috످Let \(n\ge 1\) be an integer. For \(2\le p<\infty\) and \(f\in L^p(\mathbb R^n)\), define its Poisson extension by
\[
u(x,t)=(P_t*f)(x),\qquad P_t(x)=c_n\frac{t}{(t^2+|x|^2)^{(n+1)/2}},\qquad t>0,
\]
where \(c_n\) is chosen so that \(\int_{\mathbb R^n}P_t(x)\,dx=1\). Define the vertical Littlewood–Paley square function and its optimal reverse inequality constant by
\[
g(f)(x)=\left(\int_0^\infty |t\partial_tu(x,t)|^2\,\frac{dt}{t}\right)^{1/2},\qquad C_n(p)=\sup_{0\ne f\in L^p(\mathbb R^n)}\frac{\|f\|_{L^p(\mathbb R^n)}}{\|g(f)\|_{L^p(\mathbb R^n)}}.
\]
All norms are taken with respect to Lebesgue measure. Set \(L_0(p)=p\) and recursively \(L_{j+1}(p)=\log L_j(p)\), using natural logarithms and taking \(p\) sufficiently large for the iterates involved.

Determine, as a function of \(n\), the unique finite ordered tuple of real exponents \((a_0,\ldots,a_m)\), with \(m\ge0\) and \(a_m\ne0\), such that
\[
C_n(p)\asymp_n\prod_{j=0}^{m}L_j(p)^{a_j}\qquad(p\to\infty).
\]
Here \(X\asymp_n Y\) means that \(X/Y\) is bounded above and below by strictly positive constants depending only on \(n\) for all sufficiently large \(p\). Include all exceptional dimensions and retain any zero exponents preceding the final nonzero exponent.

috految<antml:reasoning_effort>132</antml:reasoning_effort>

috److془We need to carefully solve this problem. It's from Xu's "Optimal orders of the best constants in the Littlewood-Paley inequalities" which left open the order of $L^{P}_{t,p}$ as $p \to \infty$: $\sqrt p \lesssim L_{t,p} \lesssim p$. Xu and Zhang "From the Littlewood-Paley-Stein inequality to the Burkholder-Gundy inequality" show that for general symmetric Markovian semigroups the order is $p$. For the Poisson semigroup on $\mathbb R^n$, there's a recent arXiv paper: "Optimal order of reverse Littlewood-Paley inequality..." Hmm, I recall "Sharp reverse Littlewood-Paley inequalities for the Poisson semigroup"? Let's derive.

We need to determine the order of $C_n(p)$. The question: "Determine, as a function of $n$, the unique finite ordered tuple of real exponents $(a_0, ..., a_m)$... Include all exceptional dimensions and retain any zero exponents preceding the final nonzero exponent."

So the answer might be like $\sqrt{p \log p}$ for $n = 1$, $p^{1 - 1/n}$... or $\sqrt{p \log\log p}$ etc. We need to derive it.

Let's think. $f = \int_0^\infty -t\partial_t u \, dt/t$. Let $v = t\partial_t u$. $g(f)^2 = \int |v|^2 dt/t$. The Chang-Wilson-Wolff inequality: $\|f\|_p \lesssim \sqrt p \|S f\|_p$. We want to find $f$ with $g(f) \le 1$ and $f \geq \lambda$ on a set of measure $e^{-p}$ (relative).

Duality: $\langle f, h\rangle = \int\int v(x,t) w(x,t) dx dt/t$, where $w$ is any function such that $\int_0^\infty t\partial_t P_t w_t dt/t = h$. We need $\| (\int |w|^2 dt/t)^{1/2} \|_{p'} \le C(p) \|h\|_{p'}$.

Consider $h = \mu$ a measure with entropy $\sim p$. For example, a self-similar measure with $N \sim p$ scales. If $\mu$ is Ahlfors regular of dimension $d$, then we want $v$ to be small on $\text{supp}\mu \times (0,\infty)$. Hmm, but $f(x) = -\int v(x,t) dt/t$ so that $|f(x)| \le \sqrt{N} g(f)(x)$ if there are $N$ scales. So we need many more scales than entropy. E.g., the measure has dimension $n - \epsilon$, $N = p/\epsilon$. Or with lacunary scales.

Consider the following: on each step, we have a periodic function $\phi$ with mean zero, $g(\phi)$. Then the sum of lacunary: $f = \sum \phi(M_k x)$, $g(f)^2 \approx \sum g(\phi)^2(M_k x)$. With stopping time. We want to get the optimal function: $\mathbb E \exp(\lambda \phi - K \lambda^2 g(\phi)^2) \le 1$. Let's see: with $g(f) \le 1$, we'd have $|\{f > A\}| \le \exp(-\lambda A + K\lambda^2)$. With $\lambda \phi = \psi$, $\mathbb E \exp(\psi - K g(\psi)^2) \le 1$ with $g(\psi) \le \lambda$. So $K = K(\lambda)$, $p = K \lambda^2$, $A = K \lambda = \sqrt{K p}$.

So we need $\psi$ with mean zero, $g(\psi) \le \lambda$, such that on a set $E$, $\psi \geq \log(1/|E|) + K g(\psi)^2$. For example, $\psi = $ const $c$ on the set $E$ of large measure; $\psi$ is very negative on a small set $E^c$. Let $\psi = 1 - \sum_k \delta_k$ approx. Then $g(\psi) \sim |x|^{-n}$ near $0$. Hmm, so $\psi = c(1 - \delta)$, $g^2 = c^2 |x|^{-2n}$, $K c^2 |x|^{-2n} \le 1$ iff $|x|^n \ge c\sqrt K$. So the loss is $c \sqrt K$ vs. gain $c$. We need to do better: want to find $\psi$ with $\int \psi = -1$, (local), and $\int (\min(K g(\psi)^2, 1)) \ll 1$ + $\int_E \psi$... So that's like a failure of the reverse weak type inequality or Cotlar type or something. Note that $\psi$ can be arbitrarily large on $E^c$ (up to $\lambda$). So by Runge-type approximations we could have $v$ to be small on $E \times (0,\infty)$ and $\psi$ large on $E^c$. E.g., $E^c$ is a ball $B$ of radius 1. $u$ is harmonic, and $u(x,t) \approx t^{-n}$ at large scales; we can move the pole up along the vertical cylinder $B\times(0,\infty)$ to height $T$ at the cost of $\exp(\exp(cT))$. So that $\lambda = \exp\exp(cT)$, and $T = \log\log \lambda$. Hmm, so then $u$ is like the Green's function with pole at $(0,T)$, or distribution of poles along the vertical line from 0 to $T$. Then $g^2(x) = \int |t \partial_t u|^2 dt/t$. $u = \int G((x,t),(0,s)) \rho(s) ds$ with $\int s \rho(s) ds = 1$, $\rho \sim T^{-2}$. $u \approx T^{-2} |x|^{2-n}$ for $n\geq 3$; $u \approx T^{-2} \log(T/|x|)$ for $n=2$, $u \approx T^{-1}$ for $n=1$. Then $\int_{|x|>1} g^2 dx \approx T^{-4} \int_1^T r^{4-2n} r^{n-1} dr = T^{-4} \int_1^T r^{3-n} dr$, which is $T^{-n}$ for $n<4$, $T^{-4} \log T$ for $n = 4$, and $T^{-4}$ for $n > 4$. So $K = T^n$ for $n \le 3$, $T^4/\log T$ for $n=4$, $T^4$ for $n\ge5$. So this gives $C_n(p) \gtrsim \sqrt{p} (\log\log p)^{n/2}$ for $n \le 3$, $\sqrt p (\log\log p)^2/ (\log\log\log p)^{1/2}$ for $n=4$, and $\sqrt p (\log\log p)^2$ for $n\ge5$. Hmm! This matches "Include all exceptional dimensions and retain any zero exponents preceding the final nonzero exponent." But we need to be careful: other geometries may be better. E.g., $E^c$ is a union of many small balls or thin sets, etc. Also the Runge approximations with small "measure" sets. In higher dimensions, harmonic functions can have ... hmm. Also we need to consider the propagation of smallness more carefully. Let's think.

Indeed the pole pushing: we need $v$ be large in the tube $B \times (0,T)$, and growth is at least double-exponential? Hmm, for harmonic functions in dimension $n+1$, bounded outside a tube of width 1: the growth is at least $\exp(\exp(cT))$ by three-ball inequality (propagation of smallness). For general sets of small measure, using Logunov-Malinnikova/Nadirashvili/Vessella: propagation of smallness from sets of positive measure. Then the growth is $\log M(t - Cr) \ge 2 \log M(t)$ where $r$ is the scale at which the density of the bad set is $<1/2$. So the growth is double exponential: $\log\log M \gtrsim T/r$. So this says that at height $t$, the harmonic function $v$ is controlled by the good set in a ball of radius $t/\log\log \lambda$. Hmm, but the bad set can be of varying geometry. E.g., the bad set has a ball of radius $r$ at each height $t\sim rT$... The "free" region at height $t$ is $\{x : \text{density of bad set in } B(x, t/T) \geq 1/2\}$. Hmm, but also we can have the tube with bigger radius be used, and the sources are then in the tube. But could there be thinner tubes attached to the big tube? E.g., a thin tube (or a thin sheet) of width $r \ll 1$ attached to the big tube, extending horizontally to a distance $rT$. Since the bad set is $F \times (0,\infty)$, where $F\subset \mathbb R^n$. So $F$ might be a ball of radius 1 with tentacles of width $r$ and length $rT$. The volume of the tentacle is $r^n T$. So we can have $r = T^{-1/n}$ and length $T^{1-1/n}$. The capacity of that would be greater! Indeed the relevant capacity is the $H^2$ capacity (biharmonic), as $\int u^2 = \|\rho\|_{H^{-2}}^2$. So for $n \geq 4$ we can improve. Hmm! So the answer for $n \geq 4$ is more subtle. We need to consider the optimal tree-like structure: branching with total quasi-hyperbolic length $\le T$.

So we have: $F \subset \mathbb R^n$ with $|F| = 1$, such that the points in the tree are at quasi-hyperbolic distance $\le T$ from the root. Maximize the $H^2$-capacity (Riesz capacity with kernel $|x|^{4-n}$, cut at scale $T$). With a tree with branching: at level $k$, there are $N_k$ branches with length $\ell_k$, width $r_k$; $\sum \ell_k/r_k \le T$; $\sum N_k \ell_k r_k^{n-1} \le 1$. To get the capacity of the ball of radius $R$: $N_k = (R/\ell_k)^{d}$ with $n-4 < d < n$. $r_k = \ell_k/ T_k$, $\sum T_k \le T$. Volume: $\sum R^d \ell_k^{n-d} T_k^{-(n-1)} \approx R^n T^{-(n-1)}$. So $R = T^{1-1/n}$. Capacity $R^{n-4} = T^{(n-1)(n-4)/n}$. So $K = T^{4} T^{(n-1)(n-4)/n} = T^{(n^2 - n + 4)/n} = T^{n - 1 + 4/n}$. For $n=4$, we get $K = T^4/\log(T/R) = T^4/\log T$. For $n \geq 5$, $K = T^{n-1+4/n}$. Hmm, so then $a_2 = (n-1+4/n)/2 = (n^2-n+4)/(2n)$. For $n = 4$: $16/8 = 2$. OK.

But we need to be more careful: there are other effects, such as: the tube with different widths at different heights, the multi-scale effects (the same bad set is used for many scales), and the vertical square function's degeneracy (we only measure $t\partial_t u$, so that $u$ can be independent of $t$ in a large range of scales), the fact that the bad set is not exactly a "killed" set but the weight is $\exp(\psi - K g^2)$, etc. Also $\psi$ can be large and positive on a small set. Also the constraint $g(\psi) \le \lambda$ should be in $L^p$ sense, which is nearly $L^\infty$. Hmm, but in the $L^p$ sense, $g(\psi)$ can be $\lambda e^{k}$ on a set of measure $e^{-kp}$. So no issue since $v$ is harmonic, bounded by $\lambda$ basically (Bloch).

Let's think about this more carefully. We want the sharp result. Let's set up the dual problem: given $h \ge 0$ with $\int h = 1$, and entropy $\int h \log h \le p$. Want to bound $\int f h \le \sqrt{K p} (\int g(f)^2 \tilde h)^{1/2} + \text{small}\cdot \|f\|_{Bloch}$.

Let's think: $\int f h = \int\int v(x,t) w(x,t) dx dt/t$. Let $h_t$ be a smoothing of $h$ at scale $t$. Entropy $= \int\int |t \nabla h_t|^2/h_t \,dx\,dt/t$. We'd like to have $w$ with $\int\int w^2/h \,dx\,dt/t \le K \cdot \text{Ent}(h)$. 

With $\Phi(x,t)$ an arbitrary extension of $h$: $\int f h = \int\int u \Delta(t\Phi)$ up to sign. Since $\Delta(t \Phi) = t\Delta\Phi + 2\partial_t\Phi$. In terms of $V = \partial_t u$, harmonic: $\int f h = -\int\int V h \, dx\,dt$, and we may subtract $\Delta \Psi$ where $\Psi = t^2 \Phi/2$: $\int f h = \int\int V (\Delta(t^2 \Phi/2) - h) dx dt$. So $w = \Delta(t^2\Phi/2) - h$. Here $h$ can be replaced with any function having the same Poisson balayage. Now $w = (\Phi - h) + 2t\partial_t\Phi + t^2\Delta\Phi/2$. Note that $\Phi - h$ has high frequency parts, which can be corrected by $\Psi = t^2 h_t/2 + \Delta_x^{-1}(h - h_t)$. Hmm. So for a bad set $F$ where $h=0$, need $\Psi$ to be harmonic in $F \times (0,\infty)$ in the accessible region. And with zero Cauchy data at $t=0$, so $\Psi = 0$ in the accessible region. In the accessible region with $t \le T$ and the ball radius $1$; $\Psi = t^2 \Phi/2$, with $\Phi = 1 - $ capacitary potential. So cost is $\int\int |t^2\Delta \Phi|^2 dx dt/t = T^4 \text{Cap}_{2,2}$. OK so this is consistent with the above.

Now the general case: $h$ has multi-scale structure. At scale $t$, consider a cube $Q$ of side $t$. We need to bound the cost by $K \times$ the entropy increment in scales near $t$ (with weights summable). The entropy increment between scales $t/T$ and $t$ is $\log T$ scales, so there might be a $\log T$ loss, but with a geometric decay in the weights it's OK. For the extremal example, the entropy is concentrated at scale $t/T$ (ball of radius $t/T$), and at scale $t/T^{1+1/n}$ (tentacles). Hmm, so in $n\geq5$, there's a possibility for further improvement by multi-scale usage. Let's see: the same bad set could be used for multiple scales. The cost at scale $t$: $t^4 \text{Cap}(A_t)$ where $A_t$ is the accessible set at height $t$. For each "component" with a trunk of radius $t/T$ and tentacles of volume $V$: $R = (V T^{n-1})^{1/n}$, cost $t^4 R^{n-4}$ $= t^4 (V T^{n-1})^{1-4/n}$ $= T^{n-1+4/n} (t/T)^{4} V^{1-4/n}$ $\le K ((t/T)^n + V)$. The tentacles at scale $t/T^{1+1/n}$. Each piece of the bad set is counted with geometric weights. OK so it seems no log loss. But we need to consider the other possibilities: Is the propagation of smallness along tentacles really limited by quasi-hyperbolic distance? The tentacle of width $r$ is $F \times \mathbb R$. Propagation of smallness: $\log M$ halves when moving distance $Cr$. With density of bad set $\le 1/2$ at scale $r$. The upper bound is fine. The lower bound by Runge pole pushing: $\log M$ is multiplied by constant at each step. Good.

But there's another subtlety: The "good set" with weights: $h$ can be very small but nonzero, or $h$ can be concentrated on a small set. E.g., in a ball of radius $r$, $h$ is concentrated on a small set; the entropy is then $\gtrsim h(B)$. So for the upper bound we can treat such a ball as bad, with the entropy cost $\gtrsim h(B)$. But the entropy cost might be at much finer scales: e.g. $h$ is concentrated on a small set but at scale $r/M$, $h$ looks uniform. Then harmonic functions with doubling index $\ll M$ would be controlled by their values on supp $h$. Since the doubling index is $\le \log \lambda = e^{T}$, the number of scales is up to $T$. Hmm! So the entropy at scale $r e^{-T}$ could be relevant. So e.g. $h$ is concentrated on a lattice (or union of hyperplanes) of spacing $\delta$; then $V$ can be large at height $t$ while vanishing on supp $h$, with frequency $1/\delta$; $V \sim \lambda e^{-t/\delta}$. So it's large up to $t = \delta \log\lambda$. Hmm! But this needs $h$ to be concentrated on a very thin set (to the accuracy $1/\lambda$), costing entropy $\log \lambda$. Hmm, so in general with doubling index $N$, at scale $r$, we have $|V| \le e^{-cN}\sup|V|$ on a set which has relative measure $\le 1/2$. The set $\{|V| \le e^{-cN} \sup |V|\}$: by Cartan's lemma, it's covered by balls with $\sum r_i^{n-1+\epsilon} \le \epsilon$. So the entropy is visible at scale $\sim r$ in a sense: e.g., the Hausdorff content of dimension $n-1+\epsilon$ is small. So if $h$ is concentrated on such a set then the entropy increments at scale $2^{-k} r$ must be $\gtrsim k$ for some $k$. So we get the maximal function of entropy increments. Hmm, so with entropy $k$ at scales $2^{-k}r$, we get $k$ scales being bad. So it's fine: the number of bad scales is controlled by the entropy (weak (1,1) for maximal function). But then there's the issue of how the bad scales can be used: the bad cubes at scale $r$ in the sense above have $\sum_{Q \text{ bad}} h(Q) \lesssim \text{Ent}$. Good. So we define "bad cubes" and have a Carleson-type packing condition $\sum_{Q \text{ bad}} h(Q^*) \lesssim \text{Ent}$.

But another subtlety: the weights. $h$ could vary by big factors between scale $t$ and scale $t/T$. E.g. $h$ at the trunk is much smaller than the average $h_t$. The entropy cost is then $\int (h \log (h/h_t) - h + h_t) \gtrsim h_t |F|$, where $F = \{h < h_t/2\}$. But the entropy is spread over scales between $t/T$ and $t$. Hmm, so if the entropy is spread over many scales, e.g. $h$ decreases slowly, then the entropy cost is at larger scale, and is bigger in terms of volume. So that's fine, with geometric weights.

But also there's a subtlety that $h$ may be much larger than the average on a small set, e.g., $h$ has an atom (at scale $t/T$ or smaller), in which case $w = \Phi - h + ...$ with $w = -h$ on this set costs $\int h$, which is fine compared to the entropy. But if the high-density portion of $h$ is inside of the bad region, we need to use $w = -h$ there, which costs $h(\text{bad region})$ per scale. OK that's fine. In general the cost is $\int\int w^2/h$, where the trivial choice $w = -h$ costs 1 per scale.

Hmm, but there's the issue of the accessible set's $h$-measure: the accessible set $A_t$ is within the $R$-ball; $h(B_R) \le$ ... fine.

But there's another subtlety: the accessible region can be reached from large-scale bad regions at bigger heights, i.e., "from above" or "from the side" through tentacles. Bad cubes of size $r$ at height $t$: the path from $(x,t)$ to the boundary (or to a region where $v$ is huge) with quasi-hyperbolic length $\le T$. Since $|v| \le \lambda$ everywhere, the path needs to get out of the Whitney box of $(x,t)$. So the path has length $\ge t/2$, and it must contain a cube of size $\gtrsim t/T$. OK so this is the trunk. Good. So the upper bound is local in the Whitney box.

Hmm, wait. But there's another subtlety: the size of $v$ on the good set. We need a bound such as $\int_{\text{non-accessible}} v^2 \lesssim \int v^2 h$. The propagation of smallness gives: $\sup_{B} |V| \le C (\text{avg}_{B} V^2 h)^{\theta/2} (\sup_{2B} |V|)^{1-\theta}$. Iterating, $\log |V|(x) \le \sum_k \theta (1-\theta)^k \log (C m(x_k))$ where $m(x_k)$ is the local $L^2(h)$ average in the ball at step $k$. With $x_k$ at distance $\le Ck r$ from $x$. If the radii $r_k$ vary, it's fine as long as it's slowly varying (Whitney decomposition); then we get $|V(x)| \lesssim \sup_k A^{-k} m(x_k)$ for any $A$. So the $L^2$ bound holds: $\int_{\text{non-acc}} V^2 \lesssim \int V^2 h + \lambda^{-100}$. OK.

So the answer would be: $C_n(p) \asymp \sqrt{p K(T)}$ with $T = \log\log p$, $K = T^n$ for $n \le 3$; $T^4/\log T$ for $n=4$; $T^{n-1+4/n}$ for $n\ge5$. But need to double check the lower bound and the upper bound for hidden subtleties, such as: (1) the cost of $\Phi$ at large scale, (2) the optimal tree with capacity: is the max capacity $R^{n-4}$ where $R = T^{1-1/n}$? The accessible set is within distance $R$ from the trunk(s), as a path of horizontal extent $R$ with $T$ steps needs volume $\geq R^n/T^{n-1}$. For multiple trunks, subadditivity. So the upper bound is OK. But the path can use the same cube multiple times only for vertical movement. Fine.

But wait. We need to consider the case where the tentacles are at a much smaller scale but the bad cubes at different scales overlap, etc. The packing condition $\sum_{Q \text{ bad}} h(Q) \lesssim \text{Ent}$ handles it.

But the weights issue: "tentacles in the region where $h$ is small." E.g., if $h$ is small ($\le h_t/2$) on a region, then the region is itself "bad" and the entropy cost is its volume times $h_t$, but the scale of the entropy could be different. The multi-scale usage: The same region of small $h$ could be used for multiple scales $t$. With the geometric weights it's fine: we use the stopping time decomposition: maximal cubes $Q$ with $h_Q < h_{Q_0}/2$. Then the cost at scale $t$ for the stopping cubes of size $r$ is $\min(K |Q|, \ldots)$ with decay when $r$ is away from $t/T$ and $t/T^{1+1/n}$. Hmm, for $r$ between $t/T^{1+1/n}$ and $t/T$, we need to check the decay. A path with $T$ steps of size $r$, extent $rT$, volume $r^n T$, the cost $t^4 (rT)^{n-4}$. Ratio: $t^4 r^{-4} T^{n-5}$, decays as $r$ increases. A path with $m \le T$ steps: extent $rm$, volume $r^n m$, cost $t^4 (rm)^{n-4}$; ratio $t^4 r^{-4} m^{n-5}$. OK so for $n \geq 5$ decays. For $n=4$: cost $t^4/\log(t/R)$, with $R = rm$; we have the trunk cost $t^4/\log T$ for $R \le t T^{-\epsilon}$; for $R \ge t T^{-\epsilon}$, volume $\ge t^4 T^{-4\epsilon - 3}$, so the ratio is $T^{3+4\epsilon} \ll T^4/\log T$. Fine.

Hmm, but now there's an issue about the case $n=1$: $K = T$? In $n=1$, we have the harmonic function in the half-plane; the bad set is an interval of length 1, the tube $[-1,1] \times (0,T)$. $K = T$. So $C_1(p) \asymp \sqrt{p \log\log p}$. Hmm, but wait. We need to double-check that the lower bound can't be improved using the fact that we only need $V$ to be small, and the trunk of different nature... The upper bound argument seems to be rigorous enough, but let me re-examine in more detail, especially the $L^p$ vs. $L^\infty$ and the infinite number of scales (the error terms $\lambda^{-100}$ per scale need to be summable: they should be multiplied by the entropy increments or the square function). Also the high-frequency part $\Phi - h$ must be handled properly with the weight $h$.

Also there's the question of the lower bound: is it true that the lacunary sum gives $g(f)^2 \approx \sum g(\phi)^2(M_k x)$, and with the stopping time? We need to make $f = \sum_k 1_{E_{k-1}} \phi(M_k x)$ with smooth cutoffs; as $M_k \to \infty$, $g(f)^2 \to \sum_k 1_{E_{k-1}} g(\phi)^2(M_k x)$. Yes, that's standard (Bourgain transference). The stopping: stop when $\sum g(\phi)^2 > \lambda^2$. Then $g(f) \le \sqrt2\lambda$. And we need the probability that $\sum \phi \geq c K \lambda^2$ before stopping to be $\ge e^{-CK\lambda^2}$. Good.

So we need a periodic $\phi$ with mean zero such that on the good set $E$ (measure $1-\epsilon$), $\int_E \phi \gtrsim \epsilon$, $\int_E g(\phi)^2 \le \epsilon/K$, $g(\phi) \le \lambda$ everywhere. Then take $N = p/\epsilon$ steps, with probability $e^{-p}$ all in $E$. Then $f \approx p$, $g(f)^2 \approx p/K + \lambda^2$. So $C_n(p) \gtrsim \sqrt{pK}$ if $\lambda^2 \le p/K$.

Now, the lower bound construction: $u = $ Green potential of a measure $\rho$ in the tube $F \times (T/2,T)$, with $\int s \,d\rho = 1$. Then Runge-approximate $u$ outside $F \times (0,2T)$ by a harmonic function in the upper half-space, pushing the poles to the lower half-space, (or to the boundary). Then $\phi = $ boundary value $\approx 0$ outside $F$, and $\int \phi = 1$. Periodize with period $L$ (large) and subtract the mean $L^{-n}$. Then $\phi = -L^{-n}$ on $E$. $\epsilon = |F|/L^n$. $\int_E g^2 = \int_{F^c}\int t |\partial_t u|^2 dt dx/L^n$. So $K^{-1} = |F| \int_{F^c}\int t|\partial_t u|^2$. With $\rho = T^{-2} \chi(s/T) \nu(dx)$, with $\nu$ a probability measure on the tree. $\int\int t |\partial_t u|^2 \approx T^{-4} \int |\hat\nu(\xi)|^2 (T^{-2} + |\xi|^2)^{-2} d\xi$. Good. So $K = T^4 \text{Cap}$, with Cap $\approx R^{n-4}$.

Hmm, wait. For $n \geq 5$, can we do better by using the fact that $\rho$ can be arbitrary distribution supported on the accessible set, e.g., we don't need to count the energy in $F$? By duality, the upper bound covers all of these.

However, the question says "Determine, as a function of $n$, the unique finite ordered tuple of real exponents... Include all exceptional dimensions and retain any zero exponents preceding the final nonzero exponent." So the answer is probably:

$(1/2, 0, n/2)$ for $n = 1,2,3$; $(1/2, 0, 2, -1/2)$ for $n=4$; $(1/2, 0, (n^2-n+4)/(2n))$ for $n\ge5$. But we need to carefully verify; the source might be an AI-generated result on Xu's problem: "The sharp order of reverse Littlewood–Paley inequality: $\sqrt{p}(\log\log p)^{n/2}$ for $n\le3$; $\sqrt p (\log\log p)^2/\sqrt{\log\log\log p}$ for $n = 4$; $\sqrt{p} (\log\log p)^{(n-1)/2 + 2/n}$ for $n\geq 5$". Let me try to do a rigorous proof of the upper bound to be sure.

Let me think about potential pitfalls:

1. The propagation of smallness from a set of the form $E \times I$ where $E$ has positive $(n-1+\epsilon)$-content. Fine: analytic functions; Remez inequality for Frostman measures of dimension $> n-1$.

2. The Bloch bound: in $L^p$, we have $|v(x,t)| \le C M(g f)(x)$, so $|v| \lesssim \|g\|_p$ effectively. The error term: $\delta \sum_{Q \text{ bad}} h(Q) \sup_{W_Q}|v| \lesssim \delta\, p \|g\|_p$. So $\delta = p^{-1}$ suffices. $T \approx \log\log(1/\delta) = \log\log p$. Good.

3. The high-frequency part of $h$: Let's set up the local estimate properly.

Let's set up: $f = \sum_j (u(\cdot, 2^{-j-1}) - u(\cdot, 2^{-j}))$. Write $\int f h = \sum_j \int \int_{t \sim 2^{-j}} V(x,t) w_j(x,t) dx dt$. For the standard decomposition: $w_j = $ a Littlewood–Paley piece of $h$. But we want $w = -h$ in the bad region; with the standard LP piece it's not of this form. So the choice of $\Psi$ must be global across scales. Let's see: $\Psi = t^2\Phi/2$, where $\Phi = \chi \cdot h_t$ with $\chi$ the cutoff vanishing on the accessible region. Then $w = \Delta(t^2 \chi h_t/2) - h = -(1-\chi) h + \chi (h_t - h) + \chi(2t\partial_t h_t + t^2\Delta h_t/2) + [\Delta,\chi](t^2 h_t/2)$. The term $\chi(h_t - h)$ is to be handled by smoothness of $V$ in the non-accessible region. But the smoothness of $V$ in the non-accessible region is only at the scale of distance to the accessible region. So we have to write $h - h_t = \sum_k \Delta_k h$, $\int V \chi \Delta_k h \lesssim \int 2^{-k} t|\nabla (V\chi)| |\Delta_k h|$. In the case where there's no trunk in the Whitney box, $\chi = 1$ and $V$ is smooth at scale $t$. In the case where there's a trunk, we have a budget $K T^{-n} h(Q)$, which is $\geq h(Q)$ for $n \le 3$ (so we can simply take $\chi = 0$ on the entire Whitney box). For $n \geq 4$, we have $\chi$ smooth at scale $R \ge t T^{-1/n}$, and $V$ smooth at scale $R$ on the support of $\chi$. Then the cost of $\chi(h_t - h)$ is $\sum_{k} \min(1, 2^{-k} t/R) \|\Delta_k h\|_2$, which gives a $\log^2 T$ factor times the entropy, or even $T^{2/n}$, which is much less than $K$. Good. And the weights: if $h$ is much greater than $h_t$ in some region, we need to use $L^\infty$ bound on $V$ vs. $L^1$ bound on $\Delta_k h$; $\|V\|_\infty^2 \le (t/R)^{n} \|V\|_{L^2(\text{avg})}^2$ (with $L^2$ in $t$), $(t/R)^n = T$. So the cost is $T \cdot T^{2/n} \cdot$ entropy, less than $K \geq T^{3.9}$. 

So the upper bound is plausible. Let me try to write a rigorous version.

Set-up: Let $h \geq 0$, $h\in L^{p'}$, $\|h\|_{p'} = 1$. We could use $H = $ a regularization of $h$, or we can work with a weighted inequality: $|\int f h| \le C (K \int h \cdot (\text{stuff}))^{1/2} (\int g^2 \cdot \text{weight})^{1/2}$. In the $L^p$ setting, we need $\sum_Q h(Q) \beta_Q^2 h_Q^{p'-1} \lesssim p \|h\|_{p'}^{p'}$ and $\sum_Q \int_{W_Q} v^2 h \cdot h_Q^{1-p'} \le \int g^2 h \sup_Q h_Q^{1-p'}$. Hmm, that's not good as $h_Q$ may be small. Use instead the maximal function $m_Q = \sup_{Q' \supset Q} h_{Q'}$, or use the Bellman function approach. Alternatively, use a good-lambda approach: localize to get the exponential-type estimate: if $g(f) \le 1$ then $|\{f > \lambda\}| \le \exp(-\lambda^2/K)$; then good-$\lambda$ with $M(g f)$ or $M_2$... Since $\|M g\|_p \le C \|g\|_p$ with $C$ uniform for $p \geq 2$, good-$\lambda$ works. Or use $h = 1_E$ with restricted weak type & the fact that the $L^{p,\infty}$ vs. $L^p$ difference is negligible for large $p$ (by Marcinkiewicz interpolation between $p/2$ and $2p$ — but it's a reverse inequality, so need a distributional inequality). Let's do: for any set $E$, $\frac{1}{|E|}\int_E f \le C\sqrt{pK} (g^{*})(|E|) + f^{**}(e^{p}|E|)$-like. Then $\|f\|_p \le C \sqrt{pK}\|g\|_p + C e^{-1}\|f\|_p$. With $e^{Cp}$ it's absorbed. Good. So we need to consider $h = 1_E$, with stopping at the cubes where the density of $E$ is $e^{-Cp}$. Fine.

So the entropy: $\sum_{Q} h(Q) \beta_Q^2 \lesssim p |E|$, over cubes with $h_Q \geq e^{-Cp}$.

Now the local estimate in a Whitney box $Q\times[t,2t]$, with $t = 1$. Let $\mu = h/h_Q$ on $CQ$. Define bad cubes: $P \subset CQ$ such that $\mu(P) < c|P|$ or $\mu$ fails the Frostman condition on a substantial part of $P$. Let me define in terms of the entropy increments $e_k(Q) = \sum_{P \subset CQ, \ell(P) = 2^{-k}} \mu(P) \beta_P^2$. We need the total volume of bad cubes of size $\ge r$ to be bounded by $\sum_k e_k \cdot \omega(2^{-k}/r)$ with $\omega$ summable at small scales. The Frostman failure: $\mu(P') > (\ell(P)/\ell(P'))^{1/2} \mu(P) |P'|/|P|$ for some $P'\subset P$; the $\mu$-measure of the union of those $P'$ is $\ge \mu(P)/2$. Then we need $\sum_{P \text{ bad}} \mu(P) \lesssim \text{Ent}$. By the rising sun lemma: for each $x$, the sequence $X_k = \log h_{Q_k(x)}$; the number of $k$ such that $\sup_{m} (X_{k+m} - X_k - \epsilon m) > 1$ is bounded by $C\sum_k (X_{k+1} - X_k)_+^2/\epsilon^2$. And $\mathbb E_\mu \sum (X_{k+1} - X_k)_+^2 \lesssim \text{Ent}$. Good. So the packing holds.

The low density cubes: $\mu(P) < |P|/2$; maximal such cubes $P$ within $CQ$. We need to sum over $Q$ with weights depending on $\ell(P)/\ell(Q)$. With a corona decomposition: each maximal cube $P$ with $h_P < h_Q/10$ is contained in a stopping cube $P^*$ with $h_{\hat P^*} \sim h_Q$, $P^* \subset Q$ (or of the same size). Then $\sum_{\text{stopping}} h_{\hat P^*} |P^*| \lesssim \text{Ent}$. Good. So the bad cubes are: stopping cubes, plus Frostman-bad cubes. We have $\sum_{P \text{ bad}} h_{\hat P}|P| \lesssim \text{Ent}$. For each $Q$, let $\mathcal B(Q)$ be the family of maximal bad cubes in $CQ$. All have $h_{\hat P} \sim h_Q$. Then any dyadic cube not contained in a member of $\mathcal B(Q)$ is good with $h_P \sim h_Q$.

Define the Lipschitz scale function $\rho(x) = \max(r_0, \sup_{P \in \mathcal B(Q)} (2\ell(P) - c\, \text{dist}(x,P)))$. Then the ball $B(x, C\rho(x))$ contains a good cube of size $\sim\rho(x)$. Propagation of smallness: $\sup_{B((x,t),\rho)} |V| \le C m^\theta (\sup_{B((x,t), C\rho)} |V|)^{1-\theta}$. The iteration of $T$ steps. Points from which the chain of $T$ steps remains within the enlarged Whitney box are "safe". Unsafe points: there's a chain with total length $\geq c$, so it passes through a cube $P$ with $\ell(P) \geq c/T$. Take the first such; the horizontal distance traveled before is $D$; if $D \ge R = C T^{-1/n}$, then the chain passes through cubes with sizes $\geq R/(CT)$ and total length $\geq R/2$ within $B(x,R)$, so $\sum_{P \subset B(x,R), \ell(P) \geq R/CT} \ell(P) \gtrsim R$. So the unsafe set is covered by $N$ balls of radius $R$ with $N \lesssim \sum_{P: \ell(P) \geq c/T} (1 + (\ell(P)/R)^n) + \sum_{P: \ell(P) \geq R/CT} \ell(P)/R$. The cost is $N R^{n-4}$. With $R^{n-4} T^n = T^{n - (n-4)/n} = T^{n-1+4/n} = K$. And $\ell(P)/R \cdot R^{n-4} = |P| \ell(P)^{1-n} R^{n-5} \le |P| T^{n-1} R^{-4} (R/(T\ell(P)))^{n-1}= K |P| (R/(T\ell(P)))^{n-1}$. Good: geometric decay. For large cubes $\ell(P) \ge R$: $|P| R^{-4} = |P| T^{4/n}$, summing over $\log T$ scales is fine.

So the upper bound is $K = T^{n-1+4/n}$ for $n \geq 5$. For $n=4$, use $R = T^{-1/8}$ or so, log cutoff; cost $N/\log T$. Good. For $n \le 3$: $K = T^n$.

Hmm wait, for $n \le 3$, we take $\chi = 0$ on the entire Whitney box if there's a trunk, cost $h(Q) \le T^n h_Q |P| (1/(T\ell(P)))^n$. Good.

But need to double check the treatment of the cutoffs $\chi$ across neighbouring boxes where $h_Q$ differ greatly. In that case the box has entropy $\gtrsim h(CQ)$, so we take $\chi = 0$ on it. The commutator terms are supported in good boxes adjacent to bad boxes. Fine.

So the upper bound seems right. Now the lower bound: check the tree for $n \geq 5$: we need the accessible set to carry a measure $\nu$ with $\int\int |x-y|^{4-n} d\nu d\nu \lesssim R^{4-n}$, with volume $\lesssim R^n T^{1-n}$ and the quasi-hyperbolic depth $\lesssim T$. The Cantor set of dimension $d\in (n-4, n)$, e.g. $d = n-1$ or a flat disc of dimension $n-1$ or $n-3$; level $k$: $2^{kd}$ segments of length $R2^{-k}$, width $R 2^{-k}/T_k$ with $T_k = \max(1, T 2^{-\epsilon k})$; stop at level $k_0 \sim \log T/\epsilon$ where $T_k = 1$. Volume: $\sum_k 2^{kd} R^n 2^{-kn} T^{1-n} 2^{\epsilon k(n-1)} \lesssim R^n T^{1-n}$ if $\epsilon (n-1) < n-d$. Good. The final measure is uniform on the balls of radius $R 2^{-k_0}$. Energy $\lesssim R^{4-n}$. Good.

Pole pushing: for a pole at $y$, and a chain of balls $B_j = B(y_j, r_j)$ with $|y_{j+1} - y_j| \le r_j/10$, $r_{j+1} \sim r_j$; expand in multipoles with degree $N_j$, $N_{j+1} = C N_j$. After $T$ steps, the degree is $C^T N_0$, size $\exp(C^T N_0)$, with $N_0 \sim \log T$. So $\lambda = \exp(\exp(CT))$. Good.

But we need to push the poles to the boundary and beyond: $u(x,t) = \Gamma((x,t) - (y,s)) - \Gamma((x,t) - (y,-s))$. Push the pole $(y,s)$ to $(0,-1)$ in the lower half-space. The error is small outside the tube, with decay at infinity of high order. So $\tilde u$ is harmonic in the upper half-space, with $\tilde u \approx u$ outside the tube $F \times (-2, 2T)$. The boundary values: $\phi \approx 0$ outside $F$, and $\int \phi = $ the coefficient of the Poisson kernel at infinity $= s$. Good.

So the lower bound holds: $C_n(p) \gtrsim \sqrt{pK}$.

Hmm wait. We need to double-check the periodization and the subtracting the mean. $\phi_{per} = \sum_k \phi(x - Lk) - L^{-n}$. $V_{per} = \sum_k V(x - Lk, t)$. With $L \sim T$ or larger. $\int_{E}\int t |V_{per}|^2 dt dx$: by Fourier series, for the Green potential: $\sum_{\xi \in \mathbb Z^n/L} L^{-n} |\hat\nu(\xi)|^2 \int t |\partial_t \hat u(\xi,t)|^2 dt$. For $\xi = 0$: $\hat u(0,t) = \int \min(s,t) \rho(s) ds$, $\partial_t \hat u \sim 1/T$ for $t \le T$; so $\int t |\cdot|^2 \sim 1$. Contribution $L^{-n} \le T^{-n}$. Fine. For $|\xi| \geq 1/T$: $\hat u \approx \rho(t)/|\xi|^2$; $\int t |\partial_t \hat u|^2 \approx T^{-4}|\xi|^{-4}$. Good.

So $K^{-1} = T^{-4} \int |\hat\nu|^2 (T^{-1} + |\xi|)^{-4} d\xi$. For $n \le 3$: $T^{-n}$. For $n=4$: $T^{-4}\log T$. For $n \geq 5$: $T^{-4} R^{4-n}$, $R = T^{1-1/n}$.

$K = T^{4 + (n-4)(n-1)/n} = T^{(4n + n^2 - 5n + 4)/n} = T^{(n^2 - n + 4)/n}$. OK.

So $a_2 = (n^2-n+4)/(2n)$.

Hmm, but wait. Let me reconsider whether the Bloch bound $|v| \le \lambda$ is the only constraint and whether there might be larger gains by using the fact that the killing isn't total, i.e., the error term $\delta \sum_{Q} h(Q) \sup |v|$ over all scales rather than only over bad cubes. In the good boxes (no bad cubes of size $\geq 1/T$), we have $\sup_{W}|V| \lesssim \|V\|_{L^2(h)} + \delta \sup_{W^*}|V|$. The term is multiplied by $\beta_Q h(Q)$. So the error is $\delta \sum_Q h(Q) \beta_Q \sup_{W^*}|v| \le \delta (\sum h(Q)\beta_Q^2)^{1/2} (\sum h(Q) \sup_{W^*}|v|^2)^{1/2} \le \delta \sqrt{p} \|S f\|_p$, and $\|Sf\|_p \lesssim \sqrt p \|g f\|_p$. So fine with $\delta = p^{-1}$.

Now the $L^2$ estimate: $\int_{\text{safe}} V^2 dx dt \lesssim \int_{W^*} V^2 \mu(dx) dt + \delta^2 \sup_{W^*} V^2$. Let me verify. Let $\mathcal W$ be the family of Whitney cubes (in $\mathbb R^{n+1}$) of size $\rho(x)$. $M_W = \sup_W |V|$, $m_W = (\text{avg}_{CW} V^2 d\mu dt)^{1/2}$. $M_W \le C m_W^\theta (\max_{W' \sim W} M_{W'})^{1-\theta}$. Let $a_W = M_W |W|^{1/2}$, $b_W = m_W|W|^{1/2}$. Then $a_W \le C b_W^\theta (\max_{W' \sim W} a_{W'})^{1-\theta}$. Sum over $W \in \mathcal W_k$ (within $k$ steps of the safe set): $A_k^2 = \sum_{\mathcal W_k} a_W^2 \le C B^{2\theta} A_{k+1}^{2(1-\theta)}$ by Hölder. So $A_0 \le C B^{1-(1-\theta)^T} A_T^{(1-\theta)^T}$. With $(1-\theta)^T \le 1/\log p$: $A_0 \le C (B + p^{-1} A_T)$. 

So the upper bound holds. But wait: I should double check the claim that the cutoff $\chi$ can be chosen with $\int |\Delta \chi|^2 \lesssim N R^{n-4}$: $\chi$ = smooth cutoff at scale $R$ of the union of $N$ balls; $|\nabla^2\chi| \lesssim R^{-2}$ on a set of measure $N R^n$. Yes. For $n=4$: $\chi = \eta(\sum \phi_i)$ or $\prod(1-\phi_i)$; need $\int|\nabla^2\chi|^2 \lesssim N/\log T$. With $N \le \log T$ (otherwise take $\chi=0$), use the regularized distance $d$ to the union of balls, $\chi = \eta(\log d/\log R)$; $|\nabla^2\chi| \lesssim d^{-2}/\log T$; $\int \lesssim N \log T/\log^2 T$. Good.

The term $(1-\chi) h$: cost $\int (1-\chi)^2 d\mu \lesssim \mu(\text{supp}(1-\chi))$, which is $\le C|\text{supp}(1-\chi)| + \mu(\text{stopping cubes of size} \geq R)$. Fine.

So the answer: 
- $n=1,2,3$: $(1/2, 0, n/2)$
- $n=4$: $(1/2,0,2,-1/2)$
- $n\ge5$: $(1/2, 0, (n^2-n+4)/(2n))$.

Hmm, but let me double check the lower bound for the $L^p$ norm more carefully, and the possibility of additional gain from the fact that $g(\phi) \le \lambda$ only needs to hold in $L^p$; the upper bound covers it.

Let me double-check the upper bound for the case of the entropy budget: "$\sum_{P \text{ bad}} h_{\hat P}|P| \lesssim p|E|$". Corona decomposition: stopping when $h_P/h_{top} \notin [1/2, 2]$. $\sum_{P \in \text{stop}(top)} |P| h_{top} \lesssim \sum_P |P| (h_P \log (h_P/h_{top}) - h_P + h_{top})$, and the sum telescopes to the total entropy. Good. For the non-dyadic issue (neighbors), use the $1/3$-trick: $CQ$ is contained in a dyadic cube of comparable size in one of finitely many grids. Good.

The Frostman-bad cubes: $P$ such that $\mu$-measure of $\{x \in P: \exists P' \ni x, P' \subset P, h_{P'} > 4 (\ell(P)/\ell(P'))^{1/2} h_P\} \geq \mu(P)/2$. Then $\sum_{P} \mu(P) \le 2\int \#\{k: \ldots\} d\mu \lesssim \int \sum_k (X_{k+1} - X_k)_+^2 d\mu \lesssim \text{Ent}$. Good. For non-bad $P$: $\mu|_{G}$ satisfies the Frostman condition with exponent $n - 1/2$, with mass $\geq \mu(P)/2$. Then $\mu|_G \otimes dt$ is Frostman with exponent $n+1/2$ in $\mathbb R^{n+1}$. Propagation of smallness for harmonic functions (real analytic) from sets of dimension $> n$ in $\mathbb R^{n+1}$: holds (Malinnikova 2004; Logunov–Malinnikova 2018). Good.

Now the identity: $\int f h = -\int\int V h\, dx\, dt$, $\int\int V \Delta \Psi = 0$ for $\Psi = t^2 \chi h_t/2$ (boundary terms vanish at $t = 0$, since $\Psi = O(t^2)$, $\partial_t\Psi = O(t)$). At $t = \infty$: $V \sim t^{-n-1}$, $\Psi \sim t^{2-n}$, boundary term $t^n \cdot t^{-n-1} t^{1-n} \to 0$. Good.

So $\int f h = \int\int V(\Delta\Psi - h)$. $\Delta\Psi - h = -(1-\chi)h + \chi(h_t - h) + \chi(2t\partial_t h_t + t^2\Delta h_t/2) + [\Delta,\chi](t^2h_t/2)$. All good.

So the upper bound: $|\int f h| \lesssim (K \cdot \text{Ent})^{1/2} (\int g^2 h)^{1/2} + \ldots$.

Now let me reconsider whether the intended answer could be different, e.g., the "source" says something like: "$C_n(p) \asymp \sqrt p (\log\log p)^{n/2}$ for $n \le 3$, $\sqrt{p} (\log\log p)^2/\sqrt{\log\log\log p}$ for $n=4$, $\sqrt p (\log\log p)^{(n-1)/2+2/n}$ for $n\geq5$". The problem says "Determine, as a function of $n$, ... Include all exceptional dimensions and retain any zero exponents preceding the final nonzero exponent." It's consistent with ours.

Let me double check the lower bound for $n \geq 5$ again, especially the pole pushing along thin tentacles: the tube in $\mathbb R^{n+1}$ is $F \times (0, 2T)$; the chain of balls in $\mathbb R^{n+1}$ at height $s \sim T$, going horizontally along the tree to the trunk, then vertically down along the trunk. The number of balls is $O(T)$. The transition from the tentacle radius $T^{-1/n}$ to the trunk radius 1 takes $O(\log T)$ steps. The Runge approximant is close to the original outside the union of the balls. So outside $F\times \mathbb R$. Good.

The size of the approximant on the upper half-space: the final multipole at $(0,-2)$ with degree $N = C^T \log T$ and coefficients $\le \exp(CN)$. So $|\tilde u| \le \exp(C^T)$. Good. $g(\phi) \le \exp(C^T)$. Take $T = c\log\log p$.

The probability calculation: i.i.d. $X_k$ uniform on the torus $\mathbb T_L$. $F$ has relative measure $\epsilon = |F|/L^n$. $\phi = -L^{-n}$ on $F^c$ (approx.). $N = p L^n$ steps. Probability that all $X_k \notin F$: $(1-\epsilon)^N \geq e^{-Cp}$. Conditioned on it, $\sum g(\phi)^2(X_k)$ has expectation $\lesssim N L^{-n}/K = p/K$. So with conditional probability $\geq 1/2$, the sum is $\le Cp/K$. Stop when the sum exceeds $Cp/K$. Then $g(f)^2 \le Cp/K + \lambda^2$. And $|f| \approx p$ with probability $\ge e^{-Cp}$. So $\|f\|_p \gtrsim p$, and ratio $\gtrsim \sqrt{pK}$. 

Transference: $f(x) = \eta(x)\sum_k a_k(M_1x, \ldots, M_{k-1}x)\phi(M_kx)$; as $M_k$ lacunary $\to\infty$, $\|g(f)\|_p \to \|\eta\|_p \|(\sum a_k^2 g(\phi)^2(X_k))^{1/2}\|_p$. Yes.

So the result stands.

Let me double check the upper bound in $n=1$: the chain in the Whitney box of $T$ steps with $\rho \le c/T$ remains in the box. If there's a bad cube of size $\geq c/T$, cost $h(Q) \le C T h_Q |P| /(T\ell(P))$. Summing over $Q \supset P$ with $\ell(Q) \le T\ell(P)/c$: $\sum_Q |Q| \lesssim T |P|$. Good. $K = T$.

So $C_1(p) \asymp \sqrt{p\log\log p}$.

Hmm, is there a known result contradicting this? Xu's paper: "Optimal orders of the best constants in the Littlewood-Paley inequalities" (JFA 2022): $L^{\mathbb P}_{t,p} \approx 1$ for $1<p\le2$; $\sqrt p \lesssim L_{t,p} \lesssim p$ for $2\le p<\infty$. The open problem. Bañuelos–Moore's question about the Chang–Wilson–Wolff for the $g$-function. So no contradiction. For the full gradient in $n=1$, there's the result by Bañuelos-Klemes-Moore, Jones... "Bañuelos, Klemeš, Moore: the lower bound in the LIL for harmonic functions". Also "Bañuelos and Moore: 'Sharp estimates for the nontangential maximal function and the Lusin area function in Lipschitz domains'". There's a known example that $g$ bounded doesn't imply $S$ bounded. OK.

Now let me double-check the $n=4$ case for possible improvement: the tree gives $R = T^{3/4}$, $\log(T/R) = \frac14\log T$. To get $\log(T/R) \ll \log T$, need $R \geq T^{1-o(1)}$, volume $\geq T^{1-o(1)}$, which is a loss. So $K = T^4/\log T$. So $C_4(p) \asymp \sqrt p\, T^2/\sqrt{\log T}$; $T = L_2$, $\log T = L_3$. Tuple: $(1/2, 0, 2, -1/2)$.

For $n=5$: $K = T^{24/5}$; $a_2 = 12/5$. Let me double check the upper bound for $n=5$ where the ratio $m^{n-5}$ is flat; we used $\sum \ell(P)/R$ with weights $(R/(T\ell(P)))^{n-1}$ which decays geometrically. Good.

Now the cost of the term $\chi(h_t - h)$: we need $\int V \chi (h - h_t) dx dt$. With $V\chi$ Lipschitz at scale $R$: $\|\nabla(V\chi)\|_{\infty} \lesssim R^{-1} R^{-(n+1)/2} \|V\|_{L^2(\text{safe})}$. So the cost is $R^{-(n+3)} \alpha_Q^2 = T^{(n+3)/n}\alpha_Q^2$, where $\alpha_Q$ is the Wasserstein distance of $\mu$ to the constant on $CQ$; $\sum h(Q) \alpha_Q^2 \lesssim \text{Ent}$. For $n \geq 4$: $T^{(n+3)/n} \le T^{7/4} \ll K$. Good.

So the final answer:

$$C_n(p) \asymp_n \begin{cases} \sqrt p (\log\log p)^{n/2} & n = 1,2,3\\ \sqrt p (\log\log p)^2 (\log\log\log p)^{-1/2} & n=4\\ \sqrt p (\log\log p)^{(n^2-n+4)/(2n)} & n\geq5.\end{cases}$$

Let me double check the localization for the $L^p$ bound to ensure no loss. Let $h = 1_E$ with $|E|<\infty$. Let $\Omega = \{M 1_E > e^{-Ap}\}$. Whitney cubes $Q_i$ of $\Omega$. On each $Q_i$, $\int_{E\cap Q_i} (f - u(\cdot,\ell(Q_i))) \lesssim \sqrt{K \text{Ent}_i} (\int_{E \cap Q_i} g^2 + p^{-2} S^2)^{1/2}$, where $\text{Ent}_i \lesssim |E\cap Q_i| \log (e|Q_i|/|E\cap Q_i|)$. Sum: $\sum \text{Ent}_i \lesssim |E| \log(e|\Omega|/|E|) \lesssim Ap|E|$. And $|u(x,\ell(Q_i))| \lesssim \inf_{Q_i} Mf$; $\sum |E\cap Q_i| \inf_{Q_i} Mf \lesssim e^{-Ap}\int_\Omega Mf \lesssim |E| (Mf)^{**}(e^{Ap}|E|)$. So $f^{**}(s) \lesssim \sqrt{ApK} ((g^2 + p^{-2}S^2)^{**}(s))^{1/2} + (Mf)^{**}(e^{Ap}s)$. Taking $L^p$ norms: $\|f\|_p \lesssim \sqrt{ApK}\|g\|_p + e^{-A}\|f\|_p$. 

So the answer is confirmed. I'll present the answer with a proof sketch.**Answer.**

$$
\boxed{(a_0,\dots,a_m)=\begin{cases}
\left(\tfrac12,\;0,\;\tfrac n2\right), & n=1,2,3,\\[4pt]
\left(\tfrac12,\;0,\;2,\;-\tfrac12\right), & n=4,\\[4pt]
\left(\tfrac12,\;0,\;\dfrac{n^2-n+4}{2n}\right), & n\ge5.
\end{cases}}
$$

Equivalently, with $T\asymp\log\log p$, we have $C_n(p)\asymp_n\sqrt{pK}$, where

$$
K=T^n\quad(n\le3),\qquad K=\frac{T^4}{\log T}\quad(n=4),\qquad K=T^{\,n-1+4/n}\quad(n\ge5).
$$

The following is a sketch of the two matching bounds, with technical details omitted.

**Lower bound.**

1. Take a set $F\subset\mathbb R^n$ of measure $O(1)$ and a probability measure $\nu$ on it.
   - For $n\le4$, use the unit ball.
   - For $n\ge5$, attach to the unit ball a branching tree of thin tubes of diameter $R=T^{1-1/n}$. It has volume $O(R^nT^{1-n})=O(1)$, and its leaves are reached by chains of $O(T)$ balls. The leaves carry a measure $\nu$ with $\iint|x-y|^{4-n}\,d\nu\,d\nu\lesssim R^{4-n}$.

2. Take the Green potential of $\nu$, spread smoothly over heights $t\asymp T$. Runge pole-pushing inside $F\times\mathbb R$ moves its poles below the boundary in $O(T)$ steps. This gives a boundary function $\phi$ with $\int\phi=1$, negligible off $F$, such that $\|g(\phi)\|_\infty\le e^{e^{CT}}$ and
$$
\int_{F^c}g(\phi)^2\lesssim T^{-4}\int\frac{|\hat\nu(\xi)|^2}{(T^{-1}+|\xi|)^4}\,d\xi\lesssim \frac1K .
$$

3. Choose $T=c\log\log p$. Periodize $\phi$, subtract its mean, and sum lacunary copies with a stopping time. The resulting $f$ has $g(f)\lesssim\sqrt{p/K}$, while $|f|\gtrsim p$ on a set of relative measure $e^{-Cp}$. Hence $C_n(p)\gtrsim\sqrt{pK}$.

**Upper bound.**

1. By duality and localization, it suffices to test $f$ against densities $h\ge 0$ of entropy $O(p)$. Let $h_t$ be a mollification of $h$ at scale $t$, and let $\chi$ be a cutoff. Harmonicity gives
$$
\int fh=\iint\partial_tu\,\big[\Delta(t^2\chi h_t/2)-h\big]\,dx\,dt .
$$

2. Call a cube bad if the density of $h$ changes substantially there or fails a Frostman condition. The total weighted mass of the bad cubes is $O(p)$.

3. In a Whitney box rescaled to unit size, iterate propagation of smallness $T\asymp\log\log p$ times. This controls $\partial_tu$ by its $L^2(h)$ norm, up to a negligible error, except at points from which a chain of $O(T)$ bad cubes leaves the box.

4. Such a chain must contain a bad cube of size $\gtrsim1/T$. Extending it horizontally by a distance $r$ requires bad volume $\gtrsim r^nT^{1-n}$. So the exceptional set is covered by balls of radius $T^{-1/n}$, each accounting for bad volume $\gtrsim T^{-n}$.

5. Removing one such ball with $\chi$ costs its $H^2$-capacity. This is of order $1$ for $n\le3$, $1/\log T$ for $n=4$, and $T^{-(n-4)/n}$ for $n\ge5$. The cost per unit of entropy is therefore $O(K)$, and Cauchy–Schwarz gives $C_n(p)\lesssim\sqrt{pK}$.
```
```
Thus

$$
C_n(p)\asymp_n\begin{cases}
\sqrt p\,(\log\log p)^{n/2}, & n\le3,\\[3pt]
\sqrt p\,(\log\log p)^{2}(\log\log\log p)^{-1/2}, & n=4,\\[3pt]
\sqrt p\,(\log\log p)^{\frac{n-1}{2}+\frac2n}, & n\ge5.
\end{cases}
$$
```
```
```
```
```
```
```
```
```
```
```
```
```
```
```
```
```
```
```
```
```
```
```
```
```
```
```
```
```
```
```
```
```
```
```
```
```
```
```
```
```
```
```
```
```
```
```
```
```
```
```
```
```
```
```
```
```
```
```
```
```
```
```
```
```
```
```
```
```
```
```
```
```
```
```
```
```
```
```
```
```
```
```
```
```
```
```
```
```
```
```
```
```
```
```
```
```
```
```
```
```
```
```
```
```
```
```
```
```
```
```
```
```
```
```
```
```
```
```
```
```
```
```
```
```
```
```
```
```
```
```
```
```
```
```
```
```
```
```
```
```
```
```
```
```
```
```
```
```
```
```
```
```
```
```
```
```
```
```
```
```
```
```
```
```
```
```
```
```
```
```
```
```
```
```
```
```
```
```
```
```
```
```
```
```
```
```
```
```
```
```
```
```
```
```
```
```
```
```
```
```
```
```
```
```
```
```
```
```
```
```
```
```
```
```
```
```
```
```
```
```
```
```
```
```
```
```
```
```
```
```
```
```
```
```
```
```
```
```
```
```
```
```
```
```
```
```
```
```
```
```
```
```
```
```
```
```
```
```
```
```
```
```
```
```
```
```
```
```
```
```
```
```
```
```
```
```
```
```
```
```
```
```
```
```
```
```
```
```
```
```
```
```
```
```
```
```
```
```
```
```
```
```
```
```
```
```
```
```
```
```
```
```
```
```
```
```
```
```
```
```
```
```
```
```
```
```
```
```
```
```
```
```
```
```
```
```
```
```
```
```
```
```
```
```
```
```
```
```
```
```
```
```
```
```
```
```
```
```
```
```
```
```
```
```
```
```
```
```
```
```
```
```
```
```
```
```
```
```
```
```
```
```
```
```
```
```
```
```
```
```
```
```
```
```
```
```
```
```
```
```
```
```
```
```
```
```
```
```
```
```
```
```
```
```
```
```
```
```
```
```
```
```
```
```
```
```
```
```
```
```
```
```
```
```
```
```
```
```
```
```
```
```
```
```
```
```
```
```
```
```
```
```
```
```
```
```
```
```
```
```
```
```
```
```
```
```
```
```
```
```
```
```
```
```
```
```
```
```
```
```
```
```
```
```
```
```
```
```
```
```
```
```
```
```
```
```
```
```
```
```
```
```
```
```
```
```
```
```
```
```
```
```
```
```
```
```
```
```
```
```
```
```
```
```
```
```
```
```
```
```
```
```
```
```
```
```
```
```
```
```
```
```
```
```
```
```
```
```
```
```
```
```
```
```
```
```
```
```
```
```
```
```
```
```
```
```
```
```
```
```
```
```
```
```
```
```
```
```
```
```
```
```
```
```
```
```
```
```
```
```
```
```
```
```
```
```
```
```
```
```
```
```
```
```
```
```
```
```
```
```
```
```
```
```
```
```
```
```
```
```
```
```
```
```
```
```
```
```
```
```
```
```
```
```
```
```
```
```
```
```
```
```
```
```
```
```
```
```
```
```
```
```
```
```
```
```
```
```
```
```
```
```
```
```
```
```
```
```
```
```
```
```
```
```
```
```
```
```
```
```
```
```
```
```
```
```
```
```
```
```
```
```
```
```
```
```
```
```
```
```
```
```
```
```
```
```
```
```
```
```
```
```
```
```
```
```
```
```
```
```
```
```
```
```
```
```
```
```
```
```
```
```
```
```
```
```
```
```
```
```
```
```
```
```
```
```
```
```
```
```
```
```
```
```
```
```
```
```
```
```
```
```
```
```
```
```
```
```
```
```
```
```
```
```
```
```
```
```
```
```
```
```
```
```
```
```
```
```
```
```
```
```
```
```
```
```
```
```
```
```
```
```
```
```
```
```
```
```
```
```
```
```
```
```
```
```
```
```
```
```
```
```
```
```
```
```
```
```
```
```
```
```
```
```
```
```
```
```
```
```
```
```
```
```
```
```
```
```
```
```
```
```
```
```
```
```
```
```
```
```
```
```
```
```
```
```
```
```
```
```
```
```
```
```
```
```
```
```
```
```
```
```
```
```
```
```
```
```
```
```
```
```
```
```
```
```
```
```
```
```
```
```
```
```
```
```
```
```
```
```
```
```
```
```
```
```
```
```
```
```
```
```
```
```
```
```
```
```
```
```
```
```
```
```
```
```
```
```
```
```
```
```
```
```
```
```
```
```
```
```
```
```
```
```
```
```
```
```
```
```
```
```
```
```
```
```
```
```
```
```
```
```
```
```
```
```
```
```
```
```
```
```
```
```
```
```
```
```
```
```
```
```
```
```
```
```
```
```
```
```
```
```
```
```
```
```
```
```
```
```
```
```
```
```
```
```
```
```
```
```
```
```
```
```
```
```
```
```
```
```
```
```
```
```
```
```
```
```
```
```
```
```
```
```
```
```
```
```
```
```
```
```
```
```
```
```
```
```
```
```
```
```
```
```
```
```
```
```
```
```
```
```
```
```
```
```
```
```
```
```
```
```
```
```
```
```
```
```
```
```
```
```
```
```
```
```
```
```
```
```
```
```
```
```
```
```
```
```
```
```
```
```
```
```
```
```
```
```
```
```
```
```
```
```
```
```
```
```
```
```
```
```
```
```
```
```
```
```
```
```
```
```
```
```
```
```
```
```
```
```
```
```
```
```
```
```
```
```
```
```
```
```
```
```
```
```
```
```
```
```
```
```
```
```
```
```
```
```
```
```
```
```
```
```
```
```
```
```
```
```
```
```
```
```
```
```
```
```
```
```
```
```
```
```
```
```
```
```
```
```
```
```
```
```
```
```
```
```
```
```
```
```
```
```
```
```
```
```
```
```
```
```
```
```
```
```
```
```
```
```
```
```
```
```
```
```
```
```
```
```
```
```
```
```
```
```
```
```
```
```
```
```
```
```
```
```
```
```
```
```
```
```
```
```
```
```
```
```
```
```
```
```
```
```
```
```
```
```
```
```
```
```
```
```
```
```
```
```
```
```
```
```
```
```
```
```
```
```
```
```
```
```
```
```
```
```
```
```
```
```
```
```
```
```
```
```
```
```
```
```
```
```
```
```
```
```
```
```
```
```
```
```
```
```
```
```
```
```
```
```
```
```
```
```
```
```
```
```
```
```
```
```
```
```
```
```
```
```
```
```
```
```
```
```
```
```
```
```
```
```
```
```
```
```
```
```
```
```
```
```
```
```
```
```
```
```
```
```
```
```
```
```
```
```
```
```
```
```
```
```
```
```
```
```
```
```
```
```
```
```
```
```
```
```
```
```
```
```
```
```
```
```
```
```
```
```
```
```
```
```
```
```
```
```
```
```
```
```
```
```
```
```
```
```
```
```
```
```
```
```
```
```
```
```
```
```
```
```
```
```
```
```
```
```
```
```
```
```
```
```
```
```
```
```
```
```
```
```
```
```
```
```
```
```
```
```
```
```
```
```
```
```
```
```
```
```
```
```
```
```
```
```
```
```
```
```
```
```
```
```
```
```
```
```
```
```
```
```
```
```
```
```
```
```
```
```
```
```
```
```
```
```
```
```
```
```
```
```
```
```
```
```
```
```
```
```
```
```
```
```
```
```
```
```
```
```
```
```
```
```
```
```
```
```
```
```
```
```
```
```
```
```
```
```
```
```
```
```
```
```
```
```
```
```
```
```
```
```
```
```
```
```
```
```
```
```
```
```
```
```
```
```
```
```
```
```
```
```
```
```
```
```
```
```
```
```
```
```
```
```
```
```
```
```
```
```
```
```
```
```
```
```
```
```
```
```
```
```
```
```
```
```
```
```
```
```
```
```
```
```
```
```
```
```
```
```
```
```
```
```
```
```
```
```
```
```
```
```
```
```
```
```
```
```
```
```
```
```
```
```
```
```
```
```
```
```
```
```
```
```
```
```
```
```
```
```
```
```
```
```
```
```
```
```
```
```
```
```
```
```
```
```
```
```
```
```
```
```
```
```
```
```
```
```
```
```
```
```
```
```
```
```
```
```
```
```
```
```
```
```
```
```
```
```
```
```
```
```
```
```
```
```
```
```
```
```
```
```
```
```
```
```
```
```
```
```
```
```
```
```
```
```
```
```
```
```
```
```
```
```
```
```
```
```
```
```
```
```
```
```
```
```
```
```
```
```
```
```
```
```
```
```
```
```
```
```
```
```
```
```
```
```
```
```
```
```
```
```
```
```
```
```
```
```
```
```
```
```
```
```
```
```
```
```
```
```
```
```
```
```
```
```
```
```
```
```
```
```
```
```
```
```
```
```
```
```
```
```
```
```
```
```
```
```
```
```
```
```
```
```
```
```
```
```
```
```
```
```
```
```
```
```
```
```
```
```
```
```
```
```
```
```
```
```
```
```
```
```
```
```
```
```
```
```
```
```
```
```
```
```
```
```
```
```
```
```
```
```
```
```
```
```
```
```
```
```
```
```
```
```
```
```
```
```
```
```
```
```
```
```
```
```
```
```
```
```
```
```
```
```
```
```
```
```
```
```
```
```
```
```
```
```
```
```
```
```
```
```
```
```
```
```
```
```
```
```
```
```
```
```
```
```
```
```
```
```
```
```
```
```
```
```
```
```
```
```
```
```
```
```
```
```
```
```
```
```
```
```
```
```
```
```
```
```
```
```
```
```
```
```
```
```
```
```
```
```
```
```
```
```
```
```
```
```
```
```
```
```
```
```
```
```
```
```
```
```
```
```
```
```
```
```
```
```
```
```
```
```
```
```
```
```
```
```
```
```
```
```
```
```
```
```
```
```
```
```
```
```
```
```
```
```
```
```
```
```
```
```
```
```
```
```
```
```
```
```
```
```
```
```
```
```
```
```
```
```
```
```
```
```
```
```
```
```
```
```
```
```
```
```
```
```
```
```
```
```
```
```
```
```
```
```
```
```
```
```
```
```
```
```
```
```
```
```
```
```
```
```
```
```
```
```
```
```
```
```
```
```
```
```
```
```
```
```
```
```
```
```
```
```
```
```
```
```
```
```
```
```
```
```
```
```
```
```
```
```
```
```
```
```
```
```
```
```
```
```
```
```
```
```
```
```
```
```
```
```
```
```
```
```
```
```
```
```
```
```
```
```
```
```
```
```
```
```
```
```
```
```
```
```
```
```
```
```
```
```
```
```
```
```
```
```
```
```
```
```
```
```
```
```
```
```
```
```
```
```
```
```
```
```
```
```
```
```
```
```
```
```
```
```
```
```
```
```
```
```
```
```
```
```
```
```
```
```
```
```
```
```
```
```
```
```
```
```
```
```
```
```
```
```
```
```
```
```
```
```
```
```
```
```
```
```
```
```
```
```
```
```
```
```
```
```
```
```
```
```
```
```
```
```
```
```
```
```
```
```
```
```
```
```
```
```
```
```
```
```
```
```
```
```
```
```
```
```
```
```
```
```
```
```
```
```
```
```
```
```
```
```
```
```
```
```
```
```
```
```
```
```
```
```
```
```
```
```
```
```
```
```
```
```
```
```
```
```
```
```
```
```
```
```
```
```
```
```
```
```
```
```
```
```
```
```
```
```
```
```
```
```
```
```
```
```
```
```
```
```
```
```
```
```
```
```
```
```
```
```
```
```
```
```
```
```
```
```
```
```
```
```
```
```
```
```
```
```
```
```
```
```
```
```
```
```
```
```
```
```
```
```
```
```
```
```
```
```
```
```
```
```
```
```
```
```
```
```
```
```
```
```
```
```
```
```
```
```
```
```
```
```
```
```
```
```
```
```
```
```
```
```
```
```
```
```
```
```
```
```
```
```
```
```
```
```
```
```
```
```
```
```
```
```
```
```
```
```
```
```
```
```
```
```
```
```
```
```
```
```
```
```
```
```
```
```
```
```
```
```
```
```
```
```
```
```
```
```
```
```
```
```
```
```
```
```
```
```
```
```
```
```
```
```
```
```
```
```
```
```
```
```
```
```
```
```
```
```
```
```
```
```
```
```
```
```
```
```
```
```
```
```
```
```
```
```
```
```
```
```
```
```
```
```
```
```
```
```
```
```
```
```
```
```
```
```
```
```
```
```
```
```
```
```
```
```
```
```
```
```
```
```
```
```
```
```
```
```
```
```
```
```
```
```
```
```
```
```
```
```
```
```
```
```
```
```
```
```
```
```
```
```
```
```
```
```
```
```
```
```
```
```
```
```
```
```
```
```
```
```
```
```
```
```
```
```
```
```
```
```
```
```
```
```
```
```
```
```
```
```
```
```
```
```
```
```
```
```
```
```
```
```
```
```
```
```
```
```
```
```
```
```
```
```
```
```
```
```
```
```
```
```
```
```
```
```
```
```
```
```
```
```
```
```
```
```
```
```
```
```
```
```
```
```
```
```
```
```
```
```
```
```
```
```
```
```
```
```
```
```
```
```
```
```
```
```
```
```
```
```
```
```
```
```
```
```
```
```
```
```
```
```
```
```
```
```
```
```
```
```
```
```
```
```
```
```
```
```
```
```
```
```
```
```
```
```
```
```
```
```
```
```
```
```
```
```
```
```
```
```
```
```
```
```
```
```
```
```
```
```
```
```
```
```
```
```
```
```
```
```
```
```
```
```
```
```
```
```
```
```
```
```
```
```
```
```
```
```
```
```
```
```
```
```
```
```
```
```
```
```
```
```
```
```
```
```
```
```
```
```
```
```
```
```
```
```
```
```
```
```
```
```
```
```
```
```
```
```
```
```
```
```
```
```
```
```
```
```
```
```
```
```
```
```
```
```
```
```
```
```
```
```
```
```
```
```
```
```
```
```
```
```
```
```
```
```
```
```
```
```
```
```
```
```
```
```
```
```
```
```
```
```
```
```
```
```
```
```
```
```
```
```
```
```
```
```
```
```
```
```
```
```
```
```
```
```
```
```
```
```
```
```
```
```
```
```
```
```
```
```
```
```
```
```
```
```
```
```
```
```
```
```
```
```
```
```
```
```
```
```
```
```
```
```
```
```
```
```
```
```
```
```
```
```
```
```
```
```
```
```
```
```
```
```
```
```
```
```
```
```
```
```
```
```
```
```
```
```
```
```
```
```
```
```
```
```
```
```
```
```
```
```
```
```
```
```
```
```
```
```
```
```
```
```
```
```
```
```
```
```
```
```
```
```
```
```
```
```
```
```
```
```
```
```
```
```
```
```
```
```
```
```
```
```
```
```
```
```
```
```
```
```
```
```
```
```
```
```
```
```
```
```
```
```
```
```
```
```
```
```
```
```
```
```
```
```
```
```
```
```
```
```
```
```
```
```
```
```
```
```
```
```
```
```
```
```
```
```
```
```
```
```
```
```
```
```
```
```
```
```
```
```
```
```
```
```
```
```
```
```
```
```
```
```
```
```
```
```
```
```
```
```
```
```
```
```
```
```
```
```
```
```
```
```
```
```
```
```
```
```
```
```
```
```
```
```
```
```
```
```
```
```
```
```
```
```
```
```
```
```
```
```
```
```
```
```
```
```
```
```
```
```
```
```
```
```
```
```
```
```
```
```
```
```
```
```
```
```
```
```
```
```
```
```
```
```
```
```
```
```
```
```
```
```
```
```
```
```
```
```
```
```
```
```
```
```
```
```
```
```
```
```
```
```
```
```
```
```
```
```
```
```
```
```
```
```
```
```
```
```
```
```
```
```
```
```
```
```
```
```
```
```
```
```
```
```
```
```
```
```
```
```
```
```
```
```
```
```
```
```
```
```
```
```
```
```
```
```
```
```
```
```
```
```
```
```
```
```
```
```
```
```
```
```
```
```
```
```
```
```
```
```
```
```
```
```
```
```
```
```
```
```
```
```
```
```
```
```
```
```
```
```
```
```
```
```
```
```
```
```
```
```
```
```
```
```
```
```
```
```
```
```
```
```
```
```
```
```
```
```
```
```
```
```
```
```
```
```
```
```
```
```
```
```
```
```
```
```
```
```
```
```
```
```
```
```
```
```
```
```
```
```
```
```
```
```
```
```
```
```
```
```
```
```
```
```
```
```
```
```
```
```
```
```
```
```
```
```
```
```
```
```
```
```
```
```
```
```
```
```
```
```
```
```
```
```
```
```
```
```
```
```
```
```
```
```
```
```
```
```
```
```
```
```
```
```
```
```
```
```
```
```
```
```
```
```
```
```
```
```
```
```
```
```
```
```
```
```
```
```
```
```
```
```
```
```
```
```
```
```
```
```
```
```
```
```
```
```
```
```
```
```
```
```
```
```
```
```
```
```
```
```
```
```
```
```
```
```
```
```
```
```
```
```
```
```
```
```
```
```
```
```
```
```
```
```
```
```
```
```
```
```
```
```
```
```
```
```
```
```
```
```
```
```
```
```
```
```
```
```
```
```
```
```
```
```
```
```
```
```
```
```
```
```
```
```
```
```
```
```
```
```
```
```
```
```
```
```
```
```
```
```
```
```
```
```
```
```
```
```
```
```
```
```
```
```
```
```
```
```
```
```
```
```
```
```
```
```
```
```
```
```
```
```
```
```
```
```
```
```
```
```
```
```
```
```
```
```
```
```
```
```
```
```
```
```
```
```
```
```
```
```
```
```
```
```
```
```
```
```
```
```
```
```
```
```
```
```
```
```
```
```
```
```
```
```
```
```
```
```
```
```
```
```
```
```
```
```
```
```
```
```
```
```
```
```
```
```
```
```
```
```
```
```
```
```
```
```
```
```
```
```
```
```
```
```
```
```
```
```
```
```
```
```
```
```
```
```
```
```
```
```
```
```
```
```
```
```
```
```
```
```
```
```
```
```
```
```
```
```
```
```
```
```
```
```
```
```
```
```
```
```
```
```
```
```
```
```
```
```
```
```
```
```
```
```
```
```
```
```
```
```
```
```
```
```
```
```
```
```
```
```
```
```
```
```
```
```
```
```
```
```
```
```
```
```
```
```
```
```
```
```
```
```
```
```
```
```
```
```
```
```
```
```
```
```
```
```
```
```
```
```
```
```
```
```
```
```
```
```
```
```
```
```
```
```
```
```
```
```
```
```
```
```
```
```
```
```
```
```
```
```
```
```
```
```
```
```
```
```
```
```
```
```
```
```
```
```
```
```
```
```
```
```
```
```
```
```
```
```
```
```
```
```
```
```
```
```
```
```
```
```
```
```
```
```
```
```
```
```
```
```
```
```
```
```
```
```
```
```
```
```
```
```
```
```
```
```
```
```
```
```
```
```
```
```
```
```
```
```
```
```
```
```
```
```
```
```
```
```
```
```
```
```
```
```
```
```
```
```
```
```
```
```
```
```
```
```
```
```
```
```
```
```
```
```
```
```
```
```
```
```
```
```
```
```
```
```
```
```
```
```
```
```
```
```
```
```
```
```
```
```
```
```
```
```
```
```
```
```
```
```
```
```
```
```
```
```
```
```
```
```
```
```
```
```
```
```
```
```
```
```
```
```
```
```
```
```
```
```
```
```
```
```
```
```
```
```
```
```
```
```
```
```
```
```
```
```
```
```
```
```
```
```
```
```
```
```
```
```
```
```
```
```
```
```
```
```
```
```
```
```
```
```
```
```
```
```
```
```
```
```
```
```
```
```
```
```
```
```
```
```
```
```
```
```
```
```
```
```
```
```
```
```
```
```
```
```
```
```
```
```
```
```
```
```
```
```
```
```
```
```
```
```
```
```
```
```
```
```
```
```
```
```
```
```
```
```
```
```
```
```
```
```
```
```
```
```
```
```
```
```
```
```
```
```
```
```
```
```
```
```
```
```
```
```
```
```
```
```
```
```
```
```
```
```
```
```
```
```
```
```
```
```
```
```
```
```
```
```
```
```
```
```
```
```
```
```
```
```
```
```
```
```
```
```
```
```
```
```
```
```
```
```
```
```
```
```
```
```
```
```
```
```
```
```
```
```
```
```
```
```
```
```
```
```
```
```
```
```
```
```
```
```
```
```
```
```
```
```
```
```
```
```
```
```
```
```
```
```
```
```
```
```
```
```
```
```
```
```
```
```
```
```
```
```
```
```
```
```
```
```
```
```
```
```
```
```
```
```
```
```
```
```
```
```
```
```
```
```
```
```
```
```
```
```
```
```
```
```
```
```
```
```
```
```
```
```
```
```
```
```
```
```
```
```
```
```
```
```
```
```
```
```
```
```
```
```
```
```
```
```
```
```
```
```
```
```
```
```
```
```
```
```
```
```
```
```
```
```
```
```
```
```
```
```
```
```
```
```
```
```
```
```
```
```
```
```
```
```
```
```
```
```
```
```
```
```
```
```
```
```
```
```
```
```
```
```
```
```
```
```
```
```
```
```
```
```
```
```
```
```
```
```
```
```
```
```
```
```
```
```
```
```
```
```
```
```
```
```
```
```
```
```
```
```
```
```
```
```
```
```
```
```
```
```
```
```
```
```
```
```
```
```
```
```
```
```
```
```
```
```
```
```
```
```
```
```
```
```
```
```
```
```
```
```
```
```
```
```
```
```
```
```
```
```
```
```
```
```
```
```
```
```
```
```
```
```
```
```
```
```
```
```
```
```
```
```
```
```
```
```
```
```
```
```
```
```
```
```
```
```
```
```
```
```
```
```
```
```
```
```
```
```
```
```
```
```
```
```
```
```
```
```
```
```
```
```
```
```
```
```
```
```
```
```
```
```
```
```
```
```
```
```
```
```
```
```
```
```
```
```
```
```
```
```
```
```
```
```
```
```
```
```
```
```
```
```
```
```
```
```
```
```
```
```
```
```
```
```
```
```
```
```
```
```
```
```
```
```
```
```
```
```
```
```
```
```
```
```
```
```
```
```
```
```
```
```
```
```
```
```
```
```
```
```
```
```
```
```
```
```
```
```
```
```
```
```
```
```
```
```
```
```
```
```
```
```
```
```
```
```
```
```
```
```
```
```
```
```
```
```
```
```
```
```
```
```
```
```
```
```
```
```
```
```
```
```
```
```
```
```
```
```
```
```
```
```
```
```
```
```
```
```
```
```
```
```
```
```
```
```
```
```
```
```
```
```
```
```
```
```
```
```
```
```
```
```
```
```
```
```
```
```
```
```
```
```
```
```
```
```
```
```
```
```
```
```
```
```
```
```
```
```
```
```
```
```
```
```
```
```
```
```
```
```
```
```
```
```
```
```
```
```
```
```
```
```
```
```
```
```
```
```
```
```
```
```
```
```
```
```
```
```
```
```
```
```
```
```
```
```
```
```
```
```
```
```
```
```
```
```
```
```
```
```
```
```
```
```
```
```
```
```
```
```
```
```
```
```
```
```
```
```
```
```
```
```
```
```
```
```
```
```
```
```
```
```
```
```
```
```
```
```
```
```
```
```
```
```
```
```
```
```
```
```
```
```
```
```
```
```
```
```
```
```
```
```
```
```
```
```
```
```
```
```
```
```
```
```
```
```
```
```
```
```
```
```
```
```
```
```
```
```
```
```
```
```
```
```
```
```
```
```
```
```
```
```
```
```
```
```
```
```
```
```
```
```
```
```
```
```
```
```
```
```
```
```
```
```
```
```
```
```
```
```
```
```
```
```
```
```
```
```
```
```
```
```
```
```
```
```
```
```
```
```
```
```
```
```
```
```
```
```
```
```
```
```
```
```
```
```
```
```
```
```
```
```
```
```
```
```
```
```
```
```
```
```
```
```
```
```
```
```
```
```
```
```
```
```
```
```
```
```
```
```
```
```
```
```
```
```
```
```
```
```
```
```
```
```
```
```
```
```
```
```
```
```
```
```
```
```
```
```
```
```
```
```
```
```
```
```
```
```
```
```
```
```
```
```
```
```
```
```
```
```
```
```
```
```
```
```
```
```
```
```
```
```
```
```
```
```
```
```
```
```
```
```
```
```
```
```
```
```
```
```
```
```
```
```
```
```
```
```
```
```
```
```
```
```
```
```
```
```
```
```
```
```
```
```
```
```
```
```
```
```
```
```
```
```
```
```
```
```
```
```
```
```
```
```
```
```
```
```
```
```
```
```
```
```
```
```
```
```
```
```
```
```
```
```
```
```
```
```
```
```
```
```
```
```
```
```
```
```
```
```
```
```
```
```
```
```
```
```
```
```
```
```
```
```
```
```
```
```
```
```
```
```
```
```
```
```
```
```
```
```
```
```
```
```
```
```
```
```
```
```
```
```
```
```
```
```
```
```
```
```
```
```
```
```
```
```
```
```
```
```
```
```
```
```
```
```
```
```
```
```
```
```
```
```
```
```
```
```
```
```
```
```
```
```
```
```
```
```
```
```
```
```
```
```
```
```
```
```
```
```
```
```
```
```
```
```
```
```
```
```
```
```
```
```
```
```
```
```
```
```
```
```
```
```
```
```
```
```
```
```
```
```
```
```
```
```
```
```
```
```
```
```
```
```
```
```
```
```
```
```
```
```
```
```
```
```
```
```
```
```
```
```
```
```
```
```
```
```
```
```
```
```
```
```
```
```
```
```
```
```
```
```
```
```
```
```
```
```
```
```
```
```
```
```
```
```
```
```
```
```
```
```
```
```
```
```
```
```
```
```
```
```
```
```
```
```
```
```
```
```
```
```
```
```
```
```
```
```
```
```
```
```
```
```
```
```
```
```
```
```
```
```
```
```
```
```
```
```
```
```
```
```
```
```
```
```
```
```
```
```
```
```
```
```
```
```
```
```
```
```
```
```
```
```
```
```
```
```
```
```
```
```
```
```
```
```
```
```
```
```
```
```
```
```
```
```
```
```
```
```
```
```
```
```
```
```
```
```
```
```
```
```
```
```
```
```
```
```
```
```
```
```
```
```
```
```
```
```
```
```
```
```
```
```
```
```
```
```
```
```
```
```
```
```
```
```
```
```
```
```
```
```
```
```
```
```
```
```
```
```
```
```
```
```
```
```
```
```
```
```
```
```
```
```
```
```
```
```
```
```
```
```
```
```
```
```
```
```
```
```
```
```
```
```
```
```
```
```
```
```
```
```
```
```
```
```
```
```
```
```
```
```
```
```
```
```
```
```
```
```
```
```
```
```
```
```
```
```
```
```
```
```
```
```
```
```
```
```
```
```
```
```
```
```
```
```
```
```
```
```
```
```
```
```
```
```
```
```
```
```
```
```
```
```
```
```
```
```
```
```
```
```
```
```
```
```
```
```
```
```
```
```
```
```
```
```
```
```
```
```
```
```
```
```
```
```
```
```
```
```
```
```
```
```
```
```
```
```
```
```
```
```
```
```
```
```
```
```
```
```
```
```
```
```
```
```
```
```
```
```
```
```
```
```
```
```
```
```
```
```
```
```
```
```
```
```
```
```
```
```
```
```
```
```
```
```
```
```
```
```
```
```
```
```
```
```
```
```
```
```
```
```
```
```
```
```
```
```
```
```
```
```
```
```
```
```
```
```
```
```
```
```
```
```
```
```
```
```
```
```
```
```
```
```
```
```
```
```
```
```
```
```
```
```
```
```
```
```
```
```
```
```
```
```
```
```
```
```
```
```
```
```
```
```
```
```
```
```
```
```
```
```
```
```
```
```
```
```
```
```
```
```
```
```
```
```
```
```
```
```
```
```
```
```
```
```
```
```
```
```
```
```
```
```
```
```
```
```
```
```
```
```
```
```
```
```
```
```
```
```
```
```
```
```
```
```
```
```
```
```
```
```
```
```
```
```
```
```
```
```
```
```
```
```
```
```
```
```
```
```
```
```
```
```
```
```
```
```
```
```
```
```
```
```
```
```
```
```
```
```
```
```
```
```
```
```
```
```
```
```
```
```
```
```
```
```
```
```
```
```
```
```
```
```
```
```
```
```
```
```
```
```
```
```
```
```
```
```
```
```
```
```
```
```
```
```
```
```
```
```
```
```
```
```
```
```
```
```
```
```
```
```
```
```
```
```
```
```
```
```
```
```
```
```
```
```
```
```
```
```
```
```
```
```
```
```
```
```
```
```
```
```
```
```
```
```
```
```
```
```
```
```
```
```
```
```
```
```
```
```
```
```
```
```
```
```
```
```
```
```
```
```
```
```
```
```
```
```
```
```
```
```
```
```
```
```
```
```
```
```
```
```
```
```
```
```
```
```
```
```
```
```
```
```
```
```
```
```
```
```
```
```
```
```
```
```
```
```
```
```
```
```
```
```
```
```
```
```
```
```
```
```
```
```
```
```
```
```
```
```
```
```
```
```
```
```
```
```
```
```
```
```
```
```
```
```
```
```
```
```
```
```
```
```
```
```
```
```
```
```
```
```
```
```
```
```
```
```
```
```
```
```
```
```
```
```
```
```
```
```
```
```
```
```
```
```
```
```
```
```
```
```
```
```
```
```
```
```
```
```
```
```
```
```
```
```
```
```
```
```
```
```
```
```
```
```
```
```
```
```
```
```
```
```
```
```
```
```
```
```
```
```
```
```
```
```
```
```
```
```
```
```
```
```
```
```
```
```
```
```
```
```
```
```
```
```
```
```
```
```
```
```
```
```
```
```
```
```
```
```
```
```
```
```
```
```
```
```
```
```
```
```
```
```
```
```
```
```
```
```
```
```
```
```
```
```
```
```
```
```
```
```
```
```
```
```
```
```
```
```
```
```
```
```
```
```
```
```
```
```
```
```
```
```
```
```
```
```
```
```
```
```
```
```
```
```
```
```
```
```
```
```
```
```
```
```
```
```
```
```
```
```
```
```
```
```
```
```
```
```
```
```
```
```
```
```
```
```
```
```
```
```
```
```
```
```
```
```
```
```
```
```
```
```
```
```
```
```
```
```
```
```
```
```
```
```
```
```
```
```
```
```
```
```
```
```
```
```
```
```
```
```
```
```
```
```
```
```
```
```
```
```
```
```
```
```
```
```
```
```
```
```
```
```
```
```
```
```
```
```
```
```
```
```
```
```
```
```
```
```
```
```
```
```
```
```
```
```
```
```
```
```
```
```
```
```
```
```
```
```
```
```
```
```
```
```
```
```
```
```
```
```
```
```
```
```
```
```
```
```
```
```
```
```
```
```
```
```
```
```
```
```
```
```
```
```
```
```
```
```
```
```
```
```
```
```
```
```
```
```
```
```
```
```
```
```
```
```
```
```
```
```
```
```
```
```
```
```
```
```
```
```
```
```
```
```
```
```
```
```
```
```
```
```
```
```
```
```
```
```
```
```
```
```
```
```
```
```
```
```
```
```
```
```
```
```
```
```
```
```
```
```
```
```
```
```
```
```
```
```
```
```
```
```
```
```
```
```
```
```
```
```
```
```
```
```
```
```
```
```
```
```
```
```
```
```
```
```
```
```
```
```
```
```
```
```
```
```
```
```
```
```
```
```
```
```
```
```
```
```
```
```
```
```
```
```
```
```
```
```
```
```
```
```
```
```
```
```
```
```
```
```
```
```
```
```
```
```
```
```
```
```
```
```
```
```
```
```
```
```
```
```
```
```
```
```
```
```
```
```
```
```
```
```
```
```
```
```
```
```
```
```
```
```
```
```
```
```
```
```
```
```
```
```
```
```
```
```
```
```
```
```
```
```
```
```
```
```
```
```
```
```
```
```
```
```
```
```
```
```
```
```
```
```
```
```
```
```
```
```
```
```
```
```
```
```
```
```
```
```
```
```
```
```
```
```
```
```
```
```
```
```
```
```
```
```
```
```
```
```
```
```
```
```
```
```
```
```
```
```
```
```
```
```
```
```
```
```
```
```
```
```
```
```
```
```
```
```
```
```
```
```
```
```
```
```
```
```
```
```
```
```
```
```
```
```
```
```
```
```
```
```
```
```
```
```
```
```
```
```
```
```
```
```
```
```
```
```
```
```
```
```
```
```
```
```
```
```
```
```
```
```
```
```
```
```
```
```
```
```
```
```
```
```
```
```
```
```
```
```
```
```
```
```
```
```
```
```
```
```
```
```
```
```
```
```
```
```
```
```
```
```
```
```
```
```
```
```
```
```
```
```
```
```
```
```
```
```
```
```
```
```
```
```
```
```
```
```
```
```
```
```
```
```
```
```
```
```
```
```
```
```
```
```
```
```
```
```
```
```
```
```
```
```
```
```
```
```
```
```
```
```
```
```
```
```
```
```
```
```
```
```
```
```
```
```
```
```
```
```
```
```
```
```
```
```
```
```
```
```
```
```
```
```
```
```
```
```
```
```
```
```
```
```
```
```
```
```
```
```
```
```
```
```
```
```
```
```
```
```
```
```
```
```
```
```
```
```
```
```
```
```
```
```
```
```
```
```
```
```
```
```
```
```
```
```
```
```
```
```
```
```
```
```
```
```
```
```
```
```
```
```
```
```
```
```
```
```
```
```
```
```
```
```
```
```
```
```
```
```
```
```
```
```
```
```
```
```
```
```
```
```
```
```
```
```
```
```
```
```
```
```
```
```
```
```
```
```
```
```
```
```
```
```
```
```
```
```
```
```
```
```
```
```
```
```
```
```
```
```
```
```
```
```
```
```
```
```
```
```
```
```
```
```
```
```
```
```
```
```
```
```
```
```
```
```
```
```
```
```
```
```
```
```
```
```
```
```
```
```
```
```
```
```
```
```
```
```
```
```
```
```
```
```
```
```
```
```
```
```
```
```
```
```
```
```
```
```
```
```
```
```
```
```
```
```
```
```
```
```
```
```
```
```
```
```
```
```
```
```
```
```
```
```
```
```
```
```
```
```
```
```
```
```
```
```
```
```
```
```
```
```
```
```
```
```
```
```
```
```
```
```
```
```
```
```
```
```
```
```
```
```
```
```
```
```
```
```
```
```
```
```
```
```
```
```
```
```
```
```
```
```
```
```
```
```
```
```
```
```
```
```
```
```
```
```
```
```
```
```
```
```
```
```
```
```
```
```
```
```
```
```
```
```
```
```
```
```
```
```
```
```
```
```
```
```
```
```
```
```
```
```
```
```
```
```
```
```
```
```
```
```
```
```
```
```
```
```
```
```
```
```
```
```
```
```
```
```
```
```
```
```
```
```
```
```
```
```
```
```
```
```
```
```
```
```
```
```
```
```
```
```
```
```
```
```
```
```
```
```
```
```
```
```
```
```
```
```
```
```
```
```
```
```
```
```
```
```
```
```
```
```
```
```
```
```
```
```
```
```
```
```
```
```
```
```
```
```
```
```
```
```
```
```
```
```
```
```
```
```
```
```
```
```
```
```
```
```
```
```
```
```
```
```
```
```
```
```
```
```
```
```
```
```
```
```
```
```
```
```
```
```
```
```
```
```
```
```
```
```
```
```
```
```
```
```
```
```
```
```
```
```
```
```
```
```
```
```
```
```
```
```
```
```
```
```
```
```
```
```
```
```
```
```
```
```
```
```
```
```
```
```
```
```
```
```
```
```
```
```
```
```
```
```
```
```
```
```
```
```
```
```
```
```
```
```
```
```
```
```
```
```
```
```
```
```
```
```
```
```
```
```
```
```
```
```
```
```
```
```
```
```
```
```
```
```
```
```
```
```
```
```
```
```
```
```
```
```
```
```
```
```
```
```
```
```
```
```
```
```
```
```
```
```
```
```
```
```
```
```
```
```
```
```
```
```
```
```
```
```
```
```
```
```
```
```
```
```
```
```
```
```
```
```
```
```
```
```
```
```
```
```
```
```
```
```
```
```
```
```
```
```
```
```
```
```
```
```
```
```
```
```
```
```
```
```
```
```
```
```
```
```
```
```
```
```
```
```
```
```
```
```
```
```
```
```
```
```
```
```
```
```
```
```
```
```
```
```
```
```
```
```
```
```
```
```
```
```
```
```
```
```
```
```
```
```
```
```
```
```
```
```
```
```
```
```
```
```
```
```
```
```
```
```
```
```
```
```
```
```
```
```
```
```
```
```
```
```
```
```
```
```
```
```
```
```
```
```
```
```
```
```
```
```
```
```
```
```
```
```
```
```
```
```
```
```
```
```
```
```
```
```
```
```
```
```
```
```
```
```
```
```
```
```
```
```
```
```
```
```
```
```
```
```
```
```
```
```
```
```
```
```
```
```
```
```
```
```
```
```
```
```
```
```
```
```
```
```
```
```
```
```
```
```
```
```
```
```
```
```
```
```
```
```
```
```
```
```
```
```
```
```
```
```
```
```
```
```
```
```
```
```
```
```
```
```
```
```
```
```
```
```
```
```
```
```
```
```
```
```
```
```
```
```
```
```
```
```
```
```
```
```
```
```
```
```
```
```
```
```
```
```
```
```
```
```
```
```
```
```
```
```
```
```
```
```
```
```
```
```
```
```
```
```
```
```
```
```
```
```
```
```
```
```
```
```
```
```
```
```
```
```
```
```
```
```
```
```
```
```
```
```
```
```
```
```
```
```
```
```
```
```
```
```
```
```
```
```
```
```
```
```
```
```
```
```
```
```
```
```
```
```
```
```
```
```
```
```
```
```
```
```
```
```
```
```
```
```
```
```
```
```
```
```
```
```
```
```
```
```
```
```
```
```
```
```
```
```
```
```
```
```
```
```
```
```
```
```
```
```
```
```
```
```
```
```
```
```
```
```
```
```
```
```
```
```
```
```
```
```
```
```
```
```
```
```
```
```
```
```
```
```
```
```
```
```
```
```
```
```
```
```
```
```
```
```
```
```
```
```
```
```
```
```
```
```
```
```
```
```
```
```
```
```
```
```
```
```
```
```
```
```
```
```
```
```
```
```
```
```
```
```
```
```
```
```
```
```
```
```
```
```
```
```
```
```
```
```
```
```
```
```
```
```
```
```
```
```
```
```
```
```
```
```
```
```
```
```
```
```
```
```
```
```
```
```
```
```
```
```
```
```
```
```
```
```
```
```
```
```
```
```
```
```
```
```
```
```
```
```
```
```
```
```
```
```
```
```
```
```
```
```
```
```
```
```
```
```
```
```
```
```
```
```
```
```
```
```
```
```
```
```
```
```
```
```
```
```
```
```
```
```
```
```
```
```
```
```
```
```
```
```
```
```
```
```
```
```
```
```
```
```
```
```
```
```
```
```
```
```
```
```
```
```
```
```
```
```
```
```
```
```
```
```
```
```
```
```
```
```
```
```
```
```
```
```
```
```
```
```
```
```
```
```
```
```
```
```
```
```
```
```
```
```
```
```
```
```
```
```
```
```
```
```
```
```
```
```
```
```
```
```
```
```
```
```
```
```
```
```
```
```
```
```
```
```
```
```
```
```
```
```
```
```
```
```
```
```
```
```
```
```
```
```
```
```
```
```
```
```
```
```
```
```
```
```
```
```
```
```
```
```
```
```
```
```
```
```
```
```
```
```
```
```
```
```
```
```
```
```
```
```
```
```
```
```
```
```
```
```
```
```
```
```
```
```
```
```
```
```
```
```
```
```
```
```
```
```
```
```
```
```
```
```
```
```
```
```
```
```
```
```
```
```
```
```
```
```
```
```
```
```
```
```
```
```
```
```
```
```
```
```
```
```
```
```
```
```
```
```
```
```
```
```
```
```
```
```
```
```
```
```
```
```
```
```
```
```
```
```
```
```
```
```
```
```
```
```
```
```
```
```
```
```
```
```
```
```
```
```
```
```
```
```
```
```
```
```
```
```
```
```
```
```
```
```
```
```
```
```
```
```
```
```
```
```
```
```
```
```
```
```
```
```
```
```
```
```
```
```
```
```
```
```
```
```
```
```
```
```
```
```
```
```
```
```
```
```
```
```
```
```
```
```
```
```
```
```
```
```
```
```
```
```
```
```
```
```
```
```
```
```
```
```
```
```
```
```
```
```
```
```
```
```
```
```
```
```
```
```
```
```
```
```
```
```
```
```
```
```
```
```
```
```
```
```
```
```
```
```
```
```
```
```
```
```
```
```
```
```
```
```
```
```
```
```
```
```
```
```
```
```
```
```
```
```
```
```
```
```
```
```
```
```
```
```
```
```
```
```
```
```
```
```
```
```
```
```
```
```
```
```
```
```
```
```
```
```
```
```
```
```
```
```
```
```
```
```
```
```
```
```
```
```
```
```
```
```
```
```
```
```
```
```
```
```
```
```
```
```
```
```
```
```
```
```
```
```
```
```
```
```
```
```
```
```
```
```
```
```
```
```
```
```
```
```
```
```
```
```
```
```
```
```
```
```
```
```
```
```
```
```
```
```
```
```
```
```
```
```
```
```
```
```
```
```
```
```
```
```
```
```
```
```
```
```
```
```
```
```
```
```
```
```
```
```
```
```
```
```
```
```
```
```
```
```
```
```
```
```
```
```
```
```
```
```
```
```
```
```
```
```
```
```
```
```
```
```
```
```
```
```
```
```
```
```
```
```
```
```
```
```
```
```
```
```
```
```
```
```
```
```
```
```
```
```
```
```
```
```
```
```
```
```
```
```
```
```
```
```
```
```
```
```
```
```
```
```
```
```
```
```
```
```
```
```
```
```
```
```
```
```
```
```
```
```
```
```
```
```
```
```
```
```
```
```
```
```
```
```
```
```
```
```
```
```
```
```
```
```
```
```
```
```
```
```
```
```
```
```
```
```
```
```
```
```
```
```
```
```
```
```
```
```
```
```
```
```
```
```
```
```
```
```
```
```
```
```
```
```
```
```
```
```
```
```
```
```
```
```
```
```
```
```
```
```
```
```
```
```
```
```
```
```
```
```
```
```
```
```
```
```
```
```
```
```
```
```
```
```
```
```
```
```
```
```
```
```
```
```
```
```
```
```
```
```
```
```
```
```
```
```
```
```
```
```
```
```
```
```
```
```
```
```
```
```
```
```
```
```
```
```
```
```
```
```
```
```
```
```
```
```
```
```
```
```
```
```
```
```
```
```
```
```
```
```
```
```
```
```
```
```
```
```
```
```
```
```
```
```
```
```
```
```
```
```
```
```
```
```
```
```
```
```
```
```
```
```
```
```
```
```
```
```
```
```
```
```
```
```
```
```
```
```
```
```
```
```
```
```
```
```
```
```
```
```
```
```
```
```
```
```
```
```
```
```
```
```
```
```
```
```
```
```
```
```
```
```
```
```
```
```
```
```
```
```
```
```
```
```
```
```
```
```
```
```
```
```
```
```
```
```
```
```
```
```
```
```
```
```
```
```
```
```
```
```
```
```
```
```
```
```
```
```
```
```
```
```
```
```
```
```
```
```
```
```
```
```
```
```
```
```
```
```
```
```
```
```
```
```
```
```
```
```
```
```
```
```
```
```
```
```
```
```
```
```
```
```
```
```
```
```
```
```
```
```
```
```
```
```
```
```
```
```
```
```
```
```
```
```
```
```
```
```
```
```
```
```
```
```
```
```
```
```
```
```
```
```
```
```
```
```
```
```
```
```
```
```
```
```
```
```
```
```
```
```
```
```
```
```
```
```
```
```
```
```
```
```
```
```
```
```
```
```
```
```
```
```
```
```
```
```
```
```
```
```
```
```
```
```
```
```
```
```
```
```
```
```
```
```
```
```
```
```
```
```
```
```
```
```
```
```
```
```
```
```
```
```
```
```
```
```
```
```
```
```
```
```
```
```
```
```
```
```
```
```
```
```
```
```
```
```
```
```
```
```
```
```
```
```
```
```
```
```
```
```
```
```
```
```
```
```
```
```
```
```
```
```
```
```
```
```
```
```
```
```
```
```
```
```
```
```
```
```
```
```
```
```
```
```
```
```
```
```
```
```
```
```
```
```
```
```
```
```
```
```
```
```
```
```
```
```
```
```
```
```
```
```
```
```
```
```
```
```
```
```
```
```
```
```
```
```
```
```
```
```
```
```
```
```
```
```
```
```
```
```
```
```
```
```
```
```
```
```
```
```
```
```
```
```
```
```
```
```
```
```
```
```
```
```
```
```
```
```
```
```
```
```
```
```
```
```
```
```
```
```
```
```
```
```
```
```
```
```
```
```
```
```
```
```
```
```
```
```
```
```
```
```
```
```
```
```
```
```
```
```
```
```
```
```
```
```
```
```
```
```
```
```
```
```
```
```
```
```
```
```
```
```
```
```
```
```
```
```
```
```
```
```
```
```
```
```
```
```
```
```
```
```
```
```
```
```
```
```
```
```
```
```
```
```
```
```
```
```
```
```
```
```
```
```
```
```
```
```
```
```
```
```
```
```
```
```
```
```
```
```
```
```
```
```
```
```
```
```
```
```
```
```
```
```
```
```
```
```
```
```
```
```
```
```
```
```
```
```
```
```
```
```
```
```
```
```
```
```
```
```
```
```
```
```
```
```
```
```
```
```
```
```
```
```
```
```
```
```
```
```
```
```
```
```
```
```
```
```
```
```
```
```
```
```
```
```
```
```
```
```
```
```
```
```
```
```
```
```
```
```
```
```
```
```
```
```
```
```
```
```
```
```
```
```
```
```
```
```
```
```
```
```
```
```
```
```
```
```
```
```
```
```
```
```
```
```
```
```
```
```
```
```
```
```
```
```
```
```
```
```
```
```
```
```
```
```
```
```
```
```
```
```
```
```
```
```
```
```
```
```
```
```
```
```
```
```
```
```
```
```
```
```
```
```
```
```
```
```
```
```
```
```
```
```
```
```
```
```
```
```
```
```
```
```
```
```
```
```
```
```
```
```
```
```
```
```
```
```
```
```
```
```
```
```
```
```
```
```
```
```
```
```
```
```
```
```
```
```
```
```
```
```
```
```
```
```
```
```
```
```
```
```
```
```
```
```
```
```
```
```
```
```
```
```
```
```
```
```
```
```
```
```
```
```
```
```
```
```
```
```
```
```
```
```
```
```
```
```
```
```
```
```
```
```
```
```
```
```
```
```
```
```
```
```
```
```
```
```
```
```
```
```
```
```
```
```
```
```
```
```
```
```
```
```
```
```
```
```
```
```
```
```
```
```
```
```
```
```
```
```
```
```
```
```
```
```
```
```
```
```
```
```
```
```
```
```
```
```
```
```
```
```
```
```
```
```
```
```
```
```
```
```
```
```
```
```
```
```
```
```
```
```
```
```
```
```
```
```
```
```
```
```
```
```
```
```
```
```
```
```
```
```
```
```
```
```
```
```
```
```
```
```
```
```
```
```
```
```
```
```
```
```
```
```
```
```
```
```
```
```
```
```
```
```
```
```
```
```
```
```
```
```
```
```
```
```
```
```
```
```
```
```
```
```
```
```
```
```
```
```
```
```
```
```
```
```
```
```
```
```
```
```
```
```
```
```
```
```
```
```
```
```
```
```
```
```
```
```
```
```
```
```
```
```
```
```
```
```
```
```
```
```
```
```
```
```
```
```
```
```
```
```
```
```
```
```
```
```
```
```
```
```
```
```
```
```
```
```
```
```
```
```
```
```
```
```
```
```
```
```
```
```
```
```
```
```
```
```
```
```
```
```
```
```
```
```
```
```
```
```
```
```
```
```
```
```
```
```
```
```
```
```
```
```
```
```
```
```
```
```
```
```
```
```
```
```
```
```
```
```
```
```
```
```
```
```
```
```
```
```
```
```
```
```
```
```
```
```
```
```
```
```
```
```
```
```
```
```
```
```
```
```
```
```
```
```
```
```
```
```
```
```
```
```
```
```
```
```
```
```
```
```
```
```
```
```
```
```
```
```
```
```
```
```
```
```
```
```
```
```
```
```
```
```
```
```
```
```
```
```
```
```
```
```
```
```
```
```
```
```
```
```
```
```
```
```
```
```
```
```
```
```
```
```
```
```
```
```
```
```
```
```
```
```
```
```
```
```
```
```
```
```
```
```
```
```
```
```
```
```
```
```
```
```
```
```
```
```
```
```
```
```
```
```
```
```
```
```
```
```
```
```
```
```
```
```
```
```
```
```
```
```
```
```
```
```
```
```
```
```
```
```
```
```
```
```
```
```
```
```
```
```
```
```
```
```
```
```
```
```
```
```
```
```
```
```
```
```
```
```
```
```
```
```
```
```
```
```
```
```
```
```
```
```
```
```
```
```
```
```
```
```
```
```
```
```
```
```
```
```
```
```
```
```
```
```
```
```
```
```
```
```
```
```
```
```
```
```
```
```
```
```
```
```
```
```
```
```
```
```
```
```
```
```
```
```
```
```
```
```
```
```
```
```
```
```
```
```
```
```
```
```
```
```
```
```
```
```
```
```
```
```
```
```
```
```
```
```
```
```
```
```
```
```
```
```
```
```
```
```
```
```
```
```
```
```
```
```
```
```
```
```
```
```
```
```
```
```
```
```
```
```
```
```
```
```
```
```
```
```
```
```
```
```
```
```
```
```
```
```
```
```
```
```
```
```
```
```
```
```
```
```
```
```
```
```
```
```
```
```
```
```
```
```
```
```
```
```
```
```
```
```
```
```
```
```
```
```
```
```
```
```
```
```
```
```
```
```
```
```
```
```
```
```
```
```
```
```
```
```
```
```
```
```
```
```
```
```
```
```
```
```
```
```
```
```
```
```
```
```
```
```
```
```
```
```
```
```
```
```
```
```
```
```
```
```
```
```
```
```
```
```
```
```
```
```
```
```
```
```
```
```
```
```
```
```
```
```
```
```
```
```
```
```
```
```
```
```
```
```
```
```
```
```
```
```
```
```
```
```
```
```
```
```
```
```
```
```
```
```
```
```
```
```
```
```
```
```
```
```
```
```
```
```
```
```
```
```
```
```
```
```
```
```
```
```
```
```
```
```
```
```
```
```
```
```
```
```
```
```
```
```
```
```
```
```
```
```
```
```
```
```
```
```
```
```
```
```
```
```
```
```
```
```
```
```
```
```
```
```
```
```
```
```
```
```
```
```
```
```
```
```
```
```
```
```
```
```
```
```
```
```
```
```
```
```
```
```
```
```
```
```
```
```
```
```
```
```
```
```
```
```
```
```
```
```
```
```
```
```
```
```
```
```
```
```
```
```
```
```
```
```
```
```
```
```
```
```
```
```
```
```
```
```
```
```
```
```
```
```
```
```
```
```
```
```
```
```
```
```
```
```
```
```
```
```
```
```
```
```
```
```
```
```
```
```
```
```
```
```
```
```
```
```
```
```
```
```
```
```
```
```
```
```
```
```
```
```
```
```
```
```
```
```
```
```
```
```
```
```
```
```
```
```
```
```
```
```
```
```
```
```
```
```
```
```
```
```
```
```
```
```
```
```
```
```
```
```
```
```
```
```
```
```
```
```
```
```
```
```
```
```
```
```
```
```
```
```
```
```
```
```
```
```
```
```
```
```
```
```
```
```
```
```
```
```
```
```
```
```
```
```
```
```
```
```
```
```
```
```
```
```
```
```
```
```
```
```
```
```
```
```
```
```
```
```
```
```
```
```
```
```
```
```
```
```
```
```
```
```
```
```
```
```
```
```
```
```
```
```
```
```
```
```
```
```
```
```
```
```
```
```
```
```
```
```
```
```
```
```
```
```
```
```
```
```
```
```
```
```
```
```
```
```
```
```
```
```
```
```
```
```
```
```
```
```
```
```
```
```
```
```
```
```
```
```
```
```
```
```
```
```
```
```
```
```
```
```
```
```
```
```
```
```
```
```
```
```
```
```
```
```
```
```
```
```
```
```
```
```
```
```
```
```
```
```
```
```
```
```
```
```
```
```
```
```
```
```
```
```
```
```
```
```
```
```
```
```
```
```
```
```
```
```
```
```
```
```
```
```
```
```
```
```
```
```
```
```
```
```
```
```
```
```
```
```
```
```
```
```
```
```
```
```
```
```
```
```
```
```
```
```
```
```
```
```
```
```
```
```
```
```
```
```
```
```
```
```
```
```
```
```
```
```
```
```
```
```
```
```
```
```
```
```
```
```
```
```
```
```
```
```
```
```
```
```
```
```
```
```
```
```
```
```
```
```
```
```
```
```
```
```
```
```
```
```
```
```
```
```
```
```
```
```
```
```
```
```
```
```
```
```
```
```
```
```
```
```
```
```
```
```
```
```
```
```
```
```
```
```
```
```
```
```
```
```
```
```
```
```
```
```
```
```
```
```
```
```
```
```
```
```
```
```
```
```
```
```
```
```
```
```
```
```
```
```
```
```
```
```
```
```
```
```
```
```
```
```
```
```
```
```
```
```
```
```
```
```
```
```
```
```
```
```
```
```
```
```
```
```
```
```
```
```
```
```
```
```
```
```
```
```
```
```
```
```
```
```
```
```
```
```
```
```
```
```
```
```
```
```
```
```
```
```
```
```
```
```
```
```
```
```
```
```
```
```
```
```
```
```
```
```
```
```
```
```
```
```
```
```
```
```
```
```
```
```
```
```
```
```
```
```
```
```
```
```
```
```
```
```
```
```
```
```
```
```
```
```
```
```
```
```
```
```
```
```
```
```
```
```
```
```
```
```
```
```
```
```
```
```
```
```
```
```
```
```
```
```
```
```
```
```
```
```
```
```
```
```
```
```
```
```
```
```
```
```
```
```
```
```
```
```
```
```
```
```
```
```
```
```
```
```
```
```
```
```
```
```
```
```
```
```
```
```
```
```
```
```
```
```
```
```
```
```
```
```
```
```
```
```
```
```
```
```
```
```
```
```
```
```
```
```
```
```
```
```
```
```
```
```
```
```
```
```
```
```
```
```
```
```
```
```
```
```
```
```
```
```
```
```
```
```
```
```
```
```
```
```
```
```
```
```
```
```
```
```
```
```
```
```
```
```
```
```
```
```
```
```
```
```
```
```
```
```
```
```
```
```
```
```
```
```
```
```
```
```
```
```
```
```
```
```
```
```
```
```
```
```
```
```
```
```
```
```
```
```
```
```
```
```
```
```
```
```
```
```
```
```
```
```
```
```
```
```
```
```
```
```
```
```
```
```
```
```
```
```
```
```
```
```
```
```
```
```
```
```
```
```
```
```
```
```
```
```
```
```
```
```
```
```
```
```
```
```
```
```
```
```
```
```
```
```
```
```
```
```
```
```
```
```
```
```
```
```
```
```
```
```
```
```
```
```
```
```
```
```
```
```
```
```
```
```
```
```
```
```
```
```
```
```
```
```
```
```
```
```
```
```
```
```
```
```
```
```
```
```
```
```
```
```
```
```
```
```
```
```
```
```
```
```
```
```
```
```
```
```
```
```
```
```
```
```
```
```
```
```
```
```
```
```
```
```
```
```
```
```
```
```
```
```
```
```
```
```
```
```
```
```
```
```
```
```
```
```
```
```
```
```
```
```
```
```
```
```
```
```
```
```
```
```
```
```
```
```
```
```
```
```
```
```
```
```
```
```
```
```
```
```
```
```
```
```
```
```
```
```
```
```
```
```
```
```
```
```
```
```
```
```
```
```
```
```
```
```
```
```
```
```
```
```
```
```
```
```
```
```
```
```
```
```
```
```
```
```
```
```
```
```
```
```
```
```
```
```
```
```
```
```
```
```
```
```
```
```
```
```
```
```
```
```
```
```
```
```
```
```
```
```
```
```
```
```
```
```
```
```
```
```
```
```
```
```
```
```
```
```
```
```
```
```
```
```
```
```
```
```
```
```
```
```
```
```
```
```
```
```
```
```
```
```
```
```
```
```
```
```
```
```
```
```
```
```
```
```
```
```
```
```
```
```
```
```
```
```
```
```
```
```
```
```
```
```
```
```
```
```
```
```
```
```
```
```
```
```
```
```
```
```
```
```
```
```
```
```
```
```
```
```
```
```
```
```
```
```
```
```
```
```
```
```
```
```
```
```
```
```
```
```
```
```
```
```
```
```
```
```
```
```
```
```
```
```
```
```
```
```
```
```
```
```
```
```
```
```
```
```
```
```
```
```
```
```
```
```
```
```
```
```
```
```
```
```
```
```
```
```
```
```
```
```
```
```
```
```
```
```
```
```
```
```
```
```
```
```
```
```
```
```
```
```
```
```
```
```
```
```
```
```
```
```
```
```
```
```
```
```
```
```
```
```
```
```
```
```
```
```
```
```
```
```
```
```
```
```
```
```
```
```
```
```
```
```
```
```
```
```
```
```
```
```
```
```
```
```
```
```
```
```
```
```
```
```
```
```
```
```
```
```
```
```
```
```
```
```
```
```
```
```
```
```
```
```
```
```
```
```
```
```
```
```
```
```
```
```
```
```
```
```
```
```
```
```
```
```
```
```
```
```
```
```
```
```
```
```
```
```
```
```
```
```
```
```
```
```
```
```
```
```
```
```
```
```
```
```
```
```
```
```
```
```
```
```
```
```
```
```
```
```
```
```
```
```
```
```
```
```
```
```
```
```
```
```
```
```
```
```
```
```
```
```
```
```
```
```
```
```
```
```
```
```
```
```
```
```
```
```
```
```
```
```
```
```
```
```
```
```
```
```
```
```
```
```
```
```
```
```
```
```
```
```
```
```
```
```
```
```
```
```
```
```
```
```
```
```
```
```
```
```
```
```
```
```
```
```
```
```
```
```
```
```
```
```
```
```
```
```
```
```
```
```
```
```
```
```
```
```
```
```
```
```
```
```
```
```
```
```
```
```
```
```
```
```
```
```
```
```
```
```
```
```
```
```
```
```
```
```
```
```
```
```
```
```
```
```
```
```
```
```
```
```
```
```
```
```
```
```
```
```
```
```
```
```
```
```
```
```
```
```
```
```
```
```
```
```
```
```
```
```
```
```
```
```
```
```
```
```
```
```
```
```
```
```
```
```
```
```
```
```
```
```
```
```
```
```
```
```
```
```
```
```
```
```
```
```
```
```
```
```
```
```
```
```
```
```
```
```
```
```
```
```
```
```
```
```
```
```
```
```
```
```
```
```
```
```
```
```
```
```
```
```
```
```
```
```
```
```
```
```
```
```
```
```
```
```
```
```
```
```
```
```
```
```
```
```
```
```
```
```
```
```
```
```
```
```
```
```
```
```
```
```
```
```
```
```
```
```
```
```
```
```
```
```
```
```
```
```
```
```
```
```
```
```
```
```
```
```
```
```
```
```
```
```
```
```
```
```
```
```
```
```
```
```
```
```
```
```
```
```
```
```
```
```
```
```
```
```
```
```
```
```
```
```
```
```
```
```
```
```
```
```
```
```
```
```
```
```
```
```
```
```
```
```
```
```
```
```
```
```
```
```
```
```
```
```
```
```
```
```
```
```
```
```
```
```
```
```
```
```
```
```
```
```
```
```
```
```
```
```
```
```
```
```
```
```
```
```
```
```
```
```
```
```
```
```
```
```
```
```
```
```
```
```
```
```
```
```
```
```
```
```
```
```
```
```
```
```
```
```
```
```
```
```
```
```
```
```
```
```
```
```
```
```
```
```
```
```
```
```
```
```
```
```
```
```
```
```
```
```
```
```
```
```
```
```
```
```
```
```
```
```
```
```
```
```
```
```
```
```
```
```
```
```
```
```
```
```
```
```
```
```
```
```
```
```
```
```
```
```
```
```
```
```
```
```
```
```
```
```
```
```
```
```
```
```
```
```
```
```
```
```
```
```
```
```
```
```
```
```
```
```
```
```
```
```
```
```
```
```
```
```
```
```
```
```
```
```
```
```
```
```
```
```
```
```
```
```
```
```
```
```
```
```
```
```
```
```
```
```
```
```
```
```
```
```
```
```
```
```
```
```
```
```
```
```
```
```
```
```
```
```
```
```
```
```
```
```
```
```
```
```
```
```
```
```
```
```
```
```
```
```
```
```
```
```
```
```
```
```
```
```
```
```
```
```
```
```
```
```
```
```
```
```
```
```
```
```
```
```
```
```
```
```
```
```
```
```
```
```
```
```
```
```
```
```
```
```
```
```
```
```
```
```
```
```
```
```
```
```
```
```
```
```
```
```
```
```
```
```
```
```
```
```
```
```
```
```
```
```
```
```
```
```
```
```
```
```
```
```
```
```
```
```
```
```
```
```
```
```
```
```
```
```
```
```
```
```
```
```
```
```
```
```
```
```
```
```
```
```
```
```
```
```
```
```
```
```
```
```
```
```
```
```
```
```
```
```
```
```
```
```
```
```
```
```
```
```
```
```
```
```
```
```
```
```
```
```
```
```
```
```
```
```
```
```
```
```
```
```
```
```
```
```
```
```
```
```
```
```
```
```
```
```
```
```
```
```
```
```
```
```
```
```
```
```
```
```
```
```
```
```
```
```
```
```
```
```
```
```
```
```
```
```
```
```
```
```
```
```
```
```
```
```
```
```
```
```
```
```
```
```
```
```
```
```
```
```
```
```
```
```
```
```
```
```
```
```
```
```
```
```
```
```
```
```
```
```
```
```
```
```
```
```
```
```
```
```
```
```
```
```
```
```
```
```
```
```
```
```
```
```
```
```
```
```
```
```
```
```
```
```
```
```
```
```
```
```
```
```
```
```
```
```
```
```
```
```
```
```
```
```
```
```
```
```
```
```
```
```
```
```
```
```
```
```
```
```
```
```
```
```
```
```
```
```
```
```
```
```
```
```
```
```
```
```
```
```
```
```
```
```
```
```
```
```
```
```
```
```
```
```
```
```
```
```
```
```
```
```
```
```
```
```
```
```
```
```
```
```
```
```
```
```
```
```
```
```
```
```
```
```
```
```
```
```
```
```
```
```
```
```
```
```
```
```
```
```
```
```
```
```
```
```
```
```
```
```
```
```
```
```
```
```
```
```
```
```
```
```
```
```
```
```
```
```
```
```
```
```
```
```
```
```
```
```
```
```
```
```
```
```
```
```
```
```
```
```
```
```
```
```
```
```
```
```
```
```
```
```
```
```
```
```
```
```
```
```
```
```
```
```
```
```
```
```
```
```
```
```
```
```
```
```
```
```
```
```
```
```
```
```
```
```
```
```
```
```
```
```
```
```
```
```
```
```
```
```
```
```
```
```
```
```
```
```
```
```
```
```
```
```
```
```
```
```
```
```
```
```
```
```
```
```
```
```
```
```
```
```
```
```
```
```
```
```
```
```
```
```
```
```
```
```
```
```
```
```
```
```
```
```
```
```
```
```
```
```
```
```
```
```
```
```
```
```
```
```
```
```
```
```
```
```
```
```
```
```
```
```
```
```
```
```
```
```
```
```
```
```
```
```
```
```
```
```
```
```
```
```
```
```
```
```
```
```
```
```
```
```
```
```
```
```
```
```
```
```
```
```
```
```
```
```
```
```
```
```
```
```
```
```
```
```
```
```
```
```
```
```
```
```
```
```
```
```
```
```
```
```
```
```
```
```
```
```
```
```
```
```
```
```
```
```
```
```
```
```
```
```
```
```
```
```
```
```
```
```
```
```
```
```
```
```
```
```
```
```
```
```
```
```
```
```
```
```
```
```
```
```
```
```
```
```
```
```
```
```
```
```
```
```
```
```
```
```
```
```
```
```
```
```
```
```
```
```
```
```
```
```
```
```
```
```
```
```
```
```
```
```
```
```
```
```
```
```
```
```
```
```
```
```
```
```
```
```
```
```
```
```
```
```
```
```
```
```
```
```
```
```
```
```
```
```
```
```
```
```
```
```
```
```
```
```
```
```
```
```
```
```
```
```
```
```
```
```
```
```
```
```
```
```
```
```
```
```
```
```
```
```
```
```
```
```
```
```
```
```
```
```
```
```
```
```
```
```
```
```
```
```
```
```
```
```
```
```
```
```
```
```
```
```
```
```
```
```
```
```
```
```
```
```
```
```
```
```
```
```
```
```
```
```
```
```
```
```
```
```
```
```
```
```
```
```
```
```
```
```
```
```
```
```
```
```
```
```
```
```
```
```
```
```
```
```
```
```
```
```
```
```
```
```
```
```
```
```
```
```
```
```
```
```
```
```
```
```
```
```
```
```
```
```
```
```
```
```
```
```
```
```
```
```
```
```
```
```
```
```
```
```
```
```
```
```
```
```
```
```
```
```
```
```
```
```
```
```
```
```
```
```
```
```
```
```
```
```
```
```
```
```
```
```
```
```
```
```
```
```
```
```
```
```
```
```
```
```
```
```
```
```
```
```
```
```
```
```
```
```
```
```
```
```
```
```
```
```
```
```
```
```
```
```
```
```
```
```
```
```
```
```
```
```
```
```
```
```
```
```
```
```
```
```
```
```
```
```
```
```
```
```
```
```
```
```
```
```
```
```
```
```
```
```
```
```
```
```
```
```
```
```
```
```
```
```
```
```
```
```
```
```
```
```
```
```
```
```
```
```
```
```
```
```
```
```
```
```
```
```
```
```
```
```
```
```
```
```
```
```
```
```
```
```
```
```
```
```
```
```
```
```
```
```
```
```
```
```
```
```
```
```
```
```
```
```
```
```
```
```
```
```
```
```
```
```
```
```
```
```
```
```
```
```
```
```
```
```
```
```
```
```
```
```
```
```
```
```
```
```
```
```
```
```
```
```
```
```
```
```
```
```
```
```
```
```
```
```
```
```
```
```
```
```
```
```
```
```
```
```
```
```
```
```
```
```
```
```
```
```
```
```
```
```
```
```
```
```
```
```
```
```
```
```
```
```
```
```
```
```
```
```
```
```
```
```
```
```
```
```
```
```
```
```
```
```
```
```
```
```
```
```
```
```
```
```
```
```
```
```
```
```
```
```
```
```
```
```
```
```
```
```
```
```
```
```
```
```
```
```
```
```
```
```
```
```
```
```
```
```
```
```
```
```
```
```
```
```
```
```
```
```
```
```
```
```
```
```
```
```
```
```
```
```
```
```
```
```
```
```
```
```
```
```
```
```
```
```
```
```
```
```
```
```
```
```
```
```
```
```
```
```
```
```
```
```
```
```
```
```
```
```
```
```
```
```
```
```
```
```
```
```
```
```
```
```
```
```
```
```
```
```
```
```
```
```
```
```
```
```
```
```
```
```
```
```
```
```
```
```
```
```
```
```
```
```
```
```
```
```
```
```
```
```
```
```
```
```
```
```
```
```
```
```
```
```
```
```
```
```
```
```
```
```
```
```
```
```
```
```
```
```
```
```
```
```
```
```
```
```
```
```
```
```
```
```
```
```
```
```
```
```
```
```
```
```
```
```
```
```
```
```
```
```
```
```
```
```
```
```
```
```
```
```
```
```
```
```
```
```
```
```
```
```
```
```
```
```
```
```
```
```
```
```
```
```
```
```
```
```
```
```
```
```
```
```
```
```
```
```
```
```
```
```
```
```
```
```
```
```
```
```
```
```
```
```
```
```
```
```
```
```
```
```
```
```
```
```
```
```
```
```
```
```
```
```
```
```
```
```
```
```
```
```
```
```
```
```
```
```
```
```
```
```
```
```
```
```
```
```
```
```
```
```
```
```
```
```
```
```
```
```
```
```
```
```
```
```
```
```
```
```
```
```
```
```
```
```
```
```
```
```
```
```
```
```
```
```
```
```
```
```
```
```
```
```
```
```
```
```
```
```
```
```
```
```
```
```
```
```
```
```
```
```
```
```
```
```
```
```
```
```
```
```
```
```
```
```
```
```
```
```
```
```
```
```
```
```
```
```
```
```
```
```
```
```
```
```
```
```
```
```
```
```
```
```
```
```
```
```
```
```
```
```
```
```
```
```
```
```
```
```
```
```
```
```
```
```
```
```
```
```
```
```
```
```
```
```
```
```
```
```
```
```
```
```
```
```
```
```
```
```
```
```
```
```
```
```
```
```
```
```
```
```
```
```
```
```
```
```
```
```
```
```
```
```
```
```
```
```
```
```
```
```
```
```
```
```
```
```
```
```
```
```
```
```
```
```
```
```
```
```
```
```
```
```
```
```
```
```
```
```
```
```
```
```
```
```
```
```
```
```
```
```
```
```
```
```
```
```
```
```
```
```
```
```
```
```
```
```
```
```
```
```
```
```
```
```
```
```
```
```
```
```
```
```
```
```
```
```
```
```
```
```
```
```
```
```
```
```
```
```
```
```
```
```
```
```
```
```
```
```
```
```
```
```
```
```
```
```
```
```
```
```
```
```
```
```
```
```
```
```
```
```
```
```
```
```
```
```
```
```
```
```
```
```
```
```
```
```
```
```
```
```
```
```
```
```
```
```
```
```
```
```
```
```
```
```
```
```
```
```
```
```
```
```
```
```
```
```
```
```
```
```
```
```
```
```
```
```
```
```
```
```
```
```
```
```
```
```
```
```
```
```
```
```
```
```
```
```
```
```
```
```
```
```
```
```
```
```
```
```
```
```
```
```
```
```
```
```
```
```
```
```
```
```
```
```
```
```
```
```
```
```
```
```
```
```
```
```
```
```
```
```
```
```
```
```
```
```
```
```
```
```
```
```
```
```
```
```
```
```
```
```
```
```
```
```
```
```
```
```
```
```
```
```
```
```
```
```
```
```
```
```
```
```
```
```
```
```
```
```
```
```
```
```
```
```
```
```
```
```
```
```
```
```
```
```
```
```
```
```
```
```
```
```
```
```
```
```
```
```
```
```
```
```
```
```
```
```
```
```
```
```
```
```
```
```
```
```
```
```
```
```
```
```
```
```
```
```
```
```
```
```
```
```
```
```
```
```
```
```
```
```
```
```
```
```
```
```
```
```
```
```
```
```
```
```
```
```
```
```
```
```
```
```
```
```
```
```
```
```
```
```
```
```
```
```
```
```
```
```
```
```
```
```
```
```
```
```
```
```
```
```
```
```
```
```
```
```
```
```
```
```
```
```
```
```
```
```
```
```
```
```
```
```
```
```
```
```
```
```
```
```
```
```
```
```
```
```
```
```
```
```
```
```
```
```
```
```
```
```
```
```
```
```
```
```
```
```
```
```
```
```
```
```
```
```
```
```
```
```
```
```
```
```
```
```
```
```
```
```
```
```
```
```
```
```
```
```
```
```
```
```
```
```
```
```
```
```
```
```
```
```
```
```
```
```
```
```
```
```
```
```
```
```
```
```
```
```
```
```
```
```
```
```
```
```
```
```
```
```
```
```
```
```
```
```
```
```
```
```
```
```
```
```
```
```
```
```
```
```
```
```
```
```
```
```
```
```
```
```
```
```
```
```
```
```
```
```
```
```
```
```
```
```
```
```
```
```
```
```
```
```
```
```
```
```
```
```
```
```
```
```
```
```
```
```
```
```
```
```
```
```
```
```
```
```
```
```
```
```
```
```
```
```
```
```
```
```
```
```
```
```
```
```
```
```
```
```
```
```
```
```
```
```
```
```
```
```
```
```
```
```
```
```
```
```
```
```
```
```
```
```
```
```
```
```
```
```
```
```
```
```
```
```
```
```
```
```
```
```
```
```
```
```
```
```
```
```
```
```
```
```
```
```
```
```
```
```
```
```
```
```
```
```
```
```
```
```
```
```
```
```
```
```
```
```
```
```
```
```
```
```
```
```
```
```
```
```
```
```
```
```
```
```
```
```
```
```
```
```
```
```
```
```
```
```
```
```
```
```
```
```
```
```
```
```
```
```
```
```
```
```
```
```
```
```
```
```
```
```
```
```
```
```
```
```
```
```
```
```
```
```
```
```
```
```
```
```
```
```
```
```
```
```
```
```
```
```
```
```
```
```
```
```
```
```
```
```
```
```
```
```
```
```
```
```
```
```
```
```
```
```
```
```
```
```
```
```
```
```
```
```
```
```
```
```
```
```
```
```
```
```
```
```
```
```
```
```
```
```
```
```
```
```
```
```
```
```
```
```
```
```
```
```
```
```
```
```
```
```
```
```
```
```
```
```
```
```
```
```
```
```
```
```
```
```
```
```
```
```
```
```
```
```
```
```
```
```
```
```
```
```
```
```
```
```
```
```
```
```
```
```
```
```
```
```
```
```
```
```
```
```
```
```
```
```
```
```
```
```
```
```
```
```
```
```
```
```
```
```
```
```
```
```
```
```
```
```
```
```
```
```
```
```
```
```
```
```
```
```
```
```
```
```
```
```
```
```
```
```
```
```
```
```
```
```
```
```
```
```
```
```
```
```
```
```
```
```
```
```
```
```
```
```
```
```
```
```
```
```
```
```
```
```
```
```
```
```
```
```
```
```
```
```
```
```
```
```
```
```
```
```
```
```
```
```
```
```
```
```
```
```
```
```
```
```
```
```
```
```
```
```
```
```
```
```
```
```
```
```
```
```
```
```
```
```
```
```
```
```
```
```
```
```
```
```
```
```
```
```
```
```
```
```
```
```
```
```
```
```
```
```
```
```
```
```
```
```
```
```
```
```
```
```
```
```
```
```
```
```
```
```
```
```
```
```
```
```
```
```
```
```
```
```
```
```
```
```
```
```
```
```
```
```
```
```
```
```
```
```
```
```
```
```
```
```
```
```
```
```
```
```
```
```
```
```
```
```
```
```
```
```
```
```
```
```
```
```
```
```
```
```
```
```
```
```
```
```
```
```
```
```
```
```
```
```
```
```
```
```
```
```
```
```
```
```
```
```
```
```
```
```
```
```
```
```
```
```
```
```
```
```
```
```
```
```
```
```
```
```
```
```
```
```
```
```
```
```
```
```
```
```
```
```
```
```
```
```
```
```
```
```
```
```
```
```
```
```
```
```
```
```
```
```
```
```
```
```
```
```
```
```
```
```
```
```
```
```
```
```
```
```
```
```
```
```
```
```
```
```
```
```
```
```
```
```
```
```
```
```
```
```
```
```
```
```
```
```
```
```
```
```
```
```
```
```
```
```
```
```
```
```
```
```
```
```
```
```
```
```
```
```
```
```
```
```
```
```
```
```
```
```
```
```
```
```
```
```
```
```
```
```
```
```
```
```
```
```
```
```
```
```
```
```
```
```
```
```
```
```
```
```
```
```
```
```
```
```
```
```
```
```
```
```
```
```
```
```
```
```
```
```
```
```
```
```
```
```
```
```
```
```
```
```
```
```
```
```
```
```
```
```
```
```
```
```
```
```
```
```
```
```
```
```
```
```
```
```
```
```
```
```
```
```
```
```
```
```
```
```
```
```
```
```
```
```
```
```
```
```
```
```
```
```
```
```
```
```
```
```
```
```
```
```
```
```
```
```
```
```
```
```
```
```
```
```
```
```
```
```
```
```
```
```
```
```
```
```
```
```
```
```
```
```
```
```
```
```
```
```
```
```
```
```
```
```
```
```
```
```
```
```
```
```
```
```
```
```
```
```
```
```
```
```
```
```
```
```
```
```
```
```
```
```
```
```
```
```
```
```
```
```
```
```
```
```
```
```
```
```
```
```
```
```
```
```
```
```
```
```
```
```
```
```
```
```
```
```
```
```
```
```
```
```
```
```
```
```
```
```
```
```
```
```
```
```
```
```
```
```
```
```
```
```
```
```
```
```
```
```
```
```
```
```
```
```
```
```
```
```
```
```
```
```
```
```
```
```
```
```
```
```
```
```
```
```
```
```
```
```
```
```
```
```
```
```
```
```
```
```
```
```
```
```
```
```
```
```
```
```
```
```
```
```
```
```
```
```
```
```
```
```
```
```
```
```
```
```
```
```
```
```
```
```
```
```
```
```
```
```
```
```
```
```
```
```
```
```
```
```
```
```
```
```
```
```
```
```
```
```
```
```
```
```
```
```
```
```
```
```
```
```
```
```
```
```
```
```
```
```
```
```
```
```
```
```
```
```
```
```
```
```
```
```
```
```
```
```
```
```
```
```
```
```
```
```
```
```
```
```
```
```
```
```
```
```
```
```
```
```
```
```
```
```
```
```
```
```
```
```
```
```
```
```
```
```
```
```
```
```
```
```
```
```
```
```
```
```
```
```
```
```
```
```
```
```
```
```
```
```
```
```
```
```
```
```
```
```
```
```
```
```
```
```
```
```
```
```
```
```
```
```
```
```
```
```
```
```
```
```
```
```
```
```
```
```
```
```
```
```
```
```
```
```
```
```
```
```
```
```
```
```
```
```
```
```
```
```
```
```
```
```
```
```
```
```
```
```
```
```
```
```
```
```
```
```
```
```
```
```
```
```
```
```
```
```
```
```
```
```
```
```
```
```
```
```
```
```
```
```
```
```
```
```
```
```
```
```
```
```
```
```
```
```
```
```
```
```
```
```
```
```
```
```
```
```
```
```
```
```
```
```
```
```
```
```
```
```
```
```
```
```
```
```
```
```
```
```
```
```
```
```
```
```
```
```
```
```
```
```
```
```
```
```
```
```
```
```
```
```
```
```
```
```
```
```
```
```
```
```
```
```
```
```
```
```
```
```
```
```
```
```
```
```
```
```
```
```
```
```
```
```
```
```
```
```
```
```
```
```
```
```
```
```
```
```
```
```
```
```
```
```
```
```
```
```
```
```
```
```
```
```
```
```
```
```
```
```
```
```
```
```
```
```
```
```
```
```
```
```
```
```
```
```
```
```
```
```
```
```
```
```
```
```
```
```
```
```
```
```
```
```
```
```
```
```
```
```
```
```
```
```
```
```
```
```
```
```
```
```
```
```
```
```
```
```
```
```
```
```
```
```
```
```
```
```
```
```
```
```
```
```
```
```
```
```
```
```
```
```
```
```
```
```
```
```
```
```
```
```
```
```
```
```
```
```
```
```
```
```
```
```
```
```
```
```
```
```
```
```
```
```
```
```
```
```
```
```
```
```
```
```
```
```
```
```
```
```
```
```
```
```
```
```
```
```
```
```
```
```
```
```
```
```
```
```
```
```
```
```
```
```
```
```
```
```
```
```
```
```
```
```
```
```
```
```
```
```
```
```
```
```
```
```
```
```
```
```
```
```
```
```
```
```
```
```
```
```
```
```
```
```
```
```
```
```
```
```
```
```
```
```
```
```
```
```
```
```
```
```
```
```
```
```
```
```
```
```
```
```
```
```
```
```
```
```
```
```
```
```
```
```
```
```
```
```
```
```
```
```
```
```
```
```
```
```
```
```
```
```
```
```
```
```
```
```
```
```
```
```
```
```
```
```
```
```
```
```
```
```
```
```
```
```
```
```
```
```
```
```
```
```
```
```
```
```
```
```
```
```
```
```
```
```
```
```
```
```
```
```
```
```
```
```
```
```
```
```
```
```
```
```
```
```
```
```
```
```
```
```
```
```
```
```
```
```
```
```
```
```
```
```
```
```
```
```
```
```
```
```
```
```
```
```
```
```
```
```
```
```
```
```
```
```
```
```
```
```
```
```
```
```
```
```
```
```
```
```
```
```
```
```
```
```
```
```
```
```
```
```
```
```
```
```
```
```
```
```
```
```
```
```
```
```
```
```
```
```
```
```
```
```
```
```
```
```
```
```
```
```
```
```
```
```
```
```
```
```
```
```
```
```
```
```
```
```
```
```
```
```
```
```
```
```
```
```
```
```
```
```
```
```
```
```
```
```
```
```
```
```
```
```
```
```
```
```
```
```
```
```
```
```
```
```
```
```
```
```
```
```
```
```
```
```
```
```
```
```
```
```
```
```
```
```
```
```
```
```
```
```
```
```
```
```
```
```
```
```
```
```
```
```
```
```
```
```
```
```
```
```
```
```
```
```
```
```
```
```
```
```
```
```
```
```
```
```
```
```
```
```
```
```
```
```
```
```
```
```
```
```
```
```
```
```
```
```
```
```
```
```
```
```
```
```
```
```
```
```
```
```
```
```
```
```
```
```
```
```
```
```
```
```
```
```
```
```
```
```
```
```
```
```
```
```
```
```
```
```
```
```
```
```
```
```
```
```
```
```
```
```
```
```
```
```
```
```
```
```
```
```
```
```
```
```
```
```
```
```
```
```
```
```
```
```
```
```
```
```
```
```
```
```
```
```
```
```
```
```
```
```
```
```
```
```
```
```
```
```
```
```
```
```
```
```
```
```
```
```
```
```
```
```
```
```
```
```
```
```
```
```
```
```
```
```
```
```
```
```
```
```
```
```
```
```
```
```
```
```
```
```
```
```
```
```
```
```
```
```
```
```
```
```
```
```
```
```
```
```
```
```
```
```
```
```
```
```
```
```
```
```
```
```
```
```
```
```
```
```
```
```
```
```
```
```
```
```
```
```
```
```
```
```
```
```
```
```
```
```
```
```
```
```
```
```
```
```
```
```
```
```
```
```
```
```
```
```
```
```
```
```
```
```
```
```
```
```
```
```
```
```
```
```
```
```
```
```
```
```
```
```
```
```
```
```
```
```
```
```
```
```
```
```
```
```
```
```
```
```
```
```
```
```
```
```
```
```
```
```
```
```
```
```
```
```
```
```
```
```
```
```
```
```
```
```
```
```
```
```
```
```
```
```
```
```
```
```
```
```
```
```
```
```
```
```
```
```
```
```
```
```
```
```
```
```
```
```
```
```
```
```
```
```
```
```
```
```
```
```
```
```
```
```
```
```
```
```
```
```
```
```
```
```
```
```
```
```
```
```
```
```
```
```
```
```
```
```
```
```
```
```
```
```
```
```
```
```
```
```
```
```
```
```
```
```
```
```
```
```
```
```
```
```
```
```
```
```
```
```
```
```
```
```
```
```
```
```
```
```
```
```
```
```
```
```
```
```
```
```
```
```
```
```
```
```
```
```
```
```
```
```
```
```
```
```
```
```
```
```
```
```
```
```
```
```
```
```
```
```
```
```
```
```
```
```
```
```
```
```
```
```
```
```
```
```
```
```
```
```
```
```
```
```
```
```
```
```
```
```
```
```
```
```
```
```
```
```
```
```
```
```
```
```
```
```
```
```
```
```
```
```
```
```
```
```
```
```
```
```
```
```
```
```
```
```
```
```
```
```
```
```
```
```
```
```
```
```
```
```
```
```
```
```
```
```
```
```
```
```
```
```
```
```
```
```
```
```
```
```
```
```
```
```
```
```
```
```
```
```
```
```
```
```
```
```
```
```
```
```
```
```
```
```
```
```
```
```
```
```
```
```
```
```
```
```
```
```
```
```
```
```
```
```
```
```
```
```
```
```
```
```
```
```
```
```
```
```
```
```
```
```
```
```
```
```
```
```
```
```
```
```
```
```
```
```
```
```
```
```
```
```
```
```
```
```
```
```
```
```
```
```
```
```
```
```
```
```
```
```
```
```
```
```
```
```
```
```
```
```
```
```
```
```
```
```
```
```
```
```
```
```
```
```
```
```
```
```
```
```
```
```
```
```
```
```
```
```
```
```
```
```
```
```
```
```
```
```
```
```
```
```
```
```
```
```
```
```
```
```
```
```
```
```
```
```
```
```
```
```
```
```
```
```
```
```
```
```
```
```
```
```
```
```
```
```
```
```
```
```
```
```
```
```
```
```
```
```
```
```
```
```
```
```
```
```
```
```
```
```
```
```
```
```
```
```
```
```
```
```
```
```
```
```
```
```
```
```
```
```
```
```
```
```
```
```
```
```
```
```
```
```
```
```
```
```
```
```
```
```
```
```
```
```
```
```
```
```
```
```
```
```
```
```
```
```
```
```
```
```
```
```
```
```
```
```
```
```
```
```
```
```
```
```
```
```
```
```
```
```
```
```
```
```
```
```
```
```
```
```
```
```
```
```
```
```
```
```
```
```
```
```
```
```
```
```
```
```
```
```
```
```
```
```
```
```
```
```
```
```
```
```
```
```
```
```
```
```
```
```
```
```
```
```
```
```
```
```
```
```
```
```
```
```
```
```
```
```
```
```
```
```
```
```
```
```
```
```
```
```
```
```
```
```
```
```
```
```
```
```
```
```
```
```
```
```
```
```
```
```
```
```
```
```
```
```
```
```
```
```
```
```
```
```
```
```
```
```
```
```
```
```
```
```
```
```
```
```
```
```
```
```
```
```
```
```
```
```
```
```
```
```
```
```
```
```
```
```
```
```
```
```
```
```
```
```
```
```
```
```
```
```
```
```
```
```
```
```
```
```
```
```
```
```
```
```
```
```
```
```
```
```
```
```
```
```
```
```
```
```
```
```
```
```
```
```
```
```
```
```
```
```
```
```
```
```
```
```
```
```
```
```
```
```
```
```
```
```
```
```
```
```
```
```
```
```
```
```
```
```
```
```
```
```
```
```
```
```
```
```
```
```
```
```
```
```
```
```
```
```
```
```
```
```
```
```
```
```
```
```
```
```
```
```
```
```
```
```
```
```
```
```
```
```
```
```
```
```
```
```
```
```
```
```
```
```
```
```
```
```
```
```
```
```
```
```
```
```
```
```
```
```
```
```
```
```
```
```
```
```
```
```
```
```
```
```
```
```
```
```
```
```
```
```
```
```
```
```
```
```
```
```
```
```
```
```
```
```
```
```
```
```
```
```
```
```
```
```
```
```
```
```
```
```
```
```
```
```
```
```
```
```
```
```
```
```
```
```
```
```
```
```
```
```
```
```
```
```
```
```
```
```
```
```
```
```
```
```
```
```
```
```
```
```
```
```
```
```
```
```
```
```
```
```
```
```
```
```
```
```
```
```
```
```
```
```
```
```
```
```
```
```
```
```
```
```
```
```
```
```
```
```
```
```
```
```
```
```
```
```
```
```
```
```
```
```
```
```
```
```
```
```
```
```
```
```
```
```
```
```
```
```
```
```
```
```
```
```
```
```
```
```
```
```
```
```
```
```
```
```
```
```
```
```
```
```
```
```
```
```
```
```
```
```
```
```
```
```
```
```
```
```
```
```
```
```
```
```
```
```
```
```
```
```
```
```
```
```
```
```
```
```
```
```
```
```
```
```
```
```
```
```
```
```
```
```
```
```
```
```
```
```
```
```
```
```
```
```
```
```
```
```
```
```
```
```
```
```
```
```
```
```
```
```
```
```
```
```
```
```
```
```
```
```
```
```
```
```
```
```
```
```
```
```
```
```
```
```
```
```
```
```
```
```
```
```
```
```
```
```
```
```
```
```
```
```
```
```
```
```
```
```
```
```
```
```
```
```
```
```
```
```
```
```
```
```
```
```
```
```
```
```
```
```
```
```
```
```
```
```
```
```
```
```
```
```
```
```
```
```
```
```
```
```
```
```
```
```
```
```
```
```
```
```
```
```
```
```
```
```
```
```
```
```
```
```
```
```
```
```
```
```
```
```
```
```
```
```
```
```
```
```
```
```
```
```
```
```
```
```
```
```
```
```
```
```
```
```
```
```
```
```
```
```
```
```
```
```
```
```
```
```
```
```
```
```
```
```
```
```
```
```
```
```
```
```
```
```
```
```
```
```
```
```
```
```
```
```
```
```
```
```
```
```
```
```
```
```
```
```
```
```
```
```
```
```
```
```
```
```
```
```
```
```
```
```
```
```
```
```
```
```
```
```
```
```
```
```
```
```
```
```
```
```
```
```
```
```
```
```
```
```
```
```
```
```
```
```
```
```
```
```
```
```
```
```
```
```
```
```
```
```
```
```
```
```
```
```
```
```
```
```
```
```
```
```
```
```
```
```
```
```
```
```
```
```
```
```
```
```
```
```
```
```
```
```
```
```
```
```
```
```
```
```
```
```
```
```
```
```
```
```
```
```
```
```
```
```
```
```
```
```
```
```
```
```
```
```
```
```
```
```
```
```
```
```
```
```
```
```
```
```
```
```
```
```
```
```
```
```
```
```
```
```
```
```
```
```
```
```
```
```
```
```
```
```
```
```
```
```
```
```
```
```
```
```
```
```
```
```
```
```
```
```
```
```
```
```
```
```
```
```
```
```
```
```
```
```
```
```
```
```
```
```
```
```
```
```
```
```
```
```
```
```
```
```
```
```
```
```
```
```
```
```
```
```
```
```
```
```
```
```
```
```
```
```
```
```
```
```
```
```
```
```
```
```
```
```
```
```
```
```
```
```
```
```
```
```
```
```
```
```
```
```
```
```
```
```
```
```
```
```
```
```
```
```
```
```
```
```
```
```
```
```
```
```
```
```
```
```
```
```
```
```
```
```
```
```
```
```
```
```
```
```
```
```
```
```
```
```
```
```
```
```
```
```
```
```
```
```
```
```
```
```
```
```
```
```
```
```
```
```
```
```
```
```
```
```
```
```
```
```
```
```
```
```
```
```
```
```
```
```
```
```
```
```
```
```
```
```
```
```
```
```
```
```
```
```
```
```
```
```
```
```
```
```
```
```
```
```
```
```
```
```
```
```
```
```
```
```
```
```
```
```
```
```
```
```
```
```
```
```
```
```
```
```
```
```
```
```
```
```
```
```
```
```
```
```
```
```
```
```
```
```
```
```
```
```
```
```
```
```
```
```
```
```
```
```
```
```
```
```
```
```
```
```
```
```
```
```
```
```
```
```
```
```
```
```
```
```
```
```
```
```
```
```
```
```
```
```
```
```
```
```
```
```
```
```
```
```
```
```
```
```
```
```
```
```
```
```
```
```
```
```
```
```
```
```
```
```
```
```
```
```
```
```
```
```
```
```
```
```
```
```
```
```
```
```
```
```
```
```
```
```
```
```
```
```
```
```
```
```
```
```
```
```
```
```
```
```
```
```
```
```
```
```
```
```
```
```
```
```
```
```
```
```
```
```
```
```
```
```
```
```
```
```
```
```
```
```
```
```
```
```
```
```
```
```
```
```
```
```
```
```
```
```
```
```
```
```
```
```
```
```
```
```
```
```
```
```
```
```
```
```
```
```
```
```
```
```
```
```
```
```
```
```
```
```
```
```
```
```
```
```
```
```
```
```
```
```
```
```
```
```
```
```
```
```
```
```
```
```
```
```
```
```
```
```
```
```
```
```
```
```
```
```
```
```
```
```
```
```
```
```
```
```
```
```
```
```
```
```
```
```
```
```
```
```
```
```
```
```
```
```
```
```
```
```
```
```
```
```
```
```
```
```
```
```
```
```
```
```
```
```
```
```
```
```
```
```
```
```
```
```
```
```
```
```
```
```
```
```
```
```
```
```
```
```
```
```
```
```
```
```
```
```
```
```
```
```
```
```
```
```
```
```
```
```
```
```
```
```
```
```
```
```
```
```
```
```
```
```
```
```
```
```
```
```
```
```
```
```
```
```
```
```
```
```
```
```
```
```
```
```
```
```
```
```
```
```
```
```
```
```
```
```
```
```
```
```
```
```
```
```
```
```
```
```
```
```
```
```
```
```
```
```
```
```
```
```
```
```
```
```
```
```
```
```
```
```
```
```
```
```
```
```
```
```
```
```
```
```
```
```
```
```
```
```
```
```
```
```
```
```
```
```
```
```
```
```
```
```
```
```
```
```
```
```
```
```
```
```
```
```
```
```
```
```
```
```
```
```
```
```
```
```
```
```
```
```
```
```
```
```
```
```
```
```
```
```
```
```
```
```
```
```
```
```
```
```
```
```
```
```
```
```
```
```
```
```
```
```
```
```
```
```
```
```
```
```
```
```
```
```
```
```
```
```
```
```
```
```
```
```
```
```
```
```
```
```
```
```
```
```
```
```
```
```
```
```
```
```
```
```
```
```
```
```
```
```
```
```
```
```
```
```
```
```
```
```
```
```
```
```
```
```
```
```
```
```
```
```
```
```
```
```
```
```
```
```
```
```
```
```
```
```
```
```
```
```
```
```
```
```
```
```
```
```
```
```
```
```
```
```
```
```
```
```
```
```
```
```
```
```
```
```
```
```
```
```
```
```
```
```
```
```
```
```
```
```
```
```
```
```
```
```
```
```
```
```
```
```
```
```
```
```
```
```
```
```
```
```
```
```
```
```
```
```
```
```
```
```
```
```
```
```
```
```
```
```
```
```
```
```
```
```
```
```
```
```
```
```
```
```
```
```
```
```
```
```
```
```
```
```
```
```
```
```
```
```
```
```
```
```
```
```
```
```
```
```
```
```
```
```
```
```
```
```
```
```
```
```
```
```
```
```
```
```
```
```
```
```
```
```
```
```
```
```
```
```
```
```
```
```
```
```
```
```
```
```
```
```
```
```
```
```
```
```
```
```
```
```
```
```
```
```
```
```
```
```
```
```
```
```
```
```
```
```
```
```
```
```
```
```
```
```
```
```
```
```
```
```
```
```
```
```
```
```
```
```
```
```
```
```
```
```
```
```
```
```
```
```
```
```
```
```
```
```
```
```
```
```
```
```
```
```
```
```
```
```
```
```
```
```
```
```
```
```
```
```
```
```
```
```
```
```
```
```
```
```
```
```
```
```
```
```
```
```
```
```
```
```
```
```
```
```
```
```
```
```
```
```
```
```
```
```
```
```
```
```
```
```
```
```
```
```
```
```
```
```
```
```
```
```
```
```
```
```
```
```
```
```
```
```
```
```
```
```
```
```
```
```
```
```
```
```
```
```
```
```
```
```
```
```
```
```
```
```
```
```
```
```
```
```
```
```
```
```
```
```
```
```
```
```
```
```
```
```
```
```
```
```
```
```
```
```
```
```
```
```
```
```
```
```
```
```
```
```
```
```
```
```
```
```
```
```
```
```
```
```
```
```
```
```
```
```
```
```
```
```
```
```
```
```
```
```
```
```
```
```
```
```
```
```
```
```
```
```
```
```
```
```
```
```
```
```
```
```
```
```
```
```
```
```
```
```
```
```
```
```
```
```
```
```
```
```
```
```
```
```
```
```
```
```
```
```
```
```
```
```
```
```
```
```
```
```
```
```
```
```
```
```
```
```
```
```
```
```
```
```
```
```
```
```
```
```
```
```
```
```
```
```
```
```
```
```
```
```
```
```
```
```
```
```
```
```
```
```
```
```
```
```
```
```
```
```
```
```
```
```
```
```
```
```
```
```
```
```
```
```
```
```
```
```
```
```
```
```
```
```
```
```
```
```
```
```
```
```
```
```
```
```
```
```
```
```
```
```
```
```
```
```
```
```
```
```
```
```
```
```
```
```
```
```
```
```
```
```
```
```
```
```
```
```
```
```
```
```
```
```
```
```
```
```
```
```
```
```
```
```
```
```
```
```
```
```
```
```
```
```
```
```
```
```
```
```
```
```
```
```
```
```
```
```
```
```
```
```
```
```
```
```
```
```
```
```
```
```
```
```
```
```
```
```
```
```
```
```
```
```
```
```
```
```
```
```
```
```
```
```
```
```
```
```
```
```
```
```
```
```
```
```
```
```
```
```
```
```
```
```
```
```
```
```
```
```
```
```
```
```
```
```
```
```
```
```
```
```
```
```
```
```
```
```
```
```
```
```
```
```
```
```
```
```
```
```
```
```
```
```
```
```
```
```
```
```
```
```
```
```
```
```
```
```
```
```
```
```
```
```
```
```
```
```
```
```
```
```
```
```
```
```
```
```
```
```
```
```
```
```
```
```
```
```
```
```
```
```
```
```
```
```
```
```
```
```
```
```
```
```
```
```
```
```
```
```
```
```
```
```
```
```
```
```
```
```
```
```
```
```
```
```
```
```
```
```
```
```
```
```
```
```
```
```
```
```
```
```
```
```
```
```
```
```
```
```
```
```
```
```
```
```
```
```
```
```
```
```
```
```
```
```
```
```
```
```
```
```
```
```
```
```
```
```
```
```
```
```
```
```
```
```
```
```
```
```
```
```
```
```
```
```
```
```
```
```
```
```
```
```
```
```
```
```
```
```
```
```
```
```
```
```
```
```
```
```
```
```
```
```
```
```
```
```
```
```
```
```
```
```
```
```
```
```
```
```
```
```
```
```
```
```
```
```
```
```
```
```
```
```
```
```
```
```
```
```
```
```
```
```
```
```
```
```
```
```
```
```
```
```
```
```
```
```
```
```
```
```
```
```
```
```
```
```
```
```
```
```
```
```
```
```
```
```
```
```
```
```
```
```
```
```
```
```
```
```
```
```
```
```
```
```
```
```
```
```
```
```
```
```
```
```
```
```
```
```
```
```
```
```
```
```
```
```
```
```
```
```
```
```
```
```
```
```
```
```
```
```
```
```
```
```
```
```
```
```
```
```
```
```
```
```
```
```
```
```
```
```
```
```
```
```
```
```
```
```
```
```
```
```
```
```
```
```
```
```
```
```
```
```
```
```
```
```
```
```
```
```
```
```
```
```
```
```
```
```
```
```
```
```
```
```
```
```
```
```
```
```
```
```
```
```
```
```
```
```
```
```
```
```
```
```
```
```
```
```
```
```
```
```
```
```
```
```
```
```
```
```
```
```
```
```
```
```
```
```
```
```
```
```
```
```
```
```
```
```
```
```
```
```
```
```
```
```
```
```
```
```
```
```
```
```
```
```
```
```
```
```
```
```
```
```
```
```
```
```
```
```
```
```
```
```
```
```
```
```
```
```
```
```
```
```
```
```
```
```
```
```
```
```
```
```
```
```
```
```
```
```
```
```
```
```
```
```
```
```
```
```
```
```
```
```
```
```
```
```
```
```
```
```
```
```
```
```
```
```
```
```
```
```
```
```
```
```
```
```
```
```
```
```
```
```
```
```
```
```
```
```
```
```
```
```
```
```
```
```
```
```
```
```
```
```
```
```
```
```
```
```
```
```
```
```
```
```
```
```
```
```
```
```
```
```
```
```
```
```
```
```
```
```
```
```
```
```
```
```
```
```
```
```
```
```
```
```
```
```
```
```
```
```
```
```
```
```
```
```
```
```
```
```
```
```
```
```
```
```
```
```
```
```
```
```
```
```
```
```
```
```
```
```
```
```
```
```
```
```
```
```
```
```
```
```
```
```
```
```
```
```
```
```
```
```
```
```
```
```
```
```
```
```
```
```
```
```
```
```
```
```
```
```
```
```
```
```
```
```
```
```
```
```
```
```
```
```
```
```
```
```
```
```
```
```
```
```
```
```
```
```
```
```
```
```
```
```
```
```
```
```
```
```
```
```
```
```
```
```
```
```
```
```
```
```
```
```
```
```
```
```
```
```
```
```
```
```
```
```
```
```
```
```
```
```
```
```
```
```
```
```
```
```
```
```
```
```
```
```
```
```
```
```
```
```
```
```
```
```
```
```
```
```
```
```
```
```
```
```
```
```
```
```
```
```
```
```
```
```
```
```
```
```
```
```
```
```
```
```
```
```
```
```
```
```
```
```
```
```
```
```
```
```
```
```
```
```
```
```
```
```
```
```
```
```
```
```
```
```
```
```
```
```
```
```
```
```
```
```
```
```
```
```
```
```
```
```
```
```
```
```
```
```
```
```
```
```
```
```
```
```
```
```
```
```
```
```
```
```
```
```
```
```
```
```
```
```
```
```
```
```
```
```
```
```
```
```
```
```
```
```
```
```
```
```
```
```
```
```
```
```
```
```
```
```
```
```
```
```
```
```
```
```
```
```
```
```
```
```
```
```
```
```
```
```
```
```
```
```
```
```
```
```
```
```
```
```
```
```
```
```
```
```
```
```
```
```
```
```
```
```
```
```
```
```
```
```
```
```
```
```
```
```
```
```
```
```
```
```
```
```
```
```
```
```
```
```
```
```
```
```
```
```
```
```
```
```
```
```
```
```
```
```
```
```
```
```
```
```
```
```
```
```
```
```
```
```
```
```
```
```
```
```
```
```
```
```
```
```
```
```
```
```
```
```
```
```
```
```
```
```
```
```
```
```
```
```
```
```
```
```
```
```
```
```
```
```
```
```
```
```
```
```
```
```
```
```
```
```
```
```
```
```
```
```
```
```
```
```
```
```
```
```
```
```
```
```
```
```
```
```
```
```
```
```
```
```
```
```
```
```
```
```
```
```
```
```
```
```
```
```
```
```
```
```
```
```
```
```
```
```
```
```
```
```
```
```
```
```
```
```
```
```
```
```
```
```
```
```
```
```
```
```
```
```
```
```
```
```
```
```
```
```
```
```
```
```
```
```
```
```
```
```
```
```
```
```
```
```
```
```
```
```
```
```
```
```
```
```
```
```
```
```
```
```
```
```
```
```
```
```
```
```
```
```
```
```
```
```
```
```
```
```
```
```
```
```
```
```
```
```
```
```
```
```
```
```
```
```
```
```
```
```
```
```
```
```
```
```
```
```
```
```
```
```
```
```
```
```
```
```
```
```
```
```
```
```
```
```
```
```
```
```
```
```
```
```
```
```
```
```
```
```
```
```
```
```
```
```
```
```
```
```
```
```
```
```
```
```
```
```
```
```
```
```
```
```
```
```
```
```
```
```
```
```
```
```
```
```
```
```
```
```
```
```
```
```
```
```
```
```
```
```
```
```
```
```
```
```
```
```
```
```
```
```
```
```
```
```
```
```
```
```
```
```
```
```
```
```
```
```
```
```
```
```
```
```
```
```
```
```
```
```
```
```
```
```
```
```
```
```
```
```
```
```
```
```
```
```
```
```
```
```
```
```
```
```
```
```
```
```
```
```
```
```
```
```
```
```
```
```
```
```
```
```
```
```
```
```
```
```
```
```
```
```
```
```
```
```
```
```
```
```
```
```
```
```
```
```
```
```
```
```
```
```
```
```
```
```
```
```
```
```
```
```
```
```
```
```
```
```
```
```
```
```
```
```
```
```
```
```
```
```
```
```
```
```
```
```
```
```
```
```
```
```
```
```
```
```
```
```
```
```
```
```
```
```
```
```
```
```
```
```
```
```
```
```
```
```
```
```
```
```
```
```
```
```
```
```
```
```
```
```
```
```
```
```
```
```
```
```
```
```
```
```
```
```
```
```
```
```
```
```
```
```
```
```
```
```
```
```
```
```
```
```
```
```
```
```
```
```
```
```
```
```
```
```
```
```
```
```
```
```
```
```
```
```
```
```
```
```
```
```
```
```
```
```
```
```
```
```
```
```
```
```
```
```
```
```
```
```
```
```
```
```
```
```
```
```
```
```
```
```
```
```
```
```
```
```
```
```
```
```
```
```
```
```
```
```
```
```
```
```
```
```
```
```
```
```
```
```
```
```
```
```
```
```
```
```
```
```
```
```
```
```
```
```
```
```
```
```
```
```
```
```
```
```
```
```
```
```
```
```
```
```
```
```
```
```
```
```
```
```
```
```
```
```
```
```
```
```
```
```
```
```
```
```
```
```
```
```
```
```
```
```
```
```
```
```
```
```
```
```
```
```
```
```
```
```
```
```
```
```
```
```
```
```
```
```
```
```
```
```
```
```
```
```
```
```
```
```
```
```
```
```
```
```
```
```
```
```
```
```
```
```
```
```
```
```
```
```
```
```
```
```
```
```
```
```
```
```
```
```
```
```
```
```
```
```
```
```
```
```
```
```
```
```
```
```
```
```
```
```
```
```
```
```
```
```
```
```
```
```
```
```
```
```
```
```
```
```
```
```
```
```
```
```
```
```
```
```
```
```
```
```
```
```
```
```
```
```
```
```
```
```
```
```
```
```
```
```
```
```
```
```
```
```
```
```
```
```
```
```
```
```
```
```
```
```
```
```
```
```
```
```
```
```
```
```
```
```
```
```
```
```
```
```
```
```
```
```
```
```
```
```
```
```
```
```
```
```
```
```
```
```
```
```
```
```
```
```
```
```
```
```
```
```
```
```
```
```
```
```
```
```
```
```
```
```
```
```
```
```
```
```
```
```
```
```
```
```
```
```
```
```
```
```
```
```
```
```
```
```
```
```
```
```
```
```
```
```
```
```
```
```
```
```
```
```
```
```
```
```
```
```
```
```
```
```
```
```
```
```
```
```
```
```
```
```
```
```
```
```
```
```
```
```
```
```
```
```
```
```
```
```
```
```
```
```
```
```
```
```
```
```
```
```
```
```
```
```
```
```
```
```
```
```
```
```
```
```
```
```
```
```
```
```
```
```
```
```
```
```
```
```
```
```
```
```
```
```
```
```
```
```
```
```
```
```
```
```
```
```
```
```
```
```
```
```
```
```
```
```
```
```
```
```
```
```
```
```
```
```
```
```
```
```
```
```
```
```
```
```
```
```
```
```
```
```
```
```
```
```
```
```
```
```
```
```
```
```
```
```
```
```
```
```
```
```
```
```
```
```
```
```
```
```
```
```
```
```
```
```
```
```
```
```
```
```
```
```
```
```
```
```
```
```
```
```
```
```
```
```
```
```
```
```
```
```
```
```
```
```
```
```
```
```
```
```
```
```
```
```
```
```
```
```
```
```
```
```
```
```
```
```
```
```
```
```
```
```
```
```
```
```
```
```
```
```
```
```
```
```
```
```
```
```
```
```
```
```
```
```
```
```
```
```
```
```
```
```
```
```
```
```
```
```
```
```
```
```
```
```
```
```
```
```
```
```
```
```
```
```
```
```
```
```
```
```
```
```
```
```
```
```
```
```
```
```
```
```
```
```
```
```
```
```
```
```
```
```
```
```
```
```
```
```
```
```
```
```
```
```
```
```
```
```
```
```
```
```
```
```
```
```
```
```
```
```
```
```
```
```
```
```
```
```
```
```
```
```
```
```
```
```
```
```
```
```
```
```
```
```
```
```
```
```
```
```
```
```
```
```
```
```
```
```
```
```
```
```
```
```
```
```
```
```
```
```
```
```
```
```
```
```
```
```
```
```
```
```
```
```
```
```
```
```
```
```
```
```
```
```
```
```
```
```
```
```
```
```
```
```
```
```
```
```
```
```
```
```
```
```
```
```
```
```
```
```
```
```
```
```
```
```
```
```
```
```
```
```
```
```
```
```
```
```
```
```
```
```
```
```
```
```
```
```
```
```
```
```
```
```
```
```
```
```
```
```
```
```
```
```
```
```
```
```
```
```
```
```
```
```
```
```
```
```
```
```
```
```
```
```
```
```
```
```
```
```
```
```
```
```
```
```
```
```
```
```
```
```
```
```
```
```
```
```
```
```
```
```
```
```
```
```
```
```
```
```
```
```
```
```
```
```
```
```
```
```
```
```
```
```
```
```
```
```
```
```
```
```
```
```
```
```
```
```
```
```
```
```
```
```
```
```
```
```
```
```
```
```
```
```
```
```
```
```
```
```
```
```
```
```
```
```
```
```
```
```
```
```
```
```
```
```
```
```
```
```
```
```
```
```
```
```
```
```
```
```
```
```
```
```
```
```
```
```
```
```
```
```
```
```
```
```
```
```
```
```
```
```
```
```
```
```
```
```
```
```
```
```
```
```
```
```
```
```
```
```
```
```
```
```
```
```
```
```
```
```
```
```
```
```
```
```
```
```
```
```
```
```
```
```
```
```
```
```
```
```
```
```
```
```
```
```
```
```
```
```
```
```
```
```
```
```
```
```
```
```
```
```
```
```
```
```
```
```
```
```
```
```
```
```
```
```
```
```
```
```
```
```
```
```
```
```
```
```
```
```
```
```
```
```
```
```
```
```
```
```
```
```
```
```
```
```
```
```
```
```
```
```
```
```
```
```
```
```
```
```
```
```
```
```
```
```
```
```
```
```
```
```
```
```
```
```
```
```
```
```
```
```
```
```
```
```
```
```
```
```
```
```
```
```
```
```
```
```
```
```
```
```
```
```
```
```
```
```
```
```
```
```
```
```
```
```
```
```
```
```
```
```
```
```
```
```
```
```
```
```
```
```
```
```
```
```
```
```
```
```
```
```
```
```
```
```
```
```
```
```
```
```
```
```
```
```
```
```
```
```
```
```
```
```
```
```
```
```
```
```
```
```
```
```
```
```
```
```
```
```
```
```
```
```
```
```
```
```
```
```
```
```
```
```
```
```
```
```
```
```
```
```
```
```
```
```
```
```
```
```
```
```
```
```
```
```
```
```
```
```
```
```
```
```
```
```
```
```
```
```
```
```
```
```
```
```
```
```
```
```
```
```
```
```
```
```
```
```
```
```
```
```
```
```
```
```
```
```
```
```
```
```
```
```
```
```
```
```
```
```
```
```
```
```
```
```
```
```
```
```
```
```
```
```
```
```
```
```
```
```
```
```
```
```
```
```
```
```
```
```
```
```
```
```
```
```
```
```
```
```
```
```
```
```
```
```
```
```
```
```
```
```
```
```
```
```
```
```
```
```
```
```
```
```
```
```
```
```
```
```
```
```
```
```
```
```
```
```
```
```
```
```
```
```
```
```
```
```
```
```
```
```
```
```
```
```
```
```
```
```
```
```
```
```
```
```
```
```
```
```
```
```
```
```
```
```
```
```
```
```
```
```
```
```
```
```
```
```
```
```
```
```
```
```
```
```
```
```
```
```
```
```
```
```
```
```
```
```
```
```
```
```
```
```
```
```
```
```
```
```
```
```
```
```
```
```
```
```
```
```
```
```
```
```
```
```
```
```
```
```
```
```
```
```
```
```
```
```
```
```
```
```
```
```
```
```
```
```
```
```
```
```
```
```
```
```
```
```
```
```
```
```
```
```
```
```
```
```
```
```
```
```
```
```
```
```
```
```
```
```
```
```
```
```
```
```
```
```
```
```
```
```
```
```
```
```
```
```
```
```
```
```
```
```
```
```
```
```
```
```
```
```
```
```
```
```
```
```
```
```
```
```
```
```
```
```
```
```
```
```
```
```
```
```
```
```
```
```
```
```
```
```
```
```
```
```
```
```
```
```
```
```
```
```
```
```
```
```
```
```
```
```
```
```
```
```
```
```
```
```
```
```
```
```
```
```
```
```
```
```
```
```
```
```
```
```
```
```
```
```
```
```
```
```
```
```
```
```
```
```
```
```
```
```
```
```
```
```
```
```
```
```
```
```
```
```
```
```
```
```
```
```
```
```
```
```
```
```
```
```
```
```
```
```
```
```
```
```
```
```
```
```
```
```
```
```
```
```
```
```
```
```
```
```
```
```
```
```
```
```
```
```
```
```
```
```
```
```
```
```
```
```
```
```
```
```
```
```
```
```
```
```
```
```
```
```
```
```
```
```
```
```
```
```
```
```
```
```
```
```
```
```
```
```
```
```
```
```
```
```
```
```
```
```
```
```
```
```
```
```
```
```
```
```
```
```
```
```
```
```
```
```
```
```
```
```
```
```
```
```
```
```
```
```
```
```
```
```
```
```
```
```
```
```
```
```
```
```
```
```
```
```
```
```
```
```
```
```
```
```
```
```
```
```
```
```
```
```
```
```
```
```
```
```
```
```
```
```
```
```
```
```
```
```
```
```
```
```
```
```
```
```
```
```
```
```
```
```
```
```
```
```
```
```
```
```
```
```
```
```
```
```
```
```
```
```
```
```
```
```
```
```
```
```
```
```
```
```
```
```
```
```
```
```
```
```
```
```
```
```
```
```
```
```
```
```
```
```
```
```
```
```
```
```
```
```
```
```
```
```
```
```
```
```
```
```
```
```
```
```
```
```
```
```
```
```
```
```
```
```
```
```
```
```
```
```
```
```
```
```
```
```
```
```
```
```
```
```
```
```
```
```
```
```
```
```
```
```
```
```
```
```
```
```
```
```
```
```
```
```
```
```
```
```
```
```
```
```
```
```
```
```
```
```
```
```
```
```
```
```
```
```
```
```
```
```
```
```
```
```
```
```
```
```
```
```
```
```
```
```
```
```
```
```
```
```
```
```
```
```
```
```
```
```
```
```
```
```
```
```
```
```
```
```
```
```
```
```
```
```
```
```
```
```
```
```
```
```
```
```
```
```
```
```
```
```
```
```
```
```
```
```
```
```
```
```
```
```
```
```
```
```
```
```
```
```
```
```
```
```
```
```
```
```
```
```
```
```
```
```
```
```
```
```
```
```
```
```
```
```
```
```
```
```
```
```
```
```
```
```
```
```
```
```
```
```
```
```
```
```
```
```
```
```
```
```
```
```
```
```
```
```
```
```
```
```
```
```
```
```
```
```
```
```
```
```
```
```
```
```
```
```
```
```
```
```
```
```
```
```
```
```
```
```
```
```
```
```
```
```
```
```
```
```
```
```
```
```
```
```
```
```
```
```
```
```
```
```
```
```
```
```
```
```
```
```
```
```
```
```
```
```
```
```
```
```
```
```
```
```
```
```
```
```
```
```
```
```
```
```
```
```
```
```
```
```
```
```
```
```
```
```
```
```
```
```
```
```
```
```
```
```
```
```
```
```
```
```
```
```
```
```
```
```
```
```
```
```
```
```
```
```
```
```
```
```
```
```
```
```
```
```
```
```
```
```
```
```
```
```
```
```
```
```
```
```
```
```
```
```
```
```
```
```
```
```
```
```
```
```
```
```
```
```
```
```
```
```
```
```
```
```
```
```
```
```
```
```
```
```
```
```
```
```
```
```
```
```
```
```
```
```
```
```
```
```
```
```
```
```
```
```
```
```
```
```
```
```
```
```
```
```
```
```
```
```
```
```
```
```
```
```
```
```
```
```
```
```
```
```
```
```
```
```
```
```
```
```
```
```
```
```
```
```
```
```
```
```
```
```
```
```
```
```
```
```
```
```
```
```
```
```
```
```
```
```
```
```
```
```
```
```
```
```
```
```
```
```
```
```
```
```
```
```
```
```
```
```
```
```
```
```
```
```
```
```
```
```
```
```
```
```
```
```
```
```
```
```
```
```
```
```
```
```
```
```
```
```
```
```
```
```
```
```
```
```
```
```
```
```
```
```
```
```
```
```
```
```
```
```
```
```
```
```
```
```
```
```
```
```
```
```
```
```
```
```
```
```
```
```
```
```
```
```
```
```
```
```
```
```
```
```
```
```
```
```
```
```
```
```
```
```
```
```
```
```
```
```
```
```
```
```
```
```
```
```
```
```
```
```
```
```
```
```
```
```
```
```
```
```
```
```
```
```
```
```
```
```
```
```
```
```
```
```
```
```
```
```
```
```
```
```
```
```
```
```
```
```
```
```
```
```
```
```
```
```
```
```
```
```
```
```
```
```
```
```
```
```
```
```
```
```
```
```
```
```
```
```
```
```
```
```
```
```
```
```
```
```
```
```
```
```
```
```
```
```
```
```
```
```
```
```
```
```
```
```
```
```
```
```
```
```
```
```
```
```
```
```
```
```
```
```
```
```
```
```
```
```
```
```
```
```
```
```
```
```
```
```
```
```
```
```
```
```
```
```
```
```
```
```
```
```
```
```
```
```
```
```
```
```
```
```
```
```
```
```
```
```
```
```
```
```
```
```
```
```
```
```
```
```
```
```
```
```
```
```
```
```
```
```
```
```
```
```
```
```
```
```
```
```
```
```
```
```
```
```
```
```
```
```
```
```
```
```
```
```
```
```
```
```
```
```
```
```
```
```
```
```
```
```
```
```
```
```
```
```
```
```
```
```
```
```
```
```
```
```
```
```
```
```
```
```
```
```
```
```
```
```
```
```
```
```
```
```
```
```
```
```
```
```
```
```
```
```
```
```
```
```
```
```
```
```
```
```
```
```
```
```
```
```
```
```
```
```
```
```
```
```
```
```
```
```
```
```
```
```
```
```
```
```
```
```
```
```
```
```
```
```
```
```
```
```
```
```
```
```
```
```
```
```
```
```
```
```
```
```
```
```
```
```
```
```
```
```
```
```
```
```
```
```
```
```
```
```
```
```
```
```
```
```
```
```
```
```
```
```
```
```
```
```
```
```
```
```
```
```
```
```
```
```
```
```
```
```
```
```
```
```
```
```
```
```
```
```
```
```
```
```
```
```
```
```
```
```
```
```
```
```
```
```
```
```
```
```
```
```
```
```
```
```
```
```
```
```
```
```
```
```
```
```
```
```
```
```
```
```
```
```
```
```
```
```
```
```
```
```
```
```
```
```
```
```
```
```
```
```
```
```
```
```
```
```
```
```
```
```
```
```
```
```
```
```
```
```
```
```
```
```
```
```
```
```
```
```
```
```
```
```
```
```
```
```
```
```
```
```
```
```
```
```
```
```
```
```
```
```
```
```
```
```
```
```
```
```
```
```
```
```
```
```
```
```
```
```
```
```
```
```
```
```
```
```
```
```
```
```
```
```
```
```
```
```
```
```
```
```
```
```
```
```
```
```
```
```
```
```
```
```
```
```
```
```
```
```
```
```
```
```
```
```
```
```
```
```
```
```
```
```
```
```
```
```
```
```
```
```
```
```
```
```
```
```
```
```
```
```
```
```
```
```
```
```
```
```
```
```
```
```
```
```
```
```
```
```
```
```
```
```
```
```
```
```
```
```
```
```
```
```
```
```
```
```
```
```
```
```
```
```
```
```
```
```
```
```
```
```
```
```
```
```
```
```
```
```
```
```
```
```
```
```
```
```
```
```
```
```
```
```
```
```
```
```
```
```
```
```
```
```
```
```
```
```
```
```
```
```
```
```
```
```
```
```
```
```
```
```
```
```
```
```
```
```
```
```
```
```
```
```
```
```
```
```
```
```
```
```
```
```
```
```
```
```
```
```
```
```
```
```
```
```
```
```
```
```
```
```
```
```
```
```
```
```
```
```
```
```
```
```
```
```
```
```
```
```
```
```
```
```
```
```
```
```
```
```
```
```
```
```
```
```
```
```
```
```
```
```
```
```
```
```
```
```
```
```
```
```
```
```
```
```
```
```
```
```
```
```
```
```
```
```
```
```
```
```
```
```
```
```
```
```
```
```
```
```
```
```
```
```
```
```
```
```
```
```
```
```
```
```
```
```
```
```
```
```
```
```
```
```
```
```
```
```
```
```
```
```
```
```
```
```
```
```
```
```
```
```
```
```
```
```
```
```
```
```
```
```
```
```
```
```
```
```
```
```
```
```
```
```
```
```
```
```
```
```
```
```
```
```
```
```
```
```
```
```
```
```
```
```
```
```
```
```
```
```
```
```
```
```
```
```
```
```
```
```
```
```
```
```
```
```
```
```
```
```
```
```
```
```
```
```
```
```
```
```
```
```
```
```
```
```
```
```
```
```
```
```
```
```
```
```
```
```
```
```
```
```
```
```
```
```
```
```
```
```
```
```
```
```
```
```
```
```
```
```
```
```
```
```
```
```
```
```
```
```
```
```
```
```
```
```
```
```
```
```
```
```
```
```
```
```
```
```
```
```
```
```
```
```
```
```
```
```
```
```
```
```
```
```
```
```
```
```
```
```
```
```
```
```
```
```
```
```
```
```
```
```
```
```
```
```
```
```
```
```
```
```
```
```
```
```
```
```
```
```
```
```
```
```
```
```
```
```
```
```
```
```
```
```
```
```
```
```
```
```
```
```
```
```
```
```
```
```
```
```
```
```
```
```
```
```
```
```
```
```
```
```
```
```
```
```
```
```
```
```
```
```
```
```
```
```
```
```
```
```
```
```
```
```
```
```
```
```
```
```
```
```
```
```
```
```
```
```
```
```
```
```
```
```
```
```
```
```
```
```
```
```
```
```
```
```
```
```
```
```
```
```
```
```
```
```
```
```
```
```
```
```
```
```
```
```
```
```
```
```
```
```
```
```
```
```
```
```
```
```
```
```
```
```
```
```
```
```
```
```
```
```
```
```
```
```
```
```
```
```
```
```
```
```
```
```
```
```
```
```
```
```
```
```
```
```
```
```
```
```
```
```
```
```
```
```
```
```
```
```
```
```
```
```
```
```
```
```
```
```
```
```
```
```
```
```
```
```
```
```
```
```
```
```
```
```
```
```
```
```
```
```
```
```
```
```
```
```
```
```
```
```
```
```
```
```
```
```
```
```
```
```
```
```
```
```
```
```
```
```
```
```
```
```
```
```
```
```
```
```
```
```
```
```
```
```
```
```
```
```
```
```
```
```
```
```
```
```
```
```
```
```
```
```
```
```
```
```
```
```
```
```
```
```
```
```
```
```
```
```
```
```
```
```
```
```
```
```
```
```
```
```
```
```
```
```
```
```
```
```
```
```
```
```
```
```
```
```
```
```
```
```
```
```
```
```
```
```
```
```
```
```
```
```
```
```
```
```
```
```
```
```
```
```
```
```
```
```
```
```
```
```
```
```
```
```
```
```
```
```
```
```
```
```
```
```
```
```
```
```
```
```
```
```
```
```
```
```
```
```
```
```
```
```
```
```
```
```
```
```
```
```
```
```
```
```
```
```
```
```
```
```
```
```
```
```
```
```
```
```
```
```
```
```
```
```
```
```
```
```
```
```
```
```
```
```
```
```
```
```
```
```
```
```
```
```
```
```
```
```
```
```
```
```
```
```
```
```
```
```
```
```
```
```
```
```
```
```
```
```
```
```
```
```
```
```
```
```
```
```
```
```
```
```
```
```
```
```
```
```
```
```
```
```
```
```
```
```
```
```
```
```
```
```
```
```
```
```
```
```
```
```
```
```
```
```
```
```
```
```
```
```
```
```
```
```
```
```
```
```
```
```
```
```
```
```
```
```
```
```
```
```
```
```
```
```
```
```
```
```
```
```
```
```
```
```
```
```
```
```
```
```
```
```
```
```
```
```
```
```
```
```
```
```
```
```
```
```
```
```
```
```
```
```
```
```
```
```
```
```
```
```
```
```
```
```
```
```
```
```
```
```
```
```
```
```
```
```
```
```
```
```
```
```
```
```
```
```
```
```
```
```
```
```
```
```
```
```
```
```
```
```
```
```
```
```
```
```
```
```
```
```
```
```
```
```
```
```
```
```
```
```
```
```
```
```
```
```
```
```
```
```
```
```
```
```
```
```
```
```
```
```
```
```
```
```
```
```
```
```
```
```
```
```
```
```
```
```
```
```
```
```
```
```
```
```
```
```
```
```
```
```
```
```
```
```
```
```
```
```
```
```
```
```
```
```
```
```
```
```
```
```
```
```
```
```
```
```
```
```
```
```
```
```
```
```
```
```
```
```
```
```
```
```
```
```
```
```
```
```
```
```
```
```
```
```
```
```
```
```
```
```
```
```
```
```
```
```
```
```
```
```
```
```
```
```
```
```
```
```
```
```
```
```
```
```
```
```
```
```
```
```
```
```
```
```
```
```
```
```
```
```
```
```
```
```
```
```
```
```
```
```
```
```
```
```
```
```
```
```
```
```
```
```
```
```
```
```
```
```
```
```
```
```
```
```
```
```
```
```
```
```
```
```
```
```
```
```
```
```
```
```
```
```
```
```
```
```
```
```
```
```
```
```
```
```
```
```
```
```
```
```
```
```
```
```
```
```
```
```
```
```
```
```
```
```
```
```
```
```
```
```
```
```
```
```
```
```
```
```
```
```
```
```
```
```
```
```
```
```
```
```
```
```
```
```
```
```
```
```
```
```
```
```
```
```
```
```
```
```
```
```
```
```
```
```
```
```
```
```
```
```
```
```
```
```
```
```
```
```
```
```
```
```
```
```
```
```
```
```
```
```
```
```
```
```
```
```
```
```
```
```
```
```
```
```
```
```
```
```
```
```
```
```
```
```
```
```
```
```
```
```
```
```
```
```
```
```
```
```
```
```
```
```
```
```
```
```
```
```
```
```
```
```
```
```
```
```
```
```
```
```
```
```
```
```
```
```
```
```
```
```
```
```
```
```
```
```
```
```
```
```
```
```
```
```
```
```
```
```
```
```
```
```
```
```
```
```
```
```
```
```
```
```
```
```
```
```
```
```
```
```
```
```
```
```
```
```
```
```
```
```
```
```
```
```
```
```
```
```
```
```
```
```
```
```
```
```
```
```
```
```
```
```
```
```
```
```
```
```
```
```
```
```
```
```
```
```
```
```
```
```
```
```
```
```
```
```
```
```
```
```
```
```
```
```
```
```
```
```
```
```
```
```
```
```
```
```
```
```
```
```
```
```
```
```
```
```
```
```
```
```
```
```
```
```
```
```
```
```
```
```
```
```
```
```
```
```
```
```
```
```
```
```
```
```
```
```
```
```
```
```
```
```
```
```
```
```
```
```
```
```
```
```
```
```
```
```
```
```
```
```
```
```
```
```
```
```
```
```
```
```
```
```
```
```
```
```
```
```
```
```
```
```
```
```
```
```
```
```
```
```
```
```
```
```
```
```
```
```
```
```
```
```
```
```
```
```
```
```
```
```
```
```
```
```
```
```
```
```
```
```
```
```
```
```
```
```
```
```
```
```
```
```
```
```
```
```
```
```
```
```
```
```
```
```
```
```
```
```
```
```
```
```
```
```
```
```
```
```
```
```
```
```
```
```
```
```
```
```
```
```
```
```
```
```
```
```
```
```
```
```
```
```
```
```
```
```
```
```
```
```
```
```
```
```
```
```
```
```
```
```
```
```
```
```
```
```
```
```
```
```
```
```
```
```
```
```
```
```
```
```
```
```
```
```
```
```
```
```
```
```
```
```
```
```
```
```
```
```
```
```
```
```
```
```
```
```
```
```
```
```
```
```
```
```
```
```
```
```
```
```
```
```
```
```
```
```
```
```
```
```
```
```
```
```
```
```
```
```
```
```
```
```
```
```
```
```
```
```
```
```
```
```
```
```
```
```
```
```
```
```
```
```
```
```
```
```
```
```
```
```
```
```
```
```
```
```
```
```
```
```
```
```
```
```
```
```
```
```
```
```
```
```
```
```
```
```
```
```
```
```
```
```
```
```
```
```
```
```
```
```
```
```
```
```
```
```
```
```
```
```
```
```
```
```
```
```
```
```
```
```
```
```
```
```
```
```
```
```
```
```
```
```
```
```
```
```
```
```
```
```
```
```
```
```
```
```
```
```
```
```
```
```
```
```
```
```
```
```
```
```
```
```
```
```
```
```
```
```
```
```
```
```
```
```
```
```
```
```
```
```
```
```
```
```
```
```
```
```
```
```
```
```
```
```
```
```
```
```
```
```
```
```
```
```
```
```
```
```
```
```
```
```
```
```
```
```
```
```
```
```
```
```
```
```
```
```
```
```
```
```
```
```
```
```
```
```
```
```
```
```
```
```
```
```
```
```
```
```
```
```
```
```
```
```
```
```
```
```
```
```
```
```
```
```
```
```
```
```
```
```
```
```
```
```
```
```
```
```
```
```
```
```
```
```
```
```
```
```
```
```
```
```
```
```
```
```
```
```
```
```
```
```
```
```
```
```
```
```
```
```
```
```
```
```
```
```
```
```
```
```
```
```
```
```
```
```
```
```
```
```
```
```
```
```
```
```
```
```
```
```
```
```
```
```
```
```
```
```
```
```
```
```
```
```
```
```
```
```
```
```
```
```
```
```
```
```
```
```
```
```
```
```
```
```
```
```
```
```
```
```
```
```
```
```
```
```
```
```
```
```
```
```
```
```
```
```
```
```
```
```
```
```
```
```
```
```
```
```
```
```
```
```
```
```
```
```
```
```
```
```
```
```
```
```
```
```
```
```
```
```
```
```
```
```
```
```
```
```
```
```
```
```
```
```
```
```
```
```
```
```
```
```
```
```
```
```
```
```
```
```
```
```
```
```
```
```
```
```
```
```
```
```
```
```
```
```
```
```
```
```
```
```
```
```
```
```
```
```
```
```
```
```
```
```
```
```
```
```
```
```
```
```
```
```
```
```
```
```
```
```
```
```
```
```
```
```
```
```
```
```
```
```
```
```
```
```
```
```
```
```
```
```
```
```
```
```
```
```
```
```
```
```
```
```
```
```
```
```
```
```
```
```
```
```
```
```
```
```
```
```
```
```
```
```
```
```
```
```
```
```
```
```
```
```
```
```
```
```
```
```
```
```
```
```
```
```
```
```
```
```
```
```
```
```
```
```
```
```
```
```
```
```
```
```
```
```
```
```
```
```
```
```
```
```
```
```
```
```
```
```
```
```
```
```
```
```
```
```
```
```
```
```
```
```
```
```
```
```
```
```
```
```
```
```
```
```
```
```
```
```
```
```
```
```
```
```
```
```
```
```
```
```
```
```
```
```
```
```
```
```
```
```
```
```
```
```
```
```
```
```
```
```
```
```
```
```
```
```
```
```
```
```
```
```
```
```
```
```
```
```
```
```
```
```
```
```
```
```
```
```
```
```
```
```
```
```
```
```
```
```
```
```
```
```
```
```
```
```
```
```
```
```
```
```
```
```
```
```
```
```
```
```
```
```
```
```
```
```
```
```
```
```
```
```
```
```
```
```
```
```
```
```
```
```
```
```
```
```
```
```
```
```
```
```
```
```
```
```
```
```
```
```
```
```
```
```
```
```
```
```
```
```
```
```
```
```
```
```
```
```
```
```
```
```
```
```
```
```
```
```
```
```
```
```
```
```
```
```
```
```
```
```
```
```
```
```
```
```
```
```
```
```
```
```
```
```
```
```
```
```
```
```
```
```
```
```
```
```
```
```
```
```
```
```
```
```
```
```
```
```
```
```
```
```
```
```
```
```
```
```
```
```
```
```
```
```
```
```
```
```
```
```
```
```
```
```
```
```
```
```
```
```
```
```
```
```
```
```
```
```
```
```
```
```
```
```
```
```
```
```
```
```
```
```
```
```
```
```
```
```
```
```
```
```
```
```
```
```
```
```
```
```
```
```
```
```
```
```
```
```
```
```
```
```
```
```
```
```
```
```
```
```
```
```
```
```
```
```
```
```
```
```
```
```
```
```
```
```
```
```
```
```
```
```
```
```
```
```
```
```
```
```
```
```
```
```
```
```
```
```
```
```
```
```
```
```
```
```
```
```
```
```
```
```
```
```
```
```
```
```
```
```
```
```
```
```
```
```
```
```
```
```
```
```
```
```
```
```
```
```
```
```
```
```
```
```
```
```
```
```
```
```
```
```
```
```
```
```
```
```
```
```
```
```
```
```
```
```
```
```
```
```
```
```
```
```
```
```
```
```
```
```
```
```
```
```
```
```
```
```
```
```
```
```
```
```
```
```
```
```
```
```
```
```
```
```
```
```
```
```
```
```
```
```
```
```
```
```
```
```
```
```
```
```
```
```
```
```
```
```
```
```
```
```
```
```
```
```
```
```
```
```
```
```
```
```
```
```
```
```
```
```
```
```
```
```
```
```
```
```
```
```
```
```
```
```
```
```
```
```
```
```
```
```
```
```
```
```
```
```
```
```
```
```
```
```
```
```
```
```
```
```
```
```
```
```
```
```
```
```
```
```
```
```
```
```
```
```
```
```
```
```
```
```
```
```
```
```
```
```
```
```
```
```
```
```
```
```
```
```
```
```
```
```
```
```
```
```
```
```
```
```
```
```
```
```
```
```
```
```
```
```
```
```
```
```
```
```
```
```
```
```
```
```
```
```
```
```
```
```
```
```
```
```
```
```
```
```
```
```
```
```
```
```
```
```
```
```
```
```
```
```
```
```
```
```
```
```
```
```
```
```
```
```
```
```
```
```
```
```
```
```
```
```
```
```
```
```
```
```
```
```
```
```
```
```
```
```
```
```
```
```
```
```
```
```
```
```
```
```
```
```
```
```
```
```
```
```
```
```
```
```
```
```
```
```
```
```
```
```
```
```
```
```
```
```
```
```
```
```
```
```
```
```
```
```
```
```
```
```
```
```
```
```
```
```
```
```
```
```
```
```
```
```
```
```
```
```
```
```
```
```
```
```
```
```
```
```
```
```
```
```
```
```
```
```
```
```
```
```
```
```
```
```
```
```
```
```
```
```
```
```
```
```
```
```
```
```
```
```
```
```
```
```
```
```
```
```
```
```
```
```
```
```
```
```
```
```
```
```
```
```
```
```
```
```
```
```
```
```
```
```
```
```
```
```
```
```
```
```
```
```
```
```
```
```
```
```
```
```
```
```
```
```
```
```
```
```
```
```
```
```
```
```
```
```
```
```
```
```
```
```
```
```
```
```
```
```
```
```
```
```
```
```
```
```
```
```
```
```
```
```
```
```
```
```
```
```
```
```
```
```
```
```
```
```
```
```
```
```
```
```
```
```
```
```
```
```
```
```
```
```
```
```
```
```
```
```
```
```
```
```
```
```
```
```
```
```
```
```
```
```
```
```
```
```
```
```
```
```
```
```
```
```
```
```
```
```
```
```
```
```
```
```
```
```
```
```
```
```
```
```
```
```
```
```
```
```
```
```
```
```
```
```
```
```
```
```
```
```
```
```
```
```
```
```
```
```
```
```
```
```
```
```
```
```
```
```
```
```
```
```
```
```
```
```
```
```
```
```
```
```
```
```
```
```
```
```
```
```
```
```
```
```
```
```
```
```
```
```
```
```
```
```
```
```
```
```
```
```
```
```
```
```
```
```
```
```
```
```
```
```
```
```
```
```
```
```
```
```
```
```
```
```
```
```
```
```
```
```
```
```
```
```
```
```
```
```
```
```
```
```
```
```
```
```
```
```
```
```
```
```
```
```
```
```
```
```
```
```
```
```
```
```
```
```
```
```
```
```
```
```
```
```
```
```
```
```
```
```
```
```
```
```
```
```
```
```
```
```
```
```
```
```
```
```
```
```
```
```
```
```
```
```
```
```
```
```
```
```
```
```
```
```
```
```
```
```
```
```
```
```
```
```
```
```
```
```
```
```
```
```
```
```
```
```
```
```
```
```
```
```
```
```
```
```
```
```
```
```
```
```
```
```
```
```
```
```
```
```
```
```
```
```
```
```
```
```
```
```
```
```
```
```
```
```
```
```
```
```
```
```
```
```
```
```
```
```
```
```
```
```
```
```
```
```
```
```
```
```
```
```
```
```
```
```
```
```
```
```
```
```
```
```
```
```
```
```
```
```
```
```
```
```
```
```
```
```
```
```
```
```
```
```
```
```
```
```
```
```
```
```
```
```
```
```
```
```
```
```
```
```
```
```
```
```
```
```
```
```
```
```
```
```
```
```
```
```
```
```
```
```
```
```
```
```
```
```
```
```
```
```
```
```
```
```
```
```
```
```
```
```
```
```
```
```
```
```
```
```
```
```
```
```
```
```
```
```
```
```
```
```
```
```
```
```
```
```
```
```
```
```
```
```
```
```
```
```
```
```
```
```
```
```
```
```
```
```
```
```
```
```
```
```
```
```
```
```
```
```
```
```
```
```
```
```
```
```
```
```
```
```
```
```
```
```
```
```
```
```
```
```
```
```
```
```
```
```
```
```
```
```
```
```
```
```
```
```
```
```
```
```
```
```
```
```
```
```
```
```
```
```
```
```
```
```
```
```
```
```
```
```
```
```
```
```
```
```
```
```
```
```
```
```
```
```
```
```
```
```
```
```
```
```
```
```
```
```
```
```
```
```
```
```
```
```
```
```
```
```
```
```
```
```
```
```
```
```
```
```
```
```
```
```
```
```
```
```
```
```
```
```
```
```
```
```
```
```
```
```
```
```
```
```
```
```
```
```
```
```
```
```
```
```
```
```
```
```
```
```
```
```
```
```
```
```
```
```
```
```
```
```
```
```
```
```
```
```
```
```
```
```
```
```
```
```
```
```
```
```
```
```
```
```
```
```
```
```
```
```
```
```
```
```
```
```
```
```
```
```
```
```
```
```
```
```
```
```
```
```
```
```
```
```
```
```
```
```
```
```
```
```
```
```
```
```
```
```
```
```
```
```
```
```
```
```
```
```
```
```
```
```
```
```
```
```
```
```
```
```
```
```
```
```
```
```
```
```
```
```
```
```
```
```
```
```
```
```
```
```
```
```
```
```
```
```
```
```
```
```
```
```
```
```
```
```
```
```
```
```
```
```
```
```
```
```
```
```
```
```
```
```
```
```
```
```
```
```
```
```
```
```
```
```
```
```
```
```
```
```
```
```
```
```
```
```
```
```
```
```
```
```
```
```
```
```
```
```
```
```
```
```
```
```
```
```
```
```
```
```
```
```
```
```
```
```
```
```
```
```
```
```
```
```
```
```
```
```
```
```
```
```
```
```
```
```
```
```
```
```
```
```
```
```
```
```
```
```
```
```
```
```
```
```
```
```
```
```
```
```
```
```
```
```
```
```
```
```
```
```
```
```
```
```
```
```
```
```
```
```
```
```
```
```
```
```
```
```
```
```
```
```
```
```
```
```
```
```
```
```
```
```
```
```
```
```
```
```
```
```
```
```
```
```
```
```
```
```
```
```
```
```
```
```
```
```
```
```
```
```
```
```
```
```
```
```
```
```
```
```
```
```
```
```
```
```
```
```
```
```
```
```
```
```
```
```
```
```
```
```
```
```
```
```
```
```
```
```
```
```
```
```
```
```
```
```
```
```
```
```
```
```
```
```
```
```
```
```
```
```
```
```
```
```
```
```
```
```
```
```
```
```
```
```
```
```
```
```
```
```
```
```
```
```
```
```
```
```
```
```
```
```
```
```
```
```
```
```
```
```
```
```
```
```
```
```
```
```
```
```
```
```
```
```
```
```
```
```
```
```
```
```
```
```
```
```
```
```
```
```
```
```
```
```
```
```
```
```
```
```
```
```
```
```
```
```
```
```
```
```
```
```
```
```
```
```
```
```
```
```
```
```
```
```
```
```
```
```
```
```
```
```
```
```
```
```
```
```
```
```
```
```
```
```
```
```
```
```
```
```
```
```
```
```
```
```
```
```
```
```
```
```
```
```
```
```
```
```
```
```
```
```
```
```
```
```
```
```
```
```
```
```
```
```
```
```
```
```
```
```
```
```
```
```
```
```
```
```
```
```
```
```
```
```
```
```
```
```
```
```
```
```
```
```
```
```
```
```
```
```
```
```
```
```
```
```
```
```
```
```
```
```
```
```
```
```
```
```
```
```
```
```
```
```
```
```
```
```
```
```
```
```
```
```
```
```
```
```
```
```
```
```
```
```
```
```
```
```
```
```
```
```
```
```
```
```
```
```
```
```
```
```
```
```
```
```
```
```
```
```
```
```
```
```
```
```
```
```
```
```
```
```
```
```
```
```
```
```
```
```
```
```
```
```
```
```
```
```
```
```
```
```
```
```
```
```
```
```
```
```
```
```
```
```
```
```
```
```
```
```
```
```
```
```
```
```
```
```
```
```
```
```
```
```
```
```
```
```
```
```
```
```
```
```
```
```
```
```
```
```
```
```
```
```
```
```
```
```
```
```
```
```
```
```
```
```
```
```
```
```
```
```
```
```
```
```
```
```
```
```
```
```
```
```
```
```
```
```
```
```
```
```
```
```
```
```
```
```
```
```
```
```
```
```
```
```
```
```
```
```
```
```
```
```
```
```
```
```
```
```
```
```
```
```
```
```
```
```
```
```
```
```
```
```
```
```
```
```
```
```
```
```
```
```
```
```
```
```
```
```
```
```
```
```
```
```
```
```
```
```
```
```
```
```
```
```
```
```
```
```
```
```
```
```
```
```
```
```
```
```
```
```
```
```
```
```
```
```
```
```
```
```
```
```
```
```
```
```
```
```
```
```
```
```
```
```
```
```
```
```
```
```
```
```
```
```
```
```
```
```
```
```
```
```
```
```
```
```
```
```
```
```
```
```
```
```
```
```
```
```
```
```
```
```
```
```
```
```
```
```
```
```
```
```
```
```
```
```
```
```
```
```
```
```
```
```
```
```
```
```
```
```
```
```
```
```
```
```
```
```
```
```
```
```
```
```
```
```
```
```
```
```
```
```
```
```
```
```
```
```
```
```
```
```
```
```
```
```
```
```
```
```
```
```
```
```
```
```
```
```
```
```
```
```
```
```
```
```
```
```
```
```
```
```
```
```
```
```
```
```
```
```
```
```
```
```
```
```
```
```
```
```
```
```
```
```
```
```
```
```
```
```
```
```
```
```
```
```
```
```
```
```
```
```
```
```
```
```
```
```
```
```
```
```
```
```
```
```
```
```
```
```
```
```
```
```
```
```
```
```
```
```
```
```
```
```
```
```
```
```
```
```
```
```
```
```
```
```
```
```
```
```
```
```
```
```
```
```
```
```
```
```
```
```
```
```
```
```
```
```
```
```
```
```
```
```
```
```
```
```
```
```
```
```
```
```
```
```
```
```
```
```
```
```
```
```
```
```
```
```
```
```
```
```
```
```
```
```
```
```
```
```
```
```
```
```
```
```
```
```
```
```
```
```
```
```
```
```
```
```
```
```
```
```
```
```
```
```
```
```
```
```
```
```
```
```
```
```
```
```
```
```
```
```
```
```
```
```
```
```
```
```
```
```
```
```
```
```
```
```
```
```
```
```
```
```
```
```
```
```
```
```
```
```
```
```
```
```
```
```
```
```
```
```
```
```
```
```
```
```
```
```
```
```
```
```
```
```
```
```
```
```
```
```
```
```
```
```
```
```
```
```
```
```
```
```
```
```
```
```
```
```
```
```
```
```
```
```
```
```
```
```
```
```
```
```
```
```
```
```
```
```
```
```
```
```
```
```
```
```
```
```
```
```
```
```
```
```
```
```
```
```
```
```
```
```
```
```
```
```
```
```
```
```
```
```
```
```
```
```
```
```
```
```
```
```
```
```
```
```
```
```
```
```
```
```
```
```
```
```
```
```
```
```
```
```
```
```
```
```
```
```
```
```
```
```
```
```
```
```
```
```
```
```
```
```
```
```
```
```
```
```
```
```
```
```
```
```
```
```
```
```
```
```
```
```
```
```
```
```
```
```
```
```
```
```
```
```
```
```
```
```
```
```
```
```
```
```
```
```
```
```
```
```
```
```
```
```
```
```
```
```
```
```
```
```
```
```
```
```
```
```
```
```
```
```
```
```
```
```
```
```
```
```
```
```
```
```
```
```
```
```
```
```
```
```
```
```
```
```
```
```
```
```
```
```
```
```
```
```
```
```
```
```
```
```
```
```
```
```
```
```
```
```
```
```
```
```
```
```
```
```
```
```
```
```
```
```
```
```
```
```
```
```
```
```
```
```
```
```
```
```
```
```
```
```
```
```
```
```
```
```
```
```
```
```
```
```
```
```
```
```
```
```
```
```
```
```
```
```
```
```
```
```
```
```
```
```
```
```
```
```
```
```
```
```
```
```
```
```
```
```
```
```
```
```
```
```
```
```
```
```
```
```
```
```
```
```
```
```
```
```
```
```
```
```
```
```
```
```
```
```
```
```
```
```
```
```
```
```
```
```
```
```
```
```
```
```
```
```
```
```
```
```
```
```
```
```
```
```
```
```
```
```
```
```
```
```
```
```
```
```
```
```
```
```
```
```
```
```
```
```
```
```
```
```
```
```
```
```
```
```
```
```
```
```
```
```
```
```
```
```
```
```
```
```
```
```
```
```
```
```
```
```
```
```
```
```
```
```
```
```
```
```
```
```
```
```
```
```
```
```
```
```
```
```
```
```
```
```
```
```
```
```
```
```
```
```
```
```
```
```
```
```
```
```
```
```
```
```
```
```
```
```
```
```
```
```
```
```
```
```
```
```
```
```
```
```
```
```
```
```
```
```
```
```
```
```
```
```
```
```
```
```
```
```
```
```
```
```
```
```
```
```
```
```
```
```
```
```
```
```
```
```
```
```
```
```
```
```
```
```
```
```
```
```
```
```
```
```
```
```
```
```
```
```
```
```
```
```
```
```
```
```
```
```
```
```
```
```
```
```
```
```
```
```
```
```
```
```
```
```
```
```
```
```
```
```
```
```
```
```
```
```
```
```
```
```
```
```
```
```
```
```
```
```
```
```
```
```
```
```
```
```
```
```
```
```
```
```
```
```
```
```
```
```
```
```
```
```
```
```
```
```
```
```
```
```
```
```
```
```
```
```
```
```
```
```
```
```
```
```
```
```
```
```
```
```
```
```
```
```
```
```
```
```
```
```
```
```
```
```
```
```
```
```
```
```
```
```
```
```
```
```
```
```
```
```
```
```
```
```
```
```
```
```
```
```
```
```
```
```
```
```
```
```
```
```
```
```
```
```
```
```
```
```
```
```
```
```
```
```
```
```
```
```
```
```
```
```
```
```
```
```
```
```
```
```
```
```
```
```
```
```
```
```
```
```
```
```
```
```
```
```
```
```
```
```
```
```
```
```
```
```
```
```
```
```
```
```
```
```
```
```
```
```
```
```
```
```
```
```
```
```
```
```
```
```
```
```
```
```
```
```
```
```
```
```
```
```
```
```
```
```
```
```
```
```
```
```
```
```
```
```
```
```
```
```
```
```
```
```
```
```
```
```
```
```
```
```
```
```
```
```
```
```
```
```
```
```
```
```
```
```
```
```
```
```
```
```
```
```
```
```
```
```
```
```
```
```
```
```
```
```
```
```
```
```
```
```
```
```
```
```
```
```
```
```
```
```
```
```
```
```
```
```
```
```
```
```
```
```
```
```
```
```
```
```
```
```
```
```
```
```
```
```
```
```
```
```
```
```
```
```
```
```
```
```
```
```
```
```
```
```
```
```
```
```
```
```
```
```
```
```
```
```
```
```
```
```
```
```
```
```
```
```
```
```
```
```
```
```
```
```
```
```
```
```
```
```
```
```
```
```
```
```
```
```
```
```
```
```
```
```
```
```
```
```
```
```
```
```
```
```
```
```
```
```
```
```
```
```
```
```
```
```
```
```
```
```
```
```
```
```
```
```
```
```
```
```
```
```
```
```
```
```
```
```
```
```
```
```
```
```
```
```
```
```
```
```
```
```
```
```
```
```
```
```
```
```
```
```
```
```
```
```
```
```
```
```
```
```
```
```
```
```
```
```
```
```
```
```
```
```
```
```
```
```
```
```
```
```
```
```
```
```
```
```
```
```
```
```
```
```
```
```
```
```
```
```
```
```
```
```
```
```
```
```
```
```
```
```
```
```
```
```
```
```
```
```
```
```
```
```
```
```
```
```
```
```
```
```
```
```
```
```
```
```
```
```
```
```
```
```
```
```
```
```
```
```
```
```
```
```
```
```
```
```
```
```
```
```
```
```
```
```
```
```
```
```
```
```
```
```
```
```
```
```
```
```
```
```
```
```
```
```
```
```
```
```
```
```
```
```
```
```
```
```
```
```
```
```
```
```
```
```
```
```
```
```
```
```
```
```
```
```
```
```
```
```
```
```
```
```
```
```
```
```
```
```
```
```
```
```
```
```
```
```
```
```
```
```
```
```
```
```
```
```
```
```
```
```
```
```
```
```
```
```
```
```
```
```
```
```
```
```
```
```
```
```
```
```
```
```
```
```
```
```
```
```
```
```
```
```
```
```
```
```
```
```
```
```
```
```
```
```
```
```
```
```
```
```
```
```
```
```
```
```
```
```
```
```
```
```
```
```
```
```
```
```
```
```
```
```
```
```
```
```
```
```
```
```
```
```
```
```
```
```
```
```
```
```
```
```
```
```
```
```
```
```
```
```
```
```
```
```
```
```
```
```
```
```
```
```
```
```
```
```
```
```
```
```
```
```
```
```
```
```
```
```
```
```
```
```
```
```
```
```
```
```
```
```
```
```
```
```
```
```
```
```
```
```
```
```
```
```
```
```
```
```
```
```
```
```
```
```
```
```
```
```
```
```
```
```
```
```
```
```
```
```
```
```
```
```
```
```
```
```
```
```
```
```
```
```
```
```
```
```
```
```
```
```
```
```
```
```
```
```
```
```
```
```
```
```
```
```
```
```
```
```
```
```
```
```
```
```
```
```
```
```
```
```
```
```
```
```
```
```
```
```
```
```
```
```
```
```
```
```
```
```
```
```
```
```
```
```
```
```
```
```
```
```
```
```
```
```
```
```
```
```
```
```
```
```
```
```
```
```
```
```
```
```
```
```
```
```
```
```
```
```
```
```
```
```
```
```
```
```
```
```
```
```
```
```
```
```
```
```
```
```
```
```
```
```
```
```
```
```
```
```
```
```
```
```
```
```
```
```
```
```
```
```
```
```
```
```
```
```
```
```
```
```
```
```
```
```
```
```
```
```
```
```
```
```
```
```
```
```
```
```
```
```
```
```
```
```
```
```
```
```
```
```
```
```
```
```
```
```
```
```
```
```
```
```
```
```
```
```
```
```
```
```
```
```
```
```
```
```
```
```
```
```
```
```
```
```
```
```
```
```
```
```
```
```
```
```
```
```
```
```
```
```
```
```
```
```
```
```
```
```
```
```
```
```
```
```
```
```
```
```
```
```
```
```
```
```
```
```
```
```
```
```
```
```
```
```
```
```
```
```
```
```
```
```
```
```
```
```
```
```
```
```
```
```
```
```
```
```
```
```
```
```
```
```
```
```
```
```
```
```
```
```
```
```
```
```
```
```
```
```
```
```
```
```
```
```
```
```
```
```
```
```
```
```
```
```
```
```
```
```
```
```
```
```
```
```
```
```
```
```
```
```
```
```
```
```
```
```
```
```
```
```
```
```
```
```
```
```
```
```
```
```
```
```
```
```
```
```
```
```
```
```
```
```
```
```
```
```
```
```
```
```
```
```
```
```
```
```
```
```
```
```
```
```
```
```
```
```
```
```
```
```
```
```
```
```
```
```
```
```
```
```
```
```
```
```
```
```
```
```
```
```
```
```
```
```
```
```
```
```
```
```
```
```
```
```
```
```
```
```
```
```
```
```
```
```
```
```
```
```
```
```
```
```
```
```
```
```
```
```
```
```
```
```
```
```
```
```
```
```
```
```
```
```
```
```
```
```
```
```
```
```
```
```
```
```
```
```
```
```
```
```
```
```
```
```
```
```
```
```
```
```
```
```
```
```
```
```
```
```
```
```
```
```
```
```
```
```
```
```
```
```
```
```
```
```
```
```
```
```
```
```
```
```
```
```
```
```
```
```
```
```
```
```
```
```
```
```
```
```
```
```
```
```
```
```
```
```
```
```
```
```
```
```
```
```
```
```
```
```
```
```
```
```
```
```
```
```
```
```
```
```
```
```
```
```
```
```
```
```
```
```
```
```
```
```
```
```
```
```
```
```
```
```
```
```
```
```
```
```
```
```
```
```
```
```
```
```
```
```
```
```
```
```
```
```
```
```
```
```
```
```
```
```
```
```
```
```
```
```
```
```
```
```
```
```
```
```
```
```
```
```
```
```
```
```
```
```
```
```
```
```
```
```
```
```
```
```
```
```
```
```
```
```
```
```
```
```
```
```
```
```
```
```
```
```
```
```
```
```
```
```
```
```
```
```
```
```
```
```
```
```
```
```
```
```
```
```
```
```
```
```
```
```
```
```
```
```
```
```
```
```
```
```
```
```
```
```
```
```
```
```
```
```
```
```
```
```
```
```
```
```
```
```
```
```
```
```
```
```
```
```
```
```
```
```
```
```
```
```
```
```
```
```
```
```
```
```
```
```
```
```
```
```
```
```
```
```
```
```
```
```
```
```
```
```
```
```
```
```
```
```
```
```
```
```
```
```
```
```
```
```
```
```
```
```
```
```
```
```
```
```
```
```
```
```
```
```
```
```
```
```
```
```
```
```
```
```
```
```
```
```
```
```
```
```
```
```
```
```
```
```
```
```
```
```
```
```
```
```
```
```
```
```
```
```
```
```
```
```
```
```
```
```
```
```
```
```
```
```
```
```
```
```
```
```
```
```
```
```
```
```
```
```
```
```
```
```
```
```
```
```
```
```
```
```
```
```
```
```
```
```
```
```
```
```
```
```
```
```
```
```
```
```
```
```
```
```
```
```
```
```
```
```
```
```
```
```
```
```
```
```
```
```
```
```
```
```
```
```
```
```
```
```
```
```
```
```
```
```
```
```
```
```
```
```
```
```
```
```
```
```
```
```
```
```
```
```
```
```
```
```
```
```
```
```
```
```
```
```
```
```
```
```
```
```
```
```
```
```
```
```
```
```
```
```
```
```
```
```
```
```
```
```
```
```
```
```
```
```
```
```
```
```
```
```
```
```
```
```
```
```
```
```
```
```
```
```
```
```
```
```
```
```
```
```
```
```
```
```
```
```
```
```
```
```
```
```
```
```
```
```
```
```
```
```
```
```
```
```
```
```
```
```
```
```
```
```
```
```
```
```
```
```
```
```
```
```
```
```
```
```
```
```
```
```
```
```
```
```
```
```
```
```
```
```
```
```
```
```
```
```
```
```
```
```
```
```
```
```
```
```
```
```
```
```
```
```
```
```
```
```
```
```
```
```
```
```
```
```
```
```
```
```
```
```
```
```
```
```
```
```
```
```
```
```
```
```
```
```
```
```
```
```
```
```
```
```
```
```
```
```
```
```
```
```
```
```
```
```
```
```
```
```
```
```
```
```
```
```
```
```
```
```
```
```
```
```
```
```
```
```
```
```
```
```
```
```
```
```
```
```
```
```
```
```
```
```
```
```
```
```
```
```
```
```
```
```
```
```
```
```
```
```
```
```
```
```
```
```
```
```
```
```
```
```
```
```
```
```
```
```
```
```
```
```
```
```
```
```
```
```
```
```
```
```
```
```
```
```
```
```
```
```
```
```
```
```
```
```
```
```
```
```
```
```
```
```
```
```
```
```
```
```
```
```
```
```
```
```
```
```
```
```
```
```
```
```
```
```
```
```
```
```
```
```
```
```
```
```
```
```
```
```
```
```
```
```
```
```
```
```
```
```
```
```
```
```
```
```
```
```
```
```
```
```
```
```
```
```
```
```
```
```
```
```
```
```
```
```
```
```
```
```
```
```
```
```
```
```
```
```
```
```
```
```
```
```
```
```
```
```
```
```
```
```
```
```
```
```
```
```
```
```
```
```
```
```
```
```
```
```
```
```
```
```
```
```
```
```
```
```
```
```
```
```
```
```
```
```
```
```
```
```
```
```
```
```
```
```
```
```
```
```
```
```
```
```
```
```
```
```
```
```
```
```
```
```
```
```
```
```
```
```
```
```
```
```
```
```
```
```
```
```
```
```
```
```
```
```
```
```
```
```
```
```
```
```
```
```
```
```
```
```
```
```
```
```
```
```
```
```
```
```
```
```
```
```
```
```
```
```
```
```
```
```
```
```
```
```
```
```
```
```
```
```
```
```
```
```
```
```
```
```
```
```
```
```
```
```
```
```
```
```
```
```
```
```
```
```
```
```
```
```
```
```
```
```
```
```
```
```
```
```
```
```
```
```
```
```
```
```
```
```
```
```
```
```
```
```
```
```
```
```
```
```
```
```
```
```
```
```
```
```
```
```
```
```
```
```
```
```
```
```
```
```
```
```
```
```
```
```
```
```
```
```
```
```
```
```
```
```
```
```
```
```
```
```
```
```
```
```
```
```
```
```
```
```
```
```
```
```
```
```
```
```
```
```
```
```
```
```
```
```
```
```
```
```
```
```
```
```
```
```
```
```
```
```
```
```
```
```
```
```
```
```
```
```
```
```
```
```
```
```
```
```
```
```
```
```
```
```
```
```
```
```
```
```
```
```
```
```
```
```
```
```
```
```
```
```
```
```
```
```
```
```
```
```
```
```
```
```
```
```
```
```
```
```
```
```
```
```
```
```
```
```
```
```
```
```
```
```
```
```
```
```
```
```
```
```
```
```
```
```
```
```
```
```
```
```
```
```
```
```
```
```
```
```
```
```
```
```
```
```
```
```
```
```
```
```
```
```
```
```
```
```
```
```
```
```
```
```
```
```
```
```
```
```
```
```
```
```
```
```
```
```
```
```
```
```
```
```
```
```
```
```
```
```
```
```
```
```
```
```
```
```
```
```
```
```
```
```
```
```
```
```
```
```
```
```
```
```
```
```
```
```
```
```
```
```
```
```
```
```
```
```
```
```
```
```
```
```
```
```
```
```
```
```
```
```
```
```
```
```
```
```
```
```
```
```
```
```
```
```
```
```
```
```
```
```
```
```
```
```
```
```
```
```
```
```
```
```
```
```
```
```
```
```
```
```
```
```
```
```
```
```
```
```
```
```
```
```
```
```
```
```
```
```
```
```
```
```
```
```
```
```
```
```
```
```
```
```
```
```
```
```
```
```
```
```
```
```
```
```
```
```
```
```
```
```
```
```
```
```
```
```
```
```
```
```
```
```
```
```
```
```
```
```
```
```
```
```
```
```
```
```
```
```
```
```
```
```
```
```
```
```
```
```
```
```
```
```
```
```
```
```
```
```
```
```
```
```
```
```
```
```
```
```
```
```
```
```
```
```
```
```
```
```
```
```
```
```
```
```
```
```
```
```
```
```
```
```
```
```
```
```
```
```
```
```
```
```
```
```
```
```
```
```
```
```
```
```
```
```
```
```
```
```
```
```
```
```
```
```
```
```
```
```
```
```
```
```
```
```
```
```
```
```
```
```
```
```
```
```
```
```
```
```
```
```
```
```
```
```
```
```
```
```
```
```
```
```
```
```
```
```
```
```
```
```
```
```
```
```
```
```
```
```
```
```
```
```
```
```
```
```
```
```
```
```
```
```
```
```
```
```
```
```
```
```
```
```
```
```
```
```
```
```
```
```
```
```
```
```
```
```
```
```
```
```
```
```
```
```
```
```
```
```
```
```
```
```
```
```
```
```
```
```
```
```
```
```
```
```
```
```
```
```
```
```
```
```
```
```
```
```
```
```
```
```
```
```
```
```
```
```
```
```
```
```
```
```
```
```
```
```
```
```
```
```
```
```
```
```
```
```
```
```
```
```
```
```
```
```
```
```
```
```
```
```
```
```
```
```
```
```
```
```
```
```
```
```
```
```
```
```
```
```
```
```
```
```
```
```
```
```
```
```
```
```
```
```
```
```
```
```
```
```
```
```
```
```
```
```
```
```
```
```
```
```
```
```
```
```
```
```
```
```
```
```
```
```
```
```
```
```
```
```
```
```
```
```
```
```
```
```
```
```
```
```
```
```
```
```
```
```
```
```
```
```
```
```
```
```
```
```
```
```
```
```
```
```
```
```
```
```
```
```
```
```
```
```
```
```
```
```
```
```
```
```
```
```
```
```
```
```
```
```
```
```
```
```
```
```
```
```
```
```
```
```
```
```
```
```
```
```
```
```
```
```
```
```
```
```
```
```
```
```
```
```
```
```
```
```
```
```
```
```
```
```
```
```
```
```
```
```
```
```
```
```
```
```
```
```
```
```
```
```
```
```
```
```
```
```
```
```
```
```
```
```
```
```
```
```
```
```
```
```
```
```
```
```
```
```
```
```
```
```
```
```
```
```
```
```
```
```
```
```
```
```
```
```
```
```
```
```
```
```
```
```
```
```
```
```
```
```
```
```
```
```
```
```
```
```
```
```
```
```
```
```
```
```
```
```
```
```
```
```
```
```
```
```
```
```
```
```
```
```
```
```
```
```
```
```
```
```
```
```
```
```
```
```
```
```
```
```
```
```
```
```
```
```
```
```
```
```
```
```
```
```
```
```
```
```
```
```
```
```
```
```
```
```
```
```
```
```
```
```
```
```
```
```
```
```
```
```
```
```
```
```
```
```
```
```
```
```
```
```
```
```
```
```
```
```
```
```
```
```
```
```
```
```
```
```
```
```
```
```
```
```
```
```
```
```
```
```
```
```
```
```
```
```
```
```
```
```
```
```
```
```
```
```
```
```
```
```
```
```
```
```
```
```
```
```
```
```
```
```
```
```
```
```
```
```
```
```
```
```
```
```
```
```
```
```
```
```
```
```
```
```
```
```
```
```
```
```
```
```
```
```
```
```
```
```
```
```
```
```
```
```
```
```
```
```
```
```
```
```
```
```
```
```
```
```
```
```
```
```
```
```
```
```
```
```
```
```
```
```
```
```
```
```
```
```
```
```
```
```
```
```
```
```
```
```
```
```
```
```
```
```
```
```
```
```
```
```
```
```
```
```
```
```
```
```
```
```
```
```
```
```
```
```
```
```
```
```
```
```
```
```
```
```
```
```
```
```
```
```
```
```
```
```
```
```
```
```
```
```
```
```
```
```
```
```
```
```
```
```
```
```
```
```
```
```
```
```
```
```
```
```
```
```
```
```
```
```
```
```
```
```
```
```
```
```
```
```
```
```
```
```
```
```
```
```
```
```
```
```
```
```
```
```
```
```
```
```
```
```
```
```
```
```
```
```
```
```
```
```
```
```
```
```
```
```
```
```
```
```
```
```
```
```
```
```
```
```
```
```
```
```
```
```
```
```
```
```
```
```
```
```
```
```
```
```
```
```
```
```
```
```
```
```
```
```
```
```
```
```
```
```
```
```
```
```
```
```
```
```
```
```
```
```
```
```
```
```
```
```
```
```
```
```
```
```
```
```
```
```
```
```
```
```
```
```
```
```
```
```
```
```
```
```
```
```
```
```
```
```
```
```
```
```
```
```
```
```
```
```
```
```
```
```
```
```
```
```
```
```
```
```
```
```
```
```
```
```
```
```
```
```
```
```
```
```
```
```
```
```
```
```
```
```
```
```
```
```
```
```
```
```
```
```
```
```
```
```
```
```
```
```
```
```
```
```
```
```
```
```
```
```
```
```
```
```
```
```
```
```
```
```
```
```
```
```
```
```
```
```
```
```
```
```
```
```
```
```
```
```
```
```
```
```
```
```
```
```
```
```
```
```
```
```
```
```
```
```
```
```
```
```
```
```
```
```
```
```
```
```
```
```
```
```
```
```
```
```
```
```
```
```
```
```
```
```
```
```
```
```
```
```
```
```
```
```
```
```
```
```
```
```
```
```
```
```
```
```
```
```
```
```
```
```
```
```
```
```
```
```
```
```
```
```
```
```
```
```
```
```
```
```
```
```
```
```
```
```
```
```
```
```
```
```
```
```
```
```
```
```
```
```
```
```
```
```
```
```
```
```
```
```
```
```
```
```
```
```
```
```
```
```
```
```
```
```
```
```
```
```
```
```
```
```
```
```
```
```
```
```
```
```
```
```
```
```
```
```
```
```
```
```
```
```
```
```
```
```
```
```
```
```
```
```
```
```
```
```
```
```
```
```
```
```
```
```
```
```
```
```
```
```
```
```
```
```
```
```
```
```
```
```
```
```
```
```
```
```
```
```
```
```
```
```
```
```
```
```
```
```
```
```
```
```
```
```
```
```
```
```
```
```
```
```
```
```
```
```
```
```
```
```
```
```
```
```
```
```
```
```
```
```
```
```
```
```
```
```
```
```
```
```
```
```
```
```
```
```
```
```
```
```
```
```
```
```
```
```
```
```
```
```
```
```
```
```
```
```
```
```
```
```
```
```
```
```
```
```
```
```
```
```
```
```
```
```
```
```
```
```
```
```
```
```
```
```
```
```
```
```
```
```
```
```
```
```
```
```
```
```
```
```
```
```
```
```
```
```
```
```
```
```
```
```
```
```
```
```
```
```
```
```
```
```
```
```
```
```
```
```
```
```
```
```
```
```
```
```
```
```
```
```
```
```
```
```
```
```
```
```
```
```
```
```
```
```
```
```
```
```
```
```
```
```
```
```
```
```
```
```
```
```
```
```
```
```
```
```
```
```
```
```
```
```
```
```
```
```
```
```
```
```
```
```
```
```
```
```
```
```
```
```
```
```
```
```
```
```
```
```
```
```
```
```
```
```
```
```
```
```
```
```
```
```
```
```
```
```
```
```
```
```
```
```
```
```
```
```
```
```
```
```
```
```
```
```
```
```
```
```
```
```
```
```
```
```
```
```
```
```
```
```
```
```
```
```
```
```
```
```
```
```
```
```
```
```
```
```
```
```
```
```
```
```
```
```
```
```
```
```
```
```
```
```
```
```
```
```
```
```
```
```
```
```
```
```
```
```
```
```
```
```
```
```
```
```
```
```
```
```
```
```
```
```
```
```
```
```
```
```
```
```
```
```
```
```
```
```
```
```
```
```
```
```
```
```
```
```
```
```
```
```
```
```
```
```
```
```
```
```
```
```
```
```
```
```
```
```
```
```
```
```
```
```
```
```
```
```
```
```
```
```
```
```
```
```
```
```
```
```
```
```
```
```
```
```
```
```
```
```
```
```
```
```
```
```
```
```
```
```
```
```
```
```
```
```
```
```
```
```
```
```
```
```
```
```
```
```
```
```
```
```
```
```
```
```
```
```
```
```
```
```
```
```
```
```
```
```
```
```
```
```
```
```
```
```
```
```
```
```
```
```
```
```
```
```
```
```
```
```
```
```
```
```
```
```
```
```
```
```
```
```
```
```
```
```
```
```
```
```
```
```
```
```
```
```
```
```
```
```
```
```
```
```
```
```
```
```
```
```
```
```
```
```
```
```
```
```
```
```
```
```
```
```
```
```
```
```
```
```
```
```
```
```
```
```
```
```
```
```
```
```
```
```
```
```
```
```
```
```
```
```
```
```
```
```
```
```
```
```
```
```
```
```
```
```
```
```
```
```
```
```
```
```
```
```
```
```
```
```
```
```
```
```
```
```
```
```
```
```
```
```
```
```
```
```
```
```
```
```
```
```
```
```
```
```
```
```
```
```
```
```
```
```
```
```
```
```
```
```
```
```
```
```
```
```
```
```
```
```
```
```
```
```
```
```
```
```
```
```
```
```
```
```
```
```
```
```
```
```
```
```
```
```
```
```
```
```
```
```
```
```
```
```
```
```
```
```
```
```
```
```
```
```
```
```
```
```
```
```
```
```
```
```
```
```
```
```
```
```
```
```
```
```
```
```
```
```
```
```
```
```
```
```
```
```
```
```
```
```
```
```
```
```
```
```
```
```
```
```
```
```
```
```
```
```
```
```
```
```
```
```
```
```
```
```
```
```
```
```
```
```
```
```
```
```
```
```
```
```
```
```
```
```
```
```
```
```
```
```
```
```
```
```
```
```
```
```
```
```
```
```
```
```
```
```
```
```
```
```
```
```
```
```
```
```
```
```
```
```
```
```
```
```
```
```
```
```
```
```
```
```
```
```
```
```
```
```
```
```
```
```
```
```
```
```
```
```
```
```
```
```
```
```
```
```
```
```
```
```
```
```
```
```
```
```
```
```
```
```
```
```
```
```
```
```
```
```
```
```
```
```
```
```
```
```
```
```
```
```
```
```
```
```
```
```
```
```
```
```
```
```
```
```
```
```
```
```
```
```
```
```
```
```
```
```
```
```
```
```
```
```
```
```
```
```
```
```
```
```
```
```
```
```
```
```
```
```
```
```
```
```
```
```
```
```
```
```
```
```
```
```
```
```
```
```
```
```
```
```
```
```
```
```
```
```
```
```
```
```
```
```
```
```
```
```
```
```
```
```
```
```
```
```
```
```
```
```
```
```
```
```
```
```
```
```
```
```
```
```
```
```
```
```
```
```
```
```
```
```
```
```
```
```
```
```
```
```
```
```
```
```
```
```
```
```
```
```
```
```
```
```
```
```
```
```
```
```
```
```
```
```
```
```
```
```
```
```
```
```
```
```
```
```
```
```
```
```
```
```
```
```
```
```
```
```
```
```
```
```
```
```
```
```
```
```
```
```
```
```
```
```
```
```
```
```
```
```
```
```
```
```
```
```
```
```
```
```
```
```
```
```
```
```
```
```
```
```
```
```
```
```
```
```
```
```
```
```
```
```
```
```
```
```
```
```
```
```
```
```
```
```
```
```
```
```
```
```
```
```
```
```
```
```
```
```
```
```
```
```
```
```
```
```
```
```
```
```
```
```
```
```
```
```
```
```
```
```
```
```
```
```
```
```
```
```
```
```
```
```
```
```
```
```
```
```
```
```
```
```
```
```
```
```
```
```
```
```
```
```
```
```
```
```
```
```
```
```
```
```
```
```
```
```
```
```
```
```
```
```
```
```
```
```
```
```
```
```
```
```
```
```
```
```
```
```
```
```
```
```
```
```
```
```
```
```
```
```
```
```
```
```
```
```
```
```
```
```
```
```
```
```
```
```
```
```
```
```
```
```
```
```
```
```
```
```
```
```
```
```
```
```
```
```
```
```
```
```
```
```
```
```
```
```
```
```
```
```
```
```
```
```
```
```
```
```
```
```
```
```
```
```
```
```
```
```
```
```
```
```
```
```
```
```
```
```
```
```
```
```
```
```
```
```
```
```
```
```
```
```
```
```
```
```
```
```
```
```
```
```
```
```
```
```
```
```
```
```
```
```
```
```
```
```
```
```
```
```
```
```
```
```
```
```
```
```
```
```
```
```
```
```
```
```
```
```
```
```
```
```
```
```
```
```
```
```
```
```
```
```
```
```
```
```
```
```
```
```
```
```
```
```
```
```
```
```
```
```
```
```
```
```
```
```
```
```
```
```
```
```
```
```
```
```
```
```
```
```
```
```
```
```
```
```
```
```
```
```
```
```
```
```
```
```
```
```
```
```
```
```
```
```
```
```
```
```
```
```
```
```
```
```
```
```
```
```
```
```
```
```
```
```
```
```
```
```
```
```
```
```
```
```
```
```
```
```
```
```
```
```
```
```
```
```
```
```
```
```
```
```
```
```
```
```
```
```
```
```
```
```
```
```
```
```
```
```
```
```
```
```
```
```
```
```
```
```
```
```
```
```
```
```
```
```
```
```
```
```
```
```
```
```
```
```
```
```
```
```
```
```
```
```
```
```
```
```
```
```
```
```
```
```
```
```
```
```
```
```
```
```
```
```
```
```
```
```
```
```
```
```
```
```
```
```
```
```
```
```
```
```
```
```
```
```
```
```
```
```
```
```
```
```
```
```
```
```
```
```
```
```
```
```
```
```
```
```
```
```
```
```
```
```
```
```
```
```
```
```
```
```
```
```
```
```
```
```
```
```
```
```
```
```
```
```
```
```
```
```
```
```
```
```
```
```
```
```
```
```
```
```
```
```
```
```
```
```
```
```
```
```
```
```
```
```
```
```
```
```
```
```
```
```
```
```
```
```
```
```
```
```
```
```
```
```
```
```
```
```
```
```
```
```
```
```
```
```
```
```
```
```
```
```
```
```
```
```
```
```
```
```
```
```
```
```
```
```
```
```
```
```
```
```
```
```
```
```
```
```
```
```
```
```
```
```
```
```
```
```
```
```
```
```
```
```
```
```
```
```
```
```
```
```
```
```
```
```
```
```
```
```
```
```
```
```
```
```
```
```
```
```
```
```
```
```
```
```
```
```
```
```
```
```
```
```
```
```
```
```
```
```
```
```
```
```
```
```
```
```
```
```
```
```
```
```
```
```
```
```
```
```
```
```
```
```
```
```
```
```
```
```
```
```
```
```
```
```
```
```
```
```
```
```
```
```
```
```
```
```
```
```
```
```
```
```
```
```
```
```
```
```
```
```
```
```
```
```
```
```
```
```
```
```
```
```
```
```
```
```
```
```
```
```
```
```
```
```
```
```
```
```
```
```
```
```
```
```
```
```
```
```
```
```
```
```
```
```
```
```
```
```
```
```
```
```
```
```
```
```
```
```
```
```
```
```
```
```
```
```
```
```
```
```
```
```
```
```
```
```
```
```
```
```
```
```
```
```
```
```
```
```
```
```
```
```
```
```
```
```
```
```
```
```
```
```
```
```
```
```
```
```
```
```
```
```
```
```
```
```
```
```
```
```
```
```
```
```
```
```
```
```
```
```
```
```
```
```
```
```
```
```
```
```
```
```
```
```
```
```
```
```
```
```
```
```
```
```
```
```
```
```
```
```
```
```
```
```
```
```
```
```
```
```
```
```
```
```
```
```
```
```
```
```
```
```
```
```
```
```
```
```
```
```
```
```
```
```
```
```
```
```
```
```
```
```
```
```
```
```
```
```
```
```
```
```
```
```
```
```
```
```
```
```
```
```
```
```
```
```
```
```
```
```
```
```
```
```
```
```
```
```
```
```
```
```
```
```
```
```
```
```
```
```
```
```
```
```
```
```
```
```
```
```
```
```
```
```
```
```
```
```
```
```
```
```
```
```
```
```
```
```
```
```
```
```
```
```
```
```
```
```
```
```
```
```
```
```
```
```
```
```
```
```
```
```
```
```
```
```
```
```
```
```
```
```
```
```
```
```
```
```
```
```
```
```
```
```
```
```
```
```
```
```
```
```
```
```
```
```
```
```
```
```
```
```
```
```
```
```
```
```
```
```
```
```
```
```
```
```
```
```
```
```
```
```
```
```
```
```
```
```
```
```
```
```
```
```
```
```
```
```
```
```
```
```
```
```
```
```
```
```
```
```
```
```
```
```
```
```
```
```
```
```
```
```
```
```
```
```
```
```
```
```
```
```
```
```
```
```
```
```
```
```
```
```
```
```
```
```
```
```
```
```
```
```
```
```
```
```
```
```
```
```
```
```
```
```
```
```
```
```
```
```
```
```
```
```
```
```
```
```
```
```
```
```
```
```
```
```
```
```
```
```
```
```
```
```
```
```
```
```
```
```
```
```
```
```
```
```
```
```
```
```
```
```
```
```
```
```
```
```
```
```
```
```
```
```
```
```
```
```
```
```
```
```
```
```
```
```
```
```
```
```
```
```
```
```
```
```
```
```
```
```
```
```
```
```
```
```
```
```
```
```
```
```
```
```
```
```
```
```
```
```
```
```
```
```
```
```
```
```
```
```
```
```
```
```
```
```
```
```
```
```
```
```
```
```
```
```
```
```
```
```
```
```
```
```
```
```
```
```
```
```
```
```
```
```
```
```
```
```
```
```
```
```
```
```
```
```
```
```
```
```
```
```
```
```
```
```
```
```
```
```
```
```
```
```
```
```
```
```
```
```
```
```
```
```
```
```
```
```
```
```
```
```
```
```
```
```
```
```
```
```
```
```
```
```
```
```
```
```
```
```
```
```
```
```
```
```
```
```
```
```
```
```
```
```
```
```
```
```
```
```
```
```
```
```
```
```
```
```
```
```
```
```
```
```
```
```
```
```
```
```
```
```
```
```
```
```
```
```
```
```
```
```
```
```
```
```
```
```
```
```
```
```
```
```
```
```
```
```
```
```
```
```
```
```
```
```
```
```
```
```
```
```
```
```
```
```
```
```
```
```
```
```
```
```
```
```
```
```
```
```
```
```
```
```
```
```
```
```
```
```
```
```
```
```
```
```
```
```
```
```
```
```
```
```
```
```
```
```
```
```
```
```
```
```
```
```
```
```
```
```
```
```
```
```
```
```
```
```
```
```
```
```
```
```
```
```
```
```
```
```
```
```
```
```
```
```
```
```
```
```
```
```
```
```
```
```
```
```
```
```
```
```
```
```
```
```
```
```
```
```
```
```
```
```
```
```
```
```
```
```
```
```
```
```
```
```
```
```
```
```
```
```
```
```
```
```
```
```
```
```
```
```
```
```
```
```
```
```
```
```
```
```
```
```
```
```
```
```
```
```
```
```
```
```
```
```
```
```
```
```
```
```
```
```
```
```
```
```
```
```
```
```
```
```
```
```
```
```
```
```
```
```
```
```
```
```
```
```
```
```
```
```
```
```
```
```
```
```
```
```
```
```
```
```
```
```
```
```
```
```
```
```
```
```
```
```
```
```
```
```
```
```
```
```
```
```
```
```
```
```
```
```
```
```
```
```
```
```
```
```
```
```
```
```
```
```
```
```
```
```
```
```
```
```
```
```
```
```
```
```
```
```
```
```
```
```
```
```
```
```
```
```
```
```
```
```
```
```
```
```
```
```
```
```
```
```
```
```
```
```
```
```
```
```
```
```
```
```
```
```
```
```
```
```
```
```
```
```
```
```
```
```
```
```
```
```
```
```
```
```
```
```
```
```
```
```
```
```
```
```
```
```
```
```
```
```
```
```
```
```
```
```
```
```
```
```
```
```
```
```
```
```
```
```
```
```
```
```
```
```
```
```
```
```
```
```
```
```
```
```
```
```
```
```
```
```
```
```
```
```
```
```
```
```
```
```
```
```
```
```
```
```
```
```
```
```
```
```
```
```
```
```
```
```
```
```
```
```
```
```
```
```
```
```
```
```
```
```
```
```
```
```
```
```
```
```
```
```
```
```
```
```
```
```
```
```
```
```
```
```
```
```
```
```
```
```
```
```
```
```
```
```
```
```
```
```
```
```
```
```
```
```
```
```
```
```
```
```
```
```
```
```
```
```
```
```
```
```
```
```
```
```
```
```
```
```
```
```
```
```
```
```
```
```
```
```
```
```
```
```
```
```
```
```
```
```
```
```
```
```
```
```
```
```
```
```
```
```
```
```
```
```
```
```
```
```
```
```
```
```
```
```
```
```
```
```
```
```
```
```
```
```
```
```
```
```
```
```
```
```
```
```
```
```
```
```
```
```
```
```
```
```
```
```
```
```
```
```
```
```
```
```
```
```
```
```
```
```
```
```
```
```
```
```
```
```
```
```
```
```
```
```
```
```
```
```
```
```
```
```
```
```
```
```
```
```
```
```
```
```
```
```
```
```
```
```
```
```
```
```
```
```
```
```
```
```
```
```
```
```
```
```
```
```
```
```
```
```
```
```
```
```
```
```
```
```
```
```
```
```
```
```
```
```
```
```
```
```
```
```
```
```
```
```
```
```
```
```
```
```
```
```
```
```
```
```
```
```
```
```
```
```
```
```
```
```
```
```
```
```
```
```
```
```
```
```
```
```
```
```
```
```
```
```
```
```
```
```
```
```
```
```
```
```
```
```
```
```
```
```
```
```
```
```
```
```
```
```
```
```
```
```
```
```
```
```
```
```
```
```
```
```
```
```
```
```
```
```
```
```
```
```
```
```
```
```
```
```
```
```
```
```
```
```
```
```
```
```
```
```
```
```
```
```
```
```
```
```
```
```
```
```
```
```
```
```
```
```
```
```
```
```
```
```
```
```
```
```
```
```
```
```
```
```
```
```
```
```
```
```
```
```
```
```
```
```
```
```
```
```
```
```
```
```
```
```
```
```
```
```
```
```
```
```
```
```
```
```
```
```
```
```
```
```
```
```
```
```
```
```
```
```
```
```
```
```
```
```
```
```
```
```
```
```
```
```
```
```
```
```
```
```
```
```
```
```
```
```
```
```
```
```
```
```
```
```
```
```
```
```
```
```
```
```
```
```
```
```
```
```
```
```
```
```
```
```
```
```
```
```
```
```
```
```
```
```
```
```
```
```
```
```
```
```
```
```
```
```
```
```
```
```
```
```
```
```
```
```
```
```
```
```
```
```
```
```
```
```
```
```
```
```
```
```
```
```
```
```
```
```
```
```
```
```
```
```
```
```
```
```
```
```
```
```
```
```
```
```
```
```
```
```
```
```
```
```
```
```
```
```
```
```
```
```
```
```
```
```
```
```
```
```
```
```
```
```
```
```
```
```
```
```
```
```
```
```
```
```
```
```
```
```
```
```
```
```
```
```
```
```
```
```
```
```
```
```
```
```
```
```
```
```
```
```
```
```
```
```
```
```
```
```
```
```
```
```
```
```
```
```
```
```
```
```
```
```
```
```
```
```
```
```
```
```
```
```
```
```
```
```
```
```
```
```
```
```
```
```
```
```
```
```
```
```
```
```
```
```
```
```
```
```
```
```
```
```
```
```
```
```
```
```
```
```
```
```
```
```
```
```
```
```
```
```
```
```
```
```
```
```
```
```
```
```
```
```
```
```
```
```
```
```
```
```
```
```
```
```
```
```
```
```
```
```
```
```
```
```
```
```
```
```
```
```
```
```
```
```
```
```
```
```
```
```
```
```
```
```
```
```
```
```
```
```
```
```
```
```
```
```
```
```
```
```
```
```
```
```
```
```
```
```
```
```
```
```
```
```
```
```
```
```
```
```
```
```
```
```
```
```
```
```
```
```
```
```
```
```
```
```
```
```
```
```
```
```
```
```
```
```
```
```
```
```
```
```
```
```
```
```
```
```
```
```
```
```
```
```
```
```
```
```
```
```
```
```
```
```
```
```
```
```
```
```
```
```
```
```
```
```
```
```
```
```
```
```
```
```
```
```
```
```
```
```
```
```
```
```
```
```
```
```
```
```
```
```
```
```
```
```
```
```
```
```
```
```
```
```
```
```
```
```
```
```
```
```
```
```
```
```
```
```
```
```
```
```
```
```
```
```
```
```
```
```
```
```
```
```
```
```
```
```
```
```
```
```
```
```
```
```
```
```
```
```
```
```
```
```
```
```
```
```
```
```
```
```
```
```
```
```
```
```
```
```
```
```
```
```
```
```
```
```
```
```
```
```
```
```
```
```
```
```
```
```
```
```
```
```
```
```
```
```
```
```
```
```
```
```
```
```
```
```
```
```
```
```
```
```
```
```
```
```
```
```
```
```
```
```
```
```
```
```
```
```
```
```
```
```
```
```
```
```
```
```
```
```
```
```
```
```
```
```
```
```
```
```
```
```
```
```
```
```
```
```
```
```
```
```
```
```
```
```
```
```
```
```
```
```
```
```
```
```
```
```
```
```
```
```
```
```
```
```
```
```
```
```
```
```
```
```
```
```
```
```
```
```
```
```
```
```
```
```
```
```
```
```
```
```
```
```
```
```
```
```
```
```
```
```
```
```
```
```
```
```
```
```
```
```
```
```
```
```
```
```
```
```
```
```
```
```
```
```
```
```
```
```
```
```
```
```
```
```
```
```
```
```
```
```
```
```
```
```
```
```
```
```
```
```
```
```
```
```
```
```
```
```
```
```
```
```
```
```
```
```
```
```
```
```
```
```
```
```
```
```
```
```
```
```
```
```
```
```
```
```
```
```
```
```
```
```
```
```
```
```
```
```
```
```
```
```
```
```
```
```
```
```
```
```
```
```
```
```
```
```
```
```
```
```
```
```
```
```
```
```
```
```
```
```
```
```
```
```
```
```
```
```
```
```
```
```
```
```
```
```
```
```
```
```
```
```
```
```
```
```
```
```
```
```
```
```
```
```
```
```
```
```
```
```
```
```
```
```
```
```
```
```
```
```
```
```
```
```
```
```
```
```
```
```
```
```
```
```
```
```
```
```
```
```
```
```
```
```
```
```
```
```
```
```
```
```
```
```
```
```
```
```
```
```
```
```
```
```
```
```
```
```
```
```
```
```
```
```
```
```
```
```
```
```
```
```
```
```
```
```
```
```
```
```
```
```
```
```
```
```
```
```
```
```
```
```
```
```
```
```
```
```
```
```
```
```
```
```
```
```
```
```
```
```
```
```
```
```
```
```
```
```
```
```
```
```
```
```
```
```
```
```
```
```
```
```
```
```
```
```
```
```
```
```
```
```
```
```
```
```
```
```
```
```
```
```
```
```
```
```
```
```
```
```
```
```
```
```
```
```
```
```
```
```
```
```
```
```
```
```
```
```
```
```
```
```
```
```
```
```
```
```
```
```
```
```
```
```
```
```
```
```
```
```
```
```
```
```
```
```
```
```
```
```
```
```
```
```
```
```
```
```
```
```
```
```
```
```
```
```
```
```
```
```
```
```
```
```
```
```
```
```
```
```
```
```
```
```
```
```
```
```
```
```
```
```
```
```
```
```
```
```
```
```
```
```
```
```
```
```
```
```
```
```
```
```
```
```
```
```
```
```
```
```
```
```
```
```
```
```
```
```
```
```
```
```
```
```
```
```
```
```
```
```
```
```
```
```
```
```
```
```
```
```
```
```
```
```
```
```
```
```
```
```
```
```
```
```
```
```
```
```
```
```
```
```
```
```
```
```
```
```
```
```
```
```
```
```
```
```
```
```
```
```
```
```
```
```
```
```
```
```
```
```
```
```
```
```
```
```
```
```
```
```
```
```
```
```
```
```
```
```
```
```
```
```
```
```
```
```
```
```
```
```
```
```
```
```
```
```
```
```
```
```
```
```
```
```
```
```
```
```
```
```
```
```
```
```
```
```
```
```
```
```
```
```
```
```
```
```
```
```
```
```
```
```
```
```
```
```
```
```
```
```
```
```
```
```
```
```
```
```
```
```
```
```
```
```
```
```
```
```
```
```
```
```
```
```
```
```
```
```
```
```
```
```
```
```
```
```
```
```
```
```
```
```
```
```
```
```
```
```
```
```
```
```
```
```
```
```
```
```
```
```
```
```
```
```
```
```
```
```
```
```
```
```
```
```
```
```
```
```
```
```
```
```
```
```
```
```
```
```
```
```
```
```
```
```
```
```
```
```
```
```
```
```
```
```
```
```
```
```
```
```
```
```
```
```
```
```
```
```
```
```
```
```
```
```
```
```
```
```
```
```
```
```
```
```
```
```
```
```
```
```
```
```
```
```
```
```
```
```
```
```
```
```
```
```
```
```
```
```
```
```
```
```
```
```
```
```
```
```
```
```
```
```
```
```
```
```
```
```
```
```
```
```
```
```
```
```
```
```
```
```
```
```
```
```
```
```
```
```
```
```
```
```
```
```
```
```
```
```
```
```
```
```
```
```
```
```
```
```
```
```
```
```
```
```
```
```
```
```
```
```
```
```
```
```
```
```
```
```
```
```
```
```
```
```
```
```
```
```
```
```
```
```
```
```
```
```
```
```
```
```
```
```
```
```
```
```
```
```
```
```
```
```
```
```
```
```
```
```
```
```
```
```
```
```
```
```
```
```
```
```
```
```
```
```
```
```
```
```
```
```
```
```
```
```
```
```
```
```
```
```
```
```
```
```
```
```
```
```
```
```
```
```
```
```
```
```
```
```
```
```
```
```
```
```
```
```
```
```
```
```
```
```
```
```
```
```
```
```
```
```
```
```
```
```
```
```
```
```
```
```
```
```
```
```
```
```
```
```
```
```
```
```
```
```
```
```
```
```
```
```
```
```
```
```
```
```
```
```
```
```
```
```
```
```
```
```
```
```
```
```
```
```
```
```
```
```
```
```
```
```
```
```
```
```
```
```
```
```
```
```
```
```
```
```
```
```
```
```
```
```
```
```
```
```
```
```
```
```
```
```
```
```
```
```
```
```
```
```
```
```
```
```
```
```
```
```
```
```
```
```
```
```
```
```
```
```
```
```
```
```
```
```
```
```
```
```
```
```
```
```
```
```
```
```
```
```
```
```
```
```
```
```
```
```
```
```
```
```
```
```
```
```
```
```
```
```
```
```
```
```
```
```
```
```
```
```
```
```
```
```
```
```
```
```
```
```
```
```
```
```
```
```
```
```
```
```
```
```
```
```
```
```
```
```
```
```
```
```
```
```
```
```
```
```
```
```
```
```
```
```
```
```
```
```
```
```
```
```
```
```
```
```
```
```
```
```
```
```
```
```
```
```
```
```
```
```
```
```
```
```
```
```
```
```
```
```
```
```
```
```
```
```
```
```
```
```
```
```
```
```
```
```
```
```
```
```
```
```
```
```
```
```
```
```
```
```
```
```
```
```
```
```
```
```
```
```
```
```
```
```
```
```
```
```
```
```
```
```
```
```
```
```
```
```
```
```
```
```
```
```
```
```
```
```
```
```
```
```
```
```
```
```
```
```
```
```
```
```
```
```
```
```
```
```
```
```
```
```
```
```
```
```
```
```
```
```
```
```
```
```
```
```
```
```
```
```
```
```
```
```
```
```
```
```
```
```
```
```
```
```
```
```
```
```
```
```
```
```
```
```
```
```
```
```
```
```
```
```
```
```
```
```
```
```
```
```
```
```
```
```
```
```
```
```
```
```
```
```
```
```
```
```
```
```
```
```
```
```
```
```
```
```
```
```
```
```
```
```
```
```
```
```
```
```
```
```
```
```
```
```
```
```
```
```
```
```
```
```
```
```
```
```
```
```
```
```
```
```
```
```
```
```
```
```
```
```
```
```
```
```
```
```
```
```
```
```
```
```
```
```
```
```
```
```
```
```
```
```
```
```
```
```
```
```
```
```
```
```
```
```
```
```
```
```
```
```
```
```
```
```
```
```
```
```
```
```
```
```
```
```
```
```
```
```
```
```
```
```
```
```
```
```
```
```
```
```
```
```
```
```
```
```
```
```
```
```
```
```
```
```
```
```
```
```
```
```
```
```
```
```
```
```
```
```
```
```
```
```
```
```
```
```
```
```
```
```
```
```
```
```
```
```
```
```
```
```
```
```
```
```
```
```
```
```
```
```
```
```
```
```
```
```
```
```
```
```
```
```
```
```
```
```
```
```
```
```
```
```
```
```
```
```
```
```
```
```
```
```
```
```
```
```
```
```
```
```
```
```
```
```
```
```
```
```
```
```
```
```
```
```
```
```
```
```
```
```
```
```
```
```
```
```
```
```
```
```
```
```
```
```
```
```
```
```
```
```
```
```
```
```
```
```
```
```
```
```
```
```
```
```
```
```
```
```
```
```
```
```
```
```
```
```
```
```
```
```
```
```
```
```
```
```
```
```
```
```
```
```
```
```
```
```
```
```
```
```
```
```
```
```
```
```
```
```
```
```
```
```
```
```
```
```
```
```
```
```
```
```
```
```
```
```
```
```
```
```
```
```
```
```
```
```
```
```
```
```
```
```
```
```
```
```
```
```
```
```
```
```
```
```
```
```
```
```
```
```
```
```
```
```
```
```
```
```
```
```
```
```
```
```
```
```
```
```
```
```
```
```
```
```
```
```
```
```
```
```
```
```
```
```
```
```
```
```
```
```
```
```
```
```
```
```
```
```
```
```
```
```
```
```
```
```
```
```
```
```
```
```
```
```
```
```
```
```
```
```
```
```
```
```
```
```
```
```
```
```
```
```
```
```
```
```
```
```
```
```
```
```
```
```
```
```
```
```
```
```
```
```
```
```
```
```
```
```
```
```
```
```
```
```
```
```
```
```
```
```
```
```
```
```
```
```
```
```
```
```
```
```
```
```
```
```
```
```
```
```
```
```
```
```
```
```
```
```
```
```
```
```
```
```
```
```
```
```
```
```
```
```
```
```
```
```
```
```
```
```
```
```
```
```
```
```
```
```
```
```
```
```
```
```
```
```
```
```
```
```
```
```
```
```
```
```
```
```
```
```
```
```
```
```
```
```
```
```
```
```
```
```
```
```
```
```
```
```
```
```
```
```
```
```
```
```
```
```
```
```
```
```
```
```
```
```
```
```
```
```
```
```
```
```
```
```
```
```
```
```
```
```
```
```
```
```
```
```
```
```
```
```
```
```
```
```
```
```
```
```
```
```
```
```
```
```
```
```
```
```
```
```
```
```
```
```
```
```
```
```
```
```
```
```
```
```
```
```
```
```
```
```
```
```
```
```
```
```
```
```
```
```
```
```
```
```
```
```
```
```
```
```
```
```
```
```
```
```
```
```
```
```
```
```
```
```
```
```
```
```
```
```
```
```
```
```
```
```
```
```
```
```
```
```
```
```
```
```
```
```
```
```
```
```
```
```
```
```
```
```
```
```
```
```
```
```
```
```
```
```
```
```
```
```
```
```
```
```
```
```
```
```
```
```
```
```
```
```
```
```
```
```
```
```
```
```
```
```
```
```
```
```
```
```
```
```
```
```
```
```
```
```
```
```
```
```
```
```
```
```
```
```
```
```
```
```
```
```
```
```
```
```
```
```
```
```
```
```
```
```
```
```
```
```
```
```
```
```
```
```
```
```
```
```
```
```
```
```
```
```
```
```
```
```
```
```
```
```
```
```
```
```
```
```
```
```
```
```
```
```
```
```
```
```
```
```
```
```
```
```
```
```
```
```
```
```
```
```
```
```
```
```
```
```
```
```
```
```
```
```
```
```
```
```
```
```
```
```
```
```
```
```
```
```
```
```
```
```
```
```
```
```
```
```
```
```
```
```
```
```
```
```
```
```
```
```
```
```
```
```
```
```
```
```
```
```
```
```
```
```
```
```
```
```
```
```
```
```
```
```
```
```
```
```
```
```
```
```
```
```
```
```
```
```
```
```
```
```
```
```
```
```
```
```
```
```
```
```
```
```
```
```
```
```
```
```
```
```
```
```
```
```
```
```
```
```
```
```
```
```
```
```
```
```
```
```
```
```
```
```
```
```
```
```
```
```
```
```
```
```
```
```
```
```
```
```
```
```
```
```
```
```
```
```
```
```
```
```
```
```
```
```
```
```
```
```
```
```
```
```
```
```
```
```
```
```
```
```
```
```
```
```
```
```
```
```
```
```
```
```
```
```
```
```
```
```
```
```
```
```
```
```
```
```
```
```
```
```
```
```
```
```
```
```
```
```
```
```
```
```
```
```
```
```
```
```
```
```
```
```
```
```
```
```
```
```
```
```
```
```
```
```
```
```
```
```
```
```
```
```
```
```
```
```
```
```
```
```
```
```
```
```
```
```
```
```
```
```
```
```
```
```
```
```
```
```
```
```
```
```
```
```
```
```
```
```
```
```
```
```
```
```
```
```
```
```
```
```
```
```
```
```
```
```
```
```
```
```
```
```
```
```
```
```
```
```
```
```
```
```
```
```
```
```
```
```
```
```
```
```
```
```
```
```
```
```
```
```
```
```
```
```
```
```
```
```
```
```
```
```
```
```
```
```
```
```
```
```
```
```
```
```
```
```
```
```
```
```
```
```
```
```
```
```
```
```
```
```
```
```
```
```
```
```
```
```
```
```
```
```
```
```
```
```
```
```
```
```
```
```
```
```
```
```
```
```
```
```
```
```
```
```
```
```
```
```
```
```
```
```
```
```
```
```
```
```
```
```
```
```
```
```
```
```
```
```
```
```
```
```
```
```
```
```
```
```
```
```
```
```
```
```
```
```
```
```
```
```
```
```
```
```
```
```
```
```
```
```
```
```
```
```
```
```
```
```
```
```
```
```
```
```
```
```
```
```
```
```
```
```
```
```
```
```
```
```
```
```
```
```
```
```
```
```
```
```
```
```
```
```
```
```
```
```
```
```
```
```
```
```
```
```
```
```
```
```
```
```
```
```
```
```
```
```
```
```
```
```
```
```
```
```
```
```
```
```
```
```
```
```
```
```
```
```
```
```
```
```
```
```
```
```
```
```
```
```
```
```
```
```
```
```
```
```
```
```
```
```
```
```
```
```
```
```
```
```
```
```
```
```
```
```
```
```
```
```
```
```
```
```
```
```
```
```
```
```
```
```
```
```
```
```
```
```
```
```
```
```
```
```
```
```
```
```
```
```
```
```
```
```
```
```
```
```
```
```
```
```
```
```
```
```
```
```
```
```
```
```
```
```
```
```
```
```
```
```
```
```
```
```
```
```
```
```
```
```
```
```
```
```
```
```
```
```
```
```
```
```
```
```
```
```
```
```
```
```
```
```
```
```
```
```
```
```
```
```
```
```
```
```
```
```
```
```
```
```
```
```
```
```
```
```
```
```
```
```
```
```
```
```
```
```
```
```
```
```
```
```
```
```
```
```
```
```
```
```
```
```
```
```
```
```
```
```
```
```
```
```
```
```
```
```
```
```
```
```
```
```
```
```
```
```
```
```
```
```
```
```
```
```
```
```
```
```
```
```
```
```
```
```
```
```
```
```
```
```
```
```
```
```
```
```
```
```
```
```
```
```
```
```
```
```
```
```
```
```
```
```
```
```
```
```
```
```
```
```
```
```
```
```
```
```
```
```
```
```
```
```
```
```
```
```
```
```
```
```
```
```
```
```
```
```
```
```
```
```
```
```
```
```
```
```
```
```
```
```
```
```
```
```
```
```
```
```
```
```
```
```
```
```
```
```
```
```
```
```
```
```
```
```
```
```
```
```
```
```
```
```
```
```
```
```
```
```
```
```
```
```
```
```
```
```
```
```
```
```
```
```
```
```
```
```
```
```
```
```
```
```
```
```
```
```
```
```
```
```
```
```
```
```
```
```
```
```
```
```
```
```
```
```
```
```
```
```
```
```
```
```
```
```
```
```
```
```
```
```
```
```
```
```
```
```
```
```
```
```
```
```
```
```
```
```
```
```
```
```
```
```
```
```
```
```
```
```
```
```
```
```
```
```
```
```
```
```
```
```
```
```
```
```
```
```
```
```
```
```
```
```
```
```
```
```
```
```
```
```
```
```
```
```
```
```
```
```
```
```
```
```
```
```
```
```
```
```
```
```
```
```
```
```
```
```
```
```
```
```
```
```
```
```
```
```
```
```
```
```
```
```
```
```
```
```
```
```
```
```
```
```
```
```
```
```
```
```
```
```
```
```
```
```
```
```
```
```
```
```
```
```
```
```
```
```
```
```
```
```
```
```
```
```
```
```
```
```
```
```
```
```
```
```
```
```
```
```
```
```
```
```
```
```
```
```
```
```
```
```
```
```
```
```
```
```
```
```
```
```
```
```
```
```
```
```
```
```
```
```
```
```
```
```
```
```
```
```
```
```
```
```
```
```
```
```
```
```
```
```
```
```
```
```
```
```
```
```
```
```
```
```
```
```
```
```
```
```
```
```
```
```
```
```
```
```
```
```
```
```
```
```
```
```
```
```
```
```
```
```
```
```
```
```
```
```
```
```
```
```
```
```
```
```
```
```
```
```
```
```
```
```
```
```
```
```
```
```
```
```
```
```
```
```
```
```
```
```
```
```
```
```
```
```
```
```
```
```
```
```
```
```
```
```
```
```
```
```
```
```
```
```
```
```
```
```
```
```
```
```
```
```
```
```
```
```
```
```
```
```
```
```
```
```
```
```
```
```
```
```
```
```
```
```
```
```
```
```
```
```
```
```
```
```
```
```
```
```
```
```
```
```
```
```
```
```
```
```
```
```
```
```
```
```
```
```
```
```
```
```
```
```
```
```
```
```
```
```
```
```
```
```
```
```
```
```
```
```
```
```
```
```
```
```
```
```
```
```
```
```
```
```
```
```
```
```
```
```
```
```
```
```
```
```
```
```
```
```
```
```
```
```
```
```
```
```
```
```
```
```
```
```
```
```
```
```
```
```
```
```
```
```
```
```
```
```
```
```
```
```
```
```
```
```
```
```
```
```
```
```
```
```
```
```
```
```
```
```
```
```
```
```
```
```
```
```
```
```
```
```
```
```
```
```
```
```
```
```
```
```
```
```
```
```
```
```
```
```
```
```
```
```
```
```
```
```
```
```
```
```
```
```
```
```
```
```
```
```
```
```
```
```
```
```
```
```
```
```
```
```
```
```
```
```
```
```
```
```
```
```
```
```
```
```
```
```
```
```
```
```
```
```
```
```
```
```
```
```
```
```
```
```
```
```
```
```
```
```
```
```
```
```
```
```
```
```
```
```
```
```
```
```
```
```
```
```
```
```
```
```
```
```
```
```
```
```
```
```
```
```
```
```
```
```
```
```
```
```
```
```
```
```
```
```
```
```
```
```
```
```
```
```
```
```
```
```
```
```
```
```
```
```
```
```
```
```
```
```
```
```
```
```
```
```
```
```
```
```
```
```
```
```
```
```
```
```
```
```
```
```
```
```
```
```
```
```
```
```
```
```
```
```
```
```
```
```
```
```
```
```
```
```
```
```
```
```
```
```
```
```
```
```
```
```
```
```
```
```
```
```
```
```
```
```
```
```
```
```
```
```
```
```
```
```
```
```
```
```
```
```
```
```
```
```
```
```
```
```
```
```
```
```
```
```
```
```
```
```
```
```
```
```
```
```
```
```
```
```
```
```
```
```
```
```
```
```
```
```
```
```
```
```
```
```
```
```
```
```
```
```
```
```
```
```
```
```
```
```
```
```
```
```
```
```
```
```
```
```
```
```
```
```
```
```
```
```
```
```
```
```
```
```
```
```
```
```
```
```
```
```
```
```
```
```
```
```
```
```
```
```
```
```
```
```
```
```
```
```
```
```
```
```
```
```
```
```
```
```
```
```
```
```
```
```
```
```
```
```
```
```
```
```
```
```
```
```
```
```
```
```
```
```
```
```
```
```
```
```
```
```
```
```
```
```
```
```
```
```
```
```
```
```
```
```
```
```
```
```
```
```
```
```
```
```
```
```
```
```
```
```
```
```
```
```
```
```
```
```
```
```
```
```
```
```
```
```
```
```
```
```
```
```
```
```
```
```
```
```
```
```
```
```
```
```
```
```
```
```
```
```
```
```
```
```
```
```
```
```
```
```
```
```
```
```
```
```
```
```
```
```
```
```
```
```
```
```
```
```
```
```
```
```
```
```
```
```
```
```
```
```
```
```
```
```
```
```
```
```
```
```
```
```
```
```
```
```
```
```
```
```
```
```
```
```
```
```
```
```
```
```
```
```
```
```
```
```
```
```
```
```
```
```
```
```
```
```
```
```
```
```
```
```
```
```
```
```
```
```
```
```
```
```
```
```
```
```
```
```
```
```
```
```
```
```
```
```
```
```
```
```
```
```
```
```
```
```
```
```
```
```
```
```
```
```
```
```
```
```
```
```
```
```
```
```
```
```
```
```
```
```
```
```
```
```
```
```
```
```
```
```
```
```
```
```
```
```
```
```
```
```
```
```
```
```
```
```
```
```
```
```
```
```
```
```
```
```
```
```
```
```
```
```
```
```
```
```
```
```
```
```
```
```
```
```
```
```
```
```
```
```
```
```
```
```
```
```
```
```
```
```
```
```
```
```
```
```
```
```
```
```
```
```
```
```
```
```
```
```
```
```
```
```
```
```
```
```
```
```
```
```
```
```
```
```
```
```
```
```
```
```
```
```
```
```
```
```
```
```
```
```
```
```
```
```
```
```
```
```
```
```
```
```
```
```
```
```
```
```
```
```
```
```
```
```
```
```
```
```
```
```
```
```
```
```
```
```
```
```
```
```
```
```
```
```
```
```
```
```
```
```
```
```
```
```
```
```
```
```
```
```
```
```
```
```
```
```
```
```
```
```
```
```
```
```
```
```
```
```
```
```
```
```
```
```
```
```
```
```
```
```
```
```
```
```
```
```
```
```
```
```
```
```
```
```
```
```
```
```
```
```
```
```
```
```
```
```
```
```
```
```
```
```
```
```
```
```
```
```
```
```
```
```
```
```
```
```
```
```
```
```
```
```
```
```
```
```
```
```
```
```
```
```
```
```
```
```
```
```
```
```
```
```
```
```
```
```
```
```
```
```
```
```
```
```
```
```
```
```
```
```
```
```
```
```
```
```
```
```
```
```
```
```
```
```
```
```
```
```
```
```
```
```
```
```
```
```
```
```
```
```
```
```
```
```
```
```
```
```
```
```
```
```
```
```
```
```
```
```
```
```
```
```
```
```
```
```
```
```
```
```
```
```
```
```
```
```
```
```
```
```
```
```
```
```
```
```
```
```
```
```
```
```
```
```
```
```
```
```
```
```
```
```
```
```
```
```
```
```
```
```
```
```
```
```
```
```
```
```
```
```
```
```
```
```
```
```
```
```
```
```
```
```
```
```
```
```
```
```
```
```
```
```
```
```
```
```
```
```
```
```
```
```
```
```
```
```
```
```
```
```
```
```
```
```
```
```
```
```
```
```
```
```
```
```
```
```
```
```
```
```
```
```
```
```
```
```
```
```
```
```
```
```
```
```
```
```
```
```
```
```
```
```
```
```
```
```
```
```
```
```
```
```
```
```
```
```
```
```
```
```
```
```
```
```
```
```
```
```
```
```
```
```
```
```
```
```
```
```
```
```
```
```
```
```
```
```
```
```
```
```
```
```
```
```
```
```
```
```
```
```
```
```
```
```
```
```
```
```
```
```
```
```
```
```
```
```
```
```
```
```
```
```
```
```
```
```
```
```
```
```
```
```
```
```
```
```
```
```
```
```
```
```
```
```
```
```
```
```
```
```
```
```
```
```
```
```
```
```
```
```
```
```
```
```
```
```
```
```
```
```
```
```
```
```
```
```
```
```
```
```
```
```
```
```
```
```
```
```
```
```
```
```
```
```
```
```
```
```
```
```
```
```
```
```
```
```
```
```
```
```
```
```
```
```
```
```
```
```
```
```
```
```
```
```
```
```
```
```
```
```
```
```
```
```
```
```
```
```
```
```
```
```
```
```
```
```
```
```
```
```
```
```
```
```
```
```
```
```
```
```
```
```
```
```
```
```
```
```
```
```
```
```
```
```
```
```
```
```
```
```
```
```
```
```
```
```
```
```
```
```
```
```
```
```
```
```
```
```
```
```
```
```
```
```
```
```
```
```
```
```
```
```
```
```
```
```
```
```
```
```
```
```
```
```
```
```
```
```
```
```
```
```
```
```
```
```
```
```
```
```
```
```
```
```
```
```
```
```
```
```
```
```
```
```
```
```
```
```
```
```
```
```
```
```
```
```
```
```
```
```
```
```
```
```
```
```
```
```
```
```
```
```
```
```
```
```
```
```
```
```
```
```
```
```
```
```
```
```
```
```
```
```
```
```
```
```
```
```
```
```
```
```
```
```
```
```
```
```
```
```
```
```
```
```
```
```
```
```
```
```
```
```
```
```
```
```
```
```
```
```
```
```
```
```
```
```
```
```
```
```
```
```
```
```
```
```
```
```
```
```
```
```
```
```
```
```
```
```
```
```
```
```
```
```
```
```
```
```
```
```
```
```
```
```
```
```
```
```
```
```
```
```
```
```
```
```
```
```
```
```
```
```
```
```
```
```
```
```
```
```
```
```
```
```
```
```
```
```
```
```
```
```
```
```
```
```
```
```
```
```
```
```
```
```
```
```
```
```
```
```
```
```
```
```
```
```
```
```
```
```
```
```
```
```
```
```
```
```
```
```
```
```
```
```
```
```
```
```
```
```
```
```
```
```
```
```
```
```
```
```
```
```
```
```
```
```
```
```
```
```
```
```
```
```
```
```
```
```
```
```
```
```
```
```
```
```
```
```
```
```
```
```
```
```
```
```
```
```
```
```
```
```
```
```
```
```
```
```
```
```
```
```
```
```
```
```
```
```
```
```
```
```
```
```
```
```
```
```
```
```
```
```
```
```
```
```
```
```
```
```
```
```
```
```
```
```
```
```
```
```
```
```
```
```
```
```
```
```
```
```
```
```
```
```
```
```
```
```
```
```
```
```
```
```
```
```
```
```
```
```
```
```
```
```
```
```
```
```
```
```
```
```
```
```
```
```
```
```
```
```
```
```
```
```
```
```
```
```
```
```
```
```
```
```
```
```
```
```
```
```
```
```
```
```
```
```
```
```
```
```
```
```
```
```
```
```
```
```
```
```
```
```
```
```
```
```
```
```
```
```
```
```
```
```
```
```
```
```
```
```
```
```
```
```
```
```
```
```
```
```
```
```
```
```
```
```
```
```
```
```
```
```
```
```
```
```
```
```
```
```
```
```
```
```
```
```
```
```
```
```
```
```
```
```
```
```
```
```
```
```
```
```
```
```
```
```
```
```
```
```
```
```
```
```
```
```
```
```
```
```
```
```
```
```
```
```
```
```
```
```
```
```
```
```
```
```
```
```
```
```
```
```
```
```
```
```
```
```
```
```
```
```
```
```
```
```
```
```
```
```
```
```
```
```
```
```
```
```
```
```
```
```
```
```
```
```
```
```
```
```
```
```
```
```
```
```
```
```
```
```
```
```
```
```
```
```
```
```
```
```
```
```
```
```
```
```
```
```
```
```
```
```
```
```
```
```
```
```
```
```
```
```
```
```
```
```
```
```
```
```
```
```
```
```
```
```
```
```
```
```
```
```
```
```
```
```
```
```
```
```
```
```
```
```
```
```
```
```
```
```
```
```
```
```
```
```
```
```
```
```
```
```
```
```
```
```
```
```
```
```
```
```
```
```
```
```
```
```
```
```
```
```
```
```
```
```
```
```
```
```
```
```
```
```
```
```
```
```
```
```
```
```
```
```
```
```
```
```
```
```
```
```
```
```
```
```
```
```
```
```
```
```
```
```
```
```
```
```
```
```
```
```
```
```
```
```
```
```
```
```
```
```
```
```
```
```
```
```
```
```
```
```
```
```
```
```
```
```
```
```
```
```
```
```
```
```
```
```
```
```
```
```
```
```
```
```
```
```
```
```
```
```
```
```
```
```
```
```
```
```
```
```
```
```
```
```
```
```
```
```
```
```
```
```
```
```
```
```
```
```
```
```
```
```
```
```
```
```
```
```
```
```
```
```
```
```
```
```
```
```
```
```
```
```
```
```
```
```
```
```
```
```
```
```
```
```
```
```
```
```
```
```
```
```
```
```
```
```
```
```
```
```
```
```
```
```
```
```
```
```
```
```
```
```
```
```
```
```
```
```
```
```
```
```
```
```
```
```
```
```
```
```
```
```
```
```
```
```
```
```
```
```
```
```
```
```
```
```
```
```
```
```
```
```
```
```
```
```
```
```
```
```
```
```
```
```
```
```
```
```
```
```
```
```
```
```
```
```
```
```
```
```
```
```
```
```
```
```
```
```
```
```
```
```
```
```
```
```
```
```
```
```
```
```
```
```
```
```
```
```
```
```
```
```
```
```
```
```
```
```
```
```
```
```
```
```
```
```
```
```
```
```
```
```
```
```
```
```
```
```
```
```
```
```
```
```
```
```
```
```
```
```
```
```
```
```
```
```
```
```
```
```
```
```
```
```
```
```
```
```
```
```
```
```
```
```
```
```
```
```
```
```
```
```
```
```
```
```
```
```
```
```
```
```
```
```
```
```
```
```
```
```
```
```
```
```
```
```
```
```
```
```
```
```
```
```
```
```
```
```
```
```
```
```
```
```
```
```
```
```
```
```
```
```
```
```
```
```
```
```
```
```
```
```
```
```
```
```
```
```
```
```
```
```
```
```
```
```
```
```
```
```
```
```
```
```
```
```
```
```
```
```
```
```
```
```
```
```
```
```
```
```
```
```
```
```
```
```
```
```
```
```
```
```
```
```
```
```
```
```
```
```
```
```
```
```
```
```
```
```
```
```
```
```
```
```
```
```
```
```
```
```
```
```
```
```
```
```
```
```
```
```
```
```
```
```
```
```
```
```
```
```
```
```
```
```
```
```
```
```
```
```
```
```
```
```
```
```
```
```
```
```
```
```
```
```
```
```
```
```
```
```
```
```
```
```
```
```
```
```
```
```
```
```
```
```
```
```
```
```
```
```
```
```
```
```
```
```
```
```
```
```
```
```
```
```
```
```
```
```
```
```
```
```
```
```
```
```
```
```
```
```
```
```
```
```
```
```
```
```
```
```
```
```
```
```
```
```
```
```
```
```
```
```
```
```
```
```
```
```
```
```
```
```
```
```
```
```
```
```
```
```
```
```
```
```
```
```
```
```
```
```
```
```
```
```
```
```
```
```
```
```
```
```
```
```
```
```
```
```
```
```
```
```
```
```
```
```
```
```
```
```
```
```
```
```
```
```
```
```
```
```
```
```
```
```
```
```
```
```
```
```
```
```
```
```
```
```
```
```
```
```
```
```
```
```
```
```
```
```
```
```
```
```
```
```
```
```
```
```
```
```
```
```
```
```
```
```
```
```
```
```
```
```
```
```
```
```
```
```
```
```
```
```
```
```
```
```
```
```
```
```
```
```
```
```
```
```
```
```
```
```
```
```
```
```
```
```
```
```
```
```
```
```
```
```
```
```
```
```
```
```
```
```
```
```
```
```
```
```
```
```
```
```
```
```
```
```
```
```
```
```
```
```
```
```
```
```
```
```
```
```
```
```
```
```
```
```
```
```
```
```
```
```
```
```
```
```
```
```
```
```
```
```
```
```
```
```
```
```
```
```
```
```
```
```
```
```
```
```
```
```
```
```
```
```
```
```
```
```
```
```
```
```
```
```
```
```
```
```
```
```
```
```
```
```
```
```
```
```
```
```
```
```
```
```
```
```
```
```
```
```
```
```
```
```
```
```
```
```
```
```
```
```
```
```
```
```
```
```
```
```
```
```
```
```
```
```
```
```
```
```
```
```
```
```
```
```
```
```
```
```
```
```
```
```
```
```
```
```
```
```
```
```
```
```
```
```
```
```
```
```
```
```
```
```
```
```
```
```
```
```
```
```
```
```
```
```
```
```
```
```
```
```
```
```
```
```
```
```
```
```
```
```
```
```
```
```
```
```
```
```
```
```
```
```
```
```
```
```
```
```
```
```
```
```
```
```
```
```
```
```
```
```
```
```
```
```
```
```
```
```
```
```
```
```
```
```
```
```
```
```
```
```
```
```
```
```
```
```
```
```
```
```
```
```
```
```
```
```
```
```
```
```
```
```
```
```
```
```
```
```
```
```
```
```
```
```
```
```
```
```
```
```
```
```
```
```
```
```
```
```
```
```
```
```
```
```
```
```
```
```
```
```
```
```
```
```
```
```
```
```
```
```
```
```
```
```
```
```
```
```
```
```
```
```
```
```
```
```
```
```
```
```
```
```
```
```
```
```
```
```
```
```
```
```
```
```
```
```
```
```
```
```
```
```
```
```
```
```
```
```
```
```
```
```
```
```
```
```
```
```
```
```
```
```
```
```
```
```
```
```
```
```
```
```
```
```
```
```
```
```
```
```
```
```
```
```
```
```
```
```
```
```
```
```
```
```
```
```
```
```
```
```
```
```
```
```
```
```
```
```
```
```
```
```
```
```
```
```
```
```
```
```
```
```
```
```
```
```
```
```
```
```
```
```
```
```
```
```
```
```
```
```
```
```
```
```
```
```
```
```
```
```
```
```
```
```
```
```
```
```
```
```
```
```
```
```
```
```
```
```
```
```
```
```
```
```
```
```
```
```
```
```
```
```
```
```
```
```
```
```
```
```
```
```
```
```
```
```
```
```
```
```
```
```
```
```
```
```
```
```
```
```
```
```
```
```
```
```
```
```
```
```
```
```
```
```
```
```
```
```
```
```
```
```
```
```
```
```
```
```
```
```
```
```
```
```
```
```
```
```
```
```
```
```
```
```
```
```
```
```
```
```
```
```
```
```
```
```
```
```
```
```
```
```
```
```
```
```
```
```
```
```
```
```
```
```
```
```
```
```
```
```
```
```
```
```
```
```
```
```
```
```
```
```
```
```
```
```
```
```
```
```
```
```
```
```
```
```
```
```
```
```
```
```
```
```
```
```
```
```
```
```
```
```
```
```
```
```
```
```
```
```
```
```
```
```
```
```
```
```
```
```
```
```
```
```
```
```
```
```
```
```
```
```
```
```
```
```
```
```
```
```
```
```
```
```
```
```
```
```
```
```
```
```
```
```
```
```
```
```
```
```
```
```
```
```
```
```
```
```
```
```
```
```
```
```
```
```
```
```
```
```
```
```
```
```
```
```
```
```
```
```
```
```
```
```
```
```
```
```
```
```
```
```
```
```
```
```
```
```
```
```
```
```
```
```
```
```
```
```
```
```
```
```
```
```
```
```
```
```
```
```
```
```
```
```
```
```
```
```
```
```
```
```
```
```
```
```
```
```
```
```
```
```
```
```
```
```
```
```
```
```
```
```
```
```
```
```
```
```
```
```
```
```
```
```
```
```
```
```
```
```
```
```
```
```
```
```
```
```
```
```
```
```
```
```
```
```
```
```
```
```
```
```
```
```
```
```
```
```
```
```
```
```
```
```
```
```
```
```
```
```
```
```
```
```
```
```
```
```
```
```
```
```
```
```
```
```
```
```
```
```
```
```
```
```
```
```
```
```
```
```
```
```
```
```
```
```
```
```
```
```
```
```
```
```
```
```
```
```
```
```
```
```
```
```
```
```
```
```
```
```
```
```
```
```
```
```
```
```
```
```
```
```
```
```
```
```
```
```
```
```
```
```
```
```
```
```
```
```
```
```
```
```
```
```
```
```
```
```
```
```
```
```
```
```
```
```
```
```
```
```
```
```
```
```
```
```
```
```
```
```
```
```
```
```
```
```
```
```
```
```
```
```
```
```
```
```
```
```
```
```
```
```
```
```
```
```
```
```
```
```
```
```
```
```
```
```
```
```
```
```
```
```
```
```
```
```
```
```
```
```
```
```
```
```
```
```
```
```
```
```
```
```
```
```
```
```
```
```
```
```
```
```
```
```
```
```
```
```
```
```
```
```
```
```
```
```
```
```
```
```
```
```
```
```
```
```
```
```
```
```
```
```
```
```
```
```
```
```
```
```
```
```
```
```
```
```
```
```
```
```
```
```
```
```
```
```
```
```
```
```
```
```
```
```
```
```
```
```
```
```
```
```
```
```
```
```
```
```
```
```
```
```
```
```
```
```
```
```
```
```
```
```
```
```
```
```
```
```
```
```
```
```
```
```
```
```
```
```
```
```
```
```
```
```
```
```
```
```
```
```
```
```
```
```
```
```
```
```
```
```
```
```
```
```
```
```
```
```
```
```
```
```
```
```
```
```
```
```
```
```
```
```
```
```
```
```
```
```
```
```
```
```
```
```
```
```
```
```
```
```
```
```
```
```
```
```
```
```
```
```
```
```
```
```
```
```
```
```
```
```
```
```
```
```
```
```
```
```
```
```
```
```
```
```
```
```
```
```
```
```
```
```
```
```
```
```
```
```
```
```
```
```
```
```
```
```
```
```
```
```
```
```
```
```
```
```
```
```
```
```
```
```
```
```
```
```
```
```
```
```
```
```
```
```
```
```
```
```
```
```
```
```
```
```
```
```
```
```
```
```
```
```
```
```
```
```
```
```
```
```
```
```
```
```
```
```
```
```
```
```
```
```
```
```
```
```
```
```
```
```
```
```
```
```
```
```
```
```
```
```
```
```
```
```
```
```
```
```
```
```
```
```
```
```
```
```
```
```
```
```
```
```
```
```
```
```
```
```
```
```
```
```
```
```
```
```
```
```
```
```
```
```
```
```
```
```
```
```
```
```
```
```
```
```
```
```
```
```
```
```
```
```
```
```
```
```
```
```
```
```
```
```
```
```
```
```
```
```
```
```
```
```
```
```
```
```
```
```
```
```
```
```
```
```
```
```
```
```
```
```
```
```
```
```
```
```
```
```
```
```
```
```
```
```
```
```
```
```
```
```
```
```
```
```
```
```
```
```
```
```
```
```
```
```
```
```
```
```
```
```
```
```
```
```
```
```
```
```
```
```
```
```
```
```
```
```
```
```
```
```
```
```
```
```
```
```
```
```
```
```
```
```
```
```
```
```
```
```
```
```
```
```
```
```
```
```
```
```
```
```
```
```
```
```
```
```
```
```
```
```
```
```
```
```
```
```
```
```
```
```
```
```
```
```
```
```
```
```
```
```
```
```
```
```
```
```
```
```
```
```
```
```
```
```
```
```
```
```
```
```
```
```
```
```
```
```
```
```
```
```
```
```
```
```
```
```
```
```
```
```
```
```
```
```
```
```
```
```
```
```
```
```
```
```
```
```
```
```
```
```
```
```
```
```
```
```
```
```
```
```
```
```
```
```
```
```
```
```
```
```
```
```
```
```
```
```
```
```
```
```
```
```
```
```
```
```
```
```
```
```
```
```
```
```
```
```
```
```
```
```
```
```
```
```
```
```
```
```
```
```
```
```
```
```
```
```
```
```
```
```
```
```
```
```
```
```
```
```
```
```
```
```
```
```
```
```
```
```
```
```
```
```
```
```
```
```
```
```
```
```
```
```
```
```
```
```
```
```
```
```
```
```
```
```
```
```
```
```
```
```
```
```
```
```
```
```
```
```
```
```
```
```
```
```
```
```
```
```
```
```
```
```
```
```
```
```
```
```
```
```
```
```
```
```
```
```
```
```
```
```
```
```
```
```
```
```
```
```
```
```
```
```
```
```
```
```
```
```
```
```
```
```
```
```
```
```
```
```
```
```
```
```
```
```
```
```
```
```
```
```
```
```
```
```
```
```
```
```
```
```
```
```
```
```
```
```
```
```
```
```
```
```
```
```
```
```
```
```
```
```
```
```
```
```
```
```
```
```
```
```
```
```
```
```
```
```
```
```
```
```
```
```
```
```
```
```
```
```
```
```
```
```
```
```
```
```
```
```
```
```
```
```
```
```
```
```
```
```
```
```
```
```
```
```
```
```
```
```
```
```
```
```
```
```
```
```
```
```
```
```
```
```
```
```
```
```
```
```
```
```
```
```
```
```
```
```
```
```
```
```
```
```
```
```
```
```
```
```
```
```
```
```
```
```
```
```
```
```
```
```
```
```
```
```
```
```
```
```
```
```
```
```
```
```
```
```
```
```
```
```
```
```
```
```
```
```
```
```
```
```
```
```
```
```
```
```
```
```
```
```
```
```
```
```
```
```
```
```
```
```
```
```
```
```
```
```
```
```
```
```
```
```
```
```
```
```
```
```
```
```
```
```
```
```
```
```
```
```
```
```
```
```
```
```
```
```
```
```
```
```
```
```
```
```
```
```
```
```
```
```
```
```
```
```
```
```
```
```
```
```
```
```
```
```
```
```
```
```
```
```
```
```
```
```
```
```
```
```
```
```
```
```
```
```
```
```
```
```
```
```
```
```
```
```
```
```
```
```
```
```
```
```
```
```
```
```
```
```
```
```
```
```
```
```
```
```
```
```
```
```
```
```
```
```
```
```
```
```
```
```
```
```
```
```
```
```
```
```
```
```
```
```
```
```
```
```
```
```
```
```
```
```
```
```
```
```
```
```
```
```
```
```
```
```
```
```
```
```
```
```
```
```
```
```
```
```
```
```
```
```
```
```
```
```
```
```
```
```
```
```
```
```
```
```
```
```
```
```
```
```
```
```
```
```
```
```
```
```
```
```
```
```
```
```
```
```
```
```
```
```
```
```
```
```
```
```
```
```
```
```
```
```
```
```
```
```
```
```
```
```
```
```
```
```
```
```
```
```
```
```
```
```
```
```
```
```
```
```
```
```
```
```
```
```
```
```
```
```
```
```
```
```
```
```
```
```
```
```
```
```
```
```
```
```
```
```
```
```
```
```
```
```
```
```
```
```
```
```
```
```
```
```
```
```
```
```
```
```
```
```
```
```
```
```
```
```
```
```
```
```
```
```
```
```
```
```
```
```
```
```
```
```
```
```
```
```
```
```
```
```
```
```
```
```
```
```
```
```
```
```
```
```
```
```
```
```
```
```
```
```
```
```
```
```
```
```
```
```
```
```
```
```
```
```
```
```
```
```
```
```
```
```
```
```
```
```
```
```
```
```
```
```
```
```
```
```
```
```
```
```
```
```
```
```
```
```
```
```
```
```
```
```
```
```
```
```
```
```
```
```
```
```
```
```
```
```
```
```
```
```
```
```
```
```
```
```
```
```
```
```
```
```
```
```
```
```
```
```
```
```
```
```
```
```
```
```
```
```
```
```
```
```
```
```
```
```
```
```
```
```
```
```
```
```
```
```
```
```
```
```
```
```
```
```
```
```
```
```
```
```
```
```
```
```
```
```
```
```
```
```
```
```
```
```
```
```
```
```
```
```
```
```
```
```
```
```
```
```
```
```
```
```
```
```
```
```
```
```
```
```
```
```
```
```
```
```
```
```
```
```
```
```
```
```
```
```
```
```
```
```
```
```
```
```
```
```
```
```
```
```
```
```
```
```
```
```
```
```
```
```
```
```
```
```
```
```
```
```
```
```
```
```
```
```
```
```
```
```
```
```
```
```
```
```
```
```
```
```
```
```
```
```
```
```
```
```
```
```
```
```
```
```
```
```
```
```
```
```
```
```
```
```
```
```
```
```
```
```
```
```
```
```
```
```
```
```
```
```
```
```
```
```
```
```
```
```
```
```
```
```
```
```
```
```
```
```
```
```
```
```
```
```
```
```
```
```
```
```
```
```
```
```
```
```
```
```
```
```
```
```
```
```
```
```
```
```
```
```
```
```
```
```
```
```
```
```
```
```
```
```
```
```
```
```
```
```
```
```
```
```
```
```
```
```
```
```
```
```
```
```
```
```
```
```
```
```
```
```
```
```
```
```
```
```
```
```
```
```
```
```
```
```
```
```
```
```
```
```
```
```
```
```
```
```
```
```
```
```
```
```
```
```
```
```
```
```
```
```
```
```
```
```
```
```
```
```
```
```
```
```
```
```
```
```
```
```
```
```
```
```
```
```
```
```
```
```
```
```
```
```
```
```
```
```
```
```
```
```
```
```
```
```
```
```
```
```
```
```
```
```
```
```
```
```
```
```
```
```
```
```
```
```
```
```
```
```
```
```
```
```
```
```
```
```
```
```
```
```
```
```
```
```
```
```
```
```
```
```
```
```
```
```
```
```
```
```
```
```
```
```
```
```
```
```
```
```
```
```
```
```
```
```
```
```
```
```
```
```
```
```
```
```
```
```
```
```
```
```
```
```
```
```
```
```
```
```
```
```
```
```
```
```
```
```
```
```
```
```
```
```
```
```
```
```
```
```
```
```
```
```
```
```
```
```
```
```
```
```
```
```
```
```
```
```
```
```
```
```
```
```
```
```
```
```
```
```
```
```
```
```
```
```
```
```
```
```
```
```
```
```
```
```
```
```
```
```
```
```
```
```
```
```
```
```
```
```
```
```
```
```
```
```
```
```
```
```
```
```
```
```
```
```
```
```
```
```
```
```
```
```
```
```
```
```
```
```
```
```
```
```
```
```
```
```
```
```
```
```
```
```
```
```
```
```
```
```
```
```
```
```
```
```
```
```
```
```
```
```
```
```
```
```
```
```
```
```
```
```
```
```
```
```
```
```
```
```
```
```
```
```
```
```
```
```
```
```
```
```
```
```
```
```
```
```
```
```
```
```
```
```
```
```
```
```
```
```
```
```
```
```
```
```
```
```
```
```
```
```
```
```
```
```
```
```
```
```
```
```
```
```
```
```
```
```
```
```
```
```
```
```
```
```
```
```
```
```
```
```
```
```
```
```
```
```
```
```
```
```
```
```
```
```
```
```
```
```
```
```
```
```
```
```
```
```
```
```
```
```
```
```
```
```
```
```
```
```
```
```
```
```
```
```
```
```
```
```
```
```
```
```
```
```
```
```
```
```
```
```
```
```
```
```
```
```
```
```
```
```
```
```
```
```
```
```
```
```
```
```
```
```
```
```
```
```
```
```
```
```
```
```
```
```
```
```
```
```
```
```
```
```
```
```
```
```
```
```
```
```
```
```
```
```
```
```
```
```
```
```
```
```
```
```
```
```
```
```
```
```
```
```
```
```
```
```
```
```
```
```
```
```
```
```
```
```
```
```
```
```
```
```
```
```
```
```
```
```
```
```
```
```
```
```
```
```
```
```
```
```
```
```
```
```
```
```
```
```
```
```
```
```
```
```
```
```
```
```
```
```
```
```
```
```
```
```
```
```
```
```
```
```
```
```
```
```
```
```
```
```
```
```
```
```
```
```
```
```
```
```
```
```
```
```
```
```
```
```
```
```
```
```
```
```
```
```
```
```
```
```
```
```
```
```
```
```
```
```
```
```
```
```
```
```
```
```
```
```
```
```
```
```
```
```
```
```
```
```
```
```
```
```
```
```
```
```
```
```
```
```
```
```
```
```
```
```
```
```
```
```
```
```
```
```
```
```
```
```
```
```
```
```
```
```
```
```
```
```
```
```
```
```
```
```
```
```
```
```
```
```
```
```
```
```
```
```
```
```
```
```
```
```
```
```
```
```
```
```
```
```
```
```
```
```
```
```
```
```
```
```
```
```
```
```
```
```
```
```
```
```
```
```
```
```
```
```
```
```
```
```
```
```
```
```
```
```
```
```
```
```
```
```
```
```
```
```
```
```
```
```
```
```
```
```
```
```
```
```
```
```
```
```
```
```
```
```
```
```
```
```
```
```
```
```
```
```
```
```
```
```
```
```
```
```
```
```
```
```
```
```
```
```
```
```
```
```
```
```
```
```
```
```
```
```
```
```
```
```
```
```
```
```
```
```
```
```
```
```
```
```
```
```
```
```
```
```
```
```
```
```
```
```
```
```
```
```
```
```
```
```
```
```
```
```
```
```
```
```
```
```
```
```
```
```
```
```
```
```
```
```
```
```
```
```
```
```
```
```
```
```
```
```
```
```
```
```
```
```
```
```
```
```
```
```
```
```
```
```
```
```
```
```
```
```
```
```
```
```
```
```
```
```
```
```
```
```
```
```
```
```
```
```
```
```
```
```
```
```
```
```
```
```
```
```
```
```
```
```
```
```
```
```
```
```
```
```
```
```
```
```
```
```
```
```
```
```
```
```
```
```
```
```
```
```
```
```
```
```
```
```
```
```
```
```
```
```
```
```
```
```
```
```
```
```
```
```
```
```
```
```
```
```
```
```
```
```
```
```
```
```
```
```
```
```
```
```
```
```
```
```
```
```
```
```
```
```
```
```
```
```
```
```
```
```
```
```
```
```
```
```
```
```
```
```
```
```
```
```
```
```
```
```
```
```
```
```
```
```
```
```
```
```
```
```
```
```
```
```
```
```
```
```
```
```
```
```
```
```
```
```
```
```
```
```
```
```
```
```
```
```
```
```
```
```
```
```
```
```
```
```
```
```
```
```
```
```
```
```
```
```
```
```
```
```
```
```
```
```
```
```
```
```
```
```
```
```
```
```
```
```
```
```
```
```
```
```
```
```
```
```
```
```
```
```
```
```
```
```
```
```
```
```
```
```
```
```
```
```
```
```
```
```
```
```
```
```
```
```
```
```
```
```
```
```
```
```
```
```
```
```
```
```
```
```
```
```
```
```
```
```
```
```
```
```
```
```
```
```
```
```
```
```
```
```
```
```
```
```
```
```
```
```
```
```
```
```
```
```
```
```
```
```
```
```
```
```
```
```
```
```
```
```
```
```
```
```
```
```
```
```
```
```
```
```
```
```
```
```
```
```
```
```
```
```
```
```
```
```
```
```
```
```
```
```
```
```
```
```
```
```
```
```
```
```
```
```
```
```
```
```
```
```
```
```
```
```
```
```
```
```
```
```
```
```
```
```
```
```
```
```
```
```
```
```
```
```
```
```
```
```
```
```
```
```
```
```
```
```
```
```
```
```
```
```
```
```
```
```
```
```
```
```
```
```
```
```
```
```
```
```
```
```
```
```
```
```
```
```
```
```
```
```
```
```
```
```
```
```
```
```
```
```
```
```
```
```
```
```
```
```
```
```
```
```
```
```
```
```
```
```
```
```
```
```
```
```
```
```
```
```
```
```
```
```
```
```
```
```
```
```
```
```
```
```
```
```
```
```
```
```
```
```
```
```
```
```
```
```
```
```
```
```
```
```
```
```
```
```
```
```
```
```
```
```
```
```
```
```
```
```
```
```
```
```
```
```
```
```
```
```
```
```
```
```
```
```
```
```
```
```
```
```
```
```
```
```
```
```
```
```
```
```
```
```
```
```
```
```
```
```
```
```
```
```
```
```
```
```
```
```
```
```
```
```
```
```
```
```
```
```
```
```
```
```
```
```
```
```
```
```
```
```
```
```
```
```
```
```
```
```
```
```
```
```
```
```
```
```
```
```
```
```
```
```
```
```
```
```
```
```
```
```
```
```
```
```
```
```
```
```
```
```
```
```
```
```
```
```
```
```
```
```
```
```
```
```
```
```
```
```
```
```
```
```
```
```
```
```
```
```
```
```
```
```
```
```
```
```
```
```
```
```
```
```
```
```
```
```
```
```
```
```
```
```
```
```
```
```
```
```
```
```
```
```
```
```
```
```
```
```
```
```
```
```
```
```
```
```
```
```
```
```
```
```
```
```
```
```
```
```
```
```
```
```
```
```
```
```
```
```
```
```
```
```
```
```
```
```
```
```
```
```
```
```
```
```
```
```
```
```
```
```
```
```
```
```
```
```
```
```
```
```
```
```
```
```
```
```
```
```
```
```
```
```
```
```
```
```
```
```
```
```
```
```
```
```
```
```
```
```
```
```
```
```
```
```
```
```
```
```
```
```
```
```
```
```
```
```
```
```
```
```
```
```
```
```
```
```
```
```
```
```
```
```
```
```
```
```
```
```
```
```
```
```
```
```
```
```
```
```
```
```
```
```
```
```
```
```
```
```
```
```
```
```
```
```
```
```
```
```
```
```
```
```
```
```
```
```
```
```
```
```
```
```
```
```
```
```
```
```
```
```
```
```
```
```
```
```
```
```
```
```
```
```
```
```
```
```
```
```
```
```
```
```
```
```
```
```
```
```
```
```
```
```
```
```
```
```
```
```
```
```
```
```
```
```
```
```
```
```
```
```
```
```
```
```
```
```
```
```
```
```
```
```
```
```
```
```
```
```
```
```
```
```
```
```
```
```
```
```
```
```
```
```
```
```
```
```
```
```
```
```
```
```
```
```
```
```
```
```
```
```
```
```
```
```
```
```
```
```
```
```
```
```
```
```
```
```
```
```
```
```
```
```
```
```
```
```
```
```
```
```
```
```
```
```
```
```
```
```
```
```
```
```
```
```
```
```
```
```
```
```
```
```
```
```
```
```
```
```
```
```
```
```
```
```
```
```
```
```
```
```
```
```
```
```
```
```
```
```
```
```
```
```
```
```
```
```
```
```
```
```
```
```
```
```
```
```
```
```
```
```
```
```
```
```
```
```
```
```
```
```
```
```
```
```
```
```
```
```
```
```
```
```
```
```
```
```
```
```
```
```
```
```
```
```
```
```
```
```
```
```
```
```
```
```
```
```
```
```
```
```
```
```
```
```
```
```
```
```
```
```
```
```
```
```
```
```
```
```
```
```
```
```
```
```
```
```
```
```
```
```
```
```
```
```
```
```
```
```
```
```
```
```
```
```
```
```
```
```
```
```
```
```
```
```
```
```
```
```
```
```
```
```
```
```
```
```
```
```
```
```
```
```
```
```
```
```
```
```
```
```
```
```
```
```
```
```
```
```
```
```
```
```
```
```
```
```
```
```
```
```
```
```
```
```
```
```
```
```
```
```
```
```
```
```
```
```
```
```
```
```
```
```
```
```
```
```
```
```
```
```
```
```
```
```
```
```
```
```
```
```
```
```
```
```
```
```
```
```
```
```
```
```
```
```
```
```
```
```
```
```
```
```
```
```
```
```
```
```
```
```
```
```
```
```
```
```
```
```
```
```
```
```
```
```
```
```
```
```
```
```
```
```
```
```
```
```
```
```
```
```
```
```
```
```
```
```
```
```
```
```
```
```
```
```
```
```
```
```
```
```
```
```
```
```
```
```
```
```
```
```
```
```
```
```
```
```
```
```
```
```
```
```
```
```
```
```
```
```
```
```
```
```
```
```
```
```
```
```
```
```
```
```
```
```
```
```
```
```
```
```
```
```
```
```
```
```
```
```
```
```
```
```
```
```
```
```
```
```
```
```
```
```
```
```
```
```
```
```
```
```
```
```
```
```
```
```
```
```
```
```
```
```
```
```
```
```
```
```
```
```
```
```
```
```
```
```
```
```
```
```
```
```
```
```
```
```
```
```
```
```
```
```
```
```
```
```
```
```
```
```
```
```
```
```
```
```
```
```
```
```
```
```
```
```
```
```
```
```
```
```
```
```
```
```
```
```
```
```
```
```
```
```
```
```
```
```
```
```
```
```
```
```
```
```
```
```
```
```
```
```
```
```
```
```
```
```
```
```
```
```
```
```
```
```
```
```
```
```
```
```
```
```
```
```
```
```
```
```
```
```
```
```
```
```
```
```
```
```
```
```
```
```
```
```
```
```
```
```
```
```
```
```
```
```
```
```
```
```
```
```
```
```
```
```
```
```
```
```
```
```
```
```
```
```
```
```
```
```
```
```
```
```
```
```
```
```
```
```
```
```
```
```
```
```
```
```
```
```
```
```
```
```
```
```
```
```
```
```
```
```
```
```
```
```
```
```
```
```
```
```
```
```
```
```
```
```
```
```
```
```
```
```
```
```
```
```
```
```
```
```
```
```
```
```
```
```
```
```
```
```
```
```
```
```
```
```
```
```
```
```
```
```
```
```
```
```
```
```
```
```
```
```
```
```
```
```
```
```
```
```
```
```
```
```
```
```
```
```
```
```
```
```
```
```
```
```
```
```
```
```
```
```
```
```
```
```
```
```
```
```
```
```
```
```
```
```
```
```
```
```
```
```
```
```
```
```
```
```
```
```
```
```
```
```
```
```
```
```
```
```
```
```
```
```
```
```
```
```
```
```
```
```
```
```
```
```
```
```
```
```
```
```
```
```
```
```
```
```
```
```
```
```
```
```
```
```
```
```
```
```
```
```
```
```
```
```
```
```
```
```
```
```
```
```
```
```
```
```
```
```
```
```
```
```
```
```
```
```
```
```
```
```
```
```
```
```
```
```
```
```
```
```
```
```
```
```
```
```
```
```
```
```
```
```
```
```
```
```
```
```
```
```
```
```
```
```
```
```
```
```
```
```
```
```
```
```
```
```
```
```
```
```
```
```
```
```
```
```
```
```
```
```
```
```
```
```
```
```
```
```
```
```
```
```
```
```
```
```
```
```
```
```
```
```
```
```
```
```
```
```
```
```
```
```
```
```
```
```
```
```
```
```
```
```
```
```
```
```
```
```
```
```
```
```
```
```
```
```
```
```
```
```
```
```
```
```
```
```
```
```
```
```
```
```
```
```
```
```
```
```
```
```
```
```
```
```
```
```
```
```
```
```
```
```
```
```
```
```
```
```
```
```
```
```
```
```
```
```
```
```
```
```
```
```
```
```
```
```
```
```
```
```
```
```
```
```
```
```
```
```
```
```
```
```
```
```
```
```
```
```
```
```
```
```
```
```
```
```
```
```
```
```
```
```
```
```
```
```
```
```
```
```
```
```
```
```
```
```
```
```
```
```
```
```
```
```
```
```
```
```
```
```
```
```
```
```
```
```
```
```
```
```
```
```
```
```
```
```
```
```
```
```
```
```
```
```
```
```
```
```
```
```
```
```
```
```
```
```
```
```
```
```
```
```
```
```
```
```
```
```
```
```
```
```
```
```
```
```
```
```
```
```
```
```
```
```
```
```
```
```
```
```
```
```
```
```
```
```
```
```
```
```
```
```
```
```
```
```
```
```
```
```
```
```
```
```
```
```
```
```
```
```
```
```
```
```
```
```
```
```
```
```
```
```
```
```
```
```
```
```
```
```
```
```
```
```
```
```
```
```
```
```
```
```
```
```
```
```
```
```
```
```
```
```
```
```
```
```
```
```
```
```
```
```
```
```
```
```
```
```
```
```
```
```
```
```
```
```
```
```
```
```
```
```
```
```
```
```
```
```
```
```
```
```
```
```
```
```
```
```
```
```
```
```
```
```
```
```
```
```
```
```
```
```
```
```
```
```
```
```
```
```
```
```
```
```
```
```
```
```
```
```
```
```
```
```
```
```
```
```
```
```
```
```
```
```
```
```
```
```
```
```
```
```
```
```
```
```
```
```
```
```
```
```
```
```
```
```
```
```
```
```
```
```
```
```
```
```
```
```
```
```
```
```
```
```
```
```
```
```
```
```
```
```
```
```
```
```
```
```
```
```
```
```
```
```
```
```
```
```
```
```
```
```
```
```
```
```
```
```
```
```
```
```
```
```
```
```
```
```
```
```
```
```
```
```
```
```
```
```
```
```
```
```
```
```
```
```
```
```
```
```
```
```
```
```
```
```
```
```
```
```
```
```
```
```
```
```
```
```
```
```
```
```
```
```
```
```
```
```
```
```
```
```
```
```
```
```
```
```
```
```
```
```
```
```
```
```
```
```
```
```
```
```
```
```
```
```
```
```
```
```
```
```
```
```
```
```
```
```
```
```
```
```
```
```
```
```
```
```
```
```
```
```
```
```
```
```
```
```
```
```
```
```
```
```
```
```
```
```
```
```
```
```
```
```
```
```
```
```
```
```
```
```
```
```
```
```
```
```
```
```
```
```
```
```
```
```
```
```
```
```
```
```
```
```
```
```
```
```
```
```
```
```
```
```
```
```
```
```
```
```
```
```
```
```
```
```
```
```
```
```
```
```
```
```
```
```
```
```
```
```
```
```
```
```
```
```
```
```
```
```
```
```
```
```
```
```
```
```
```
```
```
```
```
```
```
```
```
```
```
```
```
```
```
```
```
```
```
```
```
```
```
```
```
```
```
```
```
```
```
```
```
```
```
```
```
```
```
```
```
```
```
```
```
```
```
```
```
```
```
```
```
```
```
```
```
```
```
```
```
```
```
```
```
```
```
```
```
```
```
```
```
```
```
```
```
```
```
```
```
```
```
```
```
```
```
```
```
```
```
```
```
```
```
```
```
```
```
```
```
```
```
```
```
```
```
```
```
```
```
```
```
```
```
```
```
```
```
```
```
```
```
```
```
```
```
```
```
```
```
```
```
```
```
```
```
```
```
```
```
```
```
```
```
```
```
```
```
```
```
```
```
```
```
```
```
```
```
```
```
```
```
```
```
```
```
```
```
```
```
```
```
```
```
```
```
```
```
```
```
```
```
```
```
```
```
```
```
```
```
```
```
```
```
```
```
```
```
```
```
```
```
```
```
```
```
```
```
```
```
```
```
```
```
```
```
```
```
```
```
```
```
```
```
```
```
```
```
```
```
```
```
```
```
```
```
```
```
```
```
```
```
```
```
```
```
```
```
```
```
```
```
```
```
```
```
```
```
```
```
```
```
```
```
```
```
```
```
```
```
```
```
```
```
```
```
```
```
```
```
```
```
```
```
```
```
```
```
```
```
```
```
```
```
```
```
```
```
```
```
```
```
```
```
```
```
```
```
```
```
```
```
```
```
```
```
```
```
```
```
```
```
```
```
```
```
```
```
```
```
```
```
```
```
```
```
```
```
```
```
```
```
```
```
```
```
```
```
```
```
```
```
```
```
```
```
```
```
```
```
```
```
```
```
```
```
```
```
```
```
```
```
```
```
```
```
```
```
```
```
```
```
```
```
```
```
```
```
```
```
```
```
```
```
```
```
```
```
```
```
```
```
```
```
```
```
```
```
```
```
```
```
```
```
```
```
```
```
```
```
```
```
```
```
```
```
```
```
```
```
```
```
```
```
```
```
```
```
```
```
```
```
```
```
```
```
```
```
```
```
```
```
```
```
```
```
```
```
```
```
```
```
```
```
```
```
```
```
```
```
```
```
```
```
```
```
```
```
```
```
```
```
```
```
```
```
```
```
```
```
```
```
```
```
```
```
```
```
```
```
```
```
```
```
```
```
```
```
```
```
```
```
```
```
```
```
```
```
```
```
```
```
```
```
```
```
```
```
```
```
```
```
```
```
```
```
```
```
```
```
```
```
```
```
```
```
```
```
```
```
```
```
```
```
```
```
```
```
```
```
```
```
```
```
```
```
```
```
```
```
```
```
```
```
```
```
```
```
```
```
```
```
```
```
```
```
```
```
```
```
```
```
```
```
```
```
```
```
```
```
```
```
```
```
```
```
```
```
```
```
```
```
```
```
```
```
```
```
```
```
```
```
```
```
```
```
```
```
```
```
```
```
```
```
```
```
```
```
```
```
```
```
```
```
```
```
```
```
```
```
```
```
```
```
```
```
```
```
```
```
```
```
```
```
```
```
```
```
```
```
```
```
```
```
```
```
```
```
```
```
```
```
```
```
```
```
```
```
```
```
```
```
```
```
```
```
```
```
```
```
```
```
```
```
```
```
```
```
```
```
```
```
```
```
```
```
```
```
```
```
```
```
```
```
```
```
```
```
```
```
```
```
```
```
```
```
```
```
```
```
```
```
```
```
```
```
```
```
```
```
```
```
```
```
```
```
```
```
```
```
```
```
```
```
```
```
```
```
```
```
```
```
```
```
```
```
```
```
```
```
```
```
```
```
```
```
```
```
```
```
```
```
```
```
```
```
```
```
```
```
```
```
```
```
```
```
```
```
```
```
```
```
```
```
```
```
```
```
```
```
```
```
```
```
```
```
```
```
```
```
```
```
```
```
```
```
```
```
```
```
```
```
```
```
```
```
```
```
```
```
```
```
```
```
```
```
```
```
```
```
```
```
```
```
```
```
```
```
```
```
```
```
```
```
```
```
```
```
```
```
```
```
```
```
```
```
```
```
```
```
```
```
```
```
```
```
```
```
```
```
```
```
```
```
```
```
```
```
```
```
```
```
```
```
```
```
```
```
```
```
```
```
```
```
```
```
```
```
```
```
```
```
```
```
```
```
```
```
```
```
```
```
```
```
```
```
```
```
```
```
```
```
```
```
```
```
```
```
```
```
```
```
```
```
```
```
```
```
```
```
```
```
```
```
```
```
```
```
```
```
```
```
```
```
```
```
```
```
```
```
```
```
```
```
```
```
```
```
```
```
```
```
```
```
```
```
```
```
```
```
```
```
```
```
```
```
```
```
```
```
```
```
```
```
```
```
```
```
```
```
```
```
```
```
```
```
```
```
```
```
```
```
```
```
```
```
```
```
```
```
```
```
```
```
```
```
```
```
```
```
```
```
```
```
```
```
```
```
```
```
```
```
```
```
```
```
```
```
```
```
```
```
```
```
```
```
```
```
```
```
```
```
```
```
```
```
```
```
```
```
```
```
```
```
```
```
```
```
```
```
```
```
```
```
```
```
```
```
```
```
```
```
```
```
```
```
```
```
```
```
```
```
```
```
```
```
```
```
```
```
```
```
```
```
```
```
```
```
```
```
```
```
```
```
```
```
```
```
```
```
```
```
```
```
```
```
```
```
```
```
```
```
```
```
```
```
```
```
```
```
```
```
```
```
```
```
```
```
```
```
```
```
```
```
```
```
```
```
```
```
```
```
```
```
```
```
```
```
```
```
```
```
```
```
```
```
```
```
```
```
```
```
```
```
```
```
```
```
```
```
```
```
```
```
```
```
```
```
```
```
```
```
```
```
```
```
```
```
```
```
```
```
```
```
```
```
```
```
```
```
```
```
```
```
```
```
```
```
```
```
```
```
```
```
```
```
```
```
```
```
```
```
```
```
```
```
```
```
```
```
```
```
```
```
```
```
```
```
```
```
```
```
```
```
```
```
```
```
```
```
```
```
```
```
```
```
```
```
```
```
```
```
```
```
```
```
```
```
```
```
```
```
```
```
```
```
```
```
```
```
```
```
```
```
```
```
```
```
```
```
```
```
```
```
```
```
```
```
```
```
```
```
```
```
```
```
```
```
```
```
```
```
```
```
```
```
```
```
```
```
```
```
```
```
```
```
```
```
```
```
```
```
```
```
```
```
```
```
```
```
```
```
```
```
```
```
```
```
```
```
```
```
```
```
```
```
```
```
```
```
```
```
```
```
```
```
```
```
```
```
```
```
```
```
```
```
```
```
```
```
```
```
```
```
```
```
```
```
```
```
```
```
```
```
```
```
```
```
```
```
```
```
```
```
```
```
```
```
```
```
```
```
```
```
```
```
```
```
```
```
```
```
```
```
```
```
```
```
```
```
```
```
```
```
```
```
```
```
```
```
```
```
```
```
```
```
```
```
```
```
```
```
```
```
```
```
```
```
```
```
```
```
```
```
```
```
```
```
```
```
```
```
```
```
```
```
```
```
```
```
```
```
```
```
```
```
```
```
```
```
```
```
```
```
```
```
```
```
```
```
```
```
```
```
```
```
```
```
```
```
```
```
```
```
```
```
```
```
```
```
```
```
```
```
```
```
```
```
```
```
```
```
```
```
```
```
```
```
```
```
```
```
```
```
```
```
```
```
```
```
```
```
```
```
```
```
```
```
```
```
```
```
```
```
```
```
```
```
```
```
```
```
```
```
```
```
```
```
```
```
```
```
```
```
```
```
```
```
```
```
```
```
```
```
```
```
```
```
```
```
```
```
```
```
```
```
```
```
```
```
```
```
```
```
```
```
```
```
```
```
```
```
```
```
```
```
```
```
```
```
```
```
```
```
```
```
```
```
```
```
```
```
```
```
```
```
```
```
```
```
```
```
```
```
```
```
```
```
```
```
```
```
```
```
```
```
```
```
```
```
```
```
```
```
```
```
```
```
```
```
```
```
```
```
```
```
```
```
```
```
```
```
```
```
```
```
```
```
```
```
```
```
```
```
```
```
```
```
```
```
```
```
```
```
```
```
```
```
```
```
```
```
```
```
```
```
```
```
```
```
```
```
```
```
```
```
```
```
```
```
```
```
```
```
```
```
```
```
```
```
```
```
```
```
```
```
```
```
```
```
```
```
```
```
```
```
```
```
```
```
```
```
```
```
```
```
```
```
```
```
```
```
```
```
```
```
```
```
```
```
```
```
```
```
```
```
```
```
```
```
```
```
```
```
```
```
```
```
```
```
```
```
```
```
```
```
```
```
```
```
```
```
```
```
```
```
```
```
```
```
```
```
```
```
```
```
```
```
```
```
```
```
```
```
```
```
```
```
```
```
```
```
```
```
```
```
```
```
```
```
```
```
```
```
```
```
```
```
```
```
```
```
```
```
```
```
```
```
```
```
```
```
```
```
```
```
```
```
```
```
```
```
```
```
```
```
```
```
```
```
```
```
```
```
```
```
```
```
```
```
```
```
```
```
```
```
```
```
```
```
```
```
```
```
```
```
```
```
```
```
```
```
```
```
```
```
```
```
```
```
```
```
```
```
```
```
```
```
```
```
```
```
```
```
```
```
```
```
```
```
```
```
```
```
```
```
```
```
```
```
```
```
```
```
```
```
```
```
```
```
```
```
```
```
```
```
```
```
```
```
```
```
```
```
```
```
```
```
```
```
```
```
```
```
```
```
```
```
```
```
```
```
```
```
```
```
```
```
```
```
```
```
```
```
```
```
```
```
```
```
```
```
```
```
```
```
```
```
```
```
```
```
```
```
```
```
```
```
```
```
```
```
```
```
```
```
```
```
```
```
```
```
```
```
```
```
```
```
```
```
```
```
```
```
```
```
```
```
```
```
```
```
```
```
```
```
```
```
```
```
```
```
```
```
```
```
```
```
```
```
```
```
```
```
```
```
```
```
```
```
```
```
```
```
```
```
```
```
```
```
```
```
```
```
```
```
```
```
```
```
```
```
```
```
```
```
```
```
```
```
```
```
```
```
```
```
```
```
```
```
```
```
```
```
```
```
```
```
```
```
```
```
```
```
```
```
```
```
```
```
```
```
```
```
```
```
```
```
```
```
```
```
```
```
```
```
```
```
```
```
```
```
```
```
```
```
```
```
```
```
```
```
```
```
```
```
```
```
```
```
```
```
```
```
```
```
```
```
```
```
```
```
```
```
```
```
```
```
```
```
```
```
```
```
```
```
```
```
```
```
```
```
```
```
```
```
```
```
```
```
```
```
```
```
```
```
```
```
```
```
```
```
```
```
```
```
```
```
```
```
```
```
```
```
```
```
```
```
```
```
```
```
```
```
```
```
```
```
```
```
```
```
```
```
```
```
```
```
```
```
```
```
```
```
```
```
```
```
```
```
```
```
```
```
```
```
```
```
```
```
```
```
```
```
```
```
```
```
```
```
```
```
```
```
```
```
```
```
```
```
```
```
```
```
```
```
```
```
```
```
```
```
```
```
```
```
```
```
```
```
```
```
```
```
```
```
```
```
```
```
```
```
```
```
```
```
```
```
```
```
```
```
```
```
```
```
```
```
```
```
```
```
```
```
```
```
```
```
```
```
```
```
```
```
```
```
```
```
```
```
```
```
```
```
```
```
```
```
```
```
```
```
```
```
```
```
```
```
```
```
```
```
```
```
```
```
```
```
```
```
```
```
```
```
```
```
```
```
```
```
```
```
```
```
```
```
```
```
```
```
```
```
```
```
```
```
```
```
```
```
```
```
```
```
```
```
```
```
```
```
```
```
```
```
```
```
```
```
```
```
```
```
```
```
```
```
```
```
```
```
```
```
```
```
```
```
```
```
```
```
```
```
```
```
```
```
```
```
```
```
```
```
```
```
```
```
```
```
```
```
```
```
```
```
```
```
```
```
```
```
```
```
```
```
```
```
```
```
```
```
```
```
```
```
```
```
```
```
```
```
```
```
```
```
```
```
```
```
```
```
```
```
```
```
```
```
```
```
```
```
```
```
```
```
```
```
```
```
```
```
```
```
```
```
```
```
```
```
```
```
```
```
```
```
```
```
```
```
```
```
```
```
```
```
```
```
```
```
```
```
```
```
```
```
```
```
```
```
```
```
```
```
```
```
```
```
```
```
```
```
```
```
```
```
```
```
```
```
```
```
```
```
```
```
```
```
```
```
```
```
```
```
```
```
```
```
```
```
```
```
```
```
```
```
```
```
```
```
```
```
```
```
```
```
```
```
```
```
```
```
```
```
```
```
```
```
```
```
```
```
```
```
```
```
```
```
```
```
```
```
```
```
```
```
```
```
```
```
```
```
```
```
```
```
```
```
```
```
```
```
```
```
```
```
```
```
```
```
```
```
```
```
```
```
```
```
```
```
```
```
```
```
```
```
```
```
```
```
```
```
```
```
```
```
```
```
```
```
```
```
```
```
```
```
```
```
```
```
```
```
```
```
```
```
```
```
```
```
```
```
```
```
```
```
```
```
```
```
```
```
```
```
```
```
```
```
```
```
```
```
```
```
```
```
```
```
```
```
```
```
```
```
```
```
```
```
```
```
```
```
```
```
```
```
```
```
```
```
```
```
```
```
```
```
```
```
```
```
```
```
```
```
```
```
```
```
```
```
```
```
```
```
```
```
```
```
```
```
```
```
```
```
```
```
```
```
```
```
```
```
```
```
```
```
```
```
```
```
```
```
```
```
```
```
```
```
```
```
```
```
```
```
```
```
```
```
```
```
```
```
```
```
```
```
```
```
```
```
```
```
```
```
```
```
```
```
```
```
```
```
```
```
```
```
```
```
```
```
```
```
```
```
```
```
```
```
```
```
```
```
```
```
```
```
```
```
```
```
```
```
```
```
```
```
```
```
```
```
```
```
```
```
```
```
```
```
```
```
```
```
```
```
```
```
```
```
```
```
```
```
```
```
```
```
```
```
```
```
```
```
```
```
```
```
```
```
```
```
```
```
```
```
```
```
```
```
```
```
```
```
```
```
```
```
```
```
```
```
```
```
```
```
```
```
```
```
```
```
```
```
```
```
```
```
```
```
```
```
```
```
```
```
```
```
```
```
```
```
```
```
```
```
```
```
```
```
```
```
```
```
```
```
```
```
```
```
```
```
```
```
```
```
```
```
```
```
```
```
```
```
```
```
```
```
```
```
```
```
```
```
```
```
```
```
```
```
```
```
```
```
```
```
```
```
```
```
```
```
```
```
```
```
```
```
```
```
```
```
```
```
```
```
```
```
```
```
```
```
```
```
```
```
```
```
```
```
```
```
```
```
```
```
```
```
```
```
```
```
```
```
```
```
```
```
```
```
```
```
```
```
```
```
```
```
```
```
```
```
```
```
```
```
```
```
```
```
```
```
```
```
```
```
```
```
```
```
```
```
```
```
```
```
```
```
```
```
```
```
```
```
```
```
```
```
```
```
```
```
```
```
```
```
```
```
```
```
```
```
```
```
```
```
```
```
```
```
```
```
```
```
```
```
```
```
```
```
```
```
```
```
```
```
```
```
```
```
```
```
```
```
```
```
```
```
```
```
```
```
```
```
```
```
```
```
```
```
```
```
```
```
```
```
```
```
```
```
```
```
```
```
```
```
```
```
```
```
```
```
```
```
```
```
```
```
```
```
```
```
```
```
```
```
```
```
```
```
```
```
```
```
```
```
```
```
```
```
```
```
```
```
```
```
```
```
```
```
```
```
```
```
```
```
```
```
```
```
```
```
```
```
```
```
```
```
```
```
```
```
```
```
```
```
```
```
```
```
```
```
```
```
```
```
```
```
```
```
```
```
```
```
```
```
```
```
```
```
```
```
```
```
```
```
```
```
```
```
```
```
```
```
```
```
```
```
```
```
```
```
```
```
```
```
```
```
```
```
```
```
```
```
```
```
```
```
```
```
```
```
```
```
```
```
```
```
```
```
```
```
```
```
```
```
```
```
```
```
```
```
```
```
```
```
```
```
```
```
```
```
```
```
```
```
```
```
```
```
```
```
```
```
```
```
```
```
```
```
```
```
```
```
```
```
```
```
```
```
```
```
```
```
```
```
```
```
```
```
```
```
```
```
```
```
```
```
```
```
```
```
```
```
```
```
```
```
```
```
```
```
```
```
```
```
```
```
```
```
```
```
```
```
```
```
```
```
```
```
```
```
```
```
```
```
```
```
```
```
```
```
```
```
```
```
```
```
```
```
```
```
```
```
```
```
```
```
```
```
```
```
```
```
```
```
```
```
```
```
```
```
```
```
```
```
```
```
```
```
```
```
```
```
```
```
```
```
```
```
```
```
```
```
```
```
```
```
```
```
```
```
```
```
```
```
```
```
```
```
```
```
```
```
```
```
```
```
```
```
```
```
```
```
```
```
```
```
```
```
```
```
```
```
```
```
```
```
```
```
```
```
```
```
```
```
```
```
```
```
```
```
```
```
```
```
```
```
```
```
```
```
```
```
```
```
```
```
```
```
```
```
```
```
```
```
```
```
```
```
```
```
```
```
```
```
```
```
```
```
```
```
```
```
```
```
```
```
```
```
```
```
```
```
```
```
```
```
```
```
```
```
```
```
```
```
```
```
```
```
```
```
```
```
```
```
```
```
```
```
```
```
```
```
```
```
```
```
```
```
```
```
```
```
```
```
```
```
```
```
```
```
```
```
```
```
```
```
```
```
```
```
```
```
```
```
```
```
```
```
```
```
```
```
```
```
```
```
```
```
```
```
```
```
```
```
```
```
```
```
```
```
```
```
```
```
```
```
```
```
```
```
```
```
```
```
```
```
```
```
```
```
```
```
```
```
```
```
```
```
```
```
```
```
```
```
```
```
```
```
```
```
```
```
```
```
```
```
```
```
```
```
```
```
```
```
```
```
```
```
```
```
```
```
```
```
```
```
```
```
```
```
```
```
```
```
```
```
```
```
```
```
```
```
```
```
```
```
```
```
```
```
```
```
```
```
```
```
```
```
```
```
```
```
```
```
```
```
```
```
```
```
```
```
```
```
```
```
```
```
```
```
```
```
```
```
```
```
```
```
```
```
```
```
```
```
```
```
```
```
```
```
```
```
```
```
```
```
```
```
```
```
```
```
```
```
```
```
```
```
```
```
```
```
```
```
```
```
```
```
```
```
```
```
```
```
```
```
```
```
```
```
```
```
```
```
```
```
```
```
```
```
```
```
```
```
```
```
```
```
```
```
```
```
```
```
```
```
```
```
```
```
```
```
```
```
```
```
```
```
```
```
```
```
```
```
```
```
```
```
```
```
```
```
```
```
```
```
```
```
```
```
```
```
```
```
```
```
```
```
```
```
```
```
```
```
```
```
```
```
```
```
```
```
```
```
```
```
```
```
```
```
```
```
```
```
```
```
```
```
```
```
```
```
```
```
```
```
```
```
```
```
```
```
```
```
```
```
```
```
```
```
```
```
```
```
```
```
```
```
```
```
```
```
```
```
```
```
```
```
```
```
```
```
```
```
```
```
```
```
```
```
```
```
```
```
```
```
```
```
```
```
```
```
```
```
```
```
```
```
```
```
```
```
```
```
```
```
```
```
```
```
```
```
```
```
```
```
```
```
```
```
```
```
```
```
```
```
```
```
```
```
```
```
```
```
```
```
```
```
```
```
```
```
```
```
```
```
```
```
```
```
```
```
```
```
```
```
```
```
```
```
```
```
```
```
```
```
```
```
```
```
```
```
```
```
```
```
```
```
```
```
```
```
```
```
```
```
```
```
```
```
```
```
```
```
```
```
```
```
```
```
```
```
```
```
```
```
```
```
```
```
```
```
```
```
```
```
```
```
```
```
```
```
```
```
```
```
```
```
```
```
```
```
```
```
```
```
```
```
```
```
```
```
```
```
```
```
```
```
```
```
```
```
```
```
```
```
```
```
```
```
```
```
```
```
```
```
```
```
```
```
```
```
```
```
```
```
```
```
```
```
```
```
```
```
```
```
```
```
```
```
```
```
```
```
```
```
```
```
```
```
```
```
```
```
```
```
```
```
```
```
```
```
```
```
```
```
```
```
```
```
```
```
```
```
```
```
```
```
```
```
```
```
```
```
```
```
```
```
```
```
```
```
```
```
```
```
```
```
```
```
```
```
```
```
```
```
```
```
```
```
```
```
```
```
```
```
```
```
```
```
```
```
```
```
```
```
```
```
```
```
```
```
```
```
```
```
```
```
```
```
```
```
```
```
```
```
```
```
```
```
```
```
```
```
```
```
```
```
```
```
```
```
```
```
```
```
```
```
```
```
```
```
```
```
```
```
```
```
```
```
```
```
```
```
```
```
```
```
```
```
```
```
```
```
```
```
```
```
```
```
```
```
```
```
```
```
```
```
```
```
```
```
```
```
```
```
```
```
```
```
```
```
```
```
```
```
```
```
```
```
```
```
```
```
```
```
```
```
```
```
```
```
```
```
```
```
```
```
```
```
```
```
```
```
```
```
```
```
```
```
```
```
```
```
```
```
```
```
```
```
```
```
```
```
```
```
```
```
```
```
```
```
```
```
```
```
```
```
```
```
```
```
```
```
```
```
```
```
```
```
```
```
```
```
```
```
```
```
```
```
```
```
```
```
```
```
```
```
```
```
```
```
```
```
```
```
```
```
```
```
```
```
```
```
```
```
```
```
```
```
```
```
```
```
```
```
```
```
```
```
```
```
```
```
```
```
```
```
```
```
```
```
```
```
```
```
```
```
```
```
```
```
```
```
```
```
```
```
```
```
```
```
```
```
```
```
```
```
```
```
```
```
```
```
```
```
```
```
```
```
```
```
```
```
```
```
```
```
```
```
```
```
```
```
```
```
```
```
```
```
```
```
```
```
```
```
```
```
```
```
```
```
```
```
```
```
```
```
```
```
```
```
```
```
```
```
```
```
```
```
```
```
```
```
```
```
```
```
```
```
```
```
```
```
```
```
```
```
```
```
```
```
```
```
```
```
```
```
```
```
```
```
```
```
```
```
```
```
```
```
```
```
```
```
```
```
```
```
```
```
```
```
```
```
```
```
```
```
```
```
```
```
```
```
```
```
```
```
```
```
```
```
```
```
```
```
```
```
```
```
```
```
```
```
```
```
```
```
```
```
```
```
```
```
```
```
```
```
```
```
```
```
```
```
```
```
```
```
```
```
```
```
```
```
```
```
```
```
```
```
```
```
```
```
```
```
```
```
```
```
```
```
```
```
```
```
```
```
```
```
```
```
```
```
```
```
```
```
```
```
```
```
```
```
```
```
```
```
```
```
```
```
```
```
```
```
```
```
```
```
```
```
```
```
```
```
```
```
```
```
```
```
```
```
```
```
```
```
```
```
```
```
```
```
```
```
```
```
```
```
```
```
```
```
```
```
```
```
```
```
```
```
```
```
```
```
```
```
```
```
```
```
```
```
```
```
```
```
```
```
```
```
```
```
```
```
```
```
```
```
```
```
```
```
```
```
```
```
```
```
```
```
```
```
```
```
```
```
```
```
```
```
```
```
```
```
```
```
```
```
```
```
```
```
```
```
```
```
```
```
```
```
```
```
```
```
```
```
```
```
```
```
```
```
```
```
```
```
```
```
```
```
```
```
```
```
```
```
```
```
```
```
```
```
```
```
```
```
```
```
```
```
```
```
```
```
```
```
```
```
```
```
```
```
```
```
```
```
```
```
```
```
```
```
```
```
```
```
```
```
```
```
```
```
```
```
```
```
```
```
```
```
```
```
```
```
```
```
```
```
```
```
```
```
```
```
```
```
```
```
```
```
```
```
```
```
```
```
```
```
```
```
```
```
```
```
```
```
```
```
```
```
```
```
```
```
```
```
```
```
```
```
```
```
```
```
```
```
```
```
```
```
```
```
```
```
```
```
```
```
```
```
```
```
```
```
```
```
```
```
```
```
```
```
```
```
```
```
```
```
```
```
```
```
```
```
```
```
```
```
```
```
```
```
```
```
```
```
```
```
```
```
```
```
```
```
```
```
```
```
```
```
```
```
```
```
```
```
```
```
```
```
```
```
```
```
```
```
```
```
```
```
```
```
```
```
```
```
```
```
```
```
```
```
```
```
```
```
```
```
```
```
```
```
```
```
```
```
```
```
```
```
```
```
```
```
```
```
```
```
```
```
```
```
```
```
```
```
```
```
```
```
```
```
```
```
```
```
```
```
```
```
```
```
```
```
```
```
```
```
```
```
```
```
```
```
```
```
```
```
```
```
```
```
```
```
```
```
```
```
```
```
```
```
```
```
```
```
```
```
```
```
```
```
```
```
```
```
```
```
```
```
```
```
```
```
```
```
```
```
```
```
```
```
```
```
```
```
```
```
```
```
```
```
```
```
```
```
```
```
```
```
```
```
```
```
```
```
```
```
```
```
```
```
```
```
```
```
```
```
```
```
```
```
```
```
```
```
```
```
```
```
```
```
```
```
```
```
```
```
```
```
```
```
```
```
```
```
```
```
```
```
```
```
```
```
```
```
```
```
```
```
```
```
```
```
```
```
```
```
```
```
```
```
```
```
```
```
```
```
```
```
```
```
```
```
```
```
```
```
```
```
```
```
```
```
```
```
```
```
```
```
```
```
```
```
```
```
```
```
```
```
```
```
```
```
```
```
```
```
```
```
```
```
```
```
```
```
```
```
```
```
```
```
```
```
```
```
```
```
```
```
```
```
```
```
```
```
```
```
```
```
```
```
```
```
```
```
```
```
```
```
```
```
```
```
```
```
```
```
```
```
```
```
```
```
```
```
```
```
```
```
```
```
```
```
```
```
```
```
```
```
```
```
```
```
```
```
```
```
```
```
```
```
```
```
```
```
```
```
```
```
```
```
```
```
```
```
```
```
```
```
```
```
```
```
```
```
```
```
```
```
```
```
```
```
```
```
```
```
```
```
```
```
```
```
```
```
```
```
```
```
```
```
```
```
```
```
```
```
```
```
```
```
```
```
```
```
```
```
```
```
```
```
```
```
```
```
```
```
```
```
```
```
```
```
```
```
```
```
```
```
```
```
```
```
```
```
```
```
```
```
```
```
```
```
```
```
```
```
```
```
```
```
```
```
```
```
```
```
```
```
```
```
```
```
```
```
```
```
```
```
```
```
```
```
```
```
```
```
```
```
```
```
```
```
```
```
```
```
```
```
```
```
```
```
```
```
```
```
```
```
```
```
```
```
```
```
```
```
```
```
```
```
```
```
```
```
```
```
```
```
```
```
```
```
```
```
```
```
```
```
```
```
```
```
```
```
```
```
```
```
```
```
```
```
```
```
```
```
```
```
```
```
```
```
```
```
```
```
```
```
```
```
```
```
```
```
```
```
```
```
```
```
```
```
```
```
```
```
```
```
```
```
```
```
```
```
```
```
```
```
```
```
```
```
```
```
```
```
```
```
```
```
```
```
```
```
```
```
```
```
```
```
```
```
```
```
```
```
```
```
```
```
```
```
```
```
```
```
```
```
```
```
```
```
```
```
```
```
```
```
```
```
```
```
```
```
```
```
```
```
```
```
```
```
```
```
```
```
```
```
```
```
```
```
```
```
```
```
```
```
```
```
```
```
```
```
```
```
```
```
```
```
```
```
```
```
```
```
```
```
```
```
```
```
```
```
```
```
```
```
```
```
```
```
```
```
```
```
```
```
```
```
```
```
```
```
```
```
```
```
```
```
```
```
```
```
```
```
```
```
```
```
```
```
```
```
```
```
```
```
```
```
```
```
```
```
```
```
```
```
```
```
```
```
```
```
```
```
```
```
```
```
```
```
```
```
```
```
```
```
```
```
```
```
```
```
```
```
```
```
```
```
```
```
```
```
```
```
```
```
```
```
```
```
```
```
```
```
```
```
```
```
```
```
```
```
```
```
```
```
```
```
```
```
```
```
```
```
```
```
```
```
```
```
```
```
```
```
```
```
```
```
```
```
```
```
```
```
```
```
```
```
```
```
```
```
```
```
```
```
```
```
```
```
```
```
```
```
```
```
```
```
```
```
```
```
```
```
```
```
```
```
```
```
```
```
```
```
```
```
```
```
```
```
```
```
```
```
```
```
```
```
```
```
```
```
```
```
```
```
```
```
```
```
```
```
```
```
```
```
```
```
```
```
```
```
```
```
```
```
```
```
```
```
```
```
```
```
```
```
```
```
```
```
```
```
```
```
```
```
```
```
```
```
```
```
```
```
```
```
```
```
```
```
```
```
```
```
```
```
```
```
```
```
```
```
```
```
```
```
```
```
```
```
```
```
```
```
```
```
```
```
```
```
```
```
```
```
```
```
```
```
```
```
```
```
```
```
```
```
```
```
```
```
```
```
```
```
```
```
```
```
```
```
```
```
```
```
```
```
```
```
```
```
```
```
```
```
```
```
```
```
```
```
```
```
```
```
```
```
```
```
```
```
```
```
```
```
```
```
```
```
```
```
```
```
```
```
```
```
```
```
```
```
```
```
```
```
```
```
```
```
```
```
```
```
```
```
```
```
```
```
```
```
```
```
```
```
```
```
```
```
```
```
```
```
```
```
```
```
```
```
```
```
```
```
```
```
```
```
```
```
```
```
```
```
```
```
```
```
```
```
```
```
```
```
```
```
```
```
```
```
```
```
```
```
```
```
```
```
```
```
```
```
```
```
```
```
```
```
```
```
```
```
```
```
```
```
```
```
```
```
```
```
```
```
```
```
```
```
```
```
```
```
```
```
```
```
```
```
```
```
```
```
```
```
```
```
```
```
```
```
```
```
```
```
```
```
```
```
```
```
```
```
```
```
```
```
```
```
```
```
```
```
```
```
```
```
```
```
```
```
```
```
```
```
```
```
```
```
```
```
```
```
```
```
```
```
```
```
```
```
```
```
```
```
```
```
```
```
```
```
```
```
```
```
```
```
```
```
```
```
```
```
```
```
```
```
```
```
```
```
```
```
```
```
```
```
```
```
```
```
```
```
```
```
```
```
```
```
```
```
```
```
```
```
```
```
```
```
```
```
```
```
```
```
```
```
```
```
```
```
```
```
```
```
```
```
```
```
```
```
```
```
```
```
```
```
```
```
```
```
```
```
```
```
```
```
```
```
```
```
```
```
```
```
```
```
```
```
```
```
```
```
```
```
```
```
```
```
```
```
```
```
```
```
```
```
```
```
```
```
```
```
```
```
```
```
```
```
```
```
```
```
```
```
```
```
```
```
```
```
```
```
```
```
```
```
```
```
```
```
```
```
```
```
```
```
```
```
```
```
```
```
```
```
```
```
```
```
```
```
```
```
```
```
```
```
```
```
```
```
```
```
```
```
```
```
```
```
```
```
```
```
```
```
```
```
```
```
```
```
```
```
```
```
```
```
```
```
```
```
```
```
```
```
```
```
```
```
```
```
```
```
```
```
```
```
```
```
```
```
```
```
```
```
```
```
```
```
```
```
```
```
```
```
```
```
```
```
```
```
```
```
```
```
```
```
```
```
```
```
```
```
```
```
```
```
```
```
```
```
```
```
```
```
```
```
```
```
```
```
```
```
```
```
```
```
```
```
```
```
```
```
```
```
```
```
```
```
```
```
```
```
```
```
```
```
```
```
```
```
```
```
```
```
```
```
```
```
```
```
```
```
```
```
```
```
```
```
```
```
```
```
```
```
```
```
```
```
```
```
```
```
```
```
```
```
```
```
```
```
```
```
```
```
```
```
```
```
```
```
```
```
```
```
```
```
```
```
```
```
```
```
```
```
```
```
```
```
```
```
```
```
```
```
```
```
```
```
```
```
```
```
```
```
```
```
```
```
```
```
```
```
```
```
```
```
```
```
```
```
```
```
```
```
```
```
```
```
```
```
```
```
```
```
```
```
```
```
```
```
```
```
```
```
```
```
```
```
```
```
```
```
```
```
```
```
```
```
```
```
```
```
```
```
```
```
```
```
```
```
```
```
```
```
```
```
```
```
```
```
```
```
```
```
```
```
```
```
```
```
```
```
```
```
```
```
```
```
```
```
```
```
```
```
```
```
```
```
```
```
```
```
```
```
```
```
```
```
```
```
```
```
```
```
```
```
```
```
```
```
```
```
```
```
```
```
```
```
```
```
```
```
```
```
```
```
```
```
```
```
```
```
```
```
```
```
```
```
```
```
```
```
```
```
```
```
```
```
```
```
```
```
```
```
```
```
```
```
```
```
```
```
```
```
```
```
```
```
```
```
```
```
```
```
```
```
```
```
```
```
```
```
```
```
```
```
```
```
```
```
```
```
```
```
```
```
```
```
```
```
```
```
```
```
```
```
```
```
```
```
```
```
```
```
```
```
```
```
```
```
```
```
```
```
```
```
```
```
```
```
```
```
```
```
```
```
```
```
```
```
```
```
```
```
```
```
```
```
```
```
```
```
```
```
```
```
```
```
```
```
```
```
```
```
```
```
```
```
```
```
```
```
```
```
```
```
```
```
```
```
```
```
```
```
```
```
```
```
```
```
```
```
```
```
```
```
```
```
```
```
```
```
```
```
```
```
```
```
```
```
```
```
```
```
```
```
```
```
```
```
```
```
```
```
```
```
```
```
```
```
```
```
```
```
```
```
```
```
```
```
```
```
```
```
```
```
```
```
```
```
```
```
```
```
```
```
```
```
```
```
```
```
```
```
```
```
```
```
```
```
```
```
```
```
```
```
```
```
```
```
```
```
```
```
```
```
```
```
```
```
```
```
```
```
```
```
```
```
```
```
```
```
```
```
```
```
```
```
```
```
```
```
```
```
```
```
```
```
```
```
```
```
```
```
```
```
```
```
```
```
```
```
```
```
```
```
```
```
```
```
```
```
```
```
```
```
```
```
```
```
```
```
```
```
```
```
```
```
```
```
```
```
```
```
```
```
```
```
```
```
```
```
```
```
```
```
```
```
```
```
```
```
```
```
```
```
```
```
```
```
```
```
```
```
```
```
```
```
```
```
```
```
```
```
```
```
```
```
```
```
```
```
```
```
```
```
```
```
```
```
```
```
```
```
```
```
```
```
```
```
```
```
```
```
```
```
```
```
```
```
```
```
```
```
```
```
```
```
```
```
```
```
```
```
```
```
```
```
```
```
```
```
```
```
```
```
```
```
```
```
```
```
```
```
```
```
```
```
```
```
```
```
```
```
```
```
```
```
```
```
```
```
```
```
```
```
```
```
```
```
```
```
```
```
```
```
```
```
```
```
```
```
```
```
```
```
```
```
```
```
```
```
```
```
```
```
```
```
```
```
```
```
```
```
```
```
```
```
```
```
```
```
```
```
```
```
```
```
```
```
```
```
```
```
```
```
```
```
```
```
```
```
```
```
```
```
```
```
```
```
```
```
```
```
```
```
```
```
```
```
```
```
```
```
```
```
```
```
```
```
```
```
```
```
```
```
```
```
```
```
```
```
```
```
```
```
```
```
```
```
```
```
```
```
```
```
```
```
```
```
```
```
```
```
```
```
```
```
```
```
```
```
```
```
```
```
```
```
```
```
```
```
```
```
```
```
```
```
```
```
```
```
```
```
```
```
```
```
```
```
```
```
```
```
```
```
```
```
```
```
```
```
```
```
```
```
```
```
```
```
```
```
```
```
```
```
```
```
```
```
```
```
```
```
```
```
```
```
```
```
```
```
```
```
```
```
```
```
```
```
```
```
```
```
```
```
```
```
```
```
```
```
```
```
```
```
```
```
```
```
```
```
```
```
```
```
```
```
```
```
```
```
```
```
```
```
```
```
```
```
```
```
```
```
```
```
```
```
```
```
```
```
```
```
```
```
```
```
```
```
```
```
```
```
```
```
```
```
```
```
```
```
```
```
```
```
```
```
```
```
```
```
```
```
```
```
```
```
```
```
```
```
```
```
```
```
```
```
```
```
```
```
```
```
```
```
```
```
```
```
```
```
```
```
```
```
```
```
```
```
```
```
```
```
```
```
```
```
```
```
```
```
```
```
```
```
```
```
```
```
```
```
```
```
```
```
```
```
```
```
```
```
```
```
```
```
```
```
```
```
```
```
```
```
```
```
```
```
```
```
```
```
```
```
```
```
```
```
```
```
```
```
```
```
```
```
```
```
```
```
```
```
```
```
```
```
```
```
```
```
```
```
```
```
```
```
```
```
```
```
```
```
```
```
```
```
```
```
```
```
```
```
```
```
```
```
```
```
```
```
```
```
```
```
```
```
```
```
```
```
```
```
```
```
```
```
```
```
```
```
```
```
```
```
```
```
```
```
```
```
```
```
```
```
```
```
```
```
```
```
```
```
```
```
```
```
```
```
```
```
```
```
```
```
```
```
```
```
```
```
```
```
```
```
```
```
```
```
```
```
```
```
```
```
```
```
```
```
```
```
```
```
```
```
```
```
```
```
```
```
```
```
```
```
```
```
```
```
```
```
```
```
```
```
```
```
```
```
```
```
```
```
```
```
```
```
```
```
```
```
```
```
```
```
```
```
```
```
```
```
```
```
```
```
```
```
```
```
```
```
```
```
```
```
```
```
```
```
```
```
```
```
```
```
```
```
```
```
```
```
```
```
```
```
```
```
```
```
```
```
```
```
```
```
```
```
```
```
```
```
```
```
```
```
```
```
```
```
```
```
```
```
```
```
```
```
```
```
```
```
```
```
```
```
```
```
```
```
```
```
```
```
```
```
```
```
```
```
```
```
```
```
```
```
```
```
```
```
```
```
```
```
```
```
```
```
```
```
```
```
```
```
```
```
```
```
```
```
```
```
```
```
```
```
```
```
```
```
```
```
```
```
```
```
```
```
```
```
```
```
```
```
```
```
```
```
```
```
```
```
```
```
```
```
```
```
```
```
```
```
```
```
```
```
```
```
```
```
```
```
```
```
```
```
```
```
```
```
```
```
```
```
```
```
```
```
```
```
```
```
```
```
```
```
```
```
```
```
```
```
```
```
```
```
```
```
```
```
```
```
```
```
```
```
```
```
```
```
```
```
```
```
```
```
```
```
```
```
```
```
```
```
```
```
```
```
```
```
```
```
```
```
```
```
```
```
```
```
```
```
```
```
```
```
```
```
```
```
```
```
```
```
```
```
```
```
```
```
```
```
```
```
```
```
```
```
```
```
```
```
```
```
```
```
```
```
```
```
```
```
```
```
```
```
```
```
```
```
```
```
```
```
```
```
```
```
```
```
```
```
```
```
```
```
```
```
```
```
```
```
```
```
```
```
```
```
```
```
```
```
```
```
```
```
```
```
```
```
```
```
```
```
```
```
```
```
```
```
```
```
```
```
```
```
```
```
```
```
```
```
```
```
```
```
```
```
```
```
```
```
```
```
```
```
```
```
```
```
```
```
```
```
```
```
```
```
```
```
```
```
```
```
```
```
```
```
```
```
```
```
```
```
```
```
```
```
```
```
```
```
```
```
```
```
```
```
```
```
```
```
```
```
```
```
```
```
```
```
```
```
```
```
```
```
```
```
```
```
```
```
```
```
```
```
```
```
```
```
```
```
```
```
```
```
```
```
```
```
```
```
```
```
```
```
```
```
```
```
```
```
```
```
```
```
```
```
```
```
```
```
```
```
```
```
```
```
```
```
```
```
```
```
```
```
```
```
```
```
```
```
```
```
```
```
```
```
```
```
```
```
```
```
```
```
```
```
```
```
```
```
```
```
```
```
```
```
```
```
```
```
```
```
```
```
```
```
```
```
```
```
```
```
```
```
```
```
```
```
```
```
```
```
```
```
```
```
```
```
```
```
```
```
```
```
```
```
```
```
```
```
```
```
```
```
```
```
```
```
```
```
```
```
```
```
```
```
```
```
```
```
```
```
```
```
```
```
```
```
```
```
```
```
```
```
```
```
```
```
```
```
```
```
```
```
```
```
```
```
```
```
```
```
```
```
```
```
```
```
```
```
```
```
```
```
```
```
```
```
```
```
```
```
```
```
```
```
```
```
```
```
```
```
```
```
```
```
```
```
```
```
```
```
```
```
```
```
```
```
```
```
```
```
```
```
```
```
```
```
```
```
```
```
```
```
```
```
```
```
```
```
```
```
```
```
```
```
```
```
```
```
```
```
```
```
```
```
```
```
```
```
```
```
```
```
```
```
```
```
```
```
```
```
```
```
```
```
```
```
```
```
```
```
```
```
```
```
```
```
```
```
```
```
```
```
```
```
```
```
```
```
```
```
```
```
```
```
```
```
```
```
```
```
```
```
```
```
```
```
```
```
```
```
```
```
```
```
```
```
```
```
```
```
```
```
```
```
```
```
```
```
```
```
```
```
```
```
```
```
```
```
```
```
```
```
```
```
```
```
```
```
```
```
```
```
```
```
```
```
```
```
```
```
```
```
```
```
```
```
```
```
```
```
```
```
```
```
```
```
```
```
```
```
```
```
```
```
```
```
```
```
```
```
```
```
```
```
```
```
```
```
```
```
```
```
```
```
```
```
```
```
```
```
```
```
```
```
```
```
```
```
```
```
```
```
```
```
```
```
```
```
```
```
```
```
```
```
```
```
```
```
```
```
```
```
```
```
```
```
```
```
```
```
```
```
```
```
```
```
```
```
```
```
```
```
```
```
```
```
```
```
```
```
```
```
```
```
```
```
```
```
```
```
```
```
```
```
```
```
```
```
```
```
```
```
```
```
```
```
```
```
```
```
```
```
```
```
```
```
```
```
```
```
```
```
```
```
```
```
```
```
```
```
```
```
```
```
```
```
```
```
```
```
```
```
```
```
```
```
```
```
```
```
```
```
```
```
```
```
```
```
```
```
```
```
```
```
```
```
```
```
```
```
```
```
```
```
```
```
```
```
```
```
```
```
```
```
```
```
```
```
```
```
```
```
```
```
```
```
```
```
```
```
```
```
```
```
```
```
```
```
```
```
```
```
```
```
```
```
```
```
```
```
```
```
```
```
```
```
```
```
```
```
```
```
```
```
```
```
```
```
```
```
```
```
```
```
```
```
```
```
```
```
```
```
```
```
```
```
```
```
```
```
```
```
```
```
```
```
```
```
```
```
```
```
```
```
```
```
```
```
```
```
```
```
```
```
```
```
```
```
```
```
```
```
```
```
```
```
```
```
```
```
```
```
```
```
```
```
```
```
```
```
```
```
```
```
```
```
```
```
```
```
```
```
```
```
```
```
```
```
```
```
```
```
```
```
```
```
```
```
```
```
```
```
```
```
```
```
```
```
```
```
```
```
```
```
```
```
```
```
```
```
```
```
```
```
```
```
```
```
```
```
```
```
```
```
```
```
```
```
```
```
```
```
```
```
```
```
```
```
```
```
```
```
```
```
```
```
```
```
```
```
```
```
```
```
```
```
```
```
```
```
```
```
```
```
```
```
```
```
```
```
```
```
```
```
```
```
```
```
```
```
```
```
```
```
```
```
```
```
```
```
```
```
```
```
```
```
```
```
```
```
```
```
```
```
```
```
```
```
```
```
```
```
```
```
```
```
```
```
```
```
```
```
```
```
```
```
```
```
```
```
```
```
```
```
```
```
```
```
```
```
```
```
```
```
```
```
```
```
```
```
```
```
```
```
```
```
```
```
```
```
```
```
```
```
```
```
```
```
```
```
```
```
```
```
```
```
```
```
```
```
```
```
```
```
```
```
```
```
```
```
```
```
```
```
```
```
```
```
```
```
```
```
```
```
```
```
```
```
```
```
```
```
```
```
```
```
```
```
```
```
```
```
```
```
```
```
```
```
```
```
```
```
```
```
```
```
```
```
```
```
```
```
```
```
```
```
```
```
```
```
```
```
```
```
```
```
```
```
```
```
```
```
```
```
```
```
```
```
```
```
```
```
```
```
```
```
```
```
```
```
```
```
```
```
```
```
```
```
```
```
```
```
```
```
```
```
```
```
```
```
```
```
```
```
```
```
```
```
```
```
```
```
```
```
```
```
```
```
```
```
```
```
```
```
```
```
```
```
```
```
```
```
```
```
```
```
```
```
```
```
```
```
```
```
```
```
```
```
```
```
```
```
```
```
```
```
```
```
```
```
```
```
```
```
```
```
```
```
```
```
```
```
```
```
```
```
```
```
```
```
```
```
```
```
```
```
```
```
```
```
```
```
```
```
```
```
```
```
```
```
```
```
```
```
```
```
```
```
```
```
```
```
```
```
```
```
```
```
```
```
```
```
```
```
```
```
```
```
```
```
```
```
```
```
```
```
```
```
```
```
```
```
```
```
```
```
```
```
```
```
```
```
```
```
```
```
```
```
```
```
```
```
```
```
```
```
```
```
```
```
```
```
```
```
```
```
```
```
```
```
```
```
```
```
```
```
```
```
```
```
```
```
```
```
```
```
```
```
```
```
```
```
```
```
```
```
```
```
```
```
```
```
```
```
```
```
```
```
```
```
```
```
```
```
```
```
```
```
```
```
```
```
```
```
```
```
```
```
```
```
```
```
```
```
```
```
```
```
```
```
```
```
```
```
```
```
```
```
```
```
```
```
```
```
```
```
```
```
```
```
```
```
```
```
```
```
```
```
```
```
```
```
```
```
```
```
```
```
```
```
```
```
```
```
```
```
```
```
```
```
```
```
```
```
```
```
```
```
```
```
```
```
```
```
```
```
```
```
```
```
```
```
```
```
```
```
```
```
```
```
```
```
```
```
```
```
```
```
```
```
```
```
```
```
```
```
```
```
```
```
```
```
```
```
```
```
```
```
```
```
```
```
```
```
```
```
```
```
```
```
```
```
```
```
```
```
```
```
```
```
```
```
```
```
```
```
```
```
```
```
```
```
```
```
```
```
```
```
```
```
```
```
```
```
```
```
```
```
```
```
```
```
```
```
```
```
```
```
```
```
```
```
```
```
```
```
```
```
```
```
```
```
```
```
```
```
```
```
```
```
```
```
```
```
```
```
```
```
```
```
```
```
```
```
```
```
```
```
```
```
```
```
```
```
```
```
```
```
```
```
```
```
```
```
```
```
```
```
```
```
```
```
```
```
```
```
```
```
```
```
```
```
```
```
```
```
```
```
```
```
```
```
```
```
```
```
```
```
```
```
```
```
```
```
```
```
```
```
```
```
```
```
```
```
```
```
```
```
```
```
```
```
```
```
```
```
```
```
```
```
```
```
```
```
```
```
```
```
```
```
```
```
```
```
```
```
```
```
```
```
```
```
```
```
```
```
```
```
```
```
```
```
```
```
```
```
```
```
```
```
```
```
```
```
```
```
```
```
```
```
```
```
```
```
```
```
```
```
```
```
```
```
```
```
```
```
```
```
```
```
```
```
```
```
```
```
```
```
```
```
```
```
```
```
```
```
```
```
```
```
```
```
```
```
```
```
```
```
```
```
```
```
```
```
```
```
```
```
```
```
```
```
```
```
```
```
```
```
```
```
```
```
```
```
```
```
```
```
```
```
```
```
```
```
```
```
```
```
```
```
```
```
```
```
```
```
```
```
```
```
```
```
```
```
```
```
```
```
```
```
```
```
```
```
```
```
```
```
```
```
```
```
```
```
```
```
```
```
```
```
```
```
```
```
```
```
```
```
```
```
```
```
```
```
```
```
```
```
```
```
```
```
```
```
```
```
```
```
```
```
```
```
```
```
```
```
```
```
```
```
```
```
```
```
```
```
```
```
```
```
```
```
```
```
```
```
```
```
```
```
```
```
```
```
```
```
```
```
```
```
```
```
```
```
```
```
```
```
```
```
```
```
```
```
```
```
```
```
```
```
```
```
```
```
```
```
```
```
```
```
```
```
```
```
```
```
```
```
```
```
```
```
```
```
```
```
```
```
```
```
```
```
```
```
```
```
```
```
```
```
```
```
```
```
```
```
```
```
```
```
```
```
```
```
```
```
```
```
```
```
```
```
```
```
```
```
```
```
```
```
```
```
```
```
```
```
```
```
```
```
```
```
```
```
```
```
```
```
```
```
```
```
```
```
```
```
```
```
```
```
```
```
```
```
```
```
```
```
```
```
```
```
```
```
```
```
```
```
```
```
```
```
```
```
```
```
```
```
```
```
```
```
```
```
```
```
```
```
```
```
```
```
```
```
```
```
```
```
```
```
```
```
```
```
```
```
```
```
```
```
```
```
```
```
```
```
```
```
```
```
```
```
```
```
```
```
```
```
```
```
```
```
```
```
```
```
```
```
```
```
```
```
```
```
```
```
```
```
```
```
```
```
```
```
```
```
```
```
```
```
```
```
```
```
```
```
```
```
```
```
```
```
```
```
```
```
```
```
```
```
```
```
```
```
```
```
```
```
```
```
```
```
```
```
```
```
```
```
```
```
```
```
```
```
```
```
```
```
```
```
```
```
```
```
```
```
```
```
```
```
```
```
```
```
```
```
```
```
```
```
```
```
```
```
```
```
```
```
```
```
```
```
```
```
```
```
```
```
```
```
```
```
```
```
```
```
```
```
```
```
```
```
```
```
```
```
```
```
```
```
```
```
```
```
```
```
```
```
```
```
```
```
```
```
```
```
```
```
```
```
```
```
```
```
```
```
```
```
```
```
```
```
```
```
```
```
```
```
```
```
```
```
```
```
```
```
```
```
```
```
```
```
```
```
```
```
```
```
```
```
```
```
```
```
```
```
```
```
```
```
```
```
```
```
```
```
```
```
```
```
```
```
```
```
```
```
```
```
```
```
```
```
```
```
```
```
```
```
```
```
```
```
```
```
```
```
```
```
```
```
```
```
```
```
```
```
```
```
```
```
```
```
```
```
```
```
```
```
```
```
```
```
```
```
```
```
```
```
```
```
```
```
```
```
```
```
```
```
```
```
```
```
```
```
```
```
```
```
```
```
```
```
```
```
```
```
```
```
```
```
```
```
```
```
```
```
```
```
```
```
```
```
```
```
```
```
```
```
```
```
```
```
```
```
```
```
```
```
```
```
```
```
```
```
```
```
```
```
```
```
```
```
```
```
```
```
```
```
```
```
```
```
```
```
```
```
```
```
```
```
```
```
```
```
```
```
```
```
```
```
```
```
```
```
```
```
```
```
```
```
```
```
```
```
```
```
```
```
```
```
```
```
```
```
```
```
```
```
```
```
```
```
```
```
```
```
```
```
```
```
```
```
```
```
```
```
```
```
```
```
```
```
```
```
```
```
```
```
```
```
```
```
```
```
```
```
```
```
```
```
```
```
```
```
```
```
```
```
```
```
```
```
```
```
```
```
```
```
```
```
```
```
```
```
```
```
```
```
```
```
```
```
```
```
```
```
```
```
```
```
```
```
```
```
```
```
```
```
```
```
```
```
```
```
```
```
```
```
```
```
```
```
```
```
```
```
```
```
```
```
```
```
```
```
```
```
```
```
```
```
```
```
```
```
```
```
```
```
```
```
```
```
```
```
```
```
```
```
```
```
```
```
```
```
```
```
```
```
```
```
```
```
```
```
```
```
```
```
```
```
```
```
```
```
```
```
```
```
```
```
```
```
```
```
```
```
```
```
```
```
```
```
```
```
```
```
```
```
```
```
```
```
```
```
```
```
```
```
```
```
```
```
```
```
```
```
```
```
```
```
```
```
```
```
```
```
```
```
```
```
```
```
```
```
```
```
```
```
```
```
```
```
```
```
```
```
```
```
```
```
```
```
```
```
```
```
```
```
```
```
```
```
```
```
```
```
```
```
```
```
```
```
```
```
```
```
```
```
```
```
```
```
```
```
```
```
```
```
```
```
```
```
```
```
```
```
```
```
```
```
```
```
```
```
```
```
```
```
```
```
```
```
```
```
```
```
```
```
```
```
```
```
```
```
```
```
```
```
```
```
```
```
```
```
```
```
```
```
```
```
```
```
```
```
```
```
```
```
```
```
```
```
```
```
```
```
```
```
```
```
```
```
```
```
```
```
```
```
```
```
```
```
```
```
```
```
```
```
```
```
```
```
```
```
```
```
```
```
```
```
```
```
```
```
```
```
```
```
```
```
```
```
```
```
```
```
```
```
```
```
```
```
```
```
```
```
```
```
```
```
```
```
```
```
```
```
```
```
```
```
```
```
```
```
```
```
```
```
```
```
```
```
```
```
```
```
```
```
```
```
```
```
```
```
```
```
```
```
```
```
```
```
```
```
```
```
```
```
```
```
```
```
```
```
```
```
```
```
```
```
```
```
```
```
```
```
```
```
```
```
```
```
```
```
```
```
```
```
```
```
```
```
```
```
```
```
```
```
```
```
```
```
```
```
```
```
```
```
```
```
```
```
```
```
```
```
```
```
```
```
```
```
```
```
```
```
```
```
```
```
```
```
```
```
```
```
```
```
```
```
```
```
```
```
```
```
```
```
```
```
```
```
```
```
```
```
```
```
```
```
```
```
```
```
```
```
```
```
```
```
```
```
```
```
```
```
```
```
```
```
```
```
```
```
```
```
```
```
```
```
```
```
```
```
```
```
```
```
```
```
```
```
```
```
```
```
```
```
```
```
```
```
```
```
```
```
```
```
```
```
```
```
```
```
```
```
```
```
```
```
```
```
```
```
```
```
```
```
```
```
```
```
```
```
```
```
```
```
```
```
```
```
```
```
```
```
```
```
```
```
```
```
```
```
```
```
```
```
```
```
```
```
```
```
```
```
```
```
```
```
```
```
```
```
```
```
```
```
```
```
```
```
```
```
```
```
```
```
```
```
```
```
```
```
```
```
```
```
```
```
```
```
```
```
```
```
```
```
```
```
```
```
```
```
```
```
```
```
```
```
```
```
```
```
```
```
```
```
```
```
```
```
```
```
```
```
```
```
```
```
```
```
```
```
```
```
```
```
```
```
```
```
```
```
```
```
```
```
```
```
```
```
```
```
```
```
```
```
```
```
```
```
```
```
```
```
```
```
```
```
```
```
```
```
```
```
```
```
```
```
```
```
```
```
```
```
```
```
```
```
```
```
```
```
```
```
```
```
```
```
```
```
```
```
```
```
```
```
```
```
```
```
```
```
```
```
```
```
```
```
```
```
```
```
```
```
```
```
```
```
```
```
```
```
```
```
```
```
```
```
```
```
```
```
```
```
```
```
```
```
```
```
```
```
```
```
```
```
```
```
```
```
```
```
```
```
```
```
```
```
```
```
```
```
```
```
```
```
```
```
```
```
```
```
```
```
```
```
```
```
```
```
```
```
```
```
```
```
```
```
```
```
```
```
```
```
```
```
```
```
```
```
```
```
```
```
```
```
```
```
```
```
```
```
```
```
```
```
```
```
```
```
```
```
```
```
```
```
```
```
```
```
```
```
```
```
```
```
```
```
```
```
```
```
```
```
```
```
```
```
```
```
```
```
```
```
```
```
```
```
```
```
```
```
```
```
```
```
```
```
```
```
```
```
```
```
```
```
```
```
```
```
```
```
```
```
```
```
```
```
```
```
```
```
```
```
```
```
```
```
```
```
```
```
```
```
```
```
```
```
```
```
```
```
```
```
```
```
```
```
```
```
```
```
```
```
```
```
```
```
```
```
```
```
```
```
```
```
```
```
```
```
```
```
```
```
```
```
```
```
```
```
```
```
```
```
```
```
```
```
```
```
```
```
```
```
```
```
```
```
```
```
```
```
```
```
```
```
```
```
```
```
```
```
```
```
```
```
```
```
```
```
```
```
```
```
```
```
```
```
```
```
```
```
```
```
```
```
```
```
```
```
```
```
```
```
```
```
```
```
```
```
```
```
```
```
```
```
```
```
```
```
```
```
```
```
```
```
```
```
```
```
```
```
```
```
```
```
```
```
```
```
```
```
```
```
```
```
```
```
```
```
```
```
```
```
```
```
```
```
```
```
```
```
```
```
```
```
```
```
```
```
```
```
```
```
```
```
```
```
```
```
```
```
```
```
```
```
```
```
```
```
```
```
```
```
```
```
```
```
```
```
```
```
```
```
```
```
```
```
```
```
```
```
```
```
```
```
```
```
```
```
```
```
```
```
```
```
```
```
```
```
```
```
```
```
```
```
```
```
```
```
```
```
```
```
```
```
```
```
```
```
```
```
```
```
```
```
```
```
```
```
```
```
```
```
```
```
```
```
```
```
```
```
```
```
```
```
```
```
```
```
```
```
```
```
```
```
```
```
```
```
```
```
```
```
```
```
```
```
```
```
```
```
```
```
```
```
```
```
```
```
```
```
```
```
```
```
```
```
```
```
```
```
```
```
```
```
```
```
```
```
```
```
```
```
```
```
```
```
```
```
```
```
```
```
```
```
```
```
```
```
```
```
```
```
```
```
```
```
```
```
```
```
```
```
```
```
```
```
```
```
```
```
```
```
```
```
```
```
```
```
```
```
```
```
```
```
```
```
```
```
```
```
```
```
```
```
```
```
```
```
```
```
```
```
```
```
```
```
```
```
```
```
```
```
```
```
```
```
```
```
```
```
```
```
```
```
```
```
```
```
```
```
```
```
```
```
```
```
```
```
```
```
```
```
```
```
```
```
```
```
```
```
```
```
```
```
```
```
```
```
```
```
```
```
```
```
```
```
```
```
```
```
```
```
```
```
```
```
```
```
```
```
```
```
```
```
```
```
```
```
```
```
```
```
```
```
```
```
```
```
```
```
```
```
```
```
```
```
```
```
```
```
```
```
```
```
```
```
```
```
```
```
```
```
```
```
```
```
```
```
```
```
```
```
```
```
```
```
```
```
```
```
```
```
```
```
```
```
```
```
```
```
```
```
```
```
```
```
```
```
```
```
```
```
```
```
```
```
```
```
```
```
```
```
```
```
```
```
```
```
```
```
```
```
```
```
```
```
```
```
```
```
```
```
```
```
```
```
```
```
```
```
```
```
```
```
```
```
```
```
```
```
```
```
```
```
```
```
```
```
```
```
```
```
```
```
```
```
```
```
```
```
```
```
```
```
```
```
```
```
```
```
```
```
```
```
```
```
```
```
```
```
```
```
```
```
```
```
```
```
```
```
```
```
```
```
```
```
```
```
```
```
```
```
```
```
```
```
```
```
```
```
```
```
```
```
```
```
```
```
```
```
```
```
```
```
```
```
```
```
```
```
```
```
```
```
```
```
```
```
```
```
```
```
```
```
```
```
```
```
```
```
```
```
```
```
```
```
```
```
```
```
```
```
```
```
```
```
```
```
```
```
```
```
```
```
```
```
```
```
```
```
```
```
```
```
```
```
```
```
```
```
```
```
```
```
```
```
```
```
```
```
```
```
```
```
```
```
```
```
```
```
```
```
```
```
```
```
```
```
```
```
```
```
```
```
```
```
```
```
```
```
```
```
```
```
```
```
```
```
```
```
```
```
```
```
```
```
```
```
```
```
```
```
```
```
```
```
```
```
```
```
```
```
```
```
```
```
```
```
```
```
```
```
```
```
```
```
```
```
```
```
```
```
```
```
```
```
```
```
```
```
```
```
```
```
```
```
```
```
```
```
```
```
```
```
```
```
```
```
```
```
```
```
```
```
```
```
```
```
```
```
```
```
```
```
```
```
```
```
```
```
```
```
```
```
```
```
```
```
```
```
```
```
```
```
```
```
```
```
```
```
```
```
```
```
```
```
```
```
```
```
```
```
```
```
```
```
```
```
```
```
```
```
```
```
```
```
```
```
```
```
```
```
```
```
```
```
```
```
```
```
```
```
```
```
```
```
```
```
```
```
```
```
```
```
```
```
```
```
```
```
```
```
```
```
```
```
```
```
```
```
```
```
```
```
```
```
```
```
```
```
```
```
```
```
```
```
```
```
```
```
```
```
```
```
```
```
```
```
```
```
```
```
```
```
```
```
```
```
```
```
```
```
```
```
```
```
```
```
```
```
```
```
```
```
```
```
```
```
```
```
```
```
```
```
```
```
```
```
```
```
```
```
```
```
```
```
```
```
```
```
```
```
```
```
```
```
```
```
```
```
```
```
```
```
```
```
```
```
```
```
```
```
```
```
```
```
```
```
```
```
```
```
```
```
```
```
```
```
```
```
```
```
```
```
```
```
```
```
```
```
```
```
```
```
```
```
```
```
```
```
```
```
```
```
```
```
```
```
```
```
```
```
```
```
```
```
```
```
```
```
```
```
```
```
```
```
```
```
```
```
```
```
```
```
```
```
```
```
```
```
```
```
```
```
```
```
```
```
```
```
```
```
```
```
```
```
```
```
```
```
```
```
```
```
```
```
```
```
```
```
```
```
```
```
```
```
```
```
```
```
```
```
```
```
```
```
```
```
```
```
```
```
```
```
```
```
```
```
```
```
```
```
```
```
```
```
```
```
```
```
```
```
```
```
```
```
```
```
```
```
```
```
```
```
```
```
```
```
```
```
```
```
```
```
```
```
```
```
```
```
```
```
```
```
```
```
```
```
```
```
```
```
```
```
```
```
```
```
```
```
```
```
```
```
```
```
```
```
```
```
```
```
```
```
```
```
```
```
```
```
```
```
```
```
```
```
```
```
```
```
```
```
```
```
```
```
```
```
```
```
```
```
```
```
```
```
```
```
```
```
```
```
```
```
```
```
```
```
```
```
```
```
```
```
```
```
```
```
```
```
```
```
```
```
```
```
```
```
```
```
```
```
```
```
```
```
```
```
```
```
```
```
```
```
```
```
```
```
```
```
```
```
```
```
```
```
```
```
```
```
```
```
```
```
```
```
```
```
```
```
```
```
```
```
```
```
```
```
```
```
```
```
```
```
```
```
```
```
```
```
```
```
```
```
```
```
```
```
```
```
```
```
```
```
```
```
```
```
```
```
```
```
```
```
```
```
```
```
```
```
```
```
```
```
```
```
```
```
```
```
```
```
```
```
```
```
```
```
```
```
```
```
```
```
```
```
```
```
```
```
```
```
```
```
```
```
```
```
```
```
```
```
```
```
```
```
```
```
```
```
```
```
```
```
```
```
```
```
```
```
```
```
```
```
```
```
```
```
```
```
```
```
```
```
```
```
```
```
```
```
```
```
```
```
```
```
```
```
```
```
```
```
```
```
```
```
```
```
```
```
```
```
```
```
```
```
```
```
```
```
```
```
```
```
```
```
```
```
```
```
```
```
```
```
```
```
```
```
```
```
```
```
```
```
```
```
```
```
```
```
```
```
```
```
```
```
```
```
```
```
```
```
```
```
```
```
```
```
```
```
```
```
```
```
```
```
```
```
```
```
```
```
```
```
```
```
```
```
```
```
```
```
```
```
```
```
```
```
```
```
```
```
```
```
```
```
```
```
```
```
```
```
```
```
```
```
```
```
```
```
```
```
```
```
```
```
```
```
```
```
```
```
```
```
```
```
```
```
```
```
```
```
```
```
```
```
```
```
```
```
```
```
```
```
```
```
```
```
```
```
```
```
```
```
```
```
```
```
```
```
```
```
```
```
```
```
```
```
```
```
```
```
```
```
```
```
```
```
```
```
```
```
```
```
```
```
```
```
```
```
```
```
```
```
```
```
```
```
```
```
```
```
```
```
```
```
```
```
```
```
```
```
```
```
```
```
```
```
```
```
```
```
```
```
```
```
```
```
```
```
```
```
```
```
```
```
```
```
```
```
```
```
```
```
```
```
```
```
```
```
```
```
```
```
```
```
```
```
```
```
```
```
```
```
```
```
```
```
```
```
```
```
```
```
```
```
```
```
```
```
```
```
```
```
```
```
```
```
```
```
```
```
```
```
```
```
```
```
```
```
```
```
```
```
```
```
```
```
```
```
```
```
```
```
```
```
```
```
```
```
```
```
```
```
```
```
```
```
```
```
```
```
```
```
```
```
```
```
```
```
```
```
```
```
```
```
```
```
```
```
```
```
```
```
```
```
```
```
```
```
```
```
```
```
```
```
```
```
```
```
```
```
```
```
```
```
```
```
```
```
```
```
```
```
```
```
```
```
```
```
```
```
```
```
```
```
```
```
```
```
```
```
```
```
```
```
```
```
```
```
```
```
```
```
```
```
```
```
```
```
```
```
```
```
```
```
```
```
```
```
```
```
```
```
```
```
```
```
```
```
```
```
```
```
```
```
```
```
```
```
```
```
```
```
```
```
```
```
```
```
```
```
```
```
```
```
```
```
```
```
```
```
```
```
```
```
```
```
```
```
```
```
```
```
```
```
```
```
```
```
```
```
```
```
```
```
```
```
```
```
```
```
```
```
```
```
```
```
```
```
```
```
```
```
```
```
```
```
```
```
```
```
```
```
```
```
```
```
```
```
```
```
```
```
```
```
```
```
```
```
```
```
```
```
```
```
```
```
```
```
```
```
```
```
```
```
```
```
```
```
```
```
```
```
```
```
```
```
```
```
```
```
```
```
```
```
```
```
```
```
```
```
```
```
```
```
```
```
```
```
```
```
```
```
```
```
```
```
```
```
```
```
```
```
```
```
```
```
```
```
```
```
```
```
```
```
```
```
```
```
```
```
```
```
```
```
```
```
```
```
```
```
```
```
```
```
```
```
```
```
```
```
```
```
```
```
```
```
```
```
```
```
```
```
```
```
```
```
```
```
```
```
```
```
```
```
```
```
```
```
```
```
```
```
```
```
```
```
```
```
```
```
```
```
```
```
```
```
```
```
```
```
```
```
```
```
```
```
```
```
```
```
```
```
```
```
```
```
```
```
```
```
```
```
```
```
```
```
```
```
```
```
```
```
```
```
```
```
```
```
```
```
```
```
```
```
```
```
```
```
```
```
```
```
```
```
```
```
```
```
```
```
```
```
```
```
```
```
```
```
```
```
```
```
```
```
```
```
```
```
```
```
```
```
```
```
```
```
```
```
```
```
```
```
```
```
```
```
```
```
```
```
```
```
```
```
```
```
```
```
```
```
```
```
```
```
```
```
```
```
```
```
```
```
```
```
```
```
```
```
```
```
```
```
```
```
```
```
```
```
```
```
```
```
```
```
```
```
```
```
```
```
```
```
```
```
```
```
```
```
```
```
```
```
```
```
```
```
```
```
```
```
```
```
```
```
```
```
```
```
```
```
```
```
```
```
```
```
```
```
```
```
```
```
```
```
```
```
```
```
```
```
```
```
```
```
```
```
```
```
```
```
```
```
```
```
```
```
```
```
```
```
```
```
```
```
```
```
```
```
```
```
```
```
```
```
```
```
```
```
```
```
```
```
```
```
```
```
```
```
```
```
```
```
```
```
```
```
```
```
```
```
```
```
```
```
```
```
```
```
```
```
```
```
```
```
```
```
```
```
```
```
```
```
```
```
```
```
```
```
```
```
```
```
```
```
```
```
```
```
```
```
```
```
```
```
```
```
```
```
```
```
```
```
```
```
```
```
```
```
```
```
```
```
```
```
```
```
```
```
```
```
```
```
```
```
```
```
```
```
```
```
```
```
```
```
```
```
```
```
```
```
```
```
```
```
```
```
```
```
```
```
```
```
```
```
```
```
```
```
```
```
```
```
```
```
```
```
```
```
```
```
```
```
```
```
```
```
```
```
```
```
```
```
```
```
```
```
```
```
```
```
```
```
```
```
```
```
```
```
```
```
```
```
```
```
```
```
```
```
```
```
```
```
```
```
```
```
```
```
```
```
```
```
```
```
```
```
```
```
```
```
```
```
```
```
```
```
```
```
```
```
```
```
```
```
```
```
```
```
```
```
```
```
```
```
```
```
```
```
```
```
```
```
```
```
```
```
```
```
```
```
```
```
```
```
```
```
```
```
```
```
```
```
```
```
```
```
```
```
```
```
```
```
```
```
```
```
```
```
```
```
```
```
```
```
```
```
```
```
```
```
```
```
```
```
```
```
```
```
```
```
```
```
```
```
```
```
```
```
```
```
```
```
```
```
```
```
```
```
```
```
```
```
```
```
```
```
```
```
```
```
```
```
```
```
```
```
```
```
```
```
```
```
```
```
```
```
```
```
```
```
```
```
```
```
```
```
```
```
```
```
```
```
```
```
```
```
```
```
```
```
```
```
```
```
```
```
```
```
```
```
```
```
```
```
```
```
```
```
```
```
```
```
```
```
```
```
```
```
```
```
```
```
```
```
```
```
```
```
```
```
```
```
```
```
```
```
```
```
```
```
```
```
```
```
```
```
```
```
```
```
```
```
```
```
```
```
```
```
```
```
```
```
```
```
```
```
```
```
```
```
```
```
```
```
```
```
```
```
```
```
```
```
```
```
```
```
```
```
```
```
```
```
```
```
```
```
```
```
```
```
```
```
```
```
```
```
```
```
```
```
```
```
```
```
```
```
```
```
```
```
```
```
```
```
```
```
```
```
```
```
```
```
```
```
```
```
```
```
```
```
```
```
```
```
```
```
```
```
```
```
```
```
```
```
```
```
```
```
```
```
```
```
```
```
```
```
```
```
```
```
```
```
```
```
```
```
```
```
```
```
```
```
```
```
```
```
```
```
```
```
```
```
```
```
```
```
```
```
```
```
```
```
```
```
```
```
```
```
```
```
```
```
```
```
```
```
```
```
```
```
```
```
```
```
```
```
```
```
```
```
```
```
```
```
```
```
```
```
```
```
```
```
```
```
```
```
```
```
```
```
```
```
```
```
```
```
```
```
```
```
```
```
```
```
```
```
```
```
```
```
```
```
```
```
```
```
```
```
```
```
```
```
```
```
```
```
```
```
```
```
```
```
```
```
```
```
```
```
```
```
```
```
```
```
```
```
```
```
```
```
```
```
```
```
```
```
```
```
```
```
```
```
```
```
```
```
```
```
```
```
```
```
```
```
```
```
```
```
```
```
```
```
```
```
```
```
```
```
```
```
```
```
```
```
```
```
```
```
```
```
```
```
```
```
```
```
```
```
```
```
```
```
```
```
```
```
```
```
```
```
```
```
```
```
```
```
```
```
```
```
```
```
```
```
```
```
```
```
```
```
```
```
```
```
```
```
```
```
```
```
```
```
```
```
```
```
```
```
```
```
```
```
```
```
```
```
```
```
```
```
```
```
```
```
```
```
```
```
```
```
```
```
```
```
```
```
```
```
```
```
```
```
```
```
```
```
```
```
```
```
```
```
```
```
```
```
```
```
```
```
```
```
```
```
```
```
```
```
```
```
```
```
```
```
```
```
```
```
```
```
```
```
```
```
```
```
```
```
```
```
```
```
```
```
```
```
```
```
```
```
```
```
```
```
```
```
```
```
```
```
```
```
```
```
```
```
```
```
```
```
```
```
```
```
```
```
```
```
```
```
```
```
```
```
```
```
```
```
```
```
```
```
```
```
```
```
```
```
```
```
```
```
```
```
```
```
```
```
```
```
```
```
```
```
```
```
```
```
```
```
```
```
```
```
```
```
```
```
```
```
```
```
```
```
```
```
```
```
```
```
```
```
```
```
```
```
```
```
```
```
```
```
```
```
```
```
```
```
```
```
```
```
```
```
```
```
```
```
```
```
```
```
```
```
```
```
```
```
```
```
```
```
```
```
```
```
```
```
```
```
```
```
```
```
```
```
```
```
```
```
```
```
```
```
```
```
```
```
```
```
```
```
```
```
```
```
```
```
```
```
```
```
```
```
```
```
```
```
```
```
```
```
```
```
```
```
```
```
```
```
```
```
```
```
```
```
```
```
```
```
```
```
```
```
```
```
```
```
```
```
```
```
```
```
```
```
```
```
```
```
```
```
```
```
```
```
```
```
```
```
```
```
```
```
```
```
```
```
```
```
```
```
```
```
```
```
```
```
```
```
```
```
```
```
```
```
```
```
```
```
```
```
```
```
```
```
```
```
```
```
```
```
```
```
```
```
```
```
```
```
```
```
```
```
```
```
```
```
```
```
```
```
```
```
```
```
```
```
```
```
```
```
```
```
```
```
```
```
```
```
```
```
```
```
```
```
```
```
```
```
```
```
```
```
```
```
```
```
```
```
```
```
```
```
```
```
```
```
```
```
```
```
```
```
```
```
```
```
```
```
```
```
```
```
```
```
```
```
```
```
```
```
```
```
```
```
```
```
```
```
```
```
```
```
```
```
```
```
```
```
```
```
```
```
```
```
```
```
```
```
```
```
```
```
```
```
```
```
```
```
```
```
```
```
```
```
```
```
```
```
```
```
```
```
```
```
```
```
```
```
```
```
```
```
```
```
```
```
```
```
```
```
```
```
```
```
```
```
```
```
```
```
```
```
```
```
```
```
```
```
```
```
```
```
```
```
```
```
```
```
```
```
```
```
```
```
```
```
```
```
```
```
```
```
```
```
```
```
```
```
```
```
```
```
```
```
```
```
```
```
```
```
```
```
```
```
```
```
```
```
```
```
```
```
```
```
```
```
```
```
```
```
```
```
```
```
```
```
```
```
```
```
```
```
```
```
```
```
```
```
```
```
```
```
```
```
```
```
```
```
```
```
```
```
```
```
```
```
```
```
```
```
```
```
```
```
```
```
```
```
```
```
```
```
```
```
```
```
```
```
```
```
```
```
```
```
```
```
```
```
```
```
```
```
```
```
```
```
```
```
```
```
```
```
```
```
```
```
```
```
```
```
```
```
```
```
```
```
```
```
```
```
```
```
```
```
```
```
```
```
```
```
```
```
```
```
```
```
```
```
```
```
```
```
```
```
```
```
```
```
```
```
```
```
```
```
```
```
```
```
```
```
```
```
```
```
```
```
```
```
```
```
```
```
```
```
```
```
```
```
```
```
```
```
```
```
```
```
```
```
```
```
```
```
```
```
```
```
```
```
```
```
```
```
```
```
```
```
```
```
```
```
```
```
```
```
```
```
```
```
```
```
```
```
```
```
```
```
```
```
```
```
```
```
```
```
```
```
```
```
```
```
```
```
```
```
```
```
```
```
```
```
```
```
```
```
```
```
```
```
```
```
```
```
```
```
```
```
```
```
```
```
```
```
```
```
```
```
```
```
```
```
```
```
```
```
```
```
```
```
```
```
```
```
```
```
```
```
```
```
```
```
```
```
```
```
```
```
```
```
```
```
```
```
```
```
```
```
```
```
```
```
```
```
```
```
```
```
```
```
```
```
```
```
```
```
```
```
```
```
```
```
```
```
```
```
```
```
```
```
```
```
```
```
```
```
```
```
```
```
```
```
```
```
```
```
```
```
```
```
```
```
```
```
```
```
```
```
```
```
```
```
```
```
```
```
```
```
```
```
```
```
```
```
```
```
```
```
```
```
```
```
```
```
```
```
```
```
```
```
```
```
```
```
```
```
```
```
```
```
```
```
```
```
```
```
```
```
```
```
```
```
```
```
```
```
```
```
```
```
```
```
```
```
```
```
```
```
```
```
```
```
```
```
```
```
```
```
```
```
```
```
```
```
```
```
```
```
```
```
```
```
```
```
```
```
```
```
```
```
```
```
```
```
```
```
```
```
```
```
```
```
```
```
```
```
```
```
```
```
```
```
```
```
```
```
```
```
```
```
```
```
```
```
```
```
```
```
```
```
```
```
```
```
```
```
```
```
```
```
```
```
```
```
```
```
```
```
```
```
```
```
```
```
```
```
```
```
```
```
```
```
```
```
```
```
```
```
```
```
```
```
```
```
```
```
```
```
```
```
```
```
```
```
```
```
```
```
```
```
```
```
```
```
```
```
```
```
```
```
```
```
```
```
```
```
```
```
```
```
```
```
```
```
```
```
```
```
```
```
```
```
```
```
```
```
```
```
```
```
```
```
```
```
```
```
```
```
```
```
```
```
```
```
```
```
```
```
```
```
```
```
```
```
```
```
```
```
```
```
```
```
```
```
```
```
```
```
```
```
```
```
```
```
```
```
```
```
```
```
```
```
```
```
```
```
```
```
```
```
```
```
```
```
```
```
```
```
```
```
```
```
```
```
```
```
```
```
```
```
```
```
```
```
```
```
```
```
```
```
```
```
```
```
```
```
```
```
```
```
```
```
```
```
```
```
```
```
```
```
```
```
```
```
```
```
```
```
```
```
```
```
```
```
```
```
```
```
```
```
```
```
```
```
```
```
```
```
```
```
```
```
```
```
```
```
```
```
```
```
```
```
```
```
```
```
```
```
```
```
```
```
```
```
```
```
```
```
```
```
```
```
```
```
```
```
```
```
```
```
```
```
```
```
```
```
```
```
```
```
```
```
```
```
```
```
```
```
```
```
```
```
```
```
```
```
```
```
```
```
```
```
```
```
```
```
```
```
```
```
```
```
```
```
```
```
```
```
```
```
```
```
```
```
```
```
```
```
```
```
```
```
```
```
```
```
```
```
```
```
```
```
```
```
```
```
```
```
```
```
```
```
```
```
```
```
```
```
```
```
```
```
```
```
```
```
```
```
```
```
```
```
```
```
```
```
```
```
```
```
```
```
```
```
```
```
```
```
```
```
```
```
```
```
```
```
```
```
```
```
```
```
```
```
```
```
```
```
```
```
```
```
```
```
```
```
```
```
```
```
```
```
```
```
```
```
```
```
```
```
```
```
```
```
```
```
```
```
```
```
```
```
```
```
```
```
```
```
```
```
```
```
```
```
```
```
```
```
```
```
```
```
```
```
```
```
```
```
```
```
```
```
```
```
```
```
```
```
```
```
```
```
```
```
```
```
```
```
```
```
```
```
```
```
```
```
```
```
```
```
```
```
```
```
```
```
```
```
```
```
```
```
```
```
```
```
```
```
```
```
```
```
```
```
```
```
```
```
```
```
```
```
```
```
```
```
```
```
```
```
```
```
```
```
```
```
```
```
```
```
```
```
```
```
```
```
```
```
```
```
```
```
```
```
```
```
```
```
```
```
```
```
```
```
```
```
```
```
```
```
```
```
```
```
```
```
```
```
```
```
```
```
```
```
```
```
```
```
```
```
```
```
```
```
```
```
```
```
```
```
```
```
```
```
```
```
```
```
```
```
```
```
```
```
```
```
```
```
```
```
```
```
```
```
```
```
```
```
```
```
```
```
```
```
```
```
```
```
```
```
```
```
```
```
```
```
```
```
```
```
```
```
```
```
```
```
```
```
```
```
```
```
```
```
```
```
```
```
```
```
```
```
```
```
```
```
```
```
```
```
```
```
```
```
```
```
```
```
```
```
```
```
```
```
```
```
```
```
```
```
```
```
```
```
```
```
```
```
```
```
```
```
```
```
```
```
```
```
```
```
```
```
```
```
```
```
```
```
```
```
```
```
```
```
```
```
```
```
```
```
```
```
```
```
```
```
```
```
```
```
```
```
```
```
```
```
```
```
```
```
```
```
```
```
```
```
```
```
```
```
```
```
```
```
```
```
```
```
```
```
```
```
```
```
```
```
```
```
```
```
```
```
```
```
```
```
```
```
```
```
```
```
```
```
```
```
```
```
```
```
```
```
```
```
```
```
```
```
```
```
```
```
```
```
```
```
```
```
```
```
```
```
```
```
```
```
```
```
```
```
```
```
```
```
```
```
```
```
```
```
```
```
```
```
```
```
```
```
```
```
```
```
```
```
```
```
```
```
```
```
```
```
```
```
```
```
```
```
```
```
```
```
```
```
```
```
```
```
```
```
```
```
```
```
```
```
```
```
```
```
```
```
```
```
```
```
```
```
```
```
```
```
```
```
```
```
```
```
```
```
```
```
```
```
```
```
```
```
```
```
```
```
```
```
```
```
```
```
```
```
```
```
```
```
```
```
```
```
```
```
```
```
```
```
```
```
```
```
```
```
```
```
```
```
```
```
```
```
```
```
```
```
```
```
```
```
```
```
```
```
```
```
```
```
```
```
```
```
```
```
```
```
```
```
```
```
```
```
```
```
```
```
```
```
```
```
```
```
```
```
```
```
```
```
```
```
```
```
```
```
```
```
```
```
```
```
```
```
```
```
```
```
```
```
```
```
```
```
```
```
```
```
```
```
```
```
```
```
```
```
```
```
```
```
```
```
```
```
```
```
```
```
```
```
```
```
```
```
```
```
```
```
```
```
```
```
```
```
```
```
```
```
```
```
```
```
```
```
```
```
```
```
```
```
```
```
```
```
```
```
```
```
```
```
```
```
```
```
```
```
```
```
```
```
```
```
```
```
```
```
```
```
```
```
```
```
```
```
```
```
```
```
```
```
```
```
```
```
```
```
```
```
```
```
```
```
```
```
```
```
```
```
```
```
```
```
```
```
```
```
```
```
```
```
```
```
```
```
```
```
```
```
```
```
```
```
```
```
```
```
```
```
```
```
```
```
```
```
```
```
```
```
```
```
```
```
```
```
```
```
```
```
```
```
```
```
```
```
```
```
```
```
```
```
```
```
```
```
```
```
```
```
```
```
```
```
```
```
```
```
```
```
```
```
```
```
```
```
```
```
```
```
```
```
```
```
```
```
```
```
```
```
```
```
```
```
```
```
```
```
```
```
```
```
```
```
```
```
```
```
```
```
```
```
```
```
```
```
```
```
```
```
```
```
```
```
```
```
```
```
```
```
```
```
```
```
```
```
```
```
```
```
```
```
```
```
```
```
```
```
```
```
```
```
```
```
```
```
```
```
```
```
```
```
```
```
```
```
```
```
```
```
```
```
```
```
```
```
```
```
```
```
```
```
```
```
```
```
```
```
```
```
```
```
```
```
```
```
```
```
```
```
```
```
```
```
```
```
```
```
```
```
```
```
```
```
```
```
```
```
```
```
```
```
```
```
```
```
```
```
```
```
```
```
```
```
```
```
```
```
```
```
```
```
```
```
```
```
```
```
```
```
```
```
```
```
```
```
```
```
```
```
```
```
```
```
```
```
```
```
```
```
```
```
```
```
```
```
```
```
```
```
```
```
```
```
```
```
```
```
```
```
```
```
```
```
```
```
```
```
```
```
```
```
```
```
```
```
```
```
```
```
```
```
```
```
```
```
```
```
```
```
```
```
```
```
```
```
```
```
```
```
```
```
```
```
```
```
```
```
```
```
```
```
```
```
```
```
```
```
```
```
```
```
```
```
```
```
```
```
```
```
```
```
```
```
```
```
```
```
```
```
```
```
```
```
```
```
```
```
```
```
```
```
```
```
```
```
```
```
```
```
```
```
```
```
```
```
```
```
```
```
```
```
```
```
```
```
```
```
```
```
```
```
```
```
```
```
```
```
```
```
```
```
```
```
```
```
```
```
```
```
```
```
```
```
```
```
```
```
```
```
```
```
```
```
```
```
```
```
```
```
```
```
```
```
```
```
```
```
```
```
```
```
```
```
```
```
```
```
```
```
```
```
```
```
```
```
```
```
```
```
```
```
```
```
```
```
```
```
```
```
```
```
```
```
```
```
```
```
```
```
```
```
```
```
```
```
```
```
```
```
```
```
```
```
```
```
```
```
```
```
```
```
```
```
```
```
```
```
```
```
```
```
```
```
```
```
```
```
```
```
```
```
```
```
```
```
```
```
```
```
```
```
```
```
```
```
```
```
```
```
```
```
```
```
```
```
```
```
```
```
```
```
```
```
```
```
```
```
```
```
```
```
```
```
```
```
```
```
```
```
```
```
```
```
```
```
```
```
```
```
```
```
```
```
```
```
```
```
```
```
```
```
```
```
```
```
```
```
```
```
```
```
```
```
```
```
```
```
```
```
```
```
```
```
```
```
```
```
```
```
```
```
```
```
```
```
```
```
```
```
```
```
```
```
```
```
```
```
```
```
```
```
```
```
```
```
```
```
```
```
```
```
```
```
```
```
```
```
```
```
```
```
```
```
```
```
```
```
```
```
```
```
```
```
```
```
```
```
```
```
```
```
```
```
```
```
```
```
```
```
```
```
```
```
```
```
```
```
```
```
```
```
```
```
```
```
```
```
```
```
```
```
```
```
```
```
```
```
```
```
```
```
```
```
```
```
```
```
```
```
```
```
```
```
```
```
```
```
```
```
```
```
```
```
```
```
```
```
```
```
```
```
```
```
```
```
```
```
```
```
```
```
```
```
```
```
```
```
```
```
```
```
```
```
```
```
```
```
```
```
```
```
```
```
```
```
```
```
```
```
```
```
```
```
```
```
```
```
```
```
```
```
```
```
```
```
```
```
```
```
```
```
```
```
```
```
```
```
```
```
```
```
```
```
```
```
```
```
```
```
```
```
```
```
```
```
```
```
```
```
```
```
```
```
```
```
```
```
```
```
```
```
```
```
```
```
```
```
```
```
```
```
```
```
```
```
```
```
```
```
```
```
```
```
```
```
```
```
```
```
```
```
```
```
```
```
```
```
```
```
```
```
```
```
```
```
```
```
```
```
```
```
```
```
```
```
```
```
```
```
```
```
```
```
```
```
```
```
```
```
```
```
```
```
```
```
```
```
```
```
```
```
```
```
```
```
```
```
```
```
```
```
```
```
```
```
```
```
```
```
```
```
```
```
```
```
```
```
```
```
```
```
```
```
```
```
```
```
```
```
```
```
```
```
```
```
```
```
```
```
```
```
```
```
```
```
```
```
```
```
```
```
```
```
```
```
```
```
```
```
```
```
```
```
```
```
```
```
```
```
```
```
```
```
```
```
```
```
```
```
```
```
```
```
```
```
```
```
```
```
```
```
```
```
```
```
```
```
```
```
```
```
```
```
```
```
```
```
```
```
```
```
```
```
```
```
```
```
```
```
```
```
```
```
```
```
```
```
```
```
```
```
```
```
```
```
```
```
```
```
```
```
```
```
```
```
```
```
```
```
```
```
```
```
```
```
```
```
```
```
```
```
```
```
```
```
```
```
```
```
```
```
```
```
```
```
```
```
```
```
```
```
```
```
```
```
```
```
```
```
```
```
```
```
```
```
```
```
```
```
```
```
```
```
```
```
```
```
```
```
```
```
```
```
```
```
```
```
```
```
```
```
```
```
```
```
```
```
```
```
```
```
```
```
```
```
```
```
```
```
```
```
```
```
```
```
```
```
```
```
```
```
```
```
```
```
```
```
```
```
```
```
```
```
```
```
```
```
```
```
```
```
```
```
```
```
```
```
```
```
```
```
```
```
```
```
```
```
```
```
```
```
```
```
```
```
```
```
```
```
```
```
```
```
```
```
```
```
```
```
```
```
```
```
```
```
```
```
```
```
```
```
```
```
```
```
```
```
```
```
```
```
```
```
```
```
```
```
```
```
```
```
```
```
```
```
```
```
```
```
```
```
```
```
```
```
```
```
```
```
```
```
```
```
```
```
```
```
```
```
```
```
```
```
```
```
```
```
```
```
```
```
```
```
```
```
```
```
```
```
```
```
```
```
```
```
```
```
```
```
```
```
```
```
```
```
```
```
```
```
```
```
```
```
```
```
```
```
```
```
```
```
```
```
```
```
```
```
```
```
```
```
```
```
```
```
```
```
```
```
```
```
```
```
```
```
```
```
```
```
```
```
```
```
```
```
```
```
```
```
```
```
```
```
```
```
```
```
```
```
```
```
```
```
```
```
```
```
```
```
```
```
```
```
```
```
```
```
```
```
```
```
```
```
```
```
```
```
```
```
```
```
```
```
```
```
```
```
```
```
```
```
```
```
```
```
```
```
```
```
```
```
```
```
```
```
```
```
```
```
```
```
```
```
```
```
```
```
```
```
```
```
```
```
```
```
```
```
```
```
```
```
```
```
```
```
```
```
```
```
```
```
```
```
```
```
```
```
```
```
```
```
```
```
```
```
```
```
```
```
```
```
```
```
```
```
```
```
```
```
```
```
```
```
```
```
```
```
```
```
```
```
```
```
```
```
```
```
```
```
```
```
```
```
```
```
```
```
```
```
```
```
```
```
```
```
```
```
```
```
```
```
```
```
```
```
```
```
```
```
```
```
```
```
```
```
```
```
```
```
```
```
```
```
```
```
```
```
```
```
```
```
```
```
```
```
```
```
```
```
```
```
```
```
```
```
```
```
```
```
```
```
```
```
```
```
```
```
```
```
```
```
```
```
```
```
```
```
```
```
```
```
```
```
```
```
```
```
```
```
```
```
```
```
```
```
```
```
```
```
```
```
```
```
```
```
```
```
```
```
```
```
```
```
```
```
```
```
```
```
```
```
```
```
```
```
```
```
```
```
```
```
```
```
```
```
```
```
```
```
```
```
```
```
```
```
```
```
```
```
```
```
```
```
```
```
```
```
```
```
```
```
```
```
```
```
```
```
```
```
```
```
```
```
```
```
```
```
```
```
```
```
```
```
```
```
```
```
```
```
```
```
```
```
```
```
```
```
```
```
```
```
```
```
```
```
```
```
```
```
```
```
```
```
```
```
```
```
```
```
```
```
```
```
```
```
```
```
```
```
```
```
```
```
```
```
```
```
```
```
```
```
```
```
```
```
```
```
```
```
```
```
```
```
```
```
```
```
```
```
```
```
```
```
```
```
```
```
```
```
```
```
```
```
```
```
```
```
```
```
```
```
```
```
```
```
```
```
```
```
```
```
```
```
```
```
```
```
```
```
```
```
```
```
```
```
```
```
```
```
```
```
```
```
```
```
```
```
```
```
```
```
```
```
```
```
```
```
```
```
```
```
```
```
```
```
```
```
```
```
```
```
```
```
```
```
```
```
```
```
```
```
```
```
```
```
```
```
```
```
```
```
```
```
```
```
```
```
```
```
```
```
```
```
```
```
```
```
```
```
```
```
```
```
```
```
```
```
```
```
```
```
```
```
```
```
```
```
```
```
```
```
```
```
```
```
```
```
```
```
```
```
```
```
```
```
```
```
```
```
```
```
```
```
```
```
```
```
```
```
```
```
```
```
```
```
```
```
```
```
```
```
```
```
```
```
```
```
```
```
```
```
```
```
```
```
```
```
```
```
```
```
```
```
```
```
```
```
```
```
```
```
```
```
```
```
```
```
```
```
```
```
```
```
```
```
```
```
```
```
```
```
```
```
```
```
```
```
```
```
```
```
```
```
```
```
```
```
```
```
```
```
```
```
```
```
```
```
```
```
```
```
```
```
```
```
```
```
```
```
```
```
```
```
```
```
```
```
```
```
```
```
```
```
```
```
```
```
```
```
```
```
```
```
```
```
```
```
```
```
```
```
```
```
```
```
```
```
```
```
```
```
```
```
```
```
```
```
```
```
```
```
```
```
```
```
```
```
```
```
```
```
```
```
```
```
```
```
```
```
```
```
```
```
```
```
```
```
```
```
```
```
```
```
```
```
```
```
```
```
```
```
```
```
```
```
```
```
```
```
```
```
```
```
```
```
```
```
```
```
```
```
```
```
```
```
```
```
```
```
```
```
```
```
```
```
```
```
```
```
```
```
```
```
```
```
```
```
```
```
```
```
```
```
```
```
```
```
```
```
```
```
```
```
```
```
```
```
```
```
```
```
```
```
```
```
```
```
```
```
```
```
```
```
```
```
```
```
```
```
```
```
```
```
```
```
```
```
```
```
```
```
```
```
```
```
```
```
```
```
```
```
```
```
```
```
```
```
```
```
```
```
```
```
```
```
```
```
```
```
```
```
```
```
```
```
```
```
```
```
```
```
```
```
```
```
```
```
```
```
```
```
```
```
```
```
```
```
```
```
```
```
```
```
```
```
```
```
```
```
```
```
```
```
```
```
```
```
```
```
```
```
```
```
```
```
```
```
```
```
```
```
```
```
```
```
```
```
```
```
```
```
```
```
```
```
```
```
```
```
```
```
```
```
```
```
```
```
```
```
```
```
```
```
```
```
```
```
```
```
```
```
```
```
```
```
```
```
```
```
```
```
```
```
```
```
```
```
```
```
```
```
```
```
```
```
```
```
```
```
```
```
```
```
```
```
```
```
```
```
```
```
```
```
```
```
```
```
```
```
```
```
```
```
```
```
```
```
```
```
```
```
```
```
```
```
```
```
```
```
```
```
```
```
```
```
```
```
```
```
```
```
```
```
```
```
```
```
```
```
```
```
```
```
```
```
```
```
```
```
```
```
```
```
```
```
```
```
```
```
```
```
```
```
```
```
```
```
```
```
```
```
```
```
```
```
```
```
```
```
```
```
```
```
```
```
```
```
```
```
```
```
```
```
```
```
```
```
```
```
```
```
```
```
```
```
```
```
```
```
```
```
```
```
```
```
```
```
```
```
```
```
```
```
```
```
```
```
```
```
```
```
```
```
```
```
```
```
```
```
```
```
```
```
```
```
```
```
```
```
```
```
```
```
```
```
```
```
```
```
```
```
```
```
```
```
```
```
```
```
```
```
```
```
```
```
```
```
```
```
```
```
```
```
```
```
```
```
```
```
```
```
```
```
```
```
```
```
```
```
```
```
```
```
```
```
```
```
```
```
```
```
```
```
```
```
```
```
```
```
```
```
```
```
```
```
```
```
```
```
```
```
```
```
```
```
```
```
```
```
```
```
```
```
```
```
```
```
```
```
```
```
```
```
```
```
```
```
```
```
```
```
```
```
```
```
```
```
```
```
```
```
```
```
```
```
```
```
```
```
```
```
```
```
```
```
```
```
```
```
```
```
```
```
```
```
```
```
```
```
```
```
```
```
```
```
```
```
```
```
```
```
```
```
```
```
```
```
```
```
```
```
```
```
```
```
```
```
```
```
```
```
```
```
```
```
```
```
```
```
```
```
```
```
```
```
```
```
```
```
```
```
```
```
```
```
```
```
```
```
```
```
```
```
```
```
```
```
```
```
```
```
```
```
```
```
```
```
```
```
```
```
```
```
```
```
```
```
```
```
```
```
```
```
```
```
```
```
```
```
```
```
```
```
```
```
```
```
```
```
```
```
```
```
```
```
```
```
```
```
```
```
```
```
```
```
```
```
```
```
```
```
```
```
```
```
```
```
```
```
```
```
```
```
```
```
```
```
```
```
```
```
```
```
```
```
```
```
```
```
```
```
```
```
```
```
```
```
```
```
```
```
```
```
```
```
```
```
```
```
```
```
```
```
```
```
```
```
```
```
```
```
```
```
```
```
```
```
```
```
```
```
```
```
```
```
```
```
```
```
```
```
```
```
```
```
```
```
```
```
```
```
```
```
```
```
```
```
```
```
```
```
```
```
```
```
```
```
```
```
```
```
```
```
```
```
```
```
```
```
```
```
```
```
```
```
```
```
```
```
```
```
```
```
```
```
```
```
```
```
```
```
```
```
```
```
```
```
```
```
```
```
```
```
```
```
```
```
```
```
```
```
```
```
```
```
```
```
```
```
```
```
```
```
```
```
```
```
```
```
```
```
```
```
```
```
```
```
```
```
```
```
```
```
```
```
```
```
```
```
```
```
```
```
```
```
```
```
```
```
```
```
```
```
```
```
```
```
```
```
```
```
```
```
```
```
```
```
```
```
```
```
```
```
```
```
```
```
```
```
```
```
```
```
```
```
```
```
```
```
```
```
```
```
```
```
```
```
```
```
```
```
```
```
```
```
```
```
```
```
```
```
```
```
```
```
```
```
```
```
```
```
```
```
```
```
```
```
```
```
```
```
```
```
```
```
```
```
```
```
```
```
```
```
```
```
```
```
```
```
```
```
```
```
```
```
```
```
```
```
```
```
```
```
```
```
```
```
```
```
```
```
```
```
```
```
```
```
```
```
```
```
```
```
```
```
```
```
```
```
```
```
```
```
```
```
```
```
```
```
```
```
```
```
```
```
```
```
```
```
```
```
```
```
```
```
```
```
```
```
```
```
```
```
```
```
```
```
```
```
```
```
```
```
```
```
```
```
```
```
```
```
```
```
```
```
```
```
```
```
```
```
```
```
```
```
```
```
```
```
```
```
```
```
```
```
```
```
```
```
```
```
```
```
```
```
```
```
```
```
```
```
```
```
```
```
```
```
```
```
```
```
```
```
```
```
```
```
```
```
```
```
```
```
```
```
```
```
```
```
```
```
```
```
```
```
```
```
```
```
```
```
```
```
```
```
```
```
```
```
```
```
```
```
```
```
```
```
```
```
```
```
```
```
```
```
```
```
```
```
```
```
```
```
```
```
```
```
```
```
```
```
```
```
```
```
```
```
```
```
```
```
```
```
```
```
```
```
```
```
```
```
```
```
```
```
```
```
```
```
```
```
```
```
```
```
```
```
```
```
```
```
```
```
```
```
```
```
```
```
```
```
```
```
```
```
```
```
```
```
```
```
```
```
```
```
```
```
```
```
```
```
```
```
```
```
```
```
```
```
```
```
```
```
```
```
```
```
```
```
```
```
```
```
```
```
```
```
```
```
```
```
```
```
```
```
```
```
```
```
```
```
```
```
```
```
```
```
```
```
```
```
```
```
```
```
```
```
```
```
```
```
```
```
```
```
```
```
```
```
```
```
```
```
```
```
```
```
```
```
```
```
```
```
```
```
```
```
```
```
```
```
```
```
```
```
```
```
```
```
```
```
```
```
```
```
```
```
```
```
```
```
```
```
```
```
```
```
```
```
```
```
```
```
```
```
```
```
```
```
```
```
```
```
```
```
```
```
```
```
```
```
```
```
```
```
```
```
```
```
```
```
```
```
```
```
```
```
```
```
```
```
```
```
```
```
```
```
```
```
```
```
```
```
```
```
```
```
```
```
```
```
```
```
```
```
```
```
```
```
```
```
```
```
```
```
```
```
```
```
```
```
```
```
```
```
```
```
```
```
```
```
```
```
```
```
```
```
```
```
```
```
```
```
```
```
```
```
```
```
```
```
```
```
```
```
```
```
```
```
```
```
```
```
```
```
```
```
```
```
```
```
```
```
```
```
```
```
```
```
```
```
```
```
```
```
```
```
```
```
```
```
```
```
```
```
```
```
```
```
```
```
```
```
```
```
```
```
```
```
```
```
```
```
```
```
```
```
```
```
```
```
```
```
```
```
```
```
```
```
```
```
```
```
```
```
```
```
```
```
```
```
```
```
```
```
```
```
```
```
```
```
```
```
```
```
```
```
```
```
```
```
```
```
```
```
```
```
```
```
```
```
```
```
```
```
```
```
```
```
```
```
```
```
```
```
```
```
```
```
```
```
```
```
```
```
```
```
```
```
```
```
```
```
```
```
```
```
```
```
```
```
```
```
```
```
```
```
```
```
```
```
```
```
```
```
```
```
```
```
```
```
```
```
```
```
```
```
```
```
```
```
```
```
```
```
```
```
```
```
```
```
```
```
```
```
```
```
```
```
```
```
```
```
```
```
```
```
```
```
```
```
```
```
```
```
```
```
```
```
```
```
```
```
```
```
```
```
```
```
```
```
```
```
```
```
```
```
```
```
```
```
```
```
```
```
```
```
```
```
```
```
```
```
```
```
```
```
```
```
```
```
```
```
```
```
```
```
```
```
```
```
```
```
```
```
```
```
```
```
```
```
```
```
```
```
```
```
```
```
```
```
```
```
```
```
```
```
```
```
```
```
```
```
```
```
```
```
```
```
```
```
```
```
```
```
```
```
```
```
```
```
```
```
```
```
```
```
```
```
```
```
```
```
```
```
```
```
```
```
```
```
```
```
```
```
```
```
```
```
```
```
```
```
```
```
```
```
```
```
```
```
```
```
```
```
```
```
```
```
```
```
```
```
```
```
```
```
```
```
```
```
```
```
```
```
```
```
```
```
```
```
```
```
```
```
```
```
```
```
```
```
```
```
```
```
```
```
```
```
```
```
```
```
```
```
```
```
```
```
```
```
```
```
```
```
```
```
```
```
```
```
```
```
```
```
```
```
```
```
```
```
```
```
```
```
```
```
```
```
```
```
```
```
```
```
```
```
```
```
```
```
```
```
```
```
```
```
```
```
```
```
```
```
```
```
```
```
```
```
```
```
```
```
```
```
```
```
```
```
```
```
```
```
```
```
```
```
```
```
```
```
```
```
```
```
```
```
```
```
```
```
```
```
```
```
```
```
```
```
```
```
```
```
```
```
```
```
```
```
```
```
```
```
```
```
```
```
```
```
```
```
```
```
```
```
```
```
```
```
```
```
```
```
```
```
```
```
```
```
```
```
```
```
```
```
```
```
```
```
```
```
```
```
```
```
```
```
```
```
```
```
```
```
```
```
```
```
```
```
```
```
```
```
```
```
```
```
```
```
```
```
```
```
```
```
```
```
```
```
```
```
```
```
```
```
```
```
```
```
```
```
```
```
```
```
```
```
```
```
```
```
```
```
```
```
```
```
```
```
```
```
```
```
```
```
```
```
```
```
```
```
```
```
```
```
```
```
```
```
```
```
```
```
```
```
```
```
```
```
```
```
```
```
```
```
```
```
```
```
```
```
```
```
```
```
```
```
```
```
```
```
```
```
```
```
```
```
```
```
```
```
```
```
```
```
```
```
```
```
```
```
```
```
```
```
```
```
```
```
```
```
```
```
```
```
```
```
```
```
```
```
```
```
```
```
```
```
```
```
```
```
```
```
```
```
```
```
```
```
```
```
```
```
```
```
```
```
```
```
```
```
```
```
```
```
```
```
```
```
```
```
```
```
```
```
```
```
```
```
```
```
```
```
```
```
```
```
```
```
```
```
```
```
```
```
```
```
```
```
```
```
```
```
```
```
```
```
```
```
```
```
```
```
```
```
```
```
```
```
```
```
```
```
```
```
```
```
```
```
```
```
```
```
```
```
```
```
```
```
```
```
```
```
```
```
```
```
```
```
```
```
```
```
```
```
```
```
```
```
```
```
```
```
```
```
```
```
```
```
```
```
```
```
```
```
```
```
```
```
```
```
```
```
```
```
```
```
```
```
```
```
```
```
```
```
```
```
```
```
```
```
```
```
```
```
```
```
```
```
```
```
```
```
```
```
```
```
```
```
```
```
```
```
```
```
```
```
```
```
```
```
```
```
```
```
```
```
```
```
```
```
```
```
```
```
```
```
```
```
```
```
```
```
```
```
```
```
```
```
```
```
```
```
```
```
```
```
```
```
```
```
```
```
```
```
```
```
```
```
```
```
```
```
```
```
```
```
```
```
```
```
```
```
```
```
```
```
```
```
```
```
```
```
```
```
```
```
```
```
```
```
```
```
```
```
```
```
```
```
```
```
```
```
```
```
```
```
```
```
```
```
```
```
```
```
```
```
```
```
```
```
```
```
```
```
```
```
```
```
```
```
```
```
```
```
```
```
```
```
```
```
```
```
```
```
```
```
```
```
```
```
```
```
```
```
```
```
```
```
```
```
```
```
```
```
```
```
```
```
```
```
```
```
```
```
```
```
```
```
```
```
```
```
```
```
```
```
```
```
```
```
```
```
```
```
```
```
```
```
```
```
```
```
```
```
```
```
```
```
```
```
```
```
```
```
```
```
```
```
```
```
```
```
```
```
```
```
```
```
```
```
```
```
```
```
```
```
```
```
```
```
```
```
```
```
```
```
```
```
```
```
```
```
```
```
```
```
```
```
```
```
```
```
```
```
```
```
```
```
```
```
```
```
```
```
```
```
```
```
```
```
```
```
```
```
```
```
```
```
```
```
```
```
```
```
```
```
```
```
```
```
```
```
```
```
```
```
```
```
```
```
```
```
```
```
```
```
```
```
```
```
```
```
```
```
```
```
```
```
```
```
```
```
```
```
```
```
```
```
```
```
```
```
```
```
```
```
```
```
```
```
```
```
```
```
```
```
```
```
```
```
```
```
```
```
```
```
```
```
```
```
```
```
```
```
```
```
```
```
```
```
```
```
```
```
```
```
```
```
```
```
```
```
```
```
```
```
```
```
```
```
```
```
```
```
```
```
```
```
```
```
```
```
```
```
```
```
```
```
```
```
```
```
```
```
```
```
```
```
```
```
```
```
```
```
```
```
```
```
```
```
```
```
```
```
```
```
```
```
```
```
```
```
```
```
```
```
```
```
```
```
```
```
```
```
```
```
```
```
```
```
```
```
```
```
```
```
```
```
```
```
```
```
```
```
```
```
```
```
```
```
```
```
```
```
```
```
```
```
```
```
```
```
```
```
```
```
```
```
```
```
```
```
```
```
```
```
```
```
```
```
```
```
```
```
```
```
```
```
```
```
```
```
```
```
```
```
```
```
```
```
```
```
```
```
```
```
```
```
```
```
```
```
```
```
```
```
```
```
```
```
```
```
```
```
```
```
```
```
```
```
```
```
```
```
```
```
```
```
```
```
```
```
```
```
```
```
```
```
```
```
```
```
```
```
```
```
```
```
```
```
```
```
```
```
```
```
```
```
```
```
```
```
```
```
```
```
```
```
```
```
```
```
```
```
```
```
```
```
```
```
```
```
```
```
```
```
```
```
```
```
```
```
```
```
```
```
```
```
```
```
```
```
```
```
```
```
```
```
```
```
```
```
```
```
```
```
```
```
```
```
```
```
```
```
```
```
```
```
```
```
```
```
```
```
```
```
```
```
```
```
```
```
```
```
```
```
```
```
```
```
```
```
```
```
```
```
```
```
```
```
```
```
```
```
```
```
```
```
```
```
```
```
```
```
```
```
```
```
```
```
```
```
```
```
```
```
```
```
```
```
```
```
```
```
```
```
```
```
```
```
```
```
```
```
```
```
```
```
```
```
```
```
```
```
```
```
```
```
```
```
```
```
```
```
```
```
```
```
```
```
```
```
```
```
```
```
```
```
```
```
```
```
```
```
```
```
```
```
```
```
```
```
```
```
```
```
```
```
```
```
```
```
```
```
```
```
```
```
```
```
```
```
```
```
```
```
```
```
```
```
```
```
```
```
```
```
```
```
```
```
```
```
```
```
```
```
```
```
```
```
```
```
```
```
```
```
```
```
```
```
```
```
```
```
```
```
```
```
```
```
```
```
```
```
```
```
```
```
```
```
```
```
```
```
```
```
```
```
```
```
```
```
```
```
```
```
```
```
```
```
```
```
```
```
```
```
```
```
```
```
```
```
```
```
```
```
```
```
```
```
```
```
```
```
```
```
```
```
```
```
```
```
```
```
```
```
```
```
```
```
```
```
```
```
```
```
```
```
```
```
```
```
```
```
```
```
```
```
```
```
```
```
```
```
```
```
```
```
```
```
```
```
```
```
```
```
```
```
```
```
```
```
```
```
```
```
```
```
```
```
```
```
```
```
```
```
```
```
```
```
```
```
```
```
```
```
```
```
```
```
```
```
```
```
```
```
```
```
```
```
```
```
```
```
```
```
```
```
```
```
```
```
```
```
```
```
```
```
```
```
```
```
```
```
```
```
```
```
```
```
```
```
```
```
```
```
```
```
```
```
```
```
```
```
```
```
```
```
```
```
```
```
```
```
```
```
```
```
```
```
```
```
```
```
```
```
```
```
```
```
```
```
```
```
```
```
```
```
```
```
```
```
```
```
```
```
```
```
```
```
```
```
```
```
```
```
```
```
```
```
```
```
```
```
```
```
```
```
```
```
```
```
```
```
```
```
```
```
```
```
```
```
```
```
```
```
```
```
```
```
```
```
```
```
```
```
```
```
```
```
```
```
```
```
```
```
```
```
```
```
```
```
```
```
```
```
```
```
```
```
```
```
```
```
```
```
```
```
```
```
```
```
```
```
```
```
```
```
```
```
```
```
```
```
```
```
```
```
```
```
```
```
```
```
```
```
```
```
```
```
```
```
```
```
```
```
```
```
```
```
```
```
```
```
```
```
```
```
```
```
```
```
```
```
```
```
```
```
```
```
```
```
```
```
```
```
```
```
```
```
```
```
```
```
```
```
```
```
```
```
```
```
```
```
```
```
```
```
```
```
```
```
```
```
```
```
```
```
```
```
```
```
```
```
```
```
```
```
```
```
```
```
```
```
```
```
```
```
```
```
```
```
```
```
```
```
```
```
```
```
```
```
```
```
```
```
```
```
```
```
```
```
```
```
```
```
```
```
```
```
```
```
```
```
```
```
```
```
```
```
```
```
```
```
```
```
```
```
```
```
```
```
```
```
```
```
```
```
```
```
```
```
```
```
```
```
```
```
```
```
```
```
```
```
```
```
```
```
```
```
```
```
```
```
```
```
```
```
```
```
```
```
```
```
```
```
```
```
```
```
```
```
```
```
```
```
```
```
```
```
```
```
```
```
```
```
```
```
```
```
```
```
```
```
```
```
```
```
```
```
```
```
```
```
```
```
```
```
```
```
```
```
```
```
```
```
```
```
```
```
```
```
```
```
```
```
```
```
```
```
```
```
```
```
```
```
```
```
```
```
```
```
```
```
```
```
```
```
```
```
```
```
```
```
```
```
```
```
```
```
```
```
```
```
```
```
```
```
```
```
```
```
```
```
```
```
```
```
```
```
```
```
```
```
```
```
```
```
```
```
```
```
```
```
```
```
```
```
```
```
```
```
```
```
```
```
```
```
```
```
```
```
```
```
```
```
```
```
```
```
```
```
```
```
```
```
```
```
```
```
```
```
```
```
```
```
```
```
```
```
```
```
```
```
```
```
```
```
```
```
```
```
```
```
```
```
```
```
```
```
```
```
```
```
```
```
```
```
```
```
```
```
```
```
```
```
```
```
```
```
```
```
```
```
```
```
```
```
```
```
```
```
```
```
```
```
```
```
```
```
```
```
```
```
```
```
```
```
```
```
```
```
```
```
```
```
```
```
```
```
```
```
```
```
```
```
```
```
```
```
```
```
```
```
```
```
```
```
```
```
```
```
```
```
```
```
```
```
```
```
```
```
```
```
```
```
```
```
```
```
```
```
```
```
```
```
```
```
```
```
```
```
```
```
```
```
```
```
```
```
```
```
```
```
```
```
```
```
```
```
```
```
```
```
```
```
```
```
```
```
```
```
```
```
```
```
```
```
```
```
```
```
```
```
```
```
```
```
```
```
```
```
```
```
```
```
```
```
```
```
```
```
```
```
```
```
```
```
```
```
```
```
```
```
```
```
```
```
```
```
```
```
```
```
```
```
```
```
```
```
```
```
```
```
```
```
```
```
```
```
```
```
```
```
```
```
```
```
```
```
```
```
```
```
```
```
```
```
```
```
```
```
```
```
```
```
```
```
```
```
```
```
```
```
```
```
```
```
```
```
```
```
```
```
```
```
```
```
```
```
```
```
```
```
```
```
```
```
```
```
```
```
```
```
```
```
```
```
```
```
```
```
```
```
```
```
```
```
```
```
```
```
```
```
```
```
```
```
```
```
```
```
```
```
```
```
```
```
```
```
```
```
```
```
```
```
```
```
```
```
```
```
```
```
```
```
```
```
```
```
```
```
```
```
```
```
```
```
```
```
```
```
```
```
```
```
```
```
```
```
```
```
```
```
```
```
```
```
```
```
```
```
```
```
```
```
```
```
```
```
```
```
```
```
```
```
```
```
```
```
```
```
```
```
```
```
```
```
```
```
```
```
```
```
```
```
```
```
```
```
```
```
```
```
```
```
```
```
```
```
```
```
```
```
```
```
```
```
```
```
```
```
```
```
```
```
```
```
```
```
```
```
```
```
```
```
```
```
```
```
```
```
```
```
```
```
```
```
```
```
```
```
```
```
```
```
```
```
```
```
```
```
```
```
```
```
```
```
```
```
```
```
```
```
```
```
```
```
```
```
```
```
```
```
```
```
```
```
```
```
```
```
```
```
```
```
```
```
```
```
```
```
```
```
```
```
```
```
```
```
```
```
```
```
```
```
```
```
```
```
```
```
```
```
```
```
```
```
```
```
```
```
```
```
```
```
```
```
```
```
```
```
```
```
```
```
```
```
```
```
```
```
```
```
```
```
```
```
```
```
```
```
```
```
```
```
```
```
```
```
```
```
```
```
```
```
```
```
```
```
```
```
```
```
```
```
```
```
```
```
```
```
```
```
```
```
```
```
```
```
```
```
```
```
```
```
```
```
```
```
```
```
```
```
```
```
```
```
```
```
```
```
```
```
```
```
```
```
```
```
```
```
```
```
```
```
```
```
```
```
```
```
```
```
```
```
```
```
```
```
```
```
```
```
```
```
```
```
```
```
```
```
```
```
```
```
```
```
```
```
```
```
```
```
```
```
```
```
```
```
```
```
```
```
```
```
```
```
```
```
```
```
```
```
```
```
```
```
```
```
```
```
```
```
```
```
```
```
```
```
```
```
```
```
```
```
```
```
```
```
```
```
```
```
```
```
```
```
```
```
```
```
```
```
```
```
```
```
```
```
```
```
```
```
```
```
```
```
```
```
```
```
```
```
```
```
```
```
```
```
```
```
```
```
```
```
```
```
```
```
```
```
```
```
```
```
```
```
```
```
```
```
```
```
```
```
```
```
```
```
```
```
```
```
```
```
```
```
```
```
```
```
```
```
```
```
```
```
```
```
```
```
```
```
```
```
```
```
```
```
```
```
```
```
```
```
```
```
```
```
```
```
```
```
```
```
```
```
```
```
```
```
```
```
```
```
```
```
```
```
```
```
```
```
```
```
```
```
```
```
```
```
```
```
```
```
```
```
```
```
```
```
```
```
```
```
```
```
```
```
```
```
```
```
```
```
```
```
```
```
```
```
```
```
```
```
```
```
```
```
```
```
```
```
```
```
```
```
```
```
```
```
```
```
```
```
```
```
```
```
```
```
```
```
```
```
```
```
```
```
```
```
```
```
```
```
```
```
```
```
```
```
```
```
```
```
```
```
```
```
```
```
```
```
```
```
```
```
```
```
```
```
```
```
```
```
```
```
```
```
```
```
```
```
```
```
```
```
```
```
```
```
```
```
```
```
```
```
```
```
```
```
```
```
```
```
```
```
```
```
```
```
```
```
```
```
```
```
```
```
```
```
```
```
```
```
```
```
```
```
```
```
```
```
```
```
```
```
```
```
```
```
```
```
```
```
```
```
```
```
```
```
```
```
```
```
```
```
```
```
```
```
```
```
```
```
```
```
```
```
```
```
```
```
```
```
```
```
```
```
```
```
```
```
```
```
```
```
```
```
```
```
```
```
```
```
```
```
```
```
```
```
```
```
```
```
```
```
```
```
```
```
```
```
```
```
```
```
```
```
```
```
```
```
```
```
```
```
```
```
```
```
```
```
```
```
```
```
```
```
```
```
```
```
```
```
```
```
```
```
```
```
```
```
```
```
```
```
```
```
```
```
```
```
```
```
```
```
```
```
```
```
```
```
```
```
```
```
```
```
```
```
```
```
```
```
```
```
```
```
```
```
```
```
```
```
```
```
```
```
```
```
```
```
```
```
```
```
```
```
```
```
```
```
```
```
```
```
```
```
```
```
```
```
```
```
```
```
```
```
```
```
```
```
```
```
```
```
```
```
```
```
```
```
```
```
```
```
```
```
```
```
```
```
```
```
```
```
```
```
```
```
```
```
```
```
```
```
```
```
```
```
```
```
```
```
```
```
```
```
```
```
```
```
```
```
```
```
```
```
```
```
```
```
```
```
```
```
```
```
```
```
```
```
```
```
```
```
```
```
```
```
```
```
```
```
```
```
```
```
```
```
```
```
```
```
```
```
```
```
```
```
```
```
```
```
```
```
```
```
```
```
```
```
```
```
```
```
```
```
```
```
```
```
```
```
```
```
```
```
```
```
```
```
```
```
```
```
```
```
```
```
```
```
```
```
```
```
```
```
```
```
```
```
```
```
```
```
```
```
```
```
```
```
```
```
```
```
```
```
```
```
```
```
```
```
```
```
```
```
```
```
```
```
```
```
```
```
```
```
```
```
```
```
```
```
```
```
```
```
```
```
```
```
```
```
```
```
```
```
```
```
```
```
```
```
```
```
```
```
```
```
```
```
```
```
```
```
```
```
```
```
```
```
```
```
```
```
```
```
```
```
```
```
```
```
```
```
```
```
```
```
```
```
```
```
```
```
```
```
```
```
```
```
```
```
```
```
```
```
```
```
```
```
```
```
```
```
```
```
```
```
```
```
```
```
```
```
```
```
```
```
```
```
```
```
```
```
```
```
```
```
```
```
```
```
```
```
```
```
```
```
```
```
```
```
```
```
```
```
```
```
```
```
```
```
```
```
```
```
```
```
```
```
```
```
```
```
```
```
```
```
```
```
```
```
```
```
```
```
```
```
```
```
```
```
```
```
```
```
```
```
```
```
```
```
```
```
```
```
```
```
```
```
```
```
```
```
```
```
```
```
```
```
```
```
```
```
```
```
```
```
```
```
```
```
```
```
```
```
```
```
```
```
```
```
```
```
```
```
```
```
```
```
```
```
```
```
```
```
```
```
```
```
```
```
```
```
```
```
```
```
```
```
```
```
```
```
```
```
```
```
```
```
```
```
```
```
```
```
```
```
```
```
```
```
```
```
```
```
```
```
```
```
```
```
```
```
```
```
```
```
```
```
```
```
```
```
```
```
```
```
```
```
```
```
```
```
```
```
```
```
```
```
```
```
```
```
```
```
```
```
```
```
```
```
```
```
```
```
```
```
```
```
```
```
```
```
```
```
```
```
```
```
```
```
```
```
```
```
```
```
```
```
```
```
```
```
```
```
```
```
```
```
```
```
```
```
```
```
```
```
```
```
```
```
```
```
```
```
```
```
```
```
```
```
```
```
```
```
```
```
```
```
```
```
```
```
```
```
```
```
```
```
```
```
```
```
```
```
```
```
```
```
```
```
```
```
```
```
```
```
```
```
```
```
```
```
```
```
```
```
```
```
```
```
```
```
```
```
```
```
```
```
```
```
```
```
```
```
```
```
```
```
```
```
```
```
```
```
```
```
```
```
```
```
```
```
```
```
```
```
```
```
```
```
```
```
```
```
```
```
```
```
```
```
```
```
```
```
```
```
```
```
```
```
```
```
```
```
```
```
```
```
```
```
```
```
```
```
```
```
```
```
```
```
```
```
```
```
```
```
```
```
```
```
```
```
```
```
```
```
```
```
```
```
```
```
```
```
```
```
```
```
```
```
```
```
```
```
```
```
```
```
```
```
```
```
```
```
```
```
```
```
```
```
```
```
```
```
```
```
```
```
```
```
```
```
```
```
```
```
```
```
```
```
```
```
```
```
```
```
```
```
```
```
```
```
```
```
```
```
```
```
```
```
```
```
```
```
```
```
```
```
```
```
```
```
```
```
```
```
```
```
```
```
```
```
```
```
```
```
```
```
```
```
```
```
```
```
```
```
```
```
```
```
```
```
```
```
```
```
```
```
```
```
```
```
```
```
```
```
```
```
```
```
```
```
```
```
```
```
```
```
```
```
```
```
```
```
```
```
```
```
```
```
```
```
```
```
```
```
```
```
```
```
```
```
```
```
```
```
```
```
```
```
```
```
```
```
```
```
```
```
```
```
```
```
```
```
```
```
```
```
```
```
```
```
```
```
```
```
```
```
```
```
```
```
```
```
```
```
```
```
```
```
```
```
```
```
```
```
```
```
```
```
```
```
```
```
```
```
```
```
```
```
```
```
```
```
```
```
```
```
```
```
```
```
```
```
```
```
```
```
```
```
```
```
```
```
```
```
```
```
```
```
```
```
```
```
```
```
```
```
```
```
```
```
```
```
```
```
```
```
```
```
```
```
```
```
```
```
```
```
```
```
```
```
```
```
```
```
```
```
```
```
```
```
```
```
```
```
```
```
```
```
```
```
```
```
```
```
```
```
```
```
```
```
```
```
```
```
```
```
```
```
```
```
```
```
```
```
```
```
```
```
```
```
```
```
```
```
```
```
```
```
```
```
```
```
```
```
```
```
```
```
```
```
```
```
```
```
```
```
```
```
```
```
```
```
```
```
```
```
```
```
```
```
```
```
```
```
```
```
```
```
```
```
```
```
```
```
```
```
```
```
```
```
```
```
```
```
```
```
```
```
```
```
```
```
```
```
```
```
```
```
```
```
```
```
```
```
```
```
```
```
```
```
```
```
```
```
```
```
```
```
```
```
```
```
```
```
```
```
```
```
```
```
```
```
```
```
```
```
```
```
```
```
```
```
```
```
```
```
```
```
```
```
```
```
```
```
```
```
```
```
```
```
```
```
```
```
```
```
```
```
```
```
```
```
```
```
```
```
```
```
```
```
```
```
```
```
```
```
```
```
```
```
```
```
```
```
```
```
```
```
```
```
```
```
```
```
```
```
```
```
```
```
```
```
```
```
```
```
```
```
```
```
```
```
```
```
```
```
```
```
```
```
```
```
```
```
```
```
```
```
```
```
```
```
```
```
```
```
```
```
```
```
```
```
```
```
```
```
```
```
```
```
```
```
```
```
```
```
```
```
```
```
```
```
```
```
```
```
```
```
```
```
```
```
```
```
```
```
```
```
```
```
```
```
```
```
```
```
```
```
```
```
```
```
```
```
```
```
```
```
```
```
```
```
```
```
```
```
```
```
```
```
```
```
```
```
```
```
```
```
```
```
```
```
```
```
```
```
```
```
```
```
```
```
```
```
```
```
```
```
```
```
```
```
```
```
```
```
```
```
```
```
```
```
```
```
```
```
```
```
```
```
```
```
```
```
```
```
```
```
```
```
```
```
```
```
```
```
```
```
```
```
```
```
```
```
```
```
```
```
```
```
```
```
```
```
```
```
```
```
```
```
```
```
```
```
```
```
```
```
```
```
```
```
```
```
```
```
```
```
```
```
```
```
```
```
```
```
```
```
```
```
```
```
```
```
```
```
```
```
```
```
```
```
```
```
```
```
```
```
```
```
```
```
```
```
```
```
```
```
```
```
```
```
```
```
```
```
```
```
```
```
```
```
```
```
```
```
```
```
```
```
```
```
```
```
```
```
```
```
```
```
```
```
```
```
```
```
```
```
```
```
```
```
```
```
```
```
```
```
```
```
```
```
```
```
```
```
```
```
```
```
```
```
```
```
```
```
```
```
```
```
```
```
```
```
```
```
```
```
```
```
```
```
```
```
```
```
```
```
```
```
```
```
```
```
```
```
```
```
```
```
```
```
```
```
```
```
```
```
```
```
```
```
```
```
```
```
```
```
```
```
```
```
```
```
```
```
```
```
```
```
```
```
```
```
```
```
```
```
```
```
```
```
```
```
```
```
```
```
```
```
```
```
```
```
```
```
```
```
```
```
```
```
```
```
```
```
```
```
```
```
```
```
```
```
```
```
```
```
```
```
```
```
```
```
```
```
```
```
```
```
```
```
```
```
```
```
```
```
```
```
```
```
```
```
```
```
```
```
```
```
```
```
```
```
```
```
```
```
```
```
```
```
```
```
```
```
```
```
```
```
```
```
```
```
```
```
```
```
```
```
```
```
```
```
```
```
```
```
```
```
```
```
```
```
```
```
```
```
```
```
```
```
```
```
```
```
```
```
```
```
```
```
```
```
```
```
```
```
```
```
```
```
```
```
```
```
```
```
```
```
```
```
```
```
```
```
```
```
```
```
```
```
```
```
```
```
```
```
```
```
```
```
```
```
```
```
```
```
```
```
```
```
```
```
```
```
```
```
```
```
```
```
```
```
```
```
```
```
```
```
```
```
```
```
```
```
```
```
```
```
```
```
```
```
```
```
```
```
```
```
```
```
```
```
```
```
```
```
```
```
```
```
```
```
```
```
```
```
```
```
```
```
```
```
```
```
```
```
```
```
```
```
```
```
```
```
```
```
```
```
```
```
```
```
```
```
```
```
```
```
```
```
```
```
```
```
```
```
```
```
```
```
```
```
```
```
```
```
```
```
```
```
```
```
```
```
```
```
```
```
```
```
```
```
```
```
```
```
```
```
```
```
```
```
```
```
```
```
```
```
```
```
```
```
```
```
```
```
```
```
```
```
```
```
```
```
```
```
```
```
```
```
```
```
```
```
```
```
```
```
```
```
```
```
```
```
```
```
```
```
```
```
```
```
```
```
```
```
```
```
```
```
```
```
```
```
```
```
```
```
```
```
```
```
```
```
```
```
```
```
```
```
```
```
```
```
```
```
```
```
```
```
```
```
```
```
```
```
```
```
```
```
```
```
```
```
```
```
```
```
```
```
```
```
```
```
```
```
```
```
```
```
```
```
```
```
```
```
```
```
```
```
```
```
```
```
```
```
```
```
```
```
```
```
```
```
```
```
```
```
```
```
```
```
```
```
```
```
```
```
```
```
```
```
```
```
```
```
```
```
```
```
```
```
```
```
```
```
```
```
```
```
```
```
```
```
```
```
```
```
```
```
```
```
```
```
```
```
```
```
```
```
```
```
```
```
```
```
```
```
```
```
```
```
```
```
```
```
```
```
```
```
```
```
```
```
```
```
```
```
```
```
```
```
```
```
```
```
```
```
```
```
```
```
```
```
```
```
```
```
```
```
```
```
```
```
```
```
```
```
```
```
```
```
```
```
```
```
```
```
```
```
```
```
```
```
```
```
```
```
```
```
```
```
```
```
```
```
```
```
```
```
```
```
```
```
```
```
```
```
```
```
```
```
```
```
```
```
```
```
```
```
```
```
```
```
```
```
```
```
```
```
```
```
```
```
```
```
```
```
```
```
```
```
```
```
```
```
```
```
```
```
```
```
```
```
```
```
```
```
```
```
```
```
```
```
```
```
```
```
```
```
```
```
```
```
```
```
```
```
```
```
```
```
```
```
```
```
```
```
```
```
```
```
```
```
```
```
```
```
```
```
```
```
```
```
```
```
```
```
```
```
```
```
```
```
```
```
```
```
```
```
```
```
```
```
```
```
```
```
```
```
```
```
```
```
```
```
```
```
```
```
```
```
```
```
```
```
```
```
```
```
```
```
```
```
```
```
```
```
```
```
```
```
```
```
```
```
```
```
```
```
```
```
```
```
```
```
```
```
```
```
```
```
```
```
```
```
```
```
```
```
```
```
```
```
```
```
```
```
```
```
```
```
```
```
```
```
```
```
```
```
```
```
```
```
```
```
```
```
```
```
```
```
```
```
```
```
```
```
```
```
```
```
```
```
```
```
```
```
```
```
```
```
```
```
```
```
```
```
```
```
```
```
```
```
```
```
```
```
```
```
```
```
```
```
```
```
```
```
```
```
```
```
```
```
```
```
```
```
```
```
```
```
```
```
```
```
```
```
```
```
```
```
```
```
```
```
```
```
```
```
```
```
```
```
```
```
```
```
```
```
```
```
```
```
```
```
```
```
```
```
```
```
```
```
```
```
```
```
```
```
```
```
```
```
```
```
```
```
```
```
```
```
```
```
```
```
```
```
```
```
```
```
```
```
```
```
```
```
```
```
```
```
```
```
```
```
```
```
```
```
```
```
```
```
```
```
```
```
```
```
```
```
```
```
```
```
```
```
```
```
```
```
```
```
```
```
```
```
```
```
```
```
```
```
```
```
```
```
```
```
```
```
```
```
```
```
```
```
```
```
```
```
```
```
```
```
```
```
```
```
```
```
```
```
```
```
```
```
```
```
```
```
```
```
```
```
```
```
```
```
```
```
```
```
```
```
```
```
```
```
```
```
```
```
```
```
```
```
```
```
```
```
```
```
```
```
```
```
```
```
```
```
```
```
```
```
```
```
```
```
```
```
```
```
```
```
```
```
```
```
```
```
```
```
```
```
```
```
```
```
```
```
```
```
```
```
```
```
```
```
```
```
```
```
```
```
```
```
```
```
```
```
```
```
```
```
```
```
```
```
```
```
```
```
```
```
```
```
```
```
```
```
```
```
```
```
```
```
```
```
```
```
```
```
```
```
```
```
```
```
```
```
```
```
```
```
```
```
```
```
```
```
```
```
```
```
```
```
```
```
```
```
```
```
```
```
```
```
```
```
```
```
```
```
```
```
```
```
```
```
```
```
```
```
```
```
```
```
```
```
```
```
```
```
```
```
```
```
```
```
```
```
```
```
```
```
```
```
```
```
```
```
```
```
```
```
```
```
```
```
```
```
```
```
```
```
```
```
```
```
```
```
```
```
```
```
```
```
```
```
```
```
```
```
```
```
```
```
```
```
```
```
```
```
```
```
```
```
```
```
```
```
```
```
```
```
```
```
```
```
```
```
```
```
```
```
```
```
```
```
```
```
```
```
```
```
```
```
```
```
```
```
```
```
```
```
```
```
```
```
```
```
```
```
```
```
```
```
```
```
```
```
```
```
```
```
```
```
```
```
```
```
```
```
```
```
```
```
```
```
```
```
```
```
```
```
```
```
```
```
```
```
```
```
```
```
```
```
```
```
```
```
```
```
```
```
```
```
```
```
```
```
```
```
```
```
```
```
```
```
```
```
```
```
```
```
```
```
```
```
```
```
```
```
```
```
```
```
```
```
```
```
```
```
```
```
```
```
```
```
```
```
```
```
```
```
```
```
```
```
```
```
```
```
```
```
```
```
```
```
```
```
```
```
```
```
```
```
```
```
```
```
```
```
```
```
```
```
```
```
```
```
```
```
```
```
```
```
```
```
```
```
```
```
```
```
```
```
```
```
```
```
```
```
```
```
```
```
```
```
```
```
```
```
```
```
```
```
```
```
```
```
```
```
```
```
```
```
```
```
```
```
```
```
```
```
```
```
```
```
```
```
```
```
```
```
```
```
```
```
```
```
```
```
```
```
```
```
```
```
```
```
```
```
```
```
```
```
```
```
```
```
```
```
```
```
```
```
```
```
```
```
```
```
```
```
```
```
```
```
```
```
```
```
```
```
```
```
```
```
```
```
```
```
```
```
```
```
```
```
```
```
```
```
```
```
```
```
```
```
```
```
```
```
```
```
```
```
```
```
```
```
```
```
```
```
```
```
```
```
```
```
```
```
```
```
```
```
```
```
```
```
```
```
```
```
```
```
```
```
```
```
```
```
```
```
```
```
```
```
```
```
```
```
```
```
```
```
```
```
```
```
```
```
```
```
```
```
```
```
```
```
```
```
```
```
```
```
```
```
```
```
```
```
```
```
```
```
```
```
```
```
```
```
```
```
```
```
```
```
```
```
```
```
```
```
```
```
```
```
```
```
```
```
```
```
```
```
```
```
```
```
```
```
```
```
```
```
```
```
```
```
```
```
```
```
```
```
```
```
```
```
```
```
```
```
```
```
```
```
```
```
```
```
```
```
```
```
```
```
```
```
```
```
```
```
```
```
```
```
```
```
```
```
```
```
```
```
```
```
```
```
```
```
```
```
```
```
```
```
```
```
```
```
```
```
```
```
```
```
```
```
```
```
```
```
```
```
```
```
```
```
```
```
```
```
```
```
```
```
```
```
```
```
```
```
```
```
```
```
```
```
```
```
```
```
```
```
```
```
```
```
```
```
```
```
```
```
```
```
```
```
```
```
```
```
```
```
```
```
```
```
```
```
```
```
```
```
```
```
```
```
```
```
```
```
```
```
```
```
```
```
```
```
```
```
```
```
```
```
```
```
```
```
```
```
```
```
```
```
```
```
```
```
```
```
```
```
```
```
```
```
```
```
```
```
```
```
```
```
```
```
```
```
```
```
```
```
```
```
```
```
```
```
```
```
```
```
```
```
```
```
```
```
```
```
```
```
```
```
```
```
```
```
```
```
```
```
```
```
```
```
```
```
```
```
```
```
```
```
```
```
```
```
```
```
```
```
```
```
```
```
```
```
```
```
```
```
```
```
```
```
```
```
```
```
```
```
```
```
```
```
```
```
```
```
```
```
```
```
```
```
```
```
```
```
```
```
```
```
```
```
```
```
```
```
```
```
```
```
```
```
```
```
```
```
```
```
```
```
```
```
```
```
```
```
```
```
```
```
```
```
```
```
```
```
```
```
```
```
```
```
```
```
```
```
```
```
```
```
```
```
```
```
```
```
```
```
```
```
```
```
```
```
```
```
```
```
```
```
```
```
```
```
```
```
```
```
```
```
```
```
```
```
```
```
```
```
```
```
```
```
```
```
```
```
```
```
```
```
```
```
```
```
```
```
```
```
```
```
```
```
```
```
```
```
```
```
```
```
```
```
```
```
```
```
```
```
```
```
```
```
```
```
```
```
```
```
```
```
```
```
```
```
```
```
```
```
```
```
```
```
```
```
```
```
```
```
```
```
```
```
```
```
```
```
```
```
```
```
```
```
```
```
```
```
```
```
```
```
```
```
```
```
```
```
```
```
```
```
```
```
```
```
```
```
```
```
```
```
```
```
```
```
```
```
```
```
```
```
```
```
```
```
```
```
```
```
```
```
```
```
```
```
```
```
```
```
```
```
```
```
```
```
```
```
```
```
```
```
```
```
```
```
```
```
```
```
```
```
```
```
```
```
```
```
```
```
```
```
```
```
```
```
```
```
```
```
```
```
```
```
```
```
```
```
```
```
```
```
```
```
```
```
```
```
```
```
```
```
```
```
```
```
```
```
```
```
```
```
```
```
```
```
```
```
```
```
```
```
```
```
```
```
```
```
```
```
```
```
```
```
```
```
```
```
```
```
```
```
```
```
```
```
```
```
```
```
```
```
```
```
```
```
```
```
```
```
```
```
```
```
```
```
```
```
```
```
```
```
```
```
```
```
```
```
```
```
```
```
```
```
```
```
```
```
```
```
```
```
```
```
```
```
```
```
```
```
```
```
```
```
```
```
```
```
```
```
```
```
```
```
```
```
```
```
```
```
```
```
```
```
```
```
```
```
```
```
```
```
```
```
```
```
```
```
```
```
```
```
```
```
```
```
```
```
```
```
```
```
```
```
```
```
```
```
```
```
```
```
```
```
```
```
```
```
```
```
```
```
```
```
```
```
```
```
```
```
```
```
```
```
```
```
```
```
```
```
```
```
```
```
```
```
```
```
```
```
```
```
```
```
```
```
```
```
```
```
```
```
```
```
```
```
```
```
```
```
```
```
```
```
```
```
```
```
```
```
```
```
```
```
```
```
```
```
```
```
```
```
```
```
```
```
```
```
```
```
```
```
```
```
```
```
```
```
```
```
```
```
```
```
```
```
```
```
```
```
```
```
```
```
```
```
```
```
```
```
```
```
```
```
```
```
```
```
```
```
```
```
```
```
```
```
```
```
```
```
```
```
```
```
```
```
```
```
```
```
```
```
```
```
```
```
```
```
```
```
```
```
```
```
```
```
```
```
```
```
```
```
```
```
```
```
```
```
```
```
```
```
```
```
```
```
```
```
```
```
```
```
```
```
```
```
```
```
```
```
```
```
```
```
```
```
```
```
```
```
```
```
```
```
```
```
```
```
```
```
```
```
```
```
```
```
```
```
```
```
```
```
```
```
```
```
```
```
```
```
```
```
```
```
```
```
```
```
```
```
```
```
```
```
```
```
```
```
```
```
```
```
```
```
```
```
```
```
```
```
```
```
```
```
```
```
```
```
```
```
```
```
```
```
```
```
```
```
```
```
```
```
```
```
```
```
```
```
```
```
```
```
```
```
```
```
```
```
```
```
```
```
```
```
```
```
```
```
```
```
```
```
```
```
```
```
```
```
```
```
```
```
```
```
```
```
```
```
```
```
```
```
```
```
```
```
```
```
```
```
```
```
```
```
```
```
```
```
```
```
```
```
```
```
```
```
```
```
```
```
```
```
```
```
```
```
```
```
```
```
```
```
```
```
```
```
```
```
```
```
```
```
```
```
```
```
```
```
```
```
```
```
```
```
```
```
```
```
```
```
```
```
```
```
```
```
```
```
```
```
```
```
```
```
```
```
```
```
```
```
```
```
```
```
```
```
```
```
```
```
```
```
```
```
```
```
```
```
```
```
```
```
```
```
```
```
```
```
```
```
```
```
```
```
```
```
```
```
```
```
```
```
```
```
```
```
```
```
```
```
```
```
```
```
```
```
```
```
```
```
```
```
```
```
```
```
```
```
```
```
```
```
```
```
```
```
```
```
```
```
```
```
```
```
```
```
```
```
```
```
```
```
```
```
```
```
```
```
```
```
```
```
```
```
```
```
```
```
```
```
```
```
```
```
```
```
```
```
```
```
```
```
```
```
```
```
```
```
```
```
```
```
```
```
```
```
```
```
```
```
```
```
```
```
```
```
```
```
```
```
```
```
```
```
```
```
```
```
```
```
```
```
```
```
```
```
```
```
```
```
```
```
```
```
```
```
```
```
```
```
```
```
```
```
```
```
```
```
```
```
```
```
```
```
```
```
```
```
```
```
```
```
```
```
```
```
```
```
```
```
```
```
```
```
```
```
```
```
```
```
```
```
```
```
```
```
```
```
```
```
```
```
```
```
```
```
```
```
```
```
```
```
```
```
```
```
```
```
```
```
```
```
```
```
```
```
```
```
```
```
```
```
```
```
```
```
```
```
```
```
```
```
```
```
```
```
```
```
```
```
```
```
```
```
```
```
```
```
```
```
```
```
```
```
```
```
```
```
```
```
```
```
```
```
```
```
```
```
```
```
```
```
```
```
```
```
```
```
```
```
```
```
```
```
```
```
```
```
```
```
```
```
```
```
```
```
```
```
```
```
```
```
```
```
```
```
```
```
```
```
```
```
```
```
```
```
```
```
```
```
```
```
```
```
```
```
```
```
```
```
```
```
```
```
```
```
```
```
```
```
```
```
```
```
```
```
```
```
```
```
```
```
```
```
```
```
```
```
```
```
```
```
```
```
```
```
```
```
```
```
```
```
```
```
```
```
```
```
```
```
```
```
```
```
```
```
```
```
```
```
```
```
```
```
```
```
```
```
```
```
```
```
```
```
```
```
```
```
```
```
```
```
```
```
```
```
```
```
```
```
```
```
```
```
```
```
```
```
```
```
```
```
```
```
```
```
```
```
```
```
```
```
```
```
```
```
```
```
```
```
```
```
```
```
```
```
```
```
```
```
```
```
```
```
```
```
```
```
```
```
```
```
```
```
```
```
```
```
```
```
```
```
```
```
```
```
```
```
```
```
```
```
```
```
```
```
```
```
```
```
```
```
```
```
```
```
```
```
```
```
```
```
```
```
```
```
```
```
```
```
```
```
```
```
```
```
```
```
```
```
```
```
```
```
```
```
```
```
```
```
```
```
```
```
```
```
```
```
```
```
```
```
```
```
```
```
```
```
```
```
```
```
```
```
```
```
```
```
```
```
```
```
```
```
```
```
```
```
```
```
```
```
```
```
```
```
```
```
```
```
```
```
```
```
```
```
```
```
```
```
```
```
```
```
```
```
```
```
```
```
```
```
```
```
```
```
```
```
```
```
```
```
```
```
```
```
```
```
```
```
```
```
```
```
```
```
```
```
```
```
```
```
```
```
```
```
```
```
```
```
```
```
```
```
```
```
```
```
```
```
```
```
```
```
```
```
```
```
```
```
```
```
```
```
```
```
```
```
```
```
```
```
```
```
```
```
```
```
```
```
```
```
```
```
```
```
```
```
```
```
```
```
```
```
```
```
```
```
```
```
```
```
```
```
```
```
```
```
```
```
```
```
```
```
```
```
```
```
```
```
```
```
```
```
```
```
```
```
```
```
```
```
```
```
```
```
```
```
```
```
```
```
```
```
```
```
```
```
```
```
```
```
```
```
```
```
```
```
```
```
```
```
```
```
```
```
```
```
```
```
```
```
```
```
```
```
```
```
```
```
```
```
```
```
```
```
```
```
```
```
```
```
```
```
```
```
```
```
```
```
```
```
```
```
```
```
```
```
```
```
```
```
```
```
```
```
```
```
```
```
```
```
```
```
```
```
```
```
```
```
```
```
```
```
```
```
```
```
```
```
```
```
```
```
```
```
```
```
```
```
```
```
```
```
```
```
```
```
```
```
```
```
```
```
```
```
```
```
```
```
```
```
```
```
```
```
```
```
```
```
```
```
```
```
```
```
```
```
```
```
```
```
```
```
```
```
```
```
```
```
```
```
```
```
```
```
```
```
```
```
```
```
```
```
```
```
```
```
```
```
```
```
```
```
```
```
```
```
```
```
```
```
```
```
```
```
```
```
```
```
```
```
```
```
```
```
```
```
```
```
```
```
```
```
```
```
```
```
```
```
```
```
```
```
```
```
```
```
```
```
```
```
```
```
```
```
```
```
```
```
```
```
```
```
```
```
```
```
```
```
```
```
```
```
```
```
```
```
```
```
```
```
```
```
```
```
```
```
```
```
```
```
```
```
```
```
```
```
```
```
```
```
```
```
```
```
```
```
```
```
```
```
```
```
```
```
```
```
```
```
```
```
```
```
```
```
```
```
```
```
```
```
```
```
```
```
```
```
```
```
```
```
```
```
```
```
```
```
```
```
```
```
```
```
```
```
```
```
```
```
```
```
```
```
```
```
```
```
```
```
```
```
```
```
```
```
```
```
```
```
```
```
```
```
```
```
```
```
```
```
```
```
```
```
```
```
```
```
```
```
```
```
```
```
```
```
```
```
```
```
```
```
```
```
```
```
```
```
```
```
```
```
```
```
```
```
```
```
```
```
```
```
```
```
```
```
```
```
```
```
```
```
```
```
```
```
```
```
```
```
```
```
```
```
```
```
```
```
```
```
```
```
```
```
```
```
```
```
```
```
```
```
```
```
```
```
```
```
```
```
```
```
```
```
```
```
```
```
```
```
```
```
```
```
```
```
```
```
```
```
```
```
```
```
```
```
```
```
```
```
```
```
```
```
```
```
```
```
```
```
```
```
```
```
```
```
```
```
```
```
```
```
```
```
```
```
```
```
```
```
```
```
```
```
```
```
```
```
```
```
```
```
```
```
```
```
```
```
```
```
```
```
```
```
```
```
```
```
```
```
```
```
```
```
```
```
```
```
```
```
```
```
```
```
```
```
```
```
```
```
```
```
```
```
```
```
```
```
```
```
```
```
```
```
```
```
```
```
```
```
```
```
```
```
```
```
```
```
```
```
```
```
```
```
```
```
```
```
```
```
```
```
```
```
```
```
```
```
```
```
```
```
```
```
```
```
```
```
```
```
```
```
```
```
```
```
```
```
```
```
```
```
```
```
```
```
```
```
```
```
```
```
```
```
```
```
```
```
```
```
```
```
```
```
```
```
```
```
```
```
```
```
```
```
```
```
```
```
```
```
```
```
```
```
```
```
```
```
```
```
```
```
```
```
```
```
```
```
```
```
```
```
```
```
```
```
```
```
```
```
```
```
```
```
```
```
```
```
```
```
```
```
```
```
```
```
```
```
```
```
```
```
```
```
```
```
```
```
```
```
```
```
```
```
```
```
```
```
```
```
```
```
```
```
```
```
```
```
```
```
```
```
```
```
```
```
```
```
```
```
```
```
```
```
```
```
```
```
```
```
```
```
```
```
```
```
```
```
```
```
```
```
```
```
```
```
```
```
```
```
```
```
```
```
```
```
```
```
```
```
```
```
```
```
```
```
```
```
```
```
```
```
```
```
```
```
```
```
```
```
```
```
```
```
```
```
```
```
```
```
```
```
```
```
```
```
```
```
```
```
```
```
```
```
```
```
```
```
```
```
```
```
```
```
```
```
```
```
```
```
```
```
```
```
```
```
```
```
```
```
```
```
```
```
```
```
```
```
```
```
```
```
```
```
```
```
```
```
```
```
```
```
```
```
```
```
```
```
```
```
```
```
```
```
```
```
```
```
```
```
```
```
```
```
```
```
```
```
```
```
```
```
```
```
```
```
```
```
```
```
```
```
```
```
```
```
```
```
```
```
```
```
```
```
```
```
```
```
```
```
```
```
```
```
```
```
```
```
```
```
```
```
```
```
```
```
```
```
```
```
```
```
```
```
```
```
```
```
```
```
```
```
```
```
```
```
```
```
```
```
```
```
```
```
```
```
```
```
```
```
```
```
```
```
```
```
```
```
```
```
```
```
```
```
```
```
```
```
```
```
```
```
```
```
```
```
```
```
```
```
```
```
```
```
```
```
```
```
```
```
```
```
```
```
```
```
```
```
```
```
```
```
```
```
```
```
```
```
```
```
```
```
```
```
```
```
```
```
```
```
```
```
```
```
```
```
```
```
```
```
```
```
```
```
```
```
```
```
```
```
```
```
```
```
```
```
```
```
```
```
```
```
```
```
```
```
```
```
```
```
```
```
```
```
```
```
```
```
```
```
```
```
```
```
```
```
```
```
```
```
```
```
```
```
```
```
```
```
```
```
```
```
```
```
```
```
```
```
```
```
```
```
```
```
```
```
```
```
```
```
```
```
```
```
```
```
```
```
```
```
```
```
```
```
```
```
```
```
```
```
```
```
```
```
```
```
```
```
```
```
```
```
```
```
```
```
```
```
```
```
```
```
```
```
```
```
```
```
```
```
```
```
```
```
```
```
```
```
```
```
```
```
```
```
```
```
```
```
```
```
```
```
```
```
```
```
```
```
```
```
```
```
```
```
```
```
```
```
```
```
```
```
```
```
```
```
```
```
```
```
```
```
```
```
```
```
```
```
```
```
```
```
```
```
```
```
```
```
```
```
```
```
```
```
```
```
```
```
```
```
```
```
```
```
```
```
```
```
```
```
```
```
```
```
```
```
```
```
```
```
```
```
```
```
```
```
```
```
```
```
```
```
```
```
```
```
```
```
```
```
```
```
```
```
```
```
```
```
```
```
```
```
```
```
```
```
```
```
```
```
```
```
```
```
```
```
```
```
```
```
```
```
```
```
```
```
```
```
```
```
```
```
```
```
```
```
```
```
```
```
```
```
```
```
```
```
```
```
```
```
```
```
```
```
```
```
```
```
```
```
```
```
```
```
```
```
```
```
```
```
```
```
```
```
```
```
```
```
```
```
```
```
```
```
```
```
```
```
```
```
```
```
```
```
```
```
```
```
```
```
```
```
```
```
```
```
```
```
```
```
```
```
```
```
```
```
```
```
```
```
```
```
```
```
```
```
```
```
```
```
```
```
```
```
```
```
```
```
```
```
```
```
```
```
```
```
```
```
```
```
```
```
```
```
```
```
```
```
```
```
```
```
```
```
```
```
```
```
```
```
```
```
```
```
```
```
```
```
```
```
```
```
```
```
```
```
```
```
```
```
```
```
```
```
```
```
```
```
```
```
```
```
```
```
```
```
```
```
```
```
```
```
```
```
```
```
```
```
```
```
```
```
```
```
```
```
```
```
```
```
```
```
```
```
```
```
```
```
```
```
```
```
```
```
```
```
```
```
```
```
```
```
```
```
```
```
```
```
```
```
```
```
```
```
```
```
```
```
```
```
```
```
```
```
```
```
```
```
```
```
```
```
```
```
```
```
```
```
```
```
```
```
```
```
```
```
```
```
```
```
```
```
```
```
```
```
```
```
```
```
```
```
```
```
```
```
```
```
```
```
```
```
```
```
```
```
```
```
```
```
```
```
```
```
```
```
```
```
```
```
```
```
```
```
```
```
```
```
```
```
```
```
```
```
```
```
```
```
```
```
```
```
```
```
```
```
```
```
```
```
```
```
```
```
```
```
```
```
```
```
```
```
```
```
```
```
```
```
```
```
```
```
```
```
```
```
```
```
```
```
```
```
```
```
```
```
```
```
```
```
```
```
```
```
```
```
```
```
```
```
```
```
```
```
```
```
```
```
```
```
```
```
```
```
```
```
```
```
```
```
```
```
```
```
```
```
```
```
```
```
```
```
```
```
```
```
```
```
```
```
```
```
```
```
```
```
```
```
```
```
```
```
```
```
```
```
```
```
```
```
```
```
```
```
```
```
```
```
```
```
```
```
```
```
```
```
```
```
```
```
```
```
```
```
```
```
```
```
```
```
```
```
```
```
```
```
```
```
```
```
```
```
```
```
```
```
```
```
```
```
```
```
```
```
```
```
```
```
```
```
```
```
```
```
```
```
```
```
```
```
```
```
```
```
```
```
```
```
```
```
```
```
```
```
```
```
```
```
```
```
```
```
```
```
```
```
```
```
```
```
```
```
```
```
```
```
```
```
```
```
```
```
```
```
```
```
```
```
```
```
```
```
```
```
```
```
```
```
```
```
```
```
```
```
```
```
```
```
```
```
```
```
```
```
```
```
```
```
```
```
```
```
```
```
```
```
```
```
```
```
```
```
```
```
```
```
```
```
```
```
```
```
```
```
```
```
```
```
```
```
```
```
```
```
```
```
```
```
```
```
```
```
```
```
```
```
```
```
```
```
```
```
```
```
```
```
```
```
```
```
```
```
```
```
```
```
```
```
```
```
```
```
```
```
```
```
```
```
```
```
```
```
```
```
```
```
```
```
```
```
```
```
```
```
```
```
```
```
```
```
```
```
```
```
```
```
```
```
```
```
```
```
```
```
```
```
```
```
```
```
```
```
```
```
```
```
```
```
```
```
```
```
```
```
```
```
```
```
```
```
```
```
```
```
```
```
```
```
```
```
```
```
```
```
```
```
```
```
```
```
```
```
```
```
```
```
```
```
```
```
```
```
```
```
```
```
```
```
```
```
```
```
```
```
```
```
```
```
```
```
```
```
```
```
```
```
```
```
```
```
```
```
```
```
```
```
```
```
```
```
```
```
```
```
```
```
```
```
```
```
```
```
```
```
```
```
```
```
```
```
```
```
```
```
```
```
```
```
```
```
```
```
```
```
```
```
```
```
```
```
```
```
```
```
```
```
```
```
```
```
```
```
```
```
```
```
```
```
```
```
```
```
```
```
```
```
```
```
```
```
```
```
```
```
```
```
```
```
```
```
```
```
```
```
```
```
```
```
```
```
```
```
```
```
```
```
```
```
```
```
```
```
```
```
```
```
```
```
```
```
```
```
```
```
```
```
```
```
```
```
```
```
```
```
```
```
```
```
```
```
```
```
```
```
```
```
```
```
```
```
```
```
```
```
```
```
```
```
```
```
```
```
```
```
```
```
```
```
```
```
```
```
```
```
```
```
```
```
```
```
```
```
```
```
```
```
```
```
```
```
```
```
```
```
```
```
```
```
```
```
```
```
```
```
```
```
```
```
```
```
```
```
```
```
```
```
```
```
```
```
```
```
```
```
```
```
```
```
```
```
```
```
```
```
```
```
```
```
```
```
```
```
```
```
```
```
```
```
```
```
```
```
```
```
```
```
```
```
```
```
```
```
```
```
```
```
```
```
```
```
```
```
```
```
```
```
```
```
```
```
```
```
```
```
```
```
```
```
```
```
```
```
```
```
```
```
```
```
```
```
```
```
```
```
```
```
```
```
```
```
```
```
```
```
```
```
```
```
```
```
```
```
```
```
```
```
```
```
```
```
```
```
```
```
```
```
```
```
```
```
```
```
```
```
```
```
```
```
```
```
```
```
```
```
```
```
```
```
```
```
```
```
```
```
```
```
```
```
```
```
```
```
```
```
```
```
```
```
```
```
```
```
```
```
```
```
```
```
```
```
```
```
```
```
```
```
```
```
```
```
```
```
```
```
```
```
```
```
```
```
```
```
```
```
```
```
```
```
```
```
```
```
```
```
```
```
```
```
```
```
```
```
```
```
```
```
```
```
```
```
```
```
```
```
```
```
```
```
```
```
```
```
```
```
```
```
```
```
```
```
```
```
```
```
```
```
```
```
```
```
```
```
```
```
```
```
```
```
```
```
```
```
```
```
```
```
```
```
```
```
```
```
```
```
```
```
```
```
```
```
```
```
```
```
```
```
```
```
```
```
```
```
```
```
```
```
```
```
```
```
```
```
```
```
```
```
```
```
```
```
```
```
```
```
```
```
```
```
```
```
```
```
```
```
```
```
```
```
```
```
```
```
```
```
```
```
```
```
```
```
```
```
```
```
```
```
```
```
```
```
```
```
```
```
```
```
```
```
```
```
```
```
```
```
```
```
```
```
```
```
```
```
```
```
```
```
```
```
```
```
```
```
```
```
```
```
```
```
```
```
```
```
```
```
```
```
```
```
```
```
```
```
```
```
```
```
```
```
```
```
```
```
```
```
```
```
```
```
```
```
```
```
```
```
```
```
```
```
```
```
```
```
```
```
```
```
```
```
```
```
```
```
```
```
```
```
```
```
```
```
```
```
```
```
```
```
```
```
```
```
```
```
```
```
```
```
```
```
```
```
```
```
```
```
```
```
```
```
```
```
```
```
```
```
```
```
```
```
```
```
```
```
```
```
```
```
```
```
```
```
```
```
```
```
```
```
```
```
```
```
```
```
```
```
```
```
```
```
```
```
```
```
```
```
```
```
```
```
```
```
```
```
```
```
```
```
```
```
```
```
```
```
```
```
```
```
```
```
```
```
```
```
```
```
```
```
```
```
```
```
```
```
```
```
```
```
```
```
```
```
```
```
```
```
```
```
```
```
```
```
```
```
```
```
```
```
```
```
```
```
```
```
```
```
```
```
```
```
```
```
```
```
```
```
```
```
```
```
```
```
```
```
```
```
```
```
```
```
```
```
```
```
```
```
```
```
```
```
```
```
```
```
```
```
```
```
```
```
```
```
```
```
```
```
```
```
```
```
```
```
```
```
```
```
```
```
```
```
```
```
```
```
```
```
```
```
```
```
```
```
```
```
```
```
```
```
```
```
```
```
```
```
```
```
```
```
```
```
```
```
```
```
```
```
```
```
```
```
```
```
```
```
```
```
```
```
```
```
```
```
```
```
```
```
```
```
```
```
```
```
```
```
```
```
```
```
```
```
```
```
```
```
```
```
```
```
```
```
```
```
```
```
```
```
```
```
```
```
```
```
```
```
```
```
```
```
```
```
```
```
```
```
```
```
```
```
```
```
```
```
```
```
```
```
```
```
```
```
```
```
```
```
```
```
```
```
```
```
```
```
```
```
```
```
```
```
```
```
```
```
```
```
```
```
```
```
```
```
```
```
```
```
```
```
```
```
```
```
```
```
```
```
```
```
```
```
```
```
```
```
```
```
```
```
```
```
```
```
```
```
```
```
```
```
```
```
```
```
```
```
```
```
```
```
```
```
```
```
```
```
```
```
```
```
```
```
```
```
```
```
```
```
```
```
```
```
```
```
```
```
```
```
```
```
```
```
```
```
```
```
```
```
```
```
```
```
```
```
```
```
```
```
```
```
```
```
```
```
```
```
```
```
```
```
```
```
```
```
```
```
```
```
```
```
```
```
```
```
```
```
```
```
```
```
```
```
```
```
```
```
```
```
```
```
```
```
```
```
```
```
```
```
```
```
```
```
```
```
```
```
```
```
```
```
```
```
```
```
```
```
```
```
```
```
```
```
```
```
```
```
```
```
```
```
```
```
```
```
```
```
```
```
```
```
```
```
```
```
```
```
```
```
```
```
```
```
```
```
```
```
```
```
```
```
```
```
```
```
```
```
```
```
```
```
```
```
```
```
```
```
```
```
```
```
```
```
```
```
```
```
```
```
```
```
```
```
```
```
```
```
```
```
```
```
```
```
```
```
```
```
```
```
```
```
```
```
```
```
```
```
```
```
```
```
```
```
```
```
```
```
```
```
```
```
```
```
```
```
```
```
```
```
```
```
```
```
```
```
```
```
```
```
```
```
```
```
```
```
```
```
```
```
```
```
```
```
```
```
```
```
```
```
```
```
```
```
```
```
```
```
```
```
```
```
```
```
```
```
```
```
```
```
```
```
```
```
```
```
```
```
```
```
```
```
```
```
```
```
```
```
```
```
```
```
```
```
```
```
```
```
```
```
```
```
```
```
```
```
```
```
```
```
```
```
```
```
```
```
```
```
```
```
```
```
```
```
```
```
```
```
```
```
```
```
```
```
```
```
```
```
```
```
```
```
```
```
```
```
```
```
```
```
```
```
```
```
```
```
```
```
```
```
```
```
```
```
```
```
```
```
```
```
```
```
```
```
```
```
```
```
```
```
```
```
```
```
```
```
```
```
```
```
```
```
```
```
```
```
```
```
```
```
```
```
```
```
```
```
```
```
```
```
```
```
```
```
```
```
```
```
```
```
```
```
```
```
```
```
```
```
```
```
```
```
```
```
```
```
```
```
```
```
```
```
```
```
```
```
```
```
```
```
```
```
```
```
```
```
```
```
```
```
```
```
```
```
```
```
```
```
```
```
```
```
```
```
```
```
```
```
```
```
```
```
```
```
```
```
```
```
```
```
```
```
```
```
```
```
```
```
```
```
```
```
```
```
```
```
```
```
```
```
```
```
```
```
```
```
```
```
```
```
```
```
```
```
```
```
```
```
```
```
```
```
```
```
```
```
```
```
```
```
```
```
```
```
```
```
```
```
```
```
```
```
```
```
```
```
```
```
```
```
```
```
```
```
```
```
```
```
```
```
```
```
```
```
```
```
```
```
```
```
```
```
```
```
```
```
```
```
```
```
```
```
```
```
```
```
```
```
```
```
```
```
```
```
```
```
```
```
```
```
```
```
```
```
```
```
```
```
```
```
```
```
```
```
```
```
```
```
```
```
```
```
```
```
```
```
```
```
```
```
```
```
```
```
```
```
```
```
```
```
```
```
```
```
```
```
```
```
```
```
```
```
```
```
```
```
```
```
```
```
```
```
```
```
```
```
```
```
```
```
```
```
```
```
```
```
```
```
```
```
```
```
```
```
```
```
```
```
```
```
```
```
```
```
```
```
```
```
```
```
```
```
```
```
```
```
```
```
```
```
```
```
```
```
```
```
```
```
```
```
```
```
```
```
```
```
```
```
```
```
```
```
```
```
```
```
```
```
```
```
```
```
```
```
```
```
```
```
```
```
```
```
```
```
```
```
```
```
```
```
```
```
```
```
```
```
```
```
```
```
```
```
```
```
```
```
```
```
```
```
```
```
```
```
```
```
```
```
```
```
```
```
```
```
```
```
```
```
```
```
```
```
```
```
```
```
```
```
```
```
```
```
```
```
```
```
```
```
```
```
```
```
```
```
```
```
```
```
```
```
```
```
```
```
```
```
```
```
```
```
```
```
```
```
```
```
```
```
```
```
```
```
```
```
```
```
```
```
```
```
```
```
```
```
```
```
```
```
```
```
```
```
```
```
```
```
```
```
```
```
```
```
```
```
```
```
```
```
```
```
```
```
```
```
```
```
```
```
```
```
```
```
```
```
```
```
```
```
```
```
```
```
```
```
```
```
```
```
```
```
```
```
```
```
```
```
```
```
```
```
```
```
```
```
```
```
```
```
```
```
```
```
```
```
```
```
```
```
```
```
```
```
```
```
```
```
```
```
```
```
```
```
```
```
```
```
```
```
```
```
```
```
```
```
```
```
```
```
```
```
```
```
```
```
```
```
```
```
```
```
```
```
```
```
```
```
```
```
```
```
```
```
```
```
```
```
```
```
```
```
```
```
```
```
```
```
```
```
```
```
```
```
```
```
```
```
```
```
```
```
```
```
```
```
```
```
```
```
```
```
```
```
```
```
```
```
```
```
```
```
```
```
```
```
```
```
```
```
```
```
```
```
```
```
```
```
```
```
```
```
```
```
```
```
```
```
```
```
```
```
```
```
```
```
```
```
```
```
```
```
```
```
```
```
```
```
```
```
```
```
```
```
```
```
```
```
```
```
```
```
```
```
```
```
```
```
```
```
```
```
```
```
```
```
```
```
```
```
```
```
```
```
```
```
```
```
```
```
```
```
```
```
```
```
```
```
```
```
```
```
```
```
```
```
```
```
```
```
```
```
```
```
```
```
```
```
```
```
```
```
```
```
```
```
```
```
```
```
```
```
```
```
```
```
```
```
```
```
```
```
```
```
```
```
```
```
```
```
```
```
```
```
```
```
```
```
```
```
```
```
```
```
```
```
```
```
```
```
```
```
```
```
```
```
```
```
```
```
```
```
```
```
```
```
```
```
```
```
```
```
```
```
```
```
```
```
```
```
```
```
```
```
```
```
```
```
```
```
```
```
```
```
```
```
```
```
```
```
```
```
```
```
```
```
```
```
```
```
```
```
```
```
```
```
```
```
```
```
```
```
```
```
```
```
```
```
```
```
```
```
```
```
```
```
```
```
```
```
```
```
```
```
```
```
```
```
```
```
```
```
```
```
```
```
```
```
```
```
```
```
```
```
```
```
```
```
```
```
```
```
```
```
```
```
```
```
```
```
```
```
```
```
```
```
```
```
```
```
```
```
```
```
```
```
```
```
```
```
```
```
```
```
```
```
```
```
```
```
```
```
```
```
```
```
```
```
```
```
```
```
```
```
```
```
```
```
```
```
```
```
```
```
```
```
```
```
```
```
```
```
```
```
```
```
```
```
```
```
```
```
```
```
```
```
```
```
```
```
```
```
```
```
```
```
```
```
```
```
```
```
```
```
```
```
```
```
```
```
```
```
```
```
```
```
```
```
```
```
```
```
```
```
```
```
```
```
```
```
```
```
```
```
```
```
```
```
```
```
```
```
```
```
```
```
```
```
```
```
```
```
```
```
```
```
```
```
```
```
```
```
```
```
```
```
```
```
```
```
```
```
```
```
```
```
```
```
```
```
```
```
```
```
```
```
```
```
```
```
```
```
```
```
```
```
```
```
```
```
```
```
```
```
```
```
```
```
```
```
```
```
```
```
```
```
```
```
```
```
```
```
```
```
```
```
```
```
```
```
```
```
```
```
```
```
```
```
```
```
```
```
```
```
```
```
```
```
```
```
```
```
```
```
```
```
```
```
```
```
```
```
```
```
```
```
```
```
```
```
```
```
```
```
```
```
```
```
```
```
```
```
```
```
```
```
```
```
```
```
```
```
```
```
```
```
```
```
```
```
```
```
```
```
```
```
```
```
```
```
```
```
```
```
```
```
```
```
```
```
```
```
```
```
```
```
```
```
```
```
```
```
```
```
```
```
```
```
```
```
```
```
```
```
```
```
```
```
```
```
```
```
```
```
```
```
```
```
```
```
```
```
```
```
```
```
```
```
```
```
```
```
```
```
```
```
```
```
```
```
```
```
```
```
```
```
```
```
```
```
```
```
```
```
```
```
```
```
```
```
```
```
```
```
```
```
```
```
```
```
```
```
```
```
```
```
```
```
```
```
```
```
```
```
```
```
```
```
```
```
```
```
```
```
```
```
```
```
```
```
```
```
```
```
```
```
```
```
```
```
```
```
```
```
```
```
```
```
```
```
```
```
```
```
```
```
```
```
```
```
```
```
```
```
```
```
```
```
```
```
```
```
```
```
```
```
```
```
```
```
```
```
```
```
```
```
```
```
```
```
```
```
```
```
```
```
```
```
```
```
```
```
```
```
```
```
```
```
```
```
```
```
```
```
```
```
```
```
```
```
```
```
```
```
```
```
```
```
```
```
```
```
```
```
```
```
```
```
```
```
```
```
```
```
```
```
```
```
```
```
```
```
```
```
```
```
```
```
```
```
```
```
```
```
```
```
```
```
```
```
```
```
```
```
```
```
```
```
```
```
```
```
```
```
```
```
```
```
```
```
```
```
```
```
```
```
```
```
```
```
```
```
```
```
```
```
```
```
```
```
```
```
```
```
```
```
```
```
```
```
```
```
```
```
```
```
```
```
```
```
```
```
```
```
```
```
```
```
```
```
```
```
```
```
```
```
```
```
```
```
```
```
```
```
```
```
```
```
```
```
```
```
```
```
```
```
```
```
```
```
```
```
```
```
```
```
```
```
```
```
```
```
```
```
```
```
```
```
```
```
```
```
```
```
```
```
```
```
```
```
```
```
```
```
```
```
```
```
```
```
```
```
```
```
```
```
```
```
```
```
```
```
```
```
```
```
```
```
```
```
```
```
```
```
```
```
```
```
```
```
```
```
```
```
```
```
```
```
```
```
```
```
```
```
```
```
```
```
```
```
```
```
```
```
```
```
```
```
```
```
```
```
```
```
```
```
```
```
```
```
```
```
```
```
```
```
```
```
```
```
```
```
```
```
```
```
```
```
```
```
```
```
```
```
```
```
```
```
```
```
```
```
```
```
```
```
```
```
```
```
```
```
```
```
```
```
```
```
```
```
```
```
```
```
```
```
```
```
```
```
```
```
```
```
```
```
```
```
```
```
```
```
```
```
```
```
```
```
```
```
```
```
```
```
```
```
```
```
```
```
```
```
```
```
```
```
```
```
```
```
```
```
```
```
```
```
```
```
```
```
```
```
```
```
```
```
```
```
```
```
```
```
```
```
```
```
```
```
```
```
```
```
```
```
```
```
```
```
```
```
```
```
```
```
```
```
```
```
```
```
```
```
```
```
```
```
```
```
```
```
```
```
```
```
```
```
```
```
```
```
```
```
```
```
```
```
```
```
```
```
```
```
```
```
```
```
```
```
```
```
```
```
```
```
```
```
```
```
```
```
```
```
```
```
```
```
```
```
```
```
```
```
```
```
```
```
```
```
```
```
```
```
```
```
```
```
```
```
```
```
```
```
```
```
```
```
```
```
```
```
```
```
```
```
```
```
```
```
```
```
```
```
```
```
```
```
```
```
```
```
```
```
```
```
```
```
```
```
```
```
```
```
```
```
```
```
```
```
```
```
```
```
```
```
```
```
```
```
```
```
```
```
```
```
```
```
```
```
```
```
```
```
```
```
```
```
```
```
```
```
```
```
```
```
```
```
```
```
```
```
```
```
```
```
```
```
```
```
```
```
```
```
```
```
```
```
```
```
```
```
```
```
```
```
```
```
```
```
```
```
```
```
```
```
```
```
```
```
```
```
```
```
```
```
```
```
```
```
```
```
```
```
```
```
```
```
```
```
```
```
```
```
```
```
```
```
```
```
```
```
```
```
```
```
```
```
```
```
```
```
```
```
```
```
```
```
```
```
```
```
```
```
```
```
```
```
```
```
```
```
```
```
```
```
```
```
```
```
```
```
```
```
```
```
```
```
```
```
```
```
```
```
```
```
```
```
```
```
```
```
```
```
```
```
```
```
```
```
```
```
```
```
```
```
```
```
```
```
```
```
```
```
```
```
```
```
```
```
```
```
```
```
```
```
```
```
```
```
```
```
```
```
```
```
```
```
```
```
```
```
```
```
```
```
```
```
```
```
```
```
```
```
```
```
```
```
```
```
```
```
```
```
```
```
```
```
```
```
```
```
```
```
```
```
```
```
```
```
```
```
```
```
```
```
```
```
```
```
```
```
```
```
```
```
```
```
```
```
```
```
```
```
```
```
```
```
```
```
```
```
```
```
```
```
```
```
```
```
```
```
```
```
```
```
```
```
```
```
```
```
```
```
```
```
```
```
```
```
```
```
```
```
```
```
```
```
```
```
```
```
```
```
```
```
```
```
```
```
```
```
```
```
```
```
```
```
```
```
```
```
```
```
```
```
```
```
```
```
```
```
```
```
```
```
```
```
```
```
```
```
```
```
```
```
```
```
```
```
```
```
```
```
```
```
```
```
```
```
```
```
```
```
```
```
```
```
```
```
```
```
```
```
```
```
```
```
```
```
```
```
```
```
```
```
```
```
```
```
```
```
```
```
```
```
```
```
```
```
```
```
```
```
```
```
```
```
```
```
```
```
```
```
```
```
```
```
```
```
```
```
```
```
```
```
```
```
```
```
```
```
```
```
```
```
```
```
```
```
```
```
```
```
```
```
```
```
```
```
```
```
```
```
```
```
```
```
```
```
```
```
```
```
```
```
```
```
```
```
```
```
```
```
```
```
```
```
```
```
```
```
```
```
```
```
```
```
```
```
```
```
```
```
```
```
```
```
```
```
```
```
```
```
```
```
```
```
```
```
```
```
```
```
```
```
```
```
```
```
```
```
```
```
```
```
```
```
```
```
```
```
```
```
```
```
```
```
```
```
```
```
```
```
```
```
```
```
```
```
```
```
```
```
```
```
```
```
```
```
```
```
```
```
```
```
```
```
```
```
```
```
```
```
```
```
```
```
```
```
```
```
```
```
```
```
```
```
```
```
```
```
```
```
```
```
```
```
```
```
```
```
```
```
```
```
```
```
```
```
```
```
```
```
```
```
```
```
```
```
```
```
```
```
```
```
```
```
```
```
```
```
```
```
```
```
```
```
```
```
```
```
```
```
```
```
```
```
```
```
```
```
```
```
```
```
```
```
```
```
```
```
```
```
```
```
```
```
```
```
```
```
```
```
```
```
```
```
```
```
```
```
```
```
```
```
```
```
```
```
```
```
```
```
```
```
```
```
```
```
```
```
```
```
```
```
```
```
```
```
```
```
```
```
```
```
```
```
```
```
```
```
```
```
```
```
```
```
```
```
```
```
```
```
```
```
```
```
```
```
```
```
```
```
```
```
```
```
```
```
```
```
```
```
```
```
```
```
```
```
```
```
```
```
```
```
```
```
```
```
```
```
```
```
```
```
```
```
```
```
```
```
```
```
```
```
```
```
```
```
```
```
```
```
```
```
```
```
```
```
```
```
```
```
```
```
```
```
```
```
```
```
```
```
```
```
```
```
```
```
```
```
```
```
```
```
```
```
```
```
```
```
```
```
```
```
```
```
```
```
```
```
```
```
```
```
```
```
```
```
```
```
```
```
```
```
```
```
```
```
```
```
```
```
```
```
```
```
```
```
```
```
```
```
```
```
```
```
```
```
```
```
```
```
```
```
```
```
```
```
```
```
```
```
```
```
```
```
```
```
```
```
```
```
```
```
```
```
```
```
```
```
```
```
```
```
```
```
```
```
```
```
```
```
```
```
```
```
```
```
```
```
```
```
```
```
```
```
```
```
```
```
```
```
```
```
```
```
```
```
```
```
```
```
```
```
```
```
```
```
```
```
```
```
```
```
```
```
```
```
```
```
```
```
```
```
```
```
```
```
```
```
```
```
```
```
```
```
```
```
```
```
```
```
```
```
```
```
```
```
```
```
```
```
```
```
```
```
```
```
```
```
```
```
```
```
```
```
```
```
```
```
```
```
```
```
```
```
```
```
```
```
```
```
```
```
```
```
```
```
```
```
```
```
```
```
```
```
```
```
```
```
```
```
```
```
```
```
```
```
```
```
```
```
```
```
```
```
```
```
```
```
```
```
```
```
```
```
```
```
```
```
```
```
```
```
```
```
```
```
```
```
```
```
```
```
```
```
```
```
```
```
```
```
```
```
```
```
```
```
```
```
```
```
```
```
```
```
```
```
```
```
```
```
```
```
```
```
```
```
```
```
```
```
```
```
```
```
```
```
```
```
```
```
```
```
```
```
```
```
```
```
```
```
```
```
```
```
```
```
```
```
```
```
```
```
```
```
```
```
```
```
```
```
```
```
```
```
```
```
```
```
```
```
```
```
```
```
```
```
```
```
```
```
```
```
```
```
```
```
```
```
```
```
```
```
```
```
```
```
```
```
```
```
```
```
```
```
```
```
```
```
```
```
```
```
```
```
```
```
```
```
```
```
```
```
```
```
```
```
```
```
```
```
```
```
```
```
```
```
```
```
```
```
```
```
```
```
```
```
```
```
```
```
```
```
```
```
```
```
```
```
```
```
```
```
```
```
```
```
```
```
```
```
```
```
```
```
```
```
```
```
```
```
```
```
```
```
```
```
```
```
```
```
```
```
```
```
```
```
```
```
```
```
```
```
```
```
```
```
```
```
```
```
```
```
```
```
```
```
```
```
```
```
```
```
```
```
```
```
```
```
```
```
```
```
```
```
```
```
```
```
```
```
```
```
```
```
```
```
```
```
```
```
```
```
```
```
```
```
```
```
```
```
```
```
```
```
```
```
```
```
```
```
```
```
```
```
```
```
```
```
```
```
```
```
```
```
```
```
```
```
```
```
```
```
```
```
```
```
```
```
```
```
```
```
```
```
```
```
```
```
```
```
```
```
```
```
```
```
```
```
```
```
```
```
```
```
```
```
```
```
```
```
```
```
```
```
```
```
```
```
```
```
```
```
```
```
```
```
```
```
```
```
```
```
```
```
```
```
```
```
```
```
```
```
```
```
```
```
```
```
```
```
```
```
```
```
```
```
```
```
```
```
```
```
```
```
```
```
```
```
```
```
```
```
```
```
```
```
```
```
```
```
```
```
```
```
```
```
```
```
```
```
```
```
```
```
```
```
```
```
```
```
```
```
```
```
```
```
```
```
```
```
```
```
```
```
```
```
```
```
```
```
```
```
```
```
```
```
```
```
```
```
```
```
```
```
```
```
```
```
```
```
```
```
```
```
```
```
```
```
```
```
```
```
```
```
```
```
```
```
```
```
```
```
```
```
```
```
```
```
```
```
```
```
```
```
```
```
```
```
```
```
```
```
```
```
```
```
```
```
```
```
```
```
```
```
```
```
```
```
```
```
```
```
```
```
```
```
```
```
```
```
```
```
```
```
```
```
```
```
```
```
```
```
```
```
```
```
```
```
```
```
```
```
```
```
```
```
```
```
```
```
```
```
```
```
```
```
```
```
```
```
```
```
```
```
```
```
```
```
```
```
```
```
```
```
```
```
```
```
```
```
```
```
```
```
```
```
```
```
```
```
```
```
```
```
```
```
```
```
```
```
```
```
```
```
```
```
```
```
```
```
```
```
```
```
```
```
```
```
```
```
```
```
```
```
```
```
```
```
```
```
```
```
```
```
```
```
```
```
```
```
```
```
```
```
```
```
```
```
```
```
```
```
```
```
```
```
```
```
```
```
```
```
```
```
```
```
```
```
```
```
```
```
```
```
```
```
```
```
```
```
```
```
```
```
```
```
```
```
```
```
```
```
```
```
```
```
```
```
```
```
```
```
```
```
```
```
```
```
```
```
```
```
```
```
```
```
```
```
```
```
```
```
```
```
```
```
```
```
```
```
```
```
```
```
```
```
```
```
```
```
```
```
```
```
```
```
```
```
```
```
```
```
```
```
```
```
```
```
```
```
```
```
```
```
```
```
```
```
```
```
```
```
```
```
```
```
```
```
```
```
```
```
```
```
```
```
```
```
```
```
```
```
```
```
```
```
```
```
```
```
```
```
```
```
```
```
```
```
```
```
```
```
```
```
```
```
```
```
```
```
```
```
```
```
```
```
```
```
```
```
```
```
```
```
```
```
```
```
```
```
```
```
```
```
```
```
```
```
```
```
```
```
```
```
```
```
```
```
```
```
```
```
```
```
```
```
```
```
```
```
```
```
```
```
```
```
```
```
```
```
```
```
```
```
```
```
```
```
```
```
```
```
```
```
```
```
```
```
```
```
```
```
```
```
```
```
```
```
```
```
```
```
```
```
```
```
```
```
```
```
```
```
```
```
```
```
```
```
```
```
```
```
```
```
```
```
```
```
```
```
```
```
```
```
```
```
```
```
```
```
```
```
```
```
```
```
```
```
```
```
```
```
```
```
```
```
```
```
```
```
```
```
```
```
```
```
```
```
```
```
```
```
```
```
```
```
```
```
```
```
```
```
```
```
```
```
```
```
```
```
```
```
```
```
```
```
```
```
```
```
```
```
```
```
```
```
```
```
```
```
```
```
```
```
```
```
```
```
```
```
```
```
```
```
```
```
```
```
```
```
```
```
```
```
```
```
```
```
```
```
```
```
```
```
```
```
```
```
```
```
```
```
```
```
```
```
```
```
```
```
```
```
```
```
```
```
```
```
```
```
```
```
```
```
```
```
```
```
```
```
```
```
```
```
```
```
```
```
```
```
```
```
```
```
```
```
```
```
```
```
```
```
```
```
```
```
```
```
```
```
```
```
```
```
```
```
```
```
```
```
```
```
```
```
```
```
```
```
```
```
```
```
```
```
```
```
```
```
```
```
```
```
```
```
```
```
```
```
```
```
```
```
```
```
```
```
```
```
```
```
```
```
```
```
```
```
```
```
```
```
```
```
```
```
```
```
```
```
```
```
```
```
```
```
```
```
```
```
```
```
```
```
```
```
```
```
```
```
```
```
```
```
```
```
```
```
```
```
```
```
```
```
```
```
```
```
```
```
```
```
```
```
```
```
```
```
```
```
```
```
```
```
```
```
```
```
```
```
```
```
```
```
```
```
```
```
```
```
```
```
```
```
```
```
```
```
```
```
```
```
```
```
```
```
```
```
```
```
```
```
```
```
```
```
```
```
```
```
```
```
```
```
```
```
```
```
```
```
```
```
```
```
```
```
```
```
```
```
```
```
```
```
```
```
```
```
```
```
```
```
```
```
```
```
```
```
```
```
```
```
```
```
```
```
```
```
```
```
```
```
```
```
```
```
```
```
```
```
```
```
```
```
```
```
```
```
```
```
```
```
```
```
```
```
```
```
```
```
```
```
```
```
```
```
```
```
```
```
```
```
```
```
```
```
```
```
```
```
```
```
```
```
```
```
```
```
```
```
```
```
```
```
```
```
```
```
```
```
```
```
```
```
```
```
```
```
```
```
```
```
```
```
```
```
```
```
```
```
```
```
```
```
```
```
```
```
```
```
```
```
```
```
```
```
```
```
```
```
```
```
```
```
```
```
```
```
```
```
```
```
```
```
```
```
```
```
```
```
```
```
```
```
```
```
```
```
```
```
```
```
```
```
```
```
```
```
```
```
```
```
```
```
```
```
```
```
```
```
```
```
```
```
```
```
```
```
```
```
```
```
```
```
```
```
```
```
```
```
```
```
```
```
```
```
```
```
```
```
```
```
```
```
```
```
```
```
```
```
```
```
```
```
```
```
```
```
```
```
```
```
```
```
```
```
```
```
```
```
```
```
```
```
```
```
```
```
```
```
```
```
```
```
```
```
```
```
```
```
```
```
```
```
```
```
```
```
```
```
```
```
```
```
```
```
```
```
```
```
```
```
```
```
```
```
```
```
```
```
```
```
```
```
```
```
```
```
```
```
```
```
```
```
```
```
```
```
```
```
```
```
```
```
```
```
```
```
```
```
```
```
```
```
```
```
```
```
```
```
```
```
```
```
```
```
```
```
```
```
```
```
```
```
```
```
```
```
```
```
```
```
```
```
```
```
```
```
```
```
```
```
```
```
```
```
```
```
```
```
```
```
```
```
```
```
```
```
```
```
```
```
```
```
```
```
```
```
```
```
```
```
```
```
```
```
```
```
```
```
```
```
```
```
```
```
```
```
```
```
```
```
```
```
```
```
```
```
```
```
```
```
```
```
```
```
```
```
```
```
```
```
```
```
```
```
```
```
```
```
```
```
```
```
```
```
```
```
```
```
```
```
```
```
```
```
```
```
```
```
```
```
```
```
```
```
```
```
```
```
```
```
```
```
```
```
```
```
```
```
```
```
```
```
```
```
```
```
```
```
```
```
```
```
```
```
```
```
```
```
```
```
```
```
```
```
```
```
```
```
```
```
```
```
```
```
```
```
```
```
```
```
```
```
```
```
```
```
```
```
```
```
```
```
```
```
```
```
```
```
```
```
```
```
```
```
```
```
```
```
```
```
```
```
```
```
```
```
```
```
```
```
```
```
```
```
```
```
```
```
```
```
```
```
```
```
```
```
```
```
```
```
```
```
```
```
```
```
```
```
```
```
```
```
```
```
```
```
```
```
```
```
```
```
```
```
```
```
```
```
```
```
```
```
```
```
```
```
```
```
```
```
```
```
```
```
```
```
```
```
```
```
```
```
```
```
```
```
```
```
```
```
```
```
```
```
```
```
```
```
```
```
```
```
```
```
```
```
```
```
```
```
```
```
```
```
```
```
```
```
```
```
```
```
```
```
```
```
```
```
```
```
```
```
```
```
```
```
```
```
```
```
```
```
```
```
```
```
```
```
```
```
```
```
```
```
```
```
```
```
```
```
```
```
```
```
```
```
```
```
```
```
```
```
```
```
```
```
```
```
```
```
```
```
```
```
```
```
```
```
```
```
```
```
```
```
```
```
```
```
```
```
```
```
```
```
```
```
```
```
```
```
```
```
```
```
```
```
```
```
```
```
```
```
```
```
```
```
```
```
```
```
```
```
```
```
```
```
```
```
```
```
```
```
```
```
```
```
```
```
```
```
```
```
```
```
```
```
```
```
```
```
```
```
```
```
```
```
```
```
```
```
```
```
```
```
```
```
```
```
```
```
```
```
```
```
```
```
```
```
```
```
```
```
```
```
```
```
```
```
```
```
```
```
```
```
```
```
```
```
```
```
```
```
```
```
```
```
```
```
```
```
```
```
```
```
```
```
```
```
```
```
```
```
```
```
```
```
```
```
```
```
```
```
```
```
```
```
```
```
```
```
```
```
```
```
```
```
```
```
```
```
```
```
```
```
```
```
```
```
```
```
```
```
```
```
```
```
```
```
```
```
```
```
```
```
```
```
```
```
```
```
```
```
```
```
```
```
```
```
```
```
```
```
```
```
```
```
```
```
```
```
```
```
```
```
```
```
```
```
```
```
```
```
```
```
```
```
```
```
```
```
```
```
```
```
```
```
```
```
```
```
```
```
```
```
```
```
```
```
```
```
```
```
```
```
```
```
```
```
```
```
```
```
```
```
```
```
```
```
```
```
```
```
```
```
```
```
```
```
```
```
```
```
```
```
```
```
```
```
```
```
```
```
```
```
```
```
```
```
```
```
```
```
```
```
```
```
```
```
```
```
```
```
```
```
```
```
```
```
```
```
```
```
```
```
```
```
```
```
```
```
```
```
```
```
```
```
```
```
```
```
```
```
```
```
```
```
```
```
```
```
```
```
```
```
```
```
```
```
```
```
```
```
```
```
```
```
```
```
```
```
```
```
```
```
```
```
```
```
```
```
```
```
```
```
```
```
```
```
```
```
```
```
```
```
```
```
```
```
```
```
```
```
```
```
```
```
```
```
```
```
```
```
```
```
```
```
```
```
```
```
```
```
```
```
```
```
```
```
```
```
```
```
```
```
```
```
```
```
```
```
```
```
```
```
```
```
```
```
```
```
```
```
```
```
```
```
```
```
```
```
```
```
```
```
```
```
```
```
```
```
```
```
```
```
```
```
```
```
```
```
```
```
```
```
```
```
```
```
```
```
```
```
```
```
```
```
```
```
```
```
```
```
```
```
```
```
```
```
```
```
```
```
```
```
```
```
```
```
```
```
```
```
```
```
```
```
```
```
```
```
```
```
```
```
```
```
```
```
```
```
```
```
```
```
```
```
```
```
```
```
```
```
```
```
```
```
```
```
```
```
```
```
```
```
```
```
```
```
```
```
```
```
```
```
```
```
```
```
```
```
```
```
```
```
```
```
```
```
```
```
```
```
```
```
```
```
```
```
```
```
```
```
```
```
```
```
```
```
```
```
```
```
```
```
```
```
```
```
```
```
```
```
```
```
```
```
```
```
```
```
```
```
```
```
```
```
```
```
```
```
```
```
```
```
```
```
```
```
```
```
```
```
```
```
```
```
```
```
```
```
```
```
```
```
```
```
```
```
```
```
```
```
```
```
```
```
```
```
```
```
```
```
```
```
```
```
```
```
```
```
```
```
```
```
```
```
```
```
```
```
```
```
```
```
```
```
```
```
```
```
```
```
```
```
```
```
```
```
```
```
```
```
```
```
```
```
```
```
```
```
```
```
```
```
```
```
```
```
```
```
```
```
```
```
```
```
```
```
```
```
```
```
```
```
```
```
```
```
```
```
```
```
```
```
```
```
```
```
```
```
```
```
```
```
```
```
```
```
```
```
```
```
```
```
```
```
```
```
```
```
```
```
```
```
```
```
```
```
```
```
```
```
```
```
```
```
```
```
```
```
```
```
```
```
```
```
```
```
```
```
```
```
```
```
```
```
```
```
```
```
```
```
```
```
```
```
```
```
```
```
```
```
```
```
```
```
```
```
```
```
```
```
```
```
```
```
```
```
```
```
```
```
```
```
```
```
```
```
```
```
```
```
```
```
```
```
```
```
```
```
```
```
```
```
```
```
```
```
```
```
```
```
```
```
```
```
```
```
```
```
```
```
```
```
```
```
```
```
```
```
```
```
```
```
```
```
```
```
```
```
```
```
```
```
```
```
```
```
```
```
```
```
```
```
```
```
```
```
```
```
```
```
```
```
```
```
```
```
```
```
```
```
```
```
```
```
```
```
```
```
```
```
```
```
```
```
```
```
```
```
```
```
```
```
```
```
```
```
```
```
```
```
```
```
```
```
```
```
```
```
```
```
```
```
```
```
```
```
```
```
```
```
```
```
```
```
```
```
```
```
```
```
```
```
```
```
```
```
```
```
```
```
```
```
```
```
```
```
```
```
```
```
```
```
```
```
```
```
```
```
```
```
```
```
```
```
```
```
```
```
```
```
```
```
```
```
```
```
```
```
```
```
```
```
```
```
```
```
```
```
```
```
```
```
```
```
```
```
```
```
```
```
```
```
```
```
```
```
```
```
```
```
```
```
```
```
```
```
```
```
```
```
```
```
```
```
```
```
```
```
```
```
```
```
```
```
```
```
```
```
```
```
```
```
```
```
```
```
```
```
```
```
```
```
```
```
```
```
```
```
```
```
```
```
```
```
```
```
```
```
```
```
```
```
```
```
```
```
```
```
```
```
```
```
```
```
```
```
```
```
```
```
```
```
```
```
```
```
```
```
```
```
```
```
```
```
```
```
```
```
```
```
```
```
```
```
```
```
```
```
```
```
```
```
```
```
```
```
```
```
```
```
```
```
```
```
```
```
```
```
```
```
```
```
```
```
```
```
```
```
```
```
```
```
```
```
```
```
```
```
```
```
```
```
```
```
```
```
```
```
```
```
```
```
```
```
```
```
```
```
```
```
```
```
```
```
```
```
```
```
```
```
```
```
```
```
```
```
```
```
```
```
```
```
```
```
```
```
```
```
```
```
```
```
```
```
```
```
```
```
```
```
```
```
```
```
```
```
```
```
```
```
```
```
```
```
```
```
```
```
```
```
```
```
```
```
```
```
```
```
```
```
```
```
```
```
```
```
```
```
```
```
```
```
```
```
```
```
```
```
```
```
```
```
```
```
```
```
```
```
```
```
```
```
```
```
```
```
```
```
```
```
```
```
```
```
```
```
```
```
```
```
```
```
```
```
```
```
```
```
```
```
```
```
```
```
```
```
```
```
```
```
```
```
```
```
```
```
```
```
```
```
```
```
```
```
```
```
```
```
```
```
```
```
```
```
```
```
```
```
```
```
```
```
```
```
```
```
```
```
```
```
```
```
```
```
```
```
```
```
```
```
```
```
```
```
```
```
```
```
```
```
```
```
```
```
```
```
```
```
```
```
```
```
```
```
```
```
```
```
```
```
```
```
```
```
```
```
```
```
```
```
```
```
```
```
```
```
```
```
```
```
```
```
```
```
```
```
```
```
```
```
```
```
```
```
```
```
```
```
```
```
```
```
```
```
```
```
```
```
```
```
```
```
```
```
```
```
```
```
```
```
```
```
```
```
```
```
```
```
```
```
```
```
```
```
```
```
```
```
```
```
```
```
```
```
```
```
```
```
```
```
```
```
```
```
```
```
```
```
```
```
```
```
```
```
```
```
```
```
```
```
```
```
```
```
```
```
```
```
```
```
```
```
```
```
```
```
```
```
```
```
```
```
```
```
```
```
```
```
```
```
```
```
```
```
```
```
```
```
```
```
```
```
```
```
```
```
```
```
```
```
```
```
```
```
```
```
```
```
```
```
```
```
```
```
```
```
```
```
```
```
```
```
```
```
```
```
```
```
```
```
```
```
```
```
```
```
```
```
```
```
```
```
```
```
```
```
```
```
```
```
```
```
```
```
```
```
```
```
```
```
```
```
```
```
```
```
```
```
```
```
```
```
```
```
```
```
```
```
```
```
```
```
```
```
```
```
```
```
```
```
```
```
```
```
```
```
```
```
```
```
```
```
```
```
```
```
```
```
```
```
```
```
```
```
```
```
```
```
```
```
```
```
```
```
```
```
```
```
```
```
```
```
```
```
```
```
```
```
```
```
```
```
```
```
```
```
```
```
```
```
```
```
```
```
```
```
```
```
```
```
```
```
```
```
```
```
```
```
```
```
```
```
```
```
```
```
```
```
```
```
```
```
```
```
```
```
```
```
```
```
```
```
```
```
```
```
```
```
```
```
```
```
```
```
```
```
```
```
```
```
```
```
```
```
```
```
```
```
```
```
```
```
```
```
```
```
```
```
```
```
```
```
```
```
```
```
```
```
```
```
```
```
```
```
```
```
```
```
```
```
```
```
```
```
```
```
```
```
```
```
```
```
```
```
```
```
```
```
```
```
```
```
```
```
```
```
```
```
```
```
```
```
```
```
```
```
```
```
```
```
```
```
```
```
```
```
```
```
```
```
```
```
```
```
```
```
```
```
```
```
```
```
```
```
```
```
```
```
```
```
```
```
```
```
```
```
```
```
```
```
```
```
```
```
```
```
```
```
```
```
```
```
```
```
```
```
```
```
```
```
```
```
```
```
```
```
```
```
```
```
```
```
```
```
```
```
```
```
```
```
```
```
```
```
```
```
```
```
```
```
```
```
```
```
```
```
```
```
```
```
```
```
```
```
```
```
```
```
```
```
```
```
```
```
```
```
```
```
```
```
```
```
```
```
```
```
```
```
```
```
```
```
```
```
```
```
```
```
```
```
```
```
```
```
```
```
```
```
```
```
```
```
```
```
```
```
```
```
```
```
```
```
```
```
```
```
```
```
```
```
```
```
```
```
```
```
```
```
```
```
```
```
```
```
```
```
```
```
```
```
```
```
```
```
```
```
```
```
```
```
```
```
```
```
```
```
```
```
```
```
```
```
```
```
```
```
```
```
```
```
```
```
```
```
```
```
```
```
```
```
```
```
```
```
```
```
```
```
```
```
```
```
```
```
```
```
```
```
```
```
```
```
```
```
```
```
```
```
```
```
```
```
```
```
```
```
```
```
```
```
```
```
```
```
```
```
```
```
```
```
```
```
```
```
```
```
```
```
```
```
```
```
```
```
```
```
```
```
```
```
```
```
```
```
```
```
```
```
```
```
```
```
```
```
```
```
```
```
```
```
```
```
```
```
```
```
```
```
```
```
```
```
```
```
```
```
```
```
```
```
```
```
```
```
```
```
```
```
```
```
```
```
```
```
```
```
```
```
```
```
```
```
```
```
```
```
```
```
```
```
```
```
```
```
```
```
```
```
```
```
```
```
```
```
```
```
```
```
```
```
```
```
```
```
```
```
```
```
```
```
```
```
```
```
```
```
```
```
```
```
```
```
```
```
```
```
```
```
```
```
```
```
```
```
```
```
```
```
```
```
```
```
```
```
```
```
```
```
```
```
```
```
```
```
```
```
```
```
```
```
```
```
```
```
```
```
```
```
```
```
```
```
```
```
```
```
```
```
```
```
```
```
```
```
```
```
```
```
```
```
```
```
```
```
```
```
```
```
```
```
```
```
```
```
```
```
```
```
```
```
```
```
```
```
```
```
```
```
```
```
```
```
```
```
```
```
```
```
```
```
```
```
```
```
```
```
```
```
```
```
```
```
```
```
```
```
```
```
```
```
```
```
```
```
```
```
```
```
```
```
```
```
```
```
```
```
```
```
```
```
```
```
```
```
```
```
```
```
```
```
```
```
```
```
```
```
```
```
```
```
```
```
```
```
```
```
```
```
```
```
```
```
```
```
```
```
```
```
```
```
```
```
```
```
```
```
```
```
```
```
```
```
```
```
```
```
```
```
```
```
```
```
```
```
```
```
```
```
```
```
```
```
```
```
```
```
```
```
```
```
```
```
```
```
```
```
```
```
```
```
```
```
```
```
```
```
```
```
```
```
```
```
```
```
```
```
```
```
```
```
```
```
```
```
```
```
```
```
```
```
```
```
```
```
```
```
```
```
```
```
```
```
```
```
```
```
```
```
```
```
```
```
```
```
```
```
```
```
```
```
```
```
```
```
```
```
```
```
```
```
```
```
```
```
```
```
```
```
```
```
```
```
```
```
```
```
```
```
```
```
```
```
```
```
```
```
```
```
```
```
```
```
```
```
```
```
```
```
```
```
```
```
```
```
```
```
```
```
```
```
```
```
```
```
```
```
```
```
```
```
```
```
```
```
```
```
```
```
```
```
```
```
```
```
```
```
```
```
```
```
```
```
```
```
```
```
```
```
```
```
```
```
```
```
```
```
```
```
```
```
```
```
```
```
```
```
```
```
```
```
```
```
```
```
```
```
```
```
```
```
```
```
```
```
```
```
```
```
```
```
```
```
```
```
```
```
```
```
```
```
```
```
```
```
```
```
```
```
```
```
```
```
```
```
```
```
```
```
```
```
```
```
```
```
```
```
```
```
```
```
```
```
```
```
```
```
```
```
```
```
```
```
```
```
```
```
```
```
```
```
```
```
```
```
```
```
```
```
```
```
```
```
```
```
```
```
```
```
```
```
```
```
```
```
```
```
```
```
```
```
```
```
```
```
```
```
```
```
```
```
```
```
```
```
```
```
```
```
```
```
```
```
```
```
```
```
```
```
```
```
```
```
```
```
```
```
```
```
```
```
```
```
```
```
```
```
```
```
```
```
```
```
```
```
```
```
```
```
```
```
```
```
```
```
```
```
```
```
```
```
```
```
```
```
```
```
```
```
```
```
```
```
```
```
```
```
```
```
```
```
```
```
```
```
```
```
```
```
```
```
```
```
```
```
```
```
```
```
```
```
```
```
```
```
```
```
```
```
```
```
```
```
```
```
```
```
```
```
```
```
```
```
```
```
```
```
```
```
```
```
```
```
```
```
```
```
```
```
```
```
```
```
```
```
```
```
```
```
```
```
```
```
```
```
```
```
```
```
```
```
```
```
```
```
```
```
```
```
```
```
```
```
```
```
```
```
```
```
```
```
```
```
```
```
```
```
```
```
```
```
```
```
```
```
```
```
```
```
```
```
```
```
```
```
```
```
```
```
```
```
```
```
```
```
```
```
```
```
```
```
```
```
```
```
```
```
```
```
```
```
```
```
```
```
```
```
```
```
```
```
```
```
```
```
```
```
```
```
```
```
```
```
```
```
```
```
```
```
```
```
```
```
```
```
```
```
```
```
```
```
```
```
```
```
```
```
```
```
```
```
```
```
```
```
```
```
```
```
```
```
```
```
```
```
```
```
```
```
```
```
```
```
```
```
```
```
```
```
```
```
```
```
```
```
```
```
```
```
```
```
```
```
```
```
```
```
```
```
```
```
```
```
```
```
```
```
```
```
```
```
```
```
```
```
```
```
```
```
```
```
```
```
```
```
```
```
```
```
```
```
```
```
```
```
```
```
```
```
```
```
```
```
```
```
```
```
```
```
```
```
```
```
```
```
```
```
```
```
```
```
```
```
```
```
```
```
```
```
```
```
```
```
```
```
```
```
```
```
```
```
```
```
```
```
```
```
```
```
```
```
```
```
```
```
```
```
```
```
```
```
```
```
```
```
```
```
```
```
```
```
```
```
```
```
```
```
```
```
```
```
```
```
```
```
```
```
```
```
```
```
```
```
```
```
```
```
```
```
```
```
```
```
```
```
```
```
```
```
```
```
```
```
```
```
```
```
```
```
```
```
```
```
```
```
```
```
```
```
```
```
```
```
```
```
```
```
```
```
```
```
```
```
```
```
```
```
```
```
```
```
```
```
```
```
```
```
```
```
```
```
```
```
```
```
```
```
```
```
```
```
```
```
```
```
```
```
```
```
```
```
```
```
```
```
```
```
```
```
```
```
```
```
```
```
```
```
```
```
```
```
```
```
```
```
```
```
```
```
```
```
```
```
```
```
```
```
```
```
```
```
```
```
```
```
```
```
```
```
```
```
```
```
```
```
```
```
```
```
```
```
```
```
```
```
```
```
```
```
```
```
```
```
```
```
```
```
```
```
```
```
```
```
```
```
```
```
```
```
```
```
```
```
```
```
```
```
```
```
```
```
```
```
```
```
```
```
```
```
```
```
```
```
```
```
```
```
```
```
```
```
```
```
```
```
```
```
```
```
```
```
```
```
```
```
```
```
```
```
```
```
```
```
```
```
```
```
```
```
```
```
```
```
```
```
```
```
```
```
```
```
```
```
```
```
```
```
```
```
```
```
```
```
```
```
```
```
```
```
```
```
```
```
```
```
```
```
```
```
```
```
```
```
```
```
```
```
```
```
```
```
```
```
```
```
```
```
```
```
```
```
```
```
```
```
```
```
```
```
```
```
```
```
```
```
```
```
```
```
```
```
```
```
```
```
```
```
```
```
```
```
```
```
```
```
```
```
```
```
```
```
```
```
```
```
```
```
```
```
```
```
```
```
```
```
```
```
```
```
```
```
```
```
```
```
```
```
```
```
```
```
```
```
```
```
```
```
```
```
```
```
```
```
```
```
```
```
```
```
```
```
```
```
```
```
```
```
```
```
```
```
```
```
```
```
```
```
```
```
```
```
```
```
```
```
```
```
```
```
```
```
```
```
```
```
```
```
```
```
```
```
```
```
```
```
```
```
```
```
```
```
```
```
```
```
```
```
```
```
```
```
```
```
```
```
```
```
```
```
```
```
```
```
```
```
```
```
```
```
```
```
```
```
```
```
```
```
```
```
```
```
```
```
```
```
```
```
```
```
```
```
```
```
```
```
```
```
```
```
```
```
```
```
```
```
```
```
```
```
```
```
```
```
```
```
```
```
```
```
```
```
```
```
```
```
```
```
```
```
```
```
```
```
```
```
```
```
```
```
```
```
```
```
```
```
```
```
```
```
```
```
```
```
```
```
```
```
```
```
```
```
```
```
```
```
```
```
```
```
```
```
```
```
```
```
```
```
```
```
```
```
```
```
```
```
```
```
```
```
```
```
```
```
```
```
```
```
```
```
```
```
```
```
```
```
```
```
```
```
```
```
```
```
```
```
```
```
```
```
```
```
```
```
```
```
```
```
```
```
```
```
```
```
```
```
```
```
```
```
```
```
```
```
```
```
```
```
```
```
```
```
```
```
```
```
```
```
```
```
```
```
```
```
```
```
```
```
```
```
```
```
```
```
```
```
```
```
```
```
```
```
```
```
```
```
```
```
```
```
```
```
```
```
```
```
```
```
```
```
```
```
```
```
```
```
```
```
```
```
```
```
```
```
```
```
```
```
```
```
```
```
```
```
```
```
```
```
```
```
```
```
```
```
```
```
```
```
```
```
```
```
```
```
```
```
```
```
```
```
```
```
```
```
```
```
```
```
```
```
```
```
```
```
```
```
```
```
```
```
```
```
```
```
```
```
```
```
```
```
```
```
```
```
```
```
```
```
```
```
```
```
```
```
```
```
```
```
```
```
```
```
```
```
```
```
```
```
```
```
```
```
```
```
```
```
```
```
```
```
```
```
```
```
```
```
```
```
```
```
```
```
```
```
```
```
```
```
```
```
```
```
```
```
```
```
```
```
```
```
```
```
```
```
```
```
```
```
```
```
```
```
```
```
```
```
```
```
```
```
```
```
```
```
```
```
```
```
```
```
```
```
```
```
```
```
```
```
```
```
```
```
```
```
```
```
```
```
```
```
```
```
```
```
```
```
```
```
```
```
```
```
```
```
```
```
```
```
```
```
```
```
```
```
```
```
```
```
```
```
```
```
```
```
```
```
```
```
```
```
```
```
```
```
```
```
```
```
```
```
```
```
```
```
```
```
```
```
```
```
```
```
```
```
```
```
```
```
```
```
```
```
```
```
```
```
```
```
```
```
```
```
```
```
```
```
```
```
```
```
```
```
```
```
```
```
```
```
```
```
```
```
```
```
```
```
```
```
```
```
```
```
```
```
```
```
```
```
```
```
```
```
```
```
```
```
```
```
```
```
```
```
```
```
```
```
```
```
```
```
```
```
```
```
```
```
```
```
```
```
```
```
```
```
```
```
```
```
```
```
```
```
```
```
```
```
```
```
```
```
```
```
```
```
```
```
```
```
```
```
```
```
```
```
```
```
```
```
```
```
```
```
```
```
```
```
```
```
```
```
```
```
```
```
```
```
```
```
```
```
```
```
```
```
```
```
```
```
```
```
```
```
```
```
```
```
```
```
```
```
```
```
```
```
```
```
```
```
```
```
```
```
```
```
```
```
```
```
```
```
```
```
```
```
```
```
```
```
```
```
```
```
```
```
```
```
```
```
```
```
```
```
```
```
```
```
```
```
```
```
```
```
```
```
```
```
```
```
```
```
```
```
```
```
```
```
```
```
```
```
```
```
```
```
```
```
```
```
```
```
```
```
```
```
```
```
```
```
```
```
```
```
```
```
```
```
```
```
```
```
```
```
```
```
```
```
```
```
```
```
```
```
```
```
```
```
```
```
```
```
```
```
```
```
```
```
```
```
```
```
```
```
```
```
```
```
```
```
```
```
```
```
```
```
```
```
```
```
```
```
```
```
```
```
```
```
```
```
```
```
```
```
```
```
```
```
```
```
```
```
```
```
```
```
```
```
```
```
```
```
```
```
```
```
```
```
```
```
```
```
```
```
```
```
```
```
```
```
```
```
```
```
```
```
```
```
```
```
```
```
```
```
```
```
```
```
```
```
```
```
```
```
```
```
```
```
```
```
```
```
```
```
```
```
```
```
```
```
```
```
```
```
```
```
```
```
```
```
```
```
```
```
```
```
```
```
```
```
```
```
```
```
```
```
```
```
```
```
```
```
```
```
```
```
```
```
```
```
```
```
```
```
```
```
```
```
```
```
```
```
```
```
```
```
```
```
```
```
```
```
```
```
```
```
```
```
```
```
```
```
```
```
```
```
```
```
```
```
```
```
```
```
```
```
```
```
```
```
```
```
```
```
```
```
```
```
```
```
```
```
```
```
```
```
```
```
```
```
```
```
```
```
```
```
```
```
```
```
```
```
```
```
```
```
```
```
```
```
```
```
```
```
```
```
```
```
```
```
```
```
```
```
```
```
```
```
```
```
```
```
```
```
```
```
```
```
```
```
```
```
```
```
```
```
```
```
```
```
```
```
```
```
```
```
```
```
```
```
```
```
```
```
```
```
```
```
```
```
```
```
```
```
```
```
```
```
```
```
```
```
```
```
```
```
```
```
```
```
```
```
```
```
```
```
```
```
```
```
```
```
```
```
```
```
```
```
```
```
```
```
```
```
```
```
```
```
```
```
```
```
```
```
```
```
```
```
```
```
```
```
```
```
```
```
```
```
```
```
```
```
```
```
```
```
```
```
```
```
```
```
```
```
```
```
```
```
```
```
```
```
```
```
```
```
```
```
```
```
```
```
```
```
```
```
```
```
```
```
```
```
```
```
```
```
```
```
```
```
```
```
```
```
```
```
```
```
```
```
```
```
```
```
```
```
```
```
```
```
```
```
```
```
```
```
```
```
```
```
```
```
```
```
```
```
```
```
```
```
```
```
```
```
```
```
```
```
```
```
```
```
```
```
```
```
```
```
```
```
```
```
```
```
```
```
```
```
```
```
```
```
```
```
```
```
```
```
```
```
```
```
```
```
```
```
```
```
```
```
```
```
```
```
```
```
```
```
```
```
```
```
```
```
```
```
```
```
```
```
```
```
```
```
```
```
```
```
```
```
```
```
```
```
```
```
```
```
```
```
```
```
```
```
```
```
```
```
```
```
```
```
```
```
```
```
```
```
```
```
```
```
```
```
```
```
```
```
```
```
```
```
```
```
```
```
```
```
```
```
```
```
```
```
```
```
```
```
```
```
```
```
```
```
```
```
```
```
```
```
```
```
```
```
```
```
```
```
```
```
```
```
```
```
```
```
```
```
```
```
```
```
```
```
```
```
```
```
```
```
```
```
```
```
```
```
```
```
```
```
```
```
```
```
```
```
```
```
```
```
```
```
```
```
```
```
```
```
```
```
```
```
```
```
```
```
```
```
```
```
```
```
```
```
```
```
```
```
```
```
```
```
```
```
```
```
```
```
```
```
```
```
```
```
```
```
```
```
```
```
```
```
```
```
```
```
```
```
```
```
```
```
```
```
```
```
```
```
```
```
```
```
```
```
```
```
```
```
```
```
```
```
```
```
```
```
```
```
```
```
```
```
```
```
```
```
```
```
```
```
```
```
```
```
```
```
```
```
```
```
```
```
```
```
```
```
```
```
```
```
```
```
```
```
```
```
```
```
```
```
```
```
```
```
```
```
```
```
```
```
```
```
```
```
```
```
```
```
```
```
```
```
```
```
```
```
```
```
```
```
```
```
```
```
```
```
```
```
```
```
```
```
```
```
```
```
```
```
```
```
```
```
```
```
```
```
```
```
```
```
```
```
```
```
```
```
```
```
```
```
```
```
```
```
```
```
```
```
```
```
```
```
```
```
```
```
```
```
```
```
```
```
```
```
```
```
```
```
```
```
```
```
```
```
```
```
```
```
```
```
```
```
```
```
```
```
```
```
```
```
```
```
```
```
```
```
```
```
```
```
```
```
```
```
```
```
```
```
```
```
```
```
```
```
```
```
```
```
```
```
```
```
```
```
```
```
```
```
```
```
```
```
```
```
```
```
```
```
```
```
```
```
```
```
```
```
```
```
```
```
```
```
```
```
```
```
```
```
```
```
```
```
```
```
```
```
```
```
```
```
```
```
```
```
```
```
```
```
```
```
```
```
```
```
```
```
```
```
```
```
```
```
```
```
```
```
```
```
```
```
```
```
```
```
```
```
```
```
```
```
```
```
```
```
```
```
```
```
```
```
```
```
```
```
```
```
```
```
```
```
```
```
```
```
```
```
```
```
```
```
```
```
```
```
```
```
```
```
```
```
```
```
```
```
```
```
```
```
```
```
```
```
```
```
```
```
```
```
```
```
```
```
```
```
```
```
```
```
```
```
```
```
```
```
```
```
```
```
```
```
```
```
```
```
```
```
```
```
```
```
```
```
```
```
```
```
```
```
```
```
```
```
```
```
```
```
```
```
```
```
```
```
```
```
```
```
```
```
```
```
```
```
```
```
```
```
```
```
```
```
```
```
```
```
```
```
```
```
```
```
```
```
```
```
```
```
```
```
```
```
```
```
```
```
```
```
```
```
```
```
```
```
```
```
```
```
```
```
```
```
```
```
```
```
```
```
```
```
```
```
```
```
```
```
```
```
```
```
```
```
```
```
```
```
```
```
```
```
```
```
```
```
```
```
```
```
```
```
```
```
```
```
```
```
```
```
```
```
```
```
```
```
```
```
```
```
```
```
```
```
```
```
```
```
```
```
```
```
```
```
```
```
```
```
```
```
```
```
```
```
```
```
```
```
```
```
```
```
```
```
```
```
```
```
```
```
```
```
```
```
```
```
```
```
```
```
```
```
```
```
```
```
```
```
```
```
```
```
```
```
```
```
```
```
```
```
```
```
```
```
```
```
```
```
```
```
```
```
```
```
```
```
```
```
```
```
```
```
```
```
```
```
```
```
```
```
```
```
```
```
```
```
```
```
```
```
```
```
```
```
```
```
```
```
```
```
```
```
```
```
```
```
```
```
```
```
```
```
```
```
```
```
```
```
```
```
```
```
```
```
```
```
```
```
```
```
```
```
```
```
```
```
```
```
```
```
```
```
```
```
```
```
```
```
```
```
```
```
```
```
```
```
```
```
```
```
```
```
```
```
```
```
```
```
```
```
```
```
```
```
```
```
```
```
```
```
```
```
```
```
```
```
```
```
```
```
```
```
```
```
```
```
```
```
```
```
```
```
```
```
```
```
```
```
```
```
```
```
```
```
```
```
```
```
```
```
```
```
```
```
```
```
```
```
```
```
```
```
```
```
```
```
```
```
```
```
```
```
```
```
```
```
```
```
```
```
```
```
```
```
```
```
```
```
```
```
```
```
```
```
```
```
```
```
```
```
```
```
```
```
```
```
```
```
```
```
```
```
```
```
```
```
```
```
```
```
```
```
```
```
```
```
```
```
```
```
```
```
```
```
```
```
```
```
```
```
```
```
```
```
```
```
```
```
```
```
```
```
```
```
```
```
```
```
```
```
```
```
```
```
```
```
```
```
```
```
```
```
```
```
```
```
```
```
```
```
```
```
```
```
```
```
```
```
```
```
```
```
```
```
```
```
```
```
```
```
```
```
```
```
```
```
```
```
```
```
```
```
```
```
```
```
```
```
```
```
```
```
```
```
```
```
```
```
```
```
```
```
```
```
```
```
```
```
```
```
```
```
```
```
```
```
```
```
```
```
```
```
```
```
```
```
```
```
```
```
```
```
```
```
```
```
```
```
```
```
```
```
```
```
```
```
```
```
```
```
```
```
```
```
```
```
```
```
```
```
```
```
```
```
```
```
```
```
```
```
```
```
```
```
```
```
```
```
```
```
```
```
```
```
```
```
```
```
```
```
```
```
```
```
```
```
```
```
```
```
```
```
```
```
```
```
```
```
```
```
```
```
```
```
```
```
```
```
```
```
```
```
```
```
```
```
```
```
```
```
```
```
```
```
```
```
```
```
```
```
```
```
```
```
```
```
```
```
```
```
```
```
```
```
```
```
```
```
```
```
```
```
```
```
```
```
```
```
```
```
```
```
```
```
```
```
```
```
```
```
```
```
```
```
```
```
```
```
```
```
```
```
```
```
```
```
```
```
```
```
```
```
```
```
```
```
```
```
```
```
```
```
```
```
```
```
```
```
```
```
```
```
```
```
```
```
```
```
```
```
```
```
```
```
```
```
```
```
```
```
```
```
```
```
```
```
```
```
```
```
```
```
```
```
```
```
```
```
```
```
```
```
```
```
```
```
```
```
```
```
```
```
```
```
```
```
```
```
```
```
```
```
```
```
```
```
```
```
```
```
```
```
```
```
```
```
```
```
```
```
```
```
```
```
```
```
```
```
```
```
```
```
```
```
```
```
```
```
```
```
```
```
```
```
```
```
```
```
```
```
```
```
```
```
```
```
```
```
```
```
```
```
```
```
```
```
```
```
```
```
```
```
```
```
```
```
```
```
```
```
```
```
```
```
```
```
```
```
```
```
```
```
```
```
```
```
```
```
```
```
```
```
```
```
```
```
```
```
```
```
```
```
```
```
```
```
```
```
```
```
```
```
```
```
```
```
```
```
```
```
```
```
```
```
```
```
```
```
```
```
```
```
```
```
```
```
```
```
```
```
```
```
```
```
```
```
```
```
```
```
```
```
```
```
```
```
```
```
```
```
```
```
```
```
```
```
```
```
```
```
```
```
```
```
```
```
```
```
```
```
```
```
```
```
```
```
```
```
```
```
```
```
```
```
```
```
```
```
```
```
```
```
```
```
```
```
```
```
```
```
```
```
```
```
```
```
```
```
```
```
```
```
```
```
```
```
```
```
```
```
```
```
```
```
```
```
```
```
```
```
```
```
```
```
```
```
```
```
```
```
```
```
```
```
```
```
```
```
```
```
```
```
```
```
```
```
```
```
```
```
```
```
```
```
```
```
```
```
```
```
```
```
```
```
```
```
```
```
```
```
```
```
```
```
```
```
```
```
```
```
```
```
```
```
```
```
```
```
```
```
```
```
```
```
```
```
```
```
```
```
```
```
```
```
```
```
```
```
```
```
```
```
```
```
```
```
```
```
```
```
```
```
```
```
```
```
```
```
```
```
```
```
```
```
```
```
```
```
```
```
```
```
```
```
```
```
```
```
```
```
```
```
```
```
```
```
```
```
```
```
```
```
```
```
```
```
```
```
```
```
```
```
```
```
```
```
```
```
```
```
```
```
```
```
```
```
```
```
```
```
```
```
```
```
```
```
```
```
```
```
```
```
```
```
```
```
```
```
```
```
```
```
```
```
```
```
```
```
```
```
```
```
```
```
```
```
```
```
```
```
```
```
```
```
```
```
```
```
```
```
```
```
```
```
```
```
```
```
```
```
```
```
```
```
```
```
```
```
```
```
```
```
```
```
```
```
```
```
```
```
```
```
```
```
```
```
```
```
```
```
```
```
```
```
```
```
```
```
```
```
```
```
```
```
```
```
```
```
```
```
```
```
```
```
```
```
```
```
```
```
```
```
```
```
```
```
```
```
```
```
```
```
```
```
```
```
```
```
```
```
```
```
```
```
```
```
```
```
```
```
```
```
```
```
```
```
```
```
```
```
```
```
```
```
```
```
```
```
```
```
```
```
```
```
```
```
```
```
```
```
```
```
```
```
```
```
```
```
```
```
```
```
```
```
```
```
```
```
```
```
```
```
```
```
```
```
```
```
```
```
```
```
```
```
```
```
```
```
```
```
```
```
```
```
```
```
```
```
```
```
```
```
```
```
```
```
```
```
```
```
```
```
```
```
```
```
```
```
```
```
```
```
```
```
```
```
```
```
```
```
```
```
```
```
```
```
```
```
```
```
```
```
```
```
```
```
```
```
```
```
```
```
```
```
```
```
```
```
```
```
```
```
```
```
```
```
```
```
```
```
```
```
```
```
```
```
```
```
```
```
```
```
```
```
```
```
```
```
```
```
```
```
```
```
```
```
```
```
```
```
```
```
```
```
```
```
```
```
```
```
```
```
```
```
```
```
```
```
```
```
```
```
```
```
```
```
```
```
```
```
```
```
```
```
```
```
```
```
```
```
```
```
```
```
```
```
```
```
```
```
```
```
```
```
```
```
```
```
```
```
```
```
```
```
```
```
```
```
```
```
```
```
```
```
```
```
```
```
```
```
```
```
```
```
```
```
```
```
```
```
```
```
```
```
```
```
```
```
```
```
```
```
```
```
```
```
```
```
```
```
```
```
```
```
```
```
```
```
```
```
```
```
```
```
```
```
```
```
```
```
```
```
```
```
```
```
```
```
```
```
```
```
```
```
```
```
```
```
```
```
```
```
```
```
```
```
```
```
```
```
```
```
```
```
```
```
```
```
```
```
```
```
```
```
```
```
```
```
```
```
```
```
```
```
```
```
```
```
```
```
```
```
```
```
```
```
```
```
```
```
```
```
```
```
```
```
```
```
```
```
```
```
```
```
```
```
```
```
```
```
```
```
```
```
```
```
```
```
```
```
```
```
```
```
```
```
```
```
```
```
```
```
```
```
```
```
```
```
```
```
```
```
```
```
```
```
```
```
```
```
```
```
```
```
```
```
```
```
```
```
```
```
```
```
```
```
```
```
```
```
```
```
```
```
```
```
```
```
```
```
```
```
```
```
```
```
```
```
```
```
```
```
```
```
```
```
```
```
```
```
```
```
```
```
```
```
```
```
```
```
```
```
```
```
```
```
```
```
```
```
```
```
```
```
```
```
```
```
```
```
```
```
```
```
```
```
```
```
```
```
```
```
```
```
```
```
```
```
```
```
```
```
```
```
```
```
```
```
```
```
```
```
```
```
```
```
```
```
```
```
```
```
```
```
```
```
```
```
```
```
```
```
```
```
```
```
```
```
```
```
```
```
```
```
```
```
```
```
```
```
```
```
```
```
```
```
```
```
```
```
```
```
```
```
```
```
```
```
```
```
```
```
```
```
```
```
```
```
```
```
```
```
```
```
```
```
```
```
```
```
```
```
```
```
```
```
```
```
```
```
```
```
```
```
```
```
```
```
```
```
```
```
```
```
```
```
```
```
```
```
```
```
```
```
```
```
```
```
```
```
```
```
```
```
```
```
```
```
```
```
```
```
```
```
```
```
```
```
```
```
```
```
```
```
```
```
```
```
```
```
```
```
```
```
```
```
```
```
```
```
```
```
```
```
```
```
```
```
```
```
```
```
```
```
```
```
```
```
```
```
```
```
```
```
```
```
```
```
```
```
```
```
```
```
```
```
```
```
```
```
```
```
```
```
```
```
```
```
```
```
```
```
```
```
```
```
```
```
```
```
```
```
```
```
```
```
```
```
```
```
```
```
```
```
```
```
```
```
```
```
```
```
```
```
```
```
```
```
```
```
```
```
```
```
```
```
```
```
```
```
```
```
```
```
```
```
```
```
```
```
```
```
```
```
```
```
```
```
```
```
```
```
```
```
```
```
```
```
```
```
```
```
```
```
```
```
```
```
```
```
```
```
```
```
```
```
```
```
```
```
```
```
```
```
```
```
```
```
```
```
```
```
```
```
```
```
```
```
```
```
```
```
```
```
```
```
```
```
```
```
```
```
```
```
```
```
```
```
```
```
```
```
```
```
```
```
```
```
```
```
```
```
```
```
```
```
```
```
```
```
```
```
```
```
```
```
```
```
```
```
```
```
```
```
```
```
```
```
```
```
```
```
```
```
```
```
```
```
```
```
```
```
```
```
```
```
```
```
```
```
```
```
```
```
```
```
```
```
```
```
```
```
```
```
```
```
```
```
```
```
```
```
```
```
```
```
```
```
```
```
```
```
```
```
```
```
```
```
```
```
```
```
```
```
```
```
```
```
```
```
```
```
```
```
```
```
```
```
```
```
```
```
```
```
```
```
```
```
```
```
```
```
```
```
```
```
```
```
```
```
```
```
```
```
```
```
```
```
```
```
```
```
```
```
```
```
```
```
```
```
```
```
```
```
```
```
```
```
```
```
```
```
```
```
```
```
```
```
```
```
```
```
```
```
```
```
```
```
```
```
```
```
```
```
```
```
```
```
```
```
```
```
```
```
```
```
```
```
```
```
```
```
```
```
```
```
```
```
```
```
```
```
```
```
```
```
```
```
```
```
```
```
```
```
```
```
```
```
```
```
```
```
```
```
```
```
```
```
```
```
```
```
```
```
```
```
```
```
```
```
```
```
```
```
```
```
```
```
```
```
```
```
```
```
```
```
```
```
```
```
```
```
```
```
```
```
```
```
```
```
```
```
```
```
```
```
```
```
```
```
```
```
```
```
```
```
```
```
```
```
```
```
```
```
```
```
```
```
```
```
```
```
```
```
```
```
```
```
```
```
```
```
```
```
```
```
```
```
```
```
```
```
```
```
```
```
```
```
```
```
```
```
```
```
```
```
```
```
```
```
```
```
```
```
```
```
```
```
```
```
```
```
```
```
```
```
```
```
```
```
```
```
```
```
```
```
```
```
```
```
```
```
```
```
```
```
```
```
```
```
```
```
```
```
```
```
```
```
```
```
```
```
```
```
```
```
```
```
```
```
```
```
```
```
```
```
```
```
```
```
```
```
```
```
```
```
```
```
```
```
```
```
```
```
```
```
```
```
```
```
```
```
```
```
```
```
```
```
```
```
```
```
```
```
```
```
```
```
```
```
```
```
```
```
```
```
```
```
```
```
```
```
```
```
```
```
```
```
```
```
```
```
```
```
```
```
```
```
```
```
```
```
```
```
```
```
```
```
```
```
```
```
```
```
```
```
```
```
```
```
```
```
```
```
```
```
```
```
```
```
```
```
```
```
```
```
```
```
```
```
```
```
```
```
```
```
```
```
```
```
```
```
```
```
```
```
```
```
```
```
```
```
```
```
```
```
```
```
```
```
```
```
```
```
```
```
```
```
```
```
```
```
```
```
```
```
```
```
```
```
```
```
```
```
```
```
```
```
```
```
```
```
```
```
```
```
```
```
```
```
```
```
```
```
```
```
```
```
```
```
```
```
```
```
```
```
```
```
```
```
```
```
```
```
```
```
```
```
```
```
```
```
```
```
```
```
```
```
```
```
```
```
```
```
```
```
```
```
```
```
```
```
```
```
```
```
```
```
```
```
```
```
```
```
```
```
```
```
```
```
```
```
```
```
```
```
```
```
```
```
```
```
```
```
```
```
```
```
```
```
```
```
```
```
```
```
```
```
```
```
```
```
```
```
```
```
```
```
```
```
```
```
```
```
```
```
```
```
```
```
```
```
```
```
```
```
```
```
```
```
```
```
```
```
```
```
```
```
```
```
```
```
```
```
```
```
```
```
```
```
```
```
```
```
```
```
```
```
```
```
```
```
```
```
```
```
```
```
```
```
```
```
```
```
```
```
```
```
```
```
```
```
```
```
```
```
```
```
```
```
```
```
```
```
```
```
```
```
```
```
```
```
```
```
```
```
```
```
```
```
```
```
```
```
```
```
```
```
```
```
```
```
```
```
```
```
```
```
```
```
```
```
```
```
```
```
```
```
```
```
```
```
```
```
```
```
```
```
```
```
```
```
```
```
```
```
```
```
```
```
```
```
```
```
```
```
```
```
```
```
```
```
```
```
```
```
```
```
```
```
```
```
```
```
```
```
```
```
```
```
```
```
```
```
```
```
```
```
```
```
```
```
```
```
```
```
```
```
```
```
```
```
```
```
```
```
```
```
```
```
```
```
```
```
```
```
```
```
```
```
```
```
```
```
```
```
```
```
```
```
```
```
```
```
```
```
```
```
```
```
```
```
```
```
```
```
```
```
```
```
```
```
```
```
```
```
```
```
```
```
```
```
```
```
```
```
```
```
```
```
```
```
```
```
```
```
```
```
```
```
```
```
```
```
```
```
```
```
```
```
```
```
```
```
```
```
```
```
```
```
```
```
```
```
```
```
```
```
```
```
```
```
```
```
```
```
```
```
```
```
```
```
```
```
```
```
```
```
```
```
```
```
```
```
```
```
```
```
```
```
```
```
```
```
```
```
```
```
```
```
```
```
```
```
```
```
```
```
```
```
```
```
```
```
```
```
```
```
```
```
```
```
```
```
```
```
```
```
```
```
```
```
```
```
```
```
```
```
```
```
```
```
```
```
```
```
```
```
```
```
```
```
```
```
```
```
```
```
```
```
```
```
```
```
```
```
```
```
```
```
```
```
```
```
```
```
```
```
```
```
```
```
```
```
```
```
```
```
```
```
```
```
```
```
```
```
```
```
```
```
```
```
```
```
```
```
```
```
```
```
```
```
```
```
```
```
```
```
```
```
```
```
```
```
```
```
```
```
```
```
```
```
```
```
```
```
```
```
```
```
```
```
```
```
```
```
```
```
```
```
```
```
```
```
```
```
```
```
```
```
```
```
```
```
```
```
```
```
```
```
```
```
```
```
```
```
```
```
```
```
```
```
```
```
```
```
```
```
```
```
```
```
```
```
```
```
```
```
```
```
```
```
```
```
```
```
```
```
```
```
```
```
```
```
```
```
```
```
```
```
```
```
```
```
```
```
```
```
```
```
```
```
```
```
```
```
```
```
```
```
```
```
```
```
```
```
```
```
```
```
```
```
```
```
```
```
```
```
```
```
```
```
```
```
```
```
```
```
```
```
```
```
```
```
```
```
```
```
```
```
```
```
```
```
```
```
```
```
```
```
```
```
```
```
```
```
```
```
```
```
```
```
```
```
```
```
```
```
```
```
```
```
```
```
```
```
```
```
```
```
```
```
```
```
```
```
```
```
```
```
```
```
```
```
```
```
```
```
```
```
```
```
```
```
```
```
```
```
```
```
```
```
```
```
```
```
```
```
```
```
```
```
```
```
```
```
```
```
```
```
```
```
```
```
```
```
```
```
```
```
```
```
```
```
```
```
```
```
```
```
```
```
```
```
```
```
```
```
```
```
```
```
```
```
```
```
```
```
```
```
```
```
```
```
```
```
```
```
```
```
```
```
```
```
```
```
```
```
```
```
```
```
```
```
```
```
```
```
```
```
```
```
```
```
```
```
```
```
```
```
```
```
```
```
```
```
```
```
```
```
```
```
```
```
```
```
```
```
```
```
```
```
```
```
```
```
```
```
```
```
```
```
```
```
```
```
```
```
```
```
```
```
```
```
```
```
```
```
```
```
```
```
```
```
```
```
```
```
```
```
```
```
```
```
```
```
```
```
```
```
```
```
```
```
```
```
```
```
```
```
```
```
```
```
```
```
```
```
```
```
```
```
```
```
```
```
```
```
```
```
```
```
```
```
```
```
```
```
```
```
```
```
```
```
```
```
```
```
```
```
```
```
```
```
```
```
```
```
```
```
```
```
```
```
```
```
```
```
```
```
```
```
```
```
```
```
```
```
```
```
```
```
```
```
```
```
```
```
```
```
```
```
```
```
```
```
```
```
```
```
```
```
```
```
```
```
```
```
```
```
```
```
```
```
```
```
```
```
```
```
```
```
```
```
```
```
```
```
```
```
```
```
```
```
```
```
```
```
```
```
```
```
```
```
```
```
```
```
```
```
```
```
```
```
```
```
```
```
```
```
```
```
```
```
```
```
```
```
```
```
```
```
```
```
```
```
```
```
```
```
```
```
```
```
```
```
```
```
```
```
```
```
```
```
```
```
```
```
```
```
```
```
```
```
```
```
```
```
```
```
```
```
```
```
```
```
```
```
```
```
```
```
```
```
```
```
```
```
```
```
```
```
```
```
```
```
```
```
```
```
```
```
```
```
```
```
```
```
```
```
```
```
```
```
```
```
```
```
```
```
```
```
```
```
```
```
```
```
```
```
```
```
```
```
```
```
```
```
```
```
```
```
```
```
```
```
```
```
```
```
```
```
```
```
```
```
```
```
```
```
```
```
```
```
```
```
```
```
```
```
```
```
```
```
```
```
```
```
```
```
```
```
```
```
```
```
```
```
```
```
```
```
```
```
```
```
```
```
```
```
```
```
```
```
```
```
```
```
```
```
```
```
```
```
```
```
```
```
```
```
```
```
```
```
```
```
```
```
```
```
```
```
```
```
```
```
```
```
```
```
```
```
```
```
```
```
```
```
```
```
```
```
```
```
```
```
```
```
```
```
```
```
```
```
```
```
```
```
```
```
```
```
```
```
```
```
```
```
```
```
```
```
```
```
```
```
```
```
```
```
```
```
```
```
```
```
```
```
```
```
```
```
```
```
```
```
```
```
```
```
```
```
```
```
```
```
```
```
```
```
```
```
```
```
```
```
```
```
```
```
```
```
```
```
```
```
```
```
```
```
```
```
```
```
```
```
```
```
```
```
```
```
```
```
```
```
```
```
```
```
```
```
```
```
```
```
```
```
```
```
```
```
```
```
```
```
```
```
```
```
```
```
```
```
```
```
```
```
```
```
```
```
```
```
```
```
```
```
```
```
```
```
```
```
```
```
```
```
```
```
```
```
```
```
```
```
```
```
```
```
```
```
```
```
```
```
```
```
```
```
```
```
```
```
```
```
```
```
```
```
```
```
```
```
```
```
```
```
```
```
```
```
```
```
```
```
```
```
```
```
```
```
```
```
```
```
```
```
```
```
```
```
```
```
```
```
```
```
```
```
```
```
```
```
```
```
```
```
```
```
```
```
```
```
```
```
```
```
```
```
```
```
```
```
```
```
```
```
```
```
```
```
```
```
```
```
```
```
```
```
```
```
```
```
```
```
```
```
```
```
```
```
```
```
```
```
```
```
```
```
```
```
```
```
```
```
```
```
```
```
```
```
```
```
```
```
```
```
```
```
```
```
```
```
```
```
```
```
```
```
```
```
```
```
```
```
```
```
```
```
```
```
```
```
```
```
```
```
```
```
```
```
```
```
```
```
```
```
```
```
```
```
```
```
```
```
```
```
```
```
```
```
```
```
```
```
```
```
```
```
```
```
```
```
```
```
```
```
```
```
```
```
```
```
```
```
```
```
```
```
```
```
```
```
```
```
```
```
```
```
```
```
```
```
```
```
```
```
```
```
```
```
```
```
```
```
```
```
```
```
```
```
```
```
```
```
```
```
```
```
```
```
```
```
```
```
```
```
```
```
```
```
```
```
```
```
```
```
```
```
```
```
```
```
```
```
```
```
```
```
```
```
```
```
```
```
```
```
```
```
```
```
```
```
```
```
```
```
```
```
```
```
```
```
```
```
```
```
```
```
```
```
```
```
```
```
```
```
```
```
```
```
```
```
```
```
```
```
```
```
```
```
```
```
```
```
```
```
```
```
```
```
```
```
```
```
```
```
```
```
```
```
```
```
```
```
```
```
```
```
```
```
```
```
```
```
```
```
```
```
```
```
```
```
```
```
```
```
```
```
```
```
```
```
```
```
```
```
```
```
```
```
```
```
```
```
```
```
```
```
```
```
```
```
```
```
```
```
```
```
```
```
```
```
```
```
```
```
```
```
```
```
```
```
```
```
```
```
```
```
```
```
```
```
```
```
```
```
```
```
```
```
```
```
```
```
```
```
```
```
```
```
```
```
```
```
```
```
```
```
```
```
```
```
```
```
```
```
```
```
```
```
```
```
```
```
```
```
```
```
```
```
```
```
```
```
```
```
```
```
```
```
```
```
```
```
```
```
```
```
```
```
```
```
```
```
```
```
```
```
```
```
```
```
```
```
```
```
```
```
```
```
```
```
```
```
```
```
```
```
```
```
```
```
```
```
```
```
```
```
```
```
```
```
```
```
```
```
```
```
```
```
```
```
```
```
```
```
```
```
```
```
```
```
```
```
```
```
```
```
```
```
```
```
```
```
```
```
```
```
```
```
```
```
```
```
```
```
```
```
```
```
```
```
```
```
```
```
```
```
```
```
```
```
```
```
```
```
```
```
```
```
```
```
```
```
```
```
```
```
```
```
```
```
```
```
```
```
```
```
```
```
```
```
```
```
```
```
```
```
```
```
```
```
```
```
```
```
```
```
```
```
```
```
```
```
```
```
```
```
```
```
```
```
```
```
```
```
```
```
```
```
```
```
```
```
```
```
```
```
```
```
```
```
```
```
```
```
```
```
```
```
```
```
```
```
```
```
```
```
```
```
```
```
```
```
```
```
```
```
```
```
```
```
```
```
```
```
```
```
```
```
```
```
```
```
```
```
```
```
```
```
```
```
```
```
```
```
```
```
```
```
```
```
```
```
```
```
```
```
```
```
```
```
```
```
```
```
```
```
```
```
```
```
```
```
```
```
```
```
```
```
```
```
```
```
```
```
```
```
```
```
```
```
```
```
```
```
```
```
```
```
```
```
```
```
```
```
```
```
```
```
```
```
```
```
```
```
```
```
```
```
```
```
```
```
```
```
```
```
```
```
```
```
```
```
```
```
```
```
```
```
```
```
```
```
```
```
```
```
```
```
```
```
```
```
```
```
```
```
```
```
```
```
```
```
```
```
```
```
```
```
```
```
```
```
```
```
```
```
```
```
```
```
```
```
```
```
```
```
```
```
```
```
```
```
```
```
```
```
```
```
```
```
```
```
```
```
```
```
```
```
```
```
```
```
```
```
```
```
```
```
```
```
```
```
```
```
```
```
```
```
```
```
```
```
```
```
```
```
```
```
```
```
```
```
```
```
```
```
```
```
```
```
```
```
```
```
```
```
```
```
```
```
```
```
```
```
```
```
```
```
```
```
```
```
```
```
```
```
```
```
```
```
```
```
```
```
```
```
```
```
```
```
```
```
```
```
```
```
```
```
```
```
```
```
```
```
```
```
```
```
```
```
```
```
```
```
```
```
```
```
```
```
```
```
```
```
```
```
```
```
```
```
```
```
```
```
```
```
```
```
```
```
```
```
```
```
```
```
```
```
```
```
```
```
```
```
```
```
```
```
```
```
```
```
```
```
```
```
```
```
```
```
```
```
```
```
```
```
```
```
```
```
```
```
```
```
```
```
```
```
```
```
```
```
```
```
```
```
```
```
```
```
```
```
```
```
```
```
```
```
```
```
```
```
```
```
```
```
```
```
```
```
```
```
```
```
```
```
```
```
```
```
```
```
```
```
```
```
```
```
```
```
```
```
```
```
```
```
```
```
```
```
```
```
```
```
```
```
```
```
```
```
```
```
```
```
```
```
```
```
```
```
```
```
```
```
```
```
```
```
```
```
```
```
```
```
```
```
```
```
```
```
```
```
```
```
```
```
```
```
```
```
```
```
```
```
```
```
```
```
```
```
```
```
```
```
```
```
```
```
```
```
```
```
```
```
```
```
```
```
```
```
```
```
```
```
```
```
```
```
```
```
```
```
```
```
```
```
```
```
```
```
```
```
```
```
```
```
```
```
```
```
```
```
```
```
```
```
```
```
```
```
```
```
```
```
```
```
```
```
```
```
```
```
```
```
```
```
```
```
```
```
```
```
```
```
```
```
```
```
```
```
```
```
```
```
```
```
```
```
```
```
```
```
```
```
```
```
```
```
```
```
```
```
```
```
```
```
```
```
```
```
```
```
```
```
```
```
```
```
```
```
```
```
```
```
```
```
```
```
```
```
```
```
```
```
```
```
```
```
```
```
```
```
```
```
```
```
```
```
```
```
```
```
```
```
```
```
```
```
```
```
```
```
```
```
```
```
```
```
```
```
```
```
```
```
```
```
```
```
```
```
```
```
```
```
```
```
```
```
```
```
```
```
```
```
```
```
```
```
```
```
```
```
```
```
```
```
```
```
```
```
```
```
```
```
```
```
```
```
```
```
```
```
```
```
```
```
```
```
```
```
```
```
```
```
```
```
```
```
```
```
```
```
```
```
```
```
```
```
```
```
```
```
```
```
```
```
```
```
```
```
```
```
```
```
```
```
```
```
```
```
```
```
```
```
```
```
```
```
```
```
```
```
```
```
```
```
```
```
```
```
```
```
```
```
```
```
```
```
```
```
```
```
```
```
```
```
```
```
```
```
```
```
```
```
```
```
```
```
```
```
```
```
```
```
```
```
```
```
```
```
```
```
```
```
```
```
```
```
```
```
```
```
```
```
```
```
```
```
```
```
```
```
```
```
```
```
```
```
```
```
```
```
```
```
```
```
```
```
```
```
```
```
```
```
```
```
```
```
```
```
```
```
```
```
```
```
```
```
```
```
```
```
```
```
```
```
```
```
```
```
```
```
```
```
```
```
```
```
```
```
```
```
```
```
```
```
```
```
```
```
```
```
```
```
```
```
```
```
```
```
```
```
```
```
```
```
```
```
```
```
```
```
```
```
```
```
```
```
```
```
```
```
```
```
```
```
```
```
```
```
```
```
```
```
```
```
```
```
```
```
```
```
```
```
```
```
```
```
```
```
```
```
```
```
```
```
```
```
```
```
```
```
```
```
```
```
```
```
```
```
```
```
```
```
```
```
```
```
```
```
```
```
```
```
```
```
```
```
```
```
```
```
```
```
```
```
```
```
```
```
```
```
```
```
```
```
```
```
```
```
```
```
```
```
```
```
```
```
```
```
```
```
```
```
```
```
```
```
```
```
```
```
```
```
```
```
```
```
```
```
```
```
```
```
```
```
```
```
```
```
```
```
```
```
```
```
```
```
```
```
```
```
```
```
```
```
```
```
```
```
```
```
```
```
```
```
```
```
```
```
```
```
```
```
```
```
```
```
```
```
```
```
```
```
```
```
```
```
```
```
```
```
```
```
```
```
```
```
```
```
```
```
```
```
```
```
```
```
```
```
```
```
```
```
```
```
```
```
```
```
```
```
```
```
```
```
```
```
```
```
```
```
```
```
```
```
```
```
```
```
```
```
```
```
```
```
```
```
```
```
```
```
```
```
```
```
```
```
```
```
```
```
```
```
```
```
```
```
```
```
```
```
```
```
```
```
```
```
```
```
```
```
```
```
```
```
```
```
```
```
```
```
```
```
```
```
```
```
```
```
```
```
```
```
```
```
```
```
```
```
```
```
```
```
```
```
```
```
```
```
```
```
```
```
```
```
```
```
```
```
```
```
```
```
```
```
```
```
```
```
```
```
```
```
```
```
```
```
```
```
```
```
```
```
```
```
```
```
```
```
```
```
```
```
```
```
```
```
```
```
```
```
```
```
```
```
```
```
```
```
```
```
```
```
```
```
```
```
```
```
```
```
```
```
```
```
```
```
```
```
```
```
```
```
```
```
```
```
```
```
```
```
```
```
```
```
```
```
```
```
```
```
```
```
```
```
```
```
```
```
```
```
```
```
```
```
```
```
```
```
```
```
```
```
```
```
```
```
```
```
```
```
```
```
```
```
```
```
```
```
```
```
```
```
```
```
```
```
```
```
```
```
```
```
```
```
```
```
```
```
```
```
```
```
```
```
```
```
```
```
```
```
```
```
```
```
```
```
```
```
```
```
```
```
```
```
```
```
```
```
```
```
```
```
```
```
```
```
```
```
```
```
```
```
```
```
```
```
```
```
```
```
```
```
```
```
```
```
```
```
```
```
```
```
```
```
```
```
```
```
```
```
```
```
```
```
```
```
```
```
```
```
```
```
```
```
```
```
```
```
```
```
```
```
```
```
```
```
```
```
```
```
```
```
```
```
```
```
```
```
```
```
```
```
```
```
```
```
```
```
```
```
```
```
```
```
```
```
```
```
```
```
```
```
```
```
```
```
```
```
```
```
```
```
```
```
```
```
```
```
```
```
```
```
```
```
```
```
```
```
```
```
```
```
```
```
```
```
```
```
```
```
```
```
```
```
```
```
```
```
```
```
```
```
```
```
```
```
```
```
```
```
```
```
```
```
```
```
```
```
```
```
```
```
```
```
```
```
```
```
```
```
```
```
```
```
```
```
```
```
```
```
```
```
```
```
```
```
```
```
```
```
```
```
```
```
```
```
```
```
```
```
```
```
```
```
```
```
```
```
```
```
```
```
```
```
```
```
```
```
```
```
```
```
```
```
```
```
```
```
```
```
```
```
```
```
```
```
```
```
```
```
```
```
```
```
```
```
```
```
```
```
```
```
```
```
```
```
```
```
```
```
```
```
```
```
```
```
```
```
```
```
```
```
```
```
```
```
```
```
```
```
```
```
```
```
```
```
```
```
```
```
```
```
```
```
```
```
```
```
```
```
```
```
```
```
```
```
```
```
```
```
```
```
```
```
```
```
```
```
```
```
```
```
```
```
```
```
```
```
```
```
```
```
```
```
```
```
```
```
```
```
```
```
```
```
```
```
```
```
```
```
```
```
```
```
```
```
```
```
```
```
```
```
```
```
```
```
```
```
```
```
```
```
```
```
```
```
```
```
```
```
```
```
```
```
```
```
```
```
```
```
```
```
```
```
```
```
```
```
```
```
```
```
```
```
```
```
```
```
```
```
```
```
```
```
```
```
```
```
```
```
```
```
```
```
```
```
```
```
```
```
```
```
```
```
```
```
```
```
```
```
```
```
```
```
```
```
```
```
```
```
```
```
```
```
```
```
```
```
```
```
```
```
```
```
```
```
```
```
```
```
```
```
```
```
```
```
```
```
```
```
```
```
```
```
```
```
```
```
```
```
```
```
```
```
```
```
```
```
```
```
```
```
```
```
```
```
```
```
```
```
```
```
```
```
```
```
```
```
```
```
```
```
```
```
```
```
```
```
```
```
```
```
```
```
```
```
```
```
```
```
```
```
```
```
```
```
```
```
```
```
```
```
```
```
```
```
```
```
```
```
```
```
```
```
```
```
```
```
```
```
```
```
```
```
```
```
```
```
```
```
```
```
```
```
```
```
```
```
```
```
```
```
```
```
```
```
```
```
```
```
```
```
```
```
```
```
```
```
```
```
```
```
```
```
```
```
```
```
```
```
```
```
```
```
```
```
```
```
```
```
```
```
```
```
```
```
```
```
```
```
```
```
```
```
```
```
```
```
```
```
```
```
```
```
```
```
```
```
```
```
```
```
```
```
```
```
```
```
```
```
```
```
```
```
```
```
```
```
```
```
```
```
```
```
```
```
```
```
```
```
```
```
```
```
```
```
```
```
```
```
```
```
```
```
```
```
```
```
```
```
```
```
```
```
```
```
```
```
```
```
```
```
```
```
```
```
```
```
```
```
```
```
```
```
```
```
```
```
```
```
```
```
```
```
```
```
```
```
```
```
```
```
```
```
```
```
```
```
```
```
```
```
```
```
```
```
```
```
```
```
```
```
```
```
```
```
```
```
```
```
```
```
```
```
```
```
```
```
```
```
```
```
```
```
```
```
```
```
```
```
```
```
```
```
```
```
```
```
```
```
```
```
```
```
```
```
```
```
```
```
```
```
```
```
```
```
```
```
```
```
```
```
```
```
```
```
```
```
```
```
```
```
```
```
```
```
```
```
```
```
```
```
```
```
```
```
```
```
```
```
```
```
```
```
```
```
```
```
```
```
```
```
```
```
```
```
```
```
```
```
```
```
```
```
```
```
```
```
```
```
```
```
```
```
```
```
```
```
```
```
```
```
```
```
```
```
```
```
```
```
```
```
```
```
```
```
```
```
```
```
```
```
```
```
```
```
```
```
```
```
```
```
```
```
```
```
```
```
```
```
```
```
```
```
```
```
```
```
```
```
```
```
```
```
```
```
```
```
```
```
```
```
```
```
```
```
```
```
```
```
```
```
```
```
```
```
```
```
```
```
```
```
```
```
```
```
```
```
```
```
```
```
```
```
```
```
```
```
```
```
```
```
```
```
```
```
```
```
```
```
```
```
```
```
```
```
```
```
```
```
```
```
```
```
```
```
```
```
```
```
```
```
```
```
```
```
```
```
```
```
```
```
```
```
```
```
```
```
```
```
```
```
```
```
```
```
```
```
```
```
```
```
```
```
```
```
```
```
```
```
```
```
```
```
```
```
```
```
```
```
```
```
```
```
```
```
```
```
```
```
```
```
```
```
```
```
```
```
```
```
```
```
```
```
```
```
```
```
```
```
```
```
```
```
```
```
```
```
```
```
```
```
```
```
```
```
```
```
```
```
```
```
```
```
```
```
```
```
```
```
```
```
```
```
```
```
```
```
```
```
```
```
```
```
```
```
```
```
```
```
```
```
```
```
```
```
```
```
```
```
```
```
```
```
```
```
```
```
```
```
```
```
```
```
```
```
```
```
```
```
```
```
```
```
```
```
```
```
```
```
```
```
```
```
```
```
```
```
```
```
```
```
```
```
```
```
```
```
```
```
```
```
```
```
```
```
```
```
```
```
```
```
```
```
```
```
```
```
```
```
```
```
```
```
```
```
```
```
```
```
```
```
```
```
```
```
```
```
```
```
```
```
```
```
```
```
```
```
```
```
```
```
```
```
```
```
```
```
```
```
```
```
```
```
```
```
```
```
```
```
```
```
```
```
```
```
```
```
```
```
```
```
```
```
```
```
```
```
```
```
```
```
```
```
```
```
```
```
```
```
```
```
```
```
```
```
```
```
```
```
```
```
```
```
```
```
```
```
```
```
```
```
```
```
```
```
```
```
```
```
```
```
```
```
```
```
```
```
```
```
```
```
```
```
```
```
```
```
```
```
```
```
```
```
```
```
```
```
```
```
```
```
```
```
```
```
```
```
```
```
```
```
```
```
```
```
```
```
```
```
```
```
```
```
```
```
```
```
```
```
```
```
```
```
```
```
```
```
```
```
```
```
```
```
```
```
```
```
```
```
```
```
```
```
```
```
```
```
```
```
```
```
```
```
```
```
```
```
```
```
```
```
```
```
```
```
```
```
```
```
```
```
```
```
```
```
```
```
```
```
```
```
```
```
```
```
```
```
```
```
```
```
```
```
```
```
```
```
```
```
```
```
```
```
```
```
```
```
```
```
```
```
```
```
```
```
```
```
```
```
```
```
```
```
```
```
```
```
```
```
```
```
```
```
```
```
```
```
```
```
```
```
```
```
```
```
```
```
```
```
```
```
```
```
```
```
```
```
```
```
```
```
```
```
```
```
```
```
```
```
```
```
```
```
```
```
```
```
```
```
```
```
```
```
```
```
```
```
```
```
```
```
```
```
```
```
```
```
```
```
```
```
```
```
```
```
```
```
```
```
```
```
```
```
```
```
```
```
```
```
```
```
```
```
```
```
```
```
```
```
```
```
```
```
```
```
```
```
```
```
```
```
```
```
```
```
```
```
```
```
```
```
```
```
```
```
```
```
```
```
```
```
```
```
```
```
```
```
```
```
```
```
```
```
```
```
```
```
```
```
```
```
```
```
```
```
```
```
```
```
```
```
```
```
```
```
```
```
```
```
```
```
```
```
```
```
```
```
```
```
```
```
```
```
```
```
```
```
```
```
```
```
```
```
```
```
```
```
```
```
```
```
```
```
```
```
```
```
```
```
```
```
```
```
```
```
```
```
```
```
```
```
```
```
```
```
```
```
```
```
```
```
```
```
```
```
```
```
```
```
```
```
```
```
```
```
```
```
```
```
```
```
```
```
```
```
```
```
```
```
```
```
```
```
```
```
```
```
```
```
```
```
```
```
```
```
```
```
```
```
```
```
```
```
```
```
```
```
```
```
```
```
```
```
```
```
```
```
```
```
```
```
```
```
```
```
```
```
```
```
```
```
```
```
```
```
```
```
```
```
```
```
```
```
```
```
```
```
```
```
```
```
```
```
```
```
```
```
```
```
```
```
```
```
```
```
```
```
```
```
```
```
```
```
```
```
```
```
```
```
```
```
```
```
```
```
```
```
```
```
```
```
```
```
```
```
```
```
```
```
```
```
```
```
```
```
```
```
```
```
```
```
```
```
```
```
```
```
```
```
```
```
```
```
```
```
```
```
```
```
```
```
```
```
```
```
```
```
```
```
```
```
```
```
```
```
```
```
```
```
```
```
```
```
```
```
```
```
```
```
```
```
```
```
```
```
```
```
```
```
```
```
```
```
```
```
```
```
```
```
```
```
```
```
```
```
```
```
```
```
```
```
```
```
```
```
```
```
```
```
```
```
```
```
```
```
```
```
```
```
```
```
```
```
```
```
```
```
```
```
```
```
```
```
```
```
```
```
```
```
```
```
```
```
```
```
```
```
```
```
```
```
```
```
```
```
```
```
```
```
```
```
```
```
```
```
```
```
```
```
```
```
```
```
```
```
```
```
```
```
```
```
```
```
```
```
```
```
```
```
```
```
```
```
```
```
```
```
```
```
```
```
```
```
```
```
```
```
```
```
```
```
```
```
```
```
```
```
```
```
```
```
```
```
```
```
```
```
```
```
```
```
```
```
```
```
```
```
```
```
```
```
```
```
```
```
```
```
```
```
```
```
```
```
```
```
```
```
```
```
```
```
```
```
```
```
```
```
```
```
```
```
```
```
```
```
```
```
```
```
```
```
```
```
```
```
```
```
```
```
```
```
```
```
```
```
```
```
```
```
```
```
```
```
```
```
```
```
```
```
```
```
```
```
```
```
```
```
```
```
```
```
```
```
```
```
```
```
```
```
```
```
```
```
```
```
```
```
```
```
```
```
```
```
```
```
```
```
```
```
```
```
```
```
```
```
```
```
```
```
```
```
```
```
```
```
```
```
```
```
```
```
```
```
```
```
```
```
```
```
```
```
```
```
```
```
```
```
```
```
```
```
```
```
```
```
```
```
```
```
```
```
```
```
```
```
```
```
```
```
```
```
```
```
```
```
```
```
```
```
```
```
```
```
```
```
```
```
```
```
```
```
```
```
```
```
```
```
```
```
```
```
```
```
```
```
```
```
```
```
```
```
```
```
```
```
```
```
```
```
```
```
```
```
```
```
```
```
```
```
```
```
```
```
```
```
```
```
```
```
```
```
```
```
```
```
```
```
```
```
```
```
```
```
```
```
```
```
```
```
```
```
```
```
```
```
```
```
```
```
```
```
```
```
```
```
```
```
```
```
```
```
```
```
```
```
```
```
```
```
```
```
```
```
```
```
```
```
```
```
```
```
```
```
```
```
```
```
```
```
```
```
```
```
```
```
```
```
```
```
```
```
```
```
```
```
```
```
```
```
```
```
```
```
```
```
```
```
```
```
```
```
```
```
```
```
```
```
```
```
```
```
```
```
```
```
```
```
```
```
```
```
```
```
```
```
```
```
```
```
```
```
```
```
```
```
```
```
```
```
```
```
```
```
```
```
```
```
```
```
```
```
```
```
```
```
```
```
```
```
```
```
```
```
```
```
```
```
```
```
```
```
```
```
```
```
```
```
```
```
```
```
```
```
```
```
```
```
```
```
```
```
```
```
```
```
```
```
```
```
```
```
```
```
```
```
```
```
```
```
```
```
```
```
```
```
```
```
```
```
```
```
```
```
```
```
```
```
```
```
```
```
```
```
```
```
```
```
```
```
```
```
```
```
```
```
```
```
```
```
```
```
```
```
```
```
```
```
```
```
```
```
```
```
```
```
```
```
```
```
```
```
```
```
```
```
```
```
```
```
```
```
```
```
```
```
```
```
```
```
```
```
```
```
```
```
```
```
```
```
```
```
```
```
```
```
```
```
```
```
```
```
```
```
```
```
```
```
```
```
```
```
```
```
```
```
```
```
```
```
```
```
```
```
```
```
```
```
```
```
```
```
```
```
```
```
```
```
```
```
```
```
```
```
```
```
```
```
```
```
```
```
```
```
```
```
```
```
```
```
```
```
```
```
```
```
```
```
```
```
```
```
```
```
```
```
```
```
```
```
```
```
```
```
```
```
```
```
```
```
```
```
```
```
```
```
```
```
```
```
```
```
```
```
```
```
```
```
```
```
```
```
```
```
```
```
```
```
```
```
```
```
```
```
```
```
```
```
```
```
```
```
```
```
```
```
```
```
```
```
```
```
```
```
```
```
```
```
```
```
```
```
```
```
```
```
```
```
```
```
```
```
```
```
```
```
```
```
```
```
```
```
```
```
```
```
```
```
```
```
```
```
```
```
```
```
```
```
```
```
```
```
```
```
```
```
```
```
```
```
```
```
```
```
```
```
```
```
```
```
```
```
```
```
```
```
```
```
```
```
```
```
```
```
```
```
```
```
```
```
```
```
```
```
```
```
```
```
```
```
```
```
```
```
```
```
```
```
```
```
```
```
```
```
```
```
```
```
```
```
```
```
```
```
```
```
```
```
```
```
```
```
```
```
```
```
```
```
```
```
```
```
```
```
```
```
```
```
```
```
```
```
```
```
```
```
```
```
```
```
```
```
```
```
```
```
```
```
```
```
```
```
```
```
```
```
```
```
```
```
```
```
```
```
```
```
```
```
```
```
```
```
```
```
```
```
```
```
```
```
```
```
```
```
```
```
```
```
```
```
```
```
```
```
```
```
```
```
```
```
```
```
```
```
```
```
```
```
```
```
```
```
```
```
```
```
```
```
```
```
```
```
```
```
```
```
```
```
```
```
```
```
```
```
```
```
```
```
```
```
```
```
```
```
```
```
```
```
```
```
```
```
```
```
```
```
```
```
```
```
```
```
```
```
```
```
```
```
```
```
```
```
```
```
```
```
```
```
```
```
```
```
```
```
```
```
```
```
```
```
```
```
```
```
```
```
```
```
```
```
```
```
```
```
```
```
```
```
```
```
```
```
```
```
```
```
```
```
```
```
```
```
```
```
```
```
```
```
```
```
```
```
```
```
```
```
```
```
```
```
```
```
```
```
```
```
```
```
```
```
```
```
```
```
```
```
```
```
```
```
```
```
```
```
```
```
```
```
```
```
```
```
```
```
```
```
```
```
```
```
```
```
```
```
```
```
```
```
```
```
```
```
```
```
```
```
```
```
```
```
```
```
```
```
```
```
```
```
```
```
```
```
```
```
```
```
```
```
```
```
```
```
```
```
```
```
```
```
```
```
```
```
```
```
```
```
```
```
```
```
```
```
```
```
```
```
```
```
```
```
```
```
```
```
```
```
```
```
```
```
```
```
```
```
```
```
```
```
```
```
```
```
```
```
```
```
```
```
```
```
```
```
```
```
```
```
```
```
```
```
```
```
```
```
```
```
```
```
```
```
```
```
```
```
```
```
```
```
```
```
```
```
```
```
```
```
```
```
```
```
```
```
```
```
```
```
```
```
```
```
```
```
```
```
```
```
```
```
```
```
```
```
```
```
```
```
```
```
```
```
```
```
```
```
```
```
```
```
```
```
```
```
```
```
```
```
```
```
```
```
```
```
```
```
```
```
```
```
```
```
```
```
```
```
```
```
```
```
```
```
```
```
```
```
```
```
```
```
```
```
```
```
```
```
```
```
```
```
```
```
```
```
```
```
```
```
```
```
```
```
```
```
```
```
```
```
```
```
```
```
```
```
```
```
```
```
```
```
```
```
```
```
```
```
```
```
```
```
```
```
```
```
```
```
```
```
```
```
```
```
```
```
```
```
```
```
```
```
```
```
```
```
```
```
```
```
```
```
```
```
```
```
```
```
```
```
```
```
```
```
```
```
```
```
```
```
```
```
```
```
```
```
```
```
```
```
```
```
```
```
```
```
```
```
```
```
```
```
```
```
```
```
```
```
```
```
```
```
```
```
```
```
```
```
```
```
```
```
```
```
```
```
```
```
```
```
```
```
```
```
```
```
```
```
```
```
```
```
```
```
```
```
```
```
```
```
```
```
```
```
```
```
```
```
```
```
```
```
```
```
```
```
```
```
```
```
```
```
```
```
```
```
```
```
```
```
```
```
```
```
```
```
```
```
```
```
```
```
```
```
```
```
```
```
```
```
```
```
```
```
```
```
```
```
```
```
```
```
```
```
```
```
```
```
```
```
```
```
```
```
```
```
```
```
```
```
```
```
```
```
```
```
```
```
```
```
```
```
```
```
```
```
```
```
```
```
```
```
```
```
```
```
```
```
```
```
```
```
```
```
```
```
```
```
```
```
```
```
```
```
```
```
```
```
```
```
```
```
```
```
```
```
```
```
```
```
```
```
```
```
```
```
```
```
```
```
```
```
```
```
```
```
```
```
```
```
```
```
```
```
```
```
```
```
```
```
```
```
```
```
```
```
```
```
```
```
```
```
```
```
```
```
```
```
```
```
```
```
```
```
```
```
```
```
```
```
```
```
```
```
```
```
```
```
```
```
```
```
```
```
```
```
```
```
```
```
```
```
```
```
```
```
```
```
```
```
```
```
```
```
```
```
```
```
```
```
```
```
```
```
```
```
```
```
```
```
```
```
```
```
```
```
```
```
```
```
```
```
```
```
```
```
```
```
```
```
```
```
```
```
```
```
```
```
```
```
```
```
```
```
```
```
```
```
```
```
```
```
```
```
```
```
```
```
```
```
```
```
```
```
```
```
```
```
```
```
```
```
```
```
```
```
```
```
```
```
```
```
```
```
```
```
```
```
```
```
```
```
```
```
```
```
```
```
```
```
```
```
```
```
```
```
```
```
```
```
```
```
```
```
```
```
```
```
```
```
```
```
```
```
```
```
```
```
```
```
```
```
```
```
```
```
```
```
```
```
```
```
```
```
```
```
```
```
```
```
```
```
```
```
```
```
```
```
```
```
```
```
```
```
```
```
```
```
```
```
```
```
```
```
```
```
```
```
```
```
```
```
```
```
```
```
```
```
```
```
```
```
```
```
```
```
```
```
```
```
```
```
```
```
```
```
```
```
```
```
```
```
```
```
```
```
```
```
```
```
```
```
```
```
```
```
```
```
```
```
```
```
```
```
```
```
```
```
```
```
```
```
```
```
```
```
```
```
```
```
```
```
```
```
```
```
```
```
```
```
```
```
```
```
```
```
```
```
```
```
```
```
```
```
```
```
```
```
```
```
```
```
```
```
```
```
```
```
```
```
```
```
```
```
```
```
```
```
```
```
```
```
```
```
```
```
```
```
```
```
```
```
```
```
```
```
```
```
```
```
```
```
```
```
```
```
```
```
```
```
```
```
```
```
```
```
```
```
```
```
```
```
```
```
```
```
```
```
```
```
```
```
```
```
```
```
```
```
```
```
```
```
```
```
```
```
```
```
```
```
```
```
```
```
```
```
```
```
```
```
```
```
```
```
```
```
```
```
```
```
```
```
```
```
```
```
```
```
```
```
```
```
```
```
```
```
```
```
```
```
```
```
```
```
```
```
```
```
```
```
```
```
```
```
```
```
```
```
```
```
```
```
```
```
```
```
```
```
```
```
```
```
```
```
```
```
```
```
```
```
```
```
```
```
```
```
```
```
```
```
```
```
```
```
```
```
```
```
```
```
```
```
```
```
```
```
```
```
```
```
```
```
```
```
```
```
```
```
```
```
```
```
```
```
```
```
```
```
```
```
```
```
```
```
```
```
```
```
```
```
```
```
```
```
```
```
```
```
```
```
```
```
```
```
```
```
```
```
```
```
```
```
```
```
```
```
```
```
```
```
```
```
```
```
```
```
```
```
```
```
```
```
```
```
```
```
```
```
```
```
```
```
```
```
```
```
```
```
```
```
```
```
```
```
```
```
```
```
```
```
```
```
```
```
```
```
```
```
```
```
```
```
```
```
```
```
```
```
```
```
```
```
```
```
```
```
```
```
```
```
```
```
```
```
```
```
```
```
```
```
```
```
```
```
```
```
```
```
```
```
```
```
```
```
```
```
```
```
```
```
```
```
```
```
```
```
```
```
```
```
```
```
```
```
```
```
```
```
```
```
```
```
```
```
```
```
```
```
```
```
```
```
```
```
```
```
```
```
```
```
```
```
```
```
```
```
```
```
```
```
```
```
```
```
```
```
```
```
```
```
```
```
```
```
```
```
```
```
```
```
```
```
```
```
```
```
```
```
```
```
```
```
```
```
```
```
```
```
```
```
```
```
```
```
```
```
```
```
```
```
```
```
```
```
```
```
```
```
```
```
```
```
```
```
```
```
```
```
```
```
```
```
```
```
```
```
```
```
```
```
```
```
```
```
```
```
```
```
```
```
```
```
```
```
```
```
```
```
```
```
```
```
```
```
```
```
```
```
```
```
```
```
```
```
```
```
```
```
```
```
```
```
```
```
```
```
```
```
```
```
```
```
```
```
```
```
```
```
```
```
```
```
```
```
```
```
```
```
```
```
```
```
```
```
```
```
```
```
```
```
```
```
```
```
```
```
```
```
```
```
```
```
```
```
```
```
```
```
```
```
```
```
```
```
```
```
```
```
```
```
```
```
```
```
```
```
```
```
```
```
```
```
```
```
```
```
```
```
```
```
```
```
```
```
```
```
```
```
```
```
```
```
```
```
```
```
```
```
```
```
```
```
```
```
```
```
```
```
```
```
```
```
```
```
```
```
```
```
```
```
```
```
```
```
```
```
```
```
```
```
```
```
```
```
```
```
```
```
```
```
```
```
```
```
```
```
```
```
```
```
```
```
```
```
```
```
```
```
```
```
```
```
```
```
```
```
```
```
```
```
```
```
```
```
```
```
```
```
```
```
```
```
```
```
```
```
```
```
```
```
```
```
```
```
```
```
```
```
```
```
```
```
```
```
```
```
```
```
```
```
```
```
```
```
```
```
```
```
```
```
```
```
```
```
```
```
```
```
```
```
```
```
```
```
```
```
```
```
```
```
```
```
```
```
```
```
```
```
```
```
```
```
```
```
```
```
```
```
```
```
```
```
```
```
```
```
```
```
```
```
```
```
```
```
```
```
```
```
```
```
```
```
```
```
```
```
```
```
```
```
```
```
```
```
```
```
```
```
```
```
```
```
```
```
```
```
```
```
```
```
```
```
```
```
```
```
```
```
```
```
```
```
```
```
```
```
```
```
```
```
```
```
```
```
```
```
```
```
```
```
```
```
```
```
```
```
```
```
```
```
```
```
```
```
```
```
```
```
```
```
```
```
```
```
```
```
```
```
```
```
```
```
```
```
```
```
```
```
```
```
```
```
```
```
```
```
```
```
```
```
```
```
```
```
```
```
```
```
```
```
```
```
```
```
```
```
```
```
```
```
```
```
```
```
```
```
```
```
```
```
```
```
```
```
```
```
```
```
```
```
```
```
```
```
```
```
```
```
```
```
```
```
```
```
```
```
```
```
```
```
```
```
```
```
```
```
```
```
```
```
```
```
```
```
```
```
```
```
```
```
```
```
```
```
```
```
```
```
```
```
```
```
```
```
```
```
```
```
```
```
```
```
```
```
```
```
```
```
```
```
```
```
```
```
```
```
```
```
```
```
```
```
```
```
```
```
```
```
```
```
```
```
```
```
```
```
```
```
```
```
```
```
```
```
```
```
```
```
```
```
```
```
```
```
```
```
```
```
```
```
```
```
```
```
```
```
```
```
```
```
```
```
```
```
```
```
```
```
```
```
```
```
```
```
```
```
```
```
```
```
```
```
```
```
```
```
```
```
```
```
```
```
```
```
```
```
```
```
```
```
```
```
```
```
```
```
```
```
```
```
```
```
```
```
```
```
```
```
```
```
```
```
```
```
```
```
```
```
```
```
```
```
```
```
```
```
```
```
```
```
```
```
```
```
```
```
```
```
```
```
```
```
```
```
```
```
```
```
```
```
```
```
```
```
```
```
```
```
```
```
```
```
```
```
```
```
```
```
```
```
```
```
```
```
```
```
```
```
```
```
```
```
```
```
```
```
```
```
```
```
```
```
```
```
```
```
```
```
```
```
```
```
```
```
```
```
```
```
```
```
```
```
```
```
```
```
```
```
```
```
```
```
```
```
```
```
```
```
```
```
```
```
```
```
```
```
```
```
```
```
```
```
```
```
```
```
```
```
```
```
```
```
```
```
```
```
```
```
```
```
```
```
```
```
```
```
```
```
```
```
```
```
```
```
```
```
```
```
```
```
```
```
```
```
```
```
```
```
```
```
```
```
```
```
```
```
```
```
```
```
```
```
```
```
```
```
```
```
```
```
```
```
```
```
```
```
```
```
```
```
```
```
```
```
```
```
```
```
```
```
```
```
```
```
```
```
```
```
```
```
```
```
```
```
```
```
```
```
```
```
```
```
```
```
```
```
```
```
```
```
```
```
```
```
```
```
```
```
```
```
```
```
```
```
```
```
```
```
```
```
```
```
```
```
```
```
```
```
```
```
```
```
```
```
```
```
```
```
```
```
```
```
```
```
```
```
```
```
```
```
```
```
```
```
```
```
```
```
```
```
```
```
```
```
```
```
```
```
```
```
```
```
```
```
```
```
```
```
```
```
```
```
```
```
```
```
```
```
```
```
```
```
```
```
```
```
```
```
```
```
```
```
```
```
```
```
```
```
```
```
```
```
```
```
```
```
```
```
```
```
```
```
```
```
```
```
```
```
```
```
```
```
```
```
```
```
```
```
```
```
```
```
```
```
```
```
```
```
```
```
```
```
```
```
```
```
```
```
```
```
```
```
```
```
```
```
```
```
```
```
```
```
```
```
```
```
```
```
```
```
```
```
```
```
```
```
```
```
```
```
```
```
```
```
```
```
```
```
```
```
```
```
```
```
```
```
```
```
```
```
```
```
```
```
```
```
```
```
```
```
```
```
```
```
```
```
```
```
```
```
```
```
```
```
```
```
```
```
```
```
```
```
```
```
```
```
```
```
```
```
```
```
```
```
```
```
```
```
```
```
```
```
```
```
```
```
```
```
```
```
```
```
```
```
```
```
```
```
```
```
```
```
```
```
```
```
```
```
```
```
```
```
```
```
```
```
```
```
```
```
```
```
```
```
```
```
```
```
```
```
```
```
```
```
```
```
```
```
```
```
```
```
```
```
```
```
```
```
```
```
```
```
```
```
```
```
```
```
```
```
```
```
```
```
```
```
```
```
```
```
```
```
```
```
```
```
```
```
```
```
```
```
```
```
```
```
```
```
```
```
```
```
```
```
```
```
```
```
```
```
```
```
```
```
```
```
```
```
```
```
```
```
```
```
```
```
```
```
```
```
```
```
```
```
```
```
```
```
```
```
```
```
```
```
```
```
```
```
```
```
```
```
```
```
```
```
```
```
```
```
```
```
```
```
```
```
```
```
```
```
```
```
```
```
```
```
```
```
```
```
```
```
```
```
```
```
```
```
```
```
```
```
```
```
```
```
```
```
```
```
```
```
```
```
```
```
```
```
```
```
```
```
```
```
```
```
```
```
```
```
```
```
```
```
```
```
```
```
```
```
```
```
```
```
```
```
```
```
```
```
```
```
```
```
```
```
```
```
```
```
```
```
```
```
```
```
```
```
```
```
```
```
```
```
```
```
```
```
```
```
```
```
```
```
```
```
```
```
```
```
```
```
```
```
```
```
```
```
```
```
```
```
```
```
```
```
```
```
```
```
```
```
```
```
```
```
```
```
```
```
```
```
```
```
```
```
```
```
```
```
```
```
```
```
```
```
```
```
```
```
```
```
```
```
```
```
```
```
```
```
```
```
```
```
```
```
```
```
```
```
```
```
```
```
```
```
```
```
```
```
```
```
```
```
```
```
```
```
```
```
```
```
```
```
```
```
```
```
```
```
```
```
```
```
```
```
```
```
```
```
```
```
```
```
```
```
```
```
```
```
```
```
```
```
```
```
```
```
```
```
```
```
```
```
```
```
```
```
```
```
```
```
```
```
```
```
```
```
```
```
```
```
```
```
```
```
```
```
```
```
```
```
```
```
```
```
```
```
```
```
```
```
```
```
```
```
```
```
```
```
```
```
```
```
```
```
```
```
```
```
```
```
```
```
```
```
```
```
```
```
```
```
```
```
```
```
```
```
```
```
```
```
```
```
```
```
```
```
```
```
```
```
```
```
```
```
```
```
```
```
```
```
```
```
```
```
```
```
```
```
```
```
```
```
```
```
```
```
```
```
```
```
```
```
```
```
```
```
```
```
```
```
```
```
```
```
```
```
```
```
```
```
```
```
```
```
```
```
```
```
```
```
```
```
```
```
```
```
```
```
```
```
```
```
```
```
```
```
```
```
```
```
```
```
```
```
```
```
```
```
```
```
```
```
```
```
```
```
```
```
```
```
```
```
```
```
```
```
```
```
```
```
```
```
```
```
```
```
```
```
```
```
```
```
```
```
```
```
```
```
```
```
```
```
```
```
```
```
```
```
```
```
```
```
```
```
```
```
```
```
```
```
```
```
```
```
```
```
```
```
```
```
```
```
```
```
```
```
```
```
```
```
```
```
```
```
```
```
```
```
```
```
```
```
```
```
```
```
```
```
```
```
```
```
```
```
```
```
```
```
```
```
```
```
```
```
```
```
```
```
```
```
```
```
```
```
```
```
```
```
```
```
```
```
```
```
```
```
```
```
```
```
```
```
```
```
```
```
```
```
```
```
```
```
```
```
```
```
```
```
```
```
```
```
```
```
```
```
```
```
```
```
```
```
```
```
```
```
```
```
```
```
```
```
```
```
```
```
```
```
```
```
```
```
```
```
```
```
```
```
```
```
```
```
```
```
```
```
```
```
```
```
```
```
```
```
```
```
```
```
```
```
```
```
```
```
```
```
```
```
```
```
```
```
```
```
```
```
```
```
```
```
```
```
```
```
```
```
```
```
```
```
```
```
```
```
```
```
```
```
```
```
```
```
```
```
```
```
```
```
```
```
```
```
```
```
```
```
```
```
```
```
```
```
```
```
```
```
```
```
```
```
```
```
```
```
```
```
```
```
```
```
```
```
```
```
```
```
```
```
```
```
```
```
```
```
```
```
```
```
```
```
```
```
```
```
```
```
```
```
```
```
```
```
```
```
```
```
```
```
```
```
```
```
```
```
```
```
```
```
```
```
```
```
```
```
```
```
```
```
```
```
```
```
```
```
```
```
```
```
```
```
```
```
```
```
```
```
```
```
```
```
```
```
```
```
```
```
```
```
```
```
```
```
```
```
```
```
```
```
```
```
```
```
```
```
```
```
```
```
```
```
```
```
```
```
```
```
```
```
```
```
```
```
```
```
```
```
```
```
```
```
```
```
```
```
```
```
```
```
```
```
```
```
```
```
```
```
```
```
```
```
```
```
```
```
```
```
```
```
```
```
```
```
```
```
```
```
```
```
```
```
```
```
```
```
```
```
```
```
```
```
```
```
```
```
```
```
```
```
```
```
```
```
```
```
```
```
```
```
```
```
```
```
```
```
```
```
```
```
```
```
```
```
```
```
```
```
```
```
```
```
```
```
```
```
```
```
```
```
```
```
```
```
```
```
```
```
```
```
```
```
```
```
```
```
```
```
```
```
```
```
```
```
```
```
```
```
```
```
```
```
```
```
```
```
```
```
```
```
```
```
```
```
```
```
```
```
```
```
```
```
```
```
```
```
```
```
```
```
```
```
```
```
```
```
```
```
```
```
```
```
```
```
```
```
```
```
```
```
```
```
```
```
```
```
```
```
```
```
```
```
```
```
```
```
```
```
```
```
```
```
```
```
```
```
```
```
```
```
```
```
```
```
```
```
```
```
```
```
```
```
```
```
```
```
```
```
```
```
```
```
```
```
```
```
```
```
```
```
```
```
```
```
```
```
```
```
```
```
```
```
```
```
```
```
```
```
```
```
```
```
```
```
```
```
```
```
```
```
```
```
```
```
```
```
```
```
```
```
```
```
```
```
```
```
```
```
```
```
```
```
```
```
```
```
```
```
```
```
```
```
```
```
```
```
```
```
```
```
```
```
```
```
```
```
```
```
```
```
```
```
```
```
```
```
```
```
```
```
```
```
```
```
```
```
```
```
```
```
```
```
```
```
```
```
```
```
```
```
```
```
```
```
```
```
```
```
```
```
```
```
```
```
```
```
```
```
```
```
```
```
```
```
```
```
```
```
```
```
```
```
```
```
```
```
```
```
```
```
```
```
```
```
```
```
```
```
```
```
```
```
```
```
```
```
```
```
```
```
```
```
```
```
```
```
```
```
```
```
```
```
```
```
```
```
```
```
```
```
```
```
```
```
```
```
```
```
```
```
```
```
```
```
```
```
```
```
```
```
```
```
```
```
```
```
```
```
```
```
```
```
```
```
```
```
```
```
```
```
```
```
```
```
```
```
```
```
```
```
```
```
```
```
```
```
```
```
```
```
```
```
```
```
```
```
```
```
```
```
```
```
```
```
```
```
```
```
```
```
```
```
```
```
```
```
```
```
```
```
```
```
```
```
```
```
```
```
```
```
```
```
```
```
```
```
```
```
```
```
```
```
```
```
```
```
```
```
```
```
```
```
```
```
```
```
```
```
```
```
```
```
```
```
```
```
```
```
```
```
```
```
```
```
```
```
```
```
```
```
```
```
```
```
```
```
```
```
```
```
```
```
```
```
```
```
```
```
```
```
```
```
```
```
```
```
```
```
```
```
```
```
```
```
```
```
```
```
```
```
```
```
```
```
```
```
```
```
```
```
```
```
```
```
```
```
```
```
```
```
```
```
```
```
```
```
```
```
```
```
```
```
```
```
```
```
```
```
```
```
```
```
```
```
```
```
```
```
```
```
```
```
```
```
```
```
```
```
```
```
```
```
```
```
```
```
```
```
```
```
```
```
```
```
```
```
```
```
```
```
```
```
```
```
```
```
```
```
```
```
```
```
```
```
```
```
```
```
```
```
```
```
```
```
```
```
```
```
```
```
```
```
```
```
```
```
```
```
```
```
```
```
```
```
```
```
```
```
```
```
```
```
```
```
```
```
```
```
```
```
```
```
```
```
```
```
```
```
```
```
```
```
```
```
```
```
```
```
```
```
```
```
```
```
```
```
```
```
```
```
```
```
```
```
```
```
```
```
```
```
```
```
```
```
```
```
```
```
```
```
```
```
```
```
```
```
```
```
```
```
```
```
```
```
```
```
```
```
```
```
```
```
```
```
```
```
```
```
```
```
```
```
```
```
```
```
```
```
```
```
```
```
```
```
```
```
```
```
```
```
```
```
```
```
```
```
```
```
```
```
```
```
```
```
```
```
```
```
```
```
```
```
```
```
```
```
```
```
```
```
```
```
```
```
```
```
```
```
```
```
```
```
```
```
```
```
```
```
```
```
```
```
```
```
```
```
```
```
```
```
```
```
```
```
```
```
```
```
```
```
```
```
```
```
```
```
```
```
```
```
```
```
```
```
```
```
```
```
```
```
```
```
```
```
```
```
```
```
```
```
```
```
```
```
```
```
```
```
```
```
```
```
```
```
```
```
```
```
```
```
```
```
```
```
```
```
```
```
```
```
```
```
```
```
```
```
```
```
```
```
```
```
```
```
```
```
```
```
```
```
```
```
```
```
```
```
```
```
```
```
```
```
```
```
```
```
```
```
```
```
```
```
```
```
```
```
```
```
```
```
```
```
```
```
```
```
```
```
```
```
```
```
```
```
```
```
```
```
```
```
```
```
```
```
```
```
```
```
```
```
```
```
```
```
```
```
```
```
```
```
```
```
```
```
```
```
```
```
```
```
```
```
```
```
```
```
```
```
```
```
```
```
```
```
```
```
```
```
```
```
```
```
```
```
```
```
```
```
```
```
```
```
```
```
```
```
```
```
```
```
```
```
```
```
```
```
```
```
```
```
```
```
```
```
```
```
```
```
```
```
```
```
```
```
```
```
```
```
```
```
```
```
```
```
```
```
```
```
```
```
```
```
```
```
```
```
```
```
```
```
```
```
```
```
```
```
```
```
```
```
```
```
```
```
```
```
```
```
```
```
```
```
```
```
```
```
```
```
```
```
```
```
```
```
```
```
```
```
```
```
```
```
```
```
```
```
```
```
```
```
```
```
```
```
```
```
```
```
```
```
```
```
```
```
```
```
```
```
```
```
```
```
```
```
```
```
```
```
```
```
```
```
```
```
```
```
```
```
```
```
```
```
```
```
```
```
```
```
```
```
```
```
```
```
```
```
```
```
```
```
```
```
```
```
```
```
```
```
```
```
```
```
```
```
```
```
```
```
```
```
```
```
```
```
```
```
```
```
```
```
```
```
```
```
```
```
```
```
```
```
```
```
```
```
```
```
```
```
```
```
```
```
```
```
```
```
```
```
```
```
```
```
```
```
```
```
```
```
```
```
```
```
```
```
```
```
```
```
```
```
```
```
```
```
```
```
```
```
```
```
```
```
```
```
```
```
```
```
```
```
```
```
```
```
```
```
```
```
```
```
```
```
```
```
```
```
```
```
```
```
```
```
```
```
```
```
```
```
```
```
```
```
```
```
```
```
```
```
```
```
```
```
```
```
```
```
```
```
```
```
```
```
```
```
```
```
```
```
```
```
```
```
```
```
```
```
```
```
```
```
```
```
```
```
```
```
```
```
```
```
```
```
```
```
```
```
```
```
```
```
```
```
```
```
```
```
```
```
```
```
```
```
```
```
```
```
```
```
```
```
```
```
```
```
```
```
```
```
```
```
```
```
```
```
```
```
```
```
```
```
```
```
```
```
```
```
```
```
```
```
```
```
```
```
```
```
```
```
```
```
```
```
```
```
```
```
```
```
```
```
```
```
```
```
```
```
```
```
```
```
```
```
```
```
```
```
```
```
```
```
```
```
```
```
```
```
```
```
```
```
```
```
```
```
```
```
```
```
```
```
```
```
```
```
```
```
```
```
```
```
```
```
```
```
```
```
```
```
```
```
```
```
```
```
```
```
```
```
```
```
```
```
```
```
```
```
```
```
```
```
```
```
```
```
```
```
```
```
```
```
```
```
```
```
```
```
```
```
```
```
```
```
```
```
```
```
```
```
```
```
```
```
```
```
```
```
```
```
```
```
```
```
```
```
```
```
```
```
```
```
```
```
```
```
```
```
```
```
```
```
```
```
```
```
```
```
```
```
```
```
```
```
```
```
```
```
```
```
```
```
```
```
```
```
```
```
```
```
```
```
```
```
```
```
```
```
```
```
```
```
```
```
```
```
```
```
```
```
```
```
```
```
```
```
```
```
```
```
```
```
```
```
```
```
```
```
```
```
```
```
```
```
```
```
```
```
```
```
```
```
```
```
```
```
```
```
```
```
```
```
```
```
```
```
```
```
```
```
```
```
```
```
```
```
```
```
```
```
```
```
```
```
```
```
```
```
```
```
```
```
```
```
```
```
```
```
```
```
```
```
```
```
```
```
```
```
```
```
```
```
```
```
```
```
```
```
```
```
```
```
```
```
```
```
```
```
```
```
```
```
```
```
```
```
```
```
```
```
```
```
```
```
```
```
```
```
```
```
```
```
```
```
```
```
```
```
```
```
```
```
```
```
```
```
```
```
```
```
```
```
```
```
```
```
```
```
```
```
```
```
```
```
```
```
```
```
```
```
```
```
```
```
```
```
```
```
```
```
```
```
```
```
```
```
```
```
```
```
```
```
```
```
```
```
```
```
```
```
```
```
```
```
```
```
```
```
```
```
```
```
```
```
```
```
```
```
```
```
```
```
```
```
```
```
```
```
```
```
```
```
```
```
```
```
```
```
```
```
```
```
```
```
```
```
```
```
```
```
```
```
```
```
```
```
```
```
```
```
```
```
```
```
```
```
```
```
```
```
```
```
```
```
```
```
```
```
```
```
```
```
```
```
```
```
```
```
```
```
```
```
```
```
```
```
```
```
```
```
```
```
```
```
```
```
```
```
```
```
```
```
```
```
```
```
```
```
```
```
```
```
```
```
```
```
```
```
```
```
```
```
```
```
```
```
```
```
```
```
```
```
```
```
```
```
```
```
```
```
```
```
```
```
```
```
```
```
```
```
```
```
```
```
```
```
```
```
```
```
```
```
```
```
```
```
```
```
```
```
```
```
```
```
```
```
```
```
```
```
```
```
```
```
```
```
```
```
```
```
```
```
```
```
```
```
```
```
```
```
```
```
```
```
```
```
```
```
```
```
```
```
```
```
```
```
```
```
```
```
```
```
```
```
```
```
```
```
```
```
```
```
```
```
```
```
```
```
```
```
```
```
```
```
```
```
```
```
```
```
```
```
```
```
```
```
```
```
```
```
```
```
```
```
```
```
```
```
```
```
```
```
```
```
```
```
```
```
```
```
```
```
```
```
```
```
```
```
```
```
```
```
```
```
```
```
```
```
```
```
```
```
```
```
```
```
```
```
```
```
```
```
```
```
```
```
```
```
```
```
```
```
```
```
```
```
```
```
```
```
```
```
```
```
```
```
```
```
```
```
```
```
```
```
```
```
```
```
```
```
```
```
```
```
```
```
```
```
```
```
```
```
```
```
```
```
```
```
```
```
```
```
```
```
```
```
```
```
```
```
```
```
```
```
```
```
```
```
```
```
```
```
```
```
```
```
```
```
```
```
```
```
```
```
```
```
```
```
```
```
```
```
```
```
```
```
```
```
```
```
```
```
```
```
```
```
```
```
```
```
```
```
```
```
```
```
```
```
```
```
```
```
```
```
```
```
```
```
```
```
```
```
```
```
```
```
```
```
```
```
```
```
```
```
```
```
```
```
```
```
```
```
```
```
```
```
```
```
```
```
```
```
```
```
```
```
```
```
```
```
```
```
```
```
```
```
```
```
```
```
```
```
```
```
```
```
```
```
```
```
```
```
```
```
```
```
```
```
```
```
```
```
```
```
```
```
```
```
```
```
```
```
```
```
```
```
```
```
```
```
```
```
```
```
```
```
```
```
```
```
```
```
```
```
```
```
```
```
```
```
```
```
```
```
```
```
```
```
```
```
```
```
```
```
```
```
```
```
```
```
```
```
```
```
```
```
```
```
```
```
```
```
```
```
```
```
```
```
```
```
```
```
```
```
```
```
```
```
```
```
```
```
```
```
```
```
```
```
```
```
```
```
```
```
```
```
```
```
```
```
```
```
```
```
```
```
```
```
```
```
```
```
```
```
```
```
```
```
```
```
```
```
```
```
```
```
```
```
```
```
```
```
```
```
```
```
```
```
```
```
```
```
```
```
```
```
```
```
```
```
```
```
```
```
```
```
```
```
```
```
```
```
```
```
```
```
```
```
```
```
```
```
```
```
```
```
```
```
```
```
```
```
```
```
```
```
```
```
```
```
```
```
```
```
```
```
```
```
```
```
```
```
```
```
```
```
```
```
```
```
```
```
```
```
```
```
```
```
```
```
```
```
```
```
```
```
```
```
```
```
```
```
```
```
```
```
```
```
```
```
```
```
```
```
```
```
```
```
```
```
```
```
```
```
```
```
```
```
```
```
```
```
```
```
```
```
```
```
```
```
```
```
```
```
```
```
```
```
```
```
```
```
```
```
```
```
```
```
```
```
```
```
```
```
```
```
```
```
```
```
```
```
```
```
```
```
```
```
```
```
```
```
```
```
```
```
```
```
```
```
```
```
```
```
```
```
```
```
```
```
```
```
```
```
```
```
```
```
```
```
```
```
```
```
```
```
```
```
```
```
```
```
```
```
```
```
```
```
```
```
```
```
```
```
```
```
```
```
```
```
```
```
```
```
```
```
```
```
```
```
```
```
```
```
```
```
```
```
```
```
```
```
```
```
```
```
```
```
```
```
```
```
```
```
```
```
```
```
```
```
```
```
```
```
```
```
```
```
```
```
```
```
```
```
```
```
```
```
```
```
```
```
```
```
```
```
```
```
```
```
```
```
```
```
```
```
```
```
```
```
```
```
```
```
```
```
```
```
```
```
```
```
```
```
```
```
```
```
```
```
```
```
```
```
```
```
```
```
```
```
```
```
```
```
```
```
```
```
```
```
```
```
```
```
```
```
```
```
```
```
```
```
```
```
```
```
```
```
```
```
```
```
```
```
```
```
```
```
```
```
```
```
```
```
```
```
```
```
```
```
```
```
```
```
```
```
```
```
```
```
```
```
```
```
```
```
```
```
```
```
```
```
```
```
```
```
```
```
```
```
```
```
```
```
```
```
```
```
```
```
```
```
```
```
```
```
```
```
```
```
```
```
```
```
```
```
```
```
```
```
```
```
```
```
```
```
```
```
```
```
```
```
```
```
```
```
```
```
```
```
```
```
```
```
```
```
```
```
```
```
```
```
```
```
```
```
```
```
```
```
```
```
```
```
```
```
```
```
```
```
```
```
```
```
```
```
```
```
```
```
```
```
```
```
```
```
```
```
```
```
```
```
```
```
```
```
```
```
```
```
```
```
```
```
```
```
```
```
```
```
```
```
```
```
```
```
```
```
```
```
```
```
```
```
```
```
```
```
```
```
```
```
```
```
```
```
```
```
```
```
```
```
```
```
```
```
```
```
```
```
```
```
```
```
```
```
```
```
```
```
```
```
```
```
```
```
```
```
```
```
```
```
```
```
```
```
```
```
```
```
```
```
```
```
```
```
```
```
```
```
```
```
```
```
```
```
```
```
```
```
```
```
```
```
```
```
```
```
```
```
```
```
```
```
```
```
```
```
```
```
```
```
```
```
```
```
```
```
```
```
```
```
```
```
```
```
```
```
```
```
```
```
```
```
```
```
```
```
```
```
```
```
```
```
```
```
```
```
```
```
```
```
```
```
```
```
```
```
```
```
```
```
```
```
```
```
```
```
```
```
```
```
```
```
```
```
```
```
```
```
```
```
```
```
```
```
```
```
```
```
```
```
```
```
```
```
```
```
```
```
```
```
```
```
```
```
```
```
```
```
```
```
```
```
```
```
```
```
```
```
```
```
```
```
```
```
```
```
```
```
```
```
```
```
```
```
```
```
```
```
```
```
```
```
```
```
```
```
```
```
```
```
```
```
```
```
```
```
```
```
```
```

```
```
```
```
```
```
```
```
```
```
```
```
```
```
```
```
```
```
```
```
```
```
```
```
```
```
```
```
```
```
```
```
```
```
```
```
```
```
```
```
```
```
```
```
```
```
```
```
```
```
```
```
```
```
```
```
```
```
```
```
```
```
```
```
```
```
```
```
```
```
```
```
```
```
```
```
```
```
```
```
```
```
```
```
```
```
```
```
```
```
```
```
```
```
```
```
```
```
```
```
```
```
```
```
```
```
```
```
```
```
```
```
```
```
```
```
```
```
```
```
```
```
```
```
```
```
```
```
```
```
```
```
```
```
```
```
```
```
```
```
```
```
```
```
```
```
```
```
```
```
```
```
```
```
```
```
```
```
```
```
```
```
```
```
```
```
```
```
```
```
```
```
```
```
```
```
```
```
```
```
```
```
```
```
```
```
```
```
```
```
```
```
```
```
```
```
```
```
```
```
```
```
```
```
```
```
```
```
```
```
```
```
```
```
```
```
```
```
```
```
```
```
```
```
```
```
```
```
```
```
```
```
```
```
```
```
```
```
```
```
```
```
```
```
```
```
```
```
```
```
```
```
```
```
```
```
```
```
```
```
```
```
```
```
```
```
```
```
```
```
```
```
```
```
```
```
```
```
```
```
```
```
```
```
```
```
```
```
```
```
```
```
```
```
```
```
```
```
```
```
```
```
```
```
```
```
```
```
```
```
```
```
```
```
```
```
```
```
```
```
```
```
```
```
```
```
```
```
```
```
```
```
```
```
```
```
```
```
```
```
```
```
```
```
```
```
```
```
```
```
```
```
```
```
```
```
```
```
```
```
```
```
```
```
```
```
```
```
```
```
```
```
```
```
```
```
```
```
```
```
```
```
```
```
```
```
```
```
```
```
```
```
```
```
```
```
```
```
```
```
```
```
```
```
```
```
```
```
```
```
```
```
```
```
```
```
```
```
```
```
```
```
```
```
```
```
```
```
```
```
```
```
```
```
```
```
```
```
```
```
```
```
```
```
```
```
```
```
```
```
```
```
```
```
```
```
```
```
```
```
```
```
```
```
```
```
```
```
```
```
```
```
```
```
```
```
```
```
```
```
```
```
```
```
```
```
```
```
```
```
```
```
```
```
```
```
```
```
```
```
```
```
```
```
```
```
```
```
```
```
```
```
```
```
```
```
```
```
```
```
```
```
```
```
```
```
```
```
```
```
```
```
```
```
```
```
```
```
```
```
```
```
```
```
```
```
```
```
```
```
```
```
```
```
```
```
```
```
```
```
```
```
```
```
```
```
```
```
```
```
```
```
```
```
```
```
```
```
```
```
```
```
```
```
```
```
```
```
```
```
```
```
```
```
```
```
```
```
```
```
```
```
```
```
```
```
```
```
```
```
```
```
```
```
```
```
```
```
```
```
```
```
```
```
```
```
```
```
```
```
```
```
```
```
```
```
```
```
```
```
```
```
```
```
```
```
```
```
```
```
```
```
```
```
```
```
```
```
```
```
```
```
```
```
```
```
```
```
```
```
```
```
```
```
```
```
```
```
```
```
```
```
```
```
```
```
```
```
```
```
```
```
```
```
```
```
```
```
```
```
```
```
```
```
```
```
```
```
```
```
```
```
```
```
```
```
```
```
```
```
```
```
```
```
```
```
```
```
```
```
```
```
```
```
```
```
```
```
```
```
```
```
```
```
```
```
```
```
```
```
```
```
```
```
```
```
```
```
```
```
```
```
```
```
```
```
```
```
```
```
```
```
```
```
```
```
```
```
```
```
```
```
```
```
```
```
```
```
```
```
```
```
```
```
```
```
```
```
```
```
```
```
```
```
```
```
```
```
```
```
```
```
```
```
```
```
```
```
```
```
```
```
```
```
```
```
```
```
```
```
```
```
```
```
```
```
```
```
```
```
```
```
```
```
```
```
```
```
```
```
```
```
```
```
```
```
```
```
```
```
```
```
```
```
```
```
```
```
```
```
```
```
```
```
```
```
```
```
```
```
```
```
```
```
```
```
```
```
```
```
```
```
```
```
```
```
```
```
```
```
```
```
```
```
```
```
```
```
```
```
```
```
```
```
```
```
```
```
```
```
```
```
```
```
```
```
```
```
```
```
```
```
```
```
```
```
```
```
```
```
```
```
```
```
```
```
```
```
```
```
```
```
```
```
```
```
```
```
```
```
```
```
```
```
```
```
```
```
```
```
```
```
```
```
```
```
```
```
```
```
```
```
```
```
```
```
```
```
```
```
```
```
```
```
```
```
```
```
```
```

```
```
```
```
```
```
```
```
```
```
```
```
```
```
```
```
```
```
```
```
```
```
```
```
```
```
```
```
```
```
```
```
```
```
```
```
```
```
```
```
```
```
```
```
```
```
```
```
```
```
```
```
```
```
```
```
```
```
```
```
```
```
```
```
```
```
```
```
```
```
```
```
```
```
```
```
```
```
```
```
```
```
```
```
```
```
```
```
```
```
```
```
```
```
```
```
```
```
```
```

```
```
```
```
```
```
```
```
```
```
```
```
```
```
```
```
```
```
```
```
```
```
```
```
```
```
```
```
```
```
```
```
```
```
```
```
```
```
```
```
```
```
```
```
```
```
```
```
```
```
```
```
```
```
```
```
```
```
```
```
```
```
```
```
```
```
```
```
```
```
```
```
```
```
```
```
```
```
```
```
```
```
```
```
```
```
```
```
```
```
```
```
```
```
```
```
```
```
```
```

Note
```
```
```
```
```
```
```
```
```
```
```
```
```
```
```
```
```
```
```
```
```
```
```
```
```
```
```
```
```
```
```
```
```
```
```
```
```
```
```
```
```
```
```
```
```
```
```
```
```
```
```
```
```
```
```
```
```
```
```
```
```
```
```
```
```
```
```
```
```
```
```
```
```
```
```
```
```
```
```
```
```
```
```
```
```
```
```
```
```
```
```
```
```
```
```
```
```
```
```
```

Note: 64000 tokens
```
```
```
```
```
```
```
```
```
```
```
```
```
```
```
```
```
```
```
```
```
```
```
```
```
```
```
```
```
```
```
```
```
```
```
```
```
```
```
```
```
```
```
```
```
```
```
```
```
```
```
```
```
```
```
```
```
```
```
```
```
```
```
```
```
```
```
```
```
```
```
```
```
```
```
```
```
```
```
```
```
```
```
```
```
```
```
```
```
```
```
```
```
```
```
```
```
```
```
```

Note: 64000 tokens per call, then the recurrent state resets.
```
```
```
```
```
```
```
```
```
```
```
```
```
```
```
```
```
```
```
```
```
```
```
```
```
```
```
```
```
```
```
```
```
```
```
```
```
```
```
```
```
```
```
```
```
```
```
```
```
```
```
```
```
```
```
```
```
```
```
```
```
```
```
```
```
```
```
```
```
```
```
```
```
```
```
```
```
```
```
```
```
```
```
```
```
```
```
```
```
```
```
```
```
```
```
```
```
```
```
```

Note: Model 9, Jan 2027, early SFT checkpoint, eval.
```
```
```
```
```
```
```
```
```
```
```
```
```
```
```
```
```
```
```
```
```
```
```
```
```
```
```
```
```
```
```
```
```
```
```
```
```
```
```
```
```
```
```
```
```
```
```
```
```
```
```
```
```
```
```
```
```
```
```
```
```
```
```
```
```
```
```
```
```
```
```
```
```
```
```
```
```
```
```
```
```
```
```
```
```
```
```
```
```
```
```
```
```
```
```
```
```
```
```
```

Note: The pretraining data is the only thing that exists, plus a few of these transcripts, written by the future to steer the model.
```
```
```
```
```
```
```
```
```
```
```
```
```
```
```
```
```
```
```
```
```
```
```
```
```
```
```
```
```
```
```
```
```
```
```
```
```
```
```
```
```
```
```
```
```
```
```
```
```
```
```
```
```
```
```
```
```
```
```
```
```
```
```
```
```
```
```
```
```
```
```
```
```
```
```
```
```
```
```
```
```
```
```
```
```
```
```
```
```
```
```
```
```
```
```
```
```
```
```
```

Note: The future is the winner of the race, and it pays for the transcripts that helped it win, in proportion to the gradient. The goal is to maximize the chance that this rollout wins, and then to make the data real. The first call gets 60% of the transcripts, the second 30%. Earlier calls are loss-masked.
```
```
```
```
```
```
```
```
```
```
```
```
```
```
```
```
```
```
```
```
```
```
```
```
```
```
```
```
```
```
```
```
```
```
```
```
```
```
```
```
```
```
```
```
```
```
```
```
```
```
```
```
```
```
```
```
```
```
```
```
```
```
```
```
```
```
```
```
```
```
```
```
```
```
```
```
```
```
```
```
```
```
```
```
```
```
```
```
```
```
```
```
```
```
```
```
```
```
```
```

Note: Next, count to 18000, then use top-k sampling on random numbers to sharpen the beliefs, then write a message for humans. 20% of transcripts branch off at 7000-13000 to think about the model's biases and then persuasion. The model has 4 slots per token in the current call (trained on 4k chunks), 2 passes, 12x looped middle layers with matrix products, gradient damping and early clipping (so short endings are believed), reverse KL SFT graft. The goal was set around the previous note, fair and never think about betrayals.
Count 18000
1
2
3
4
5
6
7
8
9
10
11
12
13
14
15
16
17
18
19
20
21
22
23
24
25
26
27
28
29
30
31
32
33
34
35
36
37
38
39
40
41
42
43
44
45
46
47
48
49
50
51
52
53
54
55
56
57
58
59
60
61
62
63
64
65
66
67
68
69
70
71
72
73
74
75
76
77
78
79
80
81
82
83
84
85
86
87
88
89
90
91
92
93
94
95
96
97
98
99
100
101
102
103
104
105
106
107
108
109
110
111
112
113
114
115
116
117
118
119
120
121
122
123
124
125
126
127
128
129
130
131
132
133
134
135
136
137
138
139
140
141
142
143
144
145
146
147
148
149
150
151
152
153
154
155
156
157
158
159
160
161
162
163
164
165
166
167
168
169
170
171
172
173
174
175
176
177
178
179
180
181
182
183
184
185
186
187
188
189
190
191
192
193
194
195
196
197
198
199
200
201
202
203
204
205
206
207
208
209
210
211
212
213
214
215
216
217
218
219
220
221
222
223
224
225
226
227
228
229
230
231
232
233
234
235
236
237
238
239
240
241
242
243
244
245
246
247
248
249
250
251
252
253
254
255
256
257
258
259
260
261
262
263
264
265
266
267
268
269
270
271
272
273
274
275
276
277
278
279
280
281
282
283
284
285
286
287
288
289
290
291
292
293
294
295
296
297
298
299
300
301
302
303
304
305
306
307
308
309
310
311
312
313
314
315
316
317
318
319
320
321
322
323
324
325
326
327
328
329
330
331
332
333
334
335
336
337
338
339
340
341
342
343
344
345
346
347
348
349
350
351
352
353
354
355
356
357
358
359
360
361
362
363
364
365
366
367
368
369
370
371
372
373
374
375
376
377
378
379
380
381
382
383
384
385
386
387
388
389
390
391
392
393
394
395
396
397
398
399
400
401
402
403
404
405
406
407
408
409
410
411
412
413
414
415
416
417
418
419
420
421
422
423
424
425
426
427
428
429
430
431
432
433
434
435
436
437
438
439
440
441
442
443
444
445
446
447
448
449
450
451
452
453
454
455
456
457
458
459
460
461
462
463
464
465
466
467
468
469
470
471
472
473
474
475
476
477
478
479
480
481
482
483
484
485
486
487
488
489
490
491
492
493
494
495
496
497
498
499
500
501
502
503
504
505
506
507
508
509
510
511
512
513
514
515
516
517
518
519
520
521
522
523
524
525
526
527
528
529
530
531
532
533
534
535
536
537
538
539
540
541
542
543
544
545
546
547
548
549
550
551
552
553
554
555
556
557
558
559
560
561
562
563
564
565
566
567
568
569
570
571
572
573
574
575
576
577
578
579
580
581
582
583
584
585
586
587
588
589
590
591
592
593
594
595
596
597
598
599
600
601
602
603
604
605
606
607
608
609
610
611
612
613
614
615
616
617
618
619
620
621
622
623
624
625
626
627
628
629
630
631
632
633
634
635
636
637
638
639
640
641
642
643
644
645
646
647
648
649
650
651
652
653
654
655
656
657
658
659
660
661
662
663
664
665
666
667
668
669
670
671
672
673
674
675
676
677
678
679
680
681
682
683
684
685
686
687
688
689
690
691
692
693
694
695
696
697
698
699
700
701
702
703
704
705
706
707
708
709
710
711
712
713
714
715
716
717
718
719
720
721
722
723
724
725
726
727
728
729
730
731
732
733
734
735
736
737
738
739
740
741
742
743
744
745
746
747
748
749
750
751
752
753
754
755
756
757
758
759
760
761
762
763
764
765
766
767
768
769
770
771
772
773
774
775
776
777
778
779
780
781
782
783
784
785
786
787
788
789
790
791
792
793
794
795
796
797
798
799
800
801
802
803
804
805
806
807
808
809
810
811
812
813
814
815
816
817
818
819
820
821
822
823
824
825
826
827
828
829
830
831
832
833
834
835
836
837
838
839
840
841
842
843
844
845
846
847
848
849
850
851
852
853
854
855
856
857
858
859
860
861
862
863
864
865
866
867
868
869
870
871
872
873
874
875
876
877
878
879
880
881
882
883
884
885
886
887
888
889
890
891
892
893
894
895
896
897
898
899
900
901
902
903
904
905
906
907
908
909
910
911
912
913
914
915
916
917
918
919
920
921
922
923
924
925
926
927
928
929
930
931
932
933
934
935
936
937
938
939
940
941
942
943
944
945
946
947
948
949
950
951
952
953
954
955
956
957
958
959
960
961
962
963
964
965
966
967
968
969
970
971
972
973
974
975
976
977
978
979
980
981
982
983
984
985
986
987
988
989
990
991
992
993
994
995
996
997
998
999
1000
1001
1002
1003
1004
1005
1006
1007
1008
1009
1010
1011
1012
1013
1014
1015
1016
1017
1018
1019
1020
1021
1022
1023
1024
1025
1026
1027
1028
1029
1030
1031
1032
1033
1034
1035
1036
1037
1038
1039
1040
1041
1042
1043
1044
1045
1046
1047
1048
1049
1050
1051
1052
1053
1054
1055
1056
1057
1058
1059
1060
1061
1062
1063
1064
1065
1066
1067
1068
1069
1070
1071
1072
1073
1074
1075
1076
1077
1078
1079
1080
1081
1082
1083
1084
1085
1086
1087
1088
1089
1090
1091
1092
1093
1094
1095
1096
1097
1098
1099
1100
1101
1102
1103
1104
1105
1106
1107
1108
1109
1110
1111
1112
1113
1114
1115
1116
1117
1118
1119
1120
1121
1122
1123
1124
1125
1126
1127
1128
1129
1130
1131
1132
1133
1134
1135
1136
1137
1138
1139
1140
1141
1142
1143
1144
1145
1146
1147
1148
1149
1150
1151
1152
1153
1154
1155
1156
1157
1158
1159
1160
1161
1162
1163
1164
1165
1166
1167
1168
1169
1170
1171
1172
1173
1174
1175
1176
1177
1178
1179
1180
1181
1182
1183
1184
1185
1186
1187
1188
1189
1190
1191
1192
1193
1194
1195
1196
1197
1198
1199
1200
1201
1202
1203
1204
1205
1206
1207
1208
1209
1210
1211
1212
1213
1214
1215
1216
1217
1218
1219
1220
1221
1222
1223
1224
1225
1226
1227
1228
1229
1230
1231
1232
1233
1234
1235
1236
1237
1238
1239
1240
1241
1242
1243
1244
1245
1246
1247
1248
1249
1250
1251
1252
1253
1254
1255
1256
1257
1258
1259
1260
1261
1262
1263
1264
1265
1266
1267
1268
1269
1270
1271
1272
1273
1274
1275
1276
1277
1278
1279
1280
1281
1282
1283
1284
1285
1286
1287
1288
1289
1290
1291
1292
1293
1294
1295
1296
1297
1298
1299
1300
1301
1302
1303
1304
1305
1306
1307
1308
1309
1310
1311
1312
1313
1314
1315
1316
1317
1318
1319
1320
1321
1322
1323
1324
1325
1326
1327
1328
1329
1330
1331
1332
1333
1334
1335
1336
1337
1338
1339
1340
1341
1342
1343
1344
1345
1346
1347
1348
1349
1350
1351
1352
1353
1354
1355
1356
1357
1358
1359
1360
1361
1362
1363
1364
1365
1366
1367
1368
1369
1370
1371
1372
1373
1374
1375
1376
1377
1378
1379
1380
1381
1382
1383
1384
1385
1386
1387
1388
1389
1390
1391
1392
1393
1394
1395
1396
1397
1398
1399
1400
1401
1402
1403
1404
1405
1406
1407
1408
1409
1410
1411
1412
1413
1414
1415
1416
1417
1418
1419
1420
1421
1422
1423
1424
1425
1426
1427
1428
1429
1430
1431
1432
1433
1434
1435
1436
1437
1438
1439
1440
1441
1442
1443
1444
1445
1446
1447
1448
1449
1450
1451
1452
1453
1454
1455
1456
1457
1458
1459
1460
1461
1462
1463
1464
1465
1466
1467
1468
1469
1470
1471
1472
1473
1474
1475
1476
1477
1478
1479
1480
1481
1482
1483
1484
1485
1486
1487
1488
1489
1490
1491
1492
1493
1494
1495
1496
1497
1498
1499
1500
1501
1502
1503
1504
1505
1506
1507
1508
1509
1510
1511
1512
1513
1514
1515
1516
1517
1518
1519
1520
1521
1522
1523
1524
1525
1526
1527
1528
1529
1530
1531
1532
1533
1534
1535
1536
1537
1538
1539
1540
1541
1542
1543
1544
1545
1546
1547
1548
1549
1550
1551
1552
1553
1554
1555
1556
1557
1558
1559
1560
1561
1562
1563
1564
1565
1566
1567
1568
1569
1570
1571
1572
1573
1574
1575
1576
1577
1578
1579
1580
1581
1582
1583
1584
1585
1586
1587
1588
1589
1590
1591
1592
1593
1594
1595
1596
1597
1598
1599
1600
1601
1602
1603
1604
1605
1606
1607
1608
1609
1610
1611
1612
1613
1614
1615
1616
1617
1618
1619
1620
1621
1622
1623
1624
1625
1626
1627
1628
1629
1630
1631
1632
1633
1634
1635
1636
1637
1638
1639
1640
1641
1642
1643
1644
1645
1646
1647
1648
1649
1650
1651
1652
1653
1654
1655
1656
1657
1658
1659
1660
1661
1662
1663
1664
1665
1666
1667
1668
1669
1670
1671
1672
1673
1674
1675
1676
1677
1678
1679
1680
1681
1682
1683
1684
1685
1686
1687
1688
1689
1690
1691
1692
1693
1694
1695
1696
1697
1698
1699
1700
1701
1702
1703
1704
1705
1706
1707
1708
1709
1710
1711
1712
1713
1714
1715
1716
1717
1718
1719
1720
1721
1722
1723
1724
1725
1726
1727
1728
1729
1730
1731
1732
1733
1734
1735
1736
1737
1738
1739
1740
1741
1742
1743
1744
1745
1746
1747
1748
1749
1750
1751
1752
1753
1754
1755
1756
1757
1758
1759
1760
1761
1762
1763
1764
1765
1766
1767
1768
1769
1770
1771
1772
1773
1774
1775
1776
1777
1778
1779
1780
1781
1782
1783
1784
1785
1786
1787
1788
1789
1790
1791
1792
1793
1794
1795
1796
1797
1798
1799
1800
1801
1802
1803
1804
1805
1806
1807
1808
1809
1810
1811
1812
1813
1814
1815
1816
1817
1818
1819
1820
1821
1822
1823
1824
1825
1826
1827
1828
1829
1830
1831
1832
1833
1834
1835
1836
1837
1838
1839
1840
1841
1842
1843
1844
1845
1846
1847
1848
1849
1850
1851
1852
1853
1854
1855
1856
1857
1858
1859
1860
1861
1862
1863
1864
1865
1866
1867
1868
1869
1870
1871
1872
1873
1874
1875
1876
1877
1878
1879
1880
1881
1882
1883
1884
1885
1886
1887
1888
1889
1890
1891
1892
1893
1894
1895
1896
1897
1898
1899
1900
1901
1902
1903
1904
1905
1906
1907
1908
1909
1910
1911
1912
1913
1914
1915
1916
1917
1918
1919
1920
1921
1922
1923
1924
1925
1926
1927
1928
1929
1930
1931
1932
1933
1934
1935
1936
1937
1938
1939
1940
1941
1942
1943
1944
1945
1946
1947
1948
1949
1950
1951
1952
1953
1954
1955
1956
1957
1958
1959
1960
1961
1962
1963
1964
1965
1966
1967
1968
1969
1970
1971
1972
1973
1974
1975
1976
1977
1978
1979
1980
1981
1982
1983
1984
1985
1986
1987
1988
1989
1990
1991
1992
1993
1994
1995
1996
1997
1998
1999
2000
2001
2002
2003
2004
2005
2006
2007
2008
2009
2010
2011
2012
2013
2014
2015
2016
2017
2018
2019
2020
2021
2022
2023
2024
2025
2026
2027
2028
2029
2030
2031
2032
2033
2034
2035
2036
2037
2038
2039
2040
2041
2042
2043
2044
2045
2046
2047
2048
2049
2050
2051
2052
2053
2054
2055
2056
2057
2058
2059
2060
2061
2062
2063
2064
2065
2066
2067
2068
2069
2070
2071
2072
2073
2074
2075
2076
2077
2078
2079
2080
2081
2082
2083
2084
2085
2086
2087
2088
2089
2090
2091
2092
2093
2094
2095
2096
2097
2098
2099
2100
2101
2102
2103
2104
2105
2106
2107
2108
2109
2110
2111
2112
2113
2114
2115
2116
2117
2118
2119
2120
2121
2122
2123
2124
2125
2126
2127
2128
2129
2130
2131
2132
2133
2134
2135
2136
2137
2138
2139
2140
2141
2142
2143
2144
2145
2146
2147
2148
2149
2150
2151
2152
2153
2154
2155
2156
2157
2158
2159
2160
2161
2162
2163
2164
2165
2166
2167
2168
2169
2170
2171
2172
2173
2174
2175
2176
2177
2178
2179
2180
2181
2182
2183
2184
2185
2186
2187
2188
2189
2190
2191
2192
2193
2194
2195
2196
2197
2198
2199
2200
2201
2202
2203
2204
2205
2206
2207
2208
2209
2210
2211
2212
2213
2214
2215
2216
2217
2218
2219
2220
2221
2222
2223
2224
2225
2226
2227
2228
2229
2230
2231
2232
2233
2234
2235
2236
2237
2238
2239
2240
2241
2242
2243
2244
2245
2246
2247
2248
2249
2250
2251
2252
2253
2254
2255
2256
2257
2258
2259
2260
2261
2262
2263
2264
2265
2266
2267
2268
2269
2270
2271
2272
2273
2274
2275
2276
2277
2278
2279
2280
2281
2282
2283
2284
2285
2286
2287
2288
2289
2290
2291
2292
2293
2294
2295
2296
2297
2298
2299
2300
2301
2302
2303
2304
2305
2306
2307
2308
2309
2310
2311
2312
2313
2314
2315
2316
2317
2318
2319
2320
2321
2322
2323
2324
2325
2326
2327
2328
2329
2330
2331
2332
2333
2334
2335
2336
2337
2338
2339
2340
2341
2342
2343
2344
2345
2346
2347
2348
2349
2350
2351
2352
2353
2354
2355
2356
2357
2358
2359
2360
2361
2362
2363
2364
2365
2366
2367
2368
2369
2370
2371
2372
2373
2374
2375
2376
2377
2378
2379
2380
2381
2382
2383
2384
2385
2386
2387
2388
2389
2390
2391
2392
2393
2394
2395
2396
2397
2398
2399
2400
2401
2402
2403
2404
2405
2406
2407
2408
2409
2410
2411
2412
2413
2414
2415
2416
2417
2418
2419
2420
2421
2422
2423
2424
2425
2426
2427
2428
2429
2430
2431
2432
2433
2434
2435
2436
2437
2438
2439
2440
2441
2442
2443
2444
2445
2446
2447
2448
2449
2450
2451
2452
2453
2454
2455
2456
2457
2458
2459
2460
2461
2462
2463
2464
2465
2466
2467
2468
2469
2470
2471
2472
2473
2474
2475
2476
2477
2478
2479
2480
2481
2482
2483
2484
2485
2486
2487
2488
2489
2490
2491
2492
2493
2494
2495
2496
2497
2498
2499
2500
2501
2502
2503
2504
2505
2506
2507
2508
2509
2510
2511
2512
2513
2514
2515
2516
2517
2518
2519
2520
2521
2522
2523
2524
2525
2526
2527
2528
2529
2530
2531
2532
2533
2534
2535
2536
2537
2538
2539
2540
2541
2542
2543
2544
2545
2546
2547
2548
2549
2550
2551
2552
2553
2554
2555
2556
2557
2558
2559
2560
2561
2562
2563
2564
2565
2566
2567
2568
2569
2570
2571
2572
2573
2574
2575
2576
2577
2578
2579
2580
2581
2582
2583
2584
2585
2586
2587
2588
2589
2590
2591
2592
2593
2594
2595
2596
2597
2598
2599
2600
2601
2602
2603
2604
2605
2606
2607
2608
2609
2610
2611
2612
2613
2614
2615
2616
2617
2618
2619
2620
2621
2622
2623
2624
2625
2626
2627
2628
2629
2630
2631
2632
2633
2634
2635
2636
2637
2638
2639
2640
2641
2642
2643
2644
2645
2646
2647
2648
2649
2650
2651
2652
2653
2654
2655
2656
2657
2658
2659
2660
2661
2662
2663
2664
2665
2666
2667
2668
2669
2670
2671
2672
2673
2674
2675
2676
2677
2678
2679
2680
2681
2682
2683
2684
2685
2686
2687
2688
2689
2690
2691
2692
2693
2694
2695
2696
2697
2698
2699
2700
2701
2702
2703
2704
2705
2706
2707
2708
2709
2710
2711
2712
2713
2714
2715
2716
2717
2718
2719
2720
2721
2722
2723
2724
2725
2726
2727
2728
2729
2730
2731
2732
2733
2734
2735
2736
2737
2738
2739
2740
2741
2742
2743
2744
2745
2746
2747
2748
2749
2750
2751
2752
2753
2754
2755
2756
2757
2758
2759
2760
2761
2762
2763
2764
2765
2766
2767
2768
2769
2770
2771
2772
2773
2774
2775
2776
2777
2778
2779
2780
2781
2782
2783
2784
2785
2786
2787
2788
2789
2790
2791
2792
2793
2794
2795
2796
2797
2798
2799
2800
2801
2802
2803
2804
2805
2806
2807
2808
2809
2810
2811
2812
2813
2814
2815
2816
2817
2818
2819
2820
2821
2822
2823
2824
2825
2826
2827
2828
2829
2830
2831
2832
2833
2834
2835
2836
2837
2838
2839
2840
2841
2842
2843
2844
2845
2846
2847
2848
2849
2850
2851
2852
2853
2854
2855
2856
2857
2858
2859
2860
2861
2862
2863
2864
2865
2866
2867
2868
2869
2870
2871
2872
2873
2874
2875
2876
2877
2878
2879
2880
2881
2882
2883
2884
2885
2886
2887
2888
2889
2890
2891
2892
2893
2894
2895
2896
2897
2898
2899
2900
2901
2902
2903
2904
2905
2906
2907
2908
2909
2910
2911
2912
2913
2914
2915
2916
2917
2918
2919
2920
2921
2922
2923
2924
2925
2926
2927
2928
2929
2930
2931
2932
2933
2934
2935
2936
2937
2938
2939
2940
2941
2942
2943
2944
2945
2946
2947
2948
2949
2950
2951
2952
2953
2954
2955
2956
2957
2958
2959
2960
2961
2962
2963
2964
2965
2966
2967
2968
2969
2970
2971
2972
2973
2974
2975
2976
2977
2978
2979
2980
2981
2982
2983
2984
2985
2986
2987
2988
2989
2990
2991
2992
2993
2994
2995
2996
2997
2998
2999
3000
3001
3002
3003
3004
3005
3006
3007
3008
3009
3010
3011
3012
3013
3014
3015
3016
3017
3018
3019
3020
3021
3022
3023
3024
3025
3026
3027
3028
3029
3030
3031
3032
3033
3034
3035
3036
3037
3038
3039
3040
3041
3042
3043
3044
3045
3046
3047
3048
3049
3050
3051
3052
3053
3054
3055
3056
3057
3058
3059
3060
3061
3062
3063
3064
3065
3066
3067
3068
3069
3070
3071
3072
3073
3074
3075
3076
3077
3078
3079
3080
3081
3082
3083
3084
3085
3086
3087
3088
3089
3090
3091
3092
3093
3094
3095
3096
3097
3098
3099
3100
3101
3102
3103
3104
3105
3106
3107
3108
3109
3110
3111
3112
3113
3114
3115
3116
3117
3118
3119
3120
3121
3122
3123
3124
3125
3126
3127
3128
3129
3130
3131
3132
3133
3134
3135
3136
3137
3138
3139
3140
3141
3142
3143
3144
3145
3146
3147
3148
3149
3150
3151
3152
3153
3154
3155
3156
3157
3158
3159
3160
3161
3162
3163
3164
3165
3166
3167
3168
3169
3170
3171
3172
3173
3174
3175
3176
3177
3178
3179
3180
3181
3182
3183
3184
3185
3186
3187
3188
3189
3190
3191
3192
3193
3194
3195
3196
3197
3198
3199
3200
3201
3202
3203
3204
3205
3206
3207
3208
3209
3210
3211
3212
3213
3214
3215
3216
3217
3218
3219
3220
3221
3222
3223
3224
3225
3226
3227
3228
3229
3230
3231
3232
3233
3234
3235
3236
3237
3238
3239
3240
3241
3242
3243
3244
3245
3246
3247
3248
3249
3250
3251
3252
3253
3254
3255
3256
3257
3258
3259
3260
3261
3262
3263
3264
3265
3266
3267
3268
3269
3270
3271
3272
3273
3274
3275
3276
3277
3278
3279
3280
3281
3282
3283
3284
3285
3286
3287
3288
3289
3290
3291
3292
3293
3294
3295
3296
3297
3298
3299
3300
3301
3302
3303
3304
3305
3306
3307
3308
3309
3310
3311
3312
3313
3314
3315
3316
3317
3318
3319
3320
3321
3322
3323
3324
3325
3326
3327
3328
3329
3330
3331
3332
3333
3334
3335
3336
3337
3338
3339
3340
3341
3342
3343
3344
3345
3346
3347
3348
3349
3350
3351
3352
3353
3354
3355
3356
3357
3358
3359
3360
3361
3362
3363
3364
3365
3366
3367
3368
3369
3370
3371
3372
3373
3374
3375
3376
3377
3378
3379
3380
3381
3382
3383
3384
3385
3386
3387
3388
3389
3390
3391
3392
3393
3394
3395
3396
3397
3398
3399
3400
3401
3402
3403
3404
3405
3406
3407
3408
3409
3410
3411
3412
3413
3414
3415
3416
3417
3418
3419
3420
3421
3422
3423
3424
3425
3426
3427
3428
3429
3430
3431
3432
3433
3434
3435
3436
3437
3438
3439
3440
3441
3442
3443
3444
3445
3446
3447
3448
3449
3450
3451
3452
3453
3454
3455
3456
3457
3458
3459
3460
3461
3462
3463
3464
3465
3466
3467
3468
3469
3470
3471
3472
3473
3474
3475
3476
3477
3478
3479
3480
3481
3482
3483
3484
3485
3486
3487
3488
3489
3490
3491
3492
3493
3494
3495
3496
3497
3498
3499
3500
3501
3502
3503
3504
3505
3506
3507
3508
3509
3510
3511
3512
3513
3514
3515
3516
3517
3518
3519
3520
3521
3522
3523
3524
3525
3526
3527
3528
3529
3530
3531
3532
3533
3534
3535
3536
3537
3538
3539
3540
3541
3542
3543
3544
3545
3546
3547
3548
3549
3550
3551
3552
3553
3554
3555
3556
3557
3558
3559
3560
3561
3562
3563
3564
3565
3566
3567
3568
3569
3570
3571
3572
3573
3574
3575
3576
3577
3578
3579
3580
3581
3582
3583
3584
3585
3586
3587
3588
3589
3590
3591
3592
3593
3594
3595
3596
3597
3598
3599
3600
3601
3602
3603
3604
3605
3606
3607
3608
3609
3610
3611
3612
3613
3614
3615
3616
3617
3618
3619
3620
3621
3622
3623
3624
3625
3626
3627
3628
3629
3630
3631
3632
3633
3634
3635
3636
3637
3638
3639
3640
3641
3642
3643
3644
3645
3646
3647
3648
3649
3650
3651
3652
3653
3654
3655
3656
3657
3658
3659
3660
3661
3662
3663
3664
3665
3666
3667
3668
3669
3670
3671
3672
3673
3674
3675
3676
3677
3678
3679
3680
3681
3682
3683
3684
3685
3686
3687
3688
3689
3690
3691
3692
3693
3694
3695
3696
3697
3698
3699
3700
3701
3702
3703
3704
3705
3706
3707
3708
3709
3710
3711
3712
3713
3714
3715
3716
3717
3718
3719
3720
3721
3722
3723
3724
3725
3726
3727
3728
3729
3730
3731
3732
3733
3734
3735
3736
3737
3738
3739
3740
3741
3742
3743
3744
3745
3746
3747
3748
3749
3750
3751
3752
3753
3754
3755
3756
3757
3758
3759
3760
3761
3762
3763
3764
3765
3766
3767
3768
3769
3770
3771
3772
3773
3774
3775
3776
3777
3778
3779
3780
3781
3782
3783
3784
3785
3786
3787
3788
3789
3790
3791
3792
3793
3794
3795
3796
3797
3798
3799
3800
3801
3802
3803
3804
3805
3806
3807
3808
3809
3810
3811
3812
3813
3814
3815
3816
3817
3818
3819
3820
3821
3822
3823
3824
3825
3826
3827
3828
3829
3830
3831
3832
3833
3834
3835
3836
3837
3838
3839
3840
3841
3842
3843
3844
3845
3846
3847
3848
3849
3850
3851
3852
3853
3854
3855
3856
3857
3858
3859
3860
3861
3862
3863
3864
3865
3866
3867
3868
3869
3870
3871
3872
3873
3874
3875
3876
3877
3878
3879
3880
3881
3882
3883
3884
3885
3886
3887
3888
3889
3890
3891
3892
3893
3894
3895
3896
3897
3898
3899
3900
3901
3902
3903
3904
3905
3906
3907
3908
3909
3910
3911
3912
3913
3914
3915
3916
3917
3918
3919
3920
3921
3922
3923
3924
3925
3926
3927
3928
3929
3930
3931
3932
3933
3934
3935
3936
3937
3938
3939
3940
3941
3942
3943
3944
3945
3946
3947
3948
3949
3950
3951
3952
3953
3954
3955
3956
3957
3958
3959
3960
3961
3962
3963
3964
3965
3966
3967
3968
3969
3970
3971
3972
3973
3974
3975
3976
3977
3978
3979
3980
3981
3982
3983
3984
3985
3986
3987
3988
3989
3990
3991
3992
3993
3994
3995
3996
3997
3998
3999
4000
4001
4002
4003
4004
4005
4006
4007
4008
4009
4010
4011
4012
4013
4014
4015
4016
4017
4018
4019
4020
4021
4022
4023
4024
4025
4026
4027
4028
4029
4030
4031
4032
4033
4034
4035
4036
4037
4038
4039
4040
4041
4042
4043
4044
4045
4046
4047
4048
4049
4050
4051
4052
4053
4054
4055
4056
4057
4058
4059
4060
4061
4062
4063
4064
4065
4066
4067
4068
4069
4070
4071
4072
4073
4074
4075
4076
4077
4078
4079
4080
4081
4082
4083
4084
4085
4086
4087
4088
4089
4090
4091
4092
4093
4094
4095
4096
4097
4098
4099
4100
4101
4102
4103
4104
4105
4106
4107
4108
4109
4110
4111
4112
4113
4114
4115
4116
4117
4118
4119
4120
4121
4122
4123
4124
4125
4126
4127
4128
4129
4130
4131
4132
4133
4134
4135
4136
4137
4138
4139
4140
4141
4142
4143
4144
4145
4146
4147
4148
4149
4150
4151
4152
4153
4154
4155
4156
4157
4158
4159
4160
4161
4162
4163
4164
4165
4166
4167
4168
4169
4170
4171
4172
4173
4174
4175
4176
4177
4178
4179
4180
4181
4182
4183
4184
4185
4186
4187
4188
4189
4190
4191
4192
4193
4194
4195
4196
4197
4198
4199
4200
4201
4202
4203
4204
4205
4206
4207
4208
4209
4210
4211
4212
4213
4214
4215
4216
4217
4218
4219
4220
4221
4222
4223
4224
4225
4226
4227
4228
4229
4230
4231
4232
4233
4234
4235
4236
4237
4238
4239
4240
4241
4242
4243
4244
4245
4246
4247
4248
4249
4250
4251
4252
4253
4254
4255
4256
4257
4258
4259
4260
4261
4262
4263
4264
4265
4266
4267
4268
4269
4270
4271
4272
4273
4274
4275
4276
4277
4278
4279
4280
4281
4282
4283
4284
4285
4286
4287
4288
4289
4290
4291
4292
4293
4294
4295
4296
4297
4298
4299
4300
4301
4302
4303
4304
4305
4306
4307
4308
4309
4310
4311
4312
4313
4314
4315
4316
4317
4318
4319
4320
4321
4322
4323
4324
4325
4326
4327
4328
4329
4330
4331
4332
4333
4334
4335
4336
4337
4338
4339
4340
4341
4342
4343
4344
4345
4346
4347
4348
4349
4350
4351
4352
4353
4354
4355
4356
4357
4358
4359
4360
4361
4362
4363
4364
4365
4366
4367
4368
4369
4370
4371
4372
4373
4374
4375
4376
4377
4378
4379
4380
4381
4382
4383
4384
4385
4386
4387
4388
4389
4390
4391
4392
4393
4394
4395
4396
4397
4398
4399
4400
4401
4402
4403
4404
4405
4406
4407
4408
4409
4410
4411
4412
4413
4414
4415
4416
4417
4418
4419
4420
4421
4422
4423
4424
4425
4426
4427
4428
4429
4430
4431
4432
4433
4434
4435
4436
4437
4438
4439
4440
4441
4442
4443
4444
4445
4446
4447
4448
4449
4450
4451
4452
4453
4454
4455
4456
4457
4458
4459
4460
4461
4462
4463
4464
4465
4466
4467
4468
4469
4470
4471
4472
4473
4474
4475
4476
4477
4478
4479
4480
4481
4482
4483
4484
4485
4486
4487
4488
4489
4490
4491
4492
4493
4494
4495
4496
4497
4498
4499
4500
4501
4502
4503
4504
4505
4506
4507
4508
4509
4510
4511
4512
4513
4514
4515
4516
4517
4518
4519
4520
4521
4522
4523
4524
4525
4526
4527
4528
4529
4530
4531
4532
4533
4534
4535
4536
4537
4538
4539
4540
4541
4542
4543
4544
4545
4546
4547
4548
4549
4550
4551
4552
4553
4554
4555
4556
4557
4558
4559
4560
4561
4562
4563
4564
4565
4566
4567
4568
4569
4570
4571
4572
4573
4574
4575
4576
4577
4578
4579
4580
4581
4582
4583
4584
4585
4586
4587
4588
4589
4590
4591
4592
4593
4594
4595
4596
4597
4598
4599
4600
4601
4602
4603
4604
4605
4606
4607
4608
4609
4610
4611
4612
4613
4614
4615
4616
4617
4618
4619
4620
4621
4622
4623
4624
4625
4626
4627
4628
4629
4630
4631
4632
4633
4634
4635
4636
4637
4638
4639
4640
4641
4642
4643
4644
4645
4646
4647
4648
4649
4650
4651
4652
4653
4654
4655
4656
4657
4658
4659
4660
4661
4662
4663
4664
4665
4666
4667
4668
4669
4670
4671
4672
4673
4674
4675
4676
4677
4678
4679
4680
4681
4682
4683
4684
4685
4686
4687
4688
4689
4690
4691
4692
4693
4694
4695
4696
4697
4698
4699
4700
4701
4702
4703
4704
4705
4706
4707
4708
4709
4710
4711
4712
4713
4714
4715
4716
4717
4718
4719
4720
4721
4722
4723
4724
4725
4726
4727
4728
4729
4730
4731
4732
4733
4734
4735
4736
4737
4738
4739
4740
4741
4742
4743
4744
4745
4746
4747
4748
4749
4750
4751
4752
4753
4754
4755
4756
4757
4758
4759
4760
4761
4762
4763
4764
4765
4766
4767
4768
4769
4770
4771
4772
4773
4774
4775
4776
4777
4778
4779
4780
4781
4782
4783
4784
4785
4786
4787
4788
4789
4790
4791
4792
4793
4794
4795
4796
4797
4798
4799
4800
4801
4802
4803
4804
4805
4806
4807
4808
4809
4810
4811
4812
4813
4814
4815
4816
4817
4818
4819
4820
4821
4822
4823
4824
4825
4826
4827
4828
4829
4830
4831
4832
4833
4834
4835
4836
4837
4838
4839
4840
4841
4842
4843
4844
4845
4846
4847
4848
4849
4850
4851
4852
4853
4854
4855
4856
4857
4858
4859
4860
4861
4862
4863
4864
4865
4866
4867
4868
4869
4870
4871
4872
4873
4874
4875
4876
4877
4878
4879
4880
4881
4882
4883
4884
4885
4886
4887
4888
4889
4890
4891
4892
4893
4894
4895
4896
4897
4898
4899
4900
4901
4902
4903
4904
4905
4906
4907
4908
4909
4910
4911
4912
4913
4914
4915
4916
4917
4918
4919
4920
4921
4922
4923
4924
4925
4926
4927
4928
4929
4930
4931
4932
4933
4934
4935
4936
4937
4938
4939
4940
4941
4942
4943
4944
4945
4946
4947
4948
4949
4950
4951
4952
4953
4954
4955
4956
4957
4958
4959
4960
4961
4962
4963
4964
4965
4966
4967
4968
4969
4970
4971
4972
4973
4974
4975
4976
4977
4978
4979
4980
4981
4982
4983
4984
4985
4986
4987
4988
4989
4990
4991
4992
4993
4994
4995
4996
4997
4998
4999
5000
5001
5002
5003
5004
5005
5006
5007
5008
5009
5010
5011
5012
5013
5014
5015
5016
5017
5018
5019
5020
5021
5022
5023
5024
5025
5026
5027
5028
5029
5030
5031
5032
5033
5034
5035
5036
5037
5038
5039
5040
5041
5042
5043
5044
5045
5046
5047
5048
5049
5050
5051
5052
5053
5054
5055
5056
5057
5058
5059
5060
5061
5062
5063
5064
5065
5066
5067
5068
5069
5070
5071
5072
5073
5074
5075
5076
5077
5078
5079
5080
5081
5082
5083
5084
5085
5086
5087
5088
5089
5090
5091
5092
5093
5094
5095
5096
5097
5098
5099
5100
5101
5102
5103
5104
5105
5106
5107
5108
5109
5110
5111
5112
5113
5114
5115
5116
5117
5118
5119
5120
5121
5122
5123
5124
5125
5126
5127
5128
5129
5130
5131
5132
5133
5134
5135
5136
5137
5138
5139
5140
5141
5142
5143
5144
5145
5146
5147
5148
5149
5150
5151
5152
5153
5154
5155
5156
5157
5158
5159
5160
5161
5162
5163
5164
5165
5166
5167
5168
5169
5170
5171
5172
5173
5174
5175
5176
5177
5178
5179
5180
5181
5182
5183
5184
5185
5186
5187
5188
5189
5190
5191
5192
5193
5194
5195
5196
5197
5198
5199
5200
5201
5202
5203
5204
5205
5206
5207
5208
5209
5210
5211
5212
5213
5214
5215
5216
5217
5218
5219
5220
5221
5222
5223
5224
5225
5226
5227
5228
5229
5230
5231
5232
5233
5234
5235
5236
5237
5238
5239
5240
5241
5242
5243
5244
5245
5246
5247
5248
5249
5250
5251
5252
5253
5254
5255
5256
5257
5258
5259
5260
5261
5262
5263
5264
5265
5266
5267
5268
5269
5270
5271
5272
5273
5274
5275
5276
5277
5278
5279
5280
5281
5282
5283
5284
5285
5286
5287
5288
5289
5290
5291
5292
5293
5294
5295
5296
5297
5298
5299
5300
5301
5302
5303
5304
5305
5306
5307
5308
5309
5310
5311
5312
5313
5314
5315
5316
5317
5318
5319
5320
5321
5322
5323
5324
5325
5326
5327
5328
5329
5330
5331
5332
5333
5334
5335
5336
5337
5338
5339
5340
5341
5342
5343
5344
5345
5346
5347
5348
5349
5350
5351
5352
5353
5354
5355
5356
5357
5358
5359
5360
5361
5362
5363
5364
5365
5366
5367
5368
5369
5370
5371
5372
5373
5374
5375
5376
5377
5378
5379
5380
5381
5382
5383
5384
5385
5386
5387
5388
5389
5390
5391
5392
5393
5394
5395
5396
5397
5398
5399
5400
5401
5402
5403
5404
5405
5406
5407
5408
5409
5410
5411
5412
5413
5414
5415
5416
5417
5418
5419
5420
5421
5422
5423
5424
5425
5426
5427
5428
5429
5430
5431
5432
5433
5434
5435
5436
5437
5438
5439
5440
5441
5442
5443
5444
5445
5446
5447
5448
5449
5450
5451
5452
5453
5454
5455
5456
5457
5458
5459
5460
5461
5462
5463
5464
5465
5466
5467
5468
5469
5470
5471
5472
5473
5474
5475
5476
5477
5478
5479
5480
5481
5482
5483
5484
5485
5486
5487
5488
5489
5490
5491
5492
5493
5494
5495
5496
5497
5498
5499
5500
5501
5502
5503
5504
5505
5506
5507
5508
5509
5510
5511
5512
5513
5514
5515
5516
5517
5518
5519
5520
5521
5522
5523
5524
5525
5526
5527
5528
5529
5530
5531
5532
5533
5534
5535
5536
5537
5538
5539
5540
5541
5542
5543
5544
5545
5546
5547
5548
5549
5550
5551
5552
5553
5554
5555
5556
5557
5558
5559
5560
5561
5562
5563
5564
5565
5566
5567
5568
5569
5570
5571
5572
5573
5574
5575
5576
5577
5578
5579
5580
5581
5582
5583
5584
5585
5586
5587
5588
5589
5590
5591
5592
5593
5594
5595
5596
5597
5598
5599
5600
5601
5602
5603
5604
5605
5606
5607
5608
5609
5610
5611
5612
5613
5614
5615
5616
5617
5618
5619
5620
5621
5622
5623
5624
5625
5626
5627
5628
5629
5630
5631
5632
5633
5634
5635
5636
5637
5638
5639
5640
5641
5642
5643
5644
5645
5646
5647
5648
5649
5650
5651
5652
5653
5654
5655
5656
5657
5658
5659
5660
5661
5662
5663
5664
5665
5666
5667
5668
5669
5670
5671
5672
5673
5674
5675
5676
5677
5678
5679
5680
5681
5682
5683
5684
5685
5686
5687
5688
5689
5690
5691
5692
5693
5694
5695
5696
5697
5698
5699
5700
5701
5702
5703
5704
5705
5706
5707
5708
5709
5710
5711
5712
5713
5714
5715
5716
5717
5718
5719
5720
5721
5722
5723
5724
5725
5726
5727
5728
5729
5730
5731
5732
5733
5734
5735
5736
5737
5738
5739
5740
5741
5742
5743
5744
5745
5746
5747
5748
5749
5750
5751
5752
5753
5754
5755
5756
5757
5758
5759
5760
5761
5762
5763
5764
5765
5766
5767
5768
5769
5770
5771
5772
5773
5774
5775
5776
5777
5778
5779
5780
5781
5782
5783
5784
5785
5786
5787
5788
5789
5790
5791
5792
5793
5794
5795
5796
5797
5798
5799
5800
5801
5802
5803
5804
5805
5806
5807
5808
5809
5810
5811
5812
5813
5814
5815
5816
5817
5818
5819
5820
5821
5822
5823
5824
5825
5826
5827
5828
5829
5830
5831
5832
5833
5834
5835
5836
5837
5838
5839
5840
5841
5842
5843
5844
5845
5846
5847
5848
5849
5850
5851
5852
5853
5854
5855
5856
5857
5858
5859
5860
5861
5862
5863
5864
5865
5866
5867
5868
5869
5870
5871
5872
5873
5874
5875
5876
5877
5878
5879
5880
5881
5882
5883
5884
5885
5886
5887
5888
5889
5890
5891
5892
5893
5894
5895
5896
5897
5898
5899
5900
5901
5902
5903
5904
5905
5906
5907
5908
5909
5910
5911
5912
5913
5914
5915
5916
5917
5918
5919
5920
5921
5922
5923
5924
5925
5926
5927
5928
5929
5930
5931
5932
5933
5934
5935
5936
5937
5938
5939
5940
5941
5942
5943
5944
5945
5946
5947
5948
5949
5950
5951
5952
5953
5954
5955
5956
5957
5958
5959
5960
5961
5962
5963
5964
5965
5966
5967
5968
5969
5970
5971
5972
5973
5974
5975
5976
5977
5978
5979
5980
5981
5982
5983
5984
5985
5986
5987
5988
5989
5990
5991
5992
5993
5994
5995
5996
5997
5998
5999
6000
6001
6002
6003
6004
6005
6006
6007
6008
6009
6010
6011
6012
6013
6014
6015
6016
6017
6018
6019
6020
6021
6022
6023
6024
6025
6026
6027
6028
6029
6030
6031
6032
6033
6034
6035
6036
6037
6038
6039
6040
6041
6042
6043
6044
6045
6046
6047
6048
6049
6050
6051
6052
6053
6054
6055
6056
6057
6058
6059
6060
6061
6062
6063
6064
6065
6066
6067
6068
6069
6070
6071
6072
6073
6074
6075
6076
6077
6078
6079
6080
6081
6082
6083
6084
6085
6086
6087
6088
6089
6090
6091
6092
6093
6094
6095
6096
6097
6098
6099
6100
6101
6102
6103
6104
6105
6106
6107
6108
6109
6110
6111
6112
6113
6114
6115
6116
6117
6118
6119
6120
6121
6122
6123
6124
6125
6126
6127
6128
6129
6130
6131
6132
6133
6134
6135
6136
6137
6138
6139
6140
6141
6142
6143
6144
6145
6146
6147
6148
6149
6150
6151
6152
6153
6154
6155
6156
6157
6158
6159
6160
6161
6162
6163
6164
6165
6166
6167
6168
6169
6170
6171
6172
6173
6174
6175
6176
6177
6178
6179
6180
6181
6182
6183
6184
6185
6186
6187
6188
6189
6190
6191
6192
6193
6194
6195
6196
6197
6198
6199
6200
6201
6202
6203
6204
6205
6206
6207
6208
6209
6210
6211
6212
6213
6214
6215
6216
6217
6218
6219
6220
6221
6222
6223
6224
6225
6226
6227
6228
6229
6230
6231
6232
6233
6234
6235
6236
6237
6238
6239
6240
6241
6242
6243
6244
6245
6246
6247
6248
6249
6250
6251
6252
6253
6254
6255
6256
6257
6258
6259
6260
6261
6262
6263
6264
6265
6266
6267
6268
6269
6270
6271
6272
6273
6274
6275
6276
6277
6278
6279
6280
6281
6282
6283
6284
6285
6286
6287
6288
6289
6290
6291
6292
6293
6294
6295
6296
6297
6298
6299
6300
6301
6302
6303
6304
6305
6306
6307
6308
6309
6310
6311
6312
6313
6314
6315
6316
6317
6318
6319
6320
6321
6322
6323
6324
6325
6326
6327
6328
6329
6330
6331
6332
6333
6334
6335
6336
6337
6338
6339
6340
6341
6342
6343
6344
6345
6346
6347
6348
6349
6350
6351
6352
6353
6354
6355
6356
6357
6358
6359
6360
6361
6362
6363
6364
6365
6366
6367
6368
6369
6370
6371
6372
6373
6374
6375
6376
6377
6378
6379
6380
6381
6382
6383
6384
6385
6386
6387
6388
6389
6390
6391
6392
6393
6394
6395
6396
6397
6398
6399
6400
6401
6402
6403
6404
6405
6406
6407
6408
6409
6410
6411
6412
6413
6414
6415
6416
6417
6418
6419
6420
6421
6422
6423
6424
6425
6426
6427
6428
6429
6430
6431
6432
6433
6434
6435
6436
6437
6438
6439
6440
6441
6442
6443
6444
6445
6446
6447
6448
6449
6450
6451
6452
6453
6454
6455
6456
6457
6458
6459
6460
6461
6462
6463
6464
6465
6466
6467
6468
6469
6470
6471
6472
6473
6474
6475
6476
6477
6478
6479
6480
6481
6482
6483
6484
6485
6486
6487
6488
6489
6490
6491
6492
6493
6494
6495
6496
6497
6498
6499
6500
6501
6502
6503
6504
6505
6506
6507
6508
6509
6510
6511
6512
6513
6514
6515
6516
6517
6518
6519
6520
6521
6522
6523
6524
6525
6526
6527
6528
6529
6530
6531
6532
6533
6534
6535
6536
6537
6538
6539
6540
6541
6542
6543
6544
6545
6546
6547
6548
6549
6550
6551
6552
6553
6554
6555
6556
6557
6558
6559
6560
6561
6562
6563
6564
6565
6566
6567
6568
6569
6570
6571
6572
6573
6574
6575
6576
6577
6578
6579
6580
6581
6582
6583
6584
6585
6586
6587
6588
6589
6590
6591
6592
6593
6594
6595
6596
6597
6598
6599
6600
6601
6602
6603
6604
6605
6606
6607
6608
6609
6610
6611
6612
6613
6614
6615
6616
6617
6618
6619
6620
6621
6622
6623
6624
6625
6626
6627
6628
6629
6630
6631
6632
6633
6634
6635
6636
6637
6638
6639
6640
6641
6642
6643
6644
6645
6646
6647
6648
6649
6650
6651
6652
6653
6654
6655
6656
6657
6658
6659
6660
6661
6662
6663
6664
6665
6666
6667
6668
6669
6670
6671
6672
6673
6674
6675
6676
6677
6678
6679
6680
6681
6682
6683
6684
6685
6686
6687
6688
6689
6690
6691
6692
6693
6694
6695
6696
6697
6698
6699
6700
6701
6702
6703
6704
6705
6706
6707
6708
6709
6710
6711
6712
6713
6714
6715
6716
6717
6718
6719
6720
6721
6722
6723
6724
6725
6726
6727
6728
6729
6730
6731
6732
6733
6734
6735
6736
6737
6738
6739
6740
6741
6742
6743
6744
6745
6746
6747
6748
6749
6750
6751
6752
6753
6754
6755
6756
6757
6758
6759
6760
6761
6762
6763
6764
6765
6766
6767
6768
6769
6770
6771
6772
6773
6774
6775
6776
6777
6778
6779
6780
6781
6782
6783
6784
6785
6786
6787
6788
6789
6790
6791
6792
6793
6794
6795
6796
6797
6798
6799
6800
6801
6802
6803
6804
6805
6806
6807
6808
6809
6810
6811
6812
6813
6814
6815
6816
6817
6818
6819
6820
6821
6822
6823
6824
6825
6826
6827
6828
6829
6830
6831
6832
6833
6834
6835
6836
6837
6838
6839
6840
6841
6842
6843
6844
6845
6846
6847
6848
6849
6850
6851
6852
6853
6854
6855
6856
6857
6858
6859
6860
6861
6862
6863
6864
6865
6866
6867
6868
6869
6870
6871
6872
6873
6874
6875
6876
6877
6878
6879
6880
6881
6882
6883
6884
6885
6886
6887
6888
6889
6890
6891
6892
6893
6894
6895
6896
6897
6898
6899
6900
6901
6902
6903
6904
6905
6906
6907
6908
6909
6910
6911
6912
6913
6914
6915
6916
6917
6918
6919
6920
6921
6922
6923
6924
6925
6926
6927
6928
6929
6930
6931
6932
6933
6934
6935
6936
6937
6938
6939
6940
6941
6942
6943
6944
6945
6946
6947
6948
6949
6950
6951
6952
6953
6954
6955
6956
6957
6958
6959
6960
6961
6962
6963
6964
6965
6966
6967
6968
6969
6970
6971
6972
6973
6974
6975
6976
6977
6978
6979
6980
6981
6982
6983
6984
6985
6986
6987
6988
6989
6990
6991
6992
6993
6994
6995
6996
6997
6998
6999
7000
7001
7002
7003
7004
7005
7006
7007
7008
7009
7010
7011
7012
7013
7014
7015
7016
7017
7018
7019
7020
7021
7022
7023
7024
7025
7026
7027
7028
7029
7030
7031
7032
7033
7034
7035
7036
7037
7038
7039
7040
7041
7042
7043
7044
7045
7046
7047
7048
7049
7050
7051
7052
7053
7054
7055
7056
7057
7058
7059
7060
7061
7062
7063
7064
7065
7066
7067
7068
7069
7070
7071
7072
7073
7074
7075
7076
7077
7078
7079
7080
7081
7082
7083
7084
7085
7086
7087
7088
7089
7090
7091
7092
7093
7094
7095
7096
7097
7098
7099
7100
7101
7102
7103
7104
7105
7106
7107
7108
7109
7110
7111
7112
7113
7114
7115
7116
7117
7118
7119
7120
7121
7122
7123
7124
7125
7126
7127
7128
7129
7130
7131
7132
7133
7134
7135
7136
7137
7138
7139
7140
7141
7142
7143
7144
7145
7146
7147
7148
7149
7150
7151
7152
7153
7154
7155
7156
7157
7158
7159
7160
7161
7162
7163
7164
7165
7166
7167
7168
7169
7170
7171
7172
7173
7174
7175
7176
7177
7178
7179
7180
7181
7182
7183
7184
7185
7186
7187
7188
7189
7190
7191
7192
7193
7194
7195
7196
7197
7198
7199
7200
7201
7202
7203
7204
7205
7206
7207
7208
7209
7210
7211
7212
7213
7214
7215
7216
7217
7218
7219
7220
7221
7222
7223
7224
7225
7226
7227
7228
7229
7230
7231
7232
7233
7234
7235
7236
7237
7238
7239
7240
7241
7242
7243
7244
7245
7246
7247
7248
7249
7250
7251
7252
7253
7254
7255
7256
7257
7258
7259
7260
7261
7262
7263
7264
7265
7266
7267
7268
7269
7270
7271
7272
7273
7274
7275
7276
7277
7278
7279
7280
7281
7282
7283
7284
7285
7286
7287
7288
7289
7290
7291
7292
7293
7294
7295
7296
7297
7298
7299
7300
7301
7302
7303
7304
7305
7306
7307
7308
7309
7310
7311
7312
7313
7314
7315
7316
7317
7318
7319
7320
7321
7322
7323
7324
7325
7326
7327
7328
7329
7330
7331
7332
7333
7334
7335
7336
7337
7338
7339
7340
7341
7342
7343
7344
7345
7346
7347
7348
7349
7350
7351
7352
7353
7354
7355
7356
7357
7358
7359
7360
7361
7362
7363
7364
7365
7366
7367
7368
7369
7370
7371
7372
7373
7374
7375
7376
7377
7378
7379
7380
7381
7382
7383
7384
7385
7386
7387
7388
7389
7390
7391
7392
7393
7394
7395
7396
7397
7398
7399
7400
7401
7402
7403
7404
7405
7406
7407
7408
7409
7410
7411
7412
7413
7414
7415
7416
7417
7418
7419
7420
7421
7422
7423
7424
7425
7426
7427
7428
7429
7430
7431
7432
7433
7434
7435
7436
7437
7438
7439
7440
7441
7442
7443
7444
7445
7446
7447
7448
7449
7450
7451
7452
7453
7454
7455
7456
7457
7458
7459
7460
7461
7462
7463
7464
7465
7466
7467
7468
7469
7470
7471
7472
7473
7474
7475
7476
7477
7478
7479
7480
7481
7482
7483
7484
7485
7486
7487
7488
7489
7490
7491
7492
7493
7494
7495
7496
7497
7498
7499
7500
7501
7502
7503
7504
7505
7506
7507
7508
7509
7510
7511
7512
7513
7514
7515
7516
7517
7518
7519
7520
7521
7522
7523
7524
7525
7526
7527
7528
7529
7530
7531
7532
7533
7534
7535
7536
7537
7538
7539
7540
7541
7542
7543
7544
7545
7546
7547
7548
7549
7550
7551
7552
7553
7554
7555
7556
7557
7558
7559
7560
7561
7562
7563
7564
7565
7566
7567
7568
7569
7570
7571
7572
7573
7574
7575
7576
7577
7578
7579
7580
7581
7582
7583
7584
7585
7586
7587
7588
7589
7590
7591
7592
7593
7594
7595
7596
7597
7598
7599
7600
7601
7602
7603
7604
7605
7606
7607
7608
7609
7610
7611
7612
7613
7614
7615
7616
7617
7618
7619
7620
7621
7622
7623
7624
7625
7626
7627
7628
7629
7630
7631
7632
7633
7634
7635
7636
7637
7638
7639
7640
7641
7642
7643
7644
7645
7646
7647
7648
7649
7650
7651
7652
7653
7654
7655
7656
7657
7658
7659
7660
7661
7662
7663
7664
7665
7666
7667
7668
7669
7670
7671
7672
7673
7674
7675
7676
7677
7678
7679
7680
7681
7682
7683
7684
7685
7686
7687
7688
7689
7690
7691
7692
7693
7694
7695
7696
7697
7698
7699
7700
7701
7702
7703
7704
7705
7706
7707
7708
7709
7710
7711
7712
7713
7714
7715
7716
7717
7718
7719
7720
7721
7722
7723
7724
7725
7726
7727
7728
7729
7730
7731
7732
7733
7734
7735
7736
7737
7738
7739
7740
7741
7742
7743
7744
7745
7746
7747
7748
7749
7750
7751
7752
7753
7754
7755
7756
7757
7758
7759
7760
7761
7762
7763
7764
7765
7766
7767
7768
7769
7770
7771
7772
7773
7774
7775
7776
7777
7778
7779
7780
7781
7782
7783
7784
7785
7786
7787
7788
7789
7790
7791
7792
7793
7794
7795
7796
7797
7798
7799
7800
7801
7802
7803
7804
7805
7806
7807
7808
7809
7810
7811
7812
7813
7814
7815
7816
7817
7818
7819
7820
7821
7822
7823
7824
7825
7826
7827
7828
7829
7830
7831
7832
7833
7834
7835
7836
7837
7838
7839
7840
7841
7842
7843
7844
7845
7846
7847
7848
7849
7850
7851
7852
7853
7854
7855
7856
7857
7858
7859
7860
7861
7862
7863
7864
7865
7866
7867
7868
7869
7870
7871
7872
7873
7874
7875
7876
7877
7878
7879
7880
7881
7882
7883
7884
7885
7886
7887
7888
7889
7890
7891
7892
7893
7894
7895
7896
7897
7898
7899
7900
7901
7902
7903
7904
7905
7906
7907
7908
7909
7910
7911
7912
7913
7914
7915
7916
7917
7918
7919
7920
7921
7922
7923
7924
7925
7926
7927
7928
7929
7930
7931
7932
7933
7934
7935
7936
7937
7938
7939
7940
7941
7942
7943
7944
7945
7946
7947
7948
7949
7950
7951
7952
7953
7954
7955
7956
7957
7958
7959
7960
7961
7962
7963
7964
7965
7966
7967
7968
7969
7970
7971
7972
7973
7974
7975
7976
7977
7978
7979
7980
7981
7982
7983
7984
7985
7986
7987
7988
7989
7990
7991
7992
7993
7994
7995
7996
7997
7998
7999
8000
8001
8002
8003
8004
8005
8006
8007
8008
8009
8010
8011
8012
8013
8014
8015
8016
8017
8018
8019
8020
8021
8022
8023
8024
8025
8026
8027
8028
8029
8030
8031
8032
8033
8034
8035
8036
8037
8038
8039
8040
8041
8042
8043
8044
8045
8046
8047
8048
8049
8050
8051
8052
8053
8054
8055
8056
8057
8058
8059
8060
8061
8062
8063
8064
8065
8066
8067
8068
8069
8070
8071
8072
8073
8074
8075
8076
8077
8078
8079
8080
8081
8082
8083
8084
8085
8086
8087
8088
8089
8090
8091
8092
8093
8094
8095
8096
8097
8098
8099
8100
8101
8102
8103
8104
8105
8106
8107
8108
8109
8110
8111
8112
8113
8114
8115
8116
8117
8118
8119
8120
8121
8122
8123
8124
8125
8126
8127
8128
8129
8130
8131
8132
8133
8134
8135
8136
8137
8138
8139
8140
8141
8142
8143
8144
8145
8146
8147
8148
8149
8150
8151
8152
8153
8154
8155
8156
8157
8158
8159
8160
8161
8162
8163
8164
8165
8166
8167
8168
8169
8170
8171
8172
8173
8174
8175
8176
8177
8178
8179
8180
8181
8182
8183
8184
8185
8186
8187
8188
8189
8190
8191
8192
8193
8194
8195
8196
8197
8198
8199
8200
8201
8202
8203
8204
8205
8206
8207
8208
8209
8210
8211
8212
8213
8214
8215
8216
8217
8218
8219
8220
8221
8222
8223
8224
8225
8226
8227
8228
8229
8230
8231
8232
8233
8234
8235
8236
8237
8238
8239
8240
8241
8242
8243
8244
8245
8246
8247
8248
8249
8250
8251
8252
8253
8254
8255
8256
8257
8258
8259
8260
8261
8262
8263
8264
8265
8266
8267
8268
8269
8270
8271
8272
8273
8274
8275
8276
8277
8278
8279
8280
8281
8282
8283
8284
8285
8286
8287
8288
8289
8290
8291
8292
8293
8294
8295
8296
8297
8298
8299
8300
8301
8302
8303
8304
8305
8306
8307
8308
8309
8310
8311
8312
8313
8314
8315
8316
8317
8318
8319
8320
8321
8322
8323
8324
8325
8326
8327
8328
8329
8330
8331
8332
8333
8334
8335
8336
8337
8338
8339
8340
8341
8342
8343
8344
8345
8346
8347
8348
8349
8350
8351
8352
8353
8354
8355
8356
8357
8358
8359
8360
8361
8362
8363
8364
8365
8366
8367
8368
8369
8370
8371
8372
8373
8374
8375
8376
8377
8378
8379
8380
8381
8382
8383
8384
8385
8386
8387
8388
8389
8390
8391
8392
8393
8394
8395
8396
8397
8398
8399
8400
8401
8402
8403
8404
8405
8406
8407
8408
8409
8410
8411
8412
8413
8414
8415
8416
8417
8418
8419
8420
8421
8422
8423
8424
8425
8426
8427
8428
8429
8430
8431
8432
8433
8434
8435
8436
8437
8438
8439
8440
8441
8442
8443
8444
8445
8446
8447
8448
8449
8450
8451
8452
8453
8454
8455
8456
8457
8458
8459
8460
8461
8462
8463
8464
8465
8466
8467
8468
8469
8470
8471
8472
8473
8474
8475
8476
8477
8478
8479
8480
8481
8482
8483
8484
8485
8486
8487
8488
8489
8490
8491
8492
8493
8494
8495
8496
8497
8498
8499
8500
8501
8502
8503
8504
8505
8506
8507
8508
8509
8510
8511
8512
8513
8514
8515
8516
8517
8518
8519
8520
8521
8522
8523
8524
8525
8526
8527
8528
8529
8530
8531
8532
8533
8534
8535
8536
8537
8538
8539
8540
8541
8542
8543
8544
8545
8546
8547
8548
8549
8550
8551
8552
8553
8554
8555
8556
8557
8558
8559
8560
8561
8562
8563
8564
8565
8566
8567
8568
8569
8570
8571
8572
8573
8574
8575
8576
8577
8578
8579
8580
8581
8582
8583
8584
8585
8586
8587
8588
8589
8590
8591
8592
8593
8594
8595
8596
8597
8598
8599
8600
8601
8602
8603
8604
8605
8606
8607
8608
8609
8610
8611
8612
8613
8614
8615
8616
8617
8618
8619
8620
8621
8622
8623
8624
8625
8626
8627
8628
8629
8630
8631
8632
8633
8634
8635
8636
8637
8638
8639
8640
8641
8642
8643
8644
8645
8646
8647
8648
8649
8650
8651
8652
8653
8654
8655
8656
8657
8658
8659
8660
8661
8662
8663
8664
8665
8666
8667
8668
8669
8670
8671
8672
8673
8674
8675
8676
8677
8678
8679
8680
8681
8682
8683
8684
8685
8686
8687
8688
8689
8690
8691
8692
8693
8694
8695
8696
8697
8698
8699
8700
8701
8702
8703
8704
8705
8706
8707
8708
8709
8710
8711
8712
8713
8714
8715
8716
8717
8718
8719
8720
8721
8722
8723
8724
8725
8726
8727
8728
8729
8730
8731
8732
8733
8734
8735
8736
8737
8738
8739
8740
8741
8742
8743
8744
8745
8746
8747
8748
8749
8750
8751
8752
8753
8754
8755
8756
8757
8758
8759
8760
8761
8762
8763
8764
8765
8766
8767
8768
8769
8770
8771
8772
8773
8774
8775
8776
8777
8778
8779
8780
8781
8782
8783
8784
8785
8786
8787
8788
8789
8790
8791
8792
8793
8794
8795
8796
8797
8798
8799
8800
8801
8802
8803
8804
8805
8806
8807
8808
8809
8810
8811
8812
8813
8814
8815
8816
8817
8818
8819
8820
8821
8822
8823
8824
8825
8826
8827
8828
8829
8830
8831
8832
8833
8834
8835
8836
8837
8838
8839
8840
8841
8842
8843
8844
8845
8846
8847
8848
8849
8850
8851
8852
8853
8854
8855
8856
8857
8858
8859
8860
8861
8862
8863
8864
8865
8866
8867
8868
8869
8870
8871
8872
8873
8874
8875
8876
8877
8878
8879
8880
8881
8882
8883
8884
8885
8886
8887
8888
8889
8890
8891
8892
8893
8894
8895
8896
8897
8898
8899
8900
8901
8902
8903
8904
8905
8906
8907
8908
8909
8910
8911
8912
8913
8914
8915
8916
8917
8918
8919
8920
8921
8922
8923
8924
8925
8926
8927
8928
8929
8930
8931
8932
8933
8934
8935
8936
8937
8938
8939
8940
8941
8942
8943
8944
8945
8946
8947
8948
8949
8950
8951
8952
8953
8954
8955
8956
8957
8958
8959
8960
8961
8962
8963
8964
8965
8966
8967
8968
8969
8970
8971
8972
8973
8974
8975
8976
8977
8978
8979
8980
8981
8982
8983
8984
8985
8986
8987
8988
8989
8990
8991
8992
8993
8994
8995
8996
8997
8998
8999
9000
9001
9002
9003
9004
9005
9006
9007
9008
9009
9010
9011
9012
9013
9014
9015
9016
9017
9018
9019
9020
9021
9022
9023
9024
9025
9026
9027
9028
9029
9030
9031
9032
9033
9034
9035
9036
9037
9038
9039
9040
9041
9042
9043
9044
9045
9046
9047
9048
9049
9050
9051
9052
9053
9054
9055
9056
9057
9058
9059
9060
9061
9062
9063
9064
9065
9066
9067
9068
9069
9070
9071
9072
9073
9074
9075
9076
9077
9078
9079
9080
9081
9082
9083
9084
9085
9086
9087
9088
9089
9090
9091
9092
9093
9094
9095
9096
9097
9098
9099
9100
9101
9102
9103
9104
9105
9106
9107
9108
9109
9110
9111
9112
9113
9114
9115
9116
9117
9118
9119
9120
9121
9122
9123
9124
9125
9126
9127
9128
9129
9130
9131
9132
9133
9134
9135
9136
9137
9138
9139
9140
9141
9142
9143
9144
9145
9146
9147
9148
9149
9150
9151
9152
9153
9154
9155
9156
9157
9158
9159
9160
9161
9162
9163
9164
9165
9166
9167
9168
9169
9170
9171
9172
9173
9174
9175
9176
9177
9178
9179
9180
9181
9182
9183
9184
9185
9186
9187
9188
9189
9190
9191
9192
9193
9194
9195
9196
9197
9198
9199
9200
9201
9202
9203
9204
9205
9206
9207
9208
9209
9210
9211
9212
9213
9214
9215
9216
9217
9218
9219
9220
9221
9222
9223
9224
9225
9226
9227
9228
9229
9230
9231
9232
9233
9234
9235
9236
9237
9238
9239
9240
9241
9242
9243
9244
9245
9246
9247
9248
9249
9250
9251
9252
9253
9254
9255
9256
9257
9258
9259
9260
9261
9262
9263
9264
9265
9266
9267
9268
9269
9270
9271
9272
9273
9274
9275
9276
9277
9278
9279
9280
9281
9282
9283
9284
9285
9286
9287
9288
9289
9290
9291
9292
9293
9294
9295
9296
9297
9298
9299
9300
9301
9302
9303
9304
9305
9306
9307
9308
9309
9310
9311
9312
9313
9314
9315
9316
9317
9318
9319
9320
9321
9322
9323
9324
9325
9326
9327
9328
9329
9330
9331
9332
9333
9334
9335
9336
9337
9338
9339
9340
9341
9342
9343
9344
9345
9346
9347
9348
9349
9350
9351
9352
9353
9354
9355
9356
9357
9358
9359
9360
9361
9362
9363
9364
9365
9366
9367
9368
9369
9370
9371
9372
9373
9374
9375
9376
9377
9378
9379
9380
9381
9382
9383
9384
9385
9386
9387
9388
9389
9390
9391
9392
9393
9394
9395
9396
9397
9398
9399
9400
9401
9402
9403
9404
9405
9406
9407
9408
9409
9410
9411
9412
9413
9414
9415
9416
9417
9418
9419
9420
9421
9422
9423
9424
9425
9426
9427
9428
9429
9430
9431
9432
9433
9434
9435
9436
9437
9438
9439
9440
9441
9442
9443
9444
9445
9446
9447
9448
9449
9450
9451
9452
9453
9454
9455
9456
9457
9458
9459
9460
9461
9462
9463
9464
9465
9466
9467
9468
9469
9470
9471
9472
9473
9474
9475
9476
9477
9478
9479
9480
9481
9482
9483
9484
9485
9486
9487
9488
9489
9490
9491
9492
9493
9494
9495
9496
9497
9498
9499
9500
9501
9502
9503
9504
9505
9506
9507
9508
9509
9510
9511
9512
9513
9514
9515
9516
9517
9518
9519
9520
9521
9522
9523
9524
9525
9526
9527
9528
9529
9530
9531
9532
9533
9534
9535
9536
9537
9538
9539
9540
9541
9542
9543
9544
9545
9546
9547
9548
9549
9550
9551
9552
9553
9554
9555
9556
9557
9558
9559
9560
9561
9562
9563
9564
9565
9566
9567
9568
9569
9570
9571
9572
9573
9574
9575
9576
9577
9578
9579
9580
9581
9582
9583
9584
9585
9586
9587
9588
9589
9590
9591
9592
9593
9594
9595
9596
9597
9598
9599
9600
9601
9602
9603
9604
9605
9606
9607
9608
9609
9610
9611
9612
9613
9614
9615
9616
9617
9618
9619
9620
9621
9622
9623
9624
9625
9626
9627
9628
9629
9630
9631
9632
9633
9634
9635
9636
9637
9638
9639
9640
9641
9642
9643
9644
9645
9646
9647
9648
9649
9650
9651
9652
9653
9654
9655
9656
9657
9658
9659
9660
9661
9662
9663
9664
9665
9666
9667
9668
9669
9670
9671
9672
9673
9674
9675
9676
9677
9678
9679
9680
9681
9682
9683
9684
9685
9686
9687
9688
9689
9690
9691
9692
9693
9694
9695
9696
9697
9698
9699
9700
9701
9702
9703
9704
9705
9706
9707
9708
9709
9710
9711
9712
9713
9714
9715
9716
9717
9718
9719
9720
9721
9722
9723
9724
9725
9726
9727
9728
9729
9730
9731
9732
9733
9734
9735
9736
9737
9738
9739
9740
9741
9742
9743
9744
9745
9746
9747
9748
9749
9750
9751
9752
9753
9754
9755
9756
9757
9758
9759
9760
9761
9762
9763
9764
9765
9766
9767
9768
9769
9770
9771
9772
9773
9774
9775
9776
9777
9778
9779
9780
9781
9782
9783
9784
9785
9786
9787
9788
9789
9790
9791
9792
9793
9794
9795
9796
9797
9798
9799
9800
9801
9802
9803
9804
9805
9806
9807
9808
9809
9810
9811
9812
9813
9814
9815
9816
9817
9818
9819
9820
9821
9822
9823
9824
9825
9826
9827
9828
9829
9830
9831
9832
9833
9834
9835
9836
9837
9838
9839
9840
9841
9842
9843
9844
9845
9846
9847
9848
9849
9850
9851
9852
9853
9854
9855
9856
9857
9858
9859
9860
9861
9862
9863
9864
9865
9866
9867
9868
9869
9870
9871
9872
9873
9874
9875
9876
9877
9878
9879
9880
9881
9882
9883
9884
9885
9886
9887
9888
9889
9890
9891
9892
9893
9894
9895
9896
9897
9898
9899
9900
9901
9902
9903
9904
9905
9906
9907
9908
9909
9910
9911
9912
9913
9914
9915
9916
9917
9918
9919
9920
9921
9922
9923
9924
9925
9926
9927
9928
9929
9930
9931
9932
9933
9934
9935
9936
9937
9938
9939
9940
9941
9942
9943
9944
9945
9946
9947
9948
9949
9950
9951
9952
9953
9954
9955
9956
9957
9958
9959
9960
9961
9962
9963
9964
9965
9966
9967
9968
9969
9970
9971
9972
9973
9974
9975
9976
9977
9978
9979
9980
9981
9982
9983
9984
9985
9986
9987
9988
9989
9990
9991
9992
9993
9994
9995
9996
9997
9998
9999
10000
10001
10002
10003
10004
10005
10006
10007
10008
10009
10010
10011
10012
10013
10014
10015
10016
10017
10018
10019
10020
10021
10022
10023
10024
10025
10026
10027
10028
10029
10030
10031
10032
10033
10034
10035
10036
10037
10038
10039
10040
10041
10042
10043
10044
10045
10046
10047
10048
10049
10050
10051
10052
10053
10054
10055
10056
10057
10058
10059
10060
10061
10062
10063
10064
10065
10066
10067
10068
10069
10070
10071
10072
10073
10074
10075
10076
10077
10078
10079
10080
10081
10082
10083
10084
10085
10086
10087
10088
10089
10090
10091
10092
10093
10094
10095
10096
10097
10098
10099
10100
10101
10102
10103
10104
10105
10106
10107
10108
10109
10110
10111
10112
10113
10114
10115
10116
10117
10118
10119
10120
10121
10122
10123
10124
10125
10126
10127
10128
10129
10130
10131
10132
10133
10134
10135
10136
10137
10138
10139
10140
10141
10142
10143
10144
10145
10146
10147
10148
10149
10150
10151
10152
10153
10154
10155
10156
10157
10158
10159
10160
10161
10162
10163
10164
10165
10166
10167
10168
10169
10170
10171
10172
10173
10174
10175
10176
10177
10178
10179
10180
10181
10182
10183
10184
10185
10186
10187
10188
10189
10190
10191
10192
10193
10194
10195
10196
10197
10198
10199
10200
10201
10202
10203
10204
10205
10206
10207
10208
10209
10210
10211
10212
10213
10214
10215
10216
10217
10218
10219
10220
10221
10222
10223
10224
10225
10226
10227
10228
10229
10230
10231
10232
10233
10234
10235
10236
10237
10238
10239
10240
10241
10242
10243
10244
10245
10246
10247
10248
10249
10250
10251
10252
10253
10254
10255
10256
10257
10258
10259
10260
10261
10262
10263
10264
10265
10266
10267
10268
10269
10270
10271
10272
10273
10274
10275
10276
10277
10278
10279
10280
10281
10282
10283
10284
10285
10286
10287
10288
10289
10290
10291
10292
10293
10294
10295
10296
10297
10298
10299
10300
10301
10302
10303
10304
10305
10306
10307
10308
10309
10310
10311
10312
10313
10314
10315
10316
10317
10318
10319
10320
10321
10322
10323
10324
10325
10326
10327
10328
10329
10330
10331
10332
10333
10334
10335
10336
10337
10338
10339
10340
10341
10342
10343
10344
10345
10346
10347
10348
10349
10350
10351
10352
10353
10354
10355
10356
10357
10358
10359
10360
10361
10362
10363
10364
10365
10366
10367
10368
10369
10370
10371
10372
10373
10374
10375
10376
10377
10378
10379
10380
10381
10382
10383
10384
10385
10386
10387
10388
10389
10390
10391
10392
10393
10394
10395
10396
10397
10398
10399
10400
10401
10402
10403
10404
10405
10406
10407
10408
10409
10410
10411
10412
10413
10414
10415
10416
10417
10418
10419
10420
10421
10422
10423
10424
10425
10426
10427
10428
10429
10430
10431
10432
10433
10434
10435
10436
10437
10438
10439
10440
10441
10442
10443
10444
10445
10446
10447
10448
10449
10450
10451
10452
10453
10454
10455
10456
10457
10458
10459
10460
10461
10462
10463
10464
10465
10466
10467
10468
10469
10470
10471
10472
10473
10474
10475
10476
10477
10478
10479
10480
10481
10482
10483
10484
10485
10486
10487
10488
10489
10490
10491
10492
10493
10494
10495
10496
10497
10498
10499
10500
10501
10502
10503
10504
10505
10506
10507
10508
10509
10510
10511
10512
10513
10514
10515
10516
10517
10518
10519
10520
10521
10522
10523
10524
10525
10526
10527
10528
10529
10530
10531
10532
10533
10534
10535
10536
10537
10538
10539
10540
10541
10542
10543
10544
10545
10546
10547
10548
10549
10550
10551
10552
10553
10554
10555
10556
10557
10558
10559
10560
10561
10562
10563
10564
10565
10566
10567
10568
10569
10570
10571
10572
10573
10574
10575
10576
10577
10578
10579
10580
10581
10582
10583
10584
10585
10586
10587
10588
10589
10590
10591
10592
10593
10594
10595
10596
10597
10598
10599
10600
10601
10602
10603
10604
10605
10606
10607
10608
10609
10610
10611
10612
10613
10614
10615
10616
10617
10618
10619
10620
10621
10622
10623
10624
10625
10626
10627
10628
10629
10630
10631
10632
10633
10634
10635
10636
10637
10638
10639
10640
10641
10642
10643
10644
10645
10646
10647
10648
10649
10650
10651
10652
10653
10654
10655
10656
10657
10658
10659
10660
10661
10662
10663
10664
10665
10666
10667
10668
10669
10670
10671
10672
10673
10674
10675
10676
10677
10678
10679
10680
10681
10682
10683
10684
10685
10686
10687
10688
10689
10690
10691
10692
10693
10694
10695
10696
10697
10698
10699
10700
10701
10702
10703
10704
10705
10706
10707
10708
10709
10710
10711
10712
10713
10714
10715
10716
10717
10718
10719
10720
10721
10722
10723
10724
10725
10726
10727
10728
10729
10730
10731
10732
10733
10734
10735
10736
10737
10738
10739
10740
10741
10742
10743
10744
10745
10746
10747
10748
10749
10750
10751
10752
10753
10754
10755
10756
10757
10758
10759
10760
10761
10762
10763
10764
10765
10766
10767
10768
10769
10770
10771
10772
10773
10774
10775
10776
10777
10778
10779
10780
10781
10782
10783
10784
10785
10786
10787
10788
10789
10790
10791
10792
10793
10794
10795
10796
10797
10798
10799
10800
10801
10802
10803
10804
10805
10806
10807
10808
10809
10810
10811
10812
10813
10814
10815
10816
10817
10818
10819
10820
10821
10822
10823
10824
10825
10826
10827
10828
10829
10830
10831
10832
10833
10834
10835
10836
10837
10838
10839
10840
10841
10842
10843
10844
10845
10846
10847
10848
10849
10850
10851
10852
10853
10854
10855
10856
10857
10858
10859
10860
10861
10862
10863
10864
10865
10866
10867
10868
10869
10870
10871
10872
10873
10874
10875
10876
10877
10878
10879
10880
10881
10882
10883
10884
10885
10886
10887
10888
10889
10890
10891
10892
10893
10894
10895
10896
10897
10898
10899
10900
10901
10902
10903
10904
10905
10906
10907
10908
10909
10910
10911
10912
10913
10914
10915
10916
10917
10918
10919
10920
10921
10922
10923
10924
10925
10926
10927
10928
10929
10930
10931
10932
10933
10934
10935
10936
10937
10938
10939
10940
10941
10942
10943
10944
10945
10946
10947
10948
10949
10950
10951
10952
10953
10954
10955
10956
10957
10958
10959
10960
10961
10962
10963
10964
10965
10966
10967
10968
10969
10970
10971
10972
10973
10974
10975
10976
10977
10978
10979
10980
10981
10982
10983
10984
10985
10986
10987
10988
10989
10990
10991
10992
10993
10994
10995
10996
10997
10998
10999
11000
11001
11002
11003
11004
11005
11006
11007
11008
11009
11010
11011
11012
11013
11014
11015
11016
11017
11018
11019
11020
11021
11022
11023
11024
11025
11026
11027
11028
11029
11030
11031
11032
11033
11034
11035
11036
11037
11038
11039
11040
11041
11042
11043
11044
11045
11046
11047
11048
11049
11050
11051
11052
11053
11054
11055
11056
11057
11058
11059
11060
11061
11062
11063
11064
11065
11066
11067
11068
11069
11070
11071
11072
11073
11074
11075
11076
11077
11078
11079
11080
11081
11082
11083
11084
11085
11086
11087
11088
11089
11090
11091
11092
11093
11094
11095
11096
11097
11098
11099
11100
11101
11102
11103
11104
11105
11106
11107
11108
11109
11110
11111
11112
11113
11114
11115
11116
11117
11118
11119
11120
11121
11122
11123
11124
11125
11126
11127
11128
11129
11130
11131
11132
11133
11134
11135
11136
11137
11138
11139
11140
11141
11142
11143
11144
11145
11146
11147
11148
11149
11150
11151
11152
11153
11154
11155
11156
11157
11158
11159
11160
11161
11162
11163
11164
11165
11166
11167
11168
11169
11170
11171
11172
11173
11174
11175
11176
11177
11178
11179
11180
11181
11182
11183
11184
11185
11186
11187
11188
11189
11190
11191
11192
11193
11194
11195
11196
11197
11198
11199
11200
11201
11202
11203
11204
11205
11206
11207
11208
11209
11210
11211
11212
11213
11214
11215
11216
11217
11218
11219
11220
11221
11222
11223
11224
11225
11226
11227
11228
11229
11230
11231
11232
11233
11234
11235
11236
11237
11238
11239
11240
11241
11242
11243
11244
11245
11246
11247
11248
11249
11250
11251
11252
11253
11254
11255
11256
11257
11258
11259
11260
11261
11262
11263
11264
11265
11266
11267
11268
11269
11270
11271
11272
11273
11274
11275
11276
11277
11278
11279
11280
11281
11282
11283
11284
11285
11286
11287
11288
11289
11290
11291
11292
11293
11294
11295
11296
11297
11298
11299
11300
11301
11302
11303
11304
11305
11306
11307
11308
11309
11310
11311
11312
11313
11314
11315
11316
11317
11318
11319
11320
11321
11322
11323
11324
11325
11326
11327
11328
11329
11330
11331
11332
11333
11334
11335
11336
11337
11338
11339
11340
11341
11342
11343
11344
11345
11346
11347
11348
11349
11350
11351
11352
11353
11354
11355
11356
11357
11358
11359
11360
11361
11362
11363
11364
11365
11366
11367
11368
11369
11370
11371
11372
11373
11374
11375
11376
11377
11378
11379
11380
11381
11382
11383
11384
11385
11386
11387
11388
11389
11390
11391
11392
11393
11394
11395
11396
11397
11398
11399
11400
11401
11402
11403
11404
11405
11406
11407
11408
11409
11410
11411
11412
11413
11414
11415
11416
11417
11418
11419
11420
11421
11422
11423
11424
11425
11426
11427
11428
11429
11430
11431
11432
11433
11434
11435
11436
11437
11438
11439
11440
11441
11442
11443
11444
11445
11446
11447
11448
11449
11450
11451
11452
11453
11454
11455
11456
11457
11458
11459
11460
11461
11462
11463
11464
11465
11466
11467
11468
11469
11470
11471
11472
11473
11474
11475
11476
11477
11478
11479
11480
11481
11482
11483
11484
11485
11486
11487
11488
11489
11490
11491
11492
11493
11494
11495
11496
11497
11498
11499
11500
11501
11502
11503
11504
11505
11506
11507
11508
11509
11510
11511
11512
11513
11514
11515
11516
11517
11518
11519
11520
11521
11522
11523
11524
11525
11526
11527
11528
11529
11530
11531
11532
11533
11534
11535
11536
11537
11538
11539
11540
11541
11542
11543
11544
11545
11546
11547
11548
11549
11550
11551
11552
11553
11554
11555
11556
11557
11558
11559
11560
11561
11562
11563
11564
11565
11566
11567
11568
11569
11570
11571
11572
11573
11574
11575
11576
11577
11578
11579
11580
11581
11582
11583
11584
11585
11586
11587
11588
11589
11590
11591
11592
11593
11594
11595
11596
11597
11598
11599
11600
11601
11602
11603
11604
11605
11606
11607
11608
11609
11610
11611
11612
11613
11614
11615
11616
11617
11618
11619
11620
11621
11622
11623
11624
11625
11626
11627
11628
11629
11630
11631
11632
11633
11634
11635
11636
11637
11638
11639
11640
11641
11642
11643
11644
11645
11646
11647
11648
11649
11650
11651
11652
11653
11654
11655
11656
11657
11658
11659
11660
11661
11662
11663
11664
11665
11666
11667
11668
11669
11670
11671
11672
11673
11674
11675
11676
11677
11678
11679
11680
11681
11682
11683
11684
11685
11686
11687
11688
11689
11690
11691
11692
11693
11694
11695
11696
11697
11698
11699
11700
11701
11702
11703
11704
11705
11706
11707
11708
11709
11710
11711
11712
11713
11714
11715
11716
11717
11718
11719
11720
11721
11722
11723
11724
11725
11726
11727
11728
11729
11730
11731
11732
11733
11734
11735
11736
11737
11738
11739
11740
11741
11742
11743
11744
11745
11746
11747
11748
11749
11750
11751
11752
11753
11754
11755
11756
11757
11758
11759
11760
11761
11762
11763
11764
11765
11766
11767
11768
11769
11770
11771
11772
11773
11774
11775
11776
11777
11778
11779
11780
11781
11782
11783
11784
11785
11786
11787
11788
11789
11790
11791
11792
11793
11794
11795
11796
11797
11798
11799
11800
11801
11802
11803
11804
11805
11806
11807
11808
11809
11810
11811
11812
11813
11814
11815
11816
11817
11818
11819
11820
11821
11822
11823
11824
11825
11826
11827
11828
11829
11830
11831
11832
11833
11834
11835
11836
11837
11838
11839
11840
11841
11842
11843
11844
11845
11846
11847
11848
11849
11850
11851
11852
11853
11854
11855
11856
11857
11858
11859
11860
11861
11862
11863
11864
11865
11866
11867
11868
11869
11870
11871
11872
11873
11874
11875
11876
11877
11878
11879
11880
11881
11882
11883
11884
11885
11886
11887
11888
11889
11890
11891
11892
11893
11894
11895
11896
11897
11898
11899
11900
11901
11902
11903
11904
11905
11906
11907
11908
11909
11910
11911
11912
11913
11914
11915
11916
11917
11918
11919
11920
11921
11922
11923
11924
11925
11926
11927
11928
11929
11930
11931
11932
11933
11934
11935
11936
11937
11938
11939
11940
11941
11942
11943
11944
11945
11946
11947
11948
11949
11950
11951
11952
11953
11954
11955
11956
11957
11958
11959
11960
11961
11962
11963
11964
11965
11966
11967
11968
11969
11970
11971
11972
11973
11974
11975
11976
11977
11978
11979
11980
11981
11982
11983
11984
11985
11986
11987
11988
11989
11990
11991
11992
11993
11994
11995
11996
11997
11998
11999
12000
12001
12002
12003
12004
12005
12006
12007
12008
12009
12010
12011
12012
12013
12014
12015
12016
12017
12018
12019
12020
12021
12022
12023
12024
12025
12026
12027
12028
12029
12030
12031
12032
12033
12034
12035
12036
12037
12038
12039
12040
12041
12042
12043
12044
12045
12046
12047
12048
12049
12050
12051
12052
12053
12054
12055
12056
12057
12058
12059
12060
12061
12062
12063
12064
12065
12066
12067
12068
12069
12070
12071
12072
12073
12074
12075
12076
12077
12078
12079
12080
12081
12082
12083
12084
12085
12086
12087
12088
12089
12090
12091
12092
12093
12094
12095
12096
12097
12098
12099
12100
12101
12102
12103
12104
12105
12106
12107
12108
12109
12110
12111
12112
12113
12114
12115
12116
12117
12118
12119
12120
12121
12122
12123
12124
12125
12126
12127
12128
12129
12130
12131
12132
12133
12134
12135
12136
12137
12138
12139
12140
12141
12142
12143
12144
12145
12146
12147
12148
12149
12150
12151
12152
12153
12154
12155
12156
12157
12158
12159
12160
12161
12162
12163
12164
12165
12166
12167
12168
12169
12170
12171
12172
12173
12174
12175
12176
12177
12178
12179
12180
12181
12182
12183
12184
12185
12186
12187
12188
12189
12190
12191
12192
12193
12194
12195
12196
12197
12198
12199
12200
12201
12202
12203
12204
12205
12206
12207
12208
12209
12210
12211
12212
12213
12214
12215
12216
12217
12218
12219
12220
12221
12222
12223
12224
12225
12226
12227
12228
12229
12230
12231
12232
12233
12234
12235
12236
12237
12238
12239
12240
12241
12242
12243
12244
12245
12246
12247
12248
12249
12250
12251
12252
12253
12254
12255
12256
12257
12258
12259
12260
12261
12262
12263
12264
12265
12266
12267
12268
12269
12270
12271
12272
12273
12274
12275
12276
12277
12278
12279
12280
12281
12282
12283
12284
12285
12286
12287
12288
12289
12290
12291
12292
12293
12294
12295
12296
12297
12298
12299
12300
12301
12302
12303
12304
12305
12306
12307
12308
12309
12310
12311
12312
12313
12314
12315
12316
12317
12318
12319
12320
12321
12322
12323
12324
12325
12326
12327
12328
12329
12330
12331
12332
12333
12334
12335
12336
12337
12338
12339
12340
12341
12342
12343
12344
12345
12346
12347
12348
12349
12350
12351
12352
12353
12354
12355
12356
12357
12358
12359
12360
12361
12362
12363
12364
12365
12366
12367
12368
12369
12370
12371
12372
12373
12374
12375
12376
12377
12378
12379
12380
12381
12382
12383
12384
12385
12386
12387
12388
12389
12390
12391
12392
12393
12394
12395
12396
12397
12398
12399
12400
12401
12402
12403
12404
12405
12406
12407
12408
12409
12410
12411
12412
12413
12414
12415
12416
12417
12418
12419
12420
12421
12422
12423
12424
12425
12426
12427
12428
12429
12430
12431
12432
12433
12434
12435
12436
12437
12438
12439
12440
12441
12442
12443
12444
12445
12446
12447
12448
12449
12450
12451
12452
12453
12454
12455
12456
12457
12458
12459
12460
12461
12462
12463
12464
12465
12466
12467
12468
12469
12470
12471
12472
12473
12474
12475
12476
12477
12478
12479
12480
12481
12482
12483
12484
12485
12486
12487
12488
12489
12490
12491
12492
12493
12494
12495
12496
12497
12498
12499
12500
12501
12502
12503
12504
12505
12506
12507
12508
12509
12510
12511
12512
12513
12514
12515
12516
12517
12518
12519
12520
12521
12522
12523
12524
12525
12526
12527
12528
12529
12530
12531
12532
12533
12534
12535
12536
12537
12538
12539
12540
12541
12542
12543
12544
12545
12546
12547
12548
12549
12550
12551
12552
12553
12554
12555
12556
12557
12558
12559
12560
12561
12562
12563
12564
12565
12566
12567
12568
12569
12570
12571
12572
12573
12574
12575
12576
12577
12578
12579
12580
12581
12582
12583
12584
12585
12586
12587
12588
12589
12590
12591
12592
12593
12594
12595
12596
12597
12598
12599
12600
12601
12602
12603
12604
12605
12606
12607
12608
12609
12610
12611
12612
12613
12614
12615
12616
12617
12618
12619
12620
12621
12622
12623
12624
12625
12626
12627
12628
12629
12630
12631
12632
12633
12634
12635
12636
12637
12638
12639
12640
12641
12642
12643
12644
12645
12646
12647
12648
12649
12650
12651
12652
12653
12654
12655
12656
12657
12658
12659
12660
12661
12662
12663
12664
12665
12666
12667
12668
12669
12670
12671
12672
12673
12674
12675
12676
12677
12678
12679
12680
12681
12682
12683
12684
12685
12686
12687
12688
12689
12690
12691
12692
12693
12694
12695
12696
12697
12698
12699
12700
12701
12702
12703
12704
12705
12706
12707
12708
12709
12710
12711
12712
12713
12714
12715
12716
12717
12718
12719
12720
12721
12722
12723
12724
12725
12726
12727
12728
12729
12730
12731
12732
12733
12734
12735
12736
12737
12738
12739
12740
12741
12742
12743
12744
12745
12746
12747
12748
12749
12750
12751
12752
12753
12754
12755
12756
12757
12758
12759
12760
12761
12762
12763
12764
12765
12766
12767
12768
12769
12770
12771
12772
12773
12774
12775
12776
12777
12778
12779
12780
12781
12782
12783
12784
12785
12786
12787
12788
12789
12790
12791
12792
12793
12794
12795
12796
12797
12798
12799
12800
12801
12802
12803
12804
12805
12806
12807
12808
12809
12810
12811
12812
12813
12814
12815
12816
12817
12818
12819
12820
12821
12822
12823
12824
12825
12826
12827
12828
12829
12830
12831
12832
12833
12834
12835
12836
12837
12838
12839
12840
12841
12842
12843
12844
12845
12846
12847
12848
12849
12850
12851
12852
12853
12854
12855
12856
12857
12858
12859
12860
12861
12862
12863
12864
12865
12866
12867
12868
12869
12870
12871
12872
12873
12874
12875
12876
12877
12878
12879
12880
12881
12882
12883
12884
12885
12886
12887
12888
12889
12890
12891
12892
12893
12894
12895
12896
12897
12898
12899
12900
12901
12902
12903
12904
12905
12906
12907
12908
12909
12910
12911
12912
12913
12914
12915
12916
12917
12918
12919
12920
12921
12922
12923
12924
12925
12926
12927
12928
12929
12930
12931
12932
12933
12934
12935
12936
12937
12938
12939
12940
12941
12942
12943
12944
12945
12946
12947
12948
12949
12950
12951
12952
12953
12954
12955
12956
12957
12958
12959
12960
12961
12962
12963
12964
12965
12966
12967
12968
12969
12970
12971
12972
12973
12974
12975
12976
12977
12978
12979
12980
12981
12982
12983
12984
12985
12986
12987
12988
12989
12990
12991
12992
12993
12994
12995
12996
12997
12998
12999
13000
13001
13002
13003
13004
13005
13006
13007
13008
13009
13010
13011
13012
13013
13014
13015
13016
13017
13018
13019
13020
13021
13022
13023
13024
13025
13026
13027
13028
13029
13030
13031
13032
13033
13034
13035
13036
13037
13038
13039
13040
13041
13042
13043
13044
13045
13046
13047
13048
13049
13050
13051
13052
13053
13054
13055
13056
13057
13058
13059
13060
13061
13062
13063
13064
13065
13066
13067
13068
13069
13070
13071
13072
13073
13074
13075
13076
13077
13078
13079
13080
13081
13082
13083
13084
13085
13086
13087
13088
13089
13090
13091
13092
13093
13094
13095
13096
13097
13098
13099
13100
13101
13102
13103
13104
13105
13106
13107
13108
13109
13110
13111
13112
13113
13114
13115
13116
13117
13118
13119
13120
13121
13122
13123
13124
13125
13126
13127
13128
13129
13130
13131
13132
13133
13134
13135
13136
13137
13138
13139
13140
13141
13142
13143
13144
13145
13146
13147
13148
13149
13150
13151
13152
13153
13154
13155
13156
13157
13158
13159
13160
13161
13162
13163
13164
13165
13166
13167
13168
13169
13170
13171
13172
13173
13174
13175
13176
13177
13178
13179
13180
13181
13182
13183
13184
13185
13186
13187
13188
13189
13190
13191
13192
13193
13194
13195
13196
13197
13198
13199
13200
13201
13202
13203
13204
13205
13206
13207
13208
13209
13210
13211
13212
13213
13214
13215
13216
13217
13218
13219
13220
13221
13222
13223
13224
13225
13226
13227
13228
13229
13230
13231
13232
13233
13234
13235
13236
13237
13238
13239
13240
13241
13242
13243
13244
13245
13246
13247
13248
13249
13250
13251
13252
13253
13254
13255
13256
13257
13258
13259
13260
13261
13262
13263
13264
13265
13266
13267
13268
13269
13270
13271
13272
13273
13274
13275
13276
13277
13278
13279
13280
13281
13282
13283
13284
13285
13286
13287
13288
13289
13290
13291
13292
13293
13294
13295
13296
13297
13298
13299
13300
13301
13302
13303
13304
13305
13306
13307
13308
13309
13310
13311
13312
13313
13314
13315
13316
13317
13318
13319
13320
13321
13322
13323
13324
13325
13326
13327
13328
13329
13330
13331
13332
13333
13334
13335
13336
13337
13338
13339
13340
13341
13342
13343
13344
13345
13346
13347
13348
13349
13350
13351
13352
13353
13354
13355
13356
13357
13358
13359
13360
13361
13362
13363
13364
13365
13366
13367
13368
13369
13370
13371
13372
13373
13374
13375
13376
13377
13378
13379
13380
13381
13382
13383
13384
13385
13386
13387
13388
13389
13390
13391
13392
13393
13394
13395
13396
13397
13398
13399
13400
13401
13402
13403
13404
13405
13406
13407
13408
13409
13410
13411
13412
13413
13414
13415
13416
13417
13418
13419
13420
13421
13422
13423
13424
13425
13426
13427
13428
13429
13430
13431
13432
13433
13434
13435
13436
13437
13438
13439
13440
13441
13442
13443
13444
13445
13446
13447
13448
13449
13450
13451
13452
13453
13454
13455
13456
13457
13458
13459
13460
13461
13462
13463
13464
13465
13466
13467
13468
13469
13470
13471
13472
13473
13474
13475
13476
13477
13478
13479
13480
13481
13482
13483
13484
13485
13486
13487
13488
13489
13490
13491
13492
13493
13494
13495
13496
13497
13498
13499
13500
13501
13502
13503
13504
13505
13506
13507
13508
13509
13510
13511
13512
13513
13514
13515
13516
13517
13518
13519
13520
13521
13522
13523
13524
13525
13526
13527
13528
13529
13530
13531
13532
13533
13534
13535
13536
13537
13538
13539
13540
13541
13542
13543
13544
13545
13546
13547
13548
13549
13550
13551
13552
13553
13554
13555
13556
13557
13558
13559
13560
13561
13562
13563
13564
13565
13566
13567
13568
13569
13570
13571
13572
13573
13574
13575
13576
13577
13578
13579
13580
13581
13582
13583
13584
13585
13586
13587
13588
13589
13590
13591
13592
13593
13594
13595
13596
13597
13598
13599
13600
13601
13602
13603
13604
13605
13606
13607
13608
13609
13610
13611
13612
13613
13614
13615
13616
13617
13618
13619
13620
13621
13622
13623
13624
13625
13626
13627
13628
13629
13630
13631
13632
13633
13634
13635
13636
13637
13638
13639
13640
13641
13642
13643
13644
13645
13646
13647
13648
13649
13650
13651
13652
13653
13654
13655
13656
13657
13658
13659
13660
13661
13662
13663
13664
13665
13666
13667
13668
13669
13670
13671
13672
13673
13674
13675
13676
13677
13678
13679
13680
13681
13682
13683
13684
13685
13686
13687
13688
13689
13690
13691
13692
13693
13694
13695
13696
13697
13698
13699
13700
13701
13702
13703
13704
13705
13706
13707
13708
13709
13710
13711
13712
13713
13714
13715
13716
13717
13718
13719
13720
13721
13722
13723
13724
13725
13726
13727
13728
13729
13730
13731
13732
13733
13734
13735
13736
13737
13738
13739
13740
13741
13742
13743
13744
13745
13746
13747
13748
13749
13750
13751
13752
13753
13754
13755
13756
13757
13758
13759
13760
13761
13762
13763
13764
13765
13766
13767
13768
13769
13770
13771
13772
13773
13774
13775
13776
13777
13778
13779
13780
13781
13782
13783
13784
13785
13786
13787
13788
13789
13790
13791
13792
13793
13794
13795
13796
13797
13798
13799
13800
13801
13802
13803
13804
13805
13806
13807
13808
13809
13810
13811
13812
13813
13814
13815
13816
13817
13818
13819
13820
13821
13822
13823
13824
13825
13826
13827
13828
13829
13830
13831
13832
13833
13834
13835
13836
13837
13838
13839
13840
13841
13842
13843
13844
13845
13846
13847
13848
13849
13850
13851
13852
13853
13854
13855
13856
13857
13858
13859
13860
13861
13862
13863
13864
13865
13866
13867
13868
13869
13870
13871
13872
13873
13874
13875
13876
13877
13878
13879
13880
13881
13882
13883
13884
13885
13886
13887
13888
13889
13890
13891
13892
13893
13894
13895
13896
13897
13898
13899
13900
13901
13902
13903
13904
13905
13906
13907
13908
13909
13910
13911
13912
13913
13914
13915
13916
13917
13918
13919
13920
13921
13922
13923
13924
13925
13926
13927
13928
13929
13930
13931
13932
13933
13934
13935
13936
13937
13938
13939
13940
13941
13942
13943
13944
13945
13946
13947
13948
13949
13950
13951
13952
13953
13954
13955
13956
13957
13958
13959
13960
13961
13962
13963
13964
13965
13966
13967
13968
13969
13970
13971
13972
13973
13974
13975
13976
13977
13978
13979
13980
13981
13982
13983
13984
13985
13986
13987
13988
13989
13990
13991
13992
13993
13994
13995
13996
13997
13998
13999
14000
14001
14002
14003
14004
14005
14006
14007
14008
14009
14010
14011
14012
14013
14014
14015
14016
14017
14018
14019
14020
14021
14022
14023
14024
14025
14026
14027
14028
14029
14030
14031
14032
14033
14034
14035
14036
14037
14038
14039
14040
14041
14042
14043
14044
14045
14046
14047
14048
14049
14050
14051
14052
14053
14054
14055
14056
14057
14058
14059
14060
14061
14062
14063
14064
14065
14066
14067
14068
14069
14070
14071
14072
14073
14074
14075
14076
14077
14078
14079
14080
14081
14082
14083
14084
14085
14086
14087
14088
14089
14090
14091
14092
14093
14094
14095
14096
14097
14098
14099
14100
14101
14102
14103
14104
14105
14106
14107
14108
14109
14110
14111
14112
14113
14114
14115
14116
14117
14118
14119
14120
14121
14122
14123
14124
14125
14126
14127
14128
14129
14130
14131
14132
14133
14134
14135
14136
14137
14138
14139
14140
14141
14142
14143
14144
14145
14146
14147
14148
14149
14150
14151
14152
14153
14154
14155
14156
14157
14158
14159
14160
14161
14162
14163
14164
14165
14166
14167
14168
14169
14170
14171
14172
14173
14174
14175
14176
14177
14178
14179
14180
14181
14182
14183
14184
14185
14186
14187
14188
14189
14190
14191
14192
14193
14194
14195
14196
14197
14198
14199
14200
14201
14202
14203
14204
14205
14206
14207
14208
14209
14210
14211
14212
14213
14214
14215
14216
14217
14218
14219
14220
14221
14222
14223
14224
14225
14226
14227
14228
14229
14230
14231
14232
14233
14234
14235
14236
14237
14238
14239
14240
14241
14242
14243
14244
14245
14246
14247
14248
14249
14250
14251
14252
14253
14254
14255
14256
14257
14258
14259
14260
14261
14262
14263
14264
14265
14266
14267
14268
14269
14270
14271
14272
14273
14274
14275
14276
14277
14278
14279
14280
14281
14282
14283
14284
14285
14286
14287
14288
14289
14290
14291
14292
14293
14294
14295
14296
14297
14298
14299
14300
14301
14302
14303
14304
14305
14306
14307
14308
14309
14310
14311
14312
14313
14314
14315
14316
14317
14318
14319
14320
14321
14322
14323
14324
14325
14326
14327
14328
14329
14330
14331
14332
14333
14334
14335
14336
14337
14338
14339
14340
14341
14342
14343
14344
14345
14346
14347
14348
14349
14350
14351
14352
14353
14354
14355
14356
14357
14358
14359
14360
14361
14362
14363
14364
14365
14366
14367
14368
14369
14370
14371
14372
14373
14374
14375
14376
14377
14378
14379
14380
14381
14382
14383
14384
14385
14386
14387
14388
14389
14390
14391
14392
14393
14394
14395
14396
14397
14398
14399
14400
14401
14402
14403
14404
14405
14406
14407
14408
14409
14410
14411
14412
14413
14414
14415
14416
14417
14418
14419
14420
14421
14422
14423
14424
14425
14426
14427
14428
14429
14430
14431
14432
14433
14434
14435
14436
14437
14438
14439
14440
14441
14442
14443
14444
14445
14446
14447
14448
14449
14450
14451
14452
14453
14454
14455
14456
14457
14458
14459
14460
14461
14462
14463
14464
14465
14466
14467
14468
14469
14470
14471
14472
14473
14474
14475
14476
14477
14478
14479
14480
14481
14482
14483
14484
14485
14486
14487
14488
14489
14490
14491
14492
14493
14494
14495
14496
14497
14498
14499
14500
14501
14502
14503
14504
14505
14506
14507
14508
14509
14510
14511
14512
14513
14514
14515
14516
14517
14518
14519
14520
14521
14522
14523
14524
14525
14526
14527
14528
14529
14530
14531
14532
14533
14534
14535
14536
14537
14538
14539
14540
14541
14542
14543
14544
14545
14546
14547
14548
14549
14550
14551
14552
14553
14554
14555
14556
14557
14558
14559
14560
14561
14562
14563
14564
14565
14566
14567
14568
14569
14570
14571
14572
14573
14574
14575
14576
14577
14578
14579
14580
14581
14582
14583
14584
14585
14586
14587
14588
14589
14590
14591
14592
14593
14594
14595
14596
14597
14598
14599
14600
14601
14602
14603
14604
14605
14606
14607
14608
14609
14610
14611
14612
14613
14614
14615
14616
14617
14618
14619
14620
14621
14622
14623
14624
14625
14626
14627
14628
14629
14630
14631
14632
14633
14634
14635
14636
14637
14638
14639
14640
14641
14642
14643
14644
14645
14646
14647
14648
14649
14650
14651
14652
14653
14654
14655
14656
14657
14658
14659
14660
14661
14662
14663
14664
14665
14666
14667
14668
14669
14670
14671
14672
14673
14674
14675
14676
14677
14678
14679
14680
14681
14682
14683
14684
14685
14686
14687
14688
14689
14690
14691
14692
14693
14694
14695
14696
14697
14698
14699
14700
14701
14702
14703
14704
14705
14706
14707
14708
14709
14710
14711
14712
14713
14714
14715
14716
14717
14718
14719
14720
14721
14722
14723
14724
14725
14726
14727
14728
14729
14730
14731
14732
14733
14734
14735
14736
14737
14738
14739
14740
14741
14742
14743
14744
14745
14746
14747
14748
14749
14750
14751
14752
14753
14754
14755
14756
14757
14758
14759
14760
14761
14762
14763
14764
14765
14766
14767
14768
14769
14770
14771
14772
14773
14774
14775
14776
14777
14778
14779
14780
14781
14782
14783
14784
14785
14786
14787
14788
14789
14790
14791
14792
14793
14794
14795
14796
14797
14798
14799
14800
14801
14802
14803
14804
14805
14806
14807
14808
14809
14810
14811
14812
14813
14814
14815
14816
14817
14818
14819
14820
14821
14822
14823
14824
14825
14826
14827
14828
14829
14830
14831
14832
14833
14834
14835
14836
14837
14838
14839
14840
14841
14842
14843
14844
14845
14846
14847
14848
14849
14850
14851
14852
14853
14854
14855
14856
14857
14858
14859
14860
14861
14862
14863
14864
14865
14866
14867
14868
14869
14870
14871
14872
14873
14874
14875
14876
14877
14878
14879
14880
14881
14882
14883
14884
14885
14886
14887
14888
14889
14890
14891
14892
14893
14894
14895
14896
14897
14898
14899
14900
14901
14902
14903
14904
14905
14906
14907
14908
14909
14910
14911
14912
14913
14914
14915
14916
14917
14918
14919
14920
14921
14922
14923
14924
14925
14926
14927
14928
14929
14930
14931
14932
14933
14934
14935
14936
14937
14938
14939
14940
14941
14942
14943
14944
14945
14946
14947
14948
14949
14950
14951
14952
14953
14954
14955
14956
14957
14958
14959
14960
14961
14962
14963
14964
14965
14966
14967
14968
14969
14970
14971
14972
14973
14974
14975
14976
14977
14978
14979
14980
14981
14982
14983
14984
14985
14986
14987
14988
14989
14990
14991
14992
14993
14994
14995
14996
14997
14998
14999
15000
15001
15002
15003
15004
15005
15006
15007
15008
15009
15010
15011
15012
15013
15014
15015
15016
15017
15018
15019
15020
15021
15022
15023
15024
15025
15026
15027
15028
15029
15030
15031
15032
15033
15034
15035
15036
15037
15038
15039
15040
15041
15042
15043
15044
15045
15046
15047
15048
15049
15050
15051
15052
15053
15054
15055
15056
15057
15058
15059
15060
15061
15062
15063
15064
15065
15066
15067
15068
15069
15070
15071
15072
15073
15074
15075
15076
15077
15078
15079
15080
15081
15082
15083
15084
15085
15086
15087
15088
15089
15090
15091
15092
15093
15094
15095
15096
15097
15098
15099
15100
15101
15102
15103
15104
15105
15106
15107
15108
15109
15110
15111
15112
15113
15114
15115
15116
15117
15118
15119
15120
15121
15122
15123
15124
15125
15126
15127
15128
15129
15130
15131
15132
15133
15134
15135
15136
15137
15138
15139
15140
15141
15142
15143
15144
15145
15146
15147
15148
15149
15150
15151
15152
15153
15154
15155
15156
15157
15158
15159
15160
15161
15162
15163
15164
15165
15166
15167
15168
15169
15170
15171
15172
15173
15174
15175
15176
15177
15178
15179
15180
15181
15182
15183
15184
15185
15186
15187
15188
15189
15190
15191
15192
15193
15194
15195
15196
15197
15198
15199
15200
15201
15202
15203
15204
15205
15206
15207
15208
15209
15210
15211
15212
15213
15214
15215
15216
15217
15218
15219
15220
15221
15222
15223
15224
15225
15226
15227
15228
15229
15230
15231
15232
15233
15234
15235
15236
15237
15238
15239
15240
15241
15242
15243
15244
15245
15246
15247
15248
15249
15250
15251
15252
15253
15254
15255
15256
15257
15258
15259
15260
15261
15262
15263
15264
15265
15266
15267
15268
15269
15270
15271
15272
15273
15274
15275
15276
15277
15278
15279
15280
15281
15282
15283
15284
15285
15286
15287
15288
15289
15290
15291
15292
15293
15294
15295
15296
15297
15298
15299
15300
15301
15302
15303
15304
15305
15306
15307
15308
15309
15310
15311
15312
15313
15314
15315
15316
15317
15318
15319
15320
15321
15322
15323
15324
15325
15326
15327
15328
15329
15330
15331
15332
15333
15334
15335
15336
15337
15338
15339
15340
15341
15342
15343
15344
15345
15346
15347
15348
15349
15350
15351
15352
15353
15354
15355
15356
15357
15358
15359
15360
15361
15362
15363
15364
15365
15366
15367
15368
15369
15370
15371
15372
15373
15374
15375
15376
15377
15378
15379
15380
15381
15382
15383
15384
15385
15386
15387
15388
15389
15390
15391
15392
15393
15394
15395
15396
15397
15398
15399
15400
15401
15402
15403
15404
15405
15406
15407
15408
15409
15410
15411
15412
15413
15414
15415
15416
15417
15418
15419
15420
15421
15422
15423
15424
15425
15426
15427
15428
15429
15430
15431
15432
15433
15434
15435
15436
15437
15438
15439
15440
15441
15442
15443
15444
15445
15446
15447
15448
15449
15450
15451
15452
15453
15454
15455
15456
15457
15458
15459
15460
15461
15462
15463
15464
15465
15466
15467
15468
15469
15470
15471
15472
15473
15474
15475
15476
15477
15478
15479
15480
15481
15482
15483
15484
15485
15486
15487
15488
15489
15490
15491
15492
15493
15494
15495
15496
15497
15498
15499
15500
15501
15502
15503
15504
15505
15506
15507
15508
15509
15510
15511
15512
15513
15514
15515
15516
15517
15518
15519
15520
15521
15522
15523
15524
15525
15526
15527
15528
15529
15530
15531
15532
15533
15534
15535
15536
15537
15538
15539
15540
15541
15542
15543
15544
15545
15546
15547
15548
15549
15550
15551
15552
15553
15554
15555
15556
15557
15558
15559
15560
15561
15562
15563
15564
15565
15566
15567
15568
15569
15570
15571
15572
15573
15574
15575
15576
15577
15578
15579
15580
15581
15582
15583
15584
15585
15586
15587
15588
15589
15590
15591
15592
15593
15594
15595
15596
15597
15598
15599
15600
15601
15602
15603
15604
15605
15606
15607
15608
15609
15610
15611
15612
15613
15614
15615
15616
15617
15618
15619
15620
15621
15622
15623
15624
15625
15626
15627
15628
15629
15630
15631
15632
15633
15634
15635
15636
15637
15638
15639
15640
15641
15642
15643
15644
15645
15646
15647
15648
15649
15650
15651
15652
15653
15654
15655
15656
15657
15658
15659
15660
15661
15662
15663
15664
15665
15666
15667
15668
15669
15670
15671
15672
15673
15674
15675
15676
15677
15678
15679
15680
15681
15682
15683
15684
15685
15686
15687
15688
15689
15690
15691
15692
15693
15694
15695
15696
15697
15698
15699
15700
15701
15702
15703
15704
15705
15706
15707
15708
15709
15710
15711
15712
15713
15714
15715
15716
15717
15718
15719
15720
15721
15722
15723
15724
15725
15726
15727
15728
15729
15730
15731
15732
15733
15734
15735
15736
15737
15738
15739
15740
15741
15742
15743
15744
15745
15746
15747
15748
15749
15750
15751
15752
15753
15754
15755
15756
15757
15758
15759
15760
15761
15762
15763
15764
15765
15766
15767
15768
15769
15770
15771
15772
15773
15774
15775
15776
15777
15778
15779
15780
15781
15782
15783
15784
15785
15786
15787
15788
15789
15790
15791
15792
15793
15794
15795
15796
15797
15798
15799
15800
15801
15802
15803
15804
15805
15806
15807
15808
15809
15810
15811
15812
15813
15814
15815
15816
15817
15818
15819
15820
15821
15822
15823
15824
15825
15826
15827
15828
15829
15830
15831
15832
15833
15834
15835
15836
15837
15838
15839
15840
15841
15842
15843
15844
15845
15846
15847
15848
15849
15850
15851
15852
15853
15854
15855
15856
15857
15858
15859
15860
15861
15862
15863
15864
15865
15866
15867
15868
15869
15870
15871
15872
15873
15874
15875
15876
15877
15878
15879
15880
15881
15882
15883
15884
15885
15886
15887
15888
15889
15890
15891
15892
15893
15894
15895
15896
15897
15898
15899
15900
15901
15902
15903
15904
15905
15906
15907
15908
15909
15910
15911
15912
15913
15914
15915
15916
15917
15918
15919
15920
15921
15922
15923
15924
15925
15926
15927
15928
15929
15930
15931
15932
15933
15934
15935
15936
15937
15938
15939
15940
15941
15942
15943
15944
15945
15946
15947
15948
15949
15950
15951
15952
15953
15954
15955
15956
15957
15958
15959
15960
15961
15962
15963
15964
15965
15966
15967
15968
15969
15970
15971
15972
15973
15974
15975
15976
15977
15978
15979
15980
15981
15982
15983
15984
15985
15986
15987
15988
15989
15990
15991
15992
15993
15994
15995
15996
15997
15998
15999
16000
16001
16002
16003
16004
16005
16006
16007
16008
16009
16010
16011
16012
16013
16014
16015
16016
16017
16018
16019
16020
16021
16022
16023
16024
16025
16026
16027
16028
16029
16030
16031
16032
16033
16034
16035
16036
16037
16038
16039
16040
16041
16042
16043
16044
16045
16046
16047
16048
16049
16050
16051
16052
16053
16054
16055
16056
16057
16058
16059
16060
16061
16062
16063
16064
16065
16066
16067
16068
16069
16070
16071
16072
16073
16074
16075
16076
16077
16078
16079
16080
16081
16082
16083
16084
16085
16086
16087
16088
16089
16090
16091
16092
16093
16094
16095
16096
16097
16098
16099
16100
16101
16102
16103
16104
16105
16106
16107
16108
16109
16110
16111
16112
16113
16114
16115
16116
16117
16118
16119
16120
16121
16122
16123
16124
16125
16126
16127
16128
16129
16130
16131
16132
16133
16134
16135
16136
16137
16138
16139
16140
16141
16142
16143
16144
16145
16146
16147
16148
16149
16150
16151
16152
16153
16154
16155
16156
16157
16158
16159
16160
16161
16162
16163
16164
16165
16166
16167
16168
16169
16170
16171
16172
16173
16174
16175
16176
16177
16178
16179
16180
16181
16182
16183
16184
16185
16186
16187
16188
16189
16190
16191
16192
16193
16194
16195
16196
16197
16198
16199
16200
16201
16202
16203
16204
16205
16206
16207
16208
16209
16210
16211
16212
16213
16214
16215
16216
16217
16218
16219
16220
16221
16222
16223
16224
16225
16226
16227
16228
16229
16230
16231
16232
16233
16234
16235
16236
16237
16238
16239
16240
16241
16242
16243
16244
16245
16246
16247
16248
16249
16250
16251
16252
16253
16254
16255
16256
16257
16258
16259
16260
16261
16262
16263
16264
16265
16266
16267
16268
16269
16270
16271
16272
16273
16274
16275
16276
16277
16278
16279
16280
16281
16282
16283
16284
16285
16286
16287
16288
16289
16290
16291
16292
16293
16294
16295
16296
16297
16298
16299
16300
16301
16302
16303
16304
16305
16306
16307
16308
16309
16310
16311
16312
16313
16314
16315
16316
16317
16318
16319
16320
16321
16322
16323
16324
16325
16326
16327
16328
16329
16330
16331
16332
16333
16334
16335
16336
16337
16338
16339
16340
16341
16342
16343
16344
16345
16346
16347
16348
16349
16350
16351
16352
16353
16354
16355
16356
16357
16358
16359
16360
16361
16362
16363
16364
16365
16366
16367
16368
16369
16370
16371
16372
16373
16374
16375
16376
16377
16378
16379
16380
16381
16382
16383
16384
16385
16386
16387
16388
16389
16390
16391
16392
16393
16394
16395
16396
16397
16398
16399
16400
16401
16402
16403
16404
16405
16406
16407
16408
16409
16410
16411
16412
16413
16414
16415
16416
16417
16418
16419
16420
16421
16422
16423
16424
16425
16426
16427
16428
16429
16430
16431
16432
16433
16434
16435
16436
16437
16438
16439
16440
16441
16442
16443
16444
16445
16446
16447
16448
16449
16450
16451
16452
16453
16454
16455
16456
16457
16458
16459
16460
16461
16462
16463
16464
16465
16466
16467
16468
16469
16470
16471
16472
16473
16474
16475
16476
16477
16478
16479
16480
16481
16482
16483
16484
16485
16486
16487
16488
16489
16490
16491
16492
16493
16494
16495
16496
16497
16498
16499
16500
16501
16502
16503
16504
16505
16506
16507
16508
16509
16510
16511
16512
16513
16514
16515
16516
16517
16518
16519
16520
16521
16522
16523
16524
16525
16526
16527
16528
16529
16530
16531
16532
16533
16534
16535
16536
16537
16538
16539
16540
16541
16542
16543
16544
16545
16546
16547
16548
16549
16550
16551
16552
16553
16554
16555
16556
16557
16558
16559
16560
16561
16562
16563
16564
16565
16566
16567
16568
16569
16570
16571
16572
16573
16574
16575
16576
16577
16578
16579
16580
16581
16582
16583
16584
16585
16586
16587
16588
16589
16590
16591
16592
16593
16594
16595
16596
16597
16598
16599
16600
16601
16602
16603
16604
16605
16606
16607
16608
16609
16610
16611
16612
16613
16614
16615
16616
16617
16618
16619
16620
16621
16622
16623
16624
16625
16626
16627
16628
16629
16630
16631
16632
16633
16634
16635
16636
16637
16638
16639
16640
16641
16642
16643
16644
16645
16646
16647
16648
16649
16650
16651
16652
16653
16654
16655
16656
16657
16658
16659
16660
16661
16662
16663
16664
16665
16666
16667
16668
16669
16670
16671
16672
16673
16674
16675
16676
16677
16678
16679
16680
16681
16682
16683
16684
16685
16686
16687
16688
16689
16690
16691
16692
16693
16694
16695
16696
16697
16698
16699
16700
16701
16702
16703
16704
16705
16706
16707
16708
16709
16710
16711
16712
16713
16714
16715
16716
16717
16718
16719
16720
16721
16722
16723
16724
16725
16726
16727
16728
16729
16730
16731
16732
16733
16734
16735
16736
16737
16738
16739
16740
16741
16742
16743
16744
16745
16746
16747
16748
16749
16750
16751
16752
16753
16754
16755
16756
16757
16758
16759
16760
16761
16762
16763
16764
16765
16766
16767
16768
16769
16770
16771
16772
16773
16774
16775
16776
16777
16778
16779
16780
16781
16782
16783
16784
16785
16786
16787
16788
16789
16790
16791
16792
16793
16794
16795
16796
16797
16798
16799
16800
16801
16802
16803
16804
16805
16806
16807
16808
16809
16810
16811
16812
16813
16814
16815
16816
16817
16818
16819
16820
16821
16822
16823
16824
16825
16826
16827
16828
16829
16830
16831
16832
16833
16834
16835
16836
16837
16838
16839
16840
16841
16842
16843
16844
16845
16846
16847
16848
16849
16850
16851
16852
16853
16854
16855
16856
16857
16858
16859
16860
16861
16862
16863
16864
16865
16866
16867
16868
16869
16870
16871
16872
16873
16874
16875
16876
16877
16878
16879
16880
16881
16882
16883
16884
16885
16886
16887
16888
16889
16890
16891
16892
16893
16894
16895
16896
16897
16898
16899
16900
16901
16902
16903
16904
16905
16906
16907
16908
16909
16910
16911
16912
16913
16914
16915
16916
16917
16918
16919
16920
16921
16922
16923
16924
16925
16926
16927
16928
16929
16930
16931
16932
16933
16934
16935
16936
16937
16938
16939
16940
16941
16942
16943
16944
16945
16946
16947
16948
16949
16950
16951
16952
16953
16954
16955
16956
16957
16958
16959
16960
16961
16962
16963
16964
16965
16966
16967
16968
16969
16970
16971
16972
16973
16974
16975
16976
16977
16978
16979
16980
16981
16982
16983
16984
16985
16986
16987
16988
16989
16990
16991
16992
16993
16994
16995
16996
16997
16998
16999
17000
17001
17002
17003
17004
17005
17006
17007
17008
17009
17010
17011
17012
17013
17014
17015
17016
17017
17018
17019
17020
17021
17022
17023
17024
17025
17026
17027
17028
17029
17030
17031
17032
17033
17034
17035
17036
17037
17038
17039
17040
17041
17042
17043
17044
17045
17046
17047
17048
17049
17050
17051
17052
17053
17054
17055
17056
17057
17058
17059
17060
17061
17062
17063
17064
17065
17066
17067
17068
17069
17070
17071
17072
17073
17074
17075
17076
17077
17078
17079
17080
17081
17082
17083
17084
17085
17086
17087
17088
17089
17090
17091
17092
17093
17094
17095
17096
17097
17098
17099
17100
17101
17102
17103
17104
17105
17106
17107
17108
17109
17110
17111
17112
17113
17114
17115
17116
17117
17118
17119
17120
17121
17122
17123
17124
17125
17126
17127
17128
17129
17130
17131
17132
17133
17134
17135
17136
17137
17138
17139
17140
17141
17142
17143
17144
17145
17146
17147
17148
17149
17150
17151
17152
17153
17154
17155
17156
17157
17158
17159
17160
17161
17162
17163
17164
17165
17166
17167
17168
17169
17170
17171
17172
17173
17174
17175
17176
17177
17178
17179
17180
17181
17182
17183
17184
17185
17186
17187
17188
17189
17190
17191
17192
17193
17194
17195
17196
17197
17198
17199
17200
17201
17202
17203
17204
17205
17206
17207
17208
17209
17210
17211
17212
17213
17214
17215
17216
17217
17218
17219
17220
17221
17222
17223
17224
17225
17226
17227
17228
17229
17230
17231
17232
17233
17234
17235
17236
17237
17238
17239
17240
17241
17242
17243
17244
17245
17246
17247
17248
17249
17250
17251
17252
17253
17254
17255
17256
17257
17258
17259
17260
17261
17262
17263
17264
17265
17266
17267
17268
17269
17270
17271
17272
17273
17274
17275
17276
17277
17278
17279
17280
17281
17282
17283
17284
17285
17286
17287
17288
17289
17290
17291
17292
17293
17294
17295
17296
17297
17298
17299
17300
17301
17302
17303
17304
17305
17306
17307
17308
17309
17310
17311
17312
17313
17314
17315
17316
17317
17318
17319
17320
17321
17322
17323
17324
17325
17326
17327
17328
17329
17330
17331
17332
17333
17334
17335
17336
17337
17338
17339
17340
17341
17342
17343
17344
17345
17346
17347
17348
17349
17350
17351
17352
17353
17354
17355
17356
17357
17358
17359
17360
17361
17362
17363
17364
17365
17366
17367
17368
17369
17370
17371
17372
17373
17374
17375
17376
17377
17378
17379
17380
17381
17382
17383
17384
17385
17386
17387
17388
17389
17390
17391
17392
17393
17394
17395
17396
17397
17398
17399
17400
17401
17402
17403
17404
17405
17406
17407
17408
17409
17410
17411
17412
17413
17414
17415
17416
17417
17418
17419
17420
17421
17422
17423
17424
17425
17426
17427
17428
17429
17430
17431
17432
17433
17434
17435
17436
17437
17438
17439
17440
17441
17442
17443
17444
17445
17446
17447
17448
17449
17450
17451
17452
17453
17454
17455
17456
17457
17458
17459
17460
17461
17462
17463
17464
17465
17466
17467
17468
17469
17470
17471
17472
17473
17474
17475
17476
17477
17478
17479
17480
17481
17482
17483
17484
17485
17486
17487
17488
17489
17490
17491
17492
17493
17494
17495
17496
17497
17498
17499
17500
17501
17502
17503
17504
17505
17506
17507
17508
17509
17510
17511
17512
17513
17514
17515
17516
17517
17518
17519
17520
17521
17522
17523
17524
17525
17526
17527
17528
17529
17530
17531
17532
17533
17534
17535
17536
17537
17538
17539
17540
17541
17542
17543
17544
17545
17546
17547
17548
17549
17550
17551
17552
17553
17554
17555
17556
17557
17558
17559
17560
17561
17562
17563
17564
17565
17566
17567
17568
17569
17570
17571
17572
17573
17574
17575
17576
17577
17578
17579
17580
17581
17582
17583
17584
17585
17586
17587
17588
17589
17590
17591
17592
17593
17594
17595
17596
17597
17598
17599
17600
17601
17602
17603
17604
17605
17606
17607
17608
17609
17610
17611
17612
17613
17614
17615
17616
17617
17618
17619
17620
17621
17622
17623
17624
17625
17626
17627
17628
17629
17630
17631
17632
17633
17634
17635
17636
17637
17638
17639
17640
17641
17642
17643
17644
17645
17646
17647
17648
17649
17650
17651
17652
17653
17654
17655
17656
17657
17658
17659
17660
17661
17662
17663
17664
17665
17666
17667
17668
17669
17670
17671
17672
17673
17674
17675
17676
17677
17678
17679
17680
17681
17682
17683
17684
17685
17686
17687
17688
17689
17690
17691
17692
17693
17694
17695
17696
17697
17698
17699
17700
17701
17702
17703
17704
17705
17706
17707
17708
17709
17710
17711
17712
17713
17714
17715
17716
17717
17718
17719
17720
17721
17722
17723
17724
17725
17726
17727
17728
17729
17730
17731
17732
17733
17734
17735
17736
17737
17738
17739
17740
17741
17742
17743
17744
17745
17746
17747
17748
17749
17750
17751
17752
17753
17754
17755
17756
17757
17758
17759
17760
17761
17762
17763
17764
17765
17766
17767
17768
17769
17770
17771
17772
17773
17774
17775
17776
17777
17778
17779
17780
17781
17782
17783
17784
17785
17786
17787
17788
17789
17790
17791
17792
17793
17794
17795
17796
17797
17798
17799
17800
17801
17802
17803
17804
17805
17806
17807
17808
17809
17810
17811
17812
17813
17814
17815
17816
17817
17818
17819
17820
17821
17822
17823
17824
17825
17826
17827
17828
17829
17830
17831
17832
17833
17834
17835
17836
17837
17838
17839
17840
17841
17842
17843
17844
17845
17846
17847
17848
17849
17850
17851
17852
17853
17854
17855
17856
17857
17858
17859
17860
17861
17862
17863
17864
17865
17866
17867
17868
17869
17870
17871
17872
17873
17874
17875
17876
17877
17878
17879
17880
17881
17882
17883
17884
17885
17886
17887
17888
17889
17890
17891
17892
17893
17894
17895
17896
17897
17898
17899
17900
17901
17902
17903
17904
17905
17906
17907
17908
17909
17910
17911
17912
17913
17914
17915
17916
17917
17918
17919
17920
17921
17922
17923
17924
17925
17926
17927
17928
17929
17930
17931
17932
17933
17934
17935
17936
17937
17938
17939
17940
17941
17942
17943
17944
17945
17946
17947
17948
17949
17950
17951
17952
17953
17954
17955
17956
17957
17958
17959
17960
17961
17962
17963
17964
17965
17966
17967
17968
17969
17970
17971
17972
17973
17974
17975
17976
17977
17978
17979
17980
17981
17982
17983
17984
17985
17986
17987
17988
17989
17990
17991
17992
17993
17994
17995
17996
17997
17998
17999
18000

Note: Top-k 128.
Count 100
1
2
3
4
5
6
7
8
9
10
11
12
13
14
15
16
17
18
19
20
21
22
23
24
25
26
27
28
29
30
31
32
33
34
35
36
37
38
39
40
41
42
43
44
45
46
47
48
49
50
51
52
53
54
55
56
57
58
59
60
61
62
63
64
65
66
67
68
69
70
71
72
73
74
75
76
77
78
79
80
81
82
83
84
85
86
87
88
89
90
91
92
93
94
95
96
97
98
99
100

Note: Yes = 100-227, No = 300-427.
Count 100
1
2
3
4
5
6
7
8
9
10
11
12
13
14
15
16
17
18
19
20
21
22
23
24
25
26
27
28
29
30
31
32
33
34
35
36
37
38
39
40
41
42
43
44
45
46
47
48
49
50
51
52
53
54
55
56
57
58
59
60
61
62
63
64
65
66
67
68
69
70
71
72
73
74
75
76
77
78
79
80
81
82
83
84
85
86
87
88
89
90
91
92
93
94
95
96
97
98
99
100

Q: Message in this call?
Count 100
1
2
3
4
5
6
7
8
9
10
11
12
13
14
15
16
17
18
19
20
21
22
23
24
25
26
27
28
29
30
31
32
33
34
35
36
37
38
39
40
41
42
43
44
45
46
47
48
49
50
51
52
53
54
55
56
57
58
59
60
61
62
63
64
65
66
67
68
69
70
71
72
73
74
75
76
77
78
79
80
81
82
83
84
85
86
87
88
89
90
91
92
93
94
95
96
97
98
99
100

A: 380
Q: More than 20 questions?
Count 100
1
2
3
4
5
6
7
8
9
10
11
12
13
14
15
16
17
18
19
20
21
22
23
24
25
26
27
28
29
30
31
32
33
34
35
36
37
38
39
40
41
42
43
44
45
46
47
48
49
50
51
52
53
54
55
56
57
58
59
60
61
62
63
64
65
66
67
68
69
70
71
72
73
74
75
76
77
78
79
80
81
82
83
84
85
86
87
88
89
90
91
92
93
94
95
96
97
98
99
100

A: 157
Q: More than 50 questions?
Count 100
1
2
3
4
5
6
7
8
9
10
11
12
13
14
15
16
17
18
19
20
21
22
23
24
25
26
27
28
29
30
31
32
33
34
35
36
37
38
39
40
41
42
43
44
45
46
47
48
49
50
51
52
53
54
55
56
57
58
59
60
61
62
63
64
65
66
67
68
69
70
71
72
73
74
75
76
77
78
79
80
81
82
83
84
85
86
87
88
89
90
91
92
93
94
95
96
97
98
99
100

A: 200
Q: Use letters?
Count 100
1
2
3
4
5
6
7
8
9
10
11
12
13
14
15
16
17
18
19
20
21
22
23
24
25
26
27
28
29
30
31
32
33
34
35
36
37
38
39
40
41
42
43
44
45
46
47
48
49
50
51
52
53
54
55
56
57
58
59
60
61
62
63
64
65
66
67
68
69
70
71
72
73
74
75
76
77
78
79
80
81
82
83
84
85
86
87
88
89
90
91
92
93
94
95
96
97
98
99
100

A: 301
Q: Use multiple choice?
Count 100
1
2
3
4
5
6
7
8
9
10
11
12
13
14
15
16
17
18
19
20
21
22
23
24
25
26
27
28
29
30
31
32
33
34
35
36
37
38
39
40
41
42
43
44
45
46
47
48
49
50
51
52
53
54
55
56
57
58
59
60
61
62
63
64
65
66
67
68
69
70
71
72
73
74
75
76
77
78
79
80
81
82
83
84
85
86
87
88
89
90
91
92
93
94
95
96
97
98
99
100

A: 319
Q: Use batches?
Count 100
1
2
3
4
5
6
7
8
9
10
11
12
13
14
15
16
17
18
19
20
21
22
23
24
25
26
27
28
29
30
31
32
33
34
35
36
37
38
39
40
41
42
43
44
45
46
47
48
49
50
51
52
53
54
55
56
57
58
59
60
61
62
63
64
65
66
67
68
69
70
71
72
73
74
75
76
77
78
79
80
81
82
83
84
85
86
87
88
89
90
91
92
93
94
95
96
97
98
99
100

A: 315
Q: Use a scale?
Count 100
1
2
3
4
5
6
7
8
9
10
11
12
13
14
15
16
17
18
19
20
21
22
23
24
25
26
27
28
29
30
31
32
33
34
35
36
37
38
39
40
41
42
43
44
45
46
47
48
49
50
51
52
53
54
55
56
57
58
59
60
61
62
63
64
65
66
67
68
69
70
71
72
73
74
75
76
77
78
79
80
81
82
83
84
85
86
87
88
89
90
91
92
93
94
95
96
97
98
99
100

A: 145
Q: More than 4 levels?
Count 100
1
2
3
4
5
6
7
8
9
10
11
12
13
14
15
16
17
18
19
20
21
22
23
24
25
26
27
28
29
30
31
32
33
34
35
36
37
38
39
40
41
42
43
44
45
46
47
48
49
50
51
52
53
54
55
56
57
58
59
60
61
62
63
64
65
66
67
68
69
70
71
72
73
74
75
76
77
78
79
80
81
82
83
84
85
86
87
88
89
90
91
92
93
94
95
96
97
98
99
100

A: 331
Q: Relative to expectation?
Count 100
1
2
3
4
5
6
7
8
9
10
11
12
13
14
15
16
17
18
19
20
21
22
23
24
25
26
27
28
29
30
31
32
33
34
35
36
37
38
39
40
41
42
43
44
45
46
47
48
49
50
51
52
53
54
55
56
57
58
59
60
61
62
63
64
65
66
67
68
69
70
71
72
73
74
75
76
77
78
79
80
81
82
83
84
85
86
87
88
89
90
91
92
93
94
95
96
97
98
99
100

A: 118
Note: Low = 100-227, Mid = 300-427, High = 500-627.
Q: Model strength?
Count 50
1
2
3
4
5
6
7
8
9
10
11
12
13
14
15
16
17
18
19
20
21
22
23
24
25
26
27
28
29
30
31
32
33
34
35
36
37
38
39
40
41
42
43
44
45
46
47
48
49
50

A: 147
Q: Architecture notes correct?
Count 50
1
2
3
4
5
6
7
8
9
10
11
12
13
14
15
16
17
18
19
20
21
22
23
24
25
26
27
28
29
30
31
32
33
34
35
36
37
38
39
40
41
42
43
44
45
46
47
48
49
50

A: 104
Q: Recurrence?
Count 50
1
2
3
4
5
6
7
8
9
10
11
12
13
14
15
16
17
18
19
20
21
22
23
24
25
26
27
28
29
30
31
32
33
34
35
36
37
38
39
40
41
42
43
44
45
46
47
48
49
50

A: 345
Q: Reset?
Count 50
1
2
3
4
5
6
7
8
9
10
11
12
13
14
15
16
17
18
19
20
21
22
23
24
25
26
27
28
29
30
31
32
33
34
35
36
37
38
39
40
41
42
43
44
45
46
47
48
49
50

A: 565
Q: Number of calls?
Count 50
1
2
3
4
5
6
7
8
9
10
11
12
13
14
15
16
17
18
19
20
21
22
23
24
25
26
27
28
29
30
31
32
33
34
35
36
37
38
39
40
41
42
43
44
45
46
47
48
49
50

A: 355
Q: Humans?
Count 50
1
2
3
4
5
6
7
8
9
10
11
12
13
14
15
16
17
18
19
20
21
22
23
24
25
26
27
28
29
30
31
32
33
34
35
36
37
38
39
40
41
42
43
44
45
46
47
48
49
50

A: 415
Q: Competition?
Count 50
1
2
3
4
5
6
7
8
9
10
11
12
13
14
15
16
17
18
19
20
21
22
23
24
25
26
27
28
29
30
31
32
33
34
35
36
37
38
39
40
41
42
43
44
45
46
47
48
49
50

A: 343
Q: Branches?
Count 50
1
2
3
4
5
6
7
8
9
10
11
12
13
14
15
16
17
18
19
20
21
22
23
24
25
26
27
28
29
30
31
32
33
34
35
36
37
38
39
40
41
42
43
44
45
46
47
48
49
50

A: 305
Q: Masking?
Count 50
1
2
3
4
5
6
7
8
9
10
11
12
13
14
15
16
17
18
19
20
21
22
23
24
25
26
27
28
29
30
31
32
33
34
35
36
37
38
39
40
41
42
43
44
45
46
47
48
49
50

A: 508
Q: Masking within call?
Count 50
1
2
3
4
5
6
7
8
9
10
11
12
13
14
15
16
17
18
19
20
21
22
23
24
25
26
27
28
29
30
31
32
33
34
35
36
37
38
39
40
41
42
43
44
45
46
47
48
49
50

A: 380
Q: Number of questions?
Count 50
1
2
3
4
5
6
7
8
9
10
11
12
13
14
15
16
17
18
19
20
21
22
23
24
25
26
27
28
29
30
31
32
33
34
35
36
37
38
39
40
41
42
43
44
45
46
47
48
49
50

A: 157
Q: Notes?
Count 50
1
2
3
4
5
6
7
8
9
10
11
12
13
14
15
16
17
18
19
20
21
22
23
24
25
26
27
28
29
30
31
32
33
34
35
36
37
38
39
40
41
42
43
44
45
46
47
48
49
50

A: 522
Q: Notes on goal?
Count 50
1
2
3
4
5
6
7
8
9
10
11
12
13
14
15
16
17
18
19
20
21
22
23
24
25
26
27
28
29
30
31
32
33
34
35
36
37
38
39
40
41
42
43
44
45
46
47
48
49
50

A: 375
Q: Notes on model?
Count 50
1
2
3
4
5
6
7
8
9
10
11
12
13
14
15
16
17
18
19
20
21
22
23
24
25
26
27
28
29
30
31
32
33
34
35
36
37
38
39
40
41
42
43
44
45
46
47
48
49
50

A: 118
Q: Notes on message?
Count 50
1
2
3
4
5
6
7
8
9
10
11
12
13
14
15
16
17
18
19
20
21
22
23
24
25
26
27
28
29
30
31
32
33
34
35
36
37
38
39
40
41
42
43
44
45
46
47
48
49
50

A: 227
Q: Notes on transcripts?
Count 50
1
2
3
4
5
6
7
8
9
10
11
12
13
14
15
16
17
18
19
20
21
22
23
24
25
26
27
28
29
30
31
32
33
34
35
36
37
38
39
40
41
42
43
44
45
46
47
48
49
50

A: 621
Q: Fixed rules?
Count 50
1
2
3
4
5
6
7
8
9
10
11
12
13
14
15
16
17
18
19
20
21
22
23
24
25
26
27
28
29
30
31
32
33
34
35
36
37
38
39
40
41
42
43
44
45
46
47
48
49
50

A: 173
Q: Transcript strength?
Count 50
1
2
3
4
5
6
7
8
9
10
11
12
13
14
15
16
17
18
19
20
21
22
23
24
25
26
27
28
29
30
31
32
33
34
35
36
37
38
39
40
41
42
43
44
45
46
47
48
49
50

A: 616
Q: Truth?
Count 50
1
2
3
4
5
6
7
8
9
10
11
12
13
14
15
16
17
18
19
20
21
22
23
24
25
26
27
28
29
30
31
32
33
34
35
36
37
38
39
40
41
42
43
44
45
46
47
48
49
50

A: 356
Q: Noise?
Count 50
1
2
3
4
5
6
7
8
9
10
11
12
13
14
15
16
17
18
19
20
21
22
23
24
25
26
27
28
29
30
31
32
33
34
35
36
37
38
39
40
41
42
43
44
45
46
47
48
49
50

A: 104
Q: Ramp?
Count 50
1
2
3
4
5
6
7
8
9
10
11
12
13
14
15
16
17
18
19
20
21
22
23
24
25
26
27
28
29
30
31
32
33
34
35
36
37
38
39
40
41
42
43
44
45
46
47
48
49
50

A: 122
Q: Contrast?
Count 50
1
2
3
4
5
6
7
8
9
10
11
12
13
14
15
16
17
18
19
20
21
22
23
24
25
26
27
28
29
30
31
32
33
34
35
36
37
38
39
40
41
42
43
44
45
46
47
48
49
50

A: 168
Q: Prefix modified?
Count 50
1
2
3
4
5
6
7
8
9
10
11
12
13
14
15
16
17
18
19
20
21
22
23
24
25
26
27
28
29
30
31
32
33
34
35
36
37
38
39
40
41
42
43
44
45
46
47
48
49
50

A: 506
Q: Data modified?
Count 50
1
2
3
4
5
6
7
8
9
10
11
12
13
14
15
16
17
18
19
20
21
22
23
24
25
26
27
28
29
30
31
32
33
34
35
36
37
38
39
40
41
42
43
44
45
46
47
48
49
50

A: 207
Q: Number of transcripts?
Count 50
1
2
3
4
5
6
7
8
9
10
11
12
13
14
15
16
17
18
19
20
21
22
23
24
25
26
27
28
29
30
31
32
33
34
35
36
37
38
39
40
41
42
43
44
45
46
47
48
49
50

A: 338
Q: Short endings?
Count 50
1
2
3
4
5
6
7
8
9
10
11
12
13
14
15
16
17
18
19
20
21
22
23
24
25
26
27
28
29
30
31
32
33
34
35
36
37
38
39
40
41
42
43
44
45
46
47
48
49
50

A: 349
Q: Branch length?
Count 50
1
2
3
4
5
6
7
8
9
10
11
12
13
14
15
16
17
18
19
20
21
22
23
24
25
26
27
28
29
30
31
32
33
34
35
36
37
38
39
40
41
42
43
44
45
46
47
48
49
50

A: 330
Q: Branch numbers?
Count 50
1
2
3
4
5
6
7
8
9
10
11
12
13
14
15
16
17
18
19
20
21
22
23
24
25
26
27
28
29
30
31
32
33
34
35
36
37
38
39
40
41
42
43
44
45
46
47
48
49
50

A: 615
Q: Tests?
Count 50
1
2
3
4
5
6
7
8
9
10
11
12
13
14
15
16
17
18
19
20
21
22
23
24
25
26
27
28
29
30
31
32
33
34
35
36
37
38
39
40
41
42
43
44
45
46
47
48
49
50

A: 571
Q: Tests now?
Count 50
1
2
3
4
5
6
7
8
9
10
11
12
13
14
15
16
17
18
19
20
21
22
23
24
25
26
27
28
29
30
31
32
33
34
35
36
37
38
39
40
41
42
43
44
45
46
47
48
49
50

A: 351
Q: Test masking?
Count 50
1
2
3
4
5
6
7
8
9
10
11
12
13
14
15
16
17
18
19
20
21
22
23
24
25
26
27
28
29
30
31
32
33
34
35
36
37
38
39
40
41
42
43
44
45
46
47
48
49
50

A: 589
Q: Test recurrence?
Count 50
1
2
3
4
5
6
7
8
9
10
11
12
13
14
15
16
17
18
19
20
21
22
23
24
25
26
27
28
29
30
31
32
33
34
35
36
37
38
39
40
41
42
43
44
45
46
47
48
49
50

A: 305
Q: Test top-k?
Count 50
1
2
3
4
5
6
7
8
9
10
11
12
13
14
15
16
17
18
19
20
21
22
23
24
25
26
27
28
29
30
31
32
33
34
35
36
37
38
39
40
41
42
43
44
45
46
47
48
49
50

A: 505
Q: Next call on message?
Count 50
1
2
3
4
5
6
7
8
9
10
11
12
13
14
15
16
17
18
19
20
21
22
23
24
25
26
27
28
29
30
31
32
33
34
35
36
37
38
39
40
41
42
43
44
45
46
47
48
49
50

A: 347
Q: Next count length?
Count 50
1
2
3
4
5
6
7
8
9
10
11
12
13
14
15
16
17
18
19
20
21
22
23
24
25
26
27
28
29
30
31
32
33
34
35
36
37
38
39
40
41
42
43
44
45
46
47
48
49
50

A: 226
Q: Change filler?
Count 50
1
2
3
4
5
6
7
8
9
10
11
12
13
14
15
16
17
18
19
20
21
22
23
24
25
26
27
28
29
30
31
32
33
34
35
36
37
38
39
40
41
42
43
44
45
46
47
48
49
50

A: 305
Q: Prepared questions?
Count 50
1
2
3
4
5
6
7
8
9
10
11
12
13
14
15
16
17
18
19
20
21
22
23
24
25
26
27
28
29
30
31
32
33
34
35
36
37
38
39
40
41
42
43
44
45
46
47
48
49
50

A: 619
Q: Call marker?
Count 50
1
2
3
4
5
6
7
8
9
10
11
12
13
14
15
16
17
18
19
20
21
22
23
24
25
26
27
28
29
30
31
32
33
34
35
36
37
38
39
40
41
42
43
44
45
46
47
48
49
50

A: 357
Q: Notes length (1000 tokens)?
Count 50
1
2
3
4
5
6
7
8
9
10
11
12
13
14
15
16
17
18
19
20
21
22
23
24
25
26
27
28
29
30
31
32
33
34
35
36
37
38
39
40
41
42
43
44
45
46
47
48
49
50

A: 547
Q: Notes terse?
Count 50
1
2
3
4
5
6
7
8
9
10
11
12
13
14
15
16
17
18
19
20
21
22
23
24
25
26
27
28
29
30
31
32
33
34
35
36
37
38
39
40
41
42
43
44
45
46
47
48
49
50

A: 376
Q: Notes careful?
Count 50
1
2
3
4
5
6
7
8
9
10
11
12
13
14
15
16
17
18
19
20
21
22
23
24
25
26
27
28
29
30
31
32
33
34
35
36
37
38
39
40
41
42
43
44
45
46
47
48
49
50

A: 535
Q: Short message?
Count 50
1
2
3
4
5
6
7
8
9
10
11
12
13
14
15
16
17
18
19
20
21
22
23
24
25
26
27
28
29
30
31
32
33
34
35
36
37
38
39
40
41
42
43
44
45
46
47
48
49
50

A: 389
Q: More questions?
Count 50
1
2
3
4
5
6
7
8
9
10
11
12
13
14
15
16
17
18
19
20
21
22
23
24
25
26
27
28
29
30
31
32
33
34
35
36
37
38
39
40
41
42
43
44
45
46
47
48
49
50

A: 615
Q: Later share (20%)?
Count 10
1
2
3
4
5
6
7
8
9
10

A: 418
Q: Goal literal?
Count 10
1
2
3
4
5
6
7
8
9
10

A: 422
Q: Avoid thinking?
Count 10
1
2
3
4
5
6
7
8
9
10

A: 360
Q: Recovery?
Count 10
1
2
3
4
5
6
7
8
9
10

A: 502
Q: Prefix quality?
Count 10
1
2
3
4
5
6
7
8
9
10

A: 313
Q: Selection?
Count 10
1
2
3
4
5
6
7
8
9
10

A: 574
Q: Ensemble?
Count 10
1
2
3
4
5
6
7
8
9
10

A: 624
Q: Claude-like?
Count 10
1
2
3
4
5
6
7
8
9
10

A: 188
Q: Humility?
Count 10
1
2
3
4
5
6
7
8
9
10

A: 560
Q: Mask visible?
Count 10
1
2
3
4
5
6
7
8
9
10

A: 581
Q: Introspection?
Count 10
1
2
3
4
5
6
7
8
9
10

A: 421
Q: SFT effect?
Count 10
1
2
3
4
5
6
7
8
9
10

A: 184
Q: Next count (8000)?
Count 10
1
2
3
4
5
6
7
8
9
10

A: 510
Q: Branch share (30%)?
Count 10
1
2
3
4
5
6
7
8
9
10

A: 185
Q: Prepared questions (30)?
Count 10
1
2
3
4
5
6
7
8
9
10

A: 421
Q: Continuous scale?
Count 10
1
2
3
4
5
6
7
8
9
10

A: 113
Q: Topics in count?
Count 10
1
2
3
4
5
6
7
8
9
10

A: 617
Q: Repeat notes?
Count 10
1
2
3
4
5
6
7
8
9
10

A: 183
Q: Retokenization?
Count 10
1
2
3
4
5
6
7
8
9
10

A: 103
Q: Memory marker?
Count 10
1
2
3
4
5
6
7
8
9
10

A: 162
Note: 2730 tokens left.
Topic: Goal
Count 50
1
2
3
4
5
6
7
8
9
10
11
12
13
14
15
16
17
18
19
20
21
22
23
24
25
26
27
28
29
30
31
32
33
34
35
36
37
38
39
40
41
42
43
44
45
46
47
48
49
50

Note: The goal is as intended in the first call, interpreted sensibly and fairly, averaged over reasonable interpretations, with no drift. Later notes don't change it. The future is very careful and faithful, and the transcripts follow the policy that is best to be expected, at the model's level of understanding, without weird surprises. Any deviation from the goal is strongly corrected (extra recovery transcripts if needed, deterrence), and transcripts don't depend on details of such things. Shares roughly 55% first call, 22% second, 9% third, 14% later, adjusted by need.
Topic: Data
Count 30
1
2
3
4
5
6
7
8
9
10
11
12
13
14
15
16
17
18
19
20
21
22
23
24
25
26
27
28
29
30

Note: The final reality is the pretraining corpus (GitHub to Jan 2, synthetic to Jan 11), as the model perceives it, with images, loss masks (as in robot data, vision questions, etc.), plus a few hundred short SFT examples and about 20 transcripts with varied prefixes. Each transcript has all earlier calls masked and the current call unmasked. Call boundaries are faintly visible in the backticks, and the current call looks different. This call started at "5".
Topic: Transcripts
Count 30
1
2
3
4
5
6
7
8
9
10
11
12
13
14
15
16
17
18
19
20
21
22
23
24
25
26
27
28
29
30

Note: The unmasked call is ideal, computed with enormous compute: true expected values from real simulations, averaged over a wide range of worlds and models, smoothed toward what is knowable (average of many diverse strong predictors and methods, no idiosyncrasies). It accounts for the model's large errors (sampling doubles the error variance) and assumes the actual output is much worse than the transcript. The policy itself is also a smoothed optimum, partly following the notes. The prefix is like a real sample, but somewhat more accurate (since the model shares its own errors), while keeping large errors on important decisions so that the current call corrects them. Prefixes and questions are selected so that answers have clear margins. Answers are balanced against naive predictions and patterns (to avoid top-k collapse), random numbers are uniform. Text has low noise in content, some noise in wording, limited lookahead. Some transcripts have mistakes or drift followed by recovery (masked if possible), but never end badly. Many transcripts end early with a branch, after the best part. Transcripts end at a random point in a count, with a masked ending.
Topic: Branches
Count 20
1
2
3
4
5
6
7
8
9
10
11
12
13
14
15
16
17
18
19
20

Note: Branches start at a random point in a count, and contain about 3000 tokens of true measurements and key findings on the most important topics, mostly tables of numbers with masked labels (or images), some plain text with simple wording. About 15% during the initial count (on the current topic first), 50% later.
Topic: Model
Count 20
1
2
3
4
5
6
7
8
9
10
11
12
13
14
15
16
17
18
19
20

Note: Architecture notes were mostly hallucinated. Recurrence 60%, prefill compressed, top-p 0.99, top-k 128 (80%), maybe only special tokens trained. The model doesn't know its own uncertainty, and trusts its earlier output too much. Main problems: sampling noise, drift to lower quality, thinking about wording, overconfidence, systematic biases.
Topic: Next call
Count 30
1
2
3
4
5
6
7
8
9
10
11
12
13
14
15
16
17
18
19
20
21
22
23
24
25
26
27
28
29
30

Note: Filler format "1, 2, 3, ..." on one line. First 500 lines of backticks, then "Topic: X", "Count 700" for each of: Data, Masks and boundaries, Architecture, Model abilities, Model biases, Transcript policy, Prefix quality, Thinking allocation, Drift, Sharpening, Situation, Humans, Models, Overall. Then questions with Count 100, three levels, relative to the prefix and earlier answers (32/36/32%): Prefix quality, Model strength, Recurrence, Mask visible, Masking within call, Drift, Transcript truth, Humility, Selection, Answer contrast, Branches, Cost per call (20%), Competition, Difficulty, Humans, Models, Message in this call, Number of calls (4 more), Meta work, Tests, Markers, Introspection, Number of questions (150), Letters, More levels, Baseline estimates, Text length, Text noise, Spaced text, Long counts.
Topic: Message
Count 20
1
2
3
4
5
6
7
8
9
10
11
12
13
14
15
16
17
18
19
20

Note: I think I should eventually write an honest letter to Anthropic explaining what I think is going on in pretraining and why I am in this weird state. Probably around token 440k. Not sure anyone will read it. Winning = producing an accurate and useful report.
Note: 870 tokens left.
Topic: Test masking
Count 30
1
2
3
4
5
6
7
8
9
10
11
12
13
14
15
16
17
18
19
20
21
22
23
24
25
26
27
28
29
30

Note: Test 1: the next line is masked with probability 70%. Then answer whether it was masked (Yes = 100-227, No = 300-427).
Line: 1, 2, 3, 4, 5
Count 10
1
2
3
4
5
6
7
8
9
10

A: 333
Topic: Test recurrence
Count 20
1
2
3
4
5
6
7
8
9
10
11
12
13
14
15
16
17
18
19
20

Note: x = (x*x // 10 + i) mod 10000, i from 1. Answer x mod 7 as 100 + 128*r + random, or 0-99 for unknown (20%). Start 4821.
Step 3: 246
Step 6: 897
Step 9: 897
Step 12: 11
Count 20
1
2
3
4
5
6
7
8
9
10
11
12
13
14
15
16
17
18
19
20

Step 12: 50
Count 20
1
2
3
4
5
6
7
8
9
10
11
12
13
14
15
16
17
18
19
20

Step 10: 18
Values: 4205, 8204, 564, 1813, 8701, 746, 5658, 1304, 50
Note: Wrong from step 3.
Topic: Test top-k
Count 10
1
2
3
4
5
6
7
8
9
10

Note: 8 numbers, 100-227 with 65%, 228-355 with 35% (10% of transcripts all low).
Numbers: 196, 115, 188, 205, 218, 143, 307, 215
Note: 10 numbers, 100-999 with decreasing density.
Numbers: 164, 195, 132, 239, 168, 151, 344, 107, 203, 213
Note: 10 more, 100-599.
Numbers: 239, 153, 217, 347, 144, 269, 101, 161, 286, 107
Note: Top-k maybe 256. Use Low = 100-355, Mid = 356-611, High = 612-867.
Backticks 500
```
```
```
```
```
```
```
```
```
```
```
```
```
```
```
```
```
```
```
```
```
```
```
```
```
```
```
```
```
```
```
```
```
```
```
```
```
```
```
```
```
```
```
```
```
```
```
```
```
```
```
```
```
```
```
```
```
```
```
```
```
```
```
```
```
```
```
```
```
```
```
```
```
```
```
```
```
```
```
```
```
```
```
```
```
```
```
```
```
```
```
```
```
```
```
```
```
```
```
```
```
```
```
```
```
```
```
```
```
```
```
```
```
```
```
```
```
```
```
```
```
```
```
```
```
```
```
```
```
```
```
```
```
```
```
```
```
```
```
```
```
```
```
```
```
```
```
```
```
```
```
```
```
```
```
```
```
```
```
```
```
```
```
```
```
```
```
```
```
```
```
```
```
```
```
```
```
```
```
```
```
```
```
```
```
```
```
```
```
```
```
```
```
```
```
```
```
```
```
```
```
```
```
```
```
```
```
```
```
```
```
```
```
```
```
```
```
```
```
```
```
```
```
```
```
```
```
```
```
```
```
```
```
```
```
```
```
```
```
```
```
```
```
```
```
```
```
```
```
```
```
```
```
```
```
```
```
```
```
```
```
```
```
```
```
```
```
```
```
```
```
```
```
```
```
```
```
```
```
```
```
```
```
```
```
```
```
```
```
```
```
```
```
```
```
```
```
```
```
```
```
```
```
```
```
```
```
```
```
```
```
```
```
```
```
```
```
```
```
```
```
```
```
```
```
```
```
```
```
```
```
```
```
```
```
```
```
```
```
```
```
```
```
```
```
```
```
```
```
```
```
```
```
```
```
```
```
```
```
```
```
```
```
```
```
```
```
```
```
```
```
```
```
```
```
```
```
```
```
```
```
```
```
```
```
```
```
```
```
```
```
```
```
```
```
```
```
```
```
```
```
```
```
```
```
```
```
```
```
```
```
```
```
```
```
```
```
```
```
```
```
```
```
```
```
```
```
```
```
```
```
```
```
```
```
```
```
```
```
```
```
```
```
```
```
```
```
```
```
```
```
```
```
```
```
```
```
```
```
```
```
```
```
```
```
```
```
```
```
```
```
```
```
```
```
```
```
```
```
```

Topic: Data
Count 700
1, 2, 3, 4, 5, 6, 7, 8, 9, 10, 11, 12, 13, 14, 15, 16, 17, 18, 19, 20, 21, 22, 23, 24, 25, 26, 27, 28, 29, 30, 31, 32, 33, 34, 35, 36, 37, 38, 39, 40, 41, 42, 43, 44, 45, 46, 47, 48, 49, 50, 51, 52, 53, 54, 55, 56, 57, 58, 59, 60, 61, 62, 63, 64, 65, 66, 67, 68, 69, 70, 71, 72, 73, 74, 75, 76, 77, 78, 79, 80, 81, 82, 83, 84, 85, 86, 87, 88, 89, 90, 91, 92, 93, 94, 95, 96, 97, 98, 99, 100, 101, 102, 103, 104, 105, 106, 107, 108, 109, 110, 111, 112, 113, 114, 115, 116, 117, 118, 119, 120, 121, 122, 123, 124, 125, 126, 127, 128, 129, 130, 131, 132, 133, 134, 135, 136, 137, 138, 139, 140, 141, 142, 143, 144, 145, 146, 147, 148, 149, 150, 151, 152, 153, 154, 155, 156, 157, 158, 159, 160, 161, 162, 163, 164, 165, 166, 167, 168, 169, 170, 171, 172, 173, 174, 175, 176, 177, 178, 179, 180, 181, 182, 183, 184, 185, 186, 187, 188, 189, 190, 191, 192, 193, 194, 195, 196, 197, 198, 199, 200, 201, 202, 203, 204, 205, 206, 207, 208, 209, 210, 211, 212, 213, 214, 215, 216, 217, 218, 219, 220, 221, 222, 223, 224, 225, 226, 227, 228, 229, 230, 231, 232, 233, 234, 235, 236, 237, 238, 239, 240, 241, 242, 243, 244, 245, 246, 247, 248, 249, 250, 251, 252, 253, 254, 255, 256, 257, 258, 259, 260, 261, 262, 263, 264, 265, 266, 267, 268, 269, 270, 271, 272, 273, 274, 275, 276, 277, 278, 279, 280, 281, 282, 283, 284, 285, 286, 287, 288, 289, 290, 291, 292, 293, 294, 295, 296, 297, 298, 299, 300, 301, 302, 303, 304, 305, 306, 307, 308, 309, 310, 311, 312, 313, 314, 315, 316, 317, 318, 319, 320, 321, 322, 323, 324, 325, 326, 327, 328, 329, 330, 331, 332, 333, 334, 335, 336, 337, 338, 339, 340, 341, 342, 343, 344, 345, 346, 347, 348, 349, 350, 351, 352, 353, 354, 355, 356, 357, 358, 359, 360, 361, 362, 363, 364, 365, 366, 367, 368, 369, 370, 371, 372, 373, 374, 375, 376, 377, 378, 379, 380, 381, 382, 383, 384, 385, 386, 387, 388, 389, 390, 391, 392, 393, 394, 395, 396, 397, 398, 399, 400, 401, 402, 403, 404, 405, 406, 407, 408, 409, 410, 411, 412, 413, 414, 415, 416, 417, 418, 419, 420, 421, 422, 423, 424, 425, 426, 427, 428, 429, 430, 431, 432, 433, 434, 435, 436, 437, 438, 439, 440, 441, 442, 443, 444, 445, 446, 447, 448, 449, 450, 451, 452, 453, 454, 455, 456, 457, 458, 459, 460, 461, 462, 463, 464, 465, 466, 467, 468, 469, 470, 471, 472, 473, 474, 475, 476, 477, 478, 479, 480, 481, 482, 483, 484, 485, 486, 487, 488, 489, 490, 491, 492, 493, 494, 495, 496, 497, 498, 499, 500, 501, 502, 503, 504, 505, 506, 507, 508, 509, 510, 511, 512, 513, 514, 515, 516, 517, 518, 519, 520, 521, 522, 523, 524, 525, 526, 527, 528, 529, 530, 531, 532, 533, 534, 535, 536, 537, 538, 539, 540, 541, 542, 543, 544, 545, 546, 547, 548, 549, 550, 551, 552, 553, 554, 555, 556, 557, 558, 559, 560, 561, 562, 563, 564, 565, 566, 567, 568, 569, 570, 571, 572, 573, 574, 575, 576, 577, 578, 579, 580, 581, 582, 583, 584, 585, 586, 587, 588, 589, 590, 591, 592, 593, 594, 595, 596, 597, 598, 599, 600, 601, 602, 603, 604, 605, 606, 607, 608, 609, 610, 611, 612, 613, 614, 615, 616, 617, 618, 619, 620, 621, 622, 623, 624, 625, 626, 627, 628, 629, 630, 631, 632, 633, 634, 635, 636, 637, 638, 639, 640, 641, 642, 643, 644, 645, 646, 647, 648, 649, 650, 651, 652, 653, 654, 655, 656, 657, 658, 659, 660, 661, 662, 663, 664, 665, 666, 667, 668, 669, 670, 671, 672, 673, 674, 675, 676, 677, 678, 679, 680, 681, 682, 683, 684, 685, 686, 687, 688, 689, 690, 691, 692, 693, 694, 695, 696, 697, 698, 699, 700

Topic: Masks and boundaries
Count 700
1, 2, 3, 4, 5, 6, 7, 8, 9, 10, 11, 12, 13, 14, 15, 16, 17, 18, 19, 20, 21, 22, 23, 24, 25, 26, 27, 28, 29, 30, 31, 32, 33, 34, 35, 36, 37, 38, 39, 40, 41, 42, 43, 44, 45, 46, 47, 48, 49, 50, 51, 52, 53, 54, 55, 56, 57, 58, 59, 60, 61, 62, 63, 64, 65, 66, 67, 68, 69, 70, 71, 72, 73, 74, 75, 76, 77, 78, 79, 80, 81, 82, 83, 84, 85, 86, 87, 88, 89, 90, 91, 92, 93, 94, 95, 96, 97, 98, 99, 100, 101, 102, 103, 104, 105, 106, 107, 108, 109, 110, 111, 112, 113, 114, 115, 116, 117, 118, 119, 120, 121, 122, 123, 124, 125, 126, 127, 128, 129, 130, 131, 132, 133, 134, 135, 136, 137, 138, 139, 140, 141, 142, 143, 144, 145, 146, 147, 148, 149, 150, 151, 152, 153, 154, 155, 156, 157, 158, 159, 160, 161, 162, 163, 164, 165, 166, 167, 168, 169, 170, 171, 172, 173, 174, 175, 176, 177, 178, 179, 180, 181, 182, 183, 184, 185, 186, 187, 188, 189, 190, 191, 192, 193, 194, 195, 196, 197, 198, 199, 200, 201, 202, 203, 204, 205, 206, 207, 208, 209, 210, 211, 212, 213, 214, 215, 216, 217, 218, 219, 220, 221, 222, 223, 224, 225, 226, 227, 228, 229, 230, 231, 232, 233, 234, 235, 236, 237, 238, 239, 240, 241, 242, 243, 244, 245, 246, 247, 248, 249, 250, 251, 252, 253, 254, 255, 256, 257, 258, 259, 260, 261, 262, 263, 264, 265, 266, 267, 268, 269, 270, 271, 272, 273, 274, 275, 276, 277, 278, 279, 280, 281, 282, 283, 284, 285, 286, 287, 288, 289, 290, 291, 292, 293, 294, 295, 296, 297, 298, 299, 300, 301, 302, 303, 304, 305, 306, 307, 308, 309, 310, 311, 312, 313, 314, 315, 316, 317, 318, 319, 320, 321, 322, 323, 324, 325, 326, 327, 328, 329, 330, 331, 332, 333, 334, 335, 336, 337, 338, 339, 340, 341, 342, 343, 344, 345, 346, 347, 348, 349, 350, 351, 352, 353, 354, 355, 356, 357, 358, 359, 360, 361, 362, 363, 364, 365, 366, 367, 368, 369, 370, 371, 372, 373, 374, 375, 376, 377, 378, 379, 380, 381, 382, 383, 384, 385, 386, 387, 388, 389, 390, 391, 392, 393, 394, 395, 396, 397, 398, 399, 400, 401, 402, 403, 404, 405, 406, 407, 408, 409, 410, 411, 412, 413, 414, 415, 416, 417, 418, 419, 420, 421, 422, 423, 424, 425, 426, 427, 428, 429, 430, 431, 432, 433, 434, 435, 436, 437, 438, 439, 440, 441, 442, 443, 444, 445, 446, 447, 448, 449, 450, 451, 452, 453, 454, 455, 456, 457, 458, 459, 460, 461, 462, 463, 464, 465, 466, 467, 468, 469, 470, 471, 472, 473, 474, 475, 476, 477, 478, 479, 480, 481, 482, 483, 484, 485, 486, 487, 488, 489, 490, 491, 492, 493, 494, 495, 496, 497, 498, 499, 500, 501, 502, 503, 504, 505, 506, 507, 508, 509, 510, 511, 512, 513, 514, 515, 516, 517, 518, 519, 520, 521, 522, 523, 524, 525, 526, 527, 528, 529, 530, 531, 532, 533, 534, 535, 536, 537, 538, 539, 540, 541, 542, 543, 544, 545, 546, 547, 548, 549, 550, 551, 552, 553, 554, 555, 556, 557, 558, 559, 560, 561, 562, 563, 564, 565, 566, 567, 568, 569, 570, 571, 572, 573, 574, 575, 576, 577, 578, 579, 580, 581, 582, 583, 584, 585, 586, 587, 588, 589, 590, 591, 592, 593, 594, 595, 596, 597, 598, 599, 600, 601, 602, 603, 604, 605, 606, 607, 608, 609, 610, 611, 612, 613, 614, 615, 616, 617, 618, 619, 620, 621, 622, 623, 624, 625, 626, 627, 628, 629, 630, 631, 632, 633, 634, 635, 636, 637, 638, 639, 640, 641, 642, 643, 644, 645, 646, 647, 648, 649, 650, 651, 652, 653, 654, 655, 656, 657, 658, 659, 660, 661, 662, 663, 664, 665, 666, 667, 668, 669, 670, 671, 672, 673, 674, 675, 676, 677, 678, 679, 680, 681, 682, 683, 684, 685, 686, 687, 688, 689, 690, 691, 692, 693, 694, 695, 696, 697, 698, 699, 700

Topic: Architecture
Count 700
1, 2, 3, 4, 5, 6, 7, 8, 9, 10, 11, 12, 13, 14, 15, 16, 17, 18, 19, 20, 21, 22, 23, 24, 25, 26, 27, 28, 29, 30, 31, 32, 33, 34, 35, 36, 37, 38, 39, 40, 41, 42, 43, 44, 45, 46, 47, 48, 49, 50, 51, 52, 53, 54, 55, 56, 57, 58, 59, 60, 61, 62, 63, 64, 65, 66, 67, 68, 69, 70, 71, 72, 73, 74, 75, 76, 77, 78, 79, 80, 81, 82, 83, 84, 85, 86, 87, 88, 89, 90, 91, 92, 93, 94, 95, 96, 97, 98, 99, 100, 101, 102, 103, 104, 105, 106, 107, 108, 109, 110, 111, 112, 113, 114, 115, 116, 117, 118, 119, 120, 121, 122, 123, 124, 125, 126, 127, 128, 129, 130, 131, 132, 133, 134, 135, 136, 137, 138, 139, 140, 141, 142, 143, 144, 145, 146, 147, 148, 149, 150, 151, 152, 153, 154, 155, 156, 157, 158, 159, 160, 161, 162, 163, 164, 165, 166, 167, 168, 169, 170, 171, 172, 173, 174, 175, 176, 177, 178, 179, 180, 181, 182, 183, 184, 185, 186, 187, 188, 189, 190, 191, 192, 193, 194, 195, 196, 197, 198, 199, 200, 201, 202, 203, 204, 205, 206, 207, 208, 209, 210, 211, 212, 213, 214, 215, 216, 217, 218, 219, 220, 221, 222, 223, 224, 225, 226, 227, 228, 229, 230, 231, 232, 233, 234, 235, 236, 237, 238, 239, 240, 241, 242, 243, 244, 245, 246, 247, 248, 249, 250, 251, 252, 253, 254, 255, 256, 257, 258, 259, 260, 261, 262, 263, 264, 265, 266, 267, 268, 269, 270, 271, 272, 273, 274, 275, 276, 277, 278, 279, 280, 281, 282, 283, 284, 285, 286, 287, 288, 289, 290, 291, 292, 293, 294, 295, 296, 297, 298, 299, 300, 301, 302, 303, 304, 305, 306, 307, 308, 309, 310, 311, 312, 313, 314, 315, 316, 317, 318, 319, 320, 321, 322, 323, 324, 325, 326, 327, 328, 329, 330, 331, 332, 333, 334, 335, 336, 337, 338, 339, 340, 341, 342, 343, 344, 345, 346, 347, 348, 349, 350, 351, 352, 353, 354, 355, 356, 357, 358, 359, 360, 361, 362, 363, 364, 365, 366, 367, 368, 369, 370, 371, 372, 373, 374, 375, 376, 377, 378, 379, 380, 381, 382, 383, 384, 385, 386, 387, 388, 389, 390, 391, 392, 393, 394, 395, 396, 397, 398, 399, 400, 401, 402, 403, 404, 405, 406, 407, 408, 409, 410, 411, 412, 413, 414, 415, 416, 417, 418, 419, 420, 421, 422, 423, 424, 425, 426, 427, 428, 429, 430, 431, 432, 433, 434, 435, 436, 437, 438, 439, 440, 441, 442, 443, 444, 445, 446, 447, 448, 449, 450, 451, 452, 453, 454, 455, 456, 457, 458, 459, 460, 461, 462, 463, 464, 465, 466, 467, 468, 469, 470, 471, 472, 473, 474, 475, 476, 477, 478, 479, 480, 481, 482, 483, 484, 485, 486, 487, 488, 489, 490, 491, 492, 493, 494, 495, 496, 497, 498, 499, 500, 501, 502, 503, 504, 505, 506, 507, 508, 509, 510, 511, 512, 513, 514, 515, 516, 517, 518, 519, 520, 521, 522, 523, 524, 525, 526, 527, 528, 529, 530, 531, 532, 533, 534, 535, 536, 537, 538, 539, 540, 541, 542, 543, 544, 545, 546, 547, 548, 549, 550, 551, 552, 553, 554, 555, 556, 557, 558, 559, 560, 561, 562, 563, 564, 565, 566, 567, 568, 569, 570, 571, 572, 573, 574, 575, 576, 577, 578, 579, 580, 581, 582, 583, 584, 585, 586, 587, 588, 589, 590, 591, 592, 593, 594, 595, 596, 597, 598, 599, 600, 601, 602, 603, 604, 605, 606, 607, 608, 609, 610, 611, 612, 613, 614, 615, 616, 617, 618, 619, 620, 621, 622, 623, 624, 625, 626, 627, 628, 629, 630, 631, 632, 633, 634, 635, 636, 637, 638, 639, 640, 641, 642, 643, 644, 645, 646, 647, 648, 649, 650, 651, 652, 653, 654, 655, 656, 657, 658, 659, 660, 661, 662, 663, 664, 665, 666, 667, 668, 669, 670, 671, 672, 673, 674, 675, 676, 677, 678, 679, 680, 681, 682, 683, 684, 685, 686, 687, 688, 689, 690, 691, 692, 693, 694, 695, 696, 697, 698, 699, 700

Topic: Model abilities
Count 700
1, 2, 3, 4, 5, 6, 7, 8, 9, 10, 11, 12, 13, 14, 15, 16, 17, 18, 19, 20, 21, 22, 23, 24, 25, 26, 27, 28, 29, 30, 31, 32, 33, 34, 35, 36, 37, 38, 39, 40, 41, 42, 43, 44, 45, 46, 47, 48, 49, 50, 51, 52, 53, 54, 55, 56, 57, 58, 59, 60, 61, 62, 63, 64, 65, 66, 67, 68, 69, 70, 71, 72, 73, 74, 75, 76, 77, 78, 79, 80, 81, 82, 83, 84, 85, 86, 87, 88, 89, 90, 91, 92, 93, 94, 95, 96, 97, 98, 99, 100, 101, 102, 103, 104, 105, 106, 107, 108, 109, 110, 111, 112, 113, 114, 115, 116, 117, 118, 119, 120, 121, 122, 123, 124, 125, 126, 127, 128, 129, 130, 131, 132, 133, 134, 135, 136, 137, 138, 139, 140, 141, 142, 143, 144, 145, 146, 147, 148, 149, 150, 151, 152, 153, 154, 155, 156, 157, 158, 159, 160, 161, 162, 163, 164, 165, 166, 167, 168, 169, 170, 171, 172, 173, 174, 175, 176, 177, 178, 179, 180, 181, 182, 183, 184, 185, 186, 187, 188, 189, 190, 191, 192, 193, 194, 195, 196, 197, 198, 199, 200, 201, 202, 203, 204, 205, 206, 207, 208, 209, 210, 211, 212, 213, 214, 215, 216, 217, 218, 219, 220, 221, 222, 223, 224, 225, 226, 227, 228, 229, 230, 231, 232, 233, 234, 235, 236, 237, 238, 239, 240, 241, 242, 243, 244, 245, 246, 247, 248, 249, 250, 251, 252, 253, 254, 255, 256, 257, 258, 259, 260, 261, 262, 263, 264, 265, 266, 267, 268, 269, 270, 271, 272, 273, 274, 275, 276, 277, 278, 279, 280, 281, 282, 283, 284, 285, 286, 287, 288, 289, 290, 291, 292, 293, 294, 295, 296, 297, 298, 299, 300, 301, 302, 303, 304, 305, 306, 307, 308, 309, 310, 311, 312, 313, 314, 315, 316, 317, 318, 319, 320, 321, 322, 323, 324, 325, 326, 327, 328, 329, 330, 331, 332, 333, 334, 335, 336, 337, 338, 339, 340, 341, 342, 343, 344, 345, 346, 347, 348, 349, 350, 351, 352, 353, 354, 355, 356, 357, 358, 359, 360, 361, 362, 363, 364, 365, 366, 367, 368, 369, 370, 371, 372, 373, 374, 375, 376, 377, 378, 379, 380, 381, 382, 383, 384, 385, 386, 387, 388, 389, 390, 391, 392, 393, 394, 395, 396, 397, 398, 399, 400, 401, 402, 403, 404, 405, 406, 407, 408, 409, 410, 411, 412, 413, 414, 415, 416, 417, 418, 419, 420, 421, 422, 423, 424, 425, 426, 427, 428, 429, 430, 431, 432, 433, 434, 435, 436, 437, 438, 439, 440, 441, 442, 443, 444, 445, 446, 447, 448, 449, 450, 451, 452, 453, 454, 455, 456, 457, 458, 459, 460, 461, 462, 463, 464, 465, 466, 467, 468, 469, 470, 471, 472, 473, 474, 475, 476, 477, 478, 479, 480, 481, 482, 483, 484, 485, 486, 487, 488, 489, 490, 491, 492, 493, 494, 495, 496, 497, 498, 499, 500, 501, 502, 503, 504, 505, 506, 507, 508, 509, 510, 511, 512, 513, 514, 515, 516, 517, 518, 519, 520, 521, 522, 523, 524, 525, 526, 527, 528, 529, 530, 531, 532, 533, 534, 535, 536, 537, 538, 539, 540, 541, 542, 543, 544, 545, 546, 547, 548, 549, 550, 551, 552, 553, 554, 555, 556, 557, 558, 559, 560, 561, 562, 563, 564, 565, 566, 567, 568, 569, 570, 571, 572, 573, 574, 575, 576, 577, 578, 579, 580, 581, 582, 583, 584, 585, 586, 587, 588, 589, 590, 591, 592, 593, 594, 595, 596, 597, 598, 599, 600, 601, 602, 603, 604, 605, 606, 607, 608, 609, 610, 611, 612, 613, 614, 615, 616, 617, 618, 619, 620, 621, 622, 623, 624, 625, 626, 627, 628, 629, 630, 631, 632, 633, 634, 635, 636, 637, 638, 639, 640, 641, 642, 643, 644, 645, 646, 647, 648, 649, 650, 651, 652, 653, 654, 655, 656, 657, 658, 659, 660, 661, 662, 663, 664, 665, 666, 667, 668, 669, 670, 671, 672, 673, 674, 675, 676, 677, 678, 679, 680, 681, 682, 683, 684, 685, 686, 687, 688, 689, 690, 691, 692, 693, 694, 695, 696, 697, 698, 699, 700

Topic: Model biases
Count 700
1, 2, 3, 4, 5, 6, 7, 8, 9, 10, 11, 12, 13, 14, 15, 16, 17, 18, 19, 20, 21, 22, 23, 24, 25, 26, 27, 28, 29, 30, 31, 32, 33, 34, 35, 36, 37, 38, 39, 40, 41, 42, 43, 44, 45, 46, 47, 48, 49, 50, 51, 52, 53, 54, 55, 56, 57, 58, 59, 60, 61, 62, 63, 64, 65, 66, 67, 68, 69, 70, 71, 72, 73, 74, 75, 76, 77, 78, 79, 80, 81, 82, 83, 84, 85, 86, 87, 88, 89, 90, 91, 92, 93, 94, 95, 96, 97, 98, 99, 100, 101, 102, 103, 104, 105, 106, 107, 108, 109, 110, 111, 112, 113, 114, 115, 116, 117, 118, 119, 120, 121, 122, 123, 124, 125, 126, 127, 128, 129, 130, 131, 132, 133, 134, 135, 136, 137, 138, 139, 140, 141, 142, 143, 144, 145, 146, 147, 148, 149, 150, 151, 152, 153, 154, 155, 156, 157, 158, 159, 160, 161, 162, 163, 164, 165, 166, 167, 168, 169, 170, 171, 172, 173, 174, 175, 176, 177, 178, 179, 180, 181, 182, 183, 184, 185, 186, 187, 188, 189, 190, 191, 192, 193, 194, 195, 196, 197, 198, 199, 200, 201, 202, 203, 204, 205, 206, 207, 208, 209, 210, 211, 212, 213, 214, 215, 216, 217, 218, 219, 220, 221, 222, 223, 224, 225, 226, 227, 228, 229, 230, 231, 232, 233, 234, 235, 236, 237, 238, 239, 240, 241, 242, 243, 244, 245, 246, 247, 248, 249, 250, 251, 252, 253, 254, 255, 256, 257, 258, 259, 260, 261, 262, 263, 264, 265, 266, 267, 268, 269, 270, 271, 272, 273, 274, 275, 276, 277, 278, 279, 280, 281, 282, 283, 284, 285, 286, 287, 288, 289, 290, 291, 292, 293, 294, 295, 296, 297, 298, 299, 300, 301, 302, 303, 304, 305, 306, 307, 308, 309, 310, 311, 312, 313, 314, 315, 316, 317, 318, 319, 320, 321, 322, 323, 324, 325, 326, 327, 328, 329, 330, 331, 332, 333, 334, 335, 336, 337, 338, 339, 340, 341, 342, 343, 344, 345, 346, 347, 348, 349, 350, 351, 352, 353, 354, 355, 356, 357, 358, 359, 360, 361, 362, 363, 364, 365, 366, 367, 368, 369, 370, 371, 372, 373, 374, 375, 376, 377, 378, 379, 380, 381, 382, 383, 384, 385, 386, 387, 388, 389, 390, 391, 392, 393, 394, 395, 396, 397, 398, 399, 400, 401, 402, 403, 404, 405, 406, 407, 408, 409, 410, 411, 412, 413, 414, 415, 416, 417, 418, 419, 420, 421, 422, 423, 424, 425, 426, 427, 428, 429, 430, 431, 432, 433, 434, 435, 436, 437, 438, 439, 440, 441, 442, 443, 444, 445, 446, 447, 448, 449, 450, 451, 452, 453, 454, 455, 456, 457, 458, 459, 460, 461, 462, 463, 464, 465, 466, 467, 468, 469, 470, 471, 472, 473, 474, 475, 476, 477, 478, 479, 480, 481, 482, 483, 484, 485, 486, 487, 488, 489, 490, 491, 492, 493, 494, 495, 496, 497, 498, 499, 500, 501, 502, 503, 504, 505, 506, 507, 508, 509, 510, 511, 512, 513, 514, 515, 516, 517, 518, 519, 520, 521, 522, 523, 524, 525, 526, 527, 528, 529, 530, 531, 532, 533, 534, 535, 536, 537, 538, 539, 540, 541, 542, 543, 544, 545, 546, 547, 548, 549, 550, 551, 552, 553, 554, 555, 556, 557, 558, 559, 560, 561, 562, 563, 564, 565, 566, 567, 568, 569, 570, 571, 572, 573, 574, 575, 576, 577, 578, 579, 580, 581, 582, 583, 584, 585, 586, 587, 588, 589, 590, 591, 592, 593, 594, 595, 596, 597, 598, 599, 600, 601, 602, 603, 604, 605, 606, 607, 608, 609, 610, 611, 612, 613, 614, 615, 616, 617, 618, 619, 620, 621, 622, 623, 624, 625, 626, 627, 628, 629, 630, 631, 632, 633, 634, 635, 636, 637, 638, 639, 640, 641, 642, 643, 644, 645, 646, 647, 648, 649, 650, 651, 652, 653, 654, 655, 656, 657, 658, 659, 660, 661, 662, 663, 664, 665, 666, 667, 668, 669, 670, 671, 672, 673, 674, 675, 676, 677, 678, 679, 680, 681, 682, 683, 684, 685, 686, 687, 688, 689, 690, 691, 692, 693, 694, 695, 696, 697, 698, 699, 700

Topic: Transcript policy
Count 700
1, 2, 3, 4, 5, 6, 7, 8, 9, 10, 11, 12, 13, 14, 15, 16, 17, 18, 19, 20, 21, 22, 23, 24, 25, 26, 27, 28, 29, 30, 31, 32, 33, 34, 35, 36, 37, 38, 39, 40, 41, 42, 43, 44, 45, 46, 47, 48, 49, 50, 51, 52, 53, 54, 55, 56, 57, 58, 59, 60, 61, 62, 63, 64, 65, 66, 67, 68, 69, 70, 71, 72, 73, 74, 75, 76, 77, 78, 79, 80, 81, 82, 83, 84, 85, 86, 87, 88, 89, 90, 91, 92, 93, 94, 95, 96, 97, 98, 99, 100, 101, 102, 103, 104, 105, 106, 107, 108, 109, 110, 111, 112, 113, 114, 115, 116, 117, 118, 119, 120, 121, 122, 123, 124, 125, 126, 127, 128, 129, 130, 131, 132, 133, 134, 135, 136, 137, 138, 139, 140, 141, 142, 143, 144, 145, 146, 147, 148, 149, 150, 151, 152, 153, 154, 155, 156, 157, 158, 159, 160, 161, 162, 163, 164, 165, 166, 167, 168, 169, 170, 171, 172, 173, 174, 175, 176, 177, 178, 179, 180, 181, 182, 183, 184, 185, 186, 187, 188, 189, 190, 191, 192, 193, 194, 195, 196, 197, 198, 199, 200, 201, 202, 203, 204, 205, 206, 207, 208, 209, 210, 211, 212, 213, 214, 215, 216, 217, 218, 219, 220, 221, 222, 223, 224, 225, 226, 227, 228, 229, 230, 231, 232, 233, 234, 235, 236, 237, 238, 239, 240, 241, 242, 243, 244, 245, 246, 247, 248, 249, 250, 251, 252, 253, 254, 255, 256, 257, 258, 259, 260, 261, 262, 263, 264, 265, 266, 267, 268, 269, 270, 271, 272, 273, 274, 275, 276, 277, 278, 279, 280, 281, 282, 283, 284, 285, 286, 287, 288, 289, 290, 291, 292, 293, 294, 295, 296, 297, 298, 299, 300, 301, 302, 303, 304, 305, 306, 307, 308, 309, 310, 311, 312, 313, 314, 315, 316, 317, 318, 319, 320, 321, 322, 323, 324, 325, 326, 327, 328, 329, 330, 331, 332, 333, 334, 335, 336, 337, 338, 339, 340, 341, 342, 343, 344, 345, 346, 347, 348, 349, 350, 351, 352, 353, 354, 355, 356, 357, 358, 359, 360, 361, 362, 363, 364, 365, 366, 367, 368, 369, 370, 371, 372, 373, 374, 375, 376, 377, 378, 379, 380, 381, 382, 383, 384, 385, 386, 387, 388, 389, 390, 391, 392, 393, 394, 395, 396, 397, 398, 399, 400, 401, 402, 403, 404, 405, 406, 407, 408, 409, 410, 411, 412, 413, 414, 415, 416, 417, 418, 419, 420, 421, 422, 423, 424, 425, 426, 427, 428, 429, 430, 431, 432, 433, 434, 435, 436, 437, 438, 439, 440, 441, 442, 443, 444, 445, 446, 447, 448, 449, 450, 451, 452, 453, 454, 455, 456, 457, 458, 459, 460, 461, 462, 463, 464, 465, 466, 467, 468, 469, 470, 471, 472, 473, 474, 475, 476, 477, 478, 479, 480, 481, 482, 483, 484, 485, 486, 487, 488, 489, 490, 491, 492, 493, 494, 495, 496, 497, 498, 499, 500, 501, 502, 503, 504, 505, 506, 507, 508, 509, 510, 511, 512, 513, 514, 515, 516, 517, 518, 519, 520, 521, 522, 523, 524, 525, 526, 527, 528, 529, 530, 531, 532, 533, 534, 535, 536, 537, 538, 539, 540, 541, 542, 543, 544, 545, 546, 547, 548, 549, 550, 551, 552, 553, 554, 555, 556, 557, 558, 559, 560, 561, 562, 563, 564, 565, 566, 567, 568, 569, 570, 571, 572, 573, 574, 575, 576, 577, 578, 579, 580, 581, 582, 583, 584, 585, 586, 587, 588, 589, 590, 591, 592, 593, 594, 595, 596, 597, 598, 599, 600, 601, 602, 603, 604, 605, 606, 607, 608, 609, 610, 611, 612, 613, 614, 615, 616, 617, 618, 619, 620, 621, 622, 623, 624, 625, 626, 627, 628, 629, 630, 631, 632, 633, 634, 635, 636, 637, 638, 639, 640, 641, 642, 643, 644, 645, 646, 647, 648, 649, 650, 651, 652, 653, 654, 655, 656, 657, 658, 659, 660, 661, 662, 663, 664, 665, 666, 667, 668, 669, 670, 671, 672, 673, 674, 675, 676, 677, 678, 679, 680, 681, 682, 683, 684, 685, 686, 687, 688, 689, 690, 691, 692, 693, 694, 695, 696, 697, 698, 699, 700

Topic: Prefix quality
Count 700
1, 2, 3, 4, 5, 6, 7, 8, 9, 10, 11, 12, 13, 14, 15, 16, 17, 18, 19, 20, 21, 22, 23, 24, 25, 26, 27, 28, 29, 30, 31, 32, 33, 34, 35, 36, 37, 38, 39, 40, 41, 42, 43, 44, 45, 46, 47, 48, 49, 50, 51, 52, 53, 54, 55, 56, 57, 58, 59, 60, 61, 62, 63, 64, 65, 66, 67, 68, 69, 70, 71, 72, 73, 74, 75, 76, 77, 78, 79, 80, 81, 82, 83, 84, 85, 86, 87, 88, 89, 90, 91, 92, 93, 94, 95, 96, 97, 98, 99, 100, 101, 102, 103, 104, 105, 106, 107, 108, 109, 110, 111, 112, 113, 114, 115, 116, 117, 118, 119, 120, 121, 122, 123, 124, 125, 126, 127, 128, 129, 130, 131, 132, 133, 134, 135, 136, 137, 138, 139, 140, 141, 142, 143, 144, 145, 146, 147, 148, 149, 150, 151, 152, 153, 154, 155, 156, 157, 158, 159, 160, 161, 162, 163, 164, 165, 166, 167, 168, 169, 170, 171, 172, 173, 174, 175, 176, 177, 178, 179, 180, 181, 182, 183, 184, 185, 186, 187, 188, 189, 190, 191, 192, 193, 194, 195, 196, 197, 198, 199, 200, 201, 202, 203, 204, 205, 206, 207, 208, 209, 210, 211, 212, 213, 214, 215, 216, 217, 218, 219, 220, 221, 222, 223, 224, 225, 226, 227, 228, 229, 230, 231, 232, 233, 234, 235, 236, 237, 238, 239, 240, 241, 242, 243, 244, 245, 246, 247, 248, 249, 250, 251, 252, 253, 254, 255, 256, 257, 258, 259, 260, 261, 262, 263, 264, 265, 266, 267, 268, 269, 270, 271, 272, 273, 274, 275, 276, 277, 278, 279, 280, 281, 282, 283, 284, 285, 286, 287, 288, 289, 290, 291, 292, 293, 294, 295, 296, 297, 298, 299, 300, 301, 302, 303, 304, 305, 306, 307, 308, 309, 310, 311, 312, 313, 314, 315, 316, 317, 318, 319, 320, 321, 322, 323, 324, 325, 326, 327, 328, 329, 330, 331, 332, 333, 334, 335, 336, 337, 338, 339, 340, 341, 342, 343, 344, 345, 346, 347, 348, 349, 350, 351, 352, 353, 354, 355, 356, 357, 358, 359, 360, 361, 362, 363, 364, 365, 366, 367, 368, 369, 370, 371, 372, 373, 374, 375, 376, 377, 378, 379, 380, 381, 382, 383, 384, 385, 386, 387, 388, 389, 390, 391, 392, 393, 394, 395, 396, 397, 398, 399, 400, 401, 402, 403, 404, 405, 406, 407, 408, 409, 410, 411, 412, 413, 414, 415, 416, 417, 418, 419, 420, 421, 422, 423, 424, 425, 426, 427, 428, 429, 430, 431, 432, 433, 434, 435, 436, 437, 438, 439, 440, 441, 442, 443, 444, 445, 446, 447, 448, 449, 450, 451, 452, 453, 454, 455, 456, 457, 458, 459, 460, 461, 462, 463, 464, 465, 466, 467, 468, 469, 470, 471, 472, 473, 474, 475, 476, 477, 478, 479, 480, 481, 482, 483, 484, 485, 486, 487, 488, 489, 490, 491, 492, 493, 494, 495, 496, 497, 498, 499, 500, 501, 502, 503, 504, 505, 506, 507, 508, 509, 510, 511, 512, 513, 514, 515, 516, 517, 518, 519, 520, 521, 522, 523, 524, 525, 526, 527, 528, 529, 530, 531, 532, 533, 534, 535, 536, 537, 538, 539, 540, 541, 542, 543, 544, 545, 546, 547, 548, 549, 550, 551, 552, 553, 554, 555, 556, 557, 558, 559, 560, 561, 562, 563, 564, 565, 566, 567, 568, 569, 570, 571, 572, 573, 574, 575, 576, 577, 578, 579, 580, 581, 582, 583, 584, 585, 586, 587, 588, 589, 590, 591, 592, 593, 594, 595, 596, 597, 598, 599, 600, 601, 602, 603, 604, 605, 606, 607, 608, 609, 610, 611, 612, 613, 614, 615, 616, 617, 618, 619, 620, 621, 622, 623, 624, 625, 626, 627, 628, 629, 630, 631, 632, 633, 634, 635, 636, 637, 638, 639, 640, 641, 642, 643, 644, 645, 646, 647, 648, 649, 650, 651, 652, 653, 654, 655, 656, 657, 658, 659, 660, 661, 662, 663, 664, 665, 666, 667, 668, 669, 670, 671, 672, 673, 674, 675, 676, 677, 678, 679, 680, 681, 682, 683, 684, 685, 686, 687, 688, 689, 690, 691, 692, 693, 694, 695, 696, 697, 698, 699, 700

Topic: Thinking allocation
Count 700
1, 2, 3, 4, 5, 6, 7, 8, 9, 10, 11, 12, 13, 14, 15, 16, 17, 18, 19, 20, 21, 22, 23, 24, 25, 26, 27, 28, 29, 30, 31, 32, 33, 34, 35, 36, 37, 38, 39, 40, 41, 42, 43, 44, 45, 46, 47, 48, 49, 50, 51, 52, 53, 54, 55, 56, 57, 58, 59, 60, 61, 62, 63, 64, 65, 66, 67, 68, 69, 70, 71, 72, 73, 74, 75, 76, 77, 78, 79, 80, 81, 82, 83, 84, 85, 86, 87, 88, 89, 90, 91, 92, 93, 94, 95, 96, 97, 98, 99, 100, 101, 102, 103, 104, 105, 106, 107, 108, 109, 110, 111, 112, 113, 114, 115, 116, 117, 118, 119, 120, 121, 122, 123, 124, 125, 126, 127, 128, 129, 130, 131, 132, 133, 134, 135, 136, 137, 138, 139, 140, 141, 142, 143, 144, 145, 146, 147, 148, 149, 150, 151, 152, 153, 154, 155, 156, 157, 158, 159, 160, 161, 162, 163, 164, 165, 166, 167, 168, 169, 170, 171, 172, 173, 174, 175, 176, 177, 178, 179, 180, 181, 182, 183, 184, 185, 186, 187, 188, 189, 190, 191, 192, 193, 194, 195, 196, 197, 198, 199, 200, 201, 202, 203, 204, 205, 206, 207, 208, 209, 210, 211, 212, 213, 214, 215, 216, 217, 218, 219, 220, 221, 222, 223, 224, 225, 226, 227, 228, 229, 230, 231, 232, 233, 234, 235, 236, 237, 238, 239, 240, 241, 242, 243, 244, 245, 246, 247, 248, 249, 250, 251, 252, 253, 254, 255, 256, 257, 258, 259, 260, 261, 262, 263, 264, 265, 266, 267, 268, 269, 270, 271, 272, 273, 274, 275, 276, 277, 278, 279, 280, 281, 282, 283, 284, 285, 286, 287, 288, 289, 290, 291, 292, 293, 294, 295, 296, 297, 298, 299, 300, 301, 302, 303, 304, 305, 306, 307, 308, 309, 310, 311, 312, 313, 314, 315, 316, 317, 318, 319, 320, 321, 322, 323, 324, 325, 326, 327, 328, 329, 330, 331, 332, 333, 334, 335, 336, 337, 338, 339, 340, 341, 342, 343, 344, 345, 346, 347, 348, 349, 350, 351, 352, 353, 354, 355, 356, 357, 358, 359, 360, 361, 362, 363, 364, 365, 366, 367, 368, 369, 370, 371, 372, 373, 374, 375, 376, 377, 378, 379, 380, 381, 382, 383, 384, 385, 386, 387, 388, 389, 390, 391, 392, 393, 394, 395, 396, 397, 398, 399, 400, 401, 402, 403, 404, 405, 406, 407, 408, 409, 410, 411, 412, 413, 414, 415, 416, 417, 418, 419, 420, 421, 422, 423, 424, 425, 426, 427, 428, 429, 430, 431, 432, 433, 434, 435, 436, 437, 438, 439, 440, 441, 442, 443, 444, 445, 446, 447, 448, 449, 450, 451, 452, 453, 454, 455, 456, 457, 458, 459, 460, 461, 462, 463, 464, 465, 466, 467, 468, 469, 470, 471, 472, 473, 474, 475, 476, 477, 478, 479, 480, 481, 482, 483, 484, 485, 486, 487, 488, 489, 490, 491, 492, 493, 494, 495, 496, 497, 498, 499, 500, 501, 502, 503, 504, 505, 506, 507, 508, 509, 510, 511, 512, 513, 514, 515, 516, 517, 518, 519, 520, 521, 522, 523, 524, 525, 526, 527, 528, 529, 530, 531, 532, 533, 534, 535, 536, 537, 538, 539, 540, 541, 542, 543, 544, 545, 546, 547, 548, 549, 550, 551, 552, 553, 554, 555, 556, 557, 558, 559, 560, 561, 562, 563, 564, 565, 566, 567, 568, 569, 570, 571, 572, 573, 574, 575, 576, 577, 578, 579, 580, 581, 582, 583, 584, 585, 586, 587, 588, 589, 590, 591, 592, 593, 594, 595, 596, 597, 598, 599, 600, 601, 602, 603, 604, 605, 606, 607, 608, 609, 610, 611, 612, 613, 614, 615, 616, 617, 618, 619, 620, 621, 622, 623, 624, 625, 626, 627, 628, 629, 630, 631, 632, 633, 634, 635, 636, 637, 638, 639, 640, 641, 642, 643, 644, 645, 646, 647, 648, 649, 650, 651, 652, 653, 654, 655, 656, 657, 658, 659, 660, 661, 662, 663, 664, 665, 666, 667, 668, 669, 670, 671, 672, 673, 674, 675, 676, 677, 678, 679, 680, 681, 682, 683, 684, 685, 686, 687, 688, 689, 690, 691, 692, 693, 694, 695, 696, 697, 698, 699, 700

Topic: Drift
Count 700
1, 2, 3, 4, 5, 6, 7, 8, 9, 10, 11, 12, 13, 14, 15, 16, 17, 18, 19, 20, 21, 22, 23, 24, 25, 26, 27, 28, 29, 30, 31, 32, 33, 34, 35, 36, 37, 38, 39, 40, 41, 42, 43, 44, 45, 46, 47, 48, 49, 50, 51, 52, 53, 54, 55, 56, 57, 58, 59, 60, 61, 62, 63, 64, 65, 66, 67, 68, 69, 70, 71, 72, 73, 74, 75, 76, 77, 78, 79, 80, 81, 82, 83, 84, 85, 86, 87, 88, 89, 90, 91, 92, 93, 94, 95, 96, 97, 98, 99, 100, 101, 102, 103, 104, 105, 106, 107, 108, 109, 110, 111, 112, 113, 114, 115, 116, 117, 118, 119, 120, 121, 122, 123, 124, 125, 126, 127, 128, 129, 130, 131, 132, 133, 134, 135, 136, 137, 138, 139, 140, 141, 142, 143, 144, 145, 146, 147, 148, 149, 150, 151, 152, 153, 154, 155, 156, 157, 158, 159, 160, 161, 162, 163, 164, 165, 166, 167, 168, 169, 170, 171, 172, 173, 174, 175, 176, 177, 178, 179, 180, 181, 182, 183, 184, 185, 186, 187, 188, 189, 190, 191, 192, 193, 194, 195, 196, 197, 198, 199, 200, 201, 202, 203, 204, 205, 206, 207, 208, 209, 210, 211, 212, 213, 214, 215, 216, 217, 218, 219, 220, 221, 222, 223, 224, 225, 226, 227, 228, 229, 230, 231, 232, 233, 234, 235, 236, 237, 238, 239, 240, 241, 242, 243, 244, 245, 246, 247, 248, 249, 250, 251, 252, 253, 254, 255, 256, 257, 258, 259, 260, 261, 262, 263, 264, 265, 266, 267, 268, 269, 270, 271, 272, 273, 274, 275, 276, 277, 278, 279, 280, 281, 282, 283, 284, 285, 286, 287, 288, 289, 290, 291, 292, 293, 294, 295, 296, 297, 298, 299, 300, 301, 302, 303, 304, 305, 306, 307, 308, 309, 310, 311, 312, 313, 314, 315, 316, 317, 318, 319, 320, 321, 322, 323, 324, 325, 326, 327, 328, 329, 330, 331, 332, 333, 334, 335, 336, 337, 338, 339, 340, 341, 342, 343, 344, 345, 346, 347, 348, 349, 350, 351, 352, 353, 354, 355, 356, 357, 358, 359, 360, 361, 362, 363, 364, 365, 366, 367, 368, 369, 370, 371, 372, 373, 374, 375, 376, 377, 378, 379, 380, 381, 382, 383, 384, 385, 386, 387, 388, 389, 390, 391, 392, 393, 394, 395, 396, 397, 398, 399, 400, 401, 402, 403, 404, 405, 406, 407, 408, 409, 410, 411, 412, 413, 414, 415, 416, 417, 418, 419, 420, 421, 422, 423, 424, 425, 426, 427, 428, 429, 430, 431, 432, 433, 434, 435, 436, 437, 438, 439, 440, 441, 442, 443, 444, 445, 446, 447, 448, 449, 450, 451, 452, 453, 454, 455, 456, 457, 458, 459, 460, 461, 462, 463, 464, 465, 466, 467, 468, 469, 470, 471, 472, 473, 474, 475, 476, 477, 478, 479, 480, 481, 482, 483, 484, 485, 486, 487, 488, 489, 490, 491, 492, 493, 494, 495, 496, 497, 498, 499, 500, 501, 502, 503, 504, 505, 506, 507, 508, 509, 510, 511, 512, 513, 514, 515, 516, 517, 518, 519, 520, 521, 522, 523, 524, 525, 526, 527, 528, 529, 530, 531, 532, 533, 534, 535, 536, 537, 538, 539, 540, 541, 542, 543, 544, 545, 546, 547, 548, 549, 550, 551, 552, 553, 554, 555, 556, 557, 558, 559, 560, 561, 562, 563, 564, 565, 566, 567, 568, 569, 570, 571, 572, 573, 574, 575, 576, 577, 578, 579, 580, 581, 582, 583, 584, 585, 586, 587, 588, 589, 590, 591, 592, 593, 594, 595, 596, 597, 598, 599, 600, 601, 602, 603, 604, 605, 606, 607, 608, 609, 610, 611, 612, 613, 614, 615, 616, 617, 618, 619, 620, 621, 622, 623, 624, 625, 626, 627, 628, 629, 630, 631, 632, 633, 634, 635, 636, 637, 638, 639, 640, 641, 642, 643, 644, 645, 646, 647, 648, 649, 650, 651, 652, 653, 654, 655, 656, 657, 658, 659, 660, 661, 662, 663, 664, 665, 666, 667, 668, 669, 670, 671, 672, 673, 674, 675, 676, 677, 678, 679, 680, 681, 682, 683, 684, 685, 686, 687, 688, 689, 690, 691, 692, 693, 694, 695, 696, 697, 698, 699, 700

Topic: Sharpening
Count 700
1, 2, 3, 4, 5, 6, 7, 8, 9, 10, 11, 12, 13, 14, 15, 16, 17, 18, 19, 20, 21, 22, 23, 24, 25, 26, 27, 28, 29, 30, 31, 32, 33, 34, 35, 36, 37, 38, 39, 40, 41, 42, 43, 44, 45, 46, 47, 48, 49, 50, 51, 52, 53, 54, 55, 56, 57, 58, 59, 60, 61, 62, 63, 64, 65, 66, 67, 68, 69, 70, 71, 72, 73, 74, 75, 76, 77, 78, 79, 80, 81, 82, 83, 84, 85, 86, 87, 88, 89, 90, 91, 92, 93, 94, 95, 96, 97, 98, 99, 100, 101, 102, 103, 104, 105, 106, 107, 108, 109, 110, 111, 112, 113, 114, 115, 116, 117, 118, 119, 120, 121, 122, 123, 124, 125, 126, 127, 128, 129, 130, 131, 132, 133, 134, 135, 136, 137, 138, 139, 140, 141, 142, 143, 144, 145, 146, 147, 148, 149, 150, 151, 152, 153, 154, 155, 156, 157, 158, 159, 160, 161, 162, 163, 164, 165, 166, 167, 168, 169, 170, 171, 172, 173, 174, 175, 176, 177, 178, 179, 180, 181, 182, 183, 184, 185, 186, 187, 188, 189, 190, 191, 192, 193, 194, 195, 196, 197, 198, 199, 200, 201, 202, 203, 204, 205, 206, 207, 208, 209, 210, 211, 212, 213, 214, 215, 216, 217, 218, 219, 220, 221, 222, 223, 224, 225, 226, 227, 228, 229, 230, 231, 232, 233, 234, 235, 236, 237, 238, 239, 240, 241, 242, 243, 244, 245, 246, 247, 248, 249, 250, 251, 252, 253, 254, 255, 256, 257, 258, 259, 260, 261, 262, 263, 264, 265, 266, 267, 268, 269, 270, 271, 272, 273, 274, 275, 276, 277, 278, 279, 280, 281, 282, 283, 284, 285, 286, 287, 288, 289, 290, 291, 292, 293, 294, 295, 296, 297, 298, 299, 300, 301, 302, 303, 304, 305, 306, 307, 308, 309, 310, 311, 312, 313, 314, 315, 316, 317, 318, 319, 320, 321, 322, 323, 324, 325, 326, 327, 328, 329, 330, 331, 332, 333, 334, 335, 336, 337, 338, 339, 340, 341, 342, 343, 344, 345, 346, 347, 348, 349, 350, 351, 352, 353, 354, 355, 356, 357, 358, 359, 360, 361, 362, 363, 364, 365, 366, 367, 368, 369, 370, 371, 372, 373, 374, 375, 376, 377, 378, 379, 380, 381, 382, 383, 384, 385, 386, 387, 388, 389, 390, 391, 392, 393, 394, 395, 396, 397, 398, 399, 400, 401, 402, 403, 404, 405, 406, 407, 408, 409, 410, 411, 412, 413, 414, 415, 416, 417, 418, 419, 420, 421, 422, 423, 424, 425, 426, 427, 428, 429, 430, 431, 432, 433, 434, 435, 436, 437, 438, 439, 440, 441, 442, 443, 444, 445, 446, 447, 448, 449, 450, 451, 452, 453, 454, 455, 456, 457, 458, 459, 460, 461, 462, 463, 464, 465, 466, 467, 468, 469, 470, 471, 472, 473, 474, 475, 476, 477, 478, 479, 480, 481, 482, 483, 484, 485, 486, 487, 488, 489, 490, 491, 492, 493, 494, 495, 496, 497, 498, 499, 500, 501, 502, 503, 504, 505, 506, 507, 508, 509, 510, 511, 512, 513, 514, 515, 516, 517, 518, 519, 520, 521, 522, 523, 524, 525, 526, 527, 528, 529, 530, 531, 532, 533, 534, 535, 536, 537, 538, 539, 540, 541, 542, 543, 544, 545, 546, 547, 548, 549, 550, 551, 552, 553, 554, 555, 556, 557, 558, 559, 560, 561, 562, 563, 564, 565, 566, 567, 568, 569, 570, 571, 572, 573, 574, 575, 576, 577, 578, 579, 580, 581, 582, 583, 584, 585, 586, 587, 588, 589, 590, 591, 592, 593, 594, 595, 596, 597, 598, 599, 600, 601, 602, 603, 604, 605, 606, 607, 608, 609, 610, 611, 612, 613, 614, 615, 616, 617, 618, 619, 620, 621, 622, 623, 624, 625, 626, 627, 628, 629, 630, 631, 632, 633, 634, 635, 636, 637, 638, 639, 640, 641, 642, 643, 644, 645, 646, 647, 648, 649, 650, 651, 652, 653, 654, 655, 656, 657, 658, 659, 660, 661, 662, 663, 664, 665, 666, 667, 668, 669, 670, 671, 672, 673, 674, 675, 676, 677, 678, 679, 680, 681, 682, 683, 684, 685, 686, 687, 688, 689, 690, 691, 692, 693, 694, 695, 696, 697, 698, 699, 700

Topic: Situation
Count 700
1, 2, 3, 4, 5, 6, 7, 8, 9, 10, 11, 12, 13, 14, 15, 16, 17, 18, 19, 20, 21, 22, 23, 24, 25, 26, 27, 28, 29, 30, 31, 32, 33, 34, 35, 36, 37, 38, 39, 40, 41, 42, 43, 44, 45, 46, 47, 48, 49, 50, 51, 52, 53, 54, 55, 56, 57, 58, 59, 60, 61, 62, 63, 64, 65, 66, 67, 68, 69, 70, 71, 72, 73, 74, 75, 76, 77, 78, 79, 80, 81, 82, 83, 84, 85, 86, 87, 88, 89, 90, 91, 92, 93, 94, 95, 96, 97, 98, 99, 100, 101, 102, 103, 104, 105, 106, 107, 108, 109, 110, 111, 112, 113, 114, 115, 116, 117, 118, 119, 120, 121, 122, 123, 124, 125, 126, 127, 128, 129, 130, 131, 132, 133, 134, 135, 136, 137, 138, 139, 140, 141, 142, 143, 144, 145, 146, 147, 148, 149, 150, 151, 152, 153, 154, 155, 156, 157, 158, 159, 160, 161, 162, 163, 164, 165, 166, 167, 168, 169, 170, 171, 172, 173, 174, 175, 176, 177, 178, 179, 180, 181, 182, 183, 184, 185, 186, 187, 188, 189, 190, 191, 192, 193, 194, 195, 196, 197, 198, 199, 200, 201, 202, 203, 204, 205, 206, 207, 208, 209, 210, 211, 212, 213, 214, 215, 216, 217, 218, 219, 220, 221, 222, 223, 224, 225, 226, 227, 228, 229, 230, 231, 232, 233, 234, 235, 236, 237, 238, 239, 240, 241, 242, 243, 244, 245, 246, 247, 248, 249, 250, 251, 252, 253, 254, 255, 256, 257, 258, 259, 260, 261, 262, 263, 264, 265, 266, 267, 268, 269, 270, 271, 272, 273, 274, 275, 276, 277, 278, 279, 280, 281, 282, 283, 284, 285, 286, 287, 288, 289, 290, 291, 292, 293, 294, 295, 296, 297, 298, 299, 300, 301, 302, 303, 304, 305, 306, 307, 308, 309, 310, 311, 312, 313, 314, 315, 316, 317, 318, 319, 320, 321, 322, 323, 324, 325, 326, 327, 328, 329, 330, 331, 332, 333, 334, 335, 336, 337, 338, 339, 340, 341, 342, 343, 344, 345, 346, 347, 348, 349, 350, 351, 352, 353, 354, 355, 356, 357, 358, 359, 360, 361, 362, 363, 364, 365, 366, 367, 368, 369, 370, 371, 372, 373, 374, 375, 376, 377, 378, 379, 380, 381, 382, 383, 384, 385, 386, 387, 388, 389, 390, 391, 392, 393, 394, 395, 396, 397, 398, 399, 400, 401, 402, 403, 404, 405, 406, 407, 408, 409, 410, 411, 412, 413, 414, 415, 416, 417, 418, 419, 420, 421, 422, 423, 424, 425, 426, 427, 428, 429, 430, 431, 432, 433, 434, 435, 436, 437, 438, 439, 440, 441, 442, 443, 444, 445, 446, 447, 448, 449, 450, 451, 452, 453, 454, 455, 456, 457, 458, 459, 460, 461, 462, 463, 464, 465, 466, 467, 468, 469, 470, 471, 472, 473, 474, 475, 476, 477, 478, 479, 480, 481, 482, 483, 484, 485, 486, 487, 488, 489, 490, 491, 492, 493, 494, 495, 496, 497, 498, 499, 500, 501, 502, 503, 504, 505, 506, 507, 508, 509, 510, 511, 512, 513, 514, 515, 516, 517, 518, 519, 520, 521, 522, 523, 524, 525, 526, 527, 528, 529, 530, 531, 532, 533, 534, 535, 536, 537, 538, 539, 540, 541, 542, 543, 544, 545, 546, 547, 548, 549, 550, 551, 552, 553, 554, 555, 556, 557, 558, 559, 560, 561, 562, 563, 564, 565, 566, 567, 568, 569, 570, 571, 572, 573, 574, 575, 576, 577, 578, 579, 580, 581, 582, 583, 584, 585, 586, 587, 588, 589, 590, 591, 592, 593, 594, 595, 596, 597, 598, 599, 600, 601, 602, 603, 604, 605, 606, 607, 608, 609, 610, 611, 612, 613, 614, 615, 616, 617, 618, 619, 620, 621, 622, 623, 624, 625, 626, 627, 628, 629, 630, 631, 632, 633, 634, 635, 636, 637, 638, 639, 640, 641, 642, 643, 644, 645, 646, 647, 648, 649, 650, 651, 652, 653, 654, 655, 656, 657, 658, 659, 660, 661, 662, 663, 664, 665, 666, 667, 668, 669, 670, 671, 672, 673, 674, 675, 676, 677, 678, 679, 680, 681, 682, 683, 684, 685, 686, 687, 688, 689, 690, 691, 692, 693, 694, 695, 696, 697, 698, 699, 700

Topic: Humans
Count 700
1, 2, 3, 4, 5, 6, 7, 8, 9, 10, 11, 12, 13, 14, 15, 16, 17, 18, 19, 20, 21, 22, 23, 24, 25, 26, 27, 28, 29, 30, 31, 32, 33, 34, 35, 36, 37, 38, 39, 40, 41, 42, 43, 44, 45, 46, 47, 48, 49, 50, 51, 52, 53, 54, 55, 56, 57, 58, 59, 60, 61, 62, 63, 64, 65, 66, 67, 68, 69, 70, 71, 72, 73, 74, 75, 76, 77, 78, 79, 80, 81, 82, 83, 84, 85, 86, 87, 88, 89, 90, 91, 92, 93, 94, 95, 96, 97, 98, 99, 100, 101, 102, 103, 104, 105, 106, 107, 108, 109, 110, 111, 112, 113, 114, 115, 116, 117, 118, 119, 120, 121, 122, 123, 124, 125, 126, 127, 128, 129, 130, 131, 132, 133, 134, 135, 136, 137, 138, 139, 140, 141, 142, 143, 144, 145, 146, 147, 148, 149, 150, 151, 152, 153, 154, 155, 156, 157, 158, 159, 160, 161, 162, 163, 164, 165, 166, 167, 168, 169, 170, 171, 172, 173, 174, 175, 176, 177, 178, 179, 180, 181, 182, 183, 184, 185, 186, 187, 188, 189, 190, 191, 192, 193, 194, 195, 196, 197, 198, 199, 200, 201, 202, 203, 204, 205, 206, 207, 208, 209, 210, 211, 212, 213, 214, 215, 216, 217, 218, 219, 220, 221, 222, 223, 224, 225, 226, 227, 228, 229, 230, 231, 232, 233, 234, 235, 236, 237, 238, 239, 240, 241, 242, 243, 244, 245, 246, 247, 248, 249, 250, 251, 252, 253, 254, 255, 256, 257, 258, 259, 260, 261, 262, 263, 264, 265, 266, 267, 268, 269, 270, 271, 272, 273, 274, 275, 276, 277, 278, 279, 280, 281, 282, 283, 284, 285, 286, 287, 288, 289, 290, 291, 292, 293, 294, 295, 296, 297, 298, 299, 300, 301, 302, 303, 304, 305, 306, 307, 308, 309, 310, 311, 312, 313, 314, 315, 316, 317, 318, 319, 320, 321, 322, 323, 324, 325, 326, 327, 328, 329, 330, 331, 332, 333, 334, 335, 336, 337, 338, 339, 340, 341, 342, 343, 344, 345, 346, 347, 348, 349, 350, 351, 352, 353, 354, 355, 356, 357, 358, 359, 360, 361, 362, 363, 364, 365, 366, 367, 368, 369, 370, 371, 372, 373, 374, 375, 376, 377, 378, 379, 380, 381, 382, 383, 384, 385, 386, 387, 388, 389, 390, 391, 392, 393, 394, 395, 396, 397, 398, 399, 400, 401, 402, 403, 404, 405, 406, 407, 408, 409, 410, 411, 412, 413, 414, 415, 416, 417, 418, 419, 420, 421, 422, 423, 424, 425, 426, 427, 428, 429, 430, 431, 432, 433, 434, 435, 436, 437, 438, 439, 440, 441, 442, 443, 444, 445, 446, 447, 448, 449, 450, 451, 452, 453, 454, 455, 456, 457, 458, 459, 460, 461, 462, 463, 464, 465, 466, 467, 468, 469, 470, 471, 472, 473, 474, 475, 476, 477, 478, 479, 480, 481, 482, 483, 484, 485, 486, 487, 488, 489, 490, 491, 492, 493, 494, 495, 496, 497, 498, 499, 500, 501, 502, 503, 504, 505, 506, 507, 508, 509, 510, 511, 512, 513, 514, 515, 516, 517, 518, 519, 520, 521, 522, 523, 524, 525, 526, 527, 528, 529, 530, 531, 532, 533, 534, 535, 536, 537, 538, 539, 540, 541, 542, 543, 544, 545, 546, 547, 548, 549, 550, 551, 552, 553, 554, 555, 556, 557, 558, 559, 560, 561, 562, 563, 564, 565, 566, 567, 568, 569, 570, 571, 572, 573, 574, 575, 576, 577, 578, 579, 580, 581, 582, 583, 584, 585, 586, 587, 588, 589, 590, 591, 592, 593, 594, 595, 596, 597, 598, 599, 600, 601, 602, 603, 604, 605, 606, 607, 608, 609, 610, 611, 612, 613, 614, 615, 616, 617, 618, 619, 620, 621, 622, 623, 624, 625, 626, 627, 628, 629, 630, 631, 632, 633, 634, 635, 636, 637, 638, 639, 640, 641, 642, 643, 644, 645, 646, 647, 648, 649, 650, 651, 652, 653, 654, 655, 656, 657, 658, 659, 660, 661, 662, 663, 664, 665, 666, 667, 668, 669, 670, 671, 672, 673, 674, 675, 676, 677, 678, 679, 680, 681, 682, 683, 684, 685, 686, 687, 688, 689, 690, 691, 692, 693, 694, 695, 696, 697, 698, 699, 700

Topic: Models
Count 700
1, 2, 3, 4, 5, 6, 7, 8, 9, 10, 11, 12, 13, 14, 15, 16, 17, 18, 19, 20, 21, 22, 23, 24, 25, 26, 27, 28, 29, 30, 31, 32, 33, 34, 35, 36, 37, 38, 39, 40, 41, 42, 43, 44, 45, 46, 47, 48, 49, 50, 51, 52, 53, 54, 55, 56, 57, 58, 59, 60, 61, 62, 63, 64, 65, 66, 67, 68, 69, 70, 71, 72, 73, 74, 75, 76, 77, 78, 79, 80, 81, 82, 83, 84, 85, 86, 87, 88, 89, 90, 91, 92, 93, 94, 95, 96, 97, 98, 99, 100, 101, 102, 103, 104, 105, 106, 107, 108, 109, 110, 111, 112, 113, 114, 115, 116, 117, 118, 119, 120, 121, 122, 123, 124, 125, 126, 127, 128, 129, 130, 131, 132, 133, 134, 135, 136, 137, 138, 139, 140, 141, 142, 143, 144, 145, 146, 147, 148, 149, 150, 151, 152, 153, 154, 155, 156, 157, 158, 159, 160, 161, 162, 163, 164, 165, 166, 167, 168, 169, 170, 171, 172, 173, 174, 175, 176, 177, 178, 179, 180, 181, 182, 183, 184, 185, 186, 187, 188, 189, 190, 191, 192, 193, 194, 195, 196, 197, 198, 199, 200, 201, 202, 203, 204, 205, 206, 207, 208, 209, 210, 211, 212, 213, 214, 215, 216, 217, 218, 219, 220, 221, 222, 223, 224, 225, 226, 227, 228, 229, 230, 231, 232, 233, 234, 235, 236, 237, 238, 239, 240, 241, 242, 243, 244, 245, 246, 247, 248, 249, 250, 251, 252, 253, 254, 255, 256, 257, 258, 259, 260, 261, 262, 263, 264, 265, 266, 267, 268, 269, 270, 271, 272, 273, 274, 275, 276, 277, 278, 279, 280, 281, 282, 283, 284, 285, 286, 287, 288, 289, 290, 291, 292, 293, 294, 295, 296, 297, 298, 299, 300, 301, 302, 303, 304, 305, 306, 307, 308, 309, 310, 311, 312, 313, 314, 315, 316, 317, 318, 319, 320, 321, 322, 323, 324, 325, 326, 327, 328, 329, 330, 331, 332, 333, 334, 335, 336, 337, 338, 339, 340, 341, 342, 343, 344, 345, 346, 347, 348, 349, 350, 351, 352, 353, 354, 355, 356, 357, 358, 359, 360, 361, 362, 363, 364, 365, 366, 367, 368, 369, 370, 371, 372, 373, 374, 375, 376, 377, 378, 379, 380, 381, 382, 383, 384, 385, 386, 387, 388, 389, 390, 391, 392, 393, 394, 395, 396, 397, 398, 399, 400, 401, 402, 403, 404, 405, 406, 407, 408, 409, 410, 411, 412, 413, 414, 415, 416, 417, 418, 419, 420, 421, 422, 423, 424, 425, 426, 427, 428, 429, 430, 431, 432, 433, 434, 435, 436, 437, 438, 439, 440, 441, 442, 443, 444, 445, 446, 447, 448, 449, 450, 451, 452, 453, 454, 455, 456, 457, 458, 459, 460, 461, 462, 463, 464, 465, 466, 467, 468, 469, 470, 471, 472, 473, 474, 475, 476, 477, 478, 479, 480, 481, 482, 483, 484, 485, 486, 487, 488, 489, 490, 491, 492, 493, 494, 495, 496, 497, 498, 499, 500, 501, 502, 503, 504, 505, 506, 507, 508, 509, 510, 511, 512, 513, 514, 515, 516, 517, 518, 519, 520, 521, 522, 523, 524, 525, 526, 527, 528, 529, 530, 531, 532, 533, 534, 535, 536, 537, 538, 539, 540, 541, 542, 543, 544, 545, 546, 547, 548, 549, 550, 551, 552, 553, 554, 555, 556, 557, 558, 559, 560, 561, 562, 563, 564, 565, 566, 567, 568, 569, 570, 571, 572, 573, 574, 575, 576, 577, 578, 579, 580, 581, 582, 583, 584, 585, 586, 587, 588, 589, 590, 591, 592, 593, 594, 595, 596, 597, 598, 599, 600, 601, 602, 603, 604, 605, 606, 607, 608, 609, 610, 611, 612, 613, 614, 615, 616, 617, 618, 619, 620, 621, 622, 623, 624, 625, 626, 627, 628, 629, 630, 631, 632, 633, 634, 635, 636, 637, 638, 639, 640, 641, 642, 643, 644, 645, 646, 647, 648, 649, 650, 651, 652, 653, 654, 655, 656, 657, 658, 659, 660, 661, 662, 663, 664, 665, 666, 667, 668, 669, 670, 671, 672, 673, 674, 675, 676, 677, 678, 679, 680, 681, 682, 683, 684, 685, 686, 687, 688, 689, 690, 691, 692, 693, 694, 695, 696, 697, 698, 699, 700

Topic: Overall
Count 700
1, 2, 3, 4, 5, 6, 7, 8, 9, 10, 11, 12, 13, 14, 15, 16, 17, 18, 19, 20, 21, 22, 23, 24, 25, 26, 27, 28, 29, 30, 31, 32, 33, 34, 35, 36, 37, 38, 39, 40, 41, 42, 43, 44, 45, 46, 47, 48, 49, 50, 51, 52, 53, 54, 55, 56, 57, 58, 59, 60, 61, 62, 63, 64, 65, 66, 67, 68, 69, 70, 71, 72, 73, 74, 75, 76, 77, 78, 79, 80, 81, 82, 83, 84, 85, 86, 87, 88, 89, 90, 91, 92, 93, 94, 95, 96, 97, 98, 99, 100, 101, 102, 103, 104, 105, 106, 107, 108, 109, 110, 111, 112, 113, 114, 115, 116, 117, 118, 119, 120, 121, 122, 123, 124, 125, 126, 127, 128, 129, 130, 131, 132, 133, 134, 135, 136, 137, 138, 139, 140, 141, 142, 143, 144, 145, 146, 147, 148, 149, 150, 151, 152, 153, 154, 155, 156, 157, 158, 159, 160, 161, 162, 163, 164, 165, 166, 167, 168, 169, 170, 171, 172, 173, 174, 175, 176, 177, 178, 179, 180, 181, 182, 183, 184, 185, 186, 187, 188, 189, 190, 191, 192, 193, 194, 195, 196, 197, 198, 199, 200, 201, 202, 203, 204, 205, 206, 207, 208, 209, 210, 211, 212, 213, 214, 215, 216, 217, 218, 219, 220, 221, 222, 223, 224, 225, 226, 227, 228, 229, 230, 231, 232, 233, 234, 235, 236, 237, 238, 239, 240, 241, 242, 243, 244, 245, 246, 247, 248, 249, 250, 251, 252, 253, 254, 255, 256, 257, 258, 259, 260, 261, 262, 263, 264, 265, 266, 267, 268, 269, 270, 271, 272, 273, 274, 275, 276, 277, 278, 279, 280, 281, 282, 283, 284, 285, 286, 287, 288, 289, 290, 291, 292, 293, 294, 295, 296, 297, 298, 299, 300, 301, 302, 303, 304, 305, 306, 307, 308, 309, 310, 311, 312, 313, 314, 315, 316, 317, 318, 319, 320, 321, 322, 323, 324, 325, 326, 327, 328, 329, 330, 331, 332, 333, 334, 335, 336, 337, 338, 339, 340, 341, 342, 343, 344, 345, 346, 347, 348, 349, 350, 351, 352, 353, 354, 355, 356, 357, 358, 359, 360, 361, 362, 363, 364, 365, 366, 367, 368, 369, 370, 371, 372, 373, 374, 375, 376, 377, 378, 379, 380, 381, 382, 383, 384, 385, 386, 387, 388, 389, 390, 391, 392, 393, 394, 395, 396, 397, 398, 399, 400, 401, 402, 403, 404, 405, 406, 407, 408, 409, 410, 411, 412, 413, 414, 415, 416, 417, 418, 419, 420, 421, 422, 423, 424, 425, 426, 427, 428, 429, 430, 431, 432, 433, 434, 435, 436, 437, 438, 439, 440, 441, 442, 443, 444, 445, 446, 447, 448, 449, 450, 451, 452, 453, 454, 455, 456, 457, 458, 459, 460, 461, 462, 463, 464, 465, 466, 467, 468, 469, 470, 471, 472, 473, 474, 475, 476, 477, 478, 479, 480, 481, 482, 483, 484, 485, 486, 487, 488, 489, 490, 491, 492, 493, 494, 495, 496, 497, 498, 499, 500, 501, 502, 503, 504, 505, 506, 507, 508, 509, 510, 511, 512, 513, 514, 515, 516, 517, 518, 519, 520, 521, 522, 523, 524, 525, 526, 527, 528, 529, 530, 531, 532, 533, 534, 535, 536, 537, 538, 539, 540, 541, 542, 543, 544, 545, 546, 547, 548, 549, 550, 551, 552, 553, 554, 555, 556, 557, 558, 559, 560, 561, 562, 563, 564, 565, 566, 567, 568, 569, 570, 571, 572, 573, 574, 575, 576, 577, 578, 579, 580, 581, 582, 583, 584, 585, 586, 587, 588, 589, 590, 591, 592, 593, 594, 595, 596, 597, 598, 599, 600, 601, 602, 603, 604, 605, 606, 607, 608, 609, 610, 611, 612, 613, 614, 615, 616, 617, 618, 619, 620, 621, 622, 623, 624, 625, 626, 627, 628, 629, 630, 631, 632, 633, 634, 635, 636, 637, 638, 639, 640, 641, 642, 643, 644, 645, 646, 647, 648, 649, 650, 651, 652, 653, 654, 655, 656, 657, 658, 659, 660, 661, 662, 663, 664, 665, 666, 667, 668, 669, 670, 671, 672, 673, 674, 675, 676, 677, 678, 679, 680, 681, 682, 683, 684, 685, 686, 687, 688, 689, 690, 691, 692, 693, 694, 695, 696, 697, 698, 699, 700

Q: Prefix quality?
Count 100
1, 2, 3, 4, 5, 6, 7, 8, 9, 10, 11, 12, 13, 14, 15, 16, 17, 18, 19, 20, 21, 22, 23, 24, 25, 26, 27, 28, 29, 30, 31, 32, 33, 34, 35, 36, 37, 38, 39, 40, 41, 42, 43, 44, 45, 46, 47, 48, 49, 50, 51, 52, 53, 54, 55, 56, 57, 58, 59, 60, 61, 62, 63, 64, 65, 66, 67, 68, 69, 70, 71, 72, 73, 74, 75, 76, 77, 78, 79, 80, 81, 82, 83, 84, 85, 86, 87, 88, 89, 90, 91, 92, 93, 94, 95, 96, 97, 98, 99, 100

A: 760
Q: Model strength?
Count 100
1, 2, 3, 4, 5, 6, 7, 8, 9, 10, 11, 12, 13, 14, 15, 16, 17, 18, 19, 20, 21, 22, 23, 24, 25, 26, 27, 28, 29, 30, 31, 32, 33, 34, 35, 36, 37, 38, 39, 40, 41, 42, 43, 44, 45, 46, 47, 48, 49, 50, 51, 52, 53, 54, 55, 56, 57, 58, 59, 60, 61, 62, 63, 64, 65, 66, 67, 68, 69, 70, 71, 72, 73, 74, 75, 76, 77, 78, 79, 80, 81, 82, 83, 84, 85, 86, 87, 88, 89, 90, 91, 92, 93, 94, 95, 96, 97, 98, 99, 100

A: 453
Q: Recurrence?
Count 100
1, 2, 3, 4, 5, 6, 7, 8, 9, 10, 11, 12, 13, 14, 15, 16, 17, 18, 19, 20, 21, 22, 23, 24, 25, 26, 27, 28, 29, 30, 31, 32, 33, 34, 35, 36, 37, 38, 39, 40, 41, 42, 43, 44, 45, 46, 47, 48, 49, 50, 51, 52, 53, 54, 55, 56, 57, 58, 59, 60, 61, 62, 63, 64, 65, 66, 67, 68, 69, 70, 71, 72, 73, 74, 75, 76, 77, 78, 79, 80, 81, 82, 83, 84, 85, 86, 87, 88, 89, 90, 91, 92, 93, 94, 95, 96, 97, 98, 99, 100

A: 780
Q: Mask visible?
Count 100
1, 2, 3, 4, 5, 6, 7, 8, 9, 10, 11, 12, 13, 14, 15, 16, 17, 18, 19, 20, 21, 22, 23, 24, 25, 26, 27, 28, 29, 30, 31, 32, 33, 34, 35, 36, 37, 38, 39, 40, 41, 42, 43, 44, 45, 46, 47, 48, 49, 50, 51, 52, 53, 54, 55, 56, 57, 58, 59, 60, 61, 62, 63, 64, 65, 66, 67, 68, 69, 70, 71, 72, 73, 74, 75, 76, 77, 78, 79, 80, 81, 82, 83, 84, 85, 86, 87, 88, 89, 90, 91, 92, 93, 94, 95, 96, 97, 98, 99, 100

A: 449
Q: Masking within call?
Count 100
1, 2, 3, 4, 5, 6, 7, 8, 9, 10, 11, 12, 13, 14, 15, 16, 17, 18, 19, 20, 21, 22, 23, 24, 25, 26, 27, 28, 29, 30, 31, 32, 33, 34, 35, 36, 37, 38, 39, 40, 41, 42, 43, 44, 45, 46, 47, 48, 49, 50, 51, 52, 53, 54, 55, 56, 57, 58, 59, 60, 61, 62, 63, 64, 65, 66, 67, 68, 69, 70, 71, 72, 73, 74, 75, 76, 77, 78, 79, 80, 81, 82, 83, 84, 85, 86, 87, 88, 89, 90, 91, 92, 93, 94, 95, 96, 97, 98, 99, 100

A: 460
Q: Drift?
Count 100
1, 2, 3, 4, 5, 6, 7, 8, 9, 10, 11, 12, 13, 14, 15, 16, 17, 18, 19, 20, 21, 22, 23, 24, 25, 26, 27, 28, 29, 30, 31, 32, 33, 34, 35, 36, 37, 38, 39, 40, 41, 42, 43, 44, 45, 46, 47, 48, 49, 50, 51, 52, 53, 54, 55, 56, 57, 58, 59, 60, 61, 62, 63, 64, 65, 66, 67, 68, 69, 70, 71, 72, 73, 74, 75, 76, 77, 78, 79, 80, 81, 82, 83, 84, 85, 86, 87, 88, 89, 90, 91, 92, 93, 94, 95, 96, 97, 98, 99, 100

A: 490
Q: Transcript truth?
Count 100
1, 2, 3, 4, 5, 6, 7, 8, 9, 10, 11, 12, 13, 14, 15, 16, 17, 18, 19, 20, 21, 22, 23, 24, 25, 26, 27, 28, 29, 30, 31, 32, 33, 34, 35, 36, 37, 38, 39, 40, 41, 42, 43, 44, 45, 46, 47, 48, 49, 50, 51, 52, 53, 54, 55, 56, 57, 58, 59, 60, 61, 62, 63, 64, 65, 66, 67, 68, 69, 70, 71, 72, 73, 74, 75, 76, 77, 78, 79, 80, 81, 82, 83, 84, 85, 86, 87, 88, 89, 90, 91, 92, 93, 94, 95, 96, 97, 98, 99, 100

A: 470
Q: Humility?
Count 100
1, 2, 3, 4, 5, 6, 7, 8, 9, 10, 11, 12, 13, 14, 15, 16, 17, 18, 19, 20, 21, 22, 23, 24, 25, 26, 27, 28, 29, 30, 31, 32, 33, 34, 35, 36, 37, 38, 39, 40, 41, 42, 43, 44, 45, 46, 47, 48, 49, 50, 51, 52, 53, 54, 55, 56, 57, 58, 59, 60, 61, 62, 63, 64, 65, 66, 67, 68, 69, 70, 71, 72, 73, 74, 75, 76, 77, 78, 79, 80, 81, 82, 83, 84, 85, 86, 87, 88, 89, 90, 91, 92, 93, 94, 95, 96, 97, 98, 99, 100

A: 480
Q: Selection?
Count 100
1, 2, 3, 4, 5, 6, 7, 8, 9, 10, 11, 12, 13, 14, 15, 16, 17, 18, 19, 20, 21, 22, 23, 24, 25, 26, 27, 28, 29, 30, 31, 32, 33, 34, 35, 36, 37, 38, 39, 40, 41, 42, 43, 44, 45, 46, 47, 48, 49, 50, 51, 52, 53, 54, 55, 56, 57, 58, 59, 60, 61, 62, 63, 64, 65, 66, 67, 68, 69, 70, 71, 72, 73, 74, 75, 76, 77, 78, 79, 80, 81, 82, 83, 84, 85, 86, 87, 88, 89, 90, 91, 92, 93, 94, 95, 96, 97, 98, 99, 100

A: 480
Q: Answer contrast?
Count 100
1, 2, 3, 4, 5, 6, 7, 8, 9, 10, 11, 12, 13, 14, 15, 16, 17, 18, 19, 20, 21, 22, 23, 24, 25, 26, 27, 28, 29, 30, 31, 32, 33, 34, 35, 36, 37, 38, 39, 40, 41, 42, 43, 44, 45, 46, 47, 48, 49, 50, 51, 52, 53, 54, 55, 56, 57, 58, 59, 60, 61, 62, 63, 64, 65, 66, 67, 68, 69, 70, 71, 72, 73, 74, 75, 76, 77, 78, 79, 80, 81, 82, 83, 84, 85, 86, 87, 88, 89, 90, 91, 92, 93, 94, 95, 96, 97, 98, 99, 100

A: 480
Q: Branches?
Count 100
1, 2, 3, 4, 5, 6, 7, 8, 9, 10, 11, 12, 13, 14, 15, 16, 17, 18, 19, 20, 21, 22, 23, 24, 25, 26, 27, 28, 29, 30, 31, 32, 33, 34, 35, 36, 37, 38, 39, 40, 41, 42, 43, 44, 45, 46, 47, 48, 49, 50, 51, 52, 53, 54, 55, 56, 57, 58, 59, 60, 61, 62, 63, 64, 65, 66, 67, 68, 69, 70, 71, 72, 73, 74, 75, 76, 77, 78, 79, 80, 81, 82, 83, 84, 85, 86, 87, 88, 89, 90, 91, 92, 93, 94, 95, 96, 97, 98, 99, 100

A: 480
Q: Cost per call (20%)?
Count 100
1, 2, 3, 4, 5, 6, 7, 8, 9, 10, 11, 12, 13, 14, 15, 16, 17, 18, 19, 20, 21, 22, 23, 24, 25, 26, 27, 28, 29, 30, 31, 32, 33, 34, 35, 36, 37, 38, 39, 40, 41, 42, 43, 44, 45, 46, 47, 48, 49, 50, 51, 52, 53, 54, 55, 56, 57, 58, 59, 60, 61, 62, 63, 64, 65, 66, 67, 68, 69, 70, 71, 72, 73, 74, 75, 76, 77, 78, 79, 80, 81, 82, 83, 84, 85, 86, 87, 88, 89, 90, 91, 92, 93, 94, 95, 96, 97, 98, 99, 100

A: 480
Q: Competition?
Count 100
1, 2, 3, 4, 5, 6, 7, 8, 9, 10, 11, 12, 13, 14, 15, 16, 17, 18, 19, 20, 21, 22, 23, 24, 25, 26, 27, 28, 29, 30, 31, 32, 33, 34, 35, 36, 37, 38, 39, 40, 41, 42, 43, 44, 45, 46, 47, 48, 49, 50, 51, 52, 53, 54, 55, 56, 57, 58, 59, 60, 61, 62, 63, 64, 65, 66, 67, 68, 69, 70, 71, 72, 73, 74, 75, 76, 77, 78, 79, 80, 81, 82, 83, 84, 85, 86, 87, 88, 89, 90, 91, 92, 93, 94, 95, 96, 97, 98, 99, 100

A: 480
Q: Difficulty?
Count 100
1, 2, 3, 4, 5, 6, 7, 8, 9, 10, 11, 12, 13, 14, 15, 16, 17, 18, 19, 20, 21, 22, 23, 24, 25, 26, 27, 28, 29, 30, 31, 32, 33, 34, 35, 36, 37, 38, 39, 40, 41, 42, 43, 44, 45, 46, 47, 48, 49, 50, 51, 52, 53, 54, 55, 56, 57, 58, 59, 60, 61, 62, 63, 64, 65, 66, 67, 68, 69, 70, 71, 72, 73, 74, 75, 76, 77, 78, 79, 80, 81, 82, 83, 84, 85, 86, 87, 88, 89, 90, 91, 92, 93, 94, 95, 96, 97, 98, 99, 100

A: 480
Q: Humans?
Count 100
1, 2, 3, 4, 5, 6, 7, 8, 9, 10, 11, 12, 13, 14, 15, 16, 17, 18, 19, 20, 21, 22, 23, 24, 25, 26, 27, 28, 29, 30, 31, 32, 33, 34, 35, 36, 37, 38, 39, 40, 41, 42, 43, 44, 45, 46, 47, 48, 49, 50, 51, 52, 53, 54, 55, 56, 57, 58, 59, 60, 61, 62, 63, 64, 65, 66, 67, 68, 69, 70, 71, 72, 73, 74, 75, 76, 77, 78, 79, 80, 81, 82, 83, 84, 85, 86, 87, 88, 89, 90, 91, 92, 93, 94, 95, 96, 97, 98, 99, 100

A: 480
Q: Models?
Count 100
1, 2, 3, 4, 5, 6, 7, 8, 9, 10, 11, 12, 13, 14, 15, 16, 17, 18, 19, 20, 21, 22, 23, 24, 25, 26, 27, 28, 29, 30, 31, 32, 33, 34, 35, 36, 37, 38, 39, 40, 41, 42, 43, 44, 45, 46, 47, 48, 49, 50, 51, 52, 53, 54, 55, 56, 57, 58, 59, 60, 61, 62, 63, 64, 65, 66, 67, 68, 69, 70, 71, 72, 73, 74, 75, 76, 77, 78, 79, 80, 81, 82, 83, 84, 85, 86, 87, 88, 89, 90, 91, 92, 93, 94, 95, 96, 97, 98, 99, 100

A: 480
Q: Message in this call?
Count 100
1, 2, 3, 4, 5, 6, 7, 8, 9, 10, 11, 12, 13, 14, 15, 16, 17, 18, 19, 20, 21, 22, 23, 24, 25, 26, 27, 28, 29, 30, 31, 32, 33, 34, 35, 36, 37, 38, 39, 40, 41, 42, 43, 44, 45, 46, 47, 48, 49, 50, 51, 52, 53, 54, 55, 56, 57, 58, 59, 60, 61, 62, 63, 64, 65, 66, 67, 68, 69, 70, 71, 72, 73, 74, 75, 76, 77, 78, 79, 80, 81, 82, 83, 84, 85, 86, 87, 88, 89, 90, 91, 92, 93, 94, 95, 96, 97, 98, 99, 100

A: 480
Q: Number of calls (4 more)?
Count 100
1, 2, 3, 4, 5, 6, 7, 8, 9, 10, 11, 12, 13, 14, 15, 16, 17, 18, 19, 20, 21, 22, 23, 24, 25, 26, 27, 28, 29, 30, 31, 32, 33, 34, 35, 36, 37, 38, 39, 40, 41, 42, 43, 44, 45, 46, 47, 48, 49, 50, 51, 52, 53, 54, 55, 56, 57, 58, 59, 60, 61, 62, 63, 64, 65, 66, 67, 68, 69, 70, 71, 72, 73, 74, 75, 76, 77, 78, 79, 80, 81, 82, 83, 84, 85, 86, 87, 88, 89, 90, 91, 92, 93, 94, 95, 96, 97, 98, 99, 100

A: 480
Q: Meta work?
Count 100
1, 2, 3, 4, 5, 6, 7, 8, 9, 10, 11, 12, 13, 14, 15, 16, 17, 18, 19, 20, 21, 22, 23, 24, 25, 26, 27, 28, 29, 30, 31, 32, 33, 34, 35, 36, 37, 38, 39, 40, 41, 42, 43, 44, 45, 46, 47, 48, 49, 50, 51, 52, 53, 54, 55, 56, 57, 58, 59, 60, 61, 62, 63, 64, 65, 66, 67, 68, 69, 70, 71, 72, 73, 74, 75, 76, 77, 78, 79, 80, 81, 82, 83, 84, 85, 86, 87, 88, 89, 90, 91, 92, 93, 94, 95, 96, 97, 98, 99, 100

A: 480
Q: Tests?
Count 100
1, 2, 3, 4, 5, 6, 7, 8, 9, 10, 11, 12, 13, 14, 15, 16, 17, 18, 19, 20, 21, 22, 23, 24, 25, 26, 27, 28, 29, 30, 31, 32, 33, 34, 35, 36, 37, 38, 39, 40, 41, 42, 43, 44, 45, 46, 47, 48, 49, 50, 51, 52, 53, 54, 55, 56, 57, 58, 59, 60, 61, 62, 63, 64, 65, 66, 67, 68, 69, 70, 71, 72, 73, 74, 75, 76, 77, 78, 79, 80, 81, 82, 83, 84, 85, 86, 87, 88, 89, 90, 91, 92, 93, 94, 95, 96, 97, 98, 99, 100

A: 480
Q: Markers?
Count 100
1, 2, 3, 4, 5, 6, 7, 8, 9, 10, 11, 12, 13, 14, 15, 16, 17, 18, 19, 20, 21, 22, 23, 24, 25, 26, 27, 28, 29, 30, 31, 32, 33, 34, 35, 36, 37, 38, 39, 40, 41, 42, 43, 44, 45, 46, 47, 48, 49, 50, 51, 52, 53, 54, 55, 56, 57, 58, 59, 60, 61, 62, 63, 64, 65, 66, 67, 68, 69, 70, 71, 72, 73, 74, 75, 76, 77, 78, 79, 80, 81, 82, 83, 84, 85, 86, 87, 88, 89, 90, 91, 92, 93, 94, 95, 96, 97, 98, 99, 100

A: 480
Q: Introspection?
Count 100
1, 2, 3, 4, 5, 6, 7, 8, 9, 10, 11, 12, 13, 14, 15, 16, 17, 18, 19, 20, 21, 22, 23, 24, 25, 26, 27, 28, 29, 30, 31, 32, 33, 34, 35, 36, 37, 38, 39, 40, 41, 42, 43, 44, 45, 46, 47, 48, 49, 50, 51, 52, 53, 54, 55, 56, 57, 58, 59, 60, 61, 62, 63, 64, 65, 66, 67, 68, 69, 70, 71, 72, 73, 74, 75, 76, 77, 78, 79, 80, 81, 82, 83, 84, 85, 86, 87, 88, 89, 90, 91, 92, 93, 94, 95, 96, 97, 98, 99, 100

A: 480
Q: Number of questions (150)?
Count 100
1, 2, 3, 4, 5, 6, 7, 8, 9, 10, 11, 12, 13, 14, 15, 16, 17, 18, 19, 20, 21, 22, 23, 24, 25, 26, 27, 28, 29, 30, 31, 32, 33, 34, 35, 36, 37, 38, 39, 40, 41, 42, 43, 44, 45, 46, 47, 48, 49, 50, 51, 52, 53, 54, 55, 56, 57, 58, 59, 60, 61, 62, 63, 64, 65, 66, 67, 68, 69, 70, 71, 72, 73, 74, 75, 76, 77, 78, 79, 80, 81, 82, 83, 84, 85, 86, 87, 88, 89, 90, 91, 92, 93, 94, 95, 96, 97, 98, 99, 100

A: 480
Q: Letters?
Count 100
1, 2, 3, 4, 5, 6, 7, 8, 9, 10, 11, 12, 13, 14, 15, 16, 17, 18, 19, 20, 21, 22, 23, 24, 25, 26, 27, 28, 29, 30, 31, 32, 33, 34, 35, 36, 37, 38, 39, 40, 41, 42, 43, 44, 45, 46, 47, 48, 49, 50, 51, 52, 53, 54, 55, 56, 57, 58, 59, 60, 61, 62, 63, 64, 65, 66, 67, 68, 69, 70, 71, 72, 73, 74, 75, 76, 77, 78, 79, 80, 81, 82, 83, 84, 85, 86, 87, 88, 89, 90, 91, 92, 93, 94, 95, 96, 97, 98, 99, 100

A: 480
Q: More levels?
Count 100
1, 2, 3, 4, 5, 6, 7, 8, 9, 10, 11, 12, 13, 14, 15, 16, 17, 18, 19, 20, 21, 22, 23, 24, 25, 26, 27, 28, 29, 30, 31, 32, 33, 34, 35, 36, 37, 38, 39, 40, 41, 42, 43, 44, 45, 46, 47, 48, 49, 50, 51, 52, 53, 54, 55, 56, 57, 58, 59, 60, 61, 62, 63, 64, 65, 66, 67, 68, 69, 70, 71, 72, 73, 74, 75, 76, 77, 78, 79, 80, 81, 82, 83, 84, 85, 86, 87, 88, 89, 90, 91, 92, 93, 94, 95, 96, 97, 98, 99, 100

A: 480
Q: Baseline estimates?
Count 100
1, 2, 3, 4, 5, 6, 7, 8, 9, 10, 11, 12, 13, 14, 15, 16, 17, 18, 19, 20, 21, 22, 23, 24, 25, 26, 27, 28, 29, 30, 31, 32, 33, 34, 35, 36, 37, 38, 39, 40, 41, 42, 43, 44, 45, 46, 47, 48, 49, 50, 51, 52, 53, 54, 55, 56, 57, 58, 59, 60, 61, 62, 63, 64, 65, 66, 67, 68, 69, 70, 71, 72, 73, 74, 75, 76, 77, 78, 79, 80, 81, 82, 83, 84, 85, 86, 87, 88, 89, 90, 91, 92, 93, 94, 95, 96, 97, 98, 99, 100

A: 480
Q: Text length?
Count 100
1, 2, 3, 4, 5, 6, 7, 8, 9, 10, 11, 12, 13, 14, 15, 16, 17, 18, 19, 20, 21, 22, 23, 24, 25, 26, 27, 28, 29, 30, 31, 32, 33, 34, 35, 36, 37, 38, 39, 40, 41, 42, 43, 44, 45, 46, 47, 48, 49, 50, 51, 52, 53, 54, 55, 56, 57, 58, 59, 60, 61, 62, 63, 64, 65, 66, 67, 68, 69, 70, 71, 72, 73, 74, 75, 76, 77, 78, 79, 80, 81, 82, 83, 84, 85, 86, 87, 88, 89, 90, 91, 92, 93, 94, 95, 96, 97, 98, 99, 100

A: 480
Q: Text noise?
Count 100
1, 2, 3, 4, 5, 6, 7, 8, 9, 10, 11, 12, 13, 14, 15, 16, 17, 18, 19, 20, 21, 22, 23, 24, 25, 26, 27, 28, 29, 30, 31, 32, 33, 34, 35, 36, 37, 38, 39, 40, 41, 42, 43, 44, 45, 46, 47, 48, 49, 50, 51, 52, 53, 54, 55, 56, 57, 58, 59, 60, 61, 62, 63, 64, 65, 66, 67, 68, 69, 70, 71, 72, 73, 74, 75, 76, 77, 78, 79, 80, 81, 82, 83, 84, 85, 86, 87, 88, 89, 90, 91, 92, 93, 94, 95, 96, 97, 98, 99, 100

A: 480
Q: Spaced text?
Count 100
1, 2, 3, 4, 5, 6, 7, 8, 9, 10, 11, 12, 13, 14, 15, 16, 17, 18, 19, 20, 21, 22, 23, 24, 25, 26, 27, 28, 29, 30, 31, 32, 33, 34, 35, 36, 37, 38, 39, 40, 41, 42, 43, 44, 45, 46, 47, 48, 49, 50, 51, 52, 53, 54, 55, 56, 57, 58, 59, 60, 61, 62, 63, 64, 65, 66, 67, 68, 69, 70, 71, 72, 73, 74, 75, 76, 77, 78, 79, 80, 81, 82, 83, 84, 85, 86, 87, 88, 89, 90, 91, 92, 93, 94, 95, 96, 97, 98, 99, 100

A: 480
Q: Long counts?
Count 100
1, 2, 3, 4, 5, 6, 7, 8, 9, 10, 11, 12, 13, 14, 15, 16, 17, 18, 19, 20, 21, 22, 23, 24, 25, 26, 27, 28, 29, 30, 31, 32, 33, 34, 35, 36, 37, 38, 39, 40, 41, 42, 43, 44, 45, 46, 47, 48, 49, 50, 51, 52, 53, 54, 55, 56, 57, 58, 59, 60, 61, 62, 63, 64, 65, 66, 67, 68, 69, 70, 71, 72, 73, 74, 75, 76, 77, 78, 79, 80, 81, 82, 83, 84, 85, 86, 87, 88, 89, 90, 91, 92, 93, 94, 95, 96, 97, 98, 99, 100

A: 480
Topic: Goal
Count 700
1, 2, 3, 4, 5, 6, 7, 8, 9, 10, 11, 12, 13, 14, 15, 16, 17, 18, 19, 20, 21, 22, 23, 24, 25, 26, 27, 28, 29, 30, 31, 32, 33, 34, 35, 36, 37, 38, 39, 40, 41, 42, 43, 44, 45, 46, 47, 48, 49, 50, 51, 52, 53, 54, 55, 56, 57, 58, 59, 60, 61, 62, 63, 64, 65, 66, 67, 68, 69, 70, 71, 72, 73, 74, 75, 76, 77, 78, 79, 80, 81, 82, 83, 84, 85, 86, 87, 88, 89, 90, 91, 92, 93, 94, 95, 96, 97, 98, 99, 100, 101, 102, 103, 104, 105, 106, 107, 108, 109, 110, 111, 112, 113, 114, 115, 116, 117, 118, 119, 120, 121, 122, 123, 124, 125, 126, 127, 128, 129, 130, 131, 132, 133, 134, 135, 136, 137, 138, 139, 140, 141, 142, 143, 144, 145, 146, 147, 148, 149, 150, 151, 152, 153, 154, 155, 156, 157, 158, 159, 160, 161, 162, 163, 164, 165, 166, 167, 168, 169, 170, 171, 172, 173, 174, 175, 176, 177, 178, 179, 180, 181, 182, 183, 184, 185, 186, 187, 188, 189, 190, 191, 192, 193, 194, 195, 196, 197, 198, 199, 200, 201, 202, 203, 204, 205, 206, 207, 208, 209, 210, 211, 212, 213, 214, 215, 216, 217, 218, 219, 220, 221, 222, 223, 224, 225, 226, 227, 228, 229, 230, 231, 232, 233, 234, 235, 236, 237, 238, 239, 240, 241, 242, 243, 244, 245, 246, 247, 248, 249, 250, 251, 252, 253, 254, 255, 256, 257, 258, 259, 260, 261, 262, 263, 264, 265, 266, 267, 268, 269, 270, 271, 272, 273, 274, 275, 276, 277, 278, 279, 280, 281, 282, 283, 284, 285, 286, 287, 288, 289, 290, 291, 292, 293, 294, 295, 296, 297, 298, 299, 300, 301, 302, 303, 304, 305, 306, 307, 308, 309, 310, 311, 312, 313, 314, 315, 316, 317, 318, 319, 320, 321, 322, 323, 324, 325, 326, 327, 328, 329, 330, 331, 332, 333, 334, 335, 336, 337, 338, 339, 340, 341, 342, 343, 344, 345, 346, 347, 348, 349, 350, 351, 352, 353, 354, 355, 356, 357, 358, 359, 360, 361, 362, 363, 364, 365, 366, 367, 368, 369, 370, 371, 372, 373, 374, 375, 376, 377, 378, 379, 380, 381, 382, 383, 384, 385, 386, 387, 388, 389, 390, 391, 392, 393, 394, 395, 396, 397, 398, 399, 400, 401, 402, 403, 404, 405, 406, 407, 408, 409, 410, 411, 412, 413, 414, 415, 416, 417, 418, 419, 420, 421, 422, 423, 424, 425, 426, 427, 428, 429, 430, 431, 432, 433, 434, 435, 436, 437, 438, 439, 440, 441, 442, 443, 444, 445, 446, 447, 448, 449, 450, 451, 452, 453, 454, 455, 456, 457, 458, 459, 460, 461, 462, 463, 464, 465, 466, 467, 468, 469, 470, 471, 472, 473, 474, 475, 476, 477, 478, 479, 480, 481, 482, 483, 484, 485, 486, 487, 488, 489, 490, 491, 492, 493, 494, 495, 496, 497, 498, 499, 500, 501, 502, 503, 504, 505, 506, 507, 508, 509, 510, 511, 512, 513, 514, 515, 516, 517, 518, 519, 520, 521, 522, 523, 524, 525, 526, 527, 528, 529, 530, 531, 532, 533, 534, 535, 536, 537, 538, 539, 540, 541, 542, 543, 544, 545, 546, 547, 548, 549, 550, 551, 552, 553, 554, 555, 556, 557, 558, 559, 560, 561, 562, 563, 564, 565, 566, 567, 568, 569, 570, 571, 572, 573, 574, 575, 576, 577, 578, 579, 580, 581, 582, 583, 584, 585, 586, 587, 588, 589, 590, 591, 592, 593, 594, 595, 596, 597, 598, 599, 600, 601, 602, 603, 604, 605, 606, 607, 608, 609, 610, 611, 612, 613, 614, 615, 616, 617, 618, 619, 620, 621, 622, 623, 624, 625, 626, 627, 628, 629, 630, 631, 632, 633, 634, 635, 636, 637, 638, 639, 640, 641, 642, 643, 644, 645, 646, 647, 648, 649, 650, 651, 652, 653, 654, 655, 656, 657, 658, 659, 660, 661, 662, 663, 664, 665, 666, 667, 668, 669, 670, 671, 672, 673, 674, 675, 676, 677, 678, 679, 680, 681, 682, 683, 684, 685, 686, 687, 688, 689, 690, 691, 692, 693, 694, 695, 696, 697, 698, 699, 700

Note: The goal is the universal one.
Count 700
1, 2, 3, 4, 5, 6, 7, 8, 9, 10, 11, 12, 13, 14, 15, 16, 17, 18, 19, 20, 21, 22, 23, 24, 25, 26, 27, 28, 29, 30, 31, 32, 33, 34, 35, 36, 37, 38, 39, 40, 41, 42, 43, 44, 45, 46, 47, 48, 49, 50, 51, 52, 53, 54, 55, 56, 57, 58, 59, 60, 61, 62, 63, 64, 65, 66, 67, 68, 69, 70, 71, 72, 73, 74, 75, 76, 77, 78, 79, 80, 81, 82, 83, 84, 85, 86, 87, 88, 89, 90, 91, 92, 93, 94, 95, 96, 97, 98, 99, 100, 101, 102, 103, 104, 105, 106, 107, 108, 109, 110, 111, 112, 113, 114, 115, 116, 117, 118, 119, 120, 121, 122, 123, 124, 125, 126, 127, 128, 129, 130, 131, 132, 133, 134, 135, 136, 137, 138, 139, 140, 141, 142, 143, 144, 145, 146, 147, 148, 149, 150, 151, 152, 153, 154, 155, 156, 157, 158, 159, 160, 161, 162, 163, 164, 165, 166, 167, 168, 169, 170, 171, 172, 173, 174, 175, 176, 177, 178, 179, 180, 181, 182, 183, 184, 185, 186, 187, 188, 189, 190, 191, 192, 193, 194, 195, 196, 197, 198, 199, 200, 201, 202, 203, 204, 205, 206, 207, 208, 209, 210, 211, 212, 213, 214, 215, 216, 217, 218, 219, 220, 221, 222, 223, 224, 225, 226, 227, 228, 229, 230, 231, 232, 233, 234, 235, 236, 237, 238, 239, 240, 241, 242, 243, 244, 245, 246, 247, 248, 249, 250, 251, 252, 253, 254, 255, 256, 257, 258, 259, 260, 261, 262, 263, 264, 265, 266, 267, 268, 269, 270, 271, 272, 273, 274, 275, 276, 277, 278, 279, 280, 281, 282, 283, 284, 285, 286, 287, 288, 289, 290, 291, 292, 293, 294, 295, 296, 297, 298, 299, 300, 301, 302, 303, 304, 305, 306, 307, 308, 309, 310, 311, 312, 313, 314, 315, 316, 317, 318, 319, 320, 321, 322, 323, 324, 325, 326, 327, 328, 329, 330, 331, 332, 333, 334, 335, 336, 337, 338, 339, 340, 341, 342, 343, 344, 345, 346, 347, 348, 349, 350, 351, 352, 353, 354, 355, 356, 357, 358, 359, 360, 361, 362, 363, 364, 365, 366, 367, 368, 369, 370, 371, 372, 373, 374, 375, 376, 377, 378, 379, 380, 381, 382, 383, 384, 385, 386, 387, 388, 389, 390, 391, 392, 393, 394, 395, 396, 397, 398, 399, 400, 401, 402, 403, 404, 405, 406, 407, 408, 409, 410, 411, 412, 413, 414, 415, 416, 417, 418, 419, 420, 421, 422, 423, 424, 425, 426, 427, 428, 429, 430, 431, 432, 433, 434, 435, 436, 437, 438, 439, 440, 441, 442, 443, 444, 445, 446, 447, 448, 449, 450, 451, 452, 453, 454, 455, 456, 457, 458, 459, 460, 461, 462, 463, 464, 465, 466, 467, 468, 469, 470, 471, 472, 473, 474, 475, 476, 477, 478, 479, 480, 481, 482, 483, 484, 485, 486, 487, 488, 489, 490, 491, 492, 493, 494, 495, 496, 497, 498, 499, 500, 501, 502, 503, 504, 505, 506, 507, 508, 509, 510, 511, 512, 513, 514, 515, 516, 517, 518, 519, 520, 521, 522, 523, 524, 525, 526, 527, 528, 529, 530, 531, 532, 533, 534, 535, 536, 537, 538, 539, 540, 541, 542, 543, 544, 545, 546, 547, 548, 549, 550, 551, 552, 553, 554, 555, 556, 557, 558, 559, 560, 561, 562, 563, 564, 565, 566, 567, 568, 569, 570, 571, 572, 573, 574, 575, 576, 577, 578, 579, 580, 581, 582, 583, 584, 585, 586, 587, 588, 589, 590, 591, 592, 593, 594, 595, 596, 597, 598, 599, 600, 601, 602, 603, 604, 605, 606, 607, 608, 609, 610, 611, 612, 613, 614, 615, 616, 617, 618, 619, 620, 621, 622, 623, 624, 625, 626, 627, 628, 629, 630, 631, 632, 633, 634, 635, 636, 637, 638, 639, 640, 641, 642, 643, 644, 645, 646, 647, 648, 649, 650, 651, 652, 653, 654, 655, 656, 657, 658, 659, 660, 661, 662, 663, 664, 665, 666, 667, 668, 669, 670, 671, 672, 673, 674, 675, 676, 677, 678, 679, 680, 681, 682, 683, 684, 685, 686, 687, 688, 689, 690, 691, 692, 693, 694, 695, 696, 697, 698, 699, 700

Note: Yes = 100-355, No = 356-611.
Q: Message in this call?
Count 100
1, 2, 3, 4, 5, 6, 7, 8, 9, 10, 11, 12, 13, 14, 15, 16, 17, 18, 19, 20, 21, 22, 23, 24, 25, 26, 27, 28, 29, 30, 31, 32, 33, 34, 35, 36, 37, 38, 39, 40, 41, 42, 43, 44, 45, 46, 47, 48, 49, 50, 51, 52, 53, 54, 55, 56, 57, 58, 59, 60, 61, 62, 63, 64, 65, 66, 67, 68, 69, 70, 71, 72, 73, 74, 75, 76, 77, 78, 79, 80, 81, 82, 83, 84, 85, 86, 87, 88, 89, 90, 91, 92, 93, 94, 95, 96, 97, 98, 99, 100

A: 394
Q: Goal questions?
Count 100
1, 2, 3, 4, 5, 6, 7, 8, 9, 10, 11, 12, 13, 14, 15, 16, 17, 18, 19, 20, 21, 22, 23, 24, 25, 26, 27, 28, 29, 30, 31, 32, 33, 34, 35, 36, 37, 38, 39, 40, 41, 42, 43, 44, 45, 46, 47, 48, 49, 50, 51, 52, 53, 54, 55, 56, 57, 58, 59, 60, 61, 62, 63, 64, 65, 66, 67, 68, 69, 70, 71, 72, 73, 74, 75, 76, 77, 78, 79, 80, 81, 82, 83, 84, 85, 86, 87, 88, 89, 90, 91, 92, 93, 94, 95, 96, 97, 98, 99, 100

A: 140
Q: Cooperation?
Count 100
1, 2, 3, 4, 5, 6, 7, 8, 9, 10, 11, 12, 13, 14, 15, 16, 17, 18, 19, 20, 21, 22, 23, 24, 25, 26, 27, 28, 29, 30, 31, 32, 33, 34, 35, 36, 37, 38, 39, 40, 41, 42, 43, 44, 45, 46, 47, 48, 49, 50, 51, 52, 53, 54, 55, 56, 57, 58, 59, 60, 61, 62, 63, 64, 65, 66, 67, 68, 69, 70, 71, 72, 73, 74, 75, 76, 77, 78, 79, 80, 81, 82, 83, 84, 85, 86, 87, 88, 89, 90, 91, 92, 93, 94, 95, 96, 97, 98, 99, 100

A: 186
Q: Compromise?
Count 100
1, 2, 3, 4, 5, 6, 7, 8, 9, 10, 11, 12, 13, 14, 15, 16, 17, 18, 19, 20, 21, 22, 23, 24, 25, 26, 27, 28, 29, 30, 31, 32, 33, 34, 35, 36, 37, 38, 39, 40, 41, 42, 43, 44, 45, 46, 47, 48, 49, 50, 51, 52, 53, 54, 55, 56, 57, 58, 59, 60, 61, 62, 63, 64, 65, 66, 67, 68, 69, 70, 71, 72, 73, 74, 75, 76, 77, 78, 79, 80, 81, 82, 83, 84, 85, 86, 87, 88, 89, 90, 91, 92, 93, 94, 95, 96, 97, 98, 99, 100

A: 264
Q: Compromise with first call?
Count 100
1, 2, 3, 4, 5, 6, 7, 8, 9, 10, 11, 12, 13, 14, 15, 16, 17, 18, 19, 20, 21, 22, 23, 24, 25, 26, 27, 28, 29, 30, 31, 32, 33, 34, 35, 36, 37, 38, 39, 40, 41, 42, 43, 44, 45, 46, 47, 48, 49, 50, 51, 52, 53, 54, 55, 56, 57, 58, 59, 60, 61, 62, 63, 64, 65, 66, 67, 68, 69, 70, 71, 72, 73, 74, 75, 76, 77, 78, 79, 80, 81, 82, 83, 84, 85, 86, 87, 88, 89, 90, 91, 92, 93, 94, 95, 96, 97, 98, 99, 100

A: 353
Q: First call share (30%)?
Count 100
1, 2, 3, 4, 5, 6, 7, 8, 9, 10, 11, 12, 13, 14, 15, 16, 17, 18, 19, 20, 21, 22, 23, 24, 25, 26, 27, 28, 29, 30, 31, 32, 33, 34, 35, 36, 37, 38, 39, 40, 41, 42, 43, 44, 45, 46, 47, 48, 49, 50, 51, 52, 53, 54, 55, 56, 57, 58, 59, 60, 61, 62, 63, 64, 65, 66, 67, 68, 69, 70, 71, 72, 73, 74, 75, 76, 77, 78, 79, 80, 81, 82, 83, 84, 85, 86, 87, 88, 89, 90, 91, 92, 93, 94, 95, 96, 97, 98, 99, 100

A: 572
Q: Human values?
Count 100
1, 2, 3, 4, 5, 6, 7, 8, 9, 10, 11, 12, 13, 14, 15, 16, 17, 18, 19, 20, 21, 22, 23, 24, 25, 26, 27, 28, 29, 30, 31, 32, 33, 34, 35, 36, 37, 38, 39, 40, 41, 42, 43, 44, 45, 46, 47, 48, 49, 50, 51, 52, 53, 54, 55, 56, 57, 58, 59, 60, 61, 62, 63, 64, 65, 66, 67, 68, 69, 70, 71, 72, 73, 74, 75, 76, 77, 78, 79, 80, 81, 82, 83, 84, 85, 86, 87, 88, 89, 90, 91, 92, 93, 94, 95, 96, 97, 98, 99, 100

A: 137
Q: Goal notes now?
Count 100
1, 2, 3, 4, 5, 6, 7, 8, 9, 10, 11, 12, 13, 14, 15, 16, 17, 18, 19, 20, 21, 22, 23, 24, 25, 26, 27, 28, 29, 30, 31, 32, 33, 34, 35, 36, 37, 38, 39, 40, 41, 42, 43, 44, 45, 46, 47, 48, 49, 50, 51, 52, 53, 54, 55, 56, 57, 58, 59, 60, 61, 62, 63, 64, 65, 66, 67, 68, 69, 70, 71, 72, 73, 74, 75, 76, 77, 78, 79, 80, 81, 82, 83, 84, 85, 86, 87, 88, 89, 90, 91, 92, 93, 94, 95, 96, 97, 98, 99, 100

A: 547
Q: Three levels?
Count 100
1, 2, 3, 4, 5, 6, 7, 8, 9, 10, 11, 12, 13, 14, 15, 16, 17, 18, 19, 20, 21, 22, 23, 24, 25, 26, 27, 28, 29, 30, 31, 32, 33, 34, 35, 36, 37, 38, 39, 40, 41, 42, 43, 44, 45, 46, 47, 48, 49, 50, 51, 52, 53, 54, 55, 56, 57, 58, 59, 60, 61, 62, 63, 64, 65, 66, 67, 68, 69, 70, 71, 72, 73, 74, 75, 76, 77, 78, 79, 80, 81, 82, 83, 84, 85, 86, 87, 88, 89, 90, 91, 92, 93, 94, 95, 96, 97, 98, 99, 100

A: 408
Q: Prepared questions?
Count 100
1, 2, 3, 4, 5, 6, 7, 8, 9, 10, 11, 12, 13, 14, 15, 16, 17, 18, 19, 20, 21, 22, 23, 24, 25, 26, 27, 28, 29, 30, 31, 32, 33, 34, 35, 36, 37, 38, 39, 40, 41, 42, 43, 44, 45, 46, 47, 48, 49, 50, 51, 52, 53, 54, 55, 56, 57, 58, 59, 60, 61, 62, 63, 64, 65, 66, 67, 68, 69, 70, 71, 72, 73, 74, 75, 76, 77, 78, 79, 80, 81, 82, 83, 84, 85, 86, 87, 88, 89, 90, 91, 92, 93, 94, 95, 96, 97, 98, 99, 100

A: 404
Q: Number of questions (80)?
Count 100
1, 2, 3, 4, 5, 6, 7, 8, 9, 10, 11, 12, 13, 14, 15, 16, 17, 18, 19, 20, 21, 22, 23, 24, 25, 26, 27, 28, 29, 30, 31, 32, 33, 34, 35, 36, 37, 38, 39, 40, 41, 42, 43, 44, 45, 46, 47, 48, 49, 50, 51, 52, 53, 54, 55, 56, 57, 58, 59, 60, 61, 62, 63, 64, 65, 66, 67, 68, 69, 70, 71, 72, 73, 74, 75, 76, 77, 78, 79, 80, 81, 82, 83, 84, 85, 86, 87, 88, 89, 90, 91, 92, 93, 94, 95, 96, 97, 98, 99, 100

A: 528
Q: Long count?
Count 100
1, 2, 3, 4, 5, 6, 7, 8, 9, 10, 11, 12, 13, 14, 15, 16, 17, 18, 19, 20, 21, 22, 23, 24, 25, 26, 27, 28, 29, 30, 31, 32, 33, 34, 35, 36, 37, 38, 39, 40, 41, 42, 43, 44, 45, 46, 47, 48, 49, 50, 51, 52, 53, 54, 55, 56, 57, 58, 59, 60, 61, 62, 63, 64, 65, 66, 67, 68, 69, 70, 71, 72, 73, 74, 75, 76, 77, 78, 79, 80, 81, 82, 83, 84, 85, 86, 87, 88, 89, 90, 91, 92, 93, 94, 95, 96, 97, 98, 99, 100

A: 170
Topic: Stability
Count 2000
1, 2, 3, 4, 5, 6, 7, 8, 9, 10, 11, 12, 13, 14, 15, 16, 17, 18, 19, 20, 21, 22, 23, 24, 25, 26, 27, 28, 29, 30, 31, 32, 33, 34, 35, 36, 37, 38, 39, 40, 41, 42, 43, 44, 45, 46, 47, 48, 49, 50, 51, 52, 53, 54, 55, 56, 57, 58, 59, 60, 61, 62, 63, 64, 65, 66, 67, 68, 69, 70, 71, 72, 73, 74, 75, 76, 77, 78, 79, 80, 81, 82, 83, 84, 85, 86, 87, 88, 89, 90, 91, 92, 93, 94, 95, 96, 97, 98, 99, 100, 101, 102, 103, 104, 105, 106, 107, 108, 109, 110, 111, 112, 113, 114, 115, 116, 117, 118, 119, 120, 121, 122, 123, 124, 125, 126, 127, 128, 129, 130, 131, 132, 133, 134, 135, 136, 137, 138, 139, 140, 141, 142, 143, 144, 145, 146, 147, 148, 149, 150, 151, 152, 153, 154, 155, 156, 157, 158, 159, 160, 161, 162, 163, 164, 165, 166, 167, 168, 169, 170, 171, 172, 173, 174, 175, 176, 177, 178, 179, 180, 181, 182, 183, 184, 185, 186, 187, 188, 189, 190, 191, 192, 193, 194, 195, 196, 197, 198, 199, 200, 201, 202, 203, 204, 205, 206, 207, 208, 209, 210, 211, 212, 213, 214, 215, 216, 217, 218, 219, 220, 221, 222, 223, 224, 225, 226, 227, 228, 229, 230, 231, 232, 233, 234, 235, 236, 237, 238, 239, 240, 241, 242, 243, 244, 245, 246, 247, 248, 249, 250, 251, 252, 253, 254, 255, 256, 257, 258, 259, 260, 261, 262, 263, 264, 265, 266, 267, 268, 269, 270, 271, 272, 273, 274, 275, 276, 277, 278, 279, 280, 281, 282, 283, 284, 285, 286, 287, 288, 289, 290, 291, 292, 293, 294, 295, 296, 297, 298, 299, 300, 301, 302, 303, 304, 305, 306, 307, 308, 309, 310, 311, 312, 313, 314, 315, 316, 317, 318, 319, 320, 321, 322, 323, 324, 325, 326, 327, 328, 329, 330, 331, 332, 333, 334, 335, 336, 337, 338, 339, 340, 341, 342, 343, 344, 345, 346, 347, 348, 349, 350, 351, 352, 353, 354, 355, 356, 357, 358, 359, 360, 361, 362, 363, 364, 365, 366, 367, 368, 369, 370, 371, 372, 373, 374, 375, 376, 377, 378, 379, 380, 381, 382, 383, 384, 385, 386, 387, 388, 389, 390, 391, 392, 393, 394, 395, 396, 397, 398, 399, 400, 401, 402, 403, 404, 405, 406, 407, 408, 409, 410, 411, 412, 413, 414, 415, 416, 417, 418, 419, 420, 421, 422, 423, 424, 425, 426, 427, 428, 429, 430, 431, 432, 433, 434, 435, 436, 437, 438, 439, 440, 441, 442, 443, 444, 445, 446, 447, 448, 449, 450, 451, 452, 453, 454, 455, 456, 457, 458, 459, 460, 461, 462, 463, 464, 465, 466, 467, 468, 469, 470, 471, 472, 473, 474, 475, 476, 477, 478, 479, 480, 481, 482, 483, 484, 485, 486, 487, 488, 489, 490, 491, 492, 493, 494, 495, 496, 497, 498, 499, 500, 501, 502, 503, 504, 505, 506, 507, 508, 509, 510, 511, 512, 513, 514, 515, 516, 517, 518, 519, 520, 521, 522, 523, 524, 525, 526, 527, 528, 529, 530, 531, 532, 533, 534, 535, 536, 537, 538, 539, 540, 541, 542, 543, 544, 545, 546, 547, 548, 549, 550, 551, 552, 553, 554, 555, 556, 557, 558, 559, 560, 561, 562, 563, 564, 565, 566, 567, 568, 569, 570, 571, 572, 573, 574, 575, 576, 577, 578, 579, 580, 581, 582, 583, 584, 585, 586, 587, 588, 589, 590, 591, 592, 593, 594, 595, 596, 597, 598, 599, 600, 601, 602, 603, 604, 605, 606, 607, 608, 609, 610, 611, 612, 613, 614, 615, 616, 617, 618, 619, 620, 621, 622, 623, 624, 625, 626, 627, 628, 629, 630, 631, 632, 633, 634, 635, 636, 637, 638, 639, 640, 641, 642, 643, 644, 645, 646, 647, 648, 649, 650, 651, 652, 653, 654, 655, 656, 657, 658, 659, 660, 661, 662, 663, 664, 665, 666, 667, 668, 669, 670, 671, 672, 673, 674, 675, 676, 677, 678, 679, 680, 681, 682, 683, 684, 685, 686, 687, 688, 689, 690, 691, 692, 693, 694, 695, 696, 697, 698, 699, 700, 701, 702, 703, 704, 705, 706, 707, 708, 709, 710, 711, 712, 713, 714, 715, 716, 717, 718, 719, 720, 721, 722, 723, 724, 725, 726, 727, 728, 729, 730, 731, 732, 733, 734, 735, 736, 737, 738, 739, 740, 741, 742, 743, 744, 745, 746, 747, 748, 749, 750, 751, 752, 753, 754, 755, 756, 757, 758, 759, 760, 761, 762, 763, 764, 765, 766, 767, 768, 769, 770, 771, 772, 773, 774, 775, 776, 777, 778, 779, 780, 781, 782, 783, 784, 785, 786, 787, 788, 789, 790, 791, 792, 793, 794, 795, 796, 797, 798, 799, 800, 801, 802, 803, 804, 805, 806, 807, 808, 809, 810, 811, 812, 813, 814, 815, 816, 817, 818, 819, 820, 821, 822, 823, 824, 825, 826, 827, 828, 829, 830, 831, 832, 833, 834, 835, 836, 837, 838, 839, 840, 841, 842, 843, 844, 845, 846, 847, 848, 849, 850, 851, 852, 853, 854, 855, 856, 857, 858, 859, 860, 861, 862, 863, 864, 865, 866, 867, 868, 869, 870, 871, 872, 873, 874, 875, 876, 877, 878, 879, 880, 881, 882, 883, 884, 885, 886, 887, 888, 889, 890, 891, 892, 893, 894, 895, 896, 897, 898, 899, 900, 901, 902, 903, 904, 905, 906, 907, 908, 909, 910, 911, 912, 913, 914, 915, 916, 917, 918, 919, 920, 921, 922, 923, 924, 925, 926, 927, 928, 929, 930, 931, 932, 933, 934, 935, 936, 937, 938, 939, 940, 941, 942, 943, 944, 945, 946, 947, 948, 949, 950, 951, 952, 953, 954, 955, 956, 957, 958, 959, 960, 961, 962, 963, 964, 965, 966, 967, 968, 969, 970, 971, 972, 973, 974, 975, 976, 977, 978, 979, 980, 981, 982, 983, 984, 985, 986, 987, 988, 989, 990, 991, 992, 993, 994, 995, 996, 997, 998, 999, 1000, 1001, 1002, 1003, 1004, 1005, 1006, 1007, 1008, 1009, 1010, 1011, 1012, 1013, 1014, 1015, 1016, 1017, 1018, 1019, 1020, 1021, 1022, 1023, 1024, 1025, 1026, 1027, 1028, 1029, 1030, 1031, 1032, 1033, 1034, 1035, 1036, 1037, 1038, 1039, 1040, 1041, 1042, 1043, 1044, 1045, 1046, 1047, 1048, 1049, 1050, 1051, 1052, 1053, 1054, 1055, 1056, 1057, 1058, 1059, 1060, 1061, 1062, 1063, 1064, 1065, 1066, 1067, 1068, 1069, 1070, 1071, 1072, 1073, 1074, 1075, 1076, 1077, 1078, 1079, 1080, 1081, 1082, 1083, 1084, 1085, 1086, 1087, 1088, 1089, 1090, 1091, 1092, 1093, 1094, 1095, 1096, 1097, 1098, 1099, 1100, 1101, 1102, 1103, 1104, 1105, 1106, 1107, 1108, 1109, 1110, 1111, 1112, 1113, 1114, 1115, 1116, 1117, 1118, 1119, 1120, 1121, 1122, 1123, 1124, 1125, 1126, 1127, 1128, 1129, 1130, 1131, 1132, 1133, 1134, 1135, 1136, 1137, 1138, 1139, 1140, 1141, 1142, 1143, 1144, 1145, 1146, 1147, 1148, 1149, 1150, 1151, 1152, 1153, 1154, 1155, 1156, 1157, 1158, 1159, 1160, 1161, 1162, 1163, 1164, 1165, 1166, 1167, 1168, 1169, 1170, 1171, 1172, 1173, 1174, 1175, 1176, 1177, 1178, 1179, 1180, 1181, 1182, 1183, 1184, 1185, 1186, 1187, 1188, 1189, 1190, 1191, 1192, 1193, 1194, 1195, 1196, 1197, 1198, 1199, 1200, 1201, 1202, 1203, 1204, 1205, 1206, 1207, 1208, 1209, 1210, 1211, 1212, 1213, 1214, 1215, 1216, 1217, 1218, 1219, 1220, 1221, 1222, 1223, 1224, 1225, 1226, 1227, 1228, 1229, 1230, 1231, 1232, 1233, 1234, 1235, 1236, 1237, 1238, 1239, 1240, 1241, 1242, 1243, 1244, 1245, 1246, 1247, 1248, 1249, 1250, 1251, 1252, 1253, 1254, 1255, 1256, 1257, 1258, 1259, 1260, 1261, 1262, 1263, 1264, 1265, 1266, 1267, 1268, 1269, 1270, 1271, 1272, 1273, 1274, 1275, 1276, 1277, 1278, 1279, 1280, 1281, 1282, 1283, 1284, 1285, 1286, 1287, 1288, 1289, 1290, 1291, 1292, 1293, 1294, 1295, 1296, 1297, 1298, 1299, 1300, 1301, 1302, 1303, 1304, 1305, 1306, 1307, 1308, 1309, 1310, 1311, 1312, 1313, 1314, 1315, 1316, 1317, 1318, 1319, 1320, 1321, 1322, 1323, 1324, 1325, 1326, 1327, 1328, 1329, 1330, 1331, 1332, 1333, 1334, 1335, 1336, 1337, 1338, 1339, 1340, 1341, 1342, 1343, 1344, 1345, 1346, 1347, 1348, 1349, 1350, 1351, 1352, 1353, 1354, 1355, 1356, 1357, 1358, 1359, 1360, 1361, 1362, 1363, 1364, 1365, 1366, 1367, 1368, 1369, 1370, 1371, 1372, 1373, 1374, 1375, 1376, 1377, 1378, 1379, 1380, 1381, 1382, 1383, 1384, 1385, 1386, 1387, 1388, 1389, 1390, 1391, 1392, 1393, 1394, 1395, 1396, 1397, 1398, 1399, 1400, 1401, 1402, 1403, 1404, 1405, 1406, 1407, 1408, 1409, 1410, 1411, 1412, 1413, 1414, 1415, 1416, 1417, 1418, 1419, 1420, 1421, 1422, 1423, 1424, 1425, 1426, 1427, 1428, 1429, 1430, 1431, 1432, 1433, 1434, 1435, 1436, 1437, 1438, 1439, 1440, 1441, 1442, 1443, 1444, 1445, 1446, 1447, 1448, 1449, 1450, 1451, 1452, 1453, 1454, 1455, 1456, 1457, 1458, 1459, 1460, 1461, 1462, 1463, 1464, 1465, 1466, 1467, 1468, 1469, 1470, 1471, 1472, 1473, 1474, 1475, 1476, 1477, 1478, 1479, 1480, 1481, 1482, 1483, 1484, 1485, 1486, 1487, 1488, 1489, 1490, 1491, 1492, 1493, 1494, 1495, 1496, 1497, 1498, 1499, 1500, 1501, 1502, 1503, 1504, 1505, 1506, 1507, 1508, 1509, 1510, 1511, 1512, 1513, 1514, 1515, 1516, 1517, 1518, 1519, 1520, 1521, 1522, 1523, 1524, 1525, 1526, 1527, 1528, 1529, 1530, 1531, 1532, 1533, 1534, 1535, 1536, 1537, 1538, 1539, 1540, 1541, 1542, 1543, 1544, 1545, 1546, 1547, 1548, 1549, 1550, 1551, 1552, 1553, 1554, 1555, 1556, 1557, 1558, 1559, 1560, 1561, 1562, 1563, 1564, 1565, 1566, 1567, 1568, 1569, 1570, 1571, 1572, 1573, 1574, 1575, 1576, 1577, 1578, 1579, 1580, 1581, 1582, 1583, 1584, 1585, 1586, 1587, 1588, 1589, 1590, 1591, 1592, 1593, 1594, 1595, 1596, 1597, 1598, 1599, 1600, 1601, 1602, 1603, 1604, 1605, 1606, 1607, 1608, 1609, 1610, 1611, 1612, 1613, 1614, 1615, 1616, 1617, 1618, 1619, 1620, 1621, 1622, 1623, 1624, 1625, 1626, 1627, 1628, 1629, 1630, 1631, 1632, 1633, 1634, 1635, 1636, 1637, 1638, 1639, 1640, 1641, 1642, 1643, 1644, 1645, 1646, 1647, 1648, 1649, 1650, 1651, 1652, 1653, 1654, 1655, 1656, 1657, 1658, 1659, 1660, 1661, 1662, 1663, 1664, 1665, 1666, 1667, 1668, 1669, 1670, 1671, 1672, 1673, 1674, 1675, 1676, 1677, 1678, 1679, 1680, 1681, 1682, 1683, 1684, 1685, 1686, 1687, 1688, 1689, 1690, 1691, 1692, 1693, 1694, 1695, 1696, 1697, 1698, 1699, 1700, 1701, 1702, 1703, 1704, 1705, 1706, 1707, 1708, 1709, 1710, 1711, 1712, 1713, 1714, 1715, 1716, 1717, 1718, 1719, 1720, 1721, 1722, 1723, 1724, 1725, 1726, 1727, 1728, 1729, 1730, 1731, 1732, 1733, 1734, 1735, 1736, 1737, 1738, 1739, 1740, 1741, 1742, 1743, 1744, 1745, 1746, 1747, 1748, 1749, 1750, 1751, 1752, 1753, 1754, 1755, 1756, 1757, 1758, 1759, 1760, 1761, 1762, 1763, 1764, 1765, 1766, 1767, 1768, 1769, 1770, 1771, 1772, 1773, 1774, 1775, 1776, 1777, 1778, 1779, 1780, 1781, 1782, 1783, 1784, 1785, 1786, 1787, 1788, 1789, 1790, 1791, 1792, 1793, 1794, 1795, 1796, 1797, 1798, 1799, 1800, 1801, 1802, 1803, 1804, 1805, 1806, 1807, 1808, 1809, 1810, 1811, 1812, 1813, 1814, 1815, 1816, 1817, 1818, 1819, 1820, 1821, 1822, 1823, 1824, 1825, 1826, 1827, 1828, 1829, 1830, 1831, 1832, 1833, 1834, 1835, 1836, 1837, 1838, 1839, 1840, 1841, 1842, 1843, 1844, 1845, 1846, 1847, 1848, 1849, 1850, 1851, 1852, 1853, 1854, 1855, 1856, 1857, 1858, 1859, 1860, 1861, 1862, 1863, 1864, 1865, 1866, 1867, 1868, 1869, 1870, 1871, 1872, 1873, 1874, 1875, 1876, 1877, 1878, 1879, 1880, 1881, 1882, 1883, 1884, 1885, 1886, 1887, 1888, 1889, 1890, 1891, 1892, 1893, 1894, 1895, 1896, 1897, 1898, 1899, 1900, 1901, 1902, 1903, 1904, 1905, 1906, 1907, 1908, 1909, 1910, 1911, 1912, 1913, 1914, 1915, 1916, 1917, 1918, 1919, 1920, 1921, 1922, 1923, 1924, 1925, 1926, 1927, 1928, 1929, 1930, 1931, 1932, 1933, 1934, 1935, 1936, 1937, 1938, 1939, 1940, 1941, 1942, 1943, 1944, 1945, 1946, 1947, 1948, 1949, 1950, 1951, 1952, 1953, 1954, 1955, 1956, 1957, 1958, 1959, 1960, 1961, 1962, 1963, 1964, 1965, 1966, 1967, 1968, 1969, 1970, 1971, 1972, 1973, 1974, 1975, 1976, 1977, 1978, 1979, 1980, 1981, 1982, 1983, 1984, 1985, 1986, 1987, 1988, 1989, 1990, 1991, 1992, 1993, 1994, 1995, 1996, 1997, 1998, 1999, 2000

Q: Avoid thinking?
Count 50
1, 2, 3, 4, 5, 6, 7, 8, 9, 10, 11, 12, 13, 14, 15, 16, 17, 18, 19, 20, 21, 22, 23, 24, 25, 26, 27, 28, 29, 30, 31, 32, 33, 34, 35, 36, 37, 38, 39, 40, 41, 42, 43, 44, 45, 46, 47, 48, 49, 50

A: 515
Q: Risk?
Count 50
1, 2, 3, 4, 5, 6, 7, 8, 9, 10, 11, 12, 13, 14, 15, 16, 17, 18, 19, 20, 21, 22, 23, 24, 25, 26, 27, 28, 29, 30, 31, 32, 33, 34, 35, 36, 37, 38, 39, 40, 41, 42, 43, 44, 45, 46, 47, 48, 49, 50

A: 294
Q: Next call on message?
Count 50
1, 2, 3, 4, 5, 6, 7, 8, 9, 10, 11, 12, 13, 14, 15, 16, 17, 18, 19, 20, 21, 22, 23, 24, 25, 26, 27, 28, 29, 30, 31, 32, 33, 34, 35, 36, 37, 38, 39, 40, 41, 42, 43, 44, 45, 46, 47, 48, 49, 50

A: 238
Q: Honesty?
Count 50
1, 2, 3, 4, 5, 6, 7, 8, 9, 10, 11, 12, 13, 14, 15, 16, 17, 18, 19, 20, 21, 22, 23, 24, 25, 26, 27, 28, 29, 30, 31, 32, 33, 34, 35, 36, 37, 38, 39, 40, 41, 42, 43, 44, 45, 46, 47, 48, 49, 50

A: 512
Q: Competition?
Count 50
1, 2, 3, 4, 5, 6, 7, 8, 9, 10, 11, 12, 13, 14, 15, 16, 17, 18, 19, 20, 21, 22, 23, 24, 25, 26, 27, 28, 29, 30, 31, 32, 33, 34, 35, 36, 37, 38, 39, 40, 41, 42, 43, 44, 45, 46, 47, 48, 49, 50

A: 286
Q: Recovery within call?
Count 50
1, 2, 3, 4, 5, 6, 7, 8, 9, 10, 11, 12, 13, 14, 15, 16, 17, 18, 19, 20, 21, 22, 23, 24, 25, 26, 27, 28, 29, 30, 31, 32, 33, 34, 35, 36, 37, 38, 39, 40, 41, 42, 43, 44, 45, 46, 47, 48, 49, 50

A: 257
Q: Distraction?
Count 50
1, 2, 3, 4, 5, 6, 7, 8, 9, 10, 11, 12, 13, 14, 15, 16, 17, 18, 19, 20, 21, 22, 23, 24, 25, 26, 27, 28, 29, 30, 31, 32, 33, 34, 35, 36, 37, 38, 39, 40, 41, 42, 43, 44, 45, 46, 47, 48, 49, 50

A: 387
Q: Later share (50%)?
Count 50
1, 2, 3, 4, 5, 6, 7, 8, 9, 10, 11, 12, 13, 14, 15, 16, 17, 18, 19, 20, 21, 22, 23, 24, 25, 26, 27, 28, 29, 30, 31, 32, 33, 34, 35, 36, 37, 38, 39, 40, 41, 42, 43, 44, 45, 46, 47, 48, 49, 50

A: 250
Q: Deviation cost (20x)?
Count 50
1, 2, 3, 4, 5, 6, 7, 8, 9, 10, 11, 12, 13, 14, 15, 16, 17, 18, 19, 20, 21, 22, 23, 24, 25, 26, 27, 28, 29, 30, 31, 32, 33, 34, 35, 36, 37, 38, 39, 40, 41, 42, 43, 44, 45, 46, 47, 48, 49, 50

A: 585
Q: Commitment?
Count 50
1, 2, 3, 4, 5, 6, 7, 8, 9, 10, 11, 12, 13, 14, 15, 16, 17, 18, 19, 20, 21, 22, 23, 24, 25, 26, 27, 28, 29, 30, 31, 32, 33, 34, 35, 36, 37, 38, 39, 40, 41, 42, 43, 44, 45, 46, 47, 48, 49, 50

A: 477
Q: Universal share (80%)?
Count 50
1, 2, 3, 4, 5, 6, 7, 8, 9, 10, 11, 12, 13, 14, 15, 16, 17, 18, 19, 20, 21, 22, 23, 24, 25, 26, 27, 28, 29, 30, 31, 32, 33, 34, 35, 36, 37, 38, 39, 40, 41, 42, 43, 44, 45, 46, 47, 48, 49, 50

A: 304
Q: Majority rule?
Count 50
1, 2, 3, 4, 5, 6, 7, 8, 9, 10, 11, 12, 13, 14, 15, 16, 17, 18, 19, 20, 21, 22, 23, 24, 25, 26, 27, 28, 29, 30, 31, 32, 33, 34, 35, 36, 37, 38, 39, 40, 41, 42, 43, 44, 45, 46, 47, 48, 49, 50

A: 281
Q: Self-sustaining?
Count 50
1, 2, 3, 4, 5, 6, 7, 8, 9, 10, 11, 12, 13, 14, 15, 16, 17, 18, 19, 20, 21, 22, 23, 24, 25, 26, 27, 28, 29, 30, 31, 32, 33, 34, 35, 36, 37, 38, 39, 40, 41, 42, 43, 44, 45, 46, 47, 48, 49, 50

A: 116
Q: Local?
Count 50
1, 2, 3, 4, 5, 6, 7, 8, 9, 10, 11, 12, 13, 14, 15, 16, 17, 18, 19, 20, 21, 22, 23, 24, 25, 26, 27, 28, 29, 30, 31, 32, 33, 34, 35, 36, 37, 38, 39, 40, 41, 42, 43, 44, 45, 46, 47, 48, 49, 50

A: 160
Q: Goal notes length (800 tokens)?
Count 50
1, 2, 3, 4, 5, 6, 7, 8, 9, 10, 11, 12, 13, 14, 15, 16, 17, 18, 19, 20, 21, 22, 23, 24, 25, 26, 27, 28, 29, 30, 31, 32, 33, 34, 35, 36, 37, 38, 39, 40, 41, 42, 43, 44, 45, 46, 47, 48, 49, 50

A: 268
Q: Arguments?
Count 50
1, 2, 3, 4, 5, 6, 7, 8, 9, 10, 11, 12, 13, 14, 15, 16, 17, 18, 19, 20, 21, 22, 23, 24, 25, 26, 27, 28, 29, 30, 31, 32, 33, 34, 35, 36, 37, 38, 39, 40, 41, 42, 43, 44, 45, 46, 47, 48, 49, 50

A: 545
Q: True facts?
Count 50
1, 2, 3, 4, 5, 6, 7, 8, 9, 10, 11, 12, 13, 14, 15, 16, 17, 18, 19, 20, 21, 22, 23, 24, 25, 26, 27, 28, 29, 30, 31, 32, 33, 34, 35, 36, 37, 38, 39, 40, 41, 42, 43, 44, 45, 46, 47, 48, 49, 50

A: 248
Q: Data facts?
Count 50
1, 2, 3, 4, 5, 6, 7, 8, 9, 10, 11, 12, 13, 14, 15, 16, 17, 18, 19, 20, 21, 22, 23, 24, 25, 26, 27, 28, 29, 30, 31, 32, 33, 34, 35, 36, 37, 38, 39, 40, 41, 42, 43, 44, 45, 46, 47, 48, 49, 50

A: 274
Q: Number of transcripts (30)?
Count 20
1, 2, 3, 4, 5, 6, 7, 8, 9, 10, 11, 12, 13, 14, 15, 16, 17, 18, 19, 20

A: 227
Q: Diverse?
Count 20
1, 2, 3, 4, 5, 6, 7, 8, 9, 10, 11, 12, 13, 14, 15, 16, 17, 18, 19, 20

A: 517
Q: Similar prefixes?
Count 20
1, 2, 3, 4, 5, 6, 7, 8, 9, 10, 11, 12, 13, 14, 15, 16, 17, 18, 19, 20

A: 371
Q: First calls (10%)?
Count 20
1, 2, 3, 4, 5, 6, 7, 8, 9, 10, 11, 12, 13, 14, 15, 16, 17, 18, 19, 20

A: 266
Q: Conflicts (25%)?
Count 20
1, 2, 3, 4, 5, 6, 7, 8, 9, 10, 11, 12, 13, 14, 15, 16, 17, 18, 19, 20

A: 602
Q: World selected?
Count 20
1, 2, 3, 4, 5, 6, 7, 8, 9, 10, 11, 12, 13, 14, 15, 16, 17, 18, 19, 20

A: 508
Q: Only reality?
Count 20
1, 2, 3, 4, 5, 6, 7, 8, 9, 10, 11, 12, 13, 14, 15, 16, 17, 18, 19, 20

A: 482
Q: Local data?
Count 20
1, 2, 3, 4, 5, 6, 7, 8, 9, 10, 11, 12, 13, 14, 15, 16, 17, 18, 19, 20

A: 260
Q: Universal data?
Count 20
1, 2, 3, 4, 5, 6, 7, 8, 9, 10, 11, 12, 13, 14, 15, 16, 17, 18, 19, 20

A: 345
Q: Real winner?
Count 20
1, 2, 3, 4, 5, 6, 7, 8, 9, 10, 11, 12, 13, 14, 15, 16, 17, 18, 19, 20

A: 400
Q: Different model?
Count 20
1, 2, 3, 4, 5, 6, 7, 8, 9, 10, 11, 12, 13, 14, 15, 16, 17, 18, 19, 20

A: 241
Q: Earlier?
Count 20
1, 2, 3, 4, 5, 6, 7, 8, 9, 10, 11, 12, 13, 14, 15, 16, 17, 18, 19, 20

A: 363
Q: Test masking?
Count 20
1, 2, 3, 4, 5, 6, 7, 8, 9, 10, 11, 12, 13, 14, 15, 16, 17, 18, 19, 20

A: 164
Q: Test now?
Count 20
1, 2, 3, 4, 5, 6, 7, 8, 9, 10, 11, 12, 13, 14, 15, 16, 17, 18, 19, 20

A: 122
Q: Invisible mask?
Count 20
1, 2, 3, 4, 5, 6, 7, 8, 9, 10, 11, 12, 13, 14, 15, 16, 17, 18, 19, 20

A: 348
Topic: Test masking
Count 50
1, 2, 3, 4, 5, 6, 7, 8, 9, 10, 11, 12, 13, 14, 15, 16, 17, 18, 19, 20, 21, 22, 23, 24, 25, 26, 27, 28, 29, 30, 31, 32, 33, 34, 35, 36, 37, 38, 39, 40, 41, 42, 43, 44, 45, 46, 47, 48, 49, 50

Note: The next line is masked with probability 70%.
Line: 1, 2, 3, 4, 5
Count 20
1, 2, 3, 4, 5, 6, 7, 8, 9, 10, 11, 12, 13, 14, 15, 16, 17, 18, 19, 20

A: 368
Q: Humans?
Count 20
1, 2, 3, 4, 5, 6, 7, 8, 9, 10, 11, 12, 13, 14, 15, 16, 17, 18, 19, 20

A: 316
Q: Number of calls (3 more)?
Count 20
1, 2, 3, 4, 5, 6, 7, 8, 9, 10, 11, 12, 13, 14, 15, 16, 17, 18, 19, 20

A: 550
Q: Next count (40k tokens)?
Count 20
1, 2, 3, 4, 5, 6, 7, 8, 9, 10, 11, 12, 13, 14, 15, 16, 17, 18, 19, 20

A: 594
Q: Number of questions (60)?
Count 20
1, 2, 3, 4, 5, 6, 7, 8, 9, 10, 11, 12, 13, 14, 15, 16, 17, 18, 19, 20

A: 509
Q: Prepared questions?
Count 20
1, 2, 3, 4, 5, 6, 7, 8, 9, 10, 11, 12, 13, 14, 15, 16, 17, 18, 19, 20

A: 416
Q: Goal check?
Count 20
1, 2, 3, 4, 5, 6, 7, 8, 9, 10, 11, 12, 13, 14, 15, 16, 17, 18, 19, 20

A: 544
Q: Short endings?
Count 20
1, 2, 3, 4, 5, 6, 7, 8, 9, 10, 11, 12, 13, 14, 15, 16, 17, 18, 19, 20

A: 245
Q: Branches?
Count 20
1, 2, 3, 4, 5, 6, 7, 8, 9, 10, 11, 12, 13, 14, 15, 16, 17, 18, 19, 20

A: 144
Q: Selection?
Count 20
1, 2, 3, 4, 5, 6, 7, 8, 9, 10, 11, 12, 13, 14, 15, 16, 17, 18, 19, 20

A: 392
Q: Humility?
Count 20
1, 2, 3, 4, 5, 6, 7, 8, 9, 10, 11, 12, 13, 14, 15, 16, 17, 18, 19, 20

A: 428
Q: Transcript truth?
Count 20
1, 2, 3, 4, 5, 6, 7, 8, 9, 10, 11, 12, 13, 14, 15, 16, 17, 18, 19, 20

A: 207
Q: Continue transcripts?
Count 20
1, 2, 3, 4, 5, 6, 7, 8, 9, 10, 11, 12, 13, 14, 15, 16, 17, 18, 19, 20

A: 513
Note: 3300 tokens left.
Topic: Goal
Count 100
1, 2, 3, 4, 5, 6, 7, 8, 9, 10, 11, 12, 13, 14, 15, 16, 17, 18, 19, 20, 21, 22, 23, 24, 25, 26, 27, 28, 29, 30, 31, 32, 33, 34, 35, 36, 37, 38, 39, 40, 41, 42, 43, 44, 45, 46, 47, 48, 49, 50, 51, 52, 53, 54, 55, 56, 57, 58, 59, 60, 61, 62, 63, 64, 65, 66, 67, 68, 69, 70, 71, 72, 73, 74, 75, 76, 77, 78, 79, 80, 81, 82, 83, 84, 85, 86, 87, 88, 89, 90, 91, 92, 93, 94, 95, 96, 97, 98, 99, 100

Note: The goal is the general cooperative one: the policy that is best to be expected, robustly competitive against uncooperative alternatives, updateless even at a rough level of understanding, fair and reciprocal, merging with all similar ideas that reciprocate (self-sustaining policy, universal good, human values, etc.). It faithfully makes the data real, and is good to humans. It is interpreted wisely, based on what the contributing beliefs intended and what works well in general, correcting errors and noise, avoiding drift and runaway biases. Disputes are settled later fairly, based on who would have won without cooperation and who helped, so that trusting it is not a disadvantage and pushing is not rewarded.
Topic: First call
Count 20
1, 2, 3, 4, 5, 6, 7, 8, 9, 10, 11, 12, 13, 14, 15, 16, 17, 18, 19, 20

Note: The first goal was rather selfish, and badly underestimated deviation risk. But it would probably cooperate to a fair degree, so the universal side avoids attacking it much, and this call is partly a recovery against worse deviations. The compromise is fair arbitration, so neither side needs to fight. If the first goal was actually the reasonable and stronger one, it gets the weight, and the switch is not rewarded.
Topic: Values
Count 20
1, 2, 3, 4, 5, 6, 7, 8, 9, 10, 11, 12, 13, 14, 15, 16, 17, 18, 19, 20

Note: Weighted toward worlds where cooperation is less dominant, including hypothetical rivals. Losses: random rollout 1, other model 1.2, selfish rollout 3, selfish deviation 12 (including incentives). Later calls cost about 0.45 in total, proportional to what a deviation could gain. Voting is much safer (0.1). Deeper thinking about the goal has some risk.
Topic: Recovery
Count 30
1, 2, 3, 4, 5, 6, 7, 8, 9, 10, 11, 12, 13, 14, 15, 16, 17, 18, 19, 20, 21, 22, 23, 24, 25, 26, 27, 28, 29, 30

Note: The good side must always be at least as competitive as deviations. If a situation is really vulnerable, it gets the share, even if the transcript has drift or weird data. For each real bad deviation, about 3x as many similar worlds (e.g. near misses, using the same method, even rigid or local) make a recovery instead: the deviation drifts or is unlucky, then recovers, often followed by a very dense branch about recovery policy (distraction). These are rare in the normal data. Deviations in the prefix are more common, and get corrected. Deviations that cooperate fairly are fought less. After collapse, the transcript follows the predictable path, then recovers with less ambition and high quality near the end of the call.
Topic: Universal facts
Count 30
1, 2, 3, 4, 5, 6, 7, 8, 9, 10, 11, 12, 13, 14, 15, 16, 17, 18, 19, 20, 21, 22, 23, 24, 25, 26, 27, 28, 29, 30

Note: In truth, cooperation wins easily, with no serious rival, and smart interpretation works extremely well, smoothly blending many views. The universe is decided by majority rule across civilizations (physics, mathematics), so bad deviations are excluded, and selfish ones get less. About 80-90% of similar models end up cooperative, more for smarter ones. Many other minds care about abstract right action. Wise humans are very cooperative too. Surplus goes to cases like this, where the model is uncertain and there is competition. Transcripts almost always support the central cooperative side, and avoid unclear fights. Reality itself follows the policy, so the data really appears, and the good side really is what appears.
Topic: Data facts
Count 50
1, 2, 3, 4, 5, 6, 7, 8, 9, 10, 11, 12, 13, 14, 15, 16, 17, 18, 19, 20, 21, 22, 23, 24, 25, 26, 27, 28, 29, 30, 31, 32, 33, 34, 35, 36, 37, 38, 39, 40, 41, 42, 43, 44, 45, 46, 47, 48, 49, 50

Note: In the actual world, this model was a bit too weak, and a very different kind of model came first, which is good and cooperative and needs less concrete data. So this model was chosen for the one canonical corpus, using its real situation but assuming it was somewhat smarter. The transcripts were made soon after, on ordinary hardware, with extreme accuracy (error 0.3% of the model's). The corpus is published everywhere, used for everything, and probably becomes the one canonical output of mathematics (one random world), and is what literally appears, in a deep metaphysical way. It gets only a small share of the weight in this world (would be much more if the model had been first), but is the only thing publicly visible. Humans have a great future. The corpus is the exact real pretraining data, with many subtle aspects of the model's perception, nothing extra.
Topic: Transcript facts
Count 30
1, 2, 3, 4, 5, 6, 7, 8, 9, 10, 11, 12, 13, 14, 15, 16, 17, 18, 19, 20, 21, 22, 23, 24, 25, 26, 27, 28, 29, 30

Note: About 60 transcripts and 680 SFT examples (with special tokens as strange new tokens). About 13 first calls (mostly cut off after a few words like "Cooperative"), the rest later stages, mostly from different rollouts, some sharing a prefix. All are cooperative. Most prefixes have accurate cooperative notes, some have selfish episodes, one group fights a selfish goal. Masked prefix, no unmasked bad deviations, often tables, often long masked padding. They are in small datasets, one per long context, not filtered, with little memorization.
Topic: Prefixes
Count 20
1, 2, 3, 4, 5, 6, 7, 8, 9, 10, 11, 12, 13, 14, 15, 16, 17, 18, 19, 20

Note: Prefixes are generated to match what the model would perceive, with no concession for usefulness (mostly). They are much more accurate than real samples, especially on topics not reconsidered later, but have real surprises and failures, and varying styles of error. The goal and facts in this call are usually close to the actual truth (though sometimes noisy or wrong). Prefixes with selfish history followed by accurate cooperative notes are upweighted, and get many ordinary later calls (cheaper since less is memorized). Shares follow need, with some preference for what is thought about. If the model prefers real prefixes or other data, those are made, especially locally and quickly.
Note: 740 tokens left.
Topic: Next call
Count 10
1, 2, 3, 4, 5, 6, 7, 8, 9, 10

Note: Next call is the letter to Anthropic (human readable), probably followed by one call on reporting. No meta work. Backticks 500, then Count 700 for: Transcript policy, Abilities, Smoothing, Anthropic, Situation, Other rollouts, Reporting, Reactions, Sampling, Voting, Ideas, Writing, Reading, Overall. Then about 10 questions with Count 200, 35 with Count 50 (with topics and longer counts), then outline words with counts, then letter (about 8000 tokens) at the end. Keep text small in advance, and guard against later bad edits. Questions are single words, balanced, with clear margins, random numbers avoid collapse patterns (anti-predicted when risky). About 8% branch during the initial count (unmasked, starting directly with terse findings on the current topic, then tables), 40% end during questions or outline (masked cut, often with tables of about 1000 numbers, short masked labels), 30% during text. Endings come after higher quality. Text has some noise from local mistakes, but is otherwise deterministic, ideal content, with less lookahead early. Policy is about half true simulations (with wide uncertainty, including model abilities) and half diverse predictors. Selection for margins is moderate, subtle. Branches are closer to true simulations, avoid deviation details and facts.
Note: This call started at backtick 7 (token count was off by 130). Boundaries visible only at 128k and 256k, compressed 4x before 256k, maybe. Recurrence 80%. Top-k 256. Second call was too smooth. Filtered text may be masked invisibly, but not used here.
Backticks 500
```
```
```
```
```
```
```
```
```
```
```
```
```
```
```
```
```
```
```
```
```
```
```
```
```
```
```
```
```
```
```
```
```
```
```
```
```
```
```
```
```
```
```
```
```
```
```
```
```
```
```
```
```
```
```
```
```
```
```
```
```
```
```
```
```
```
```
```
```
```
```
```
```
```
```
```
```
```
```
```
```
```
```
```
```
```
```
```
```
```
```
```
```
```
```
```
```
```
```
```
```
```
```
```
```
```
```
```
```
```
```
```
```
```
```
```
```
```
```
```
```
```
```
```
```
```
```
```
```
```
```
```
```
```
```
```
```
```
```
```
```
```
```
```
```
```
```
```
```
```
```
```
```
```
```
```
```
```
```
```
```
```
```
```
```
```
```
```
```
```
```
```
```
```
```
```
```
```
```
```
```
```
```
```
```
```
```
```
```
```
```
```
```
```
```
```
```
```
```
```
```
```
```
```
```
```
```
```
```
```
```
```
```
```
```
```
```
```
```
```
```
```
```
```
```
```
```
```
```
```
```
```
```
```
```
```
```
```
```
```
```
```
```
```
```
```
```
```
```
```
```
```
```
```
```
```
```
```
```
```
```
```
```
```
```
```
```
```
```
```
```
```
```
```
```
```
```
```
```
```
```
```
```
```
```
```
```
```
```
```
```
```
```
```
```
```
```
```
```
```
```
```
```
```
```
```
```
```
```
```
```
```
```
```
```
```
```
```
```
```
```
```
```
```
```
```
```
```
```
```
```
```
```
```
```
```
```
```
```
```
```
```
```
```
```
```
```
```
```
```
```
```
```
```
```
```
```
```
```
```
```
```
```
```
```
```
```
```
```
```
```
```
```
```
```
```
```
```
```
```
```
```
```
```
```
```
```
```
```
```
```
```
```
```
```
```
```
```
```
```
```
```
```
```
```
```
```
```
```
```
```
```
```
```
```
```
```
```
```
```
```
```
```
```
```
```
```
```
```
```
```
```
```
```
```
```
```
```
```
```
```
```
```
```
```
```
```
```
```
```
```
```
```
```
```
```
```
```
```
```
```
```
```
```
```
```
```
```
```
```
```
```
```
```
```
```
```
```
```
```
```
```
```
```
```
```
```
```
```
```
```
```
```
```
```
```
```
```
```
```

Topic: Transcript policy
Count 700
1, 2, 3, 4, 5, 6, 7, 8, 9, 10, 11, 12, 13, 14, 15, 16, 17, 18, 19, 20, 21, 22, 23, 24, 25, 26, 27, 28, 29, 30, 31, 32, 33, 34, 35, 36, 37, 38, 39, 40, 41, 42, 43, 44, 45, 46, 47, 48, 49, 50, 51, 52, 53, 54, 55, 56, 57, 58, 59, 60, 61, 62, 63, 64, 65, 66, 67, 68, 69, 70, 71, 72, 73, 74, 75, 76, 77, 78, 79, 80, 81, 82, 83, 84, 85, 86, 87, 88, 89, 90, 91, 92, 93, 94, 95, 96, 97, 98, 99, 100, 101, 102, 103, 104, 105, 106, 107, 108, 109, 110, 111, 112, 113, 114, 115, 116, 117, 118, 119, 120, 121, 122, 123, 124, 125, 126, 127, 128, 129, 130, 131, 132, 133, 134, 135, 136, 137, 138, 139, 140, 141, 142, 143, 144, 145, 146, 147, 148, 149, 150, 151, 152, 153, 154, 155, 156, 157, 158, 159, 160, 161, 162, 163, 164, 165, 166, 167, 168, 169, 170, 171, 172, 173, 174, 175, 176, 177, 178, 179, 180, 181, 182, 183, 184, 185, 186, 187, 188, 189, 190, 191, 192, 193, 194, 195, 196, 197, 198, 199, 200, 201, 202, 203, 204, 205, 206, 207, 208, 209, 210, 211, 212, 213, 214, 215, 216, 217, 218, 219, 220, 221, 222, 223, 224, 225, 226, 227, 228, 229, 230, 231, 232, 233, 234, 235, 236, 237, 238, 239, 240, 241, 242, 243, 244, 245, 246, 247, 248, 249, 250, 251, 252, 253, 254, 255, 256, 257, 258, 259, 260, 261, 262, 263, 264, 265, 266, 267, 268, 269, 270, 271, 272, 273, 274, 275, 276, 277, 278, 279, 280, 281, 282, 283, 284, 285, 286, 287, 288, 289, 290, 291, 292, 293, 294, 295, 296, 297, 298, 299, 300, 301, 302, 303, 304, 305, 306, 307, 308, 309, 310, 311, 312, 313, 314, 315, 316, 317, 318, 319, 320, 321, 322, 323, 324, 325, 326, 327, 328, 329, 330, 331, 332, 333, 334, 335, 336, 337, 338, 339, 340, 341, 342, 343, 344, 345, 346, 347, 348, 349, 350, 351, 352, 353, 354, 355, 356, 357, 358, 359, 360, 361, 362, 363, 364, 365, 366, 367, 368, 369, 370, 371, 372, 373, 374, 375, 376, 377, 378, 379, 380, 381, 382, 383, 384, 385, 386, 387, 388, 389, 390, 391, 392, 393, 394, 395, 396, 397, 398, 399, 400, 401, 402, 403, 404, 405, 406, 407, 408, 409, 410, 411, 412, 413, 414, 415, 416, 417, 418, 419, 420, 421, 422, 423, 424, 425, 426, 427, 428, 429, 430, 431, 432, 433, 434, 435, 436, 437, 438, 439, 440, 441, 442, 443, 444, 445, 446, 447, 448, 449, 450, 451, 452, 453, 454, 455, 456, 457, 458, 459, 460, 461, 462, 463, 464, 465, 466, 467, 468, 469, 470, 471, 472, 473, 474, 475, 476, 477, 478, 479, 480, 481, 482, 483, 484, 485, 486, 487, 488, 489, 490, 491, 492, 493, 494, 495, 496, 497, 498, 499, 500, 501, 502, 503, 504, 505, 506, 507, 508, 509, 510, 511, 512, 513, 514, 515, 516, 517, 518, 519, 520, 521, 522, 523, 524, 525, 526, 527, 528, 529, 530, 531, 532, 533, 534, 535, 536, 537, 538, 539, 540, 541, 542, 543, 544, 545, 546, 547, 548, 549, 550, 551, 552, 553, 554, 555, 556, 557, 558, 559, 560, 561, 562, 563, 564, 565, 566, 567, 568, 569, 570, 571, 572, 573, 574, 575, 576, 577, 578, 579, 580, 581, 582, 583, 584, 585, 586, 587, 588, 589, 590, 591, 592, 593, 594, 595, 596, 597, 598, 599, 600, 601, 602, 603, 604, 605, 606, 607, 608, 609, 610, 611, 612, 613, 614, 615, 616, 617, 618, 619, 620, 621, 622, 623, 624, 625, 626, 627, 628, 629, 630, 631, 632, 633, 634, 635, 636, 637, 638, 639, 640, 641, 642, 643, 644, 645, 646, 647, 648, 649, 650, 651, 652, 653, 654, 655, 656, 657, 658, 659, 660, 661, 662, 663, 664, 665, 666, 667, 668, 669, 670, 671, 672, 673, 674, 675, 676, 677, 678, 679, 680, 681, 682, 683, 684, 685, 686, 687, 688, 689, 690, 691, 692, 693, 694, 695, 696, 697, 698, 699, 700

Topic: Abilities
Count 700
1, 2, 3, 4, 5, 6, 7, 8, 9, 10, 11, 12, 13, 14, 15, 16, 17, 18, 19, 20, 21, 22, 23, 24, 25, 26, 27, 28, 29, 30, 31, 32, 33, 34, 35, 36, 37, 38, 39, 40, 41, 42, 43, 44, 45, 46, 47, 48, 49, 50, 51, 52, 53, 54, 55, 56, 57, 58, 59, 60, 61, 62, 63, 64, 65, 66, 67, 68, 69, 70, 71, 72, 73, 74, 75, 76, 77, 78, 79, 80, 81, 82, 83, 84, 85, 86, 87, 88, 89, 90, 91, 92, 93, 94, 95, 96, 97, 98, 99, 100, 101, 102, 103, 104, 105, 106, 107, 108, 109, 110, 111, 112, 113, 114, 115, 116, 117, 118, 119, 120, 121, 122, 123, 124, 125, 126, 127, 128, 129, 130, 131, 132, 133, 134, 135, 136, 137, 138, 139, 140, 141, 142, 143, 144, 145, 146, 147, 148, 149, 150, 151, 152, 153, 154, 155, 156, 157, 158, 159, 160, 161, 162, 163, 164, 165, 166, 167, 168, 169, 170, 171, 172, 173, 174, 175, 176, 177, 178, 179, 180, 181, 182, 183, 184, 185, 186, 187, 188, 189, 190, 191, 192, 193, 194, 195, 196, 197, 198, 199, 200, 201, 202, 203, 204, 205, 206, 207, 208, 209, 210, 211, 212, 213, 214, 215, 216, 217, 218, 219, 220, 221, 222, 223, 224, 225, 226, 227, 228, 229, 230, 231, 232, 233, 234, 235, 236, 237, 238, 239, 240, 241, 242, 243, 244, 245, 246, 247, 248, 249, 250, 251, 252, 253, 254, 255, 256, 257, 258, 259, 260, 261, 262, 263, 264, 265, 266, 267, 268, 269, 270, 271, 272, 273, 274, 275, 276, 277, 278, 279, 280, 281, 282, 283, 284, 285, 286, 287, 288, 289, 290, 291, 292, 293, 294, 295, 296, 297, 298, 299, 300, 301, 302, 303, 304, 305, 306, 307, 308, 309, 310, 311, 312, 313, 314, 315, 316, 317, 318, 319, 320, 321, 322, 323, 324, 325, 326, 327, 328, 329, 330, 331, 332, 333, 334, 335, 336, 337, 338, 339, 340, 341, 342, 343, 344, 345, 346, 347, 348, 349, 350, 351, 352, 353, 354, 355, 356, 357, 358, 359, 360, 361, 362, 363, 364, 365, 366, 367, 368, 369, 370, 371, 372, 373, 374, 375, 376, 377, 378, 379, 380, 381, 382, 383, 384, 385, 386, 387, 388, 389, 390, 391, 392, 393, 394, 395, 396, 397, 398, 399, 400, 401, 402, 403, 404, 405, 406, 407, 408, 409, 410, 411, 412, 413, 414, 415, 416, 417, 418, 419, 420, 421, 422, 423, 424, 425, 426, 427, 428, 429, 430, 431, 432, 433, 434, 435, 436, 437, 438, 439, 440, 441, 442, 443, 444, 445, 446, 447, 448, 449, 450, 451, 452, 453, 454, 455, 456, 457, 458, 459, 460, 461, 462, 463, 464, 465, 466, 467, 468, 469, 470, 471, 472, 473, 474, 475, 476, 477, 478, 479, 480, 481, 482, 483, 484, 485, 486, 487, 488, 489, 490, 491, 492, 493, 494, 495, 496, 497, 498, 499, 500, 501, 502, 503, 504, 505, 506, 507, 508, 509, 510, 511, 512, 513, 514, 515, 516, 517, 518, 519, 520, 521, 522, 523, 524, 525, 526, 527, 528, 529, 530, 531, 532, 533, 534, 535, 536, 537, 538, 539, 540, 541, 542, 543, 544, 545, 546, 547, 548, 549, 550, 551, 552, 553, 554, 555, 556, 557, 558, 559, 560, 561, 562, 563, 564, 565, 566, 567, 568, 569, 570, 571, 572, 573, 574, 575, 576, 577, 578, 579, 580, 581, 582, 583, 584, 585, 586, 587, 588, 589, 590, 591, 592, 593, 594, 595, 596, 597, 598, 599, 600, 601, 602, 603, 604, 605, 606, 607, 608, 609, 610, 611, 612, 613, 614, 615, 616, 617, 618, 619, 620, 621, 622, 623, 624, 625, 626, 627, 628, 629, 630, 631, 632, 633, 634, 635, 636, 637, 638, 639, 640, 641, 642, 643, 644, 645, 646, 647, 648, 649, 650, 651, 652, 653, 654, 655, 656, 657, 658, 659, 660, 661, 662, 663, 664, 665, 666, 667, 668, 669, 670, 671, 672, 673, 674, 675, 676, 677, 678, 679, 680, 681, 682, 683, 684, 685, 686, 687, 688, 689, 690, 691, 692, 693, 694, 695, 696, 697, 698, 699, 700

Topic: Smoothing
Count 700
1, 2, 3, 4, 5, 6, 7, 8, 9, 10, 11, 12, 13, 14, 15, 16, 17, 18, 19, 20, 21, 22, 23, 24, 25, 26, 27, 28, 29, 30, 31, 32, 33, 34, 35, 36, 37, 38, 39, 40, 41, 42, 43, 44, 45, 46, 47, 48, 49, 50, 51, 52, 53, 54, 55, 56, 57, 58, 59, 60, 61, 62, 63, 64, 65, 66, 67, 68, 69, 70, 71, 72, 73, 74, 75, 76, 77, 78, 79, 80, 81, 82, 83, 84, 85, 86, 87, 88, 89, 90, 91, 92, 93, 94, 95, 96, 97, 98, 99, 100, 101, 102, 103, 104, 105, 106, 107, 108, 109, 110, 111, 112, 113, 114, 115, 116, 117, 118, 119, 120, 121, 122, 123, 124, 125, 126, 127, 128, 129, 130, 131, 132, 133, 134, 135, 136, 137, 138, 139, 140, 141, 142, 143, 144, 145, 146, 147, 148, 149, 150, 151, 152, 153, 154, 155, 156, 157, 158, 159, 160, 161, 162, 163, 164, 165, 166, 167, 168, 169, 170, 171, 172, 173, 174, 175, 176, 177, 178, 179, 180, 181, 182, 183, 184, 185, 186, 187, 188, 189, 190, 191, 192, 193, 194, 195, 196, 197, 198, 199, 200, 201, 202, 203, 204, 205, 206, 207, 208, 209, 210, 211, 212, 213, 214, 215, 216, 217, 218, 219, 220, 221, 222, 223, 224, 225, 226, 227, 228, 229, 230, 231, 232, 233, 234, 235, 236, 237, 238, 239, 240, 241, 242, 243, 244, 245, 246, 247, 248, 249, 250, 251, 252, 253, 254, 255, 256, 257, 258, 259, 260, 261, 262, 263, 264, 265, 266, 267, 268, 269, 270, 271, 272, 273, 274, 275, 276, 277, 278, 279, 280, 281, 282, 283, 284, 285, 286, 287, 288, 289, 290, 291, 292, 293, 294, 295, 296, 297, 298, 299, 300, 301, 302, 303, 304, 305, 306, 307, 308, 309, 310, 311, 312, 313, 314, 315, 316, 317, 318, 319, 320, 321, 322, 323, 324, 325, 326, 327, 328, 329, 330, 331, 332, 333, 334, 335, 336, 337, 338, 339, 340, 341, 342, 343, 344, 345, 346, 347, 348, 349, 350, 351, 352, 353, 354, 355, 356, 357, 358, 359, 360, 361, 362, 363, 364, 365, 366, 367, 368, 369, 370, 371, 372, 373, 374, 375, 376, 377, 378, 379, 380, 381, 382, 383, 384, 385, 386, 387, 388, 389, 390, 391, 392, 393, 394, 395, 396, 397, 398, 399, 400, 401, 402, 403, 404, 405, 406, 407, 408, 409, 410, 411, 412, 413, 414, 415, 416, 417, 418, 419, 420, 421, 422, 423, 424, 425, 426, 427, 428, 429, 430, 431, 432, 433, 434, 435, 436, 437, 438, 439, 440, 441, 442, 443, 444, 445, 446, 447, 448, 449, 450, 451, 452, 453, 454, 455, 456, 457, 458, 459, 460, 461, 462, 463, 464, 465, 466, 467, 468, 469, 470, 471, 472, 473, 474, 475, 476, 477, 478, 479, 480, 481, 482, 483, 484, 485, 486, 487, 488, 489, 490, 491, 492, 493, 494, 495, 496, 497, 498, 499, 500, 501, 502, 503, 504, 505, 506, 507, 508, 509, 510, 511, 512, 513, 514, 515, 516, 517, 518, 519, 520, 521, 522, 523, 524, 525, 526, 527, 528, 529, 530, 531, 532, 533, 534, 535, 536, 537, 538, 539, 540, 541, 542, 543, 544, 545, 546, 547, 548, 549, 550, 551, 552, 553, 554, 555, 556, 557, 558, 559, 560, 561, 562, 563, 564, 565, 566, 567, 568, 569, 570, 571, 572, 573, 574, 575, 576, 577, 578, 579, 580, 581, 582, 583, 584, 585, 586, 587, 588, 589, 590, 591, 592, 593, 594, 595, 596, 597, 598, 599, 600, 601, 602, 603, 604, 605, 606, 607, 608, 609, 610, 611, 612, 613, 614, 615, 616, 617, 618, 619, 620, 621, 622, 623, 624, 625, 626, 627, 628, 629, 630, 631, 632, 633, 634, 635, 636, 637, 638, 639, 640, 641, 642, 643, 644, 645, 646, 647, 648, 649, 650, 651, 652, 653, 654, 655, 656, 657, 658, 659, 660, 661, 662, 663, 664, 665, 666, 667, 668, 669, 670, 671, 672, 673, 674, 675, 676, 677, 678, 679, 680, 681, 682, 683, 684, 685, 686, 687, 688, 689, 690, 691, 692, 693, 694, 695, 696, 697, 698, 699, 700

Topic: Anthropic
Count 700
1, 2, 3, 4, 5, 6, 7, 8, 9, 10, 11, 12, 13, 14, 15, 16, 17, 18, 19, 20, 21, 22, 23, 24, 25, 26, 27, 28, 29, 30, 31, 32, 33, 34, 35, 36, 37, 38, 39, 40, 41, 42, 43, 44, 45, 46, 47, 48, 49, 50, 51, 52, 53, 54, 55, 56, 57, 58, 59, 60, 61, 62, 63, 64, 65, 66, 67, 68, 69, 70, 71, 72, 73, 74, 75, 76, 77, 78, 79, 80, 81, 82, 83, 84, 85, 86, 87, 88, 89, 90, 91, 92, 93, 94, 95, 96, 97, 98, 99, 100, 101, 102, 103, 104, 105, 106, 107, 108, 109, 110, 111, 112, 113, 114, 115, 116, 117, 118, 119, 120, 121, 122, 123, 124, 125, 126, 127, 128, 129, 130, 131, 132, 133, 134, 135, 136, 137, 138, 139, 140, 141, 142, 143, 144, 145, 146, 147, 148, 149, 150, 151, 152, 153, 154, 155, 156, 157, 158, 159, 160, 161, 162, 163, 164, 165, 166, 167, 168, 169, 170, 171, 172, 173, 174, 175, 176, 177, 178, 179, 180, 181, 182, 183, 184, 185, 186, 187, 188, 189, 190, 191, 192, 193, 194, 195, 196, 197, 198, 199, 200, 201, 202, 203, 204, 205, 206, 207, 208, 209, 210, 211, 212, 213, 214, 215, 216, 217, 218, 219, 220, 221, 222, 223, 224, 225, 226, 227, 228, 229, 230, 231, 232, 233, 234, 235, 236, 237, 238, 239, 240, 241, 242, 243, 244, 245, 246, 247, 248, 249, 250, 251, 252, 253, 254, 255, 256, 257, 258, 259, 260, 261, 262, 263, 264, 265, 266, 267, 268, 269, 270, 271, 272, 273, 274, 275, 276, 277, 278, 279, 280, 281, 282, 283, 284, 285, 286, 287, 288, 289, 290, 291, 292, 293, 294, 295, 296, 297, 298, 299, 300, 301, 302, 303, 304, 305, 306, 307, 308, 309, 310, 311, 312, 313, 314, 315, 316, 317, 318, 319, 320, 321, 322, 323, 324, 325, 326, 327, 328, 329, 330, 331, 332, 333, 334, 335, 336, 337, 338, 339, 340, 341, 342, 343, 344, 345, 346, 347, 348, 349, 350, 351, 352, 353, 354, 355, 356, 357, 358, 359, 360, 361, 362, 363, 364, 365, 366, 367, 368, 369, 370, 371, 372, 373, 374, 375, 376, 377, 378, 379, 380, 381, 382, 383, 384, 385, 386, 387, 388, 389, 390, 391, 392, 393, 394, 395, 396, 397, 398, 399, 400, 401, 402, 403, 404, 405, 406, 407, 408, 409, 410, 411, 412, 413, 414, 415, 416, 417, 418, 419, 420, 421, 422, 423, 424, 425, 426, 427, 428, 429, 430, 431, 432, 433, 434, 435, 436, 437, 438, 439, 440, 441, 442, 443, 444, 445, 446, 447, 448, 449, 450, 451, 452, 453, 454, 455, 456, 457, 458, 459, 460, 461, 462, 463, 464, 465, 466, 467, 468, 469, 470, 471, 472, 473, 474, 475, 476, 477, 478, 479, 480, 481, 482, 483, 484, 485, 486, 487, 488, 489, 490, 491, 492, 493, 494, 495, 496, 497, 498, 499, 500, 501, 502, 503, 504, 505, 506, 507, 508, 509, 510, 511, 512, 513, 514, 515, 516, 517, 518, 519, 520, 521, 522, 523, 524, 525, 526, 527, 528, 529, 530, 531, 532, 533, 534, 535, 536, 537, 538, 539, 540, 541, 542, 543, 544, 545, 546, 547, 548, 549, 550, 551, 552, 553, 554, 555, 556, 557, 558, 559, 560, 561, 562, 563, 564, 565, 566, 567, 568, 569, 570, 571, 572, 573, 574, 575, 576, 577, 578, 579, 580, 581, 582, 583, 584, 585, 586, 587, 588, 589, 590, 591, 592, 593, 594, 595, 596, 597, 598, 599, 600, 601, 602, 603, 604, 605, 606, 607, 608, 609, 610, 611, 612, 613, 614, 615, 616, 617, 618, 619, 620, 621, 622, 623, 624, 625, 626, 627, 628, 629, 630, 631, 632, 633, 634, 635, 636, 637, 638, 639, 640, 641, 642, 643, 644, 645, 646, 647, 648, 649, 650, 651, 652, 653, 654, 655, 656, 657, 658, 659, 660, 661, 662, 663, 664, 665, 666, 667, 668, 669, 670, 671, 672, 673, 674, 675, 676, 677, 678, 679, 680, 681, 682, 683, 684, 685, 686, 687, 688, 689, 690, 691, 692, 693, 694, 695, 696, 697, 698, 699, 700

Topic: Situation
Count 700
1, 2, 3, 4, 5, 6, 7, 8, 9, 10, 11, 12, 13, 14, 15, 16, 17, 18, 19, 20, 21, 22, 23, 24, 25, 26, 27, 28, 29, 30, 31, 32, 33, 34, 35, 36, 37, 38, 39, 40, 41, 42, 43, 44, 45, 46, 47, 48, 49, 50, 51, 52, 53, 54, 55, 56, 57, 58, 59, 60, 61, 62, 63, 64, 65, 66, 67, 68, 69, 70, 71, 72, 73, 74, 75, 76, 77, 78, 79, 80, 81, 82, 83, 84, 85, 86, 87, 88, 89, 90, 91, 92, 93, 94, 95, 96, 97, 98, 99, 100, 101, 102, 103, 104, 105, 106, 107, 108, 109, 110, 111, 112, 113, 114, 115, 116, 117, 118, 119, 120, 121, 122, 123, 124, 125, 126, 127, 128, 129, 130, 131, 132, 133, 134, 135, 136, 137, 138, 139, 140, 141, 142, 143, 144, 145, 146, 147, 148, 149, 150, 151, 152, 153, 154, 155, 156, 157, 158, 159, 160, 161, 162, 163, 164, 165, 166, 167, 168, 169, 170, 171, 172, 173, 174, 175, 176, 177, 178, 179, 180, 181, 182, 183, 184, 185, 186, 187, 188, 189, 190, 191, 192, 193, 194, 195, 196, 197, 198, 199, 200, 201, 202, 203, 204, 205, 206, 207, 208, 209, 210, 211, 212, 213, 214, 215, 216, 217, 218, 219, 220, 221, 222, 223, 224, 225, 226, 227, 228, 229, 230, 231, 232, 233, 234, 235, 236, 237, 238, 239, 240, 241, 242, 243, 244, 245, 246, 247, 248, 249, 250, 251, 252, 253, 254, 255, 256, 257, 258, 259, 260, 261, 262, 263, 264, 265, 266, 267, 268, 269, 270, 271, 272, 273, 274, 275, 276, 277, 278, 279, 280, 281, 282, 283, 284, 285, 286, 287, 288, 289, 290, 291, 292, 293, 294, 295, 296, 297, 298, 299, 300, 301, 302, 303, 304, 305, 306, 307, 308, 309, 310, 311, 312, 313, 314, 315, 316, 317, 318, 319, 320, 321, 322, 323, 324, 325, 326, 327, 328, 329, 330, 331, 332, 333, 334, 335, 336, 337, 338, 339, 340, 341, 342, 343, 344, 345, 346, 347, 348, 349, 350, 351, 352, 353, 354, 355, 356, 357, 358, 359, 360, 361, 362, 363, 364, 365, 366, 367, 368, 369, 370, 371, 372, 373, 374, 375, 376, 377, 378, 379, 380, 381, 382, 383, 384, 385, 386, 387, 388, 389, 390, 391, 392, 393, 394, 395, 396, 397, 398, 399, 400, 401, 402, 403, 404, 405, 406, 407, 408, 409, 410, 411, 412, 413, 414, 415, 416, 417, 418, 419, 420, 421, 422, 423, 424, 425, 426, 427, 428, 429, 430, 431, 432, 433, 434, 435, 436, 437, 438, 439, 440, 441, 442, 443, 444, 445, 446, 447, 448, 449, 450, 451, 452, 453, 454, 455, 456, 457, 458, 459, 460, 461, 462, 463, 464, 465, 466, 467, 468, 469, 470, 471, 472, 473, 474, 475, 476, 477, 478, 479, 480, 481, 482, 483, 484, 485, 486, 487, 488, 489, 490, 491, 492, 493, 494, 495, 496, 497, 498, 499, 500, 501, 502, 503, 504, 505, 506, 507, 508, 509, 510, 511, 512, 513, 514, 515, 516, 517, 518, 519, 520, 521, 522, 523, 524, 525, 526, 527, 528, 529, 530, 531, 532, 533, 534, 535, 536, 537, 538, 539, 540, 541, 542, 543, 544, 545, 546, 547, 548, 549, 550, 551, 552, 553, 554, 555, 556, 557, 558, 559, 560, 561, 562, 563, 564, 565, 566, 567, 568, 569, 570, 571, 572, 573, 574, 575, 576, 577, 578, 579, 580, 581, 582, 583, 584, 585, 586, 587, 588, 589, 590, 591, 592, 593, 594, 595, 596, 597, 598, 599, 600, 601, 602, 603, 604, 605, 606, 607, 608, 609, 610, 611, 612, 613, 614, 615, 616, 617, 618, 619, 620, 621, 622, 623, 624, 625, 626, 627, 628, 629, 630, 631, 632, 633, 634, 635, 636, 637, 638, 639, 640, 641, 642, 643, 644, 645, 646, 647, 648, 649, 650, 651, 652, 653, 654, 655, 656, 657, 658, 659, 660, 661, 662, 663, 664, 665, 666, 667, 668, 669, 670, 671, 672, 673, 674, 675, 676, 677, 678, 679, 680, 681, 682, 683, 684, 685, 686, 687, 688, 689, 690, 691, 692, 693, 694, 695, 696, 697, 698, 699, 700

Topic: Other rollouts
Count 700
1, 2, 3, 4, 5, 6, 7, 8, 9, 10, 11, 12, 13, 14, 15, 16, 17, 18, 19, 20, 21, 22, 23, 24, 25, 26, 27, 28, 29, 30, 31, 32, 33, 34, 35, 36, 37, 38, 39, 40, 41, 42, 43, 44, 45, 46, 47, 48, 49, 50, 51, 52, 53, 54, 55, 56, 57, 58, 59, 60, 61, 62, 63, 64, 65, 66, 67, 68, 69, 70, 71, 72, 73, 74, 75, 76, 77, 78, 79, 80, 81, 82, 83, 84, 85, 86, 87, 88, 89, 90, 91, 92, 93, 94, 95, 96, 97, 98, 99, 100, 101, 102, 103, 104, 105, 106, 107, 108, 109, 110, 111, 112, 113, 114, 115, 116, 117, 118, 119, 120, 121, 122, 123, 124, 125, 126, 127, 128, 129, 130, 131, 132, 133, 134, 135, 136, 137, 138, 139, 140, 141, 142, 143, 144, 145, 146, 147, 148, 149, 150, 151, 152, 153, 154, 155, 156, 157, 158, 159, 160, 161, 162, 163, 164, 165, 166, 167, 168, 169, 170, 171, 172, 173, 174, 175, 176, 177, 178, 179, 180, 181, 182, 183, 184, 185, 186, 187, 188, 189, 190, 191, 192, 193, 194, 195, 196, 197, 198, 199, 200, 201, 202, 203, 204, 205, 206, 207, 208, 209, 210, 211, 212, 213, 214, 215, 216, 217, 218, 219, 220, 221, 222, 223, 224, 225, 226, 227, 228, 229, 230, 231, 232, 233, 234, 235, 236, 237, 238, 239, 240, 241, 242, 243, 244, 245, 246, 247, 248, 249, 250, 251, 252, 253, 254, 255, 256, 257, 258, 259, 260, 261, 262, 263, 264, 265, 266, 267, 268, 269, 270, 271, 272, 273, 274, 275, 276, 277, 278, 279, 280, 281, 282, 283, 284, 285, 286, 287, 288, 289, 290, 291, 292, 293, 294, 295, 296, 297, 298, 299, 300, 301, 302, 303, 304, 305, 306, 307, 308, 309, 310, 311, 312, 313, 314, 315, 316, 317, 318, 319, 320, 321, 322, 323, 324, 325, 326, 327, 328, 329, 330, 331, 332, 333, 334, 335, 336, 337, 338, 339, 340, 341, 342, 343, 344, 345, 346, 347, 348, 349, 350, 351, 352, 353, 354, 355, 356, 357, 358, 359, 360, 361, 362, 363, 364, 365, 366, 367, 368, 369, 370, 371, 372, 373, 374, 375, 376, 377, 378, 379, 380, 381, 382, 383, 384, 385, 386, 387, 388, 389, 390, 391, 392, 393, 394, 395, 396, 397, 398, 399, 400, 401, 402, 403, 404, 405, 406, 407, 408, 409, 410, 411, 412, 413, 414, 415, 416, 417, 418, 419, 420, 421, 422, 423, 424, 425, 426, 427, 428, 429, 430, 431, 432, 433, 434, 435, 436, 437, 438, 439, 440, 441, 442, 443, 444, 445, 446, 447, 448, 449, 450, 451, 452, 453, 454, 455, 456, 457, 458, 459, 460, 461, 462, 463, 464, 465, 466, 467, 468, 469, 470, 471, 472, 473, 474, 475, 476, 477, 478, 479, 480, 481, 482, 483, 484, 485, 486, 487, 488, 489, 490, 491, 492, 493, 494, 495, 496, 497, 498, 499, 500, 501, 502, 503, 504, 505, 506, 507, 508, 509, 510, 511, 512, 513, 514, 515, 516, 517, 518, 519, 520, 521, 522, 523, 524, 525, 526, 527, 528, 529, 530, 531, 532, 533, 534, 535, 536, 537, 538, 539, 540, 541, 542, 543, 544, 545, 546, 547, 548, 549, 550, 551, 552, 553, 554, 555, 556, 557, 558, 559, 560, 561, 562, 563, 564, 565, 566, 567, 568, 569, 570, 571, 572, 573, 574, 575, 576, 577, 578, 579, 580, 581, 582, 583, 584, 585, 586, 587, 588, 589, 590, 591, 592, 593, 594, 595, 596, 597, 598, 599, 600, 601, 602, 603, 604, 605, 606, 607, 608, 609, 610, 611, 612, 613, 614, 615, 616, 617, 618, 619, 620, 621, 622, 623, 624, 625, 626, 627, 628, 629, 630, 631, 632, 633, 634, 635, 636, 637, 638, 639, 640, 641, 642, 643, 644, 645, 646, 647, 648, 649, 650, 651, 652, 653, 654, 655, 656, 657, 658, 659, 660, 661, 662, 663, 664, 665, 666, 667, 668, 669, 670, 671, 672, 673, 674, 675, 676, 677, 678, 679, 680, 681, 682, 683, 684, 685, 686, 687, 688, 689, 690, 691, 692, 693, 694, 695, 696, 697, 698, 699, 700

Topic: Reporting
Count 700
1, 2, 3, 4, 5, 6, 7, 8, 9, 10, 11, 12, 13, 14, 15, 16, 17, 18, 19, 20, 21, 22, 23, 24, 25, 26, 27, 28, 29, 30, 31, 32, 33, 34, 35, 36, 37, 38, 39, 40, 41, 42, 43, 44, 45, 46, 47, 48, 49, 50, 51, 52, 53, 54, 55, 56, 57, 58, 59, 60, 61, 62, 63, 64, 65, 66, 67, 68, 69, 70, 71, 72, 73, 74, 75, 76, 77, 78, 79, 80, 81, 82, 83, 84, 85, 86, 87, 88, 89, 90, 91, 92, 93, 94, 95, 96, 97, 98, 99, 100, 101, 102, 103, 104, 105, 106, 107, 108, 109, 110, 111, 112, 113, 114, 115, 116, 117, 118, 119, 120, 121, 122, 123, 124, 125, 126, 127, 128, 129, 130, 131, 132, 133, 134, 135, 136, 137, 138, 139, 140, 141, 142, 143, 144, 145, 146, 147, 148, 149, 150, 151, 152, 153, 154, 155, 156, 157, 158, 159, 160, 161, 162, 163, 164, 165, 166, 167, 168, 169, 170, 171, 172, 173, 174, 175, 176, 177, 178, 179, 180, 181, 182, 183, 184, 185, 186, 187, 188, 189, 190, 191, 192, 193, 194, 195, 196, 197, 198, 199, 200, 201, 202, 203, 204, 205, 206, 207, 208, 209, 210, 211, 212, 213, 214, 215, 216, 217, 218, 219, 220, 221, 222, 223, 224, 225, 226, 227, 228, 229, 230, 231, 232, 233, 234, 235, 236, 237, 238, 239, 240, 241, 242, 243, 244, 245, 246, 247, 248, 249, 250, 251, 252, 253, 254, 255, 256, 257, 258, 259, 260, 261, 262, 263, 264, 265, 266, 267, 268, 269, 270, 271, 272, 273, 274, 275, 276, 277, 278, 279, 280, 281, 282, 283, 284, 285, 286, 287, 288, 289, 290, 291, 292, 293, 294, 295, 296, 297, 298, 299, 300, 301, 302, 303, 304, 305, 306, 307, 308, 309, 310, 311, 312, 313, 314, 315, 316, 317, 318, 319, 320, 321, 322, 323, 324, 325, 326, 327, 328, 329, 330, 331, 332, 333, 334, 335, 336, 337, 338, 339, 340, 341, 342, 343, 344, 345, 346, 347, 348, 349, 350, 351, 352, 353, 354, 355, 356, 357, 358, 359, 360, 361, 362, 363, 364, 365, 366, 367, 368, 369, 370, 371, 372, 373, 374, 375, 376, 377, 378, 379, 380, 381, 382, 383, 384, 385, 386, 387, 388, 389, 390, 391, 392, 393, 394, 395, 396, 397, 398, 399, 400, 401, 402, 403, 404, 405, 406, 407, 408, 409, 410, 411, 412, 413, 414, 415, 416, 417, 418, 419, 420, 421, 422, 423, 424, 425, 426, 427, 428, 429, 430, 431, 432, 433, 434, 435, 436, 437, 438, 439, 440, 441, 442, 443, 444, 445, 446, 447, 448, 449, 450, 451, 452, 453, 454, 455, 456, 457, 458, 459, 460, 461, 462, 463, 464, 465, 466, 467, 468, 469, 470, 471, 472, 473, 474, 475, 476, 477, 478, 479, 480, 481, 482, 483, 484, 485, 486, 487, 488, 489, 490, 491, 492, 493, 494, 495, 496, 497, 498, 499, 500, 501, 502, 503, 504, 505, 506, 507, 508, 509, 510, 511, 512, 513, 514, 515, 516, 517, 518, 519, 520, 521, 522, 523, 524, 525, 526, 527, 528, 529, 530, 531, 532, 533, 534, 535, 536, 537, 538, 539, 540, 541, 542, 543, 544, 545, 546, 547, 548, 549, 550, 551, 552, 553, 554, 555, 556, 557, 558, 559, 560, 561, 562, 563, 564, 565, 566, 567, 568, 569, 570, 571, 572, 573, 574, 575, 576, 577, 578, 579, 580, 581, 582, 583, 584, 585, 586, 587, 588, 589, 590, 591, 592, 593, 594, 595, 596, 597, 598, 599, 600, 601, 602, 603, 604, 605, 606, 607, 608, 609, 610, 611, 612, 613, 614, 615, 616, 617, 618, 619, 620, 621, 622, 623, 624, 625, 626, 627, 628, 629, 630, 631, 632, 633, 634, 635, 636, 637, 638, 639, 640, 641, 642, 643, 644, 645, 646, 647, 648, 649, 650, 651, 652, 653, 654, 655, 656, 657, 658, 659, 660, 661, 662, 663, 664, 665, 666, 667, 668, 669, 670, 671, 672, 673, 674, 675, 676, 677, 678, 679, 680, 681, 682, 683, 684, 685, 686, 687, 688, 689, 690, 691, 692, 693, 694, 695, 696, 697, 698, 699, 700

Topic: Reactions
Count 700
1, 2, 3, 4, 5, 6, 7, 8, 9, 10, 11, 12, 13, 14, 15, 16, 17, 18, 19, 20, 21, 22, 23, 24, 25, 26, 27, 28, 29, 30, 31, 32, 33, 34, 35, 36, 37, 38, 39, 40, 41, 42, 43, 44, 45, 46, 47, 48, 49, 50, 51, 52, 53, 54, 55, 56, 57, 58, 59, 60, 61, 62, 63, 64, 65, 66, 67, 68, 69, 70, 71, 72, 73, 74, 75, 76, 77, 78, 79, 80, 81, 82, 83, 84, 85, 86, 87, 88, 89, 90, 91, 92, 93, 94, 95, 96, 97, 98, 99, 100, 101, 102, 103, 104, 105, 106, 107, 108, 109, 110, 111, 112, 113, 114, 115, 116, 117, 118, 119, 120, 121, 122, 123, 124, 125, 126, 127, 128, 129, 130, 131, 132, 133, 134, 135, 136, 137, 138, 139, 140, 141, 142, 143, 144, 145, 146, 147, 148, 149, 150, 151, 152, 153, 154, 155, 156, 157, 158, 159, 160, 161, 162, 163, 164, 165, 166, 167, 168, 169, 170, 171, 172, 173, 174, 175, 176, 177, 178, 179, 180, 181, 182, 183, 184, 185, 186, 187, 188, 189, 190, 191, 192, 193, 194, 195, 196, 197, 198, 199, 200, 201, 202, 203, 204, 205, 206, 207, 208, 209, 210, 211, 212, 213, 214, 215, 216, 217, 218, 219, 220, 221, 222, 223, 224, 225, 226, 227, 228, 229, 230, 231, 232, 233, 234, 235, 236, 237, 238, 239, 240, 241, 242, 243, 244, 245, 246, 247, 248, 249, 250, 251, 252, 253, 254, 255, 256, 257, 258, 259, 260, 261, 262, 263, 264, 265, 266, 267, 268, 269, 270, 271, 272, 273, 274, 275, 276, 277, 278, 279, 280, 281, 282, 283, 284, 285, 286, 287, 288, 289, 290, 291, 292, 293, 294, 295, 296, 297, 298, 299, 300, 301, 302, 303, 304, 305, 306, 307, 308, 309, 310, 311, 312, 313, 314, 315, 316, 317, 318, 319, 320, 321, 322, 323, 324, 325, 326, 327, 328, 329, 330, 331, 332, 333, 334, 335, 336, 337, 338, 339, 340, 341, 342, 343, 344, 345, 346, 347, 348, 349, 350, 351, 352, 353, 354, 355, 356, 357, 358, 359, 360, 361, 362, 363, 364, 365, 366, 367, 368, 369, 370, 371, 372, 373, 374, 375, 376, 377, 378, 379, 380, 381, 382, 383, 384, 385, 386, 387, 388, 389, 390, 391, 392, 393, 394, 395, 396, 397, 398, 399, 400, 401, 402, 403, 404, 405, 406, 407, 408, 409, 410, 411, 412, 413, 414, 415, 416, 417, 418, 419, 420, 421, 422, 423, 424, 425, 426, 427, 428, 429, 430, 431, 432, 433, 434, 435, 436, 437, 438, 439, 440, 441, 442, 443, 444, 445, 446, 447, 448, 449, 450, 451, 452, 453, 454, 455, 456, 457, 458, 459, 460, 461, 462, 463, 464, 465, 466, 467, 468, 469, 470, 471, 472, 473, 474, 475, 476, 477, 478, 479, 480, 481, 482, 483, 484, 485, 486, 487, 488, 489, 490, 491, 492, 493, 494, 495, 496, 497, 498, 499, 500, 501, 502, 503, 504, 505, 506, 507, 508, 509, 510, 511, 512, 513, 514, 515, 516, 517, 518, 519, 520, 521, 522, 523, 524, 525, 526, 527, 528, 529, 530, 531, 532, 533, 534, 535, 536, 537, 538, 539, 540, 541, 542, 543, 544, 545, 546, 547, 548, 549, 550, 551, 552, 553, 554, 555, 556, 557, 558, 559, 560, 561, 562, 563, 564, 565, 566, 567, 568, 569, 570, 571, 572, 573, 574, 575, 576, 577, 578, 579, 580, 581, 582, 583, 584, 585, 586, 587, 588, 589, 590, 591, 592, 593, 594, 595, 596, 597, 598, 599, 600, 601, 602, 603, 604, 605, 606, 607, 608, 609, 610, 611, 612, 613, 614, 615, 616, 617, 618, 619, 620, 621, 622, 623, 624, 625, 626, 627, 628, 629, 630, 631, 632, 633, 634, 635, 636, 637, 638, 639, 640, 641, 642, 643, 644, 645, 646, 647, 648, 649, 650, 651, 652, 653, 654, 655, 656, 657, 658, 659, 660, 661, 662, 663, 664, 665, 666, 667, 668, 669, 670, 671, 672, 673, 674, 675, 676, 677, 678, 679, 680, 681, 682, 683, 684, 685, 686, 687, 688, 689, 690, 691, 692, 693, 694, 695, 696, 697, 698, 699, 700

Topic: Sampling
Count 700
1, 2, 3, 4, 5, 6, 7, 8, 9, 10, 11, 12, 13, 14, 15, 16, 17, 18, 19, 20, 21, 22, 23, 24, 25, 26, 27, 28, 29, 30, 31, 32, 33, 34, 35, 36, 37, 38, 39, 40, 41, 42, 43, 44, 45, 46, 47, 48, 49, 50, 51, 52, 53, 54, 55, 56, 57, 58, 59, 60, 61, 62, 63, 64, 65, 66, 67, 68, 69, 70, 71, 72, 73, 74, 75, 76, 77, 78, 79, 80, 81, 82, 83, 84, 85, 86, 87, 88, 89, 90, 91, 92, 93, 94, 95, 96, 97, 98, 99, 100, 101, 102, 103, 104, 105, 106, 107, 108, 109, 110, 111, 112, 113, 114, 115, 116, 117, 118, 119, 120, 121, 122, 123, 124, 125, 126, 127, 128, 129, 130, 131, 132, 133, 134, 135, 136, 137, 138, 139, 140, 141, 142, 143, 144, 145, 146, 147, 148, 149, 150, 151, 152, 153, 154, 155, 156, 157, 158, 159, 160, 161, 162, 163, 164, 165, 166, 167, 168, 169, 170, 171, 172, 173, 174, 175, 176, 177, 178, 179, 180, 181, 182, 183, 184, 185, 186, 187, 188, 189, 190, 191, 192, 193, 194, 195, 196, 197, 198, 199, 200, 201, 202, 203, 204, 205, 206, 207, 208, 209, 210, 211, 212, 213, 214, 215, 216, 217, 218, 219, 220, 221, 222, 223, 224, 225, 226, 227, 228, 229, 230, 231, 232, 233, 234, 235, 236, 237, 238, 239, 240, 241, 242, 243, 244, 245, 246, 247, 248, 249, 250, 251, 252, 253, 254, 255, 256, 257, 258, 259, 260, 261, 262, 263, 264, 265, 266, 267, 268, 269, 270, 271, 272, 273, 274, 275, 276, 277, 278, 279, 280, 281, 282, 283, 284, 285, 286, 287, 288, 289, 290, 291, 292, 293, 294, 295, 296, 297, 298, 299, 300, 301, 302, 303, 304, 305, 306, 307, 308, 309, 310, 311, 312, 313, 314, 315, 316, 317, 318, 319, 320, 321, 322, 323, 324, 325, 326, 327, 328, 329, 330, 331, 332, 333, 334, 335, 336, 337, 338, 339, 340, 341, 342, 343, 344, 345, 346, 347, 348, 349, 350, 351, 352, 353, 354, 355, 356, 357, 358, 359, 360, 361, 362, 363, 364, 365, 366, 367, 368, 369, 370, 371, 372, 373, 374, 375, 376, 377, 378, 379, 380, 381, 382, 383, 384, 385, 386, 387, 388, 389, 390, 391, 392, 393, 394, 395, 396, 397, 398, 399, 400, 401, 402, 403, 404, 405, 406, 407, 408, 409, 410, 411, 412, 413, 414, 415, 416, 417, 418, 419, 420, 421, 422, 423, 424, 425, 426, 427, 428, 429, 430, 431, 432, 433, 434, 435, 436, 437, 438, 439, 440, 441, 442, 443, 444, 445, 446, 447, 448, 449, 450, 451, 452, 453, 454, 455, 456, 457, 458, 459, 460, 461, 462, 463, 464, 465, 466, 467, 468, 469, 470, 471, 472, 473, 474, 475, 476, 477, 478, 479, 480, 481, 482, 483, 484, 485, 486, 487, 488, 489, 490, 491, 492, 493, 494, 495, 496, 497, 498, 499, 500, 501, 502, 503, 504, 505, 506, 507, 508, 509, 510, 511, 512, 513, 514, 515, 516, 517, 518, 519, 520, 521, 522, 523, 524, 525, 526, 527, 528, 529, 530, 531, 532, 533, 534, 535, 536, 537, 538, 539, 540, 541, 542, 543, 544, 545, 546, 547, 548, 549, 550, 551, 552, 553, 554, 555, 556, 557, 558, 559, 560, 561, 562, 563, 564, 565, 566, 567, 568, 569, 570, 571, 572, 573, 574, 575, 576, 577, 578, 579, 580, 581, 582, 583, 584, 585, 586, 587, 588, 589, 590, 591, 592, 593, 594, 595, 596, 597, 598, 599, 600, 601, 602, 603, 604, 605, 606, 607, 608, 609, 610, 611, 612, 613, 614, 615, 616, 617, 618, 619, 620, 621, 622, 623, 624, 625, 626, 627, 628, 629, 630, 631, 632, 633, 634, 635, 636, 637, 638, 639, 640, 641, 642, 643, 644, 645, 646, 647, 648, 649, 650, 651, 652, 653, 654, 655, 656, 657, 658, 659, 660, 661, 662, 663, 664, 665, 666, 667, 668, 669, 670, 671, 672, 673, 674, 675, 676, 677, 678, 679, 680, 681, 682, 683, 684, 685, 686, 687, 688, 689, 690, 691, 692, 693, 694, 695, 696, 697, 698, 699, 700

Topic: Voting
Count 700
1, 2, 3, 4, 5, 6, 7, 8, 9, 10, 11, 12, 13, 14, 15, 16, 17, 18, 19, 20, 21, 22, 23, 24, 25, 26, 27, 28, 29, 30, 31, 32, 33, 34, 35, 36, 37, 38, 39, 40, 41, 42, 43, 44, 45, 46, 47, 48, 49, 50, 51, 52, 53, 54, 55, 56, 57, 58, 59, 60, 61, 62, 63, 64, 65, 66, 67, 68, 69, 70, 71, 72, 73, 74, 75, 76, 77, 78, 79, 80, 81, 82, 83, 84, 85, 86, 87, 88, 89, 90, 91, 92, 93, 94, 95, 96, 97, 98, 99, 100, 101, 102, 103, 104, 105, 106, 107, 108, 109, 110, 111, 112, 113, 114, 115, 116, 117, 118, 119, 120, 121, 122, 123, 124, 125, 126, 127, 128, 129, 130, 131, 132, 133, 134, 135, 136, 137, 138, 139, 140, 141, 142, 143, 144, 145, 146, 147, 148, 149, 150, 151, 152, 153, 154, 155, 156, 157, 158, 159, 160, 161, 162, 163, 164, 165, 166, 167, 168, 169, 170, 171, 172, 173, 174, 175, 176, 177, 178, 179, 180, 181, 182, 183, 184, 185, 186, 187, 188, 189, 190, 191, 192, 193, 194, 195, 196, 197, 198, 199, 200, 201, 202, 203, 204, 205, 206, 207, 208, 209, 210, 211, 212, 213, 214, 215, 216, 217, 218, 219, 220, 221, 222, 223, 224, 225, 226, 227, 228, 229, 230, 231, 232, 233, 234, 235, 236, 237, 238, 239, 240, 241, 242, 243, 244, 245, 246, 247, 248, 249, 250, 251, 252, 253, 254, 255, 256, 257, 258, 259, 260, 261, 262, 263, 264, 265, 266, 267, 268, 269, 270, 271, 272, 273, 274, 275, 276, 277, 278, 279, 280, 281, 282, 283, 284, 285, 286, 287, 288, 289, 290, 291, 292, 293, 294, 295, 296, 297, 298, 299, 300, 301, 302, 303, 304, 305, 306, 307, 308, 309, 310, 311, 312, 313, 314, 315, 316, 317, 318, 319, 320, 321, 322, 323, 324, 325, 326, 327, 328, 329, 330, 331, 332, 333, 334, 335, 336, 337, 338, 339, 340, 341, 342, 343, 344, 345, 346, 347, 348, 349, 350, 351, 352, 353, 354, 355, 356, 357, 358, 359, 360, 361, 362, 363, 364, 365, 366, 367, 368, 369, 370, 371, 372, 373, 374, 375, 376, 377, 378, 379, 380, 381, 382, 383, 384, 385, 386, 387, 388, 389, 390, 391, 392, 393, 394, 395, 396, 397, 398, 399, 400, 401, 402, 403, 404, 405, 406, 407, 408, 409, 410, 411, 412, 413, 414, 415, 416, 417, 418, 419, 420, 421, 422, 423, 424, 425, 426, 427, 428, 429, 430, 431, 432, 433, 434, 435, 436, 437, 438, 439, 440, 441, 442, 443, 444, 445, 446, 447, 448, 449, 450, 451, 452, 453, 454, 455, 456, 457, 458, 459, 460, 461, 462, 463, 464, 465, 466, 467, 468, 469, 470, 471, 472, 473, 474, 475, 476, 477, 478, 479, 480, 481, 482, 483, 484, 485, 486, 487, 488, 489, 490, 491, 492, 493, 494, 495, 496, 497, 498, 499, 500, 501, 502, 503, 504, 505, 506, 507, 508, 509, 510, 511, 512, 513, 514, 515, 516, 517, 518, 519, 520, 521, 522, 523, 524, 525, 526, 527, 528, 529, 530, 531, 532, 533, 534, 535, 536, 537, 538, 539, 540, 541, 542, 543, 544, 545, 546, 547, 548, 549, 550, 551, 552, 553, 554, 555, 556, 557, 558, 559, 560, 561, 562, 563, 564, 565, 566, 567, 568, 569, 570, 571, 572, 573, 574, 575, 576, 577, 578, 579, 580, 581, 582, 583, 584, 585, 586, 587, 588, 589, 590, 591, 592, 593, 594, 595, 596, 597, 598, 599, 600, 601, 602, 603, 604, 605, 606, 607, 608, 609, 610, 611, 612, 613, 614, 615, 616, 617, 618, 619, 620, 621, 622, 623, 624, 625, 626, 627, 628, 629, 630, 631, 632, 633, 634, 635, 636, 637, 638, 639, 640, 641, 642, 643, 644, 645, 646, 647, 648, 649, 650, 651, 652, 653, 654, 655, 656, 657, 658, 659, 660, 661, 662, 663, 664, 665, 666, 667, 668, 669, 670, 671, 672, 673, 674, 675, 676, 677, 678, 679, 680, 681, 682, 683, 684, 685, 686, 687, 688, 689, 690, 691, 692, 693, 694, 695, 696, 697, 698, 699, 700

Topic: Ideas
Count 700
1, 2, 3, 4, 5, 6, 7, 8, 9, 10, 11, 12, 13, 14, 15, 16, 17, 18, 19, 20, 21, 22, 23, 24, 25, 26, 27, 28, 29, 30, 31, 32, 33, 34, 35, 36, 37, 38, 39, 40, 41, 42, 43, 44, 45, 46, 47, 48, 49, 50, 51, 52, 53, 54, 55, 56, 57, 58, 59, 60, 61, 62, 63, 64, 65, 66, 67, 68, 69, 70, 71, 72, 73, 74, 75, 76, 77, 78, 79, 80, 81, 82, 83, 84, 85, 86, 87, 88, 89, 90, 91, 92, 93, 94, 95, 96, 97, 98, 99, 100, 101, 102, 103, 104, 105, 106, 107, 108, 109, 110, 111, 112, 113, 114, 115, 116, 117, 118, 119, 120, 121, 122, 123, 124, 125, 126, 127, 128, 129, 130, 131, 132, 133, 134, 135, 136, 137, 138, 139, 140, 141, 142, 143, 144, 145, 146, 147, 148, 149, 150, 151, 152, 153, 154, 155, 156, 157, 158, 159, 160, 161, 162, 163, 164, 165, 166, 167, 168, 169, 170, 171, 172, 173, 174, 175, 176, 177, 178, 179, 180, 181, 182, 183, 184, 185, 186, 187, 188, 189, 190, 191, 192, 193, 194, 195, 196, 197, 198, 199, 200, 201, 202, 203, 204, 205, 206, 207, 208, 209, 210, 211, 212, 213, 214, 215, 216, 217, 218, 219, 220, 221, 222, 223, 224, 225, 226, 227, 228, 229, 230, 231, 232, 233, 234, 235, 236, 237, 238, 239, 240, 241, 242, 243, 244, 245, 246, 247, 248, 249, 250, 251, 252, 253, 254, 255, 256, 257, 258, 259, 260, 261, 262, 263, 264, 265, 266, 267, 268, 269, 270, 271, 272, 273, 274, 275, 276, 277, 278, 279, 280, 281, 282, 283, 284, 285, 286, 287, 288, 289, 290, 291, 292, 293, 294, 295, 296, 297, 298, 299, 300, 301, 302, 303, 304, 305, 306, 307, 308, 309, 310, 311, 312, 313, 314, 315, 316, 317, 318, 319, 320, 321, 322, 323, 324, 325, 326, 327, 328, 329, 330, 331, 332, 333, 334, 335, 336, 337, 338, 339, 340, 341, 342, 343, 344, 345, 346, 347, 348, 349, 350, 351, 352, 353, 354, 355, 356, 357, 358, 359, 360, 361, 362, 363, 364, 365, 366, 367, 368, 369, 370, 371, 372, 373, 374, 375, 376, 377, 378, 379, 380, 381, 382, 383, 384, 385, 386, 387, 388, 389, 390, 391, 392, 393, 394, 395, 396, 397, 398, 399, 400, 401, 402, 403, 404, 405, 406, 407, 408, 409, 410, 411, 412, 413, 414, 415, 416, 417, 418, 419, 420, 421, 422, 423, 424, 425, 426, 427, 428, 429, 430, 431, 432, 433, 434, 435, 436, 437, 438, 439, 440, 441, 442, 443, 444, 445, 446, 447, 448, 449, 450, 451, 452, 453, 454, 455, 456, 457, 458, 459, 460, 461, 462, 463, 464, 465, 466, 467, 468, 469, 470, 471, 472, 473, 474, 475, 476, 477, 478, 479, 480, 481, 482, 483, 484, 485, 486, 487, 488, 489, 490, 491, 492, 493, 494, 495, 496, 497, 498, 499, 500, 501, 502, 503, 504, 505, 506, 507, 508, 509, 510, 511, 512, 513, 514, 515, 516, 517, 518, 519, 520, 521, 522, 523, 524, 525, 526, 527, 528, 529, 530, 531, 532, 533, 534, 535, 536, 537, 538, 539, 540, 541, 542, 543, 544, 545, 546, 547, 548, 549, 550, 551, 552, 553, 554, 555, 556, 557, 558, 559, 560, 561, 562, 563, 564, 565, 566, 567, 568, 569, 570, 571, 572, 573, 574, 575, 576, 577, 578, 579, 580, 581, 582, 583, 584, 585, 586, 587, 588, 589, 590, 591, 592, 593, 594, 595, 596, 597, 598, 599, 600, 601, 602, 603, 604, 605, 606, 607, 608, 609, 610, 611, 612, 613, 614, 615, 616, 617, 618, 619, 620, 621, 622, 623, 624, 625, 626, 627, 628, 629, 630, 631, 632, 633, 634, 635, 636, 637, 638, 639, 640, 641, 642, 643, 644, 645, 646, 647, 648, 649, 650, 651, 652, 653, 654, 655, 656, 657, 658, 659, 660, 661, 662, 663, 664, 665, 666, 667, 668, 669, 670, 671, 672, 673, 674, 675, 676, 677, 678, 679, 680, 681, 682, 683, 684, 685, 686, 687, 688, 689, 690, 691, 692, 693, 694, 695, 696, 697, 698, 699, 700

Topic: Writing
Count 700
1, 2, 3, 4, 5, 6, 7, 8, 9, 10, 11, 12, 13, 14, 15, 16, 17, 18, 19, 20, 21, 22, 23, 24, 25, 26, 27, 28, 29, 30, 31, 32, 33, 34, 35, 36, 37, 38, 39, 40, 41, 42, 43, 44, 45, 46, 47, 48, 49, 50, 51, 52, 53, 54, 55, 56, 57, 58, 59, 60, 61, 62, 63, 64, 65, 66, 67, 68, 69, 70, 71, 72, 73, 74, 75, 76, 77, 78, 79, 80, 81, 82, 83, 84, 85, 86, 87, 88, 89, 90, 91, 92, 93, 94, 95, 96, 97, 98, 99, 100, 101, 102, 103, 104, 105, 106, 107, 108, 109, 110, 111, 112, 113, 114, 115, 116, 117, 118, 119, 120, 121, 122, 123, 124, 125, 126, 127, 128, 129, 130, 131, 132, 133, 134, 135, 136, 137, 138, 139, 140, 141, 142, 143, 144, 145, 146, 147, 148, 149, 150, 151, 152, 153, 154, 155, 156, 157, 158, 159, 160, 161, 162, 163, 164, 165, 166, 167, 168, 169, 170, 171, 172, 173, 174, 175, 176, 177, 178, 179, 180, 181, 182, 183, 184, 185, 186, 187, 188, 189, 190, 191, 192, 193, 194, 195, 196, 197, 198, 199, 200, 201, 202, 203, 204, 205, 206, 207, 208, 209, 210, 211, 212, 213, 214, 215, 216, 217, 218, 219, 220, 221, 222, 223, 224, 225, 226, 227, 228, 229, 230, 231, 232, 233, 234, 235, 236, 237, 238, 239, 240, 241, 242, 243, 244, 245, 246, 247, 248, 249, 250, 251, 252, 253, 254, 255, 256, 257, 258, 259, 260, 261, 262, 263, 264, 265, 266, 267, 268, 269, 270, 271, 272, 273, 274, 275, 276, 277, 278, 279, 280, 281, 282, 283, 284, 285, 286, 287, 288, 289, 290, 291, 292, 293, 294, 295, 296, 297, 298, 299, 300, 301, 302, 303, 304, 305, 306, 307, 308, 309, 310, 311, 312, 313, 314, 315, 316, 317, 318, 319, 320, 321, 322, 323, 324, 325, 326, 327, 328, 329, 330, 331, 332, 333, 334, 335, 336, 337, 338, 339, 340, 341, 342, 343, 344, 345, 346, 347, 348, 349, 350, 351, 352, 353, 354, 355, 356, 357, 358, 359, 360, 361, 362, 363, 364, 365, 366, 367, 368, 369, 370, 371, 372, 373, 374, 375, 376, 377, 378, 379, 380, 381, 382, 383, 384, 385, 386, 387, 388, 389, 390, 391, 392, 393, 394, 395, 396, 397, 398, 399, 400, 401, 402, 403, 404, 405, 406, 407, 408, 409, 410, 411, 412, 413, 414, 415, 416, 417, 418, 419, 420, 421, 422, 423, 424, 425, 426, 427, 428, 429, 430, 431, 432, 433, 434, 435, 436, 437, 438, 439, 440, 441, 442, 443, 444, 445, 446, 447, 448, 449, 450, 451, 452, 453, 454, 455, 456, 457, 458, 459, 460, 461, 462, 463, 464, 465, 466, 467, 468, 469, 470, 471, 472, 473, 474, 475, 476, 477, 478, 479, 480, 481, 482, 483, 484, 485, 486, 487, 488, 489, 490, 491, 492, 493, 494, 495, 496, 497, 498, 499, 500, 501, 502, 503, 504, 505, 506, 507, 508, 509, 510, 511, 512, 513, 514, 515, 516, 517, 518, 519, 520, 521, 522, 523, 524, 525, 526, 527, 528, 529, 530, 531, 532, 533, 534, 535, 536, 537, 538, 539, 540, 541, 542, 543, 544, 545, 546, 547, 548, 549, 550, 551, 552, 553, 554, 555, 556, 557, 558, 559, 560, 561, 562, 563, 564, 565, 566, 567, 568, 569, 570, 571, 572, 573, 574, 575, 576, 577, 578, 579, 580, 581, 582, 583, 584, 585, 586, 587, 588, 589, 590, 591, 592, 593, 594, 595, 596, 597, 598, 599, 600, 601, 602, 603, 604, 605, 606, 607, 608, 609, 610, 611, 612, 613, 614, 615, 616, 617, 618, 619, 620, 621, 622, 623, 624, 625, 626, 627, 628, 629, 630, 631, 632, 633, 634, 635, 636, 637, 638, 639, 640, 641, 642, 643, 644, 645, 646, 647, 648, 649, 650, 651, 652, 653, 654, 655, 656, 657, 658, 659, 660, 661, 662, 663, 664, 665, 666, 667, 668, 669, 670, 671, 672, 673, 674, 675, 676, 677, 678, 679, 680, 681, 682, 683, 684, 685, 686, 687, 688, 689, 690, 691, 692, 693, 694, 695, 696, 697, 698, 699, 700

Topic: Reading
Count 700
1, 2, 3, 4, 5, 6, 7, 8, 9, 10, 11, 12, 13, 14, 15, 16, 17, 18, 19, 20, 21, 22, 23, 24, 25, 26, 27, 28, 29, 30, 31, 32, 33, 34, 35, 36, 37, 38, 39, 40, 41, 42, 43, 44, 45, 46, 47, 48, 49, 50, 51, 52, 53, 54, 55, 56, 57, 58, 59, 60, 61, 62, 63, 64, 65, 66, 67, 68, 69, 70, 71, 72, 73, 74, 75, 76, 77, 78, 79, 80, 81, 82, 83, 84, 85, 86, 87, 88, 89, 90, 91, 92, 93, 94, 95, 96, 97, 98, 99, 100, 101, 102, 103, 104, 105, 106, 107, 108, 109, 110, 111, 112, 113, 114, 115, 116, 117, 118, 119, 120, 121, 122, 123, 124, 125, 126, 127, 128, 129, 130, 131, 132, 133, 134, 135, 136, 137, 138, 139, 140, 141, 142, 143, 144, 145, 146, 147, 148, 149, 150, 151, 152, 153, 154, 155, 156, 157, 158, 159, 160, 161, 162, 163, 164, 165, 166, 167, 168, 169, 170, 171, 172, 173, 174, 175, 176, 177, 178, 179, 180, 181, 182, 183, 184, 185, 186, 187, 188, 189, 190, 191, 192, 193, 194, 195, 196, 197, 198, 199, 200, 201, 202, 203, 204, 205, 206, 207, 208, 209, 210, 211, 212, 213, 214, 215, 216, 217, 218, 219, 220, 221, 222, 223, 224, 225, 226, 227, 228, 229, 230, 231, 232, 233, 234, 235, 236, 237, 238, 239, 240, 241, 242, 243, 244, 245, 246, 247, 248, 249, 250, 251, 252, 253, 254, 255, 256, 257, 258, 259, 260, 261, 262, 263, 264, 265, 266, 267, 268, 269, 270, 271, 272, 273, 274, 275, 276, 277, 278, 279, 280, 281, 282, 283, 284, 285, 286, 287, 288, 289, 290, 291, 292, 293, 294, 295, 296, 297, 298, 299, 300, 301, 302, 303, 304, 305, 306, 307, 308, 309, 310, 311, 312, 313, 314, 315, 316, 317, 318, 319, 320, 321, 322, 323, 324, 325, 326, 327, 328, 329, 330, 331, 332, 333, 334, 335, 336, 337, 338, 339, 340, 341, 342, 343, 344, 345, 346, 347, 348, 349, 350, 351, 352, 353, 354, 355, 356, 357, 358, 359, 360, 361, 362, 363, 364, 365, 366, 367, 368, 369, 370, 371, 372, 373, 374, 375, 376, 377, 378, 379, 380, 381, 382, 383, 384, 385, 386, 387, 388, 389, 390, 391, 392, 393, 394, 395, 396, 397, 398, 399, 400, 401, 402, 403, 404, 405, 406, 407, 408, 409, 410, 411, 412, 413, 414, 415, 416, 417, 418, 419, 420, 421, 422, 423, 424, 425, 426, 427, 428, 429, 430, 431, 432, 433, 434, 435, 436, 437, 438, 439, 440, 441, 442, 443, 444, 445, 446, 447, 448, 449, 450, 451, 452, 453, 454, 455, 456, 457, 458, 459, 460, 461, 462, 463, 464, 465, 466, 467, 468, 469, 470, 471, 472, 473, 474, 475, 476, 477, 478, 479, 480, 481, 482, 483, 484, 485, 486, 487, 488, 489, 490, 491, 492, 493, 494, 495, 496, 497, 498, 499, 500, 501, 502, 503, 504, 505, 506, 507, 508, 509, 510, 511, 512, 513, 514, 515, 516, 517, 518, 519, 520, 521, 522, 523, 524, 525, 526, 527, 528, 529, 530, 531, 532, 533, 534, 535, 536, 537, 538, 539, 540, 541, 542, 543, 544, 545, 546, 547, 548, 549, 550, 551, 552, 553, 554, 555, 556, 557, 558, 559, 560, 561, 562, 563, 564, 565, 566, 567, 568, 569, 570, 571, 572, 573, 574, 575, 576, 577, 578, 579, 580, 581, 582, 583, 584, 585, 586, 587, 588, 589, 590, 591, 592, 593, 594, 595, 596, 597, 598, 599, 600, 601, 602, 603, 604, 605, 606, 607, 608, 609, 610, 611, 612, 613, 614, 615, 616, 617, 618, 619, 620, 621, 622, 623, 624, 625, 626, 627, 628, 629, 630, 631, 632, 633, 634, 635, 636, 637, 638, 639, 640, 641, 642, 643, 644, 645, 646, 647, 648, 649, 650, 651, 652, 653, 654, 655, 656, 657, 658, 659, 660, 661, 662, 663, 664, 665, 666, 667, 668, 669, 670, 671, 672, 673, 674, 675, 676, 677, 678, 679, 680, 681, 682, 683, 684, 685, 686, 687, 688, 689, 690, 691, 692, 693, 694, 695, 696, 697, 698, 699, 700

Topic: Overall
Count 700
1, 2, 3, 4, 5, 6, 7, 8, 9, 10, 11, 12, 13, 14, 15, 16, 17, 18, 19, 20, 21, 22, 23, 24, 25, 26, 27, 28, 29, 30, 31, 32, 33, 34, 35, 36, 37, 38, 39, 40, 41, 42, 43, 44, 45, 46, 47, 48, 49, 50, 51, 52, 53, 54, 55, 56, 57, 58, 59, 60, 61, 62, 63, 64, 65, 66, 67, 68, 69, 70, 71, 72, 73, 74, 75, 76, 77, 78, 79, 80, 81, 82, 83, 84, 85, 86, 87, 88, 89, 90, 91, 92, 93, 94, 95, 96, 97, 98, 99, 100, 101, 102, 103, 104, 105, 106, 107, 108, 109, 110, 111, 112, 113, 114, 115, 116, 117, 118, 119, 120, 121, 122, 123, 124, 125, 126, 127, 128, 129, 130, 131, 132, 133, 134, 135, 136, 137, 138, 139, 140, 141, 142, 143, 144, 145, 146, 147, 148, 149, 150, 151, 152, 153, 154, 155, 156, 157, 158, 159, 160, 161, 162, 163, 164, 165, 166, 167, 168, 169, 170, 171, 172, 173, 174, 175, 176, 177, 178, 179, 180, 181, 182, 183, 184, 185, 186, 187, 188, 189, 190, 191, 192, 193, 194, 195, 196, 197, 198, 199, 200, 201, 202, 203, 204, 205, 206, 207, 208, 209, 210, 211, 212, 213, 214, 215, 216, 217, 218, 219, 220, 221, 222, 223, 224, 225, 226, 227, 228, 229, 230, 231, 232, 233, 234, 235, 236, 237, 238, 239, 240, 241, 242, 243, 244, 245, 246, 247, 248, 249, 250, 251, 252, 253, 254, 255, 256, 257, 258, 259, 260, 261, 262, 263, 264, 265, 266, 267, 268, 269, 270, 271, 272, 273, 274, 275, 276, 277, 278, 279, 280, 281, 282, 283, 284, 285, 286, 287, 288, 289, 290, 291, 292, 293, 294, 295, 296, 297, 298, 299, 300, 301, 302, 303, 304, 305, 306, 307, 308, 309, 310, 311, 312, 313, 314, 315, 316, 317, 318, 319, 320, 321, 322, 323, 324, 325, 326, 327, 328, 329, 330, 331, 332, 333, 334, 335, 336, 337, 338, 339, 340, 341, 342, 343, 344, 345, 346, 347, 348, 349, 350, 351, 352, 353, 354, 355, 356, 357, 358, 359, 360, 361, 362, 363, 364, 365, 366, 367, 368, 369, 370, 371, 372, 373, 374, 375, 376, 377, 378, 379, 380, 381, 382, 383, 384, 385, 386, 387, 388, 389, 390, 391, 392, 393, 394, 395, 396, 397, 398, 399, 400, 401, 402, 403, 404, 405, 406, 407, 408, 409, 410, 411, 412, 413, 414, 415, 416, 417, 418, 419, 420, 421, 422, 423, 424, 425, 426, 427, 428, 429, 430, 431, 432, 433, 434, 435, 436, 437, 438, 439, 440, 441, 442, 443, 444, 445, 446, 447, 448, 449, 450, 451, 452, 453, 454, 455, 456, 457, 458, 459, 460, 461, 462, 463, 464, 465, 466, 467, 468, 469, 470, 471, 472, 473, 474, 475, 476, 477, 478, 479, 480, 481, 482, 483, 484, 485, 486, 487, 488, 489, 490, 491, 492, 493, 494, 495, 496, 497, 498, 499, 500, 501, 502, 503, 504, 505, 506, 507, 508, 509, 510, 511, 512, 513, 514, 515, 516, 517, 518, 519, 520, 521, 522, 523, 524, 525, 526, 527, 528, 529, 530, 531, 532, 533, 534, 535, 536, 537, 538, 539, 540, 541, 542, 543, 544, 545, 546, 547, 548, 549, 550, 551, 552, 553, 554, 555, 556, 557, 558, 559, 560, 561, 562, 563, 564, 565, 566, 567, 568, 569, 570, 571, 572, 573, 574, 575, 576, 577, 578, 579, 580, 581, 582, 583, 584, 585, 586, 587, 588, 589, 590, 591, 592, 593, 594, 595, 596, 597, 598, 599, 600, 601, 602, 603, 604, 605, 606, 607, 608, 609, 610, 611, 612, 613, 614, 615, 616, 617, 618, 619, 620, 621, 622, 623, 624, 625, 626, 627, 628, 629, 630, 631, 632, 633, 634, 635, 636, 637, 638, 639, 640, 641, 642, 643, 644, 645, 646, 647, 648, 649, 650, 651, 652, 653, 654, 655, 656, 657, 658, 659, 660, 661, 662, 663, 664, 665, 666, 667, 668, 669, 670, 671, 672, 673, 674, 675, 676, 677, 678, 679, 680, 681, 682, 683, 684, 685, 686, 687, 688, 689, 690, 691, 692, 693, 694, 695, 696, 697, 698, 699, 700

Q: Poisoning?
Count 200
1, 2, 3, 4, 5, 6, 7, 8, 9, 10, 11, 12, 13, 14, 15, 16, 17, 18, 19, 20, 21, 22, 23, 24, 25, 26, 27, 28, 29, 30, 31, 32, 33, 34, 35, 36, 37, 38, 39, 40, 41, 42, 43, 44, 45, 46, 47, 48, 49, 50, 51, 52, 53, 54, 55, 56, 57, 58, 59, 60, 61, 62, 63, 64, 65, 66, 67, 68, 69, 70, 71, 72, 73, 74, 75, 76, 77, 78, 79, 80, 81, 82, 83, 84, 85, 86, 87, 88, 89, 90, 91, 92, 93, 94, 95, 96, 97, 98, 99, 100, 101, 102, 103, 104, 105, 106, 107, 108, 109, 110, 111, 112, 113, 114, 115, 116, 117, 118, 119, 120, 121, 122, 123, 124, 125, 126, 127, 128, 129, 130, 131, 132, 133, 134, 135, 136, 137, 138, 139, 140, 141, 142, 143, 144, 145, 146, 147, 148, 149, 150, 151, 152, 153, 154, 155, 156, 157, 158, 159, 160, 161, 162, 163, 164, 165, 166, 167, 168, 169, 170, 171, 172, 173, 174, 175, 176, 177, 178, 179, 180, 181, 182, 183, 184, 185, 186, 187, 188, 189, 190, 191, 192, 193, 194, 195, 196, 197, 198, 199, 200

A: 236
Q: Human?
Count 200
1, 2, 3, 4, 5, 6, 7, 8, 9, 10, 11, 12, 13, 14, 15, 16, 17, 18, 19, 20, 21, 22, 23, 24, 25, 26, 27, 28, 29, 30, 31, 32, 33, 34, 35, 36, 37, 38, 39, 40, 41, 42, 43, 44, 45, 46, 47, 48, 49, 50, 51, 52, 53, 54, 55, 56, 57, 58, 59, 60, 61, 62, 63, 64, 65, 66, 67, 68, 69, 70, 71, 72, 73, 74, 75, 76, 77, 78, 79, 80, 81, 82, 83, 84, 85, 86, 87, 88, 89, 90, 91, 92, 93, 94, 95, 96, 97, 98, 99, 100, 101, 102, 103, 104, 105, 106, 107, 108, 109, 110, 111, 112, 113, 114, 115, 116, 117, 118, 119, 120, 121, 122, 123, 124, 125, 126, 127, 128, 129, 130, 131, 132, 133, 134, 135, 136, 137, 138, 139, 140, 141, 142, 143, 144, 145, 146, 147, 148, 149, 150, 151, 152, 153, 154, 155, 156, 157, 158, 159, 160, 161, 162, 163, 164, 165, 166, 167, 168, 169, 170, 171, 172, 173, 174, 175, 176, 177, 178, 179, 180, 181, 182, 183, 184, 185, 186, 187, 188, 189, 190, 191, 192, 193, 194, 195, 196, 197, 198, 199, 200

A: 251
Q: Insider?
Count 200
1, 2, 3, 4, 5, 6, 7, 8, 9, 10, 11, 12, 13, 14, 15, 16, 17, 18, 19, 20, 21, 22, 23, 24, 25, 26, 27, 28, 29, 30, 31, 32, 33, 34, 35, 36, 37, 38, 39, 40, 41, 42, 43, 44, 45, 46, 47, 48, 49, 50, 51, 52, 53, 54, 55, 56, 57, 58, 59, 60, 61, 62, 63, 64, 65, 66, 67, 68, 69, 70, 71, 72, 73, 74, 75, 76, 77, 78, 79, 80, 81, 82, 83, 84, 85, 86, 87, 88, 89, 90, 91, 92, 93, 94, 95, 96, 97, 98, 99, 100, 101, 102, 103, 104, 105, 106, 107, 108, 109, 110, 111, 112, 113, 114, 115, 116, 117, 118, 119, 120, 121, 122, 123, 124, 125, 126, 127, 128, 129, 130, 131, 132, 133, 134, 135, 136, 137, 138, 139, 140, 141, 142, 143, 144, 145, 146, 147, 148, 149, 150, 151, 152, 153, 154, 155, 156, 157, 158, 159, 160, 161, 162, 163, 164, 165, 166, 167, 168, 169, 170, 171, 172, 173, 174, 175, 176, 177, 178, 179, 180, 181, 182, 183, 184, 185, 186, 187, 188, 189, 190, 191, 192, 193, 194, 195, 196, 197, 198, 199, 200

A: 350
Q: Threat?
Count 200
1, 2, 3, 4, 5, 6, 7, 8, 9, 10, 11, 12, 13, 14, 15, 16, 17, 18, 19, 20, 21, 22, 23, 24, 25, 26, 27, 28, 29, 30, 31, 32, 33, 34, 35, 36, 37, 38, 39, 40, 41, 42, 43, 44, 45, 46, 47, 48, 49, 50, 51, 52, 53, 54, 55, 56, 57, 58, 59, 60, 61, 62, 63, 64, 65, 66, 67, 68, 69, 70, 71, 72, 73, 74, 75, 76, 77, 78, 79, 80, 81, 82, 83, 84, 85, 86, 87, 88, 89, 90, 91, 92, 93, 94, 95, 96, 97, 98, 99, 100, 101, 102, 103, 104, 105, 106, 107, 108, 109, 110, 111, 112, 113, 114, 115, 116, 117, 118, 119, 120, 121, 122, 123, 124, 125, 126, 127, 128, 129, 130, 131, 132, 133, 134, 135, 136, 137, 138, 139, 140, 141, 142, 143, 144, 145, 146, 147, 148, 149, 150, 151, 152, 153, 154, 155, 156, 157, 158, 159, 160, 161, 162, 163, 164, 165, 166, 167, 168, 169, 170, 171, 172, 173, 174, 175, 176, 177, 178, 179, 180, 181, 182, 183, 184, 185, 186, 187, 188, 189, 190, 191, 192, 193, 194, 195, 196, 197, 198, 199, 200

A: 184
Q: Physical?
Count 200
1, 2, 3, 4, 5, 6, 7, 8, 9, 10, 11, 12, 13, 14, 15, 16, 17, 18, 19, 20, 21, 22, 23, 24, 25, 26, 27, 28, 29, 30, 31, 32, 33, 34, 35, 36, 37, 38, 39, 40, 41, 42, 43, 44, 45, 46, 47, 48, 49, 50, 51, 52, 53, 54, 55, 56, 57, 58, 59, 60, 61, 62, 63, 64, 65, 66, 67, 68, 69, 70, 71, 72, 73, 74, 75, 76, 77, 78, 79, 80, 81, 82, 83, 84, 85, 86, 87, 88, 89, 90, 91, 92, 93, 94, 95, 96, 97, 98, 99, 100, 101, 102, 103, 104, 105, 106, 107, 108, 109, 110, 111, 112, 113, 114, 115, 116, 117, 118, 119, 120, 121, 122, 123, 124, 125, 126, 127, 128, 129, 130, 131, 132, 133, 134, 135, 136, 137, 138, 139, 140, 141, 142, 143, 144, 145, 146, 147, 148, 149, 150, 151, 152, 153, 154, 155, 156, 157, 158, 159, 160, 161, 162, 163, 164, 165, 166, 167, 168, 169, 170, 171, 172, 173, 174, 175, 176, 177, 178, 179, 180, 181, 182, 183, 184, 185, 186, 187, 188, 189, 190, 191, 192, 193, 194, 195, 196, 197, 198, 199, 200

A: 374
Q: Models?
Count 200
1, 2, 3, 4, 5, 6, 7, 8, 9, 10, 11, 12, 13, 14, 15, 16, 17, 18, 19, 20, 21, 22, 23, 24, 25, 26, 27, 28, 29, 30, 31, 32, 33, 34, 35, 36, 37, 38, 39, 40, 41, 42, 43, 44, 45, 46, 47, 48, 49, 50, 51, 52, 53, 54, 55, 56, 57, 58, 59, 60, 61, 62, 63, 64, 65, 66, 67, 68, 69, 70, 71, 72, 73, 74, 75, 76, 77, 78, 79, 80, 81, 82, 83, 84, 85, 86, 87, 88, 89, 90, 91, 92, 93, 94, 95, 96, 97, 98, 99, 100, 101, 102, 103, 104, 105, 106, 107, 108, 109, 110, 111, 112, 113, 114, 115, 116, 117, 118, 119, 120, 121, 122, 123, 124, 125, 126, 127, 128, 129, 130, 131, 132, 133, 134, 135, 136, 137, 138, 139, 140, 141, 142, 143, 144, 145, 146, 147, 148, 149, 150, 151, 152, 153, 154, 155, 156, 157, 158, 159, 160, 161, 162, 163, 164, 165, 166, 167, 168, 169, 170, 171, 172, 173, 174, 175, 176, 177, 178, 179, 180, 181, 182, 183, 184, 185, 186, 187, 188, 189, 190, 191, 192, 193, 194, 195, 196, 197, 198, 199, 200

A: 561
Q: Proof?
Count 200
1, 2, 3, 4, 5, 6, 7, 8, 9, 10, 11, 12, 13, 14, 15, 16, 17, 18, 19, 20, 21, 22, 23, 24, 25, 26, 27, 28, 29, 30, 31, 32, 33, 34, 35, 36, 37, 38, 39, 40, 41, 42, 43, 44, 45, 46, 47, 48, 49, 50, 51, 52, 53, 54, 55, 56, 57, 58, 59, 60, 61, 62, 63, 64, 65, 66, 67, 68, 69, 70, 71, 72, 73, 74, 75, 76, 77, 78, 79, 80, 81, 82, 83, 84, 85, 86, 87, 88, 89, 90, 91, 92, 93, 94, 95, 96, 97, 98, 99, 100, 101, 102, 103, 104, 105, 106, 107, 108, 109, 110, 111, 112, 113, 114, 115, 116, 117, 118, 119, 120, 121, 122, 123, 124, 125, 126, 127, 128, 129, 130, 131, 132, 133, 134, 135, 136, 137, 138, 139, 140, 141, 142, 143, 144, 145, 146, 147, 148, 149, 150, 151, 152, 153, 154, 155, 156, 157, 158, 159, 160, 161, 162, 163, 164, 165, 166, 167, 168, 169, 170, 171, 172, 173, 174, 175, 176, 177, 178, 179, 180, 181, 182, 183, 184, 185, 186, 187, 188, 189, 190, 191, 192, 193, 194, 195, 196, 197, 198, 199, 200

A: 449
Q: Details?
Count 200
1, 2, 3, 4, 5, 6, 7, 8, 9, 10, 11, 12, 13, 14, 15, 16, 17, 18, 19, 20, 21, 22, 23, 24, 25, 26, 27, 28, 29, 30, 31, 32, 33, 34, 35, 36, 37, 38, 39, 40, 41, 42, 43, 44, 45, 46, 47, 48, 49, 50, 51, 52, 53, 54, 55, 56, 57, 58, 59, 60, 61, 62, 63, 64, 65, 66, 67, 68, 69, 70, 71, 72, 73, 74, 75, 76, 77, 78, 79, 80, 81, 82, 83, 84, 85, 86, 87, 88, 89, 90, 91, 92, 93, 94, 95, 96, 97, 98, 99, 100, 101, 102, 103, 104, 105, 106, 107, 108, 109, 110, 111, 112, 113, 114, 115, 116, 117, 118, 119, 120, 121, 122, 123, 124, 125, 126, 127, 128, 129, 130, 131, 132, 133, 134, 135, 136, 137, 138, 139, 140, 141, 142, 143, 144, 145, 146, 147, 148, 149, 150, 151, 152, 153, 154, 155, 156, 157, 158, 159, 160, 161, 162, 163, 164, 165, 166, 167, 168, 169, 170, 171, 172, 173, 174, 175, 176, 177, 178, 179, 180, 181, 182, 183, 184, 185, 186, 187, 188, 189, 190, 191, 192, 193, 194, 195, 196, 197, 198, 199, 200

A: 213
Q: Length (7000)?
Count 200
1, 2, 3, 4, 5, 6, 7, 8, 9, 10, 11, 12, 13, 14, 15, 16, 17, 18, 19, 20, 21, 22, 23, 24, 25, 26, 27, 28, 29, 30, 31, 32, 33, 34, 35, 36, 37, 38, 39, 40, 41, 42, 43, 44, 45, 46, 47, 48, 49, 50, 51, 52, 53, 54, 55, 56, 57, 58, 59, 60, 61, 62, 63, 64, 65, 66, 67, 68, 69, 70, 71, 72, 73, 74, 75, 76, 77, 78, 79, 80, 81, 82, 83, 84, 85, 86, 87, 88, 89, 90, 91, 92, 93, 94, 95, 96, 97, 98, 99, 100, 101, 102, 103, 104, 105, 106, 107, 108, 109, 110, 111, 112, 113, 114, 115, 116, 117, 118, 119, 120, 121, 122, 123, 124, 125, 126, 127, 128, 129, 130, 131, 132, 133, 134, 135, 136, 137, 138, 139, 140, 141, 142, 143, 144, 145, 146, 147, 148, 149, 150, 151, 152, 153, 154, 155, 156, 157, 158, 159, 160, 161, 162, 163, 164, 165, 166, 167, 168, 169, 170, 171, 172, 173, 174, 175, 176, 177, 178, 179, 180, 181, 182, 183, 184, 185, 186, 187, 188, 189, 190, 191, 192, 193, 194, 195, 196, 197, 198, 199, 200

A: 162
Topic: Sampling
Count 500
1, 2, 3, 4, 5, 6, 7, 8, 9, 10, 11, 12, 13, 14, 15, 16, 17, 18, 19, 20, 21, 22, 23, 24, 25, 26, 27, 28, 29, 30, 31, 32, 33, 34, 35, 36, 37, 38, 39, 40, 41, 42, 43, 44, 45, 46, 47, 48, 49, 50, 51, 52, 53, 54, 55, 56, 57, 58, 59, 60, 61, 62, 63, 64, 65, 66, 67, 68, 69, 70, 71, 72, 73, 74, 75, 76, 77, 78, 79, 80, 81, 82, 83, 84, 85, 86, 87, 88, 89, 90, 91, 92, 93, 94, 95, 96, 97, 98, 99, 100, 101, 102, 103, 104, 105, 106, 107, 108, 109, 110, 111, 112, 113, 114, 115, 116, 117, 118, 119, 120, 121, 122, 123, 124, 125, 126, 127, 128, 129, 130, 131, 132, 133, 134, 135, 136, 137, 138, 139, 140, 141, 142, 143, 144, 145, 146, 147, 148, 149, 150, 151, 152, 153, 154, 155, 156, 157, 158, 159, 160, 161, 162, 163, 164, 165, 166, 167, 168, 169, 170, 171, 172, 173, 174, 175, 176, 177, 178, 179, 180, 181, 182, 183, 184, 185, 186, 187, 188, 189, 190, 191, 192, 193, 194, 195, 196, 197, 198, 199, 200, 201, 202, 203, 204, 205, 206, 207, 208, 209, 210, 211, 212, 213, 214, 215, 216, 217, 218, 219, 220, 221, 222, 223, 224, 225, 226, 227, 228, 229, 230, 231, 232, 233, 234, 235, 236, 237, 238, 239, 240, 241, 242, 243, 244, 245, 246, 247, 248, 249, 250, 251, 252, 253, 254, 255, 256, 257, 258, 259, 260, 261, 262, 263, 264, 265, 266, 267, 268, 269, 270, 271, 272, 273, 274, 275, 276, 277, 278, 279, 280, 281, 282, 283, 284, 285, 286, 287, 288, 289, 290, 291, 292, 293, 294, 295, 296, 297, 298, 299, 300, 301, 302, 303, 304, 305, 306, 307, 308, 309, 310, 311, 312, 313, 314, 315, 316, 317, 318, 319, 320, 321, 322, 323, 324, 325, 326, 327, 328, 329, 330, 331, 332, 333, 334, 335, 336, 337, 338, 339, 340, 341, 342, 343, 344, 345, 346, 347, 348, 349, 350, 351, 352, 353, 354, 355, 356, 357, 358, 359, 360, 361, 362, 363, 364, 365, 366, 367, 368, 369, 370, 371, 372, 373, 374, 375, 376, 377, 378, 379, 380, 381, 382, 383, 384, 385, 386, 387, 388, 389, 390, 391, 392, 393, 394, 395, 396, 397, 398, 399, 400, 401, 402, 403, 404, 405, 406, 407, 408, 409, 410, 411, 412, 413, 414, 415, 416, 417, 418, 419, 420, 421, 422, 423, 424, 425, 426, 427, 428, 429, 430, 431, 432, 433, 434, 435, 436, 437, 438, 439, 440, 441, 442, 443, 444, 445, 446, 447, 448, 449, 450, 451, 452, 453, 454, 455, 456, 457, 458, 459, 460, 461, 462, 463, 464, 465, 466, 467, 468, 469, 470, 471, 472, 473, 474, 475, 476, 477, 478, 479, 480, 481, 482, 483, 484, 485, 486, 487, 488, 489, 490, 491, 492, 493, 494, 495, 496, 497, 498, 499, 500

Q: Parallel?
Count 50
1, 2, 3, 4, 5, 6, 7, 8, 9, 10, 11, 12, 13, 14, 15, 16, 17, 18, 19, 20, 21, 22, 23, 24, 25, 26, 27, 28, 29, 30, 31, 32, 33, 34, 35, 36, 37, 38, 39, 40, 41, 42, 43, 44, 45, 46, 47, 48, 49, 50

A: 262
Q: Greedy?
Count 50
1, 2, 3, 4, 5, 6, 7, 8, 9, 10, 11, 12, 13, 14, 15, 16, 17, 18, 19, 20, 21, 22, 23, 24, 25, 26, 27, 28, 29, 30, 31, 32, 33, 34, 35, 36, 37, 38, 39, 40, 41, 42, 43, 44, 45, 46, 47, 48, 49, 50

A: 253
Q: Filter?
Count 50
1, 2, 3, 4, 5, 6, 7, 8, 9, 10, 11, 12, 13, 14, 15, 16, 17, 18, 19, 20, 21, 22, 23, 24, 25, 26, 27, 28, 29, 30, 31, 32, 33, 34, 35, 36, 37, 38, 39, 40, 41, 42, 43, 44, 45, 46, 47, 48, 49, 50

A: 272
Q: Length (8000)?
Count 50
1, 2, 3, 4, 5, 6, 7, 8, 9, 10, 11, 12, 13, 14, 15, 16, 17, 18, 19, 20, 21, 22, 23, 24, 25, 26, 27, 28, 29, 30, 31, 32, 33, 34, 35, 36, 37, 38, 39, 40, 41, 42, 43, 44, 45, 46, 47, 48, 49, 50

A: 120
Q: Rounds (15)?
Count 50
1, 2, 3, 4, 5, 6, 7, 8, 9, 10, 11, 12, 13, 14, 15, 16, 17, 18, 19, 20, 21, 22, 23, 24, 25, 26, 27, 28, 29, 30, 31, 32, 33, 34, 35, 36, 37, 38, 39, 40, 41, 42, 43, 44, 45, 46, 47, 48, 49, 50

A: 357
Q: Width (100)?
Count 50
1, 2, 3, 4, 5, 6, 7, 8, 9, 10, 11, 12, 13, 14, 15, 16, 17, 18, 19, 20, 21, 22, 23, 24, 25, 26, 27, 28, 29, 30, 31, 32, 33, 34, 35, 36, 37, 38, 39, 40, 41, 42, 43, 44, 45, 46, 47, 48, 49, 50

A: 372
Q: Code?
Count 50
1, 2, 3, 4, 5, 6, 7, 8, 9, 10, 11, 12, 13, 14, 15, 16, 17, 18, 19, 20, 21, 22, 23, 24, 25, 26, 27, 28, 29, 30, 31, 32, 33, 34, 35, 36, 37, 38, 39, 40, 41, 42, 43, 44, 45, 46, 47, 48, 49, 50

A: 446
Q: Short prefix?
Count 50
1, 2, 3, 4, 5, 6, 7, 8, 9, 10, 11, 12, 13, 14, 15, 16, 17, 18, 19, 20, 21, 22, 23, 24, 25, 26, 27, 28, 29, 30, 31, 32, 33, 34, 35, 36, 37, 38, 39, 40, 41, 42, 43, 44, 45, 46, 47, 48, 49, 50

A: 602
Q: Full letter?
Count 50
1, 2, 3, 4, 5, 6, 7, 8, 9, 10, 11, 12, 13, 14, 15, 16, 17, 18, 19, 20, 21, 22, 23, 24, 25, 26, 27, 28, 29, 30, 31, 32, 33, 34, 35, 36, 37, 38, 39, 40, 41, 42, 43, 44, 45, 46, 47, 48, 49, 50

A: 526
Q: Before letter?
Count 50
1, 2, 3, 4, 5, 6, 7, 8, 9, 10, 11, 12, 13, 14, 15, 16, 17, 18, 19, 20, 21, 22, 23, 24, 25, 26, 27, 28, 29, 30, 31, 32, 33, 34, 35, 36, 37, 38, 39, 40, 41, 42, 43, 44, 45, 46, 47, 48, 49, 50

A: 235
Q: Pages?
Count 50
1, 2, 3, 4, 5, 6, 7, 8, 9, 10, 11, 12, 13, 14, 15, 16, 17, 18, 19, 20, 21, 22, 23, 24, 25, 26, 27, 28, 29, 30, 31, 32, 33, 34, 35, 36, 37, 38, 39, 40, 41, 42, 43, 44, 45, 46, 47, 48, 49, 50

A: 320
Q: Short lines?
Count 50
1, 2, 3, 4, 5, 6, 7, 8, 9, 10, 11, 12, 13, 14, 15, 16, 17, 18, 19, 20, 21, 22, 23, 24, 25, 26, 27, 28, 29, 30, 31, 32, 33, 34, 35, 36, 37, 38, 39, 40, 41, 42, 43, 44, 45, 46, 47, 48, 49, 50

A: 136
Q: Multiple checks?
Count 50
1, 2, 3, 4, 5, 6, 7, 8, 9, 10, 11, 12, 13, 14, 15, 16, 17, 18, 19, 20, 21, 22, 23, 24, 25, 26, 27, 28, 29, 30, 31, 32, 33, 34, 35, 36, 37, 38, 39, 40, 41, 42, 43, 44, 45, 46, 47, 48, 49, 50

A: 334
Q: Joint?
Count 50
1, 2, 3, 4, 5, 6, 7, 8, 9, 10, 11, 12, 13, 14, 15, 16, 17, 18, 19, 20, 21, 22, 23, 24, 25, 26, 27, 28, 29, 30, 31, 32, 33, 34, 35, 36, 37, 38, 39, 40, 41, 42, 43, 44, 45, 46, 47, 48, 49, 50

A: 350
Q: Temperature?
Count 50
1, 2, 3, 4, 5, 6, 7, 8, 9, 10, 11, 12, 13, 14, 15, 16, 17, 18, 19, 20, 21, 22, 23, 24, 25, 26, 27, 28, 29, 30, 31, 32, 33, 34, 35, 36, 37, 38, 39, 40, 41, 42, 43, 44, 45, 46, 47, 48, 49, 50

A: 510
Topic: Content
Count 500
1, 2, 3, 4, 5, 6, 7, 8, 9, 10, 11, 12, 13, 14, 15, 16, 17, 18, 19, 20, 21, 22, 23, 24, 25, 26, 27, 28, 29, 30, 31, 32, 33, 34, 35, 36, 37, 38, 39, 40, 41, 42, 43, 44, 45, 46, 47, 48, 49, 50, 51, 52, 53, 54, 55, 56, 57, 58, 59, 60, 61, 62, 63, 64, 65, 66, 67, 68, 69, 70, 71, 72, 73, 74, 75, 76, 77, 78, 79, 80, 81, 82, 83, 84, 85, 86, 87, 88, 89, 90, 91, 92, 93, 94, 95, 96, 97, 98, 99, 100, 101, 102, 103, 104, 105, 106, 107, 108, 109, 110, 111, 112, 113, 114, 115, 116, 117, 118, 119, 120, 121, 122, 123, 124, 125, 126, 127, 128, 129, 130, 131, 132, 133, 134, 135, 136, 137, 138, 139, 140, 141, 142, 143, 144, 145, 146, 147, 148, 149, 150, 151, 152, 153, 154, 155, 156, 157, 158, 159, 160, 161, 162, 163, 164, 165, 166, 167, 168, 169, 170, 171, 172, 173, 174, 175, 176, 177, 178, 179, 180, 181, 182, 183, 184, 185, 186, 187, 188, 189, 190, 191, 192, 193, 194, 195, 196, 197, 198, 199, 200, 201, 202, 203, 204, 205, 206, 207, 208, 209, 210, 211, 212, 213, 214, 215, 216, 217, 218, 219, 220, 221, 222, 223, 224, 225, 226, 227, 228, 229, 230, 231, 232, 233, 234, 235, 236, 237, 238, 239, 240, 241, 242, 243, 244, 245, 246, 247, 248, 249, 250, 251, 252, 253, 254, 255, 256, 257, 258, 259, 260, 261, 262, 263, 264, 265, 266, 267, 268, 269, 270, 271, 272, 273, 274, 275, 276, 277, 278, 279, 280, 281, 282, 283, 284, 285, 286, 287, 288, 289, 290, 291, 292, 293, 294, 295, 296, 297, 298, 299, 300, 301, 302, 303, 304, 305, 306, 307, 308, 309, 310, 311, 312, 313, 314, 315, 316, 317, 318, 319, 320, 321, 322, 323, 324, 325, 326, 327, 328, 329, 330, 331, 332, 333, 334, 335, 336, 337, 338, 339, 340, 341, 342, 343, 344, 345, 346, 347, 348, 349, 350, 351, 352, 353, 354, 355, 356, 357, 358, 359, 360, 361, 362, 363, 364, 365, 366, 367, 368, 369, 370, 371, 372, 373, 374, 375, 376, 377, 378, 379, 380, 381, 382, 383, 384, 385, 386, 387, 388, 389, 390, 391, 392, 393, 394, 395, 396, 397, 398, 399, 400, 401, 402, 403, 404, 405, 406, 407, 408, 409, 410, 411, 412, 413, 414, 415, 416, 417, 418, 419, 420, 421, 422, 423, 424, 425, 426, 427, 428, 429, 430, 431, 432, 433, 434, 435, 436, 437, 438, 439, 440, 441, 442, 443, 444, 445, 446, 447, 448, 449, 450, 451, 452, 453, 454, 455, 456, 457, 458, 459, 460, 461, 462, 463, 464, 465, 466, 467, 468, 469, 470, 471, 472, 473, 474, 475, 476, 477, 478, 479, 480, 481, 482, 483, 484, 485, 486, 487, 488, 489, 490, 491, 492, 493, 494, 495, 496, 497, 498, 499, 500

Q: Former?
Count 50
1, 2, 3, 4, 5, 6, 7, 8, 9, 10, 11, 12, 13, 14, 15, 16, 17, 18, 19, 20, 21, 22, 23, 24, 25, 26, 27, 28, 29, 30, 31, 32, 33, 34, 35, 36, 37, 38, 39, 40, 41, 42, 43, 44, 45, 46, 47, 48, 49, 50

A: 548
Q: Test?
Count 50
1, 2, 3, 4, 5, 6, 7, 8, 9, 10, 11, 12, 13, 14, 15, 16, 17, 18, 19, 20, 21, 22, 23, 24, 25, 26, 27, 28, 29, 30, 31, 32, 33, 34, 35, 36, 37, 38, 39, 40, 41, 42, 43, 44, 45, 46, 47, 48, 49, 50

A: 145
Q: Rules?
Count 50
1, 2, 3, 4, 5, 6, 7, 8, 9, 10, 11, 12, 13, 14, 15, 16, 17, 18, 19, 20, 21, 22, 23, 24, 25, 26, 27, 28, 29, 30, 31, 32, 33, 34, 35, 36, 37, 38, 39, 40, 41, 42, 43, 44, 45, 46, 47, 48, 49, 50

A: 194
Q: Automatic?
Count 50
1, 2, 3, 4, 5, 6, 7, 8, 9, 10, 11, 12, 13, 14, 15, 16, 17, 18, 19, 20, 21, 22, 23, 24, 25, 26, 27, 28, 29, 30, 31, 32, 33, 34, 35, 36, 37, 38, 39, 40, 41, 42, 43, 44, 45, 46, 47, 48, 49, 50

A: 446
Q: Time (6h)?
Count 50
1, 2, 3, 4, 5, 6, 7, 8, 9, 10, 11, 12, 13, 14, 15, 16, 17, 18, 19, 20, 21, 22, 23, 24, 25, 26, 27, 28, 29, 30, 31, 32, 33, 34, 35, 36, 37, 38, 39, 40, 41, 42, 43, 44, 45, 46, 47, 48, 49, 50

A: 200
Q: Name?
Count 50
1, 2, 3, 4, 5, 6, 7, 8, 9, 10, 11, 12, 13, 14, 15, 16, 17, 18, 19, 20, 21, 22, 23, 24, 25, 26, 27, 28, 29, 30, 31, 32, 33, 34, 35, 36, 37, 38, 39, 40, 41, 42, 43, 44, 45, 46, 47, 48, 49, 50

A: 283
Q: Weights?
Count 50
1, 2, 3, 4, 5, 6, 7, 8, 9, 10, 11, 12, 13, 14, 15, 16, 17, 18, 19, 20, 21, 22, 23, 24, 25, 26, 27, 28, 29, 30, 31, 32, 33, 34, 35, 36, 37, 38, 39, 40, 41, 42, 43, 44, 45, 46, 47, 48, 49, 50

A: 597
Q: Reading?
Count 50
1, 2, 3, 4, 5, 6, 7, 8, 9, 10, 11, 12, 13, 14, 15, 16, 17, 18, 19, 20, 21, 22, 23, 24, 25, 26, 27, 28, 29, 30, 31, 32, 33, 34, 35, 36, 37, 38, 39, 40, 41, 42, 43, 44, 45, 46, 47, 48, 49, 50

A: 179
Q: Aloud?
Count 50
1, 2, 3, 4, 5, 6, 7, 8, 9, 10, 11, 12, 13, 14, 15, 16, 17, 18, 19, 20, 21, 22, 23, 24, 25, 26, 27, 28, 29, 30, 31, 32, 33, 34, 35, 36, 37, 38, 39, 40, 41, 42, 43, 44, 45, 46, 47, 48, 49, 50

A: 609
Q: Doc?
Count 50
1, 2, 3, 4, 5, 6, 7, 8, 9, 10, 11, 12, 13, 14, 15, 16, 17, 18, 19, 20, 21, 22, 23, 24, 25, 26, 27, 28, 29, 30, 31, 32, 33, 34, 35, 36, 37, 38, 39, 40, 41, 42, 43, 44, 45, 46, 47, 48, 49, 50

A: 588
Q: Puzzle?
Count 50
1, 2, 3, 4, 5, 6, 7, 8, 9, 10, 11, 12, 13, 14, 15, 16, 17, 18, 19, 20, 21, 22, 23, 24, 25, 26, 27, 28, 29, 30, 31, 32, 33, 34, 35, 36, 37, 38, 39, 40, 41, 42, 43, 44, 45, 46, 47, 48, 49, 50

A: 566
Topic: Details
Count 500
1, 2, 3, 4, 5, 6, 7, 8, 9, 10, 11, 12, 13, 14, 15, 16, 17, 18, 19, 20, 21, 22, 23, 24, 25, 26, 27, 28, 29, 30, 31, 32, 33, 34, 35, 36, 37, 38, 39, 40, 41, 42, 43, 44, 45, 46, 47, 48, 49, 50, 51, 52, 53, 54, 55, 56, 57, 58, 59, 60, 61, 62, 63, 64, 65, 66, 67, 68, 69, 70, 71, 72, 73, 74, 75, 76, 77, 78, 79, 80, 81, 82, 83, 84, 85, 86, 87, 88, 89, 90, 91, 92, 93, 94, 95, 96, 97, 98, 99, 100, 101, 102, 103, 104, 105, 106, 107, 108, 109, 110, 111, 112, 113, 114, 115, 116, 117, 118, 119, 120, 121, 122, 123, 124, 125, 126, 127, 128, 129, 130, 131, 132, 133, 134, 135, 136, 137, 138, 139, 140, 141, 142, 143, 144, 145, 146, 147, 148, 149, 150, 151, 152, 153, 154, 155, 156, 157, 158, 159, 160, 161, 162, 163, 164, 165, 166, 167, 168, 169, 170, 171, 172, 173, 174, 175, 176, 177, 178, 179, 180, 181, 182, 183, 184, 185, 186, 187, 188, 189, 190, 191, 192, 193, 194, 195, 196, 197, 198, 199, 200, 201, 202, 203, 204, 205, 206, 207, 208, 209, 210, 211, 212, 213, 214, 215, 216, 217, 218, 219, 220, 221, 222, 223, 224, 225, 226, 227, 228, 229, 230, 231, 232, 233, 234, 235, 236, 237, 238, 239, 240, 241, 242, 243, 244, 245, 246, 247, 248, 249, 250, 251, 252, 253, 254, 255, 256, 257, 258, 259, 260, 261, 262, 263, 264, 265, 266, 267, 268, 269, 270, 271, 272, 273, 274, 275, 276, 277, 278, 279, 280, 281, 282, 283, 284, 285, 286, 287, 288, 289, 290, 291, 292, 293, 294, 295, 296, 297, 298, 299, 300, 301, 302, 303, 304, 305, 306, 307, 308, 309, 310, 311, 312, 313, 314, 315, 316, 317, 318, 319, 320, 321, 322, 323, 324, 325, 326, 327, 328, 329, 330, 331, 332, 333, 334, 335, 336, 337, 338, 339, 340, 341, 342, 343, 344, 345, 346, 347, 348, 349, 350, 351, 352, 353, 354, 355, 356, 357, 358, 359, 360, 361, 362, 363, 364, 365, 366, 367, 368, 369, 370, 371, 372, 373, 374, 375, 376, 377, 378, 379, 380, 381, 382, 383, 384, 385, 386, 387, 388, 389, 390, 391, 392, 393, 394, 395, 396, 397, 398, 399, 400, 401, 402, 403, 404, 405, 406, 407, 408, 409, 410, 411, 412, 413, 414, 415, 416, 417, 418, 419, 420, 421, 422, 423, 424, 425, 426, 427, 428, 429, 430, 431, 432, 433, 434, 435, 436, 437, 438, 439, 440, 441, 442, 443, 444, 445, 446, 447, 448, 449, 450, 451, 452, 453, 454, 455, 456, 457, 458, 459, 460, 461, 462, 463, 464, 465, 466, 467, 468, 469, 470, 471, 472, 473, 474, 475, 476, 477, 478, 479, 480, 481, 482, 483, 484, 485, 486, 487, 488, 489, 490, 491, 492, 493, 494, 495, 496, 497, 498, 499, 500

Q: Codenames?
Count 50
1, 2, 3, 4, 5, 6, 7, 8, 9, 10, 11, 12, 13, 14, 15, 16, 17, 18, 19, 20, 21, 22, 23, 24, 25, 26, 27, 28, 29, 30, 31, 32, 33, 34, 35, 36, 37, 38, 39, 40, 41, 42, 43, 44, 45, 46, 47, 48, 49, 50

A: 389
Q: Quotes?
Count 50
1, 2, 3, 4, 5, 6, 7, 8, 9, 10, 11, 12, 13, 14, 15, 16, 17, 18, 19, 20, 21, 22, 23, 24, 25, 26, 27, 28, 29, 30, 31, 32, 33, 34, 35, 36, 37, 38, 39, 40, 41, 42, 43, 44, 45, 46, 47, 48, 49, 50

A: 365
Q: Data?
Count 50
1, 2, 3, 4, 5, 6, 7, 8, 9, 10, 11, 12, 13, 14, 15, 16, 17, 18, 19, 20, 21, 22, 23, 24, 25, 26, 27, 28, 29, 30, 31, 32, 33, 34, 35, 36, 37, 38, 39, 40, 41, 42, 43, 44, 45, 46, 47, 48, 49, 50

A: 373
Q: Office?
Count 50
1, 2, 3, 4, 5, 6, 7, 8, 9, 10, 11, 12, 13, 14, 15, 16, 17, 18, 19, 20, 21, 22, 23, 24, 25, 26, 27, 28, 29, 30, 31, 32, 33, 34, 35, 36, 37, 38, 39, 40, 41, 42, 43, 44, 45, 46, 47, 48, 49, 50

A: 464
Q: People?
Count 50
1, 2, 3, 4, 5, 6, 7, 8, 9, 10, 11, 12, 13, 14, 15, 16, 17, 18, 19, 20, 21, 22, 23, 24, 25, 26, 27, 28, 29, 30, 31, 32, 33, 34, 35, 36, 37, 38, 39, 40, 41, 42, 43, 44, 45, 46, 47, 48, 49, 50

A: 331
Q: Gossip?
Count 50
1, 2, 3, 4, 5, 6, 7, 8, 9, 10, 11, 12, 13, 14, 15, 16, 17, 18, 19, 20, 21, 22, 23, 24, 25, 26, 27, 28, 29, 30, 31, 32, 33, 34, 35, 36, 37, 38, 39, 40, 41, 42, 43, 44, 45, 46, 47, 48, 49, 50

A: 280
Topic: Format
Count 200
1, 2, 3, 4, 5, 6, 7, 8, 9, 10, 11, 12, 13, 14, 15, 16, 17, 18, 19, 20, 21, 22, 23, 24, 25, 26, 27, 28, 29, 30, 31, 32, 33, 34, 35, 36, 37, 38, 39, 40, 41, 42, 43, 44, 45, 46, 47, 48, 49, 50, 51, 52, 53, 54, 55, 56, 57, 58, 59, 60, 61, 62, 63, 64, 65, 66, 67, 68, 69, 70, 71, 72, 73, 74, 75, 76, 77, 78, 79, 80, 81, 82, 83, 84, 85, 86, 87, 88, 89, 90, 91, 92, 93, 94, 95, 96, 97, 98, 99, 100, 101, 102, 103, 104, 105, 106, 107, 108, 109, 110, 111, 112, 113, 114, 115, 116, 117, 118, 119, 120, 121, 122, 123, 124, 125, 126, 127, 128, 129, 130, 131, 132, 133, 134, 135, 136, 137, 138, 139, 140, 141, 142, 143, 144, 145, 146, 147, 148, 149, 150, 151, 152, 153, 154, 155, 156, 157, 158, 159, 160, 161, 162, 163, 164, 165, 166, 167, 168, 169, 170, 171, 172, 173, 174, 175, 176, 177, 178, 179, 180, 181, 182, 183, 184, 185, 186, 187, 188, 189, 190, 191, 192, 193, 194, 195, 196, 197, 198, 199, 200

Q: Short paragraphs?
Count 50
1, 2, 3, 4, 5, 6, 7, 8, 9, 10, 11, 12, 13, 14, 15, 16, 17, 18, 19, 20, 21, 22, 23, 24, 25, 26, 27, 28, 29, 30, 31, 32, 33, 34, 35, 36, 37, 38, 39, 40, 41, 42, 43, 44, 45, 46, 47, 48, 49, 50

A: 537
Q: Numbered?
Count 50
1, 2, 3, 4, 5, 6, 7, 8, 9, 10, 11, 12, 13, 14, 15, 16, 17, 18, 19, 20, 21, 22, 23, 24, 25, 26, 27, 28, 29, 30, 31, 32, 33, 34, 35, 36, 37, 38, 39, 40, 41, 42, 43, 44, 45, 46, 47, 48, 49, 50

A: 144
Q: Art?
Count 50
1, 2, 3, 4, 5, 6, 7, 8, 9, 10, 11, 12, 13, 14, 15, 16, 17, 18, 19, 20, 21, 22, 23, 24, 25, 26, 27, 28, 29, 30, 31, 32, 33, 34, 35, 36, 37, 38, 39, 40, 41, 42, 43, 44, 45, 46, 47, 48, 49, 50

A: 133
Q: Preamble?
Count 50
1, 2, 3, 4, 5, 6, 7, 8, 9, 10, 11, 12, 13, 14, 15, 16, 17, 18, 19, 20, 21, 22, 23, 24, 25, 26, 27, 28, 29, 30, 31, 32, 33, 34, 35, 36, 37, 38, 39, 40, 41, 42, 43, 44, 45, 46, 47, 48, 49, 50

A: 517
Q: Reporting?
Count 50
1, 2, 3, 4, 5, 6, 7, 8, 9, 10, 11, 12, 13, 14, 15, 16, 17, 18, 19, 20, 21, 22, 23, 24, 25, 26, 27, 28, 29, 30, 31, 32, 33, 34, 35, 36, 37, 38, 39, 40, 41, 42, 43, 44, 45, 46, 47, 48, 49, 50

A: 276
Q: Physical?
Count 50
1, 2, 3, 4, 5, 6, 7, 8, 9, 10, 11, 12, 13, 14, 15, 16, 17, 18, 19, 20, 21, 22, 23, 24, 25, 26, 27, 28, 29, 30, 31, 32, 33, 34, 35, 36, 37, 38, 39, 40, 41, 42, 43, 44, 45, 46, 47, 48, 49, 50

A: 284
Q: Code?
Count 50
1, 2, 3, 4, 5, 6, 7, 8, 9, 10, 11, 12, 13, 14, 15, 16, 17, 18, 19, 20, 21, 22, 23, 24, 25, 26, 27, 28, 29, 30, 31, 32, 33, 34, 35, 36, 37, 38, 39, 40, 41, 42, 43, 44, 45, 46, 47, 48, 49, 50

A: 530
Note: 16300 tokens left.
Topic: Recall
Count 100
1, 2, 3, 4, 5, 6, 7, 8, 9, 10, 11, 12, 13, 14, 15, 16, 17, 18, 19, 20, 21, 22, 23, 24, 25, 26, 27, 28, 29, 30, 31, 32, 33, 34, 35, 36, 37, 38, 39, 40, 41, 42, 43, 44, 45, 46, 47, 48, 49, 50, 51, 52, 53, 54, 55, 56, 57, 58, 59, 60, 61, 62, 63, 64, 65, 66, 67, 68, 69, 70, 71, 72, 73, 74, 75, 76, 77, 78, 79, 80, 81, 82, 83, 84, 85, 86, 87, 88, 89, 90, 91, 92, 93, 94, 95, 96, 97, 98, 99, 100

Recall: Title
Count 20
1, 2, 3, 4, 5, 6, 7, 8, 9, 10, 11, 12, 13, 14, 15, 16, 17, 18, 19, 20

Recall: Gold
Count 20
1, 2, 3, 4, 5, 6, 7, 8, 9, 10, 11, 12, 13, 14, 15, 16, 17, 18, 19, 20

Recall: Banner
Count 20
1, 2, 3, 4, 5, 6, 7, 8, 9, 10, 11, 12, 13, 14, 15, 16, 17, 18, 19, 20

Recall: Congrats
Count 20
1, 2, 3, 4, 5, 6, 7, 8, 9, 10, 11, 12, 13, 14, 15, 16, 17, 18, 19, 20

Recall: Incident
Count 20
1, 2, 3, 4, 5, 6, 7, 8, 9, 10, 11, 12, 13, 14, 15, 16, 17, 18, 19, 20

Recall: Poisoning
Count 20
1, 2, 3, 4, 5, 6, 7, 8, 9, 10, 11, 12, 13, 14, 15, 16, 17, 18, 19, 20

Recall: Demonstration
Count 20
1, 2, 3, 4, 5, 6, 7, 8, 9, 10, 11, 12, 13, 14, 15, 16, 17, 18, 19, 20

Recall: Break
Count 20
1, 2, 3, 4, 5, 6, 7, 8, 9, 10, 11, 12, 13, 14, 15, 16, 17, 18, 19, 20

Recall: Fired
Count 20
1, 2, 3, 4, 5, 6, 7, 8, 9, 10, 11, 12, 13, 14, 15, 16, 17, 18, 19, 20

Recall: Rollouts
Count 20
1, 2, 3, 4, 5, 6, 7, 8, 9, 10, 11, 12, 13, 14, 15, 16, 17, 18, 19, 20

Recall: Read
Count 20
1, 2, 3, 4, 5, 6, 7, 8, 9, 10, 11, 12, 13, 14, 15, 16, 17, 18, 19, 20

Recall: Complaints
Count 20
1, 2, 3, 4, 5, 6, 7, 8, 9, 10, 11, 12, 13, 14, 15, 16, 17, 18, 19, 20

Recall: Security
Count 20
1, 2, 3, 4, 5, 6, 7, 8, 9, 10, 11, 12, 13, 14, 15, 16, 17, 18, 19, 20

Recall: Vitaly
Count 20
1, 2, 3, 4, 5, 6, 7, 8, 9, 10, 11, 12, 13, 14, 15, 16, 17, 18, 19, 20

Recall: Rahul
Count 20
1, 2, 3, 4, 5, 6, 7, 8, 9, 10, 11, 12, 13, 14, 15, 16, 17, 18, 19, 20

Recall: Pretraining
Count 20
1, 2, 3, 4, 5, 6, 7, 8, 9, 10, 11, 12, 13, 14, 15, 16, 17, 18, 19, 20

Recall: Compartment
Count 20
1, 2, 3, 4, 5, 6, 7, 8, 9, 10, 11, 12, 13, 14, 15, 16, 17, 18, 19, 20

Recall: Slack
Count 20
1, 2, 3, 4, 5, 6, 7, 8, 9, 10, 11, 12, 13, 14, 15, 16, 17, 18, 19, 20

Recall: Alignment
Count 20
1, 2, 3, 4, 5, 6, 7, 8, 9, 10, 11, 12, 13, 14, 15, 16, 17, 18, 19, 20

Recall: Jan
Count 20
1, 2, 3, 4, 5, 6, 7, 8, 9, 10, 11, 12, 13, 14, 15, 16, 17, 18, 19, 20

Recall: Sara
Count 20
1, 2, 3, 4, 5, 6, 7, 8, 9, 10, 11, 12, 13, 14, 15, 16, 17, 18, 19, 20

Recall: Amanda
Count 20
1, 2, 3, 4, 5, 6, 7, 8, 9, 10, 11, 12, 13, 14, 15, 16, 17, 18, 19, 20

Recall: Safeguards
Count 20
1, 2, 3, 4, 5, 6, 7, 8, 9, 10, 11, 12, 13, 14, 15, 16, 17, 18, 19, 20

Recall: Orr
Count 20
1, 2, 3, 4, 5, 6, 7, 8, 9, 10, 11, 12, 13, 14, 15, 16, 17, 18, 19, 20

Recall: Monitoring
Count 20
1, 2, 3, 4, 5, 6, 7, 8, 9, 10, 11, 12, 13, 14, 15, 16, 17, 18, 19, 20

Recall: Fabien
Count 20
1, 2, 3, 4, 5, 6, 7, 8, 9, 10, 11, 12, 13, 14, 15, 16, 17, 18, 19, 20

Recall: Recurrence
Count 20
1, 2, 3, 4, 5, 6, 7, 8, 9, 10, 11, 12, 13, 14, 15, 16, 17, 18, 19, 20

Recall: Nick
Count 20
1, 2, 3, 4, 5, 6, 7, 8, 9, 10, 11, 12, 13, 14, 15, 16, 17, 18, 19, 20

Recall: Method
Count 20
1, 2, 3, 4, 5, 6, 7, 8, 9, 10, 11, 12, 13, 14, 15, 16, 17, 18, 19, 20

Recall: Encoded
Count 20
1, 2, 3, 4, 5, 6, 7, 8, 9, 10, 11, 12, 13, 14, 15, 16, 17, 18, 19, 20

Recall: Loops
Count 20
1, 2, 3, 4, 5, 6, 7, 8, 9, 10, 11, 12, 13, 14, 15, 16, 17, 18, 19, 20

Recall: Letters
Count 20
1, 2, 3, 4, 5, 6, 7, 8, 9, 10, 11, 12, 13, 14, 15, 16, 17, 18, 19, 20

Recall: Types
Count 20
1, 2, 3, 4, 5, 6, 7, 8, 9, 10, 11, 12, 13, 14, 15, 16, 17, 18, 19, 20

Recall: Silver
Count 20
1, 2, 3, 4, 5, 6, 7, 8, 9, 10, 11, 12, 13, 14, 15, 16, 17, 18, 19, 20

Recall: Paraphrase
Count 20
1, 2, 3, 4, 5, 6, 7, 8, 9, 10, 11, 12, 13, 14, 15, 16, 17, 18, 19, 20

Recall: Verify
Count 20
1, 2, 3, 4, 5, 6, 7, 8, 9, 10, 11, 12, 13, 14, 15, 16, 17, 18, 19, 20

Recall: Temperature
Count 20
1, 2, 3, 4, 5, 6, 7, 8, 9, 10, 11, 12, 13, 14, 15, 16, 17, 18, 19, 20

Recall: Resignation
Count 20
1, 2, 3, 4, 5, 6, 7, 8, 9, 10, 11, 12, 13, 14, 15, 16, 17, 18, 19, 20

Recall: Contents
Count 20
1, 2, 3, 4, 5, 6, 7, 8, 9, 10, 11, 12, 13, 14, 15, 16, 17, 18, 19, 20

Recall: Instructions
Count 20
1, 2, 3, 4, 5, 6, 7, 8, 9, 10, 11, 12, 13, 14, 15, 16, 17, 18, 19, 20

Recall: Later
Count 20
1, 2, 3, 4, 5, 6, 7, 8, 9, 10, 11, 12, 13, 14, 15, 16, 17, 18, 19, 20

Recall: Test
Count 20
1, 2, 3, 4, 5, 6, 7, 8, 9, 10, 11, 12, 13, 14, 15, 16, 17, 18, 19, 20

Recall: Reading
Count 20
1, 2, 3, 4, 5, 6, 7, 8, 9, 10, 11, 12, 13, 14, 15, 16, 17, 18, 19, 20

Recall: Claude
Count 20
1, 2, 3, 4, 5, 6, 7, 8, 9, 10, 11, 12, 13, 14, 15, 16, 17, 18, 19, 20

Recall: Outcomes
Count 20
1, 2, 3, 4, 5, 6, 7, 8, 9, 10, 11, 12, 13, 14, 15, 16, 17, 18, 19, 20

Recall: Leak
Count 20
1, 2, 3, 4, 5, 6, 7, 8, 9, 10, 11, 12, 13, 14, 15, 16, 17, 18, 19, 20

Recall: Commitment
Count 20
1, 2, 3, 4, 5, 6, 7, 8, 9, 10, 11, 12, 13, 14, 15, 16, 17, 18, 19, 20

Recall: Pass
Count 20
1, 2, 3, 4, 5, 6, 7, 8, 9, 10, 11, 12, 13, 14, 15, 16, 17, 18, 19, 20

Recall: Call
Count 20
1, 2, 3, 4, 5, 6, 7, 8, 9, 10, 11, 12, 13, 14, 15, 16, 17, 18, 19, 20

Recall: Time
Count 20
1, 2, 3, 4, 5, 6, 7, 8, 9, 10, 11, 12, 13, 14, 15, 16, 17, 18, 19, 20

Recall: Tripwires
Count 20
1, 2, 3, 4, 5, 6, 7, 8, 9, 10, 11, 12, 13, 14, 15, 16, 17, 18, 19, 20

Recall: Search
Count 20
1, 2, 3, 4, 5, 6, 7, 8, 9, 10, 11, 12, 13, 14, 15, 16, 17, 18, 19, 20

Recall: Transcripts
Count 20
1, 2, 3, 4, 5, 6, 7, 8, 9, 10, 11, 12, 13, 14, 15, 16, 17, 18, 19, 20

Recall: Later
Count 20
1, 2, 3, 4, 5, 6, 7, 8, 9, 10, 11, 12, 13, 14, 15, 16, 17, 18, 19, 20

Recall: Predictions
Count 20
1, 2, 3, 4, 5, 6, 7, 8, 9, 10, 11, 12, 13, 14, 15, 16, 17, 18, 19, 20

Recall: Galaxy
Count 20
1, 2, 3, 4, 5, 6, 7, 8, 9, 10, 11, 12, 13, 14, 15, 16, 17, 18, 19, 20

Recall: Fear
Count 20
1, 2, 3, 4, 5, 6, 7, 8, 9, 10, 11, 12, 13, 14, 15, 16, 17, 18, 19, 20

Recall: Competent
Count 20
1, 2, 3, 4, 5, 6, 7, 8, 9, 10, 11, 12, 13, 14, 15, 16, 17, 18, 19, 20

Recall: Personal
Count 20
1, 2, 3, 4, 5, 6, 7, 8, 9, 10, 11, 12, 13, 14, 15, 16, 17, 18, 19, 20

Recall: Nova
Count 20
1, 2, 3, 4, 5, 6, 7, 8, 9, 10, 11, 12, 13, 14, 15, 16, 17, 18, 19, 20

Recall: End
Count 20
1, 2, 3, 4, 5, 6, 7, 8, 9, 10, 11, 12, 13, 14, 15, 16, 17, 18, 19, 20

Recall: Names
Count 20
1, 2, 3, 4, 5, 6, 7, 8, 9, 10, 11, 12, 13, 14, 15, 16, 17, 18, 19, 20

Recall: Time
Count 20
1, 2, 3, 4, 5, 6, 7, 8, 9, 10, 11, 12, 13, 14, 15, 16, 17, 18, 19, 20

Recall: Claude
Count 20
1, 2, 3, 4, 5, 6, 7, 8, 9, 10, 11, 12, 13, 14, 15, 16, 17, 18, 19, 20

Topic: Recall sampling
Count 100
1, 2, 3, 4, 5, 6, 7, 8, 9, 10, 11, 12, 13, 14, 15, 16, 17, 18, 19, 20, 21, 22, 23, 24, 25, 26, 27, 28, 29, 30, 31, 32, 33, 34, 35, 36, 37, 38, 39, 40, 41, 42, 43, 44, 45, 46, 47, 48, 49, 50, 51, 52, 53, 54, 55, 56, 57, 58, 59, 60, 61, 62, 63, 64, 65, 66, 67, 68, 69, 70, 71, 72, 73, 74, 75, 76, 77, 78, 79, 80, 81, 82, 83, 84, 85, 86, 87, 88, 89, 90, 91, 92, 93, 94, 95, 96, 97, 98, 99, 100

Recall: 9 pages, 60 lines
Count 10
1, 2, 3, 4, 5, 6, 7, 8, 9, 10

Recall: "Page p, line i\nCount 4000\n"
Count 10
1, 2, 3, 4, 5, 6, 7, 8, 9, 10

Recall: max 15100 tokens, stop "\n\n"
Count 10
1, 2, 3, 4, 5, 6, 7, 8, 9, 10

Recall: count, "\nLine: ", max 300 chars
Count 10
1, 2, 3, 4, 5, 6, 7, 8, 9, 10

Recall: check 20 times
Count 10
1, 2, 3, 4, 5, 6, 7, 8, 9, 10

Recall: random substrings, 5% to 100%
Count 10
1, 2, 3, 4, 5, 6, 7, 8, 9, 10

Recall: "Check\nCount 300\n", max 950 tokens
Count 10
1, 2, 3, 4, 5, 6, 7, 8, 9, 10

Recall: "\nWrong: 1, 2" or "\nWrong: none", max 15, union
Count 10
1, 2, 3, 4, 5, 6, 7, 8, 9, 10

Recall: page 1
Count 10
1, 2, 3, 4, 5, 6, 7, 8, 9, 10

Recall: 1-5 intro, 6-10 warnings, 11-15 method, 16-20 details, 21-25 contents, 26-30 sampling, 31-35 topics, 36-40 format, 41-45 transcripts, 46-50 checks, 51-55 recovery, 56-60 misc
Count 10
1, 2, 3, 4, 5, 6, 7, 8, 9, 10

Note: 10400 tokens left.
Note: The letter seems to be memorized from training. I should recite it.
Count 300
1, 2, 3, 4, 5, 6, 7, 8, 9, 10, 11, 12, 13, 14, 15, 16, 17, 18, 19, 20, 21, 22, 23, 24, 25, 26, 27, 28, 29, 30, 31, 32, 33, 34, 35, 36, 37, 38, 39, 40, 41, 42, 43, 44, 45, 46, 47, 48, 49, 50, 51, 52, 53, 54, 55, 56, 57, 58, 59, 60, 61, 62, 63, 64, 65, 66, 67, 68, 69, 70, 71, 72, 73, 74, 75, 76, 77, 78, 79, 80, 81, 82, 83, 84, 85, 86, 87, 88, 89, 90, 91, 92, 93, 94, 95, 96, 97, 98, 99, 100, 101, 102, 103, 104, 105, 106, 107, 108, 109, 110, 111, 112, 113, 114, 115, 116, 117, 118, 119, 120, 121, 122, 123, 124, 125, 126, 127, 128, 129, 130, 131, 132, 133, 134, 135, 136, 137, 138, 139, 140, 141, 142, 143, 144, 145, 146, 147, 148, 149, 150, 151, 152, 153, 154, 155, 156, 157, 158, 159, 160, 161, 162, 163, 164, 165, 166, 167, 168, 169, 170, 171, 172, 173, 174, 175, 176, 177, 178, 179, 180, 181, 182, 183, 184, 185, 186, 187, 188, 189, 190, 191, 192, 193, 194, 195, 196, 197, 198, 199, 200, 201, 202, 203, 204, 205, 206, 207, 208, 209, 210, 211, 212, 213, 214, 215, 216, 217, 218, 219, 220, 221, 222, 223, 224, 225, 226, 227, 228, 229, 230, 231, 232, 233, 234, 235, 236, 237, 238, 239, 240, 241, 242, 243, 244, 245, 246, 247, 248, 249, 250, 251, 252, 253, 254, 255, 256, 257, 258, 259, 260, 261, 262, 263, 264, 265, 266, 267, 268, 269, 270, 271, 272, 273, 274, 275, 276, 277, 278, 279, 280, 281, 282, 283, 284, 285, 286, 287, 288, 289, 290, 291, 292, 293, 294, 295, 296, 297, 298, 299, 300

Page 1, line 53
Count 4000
1, 2, 3, 4, 5, 6, 7, 8, 9, 10, 11, 12, 13, 14, 15, 16, 17, 18, 19, 20, 21, 22, 23, 24, 25, 26, 27, 28, 29, 30, 31, 32, 33, 34, 35, 36, 37, 38, 39, 40, 41, 42, 43, 44, 45, 46, 47, 48, 49, 50, 51, 52, 53, 54, 55, 56, 57, 58, 59, 60, 61, 62, 63, 64, 65, 66, 67, 68, 69, 70, 71, 72, 73, 74, 75, 76, 77, 78, 79, 80, 81, 82, 83, 84, 85, 86, 87, 88, 89, 90, 91, 92, 93, 94, 95, 96, 97, 98, 99, 100, 101, 102, 103, 104, 105, 106, 107, 108, 109, 110, 111, 112, 113, 114, 115, 116, 117, 118, 119, 120, 121, 122, 123, 124, 125, 126, 127, 128, 129, 130, 131, 132, 133, 134, 135, 136, 137, 138, 139, 140, 141, 142, 143, 144, 145, 146, 147, 148, 149, 150, 151, 152, 153, 154, 155, 156, 157, 158, 159, 160, 161, 162, 163, 164, 165, 166, 167, 168, 169, 170, 171, 172, 173, 174, 175, 176, 177, 178, 179, 180, 181, 182, 183, 184, 185, 186, 187, 188, 189, 190, 191, 192, 193, 194, 195, 196, 197, 198, 199, 200, 201, 202, 203, 204, 205, 206, 207, 208, 209, 210, 211, 212, 213, 214, 215, 216, 217, 218, 219, 220, 221, 222, 223, 224, 225, 226, 227, 228, 229, 230, 231, 232, 233, 234, 235, 236, 237, 238, 239, 240, 241, 242, 243, 244, 245, 246, 247, 248, 249, 250, 251, 252, 253, 254, 255, 256, 257, 258, 259, 260, 261, 262, 263, 264, 265, 266, 267, 268, 269, 270, 271, 272, 273, 274, 275, 276, 277, 278, 279, 280, 281, 282, 283, 284, 285, 286, 287, 288, 289, 290, 291, 292, 293, 294, 295, 296, 297, 298, 299, 300, 301, 302, 303, 304, 305, 306, 307, 308, 309, 310, 311, 312, 313, 314, 315, 316, 317, 318, 319, 320, 321, 322, 323, 324, 325, 326, 327, 328, 329, 330, 331, 332, 333, 334, 335, 336, 337, 338, 339, 340, 341, 342, 343, 344, 345, 346, 347, 348, 349, 350, 351, 352, 353, 354, 355, 356, 357, 358, 359, 360, 361, 362, 363, 364, 365, 366, 367, 368, 369, 370, 371, 372, 373, 374, 375, 376, 377, 378, 379, 380, 381, 382, 383, 384, 385, 386, 387, 388, 389, 390, 391, 392, 393, 394, 395, 396, 397, 398, 399, 400, 401, 402, 403, 404, 405, 406, 407, 408, 409, 410, 411, 412, 413, 414, 415, 416, 417, 418, 419, 420, 421, 422, 423, 424, 425, 426, 427, 428, 429, 430, 431, 432, 433, 434, 435, 436, 437, 438, 439, 440, 441, 442, 443, 444, 445, 446, 447, 448, 449, 450, 451, 452, 453, 454, 455, 456, 457, 458, 459, 460, 461, 462, 463, 464, 465, 466, 467, 468, 469, 470, 471, 472, 473, 474, 475, 476, 477, 478, 479, 480, 481, 482, 483, 484, 485, 486, 487, 488, 489, 490, 491, 492, 493, 494, 495, 496, 497, 498, 499, 500, 501, 502, 503, 504, 505, 506, 507, 508, 509, 510, 511, 512, 513, 514, 515, 516, 517, 518, 519, 520, 521, 522, 523, 524, 525, 526, 527, 528, 529, 530, 531, 532, 533, 534, 535, 536, 537, 538, 539, 540, 541, 542, 543, 544, 545, 546, 547, 548, 549, 550, 551, 552, 553, 554, 555, 556, 557, 558, 559, 560, 561, 562, 563, 564, 565, 566, 567, 568, 569, 570, 571, 572, 573, 574, 575, 576, 577, 578, 579, 580, 581, 582, 583, 584, 585, 586, 587, 588, 589, 590, 591, 592, 593, 594, 595, 596, 597, 598, 599, 600, 601, 602, 603, 604, 605, 606, 607, 608, 609, 610, 611, 612, 613, 614, 615, 616, 617, 618, 619, 620, 621, 622, 623, 624, 625, 626, 627, 628, 629, 630, 631, 632, 633, 634, 635, 636, 637, 638, 639, 640, 641, 642, 643, 644, 645, 646, 647, 648, 649, 650, 651, 652, 653, 654, 655, 656, 657, 658, 659, 660, 661, 662, 663, 664, 665, 666, 667, 668, 669, 670, 671, 672, 673, 674, 675, 676, 677, 678, 679, 680, 681, 682, 683, 684, 685, 686, 687, 688, 689, 690, 691, 692, 693, 694, 695, 696, 697, 698, 699, 700, 701, 702, 703, 704, 705, 706, 707, 708, 709, 710, 711, 712, 713, 714, 715, 716, 717, 718, 719, 720, 721, 722, 723, 724, 725, 726, 727, 728, 729, 730, 731, 732, 733, 734, 735, 736, 737, 738, 739, 740, 741, 742, 743, 744, 745, 746, 747, 748, 749, 750, 751, 752, 753, 754, 755, 756, 757, 758, 759, 760, 761, 762, 763, 764, 765, 766, 767, 768, 769, 770, 771, 772, 773, 774, 775, 776, 777, 778, 779, 780, 781, 782, 783, 784, 785, 786, 787, 788, 789, 790, 791, 792, 793, 794, 795, 796, 797, 798, 799, 800, 801, 802, 803, 804, 805, 806, 807, 808, 809, 810, 811, 812, 813, 814, 815, 816, 817, 818, 819, 820, 821, 822, 823, 824, 825, 826, 827, 828, 829, 830, 831, 832, 833, 834, 835, 836, 837, 838, 839, 840, 841, 842, 843, 844, 845, 846, 847, 848, 849, 850, 851, 852, 853, 854, 855, 856, 857, 858, 859, 860, 861, 862, 863, 864, 865, 866, 867, 868, 869, 870, 871, 872, 873, 874, 875, 876, 877, 878, 879, 880, 881, 882, 883, 884, 885, 886, 887, 888, 889, 890, 891, 892, 893, 894, 895, 896, 897, 898, 899, 900, 901, 902, 903, 904, 905, 906, 907, 908, 909, 910, 911, 912, 913, 914, 915, 916, 917, 918, 919, 920, 921, 922, 923, 924, 925, 926, 927, 928, 929, 930, 931, 932, 933, 934, 935, 936, 937, 938, 939, 940, 941, 942, 943, 944, 945, 946, 947, 948, 949, 950, 951, 952, 953, 954, 955, 956, 957, 958, 959, 960, 961, 962, 963, 964, 965, 966, 967, 968, 969, 970, 971, 972, 973, 974, 975, 976, 977, 978, 979, 980, 981, 982, 983, 984, 985, 986, 987, 988, 989, 990, 991, 992, 993, 994, 995, 996, 997, 998, 999, 1000, 1001, 1002, 1003, 1004, 1005, 1006, 1007, 1008, 1009, 1010, 1011, 1012, 1013, 1014, 1015, 1016, 1017, 1018, 1019, 1020, 1021, 1022, 1023, 1024, 1025, 1026, 1027, 1028, 1029, 1030, 1031, 1032, 1033, 1034, 1035, 1036, 1037, 1038, 1039, 1040, 1041, 1042, 1043, 1044, 1045, 1046, 1047, 1048, 1049, 1050, 1051, 1052, 1053, 1054, 1055, 1056, 1057, 1058, 1059, 1060, 1061, 1062, 1063, 1064, 1065, 1066, 1067, 1068, 1069, 1070, 1071, 1072, 1073, 1074, 1075, 1076, 1077, 1078, 1079, 1080, 1081, 1082, 1083, 1084, 1085, 1086, 1087, 1088, 1089, 1090, 1091, 1092, 1093, 1094, 1095, 1096, 1097, 1098, 1099, 1100, 1101, 1102, 1103, 1104, 1105, 1106, 1107, 1108, 1109, 1110, 1111, 1112, 1113, 1114, 1115, 1116, 1117, 1118, 1119, 1120, 1121, 1122, 1123, 1124, 1125, 1126, 1127, 1128, 1129, 1130, 1131, 1132, 1133, 1134, 1135, 1136, 1137, 1138, 1139, 1140, 1141, 1142, 1143, 1144, 1145, 1146, 1147, 1148, 1149, 1150, 1151, 1152, 1153, 1154, 1155, 1156, 1157, 1158, 1159, 1160, 1161, 1162, 1163, 1164, 1165, 1166, 1167, 1168, 1169, 1170, 1171, 1172, 1173, 1174, 1175, 1176, 1177, 1178, 1179, 1180, 1181, 1182, 1183, 1184, 1185, 1186, 1187, 1188, 1189, 1190, 1191, 1192, 1193, 1194, 1195, 1196, 1197, 1198, 1199, 1200, 1201, 1202, 1203, 1204, 1205, 1206, 1207, 1208, 1209, 1210, 1211, 1212, 1213, 1214, 1215, 1216, 1217, 1218, 1219, 1220, 1221, 1222, 1223, 1224, 1225, 1226, 1227, 1228, 1229, 1230, 1231, 1232, 1233, 1234, 1235, 1236, 1237, 1238, 1239, 1240, 1241, 1242, 1243, 1244, 1245, 1246, 1247, 1248, 1249, 1250, 1251, 1252, 1253, 1254, 1255, 1256, 1257, 1258, 1259, 1260, 1261, 1262, 1263, 1264, 1265, 1266, 1267, 1268, 1269, 1270, 1271, 1272, 1273, 1274, 1275, 1276, 1277, 1278, 1279, 1280, 1281, 1282, 1283, 1284, 1285, 1286, 1287, 1288, 1289, 1290, 1291, 1292, 1293, 1294, 1295, 1296, 1297, 1298, 1299, 1300, 1301, 1302, 1303, 1304, 1305, 1306, 1307, 1308, 1309, 1310, 1311, 1312, 1313, 1314, 1315, 1316, 1317, 1318, 1319, 1320, 1321, 1322, 1323, 1324, 1325, 1326, 1327, 1328, 1329, 1330, 1331, 1332, 1333, 1334, 1335, 1336, 1337, 1338, 1339, 1340, 1341, 1342, 1343, 1344, 1345, 1346, 1347, 1348, 1349, 1350, 1351, 1352, 1353, 1354, 1355, 1356, 1357, 1358, 1359, 1360, 1361, 1362, 1363, 1364, 1365, 1366, 1367, 1368, 1369, 1370, 1371, 1372, 1373, 1374, 1375, 1376, 1377, 1378, 1379, 1380, 1381, 1382, 1383, 1384, 1385, 1386, 1387, 1388, 1389, 1390, 1391, 1392, 1393, 1394, 1395, 1396, 1397, 1398, 1399, 1400, 1401, 1402, 1403, 1404, 1405, 1406, 1407, 1408, 1409, 1410, 1411, 1412, 1413, 1414, 1415, 1416, 1417, 1418, 1419, 1420, 1421, 1422, 1423, 1424, 1425, 1426, 1427, 1428, 1429, 1430, 1431, 1432, 1433, 1434, 1435, 1436, 1437, 1438, 1439, 1440, 1441, 1442, 1443, 1444, 1445, 1446, 1447, 1448, 1449, 1450, 1451, 1452, 1453, 1454, 1455, 1456, 1457, 1458, 1459, 1460, 1461, 1462, 1463, 1464, 1465, 1466, 1467, 1468, 1469, 1470, 1471, 1472, 1473, 1474, 1475, 1476, 1477, 1478, 1479, 1480, 1481, 1482, 1483, 1484, 1485, 1486, 1487, 1488, 1489, 1490, 1491, 1492, 1493, 1494, 1495, 1496, 1497, 1498, 1499, 1500, 1501, 1502, 1503, 1504, 1505, 1506, 1507, 1508, 1509, 1510, 1511, 1512, 1513, 1514, 1515, 1516, 1517, 1518, 1519, 1520, 1521, 1522, 1523, 1524, 1525, 1526, 1527, 1528, 1529, 1530, 1531, 1532, 1533, 1534, 1535, 1536, 1537, 1538, 1539, 1540, 1541, 1542, 1543, 1544, 1545, 1546, 1547, 1548, 1549, 1550, 1551, 1552, 1553, 1554, 1555, 1556, 1557, 1558, 1559, 1560, 1561, 1562, 1563, 1564, 1565, 1566, 1567, 1568, 1569, 1570, 1571, 1572, 1573, 1574, 1575, 1576, 1577, 1578, 1579, 1580, 1581, 1582, 1583, 1584, 1585, 1586, 1587, 1588, 1589, 1590, 1591, 1592, 1593, 1594, 1595, 1596, 1597, 1598, 1599, 1600, 1601, 1602, 1603, 1604, 1605, 1606, 1607, 1608, 1609, 1610, 1611, 1612, 1613, 1614, 1615, 1616, 1617, 1618, 1619, 1620, 1621, 1622, 1623, 1624, 1625, 1626, 1627, 1628, 1629, 1630, 1631, 1632, 1633, 1634, 1635, 1636, 1637, 1638, 1639, 1640, 1641, 1642, 1643, 1644, 1645, 1646, 1647, 1648, 1649, 1650, 1651, 1652, 1653, 1654, 1655, 1656, 1657, 1658, 1659, 1660, 1661, 1662, 1663, 1664, 1665, 1666, 1667, 1668, 1669, 1670, 1671, 1672, 1673, 1674, 1675, 1676, 1677, 1678, 1679, 1680, 1681, 1682, 1683, 1684, 1685, 1686, 1687, 1688, 1689, 1690, 1691, 1692, 1693, 1694, 1695, 1696, 1697, 1698, 1699, 1700, 1701, 1702, 1703, 1704, 1705, 1706, 1707, 1708, 1709, 1710, 1711, 1712, 1713, 1714, 1715, 1716, 1717, 1718, 1719, 1720, 1721, 1722, 1723, 1724, 1725, 1726, 1727, 1728, 1729, 1730, 1731, 1732, 1733, 1734, 1735, 1736, 1737, 1738, 1739, 1740, 1741, 1742, 1743, 1744, 1745, 1746, 1747, 1748, 1749, 1750, 1751, 1752, 1753, 1754, 1755, 1756, 1757, 1758, 1759, 1760, 1761, 1762, 1763, 1764, 1765, 1766, 1767, 1768, 1769, 1770, 1771, 1772, 1773, 1774, 1775, 1776, 1777, 1778, 1779, 1780, 1781, 1782, 1783, 1784, 1785, 1786, 1787, 1788, 1789, 1790, 1791, 1792, 1793, 1794, 1795, 1796, 1797, 1798, 1799, 1800, 1801, 1802, 1803, 1804, 1805, 1806, 1807, 1808, 1809, 1810, 1811, 1812, 1813, 1814, 1815, 1816, 1817, 1818, 1819, 1820, 1821, 1822, 1823, 1824, 1825, 1826, 1827, 1828, 1829, 1830, 1831, 1832, 1833, 1834, 1835, 1836, 1837, 1838, 1839, 1840, 1841, 1842, 1843, 1844, 1845, 1846, 1847, 1848, 1849, 1850, 1851, 1852, 1853, 1854, 1855, 1856, 1857, 1858, 1859, 1860, 1861, 1862, 1863, 1864, 1865, 1866, 1867, 1868, 1869, 1870, 1871, 1872, 1873, 1874, 1875, 1876, 1877, 1878, 1879, 1880, 1881, 1882, 1883, 1884, 1885, 1886, 1887, 1888, 1889, 1890, 1891, 1892, 1893, 1894, 1895, 1896, 1897, 1898, 1899, 1900, 1901, 1902, 1903, 1904, 1905, 1906, 1907, 1908, 1909, 1910, 1911, 1912, 1913, 1914, 1915, 1916, 1917, 1918, 1919, 1920, 1921, 1922, 1923, 1924, 1925, 1926, 1927, 1928, 1929, 1930, 1931, 1932, 1933, 1934, 1935, 1936, 1937, 1938, 1939, 1940, 1941, 1942, 1943, 1944, 1945, 1946, 1947, 1948, 1949, 1950, 1951, 1952, 1953, 1954, 1955, 1956, 1957, 1958, 1959, 1960, 1961, 1962, 1963, 1964, 1965, 1966, 1967, 1968, 1969, 1970, 1971, 1972, 1973, 1974, 1975, 1976, 1977, 1978, 1979, 1980, 1981, 1982, 1983, 1984, 1985, 1986, 1987, 1988, 1989, 1990, 1991, 1992, 1993, 1994, 1995, 1996, 1997, 1998, 1999, 2000, 2001, 2002, 2003, 2004, 2005, 2006, 2007, 2008, 2009, 2010, 2011, 2012, 2013, 2014, 2015, 2016, 2017, 2018, 2019, 2020, 2021, 2022, 2023, 2024, 2025, 2026, 2027, 2028, 2029, 2030, 2031, 2032, 2033, 2034, 2035, 2036, 2037, 2038, 2039, 2040, 2041, 2042, 2043, 2044, 2045, 2046, 2047, 2048, 2049, 2050, 2051, 2052, 2053, 2054, 2055, 2056, 2057, 2058, 2059, 2060, 2061, 2062, 2063, 2064, 2065, 2066, 2067, 2068, 2069, 2070, 2071, 2072, 2073, 2074, 2075, 2076, 2077, 2078, 2079, 2080, 2081, 2082, 2083, 2084, 2085, 2086, 2087, 2088, 2089, 2090, 2091, 2092, 2093, 2094, 2095, 2096, 2097, 2098, 2099, 2100, 2101, 2102, 2103, 2104, 2105, 2106, 2107, 2108, 2109, 2110, 2111, 2112, 2113, 2114, 2115, 2116, 2117, 2118, 2119, 2120, 2121, 2122, 2123, 2124, 2125, 2126, 2127, 2128, 2129, 2130, 2131, 2132, 2133, 2134, 2135, 2136, 2137, 2138, 2139, 2140, 2141, 2142, 2143, 2144, 2145, 2146, 2147, 2148, 2149, 2150, 2151, 2152, 2153, 2154, 2155, 2156, 2157, 2158, 2159, 2160, 2161, 2162, 2163, 2164, 2165, 2166, 2167, 2168, 2169, 2170, 2171, 2172, 2173, 2174, 2175, 2176, 2177, 2178, 2179, 2180, 2181, 2182, 2183, 2184, 2185, 2186, 2187, 2188, 2189, 2190, 2191, 2192, 2193, 2194, 2195, 2196, 2197, 2198, 2199, 2200, 2201, 2202, 2203, 2204, 2205, 2206, 2207, 2208, 2209, 2210, 2211, 2212, 2213, 2214, 2215, 2216, 2217, 2218, 2219, 2220, 2221, 2222, 2223, 2224, 2225, 2226, 2227, 2228, 2229, 2230, 2231, 2232, 2233, 2234, 2235, 2236, 2237, 2238, 2239, 2240, 2241, 2242, 2243, 2244, 2245, 2246, 2247, 2248, 2249, 2250, 2251, 2252, 2253, 2254, 2255, 2256, 2257, 2258, 2259, 2260, 2261, 2262, 2263, 2264, 2265, 2266, 2267, 2268, 2269, 2270, 2271, 2272, 2273, 2274, 2275, 2276, 2277, 2278, 2279, 2280, 2281, 2282, 2283, 2284, 2285, 2286, 2287, 2288, 2289, 2290, 2291, 2292, 2293, 2294, 2295, 2296, 2297, 2298, 2299, 2300, 2301, 2302, 2303, 2304, 2305, 2306, 2307, 2308, 2309, 2310, 2311, 2312, 2313, 2314, 2315, 2316, 2317, 2318, 2319, 2320, 2321, 2322, 2323, 2324, 2325, 2326, 2327, 2328, 2329, 2330, 2331, 2332, 2333, 2334, 2335, 2336, 2337, 2338, 2339, 2340, 2341, 2342, 2343, 2344, 2345, 2346, 2347, 2348, 2349, 2350, 2351, 2352, 2353, 2354, 2355, 2356, 2357, 2358, 2359, 2360, 2361, 2362, 2363, 2364, 2365, 2366, 2367, 2368, 2369, 2370, 2371, 2372, 2373, 2374, 2375, 2376, 2377, 2378, 2379, 2380, 2381, 2382, 2383, 2384, 2385, 2386, 2387, 2388, 2389, 2390, 2391, 2392, 2393, 2394, 2395, 2396, 2397, 2398, 2399, 2400, 2401, 2402, 2403, 2404, 2405, 2406, 2407, 2408, 2409, 2410, 2411, 2412, 2413, 2414, 2415, 2416, 2417, 2418, 2419, 2420, 2421, 2422, 2423, 2424, 2425, 2426, 2427, 2428, 2429, 2430, 2431, 2432, 2433, 2434, 2435, 2436, 2437, 2438, 2439, 2440, 2441, 2442, 2443, 2444, 2445, 2446, 2447, 2448, 2449, 2450, 2451, 2452, 2453, 2454, 2455, 2456, 2457, 2458, 2459, 2460, 2461, 2462, 2463, 2464, 2465, 2466, 2467, 2468, 2469, 2470, 2471, 2472, 2473, 2474, 2475, 2476, 2477, 2478, 2479, 2480, 2481, 2482, 2483, 2484, 2485, 2486, 2487, 2488, 2489, 2490, 2491, 2492, 2493, 2494, 2495, 2496, 2497, 2498, 2499, 2500, 2501, 2502, 2503, 2504, 2505, 2506, 2507, 2508, 2509, 2510, 2511, 2512, 2513, 2514, 2515, 2516, 2517, 2518, 2519, 2520, 2521, 2522, 2523, 2524, 2525, 2526, 2527, 2528, 2529, 2530, 2531, 2532, 2533, 2534, 2535, 2536, 2537, 2538, 2539, 2540, 2541, 2542, 2543, 2544, 2545, 2546, 2547, 2548, 2549, 2550, 2551, 2552, 2553, 2554, 2555, 2556, 2557, 2558, 2559, 2560, 2561, 2562, 2563, 2564, 2565, 2566, 2567, 2568, 2569, 2570, 2571, 2572, 2573, 2574, 2575, 2576, 2577, 2578, 2579, 2580, 2581, 2582, 2583, 2584, 2585, 2586, 2587, 2588, 2589, 2590, 2591, 2592, 2593, 2594, 2595, 2596, 2597, 2598, 2599, 2600, 2601, 2602, 2603, 2604, 2605, 2606, 2607, 2608, 2609, 2610, 2611, 2612, 2613, 2614, 2615, 2616, 2617, 2618, 2619, 2620, 2621, 2622, 2623, 2624, 2625, 2626, 2627, 2628, 2629, 2630, 2631, 2632, 2633, 2634, 2635, 2636, 2637, 2638, 2639, 2640, 2641, 2642, 2643, 2644, 2645, 2646, 2647, 2648, 2649, 2650, 2651, 2652, 2653, 2654, 2655, 2656, 2657, 2658, 2659, 2660, 2661, 2662, 2663, 2664, 2665, 2666, 2667, 2668, 2669, 2670, 2671, 2672, 2673, 2674, 2675, 2676, 2677, 2678, 2679, 2680, 2681, 2682, 2683, 2684, 2685, 2686, 2687, 2688, 2689, 2690, 2691, 2692, 2693, 2694, 2695, 2696, 2697, 2698, 2699, 2700, 2701, 2702, 2703, 2704, 2705, 2706, 2707, 2708, 2709, 2710, 2711, 2712, 2713, 2714, 2715, 2716, 2717, 2718, 2719, 2720, 2721, 2722, 2723, 2724, 2725, 2726, 2727, 2728, 2729, 2730, 2731, 2732, 2733, 2734, 2735, 2736, 2737, 2738, 2739, 2740, 2741, 2742, 2743, 2744, 2745, 2746, 2747, 2748, 2749, 2750, 2751, 2752, 2753, 2754, 2755, 2756, 2757, 2758, 2759, 2760, 2761, 2762, 2763, 2764, 2765, 2766, 2767, 2768, 2769, 2770, 2771, 2772, 2773, 2774, 2775, 2776, 2777, 2778, 2779, 2780, 2781, 2782, 2783, 2784, 2785, 2786, 2787, 2788, 2789, 2790, 2791, 2792, 2793, 2794, 2795, 2796, 2797, 2798, 2799, 2800, 2801, 2802, 2803, 2804, 2805, 2806, 2807, 2808, 2809, 2810, 2811, 2812, 2813, 2814, 2815, 2816, 2817, 2818, 2819, 2820, 2821, 2822, 2823, 2824, 2825, 2826, 2827, 2828, 2829, 2830, 2831, 2832, 2833, 2834, 2835, 2836, 2837, 2838, 2839, 2840, 2841, 2842, 2843, 2844, 2845, 2846, 2847, 2848, 2849, 2850, 2851, 2852, 2853, 2854, 2855, 2856, 2857, 2858, 2859, 2860, 2861, 2862, 2863, 2864, 2865, 2866, 2867, 2868, 2869, 2870, 2871, 2872, 2873, 2874, 2875, 2876, 2877, 2878, 2879, 2880, 2881, 2882, 2883, 2884, 2885, 2886, 2887, 2888, 2889, 2890, 2891, 2892, 2893, 2894, 2895, 2896, 2897, 2898, 2899, 2900, 2901, 2902, 2903, 2904, 2905, 2906, 2907, 2908, 2909, 2910, 2911, 2912, 2913, 2914, 2915, 2916, 2917, 2918, 2919, 2920, 2921, 2922, 2923, 2924, 2925, 2926, 2927, 2928, 2929, 2930, 2931, 2932, 2933, 2934, 2935, 2936, 2937, 2938, 2939, 2940, 2941, 2942, 2943, 2944, 2945, 2946, 2947, 2948, 2949, 2950, 2951, 2952, 2953, 2954, 2955, 2956, 2957, 2958, 2959, 2960, 2961, 2962, 2963, 2964, 2965, 2966, 2967, 2968, 2969, 2970, 2971, 2972, 2973, 2974, 2975, 2976, 2977, 2978, 2979, 2980, 2981, 2982, 2983, 2984, 2985, 2986, 2987, 2988, 2989, 2990, 2991, 2992, 2993, 2994, 2995, 2996, 2997, 2998, 2999, 3000, 3001, 3002, 3003, 3004, 3005, 3006, 3007, 3008, 3009, 3010, 3011, 3012, 3013, 3014, 3015, 3016, 3017, 3018, 3019, 3020, 3021, 3022, 3023, 3024, 3025, 3026, 3027, 3028, 3029, 3030, 3031, 3032, 3033, 3034, 3035, 3036, 3037, 3038, 3039, 3040, 3041, 3042, 3043, 3044, 3045, 3046, 3047, 3048, 3049, 3050, 3051, 3052, 3053, 3054, 3055, 3056, 3057, 3058, 3059, 3060, 3061, 3062, 3063, 3064, 3065, 3066, 3067, 3068, 3069, 3070, 3071, 3072, 3073, 3074, 3075, 3076, 3077, 3078, 3079, 3080, 3081, 3082, 3083, 3084, 3085, 3086, 3087, 3088, 3089, 3090, 3091, 3092, 3093, 3094, 3095, 3096, 3097, 3098, 3099, 3100, 3101, 3102, 3103, 3104, 3105, 3106, 3107, 3108, 3109, 3110, 3111, 3112, 3113, 3114, 3115, 3116, 3117, 3118, 3119, 3120, 3121, 3122, 3123, 3124, 3125, 3126, 3127, 3128, 3129, 3130, 3131, 3132, 3133, 3134, 3135, 3136, 3137, 3138, 3139, 3140, 3141, 3142, 3143, 3144, 3145, 3146, 3147, 3148, 3149, 3150, 3151, 3152, 3153, 3154, 3155, 3156, 3157, 3158, 3159, 3160, 3161, 3162, 3163, 3164, 3165, 3166, 3167, 3168, 3169, 3170, 3171, 3172, 3173, 3174, 3175, 3176, 3177, 3178, 3179, 3180, 3181, 3182, 3183, 3184, 3185, 3186, 3187, 3188, 3189, 3190, 3191, 3192, 3193, 3194, 3195, 3196, 3197, 3198, 3199, 3200, 3201, 3202, 3203, 3204, 3205, 3206, 3207, 3208, 3209, 3210, 3211, 3212, 3213, 3214, 3215, 3216, 3217, 3218, 3219, 3220, 3221, 3222, 3223, 3224, 3225, 3226, 3227, 3228, 3229, 3230, 3231, 3232, 3233, 3234, 3235, 3236, 3237, 3238, 3239, 3240, 3241, 3242, 3243, 3244, 3245, 3246, 3247, 3248, 3249, 3250, 3251, 3252, 3253, 3254, 3255, 3256, 3257, 3258, 3259, 3260, 3261, 3262, 3263, 3264, 3265, 3266, 3267, 3268, 3269, 3270, 3271, 3272, 3273, 3274, 3275, 3276, 3277, 3278, 3279, 3280, 3281, 3282, 3283, 3284, 3285, 3286, 3287, 3288, 3289, 3290, 3291, 3292, 3293, 3294, 3295, 3296, 3297, 3298, 3299, 3300, 3301, 3302, 3303, 3304, 3305, 3306, 3307, 3308, 3309, 3310, 3311, 3312, 3313, 3314, 3315, 3316, 3317, 3318, 3319, 3320, 3321, 3322, 3323, 3324, 3325, 3326, 3327, 3328, 3329, 3330, 3331, 3332, 3333, 3334, 3335, 3336, 3337, 3338, 3339, 3340, 3341, 3342, 3343, 3344, 3345, 3346, 3347, 3348, 3349, 3350, 3351, 3352, 3353, 3354, 3355, 3356, 3357, 3358, 3359, 3360, 3361, 3362, 3363, 3364, 3365, 3366, 3367, 3368, 3369, 3370, 3371, 3372, 3373, 3374, 3375, 3376, 3377, 3378, 3379, 3380, 3381, 3382, 3383, 3384, 3385, 3386, 3387, 3388, 3389, 3390, 3391, 3392, 3393, 3394, 3395, 3396, 3397, 3398, 3399, 3400, 3401, 3402, 3403, 3404, 3405, 3406, 3407, 3408, 3409, 3410, 3411, 3412, 3413, 3414, 3415, 3416, 3417, 3418, 3419, 3420, 3421, 3422, 3423, 3424, 3425, 3426, 3427, 3428, 3429, 3430, 3431, 3432, 3433, 3434, 3435, 3436, 3437, 3438, 3439, 3440, 3441, 3442, 3443, 3444, 3445, 3446, 3447, 3448, 3449, 3450, 3451, 3452, 3453, 3454, 3455, 3456, 3457, 3458, 3459, 3460, 3461, 3462, 3463, 3464, 3465, 3466, 3467, 3468, 3469, 3470, 3471, 3472, 3473, 3474, 3475, 3476, 3477, 3478, 3479, 3480, 3481, 3482, 3483, 3484, 3485, 3486, 3487, 3488, 3489, 3490, 3491, 3492, 3493, 3494, 3495, 3496, 3497, 3498, 3499, 3500, 3501, 3502, 3503, 3504, 3505, 3506, 3507, 3508, 3509, 3510, 3511, 3512, 3513, 3514, 3515, 3516, 3517, 3518, 3519, 3520, 3521, 3522, 3523, 3524, 3525, 3526, 3527, 3528, 3529, 3530, 3531, 3532, 3533, 3534, 3535, 3536, 3537, 3538, 3539, 3540, 3541, 3542, 3543, 3544, 3545, 3546, 3547, 3548, 3549, 3550, 3551, 3552, 3553, 3554, 3555, 3556, 3557, 3558, 3559, 3560, 3561, 3562, 3563, 3564, 3565, 3566, 3567, 3568, 3569, 3570, 3571, 3572, 3573, 3574, 3575, 3576, 3577, 3578, 3579, 3580, 3581, 3582, 3583, 3584, 3585, 3586, 3587, 3588, 3589, 3590, 3591, 3592, 3593, 3594, 3595, 3596, 3597, 3598, 3599, 3600, 3601, 3602, 3603, 3604, 3605, 3606, 3607, 3608, 3609, 3610, 3611, 3612, 3613, 3614, 3615, 3616, 3617, 3618, 3619, 3620, 3621, 3622, 3623, 3624, 3625, 3626, 3627, 3628, 3629, 3630, 3631, 3632, 3633, 3634, 3635, 3636, 3637, 3638, 3639, 3640, 3641, 3642, 3643, 3644, 3645, 3646, 3647, 3648, 3649, 3650, 3651, 3652, 3653, 3654, 3655, 3656, 3657, 3658, 3659, 3660, 3661, 3662, 3663, 3664, 3665, 3666, 3667, 3668, 3669, 3670, 3671, 3672, 3673, 3674, 3675, 3676, 3677, 3678, 3679, 3680, 3681, 3682, 3683, 3684, 3685, 3686, 3687, 3688, 3689, 3690, 3691, 3692, 3693, 3694, 3695, 3696, 3697, 3698, 3699, 3700, 3701, 3702, 3703, 3704, 3705, 3706, 3707, 3708, 3709, 3710, 3711, 3712, 3713, 3714, 3715, 3716, 3717, 3718, 3719, 3720, 3721, 3722, 3723, 3724, 3725, 3726, 3727, 3728, 3729, 3730, 3731, 3732, 3733, 3734, 3735, 3736, 3737, 3738, 3739, 3740, 3741, 3742, 3743, 3744, 3745, 3746, 3747, 3748, 3749, 3750, 3751, 3752, 3753, 3754, 3755, 3756, 3757, 3758, 3759, 3760, 3761, 3762, 3763, 3764, 3765, 3766, 3767, 3768, 3769, 3770, 3771, 3772, 3773, 3774, 3775, 3776, 3777, 3778, 3779, 3780, 3781, 3782, 3783, 3784, 3785, 3786, 3787, 3788, 3789, 3790, 3791, 3792, 3793, 3794, 3795, 3796, 3797, 3798, 3799, 3800, 3801, 3802, 3803, 3804, 3805, 3806, 3807, 3808, 3809, 3810, 3811, 3812, 3813, 3814, 3815, 3816, 3817, 3818, 3819, 3820, 3821, 3822, 3823, 3824, 3825, 3826, 3827, 3828, 3829, 3830, 3831, 3832, 3833, 3834, 3835, 3836, 3837, 3838, 3839, 3840, 3841, 3842, 3843, 3844, 3845, 3846, 3847, 3848, 3849, 3850, 3851, 3852, 3853, 3854, 3855, 3856, 3857, 3858, 3859, 3860, 3861, 3862, 3863, 3864, 3865, 3866, 3867, 3868, 3869, 3870, 3871, 3872, 3873, 3874, 3875, 3876, 3877, 3878, 3879, 3880, 3881, 3882, 3883, 3884, 3885, 3886, 3887, 3888, 3889, 3890, 3891, 3892, 3893, 3894, 3895, 3896, 3897, 3898, 3899, 3900, 3901, 3902, 3903, 3904, 3905, 3906, 3907, 3908, 3909, 3910, 3911, 3912, 3913, 3914, 3915, 3916, 3917, 3918, 3919, 3920, 3921, 3922, 3923, 3924, 3925, 3926, 3927, 3928, 3929, 3930, 3931, 3932, 3933, 3934, 3935, 3936, 3937, 3938, 3939, 3940, 3941, 3942, 3943, 3944, 3945, 3946, 3947, 3948, 3949, 3950, 3951, 3952, 3953, 3954, 3955, 3956, 3957, 3958, 3959, 3960, 3961, 3962, 3963, 3964, 3965, 3966, 3967, 3968, 3969, 3970, 3971, 3972, 3973, 3974, 3975, 3976, 3977, 3978, 3979, 3980, 3981, 3982, 3983, 3984, 3985, 3986, 3987, 3988, 3989, 3990, 3991, 3992, 3993, 3994, 3995, 3996, 3997, 3998, 3999, 4000
Line: Recovery: Prefixes often have many missing lines or deviations (simulated with boosted bad beliefs, most plausible ones). Normal data covers checks and missing lines (denser branches), closer cases cover fights (think, match). Defense far outweighs attack. Also overreactions.

1, 2, 3, 4, 5, 6, 7, 8, 9, 10

Also: within line only close (2x); collapse 0.5% normal, "Note: Good" once more, bad then late "Good"; dense if empty, unless bad pass; severe mostly if plausible; 20x checks, 10x fights, bad mostly later; real gets all, last worst; 50% trouble, even if implausible; amplify nearest failures; as if unstable; answers avoid false alarms; many mild; weird makes checks; counter in kind; distraction on topic (checks), prevents switch; exception ratios, policy; collapse common, cheap
Start: capital flat, Prefixes common, others dead ends, weak topic, missing is alarming; often, many, (, most, Normal; avoid naive, no jumps; ramp, stronger selection if predictable; collapse fully, end cleanly; common (40%), Near, Within; overlap fine, focus 52 within, 51 shares, 54 prefix, 53 details
Problems: weak model false alarms (share bias, missing lines, less thinking, lock-in); feedback; conditioning on failure suggests bad; boost often forgotten; hints; symmetry; excuses; narrow types; rigidity
Hints: broad weird, high ratio, many bad lines, greedy fails, chaos, safe shares; need own thinking, true, unlike prefix, balanced
Diversity: normal distracts, later fights match; normal first, share on risky topics
Within: drift wins 4x, forces caution, counters, removed; late collapse benign; marker adds ambiguity; abrupt bad; thinking cost; expected reduces signal

Effects: checks, lines, missing, fights, progress, alarms, early, hints, costs, strong, later, smooth
boost 23 4 15 11 1 -11 13 3 -4 16 14 21
trouble 11 -6 27 9 0 -9 15 1 1 7 16 16
missing -8 5 24 -5 0 -5 3 -13 2 8 9 6
many 8 -10 5 1 13 9 9 7 3 -2 5 6
plausible 29 -7 -5 9 -1 -2 -1 0 0 19 10 13
hypothetical 7 7 17 4 -1 -16 9 2 -6 13 2 3
checks 28 -1 -7 -6 2 -1 6 -4 -2 9 2 5
empty -2 -3 14 0 14 13 11 12 2 4 8 6
40% 5 8 9 5 0 -3 6 8 -4 11 8 4
60% 12 -33 21 15 -12 -18 3 -10 4 -1 2 -1
severe -3 -14 0 15 2 2 7 4 0 -7 4 -3
milder 11 30 5 -18 9 6 10 15 -3 15 5 7
division 13 20 20 2 6 -4 15 16 3 28 22 17
later 0 -17 -2 20 7 5 6 0 5 1 7 5
match 5 2 -1 9 4 6 -5 9 -4 4 10 5
ratio 21 17 9 14 7 4 7 27 -31 13 12 11
real 17 11 8 12 1 -1 0 5 -18 9 18 8
exact -7 -9 -8 0 -2 3 -13 -7 -6 -15 -9 -11
partly 9 1 -2 3 3 4 -6 13 -3 8 6 2
risk -2 -14 -6 1 -20 -13 -11 -12 4 -15 -13 -5
unaffected 4 -7 -6 -7 12 13 6 0 -1 -11 0 1
false 5 1 -3 0 17 51 5 24 -4 2 21 13
dense 8 22 28 -7 -20 -17 13 -12 3 29 0 5
topic 2 4 -1 -6 4 1 6 -8 3 -1 1 3
avoid -1 8 3 -6 -4 -8 7 -6 2 4 -5 -3
distract 13 27 11 -10 -62 -32 -10 -6 2 9 -15 -39
policy -1 -4 0 10 -5 4 -8 10 -8 -2 -2 -7
think 4 6 1 20 3 8 2 28 -1 13 21 10
compete -1 2 2 11 -2 4 -3 10 2 7 13 5
within -9 15 9 5 -3 2 -4 -2 1 11 8 2
rare 10 -11 -1 -1 24 6 11 17 -1 -2 4 8
close 7 6 6 2 15 7 5 18 -5 12 15 9
collapse -3 15 -2 -2 -4 4 0 -3 -2 1 3 0
marker -7 24 10 -1 8 6 -1 1 0 12 15 8
word -5 7 7 5 0 1 -3 -2 0 8 6 5
start -2 0 1 -4 2 3 0 0 -1 -4 -3 -2
predictable -1 3 -1 -1 -19 -7 -1 -3 0 -7 -7 -8

States: page 1, clean, some, missing, bad, checks
visits 92 405 144 22 5 96
loss 169 20 69 287 1194 204
share 26 13 18 11 3 12
bad 41 8 41 132 440 139
naive 49 16 55 140 437 138
close 41 11 44 106 224 112
collapse 25 8 19 28 32 2
noise 84 94 89 100 101 92
normal 219 113 178 102 39 140
close 37 13 24 42 103 89
thinking 124 66 97 67 47 62
depth 44 231 124 -8 12 -19
lines 27 160 87 -10 -20 12
dense 28 -15 2 17 0 20
avoid 7 2 3 3 -7 2
compete -8 -8 -15 5 18 -2
within 12 2 4 7 10 -4
collapse 4 1 1 1 0 -1
predictable 1 -22 -15 -1 0 0
boost -1 -7 12 26 10 22
risk -14 -7 -11 -2 3 3
facts 15 20 23 9 5 0

Own: content, collapse, risk, progress, drift, hints, strong, weak
predictable -59 45 56 -5 4 -3 -13 36
ramp 37 -3 8 -4 -11 5 43 -1
avoid 16 10 -6 2 -4 8 20 -1
selection 23 42 -26 2 -3 8 -13 25
collapse -27 -41 65 -6 4 -3 1 4
resume 3 -13 14 -9 -2 3 10 -18
smooth -50 34 19 5 2 6 -44 36
hints 49 -13 -11 4 -10 25 12 12
correct 31 -7 -22 0 3 -8 -4 0
focus 0 0 -4 -2 -2 1 0 -9
short -41 3 -11 9 7 0 -29 -11
dense -41 -8 114 -5 -9 0 59 7
specific 38 -7 -56 -2 4 -15 -6 -25
adaptive 20 -8 -20 -3 -5 -9 2 -13
cautious -13 0 6 11 7 8 -15 25
terse 24 -7 0 -2 -6 6 20 -5
wording -15 -4 3 12 -1 -3 0 -3
direct 5 -20 -36 -1 1 -3 -21 -31

Lines: 51, 52, 53, 54, 55, 49, 39
value 39 31 26 29 31 40 16
prefix 33 25 37 35 7 22 0
within 8 37 17 1 2 0 14
ratio 30 27 17 13 7 1 0
dense 1 2 12 8 2 46 1
fights 2 3 10 13 3 0 0
alarms 6 2 4 8 14 5 0
start 17 20 36 37 4 0 0
margin 5 4 12 11 1 2 2

Sensitivity: noise, normal, shallow, stuck, naive, attack, humility, greedy, progress, restart, feedback, thinking, prefill, drift
loss 6 -34 21 -3 11 25 57 -3 16 -9 21 -15 -3 22
boost -1 -2 -2 -2 6 -3 -6 3 -4 -1 16 -1 -2 -3
trouble 3 -3 1 -1 5 -6 -6 3 -5 -5 9 0 -3 -5
plausible -2 -1 -2 -3 -5 2 -2 -2 -2 1 0 -1 4 1
division -3 5 -3 3 0 3 -3 2 0 0 5 1 -1 -1
later -4 -3 -1 1 -2 -9 -1 2 0 -1 7 -1 2 1
match 1 -6 7 -4 -2 1 -3 -2 1 1 -2 0 1 1
ratio -1 -10 3 -3 -3 2 -6 -2 2 -1 2 -1 0 -3
real 1 -8 15 3 3 1 -5 -2 -2 1 1 0 -4 -3
risk -2 -4 1 -5 -11 4 2 -6 -5 0 -5 3 1 -1
unaffected 0 -1 -9 1 -2 -12 -2 -1 5 -2 0 7 -1 4
false 3 4 -4 1 1 -9 3 2 8 -2 -3 4 -6 11
dense -3 2 -28 7 1 10 -7 -1 -10 -2 4 7 11 -13
topic 0 -2 -10 -5 -4 -4 0 -1 2 -2 -1 4 1 0
avoid -2 4 -13 -3 -3 -1 -5 1 -2 -2 3 5 -1 -6
distract -3 8 -28 1 1 12 -9 -2 -17 4 4 -7 13 -8
policy -3 -3 12 5 4 4 -1 1 -1 1 2 -1 1 -1
think -3 -3 11 -1 4 1 1 -2 -1 -1 4 0 -3 3
compete 4 1 9 4 3 9 4 -2 -3 1 1 -4 -2 0
within 2 5 2 -2 1 8 -5 8 -2 1 -1 -2 -3 1
rare 3 -2 -4 6 1 -9 0 2 8 1 2 6 -4 2
close 7 7 0 2 0 2 -4 6 6 1 -3 2 -6 2
collapse -4 3 1 -5 -1 2 -1 4 3 0 -1 -2 1 0
marker -2 1 3 -3 0 1 -3 3 7 -2 -2 -1 0 -2
facts 6 -6 12 6 3 8 0 -4 9 1 0 -5 3 -5
hints 2 -2 6 3 4 2 -5 -3 3 -1 2 2 -7 -3
predictable -11 -7 1 -10 1 -2 0 5 -7 1 2 -2 2 0
selection 1 -3 2 -2 -5 -2 -4 14 3 1 1 -3 -4 -1

1, 2, 3, 4, 5, 6, 7, 8, 9, 10, 11, 12, 13, 14, 15, 16, 17, 18, 19, 20, 21, 22, 23, 24, 25, 26, 27, 28, 29, 30, 31, 32, 33, 34, 35, 36, 37, 38, 39, 40, 41, 42, 43, 44, 45, 46, 47, 48, 49, 50, 51, 52, 53, 54, 55, 56, 57, 58, 59, 60, 61, 62, 63, 64, 65, 66, 67, 68, 69, 70, 71, 72, 73, 74, 75, 76, 77, 78, 79, 80, 81, 82, 83, 84, 85, 86, 87, 88, 89, 90, 91, 92, 93, 94, 95, 96, 97, 98, 99, 100, 101, 102, 103, 104, 105, 106, 107, 108, 109, 110, 111, 112, 113, 114, 115, 116, 117, 118, 119, 120, 121, 122, 123, 124, 125, 126, 127, 128, 129, 130, 131, 132, 133, 134, 135, 136, 137, 138, 139, 140, 141, 142, 143, 144, 145, 146, 147, 148, 149, 150, 151, 152, 153, 154, 155, 156, 157, 158, 159, 160, 161, 162, 163, 164, 165, 166, 167, 168, 169, 170, 171, 172, 173, 174, 175, 176, 177, 178, 179, 180, 181, 182, 183, 184, 185, 186, 187, 188, 189, 190, 191, 192, 193, 194, 195, 196, 197, 198, 199, 200, 201, 202, 203, 204, 205, 206, 207, 208, 209, 210, 211, 212, 213, 214, 215, 216, 217, 218, 219, 220, 221, 222, 223, 224, 225, 226, 227, 228, 229, 230, 231, 232, 233, 234, 235, 236, 237, 238, 239, 240, 241, 242, 243, 244, 245, 246, 247, 248, 249, 250, 251, 252, 253, 254, 255, 256, 257, 258, 259, 260, 261, 262, 263, 264, 265, 266, 267, 268, 269, 270, 271, 272, 273, 274, 275, 276, 277, 278, 279, 280, 281, 282, 283, 284, 285, 286, 287, 288, 289, 290, 291, 292, 293, 294, 295, 296, 297, 298, 299, 300, 301, 302, 303, 304, 305, 306, 307, 308, 309, 310, 311, 312, 313, 314, 315, 316, 317, 318, 319, 320, 321, 322, 323, 324, 325, 326, 327, 328, 329, 330, 331, 332, 333, 334, 335, 336, 337, 338, 339, 340, 341, 342, 343, 344, 345, 346, 347, 348, 349, 350, 351, 352, 353, 354, 355, 356, 357, 358, 359, 360, 361, 362, 363, 364, 365, 366, 367, 368, 369, 370, 371, 372, 373, 374, 375, 376, 377, 378, 379, 380, 381, 382, 383, 384, 385, 386, 387, 388, 389, 390, 391, 392, 393, 394, 395, 396, 397, 398, 399, 400, 401, 402, 403, 404, 405, 406, 407, 408, 409, 410, 411, 412, 413, 414, 415, 416, 417, 418, 419, 420, 421, 422, 423, 424, 425, 426, 427, 428, 429, 430, 431, 432, 433, 434, 435, 436, 437, 438, 439, 440, 441, 442, 443, 444, 445, 446, 447, 448, 449, 450, 451, 452, 453, 454, 455, 456, 457, 458, 459, 460, 461, 462, 463, 464, 465, 466, 467, 468, 469, 470, 471, 472, 473, 474, 475, 476, 477, 478, 479, 480, 481, 482, 483, 484, 485, 486, 487, 488, 489, 490, 491, 492, 493, 494, 495, 496, 497, 498, 499, 500, 501, 502, 503, 504, 505, 506, 507, 508, 509, 510, 511, 512, 513, 514, 515, 516, 517, 518, 519, 520, 521, 522, 523, 524, 525, 526, 527, 528, 529, 530, 531, 532, 533, 534, 535, 536, 537, 538, 539, 540, 541, 542, 543, 544, 545, 546, 547, 548, 549, 550, 551, 552, 553, 554, 555, 556, 557, 558, 559, 560, 561, 562, 563, 564, 565, 566, 567, 568, 569, 570, 571, 572, 573, 574, 575, 576, 577, 578, 579, 580, 581, 582, 583, 584, 585, 586, 587, 588, 589, 590, 591, 592, 593, 594, 595, 596, 597, 598, 599, 600, 601, 602, 603, 604, 605, 606, 607, 608, 609, 610, 611, 612, 613, 614, 615, 616, 617, 618, 619, 620, 621, 622, 623, 624, 625, 626, 627, 628, 629, 630, 631, 632, 633, 634, 635, 636, 637, 638, 639, 640, 641, 642, 643, 644, 645, 646, 647, 648, 649, 650, 651, 652, 653, 654, 655, 656, 657, 658, 659, 660, 661, 662, 663, 664, 665, 666, 667, 668, 669, 670, 671, 672, 673, 674, 675, 676, 677, 678, 679, 680, 681, 682, 683, 684, 685, 686, 687, 688, 689, 690, 691, 692, 693, 694, 695, 696, 697, 698, 699, 700, 701, 702, 703, 704, 705, 706, 707, 708, 709, 710, 711, 712, 713, 714, 715, 716, 717, 718, 719, 720, 721, 722, 723, 724, 725, 726, 727, 728, 729, 730, 731, 732, 733, 734, 735, 736, 737, 738, 739, 740, 741, 742, 743, 744, 745, 746, 747, 748, 749, 750, 751, 752, 753, 754, 755, 756, 757, 758, 759, 760, 761, 762, 763, 764, 765, 766, 767, 768, 769, 770, 771, 772, 773, 774, 775, 776, 777, 778, 779, 780, 781, 782, 783, 784, 785, 786, 787, 788, 789, 790, 791, 792, 793, 794, 795, 796, 797, 798, 799, 800, 801, 802, 803, 804, 805, 806, 807, 808, 809, 810, 811, 812, 813, 814, 815, 816, 817, 818, 819, 820, 821, 822, 823, 824, 825, 826, 827, 828, 829, 830, 831, 832, 833, 834, 835, 836, 837, 838, 839, 840, 841, 842, 843, 844, 845, 846, 847, 848, 849, 850, 851, 852, 853, 854, 855, 856, 857, 858, 859, 860, 861, 862, 863, 864, 865, 866, 867, 868, 869, 870, 871, 872, 873, 874, 875, 876, 877, 878, 879, 880, 881, 882, 883, 884, 885, 886, 887, 888, 889, 890, 891, 892, 893, 894, 895, 896, 897, 898, 899, 900, 901, 902, 903, 904, 905, 906, 907, 908, 909, 910, 911, 912, 913, 914, 915, 916, 917, 918, 919, 920, 921, 922, 923, 924, 925, 926, 927, 928, 929, 930, 931, 932, 933, 934, 935, 936, 937, 938, 939, 940, 941, 942, 943, 944, 945, 946, 947, 948, 949, 950, 951, 952, 953, 954, 955, 956, 957, 958, 959, 960, 961, 962, 963, 964, 965, 966, 967, 968, 969, 970, 971, 972, 973, 974, 975, 976, 977, 978, 979, 980, 981, 982, 983, 984, 985, 986, 987, 988, 989, 990, 991, 992, 993, 994, 995, 996, 997, 998, 999, 1000

Topic: Situation
Count 1000
1, 2, 3, 4, 5, 6, 7, 8, 9, 10, 11, 12, 13, 14, 15, 16, 17, 18, 19, 20, 21, 22, 23, 24, 25, 26, 27, 28, 29, 30, 31, 32, 33, 34, 35, 36, 37, 38, 39, 40, 41, 42, 43, 44, 45, 46, 47, 48, 49, 50, 51, 52, 53, 54, 55, 56, 57, 58, 59, 60, 61, 62, 63, 64, 65, 66, 67, 68, 69, 70, 71, 72, 73, 74, 75, 76, 77, 78, 79, 80, 81, 82, 83, 84, 85, 86, 87, 88, 89, 90, 91, 92, 93, 94, 95, 96, 97, 98, 99, 100, 101, 102, 103, 104, 105, 106, 107, 108, 109, 110, 111, 112, 113, 114, 115, 116, 117, 118, 119, 120, 121, 122, 123, 124, 125, 126, 127, 128, 129, 130, 131, 132, 133, 134, 135, 136, 137, 138, 139, 140, 141, 142, 143, 144, 145, 146, 147, 148, 149, 150, 151, 152, 153, 154, 155, 156, 157, 158, 159, 160, 161, 162, 163, 164, 165, 166, 167, 168, 169, 170, 171, 172, 173, 174, 175, 176, 177, 178, 179, 180, 181, 182, 183, 184, 185, 186, 187, 188, 189, 190, 191, 192, 193, 194, 195, 196, 197, 198, 199, 200, 201, 202, 203, 204, 205, 206, 207, 208, 209, 210, 211, 212, 213, 214, 215, 216, 217, 218, 219, 220, 221, 222, 223, 224, 225, 226, 227, 228, 229, 230, 231, 232, 233, 234, 235, 236, 237, 238, 239, 240, 241, 242, 243, 244, 245, 246, 247, 248, 249, 250, 251, 252, 253, 254, 255, 256, 257, 258, 259, 260, 261, 262, 263, 264, 265, 266, 267, 268, 269, 270, 271, 272, 273, 274, 275, 276, 277, 278, 279, 280, 281, 282, 283, 284, 285, 286, 287, 288, 289, 290, 291, 292, 293, 294, 295, 296, 297, 298, 299, 300, 301, 302, 303, 304, 305, 306, 307, 308, 309, 310, 311, 312, 313, 314, 315, 316, 317, 318, 319, 320, 321, 322, 323, 324, 325, 326, 327, 328, 329, 330, 331, 332, 333, 334, 335, 336, 337, 338, 339, 340, 341, 342, 343, 344, 345, 346, 347, 348, 349, 350, 351, 352, 353, 354, 355, 356, 357, 358, 359, 360, 361, 362, 363, 364, 365, 366, 367, 368, 369, 370, 371, 372, 373, 374, 375, 376, 377, 378, 379, 380, 381, 382, 383, 384, 385, 386, 387, 388, 389, 390, 391, 392, 393, 394, 395, 396, 397, 398, 399, 400, 401, 402, 403, 404, 405, 406, 407, 408, 409, 410, 411, 412, 413, 414, 415, 416, 417, 418, 419, 420, 421, 422, 423, 424, 425, 426, 427, 428, 429, 430, 431, 432, 433, 434, 435, 436, 437, 438, 439, 440, 441, 442, 443, 444, 445, 446, 447, 448, 449, 450, 451, 452, 453, 454, 455, 456, 457, 458, 459, 460, 461, 462, 463, 464, 465, 466, 467, 468, 469, 470, 471, 472, 473, 474, 475, 476, 477, 478, 479, 480, 481, 482, 483, 484, 485, 486, 487, 488, 489, 490, 491, 492, 493, 494, 495, 496, 497, 498, 499, 500, 501, 502, 503, 504, 505, 506, 507, 508, 509, 510, 511, 512, 513, 514, 515, 516, 517, 518, 519, 520, 521, 522, 523, 524, 525, 526, 527, 528, 529, 530, 531, 532, 533, 534, 535, 536, 537, 538, 539, 540, 541, 542, 543, 544, 545, 546, 547, 548, 549, 550, 551, 552, 553, 554, 555, 556, 557, 558, 559, 560, 561, 562, 563, 564, 565, 566, 567, 568, 569, 570, 571, 572, 573, 574, 575, 576, 577, 578, 579, 580, 581, 582, 583, 584, 585, 586, 587, 588, 589, 590, 591, 592, 593, 594, 595, 596, 597, 598, 599, 600, 601, 602, 603, 604, 605, 606, 607, 608, 609, 610, 611, 612, 613, 614, 615, 616, 617, 618, 619, 620, 621, 622, 623, 624, 625, 626, 627, 628, 629, 630, 631, 632, 633, 634, 635, 636, 637, 638, 639, 640, 641, 642, 643, 644, 645, 646, 647, 648, 649, 650, 651, 652, 653, 654, 655, 656, 657, 658, 659, 660, 661, 662, 663, 664, 665, 666, 667, 668, 669, 670, 671, 672, 673, 674, 675, 676, 677, 678, 679, 680, 681, 682, 683, 684, 685, 686, 687, 688, 689, 690, 691, 692, 693, 694, 695, 696, 697, 698, 699, 700, 701, 702, 703, 704, 705, 706, 707, 708, 709, 710, 711, 712, 713, 714, 715, 716, 717, 718, 719, 720, 721, 722, 723, 724, 725, 726, 727, 728, 729, 730, 731, 732, 733, 734, 735, 736, 737, 738, 739, 740, 741, 742, 743, 744, 745, 746, 747, 748, 749, 750, 751, 752, 753, 754, 755, 756, 757, 758, 759, 760, 761, 762, 763, 764, 765, 766, 767, 768, 769, 770, 771, 772, 773, 774, 775, 776, 777, 778, 779, 780, 781, 782, 783, 784, 785, 786, 787, 788, 789, 790, 791, 792, 793, 794, 795, 796, 797, 798, 799, 800, 801, 802, 803, 804, 805, 806, 807, 808, 809, 810, 811, 812, 813, 814, 815, 816, 817, 818, 819, 820, 821, 822, 823, 824, 825, 826, 827, 828, 829, 830, 831, 832, 833, 834, 835, 836, 837, 838, 839, 840, 841, 842, 843, 844, 845, 846, 847, 848, 849, 850, 851, 852, 853, 854, 855, 856, 857, 858, 859, 860, 861, 862, 863, 864, 865, 866, 867, 868, 869, 870, 871, 872, 873, 874, 875, 876, 877, 878, 879, 880, 881, 882, 883, 884, 885, 886, 887, 888, 889, 890, 891, 892, 893, 894, 895, 896, 897, 898, 899, 900, 901, 902, 903, 904, 905, 906, 907, 908, 909, 910, 911, 912, 913, 914, 915, 916, 917, 918, 919, 920, 921, 922, 923, 924, 925, 926, 927, 928, 929, 930, 931, 932, 933, 934, 935, 936, 937, 938, 939, 940, 941, 942, 943, 944, 945, 946, 947, 948, 949, 950, 951, 952, 953, 954, 955, 956, 957, 958, 959, 960, 961, 962, 963, 964, 965, 966, 967, 968, 969, 970, 971, 972, 973, 974, 975, 976, 977, 978, 979, 980, 981, 982, 983, 984, 985, 986, 987, 988, 989, 990, 991, 992, 993, 994, 995, 996, 997, 998, 999, 1000

Q: Original?
Count 100
1, 2, 3, 4, 5, 6, 7, 8, 9, 10, 11, 12, 13, 14, 15, 16, 17, 18, 19, 20, 21, 22, 23, 24, 25, 26, 27, 28, 29, 30, 31, 32, 33, 34, 35, 36, 37, 38, 39, 40, 41, 42, 43, 44, 45, 46, 47, 48, 49, 50, 51, 52, 53, 54, 55, 56, 57, 58, 59, 60, 61, 62, 63, 64, 65, 66, 67, 68, 69, 70, 71, 72, 73, 74, 75, 76, 77, 78, 79, 80, 81, 82, 83, 84, 85, 86, 87, 88, 89, 90, 91, 92, 93, 94, 95, 96, 97, 98, 99, 100

A: 129
Q: Boundary?
Count 100
1, 2, 3, 4, 5, 6, 7, 8, 9, 10, 11, 12, 13, 14, 15, 16, 17, 18, 19, 20, 21, 22, 23, 24, 25, 26, 27, 28, 29, 30, 31, 32, 33, 34, 35, 36, 37, 38, 39, 40, 41, 42, 43, 44, 45, 46, 47, 48, 49, 50, 51, 52, 53, 54, 55, 56, 57, 58, 59, 60, 61, 62, 63, 64, 65, 66, 67, 68, 69, 70, 71, 72, 73, 74, 75, 76, 77, 78, 79, 80, 81, 82, 83, 84, 85, 86, 87, 88, 89, 90, 91, 92, 93, 94, 95, 96, 97, 98, 99, 100

A: 561
Q: Test masking?
Count 100
1, 2, 3, 4, 5, 6, 7, 8, 9, 10, 11, 12, 13, 14, 15, 16, 17, 18, 19, 20, 21, 22, 23, 24, 25, 26, 27, 28, 29, 30, 31, 32, 33, 34, 35, 36, 37, 38, 39, 40, 41, 42, 43, 44, 45, 46, 47, 48, 49, 50, 51, 52, 53, 54, 55, 56, 57, 58, 59, 60, 61, 62, 63, 64, 65, 66, 67, 68, 69, 70, 71, 72, 73, 74, 75, 76, 77, 78, 79, 80, 81, 82, 83, 84, 85, 86, 87, 88, 89, 90, 91, 92, 93, 94, 95, 96, 97, 98, 99, 100

A: 595
Q: Filter?
Count 100
1, 2, 3, 4, 5, 6, 7, 8, 9, 10, 11, 12, 13, 14, 15, 16, 17, 18, 19, 20, 21, 22, 23, 24, 25, 26, 27, 28, 29, 30, 31, 32, 33, 34, 35, 36, 37, 38, 39, 40, 41, 42, 43, 44, 45, 46, 47, 48, 49, 50, 51, 52, 53, 54, 55, 56, 57, 58, 59, 60, 61, 62, 63, 64, 65, 66, 67, 68, 69, 70, 71, 72, 73, 74, 75, 76, 77, 78, 79, 80, 81, 82, 83, 84, 85, 86, 87, 88, 89, 90, 91, 92, 93, 94, 95, 96, 97, 98, 99, 100

A: 479
Q: Last call?
Count 100
1, 2, 3, 4, 5, 6, 7, 8, 9, 10, 11, 12, 13, 14, 15, 16, 17, 18, 19, 20, 21, 22, 23, 24, 25, 26, 27, 28, 29, 30, 31, 32, 33, 34, 35, 36, 37, 38, 39, 40, 41, 42, 43, 44, 45, 46, 47, 48, 49, 50, 51, 52, 53, 54, 55, 56, 57, 58, 59, 60, 61, 62, 63, 64, 65, 66, 67, 68, 69, 70, 71, 72, 73, 74, 75, 76, 77, 78, 79, 80, 81, 82, 83, 84, 85, 86, 87, 88, 89, 90, 91, 92, 93, 94, 95, 96, 97, 98, 99, 100

A: 410
Q: Before 500k?
Count 100
1, 2, 3, 4, 5, 6, 7, 8, 9, 10, 11, 12, 13, 14, 15, 16, 17, 18, 19, 20, 21, 22, 23, 24, 25, 26, 27, 28, 29, 30, 31, 32, 33, 34, 35, 36, 37, 38, 39, 40, 41, 42, 43, 44, 45, 46, 47, 48, 49, 50, 51, 52, 53, 54, 55, 56, 57, 58, 59, 60, 61, 62, 63, 64, 65, 66, 67, 68, 69, 70, 71, 72, 73, 74, 75, 76, 77, 78, 79, 80, 81, 82, 83, 84, 85, 86, 87, 88, 89, 90, 91, 92, 93, 94, 95, 96, 97, 98, 99, 100

A: 209
Q: Change sampling?
Count 100
1, 2, 3, 4, 5, 6, 7, 8, 9, 10, 11, 12, 13, 14, 15, 16, 17, 18, 19, 20, 21, 22, 23, 24, 25, 26, 27, 28, 29, 30, 31, 32, 33, 34, 35, 36, 37, 38, 39, 40, 41, 42, 43, 44, 45, 46, 47, 48, 49, 50, 51, 52, 53, 54, 55, 56, 57, 58, 59, 60, 61, 62, 63, 64, 65, 66, 67, 68, 69, 70, 71, 72, 73, 74, 75, 76, 77, 78, 79, 80, 81, 82, 83, 84, 85, 86, 87, 88, 89, 90, 91, 92, 93, 94, 95, 96, 97, 98, 99, 100

A: 534
Q: Old prefix?
Count 100
1, 2, 3, 4, 5, 6, 7, 8, 9, 10, 11, 12, 13, 14, 15, 16, 17, 18, 19, 20, 21, 22, 23, 24, 25, 26, 27, 28, 29, 30, 31, 32, 33, 34, 35, 36, 37, 38, 39, 40, 41, 42, 43, 44, 45, 46, 47, 48, 49, 50, 51, 52, 53, 54, 55, 56, 57, 58, 59, 60, 61, 62, 63, 64, 65, 66, 67, 68, 69, 70, 71, 72, 73, 74, 75, 76, 77, 78, 79, 80, 81, 82, 83, 84, 85, 86, 87, 88, 89, 90, 91, 92, 93, 94, 95, 96, 97, 98, 99, 100

A: 596
Q: After line?
Count 100
1, 2, 3, 4, 5, 6, 7, 8, 9, 10, 11, 12, 13, 14, 15, 16, 17, 18, 19, 20, 21, 22, 23, 24, 25, 26, 27, 28, 29, 30, 31, 32, 33, 34, 35, 36, 37, 38, 39, 40, 41, 42, 43, 44, 45, 46, 47, 48, 49, 50, 51, 52, 53, 54, 55, 56, 57, 58, 59, 60, 61, 62, 63, 64, 65, 66, 67, 68, 69, 70, 71, 72, 73, 74, 75, 76, 77, 78, 79, 80, 81, 82, 83, 84, 85, 86, 87, 88, 89, 90, 91, 92, 93, 94, 95, 96, 97, 98, 99, 100

A: 583
Q: Earlier?
Count 100
1, 2, 3, 4, 5, 6, 7, 8, 9, 10, 11, 12, 13, 14, 15, 16, 17, 18, 19, 20, 21, 22, 23, 24, 25, 26, 27, 28, 29, 30, 31, 32, 33, 34, 35, 36, 37, 38, 39, 40, 41, 42, 43, 44, 45, 46, 47, 48, 49, 50, 51, 52, 53, 54, 55, 56, 57, 58, 59, 60, 61, 62, 63, 64, 65, 66, 67, 68, 69, 70, 71, 72, 73, 74, 75, 76, 77, 78, 79, 80, 81, 82, 83, 84, 85, 86, 87, 88, 89, 90, 91, 92, 93, 94, 95, 96, 97, 98, 99, 100

A: 117
Recall: "Q: Before 500k?", count 9
Q: Spaced?
Count 100
1, 2, 3, 4, 5, 6, 7, 8, 9, 10, 11, 12, 13, 14, 15, 16, 17, 18, 19, 20, 21, 22, 23, 24, 25, 26, 27, 28, 29, 30, 31, 32, 33, 34, 35, 36, 37, 38, 39, 40, 41, 42, 43, 44, 45, 46, 47, 48, 49, 50, 51, 52, 53, 54, 55, 56, 57, 58, 59, 60, 61, 62, 63, 64, 65, 66, 67, 68, 69, 70, 71, 72, 73, 74, 75, 76, 77, 78, 79, 80, 81, 82, 83, 84, 85, 86, 87, 88, 89, 90, 91, 92, 93, 94, 95, 96, 97, 98, 99, 100

A: 421
Q: Outline?
Count 100
1, 2, 3, 4, 5, 6, 7, 8, 9, 10, 11, 12, 13, 14, 15, 16, 17, 18, 19, 20, 21, 22, 23, 24, 25, 26, 27, 28, 29, 30, 31, 32, 33, 34, 35, 36, 37, 38, 39, 40, 41, 42, 43, 44, 45, 46, 47, 48, 49, 50, 51, 52, 53, 54, 55, 56, 57, 58, 59, 60, 61, 62, 63, 64, 65, 66, 67, 68, 69, 70, 71, 72, 73, 74, 75, 76, 77, 78, 79, 80, 81, 82, 83, 84, 85, 86, 87, 88, 89, 90, 91, 92, 93, 94, 95, 96, 97, 98, 99, 100

A: 141
Note: 44700 tokens left.
Note: Count 700 for: Smoothing, Anthropic, Reactions, Reading, Writing.
Topic: Smoothing
Count 700
1, 2, 3, 4, 5, 6, 7, 8, 9, 10, 11, 12, 13, 14, 15, 16, 17, 18, 19, 20, 21, 22, 23, 24, 25, 26, 27, 28, 29, 30, 31, 32, 33, 34, 35, 36, 37, 38, 39, 40, 41, 42, 43, 44, 45, 46, 47, 48, 49, 50, 51, 52, 53, 54, 55, 56, 57, 58, 59, 60, 61, 62, 63, 64, 65, 66, 67, 68, 69, 70, 71, 72, 73, 74, 75, 76, 77, 78, 79, 80, 81, 82, 83, 84, 85, 86, 87, 88, 89, 90, 91, 92, 93, 94, 95, 96, 97, 98, 99, 100, 101, 102, 103, 104, 105, 106, 107, 108, 109, 110, 111, 112, 113, 114, 115, 116, 117, 118, 119, 120, 121, 122, 123, 124, 125, 126, 127, 128, 129, 130, 131, 132, 133, 134, 135, 136, 137, 138, 139, 140, 141, 142, 143, 144, 145, 146, 147, 148, 149, 150, 151, 152, 153, 154, 155, 156, 157, 158, 159, 160, 161, 162, 163, 164, 165, 166, 167, 168, 169, 170, 171, 172, 173, 174, 175, 176, 177, 178, 179, 180, 181, 182, 183, 184, 185, 186, 187, 188, 189, 190, 191, 192, 193, 194, 195, 196, 197, 198, 199, 200, 201, 202, 203, 204, 205, 206, 207, 208, 209, 210, 211, 212, 213, 214, 215, 216, 217, 218, 219, 220, 221, 222, 223, 224, 225, 226, 227, 228, 229, 230, 231, 232, 233, 234, 235, 236, 237, 238, 239, 240, 241, 242, 243, 244, 245, 246, 247, 248, 249, 250, 251, 252, 253, 254, 255, 256, 257, 258, 259, 260, 261, 262, 263, 264, 265, 266, 267, 268, 269, 270, 271, 272, 273, 274, 275, 276, 277, 278, 279, 280, 281, 282, 283, 284, 285, 286, 287, 288, 289, 290, 291, 292, 293, 294, 295, 296, 297, 298, 299, 300, 301, 302, 303, 304, 305, 306, 307, 308, 309, 310, 311, 312, 313, 314, 315, 316, 317, 318, 319, 320, 321, 322, 323, 324, 325, 326, 327, 328, 329, 330, 331, 332, 333, 334, 335, 336, 337, 338, 339, 340, 341, 342, 343, 344, 345, 346, 347, 348, 349, 350, 351, 352, 353, 354, 355, 356, 357, 358, 359, 360, 361, 362, 363, 364, 365, 366, 367, 368, 369, 370, 371, 372, 373, 374, 375, 376, 377, 378, 379, 380, 381, 382, 383, 384, 385, 386, 387, 388, 389, 390, 391, 392, 393, 394, 395, 396, 397, 398, 399, 400, 401, 402, 403, 404, 405, 406, 407, 408, 409, 410, 411, 412, 413, 414, 415, 416, 417, 418, 419, 420, 421, 422, 423, 424, 425, 426, 427, 428, 429, 430, 431, 432, 433, 434, 435, 436, 437, 438, 439, 440, 441, 442, 443, 444, 445, 446, 447, 448, 449, 450, 451, 452, 453, 454, 455, 456, 457, 458, 459, 460, 461, 462, 463, 464, 465, 466, 467, 468, 469, 470, 471, 472, 473, 474, 475, 476, 477, 478, 479, 480, 481, 482, 483, 484, 485, 486, 487, 488, 489, 490, 491, 492, 493, 494, 495, 496, 497, 498, 499, 500, 501, 502, 503, 504, 505, 506, 507, 508, 509, 510, 511, 512, 513, 514, 515, 516, 517, 518, 519, 520, 521, 522, 523, 524, 525, 526, 527, 528, 529, 530, 531, 532, 533, 534, 535, 536, 537, 538, 539, 540, 541, 542, 543, 544, 545, 546, 547, 548, 549, 550, 551, 552, 553, 554, 555, 556, 557, 558, 559, 560, 561, 562, 563, 564, 565, 566, 567, 568, 569, 570, 571, 572, 573, 574, 575, 576, 577, 578, 579, 580, 581, 582, 583, 584, 585, 586, 587, 588, 589, 590, 591, 592, 593, 594, 595, 596, 597, 598, 599, 600, 601, 602, 603, 604, 605, 606, 607, 608, 609, 610, 611, 612, 613, 614, 615, 616, 617, 618, 619, 620, 621, 622, 623, 624, 625, 626, 627, 628, 629, 630, 631, 632, 633, 634, 635, 636, 637, 638, 639, 640, 641, 642, 643, 644, 645, 646, 647, 648, 649, 650, 651, 652, 653, 654, 655, 656, 657, 658, 659, 660, 661, 662, 663, 664, 665, 666, 667, 668, 669, 670, 671, 672, 673, 674, 675, 676, 677, 678, 679, 680, 681, 682, 683, 684, 685, 686, 687, 688, 689, 690, 691, 692, 693, 694, 695, 696, 697, 698, 699, 700

Topic: Anthropic
Count 700
1, 2, 3, 4, 5, 6, 7, 8, 9, 10, 11, 12, 13, 14, 15, 16, 17, 18, 19, 20, 21, 22, 23, 24, 25, 26, 27, 28, 29, 30, 31, 32, 33, 34, 35, 36, 37, 38, 39, 40, 41, 42, 43, 44, 45, 46, 47, 48, 49, 50, 51, 52, 53, 54, 55, 56, 57, 58, 59, 60, 61, 62, 63, 64, 65, 66, 67, 68, 69, 70, 71, 72, 73, 74, 75, 76, 77, 78, 79, 80, 81, 82, 83, 84, 85, 86, 87, 88, 89, 90, 91, 92, 93, 94, 95, 96, 97, 98, 99, 100, 101, 102, 103, 104, 105, 106, 107, 108, 109, 110, 111, 112, 113, 114, 115, 116, 117, 118, 119, 120, 121, 122, 123, 124, 125, 126, 127, 128, 129, 130, 131, 132, 133, 134, 135, 136, 137, 138, 139, 140, 141, 142, 143, 144, 145, 146, 147, 148, 149, 150, 151, 152, 153, 154, 155, 156, 157, 158, 159, 160, 161, 162, 163, 164, 165, 166, 167, 168, 169, 170, 171, 172, 173, 174, 175, 176, 177, 178, 179, 180, 181, 182, 183, 184, 185, 186, 187, 188, 189, 190, 191, 192, 193, 194, 195, 196, 197, 198, 199, 200, 201, 202, 203, 204, 205, 206, 207, 208, 209, 210, 211, 212, 213, 214, 215, 216, 217, 218, 219, 220, 221, 222, 223, 224, 225, 226, 227, 228, 229, 230, 231, 232, 233, 234, 235, 236, 237, 238, 239, 240, 241, 242, 243, 244, 245, 246, 247, 248, 249, 250, 251, 252, 253, 254, 255, 256, 257, 258, 259, 260, 261, 262, 263, 264, 265, 266, 267, 268, 269, 270, 271, 272, 273, 274, 275, 276, 277, 278, 279, 280, 281, 282, 283, 284, 285, 286, 287, 288, 289, 290, 291, 292, 293, 294, 295, 296, 297, 298, 299, 300, 301, 302, 303, 304, 305, 306, 307, 308, 309, 310, 311, 312, 313, 314, 315, 316, 317, 318, 319, 320, 321, 322, 323, 324, 325, 326, 327, 328, 329, 330, 331, 332, 333, 334, 335, 336, 337, 338, 339, 340, 341, 342, 343, 344, 345, 346, 347, 348, 349, 350, 351, 352, 353, 354, 355, 356, 357, 358, 359, 360, 361, 362, 363, 364, 365, 366, 367, 368, 369, 370, 371, 372, 373, 374, 375, 376, 377, 378, 379, 380, 381, 382, 383, 384, 385, 386, 387, 388, 389, 390, 391, 392, 393, 394, 395, 396, 397, 398, 399, 400, 401, 402, 403, 404, 405, 406, 407, 408, 409, 410, 411, 412, 413, 414, 415, 416, 417, 418, 419, 420, 421, 422, 423, 424, 425, 426, 427, 428, 429, 430, 431, 432, 433, 434, 435, 436, 437, 438, 439, 440, 441, 442, 443, 444, 445, 446, 447, 448, 449, 450, 451, 452, 453, 454, 455, 456, 457, 458, 459, 460, 461, 462, 463, 464, 465, 466, 467, 468, 469, 470, 471, 472, 473, 474, 475, 476, 477, 478, 479, 480, 481, 482, 483, 484, 485, 486, 487, 488, 489, 490, 491, 492, 493, 494, 495, 496, 497, 498, 499, 500, 501, 502, 503, 504, 505, 506, 507, 508, 509, 510, 511, 512, 513, 514, 515, 516, 517, 518, 519, 520, 521, 522, 523, 524, 525, 526, 527, 528, 529, 530, 531, 532, 533, 534, 535, 536, 537, 538, 539, 540, 541, 542, 543, 544, 545, 546, 547, 548, 549, 550, 551, 552, 553, 554, 555, 556, 557, 558, 559, 560, 561, 562, 563, 564, 565, 566, 567, 568, 569, 570, 571, 572, 573, 574, 575, 576, 577, 578, 579, 580, 581, 582, 583, 584, 585, 586, 587, 588, 589, 590, 591, 592, 593, 594, 595, 596, 597, 598, 599, 600, 601, 602, 603, 604, 605, 606, 607, 608, 609, 610, 611, 612, 613, 614, 615, 616, 617, 618, 619, 620, 621, 622, 623, 624, 625, 626, 627, 628, 629, 630, 631, 632, 633, 634, 635, 636, 637, 638, 639, 640, 641, 642, 643, 644, 645, 646, 647, 648, 649, 650, 651, 652, 653, 654, 655, 656, 657, 658, 659, 660, 661, 662, 663, 664, 665, 666, 667, 668, 669, 670, 671, 672, 673, 674, 675, 676, 677, 678, 679, 680, 681, 682, 683, 684, 685, 686, 687, 688, 689, 690, 691, 692, 693, 694, 695, 696, 697, 698, 699, 700

Topic: Reactions
Count 700
1, 2, 3, 4, 5, 6, 7, 8, 9, 10, 11, 12, 13, 14, 15, 16, 17, 18, 19, 20, 21, 22, 23, 24, 25, 26, 27, 28, 29, 30, 31, 32, 33, 34, 35, 36, 37, 38, 39, 40, 41, 42, 43, 44, 45, 46, 47, 48, 49, 50, 51, 52, 53, 54, 55, 56, 57, 58, 59, 60, 61, 62, 63, 64, 65, 66, 67, 68, 69, 70, 71, 72, 73, 74, 75, 76, 77, 78, 79, 80, 81, 82, 83, 84, 85, 86, 87, 88, 89, 90, 91, 92, 93, 94, 95, 96, 97, 98, 99, 100, 101, 102, 103, 104, 105, 106, 107, 108, 109, 110, 111, 112, 113, 114, 115, 116, 117, 118, 119, 120, 121, 122, 123, 124, 125, 126, 127, 128, 129, 130, 131, 132, 133, 134, 135, 136, 137, 138, 139, 140, 141, 142, 143, 144, 145, 146, 147, 148, 149, 150, 151, 152, 153, 154, 155, 156, 157, 158, 159, 160, 161, 162, 163, 164, 165, 166, 167, 168, 169, 170, 171, 172, 173, 174, 175, 176, 177, 178, 179, 180, 181, 182, 183, 184, 185, 186, 187, 188, 189, 190, 191, 192, 193, 194, 195, 196, 197, 198, 199, 200, 201, 202, 203, 204, 205, 206, 207, 208, 209, 210, 211, 212, 213, 214, 215, 216, 217, 218, 219, 220, 221, 222, 223, 224, 225, 226, 227, 228, 229, 230, 231, 232, 233, 234, 235, 236, 237, 238, 239, 240, 241, 242, 243, 244, 245, 246, 247, 248, 249, 250, 251, 252, 253, 254, 255, 256, 257, 258, 259, 260, 261, 262, 263, 264, 265, 266, 267, 268, 269, 270, 271, 272, 273, 274, 275, 276, 277, 278, 279, 280, 281, 282, 283, 284, 285, 286, 287, 288, 289, 290, 291, 292, 293, 294, 295, 296, 297, 298, 299, 300, 301, 302, 303, 304, 305, 306, 307, 308, 309, 310, 311, 312, 313, 314, 315, 316, 317, 318, 319, 320, 321, 322, 323, 324, 325, 326, 327, 328, 329, 330, 331, 332, 333, 334, 335, 336, 337, 338, 339, 340, 341, 342, 343, 344, 345, 346, 347, 348, 349, 350, 351, 352, 353, 354, 355, 356, 357, 358, 359, 360, 361, 362, 363, 364, 365, 366, 367, 368, 369, 370, 371, 372, 373, 374, 375, 376, 377, 378, 379, 380, 381, 382, 383, 384, 385, 386, 387, 388, 389, 390, 391, 392, 393, 394, 395, 396, 397, 398, 399, 400, 401, 402, 403, 404, 405, 406, 407, 408, 409, 410, 411, 412, 413, 414, 415, 416, 417, 418, 419, 420, 421, 422, 423, 424, 425, 426, 427, 428, 429, 430, 431, 432, 433, 434, 435, 436, 437, 438, 439, 440, 441, 442, 443, 444, 445, 446, 447, 448, 449, 450, 451, 452, 453, 454, 455, 456, 457, 458, 459, 460, 461, 462, 463, 464, 465, 466, 467, 468, 469, 470, 471, 472, 473, 474, 475, 476, 477, 478, 479, 480, 481, 482, 483, 484, 485, 486, 487, 488, 489, 490, 491, 492, 493, 494, 495, 496, 497, 498, 499, 500, 501, 502, 503, 504, 505, 506, 507, 508, 509, 510, 511, 512, 513, 514, 515, 516, 517, 518, 519, 520, 521, 522, 523, 524, 525, 526, 527, 528, 529, 530, 531, 532, 533, 534, 535, 536, 537, 538, 539, 540, 541, 542, 543, 544, 545, 546, 547, 548, 549, 550, 551, 552, 553, 554, 555, 556, 557, 558, 559, 560, 561, 562, 563, 564, 565, 566, 567, 568, 569, 570, 571, 572, 573, 574, 575, 576, 577, 578, 579, 580, 581, 582, 583, 584, 585, 586, 587, 588, 589, 590, 591, 592, 593, 594, 595, 596, 597, 598, 599, 600, 601, 602, 603, 604, 605, 606, 607, 608, 609, 610, 611, 612, 613, 614, 615, 616, 617, 618, 619, 620, 621, 622, 623, 624, 625, 626, 627, 628, 629, 630, 631, 632, 633, 634, 635, 636, 637, 638, 639, 640, 641, 642, 643, 644, 645, 646, 647, 648, 649, 650, 651, 652, 653, 654, 655, 656, 657, 658, 659, 660, 661, 662, 663, 664, 665, 666, 667, 668, 669, 670, 671, 672, 673, 674, 675, 676, 677, 678, 679, 680, 681, 682, 683, 684, 685, 686, 687, 688, 689, 690, 691, 692, 693, 694, 695, 696, 697, 698, 699, 700

Topic: Reading
Count 700
1, 2, 3, 4, 5, 6, 7, 8, 9, 10, 11, 12, 13, 14, 15, 16, 17, 18, 19, 20, 21, 22, 23, 24, 25, 26, 27, 28, 29, 30, 31, 32, 33, 34, 35, 36, 37, 38, 39, 40, 41, 42, 43, 44, 45, 46, 47, 48, 49, 50, 51, 52, 53, 54, 55, 56, 57, 58, 59, 60, 61, 62, 63, 64, 65, 66, 67, 68, 69, 70, 71, 72, 73, 74, 75, 76, 77, 78, 79, 80, 81, 82, 83, 84, 85, 86, 87, 88, 89, 90, 91, 92, 93, 94, 95, 96, 97, 98, 99, 100, 101, 102, 103, 104, 105, 106, 107, 108, 109, 110, 111, 112, 113, 114, 115, 116, 117, 118, 119, 120, 121, 122, 123, 124, 125, 126, 127, 128, 129, 130, 131, 132, 133, 134, 135, 136, 137, 138, 139, 140, 141, 142, 143, 144, 145, 146, 147, 148, 149, 150, 151, 152, 153, 154, 155, 156, 157, 158, 159, 160, 161, 162, 163, 164, 165, 166, 167, 168, 169, 170, 171, 172, 173, 174, 175, 176, 177, 178, 179, 180, 181, 182, 183, 184, 185, 186, 187, 188, 189, 190, 191, 192, 193, 194, 195, 196, 197, 198, 199, 200, 201, 202, 203, 204, 205, 206, 207, 208, 209, 210, 211, 212, 213, 214, 215, 216, 217, 218, 219, 220, 221, 222, 223, 224, 225, 226, 227, 228, 229, 230, 231, 232, 233, 234, 235, 236, 237, 238, 239, 240, 241, 242, 243, 244, 245, 246, 247, 248, 249, 250, 251, 252, 253, 254, 255, 256, 257, 258, 259, 260, 261, 262, 263, 264, 265, 266, 267, 268, 269, 270, 271, 272, 273, 274, 275, 276, 277, 278, 279, 280, 281, 282, 283, 284, 285, 286, 287, 288, 289, 290, 291, 292, 293, 294, 295, 296, 297, 298, 299, 300, 301, 302, 303, 304, 305, 306, 307, 308, 309, 310, 311, 312, 313, 314, 315, 316, 317, 318, 319, 320, 321, 322, 323, 324, 325, 326, 327, 328, 329, 330, 331, 332, 333, 334, 335, 336, 337, 338, 339, 340, 341, 342, 343, 344, 345, 346, 347, 348, 349, 350, 351, 352, 353, 354, 355, 356, 357, 358, 359, 360, 361, 362, 363, 364, 365, 366, 367, 368, 369, 370, 371, 372, 373, 374, 375, 376, 377, 378, 379, 380, 381, 382, 383, 384, 385, 386, 387, 388, 389, 390, 391, 392, 393, 394, 395, 396, 397, 398, 399, 400, 401, 402, 403, 404, 405, 406, 407, 408, 409, 410, 411, 412, 413, 414, 415, 416, 417, 418, 419, 420, 421, 422, 423, 424, 425, 426, 427, 428, 429, 430, 431, 432, 433, 434, 435, 436, 437, 438, 439, 440, 441, 442, 443, 444, 445, 446, 447, 448, 449, 450, 451, 452, 453, 454, 455, 456, 457, 458, 459, 460, 461, 462, 463, 464, 465, 466, 467, 468, 469, 470, 471, 472, 473, 474, 475, 476, 477, 478, 479, 480, 481, 482, 483, 484, 485, 486, 487, 488, 489, 490, 491, 492, 493, 494, 495, 496, 497, 498, 499, 500, 501, 502, 503, 504, 505, 506, 507, 508, 509, 510, 511, 512, 513, 514, 515, 516, 517, 518, 519, 520, 521, 522, 523, 524, 525, 526, 527, 528, 529, 530, 531, 532, 533, 534, 535, 536, 537, 538, 539, 540, 541, 542, 543, 544, 545, 546, 547, 548, 549, 550, 551, 552, 553, 554, 555, 556, 557, 558, 559, 560, 561, 562, 563, 564, 565, 566, 567, 568, 569, 570, 571, 572, 573, 574, 575, 576, 577, 578, 579, 580, 581, 582, 583, 584, 585, 586, 587, 588, 589, 590, 591, 592, 593, 594, 595, 596, 597, 598, 599, 600, 601, 602, 603, 604, 605, 606, 607, 608, 609, 610, 611, 612, 613, 614, 615, 616, 617, 618, 619, 620, 621, 622, 623, 624, 625, 626, 627, 628, 629, 630, 631, 632, 633, 634, 635, 636, 637, 638, 639, 640, 641, 642, 643, 644, 645, 646, 647, 648, 649, 650, 651, 652, 653, 654, 655, 656, 657, 658, 659, 660, 661, 662, 663, 664, 665, 666, 667, 668, 669, 670, 671, 672, 673, 674, 675, 676, 677, 678, 679, 680, 681, 682, 683, 684, 685, 686, 687, 688, 689, 690, 691, 692, 693, 694, 695, 696, 697, 698, 699, 700

Topic: Writing
Count 700
1, 2, 3, 4, 5, 6, 7, 8, 9, 10, 11, 12, 13, 14, 15, 16, 17, 18, 19, 20, 21, 22, 23, 24, 25, 26, 27, 28, 29, 30, 31, 32, 33, 34, 35, 36, 37, 38, 39, 40, 41, 42, 43, 44, 45, 46, 47, 48, 49, 50, 51, 52, 53, 54, 55, 56, 57, 58, 59, 60, 61, 62, 63, 64, 65, 66, 67, 68, 69, 70, 71, 72, 73, 74, 75, 76, 77, 78, 79, 80, 81, 82, 83, 84, 85, 86, 87, 88, 89, 90, 91, 92, 93, 94, 95, 96, 97, 98, 99, 100, 101, 102, 103, 104, 105, 106, 107, 108, 109, 110, 111, 112, 113, 114, 115, 116, 117, 118, 119, 120, 121, 122, 123, 124, 125, 126, 127, 128, 129, 130, 131, 132, 133, 134, 135, 136, 137, 138, 139, 140, 141, 142, 143, 144, 145, 146, 147, 148, 149, 150, 151, 152, 153, 154, 155, 156, 157, 158, 159, 160, 161, 162, 163, 164, 165, 166, 167, 168, 169, 170, 171, 172, 173, 174, 175, 176, 177, 178, 179, 180, 181, 182, 183, 184, 185, 186, 187, 188, 189, 190, 191, 192, 193, 194, 195, 196, 197, 198, 199, 200, 201, 202, 203, 204, 205, 206, 207, 208, 209, 210, 211, 212, 213, 214, 215, 216, 217, 218, 219, 220, 221, 222, 223, 224, 225, 226, 227, 228, 229, 230, 231, 232, 233, 234, 235, 236, 237, 238, 239, 240, 241, 242, 243, 244, 245, 246, 247, 248, 249, 250, 251, 252, 253, 254, 255, 256, 257, 258, 259, 260, 261, 262, 263, 264, 265, 266, 267, 268, 269, 270, 271, 272, 273, 274, 275, 276, 277, 278, 279, 280, 281, 282, 283, 284, 285, 286, 287, 288, 289, 290, 291, 292, 293, 294, 295, 296, 297, 298, 299, 300, 301, 302, 303, 304, 305, 306, 307, 308, 309, 310, 311, 312, 313, 314, 315, 316, 317, 318, 319, 320, 321, 322, 323, 324, 325, 326, 327, 328, 329, 330, 331, 332, 333, 334, 335, 336, 337, 338, 339, 340, 341, 342, 343, 344, 345, 346, 347, 348, 349, 350, 351, 352, 353, 354, 355, 356, 357, 358, 359, 360, 361, 362, 363, 364, 365, 366, 367, 368, 369, 370, 371, 372, 373, 374, 375, 376, 377, 378, 379, 380, 381, 382, 383, 384, 385, 386, 387, 388, 389, 390, 391, 392, 393, 394, 395, 396, 397, 398, 399, 400, 401, 402, 403, 404, 405, 406, 407, 408, 409, 410, 411, 412, 413, 414, 415, 416, 417, 418, 419, 420, 421, 422, 423, 424, 425, 426, 427, 428, 429, 430, 431, 432, 433, 434, 435, 436, 437, 438, 439, 440, 441, 442, 443, 444, 445, 446, 447, 448, 449, 450, 451, 452, 453, 454, 455, 456, 457, 458, 459, 460, 461, 462, 463, 464, 465, 466, 467, 468, 469, 470, 471, 472, 473, 474, 475, 476, 477, 478, 479, 480, 481, 482, 483, 484, 485, 486, 487, 488, 489, 490, 491, 492, 493, 494, 495, 496, 497, 498, 499, 500, 501, 502, 503, 504, 505, 506, 507, 508, 509, 510, 511, 512, 513, 514, 515, 516, 517, 518, 519, 520, 521, 522, 523, 524, 525, 526, 527, 528, 529, 530, 531, 532, 533, 534, 535, 536, 537, 538, 539, 540, 541, 542, 543, 544, 545, 546, 547, 548, 549, 550, 551, 552, 553, 554, 555, 556, 557, 558, 559, 560, 561, 562, 563, 564, 565, 566, 567, 568, 569, 570, 571, 572, 573, 574, 575, 576, 577, 578, 579, 580, 581, 582, 583, 584, 585, 586, 587, 588, 589, 590, 591, 592, 593, 594, 595, 596, 597, 598, 599, 600, 601, 602, 603, 604, 605, 606, 607, 608, 609, 610, 611, 612, 613, 614, 615, 616, 617, 618, 619, 620, 621, 622, 623, 624, 625, 626, 627, 628, 629, 630, 631, 632, 633, 634, 635, 636, 637, 638, 639, 640, 641, 642, 643, 644, 645, 646, 647, 648, 649, 650, 651, 652, 653, 654, 655, 656, 657, 658, 659, 660, 661, 662, 663, 664, 665, 666, 667, 668, 669, 670, 671, 672, 673, 674, 675, 676, 677, 678, 679, 680, 681, 682, 683, 684, 685, 686, 687, 688, 689, 690, 691, 692, 693, 694, 695, 696, 697, 698, 699, 700

Q: Length (10000)?
Count 50
1, 2, 3, 4, 5, 6, 7, 8, 9, 10, 11, 12, 13, 14, 15, 16, 17, 18, 19, 20, 21, 22, 23, 24, 25, 26, 27, 28, 29, 30, 31, 32, 33, 34, 35, 36, 37, 38, 39, 40, 41, 42, 43, 44, 45, 46, 47, 48, 49, 50

A: 289
Q: Wrap?
Count 50
1, 2, 3, 4, 5, 6, 7, 8, 9, 10, 11, 12, 13, 14, 15, 16, 17, 18, 19, 20, 21, 22, 23, 24, 25, 26, 27, 28, 29, 30, 31, 32, 33, 34, 35, 36, 37, 38, 39, 40, 41, 42, 43, 44, 45, 46, 47, 48, 49, 50

A: 166
Q: Border?
Count 50
1, 2, 3, 4, 5, 6, 7, 8, 9, 10, 11, 12, 13, 14, 15, 16, 17, 18, 19, 20, 21, 22, 23, 24, 25, 26, 27, 28, 29, 30, 31, 32, 33, 34, 35, 36, 37, 38, 39, 40, 41, 42, 43, 44, 45, 46, 47, 48, 49, 50

A: 291
Q: Bullets?
Count 50
1, 2, 3, 4, 5, 6, 7, 8, 9, 10, 11, 12, 13, 14, 15, 16, 17, 18, 19, 20, 21, 22, 23, 24, 25, 26, 27, 28, 29, 30, 31, 32, 33, 34, 35, 36, 37, 38, 39, 40, 41, 42, 43, 44, 45, 46, 47, 48, 49, 50

A: 302
Topic: Recall
Count 100
1, 2, 3, 4, 5, 6, 7, 8, 9, 10, 11, 12, 13, 14, 15, 16, 17, 18, 19, 20, 21, 22, 23, 24, 25, 26, 27, 28, 29, 30, 31, 32, 33, 34, 35, 36, 37, 38, 39, 40, 41, 42, 43, 44, 45, 46, 47, 48, 49, 50, 51, 52, 53, 54, 55, 56, 57, 58, 59, 60, 61, 62, 63, 64, 65, 66, 67, 68, 69, 70, 71, 72, 73, 74, 75, 76, 77, 78, 79, 80, 81, 82, 83, 84, 85, 86, 87, 88, 89, 90, 91, 92, 93, 94, 95, 96, 97, 98, 99, 100

Recall: Border
Count 15
1, 2, 3, 4, 5, 6, 7, 8, 9, 10, 11, 12, 13, 14, 15

Recall: Yellow
Count 15
1, 2, 3, 4, 5, 6, 7, 8, 9, 10, 11, 12, 13, 14, 15

Recall: Art
Count 15
1, 2, 3, 4, 5, 6, 7, 8, 9, 10, 11, 12, 13, 14, 15

Recall: Clawd
Count 15
1, 2, 3, 4, 5, 6, 7, 8, 9, 10, 11, 12, 13, 14, 15

Recall: Congrats
Count 15
1, 2, 3, 4, 5, 6, 7, 8, 9, 10, 11, 12, 13, 14, 15

Recall: Hi
Count 15
1, 2, 3, 4, 5, 6, 7, 8, 9, 10, 11, 12, 13, 14, 15

Recall: Incident
Count 15
1, 2, 3, 4, 5, 6, 7, 8, 9, 10, 11, 12, 13, 14, 15

Recall: Spooky
Count 15
1, 2, 3, 4, 5, 6, 7, 8, 9, 10, 11, 12, 13, 14, 15

Recall: Date
Count 15
1, 2, 3, 4, 5, 6, 7, 8, 9, 10, 11, 12, 13, 14, 15

Recall: Gold
Count 15
1, 2, 3, 4, 5, 6, 7, 8, 9, 10, 11, 12, 13, 14, 15

Recall: Poisoning
Count 15
1, 2, 3, 4, 5, 6, 7, 8, 9, 10, 11, 12, 13, 14, 15

Recall: Demonstration
Count 15
1, 2, 3, 4, 5, 6, 7, 8, 9, 10, 11, 12, 13, 14, 15

Recall: RSI
Count 15
1, 2, 3, 4, 5, 6, 7, 8, 9, 10, 11, 12, 13, 14, 15

Recall: Person
Count 15
1, 2, 3, 4, 5, 6, 7, 8, 9, 10, 11, 12, 13, 14, 15

Recall: Break
Count 15
1, 2, 3, 4, 5, 6, 7, 8, 9, 10, 11, 12, 13, 14, 15

Recall: Identity
Count 15
1, 2, 3, 4, 5, 6, 7, 8, 9, 10, 11, 12, 13, 14, 15

Recall: Fired
Count 15
1, 2, 3, 4, 5, 6, 7, 8, 9, 10, 11, 12, 13, 14, 15

Recall: Coxon
Count 15
1, 2, 3, 4, 5, 6, 7, 8, 9, 10, 11, 12, 13, 14, 15

Recall: Letters
Count 15
1, 2, 3, 4, 5, 6, 7, 8, 9, 10, 11, 12, 13, 14, 15

Recall: Human
Count 15
1, 2, 3, 4, 5, 6, 7, 8, 9, 10, 11, 12, 13, 14, 15

Recall: Threats
Count 15
1, 2, 3, 4, 5, 6, 7, 8, 9, 10, 11, 12, 13, 14, 15

Recall: Read
Count 15
1, 2, 3, 4, 5, 6, 7, 8, 9, 10, 11, 12, 13, 14, 15

Recall: Easy
Count 15
1, 2, 3, 4, 5, 6, 7, 8, 9, 10, 11, 12, 13, 14, 15

Recall: Claude
Count 15
1, 2, 3, 4, 5, 6, 7, 8, 9, 10, 11, 12, 13, 14, 15

Recall: Complaints
Count 15
1, 2, 3, 4, 5, 6, 7, 8, 9, 10, 11, 12, 13, 14, 15

Recall: Vitaly
Count 15
1, 2, 3, 4, 5, 6, 7, 8, 9, 10, 11, 12, 13, 14, 15

Recall: Shadow
Count 15
1, 2, 3, 4, 5, 6, 7, 8, 9, 10, 11, 12, 13, 14, 15

Recall: Jason
Count 15
1, 2, 3, 4, 5, 6, 7, 8, 9, 10, 11, 12, 13, 14, 15

Recall: Nova
Count 15
1, 2, 3, 4, 5, 6, 7, 8, 9, 10, 11, 12, 13, 14, 15

Recall: Compartment
Count 15
1, 2, 3, 4, 5, 6, 7, 8, 9, 10, 11, 12, 13, 14, 15

Recall: Inference
Count 15
1, 2, 3, 4, 5, 6, 7, 8, 9, 10, 11, 12, 13, 14, 15

Recall: Monorepo
Count 15
1, 2, 3, 4, 5, 6, 7, 8, 9, 10, 11, 12, 13, 14, 15

Recall: Slack
Count 15
1, 2, 3, 4, 5, 6, 7, 8, 9, 10, 11, 12, 13, 14, 15

Recall: Laptops
Count 15
1, 2, 3, 4, 5, 6, 7, 8, 9, 10, 11, 12, 13, 14, 15

Recall: Homespaces
Count 15
1, 2, 3, 4, 5, 6, 7, 8, 9, 10, 11, 12, 13, 14, 15

Recall: Data
Count 15
1, 2, 3, 4, 5, 6, 7, 8, 9, 10, 11, 12, 13, 14, 15

Recall: Alignment
Count 15
1, 2, 3, 4, 5, 6, 7, 8, 9, 10, 11, 12, 13, 14, 15

Recall: Jared
Count 15
1, 2, 3, 4, 5, 6, 7, 8, 9, 10, 11, 12, 13, 14, 15

Recall: Jan
Count 15
1, 2, 3, 4, 5, 6, 7, 8, 9, 10, 11, 12, 13, 14, 15

Recall: Ethan
Count 15
1, 2, 3, 4, 5, 6, 7, 8, 9, 10, 11, 12, 13, 14, 15

Recall: Sara
Count 15
1, 2, 3, 4, 5, 6, 7, 8, 9, 10, 11, 12, 13, 14, 15

Recall: Promotion
Count 15
1, 2, 3, 4, 5, 6, 7, 8, 9, 10, 11, 12, 13, 14, 15

Recall: Kutasov
Count 15
1, 2, 3, 4, 5, 6, 7, 8, 9, 10, 11, 12, 13, 14, 15

Recall: Amanda
Count 15
1, 2, 3, 4, 5, 6, 7, 8, 9, 10, 11, 12, 13, 14, 15

Recall: Orr
Count 15
1, 2, 3, 4, 5, 6, 7, 8, 9, 10, 11, 12, 13, 14, 15

Recall: Talent
Count 15
1, 2, 3, 4, 5, 6, 7, 8, 9, 10, 11, 12, 13, 14, 15

Recall: Fabien
Count 15
1, 2, 3, 4, 5, 6, 7, 8, 9, 10, 11, 12, 13, 14, 15

Recall: Recurrence
Count 15
1, 2, 3, 4, 5, 6, 7, 8, 9, 10, 11, 12, 13, 14, 15

Recall: Monitorability
Count 15
1, 2, 3, 4, 5, 6, 7, 8, 9, 10, 11, 12, 13, 14, 15

Recall: Interp
Count 15
1, 2, 3, 4, 5, 6, 7, 8, 9, 10, 11, 12, 13, 14, 15

Recall: Chris
Count 15
1, 2, 3, 4, 5, 6, 7, 8, 9, 10, 11, 12, 13, 14, 15

Recall: Nick
Count 15
1, 2, 3, 4, 5, 6, 7, 8, 9, 10, 11, 12, 13, 14, 15

Recall: Pretraining
Count 15
1, 2, 3, 4, 5, 6, 7, 8, 9, 10, 11, 12, 13, 14, 15

Recall: Obvious
Count 15
1, 2, 3, 4, 5, 6, 7, 8, 9, 10, 11, 12, 13, 14, 15

Recall: Hallucination
Count 15
1, 2, 3, 4, 5, 6, 7, 8, 9, 10, 11, 12, 13, 14, 15

Recall: Motivation
Count 15
1, 2, 3, 4, 5, 6, 7, 8, 9, 10, 11, 12, 13, 14, 15

Recall: Effort
Count 15
1, 2, 3, 4, 5, 6, 7, 8, 9, 10, 11, 12, 13, 14, 15

Recall: Reading
Count 15
1, 2, 3, 4, 5, 6, 7, 8, 9, 10, 11, 12, 13, 14, 15

Recall: Prediction
Count 15
1, 2, 3, 4, 5, 6, 7, 8, 9, 10, 11, 12, 13, 14, 15

Recall: Method
Count 15
1, 2, 3, 4, 5, 6, 7, 8, 9, 10, 11, 12, 13, 14, 15

Recall: Encoded
Count 15
1, 2, 3, 4, 5, 6, 7, 8, 9, 10, 11, 12, 13, 14, 15

Recall: Filler
Count 15
1, 2, 3, 4, 5, 6, 7, 8, 9, 10, 11, 12, 13, 14, 15

Recall: Claude
Count 15
1, 2, 3, 4, 5, 6, 7, 8, 9, 10, 11, 12, 13, 14, 15

Recall: Unmonitored
Count 15
1, 2, 3, 4, 5, 6, 7, 8, 9, 10, 11, 12, 13, 14, 15

Recall: Tokens
Count 15
1, 2, 3, 4, 5, 6, 7, 8, 9, 10, 11, 12, 13, 14, 15

Recall: Late
Count 15
1, 2, 3, 4, 5, 6, 7, 8, 9, 10, 11, 12, 13, 14, 15

Recall: Evals
Count 15
1, 2, 3, 4, 5, 6, 7, 8, 9, 10, 11, 12, 13, 14, 15

Recall: Loops
Count 15
1, 2, 3, 4, 5, 6, 7, 8, 9, 10, 11, 12, 13, 14, 15

Recall: Types
Count 15
1, 2, 3, 4, 5, 6, 7, 8, 9, 10, 11, 12, 13, 14, 15

Recall: Gold
Count 15
1, 2, 3, 4, 5, 6, 7, 8, 9, 10, 11, 12, 13, 14, 15

Recall: Aware
Count 15
1, 2, 3, 4, 5, 6, 7, 8, 9, 10, 11, 12, 13, 14, 15

Recall: Architecture
Count 15
1, 2, 3, 4, 5, 6, 7, 8, 9, 10, 11, 12, 13, 14, 15

Recall: Acausal
Count 15
1, 2, 3, 4, 5, 6, 7, 8, 9, 10, 11, 12, 13, 14, 15

Recall: Threats
Count 15
1, 2, 3, 4, 5, 6, 7, 8, 9, 10, 11, 12, 13, 14, 15

Recall: Worm
Count 15
1, 2, 3, 4, 5, 6, 7, 8, 9, 10, 11, 12, 13, 14, 15

Recall: Decoys
Count 15
1, 2, 3, 4, 5, 6, 7, 8, 9, 10, 11, 12, 13, 14, 15

Recall: Coherent
Count 15
1, 2, 3, 4, 5, 6, 7, 8, 9, 10, 11, 12, 13, 14, 15

Recall: Paraphrase
Count 15
1, 2, 3, 4, 5, 6, 7, 8, 9, 10, 11, 12, 13, 14, 15

Recall: Verify
Count 15
1, 2, 3, 4, 5, 6, 7, 8, 9, 10, 11, 12, 13, 14, 15

Recall: Temperature
Count 15
1, 2, 3, 4, 5, 6, 7, 8, 9, 10, 11, 12, 13, 14, 15

Recall: Lines
Count 15
1, 2, 3, 4, 5, 6, 7, 8, 9, 10, 11, 12, 13, 14, 15

Recall: Resignation
Count 15
1, 2, 3, 4, 5, 6, 7, 8, 9, 10, 11, 12, 13, 14, 15

Recall: Contents
Count 15
1, 2, 3, 4, 5, 6, 7, 8, 9, 10, 11, 12, 13, 14, 15

Recall: Physical
Count 15
1, 2, 3, 4, 5, 6, 7, 8, 9, 10, 11, 12, 13, 14, 15

Recall: Instructions
Count 15
1, 2, 3, 4, 5, 6, 7, 8, 9, 10, 11, 12, 13, 14, 15

Recall: Snapshot
Count 15
1, 2, 3, 4, 5, 6, 7, 8, 9, 10, 11, 12, 13, 14, 15

Recall: Truncate
Count 15
1, 2, 3, 4, 5, 6, 7, 8, 9, 10, 11, 12, 13, 14, 15

Recall: Sample
Count 15
1, 2, 3, 4, 5, 6, 7, 8, 9, 10, 11, 12, 13, 14, 15

Recall: Check
Count 15
1, 2, 3, 4, 5, 6, 7, 8, 9, 10, 11, 12, 13, 14, 15

Recall: Read
Count 15
1, 2, 3, 4, 5, 6, 7, 8, 9, 10, 11, 12, 13, 14, 15

Recall: Claude
Count 15
1, 2, 3, 4, 5, 6, 7, 8, 9, 10, 11, 12, 13, 14, 15

Recall: Later
Count 15
1, 2, 3, 4, 5, 6, 7, 8, 9, 10, 11, 12, 13, 14, 15

Recall: Test
Count 15
1, 2, 3, 4, 5, 6, 7, 8, 9, 10, 11, 12, 13, 14, 15

Recall: Competence
Count 15
1, 2, 3, 4, 5, 6, 7, 8, 9, 10, 11, 12, 13, 14, 15

Recall: Galaxy
Count 15
1, 2, 3, 4, 5, 6, 7, 8, 9, 10, 11, 12, 13, 14, 15

Recall: Claude
Count 15
1, 2, 3, 4, 5, 6, 7, 8, 9, 10, 11, 12, 13, 14, 15

Recall: Hillclimb
Count 15
1, 2, 3, 4, 5, 6, 7, 8, 9, 10, 11, 12, 13, 14, 15

Recall: Codenames
Count 15
1, 2, 3, 4, 5, 6, 7, 8, 9, 10, 11, 12, 13, 14, 15

Recall: Outcomes
Count 15
1, 2, 3, 4, 5, 6, 7, 8, 9, 10, 11, 12, 13, 14, 15

Recall: Leak
Count 15
1, 2, 3, 4, 5, 6, 7, 8, 9, 10, 11, 12, 13, 14, 15

Recall: Monorepo
Count 15
1, 2, 3, 4, 5, 6, 7, 8, 9, 10, 11, 12, 13, 14, 15

Recall: Destroy
Count 15
1, 2, 3, 4, 5, 6, 7, 8, 9, 10, 11, 12, 13, 14, 15

Recall: Commitment
Count 15
1, 2, 3, 4, 5, 6, 7, 8, 9, 10, 11, 12, 13, 14, 15

Recall: Autistic
Count 15
1, 2, 3, 4, 5, 6, 7, 8, 9, 10, 11, 12, 13, 14, 15

Recall: Pass
Count 15
1, 2, 3, 4, 5, 6, 7, 8, 9, 10, 11, 12, 13, 14, 15

Recall: Pause
Count 15
1, 2, 3, 4, 5, 6, 7, 8, 9, 10, 11, 12, 13, 14, 15

Recall: Call
Count 15
1, 2, 3, 4, 5, 6, 7, 8, 9, 10, 11, 12, 13, 14, 15

Recall: Time
Count 15
1, 2, 3, 4, 5, 6, 7, 8, 9, 10, 11, 12, 13, 14, 15

Recall: Random
Count 15
1, 2, 3, 4, 5, 6, 7, 8, 9, 10, 11, 12, 13, 14, 15

Recall: Visibility
Count 15
1, 2, 3, 4, 5, 6, 7, 8, 9, 10, 11, 12, 13, 14, 15

Recall: Tripwires
Count 15
1, 2, 3, 4, 5, 6, 7, 8, 9, 10, 11, 12, 13, 14, 15

Recall: Contact
Count 15
1, 2, 3, 4, 5, 6, 7, 8, 9, 10, 11, 12, 13, 14, 15

Recall: Claude
Count 15
1, 2, 3, 4, 5, 6, 7, 8, 9, 10, 11, 12, 13, 14, 15

Recall: Letters
Count 15
1, 2, 3, 4, 5, 6, 7, 8, 9, 10, 11, 12, 13, 14, 15

Recall: Coordination
Count 15
1, 2, 3, 4, 5, 6, 7, 8, 9, 10, 11, 12, 13, 14, 15

Recall: Sampling
Count 15
1, 2, 3, 4, 5, 6, 7, 8, 9, 10, 11, 12, 13, 14, 15

Recall: Later
Count 15
1, 2, 3, 4, 5, 6, 7, 8, 9, 10, 11, 12, 13, 14, 15

Recall: Adversarial
Count 15
1, 2, 3, 4, 5, 6, 7, 8, 9, 10, 11, 12, 13, 14, 15

Recall: Honest
Count 15
1, 2, 3, 4, 5, 6, 7, 8, 9, 10, 11, 12, 13, 14, 15

Recall: Allowed
Count 15
1, 2, 3, 4, 5, 6, 7, 8, 9, 10, 11, 12, 13, 14, 15

Recall: Predictions
Count 15
1, 2, 3, 4, 5, 6, 7, 8, 9, 10, 11, 12, 13, 14, 15

Recall: Reading
Count 15
1, 2, 3, 4, 5, 6, 7, 8, 9, 10, 11, 12, 13, 14, 15

Recall: Galaxy
Count 15
1, 2, 3, 4, 5, 6, 7, 8, 9, 10, 11, 12, 13, 14, 15

Recall: Slow
Count 15
1, 2, 3, 4, 5, 6, 7, 8, 9, 10, 11, 12, 13, 14, 15

Recall: Fear
Count 15
1, 2, 3, 4, 5, 6, 7, 8, 9, 10, 11, 12, 13, 14, 15

Recall: Negotiation
Count 15
1, 2, 3, 4, 5, 6, 7, 8, 9, 10, 11, 12, 13, 14, 15

Recall: Competent
Count 15
1, 2, 3, 4, 5, 6, 7, 8, 9, 10, 11, 12, 13, 14, 15

Recall: Jared
Count 15
1, 2, 3, 4, 5, 6, 7, 8, 9, 10, 11, 12, 13, 14, 15

Recall: Personal
Count 15
1, 2, 3, 4, 5, 6, 7, 8, 9, 10, 11, 12, 13, 14, 15

Recall: Nova
Count 15
1, 2, 3, 4, 5, 6, 7, 8, 9, 10, 11, 12, 13, 14, 15

Recall: Shauna
Count 15
1, 2, 3, 4, 5, 6, 7, 8, 9, 10, 11, 12, 13, 14, 15

Recall: Trans
Count 15
1, 2, 3, 4, 5, 6, 7, 8, 9, 10, 11, 12, 13, 14, 15

Recall: Mental
Count 15
1, 2, 3, 4, 5, 6, 7, 8, 9, 10, 11, 12, 13, 14, 15

Recall: Puzzle
Count 15
1, 2, 3, 4, 5, 6, 7, 8, 9, 10, 11, 12, 13, 14, 15

Recall: Reread
Count 15
1, 2, 3, 4, 5, 6, 7, 8, 9, 10, 11, 12, 13, 14, 15

Recall: End
Count 15
1, 2, 3, 4, 5, 6, 7, 8, 9, 10, 11, 12, 13, 14, 15

Note: 25300 tokens left.
Note: I should recite the memorized letter.
Count 100
1, 2, 3, 4, 5, 6, 7, 8, 9, 10, 11, 12, 13, 14, 15, 16, 17, 18, 19, 20, 21, 22, 23, 24, 25, 26, 27, 28, 29, 30, 31, 32, 33, 34, 35, 36, 37, 38, 39, 40, 41, 42, 43, 44, 45, 46, 47, 48, 49, 50, 51, 52, 53, 54, 55, 56, 57, 58, 59, 60, 61, 62, 63, 64, 65, 66, 67, 68, 69, 70, 71, 72, 73, 74, 75, 76, 77, 78, 79, 80, 81, 82, 83, 84, 85, 86, 87, 88, 89, 90, 91, 92, 93, 94, 95, 96, 97, 98, 99, 100

```text
🟨🟨🟨🟨🟨🟨🟨🟨🟨🟨🟨🟨🟨🟨🟨🟨🟨🟨🟨🟨🟨🟨🟨🟨🟨🟨🟨🟨🟨🟨🟨🟨🟨🟨🟨🟨🟨🟨🟨🟨
🟨
🟨                            THE GOLDEN LETTER
🟨
🟨                           🟧🟧🟧🟧🟧🟧🟧🟧🟧🟧
🟨                           🟧🟧⬛🟧🟧🟧🟧⬛🟧🟧
🟨                       🟧🟧🟧🟧🟧🟧🟧🟧🟧🟧🟧🟧🟧🟧
🟨                       🟧🟧🟧🟧🟧🟧🟧🟧🟧🟧🟧🟧🟧🟧
🟨                           🟧🟧🟧🟧🟧🟧🟧🟧🟧🟧
🟨                           🟧  🟧        🟧  🟧
🟨                           🟧  🟧        🟧  🟧
🟨
🟨                   Congrats, you found the main letter :)
🟨
🟨
🟨    Hi Ants!
🟨
🟨    If this worked correctly, you should currently be in the middle of a
🟨    very confusing incident where a bunch of extremely spooky transcripts
🟨    are coming out of a barely-SL'd PT model. This should hopefully happen
🟨    sometime between Jan 20 and mid Feb 2027 (depending on PT delays).
🟨
🟨    This is the golden letter, which is intended to be sampled much more
🟨    rarely than the spooky letters, and basically explains the entire
🟨    incident. Hopefully you found some of the spooky ones first!
🟨
🟨    tl;dr:
🟨
🟨    1.  You got PT data poisoned :)
🟨
🟨    2.  The purpose of this stunt is to demonstrate to Sam/Jared/Nick that
🟨        we are not remotely operationally competent enough to do RSI in
🟨        2027, and that it is extremely fucking easy for a single person to
🟨        backdoor a frontier pretrain.
🟨
🟨    3.  This was done by 1 person (+ a lot of claude), mostly over winter
🟨        break.
🟨
🟨    4.  You will eventually figure out who I am (this is intended), and I
🟨        expect to be fired. I think this is a substantially higher impact
🟨        way to leave Anthropic than coxon-ing.
🟨
🟨    5.  The model has been poisoned to produce ~30 different types of scary
🟨        "letters to Anthropic", plus 1 golden letter (this one). The golden
🟨        letter is ~entirely human written (though the model will regurgitate
🟨        it somewhat lossily). The other letters are mostly claudeslop based
🟨        on ideas I gave it.
🟨
🟨    6.  No one is in physical danger. (Some of the transcripts will threaten
🟨        to kill Ants, this is to ensure monitoring catches this, sorry)
🟨
🟨    7.  I have designed this incident to be *extremely easy* to resolve if a
🟨        single human calmly reads the entire golden letter without skimming
🟨        (which takes ~10 minutes), and *extremely confusing* to resolve if
🟨        people use claude to investigate. This is because one of my core
🟨        claims is that Anthropic has basically lost the ability to read
🟨        things and understand what is going on.
🟨
🟨    8.  I strongly, strongly recommend not doing a bunch of claude-driven
🟨        investigation until you have read all 35 bullets of this letter, for
🟨        reasons that will become obvious.
🟨
🟨    9.  Some things I am sad about:
🟨
🟨          a) I think it is fucking insane that we allowed vitaly/rahul to
🟨             run a non-agi-pilled security org for ~a year and then
🟨             basically had to create a shadow security org out of random
🟨             high agency PT/perf/inference people in the last 2 months to
🟨             actually do weight security + CM security, instead of firing
🟨             people
🟨
🟨          b) I think it is insane that we spent ~1.5 years not firing jason
🟨             clinton despite multiple people (incl nova) giving very direct
🟨             feedback to leadership that security was dysfunctional, and
🟨             then soft-fired him into a fake job
🟨
🟨          c) I think it is insane that we did fake PT compartmentalization
🟨             where all the arch CMs were trivially readable in the monorepo
🟨             by >2000 people until extremely recently
🟨
🟨          d) I think it is insane that we are speedrunning migrating to a
🟨             vibecoded slack clone + killing homespaces + discussing giving
🟨             people special second laptops + building a fucking custom OS +
🟨             making a new even smaller compartment for PT CMs, but as of Jan
🟨             6th 2027 you can still *write arbitrary data to buckets that
🟨             feed into the PT datamix* with no 2pc (hi!)
🟨
🟨          e) I think Jared's conflict avoidance around people management
🟨             caused the alignment org to be dysfunctional for ~2 years,
🟨             including:
🟨               - letting jan be a checked out manager for ~9 months
🟨               - letting ethan run a weird org where he basically did
🟨                 recruiting + random sidequests and did not provide
🟨                 technical leadership
🟨               - sara getting ~triple promoted in a year because she was
🟨                 literally the only person in alignment who was willing to
🟨                 engage with prod RL and be operationally competent, and
🟨                 then giving her an insane amount of scope such that she was
🟨                 permanently underwater and extremely stressed (tbc I think
🟨                 sara is great)
🟨               - there being a period where like 50% of prod alignment was
🟨                 jon k yoloing stuff
🟨               - the extremely weird amanda situation where amanda could not
🟨                 manage people, could not be managed, was unresponsive to
🟨                 DMs, but also wanted ownership over character stuff, and
🟨                 sara + others had to awkwardly work around this for months
🟨                 because jared did not want to make amanda sad
🟨
🟨          f) Not dealing with the Dave Orr / safeguards low talent density
🟨             situation for a very long time, to the point where multiple
🟨             people who rotated from PT/RL to help safeguards were privately
🟨             like "holy shit this org is incompetent"
🟨
🟨          g) Letting offline monitoring be fabien + 1.5 people for like 8
🟨             months and then suddenly having 3 different overlapping
🟨             monitoring teams with extremely confusing ownership
🟨
🟨          h) I was extremely radicalized by the way we handled a certain CM
🟨             in oct/nov, where we basically asked a small group of alignment
🟨             + interp people to prove that it was bad for monitorability,
🟨             had a bunch of extremely low quality discussion about whether
🟨             it was "differentially" bad for monitorability relative to an
🟨             equivalent PT CM, and then concluded that it was fine because
🟨             we could optionally turn it off at inference time / decide
🟨             later. (This poisoning attack is somewhat thematically designed
🟨             around this CM :) )
🟨
🟨          i) Chris basically abandoning interp without formally abandoning
🟨             interp for ~a year and interp being largely useless until jack
🟨             lindsey soft-couped it into doing useful things
🟨
🟨          j) I think Nick built basically the only extremely functional org
🟨             at Anthropic, and it is very sad that our current strategy for
🟨             fixing other orgs is "airdrop PT people into them"
🟨
🟨    10. (If you are a high-context Ant, it should be extremely obvious at
🟨        this point that the base model did not spontaneously hallucinate
🟨        this letter. We do not pretrain on internal slack, and also most of
🟨        the above org politics is not even written down on slack. If you
🟨        are currently like "wow maybe the base model is so superintelligent
🟨        that it derived all of this from first principles" you have
🟨        extremely bad epistemics and are part of why I am doing this.)
🟨
🟨    11. Some context on me:
🟨          - I am a reasonably tenured ant
🟨          - I think people will be fairly sad when they learn who did this
🟨          - I have been pretty severely depressed since ~september and think
🟨            we are probably going to die
🟨          - In November I decided that instead of quitting, I would spend ~2
🟨            months trying to create the highest quality warning shot I could
🟨          - I put a *lot* of effort into this project (>250 hours). I think
🟨            it is probably the coolest technical thing I have done in my
🟨            life.
🟨          - I want Anthropic to viscerally experience what a competent
🟨            insider threat looks like, at least once, before RSI
🟨          - I have designed this incident to be ~harmless to Anthropic if
🟨            handled competently, and ~company-ending if handled
🟨            incompetently (more on this below)
🟨
🟨    12. One of my strongest beliefs is that Ants literally cannot read
🟨        anymore. To demonstrate this, I am going to preregister the
🟨        following prediction: even after the golden letter is found, there
🟨        will be a multi-hour period where most of the people running the
🟨        incident *have not read the entire golden letter linearly*, despite
🟨        it taking ~10 minutes to read. Instead, they will skim it, jump
🟨        around, talk to each other on a call while half-reading it, and
🟨        repeatedly speculate about things that are literally answered in the
🟨        letter. As a result, I predict someone will violate one of the
🟨        tripwires that are very explicitly described later in this letter.
🟨
🟨        I cannot emphasize enough that this incident is designed to punish
🟨        skimming. If you literally just sit in silence and read bullets 1-35
🟨        in order, you will basically fully understand the incident.
🟨
🟨    13. How this attack was done:
🟨
🟨          a) You will not find this text by grepping PT data :)
🟨
🟨          b) The basic trick is that you can pretrain on ciphered text, and
🟨             separately teach the model the cipher, and then teach the model
🟨             to use filler tokens (e.g. counting to 4000) to recall and
🟨             decode the text. This works absurdly well, and works much
🟨             better with a certain CM turned on :)
🟨
🟨          c) Claude is insanely, insanely good at hillclimbing data
🟨             poisoning research. Almost all of the cool tricks in this
🟨             attack were invented by claude.
🟨
🟨          d) I did ~all of this project with unlogged inference. It was
🟨             trivial to get unlogged inference until mid December, and is
🟨             now mildly annoying (yay!). I think D&R / insider risk is
🟨             basically completely unequipped to deal with technically strong
🟨             ants.
🟨
🟨          e) The total poison is <1B tokens.
🟨
🟨          f) Shoutout to Tokens for allowing people to yolo a bunch of
🟨             robotics + bio + synth data in at the last minute and having a
🟨             second data deadline the week of Jan 11, which allowed me to
🟨             make a substantially better v2 of this attack.
🟨
🟨    14. If I did not fuck up, this incident should trigger ~as soon as we
🟨        start running evals on early SL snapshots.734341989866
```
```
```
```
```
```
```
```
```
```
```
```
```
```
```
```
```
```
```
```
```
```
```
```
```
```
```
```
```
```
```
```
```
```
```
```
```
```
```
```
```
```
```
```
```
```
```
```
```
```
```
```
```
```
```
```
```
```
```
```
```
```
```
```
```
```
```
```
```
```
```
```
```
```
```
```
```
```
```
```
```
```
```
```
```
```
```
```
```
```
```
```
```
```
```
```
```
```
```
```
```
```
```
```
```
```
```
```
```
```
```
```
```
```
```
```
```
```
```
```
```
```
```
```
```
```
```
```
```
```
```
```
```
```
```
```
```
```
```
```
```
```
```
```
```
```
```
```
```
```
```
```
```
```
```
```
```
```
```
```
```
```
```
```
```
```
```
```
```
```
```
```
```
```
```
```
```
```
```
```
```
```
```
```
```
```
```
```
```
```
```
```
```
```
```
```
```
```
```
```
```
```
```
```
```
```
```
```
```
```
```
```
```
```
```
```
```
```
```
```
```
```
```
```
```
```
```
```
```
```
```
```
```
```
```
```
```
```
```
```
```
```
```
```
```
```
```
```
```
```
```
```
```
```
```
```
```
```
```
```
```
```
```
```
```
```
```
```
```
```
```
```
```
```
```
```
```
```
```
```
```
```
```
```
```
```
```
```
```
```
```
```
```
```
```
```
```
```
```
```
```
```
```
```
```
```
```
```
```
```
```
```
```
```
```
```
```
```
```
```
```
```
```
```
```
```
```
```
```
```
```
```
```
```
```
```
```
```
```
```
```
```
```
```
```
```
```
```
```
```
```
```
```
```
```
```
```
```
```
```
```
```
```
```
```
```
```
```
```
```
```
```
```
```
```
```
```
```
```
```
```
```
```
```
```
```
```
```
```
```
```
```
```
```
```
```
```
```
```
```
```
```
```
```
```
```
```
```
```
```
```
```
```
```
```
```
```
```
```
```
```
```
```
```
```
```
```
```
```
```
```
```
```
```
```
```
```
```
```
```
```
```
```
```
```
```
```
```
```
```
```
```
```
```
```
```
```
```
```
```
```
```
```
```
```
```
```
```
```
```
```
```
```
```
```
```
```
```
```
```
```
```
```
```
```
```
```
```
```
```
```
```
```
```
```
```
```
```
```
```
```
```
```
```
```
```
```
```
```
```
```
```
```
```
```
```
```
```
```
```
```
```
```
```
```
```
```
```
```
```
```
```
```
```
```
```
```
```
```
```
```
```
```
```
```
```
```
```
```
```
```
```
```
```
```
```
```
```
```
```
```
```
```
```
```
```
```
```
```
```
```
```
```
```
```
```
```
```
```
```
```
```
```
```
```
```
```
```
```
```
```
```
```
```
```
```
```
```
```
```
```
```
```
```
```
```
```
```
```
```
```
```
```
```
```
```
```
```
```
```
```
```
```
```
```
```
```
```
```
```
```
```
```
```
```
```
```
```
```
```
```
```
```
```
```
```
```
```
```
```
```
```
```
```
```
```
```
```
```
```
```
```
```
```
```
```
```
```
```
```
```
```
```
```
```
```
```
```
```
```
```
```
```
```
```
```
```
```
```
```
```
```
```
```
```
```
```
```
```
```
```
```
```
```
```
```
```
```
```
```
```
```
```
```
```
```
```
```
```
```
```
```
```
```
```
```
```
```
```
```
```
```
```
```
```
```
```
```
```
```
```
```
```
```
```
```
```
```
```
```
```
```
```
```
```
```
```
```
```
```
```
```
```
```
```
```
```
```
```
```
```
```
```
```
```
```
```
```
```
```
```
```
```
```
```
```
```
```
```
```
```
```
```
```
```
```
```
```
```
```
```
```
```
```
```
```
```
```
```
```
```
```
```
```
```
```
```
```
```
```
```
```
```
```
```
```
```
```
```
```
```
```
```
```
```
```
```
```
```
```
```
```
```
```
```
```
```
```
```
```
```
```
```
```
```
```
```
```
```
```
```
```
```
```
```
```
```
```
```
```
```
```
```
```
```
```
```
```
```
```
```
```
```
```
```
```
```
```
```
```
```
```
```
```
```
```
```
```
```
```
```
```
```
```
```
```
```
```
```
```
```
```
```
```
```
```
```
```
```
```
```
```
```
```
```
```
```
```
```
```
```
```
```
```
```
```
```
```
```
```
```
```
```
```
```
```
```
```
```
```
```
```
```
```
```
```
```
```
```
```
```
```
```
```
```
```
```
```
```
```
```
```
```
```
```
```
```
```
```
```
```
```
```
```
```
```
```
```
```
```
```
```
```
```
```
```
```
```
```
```

Count 200
1, 2, 3, 4, 5, 6, 7, 8, 9, 10, 11, 12, 13, 14, 15, 16, 17, 18, 19, 20, 21, 22, 23, 24, 25, 26, 27, 28, 29, 30, 31, 32, 33, 34, 35, 36, 37, 38, 39, 40, 41, 42, 43, 44, 45, 46, 47, 48, 49, 50, 51, 52, 53, 54, 55, 56, 57, 58, 59, 60, 61, 62, 63, 64, 65, 66, 67, 68, 69, 70, 71, 72, 73, 74, 75, 76, 77, 78, 79, 80, 81, 82, 83, 84, 85, 86, 87, 88, 89, 90, 91, 92, 93, 94, 95, 96, 97, 98, 99, 100, 101, 102, 103, 104, 105, 106, 107, 108, 109, 110, 111, 112, 113, 114, 115, 116, 117, 118, 119, 120, 121, 122, 123, 124, 125, 126, 127, 128, 129, 130, 131, 132, 133, 134, 135, 136, 137, 138, 139, 140, 141, 142, 143, 144, 145, 146, 147, 148, 149, 150, 151, 152, 153, 154, 155, 156, 157, 158, 159, 160, 161, 162, 163, 164, 165, 166, 167, 168, 169, 170, 171, 172, 173, 174, 175, 176, 177, 178, 179, 180, 181, 182, 183, 184, 185, 186, 187, 188, 189, 190, 191, 192, 193, 194, 195, 196, 197, 198, 199, 200

Q: Masked?
Count 20
1, 2, 3, 4, 5, 6, 7, 8, 9, 10, 11, 12, 13, 14, 15, 16, 17, 18, 19, 20

A: 332
Q: Still masked?
Count 20
1, 2, 3, 4, 5, 6, 7, 8, 9, 10, 11, 12, 13, 14, 15, 16, 17, 18, 19, 20

A: 487
Q: Restart?
Count 20
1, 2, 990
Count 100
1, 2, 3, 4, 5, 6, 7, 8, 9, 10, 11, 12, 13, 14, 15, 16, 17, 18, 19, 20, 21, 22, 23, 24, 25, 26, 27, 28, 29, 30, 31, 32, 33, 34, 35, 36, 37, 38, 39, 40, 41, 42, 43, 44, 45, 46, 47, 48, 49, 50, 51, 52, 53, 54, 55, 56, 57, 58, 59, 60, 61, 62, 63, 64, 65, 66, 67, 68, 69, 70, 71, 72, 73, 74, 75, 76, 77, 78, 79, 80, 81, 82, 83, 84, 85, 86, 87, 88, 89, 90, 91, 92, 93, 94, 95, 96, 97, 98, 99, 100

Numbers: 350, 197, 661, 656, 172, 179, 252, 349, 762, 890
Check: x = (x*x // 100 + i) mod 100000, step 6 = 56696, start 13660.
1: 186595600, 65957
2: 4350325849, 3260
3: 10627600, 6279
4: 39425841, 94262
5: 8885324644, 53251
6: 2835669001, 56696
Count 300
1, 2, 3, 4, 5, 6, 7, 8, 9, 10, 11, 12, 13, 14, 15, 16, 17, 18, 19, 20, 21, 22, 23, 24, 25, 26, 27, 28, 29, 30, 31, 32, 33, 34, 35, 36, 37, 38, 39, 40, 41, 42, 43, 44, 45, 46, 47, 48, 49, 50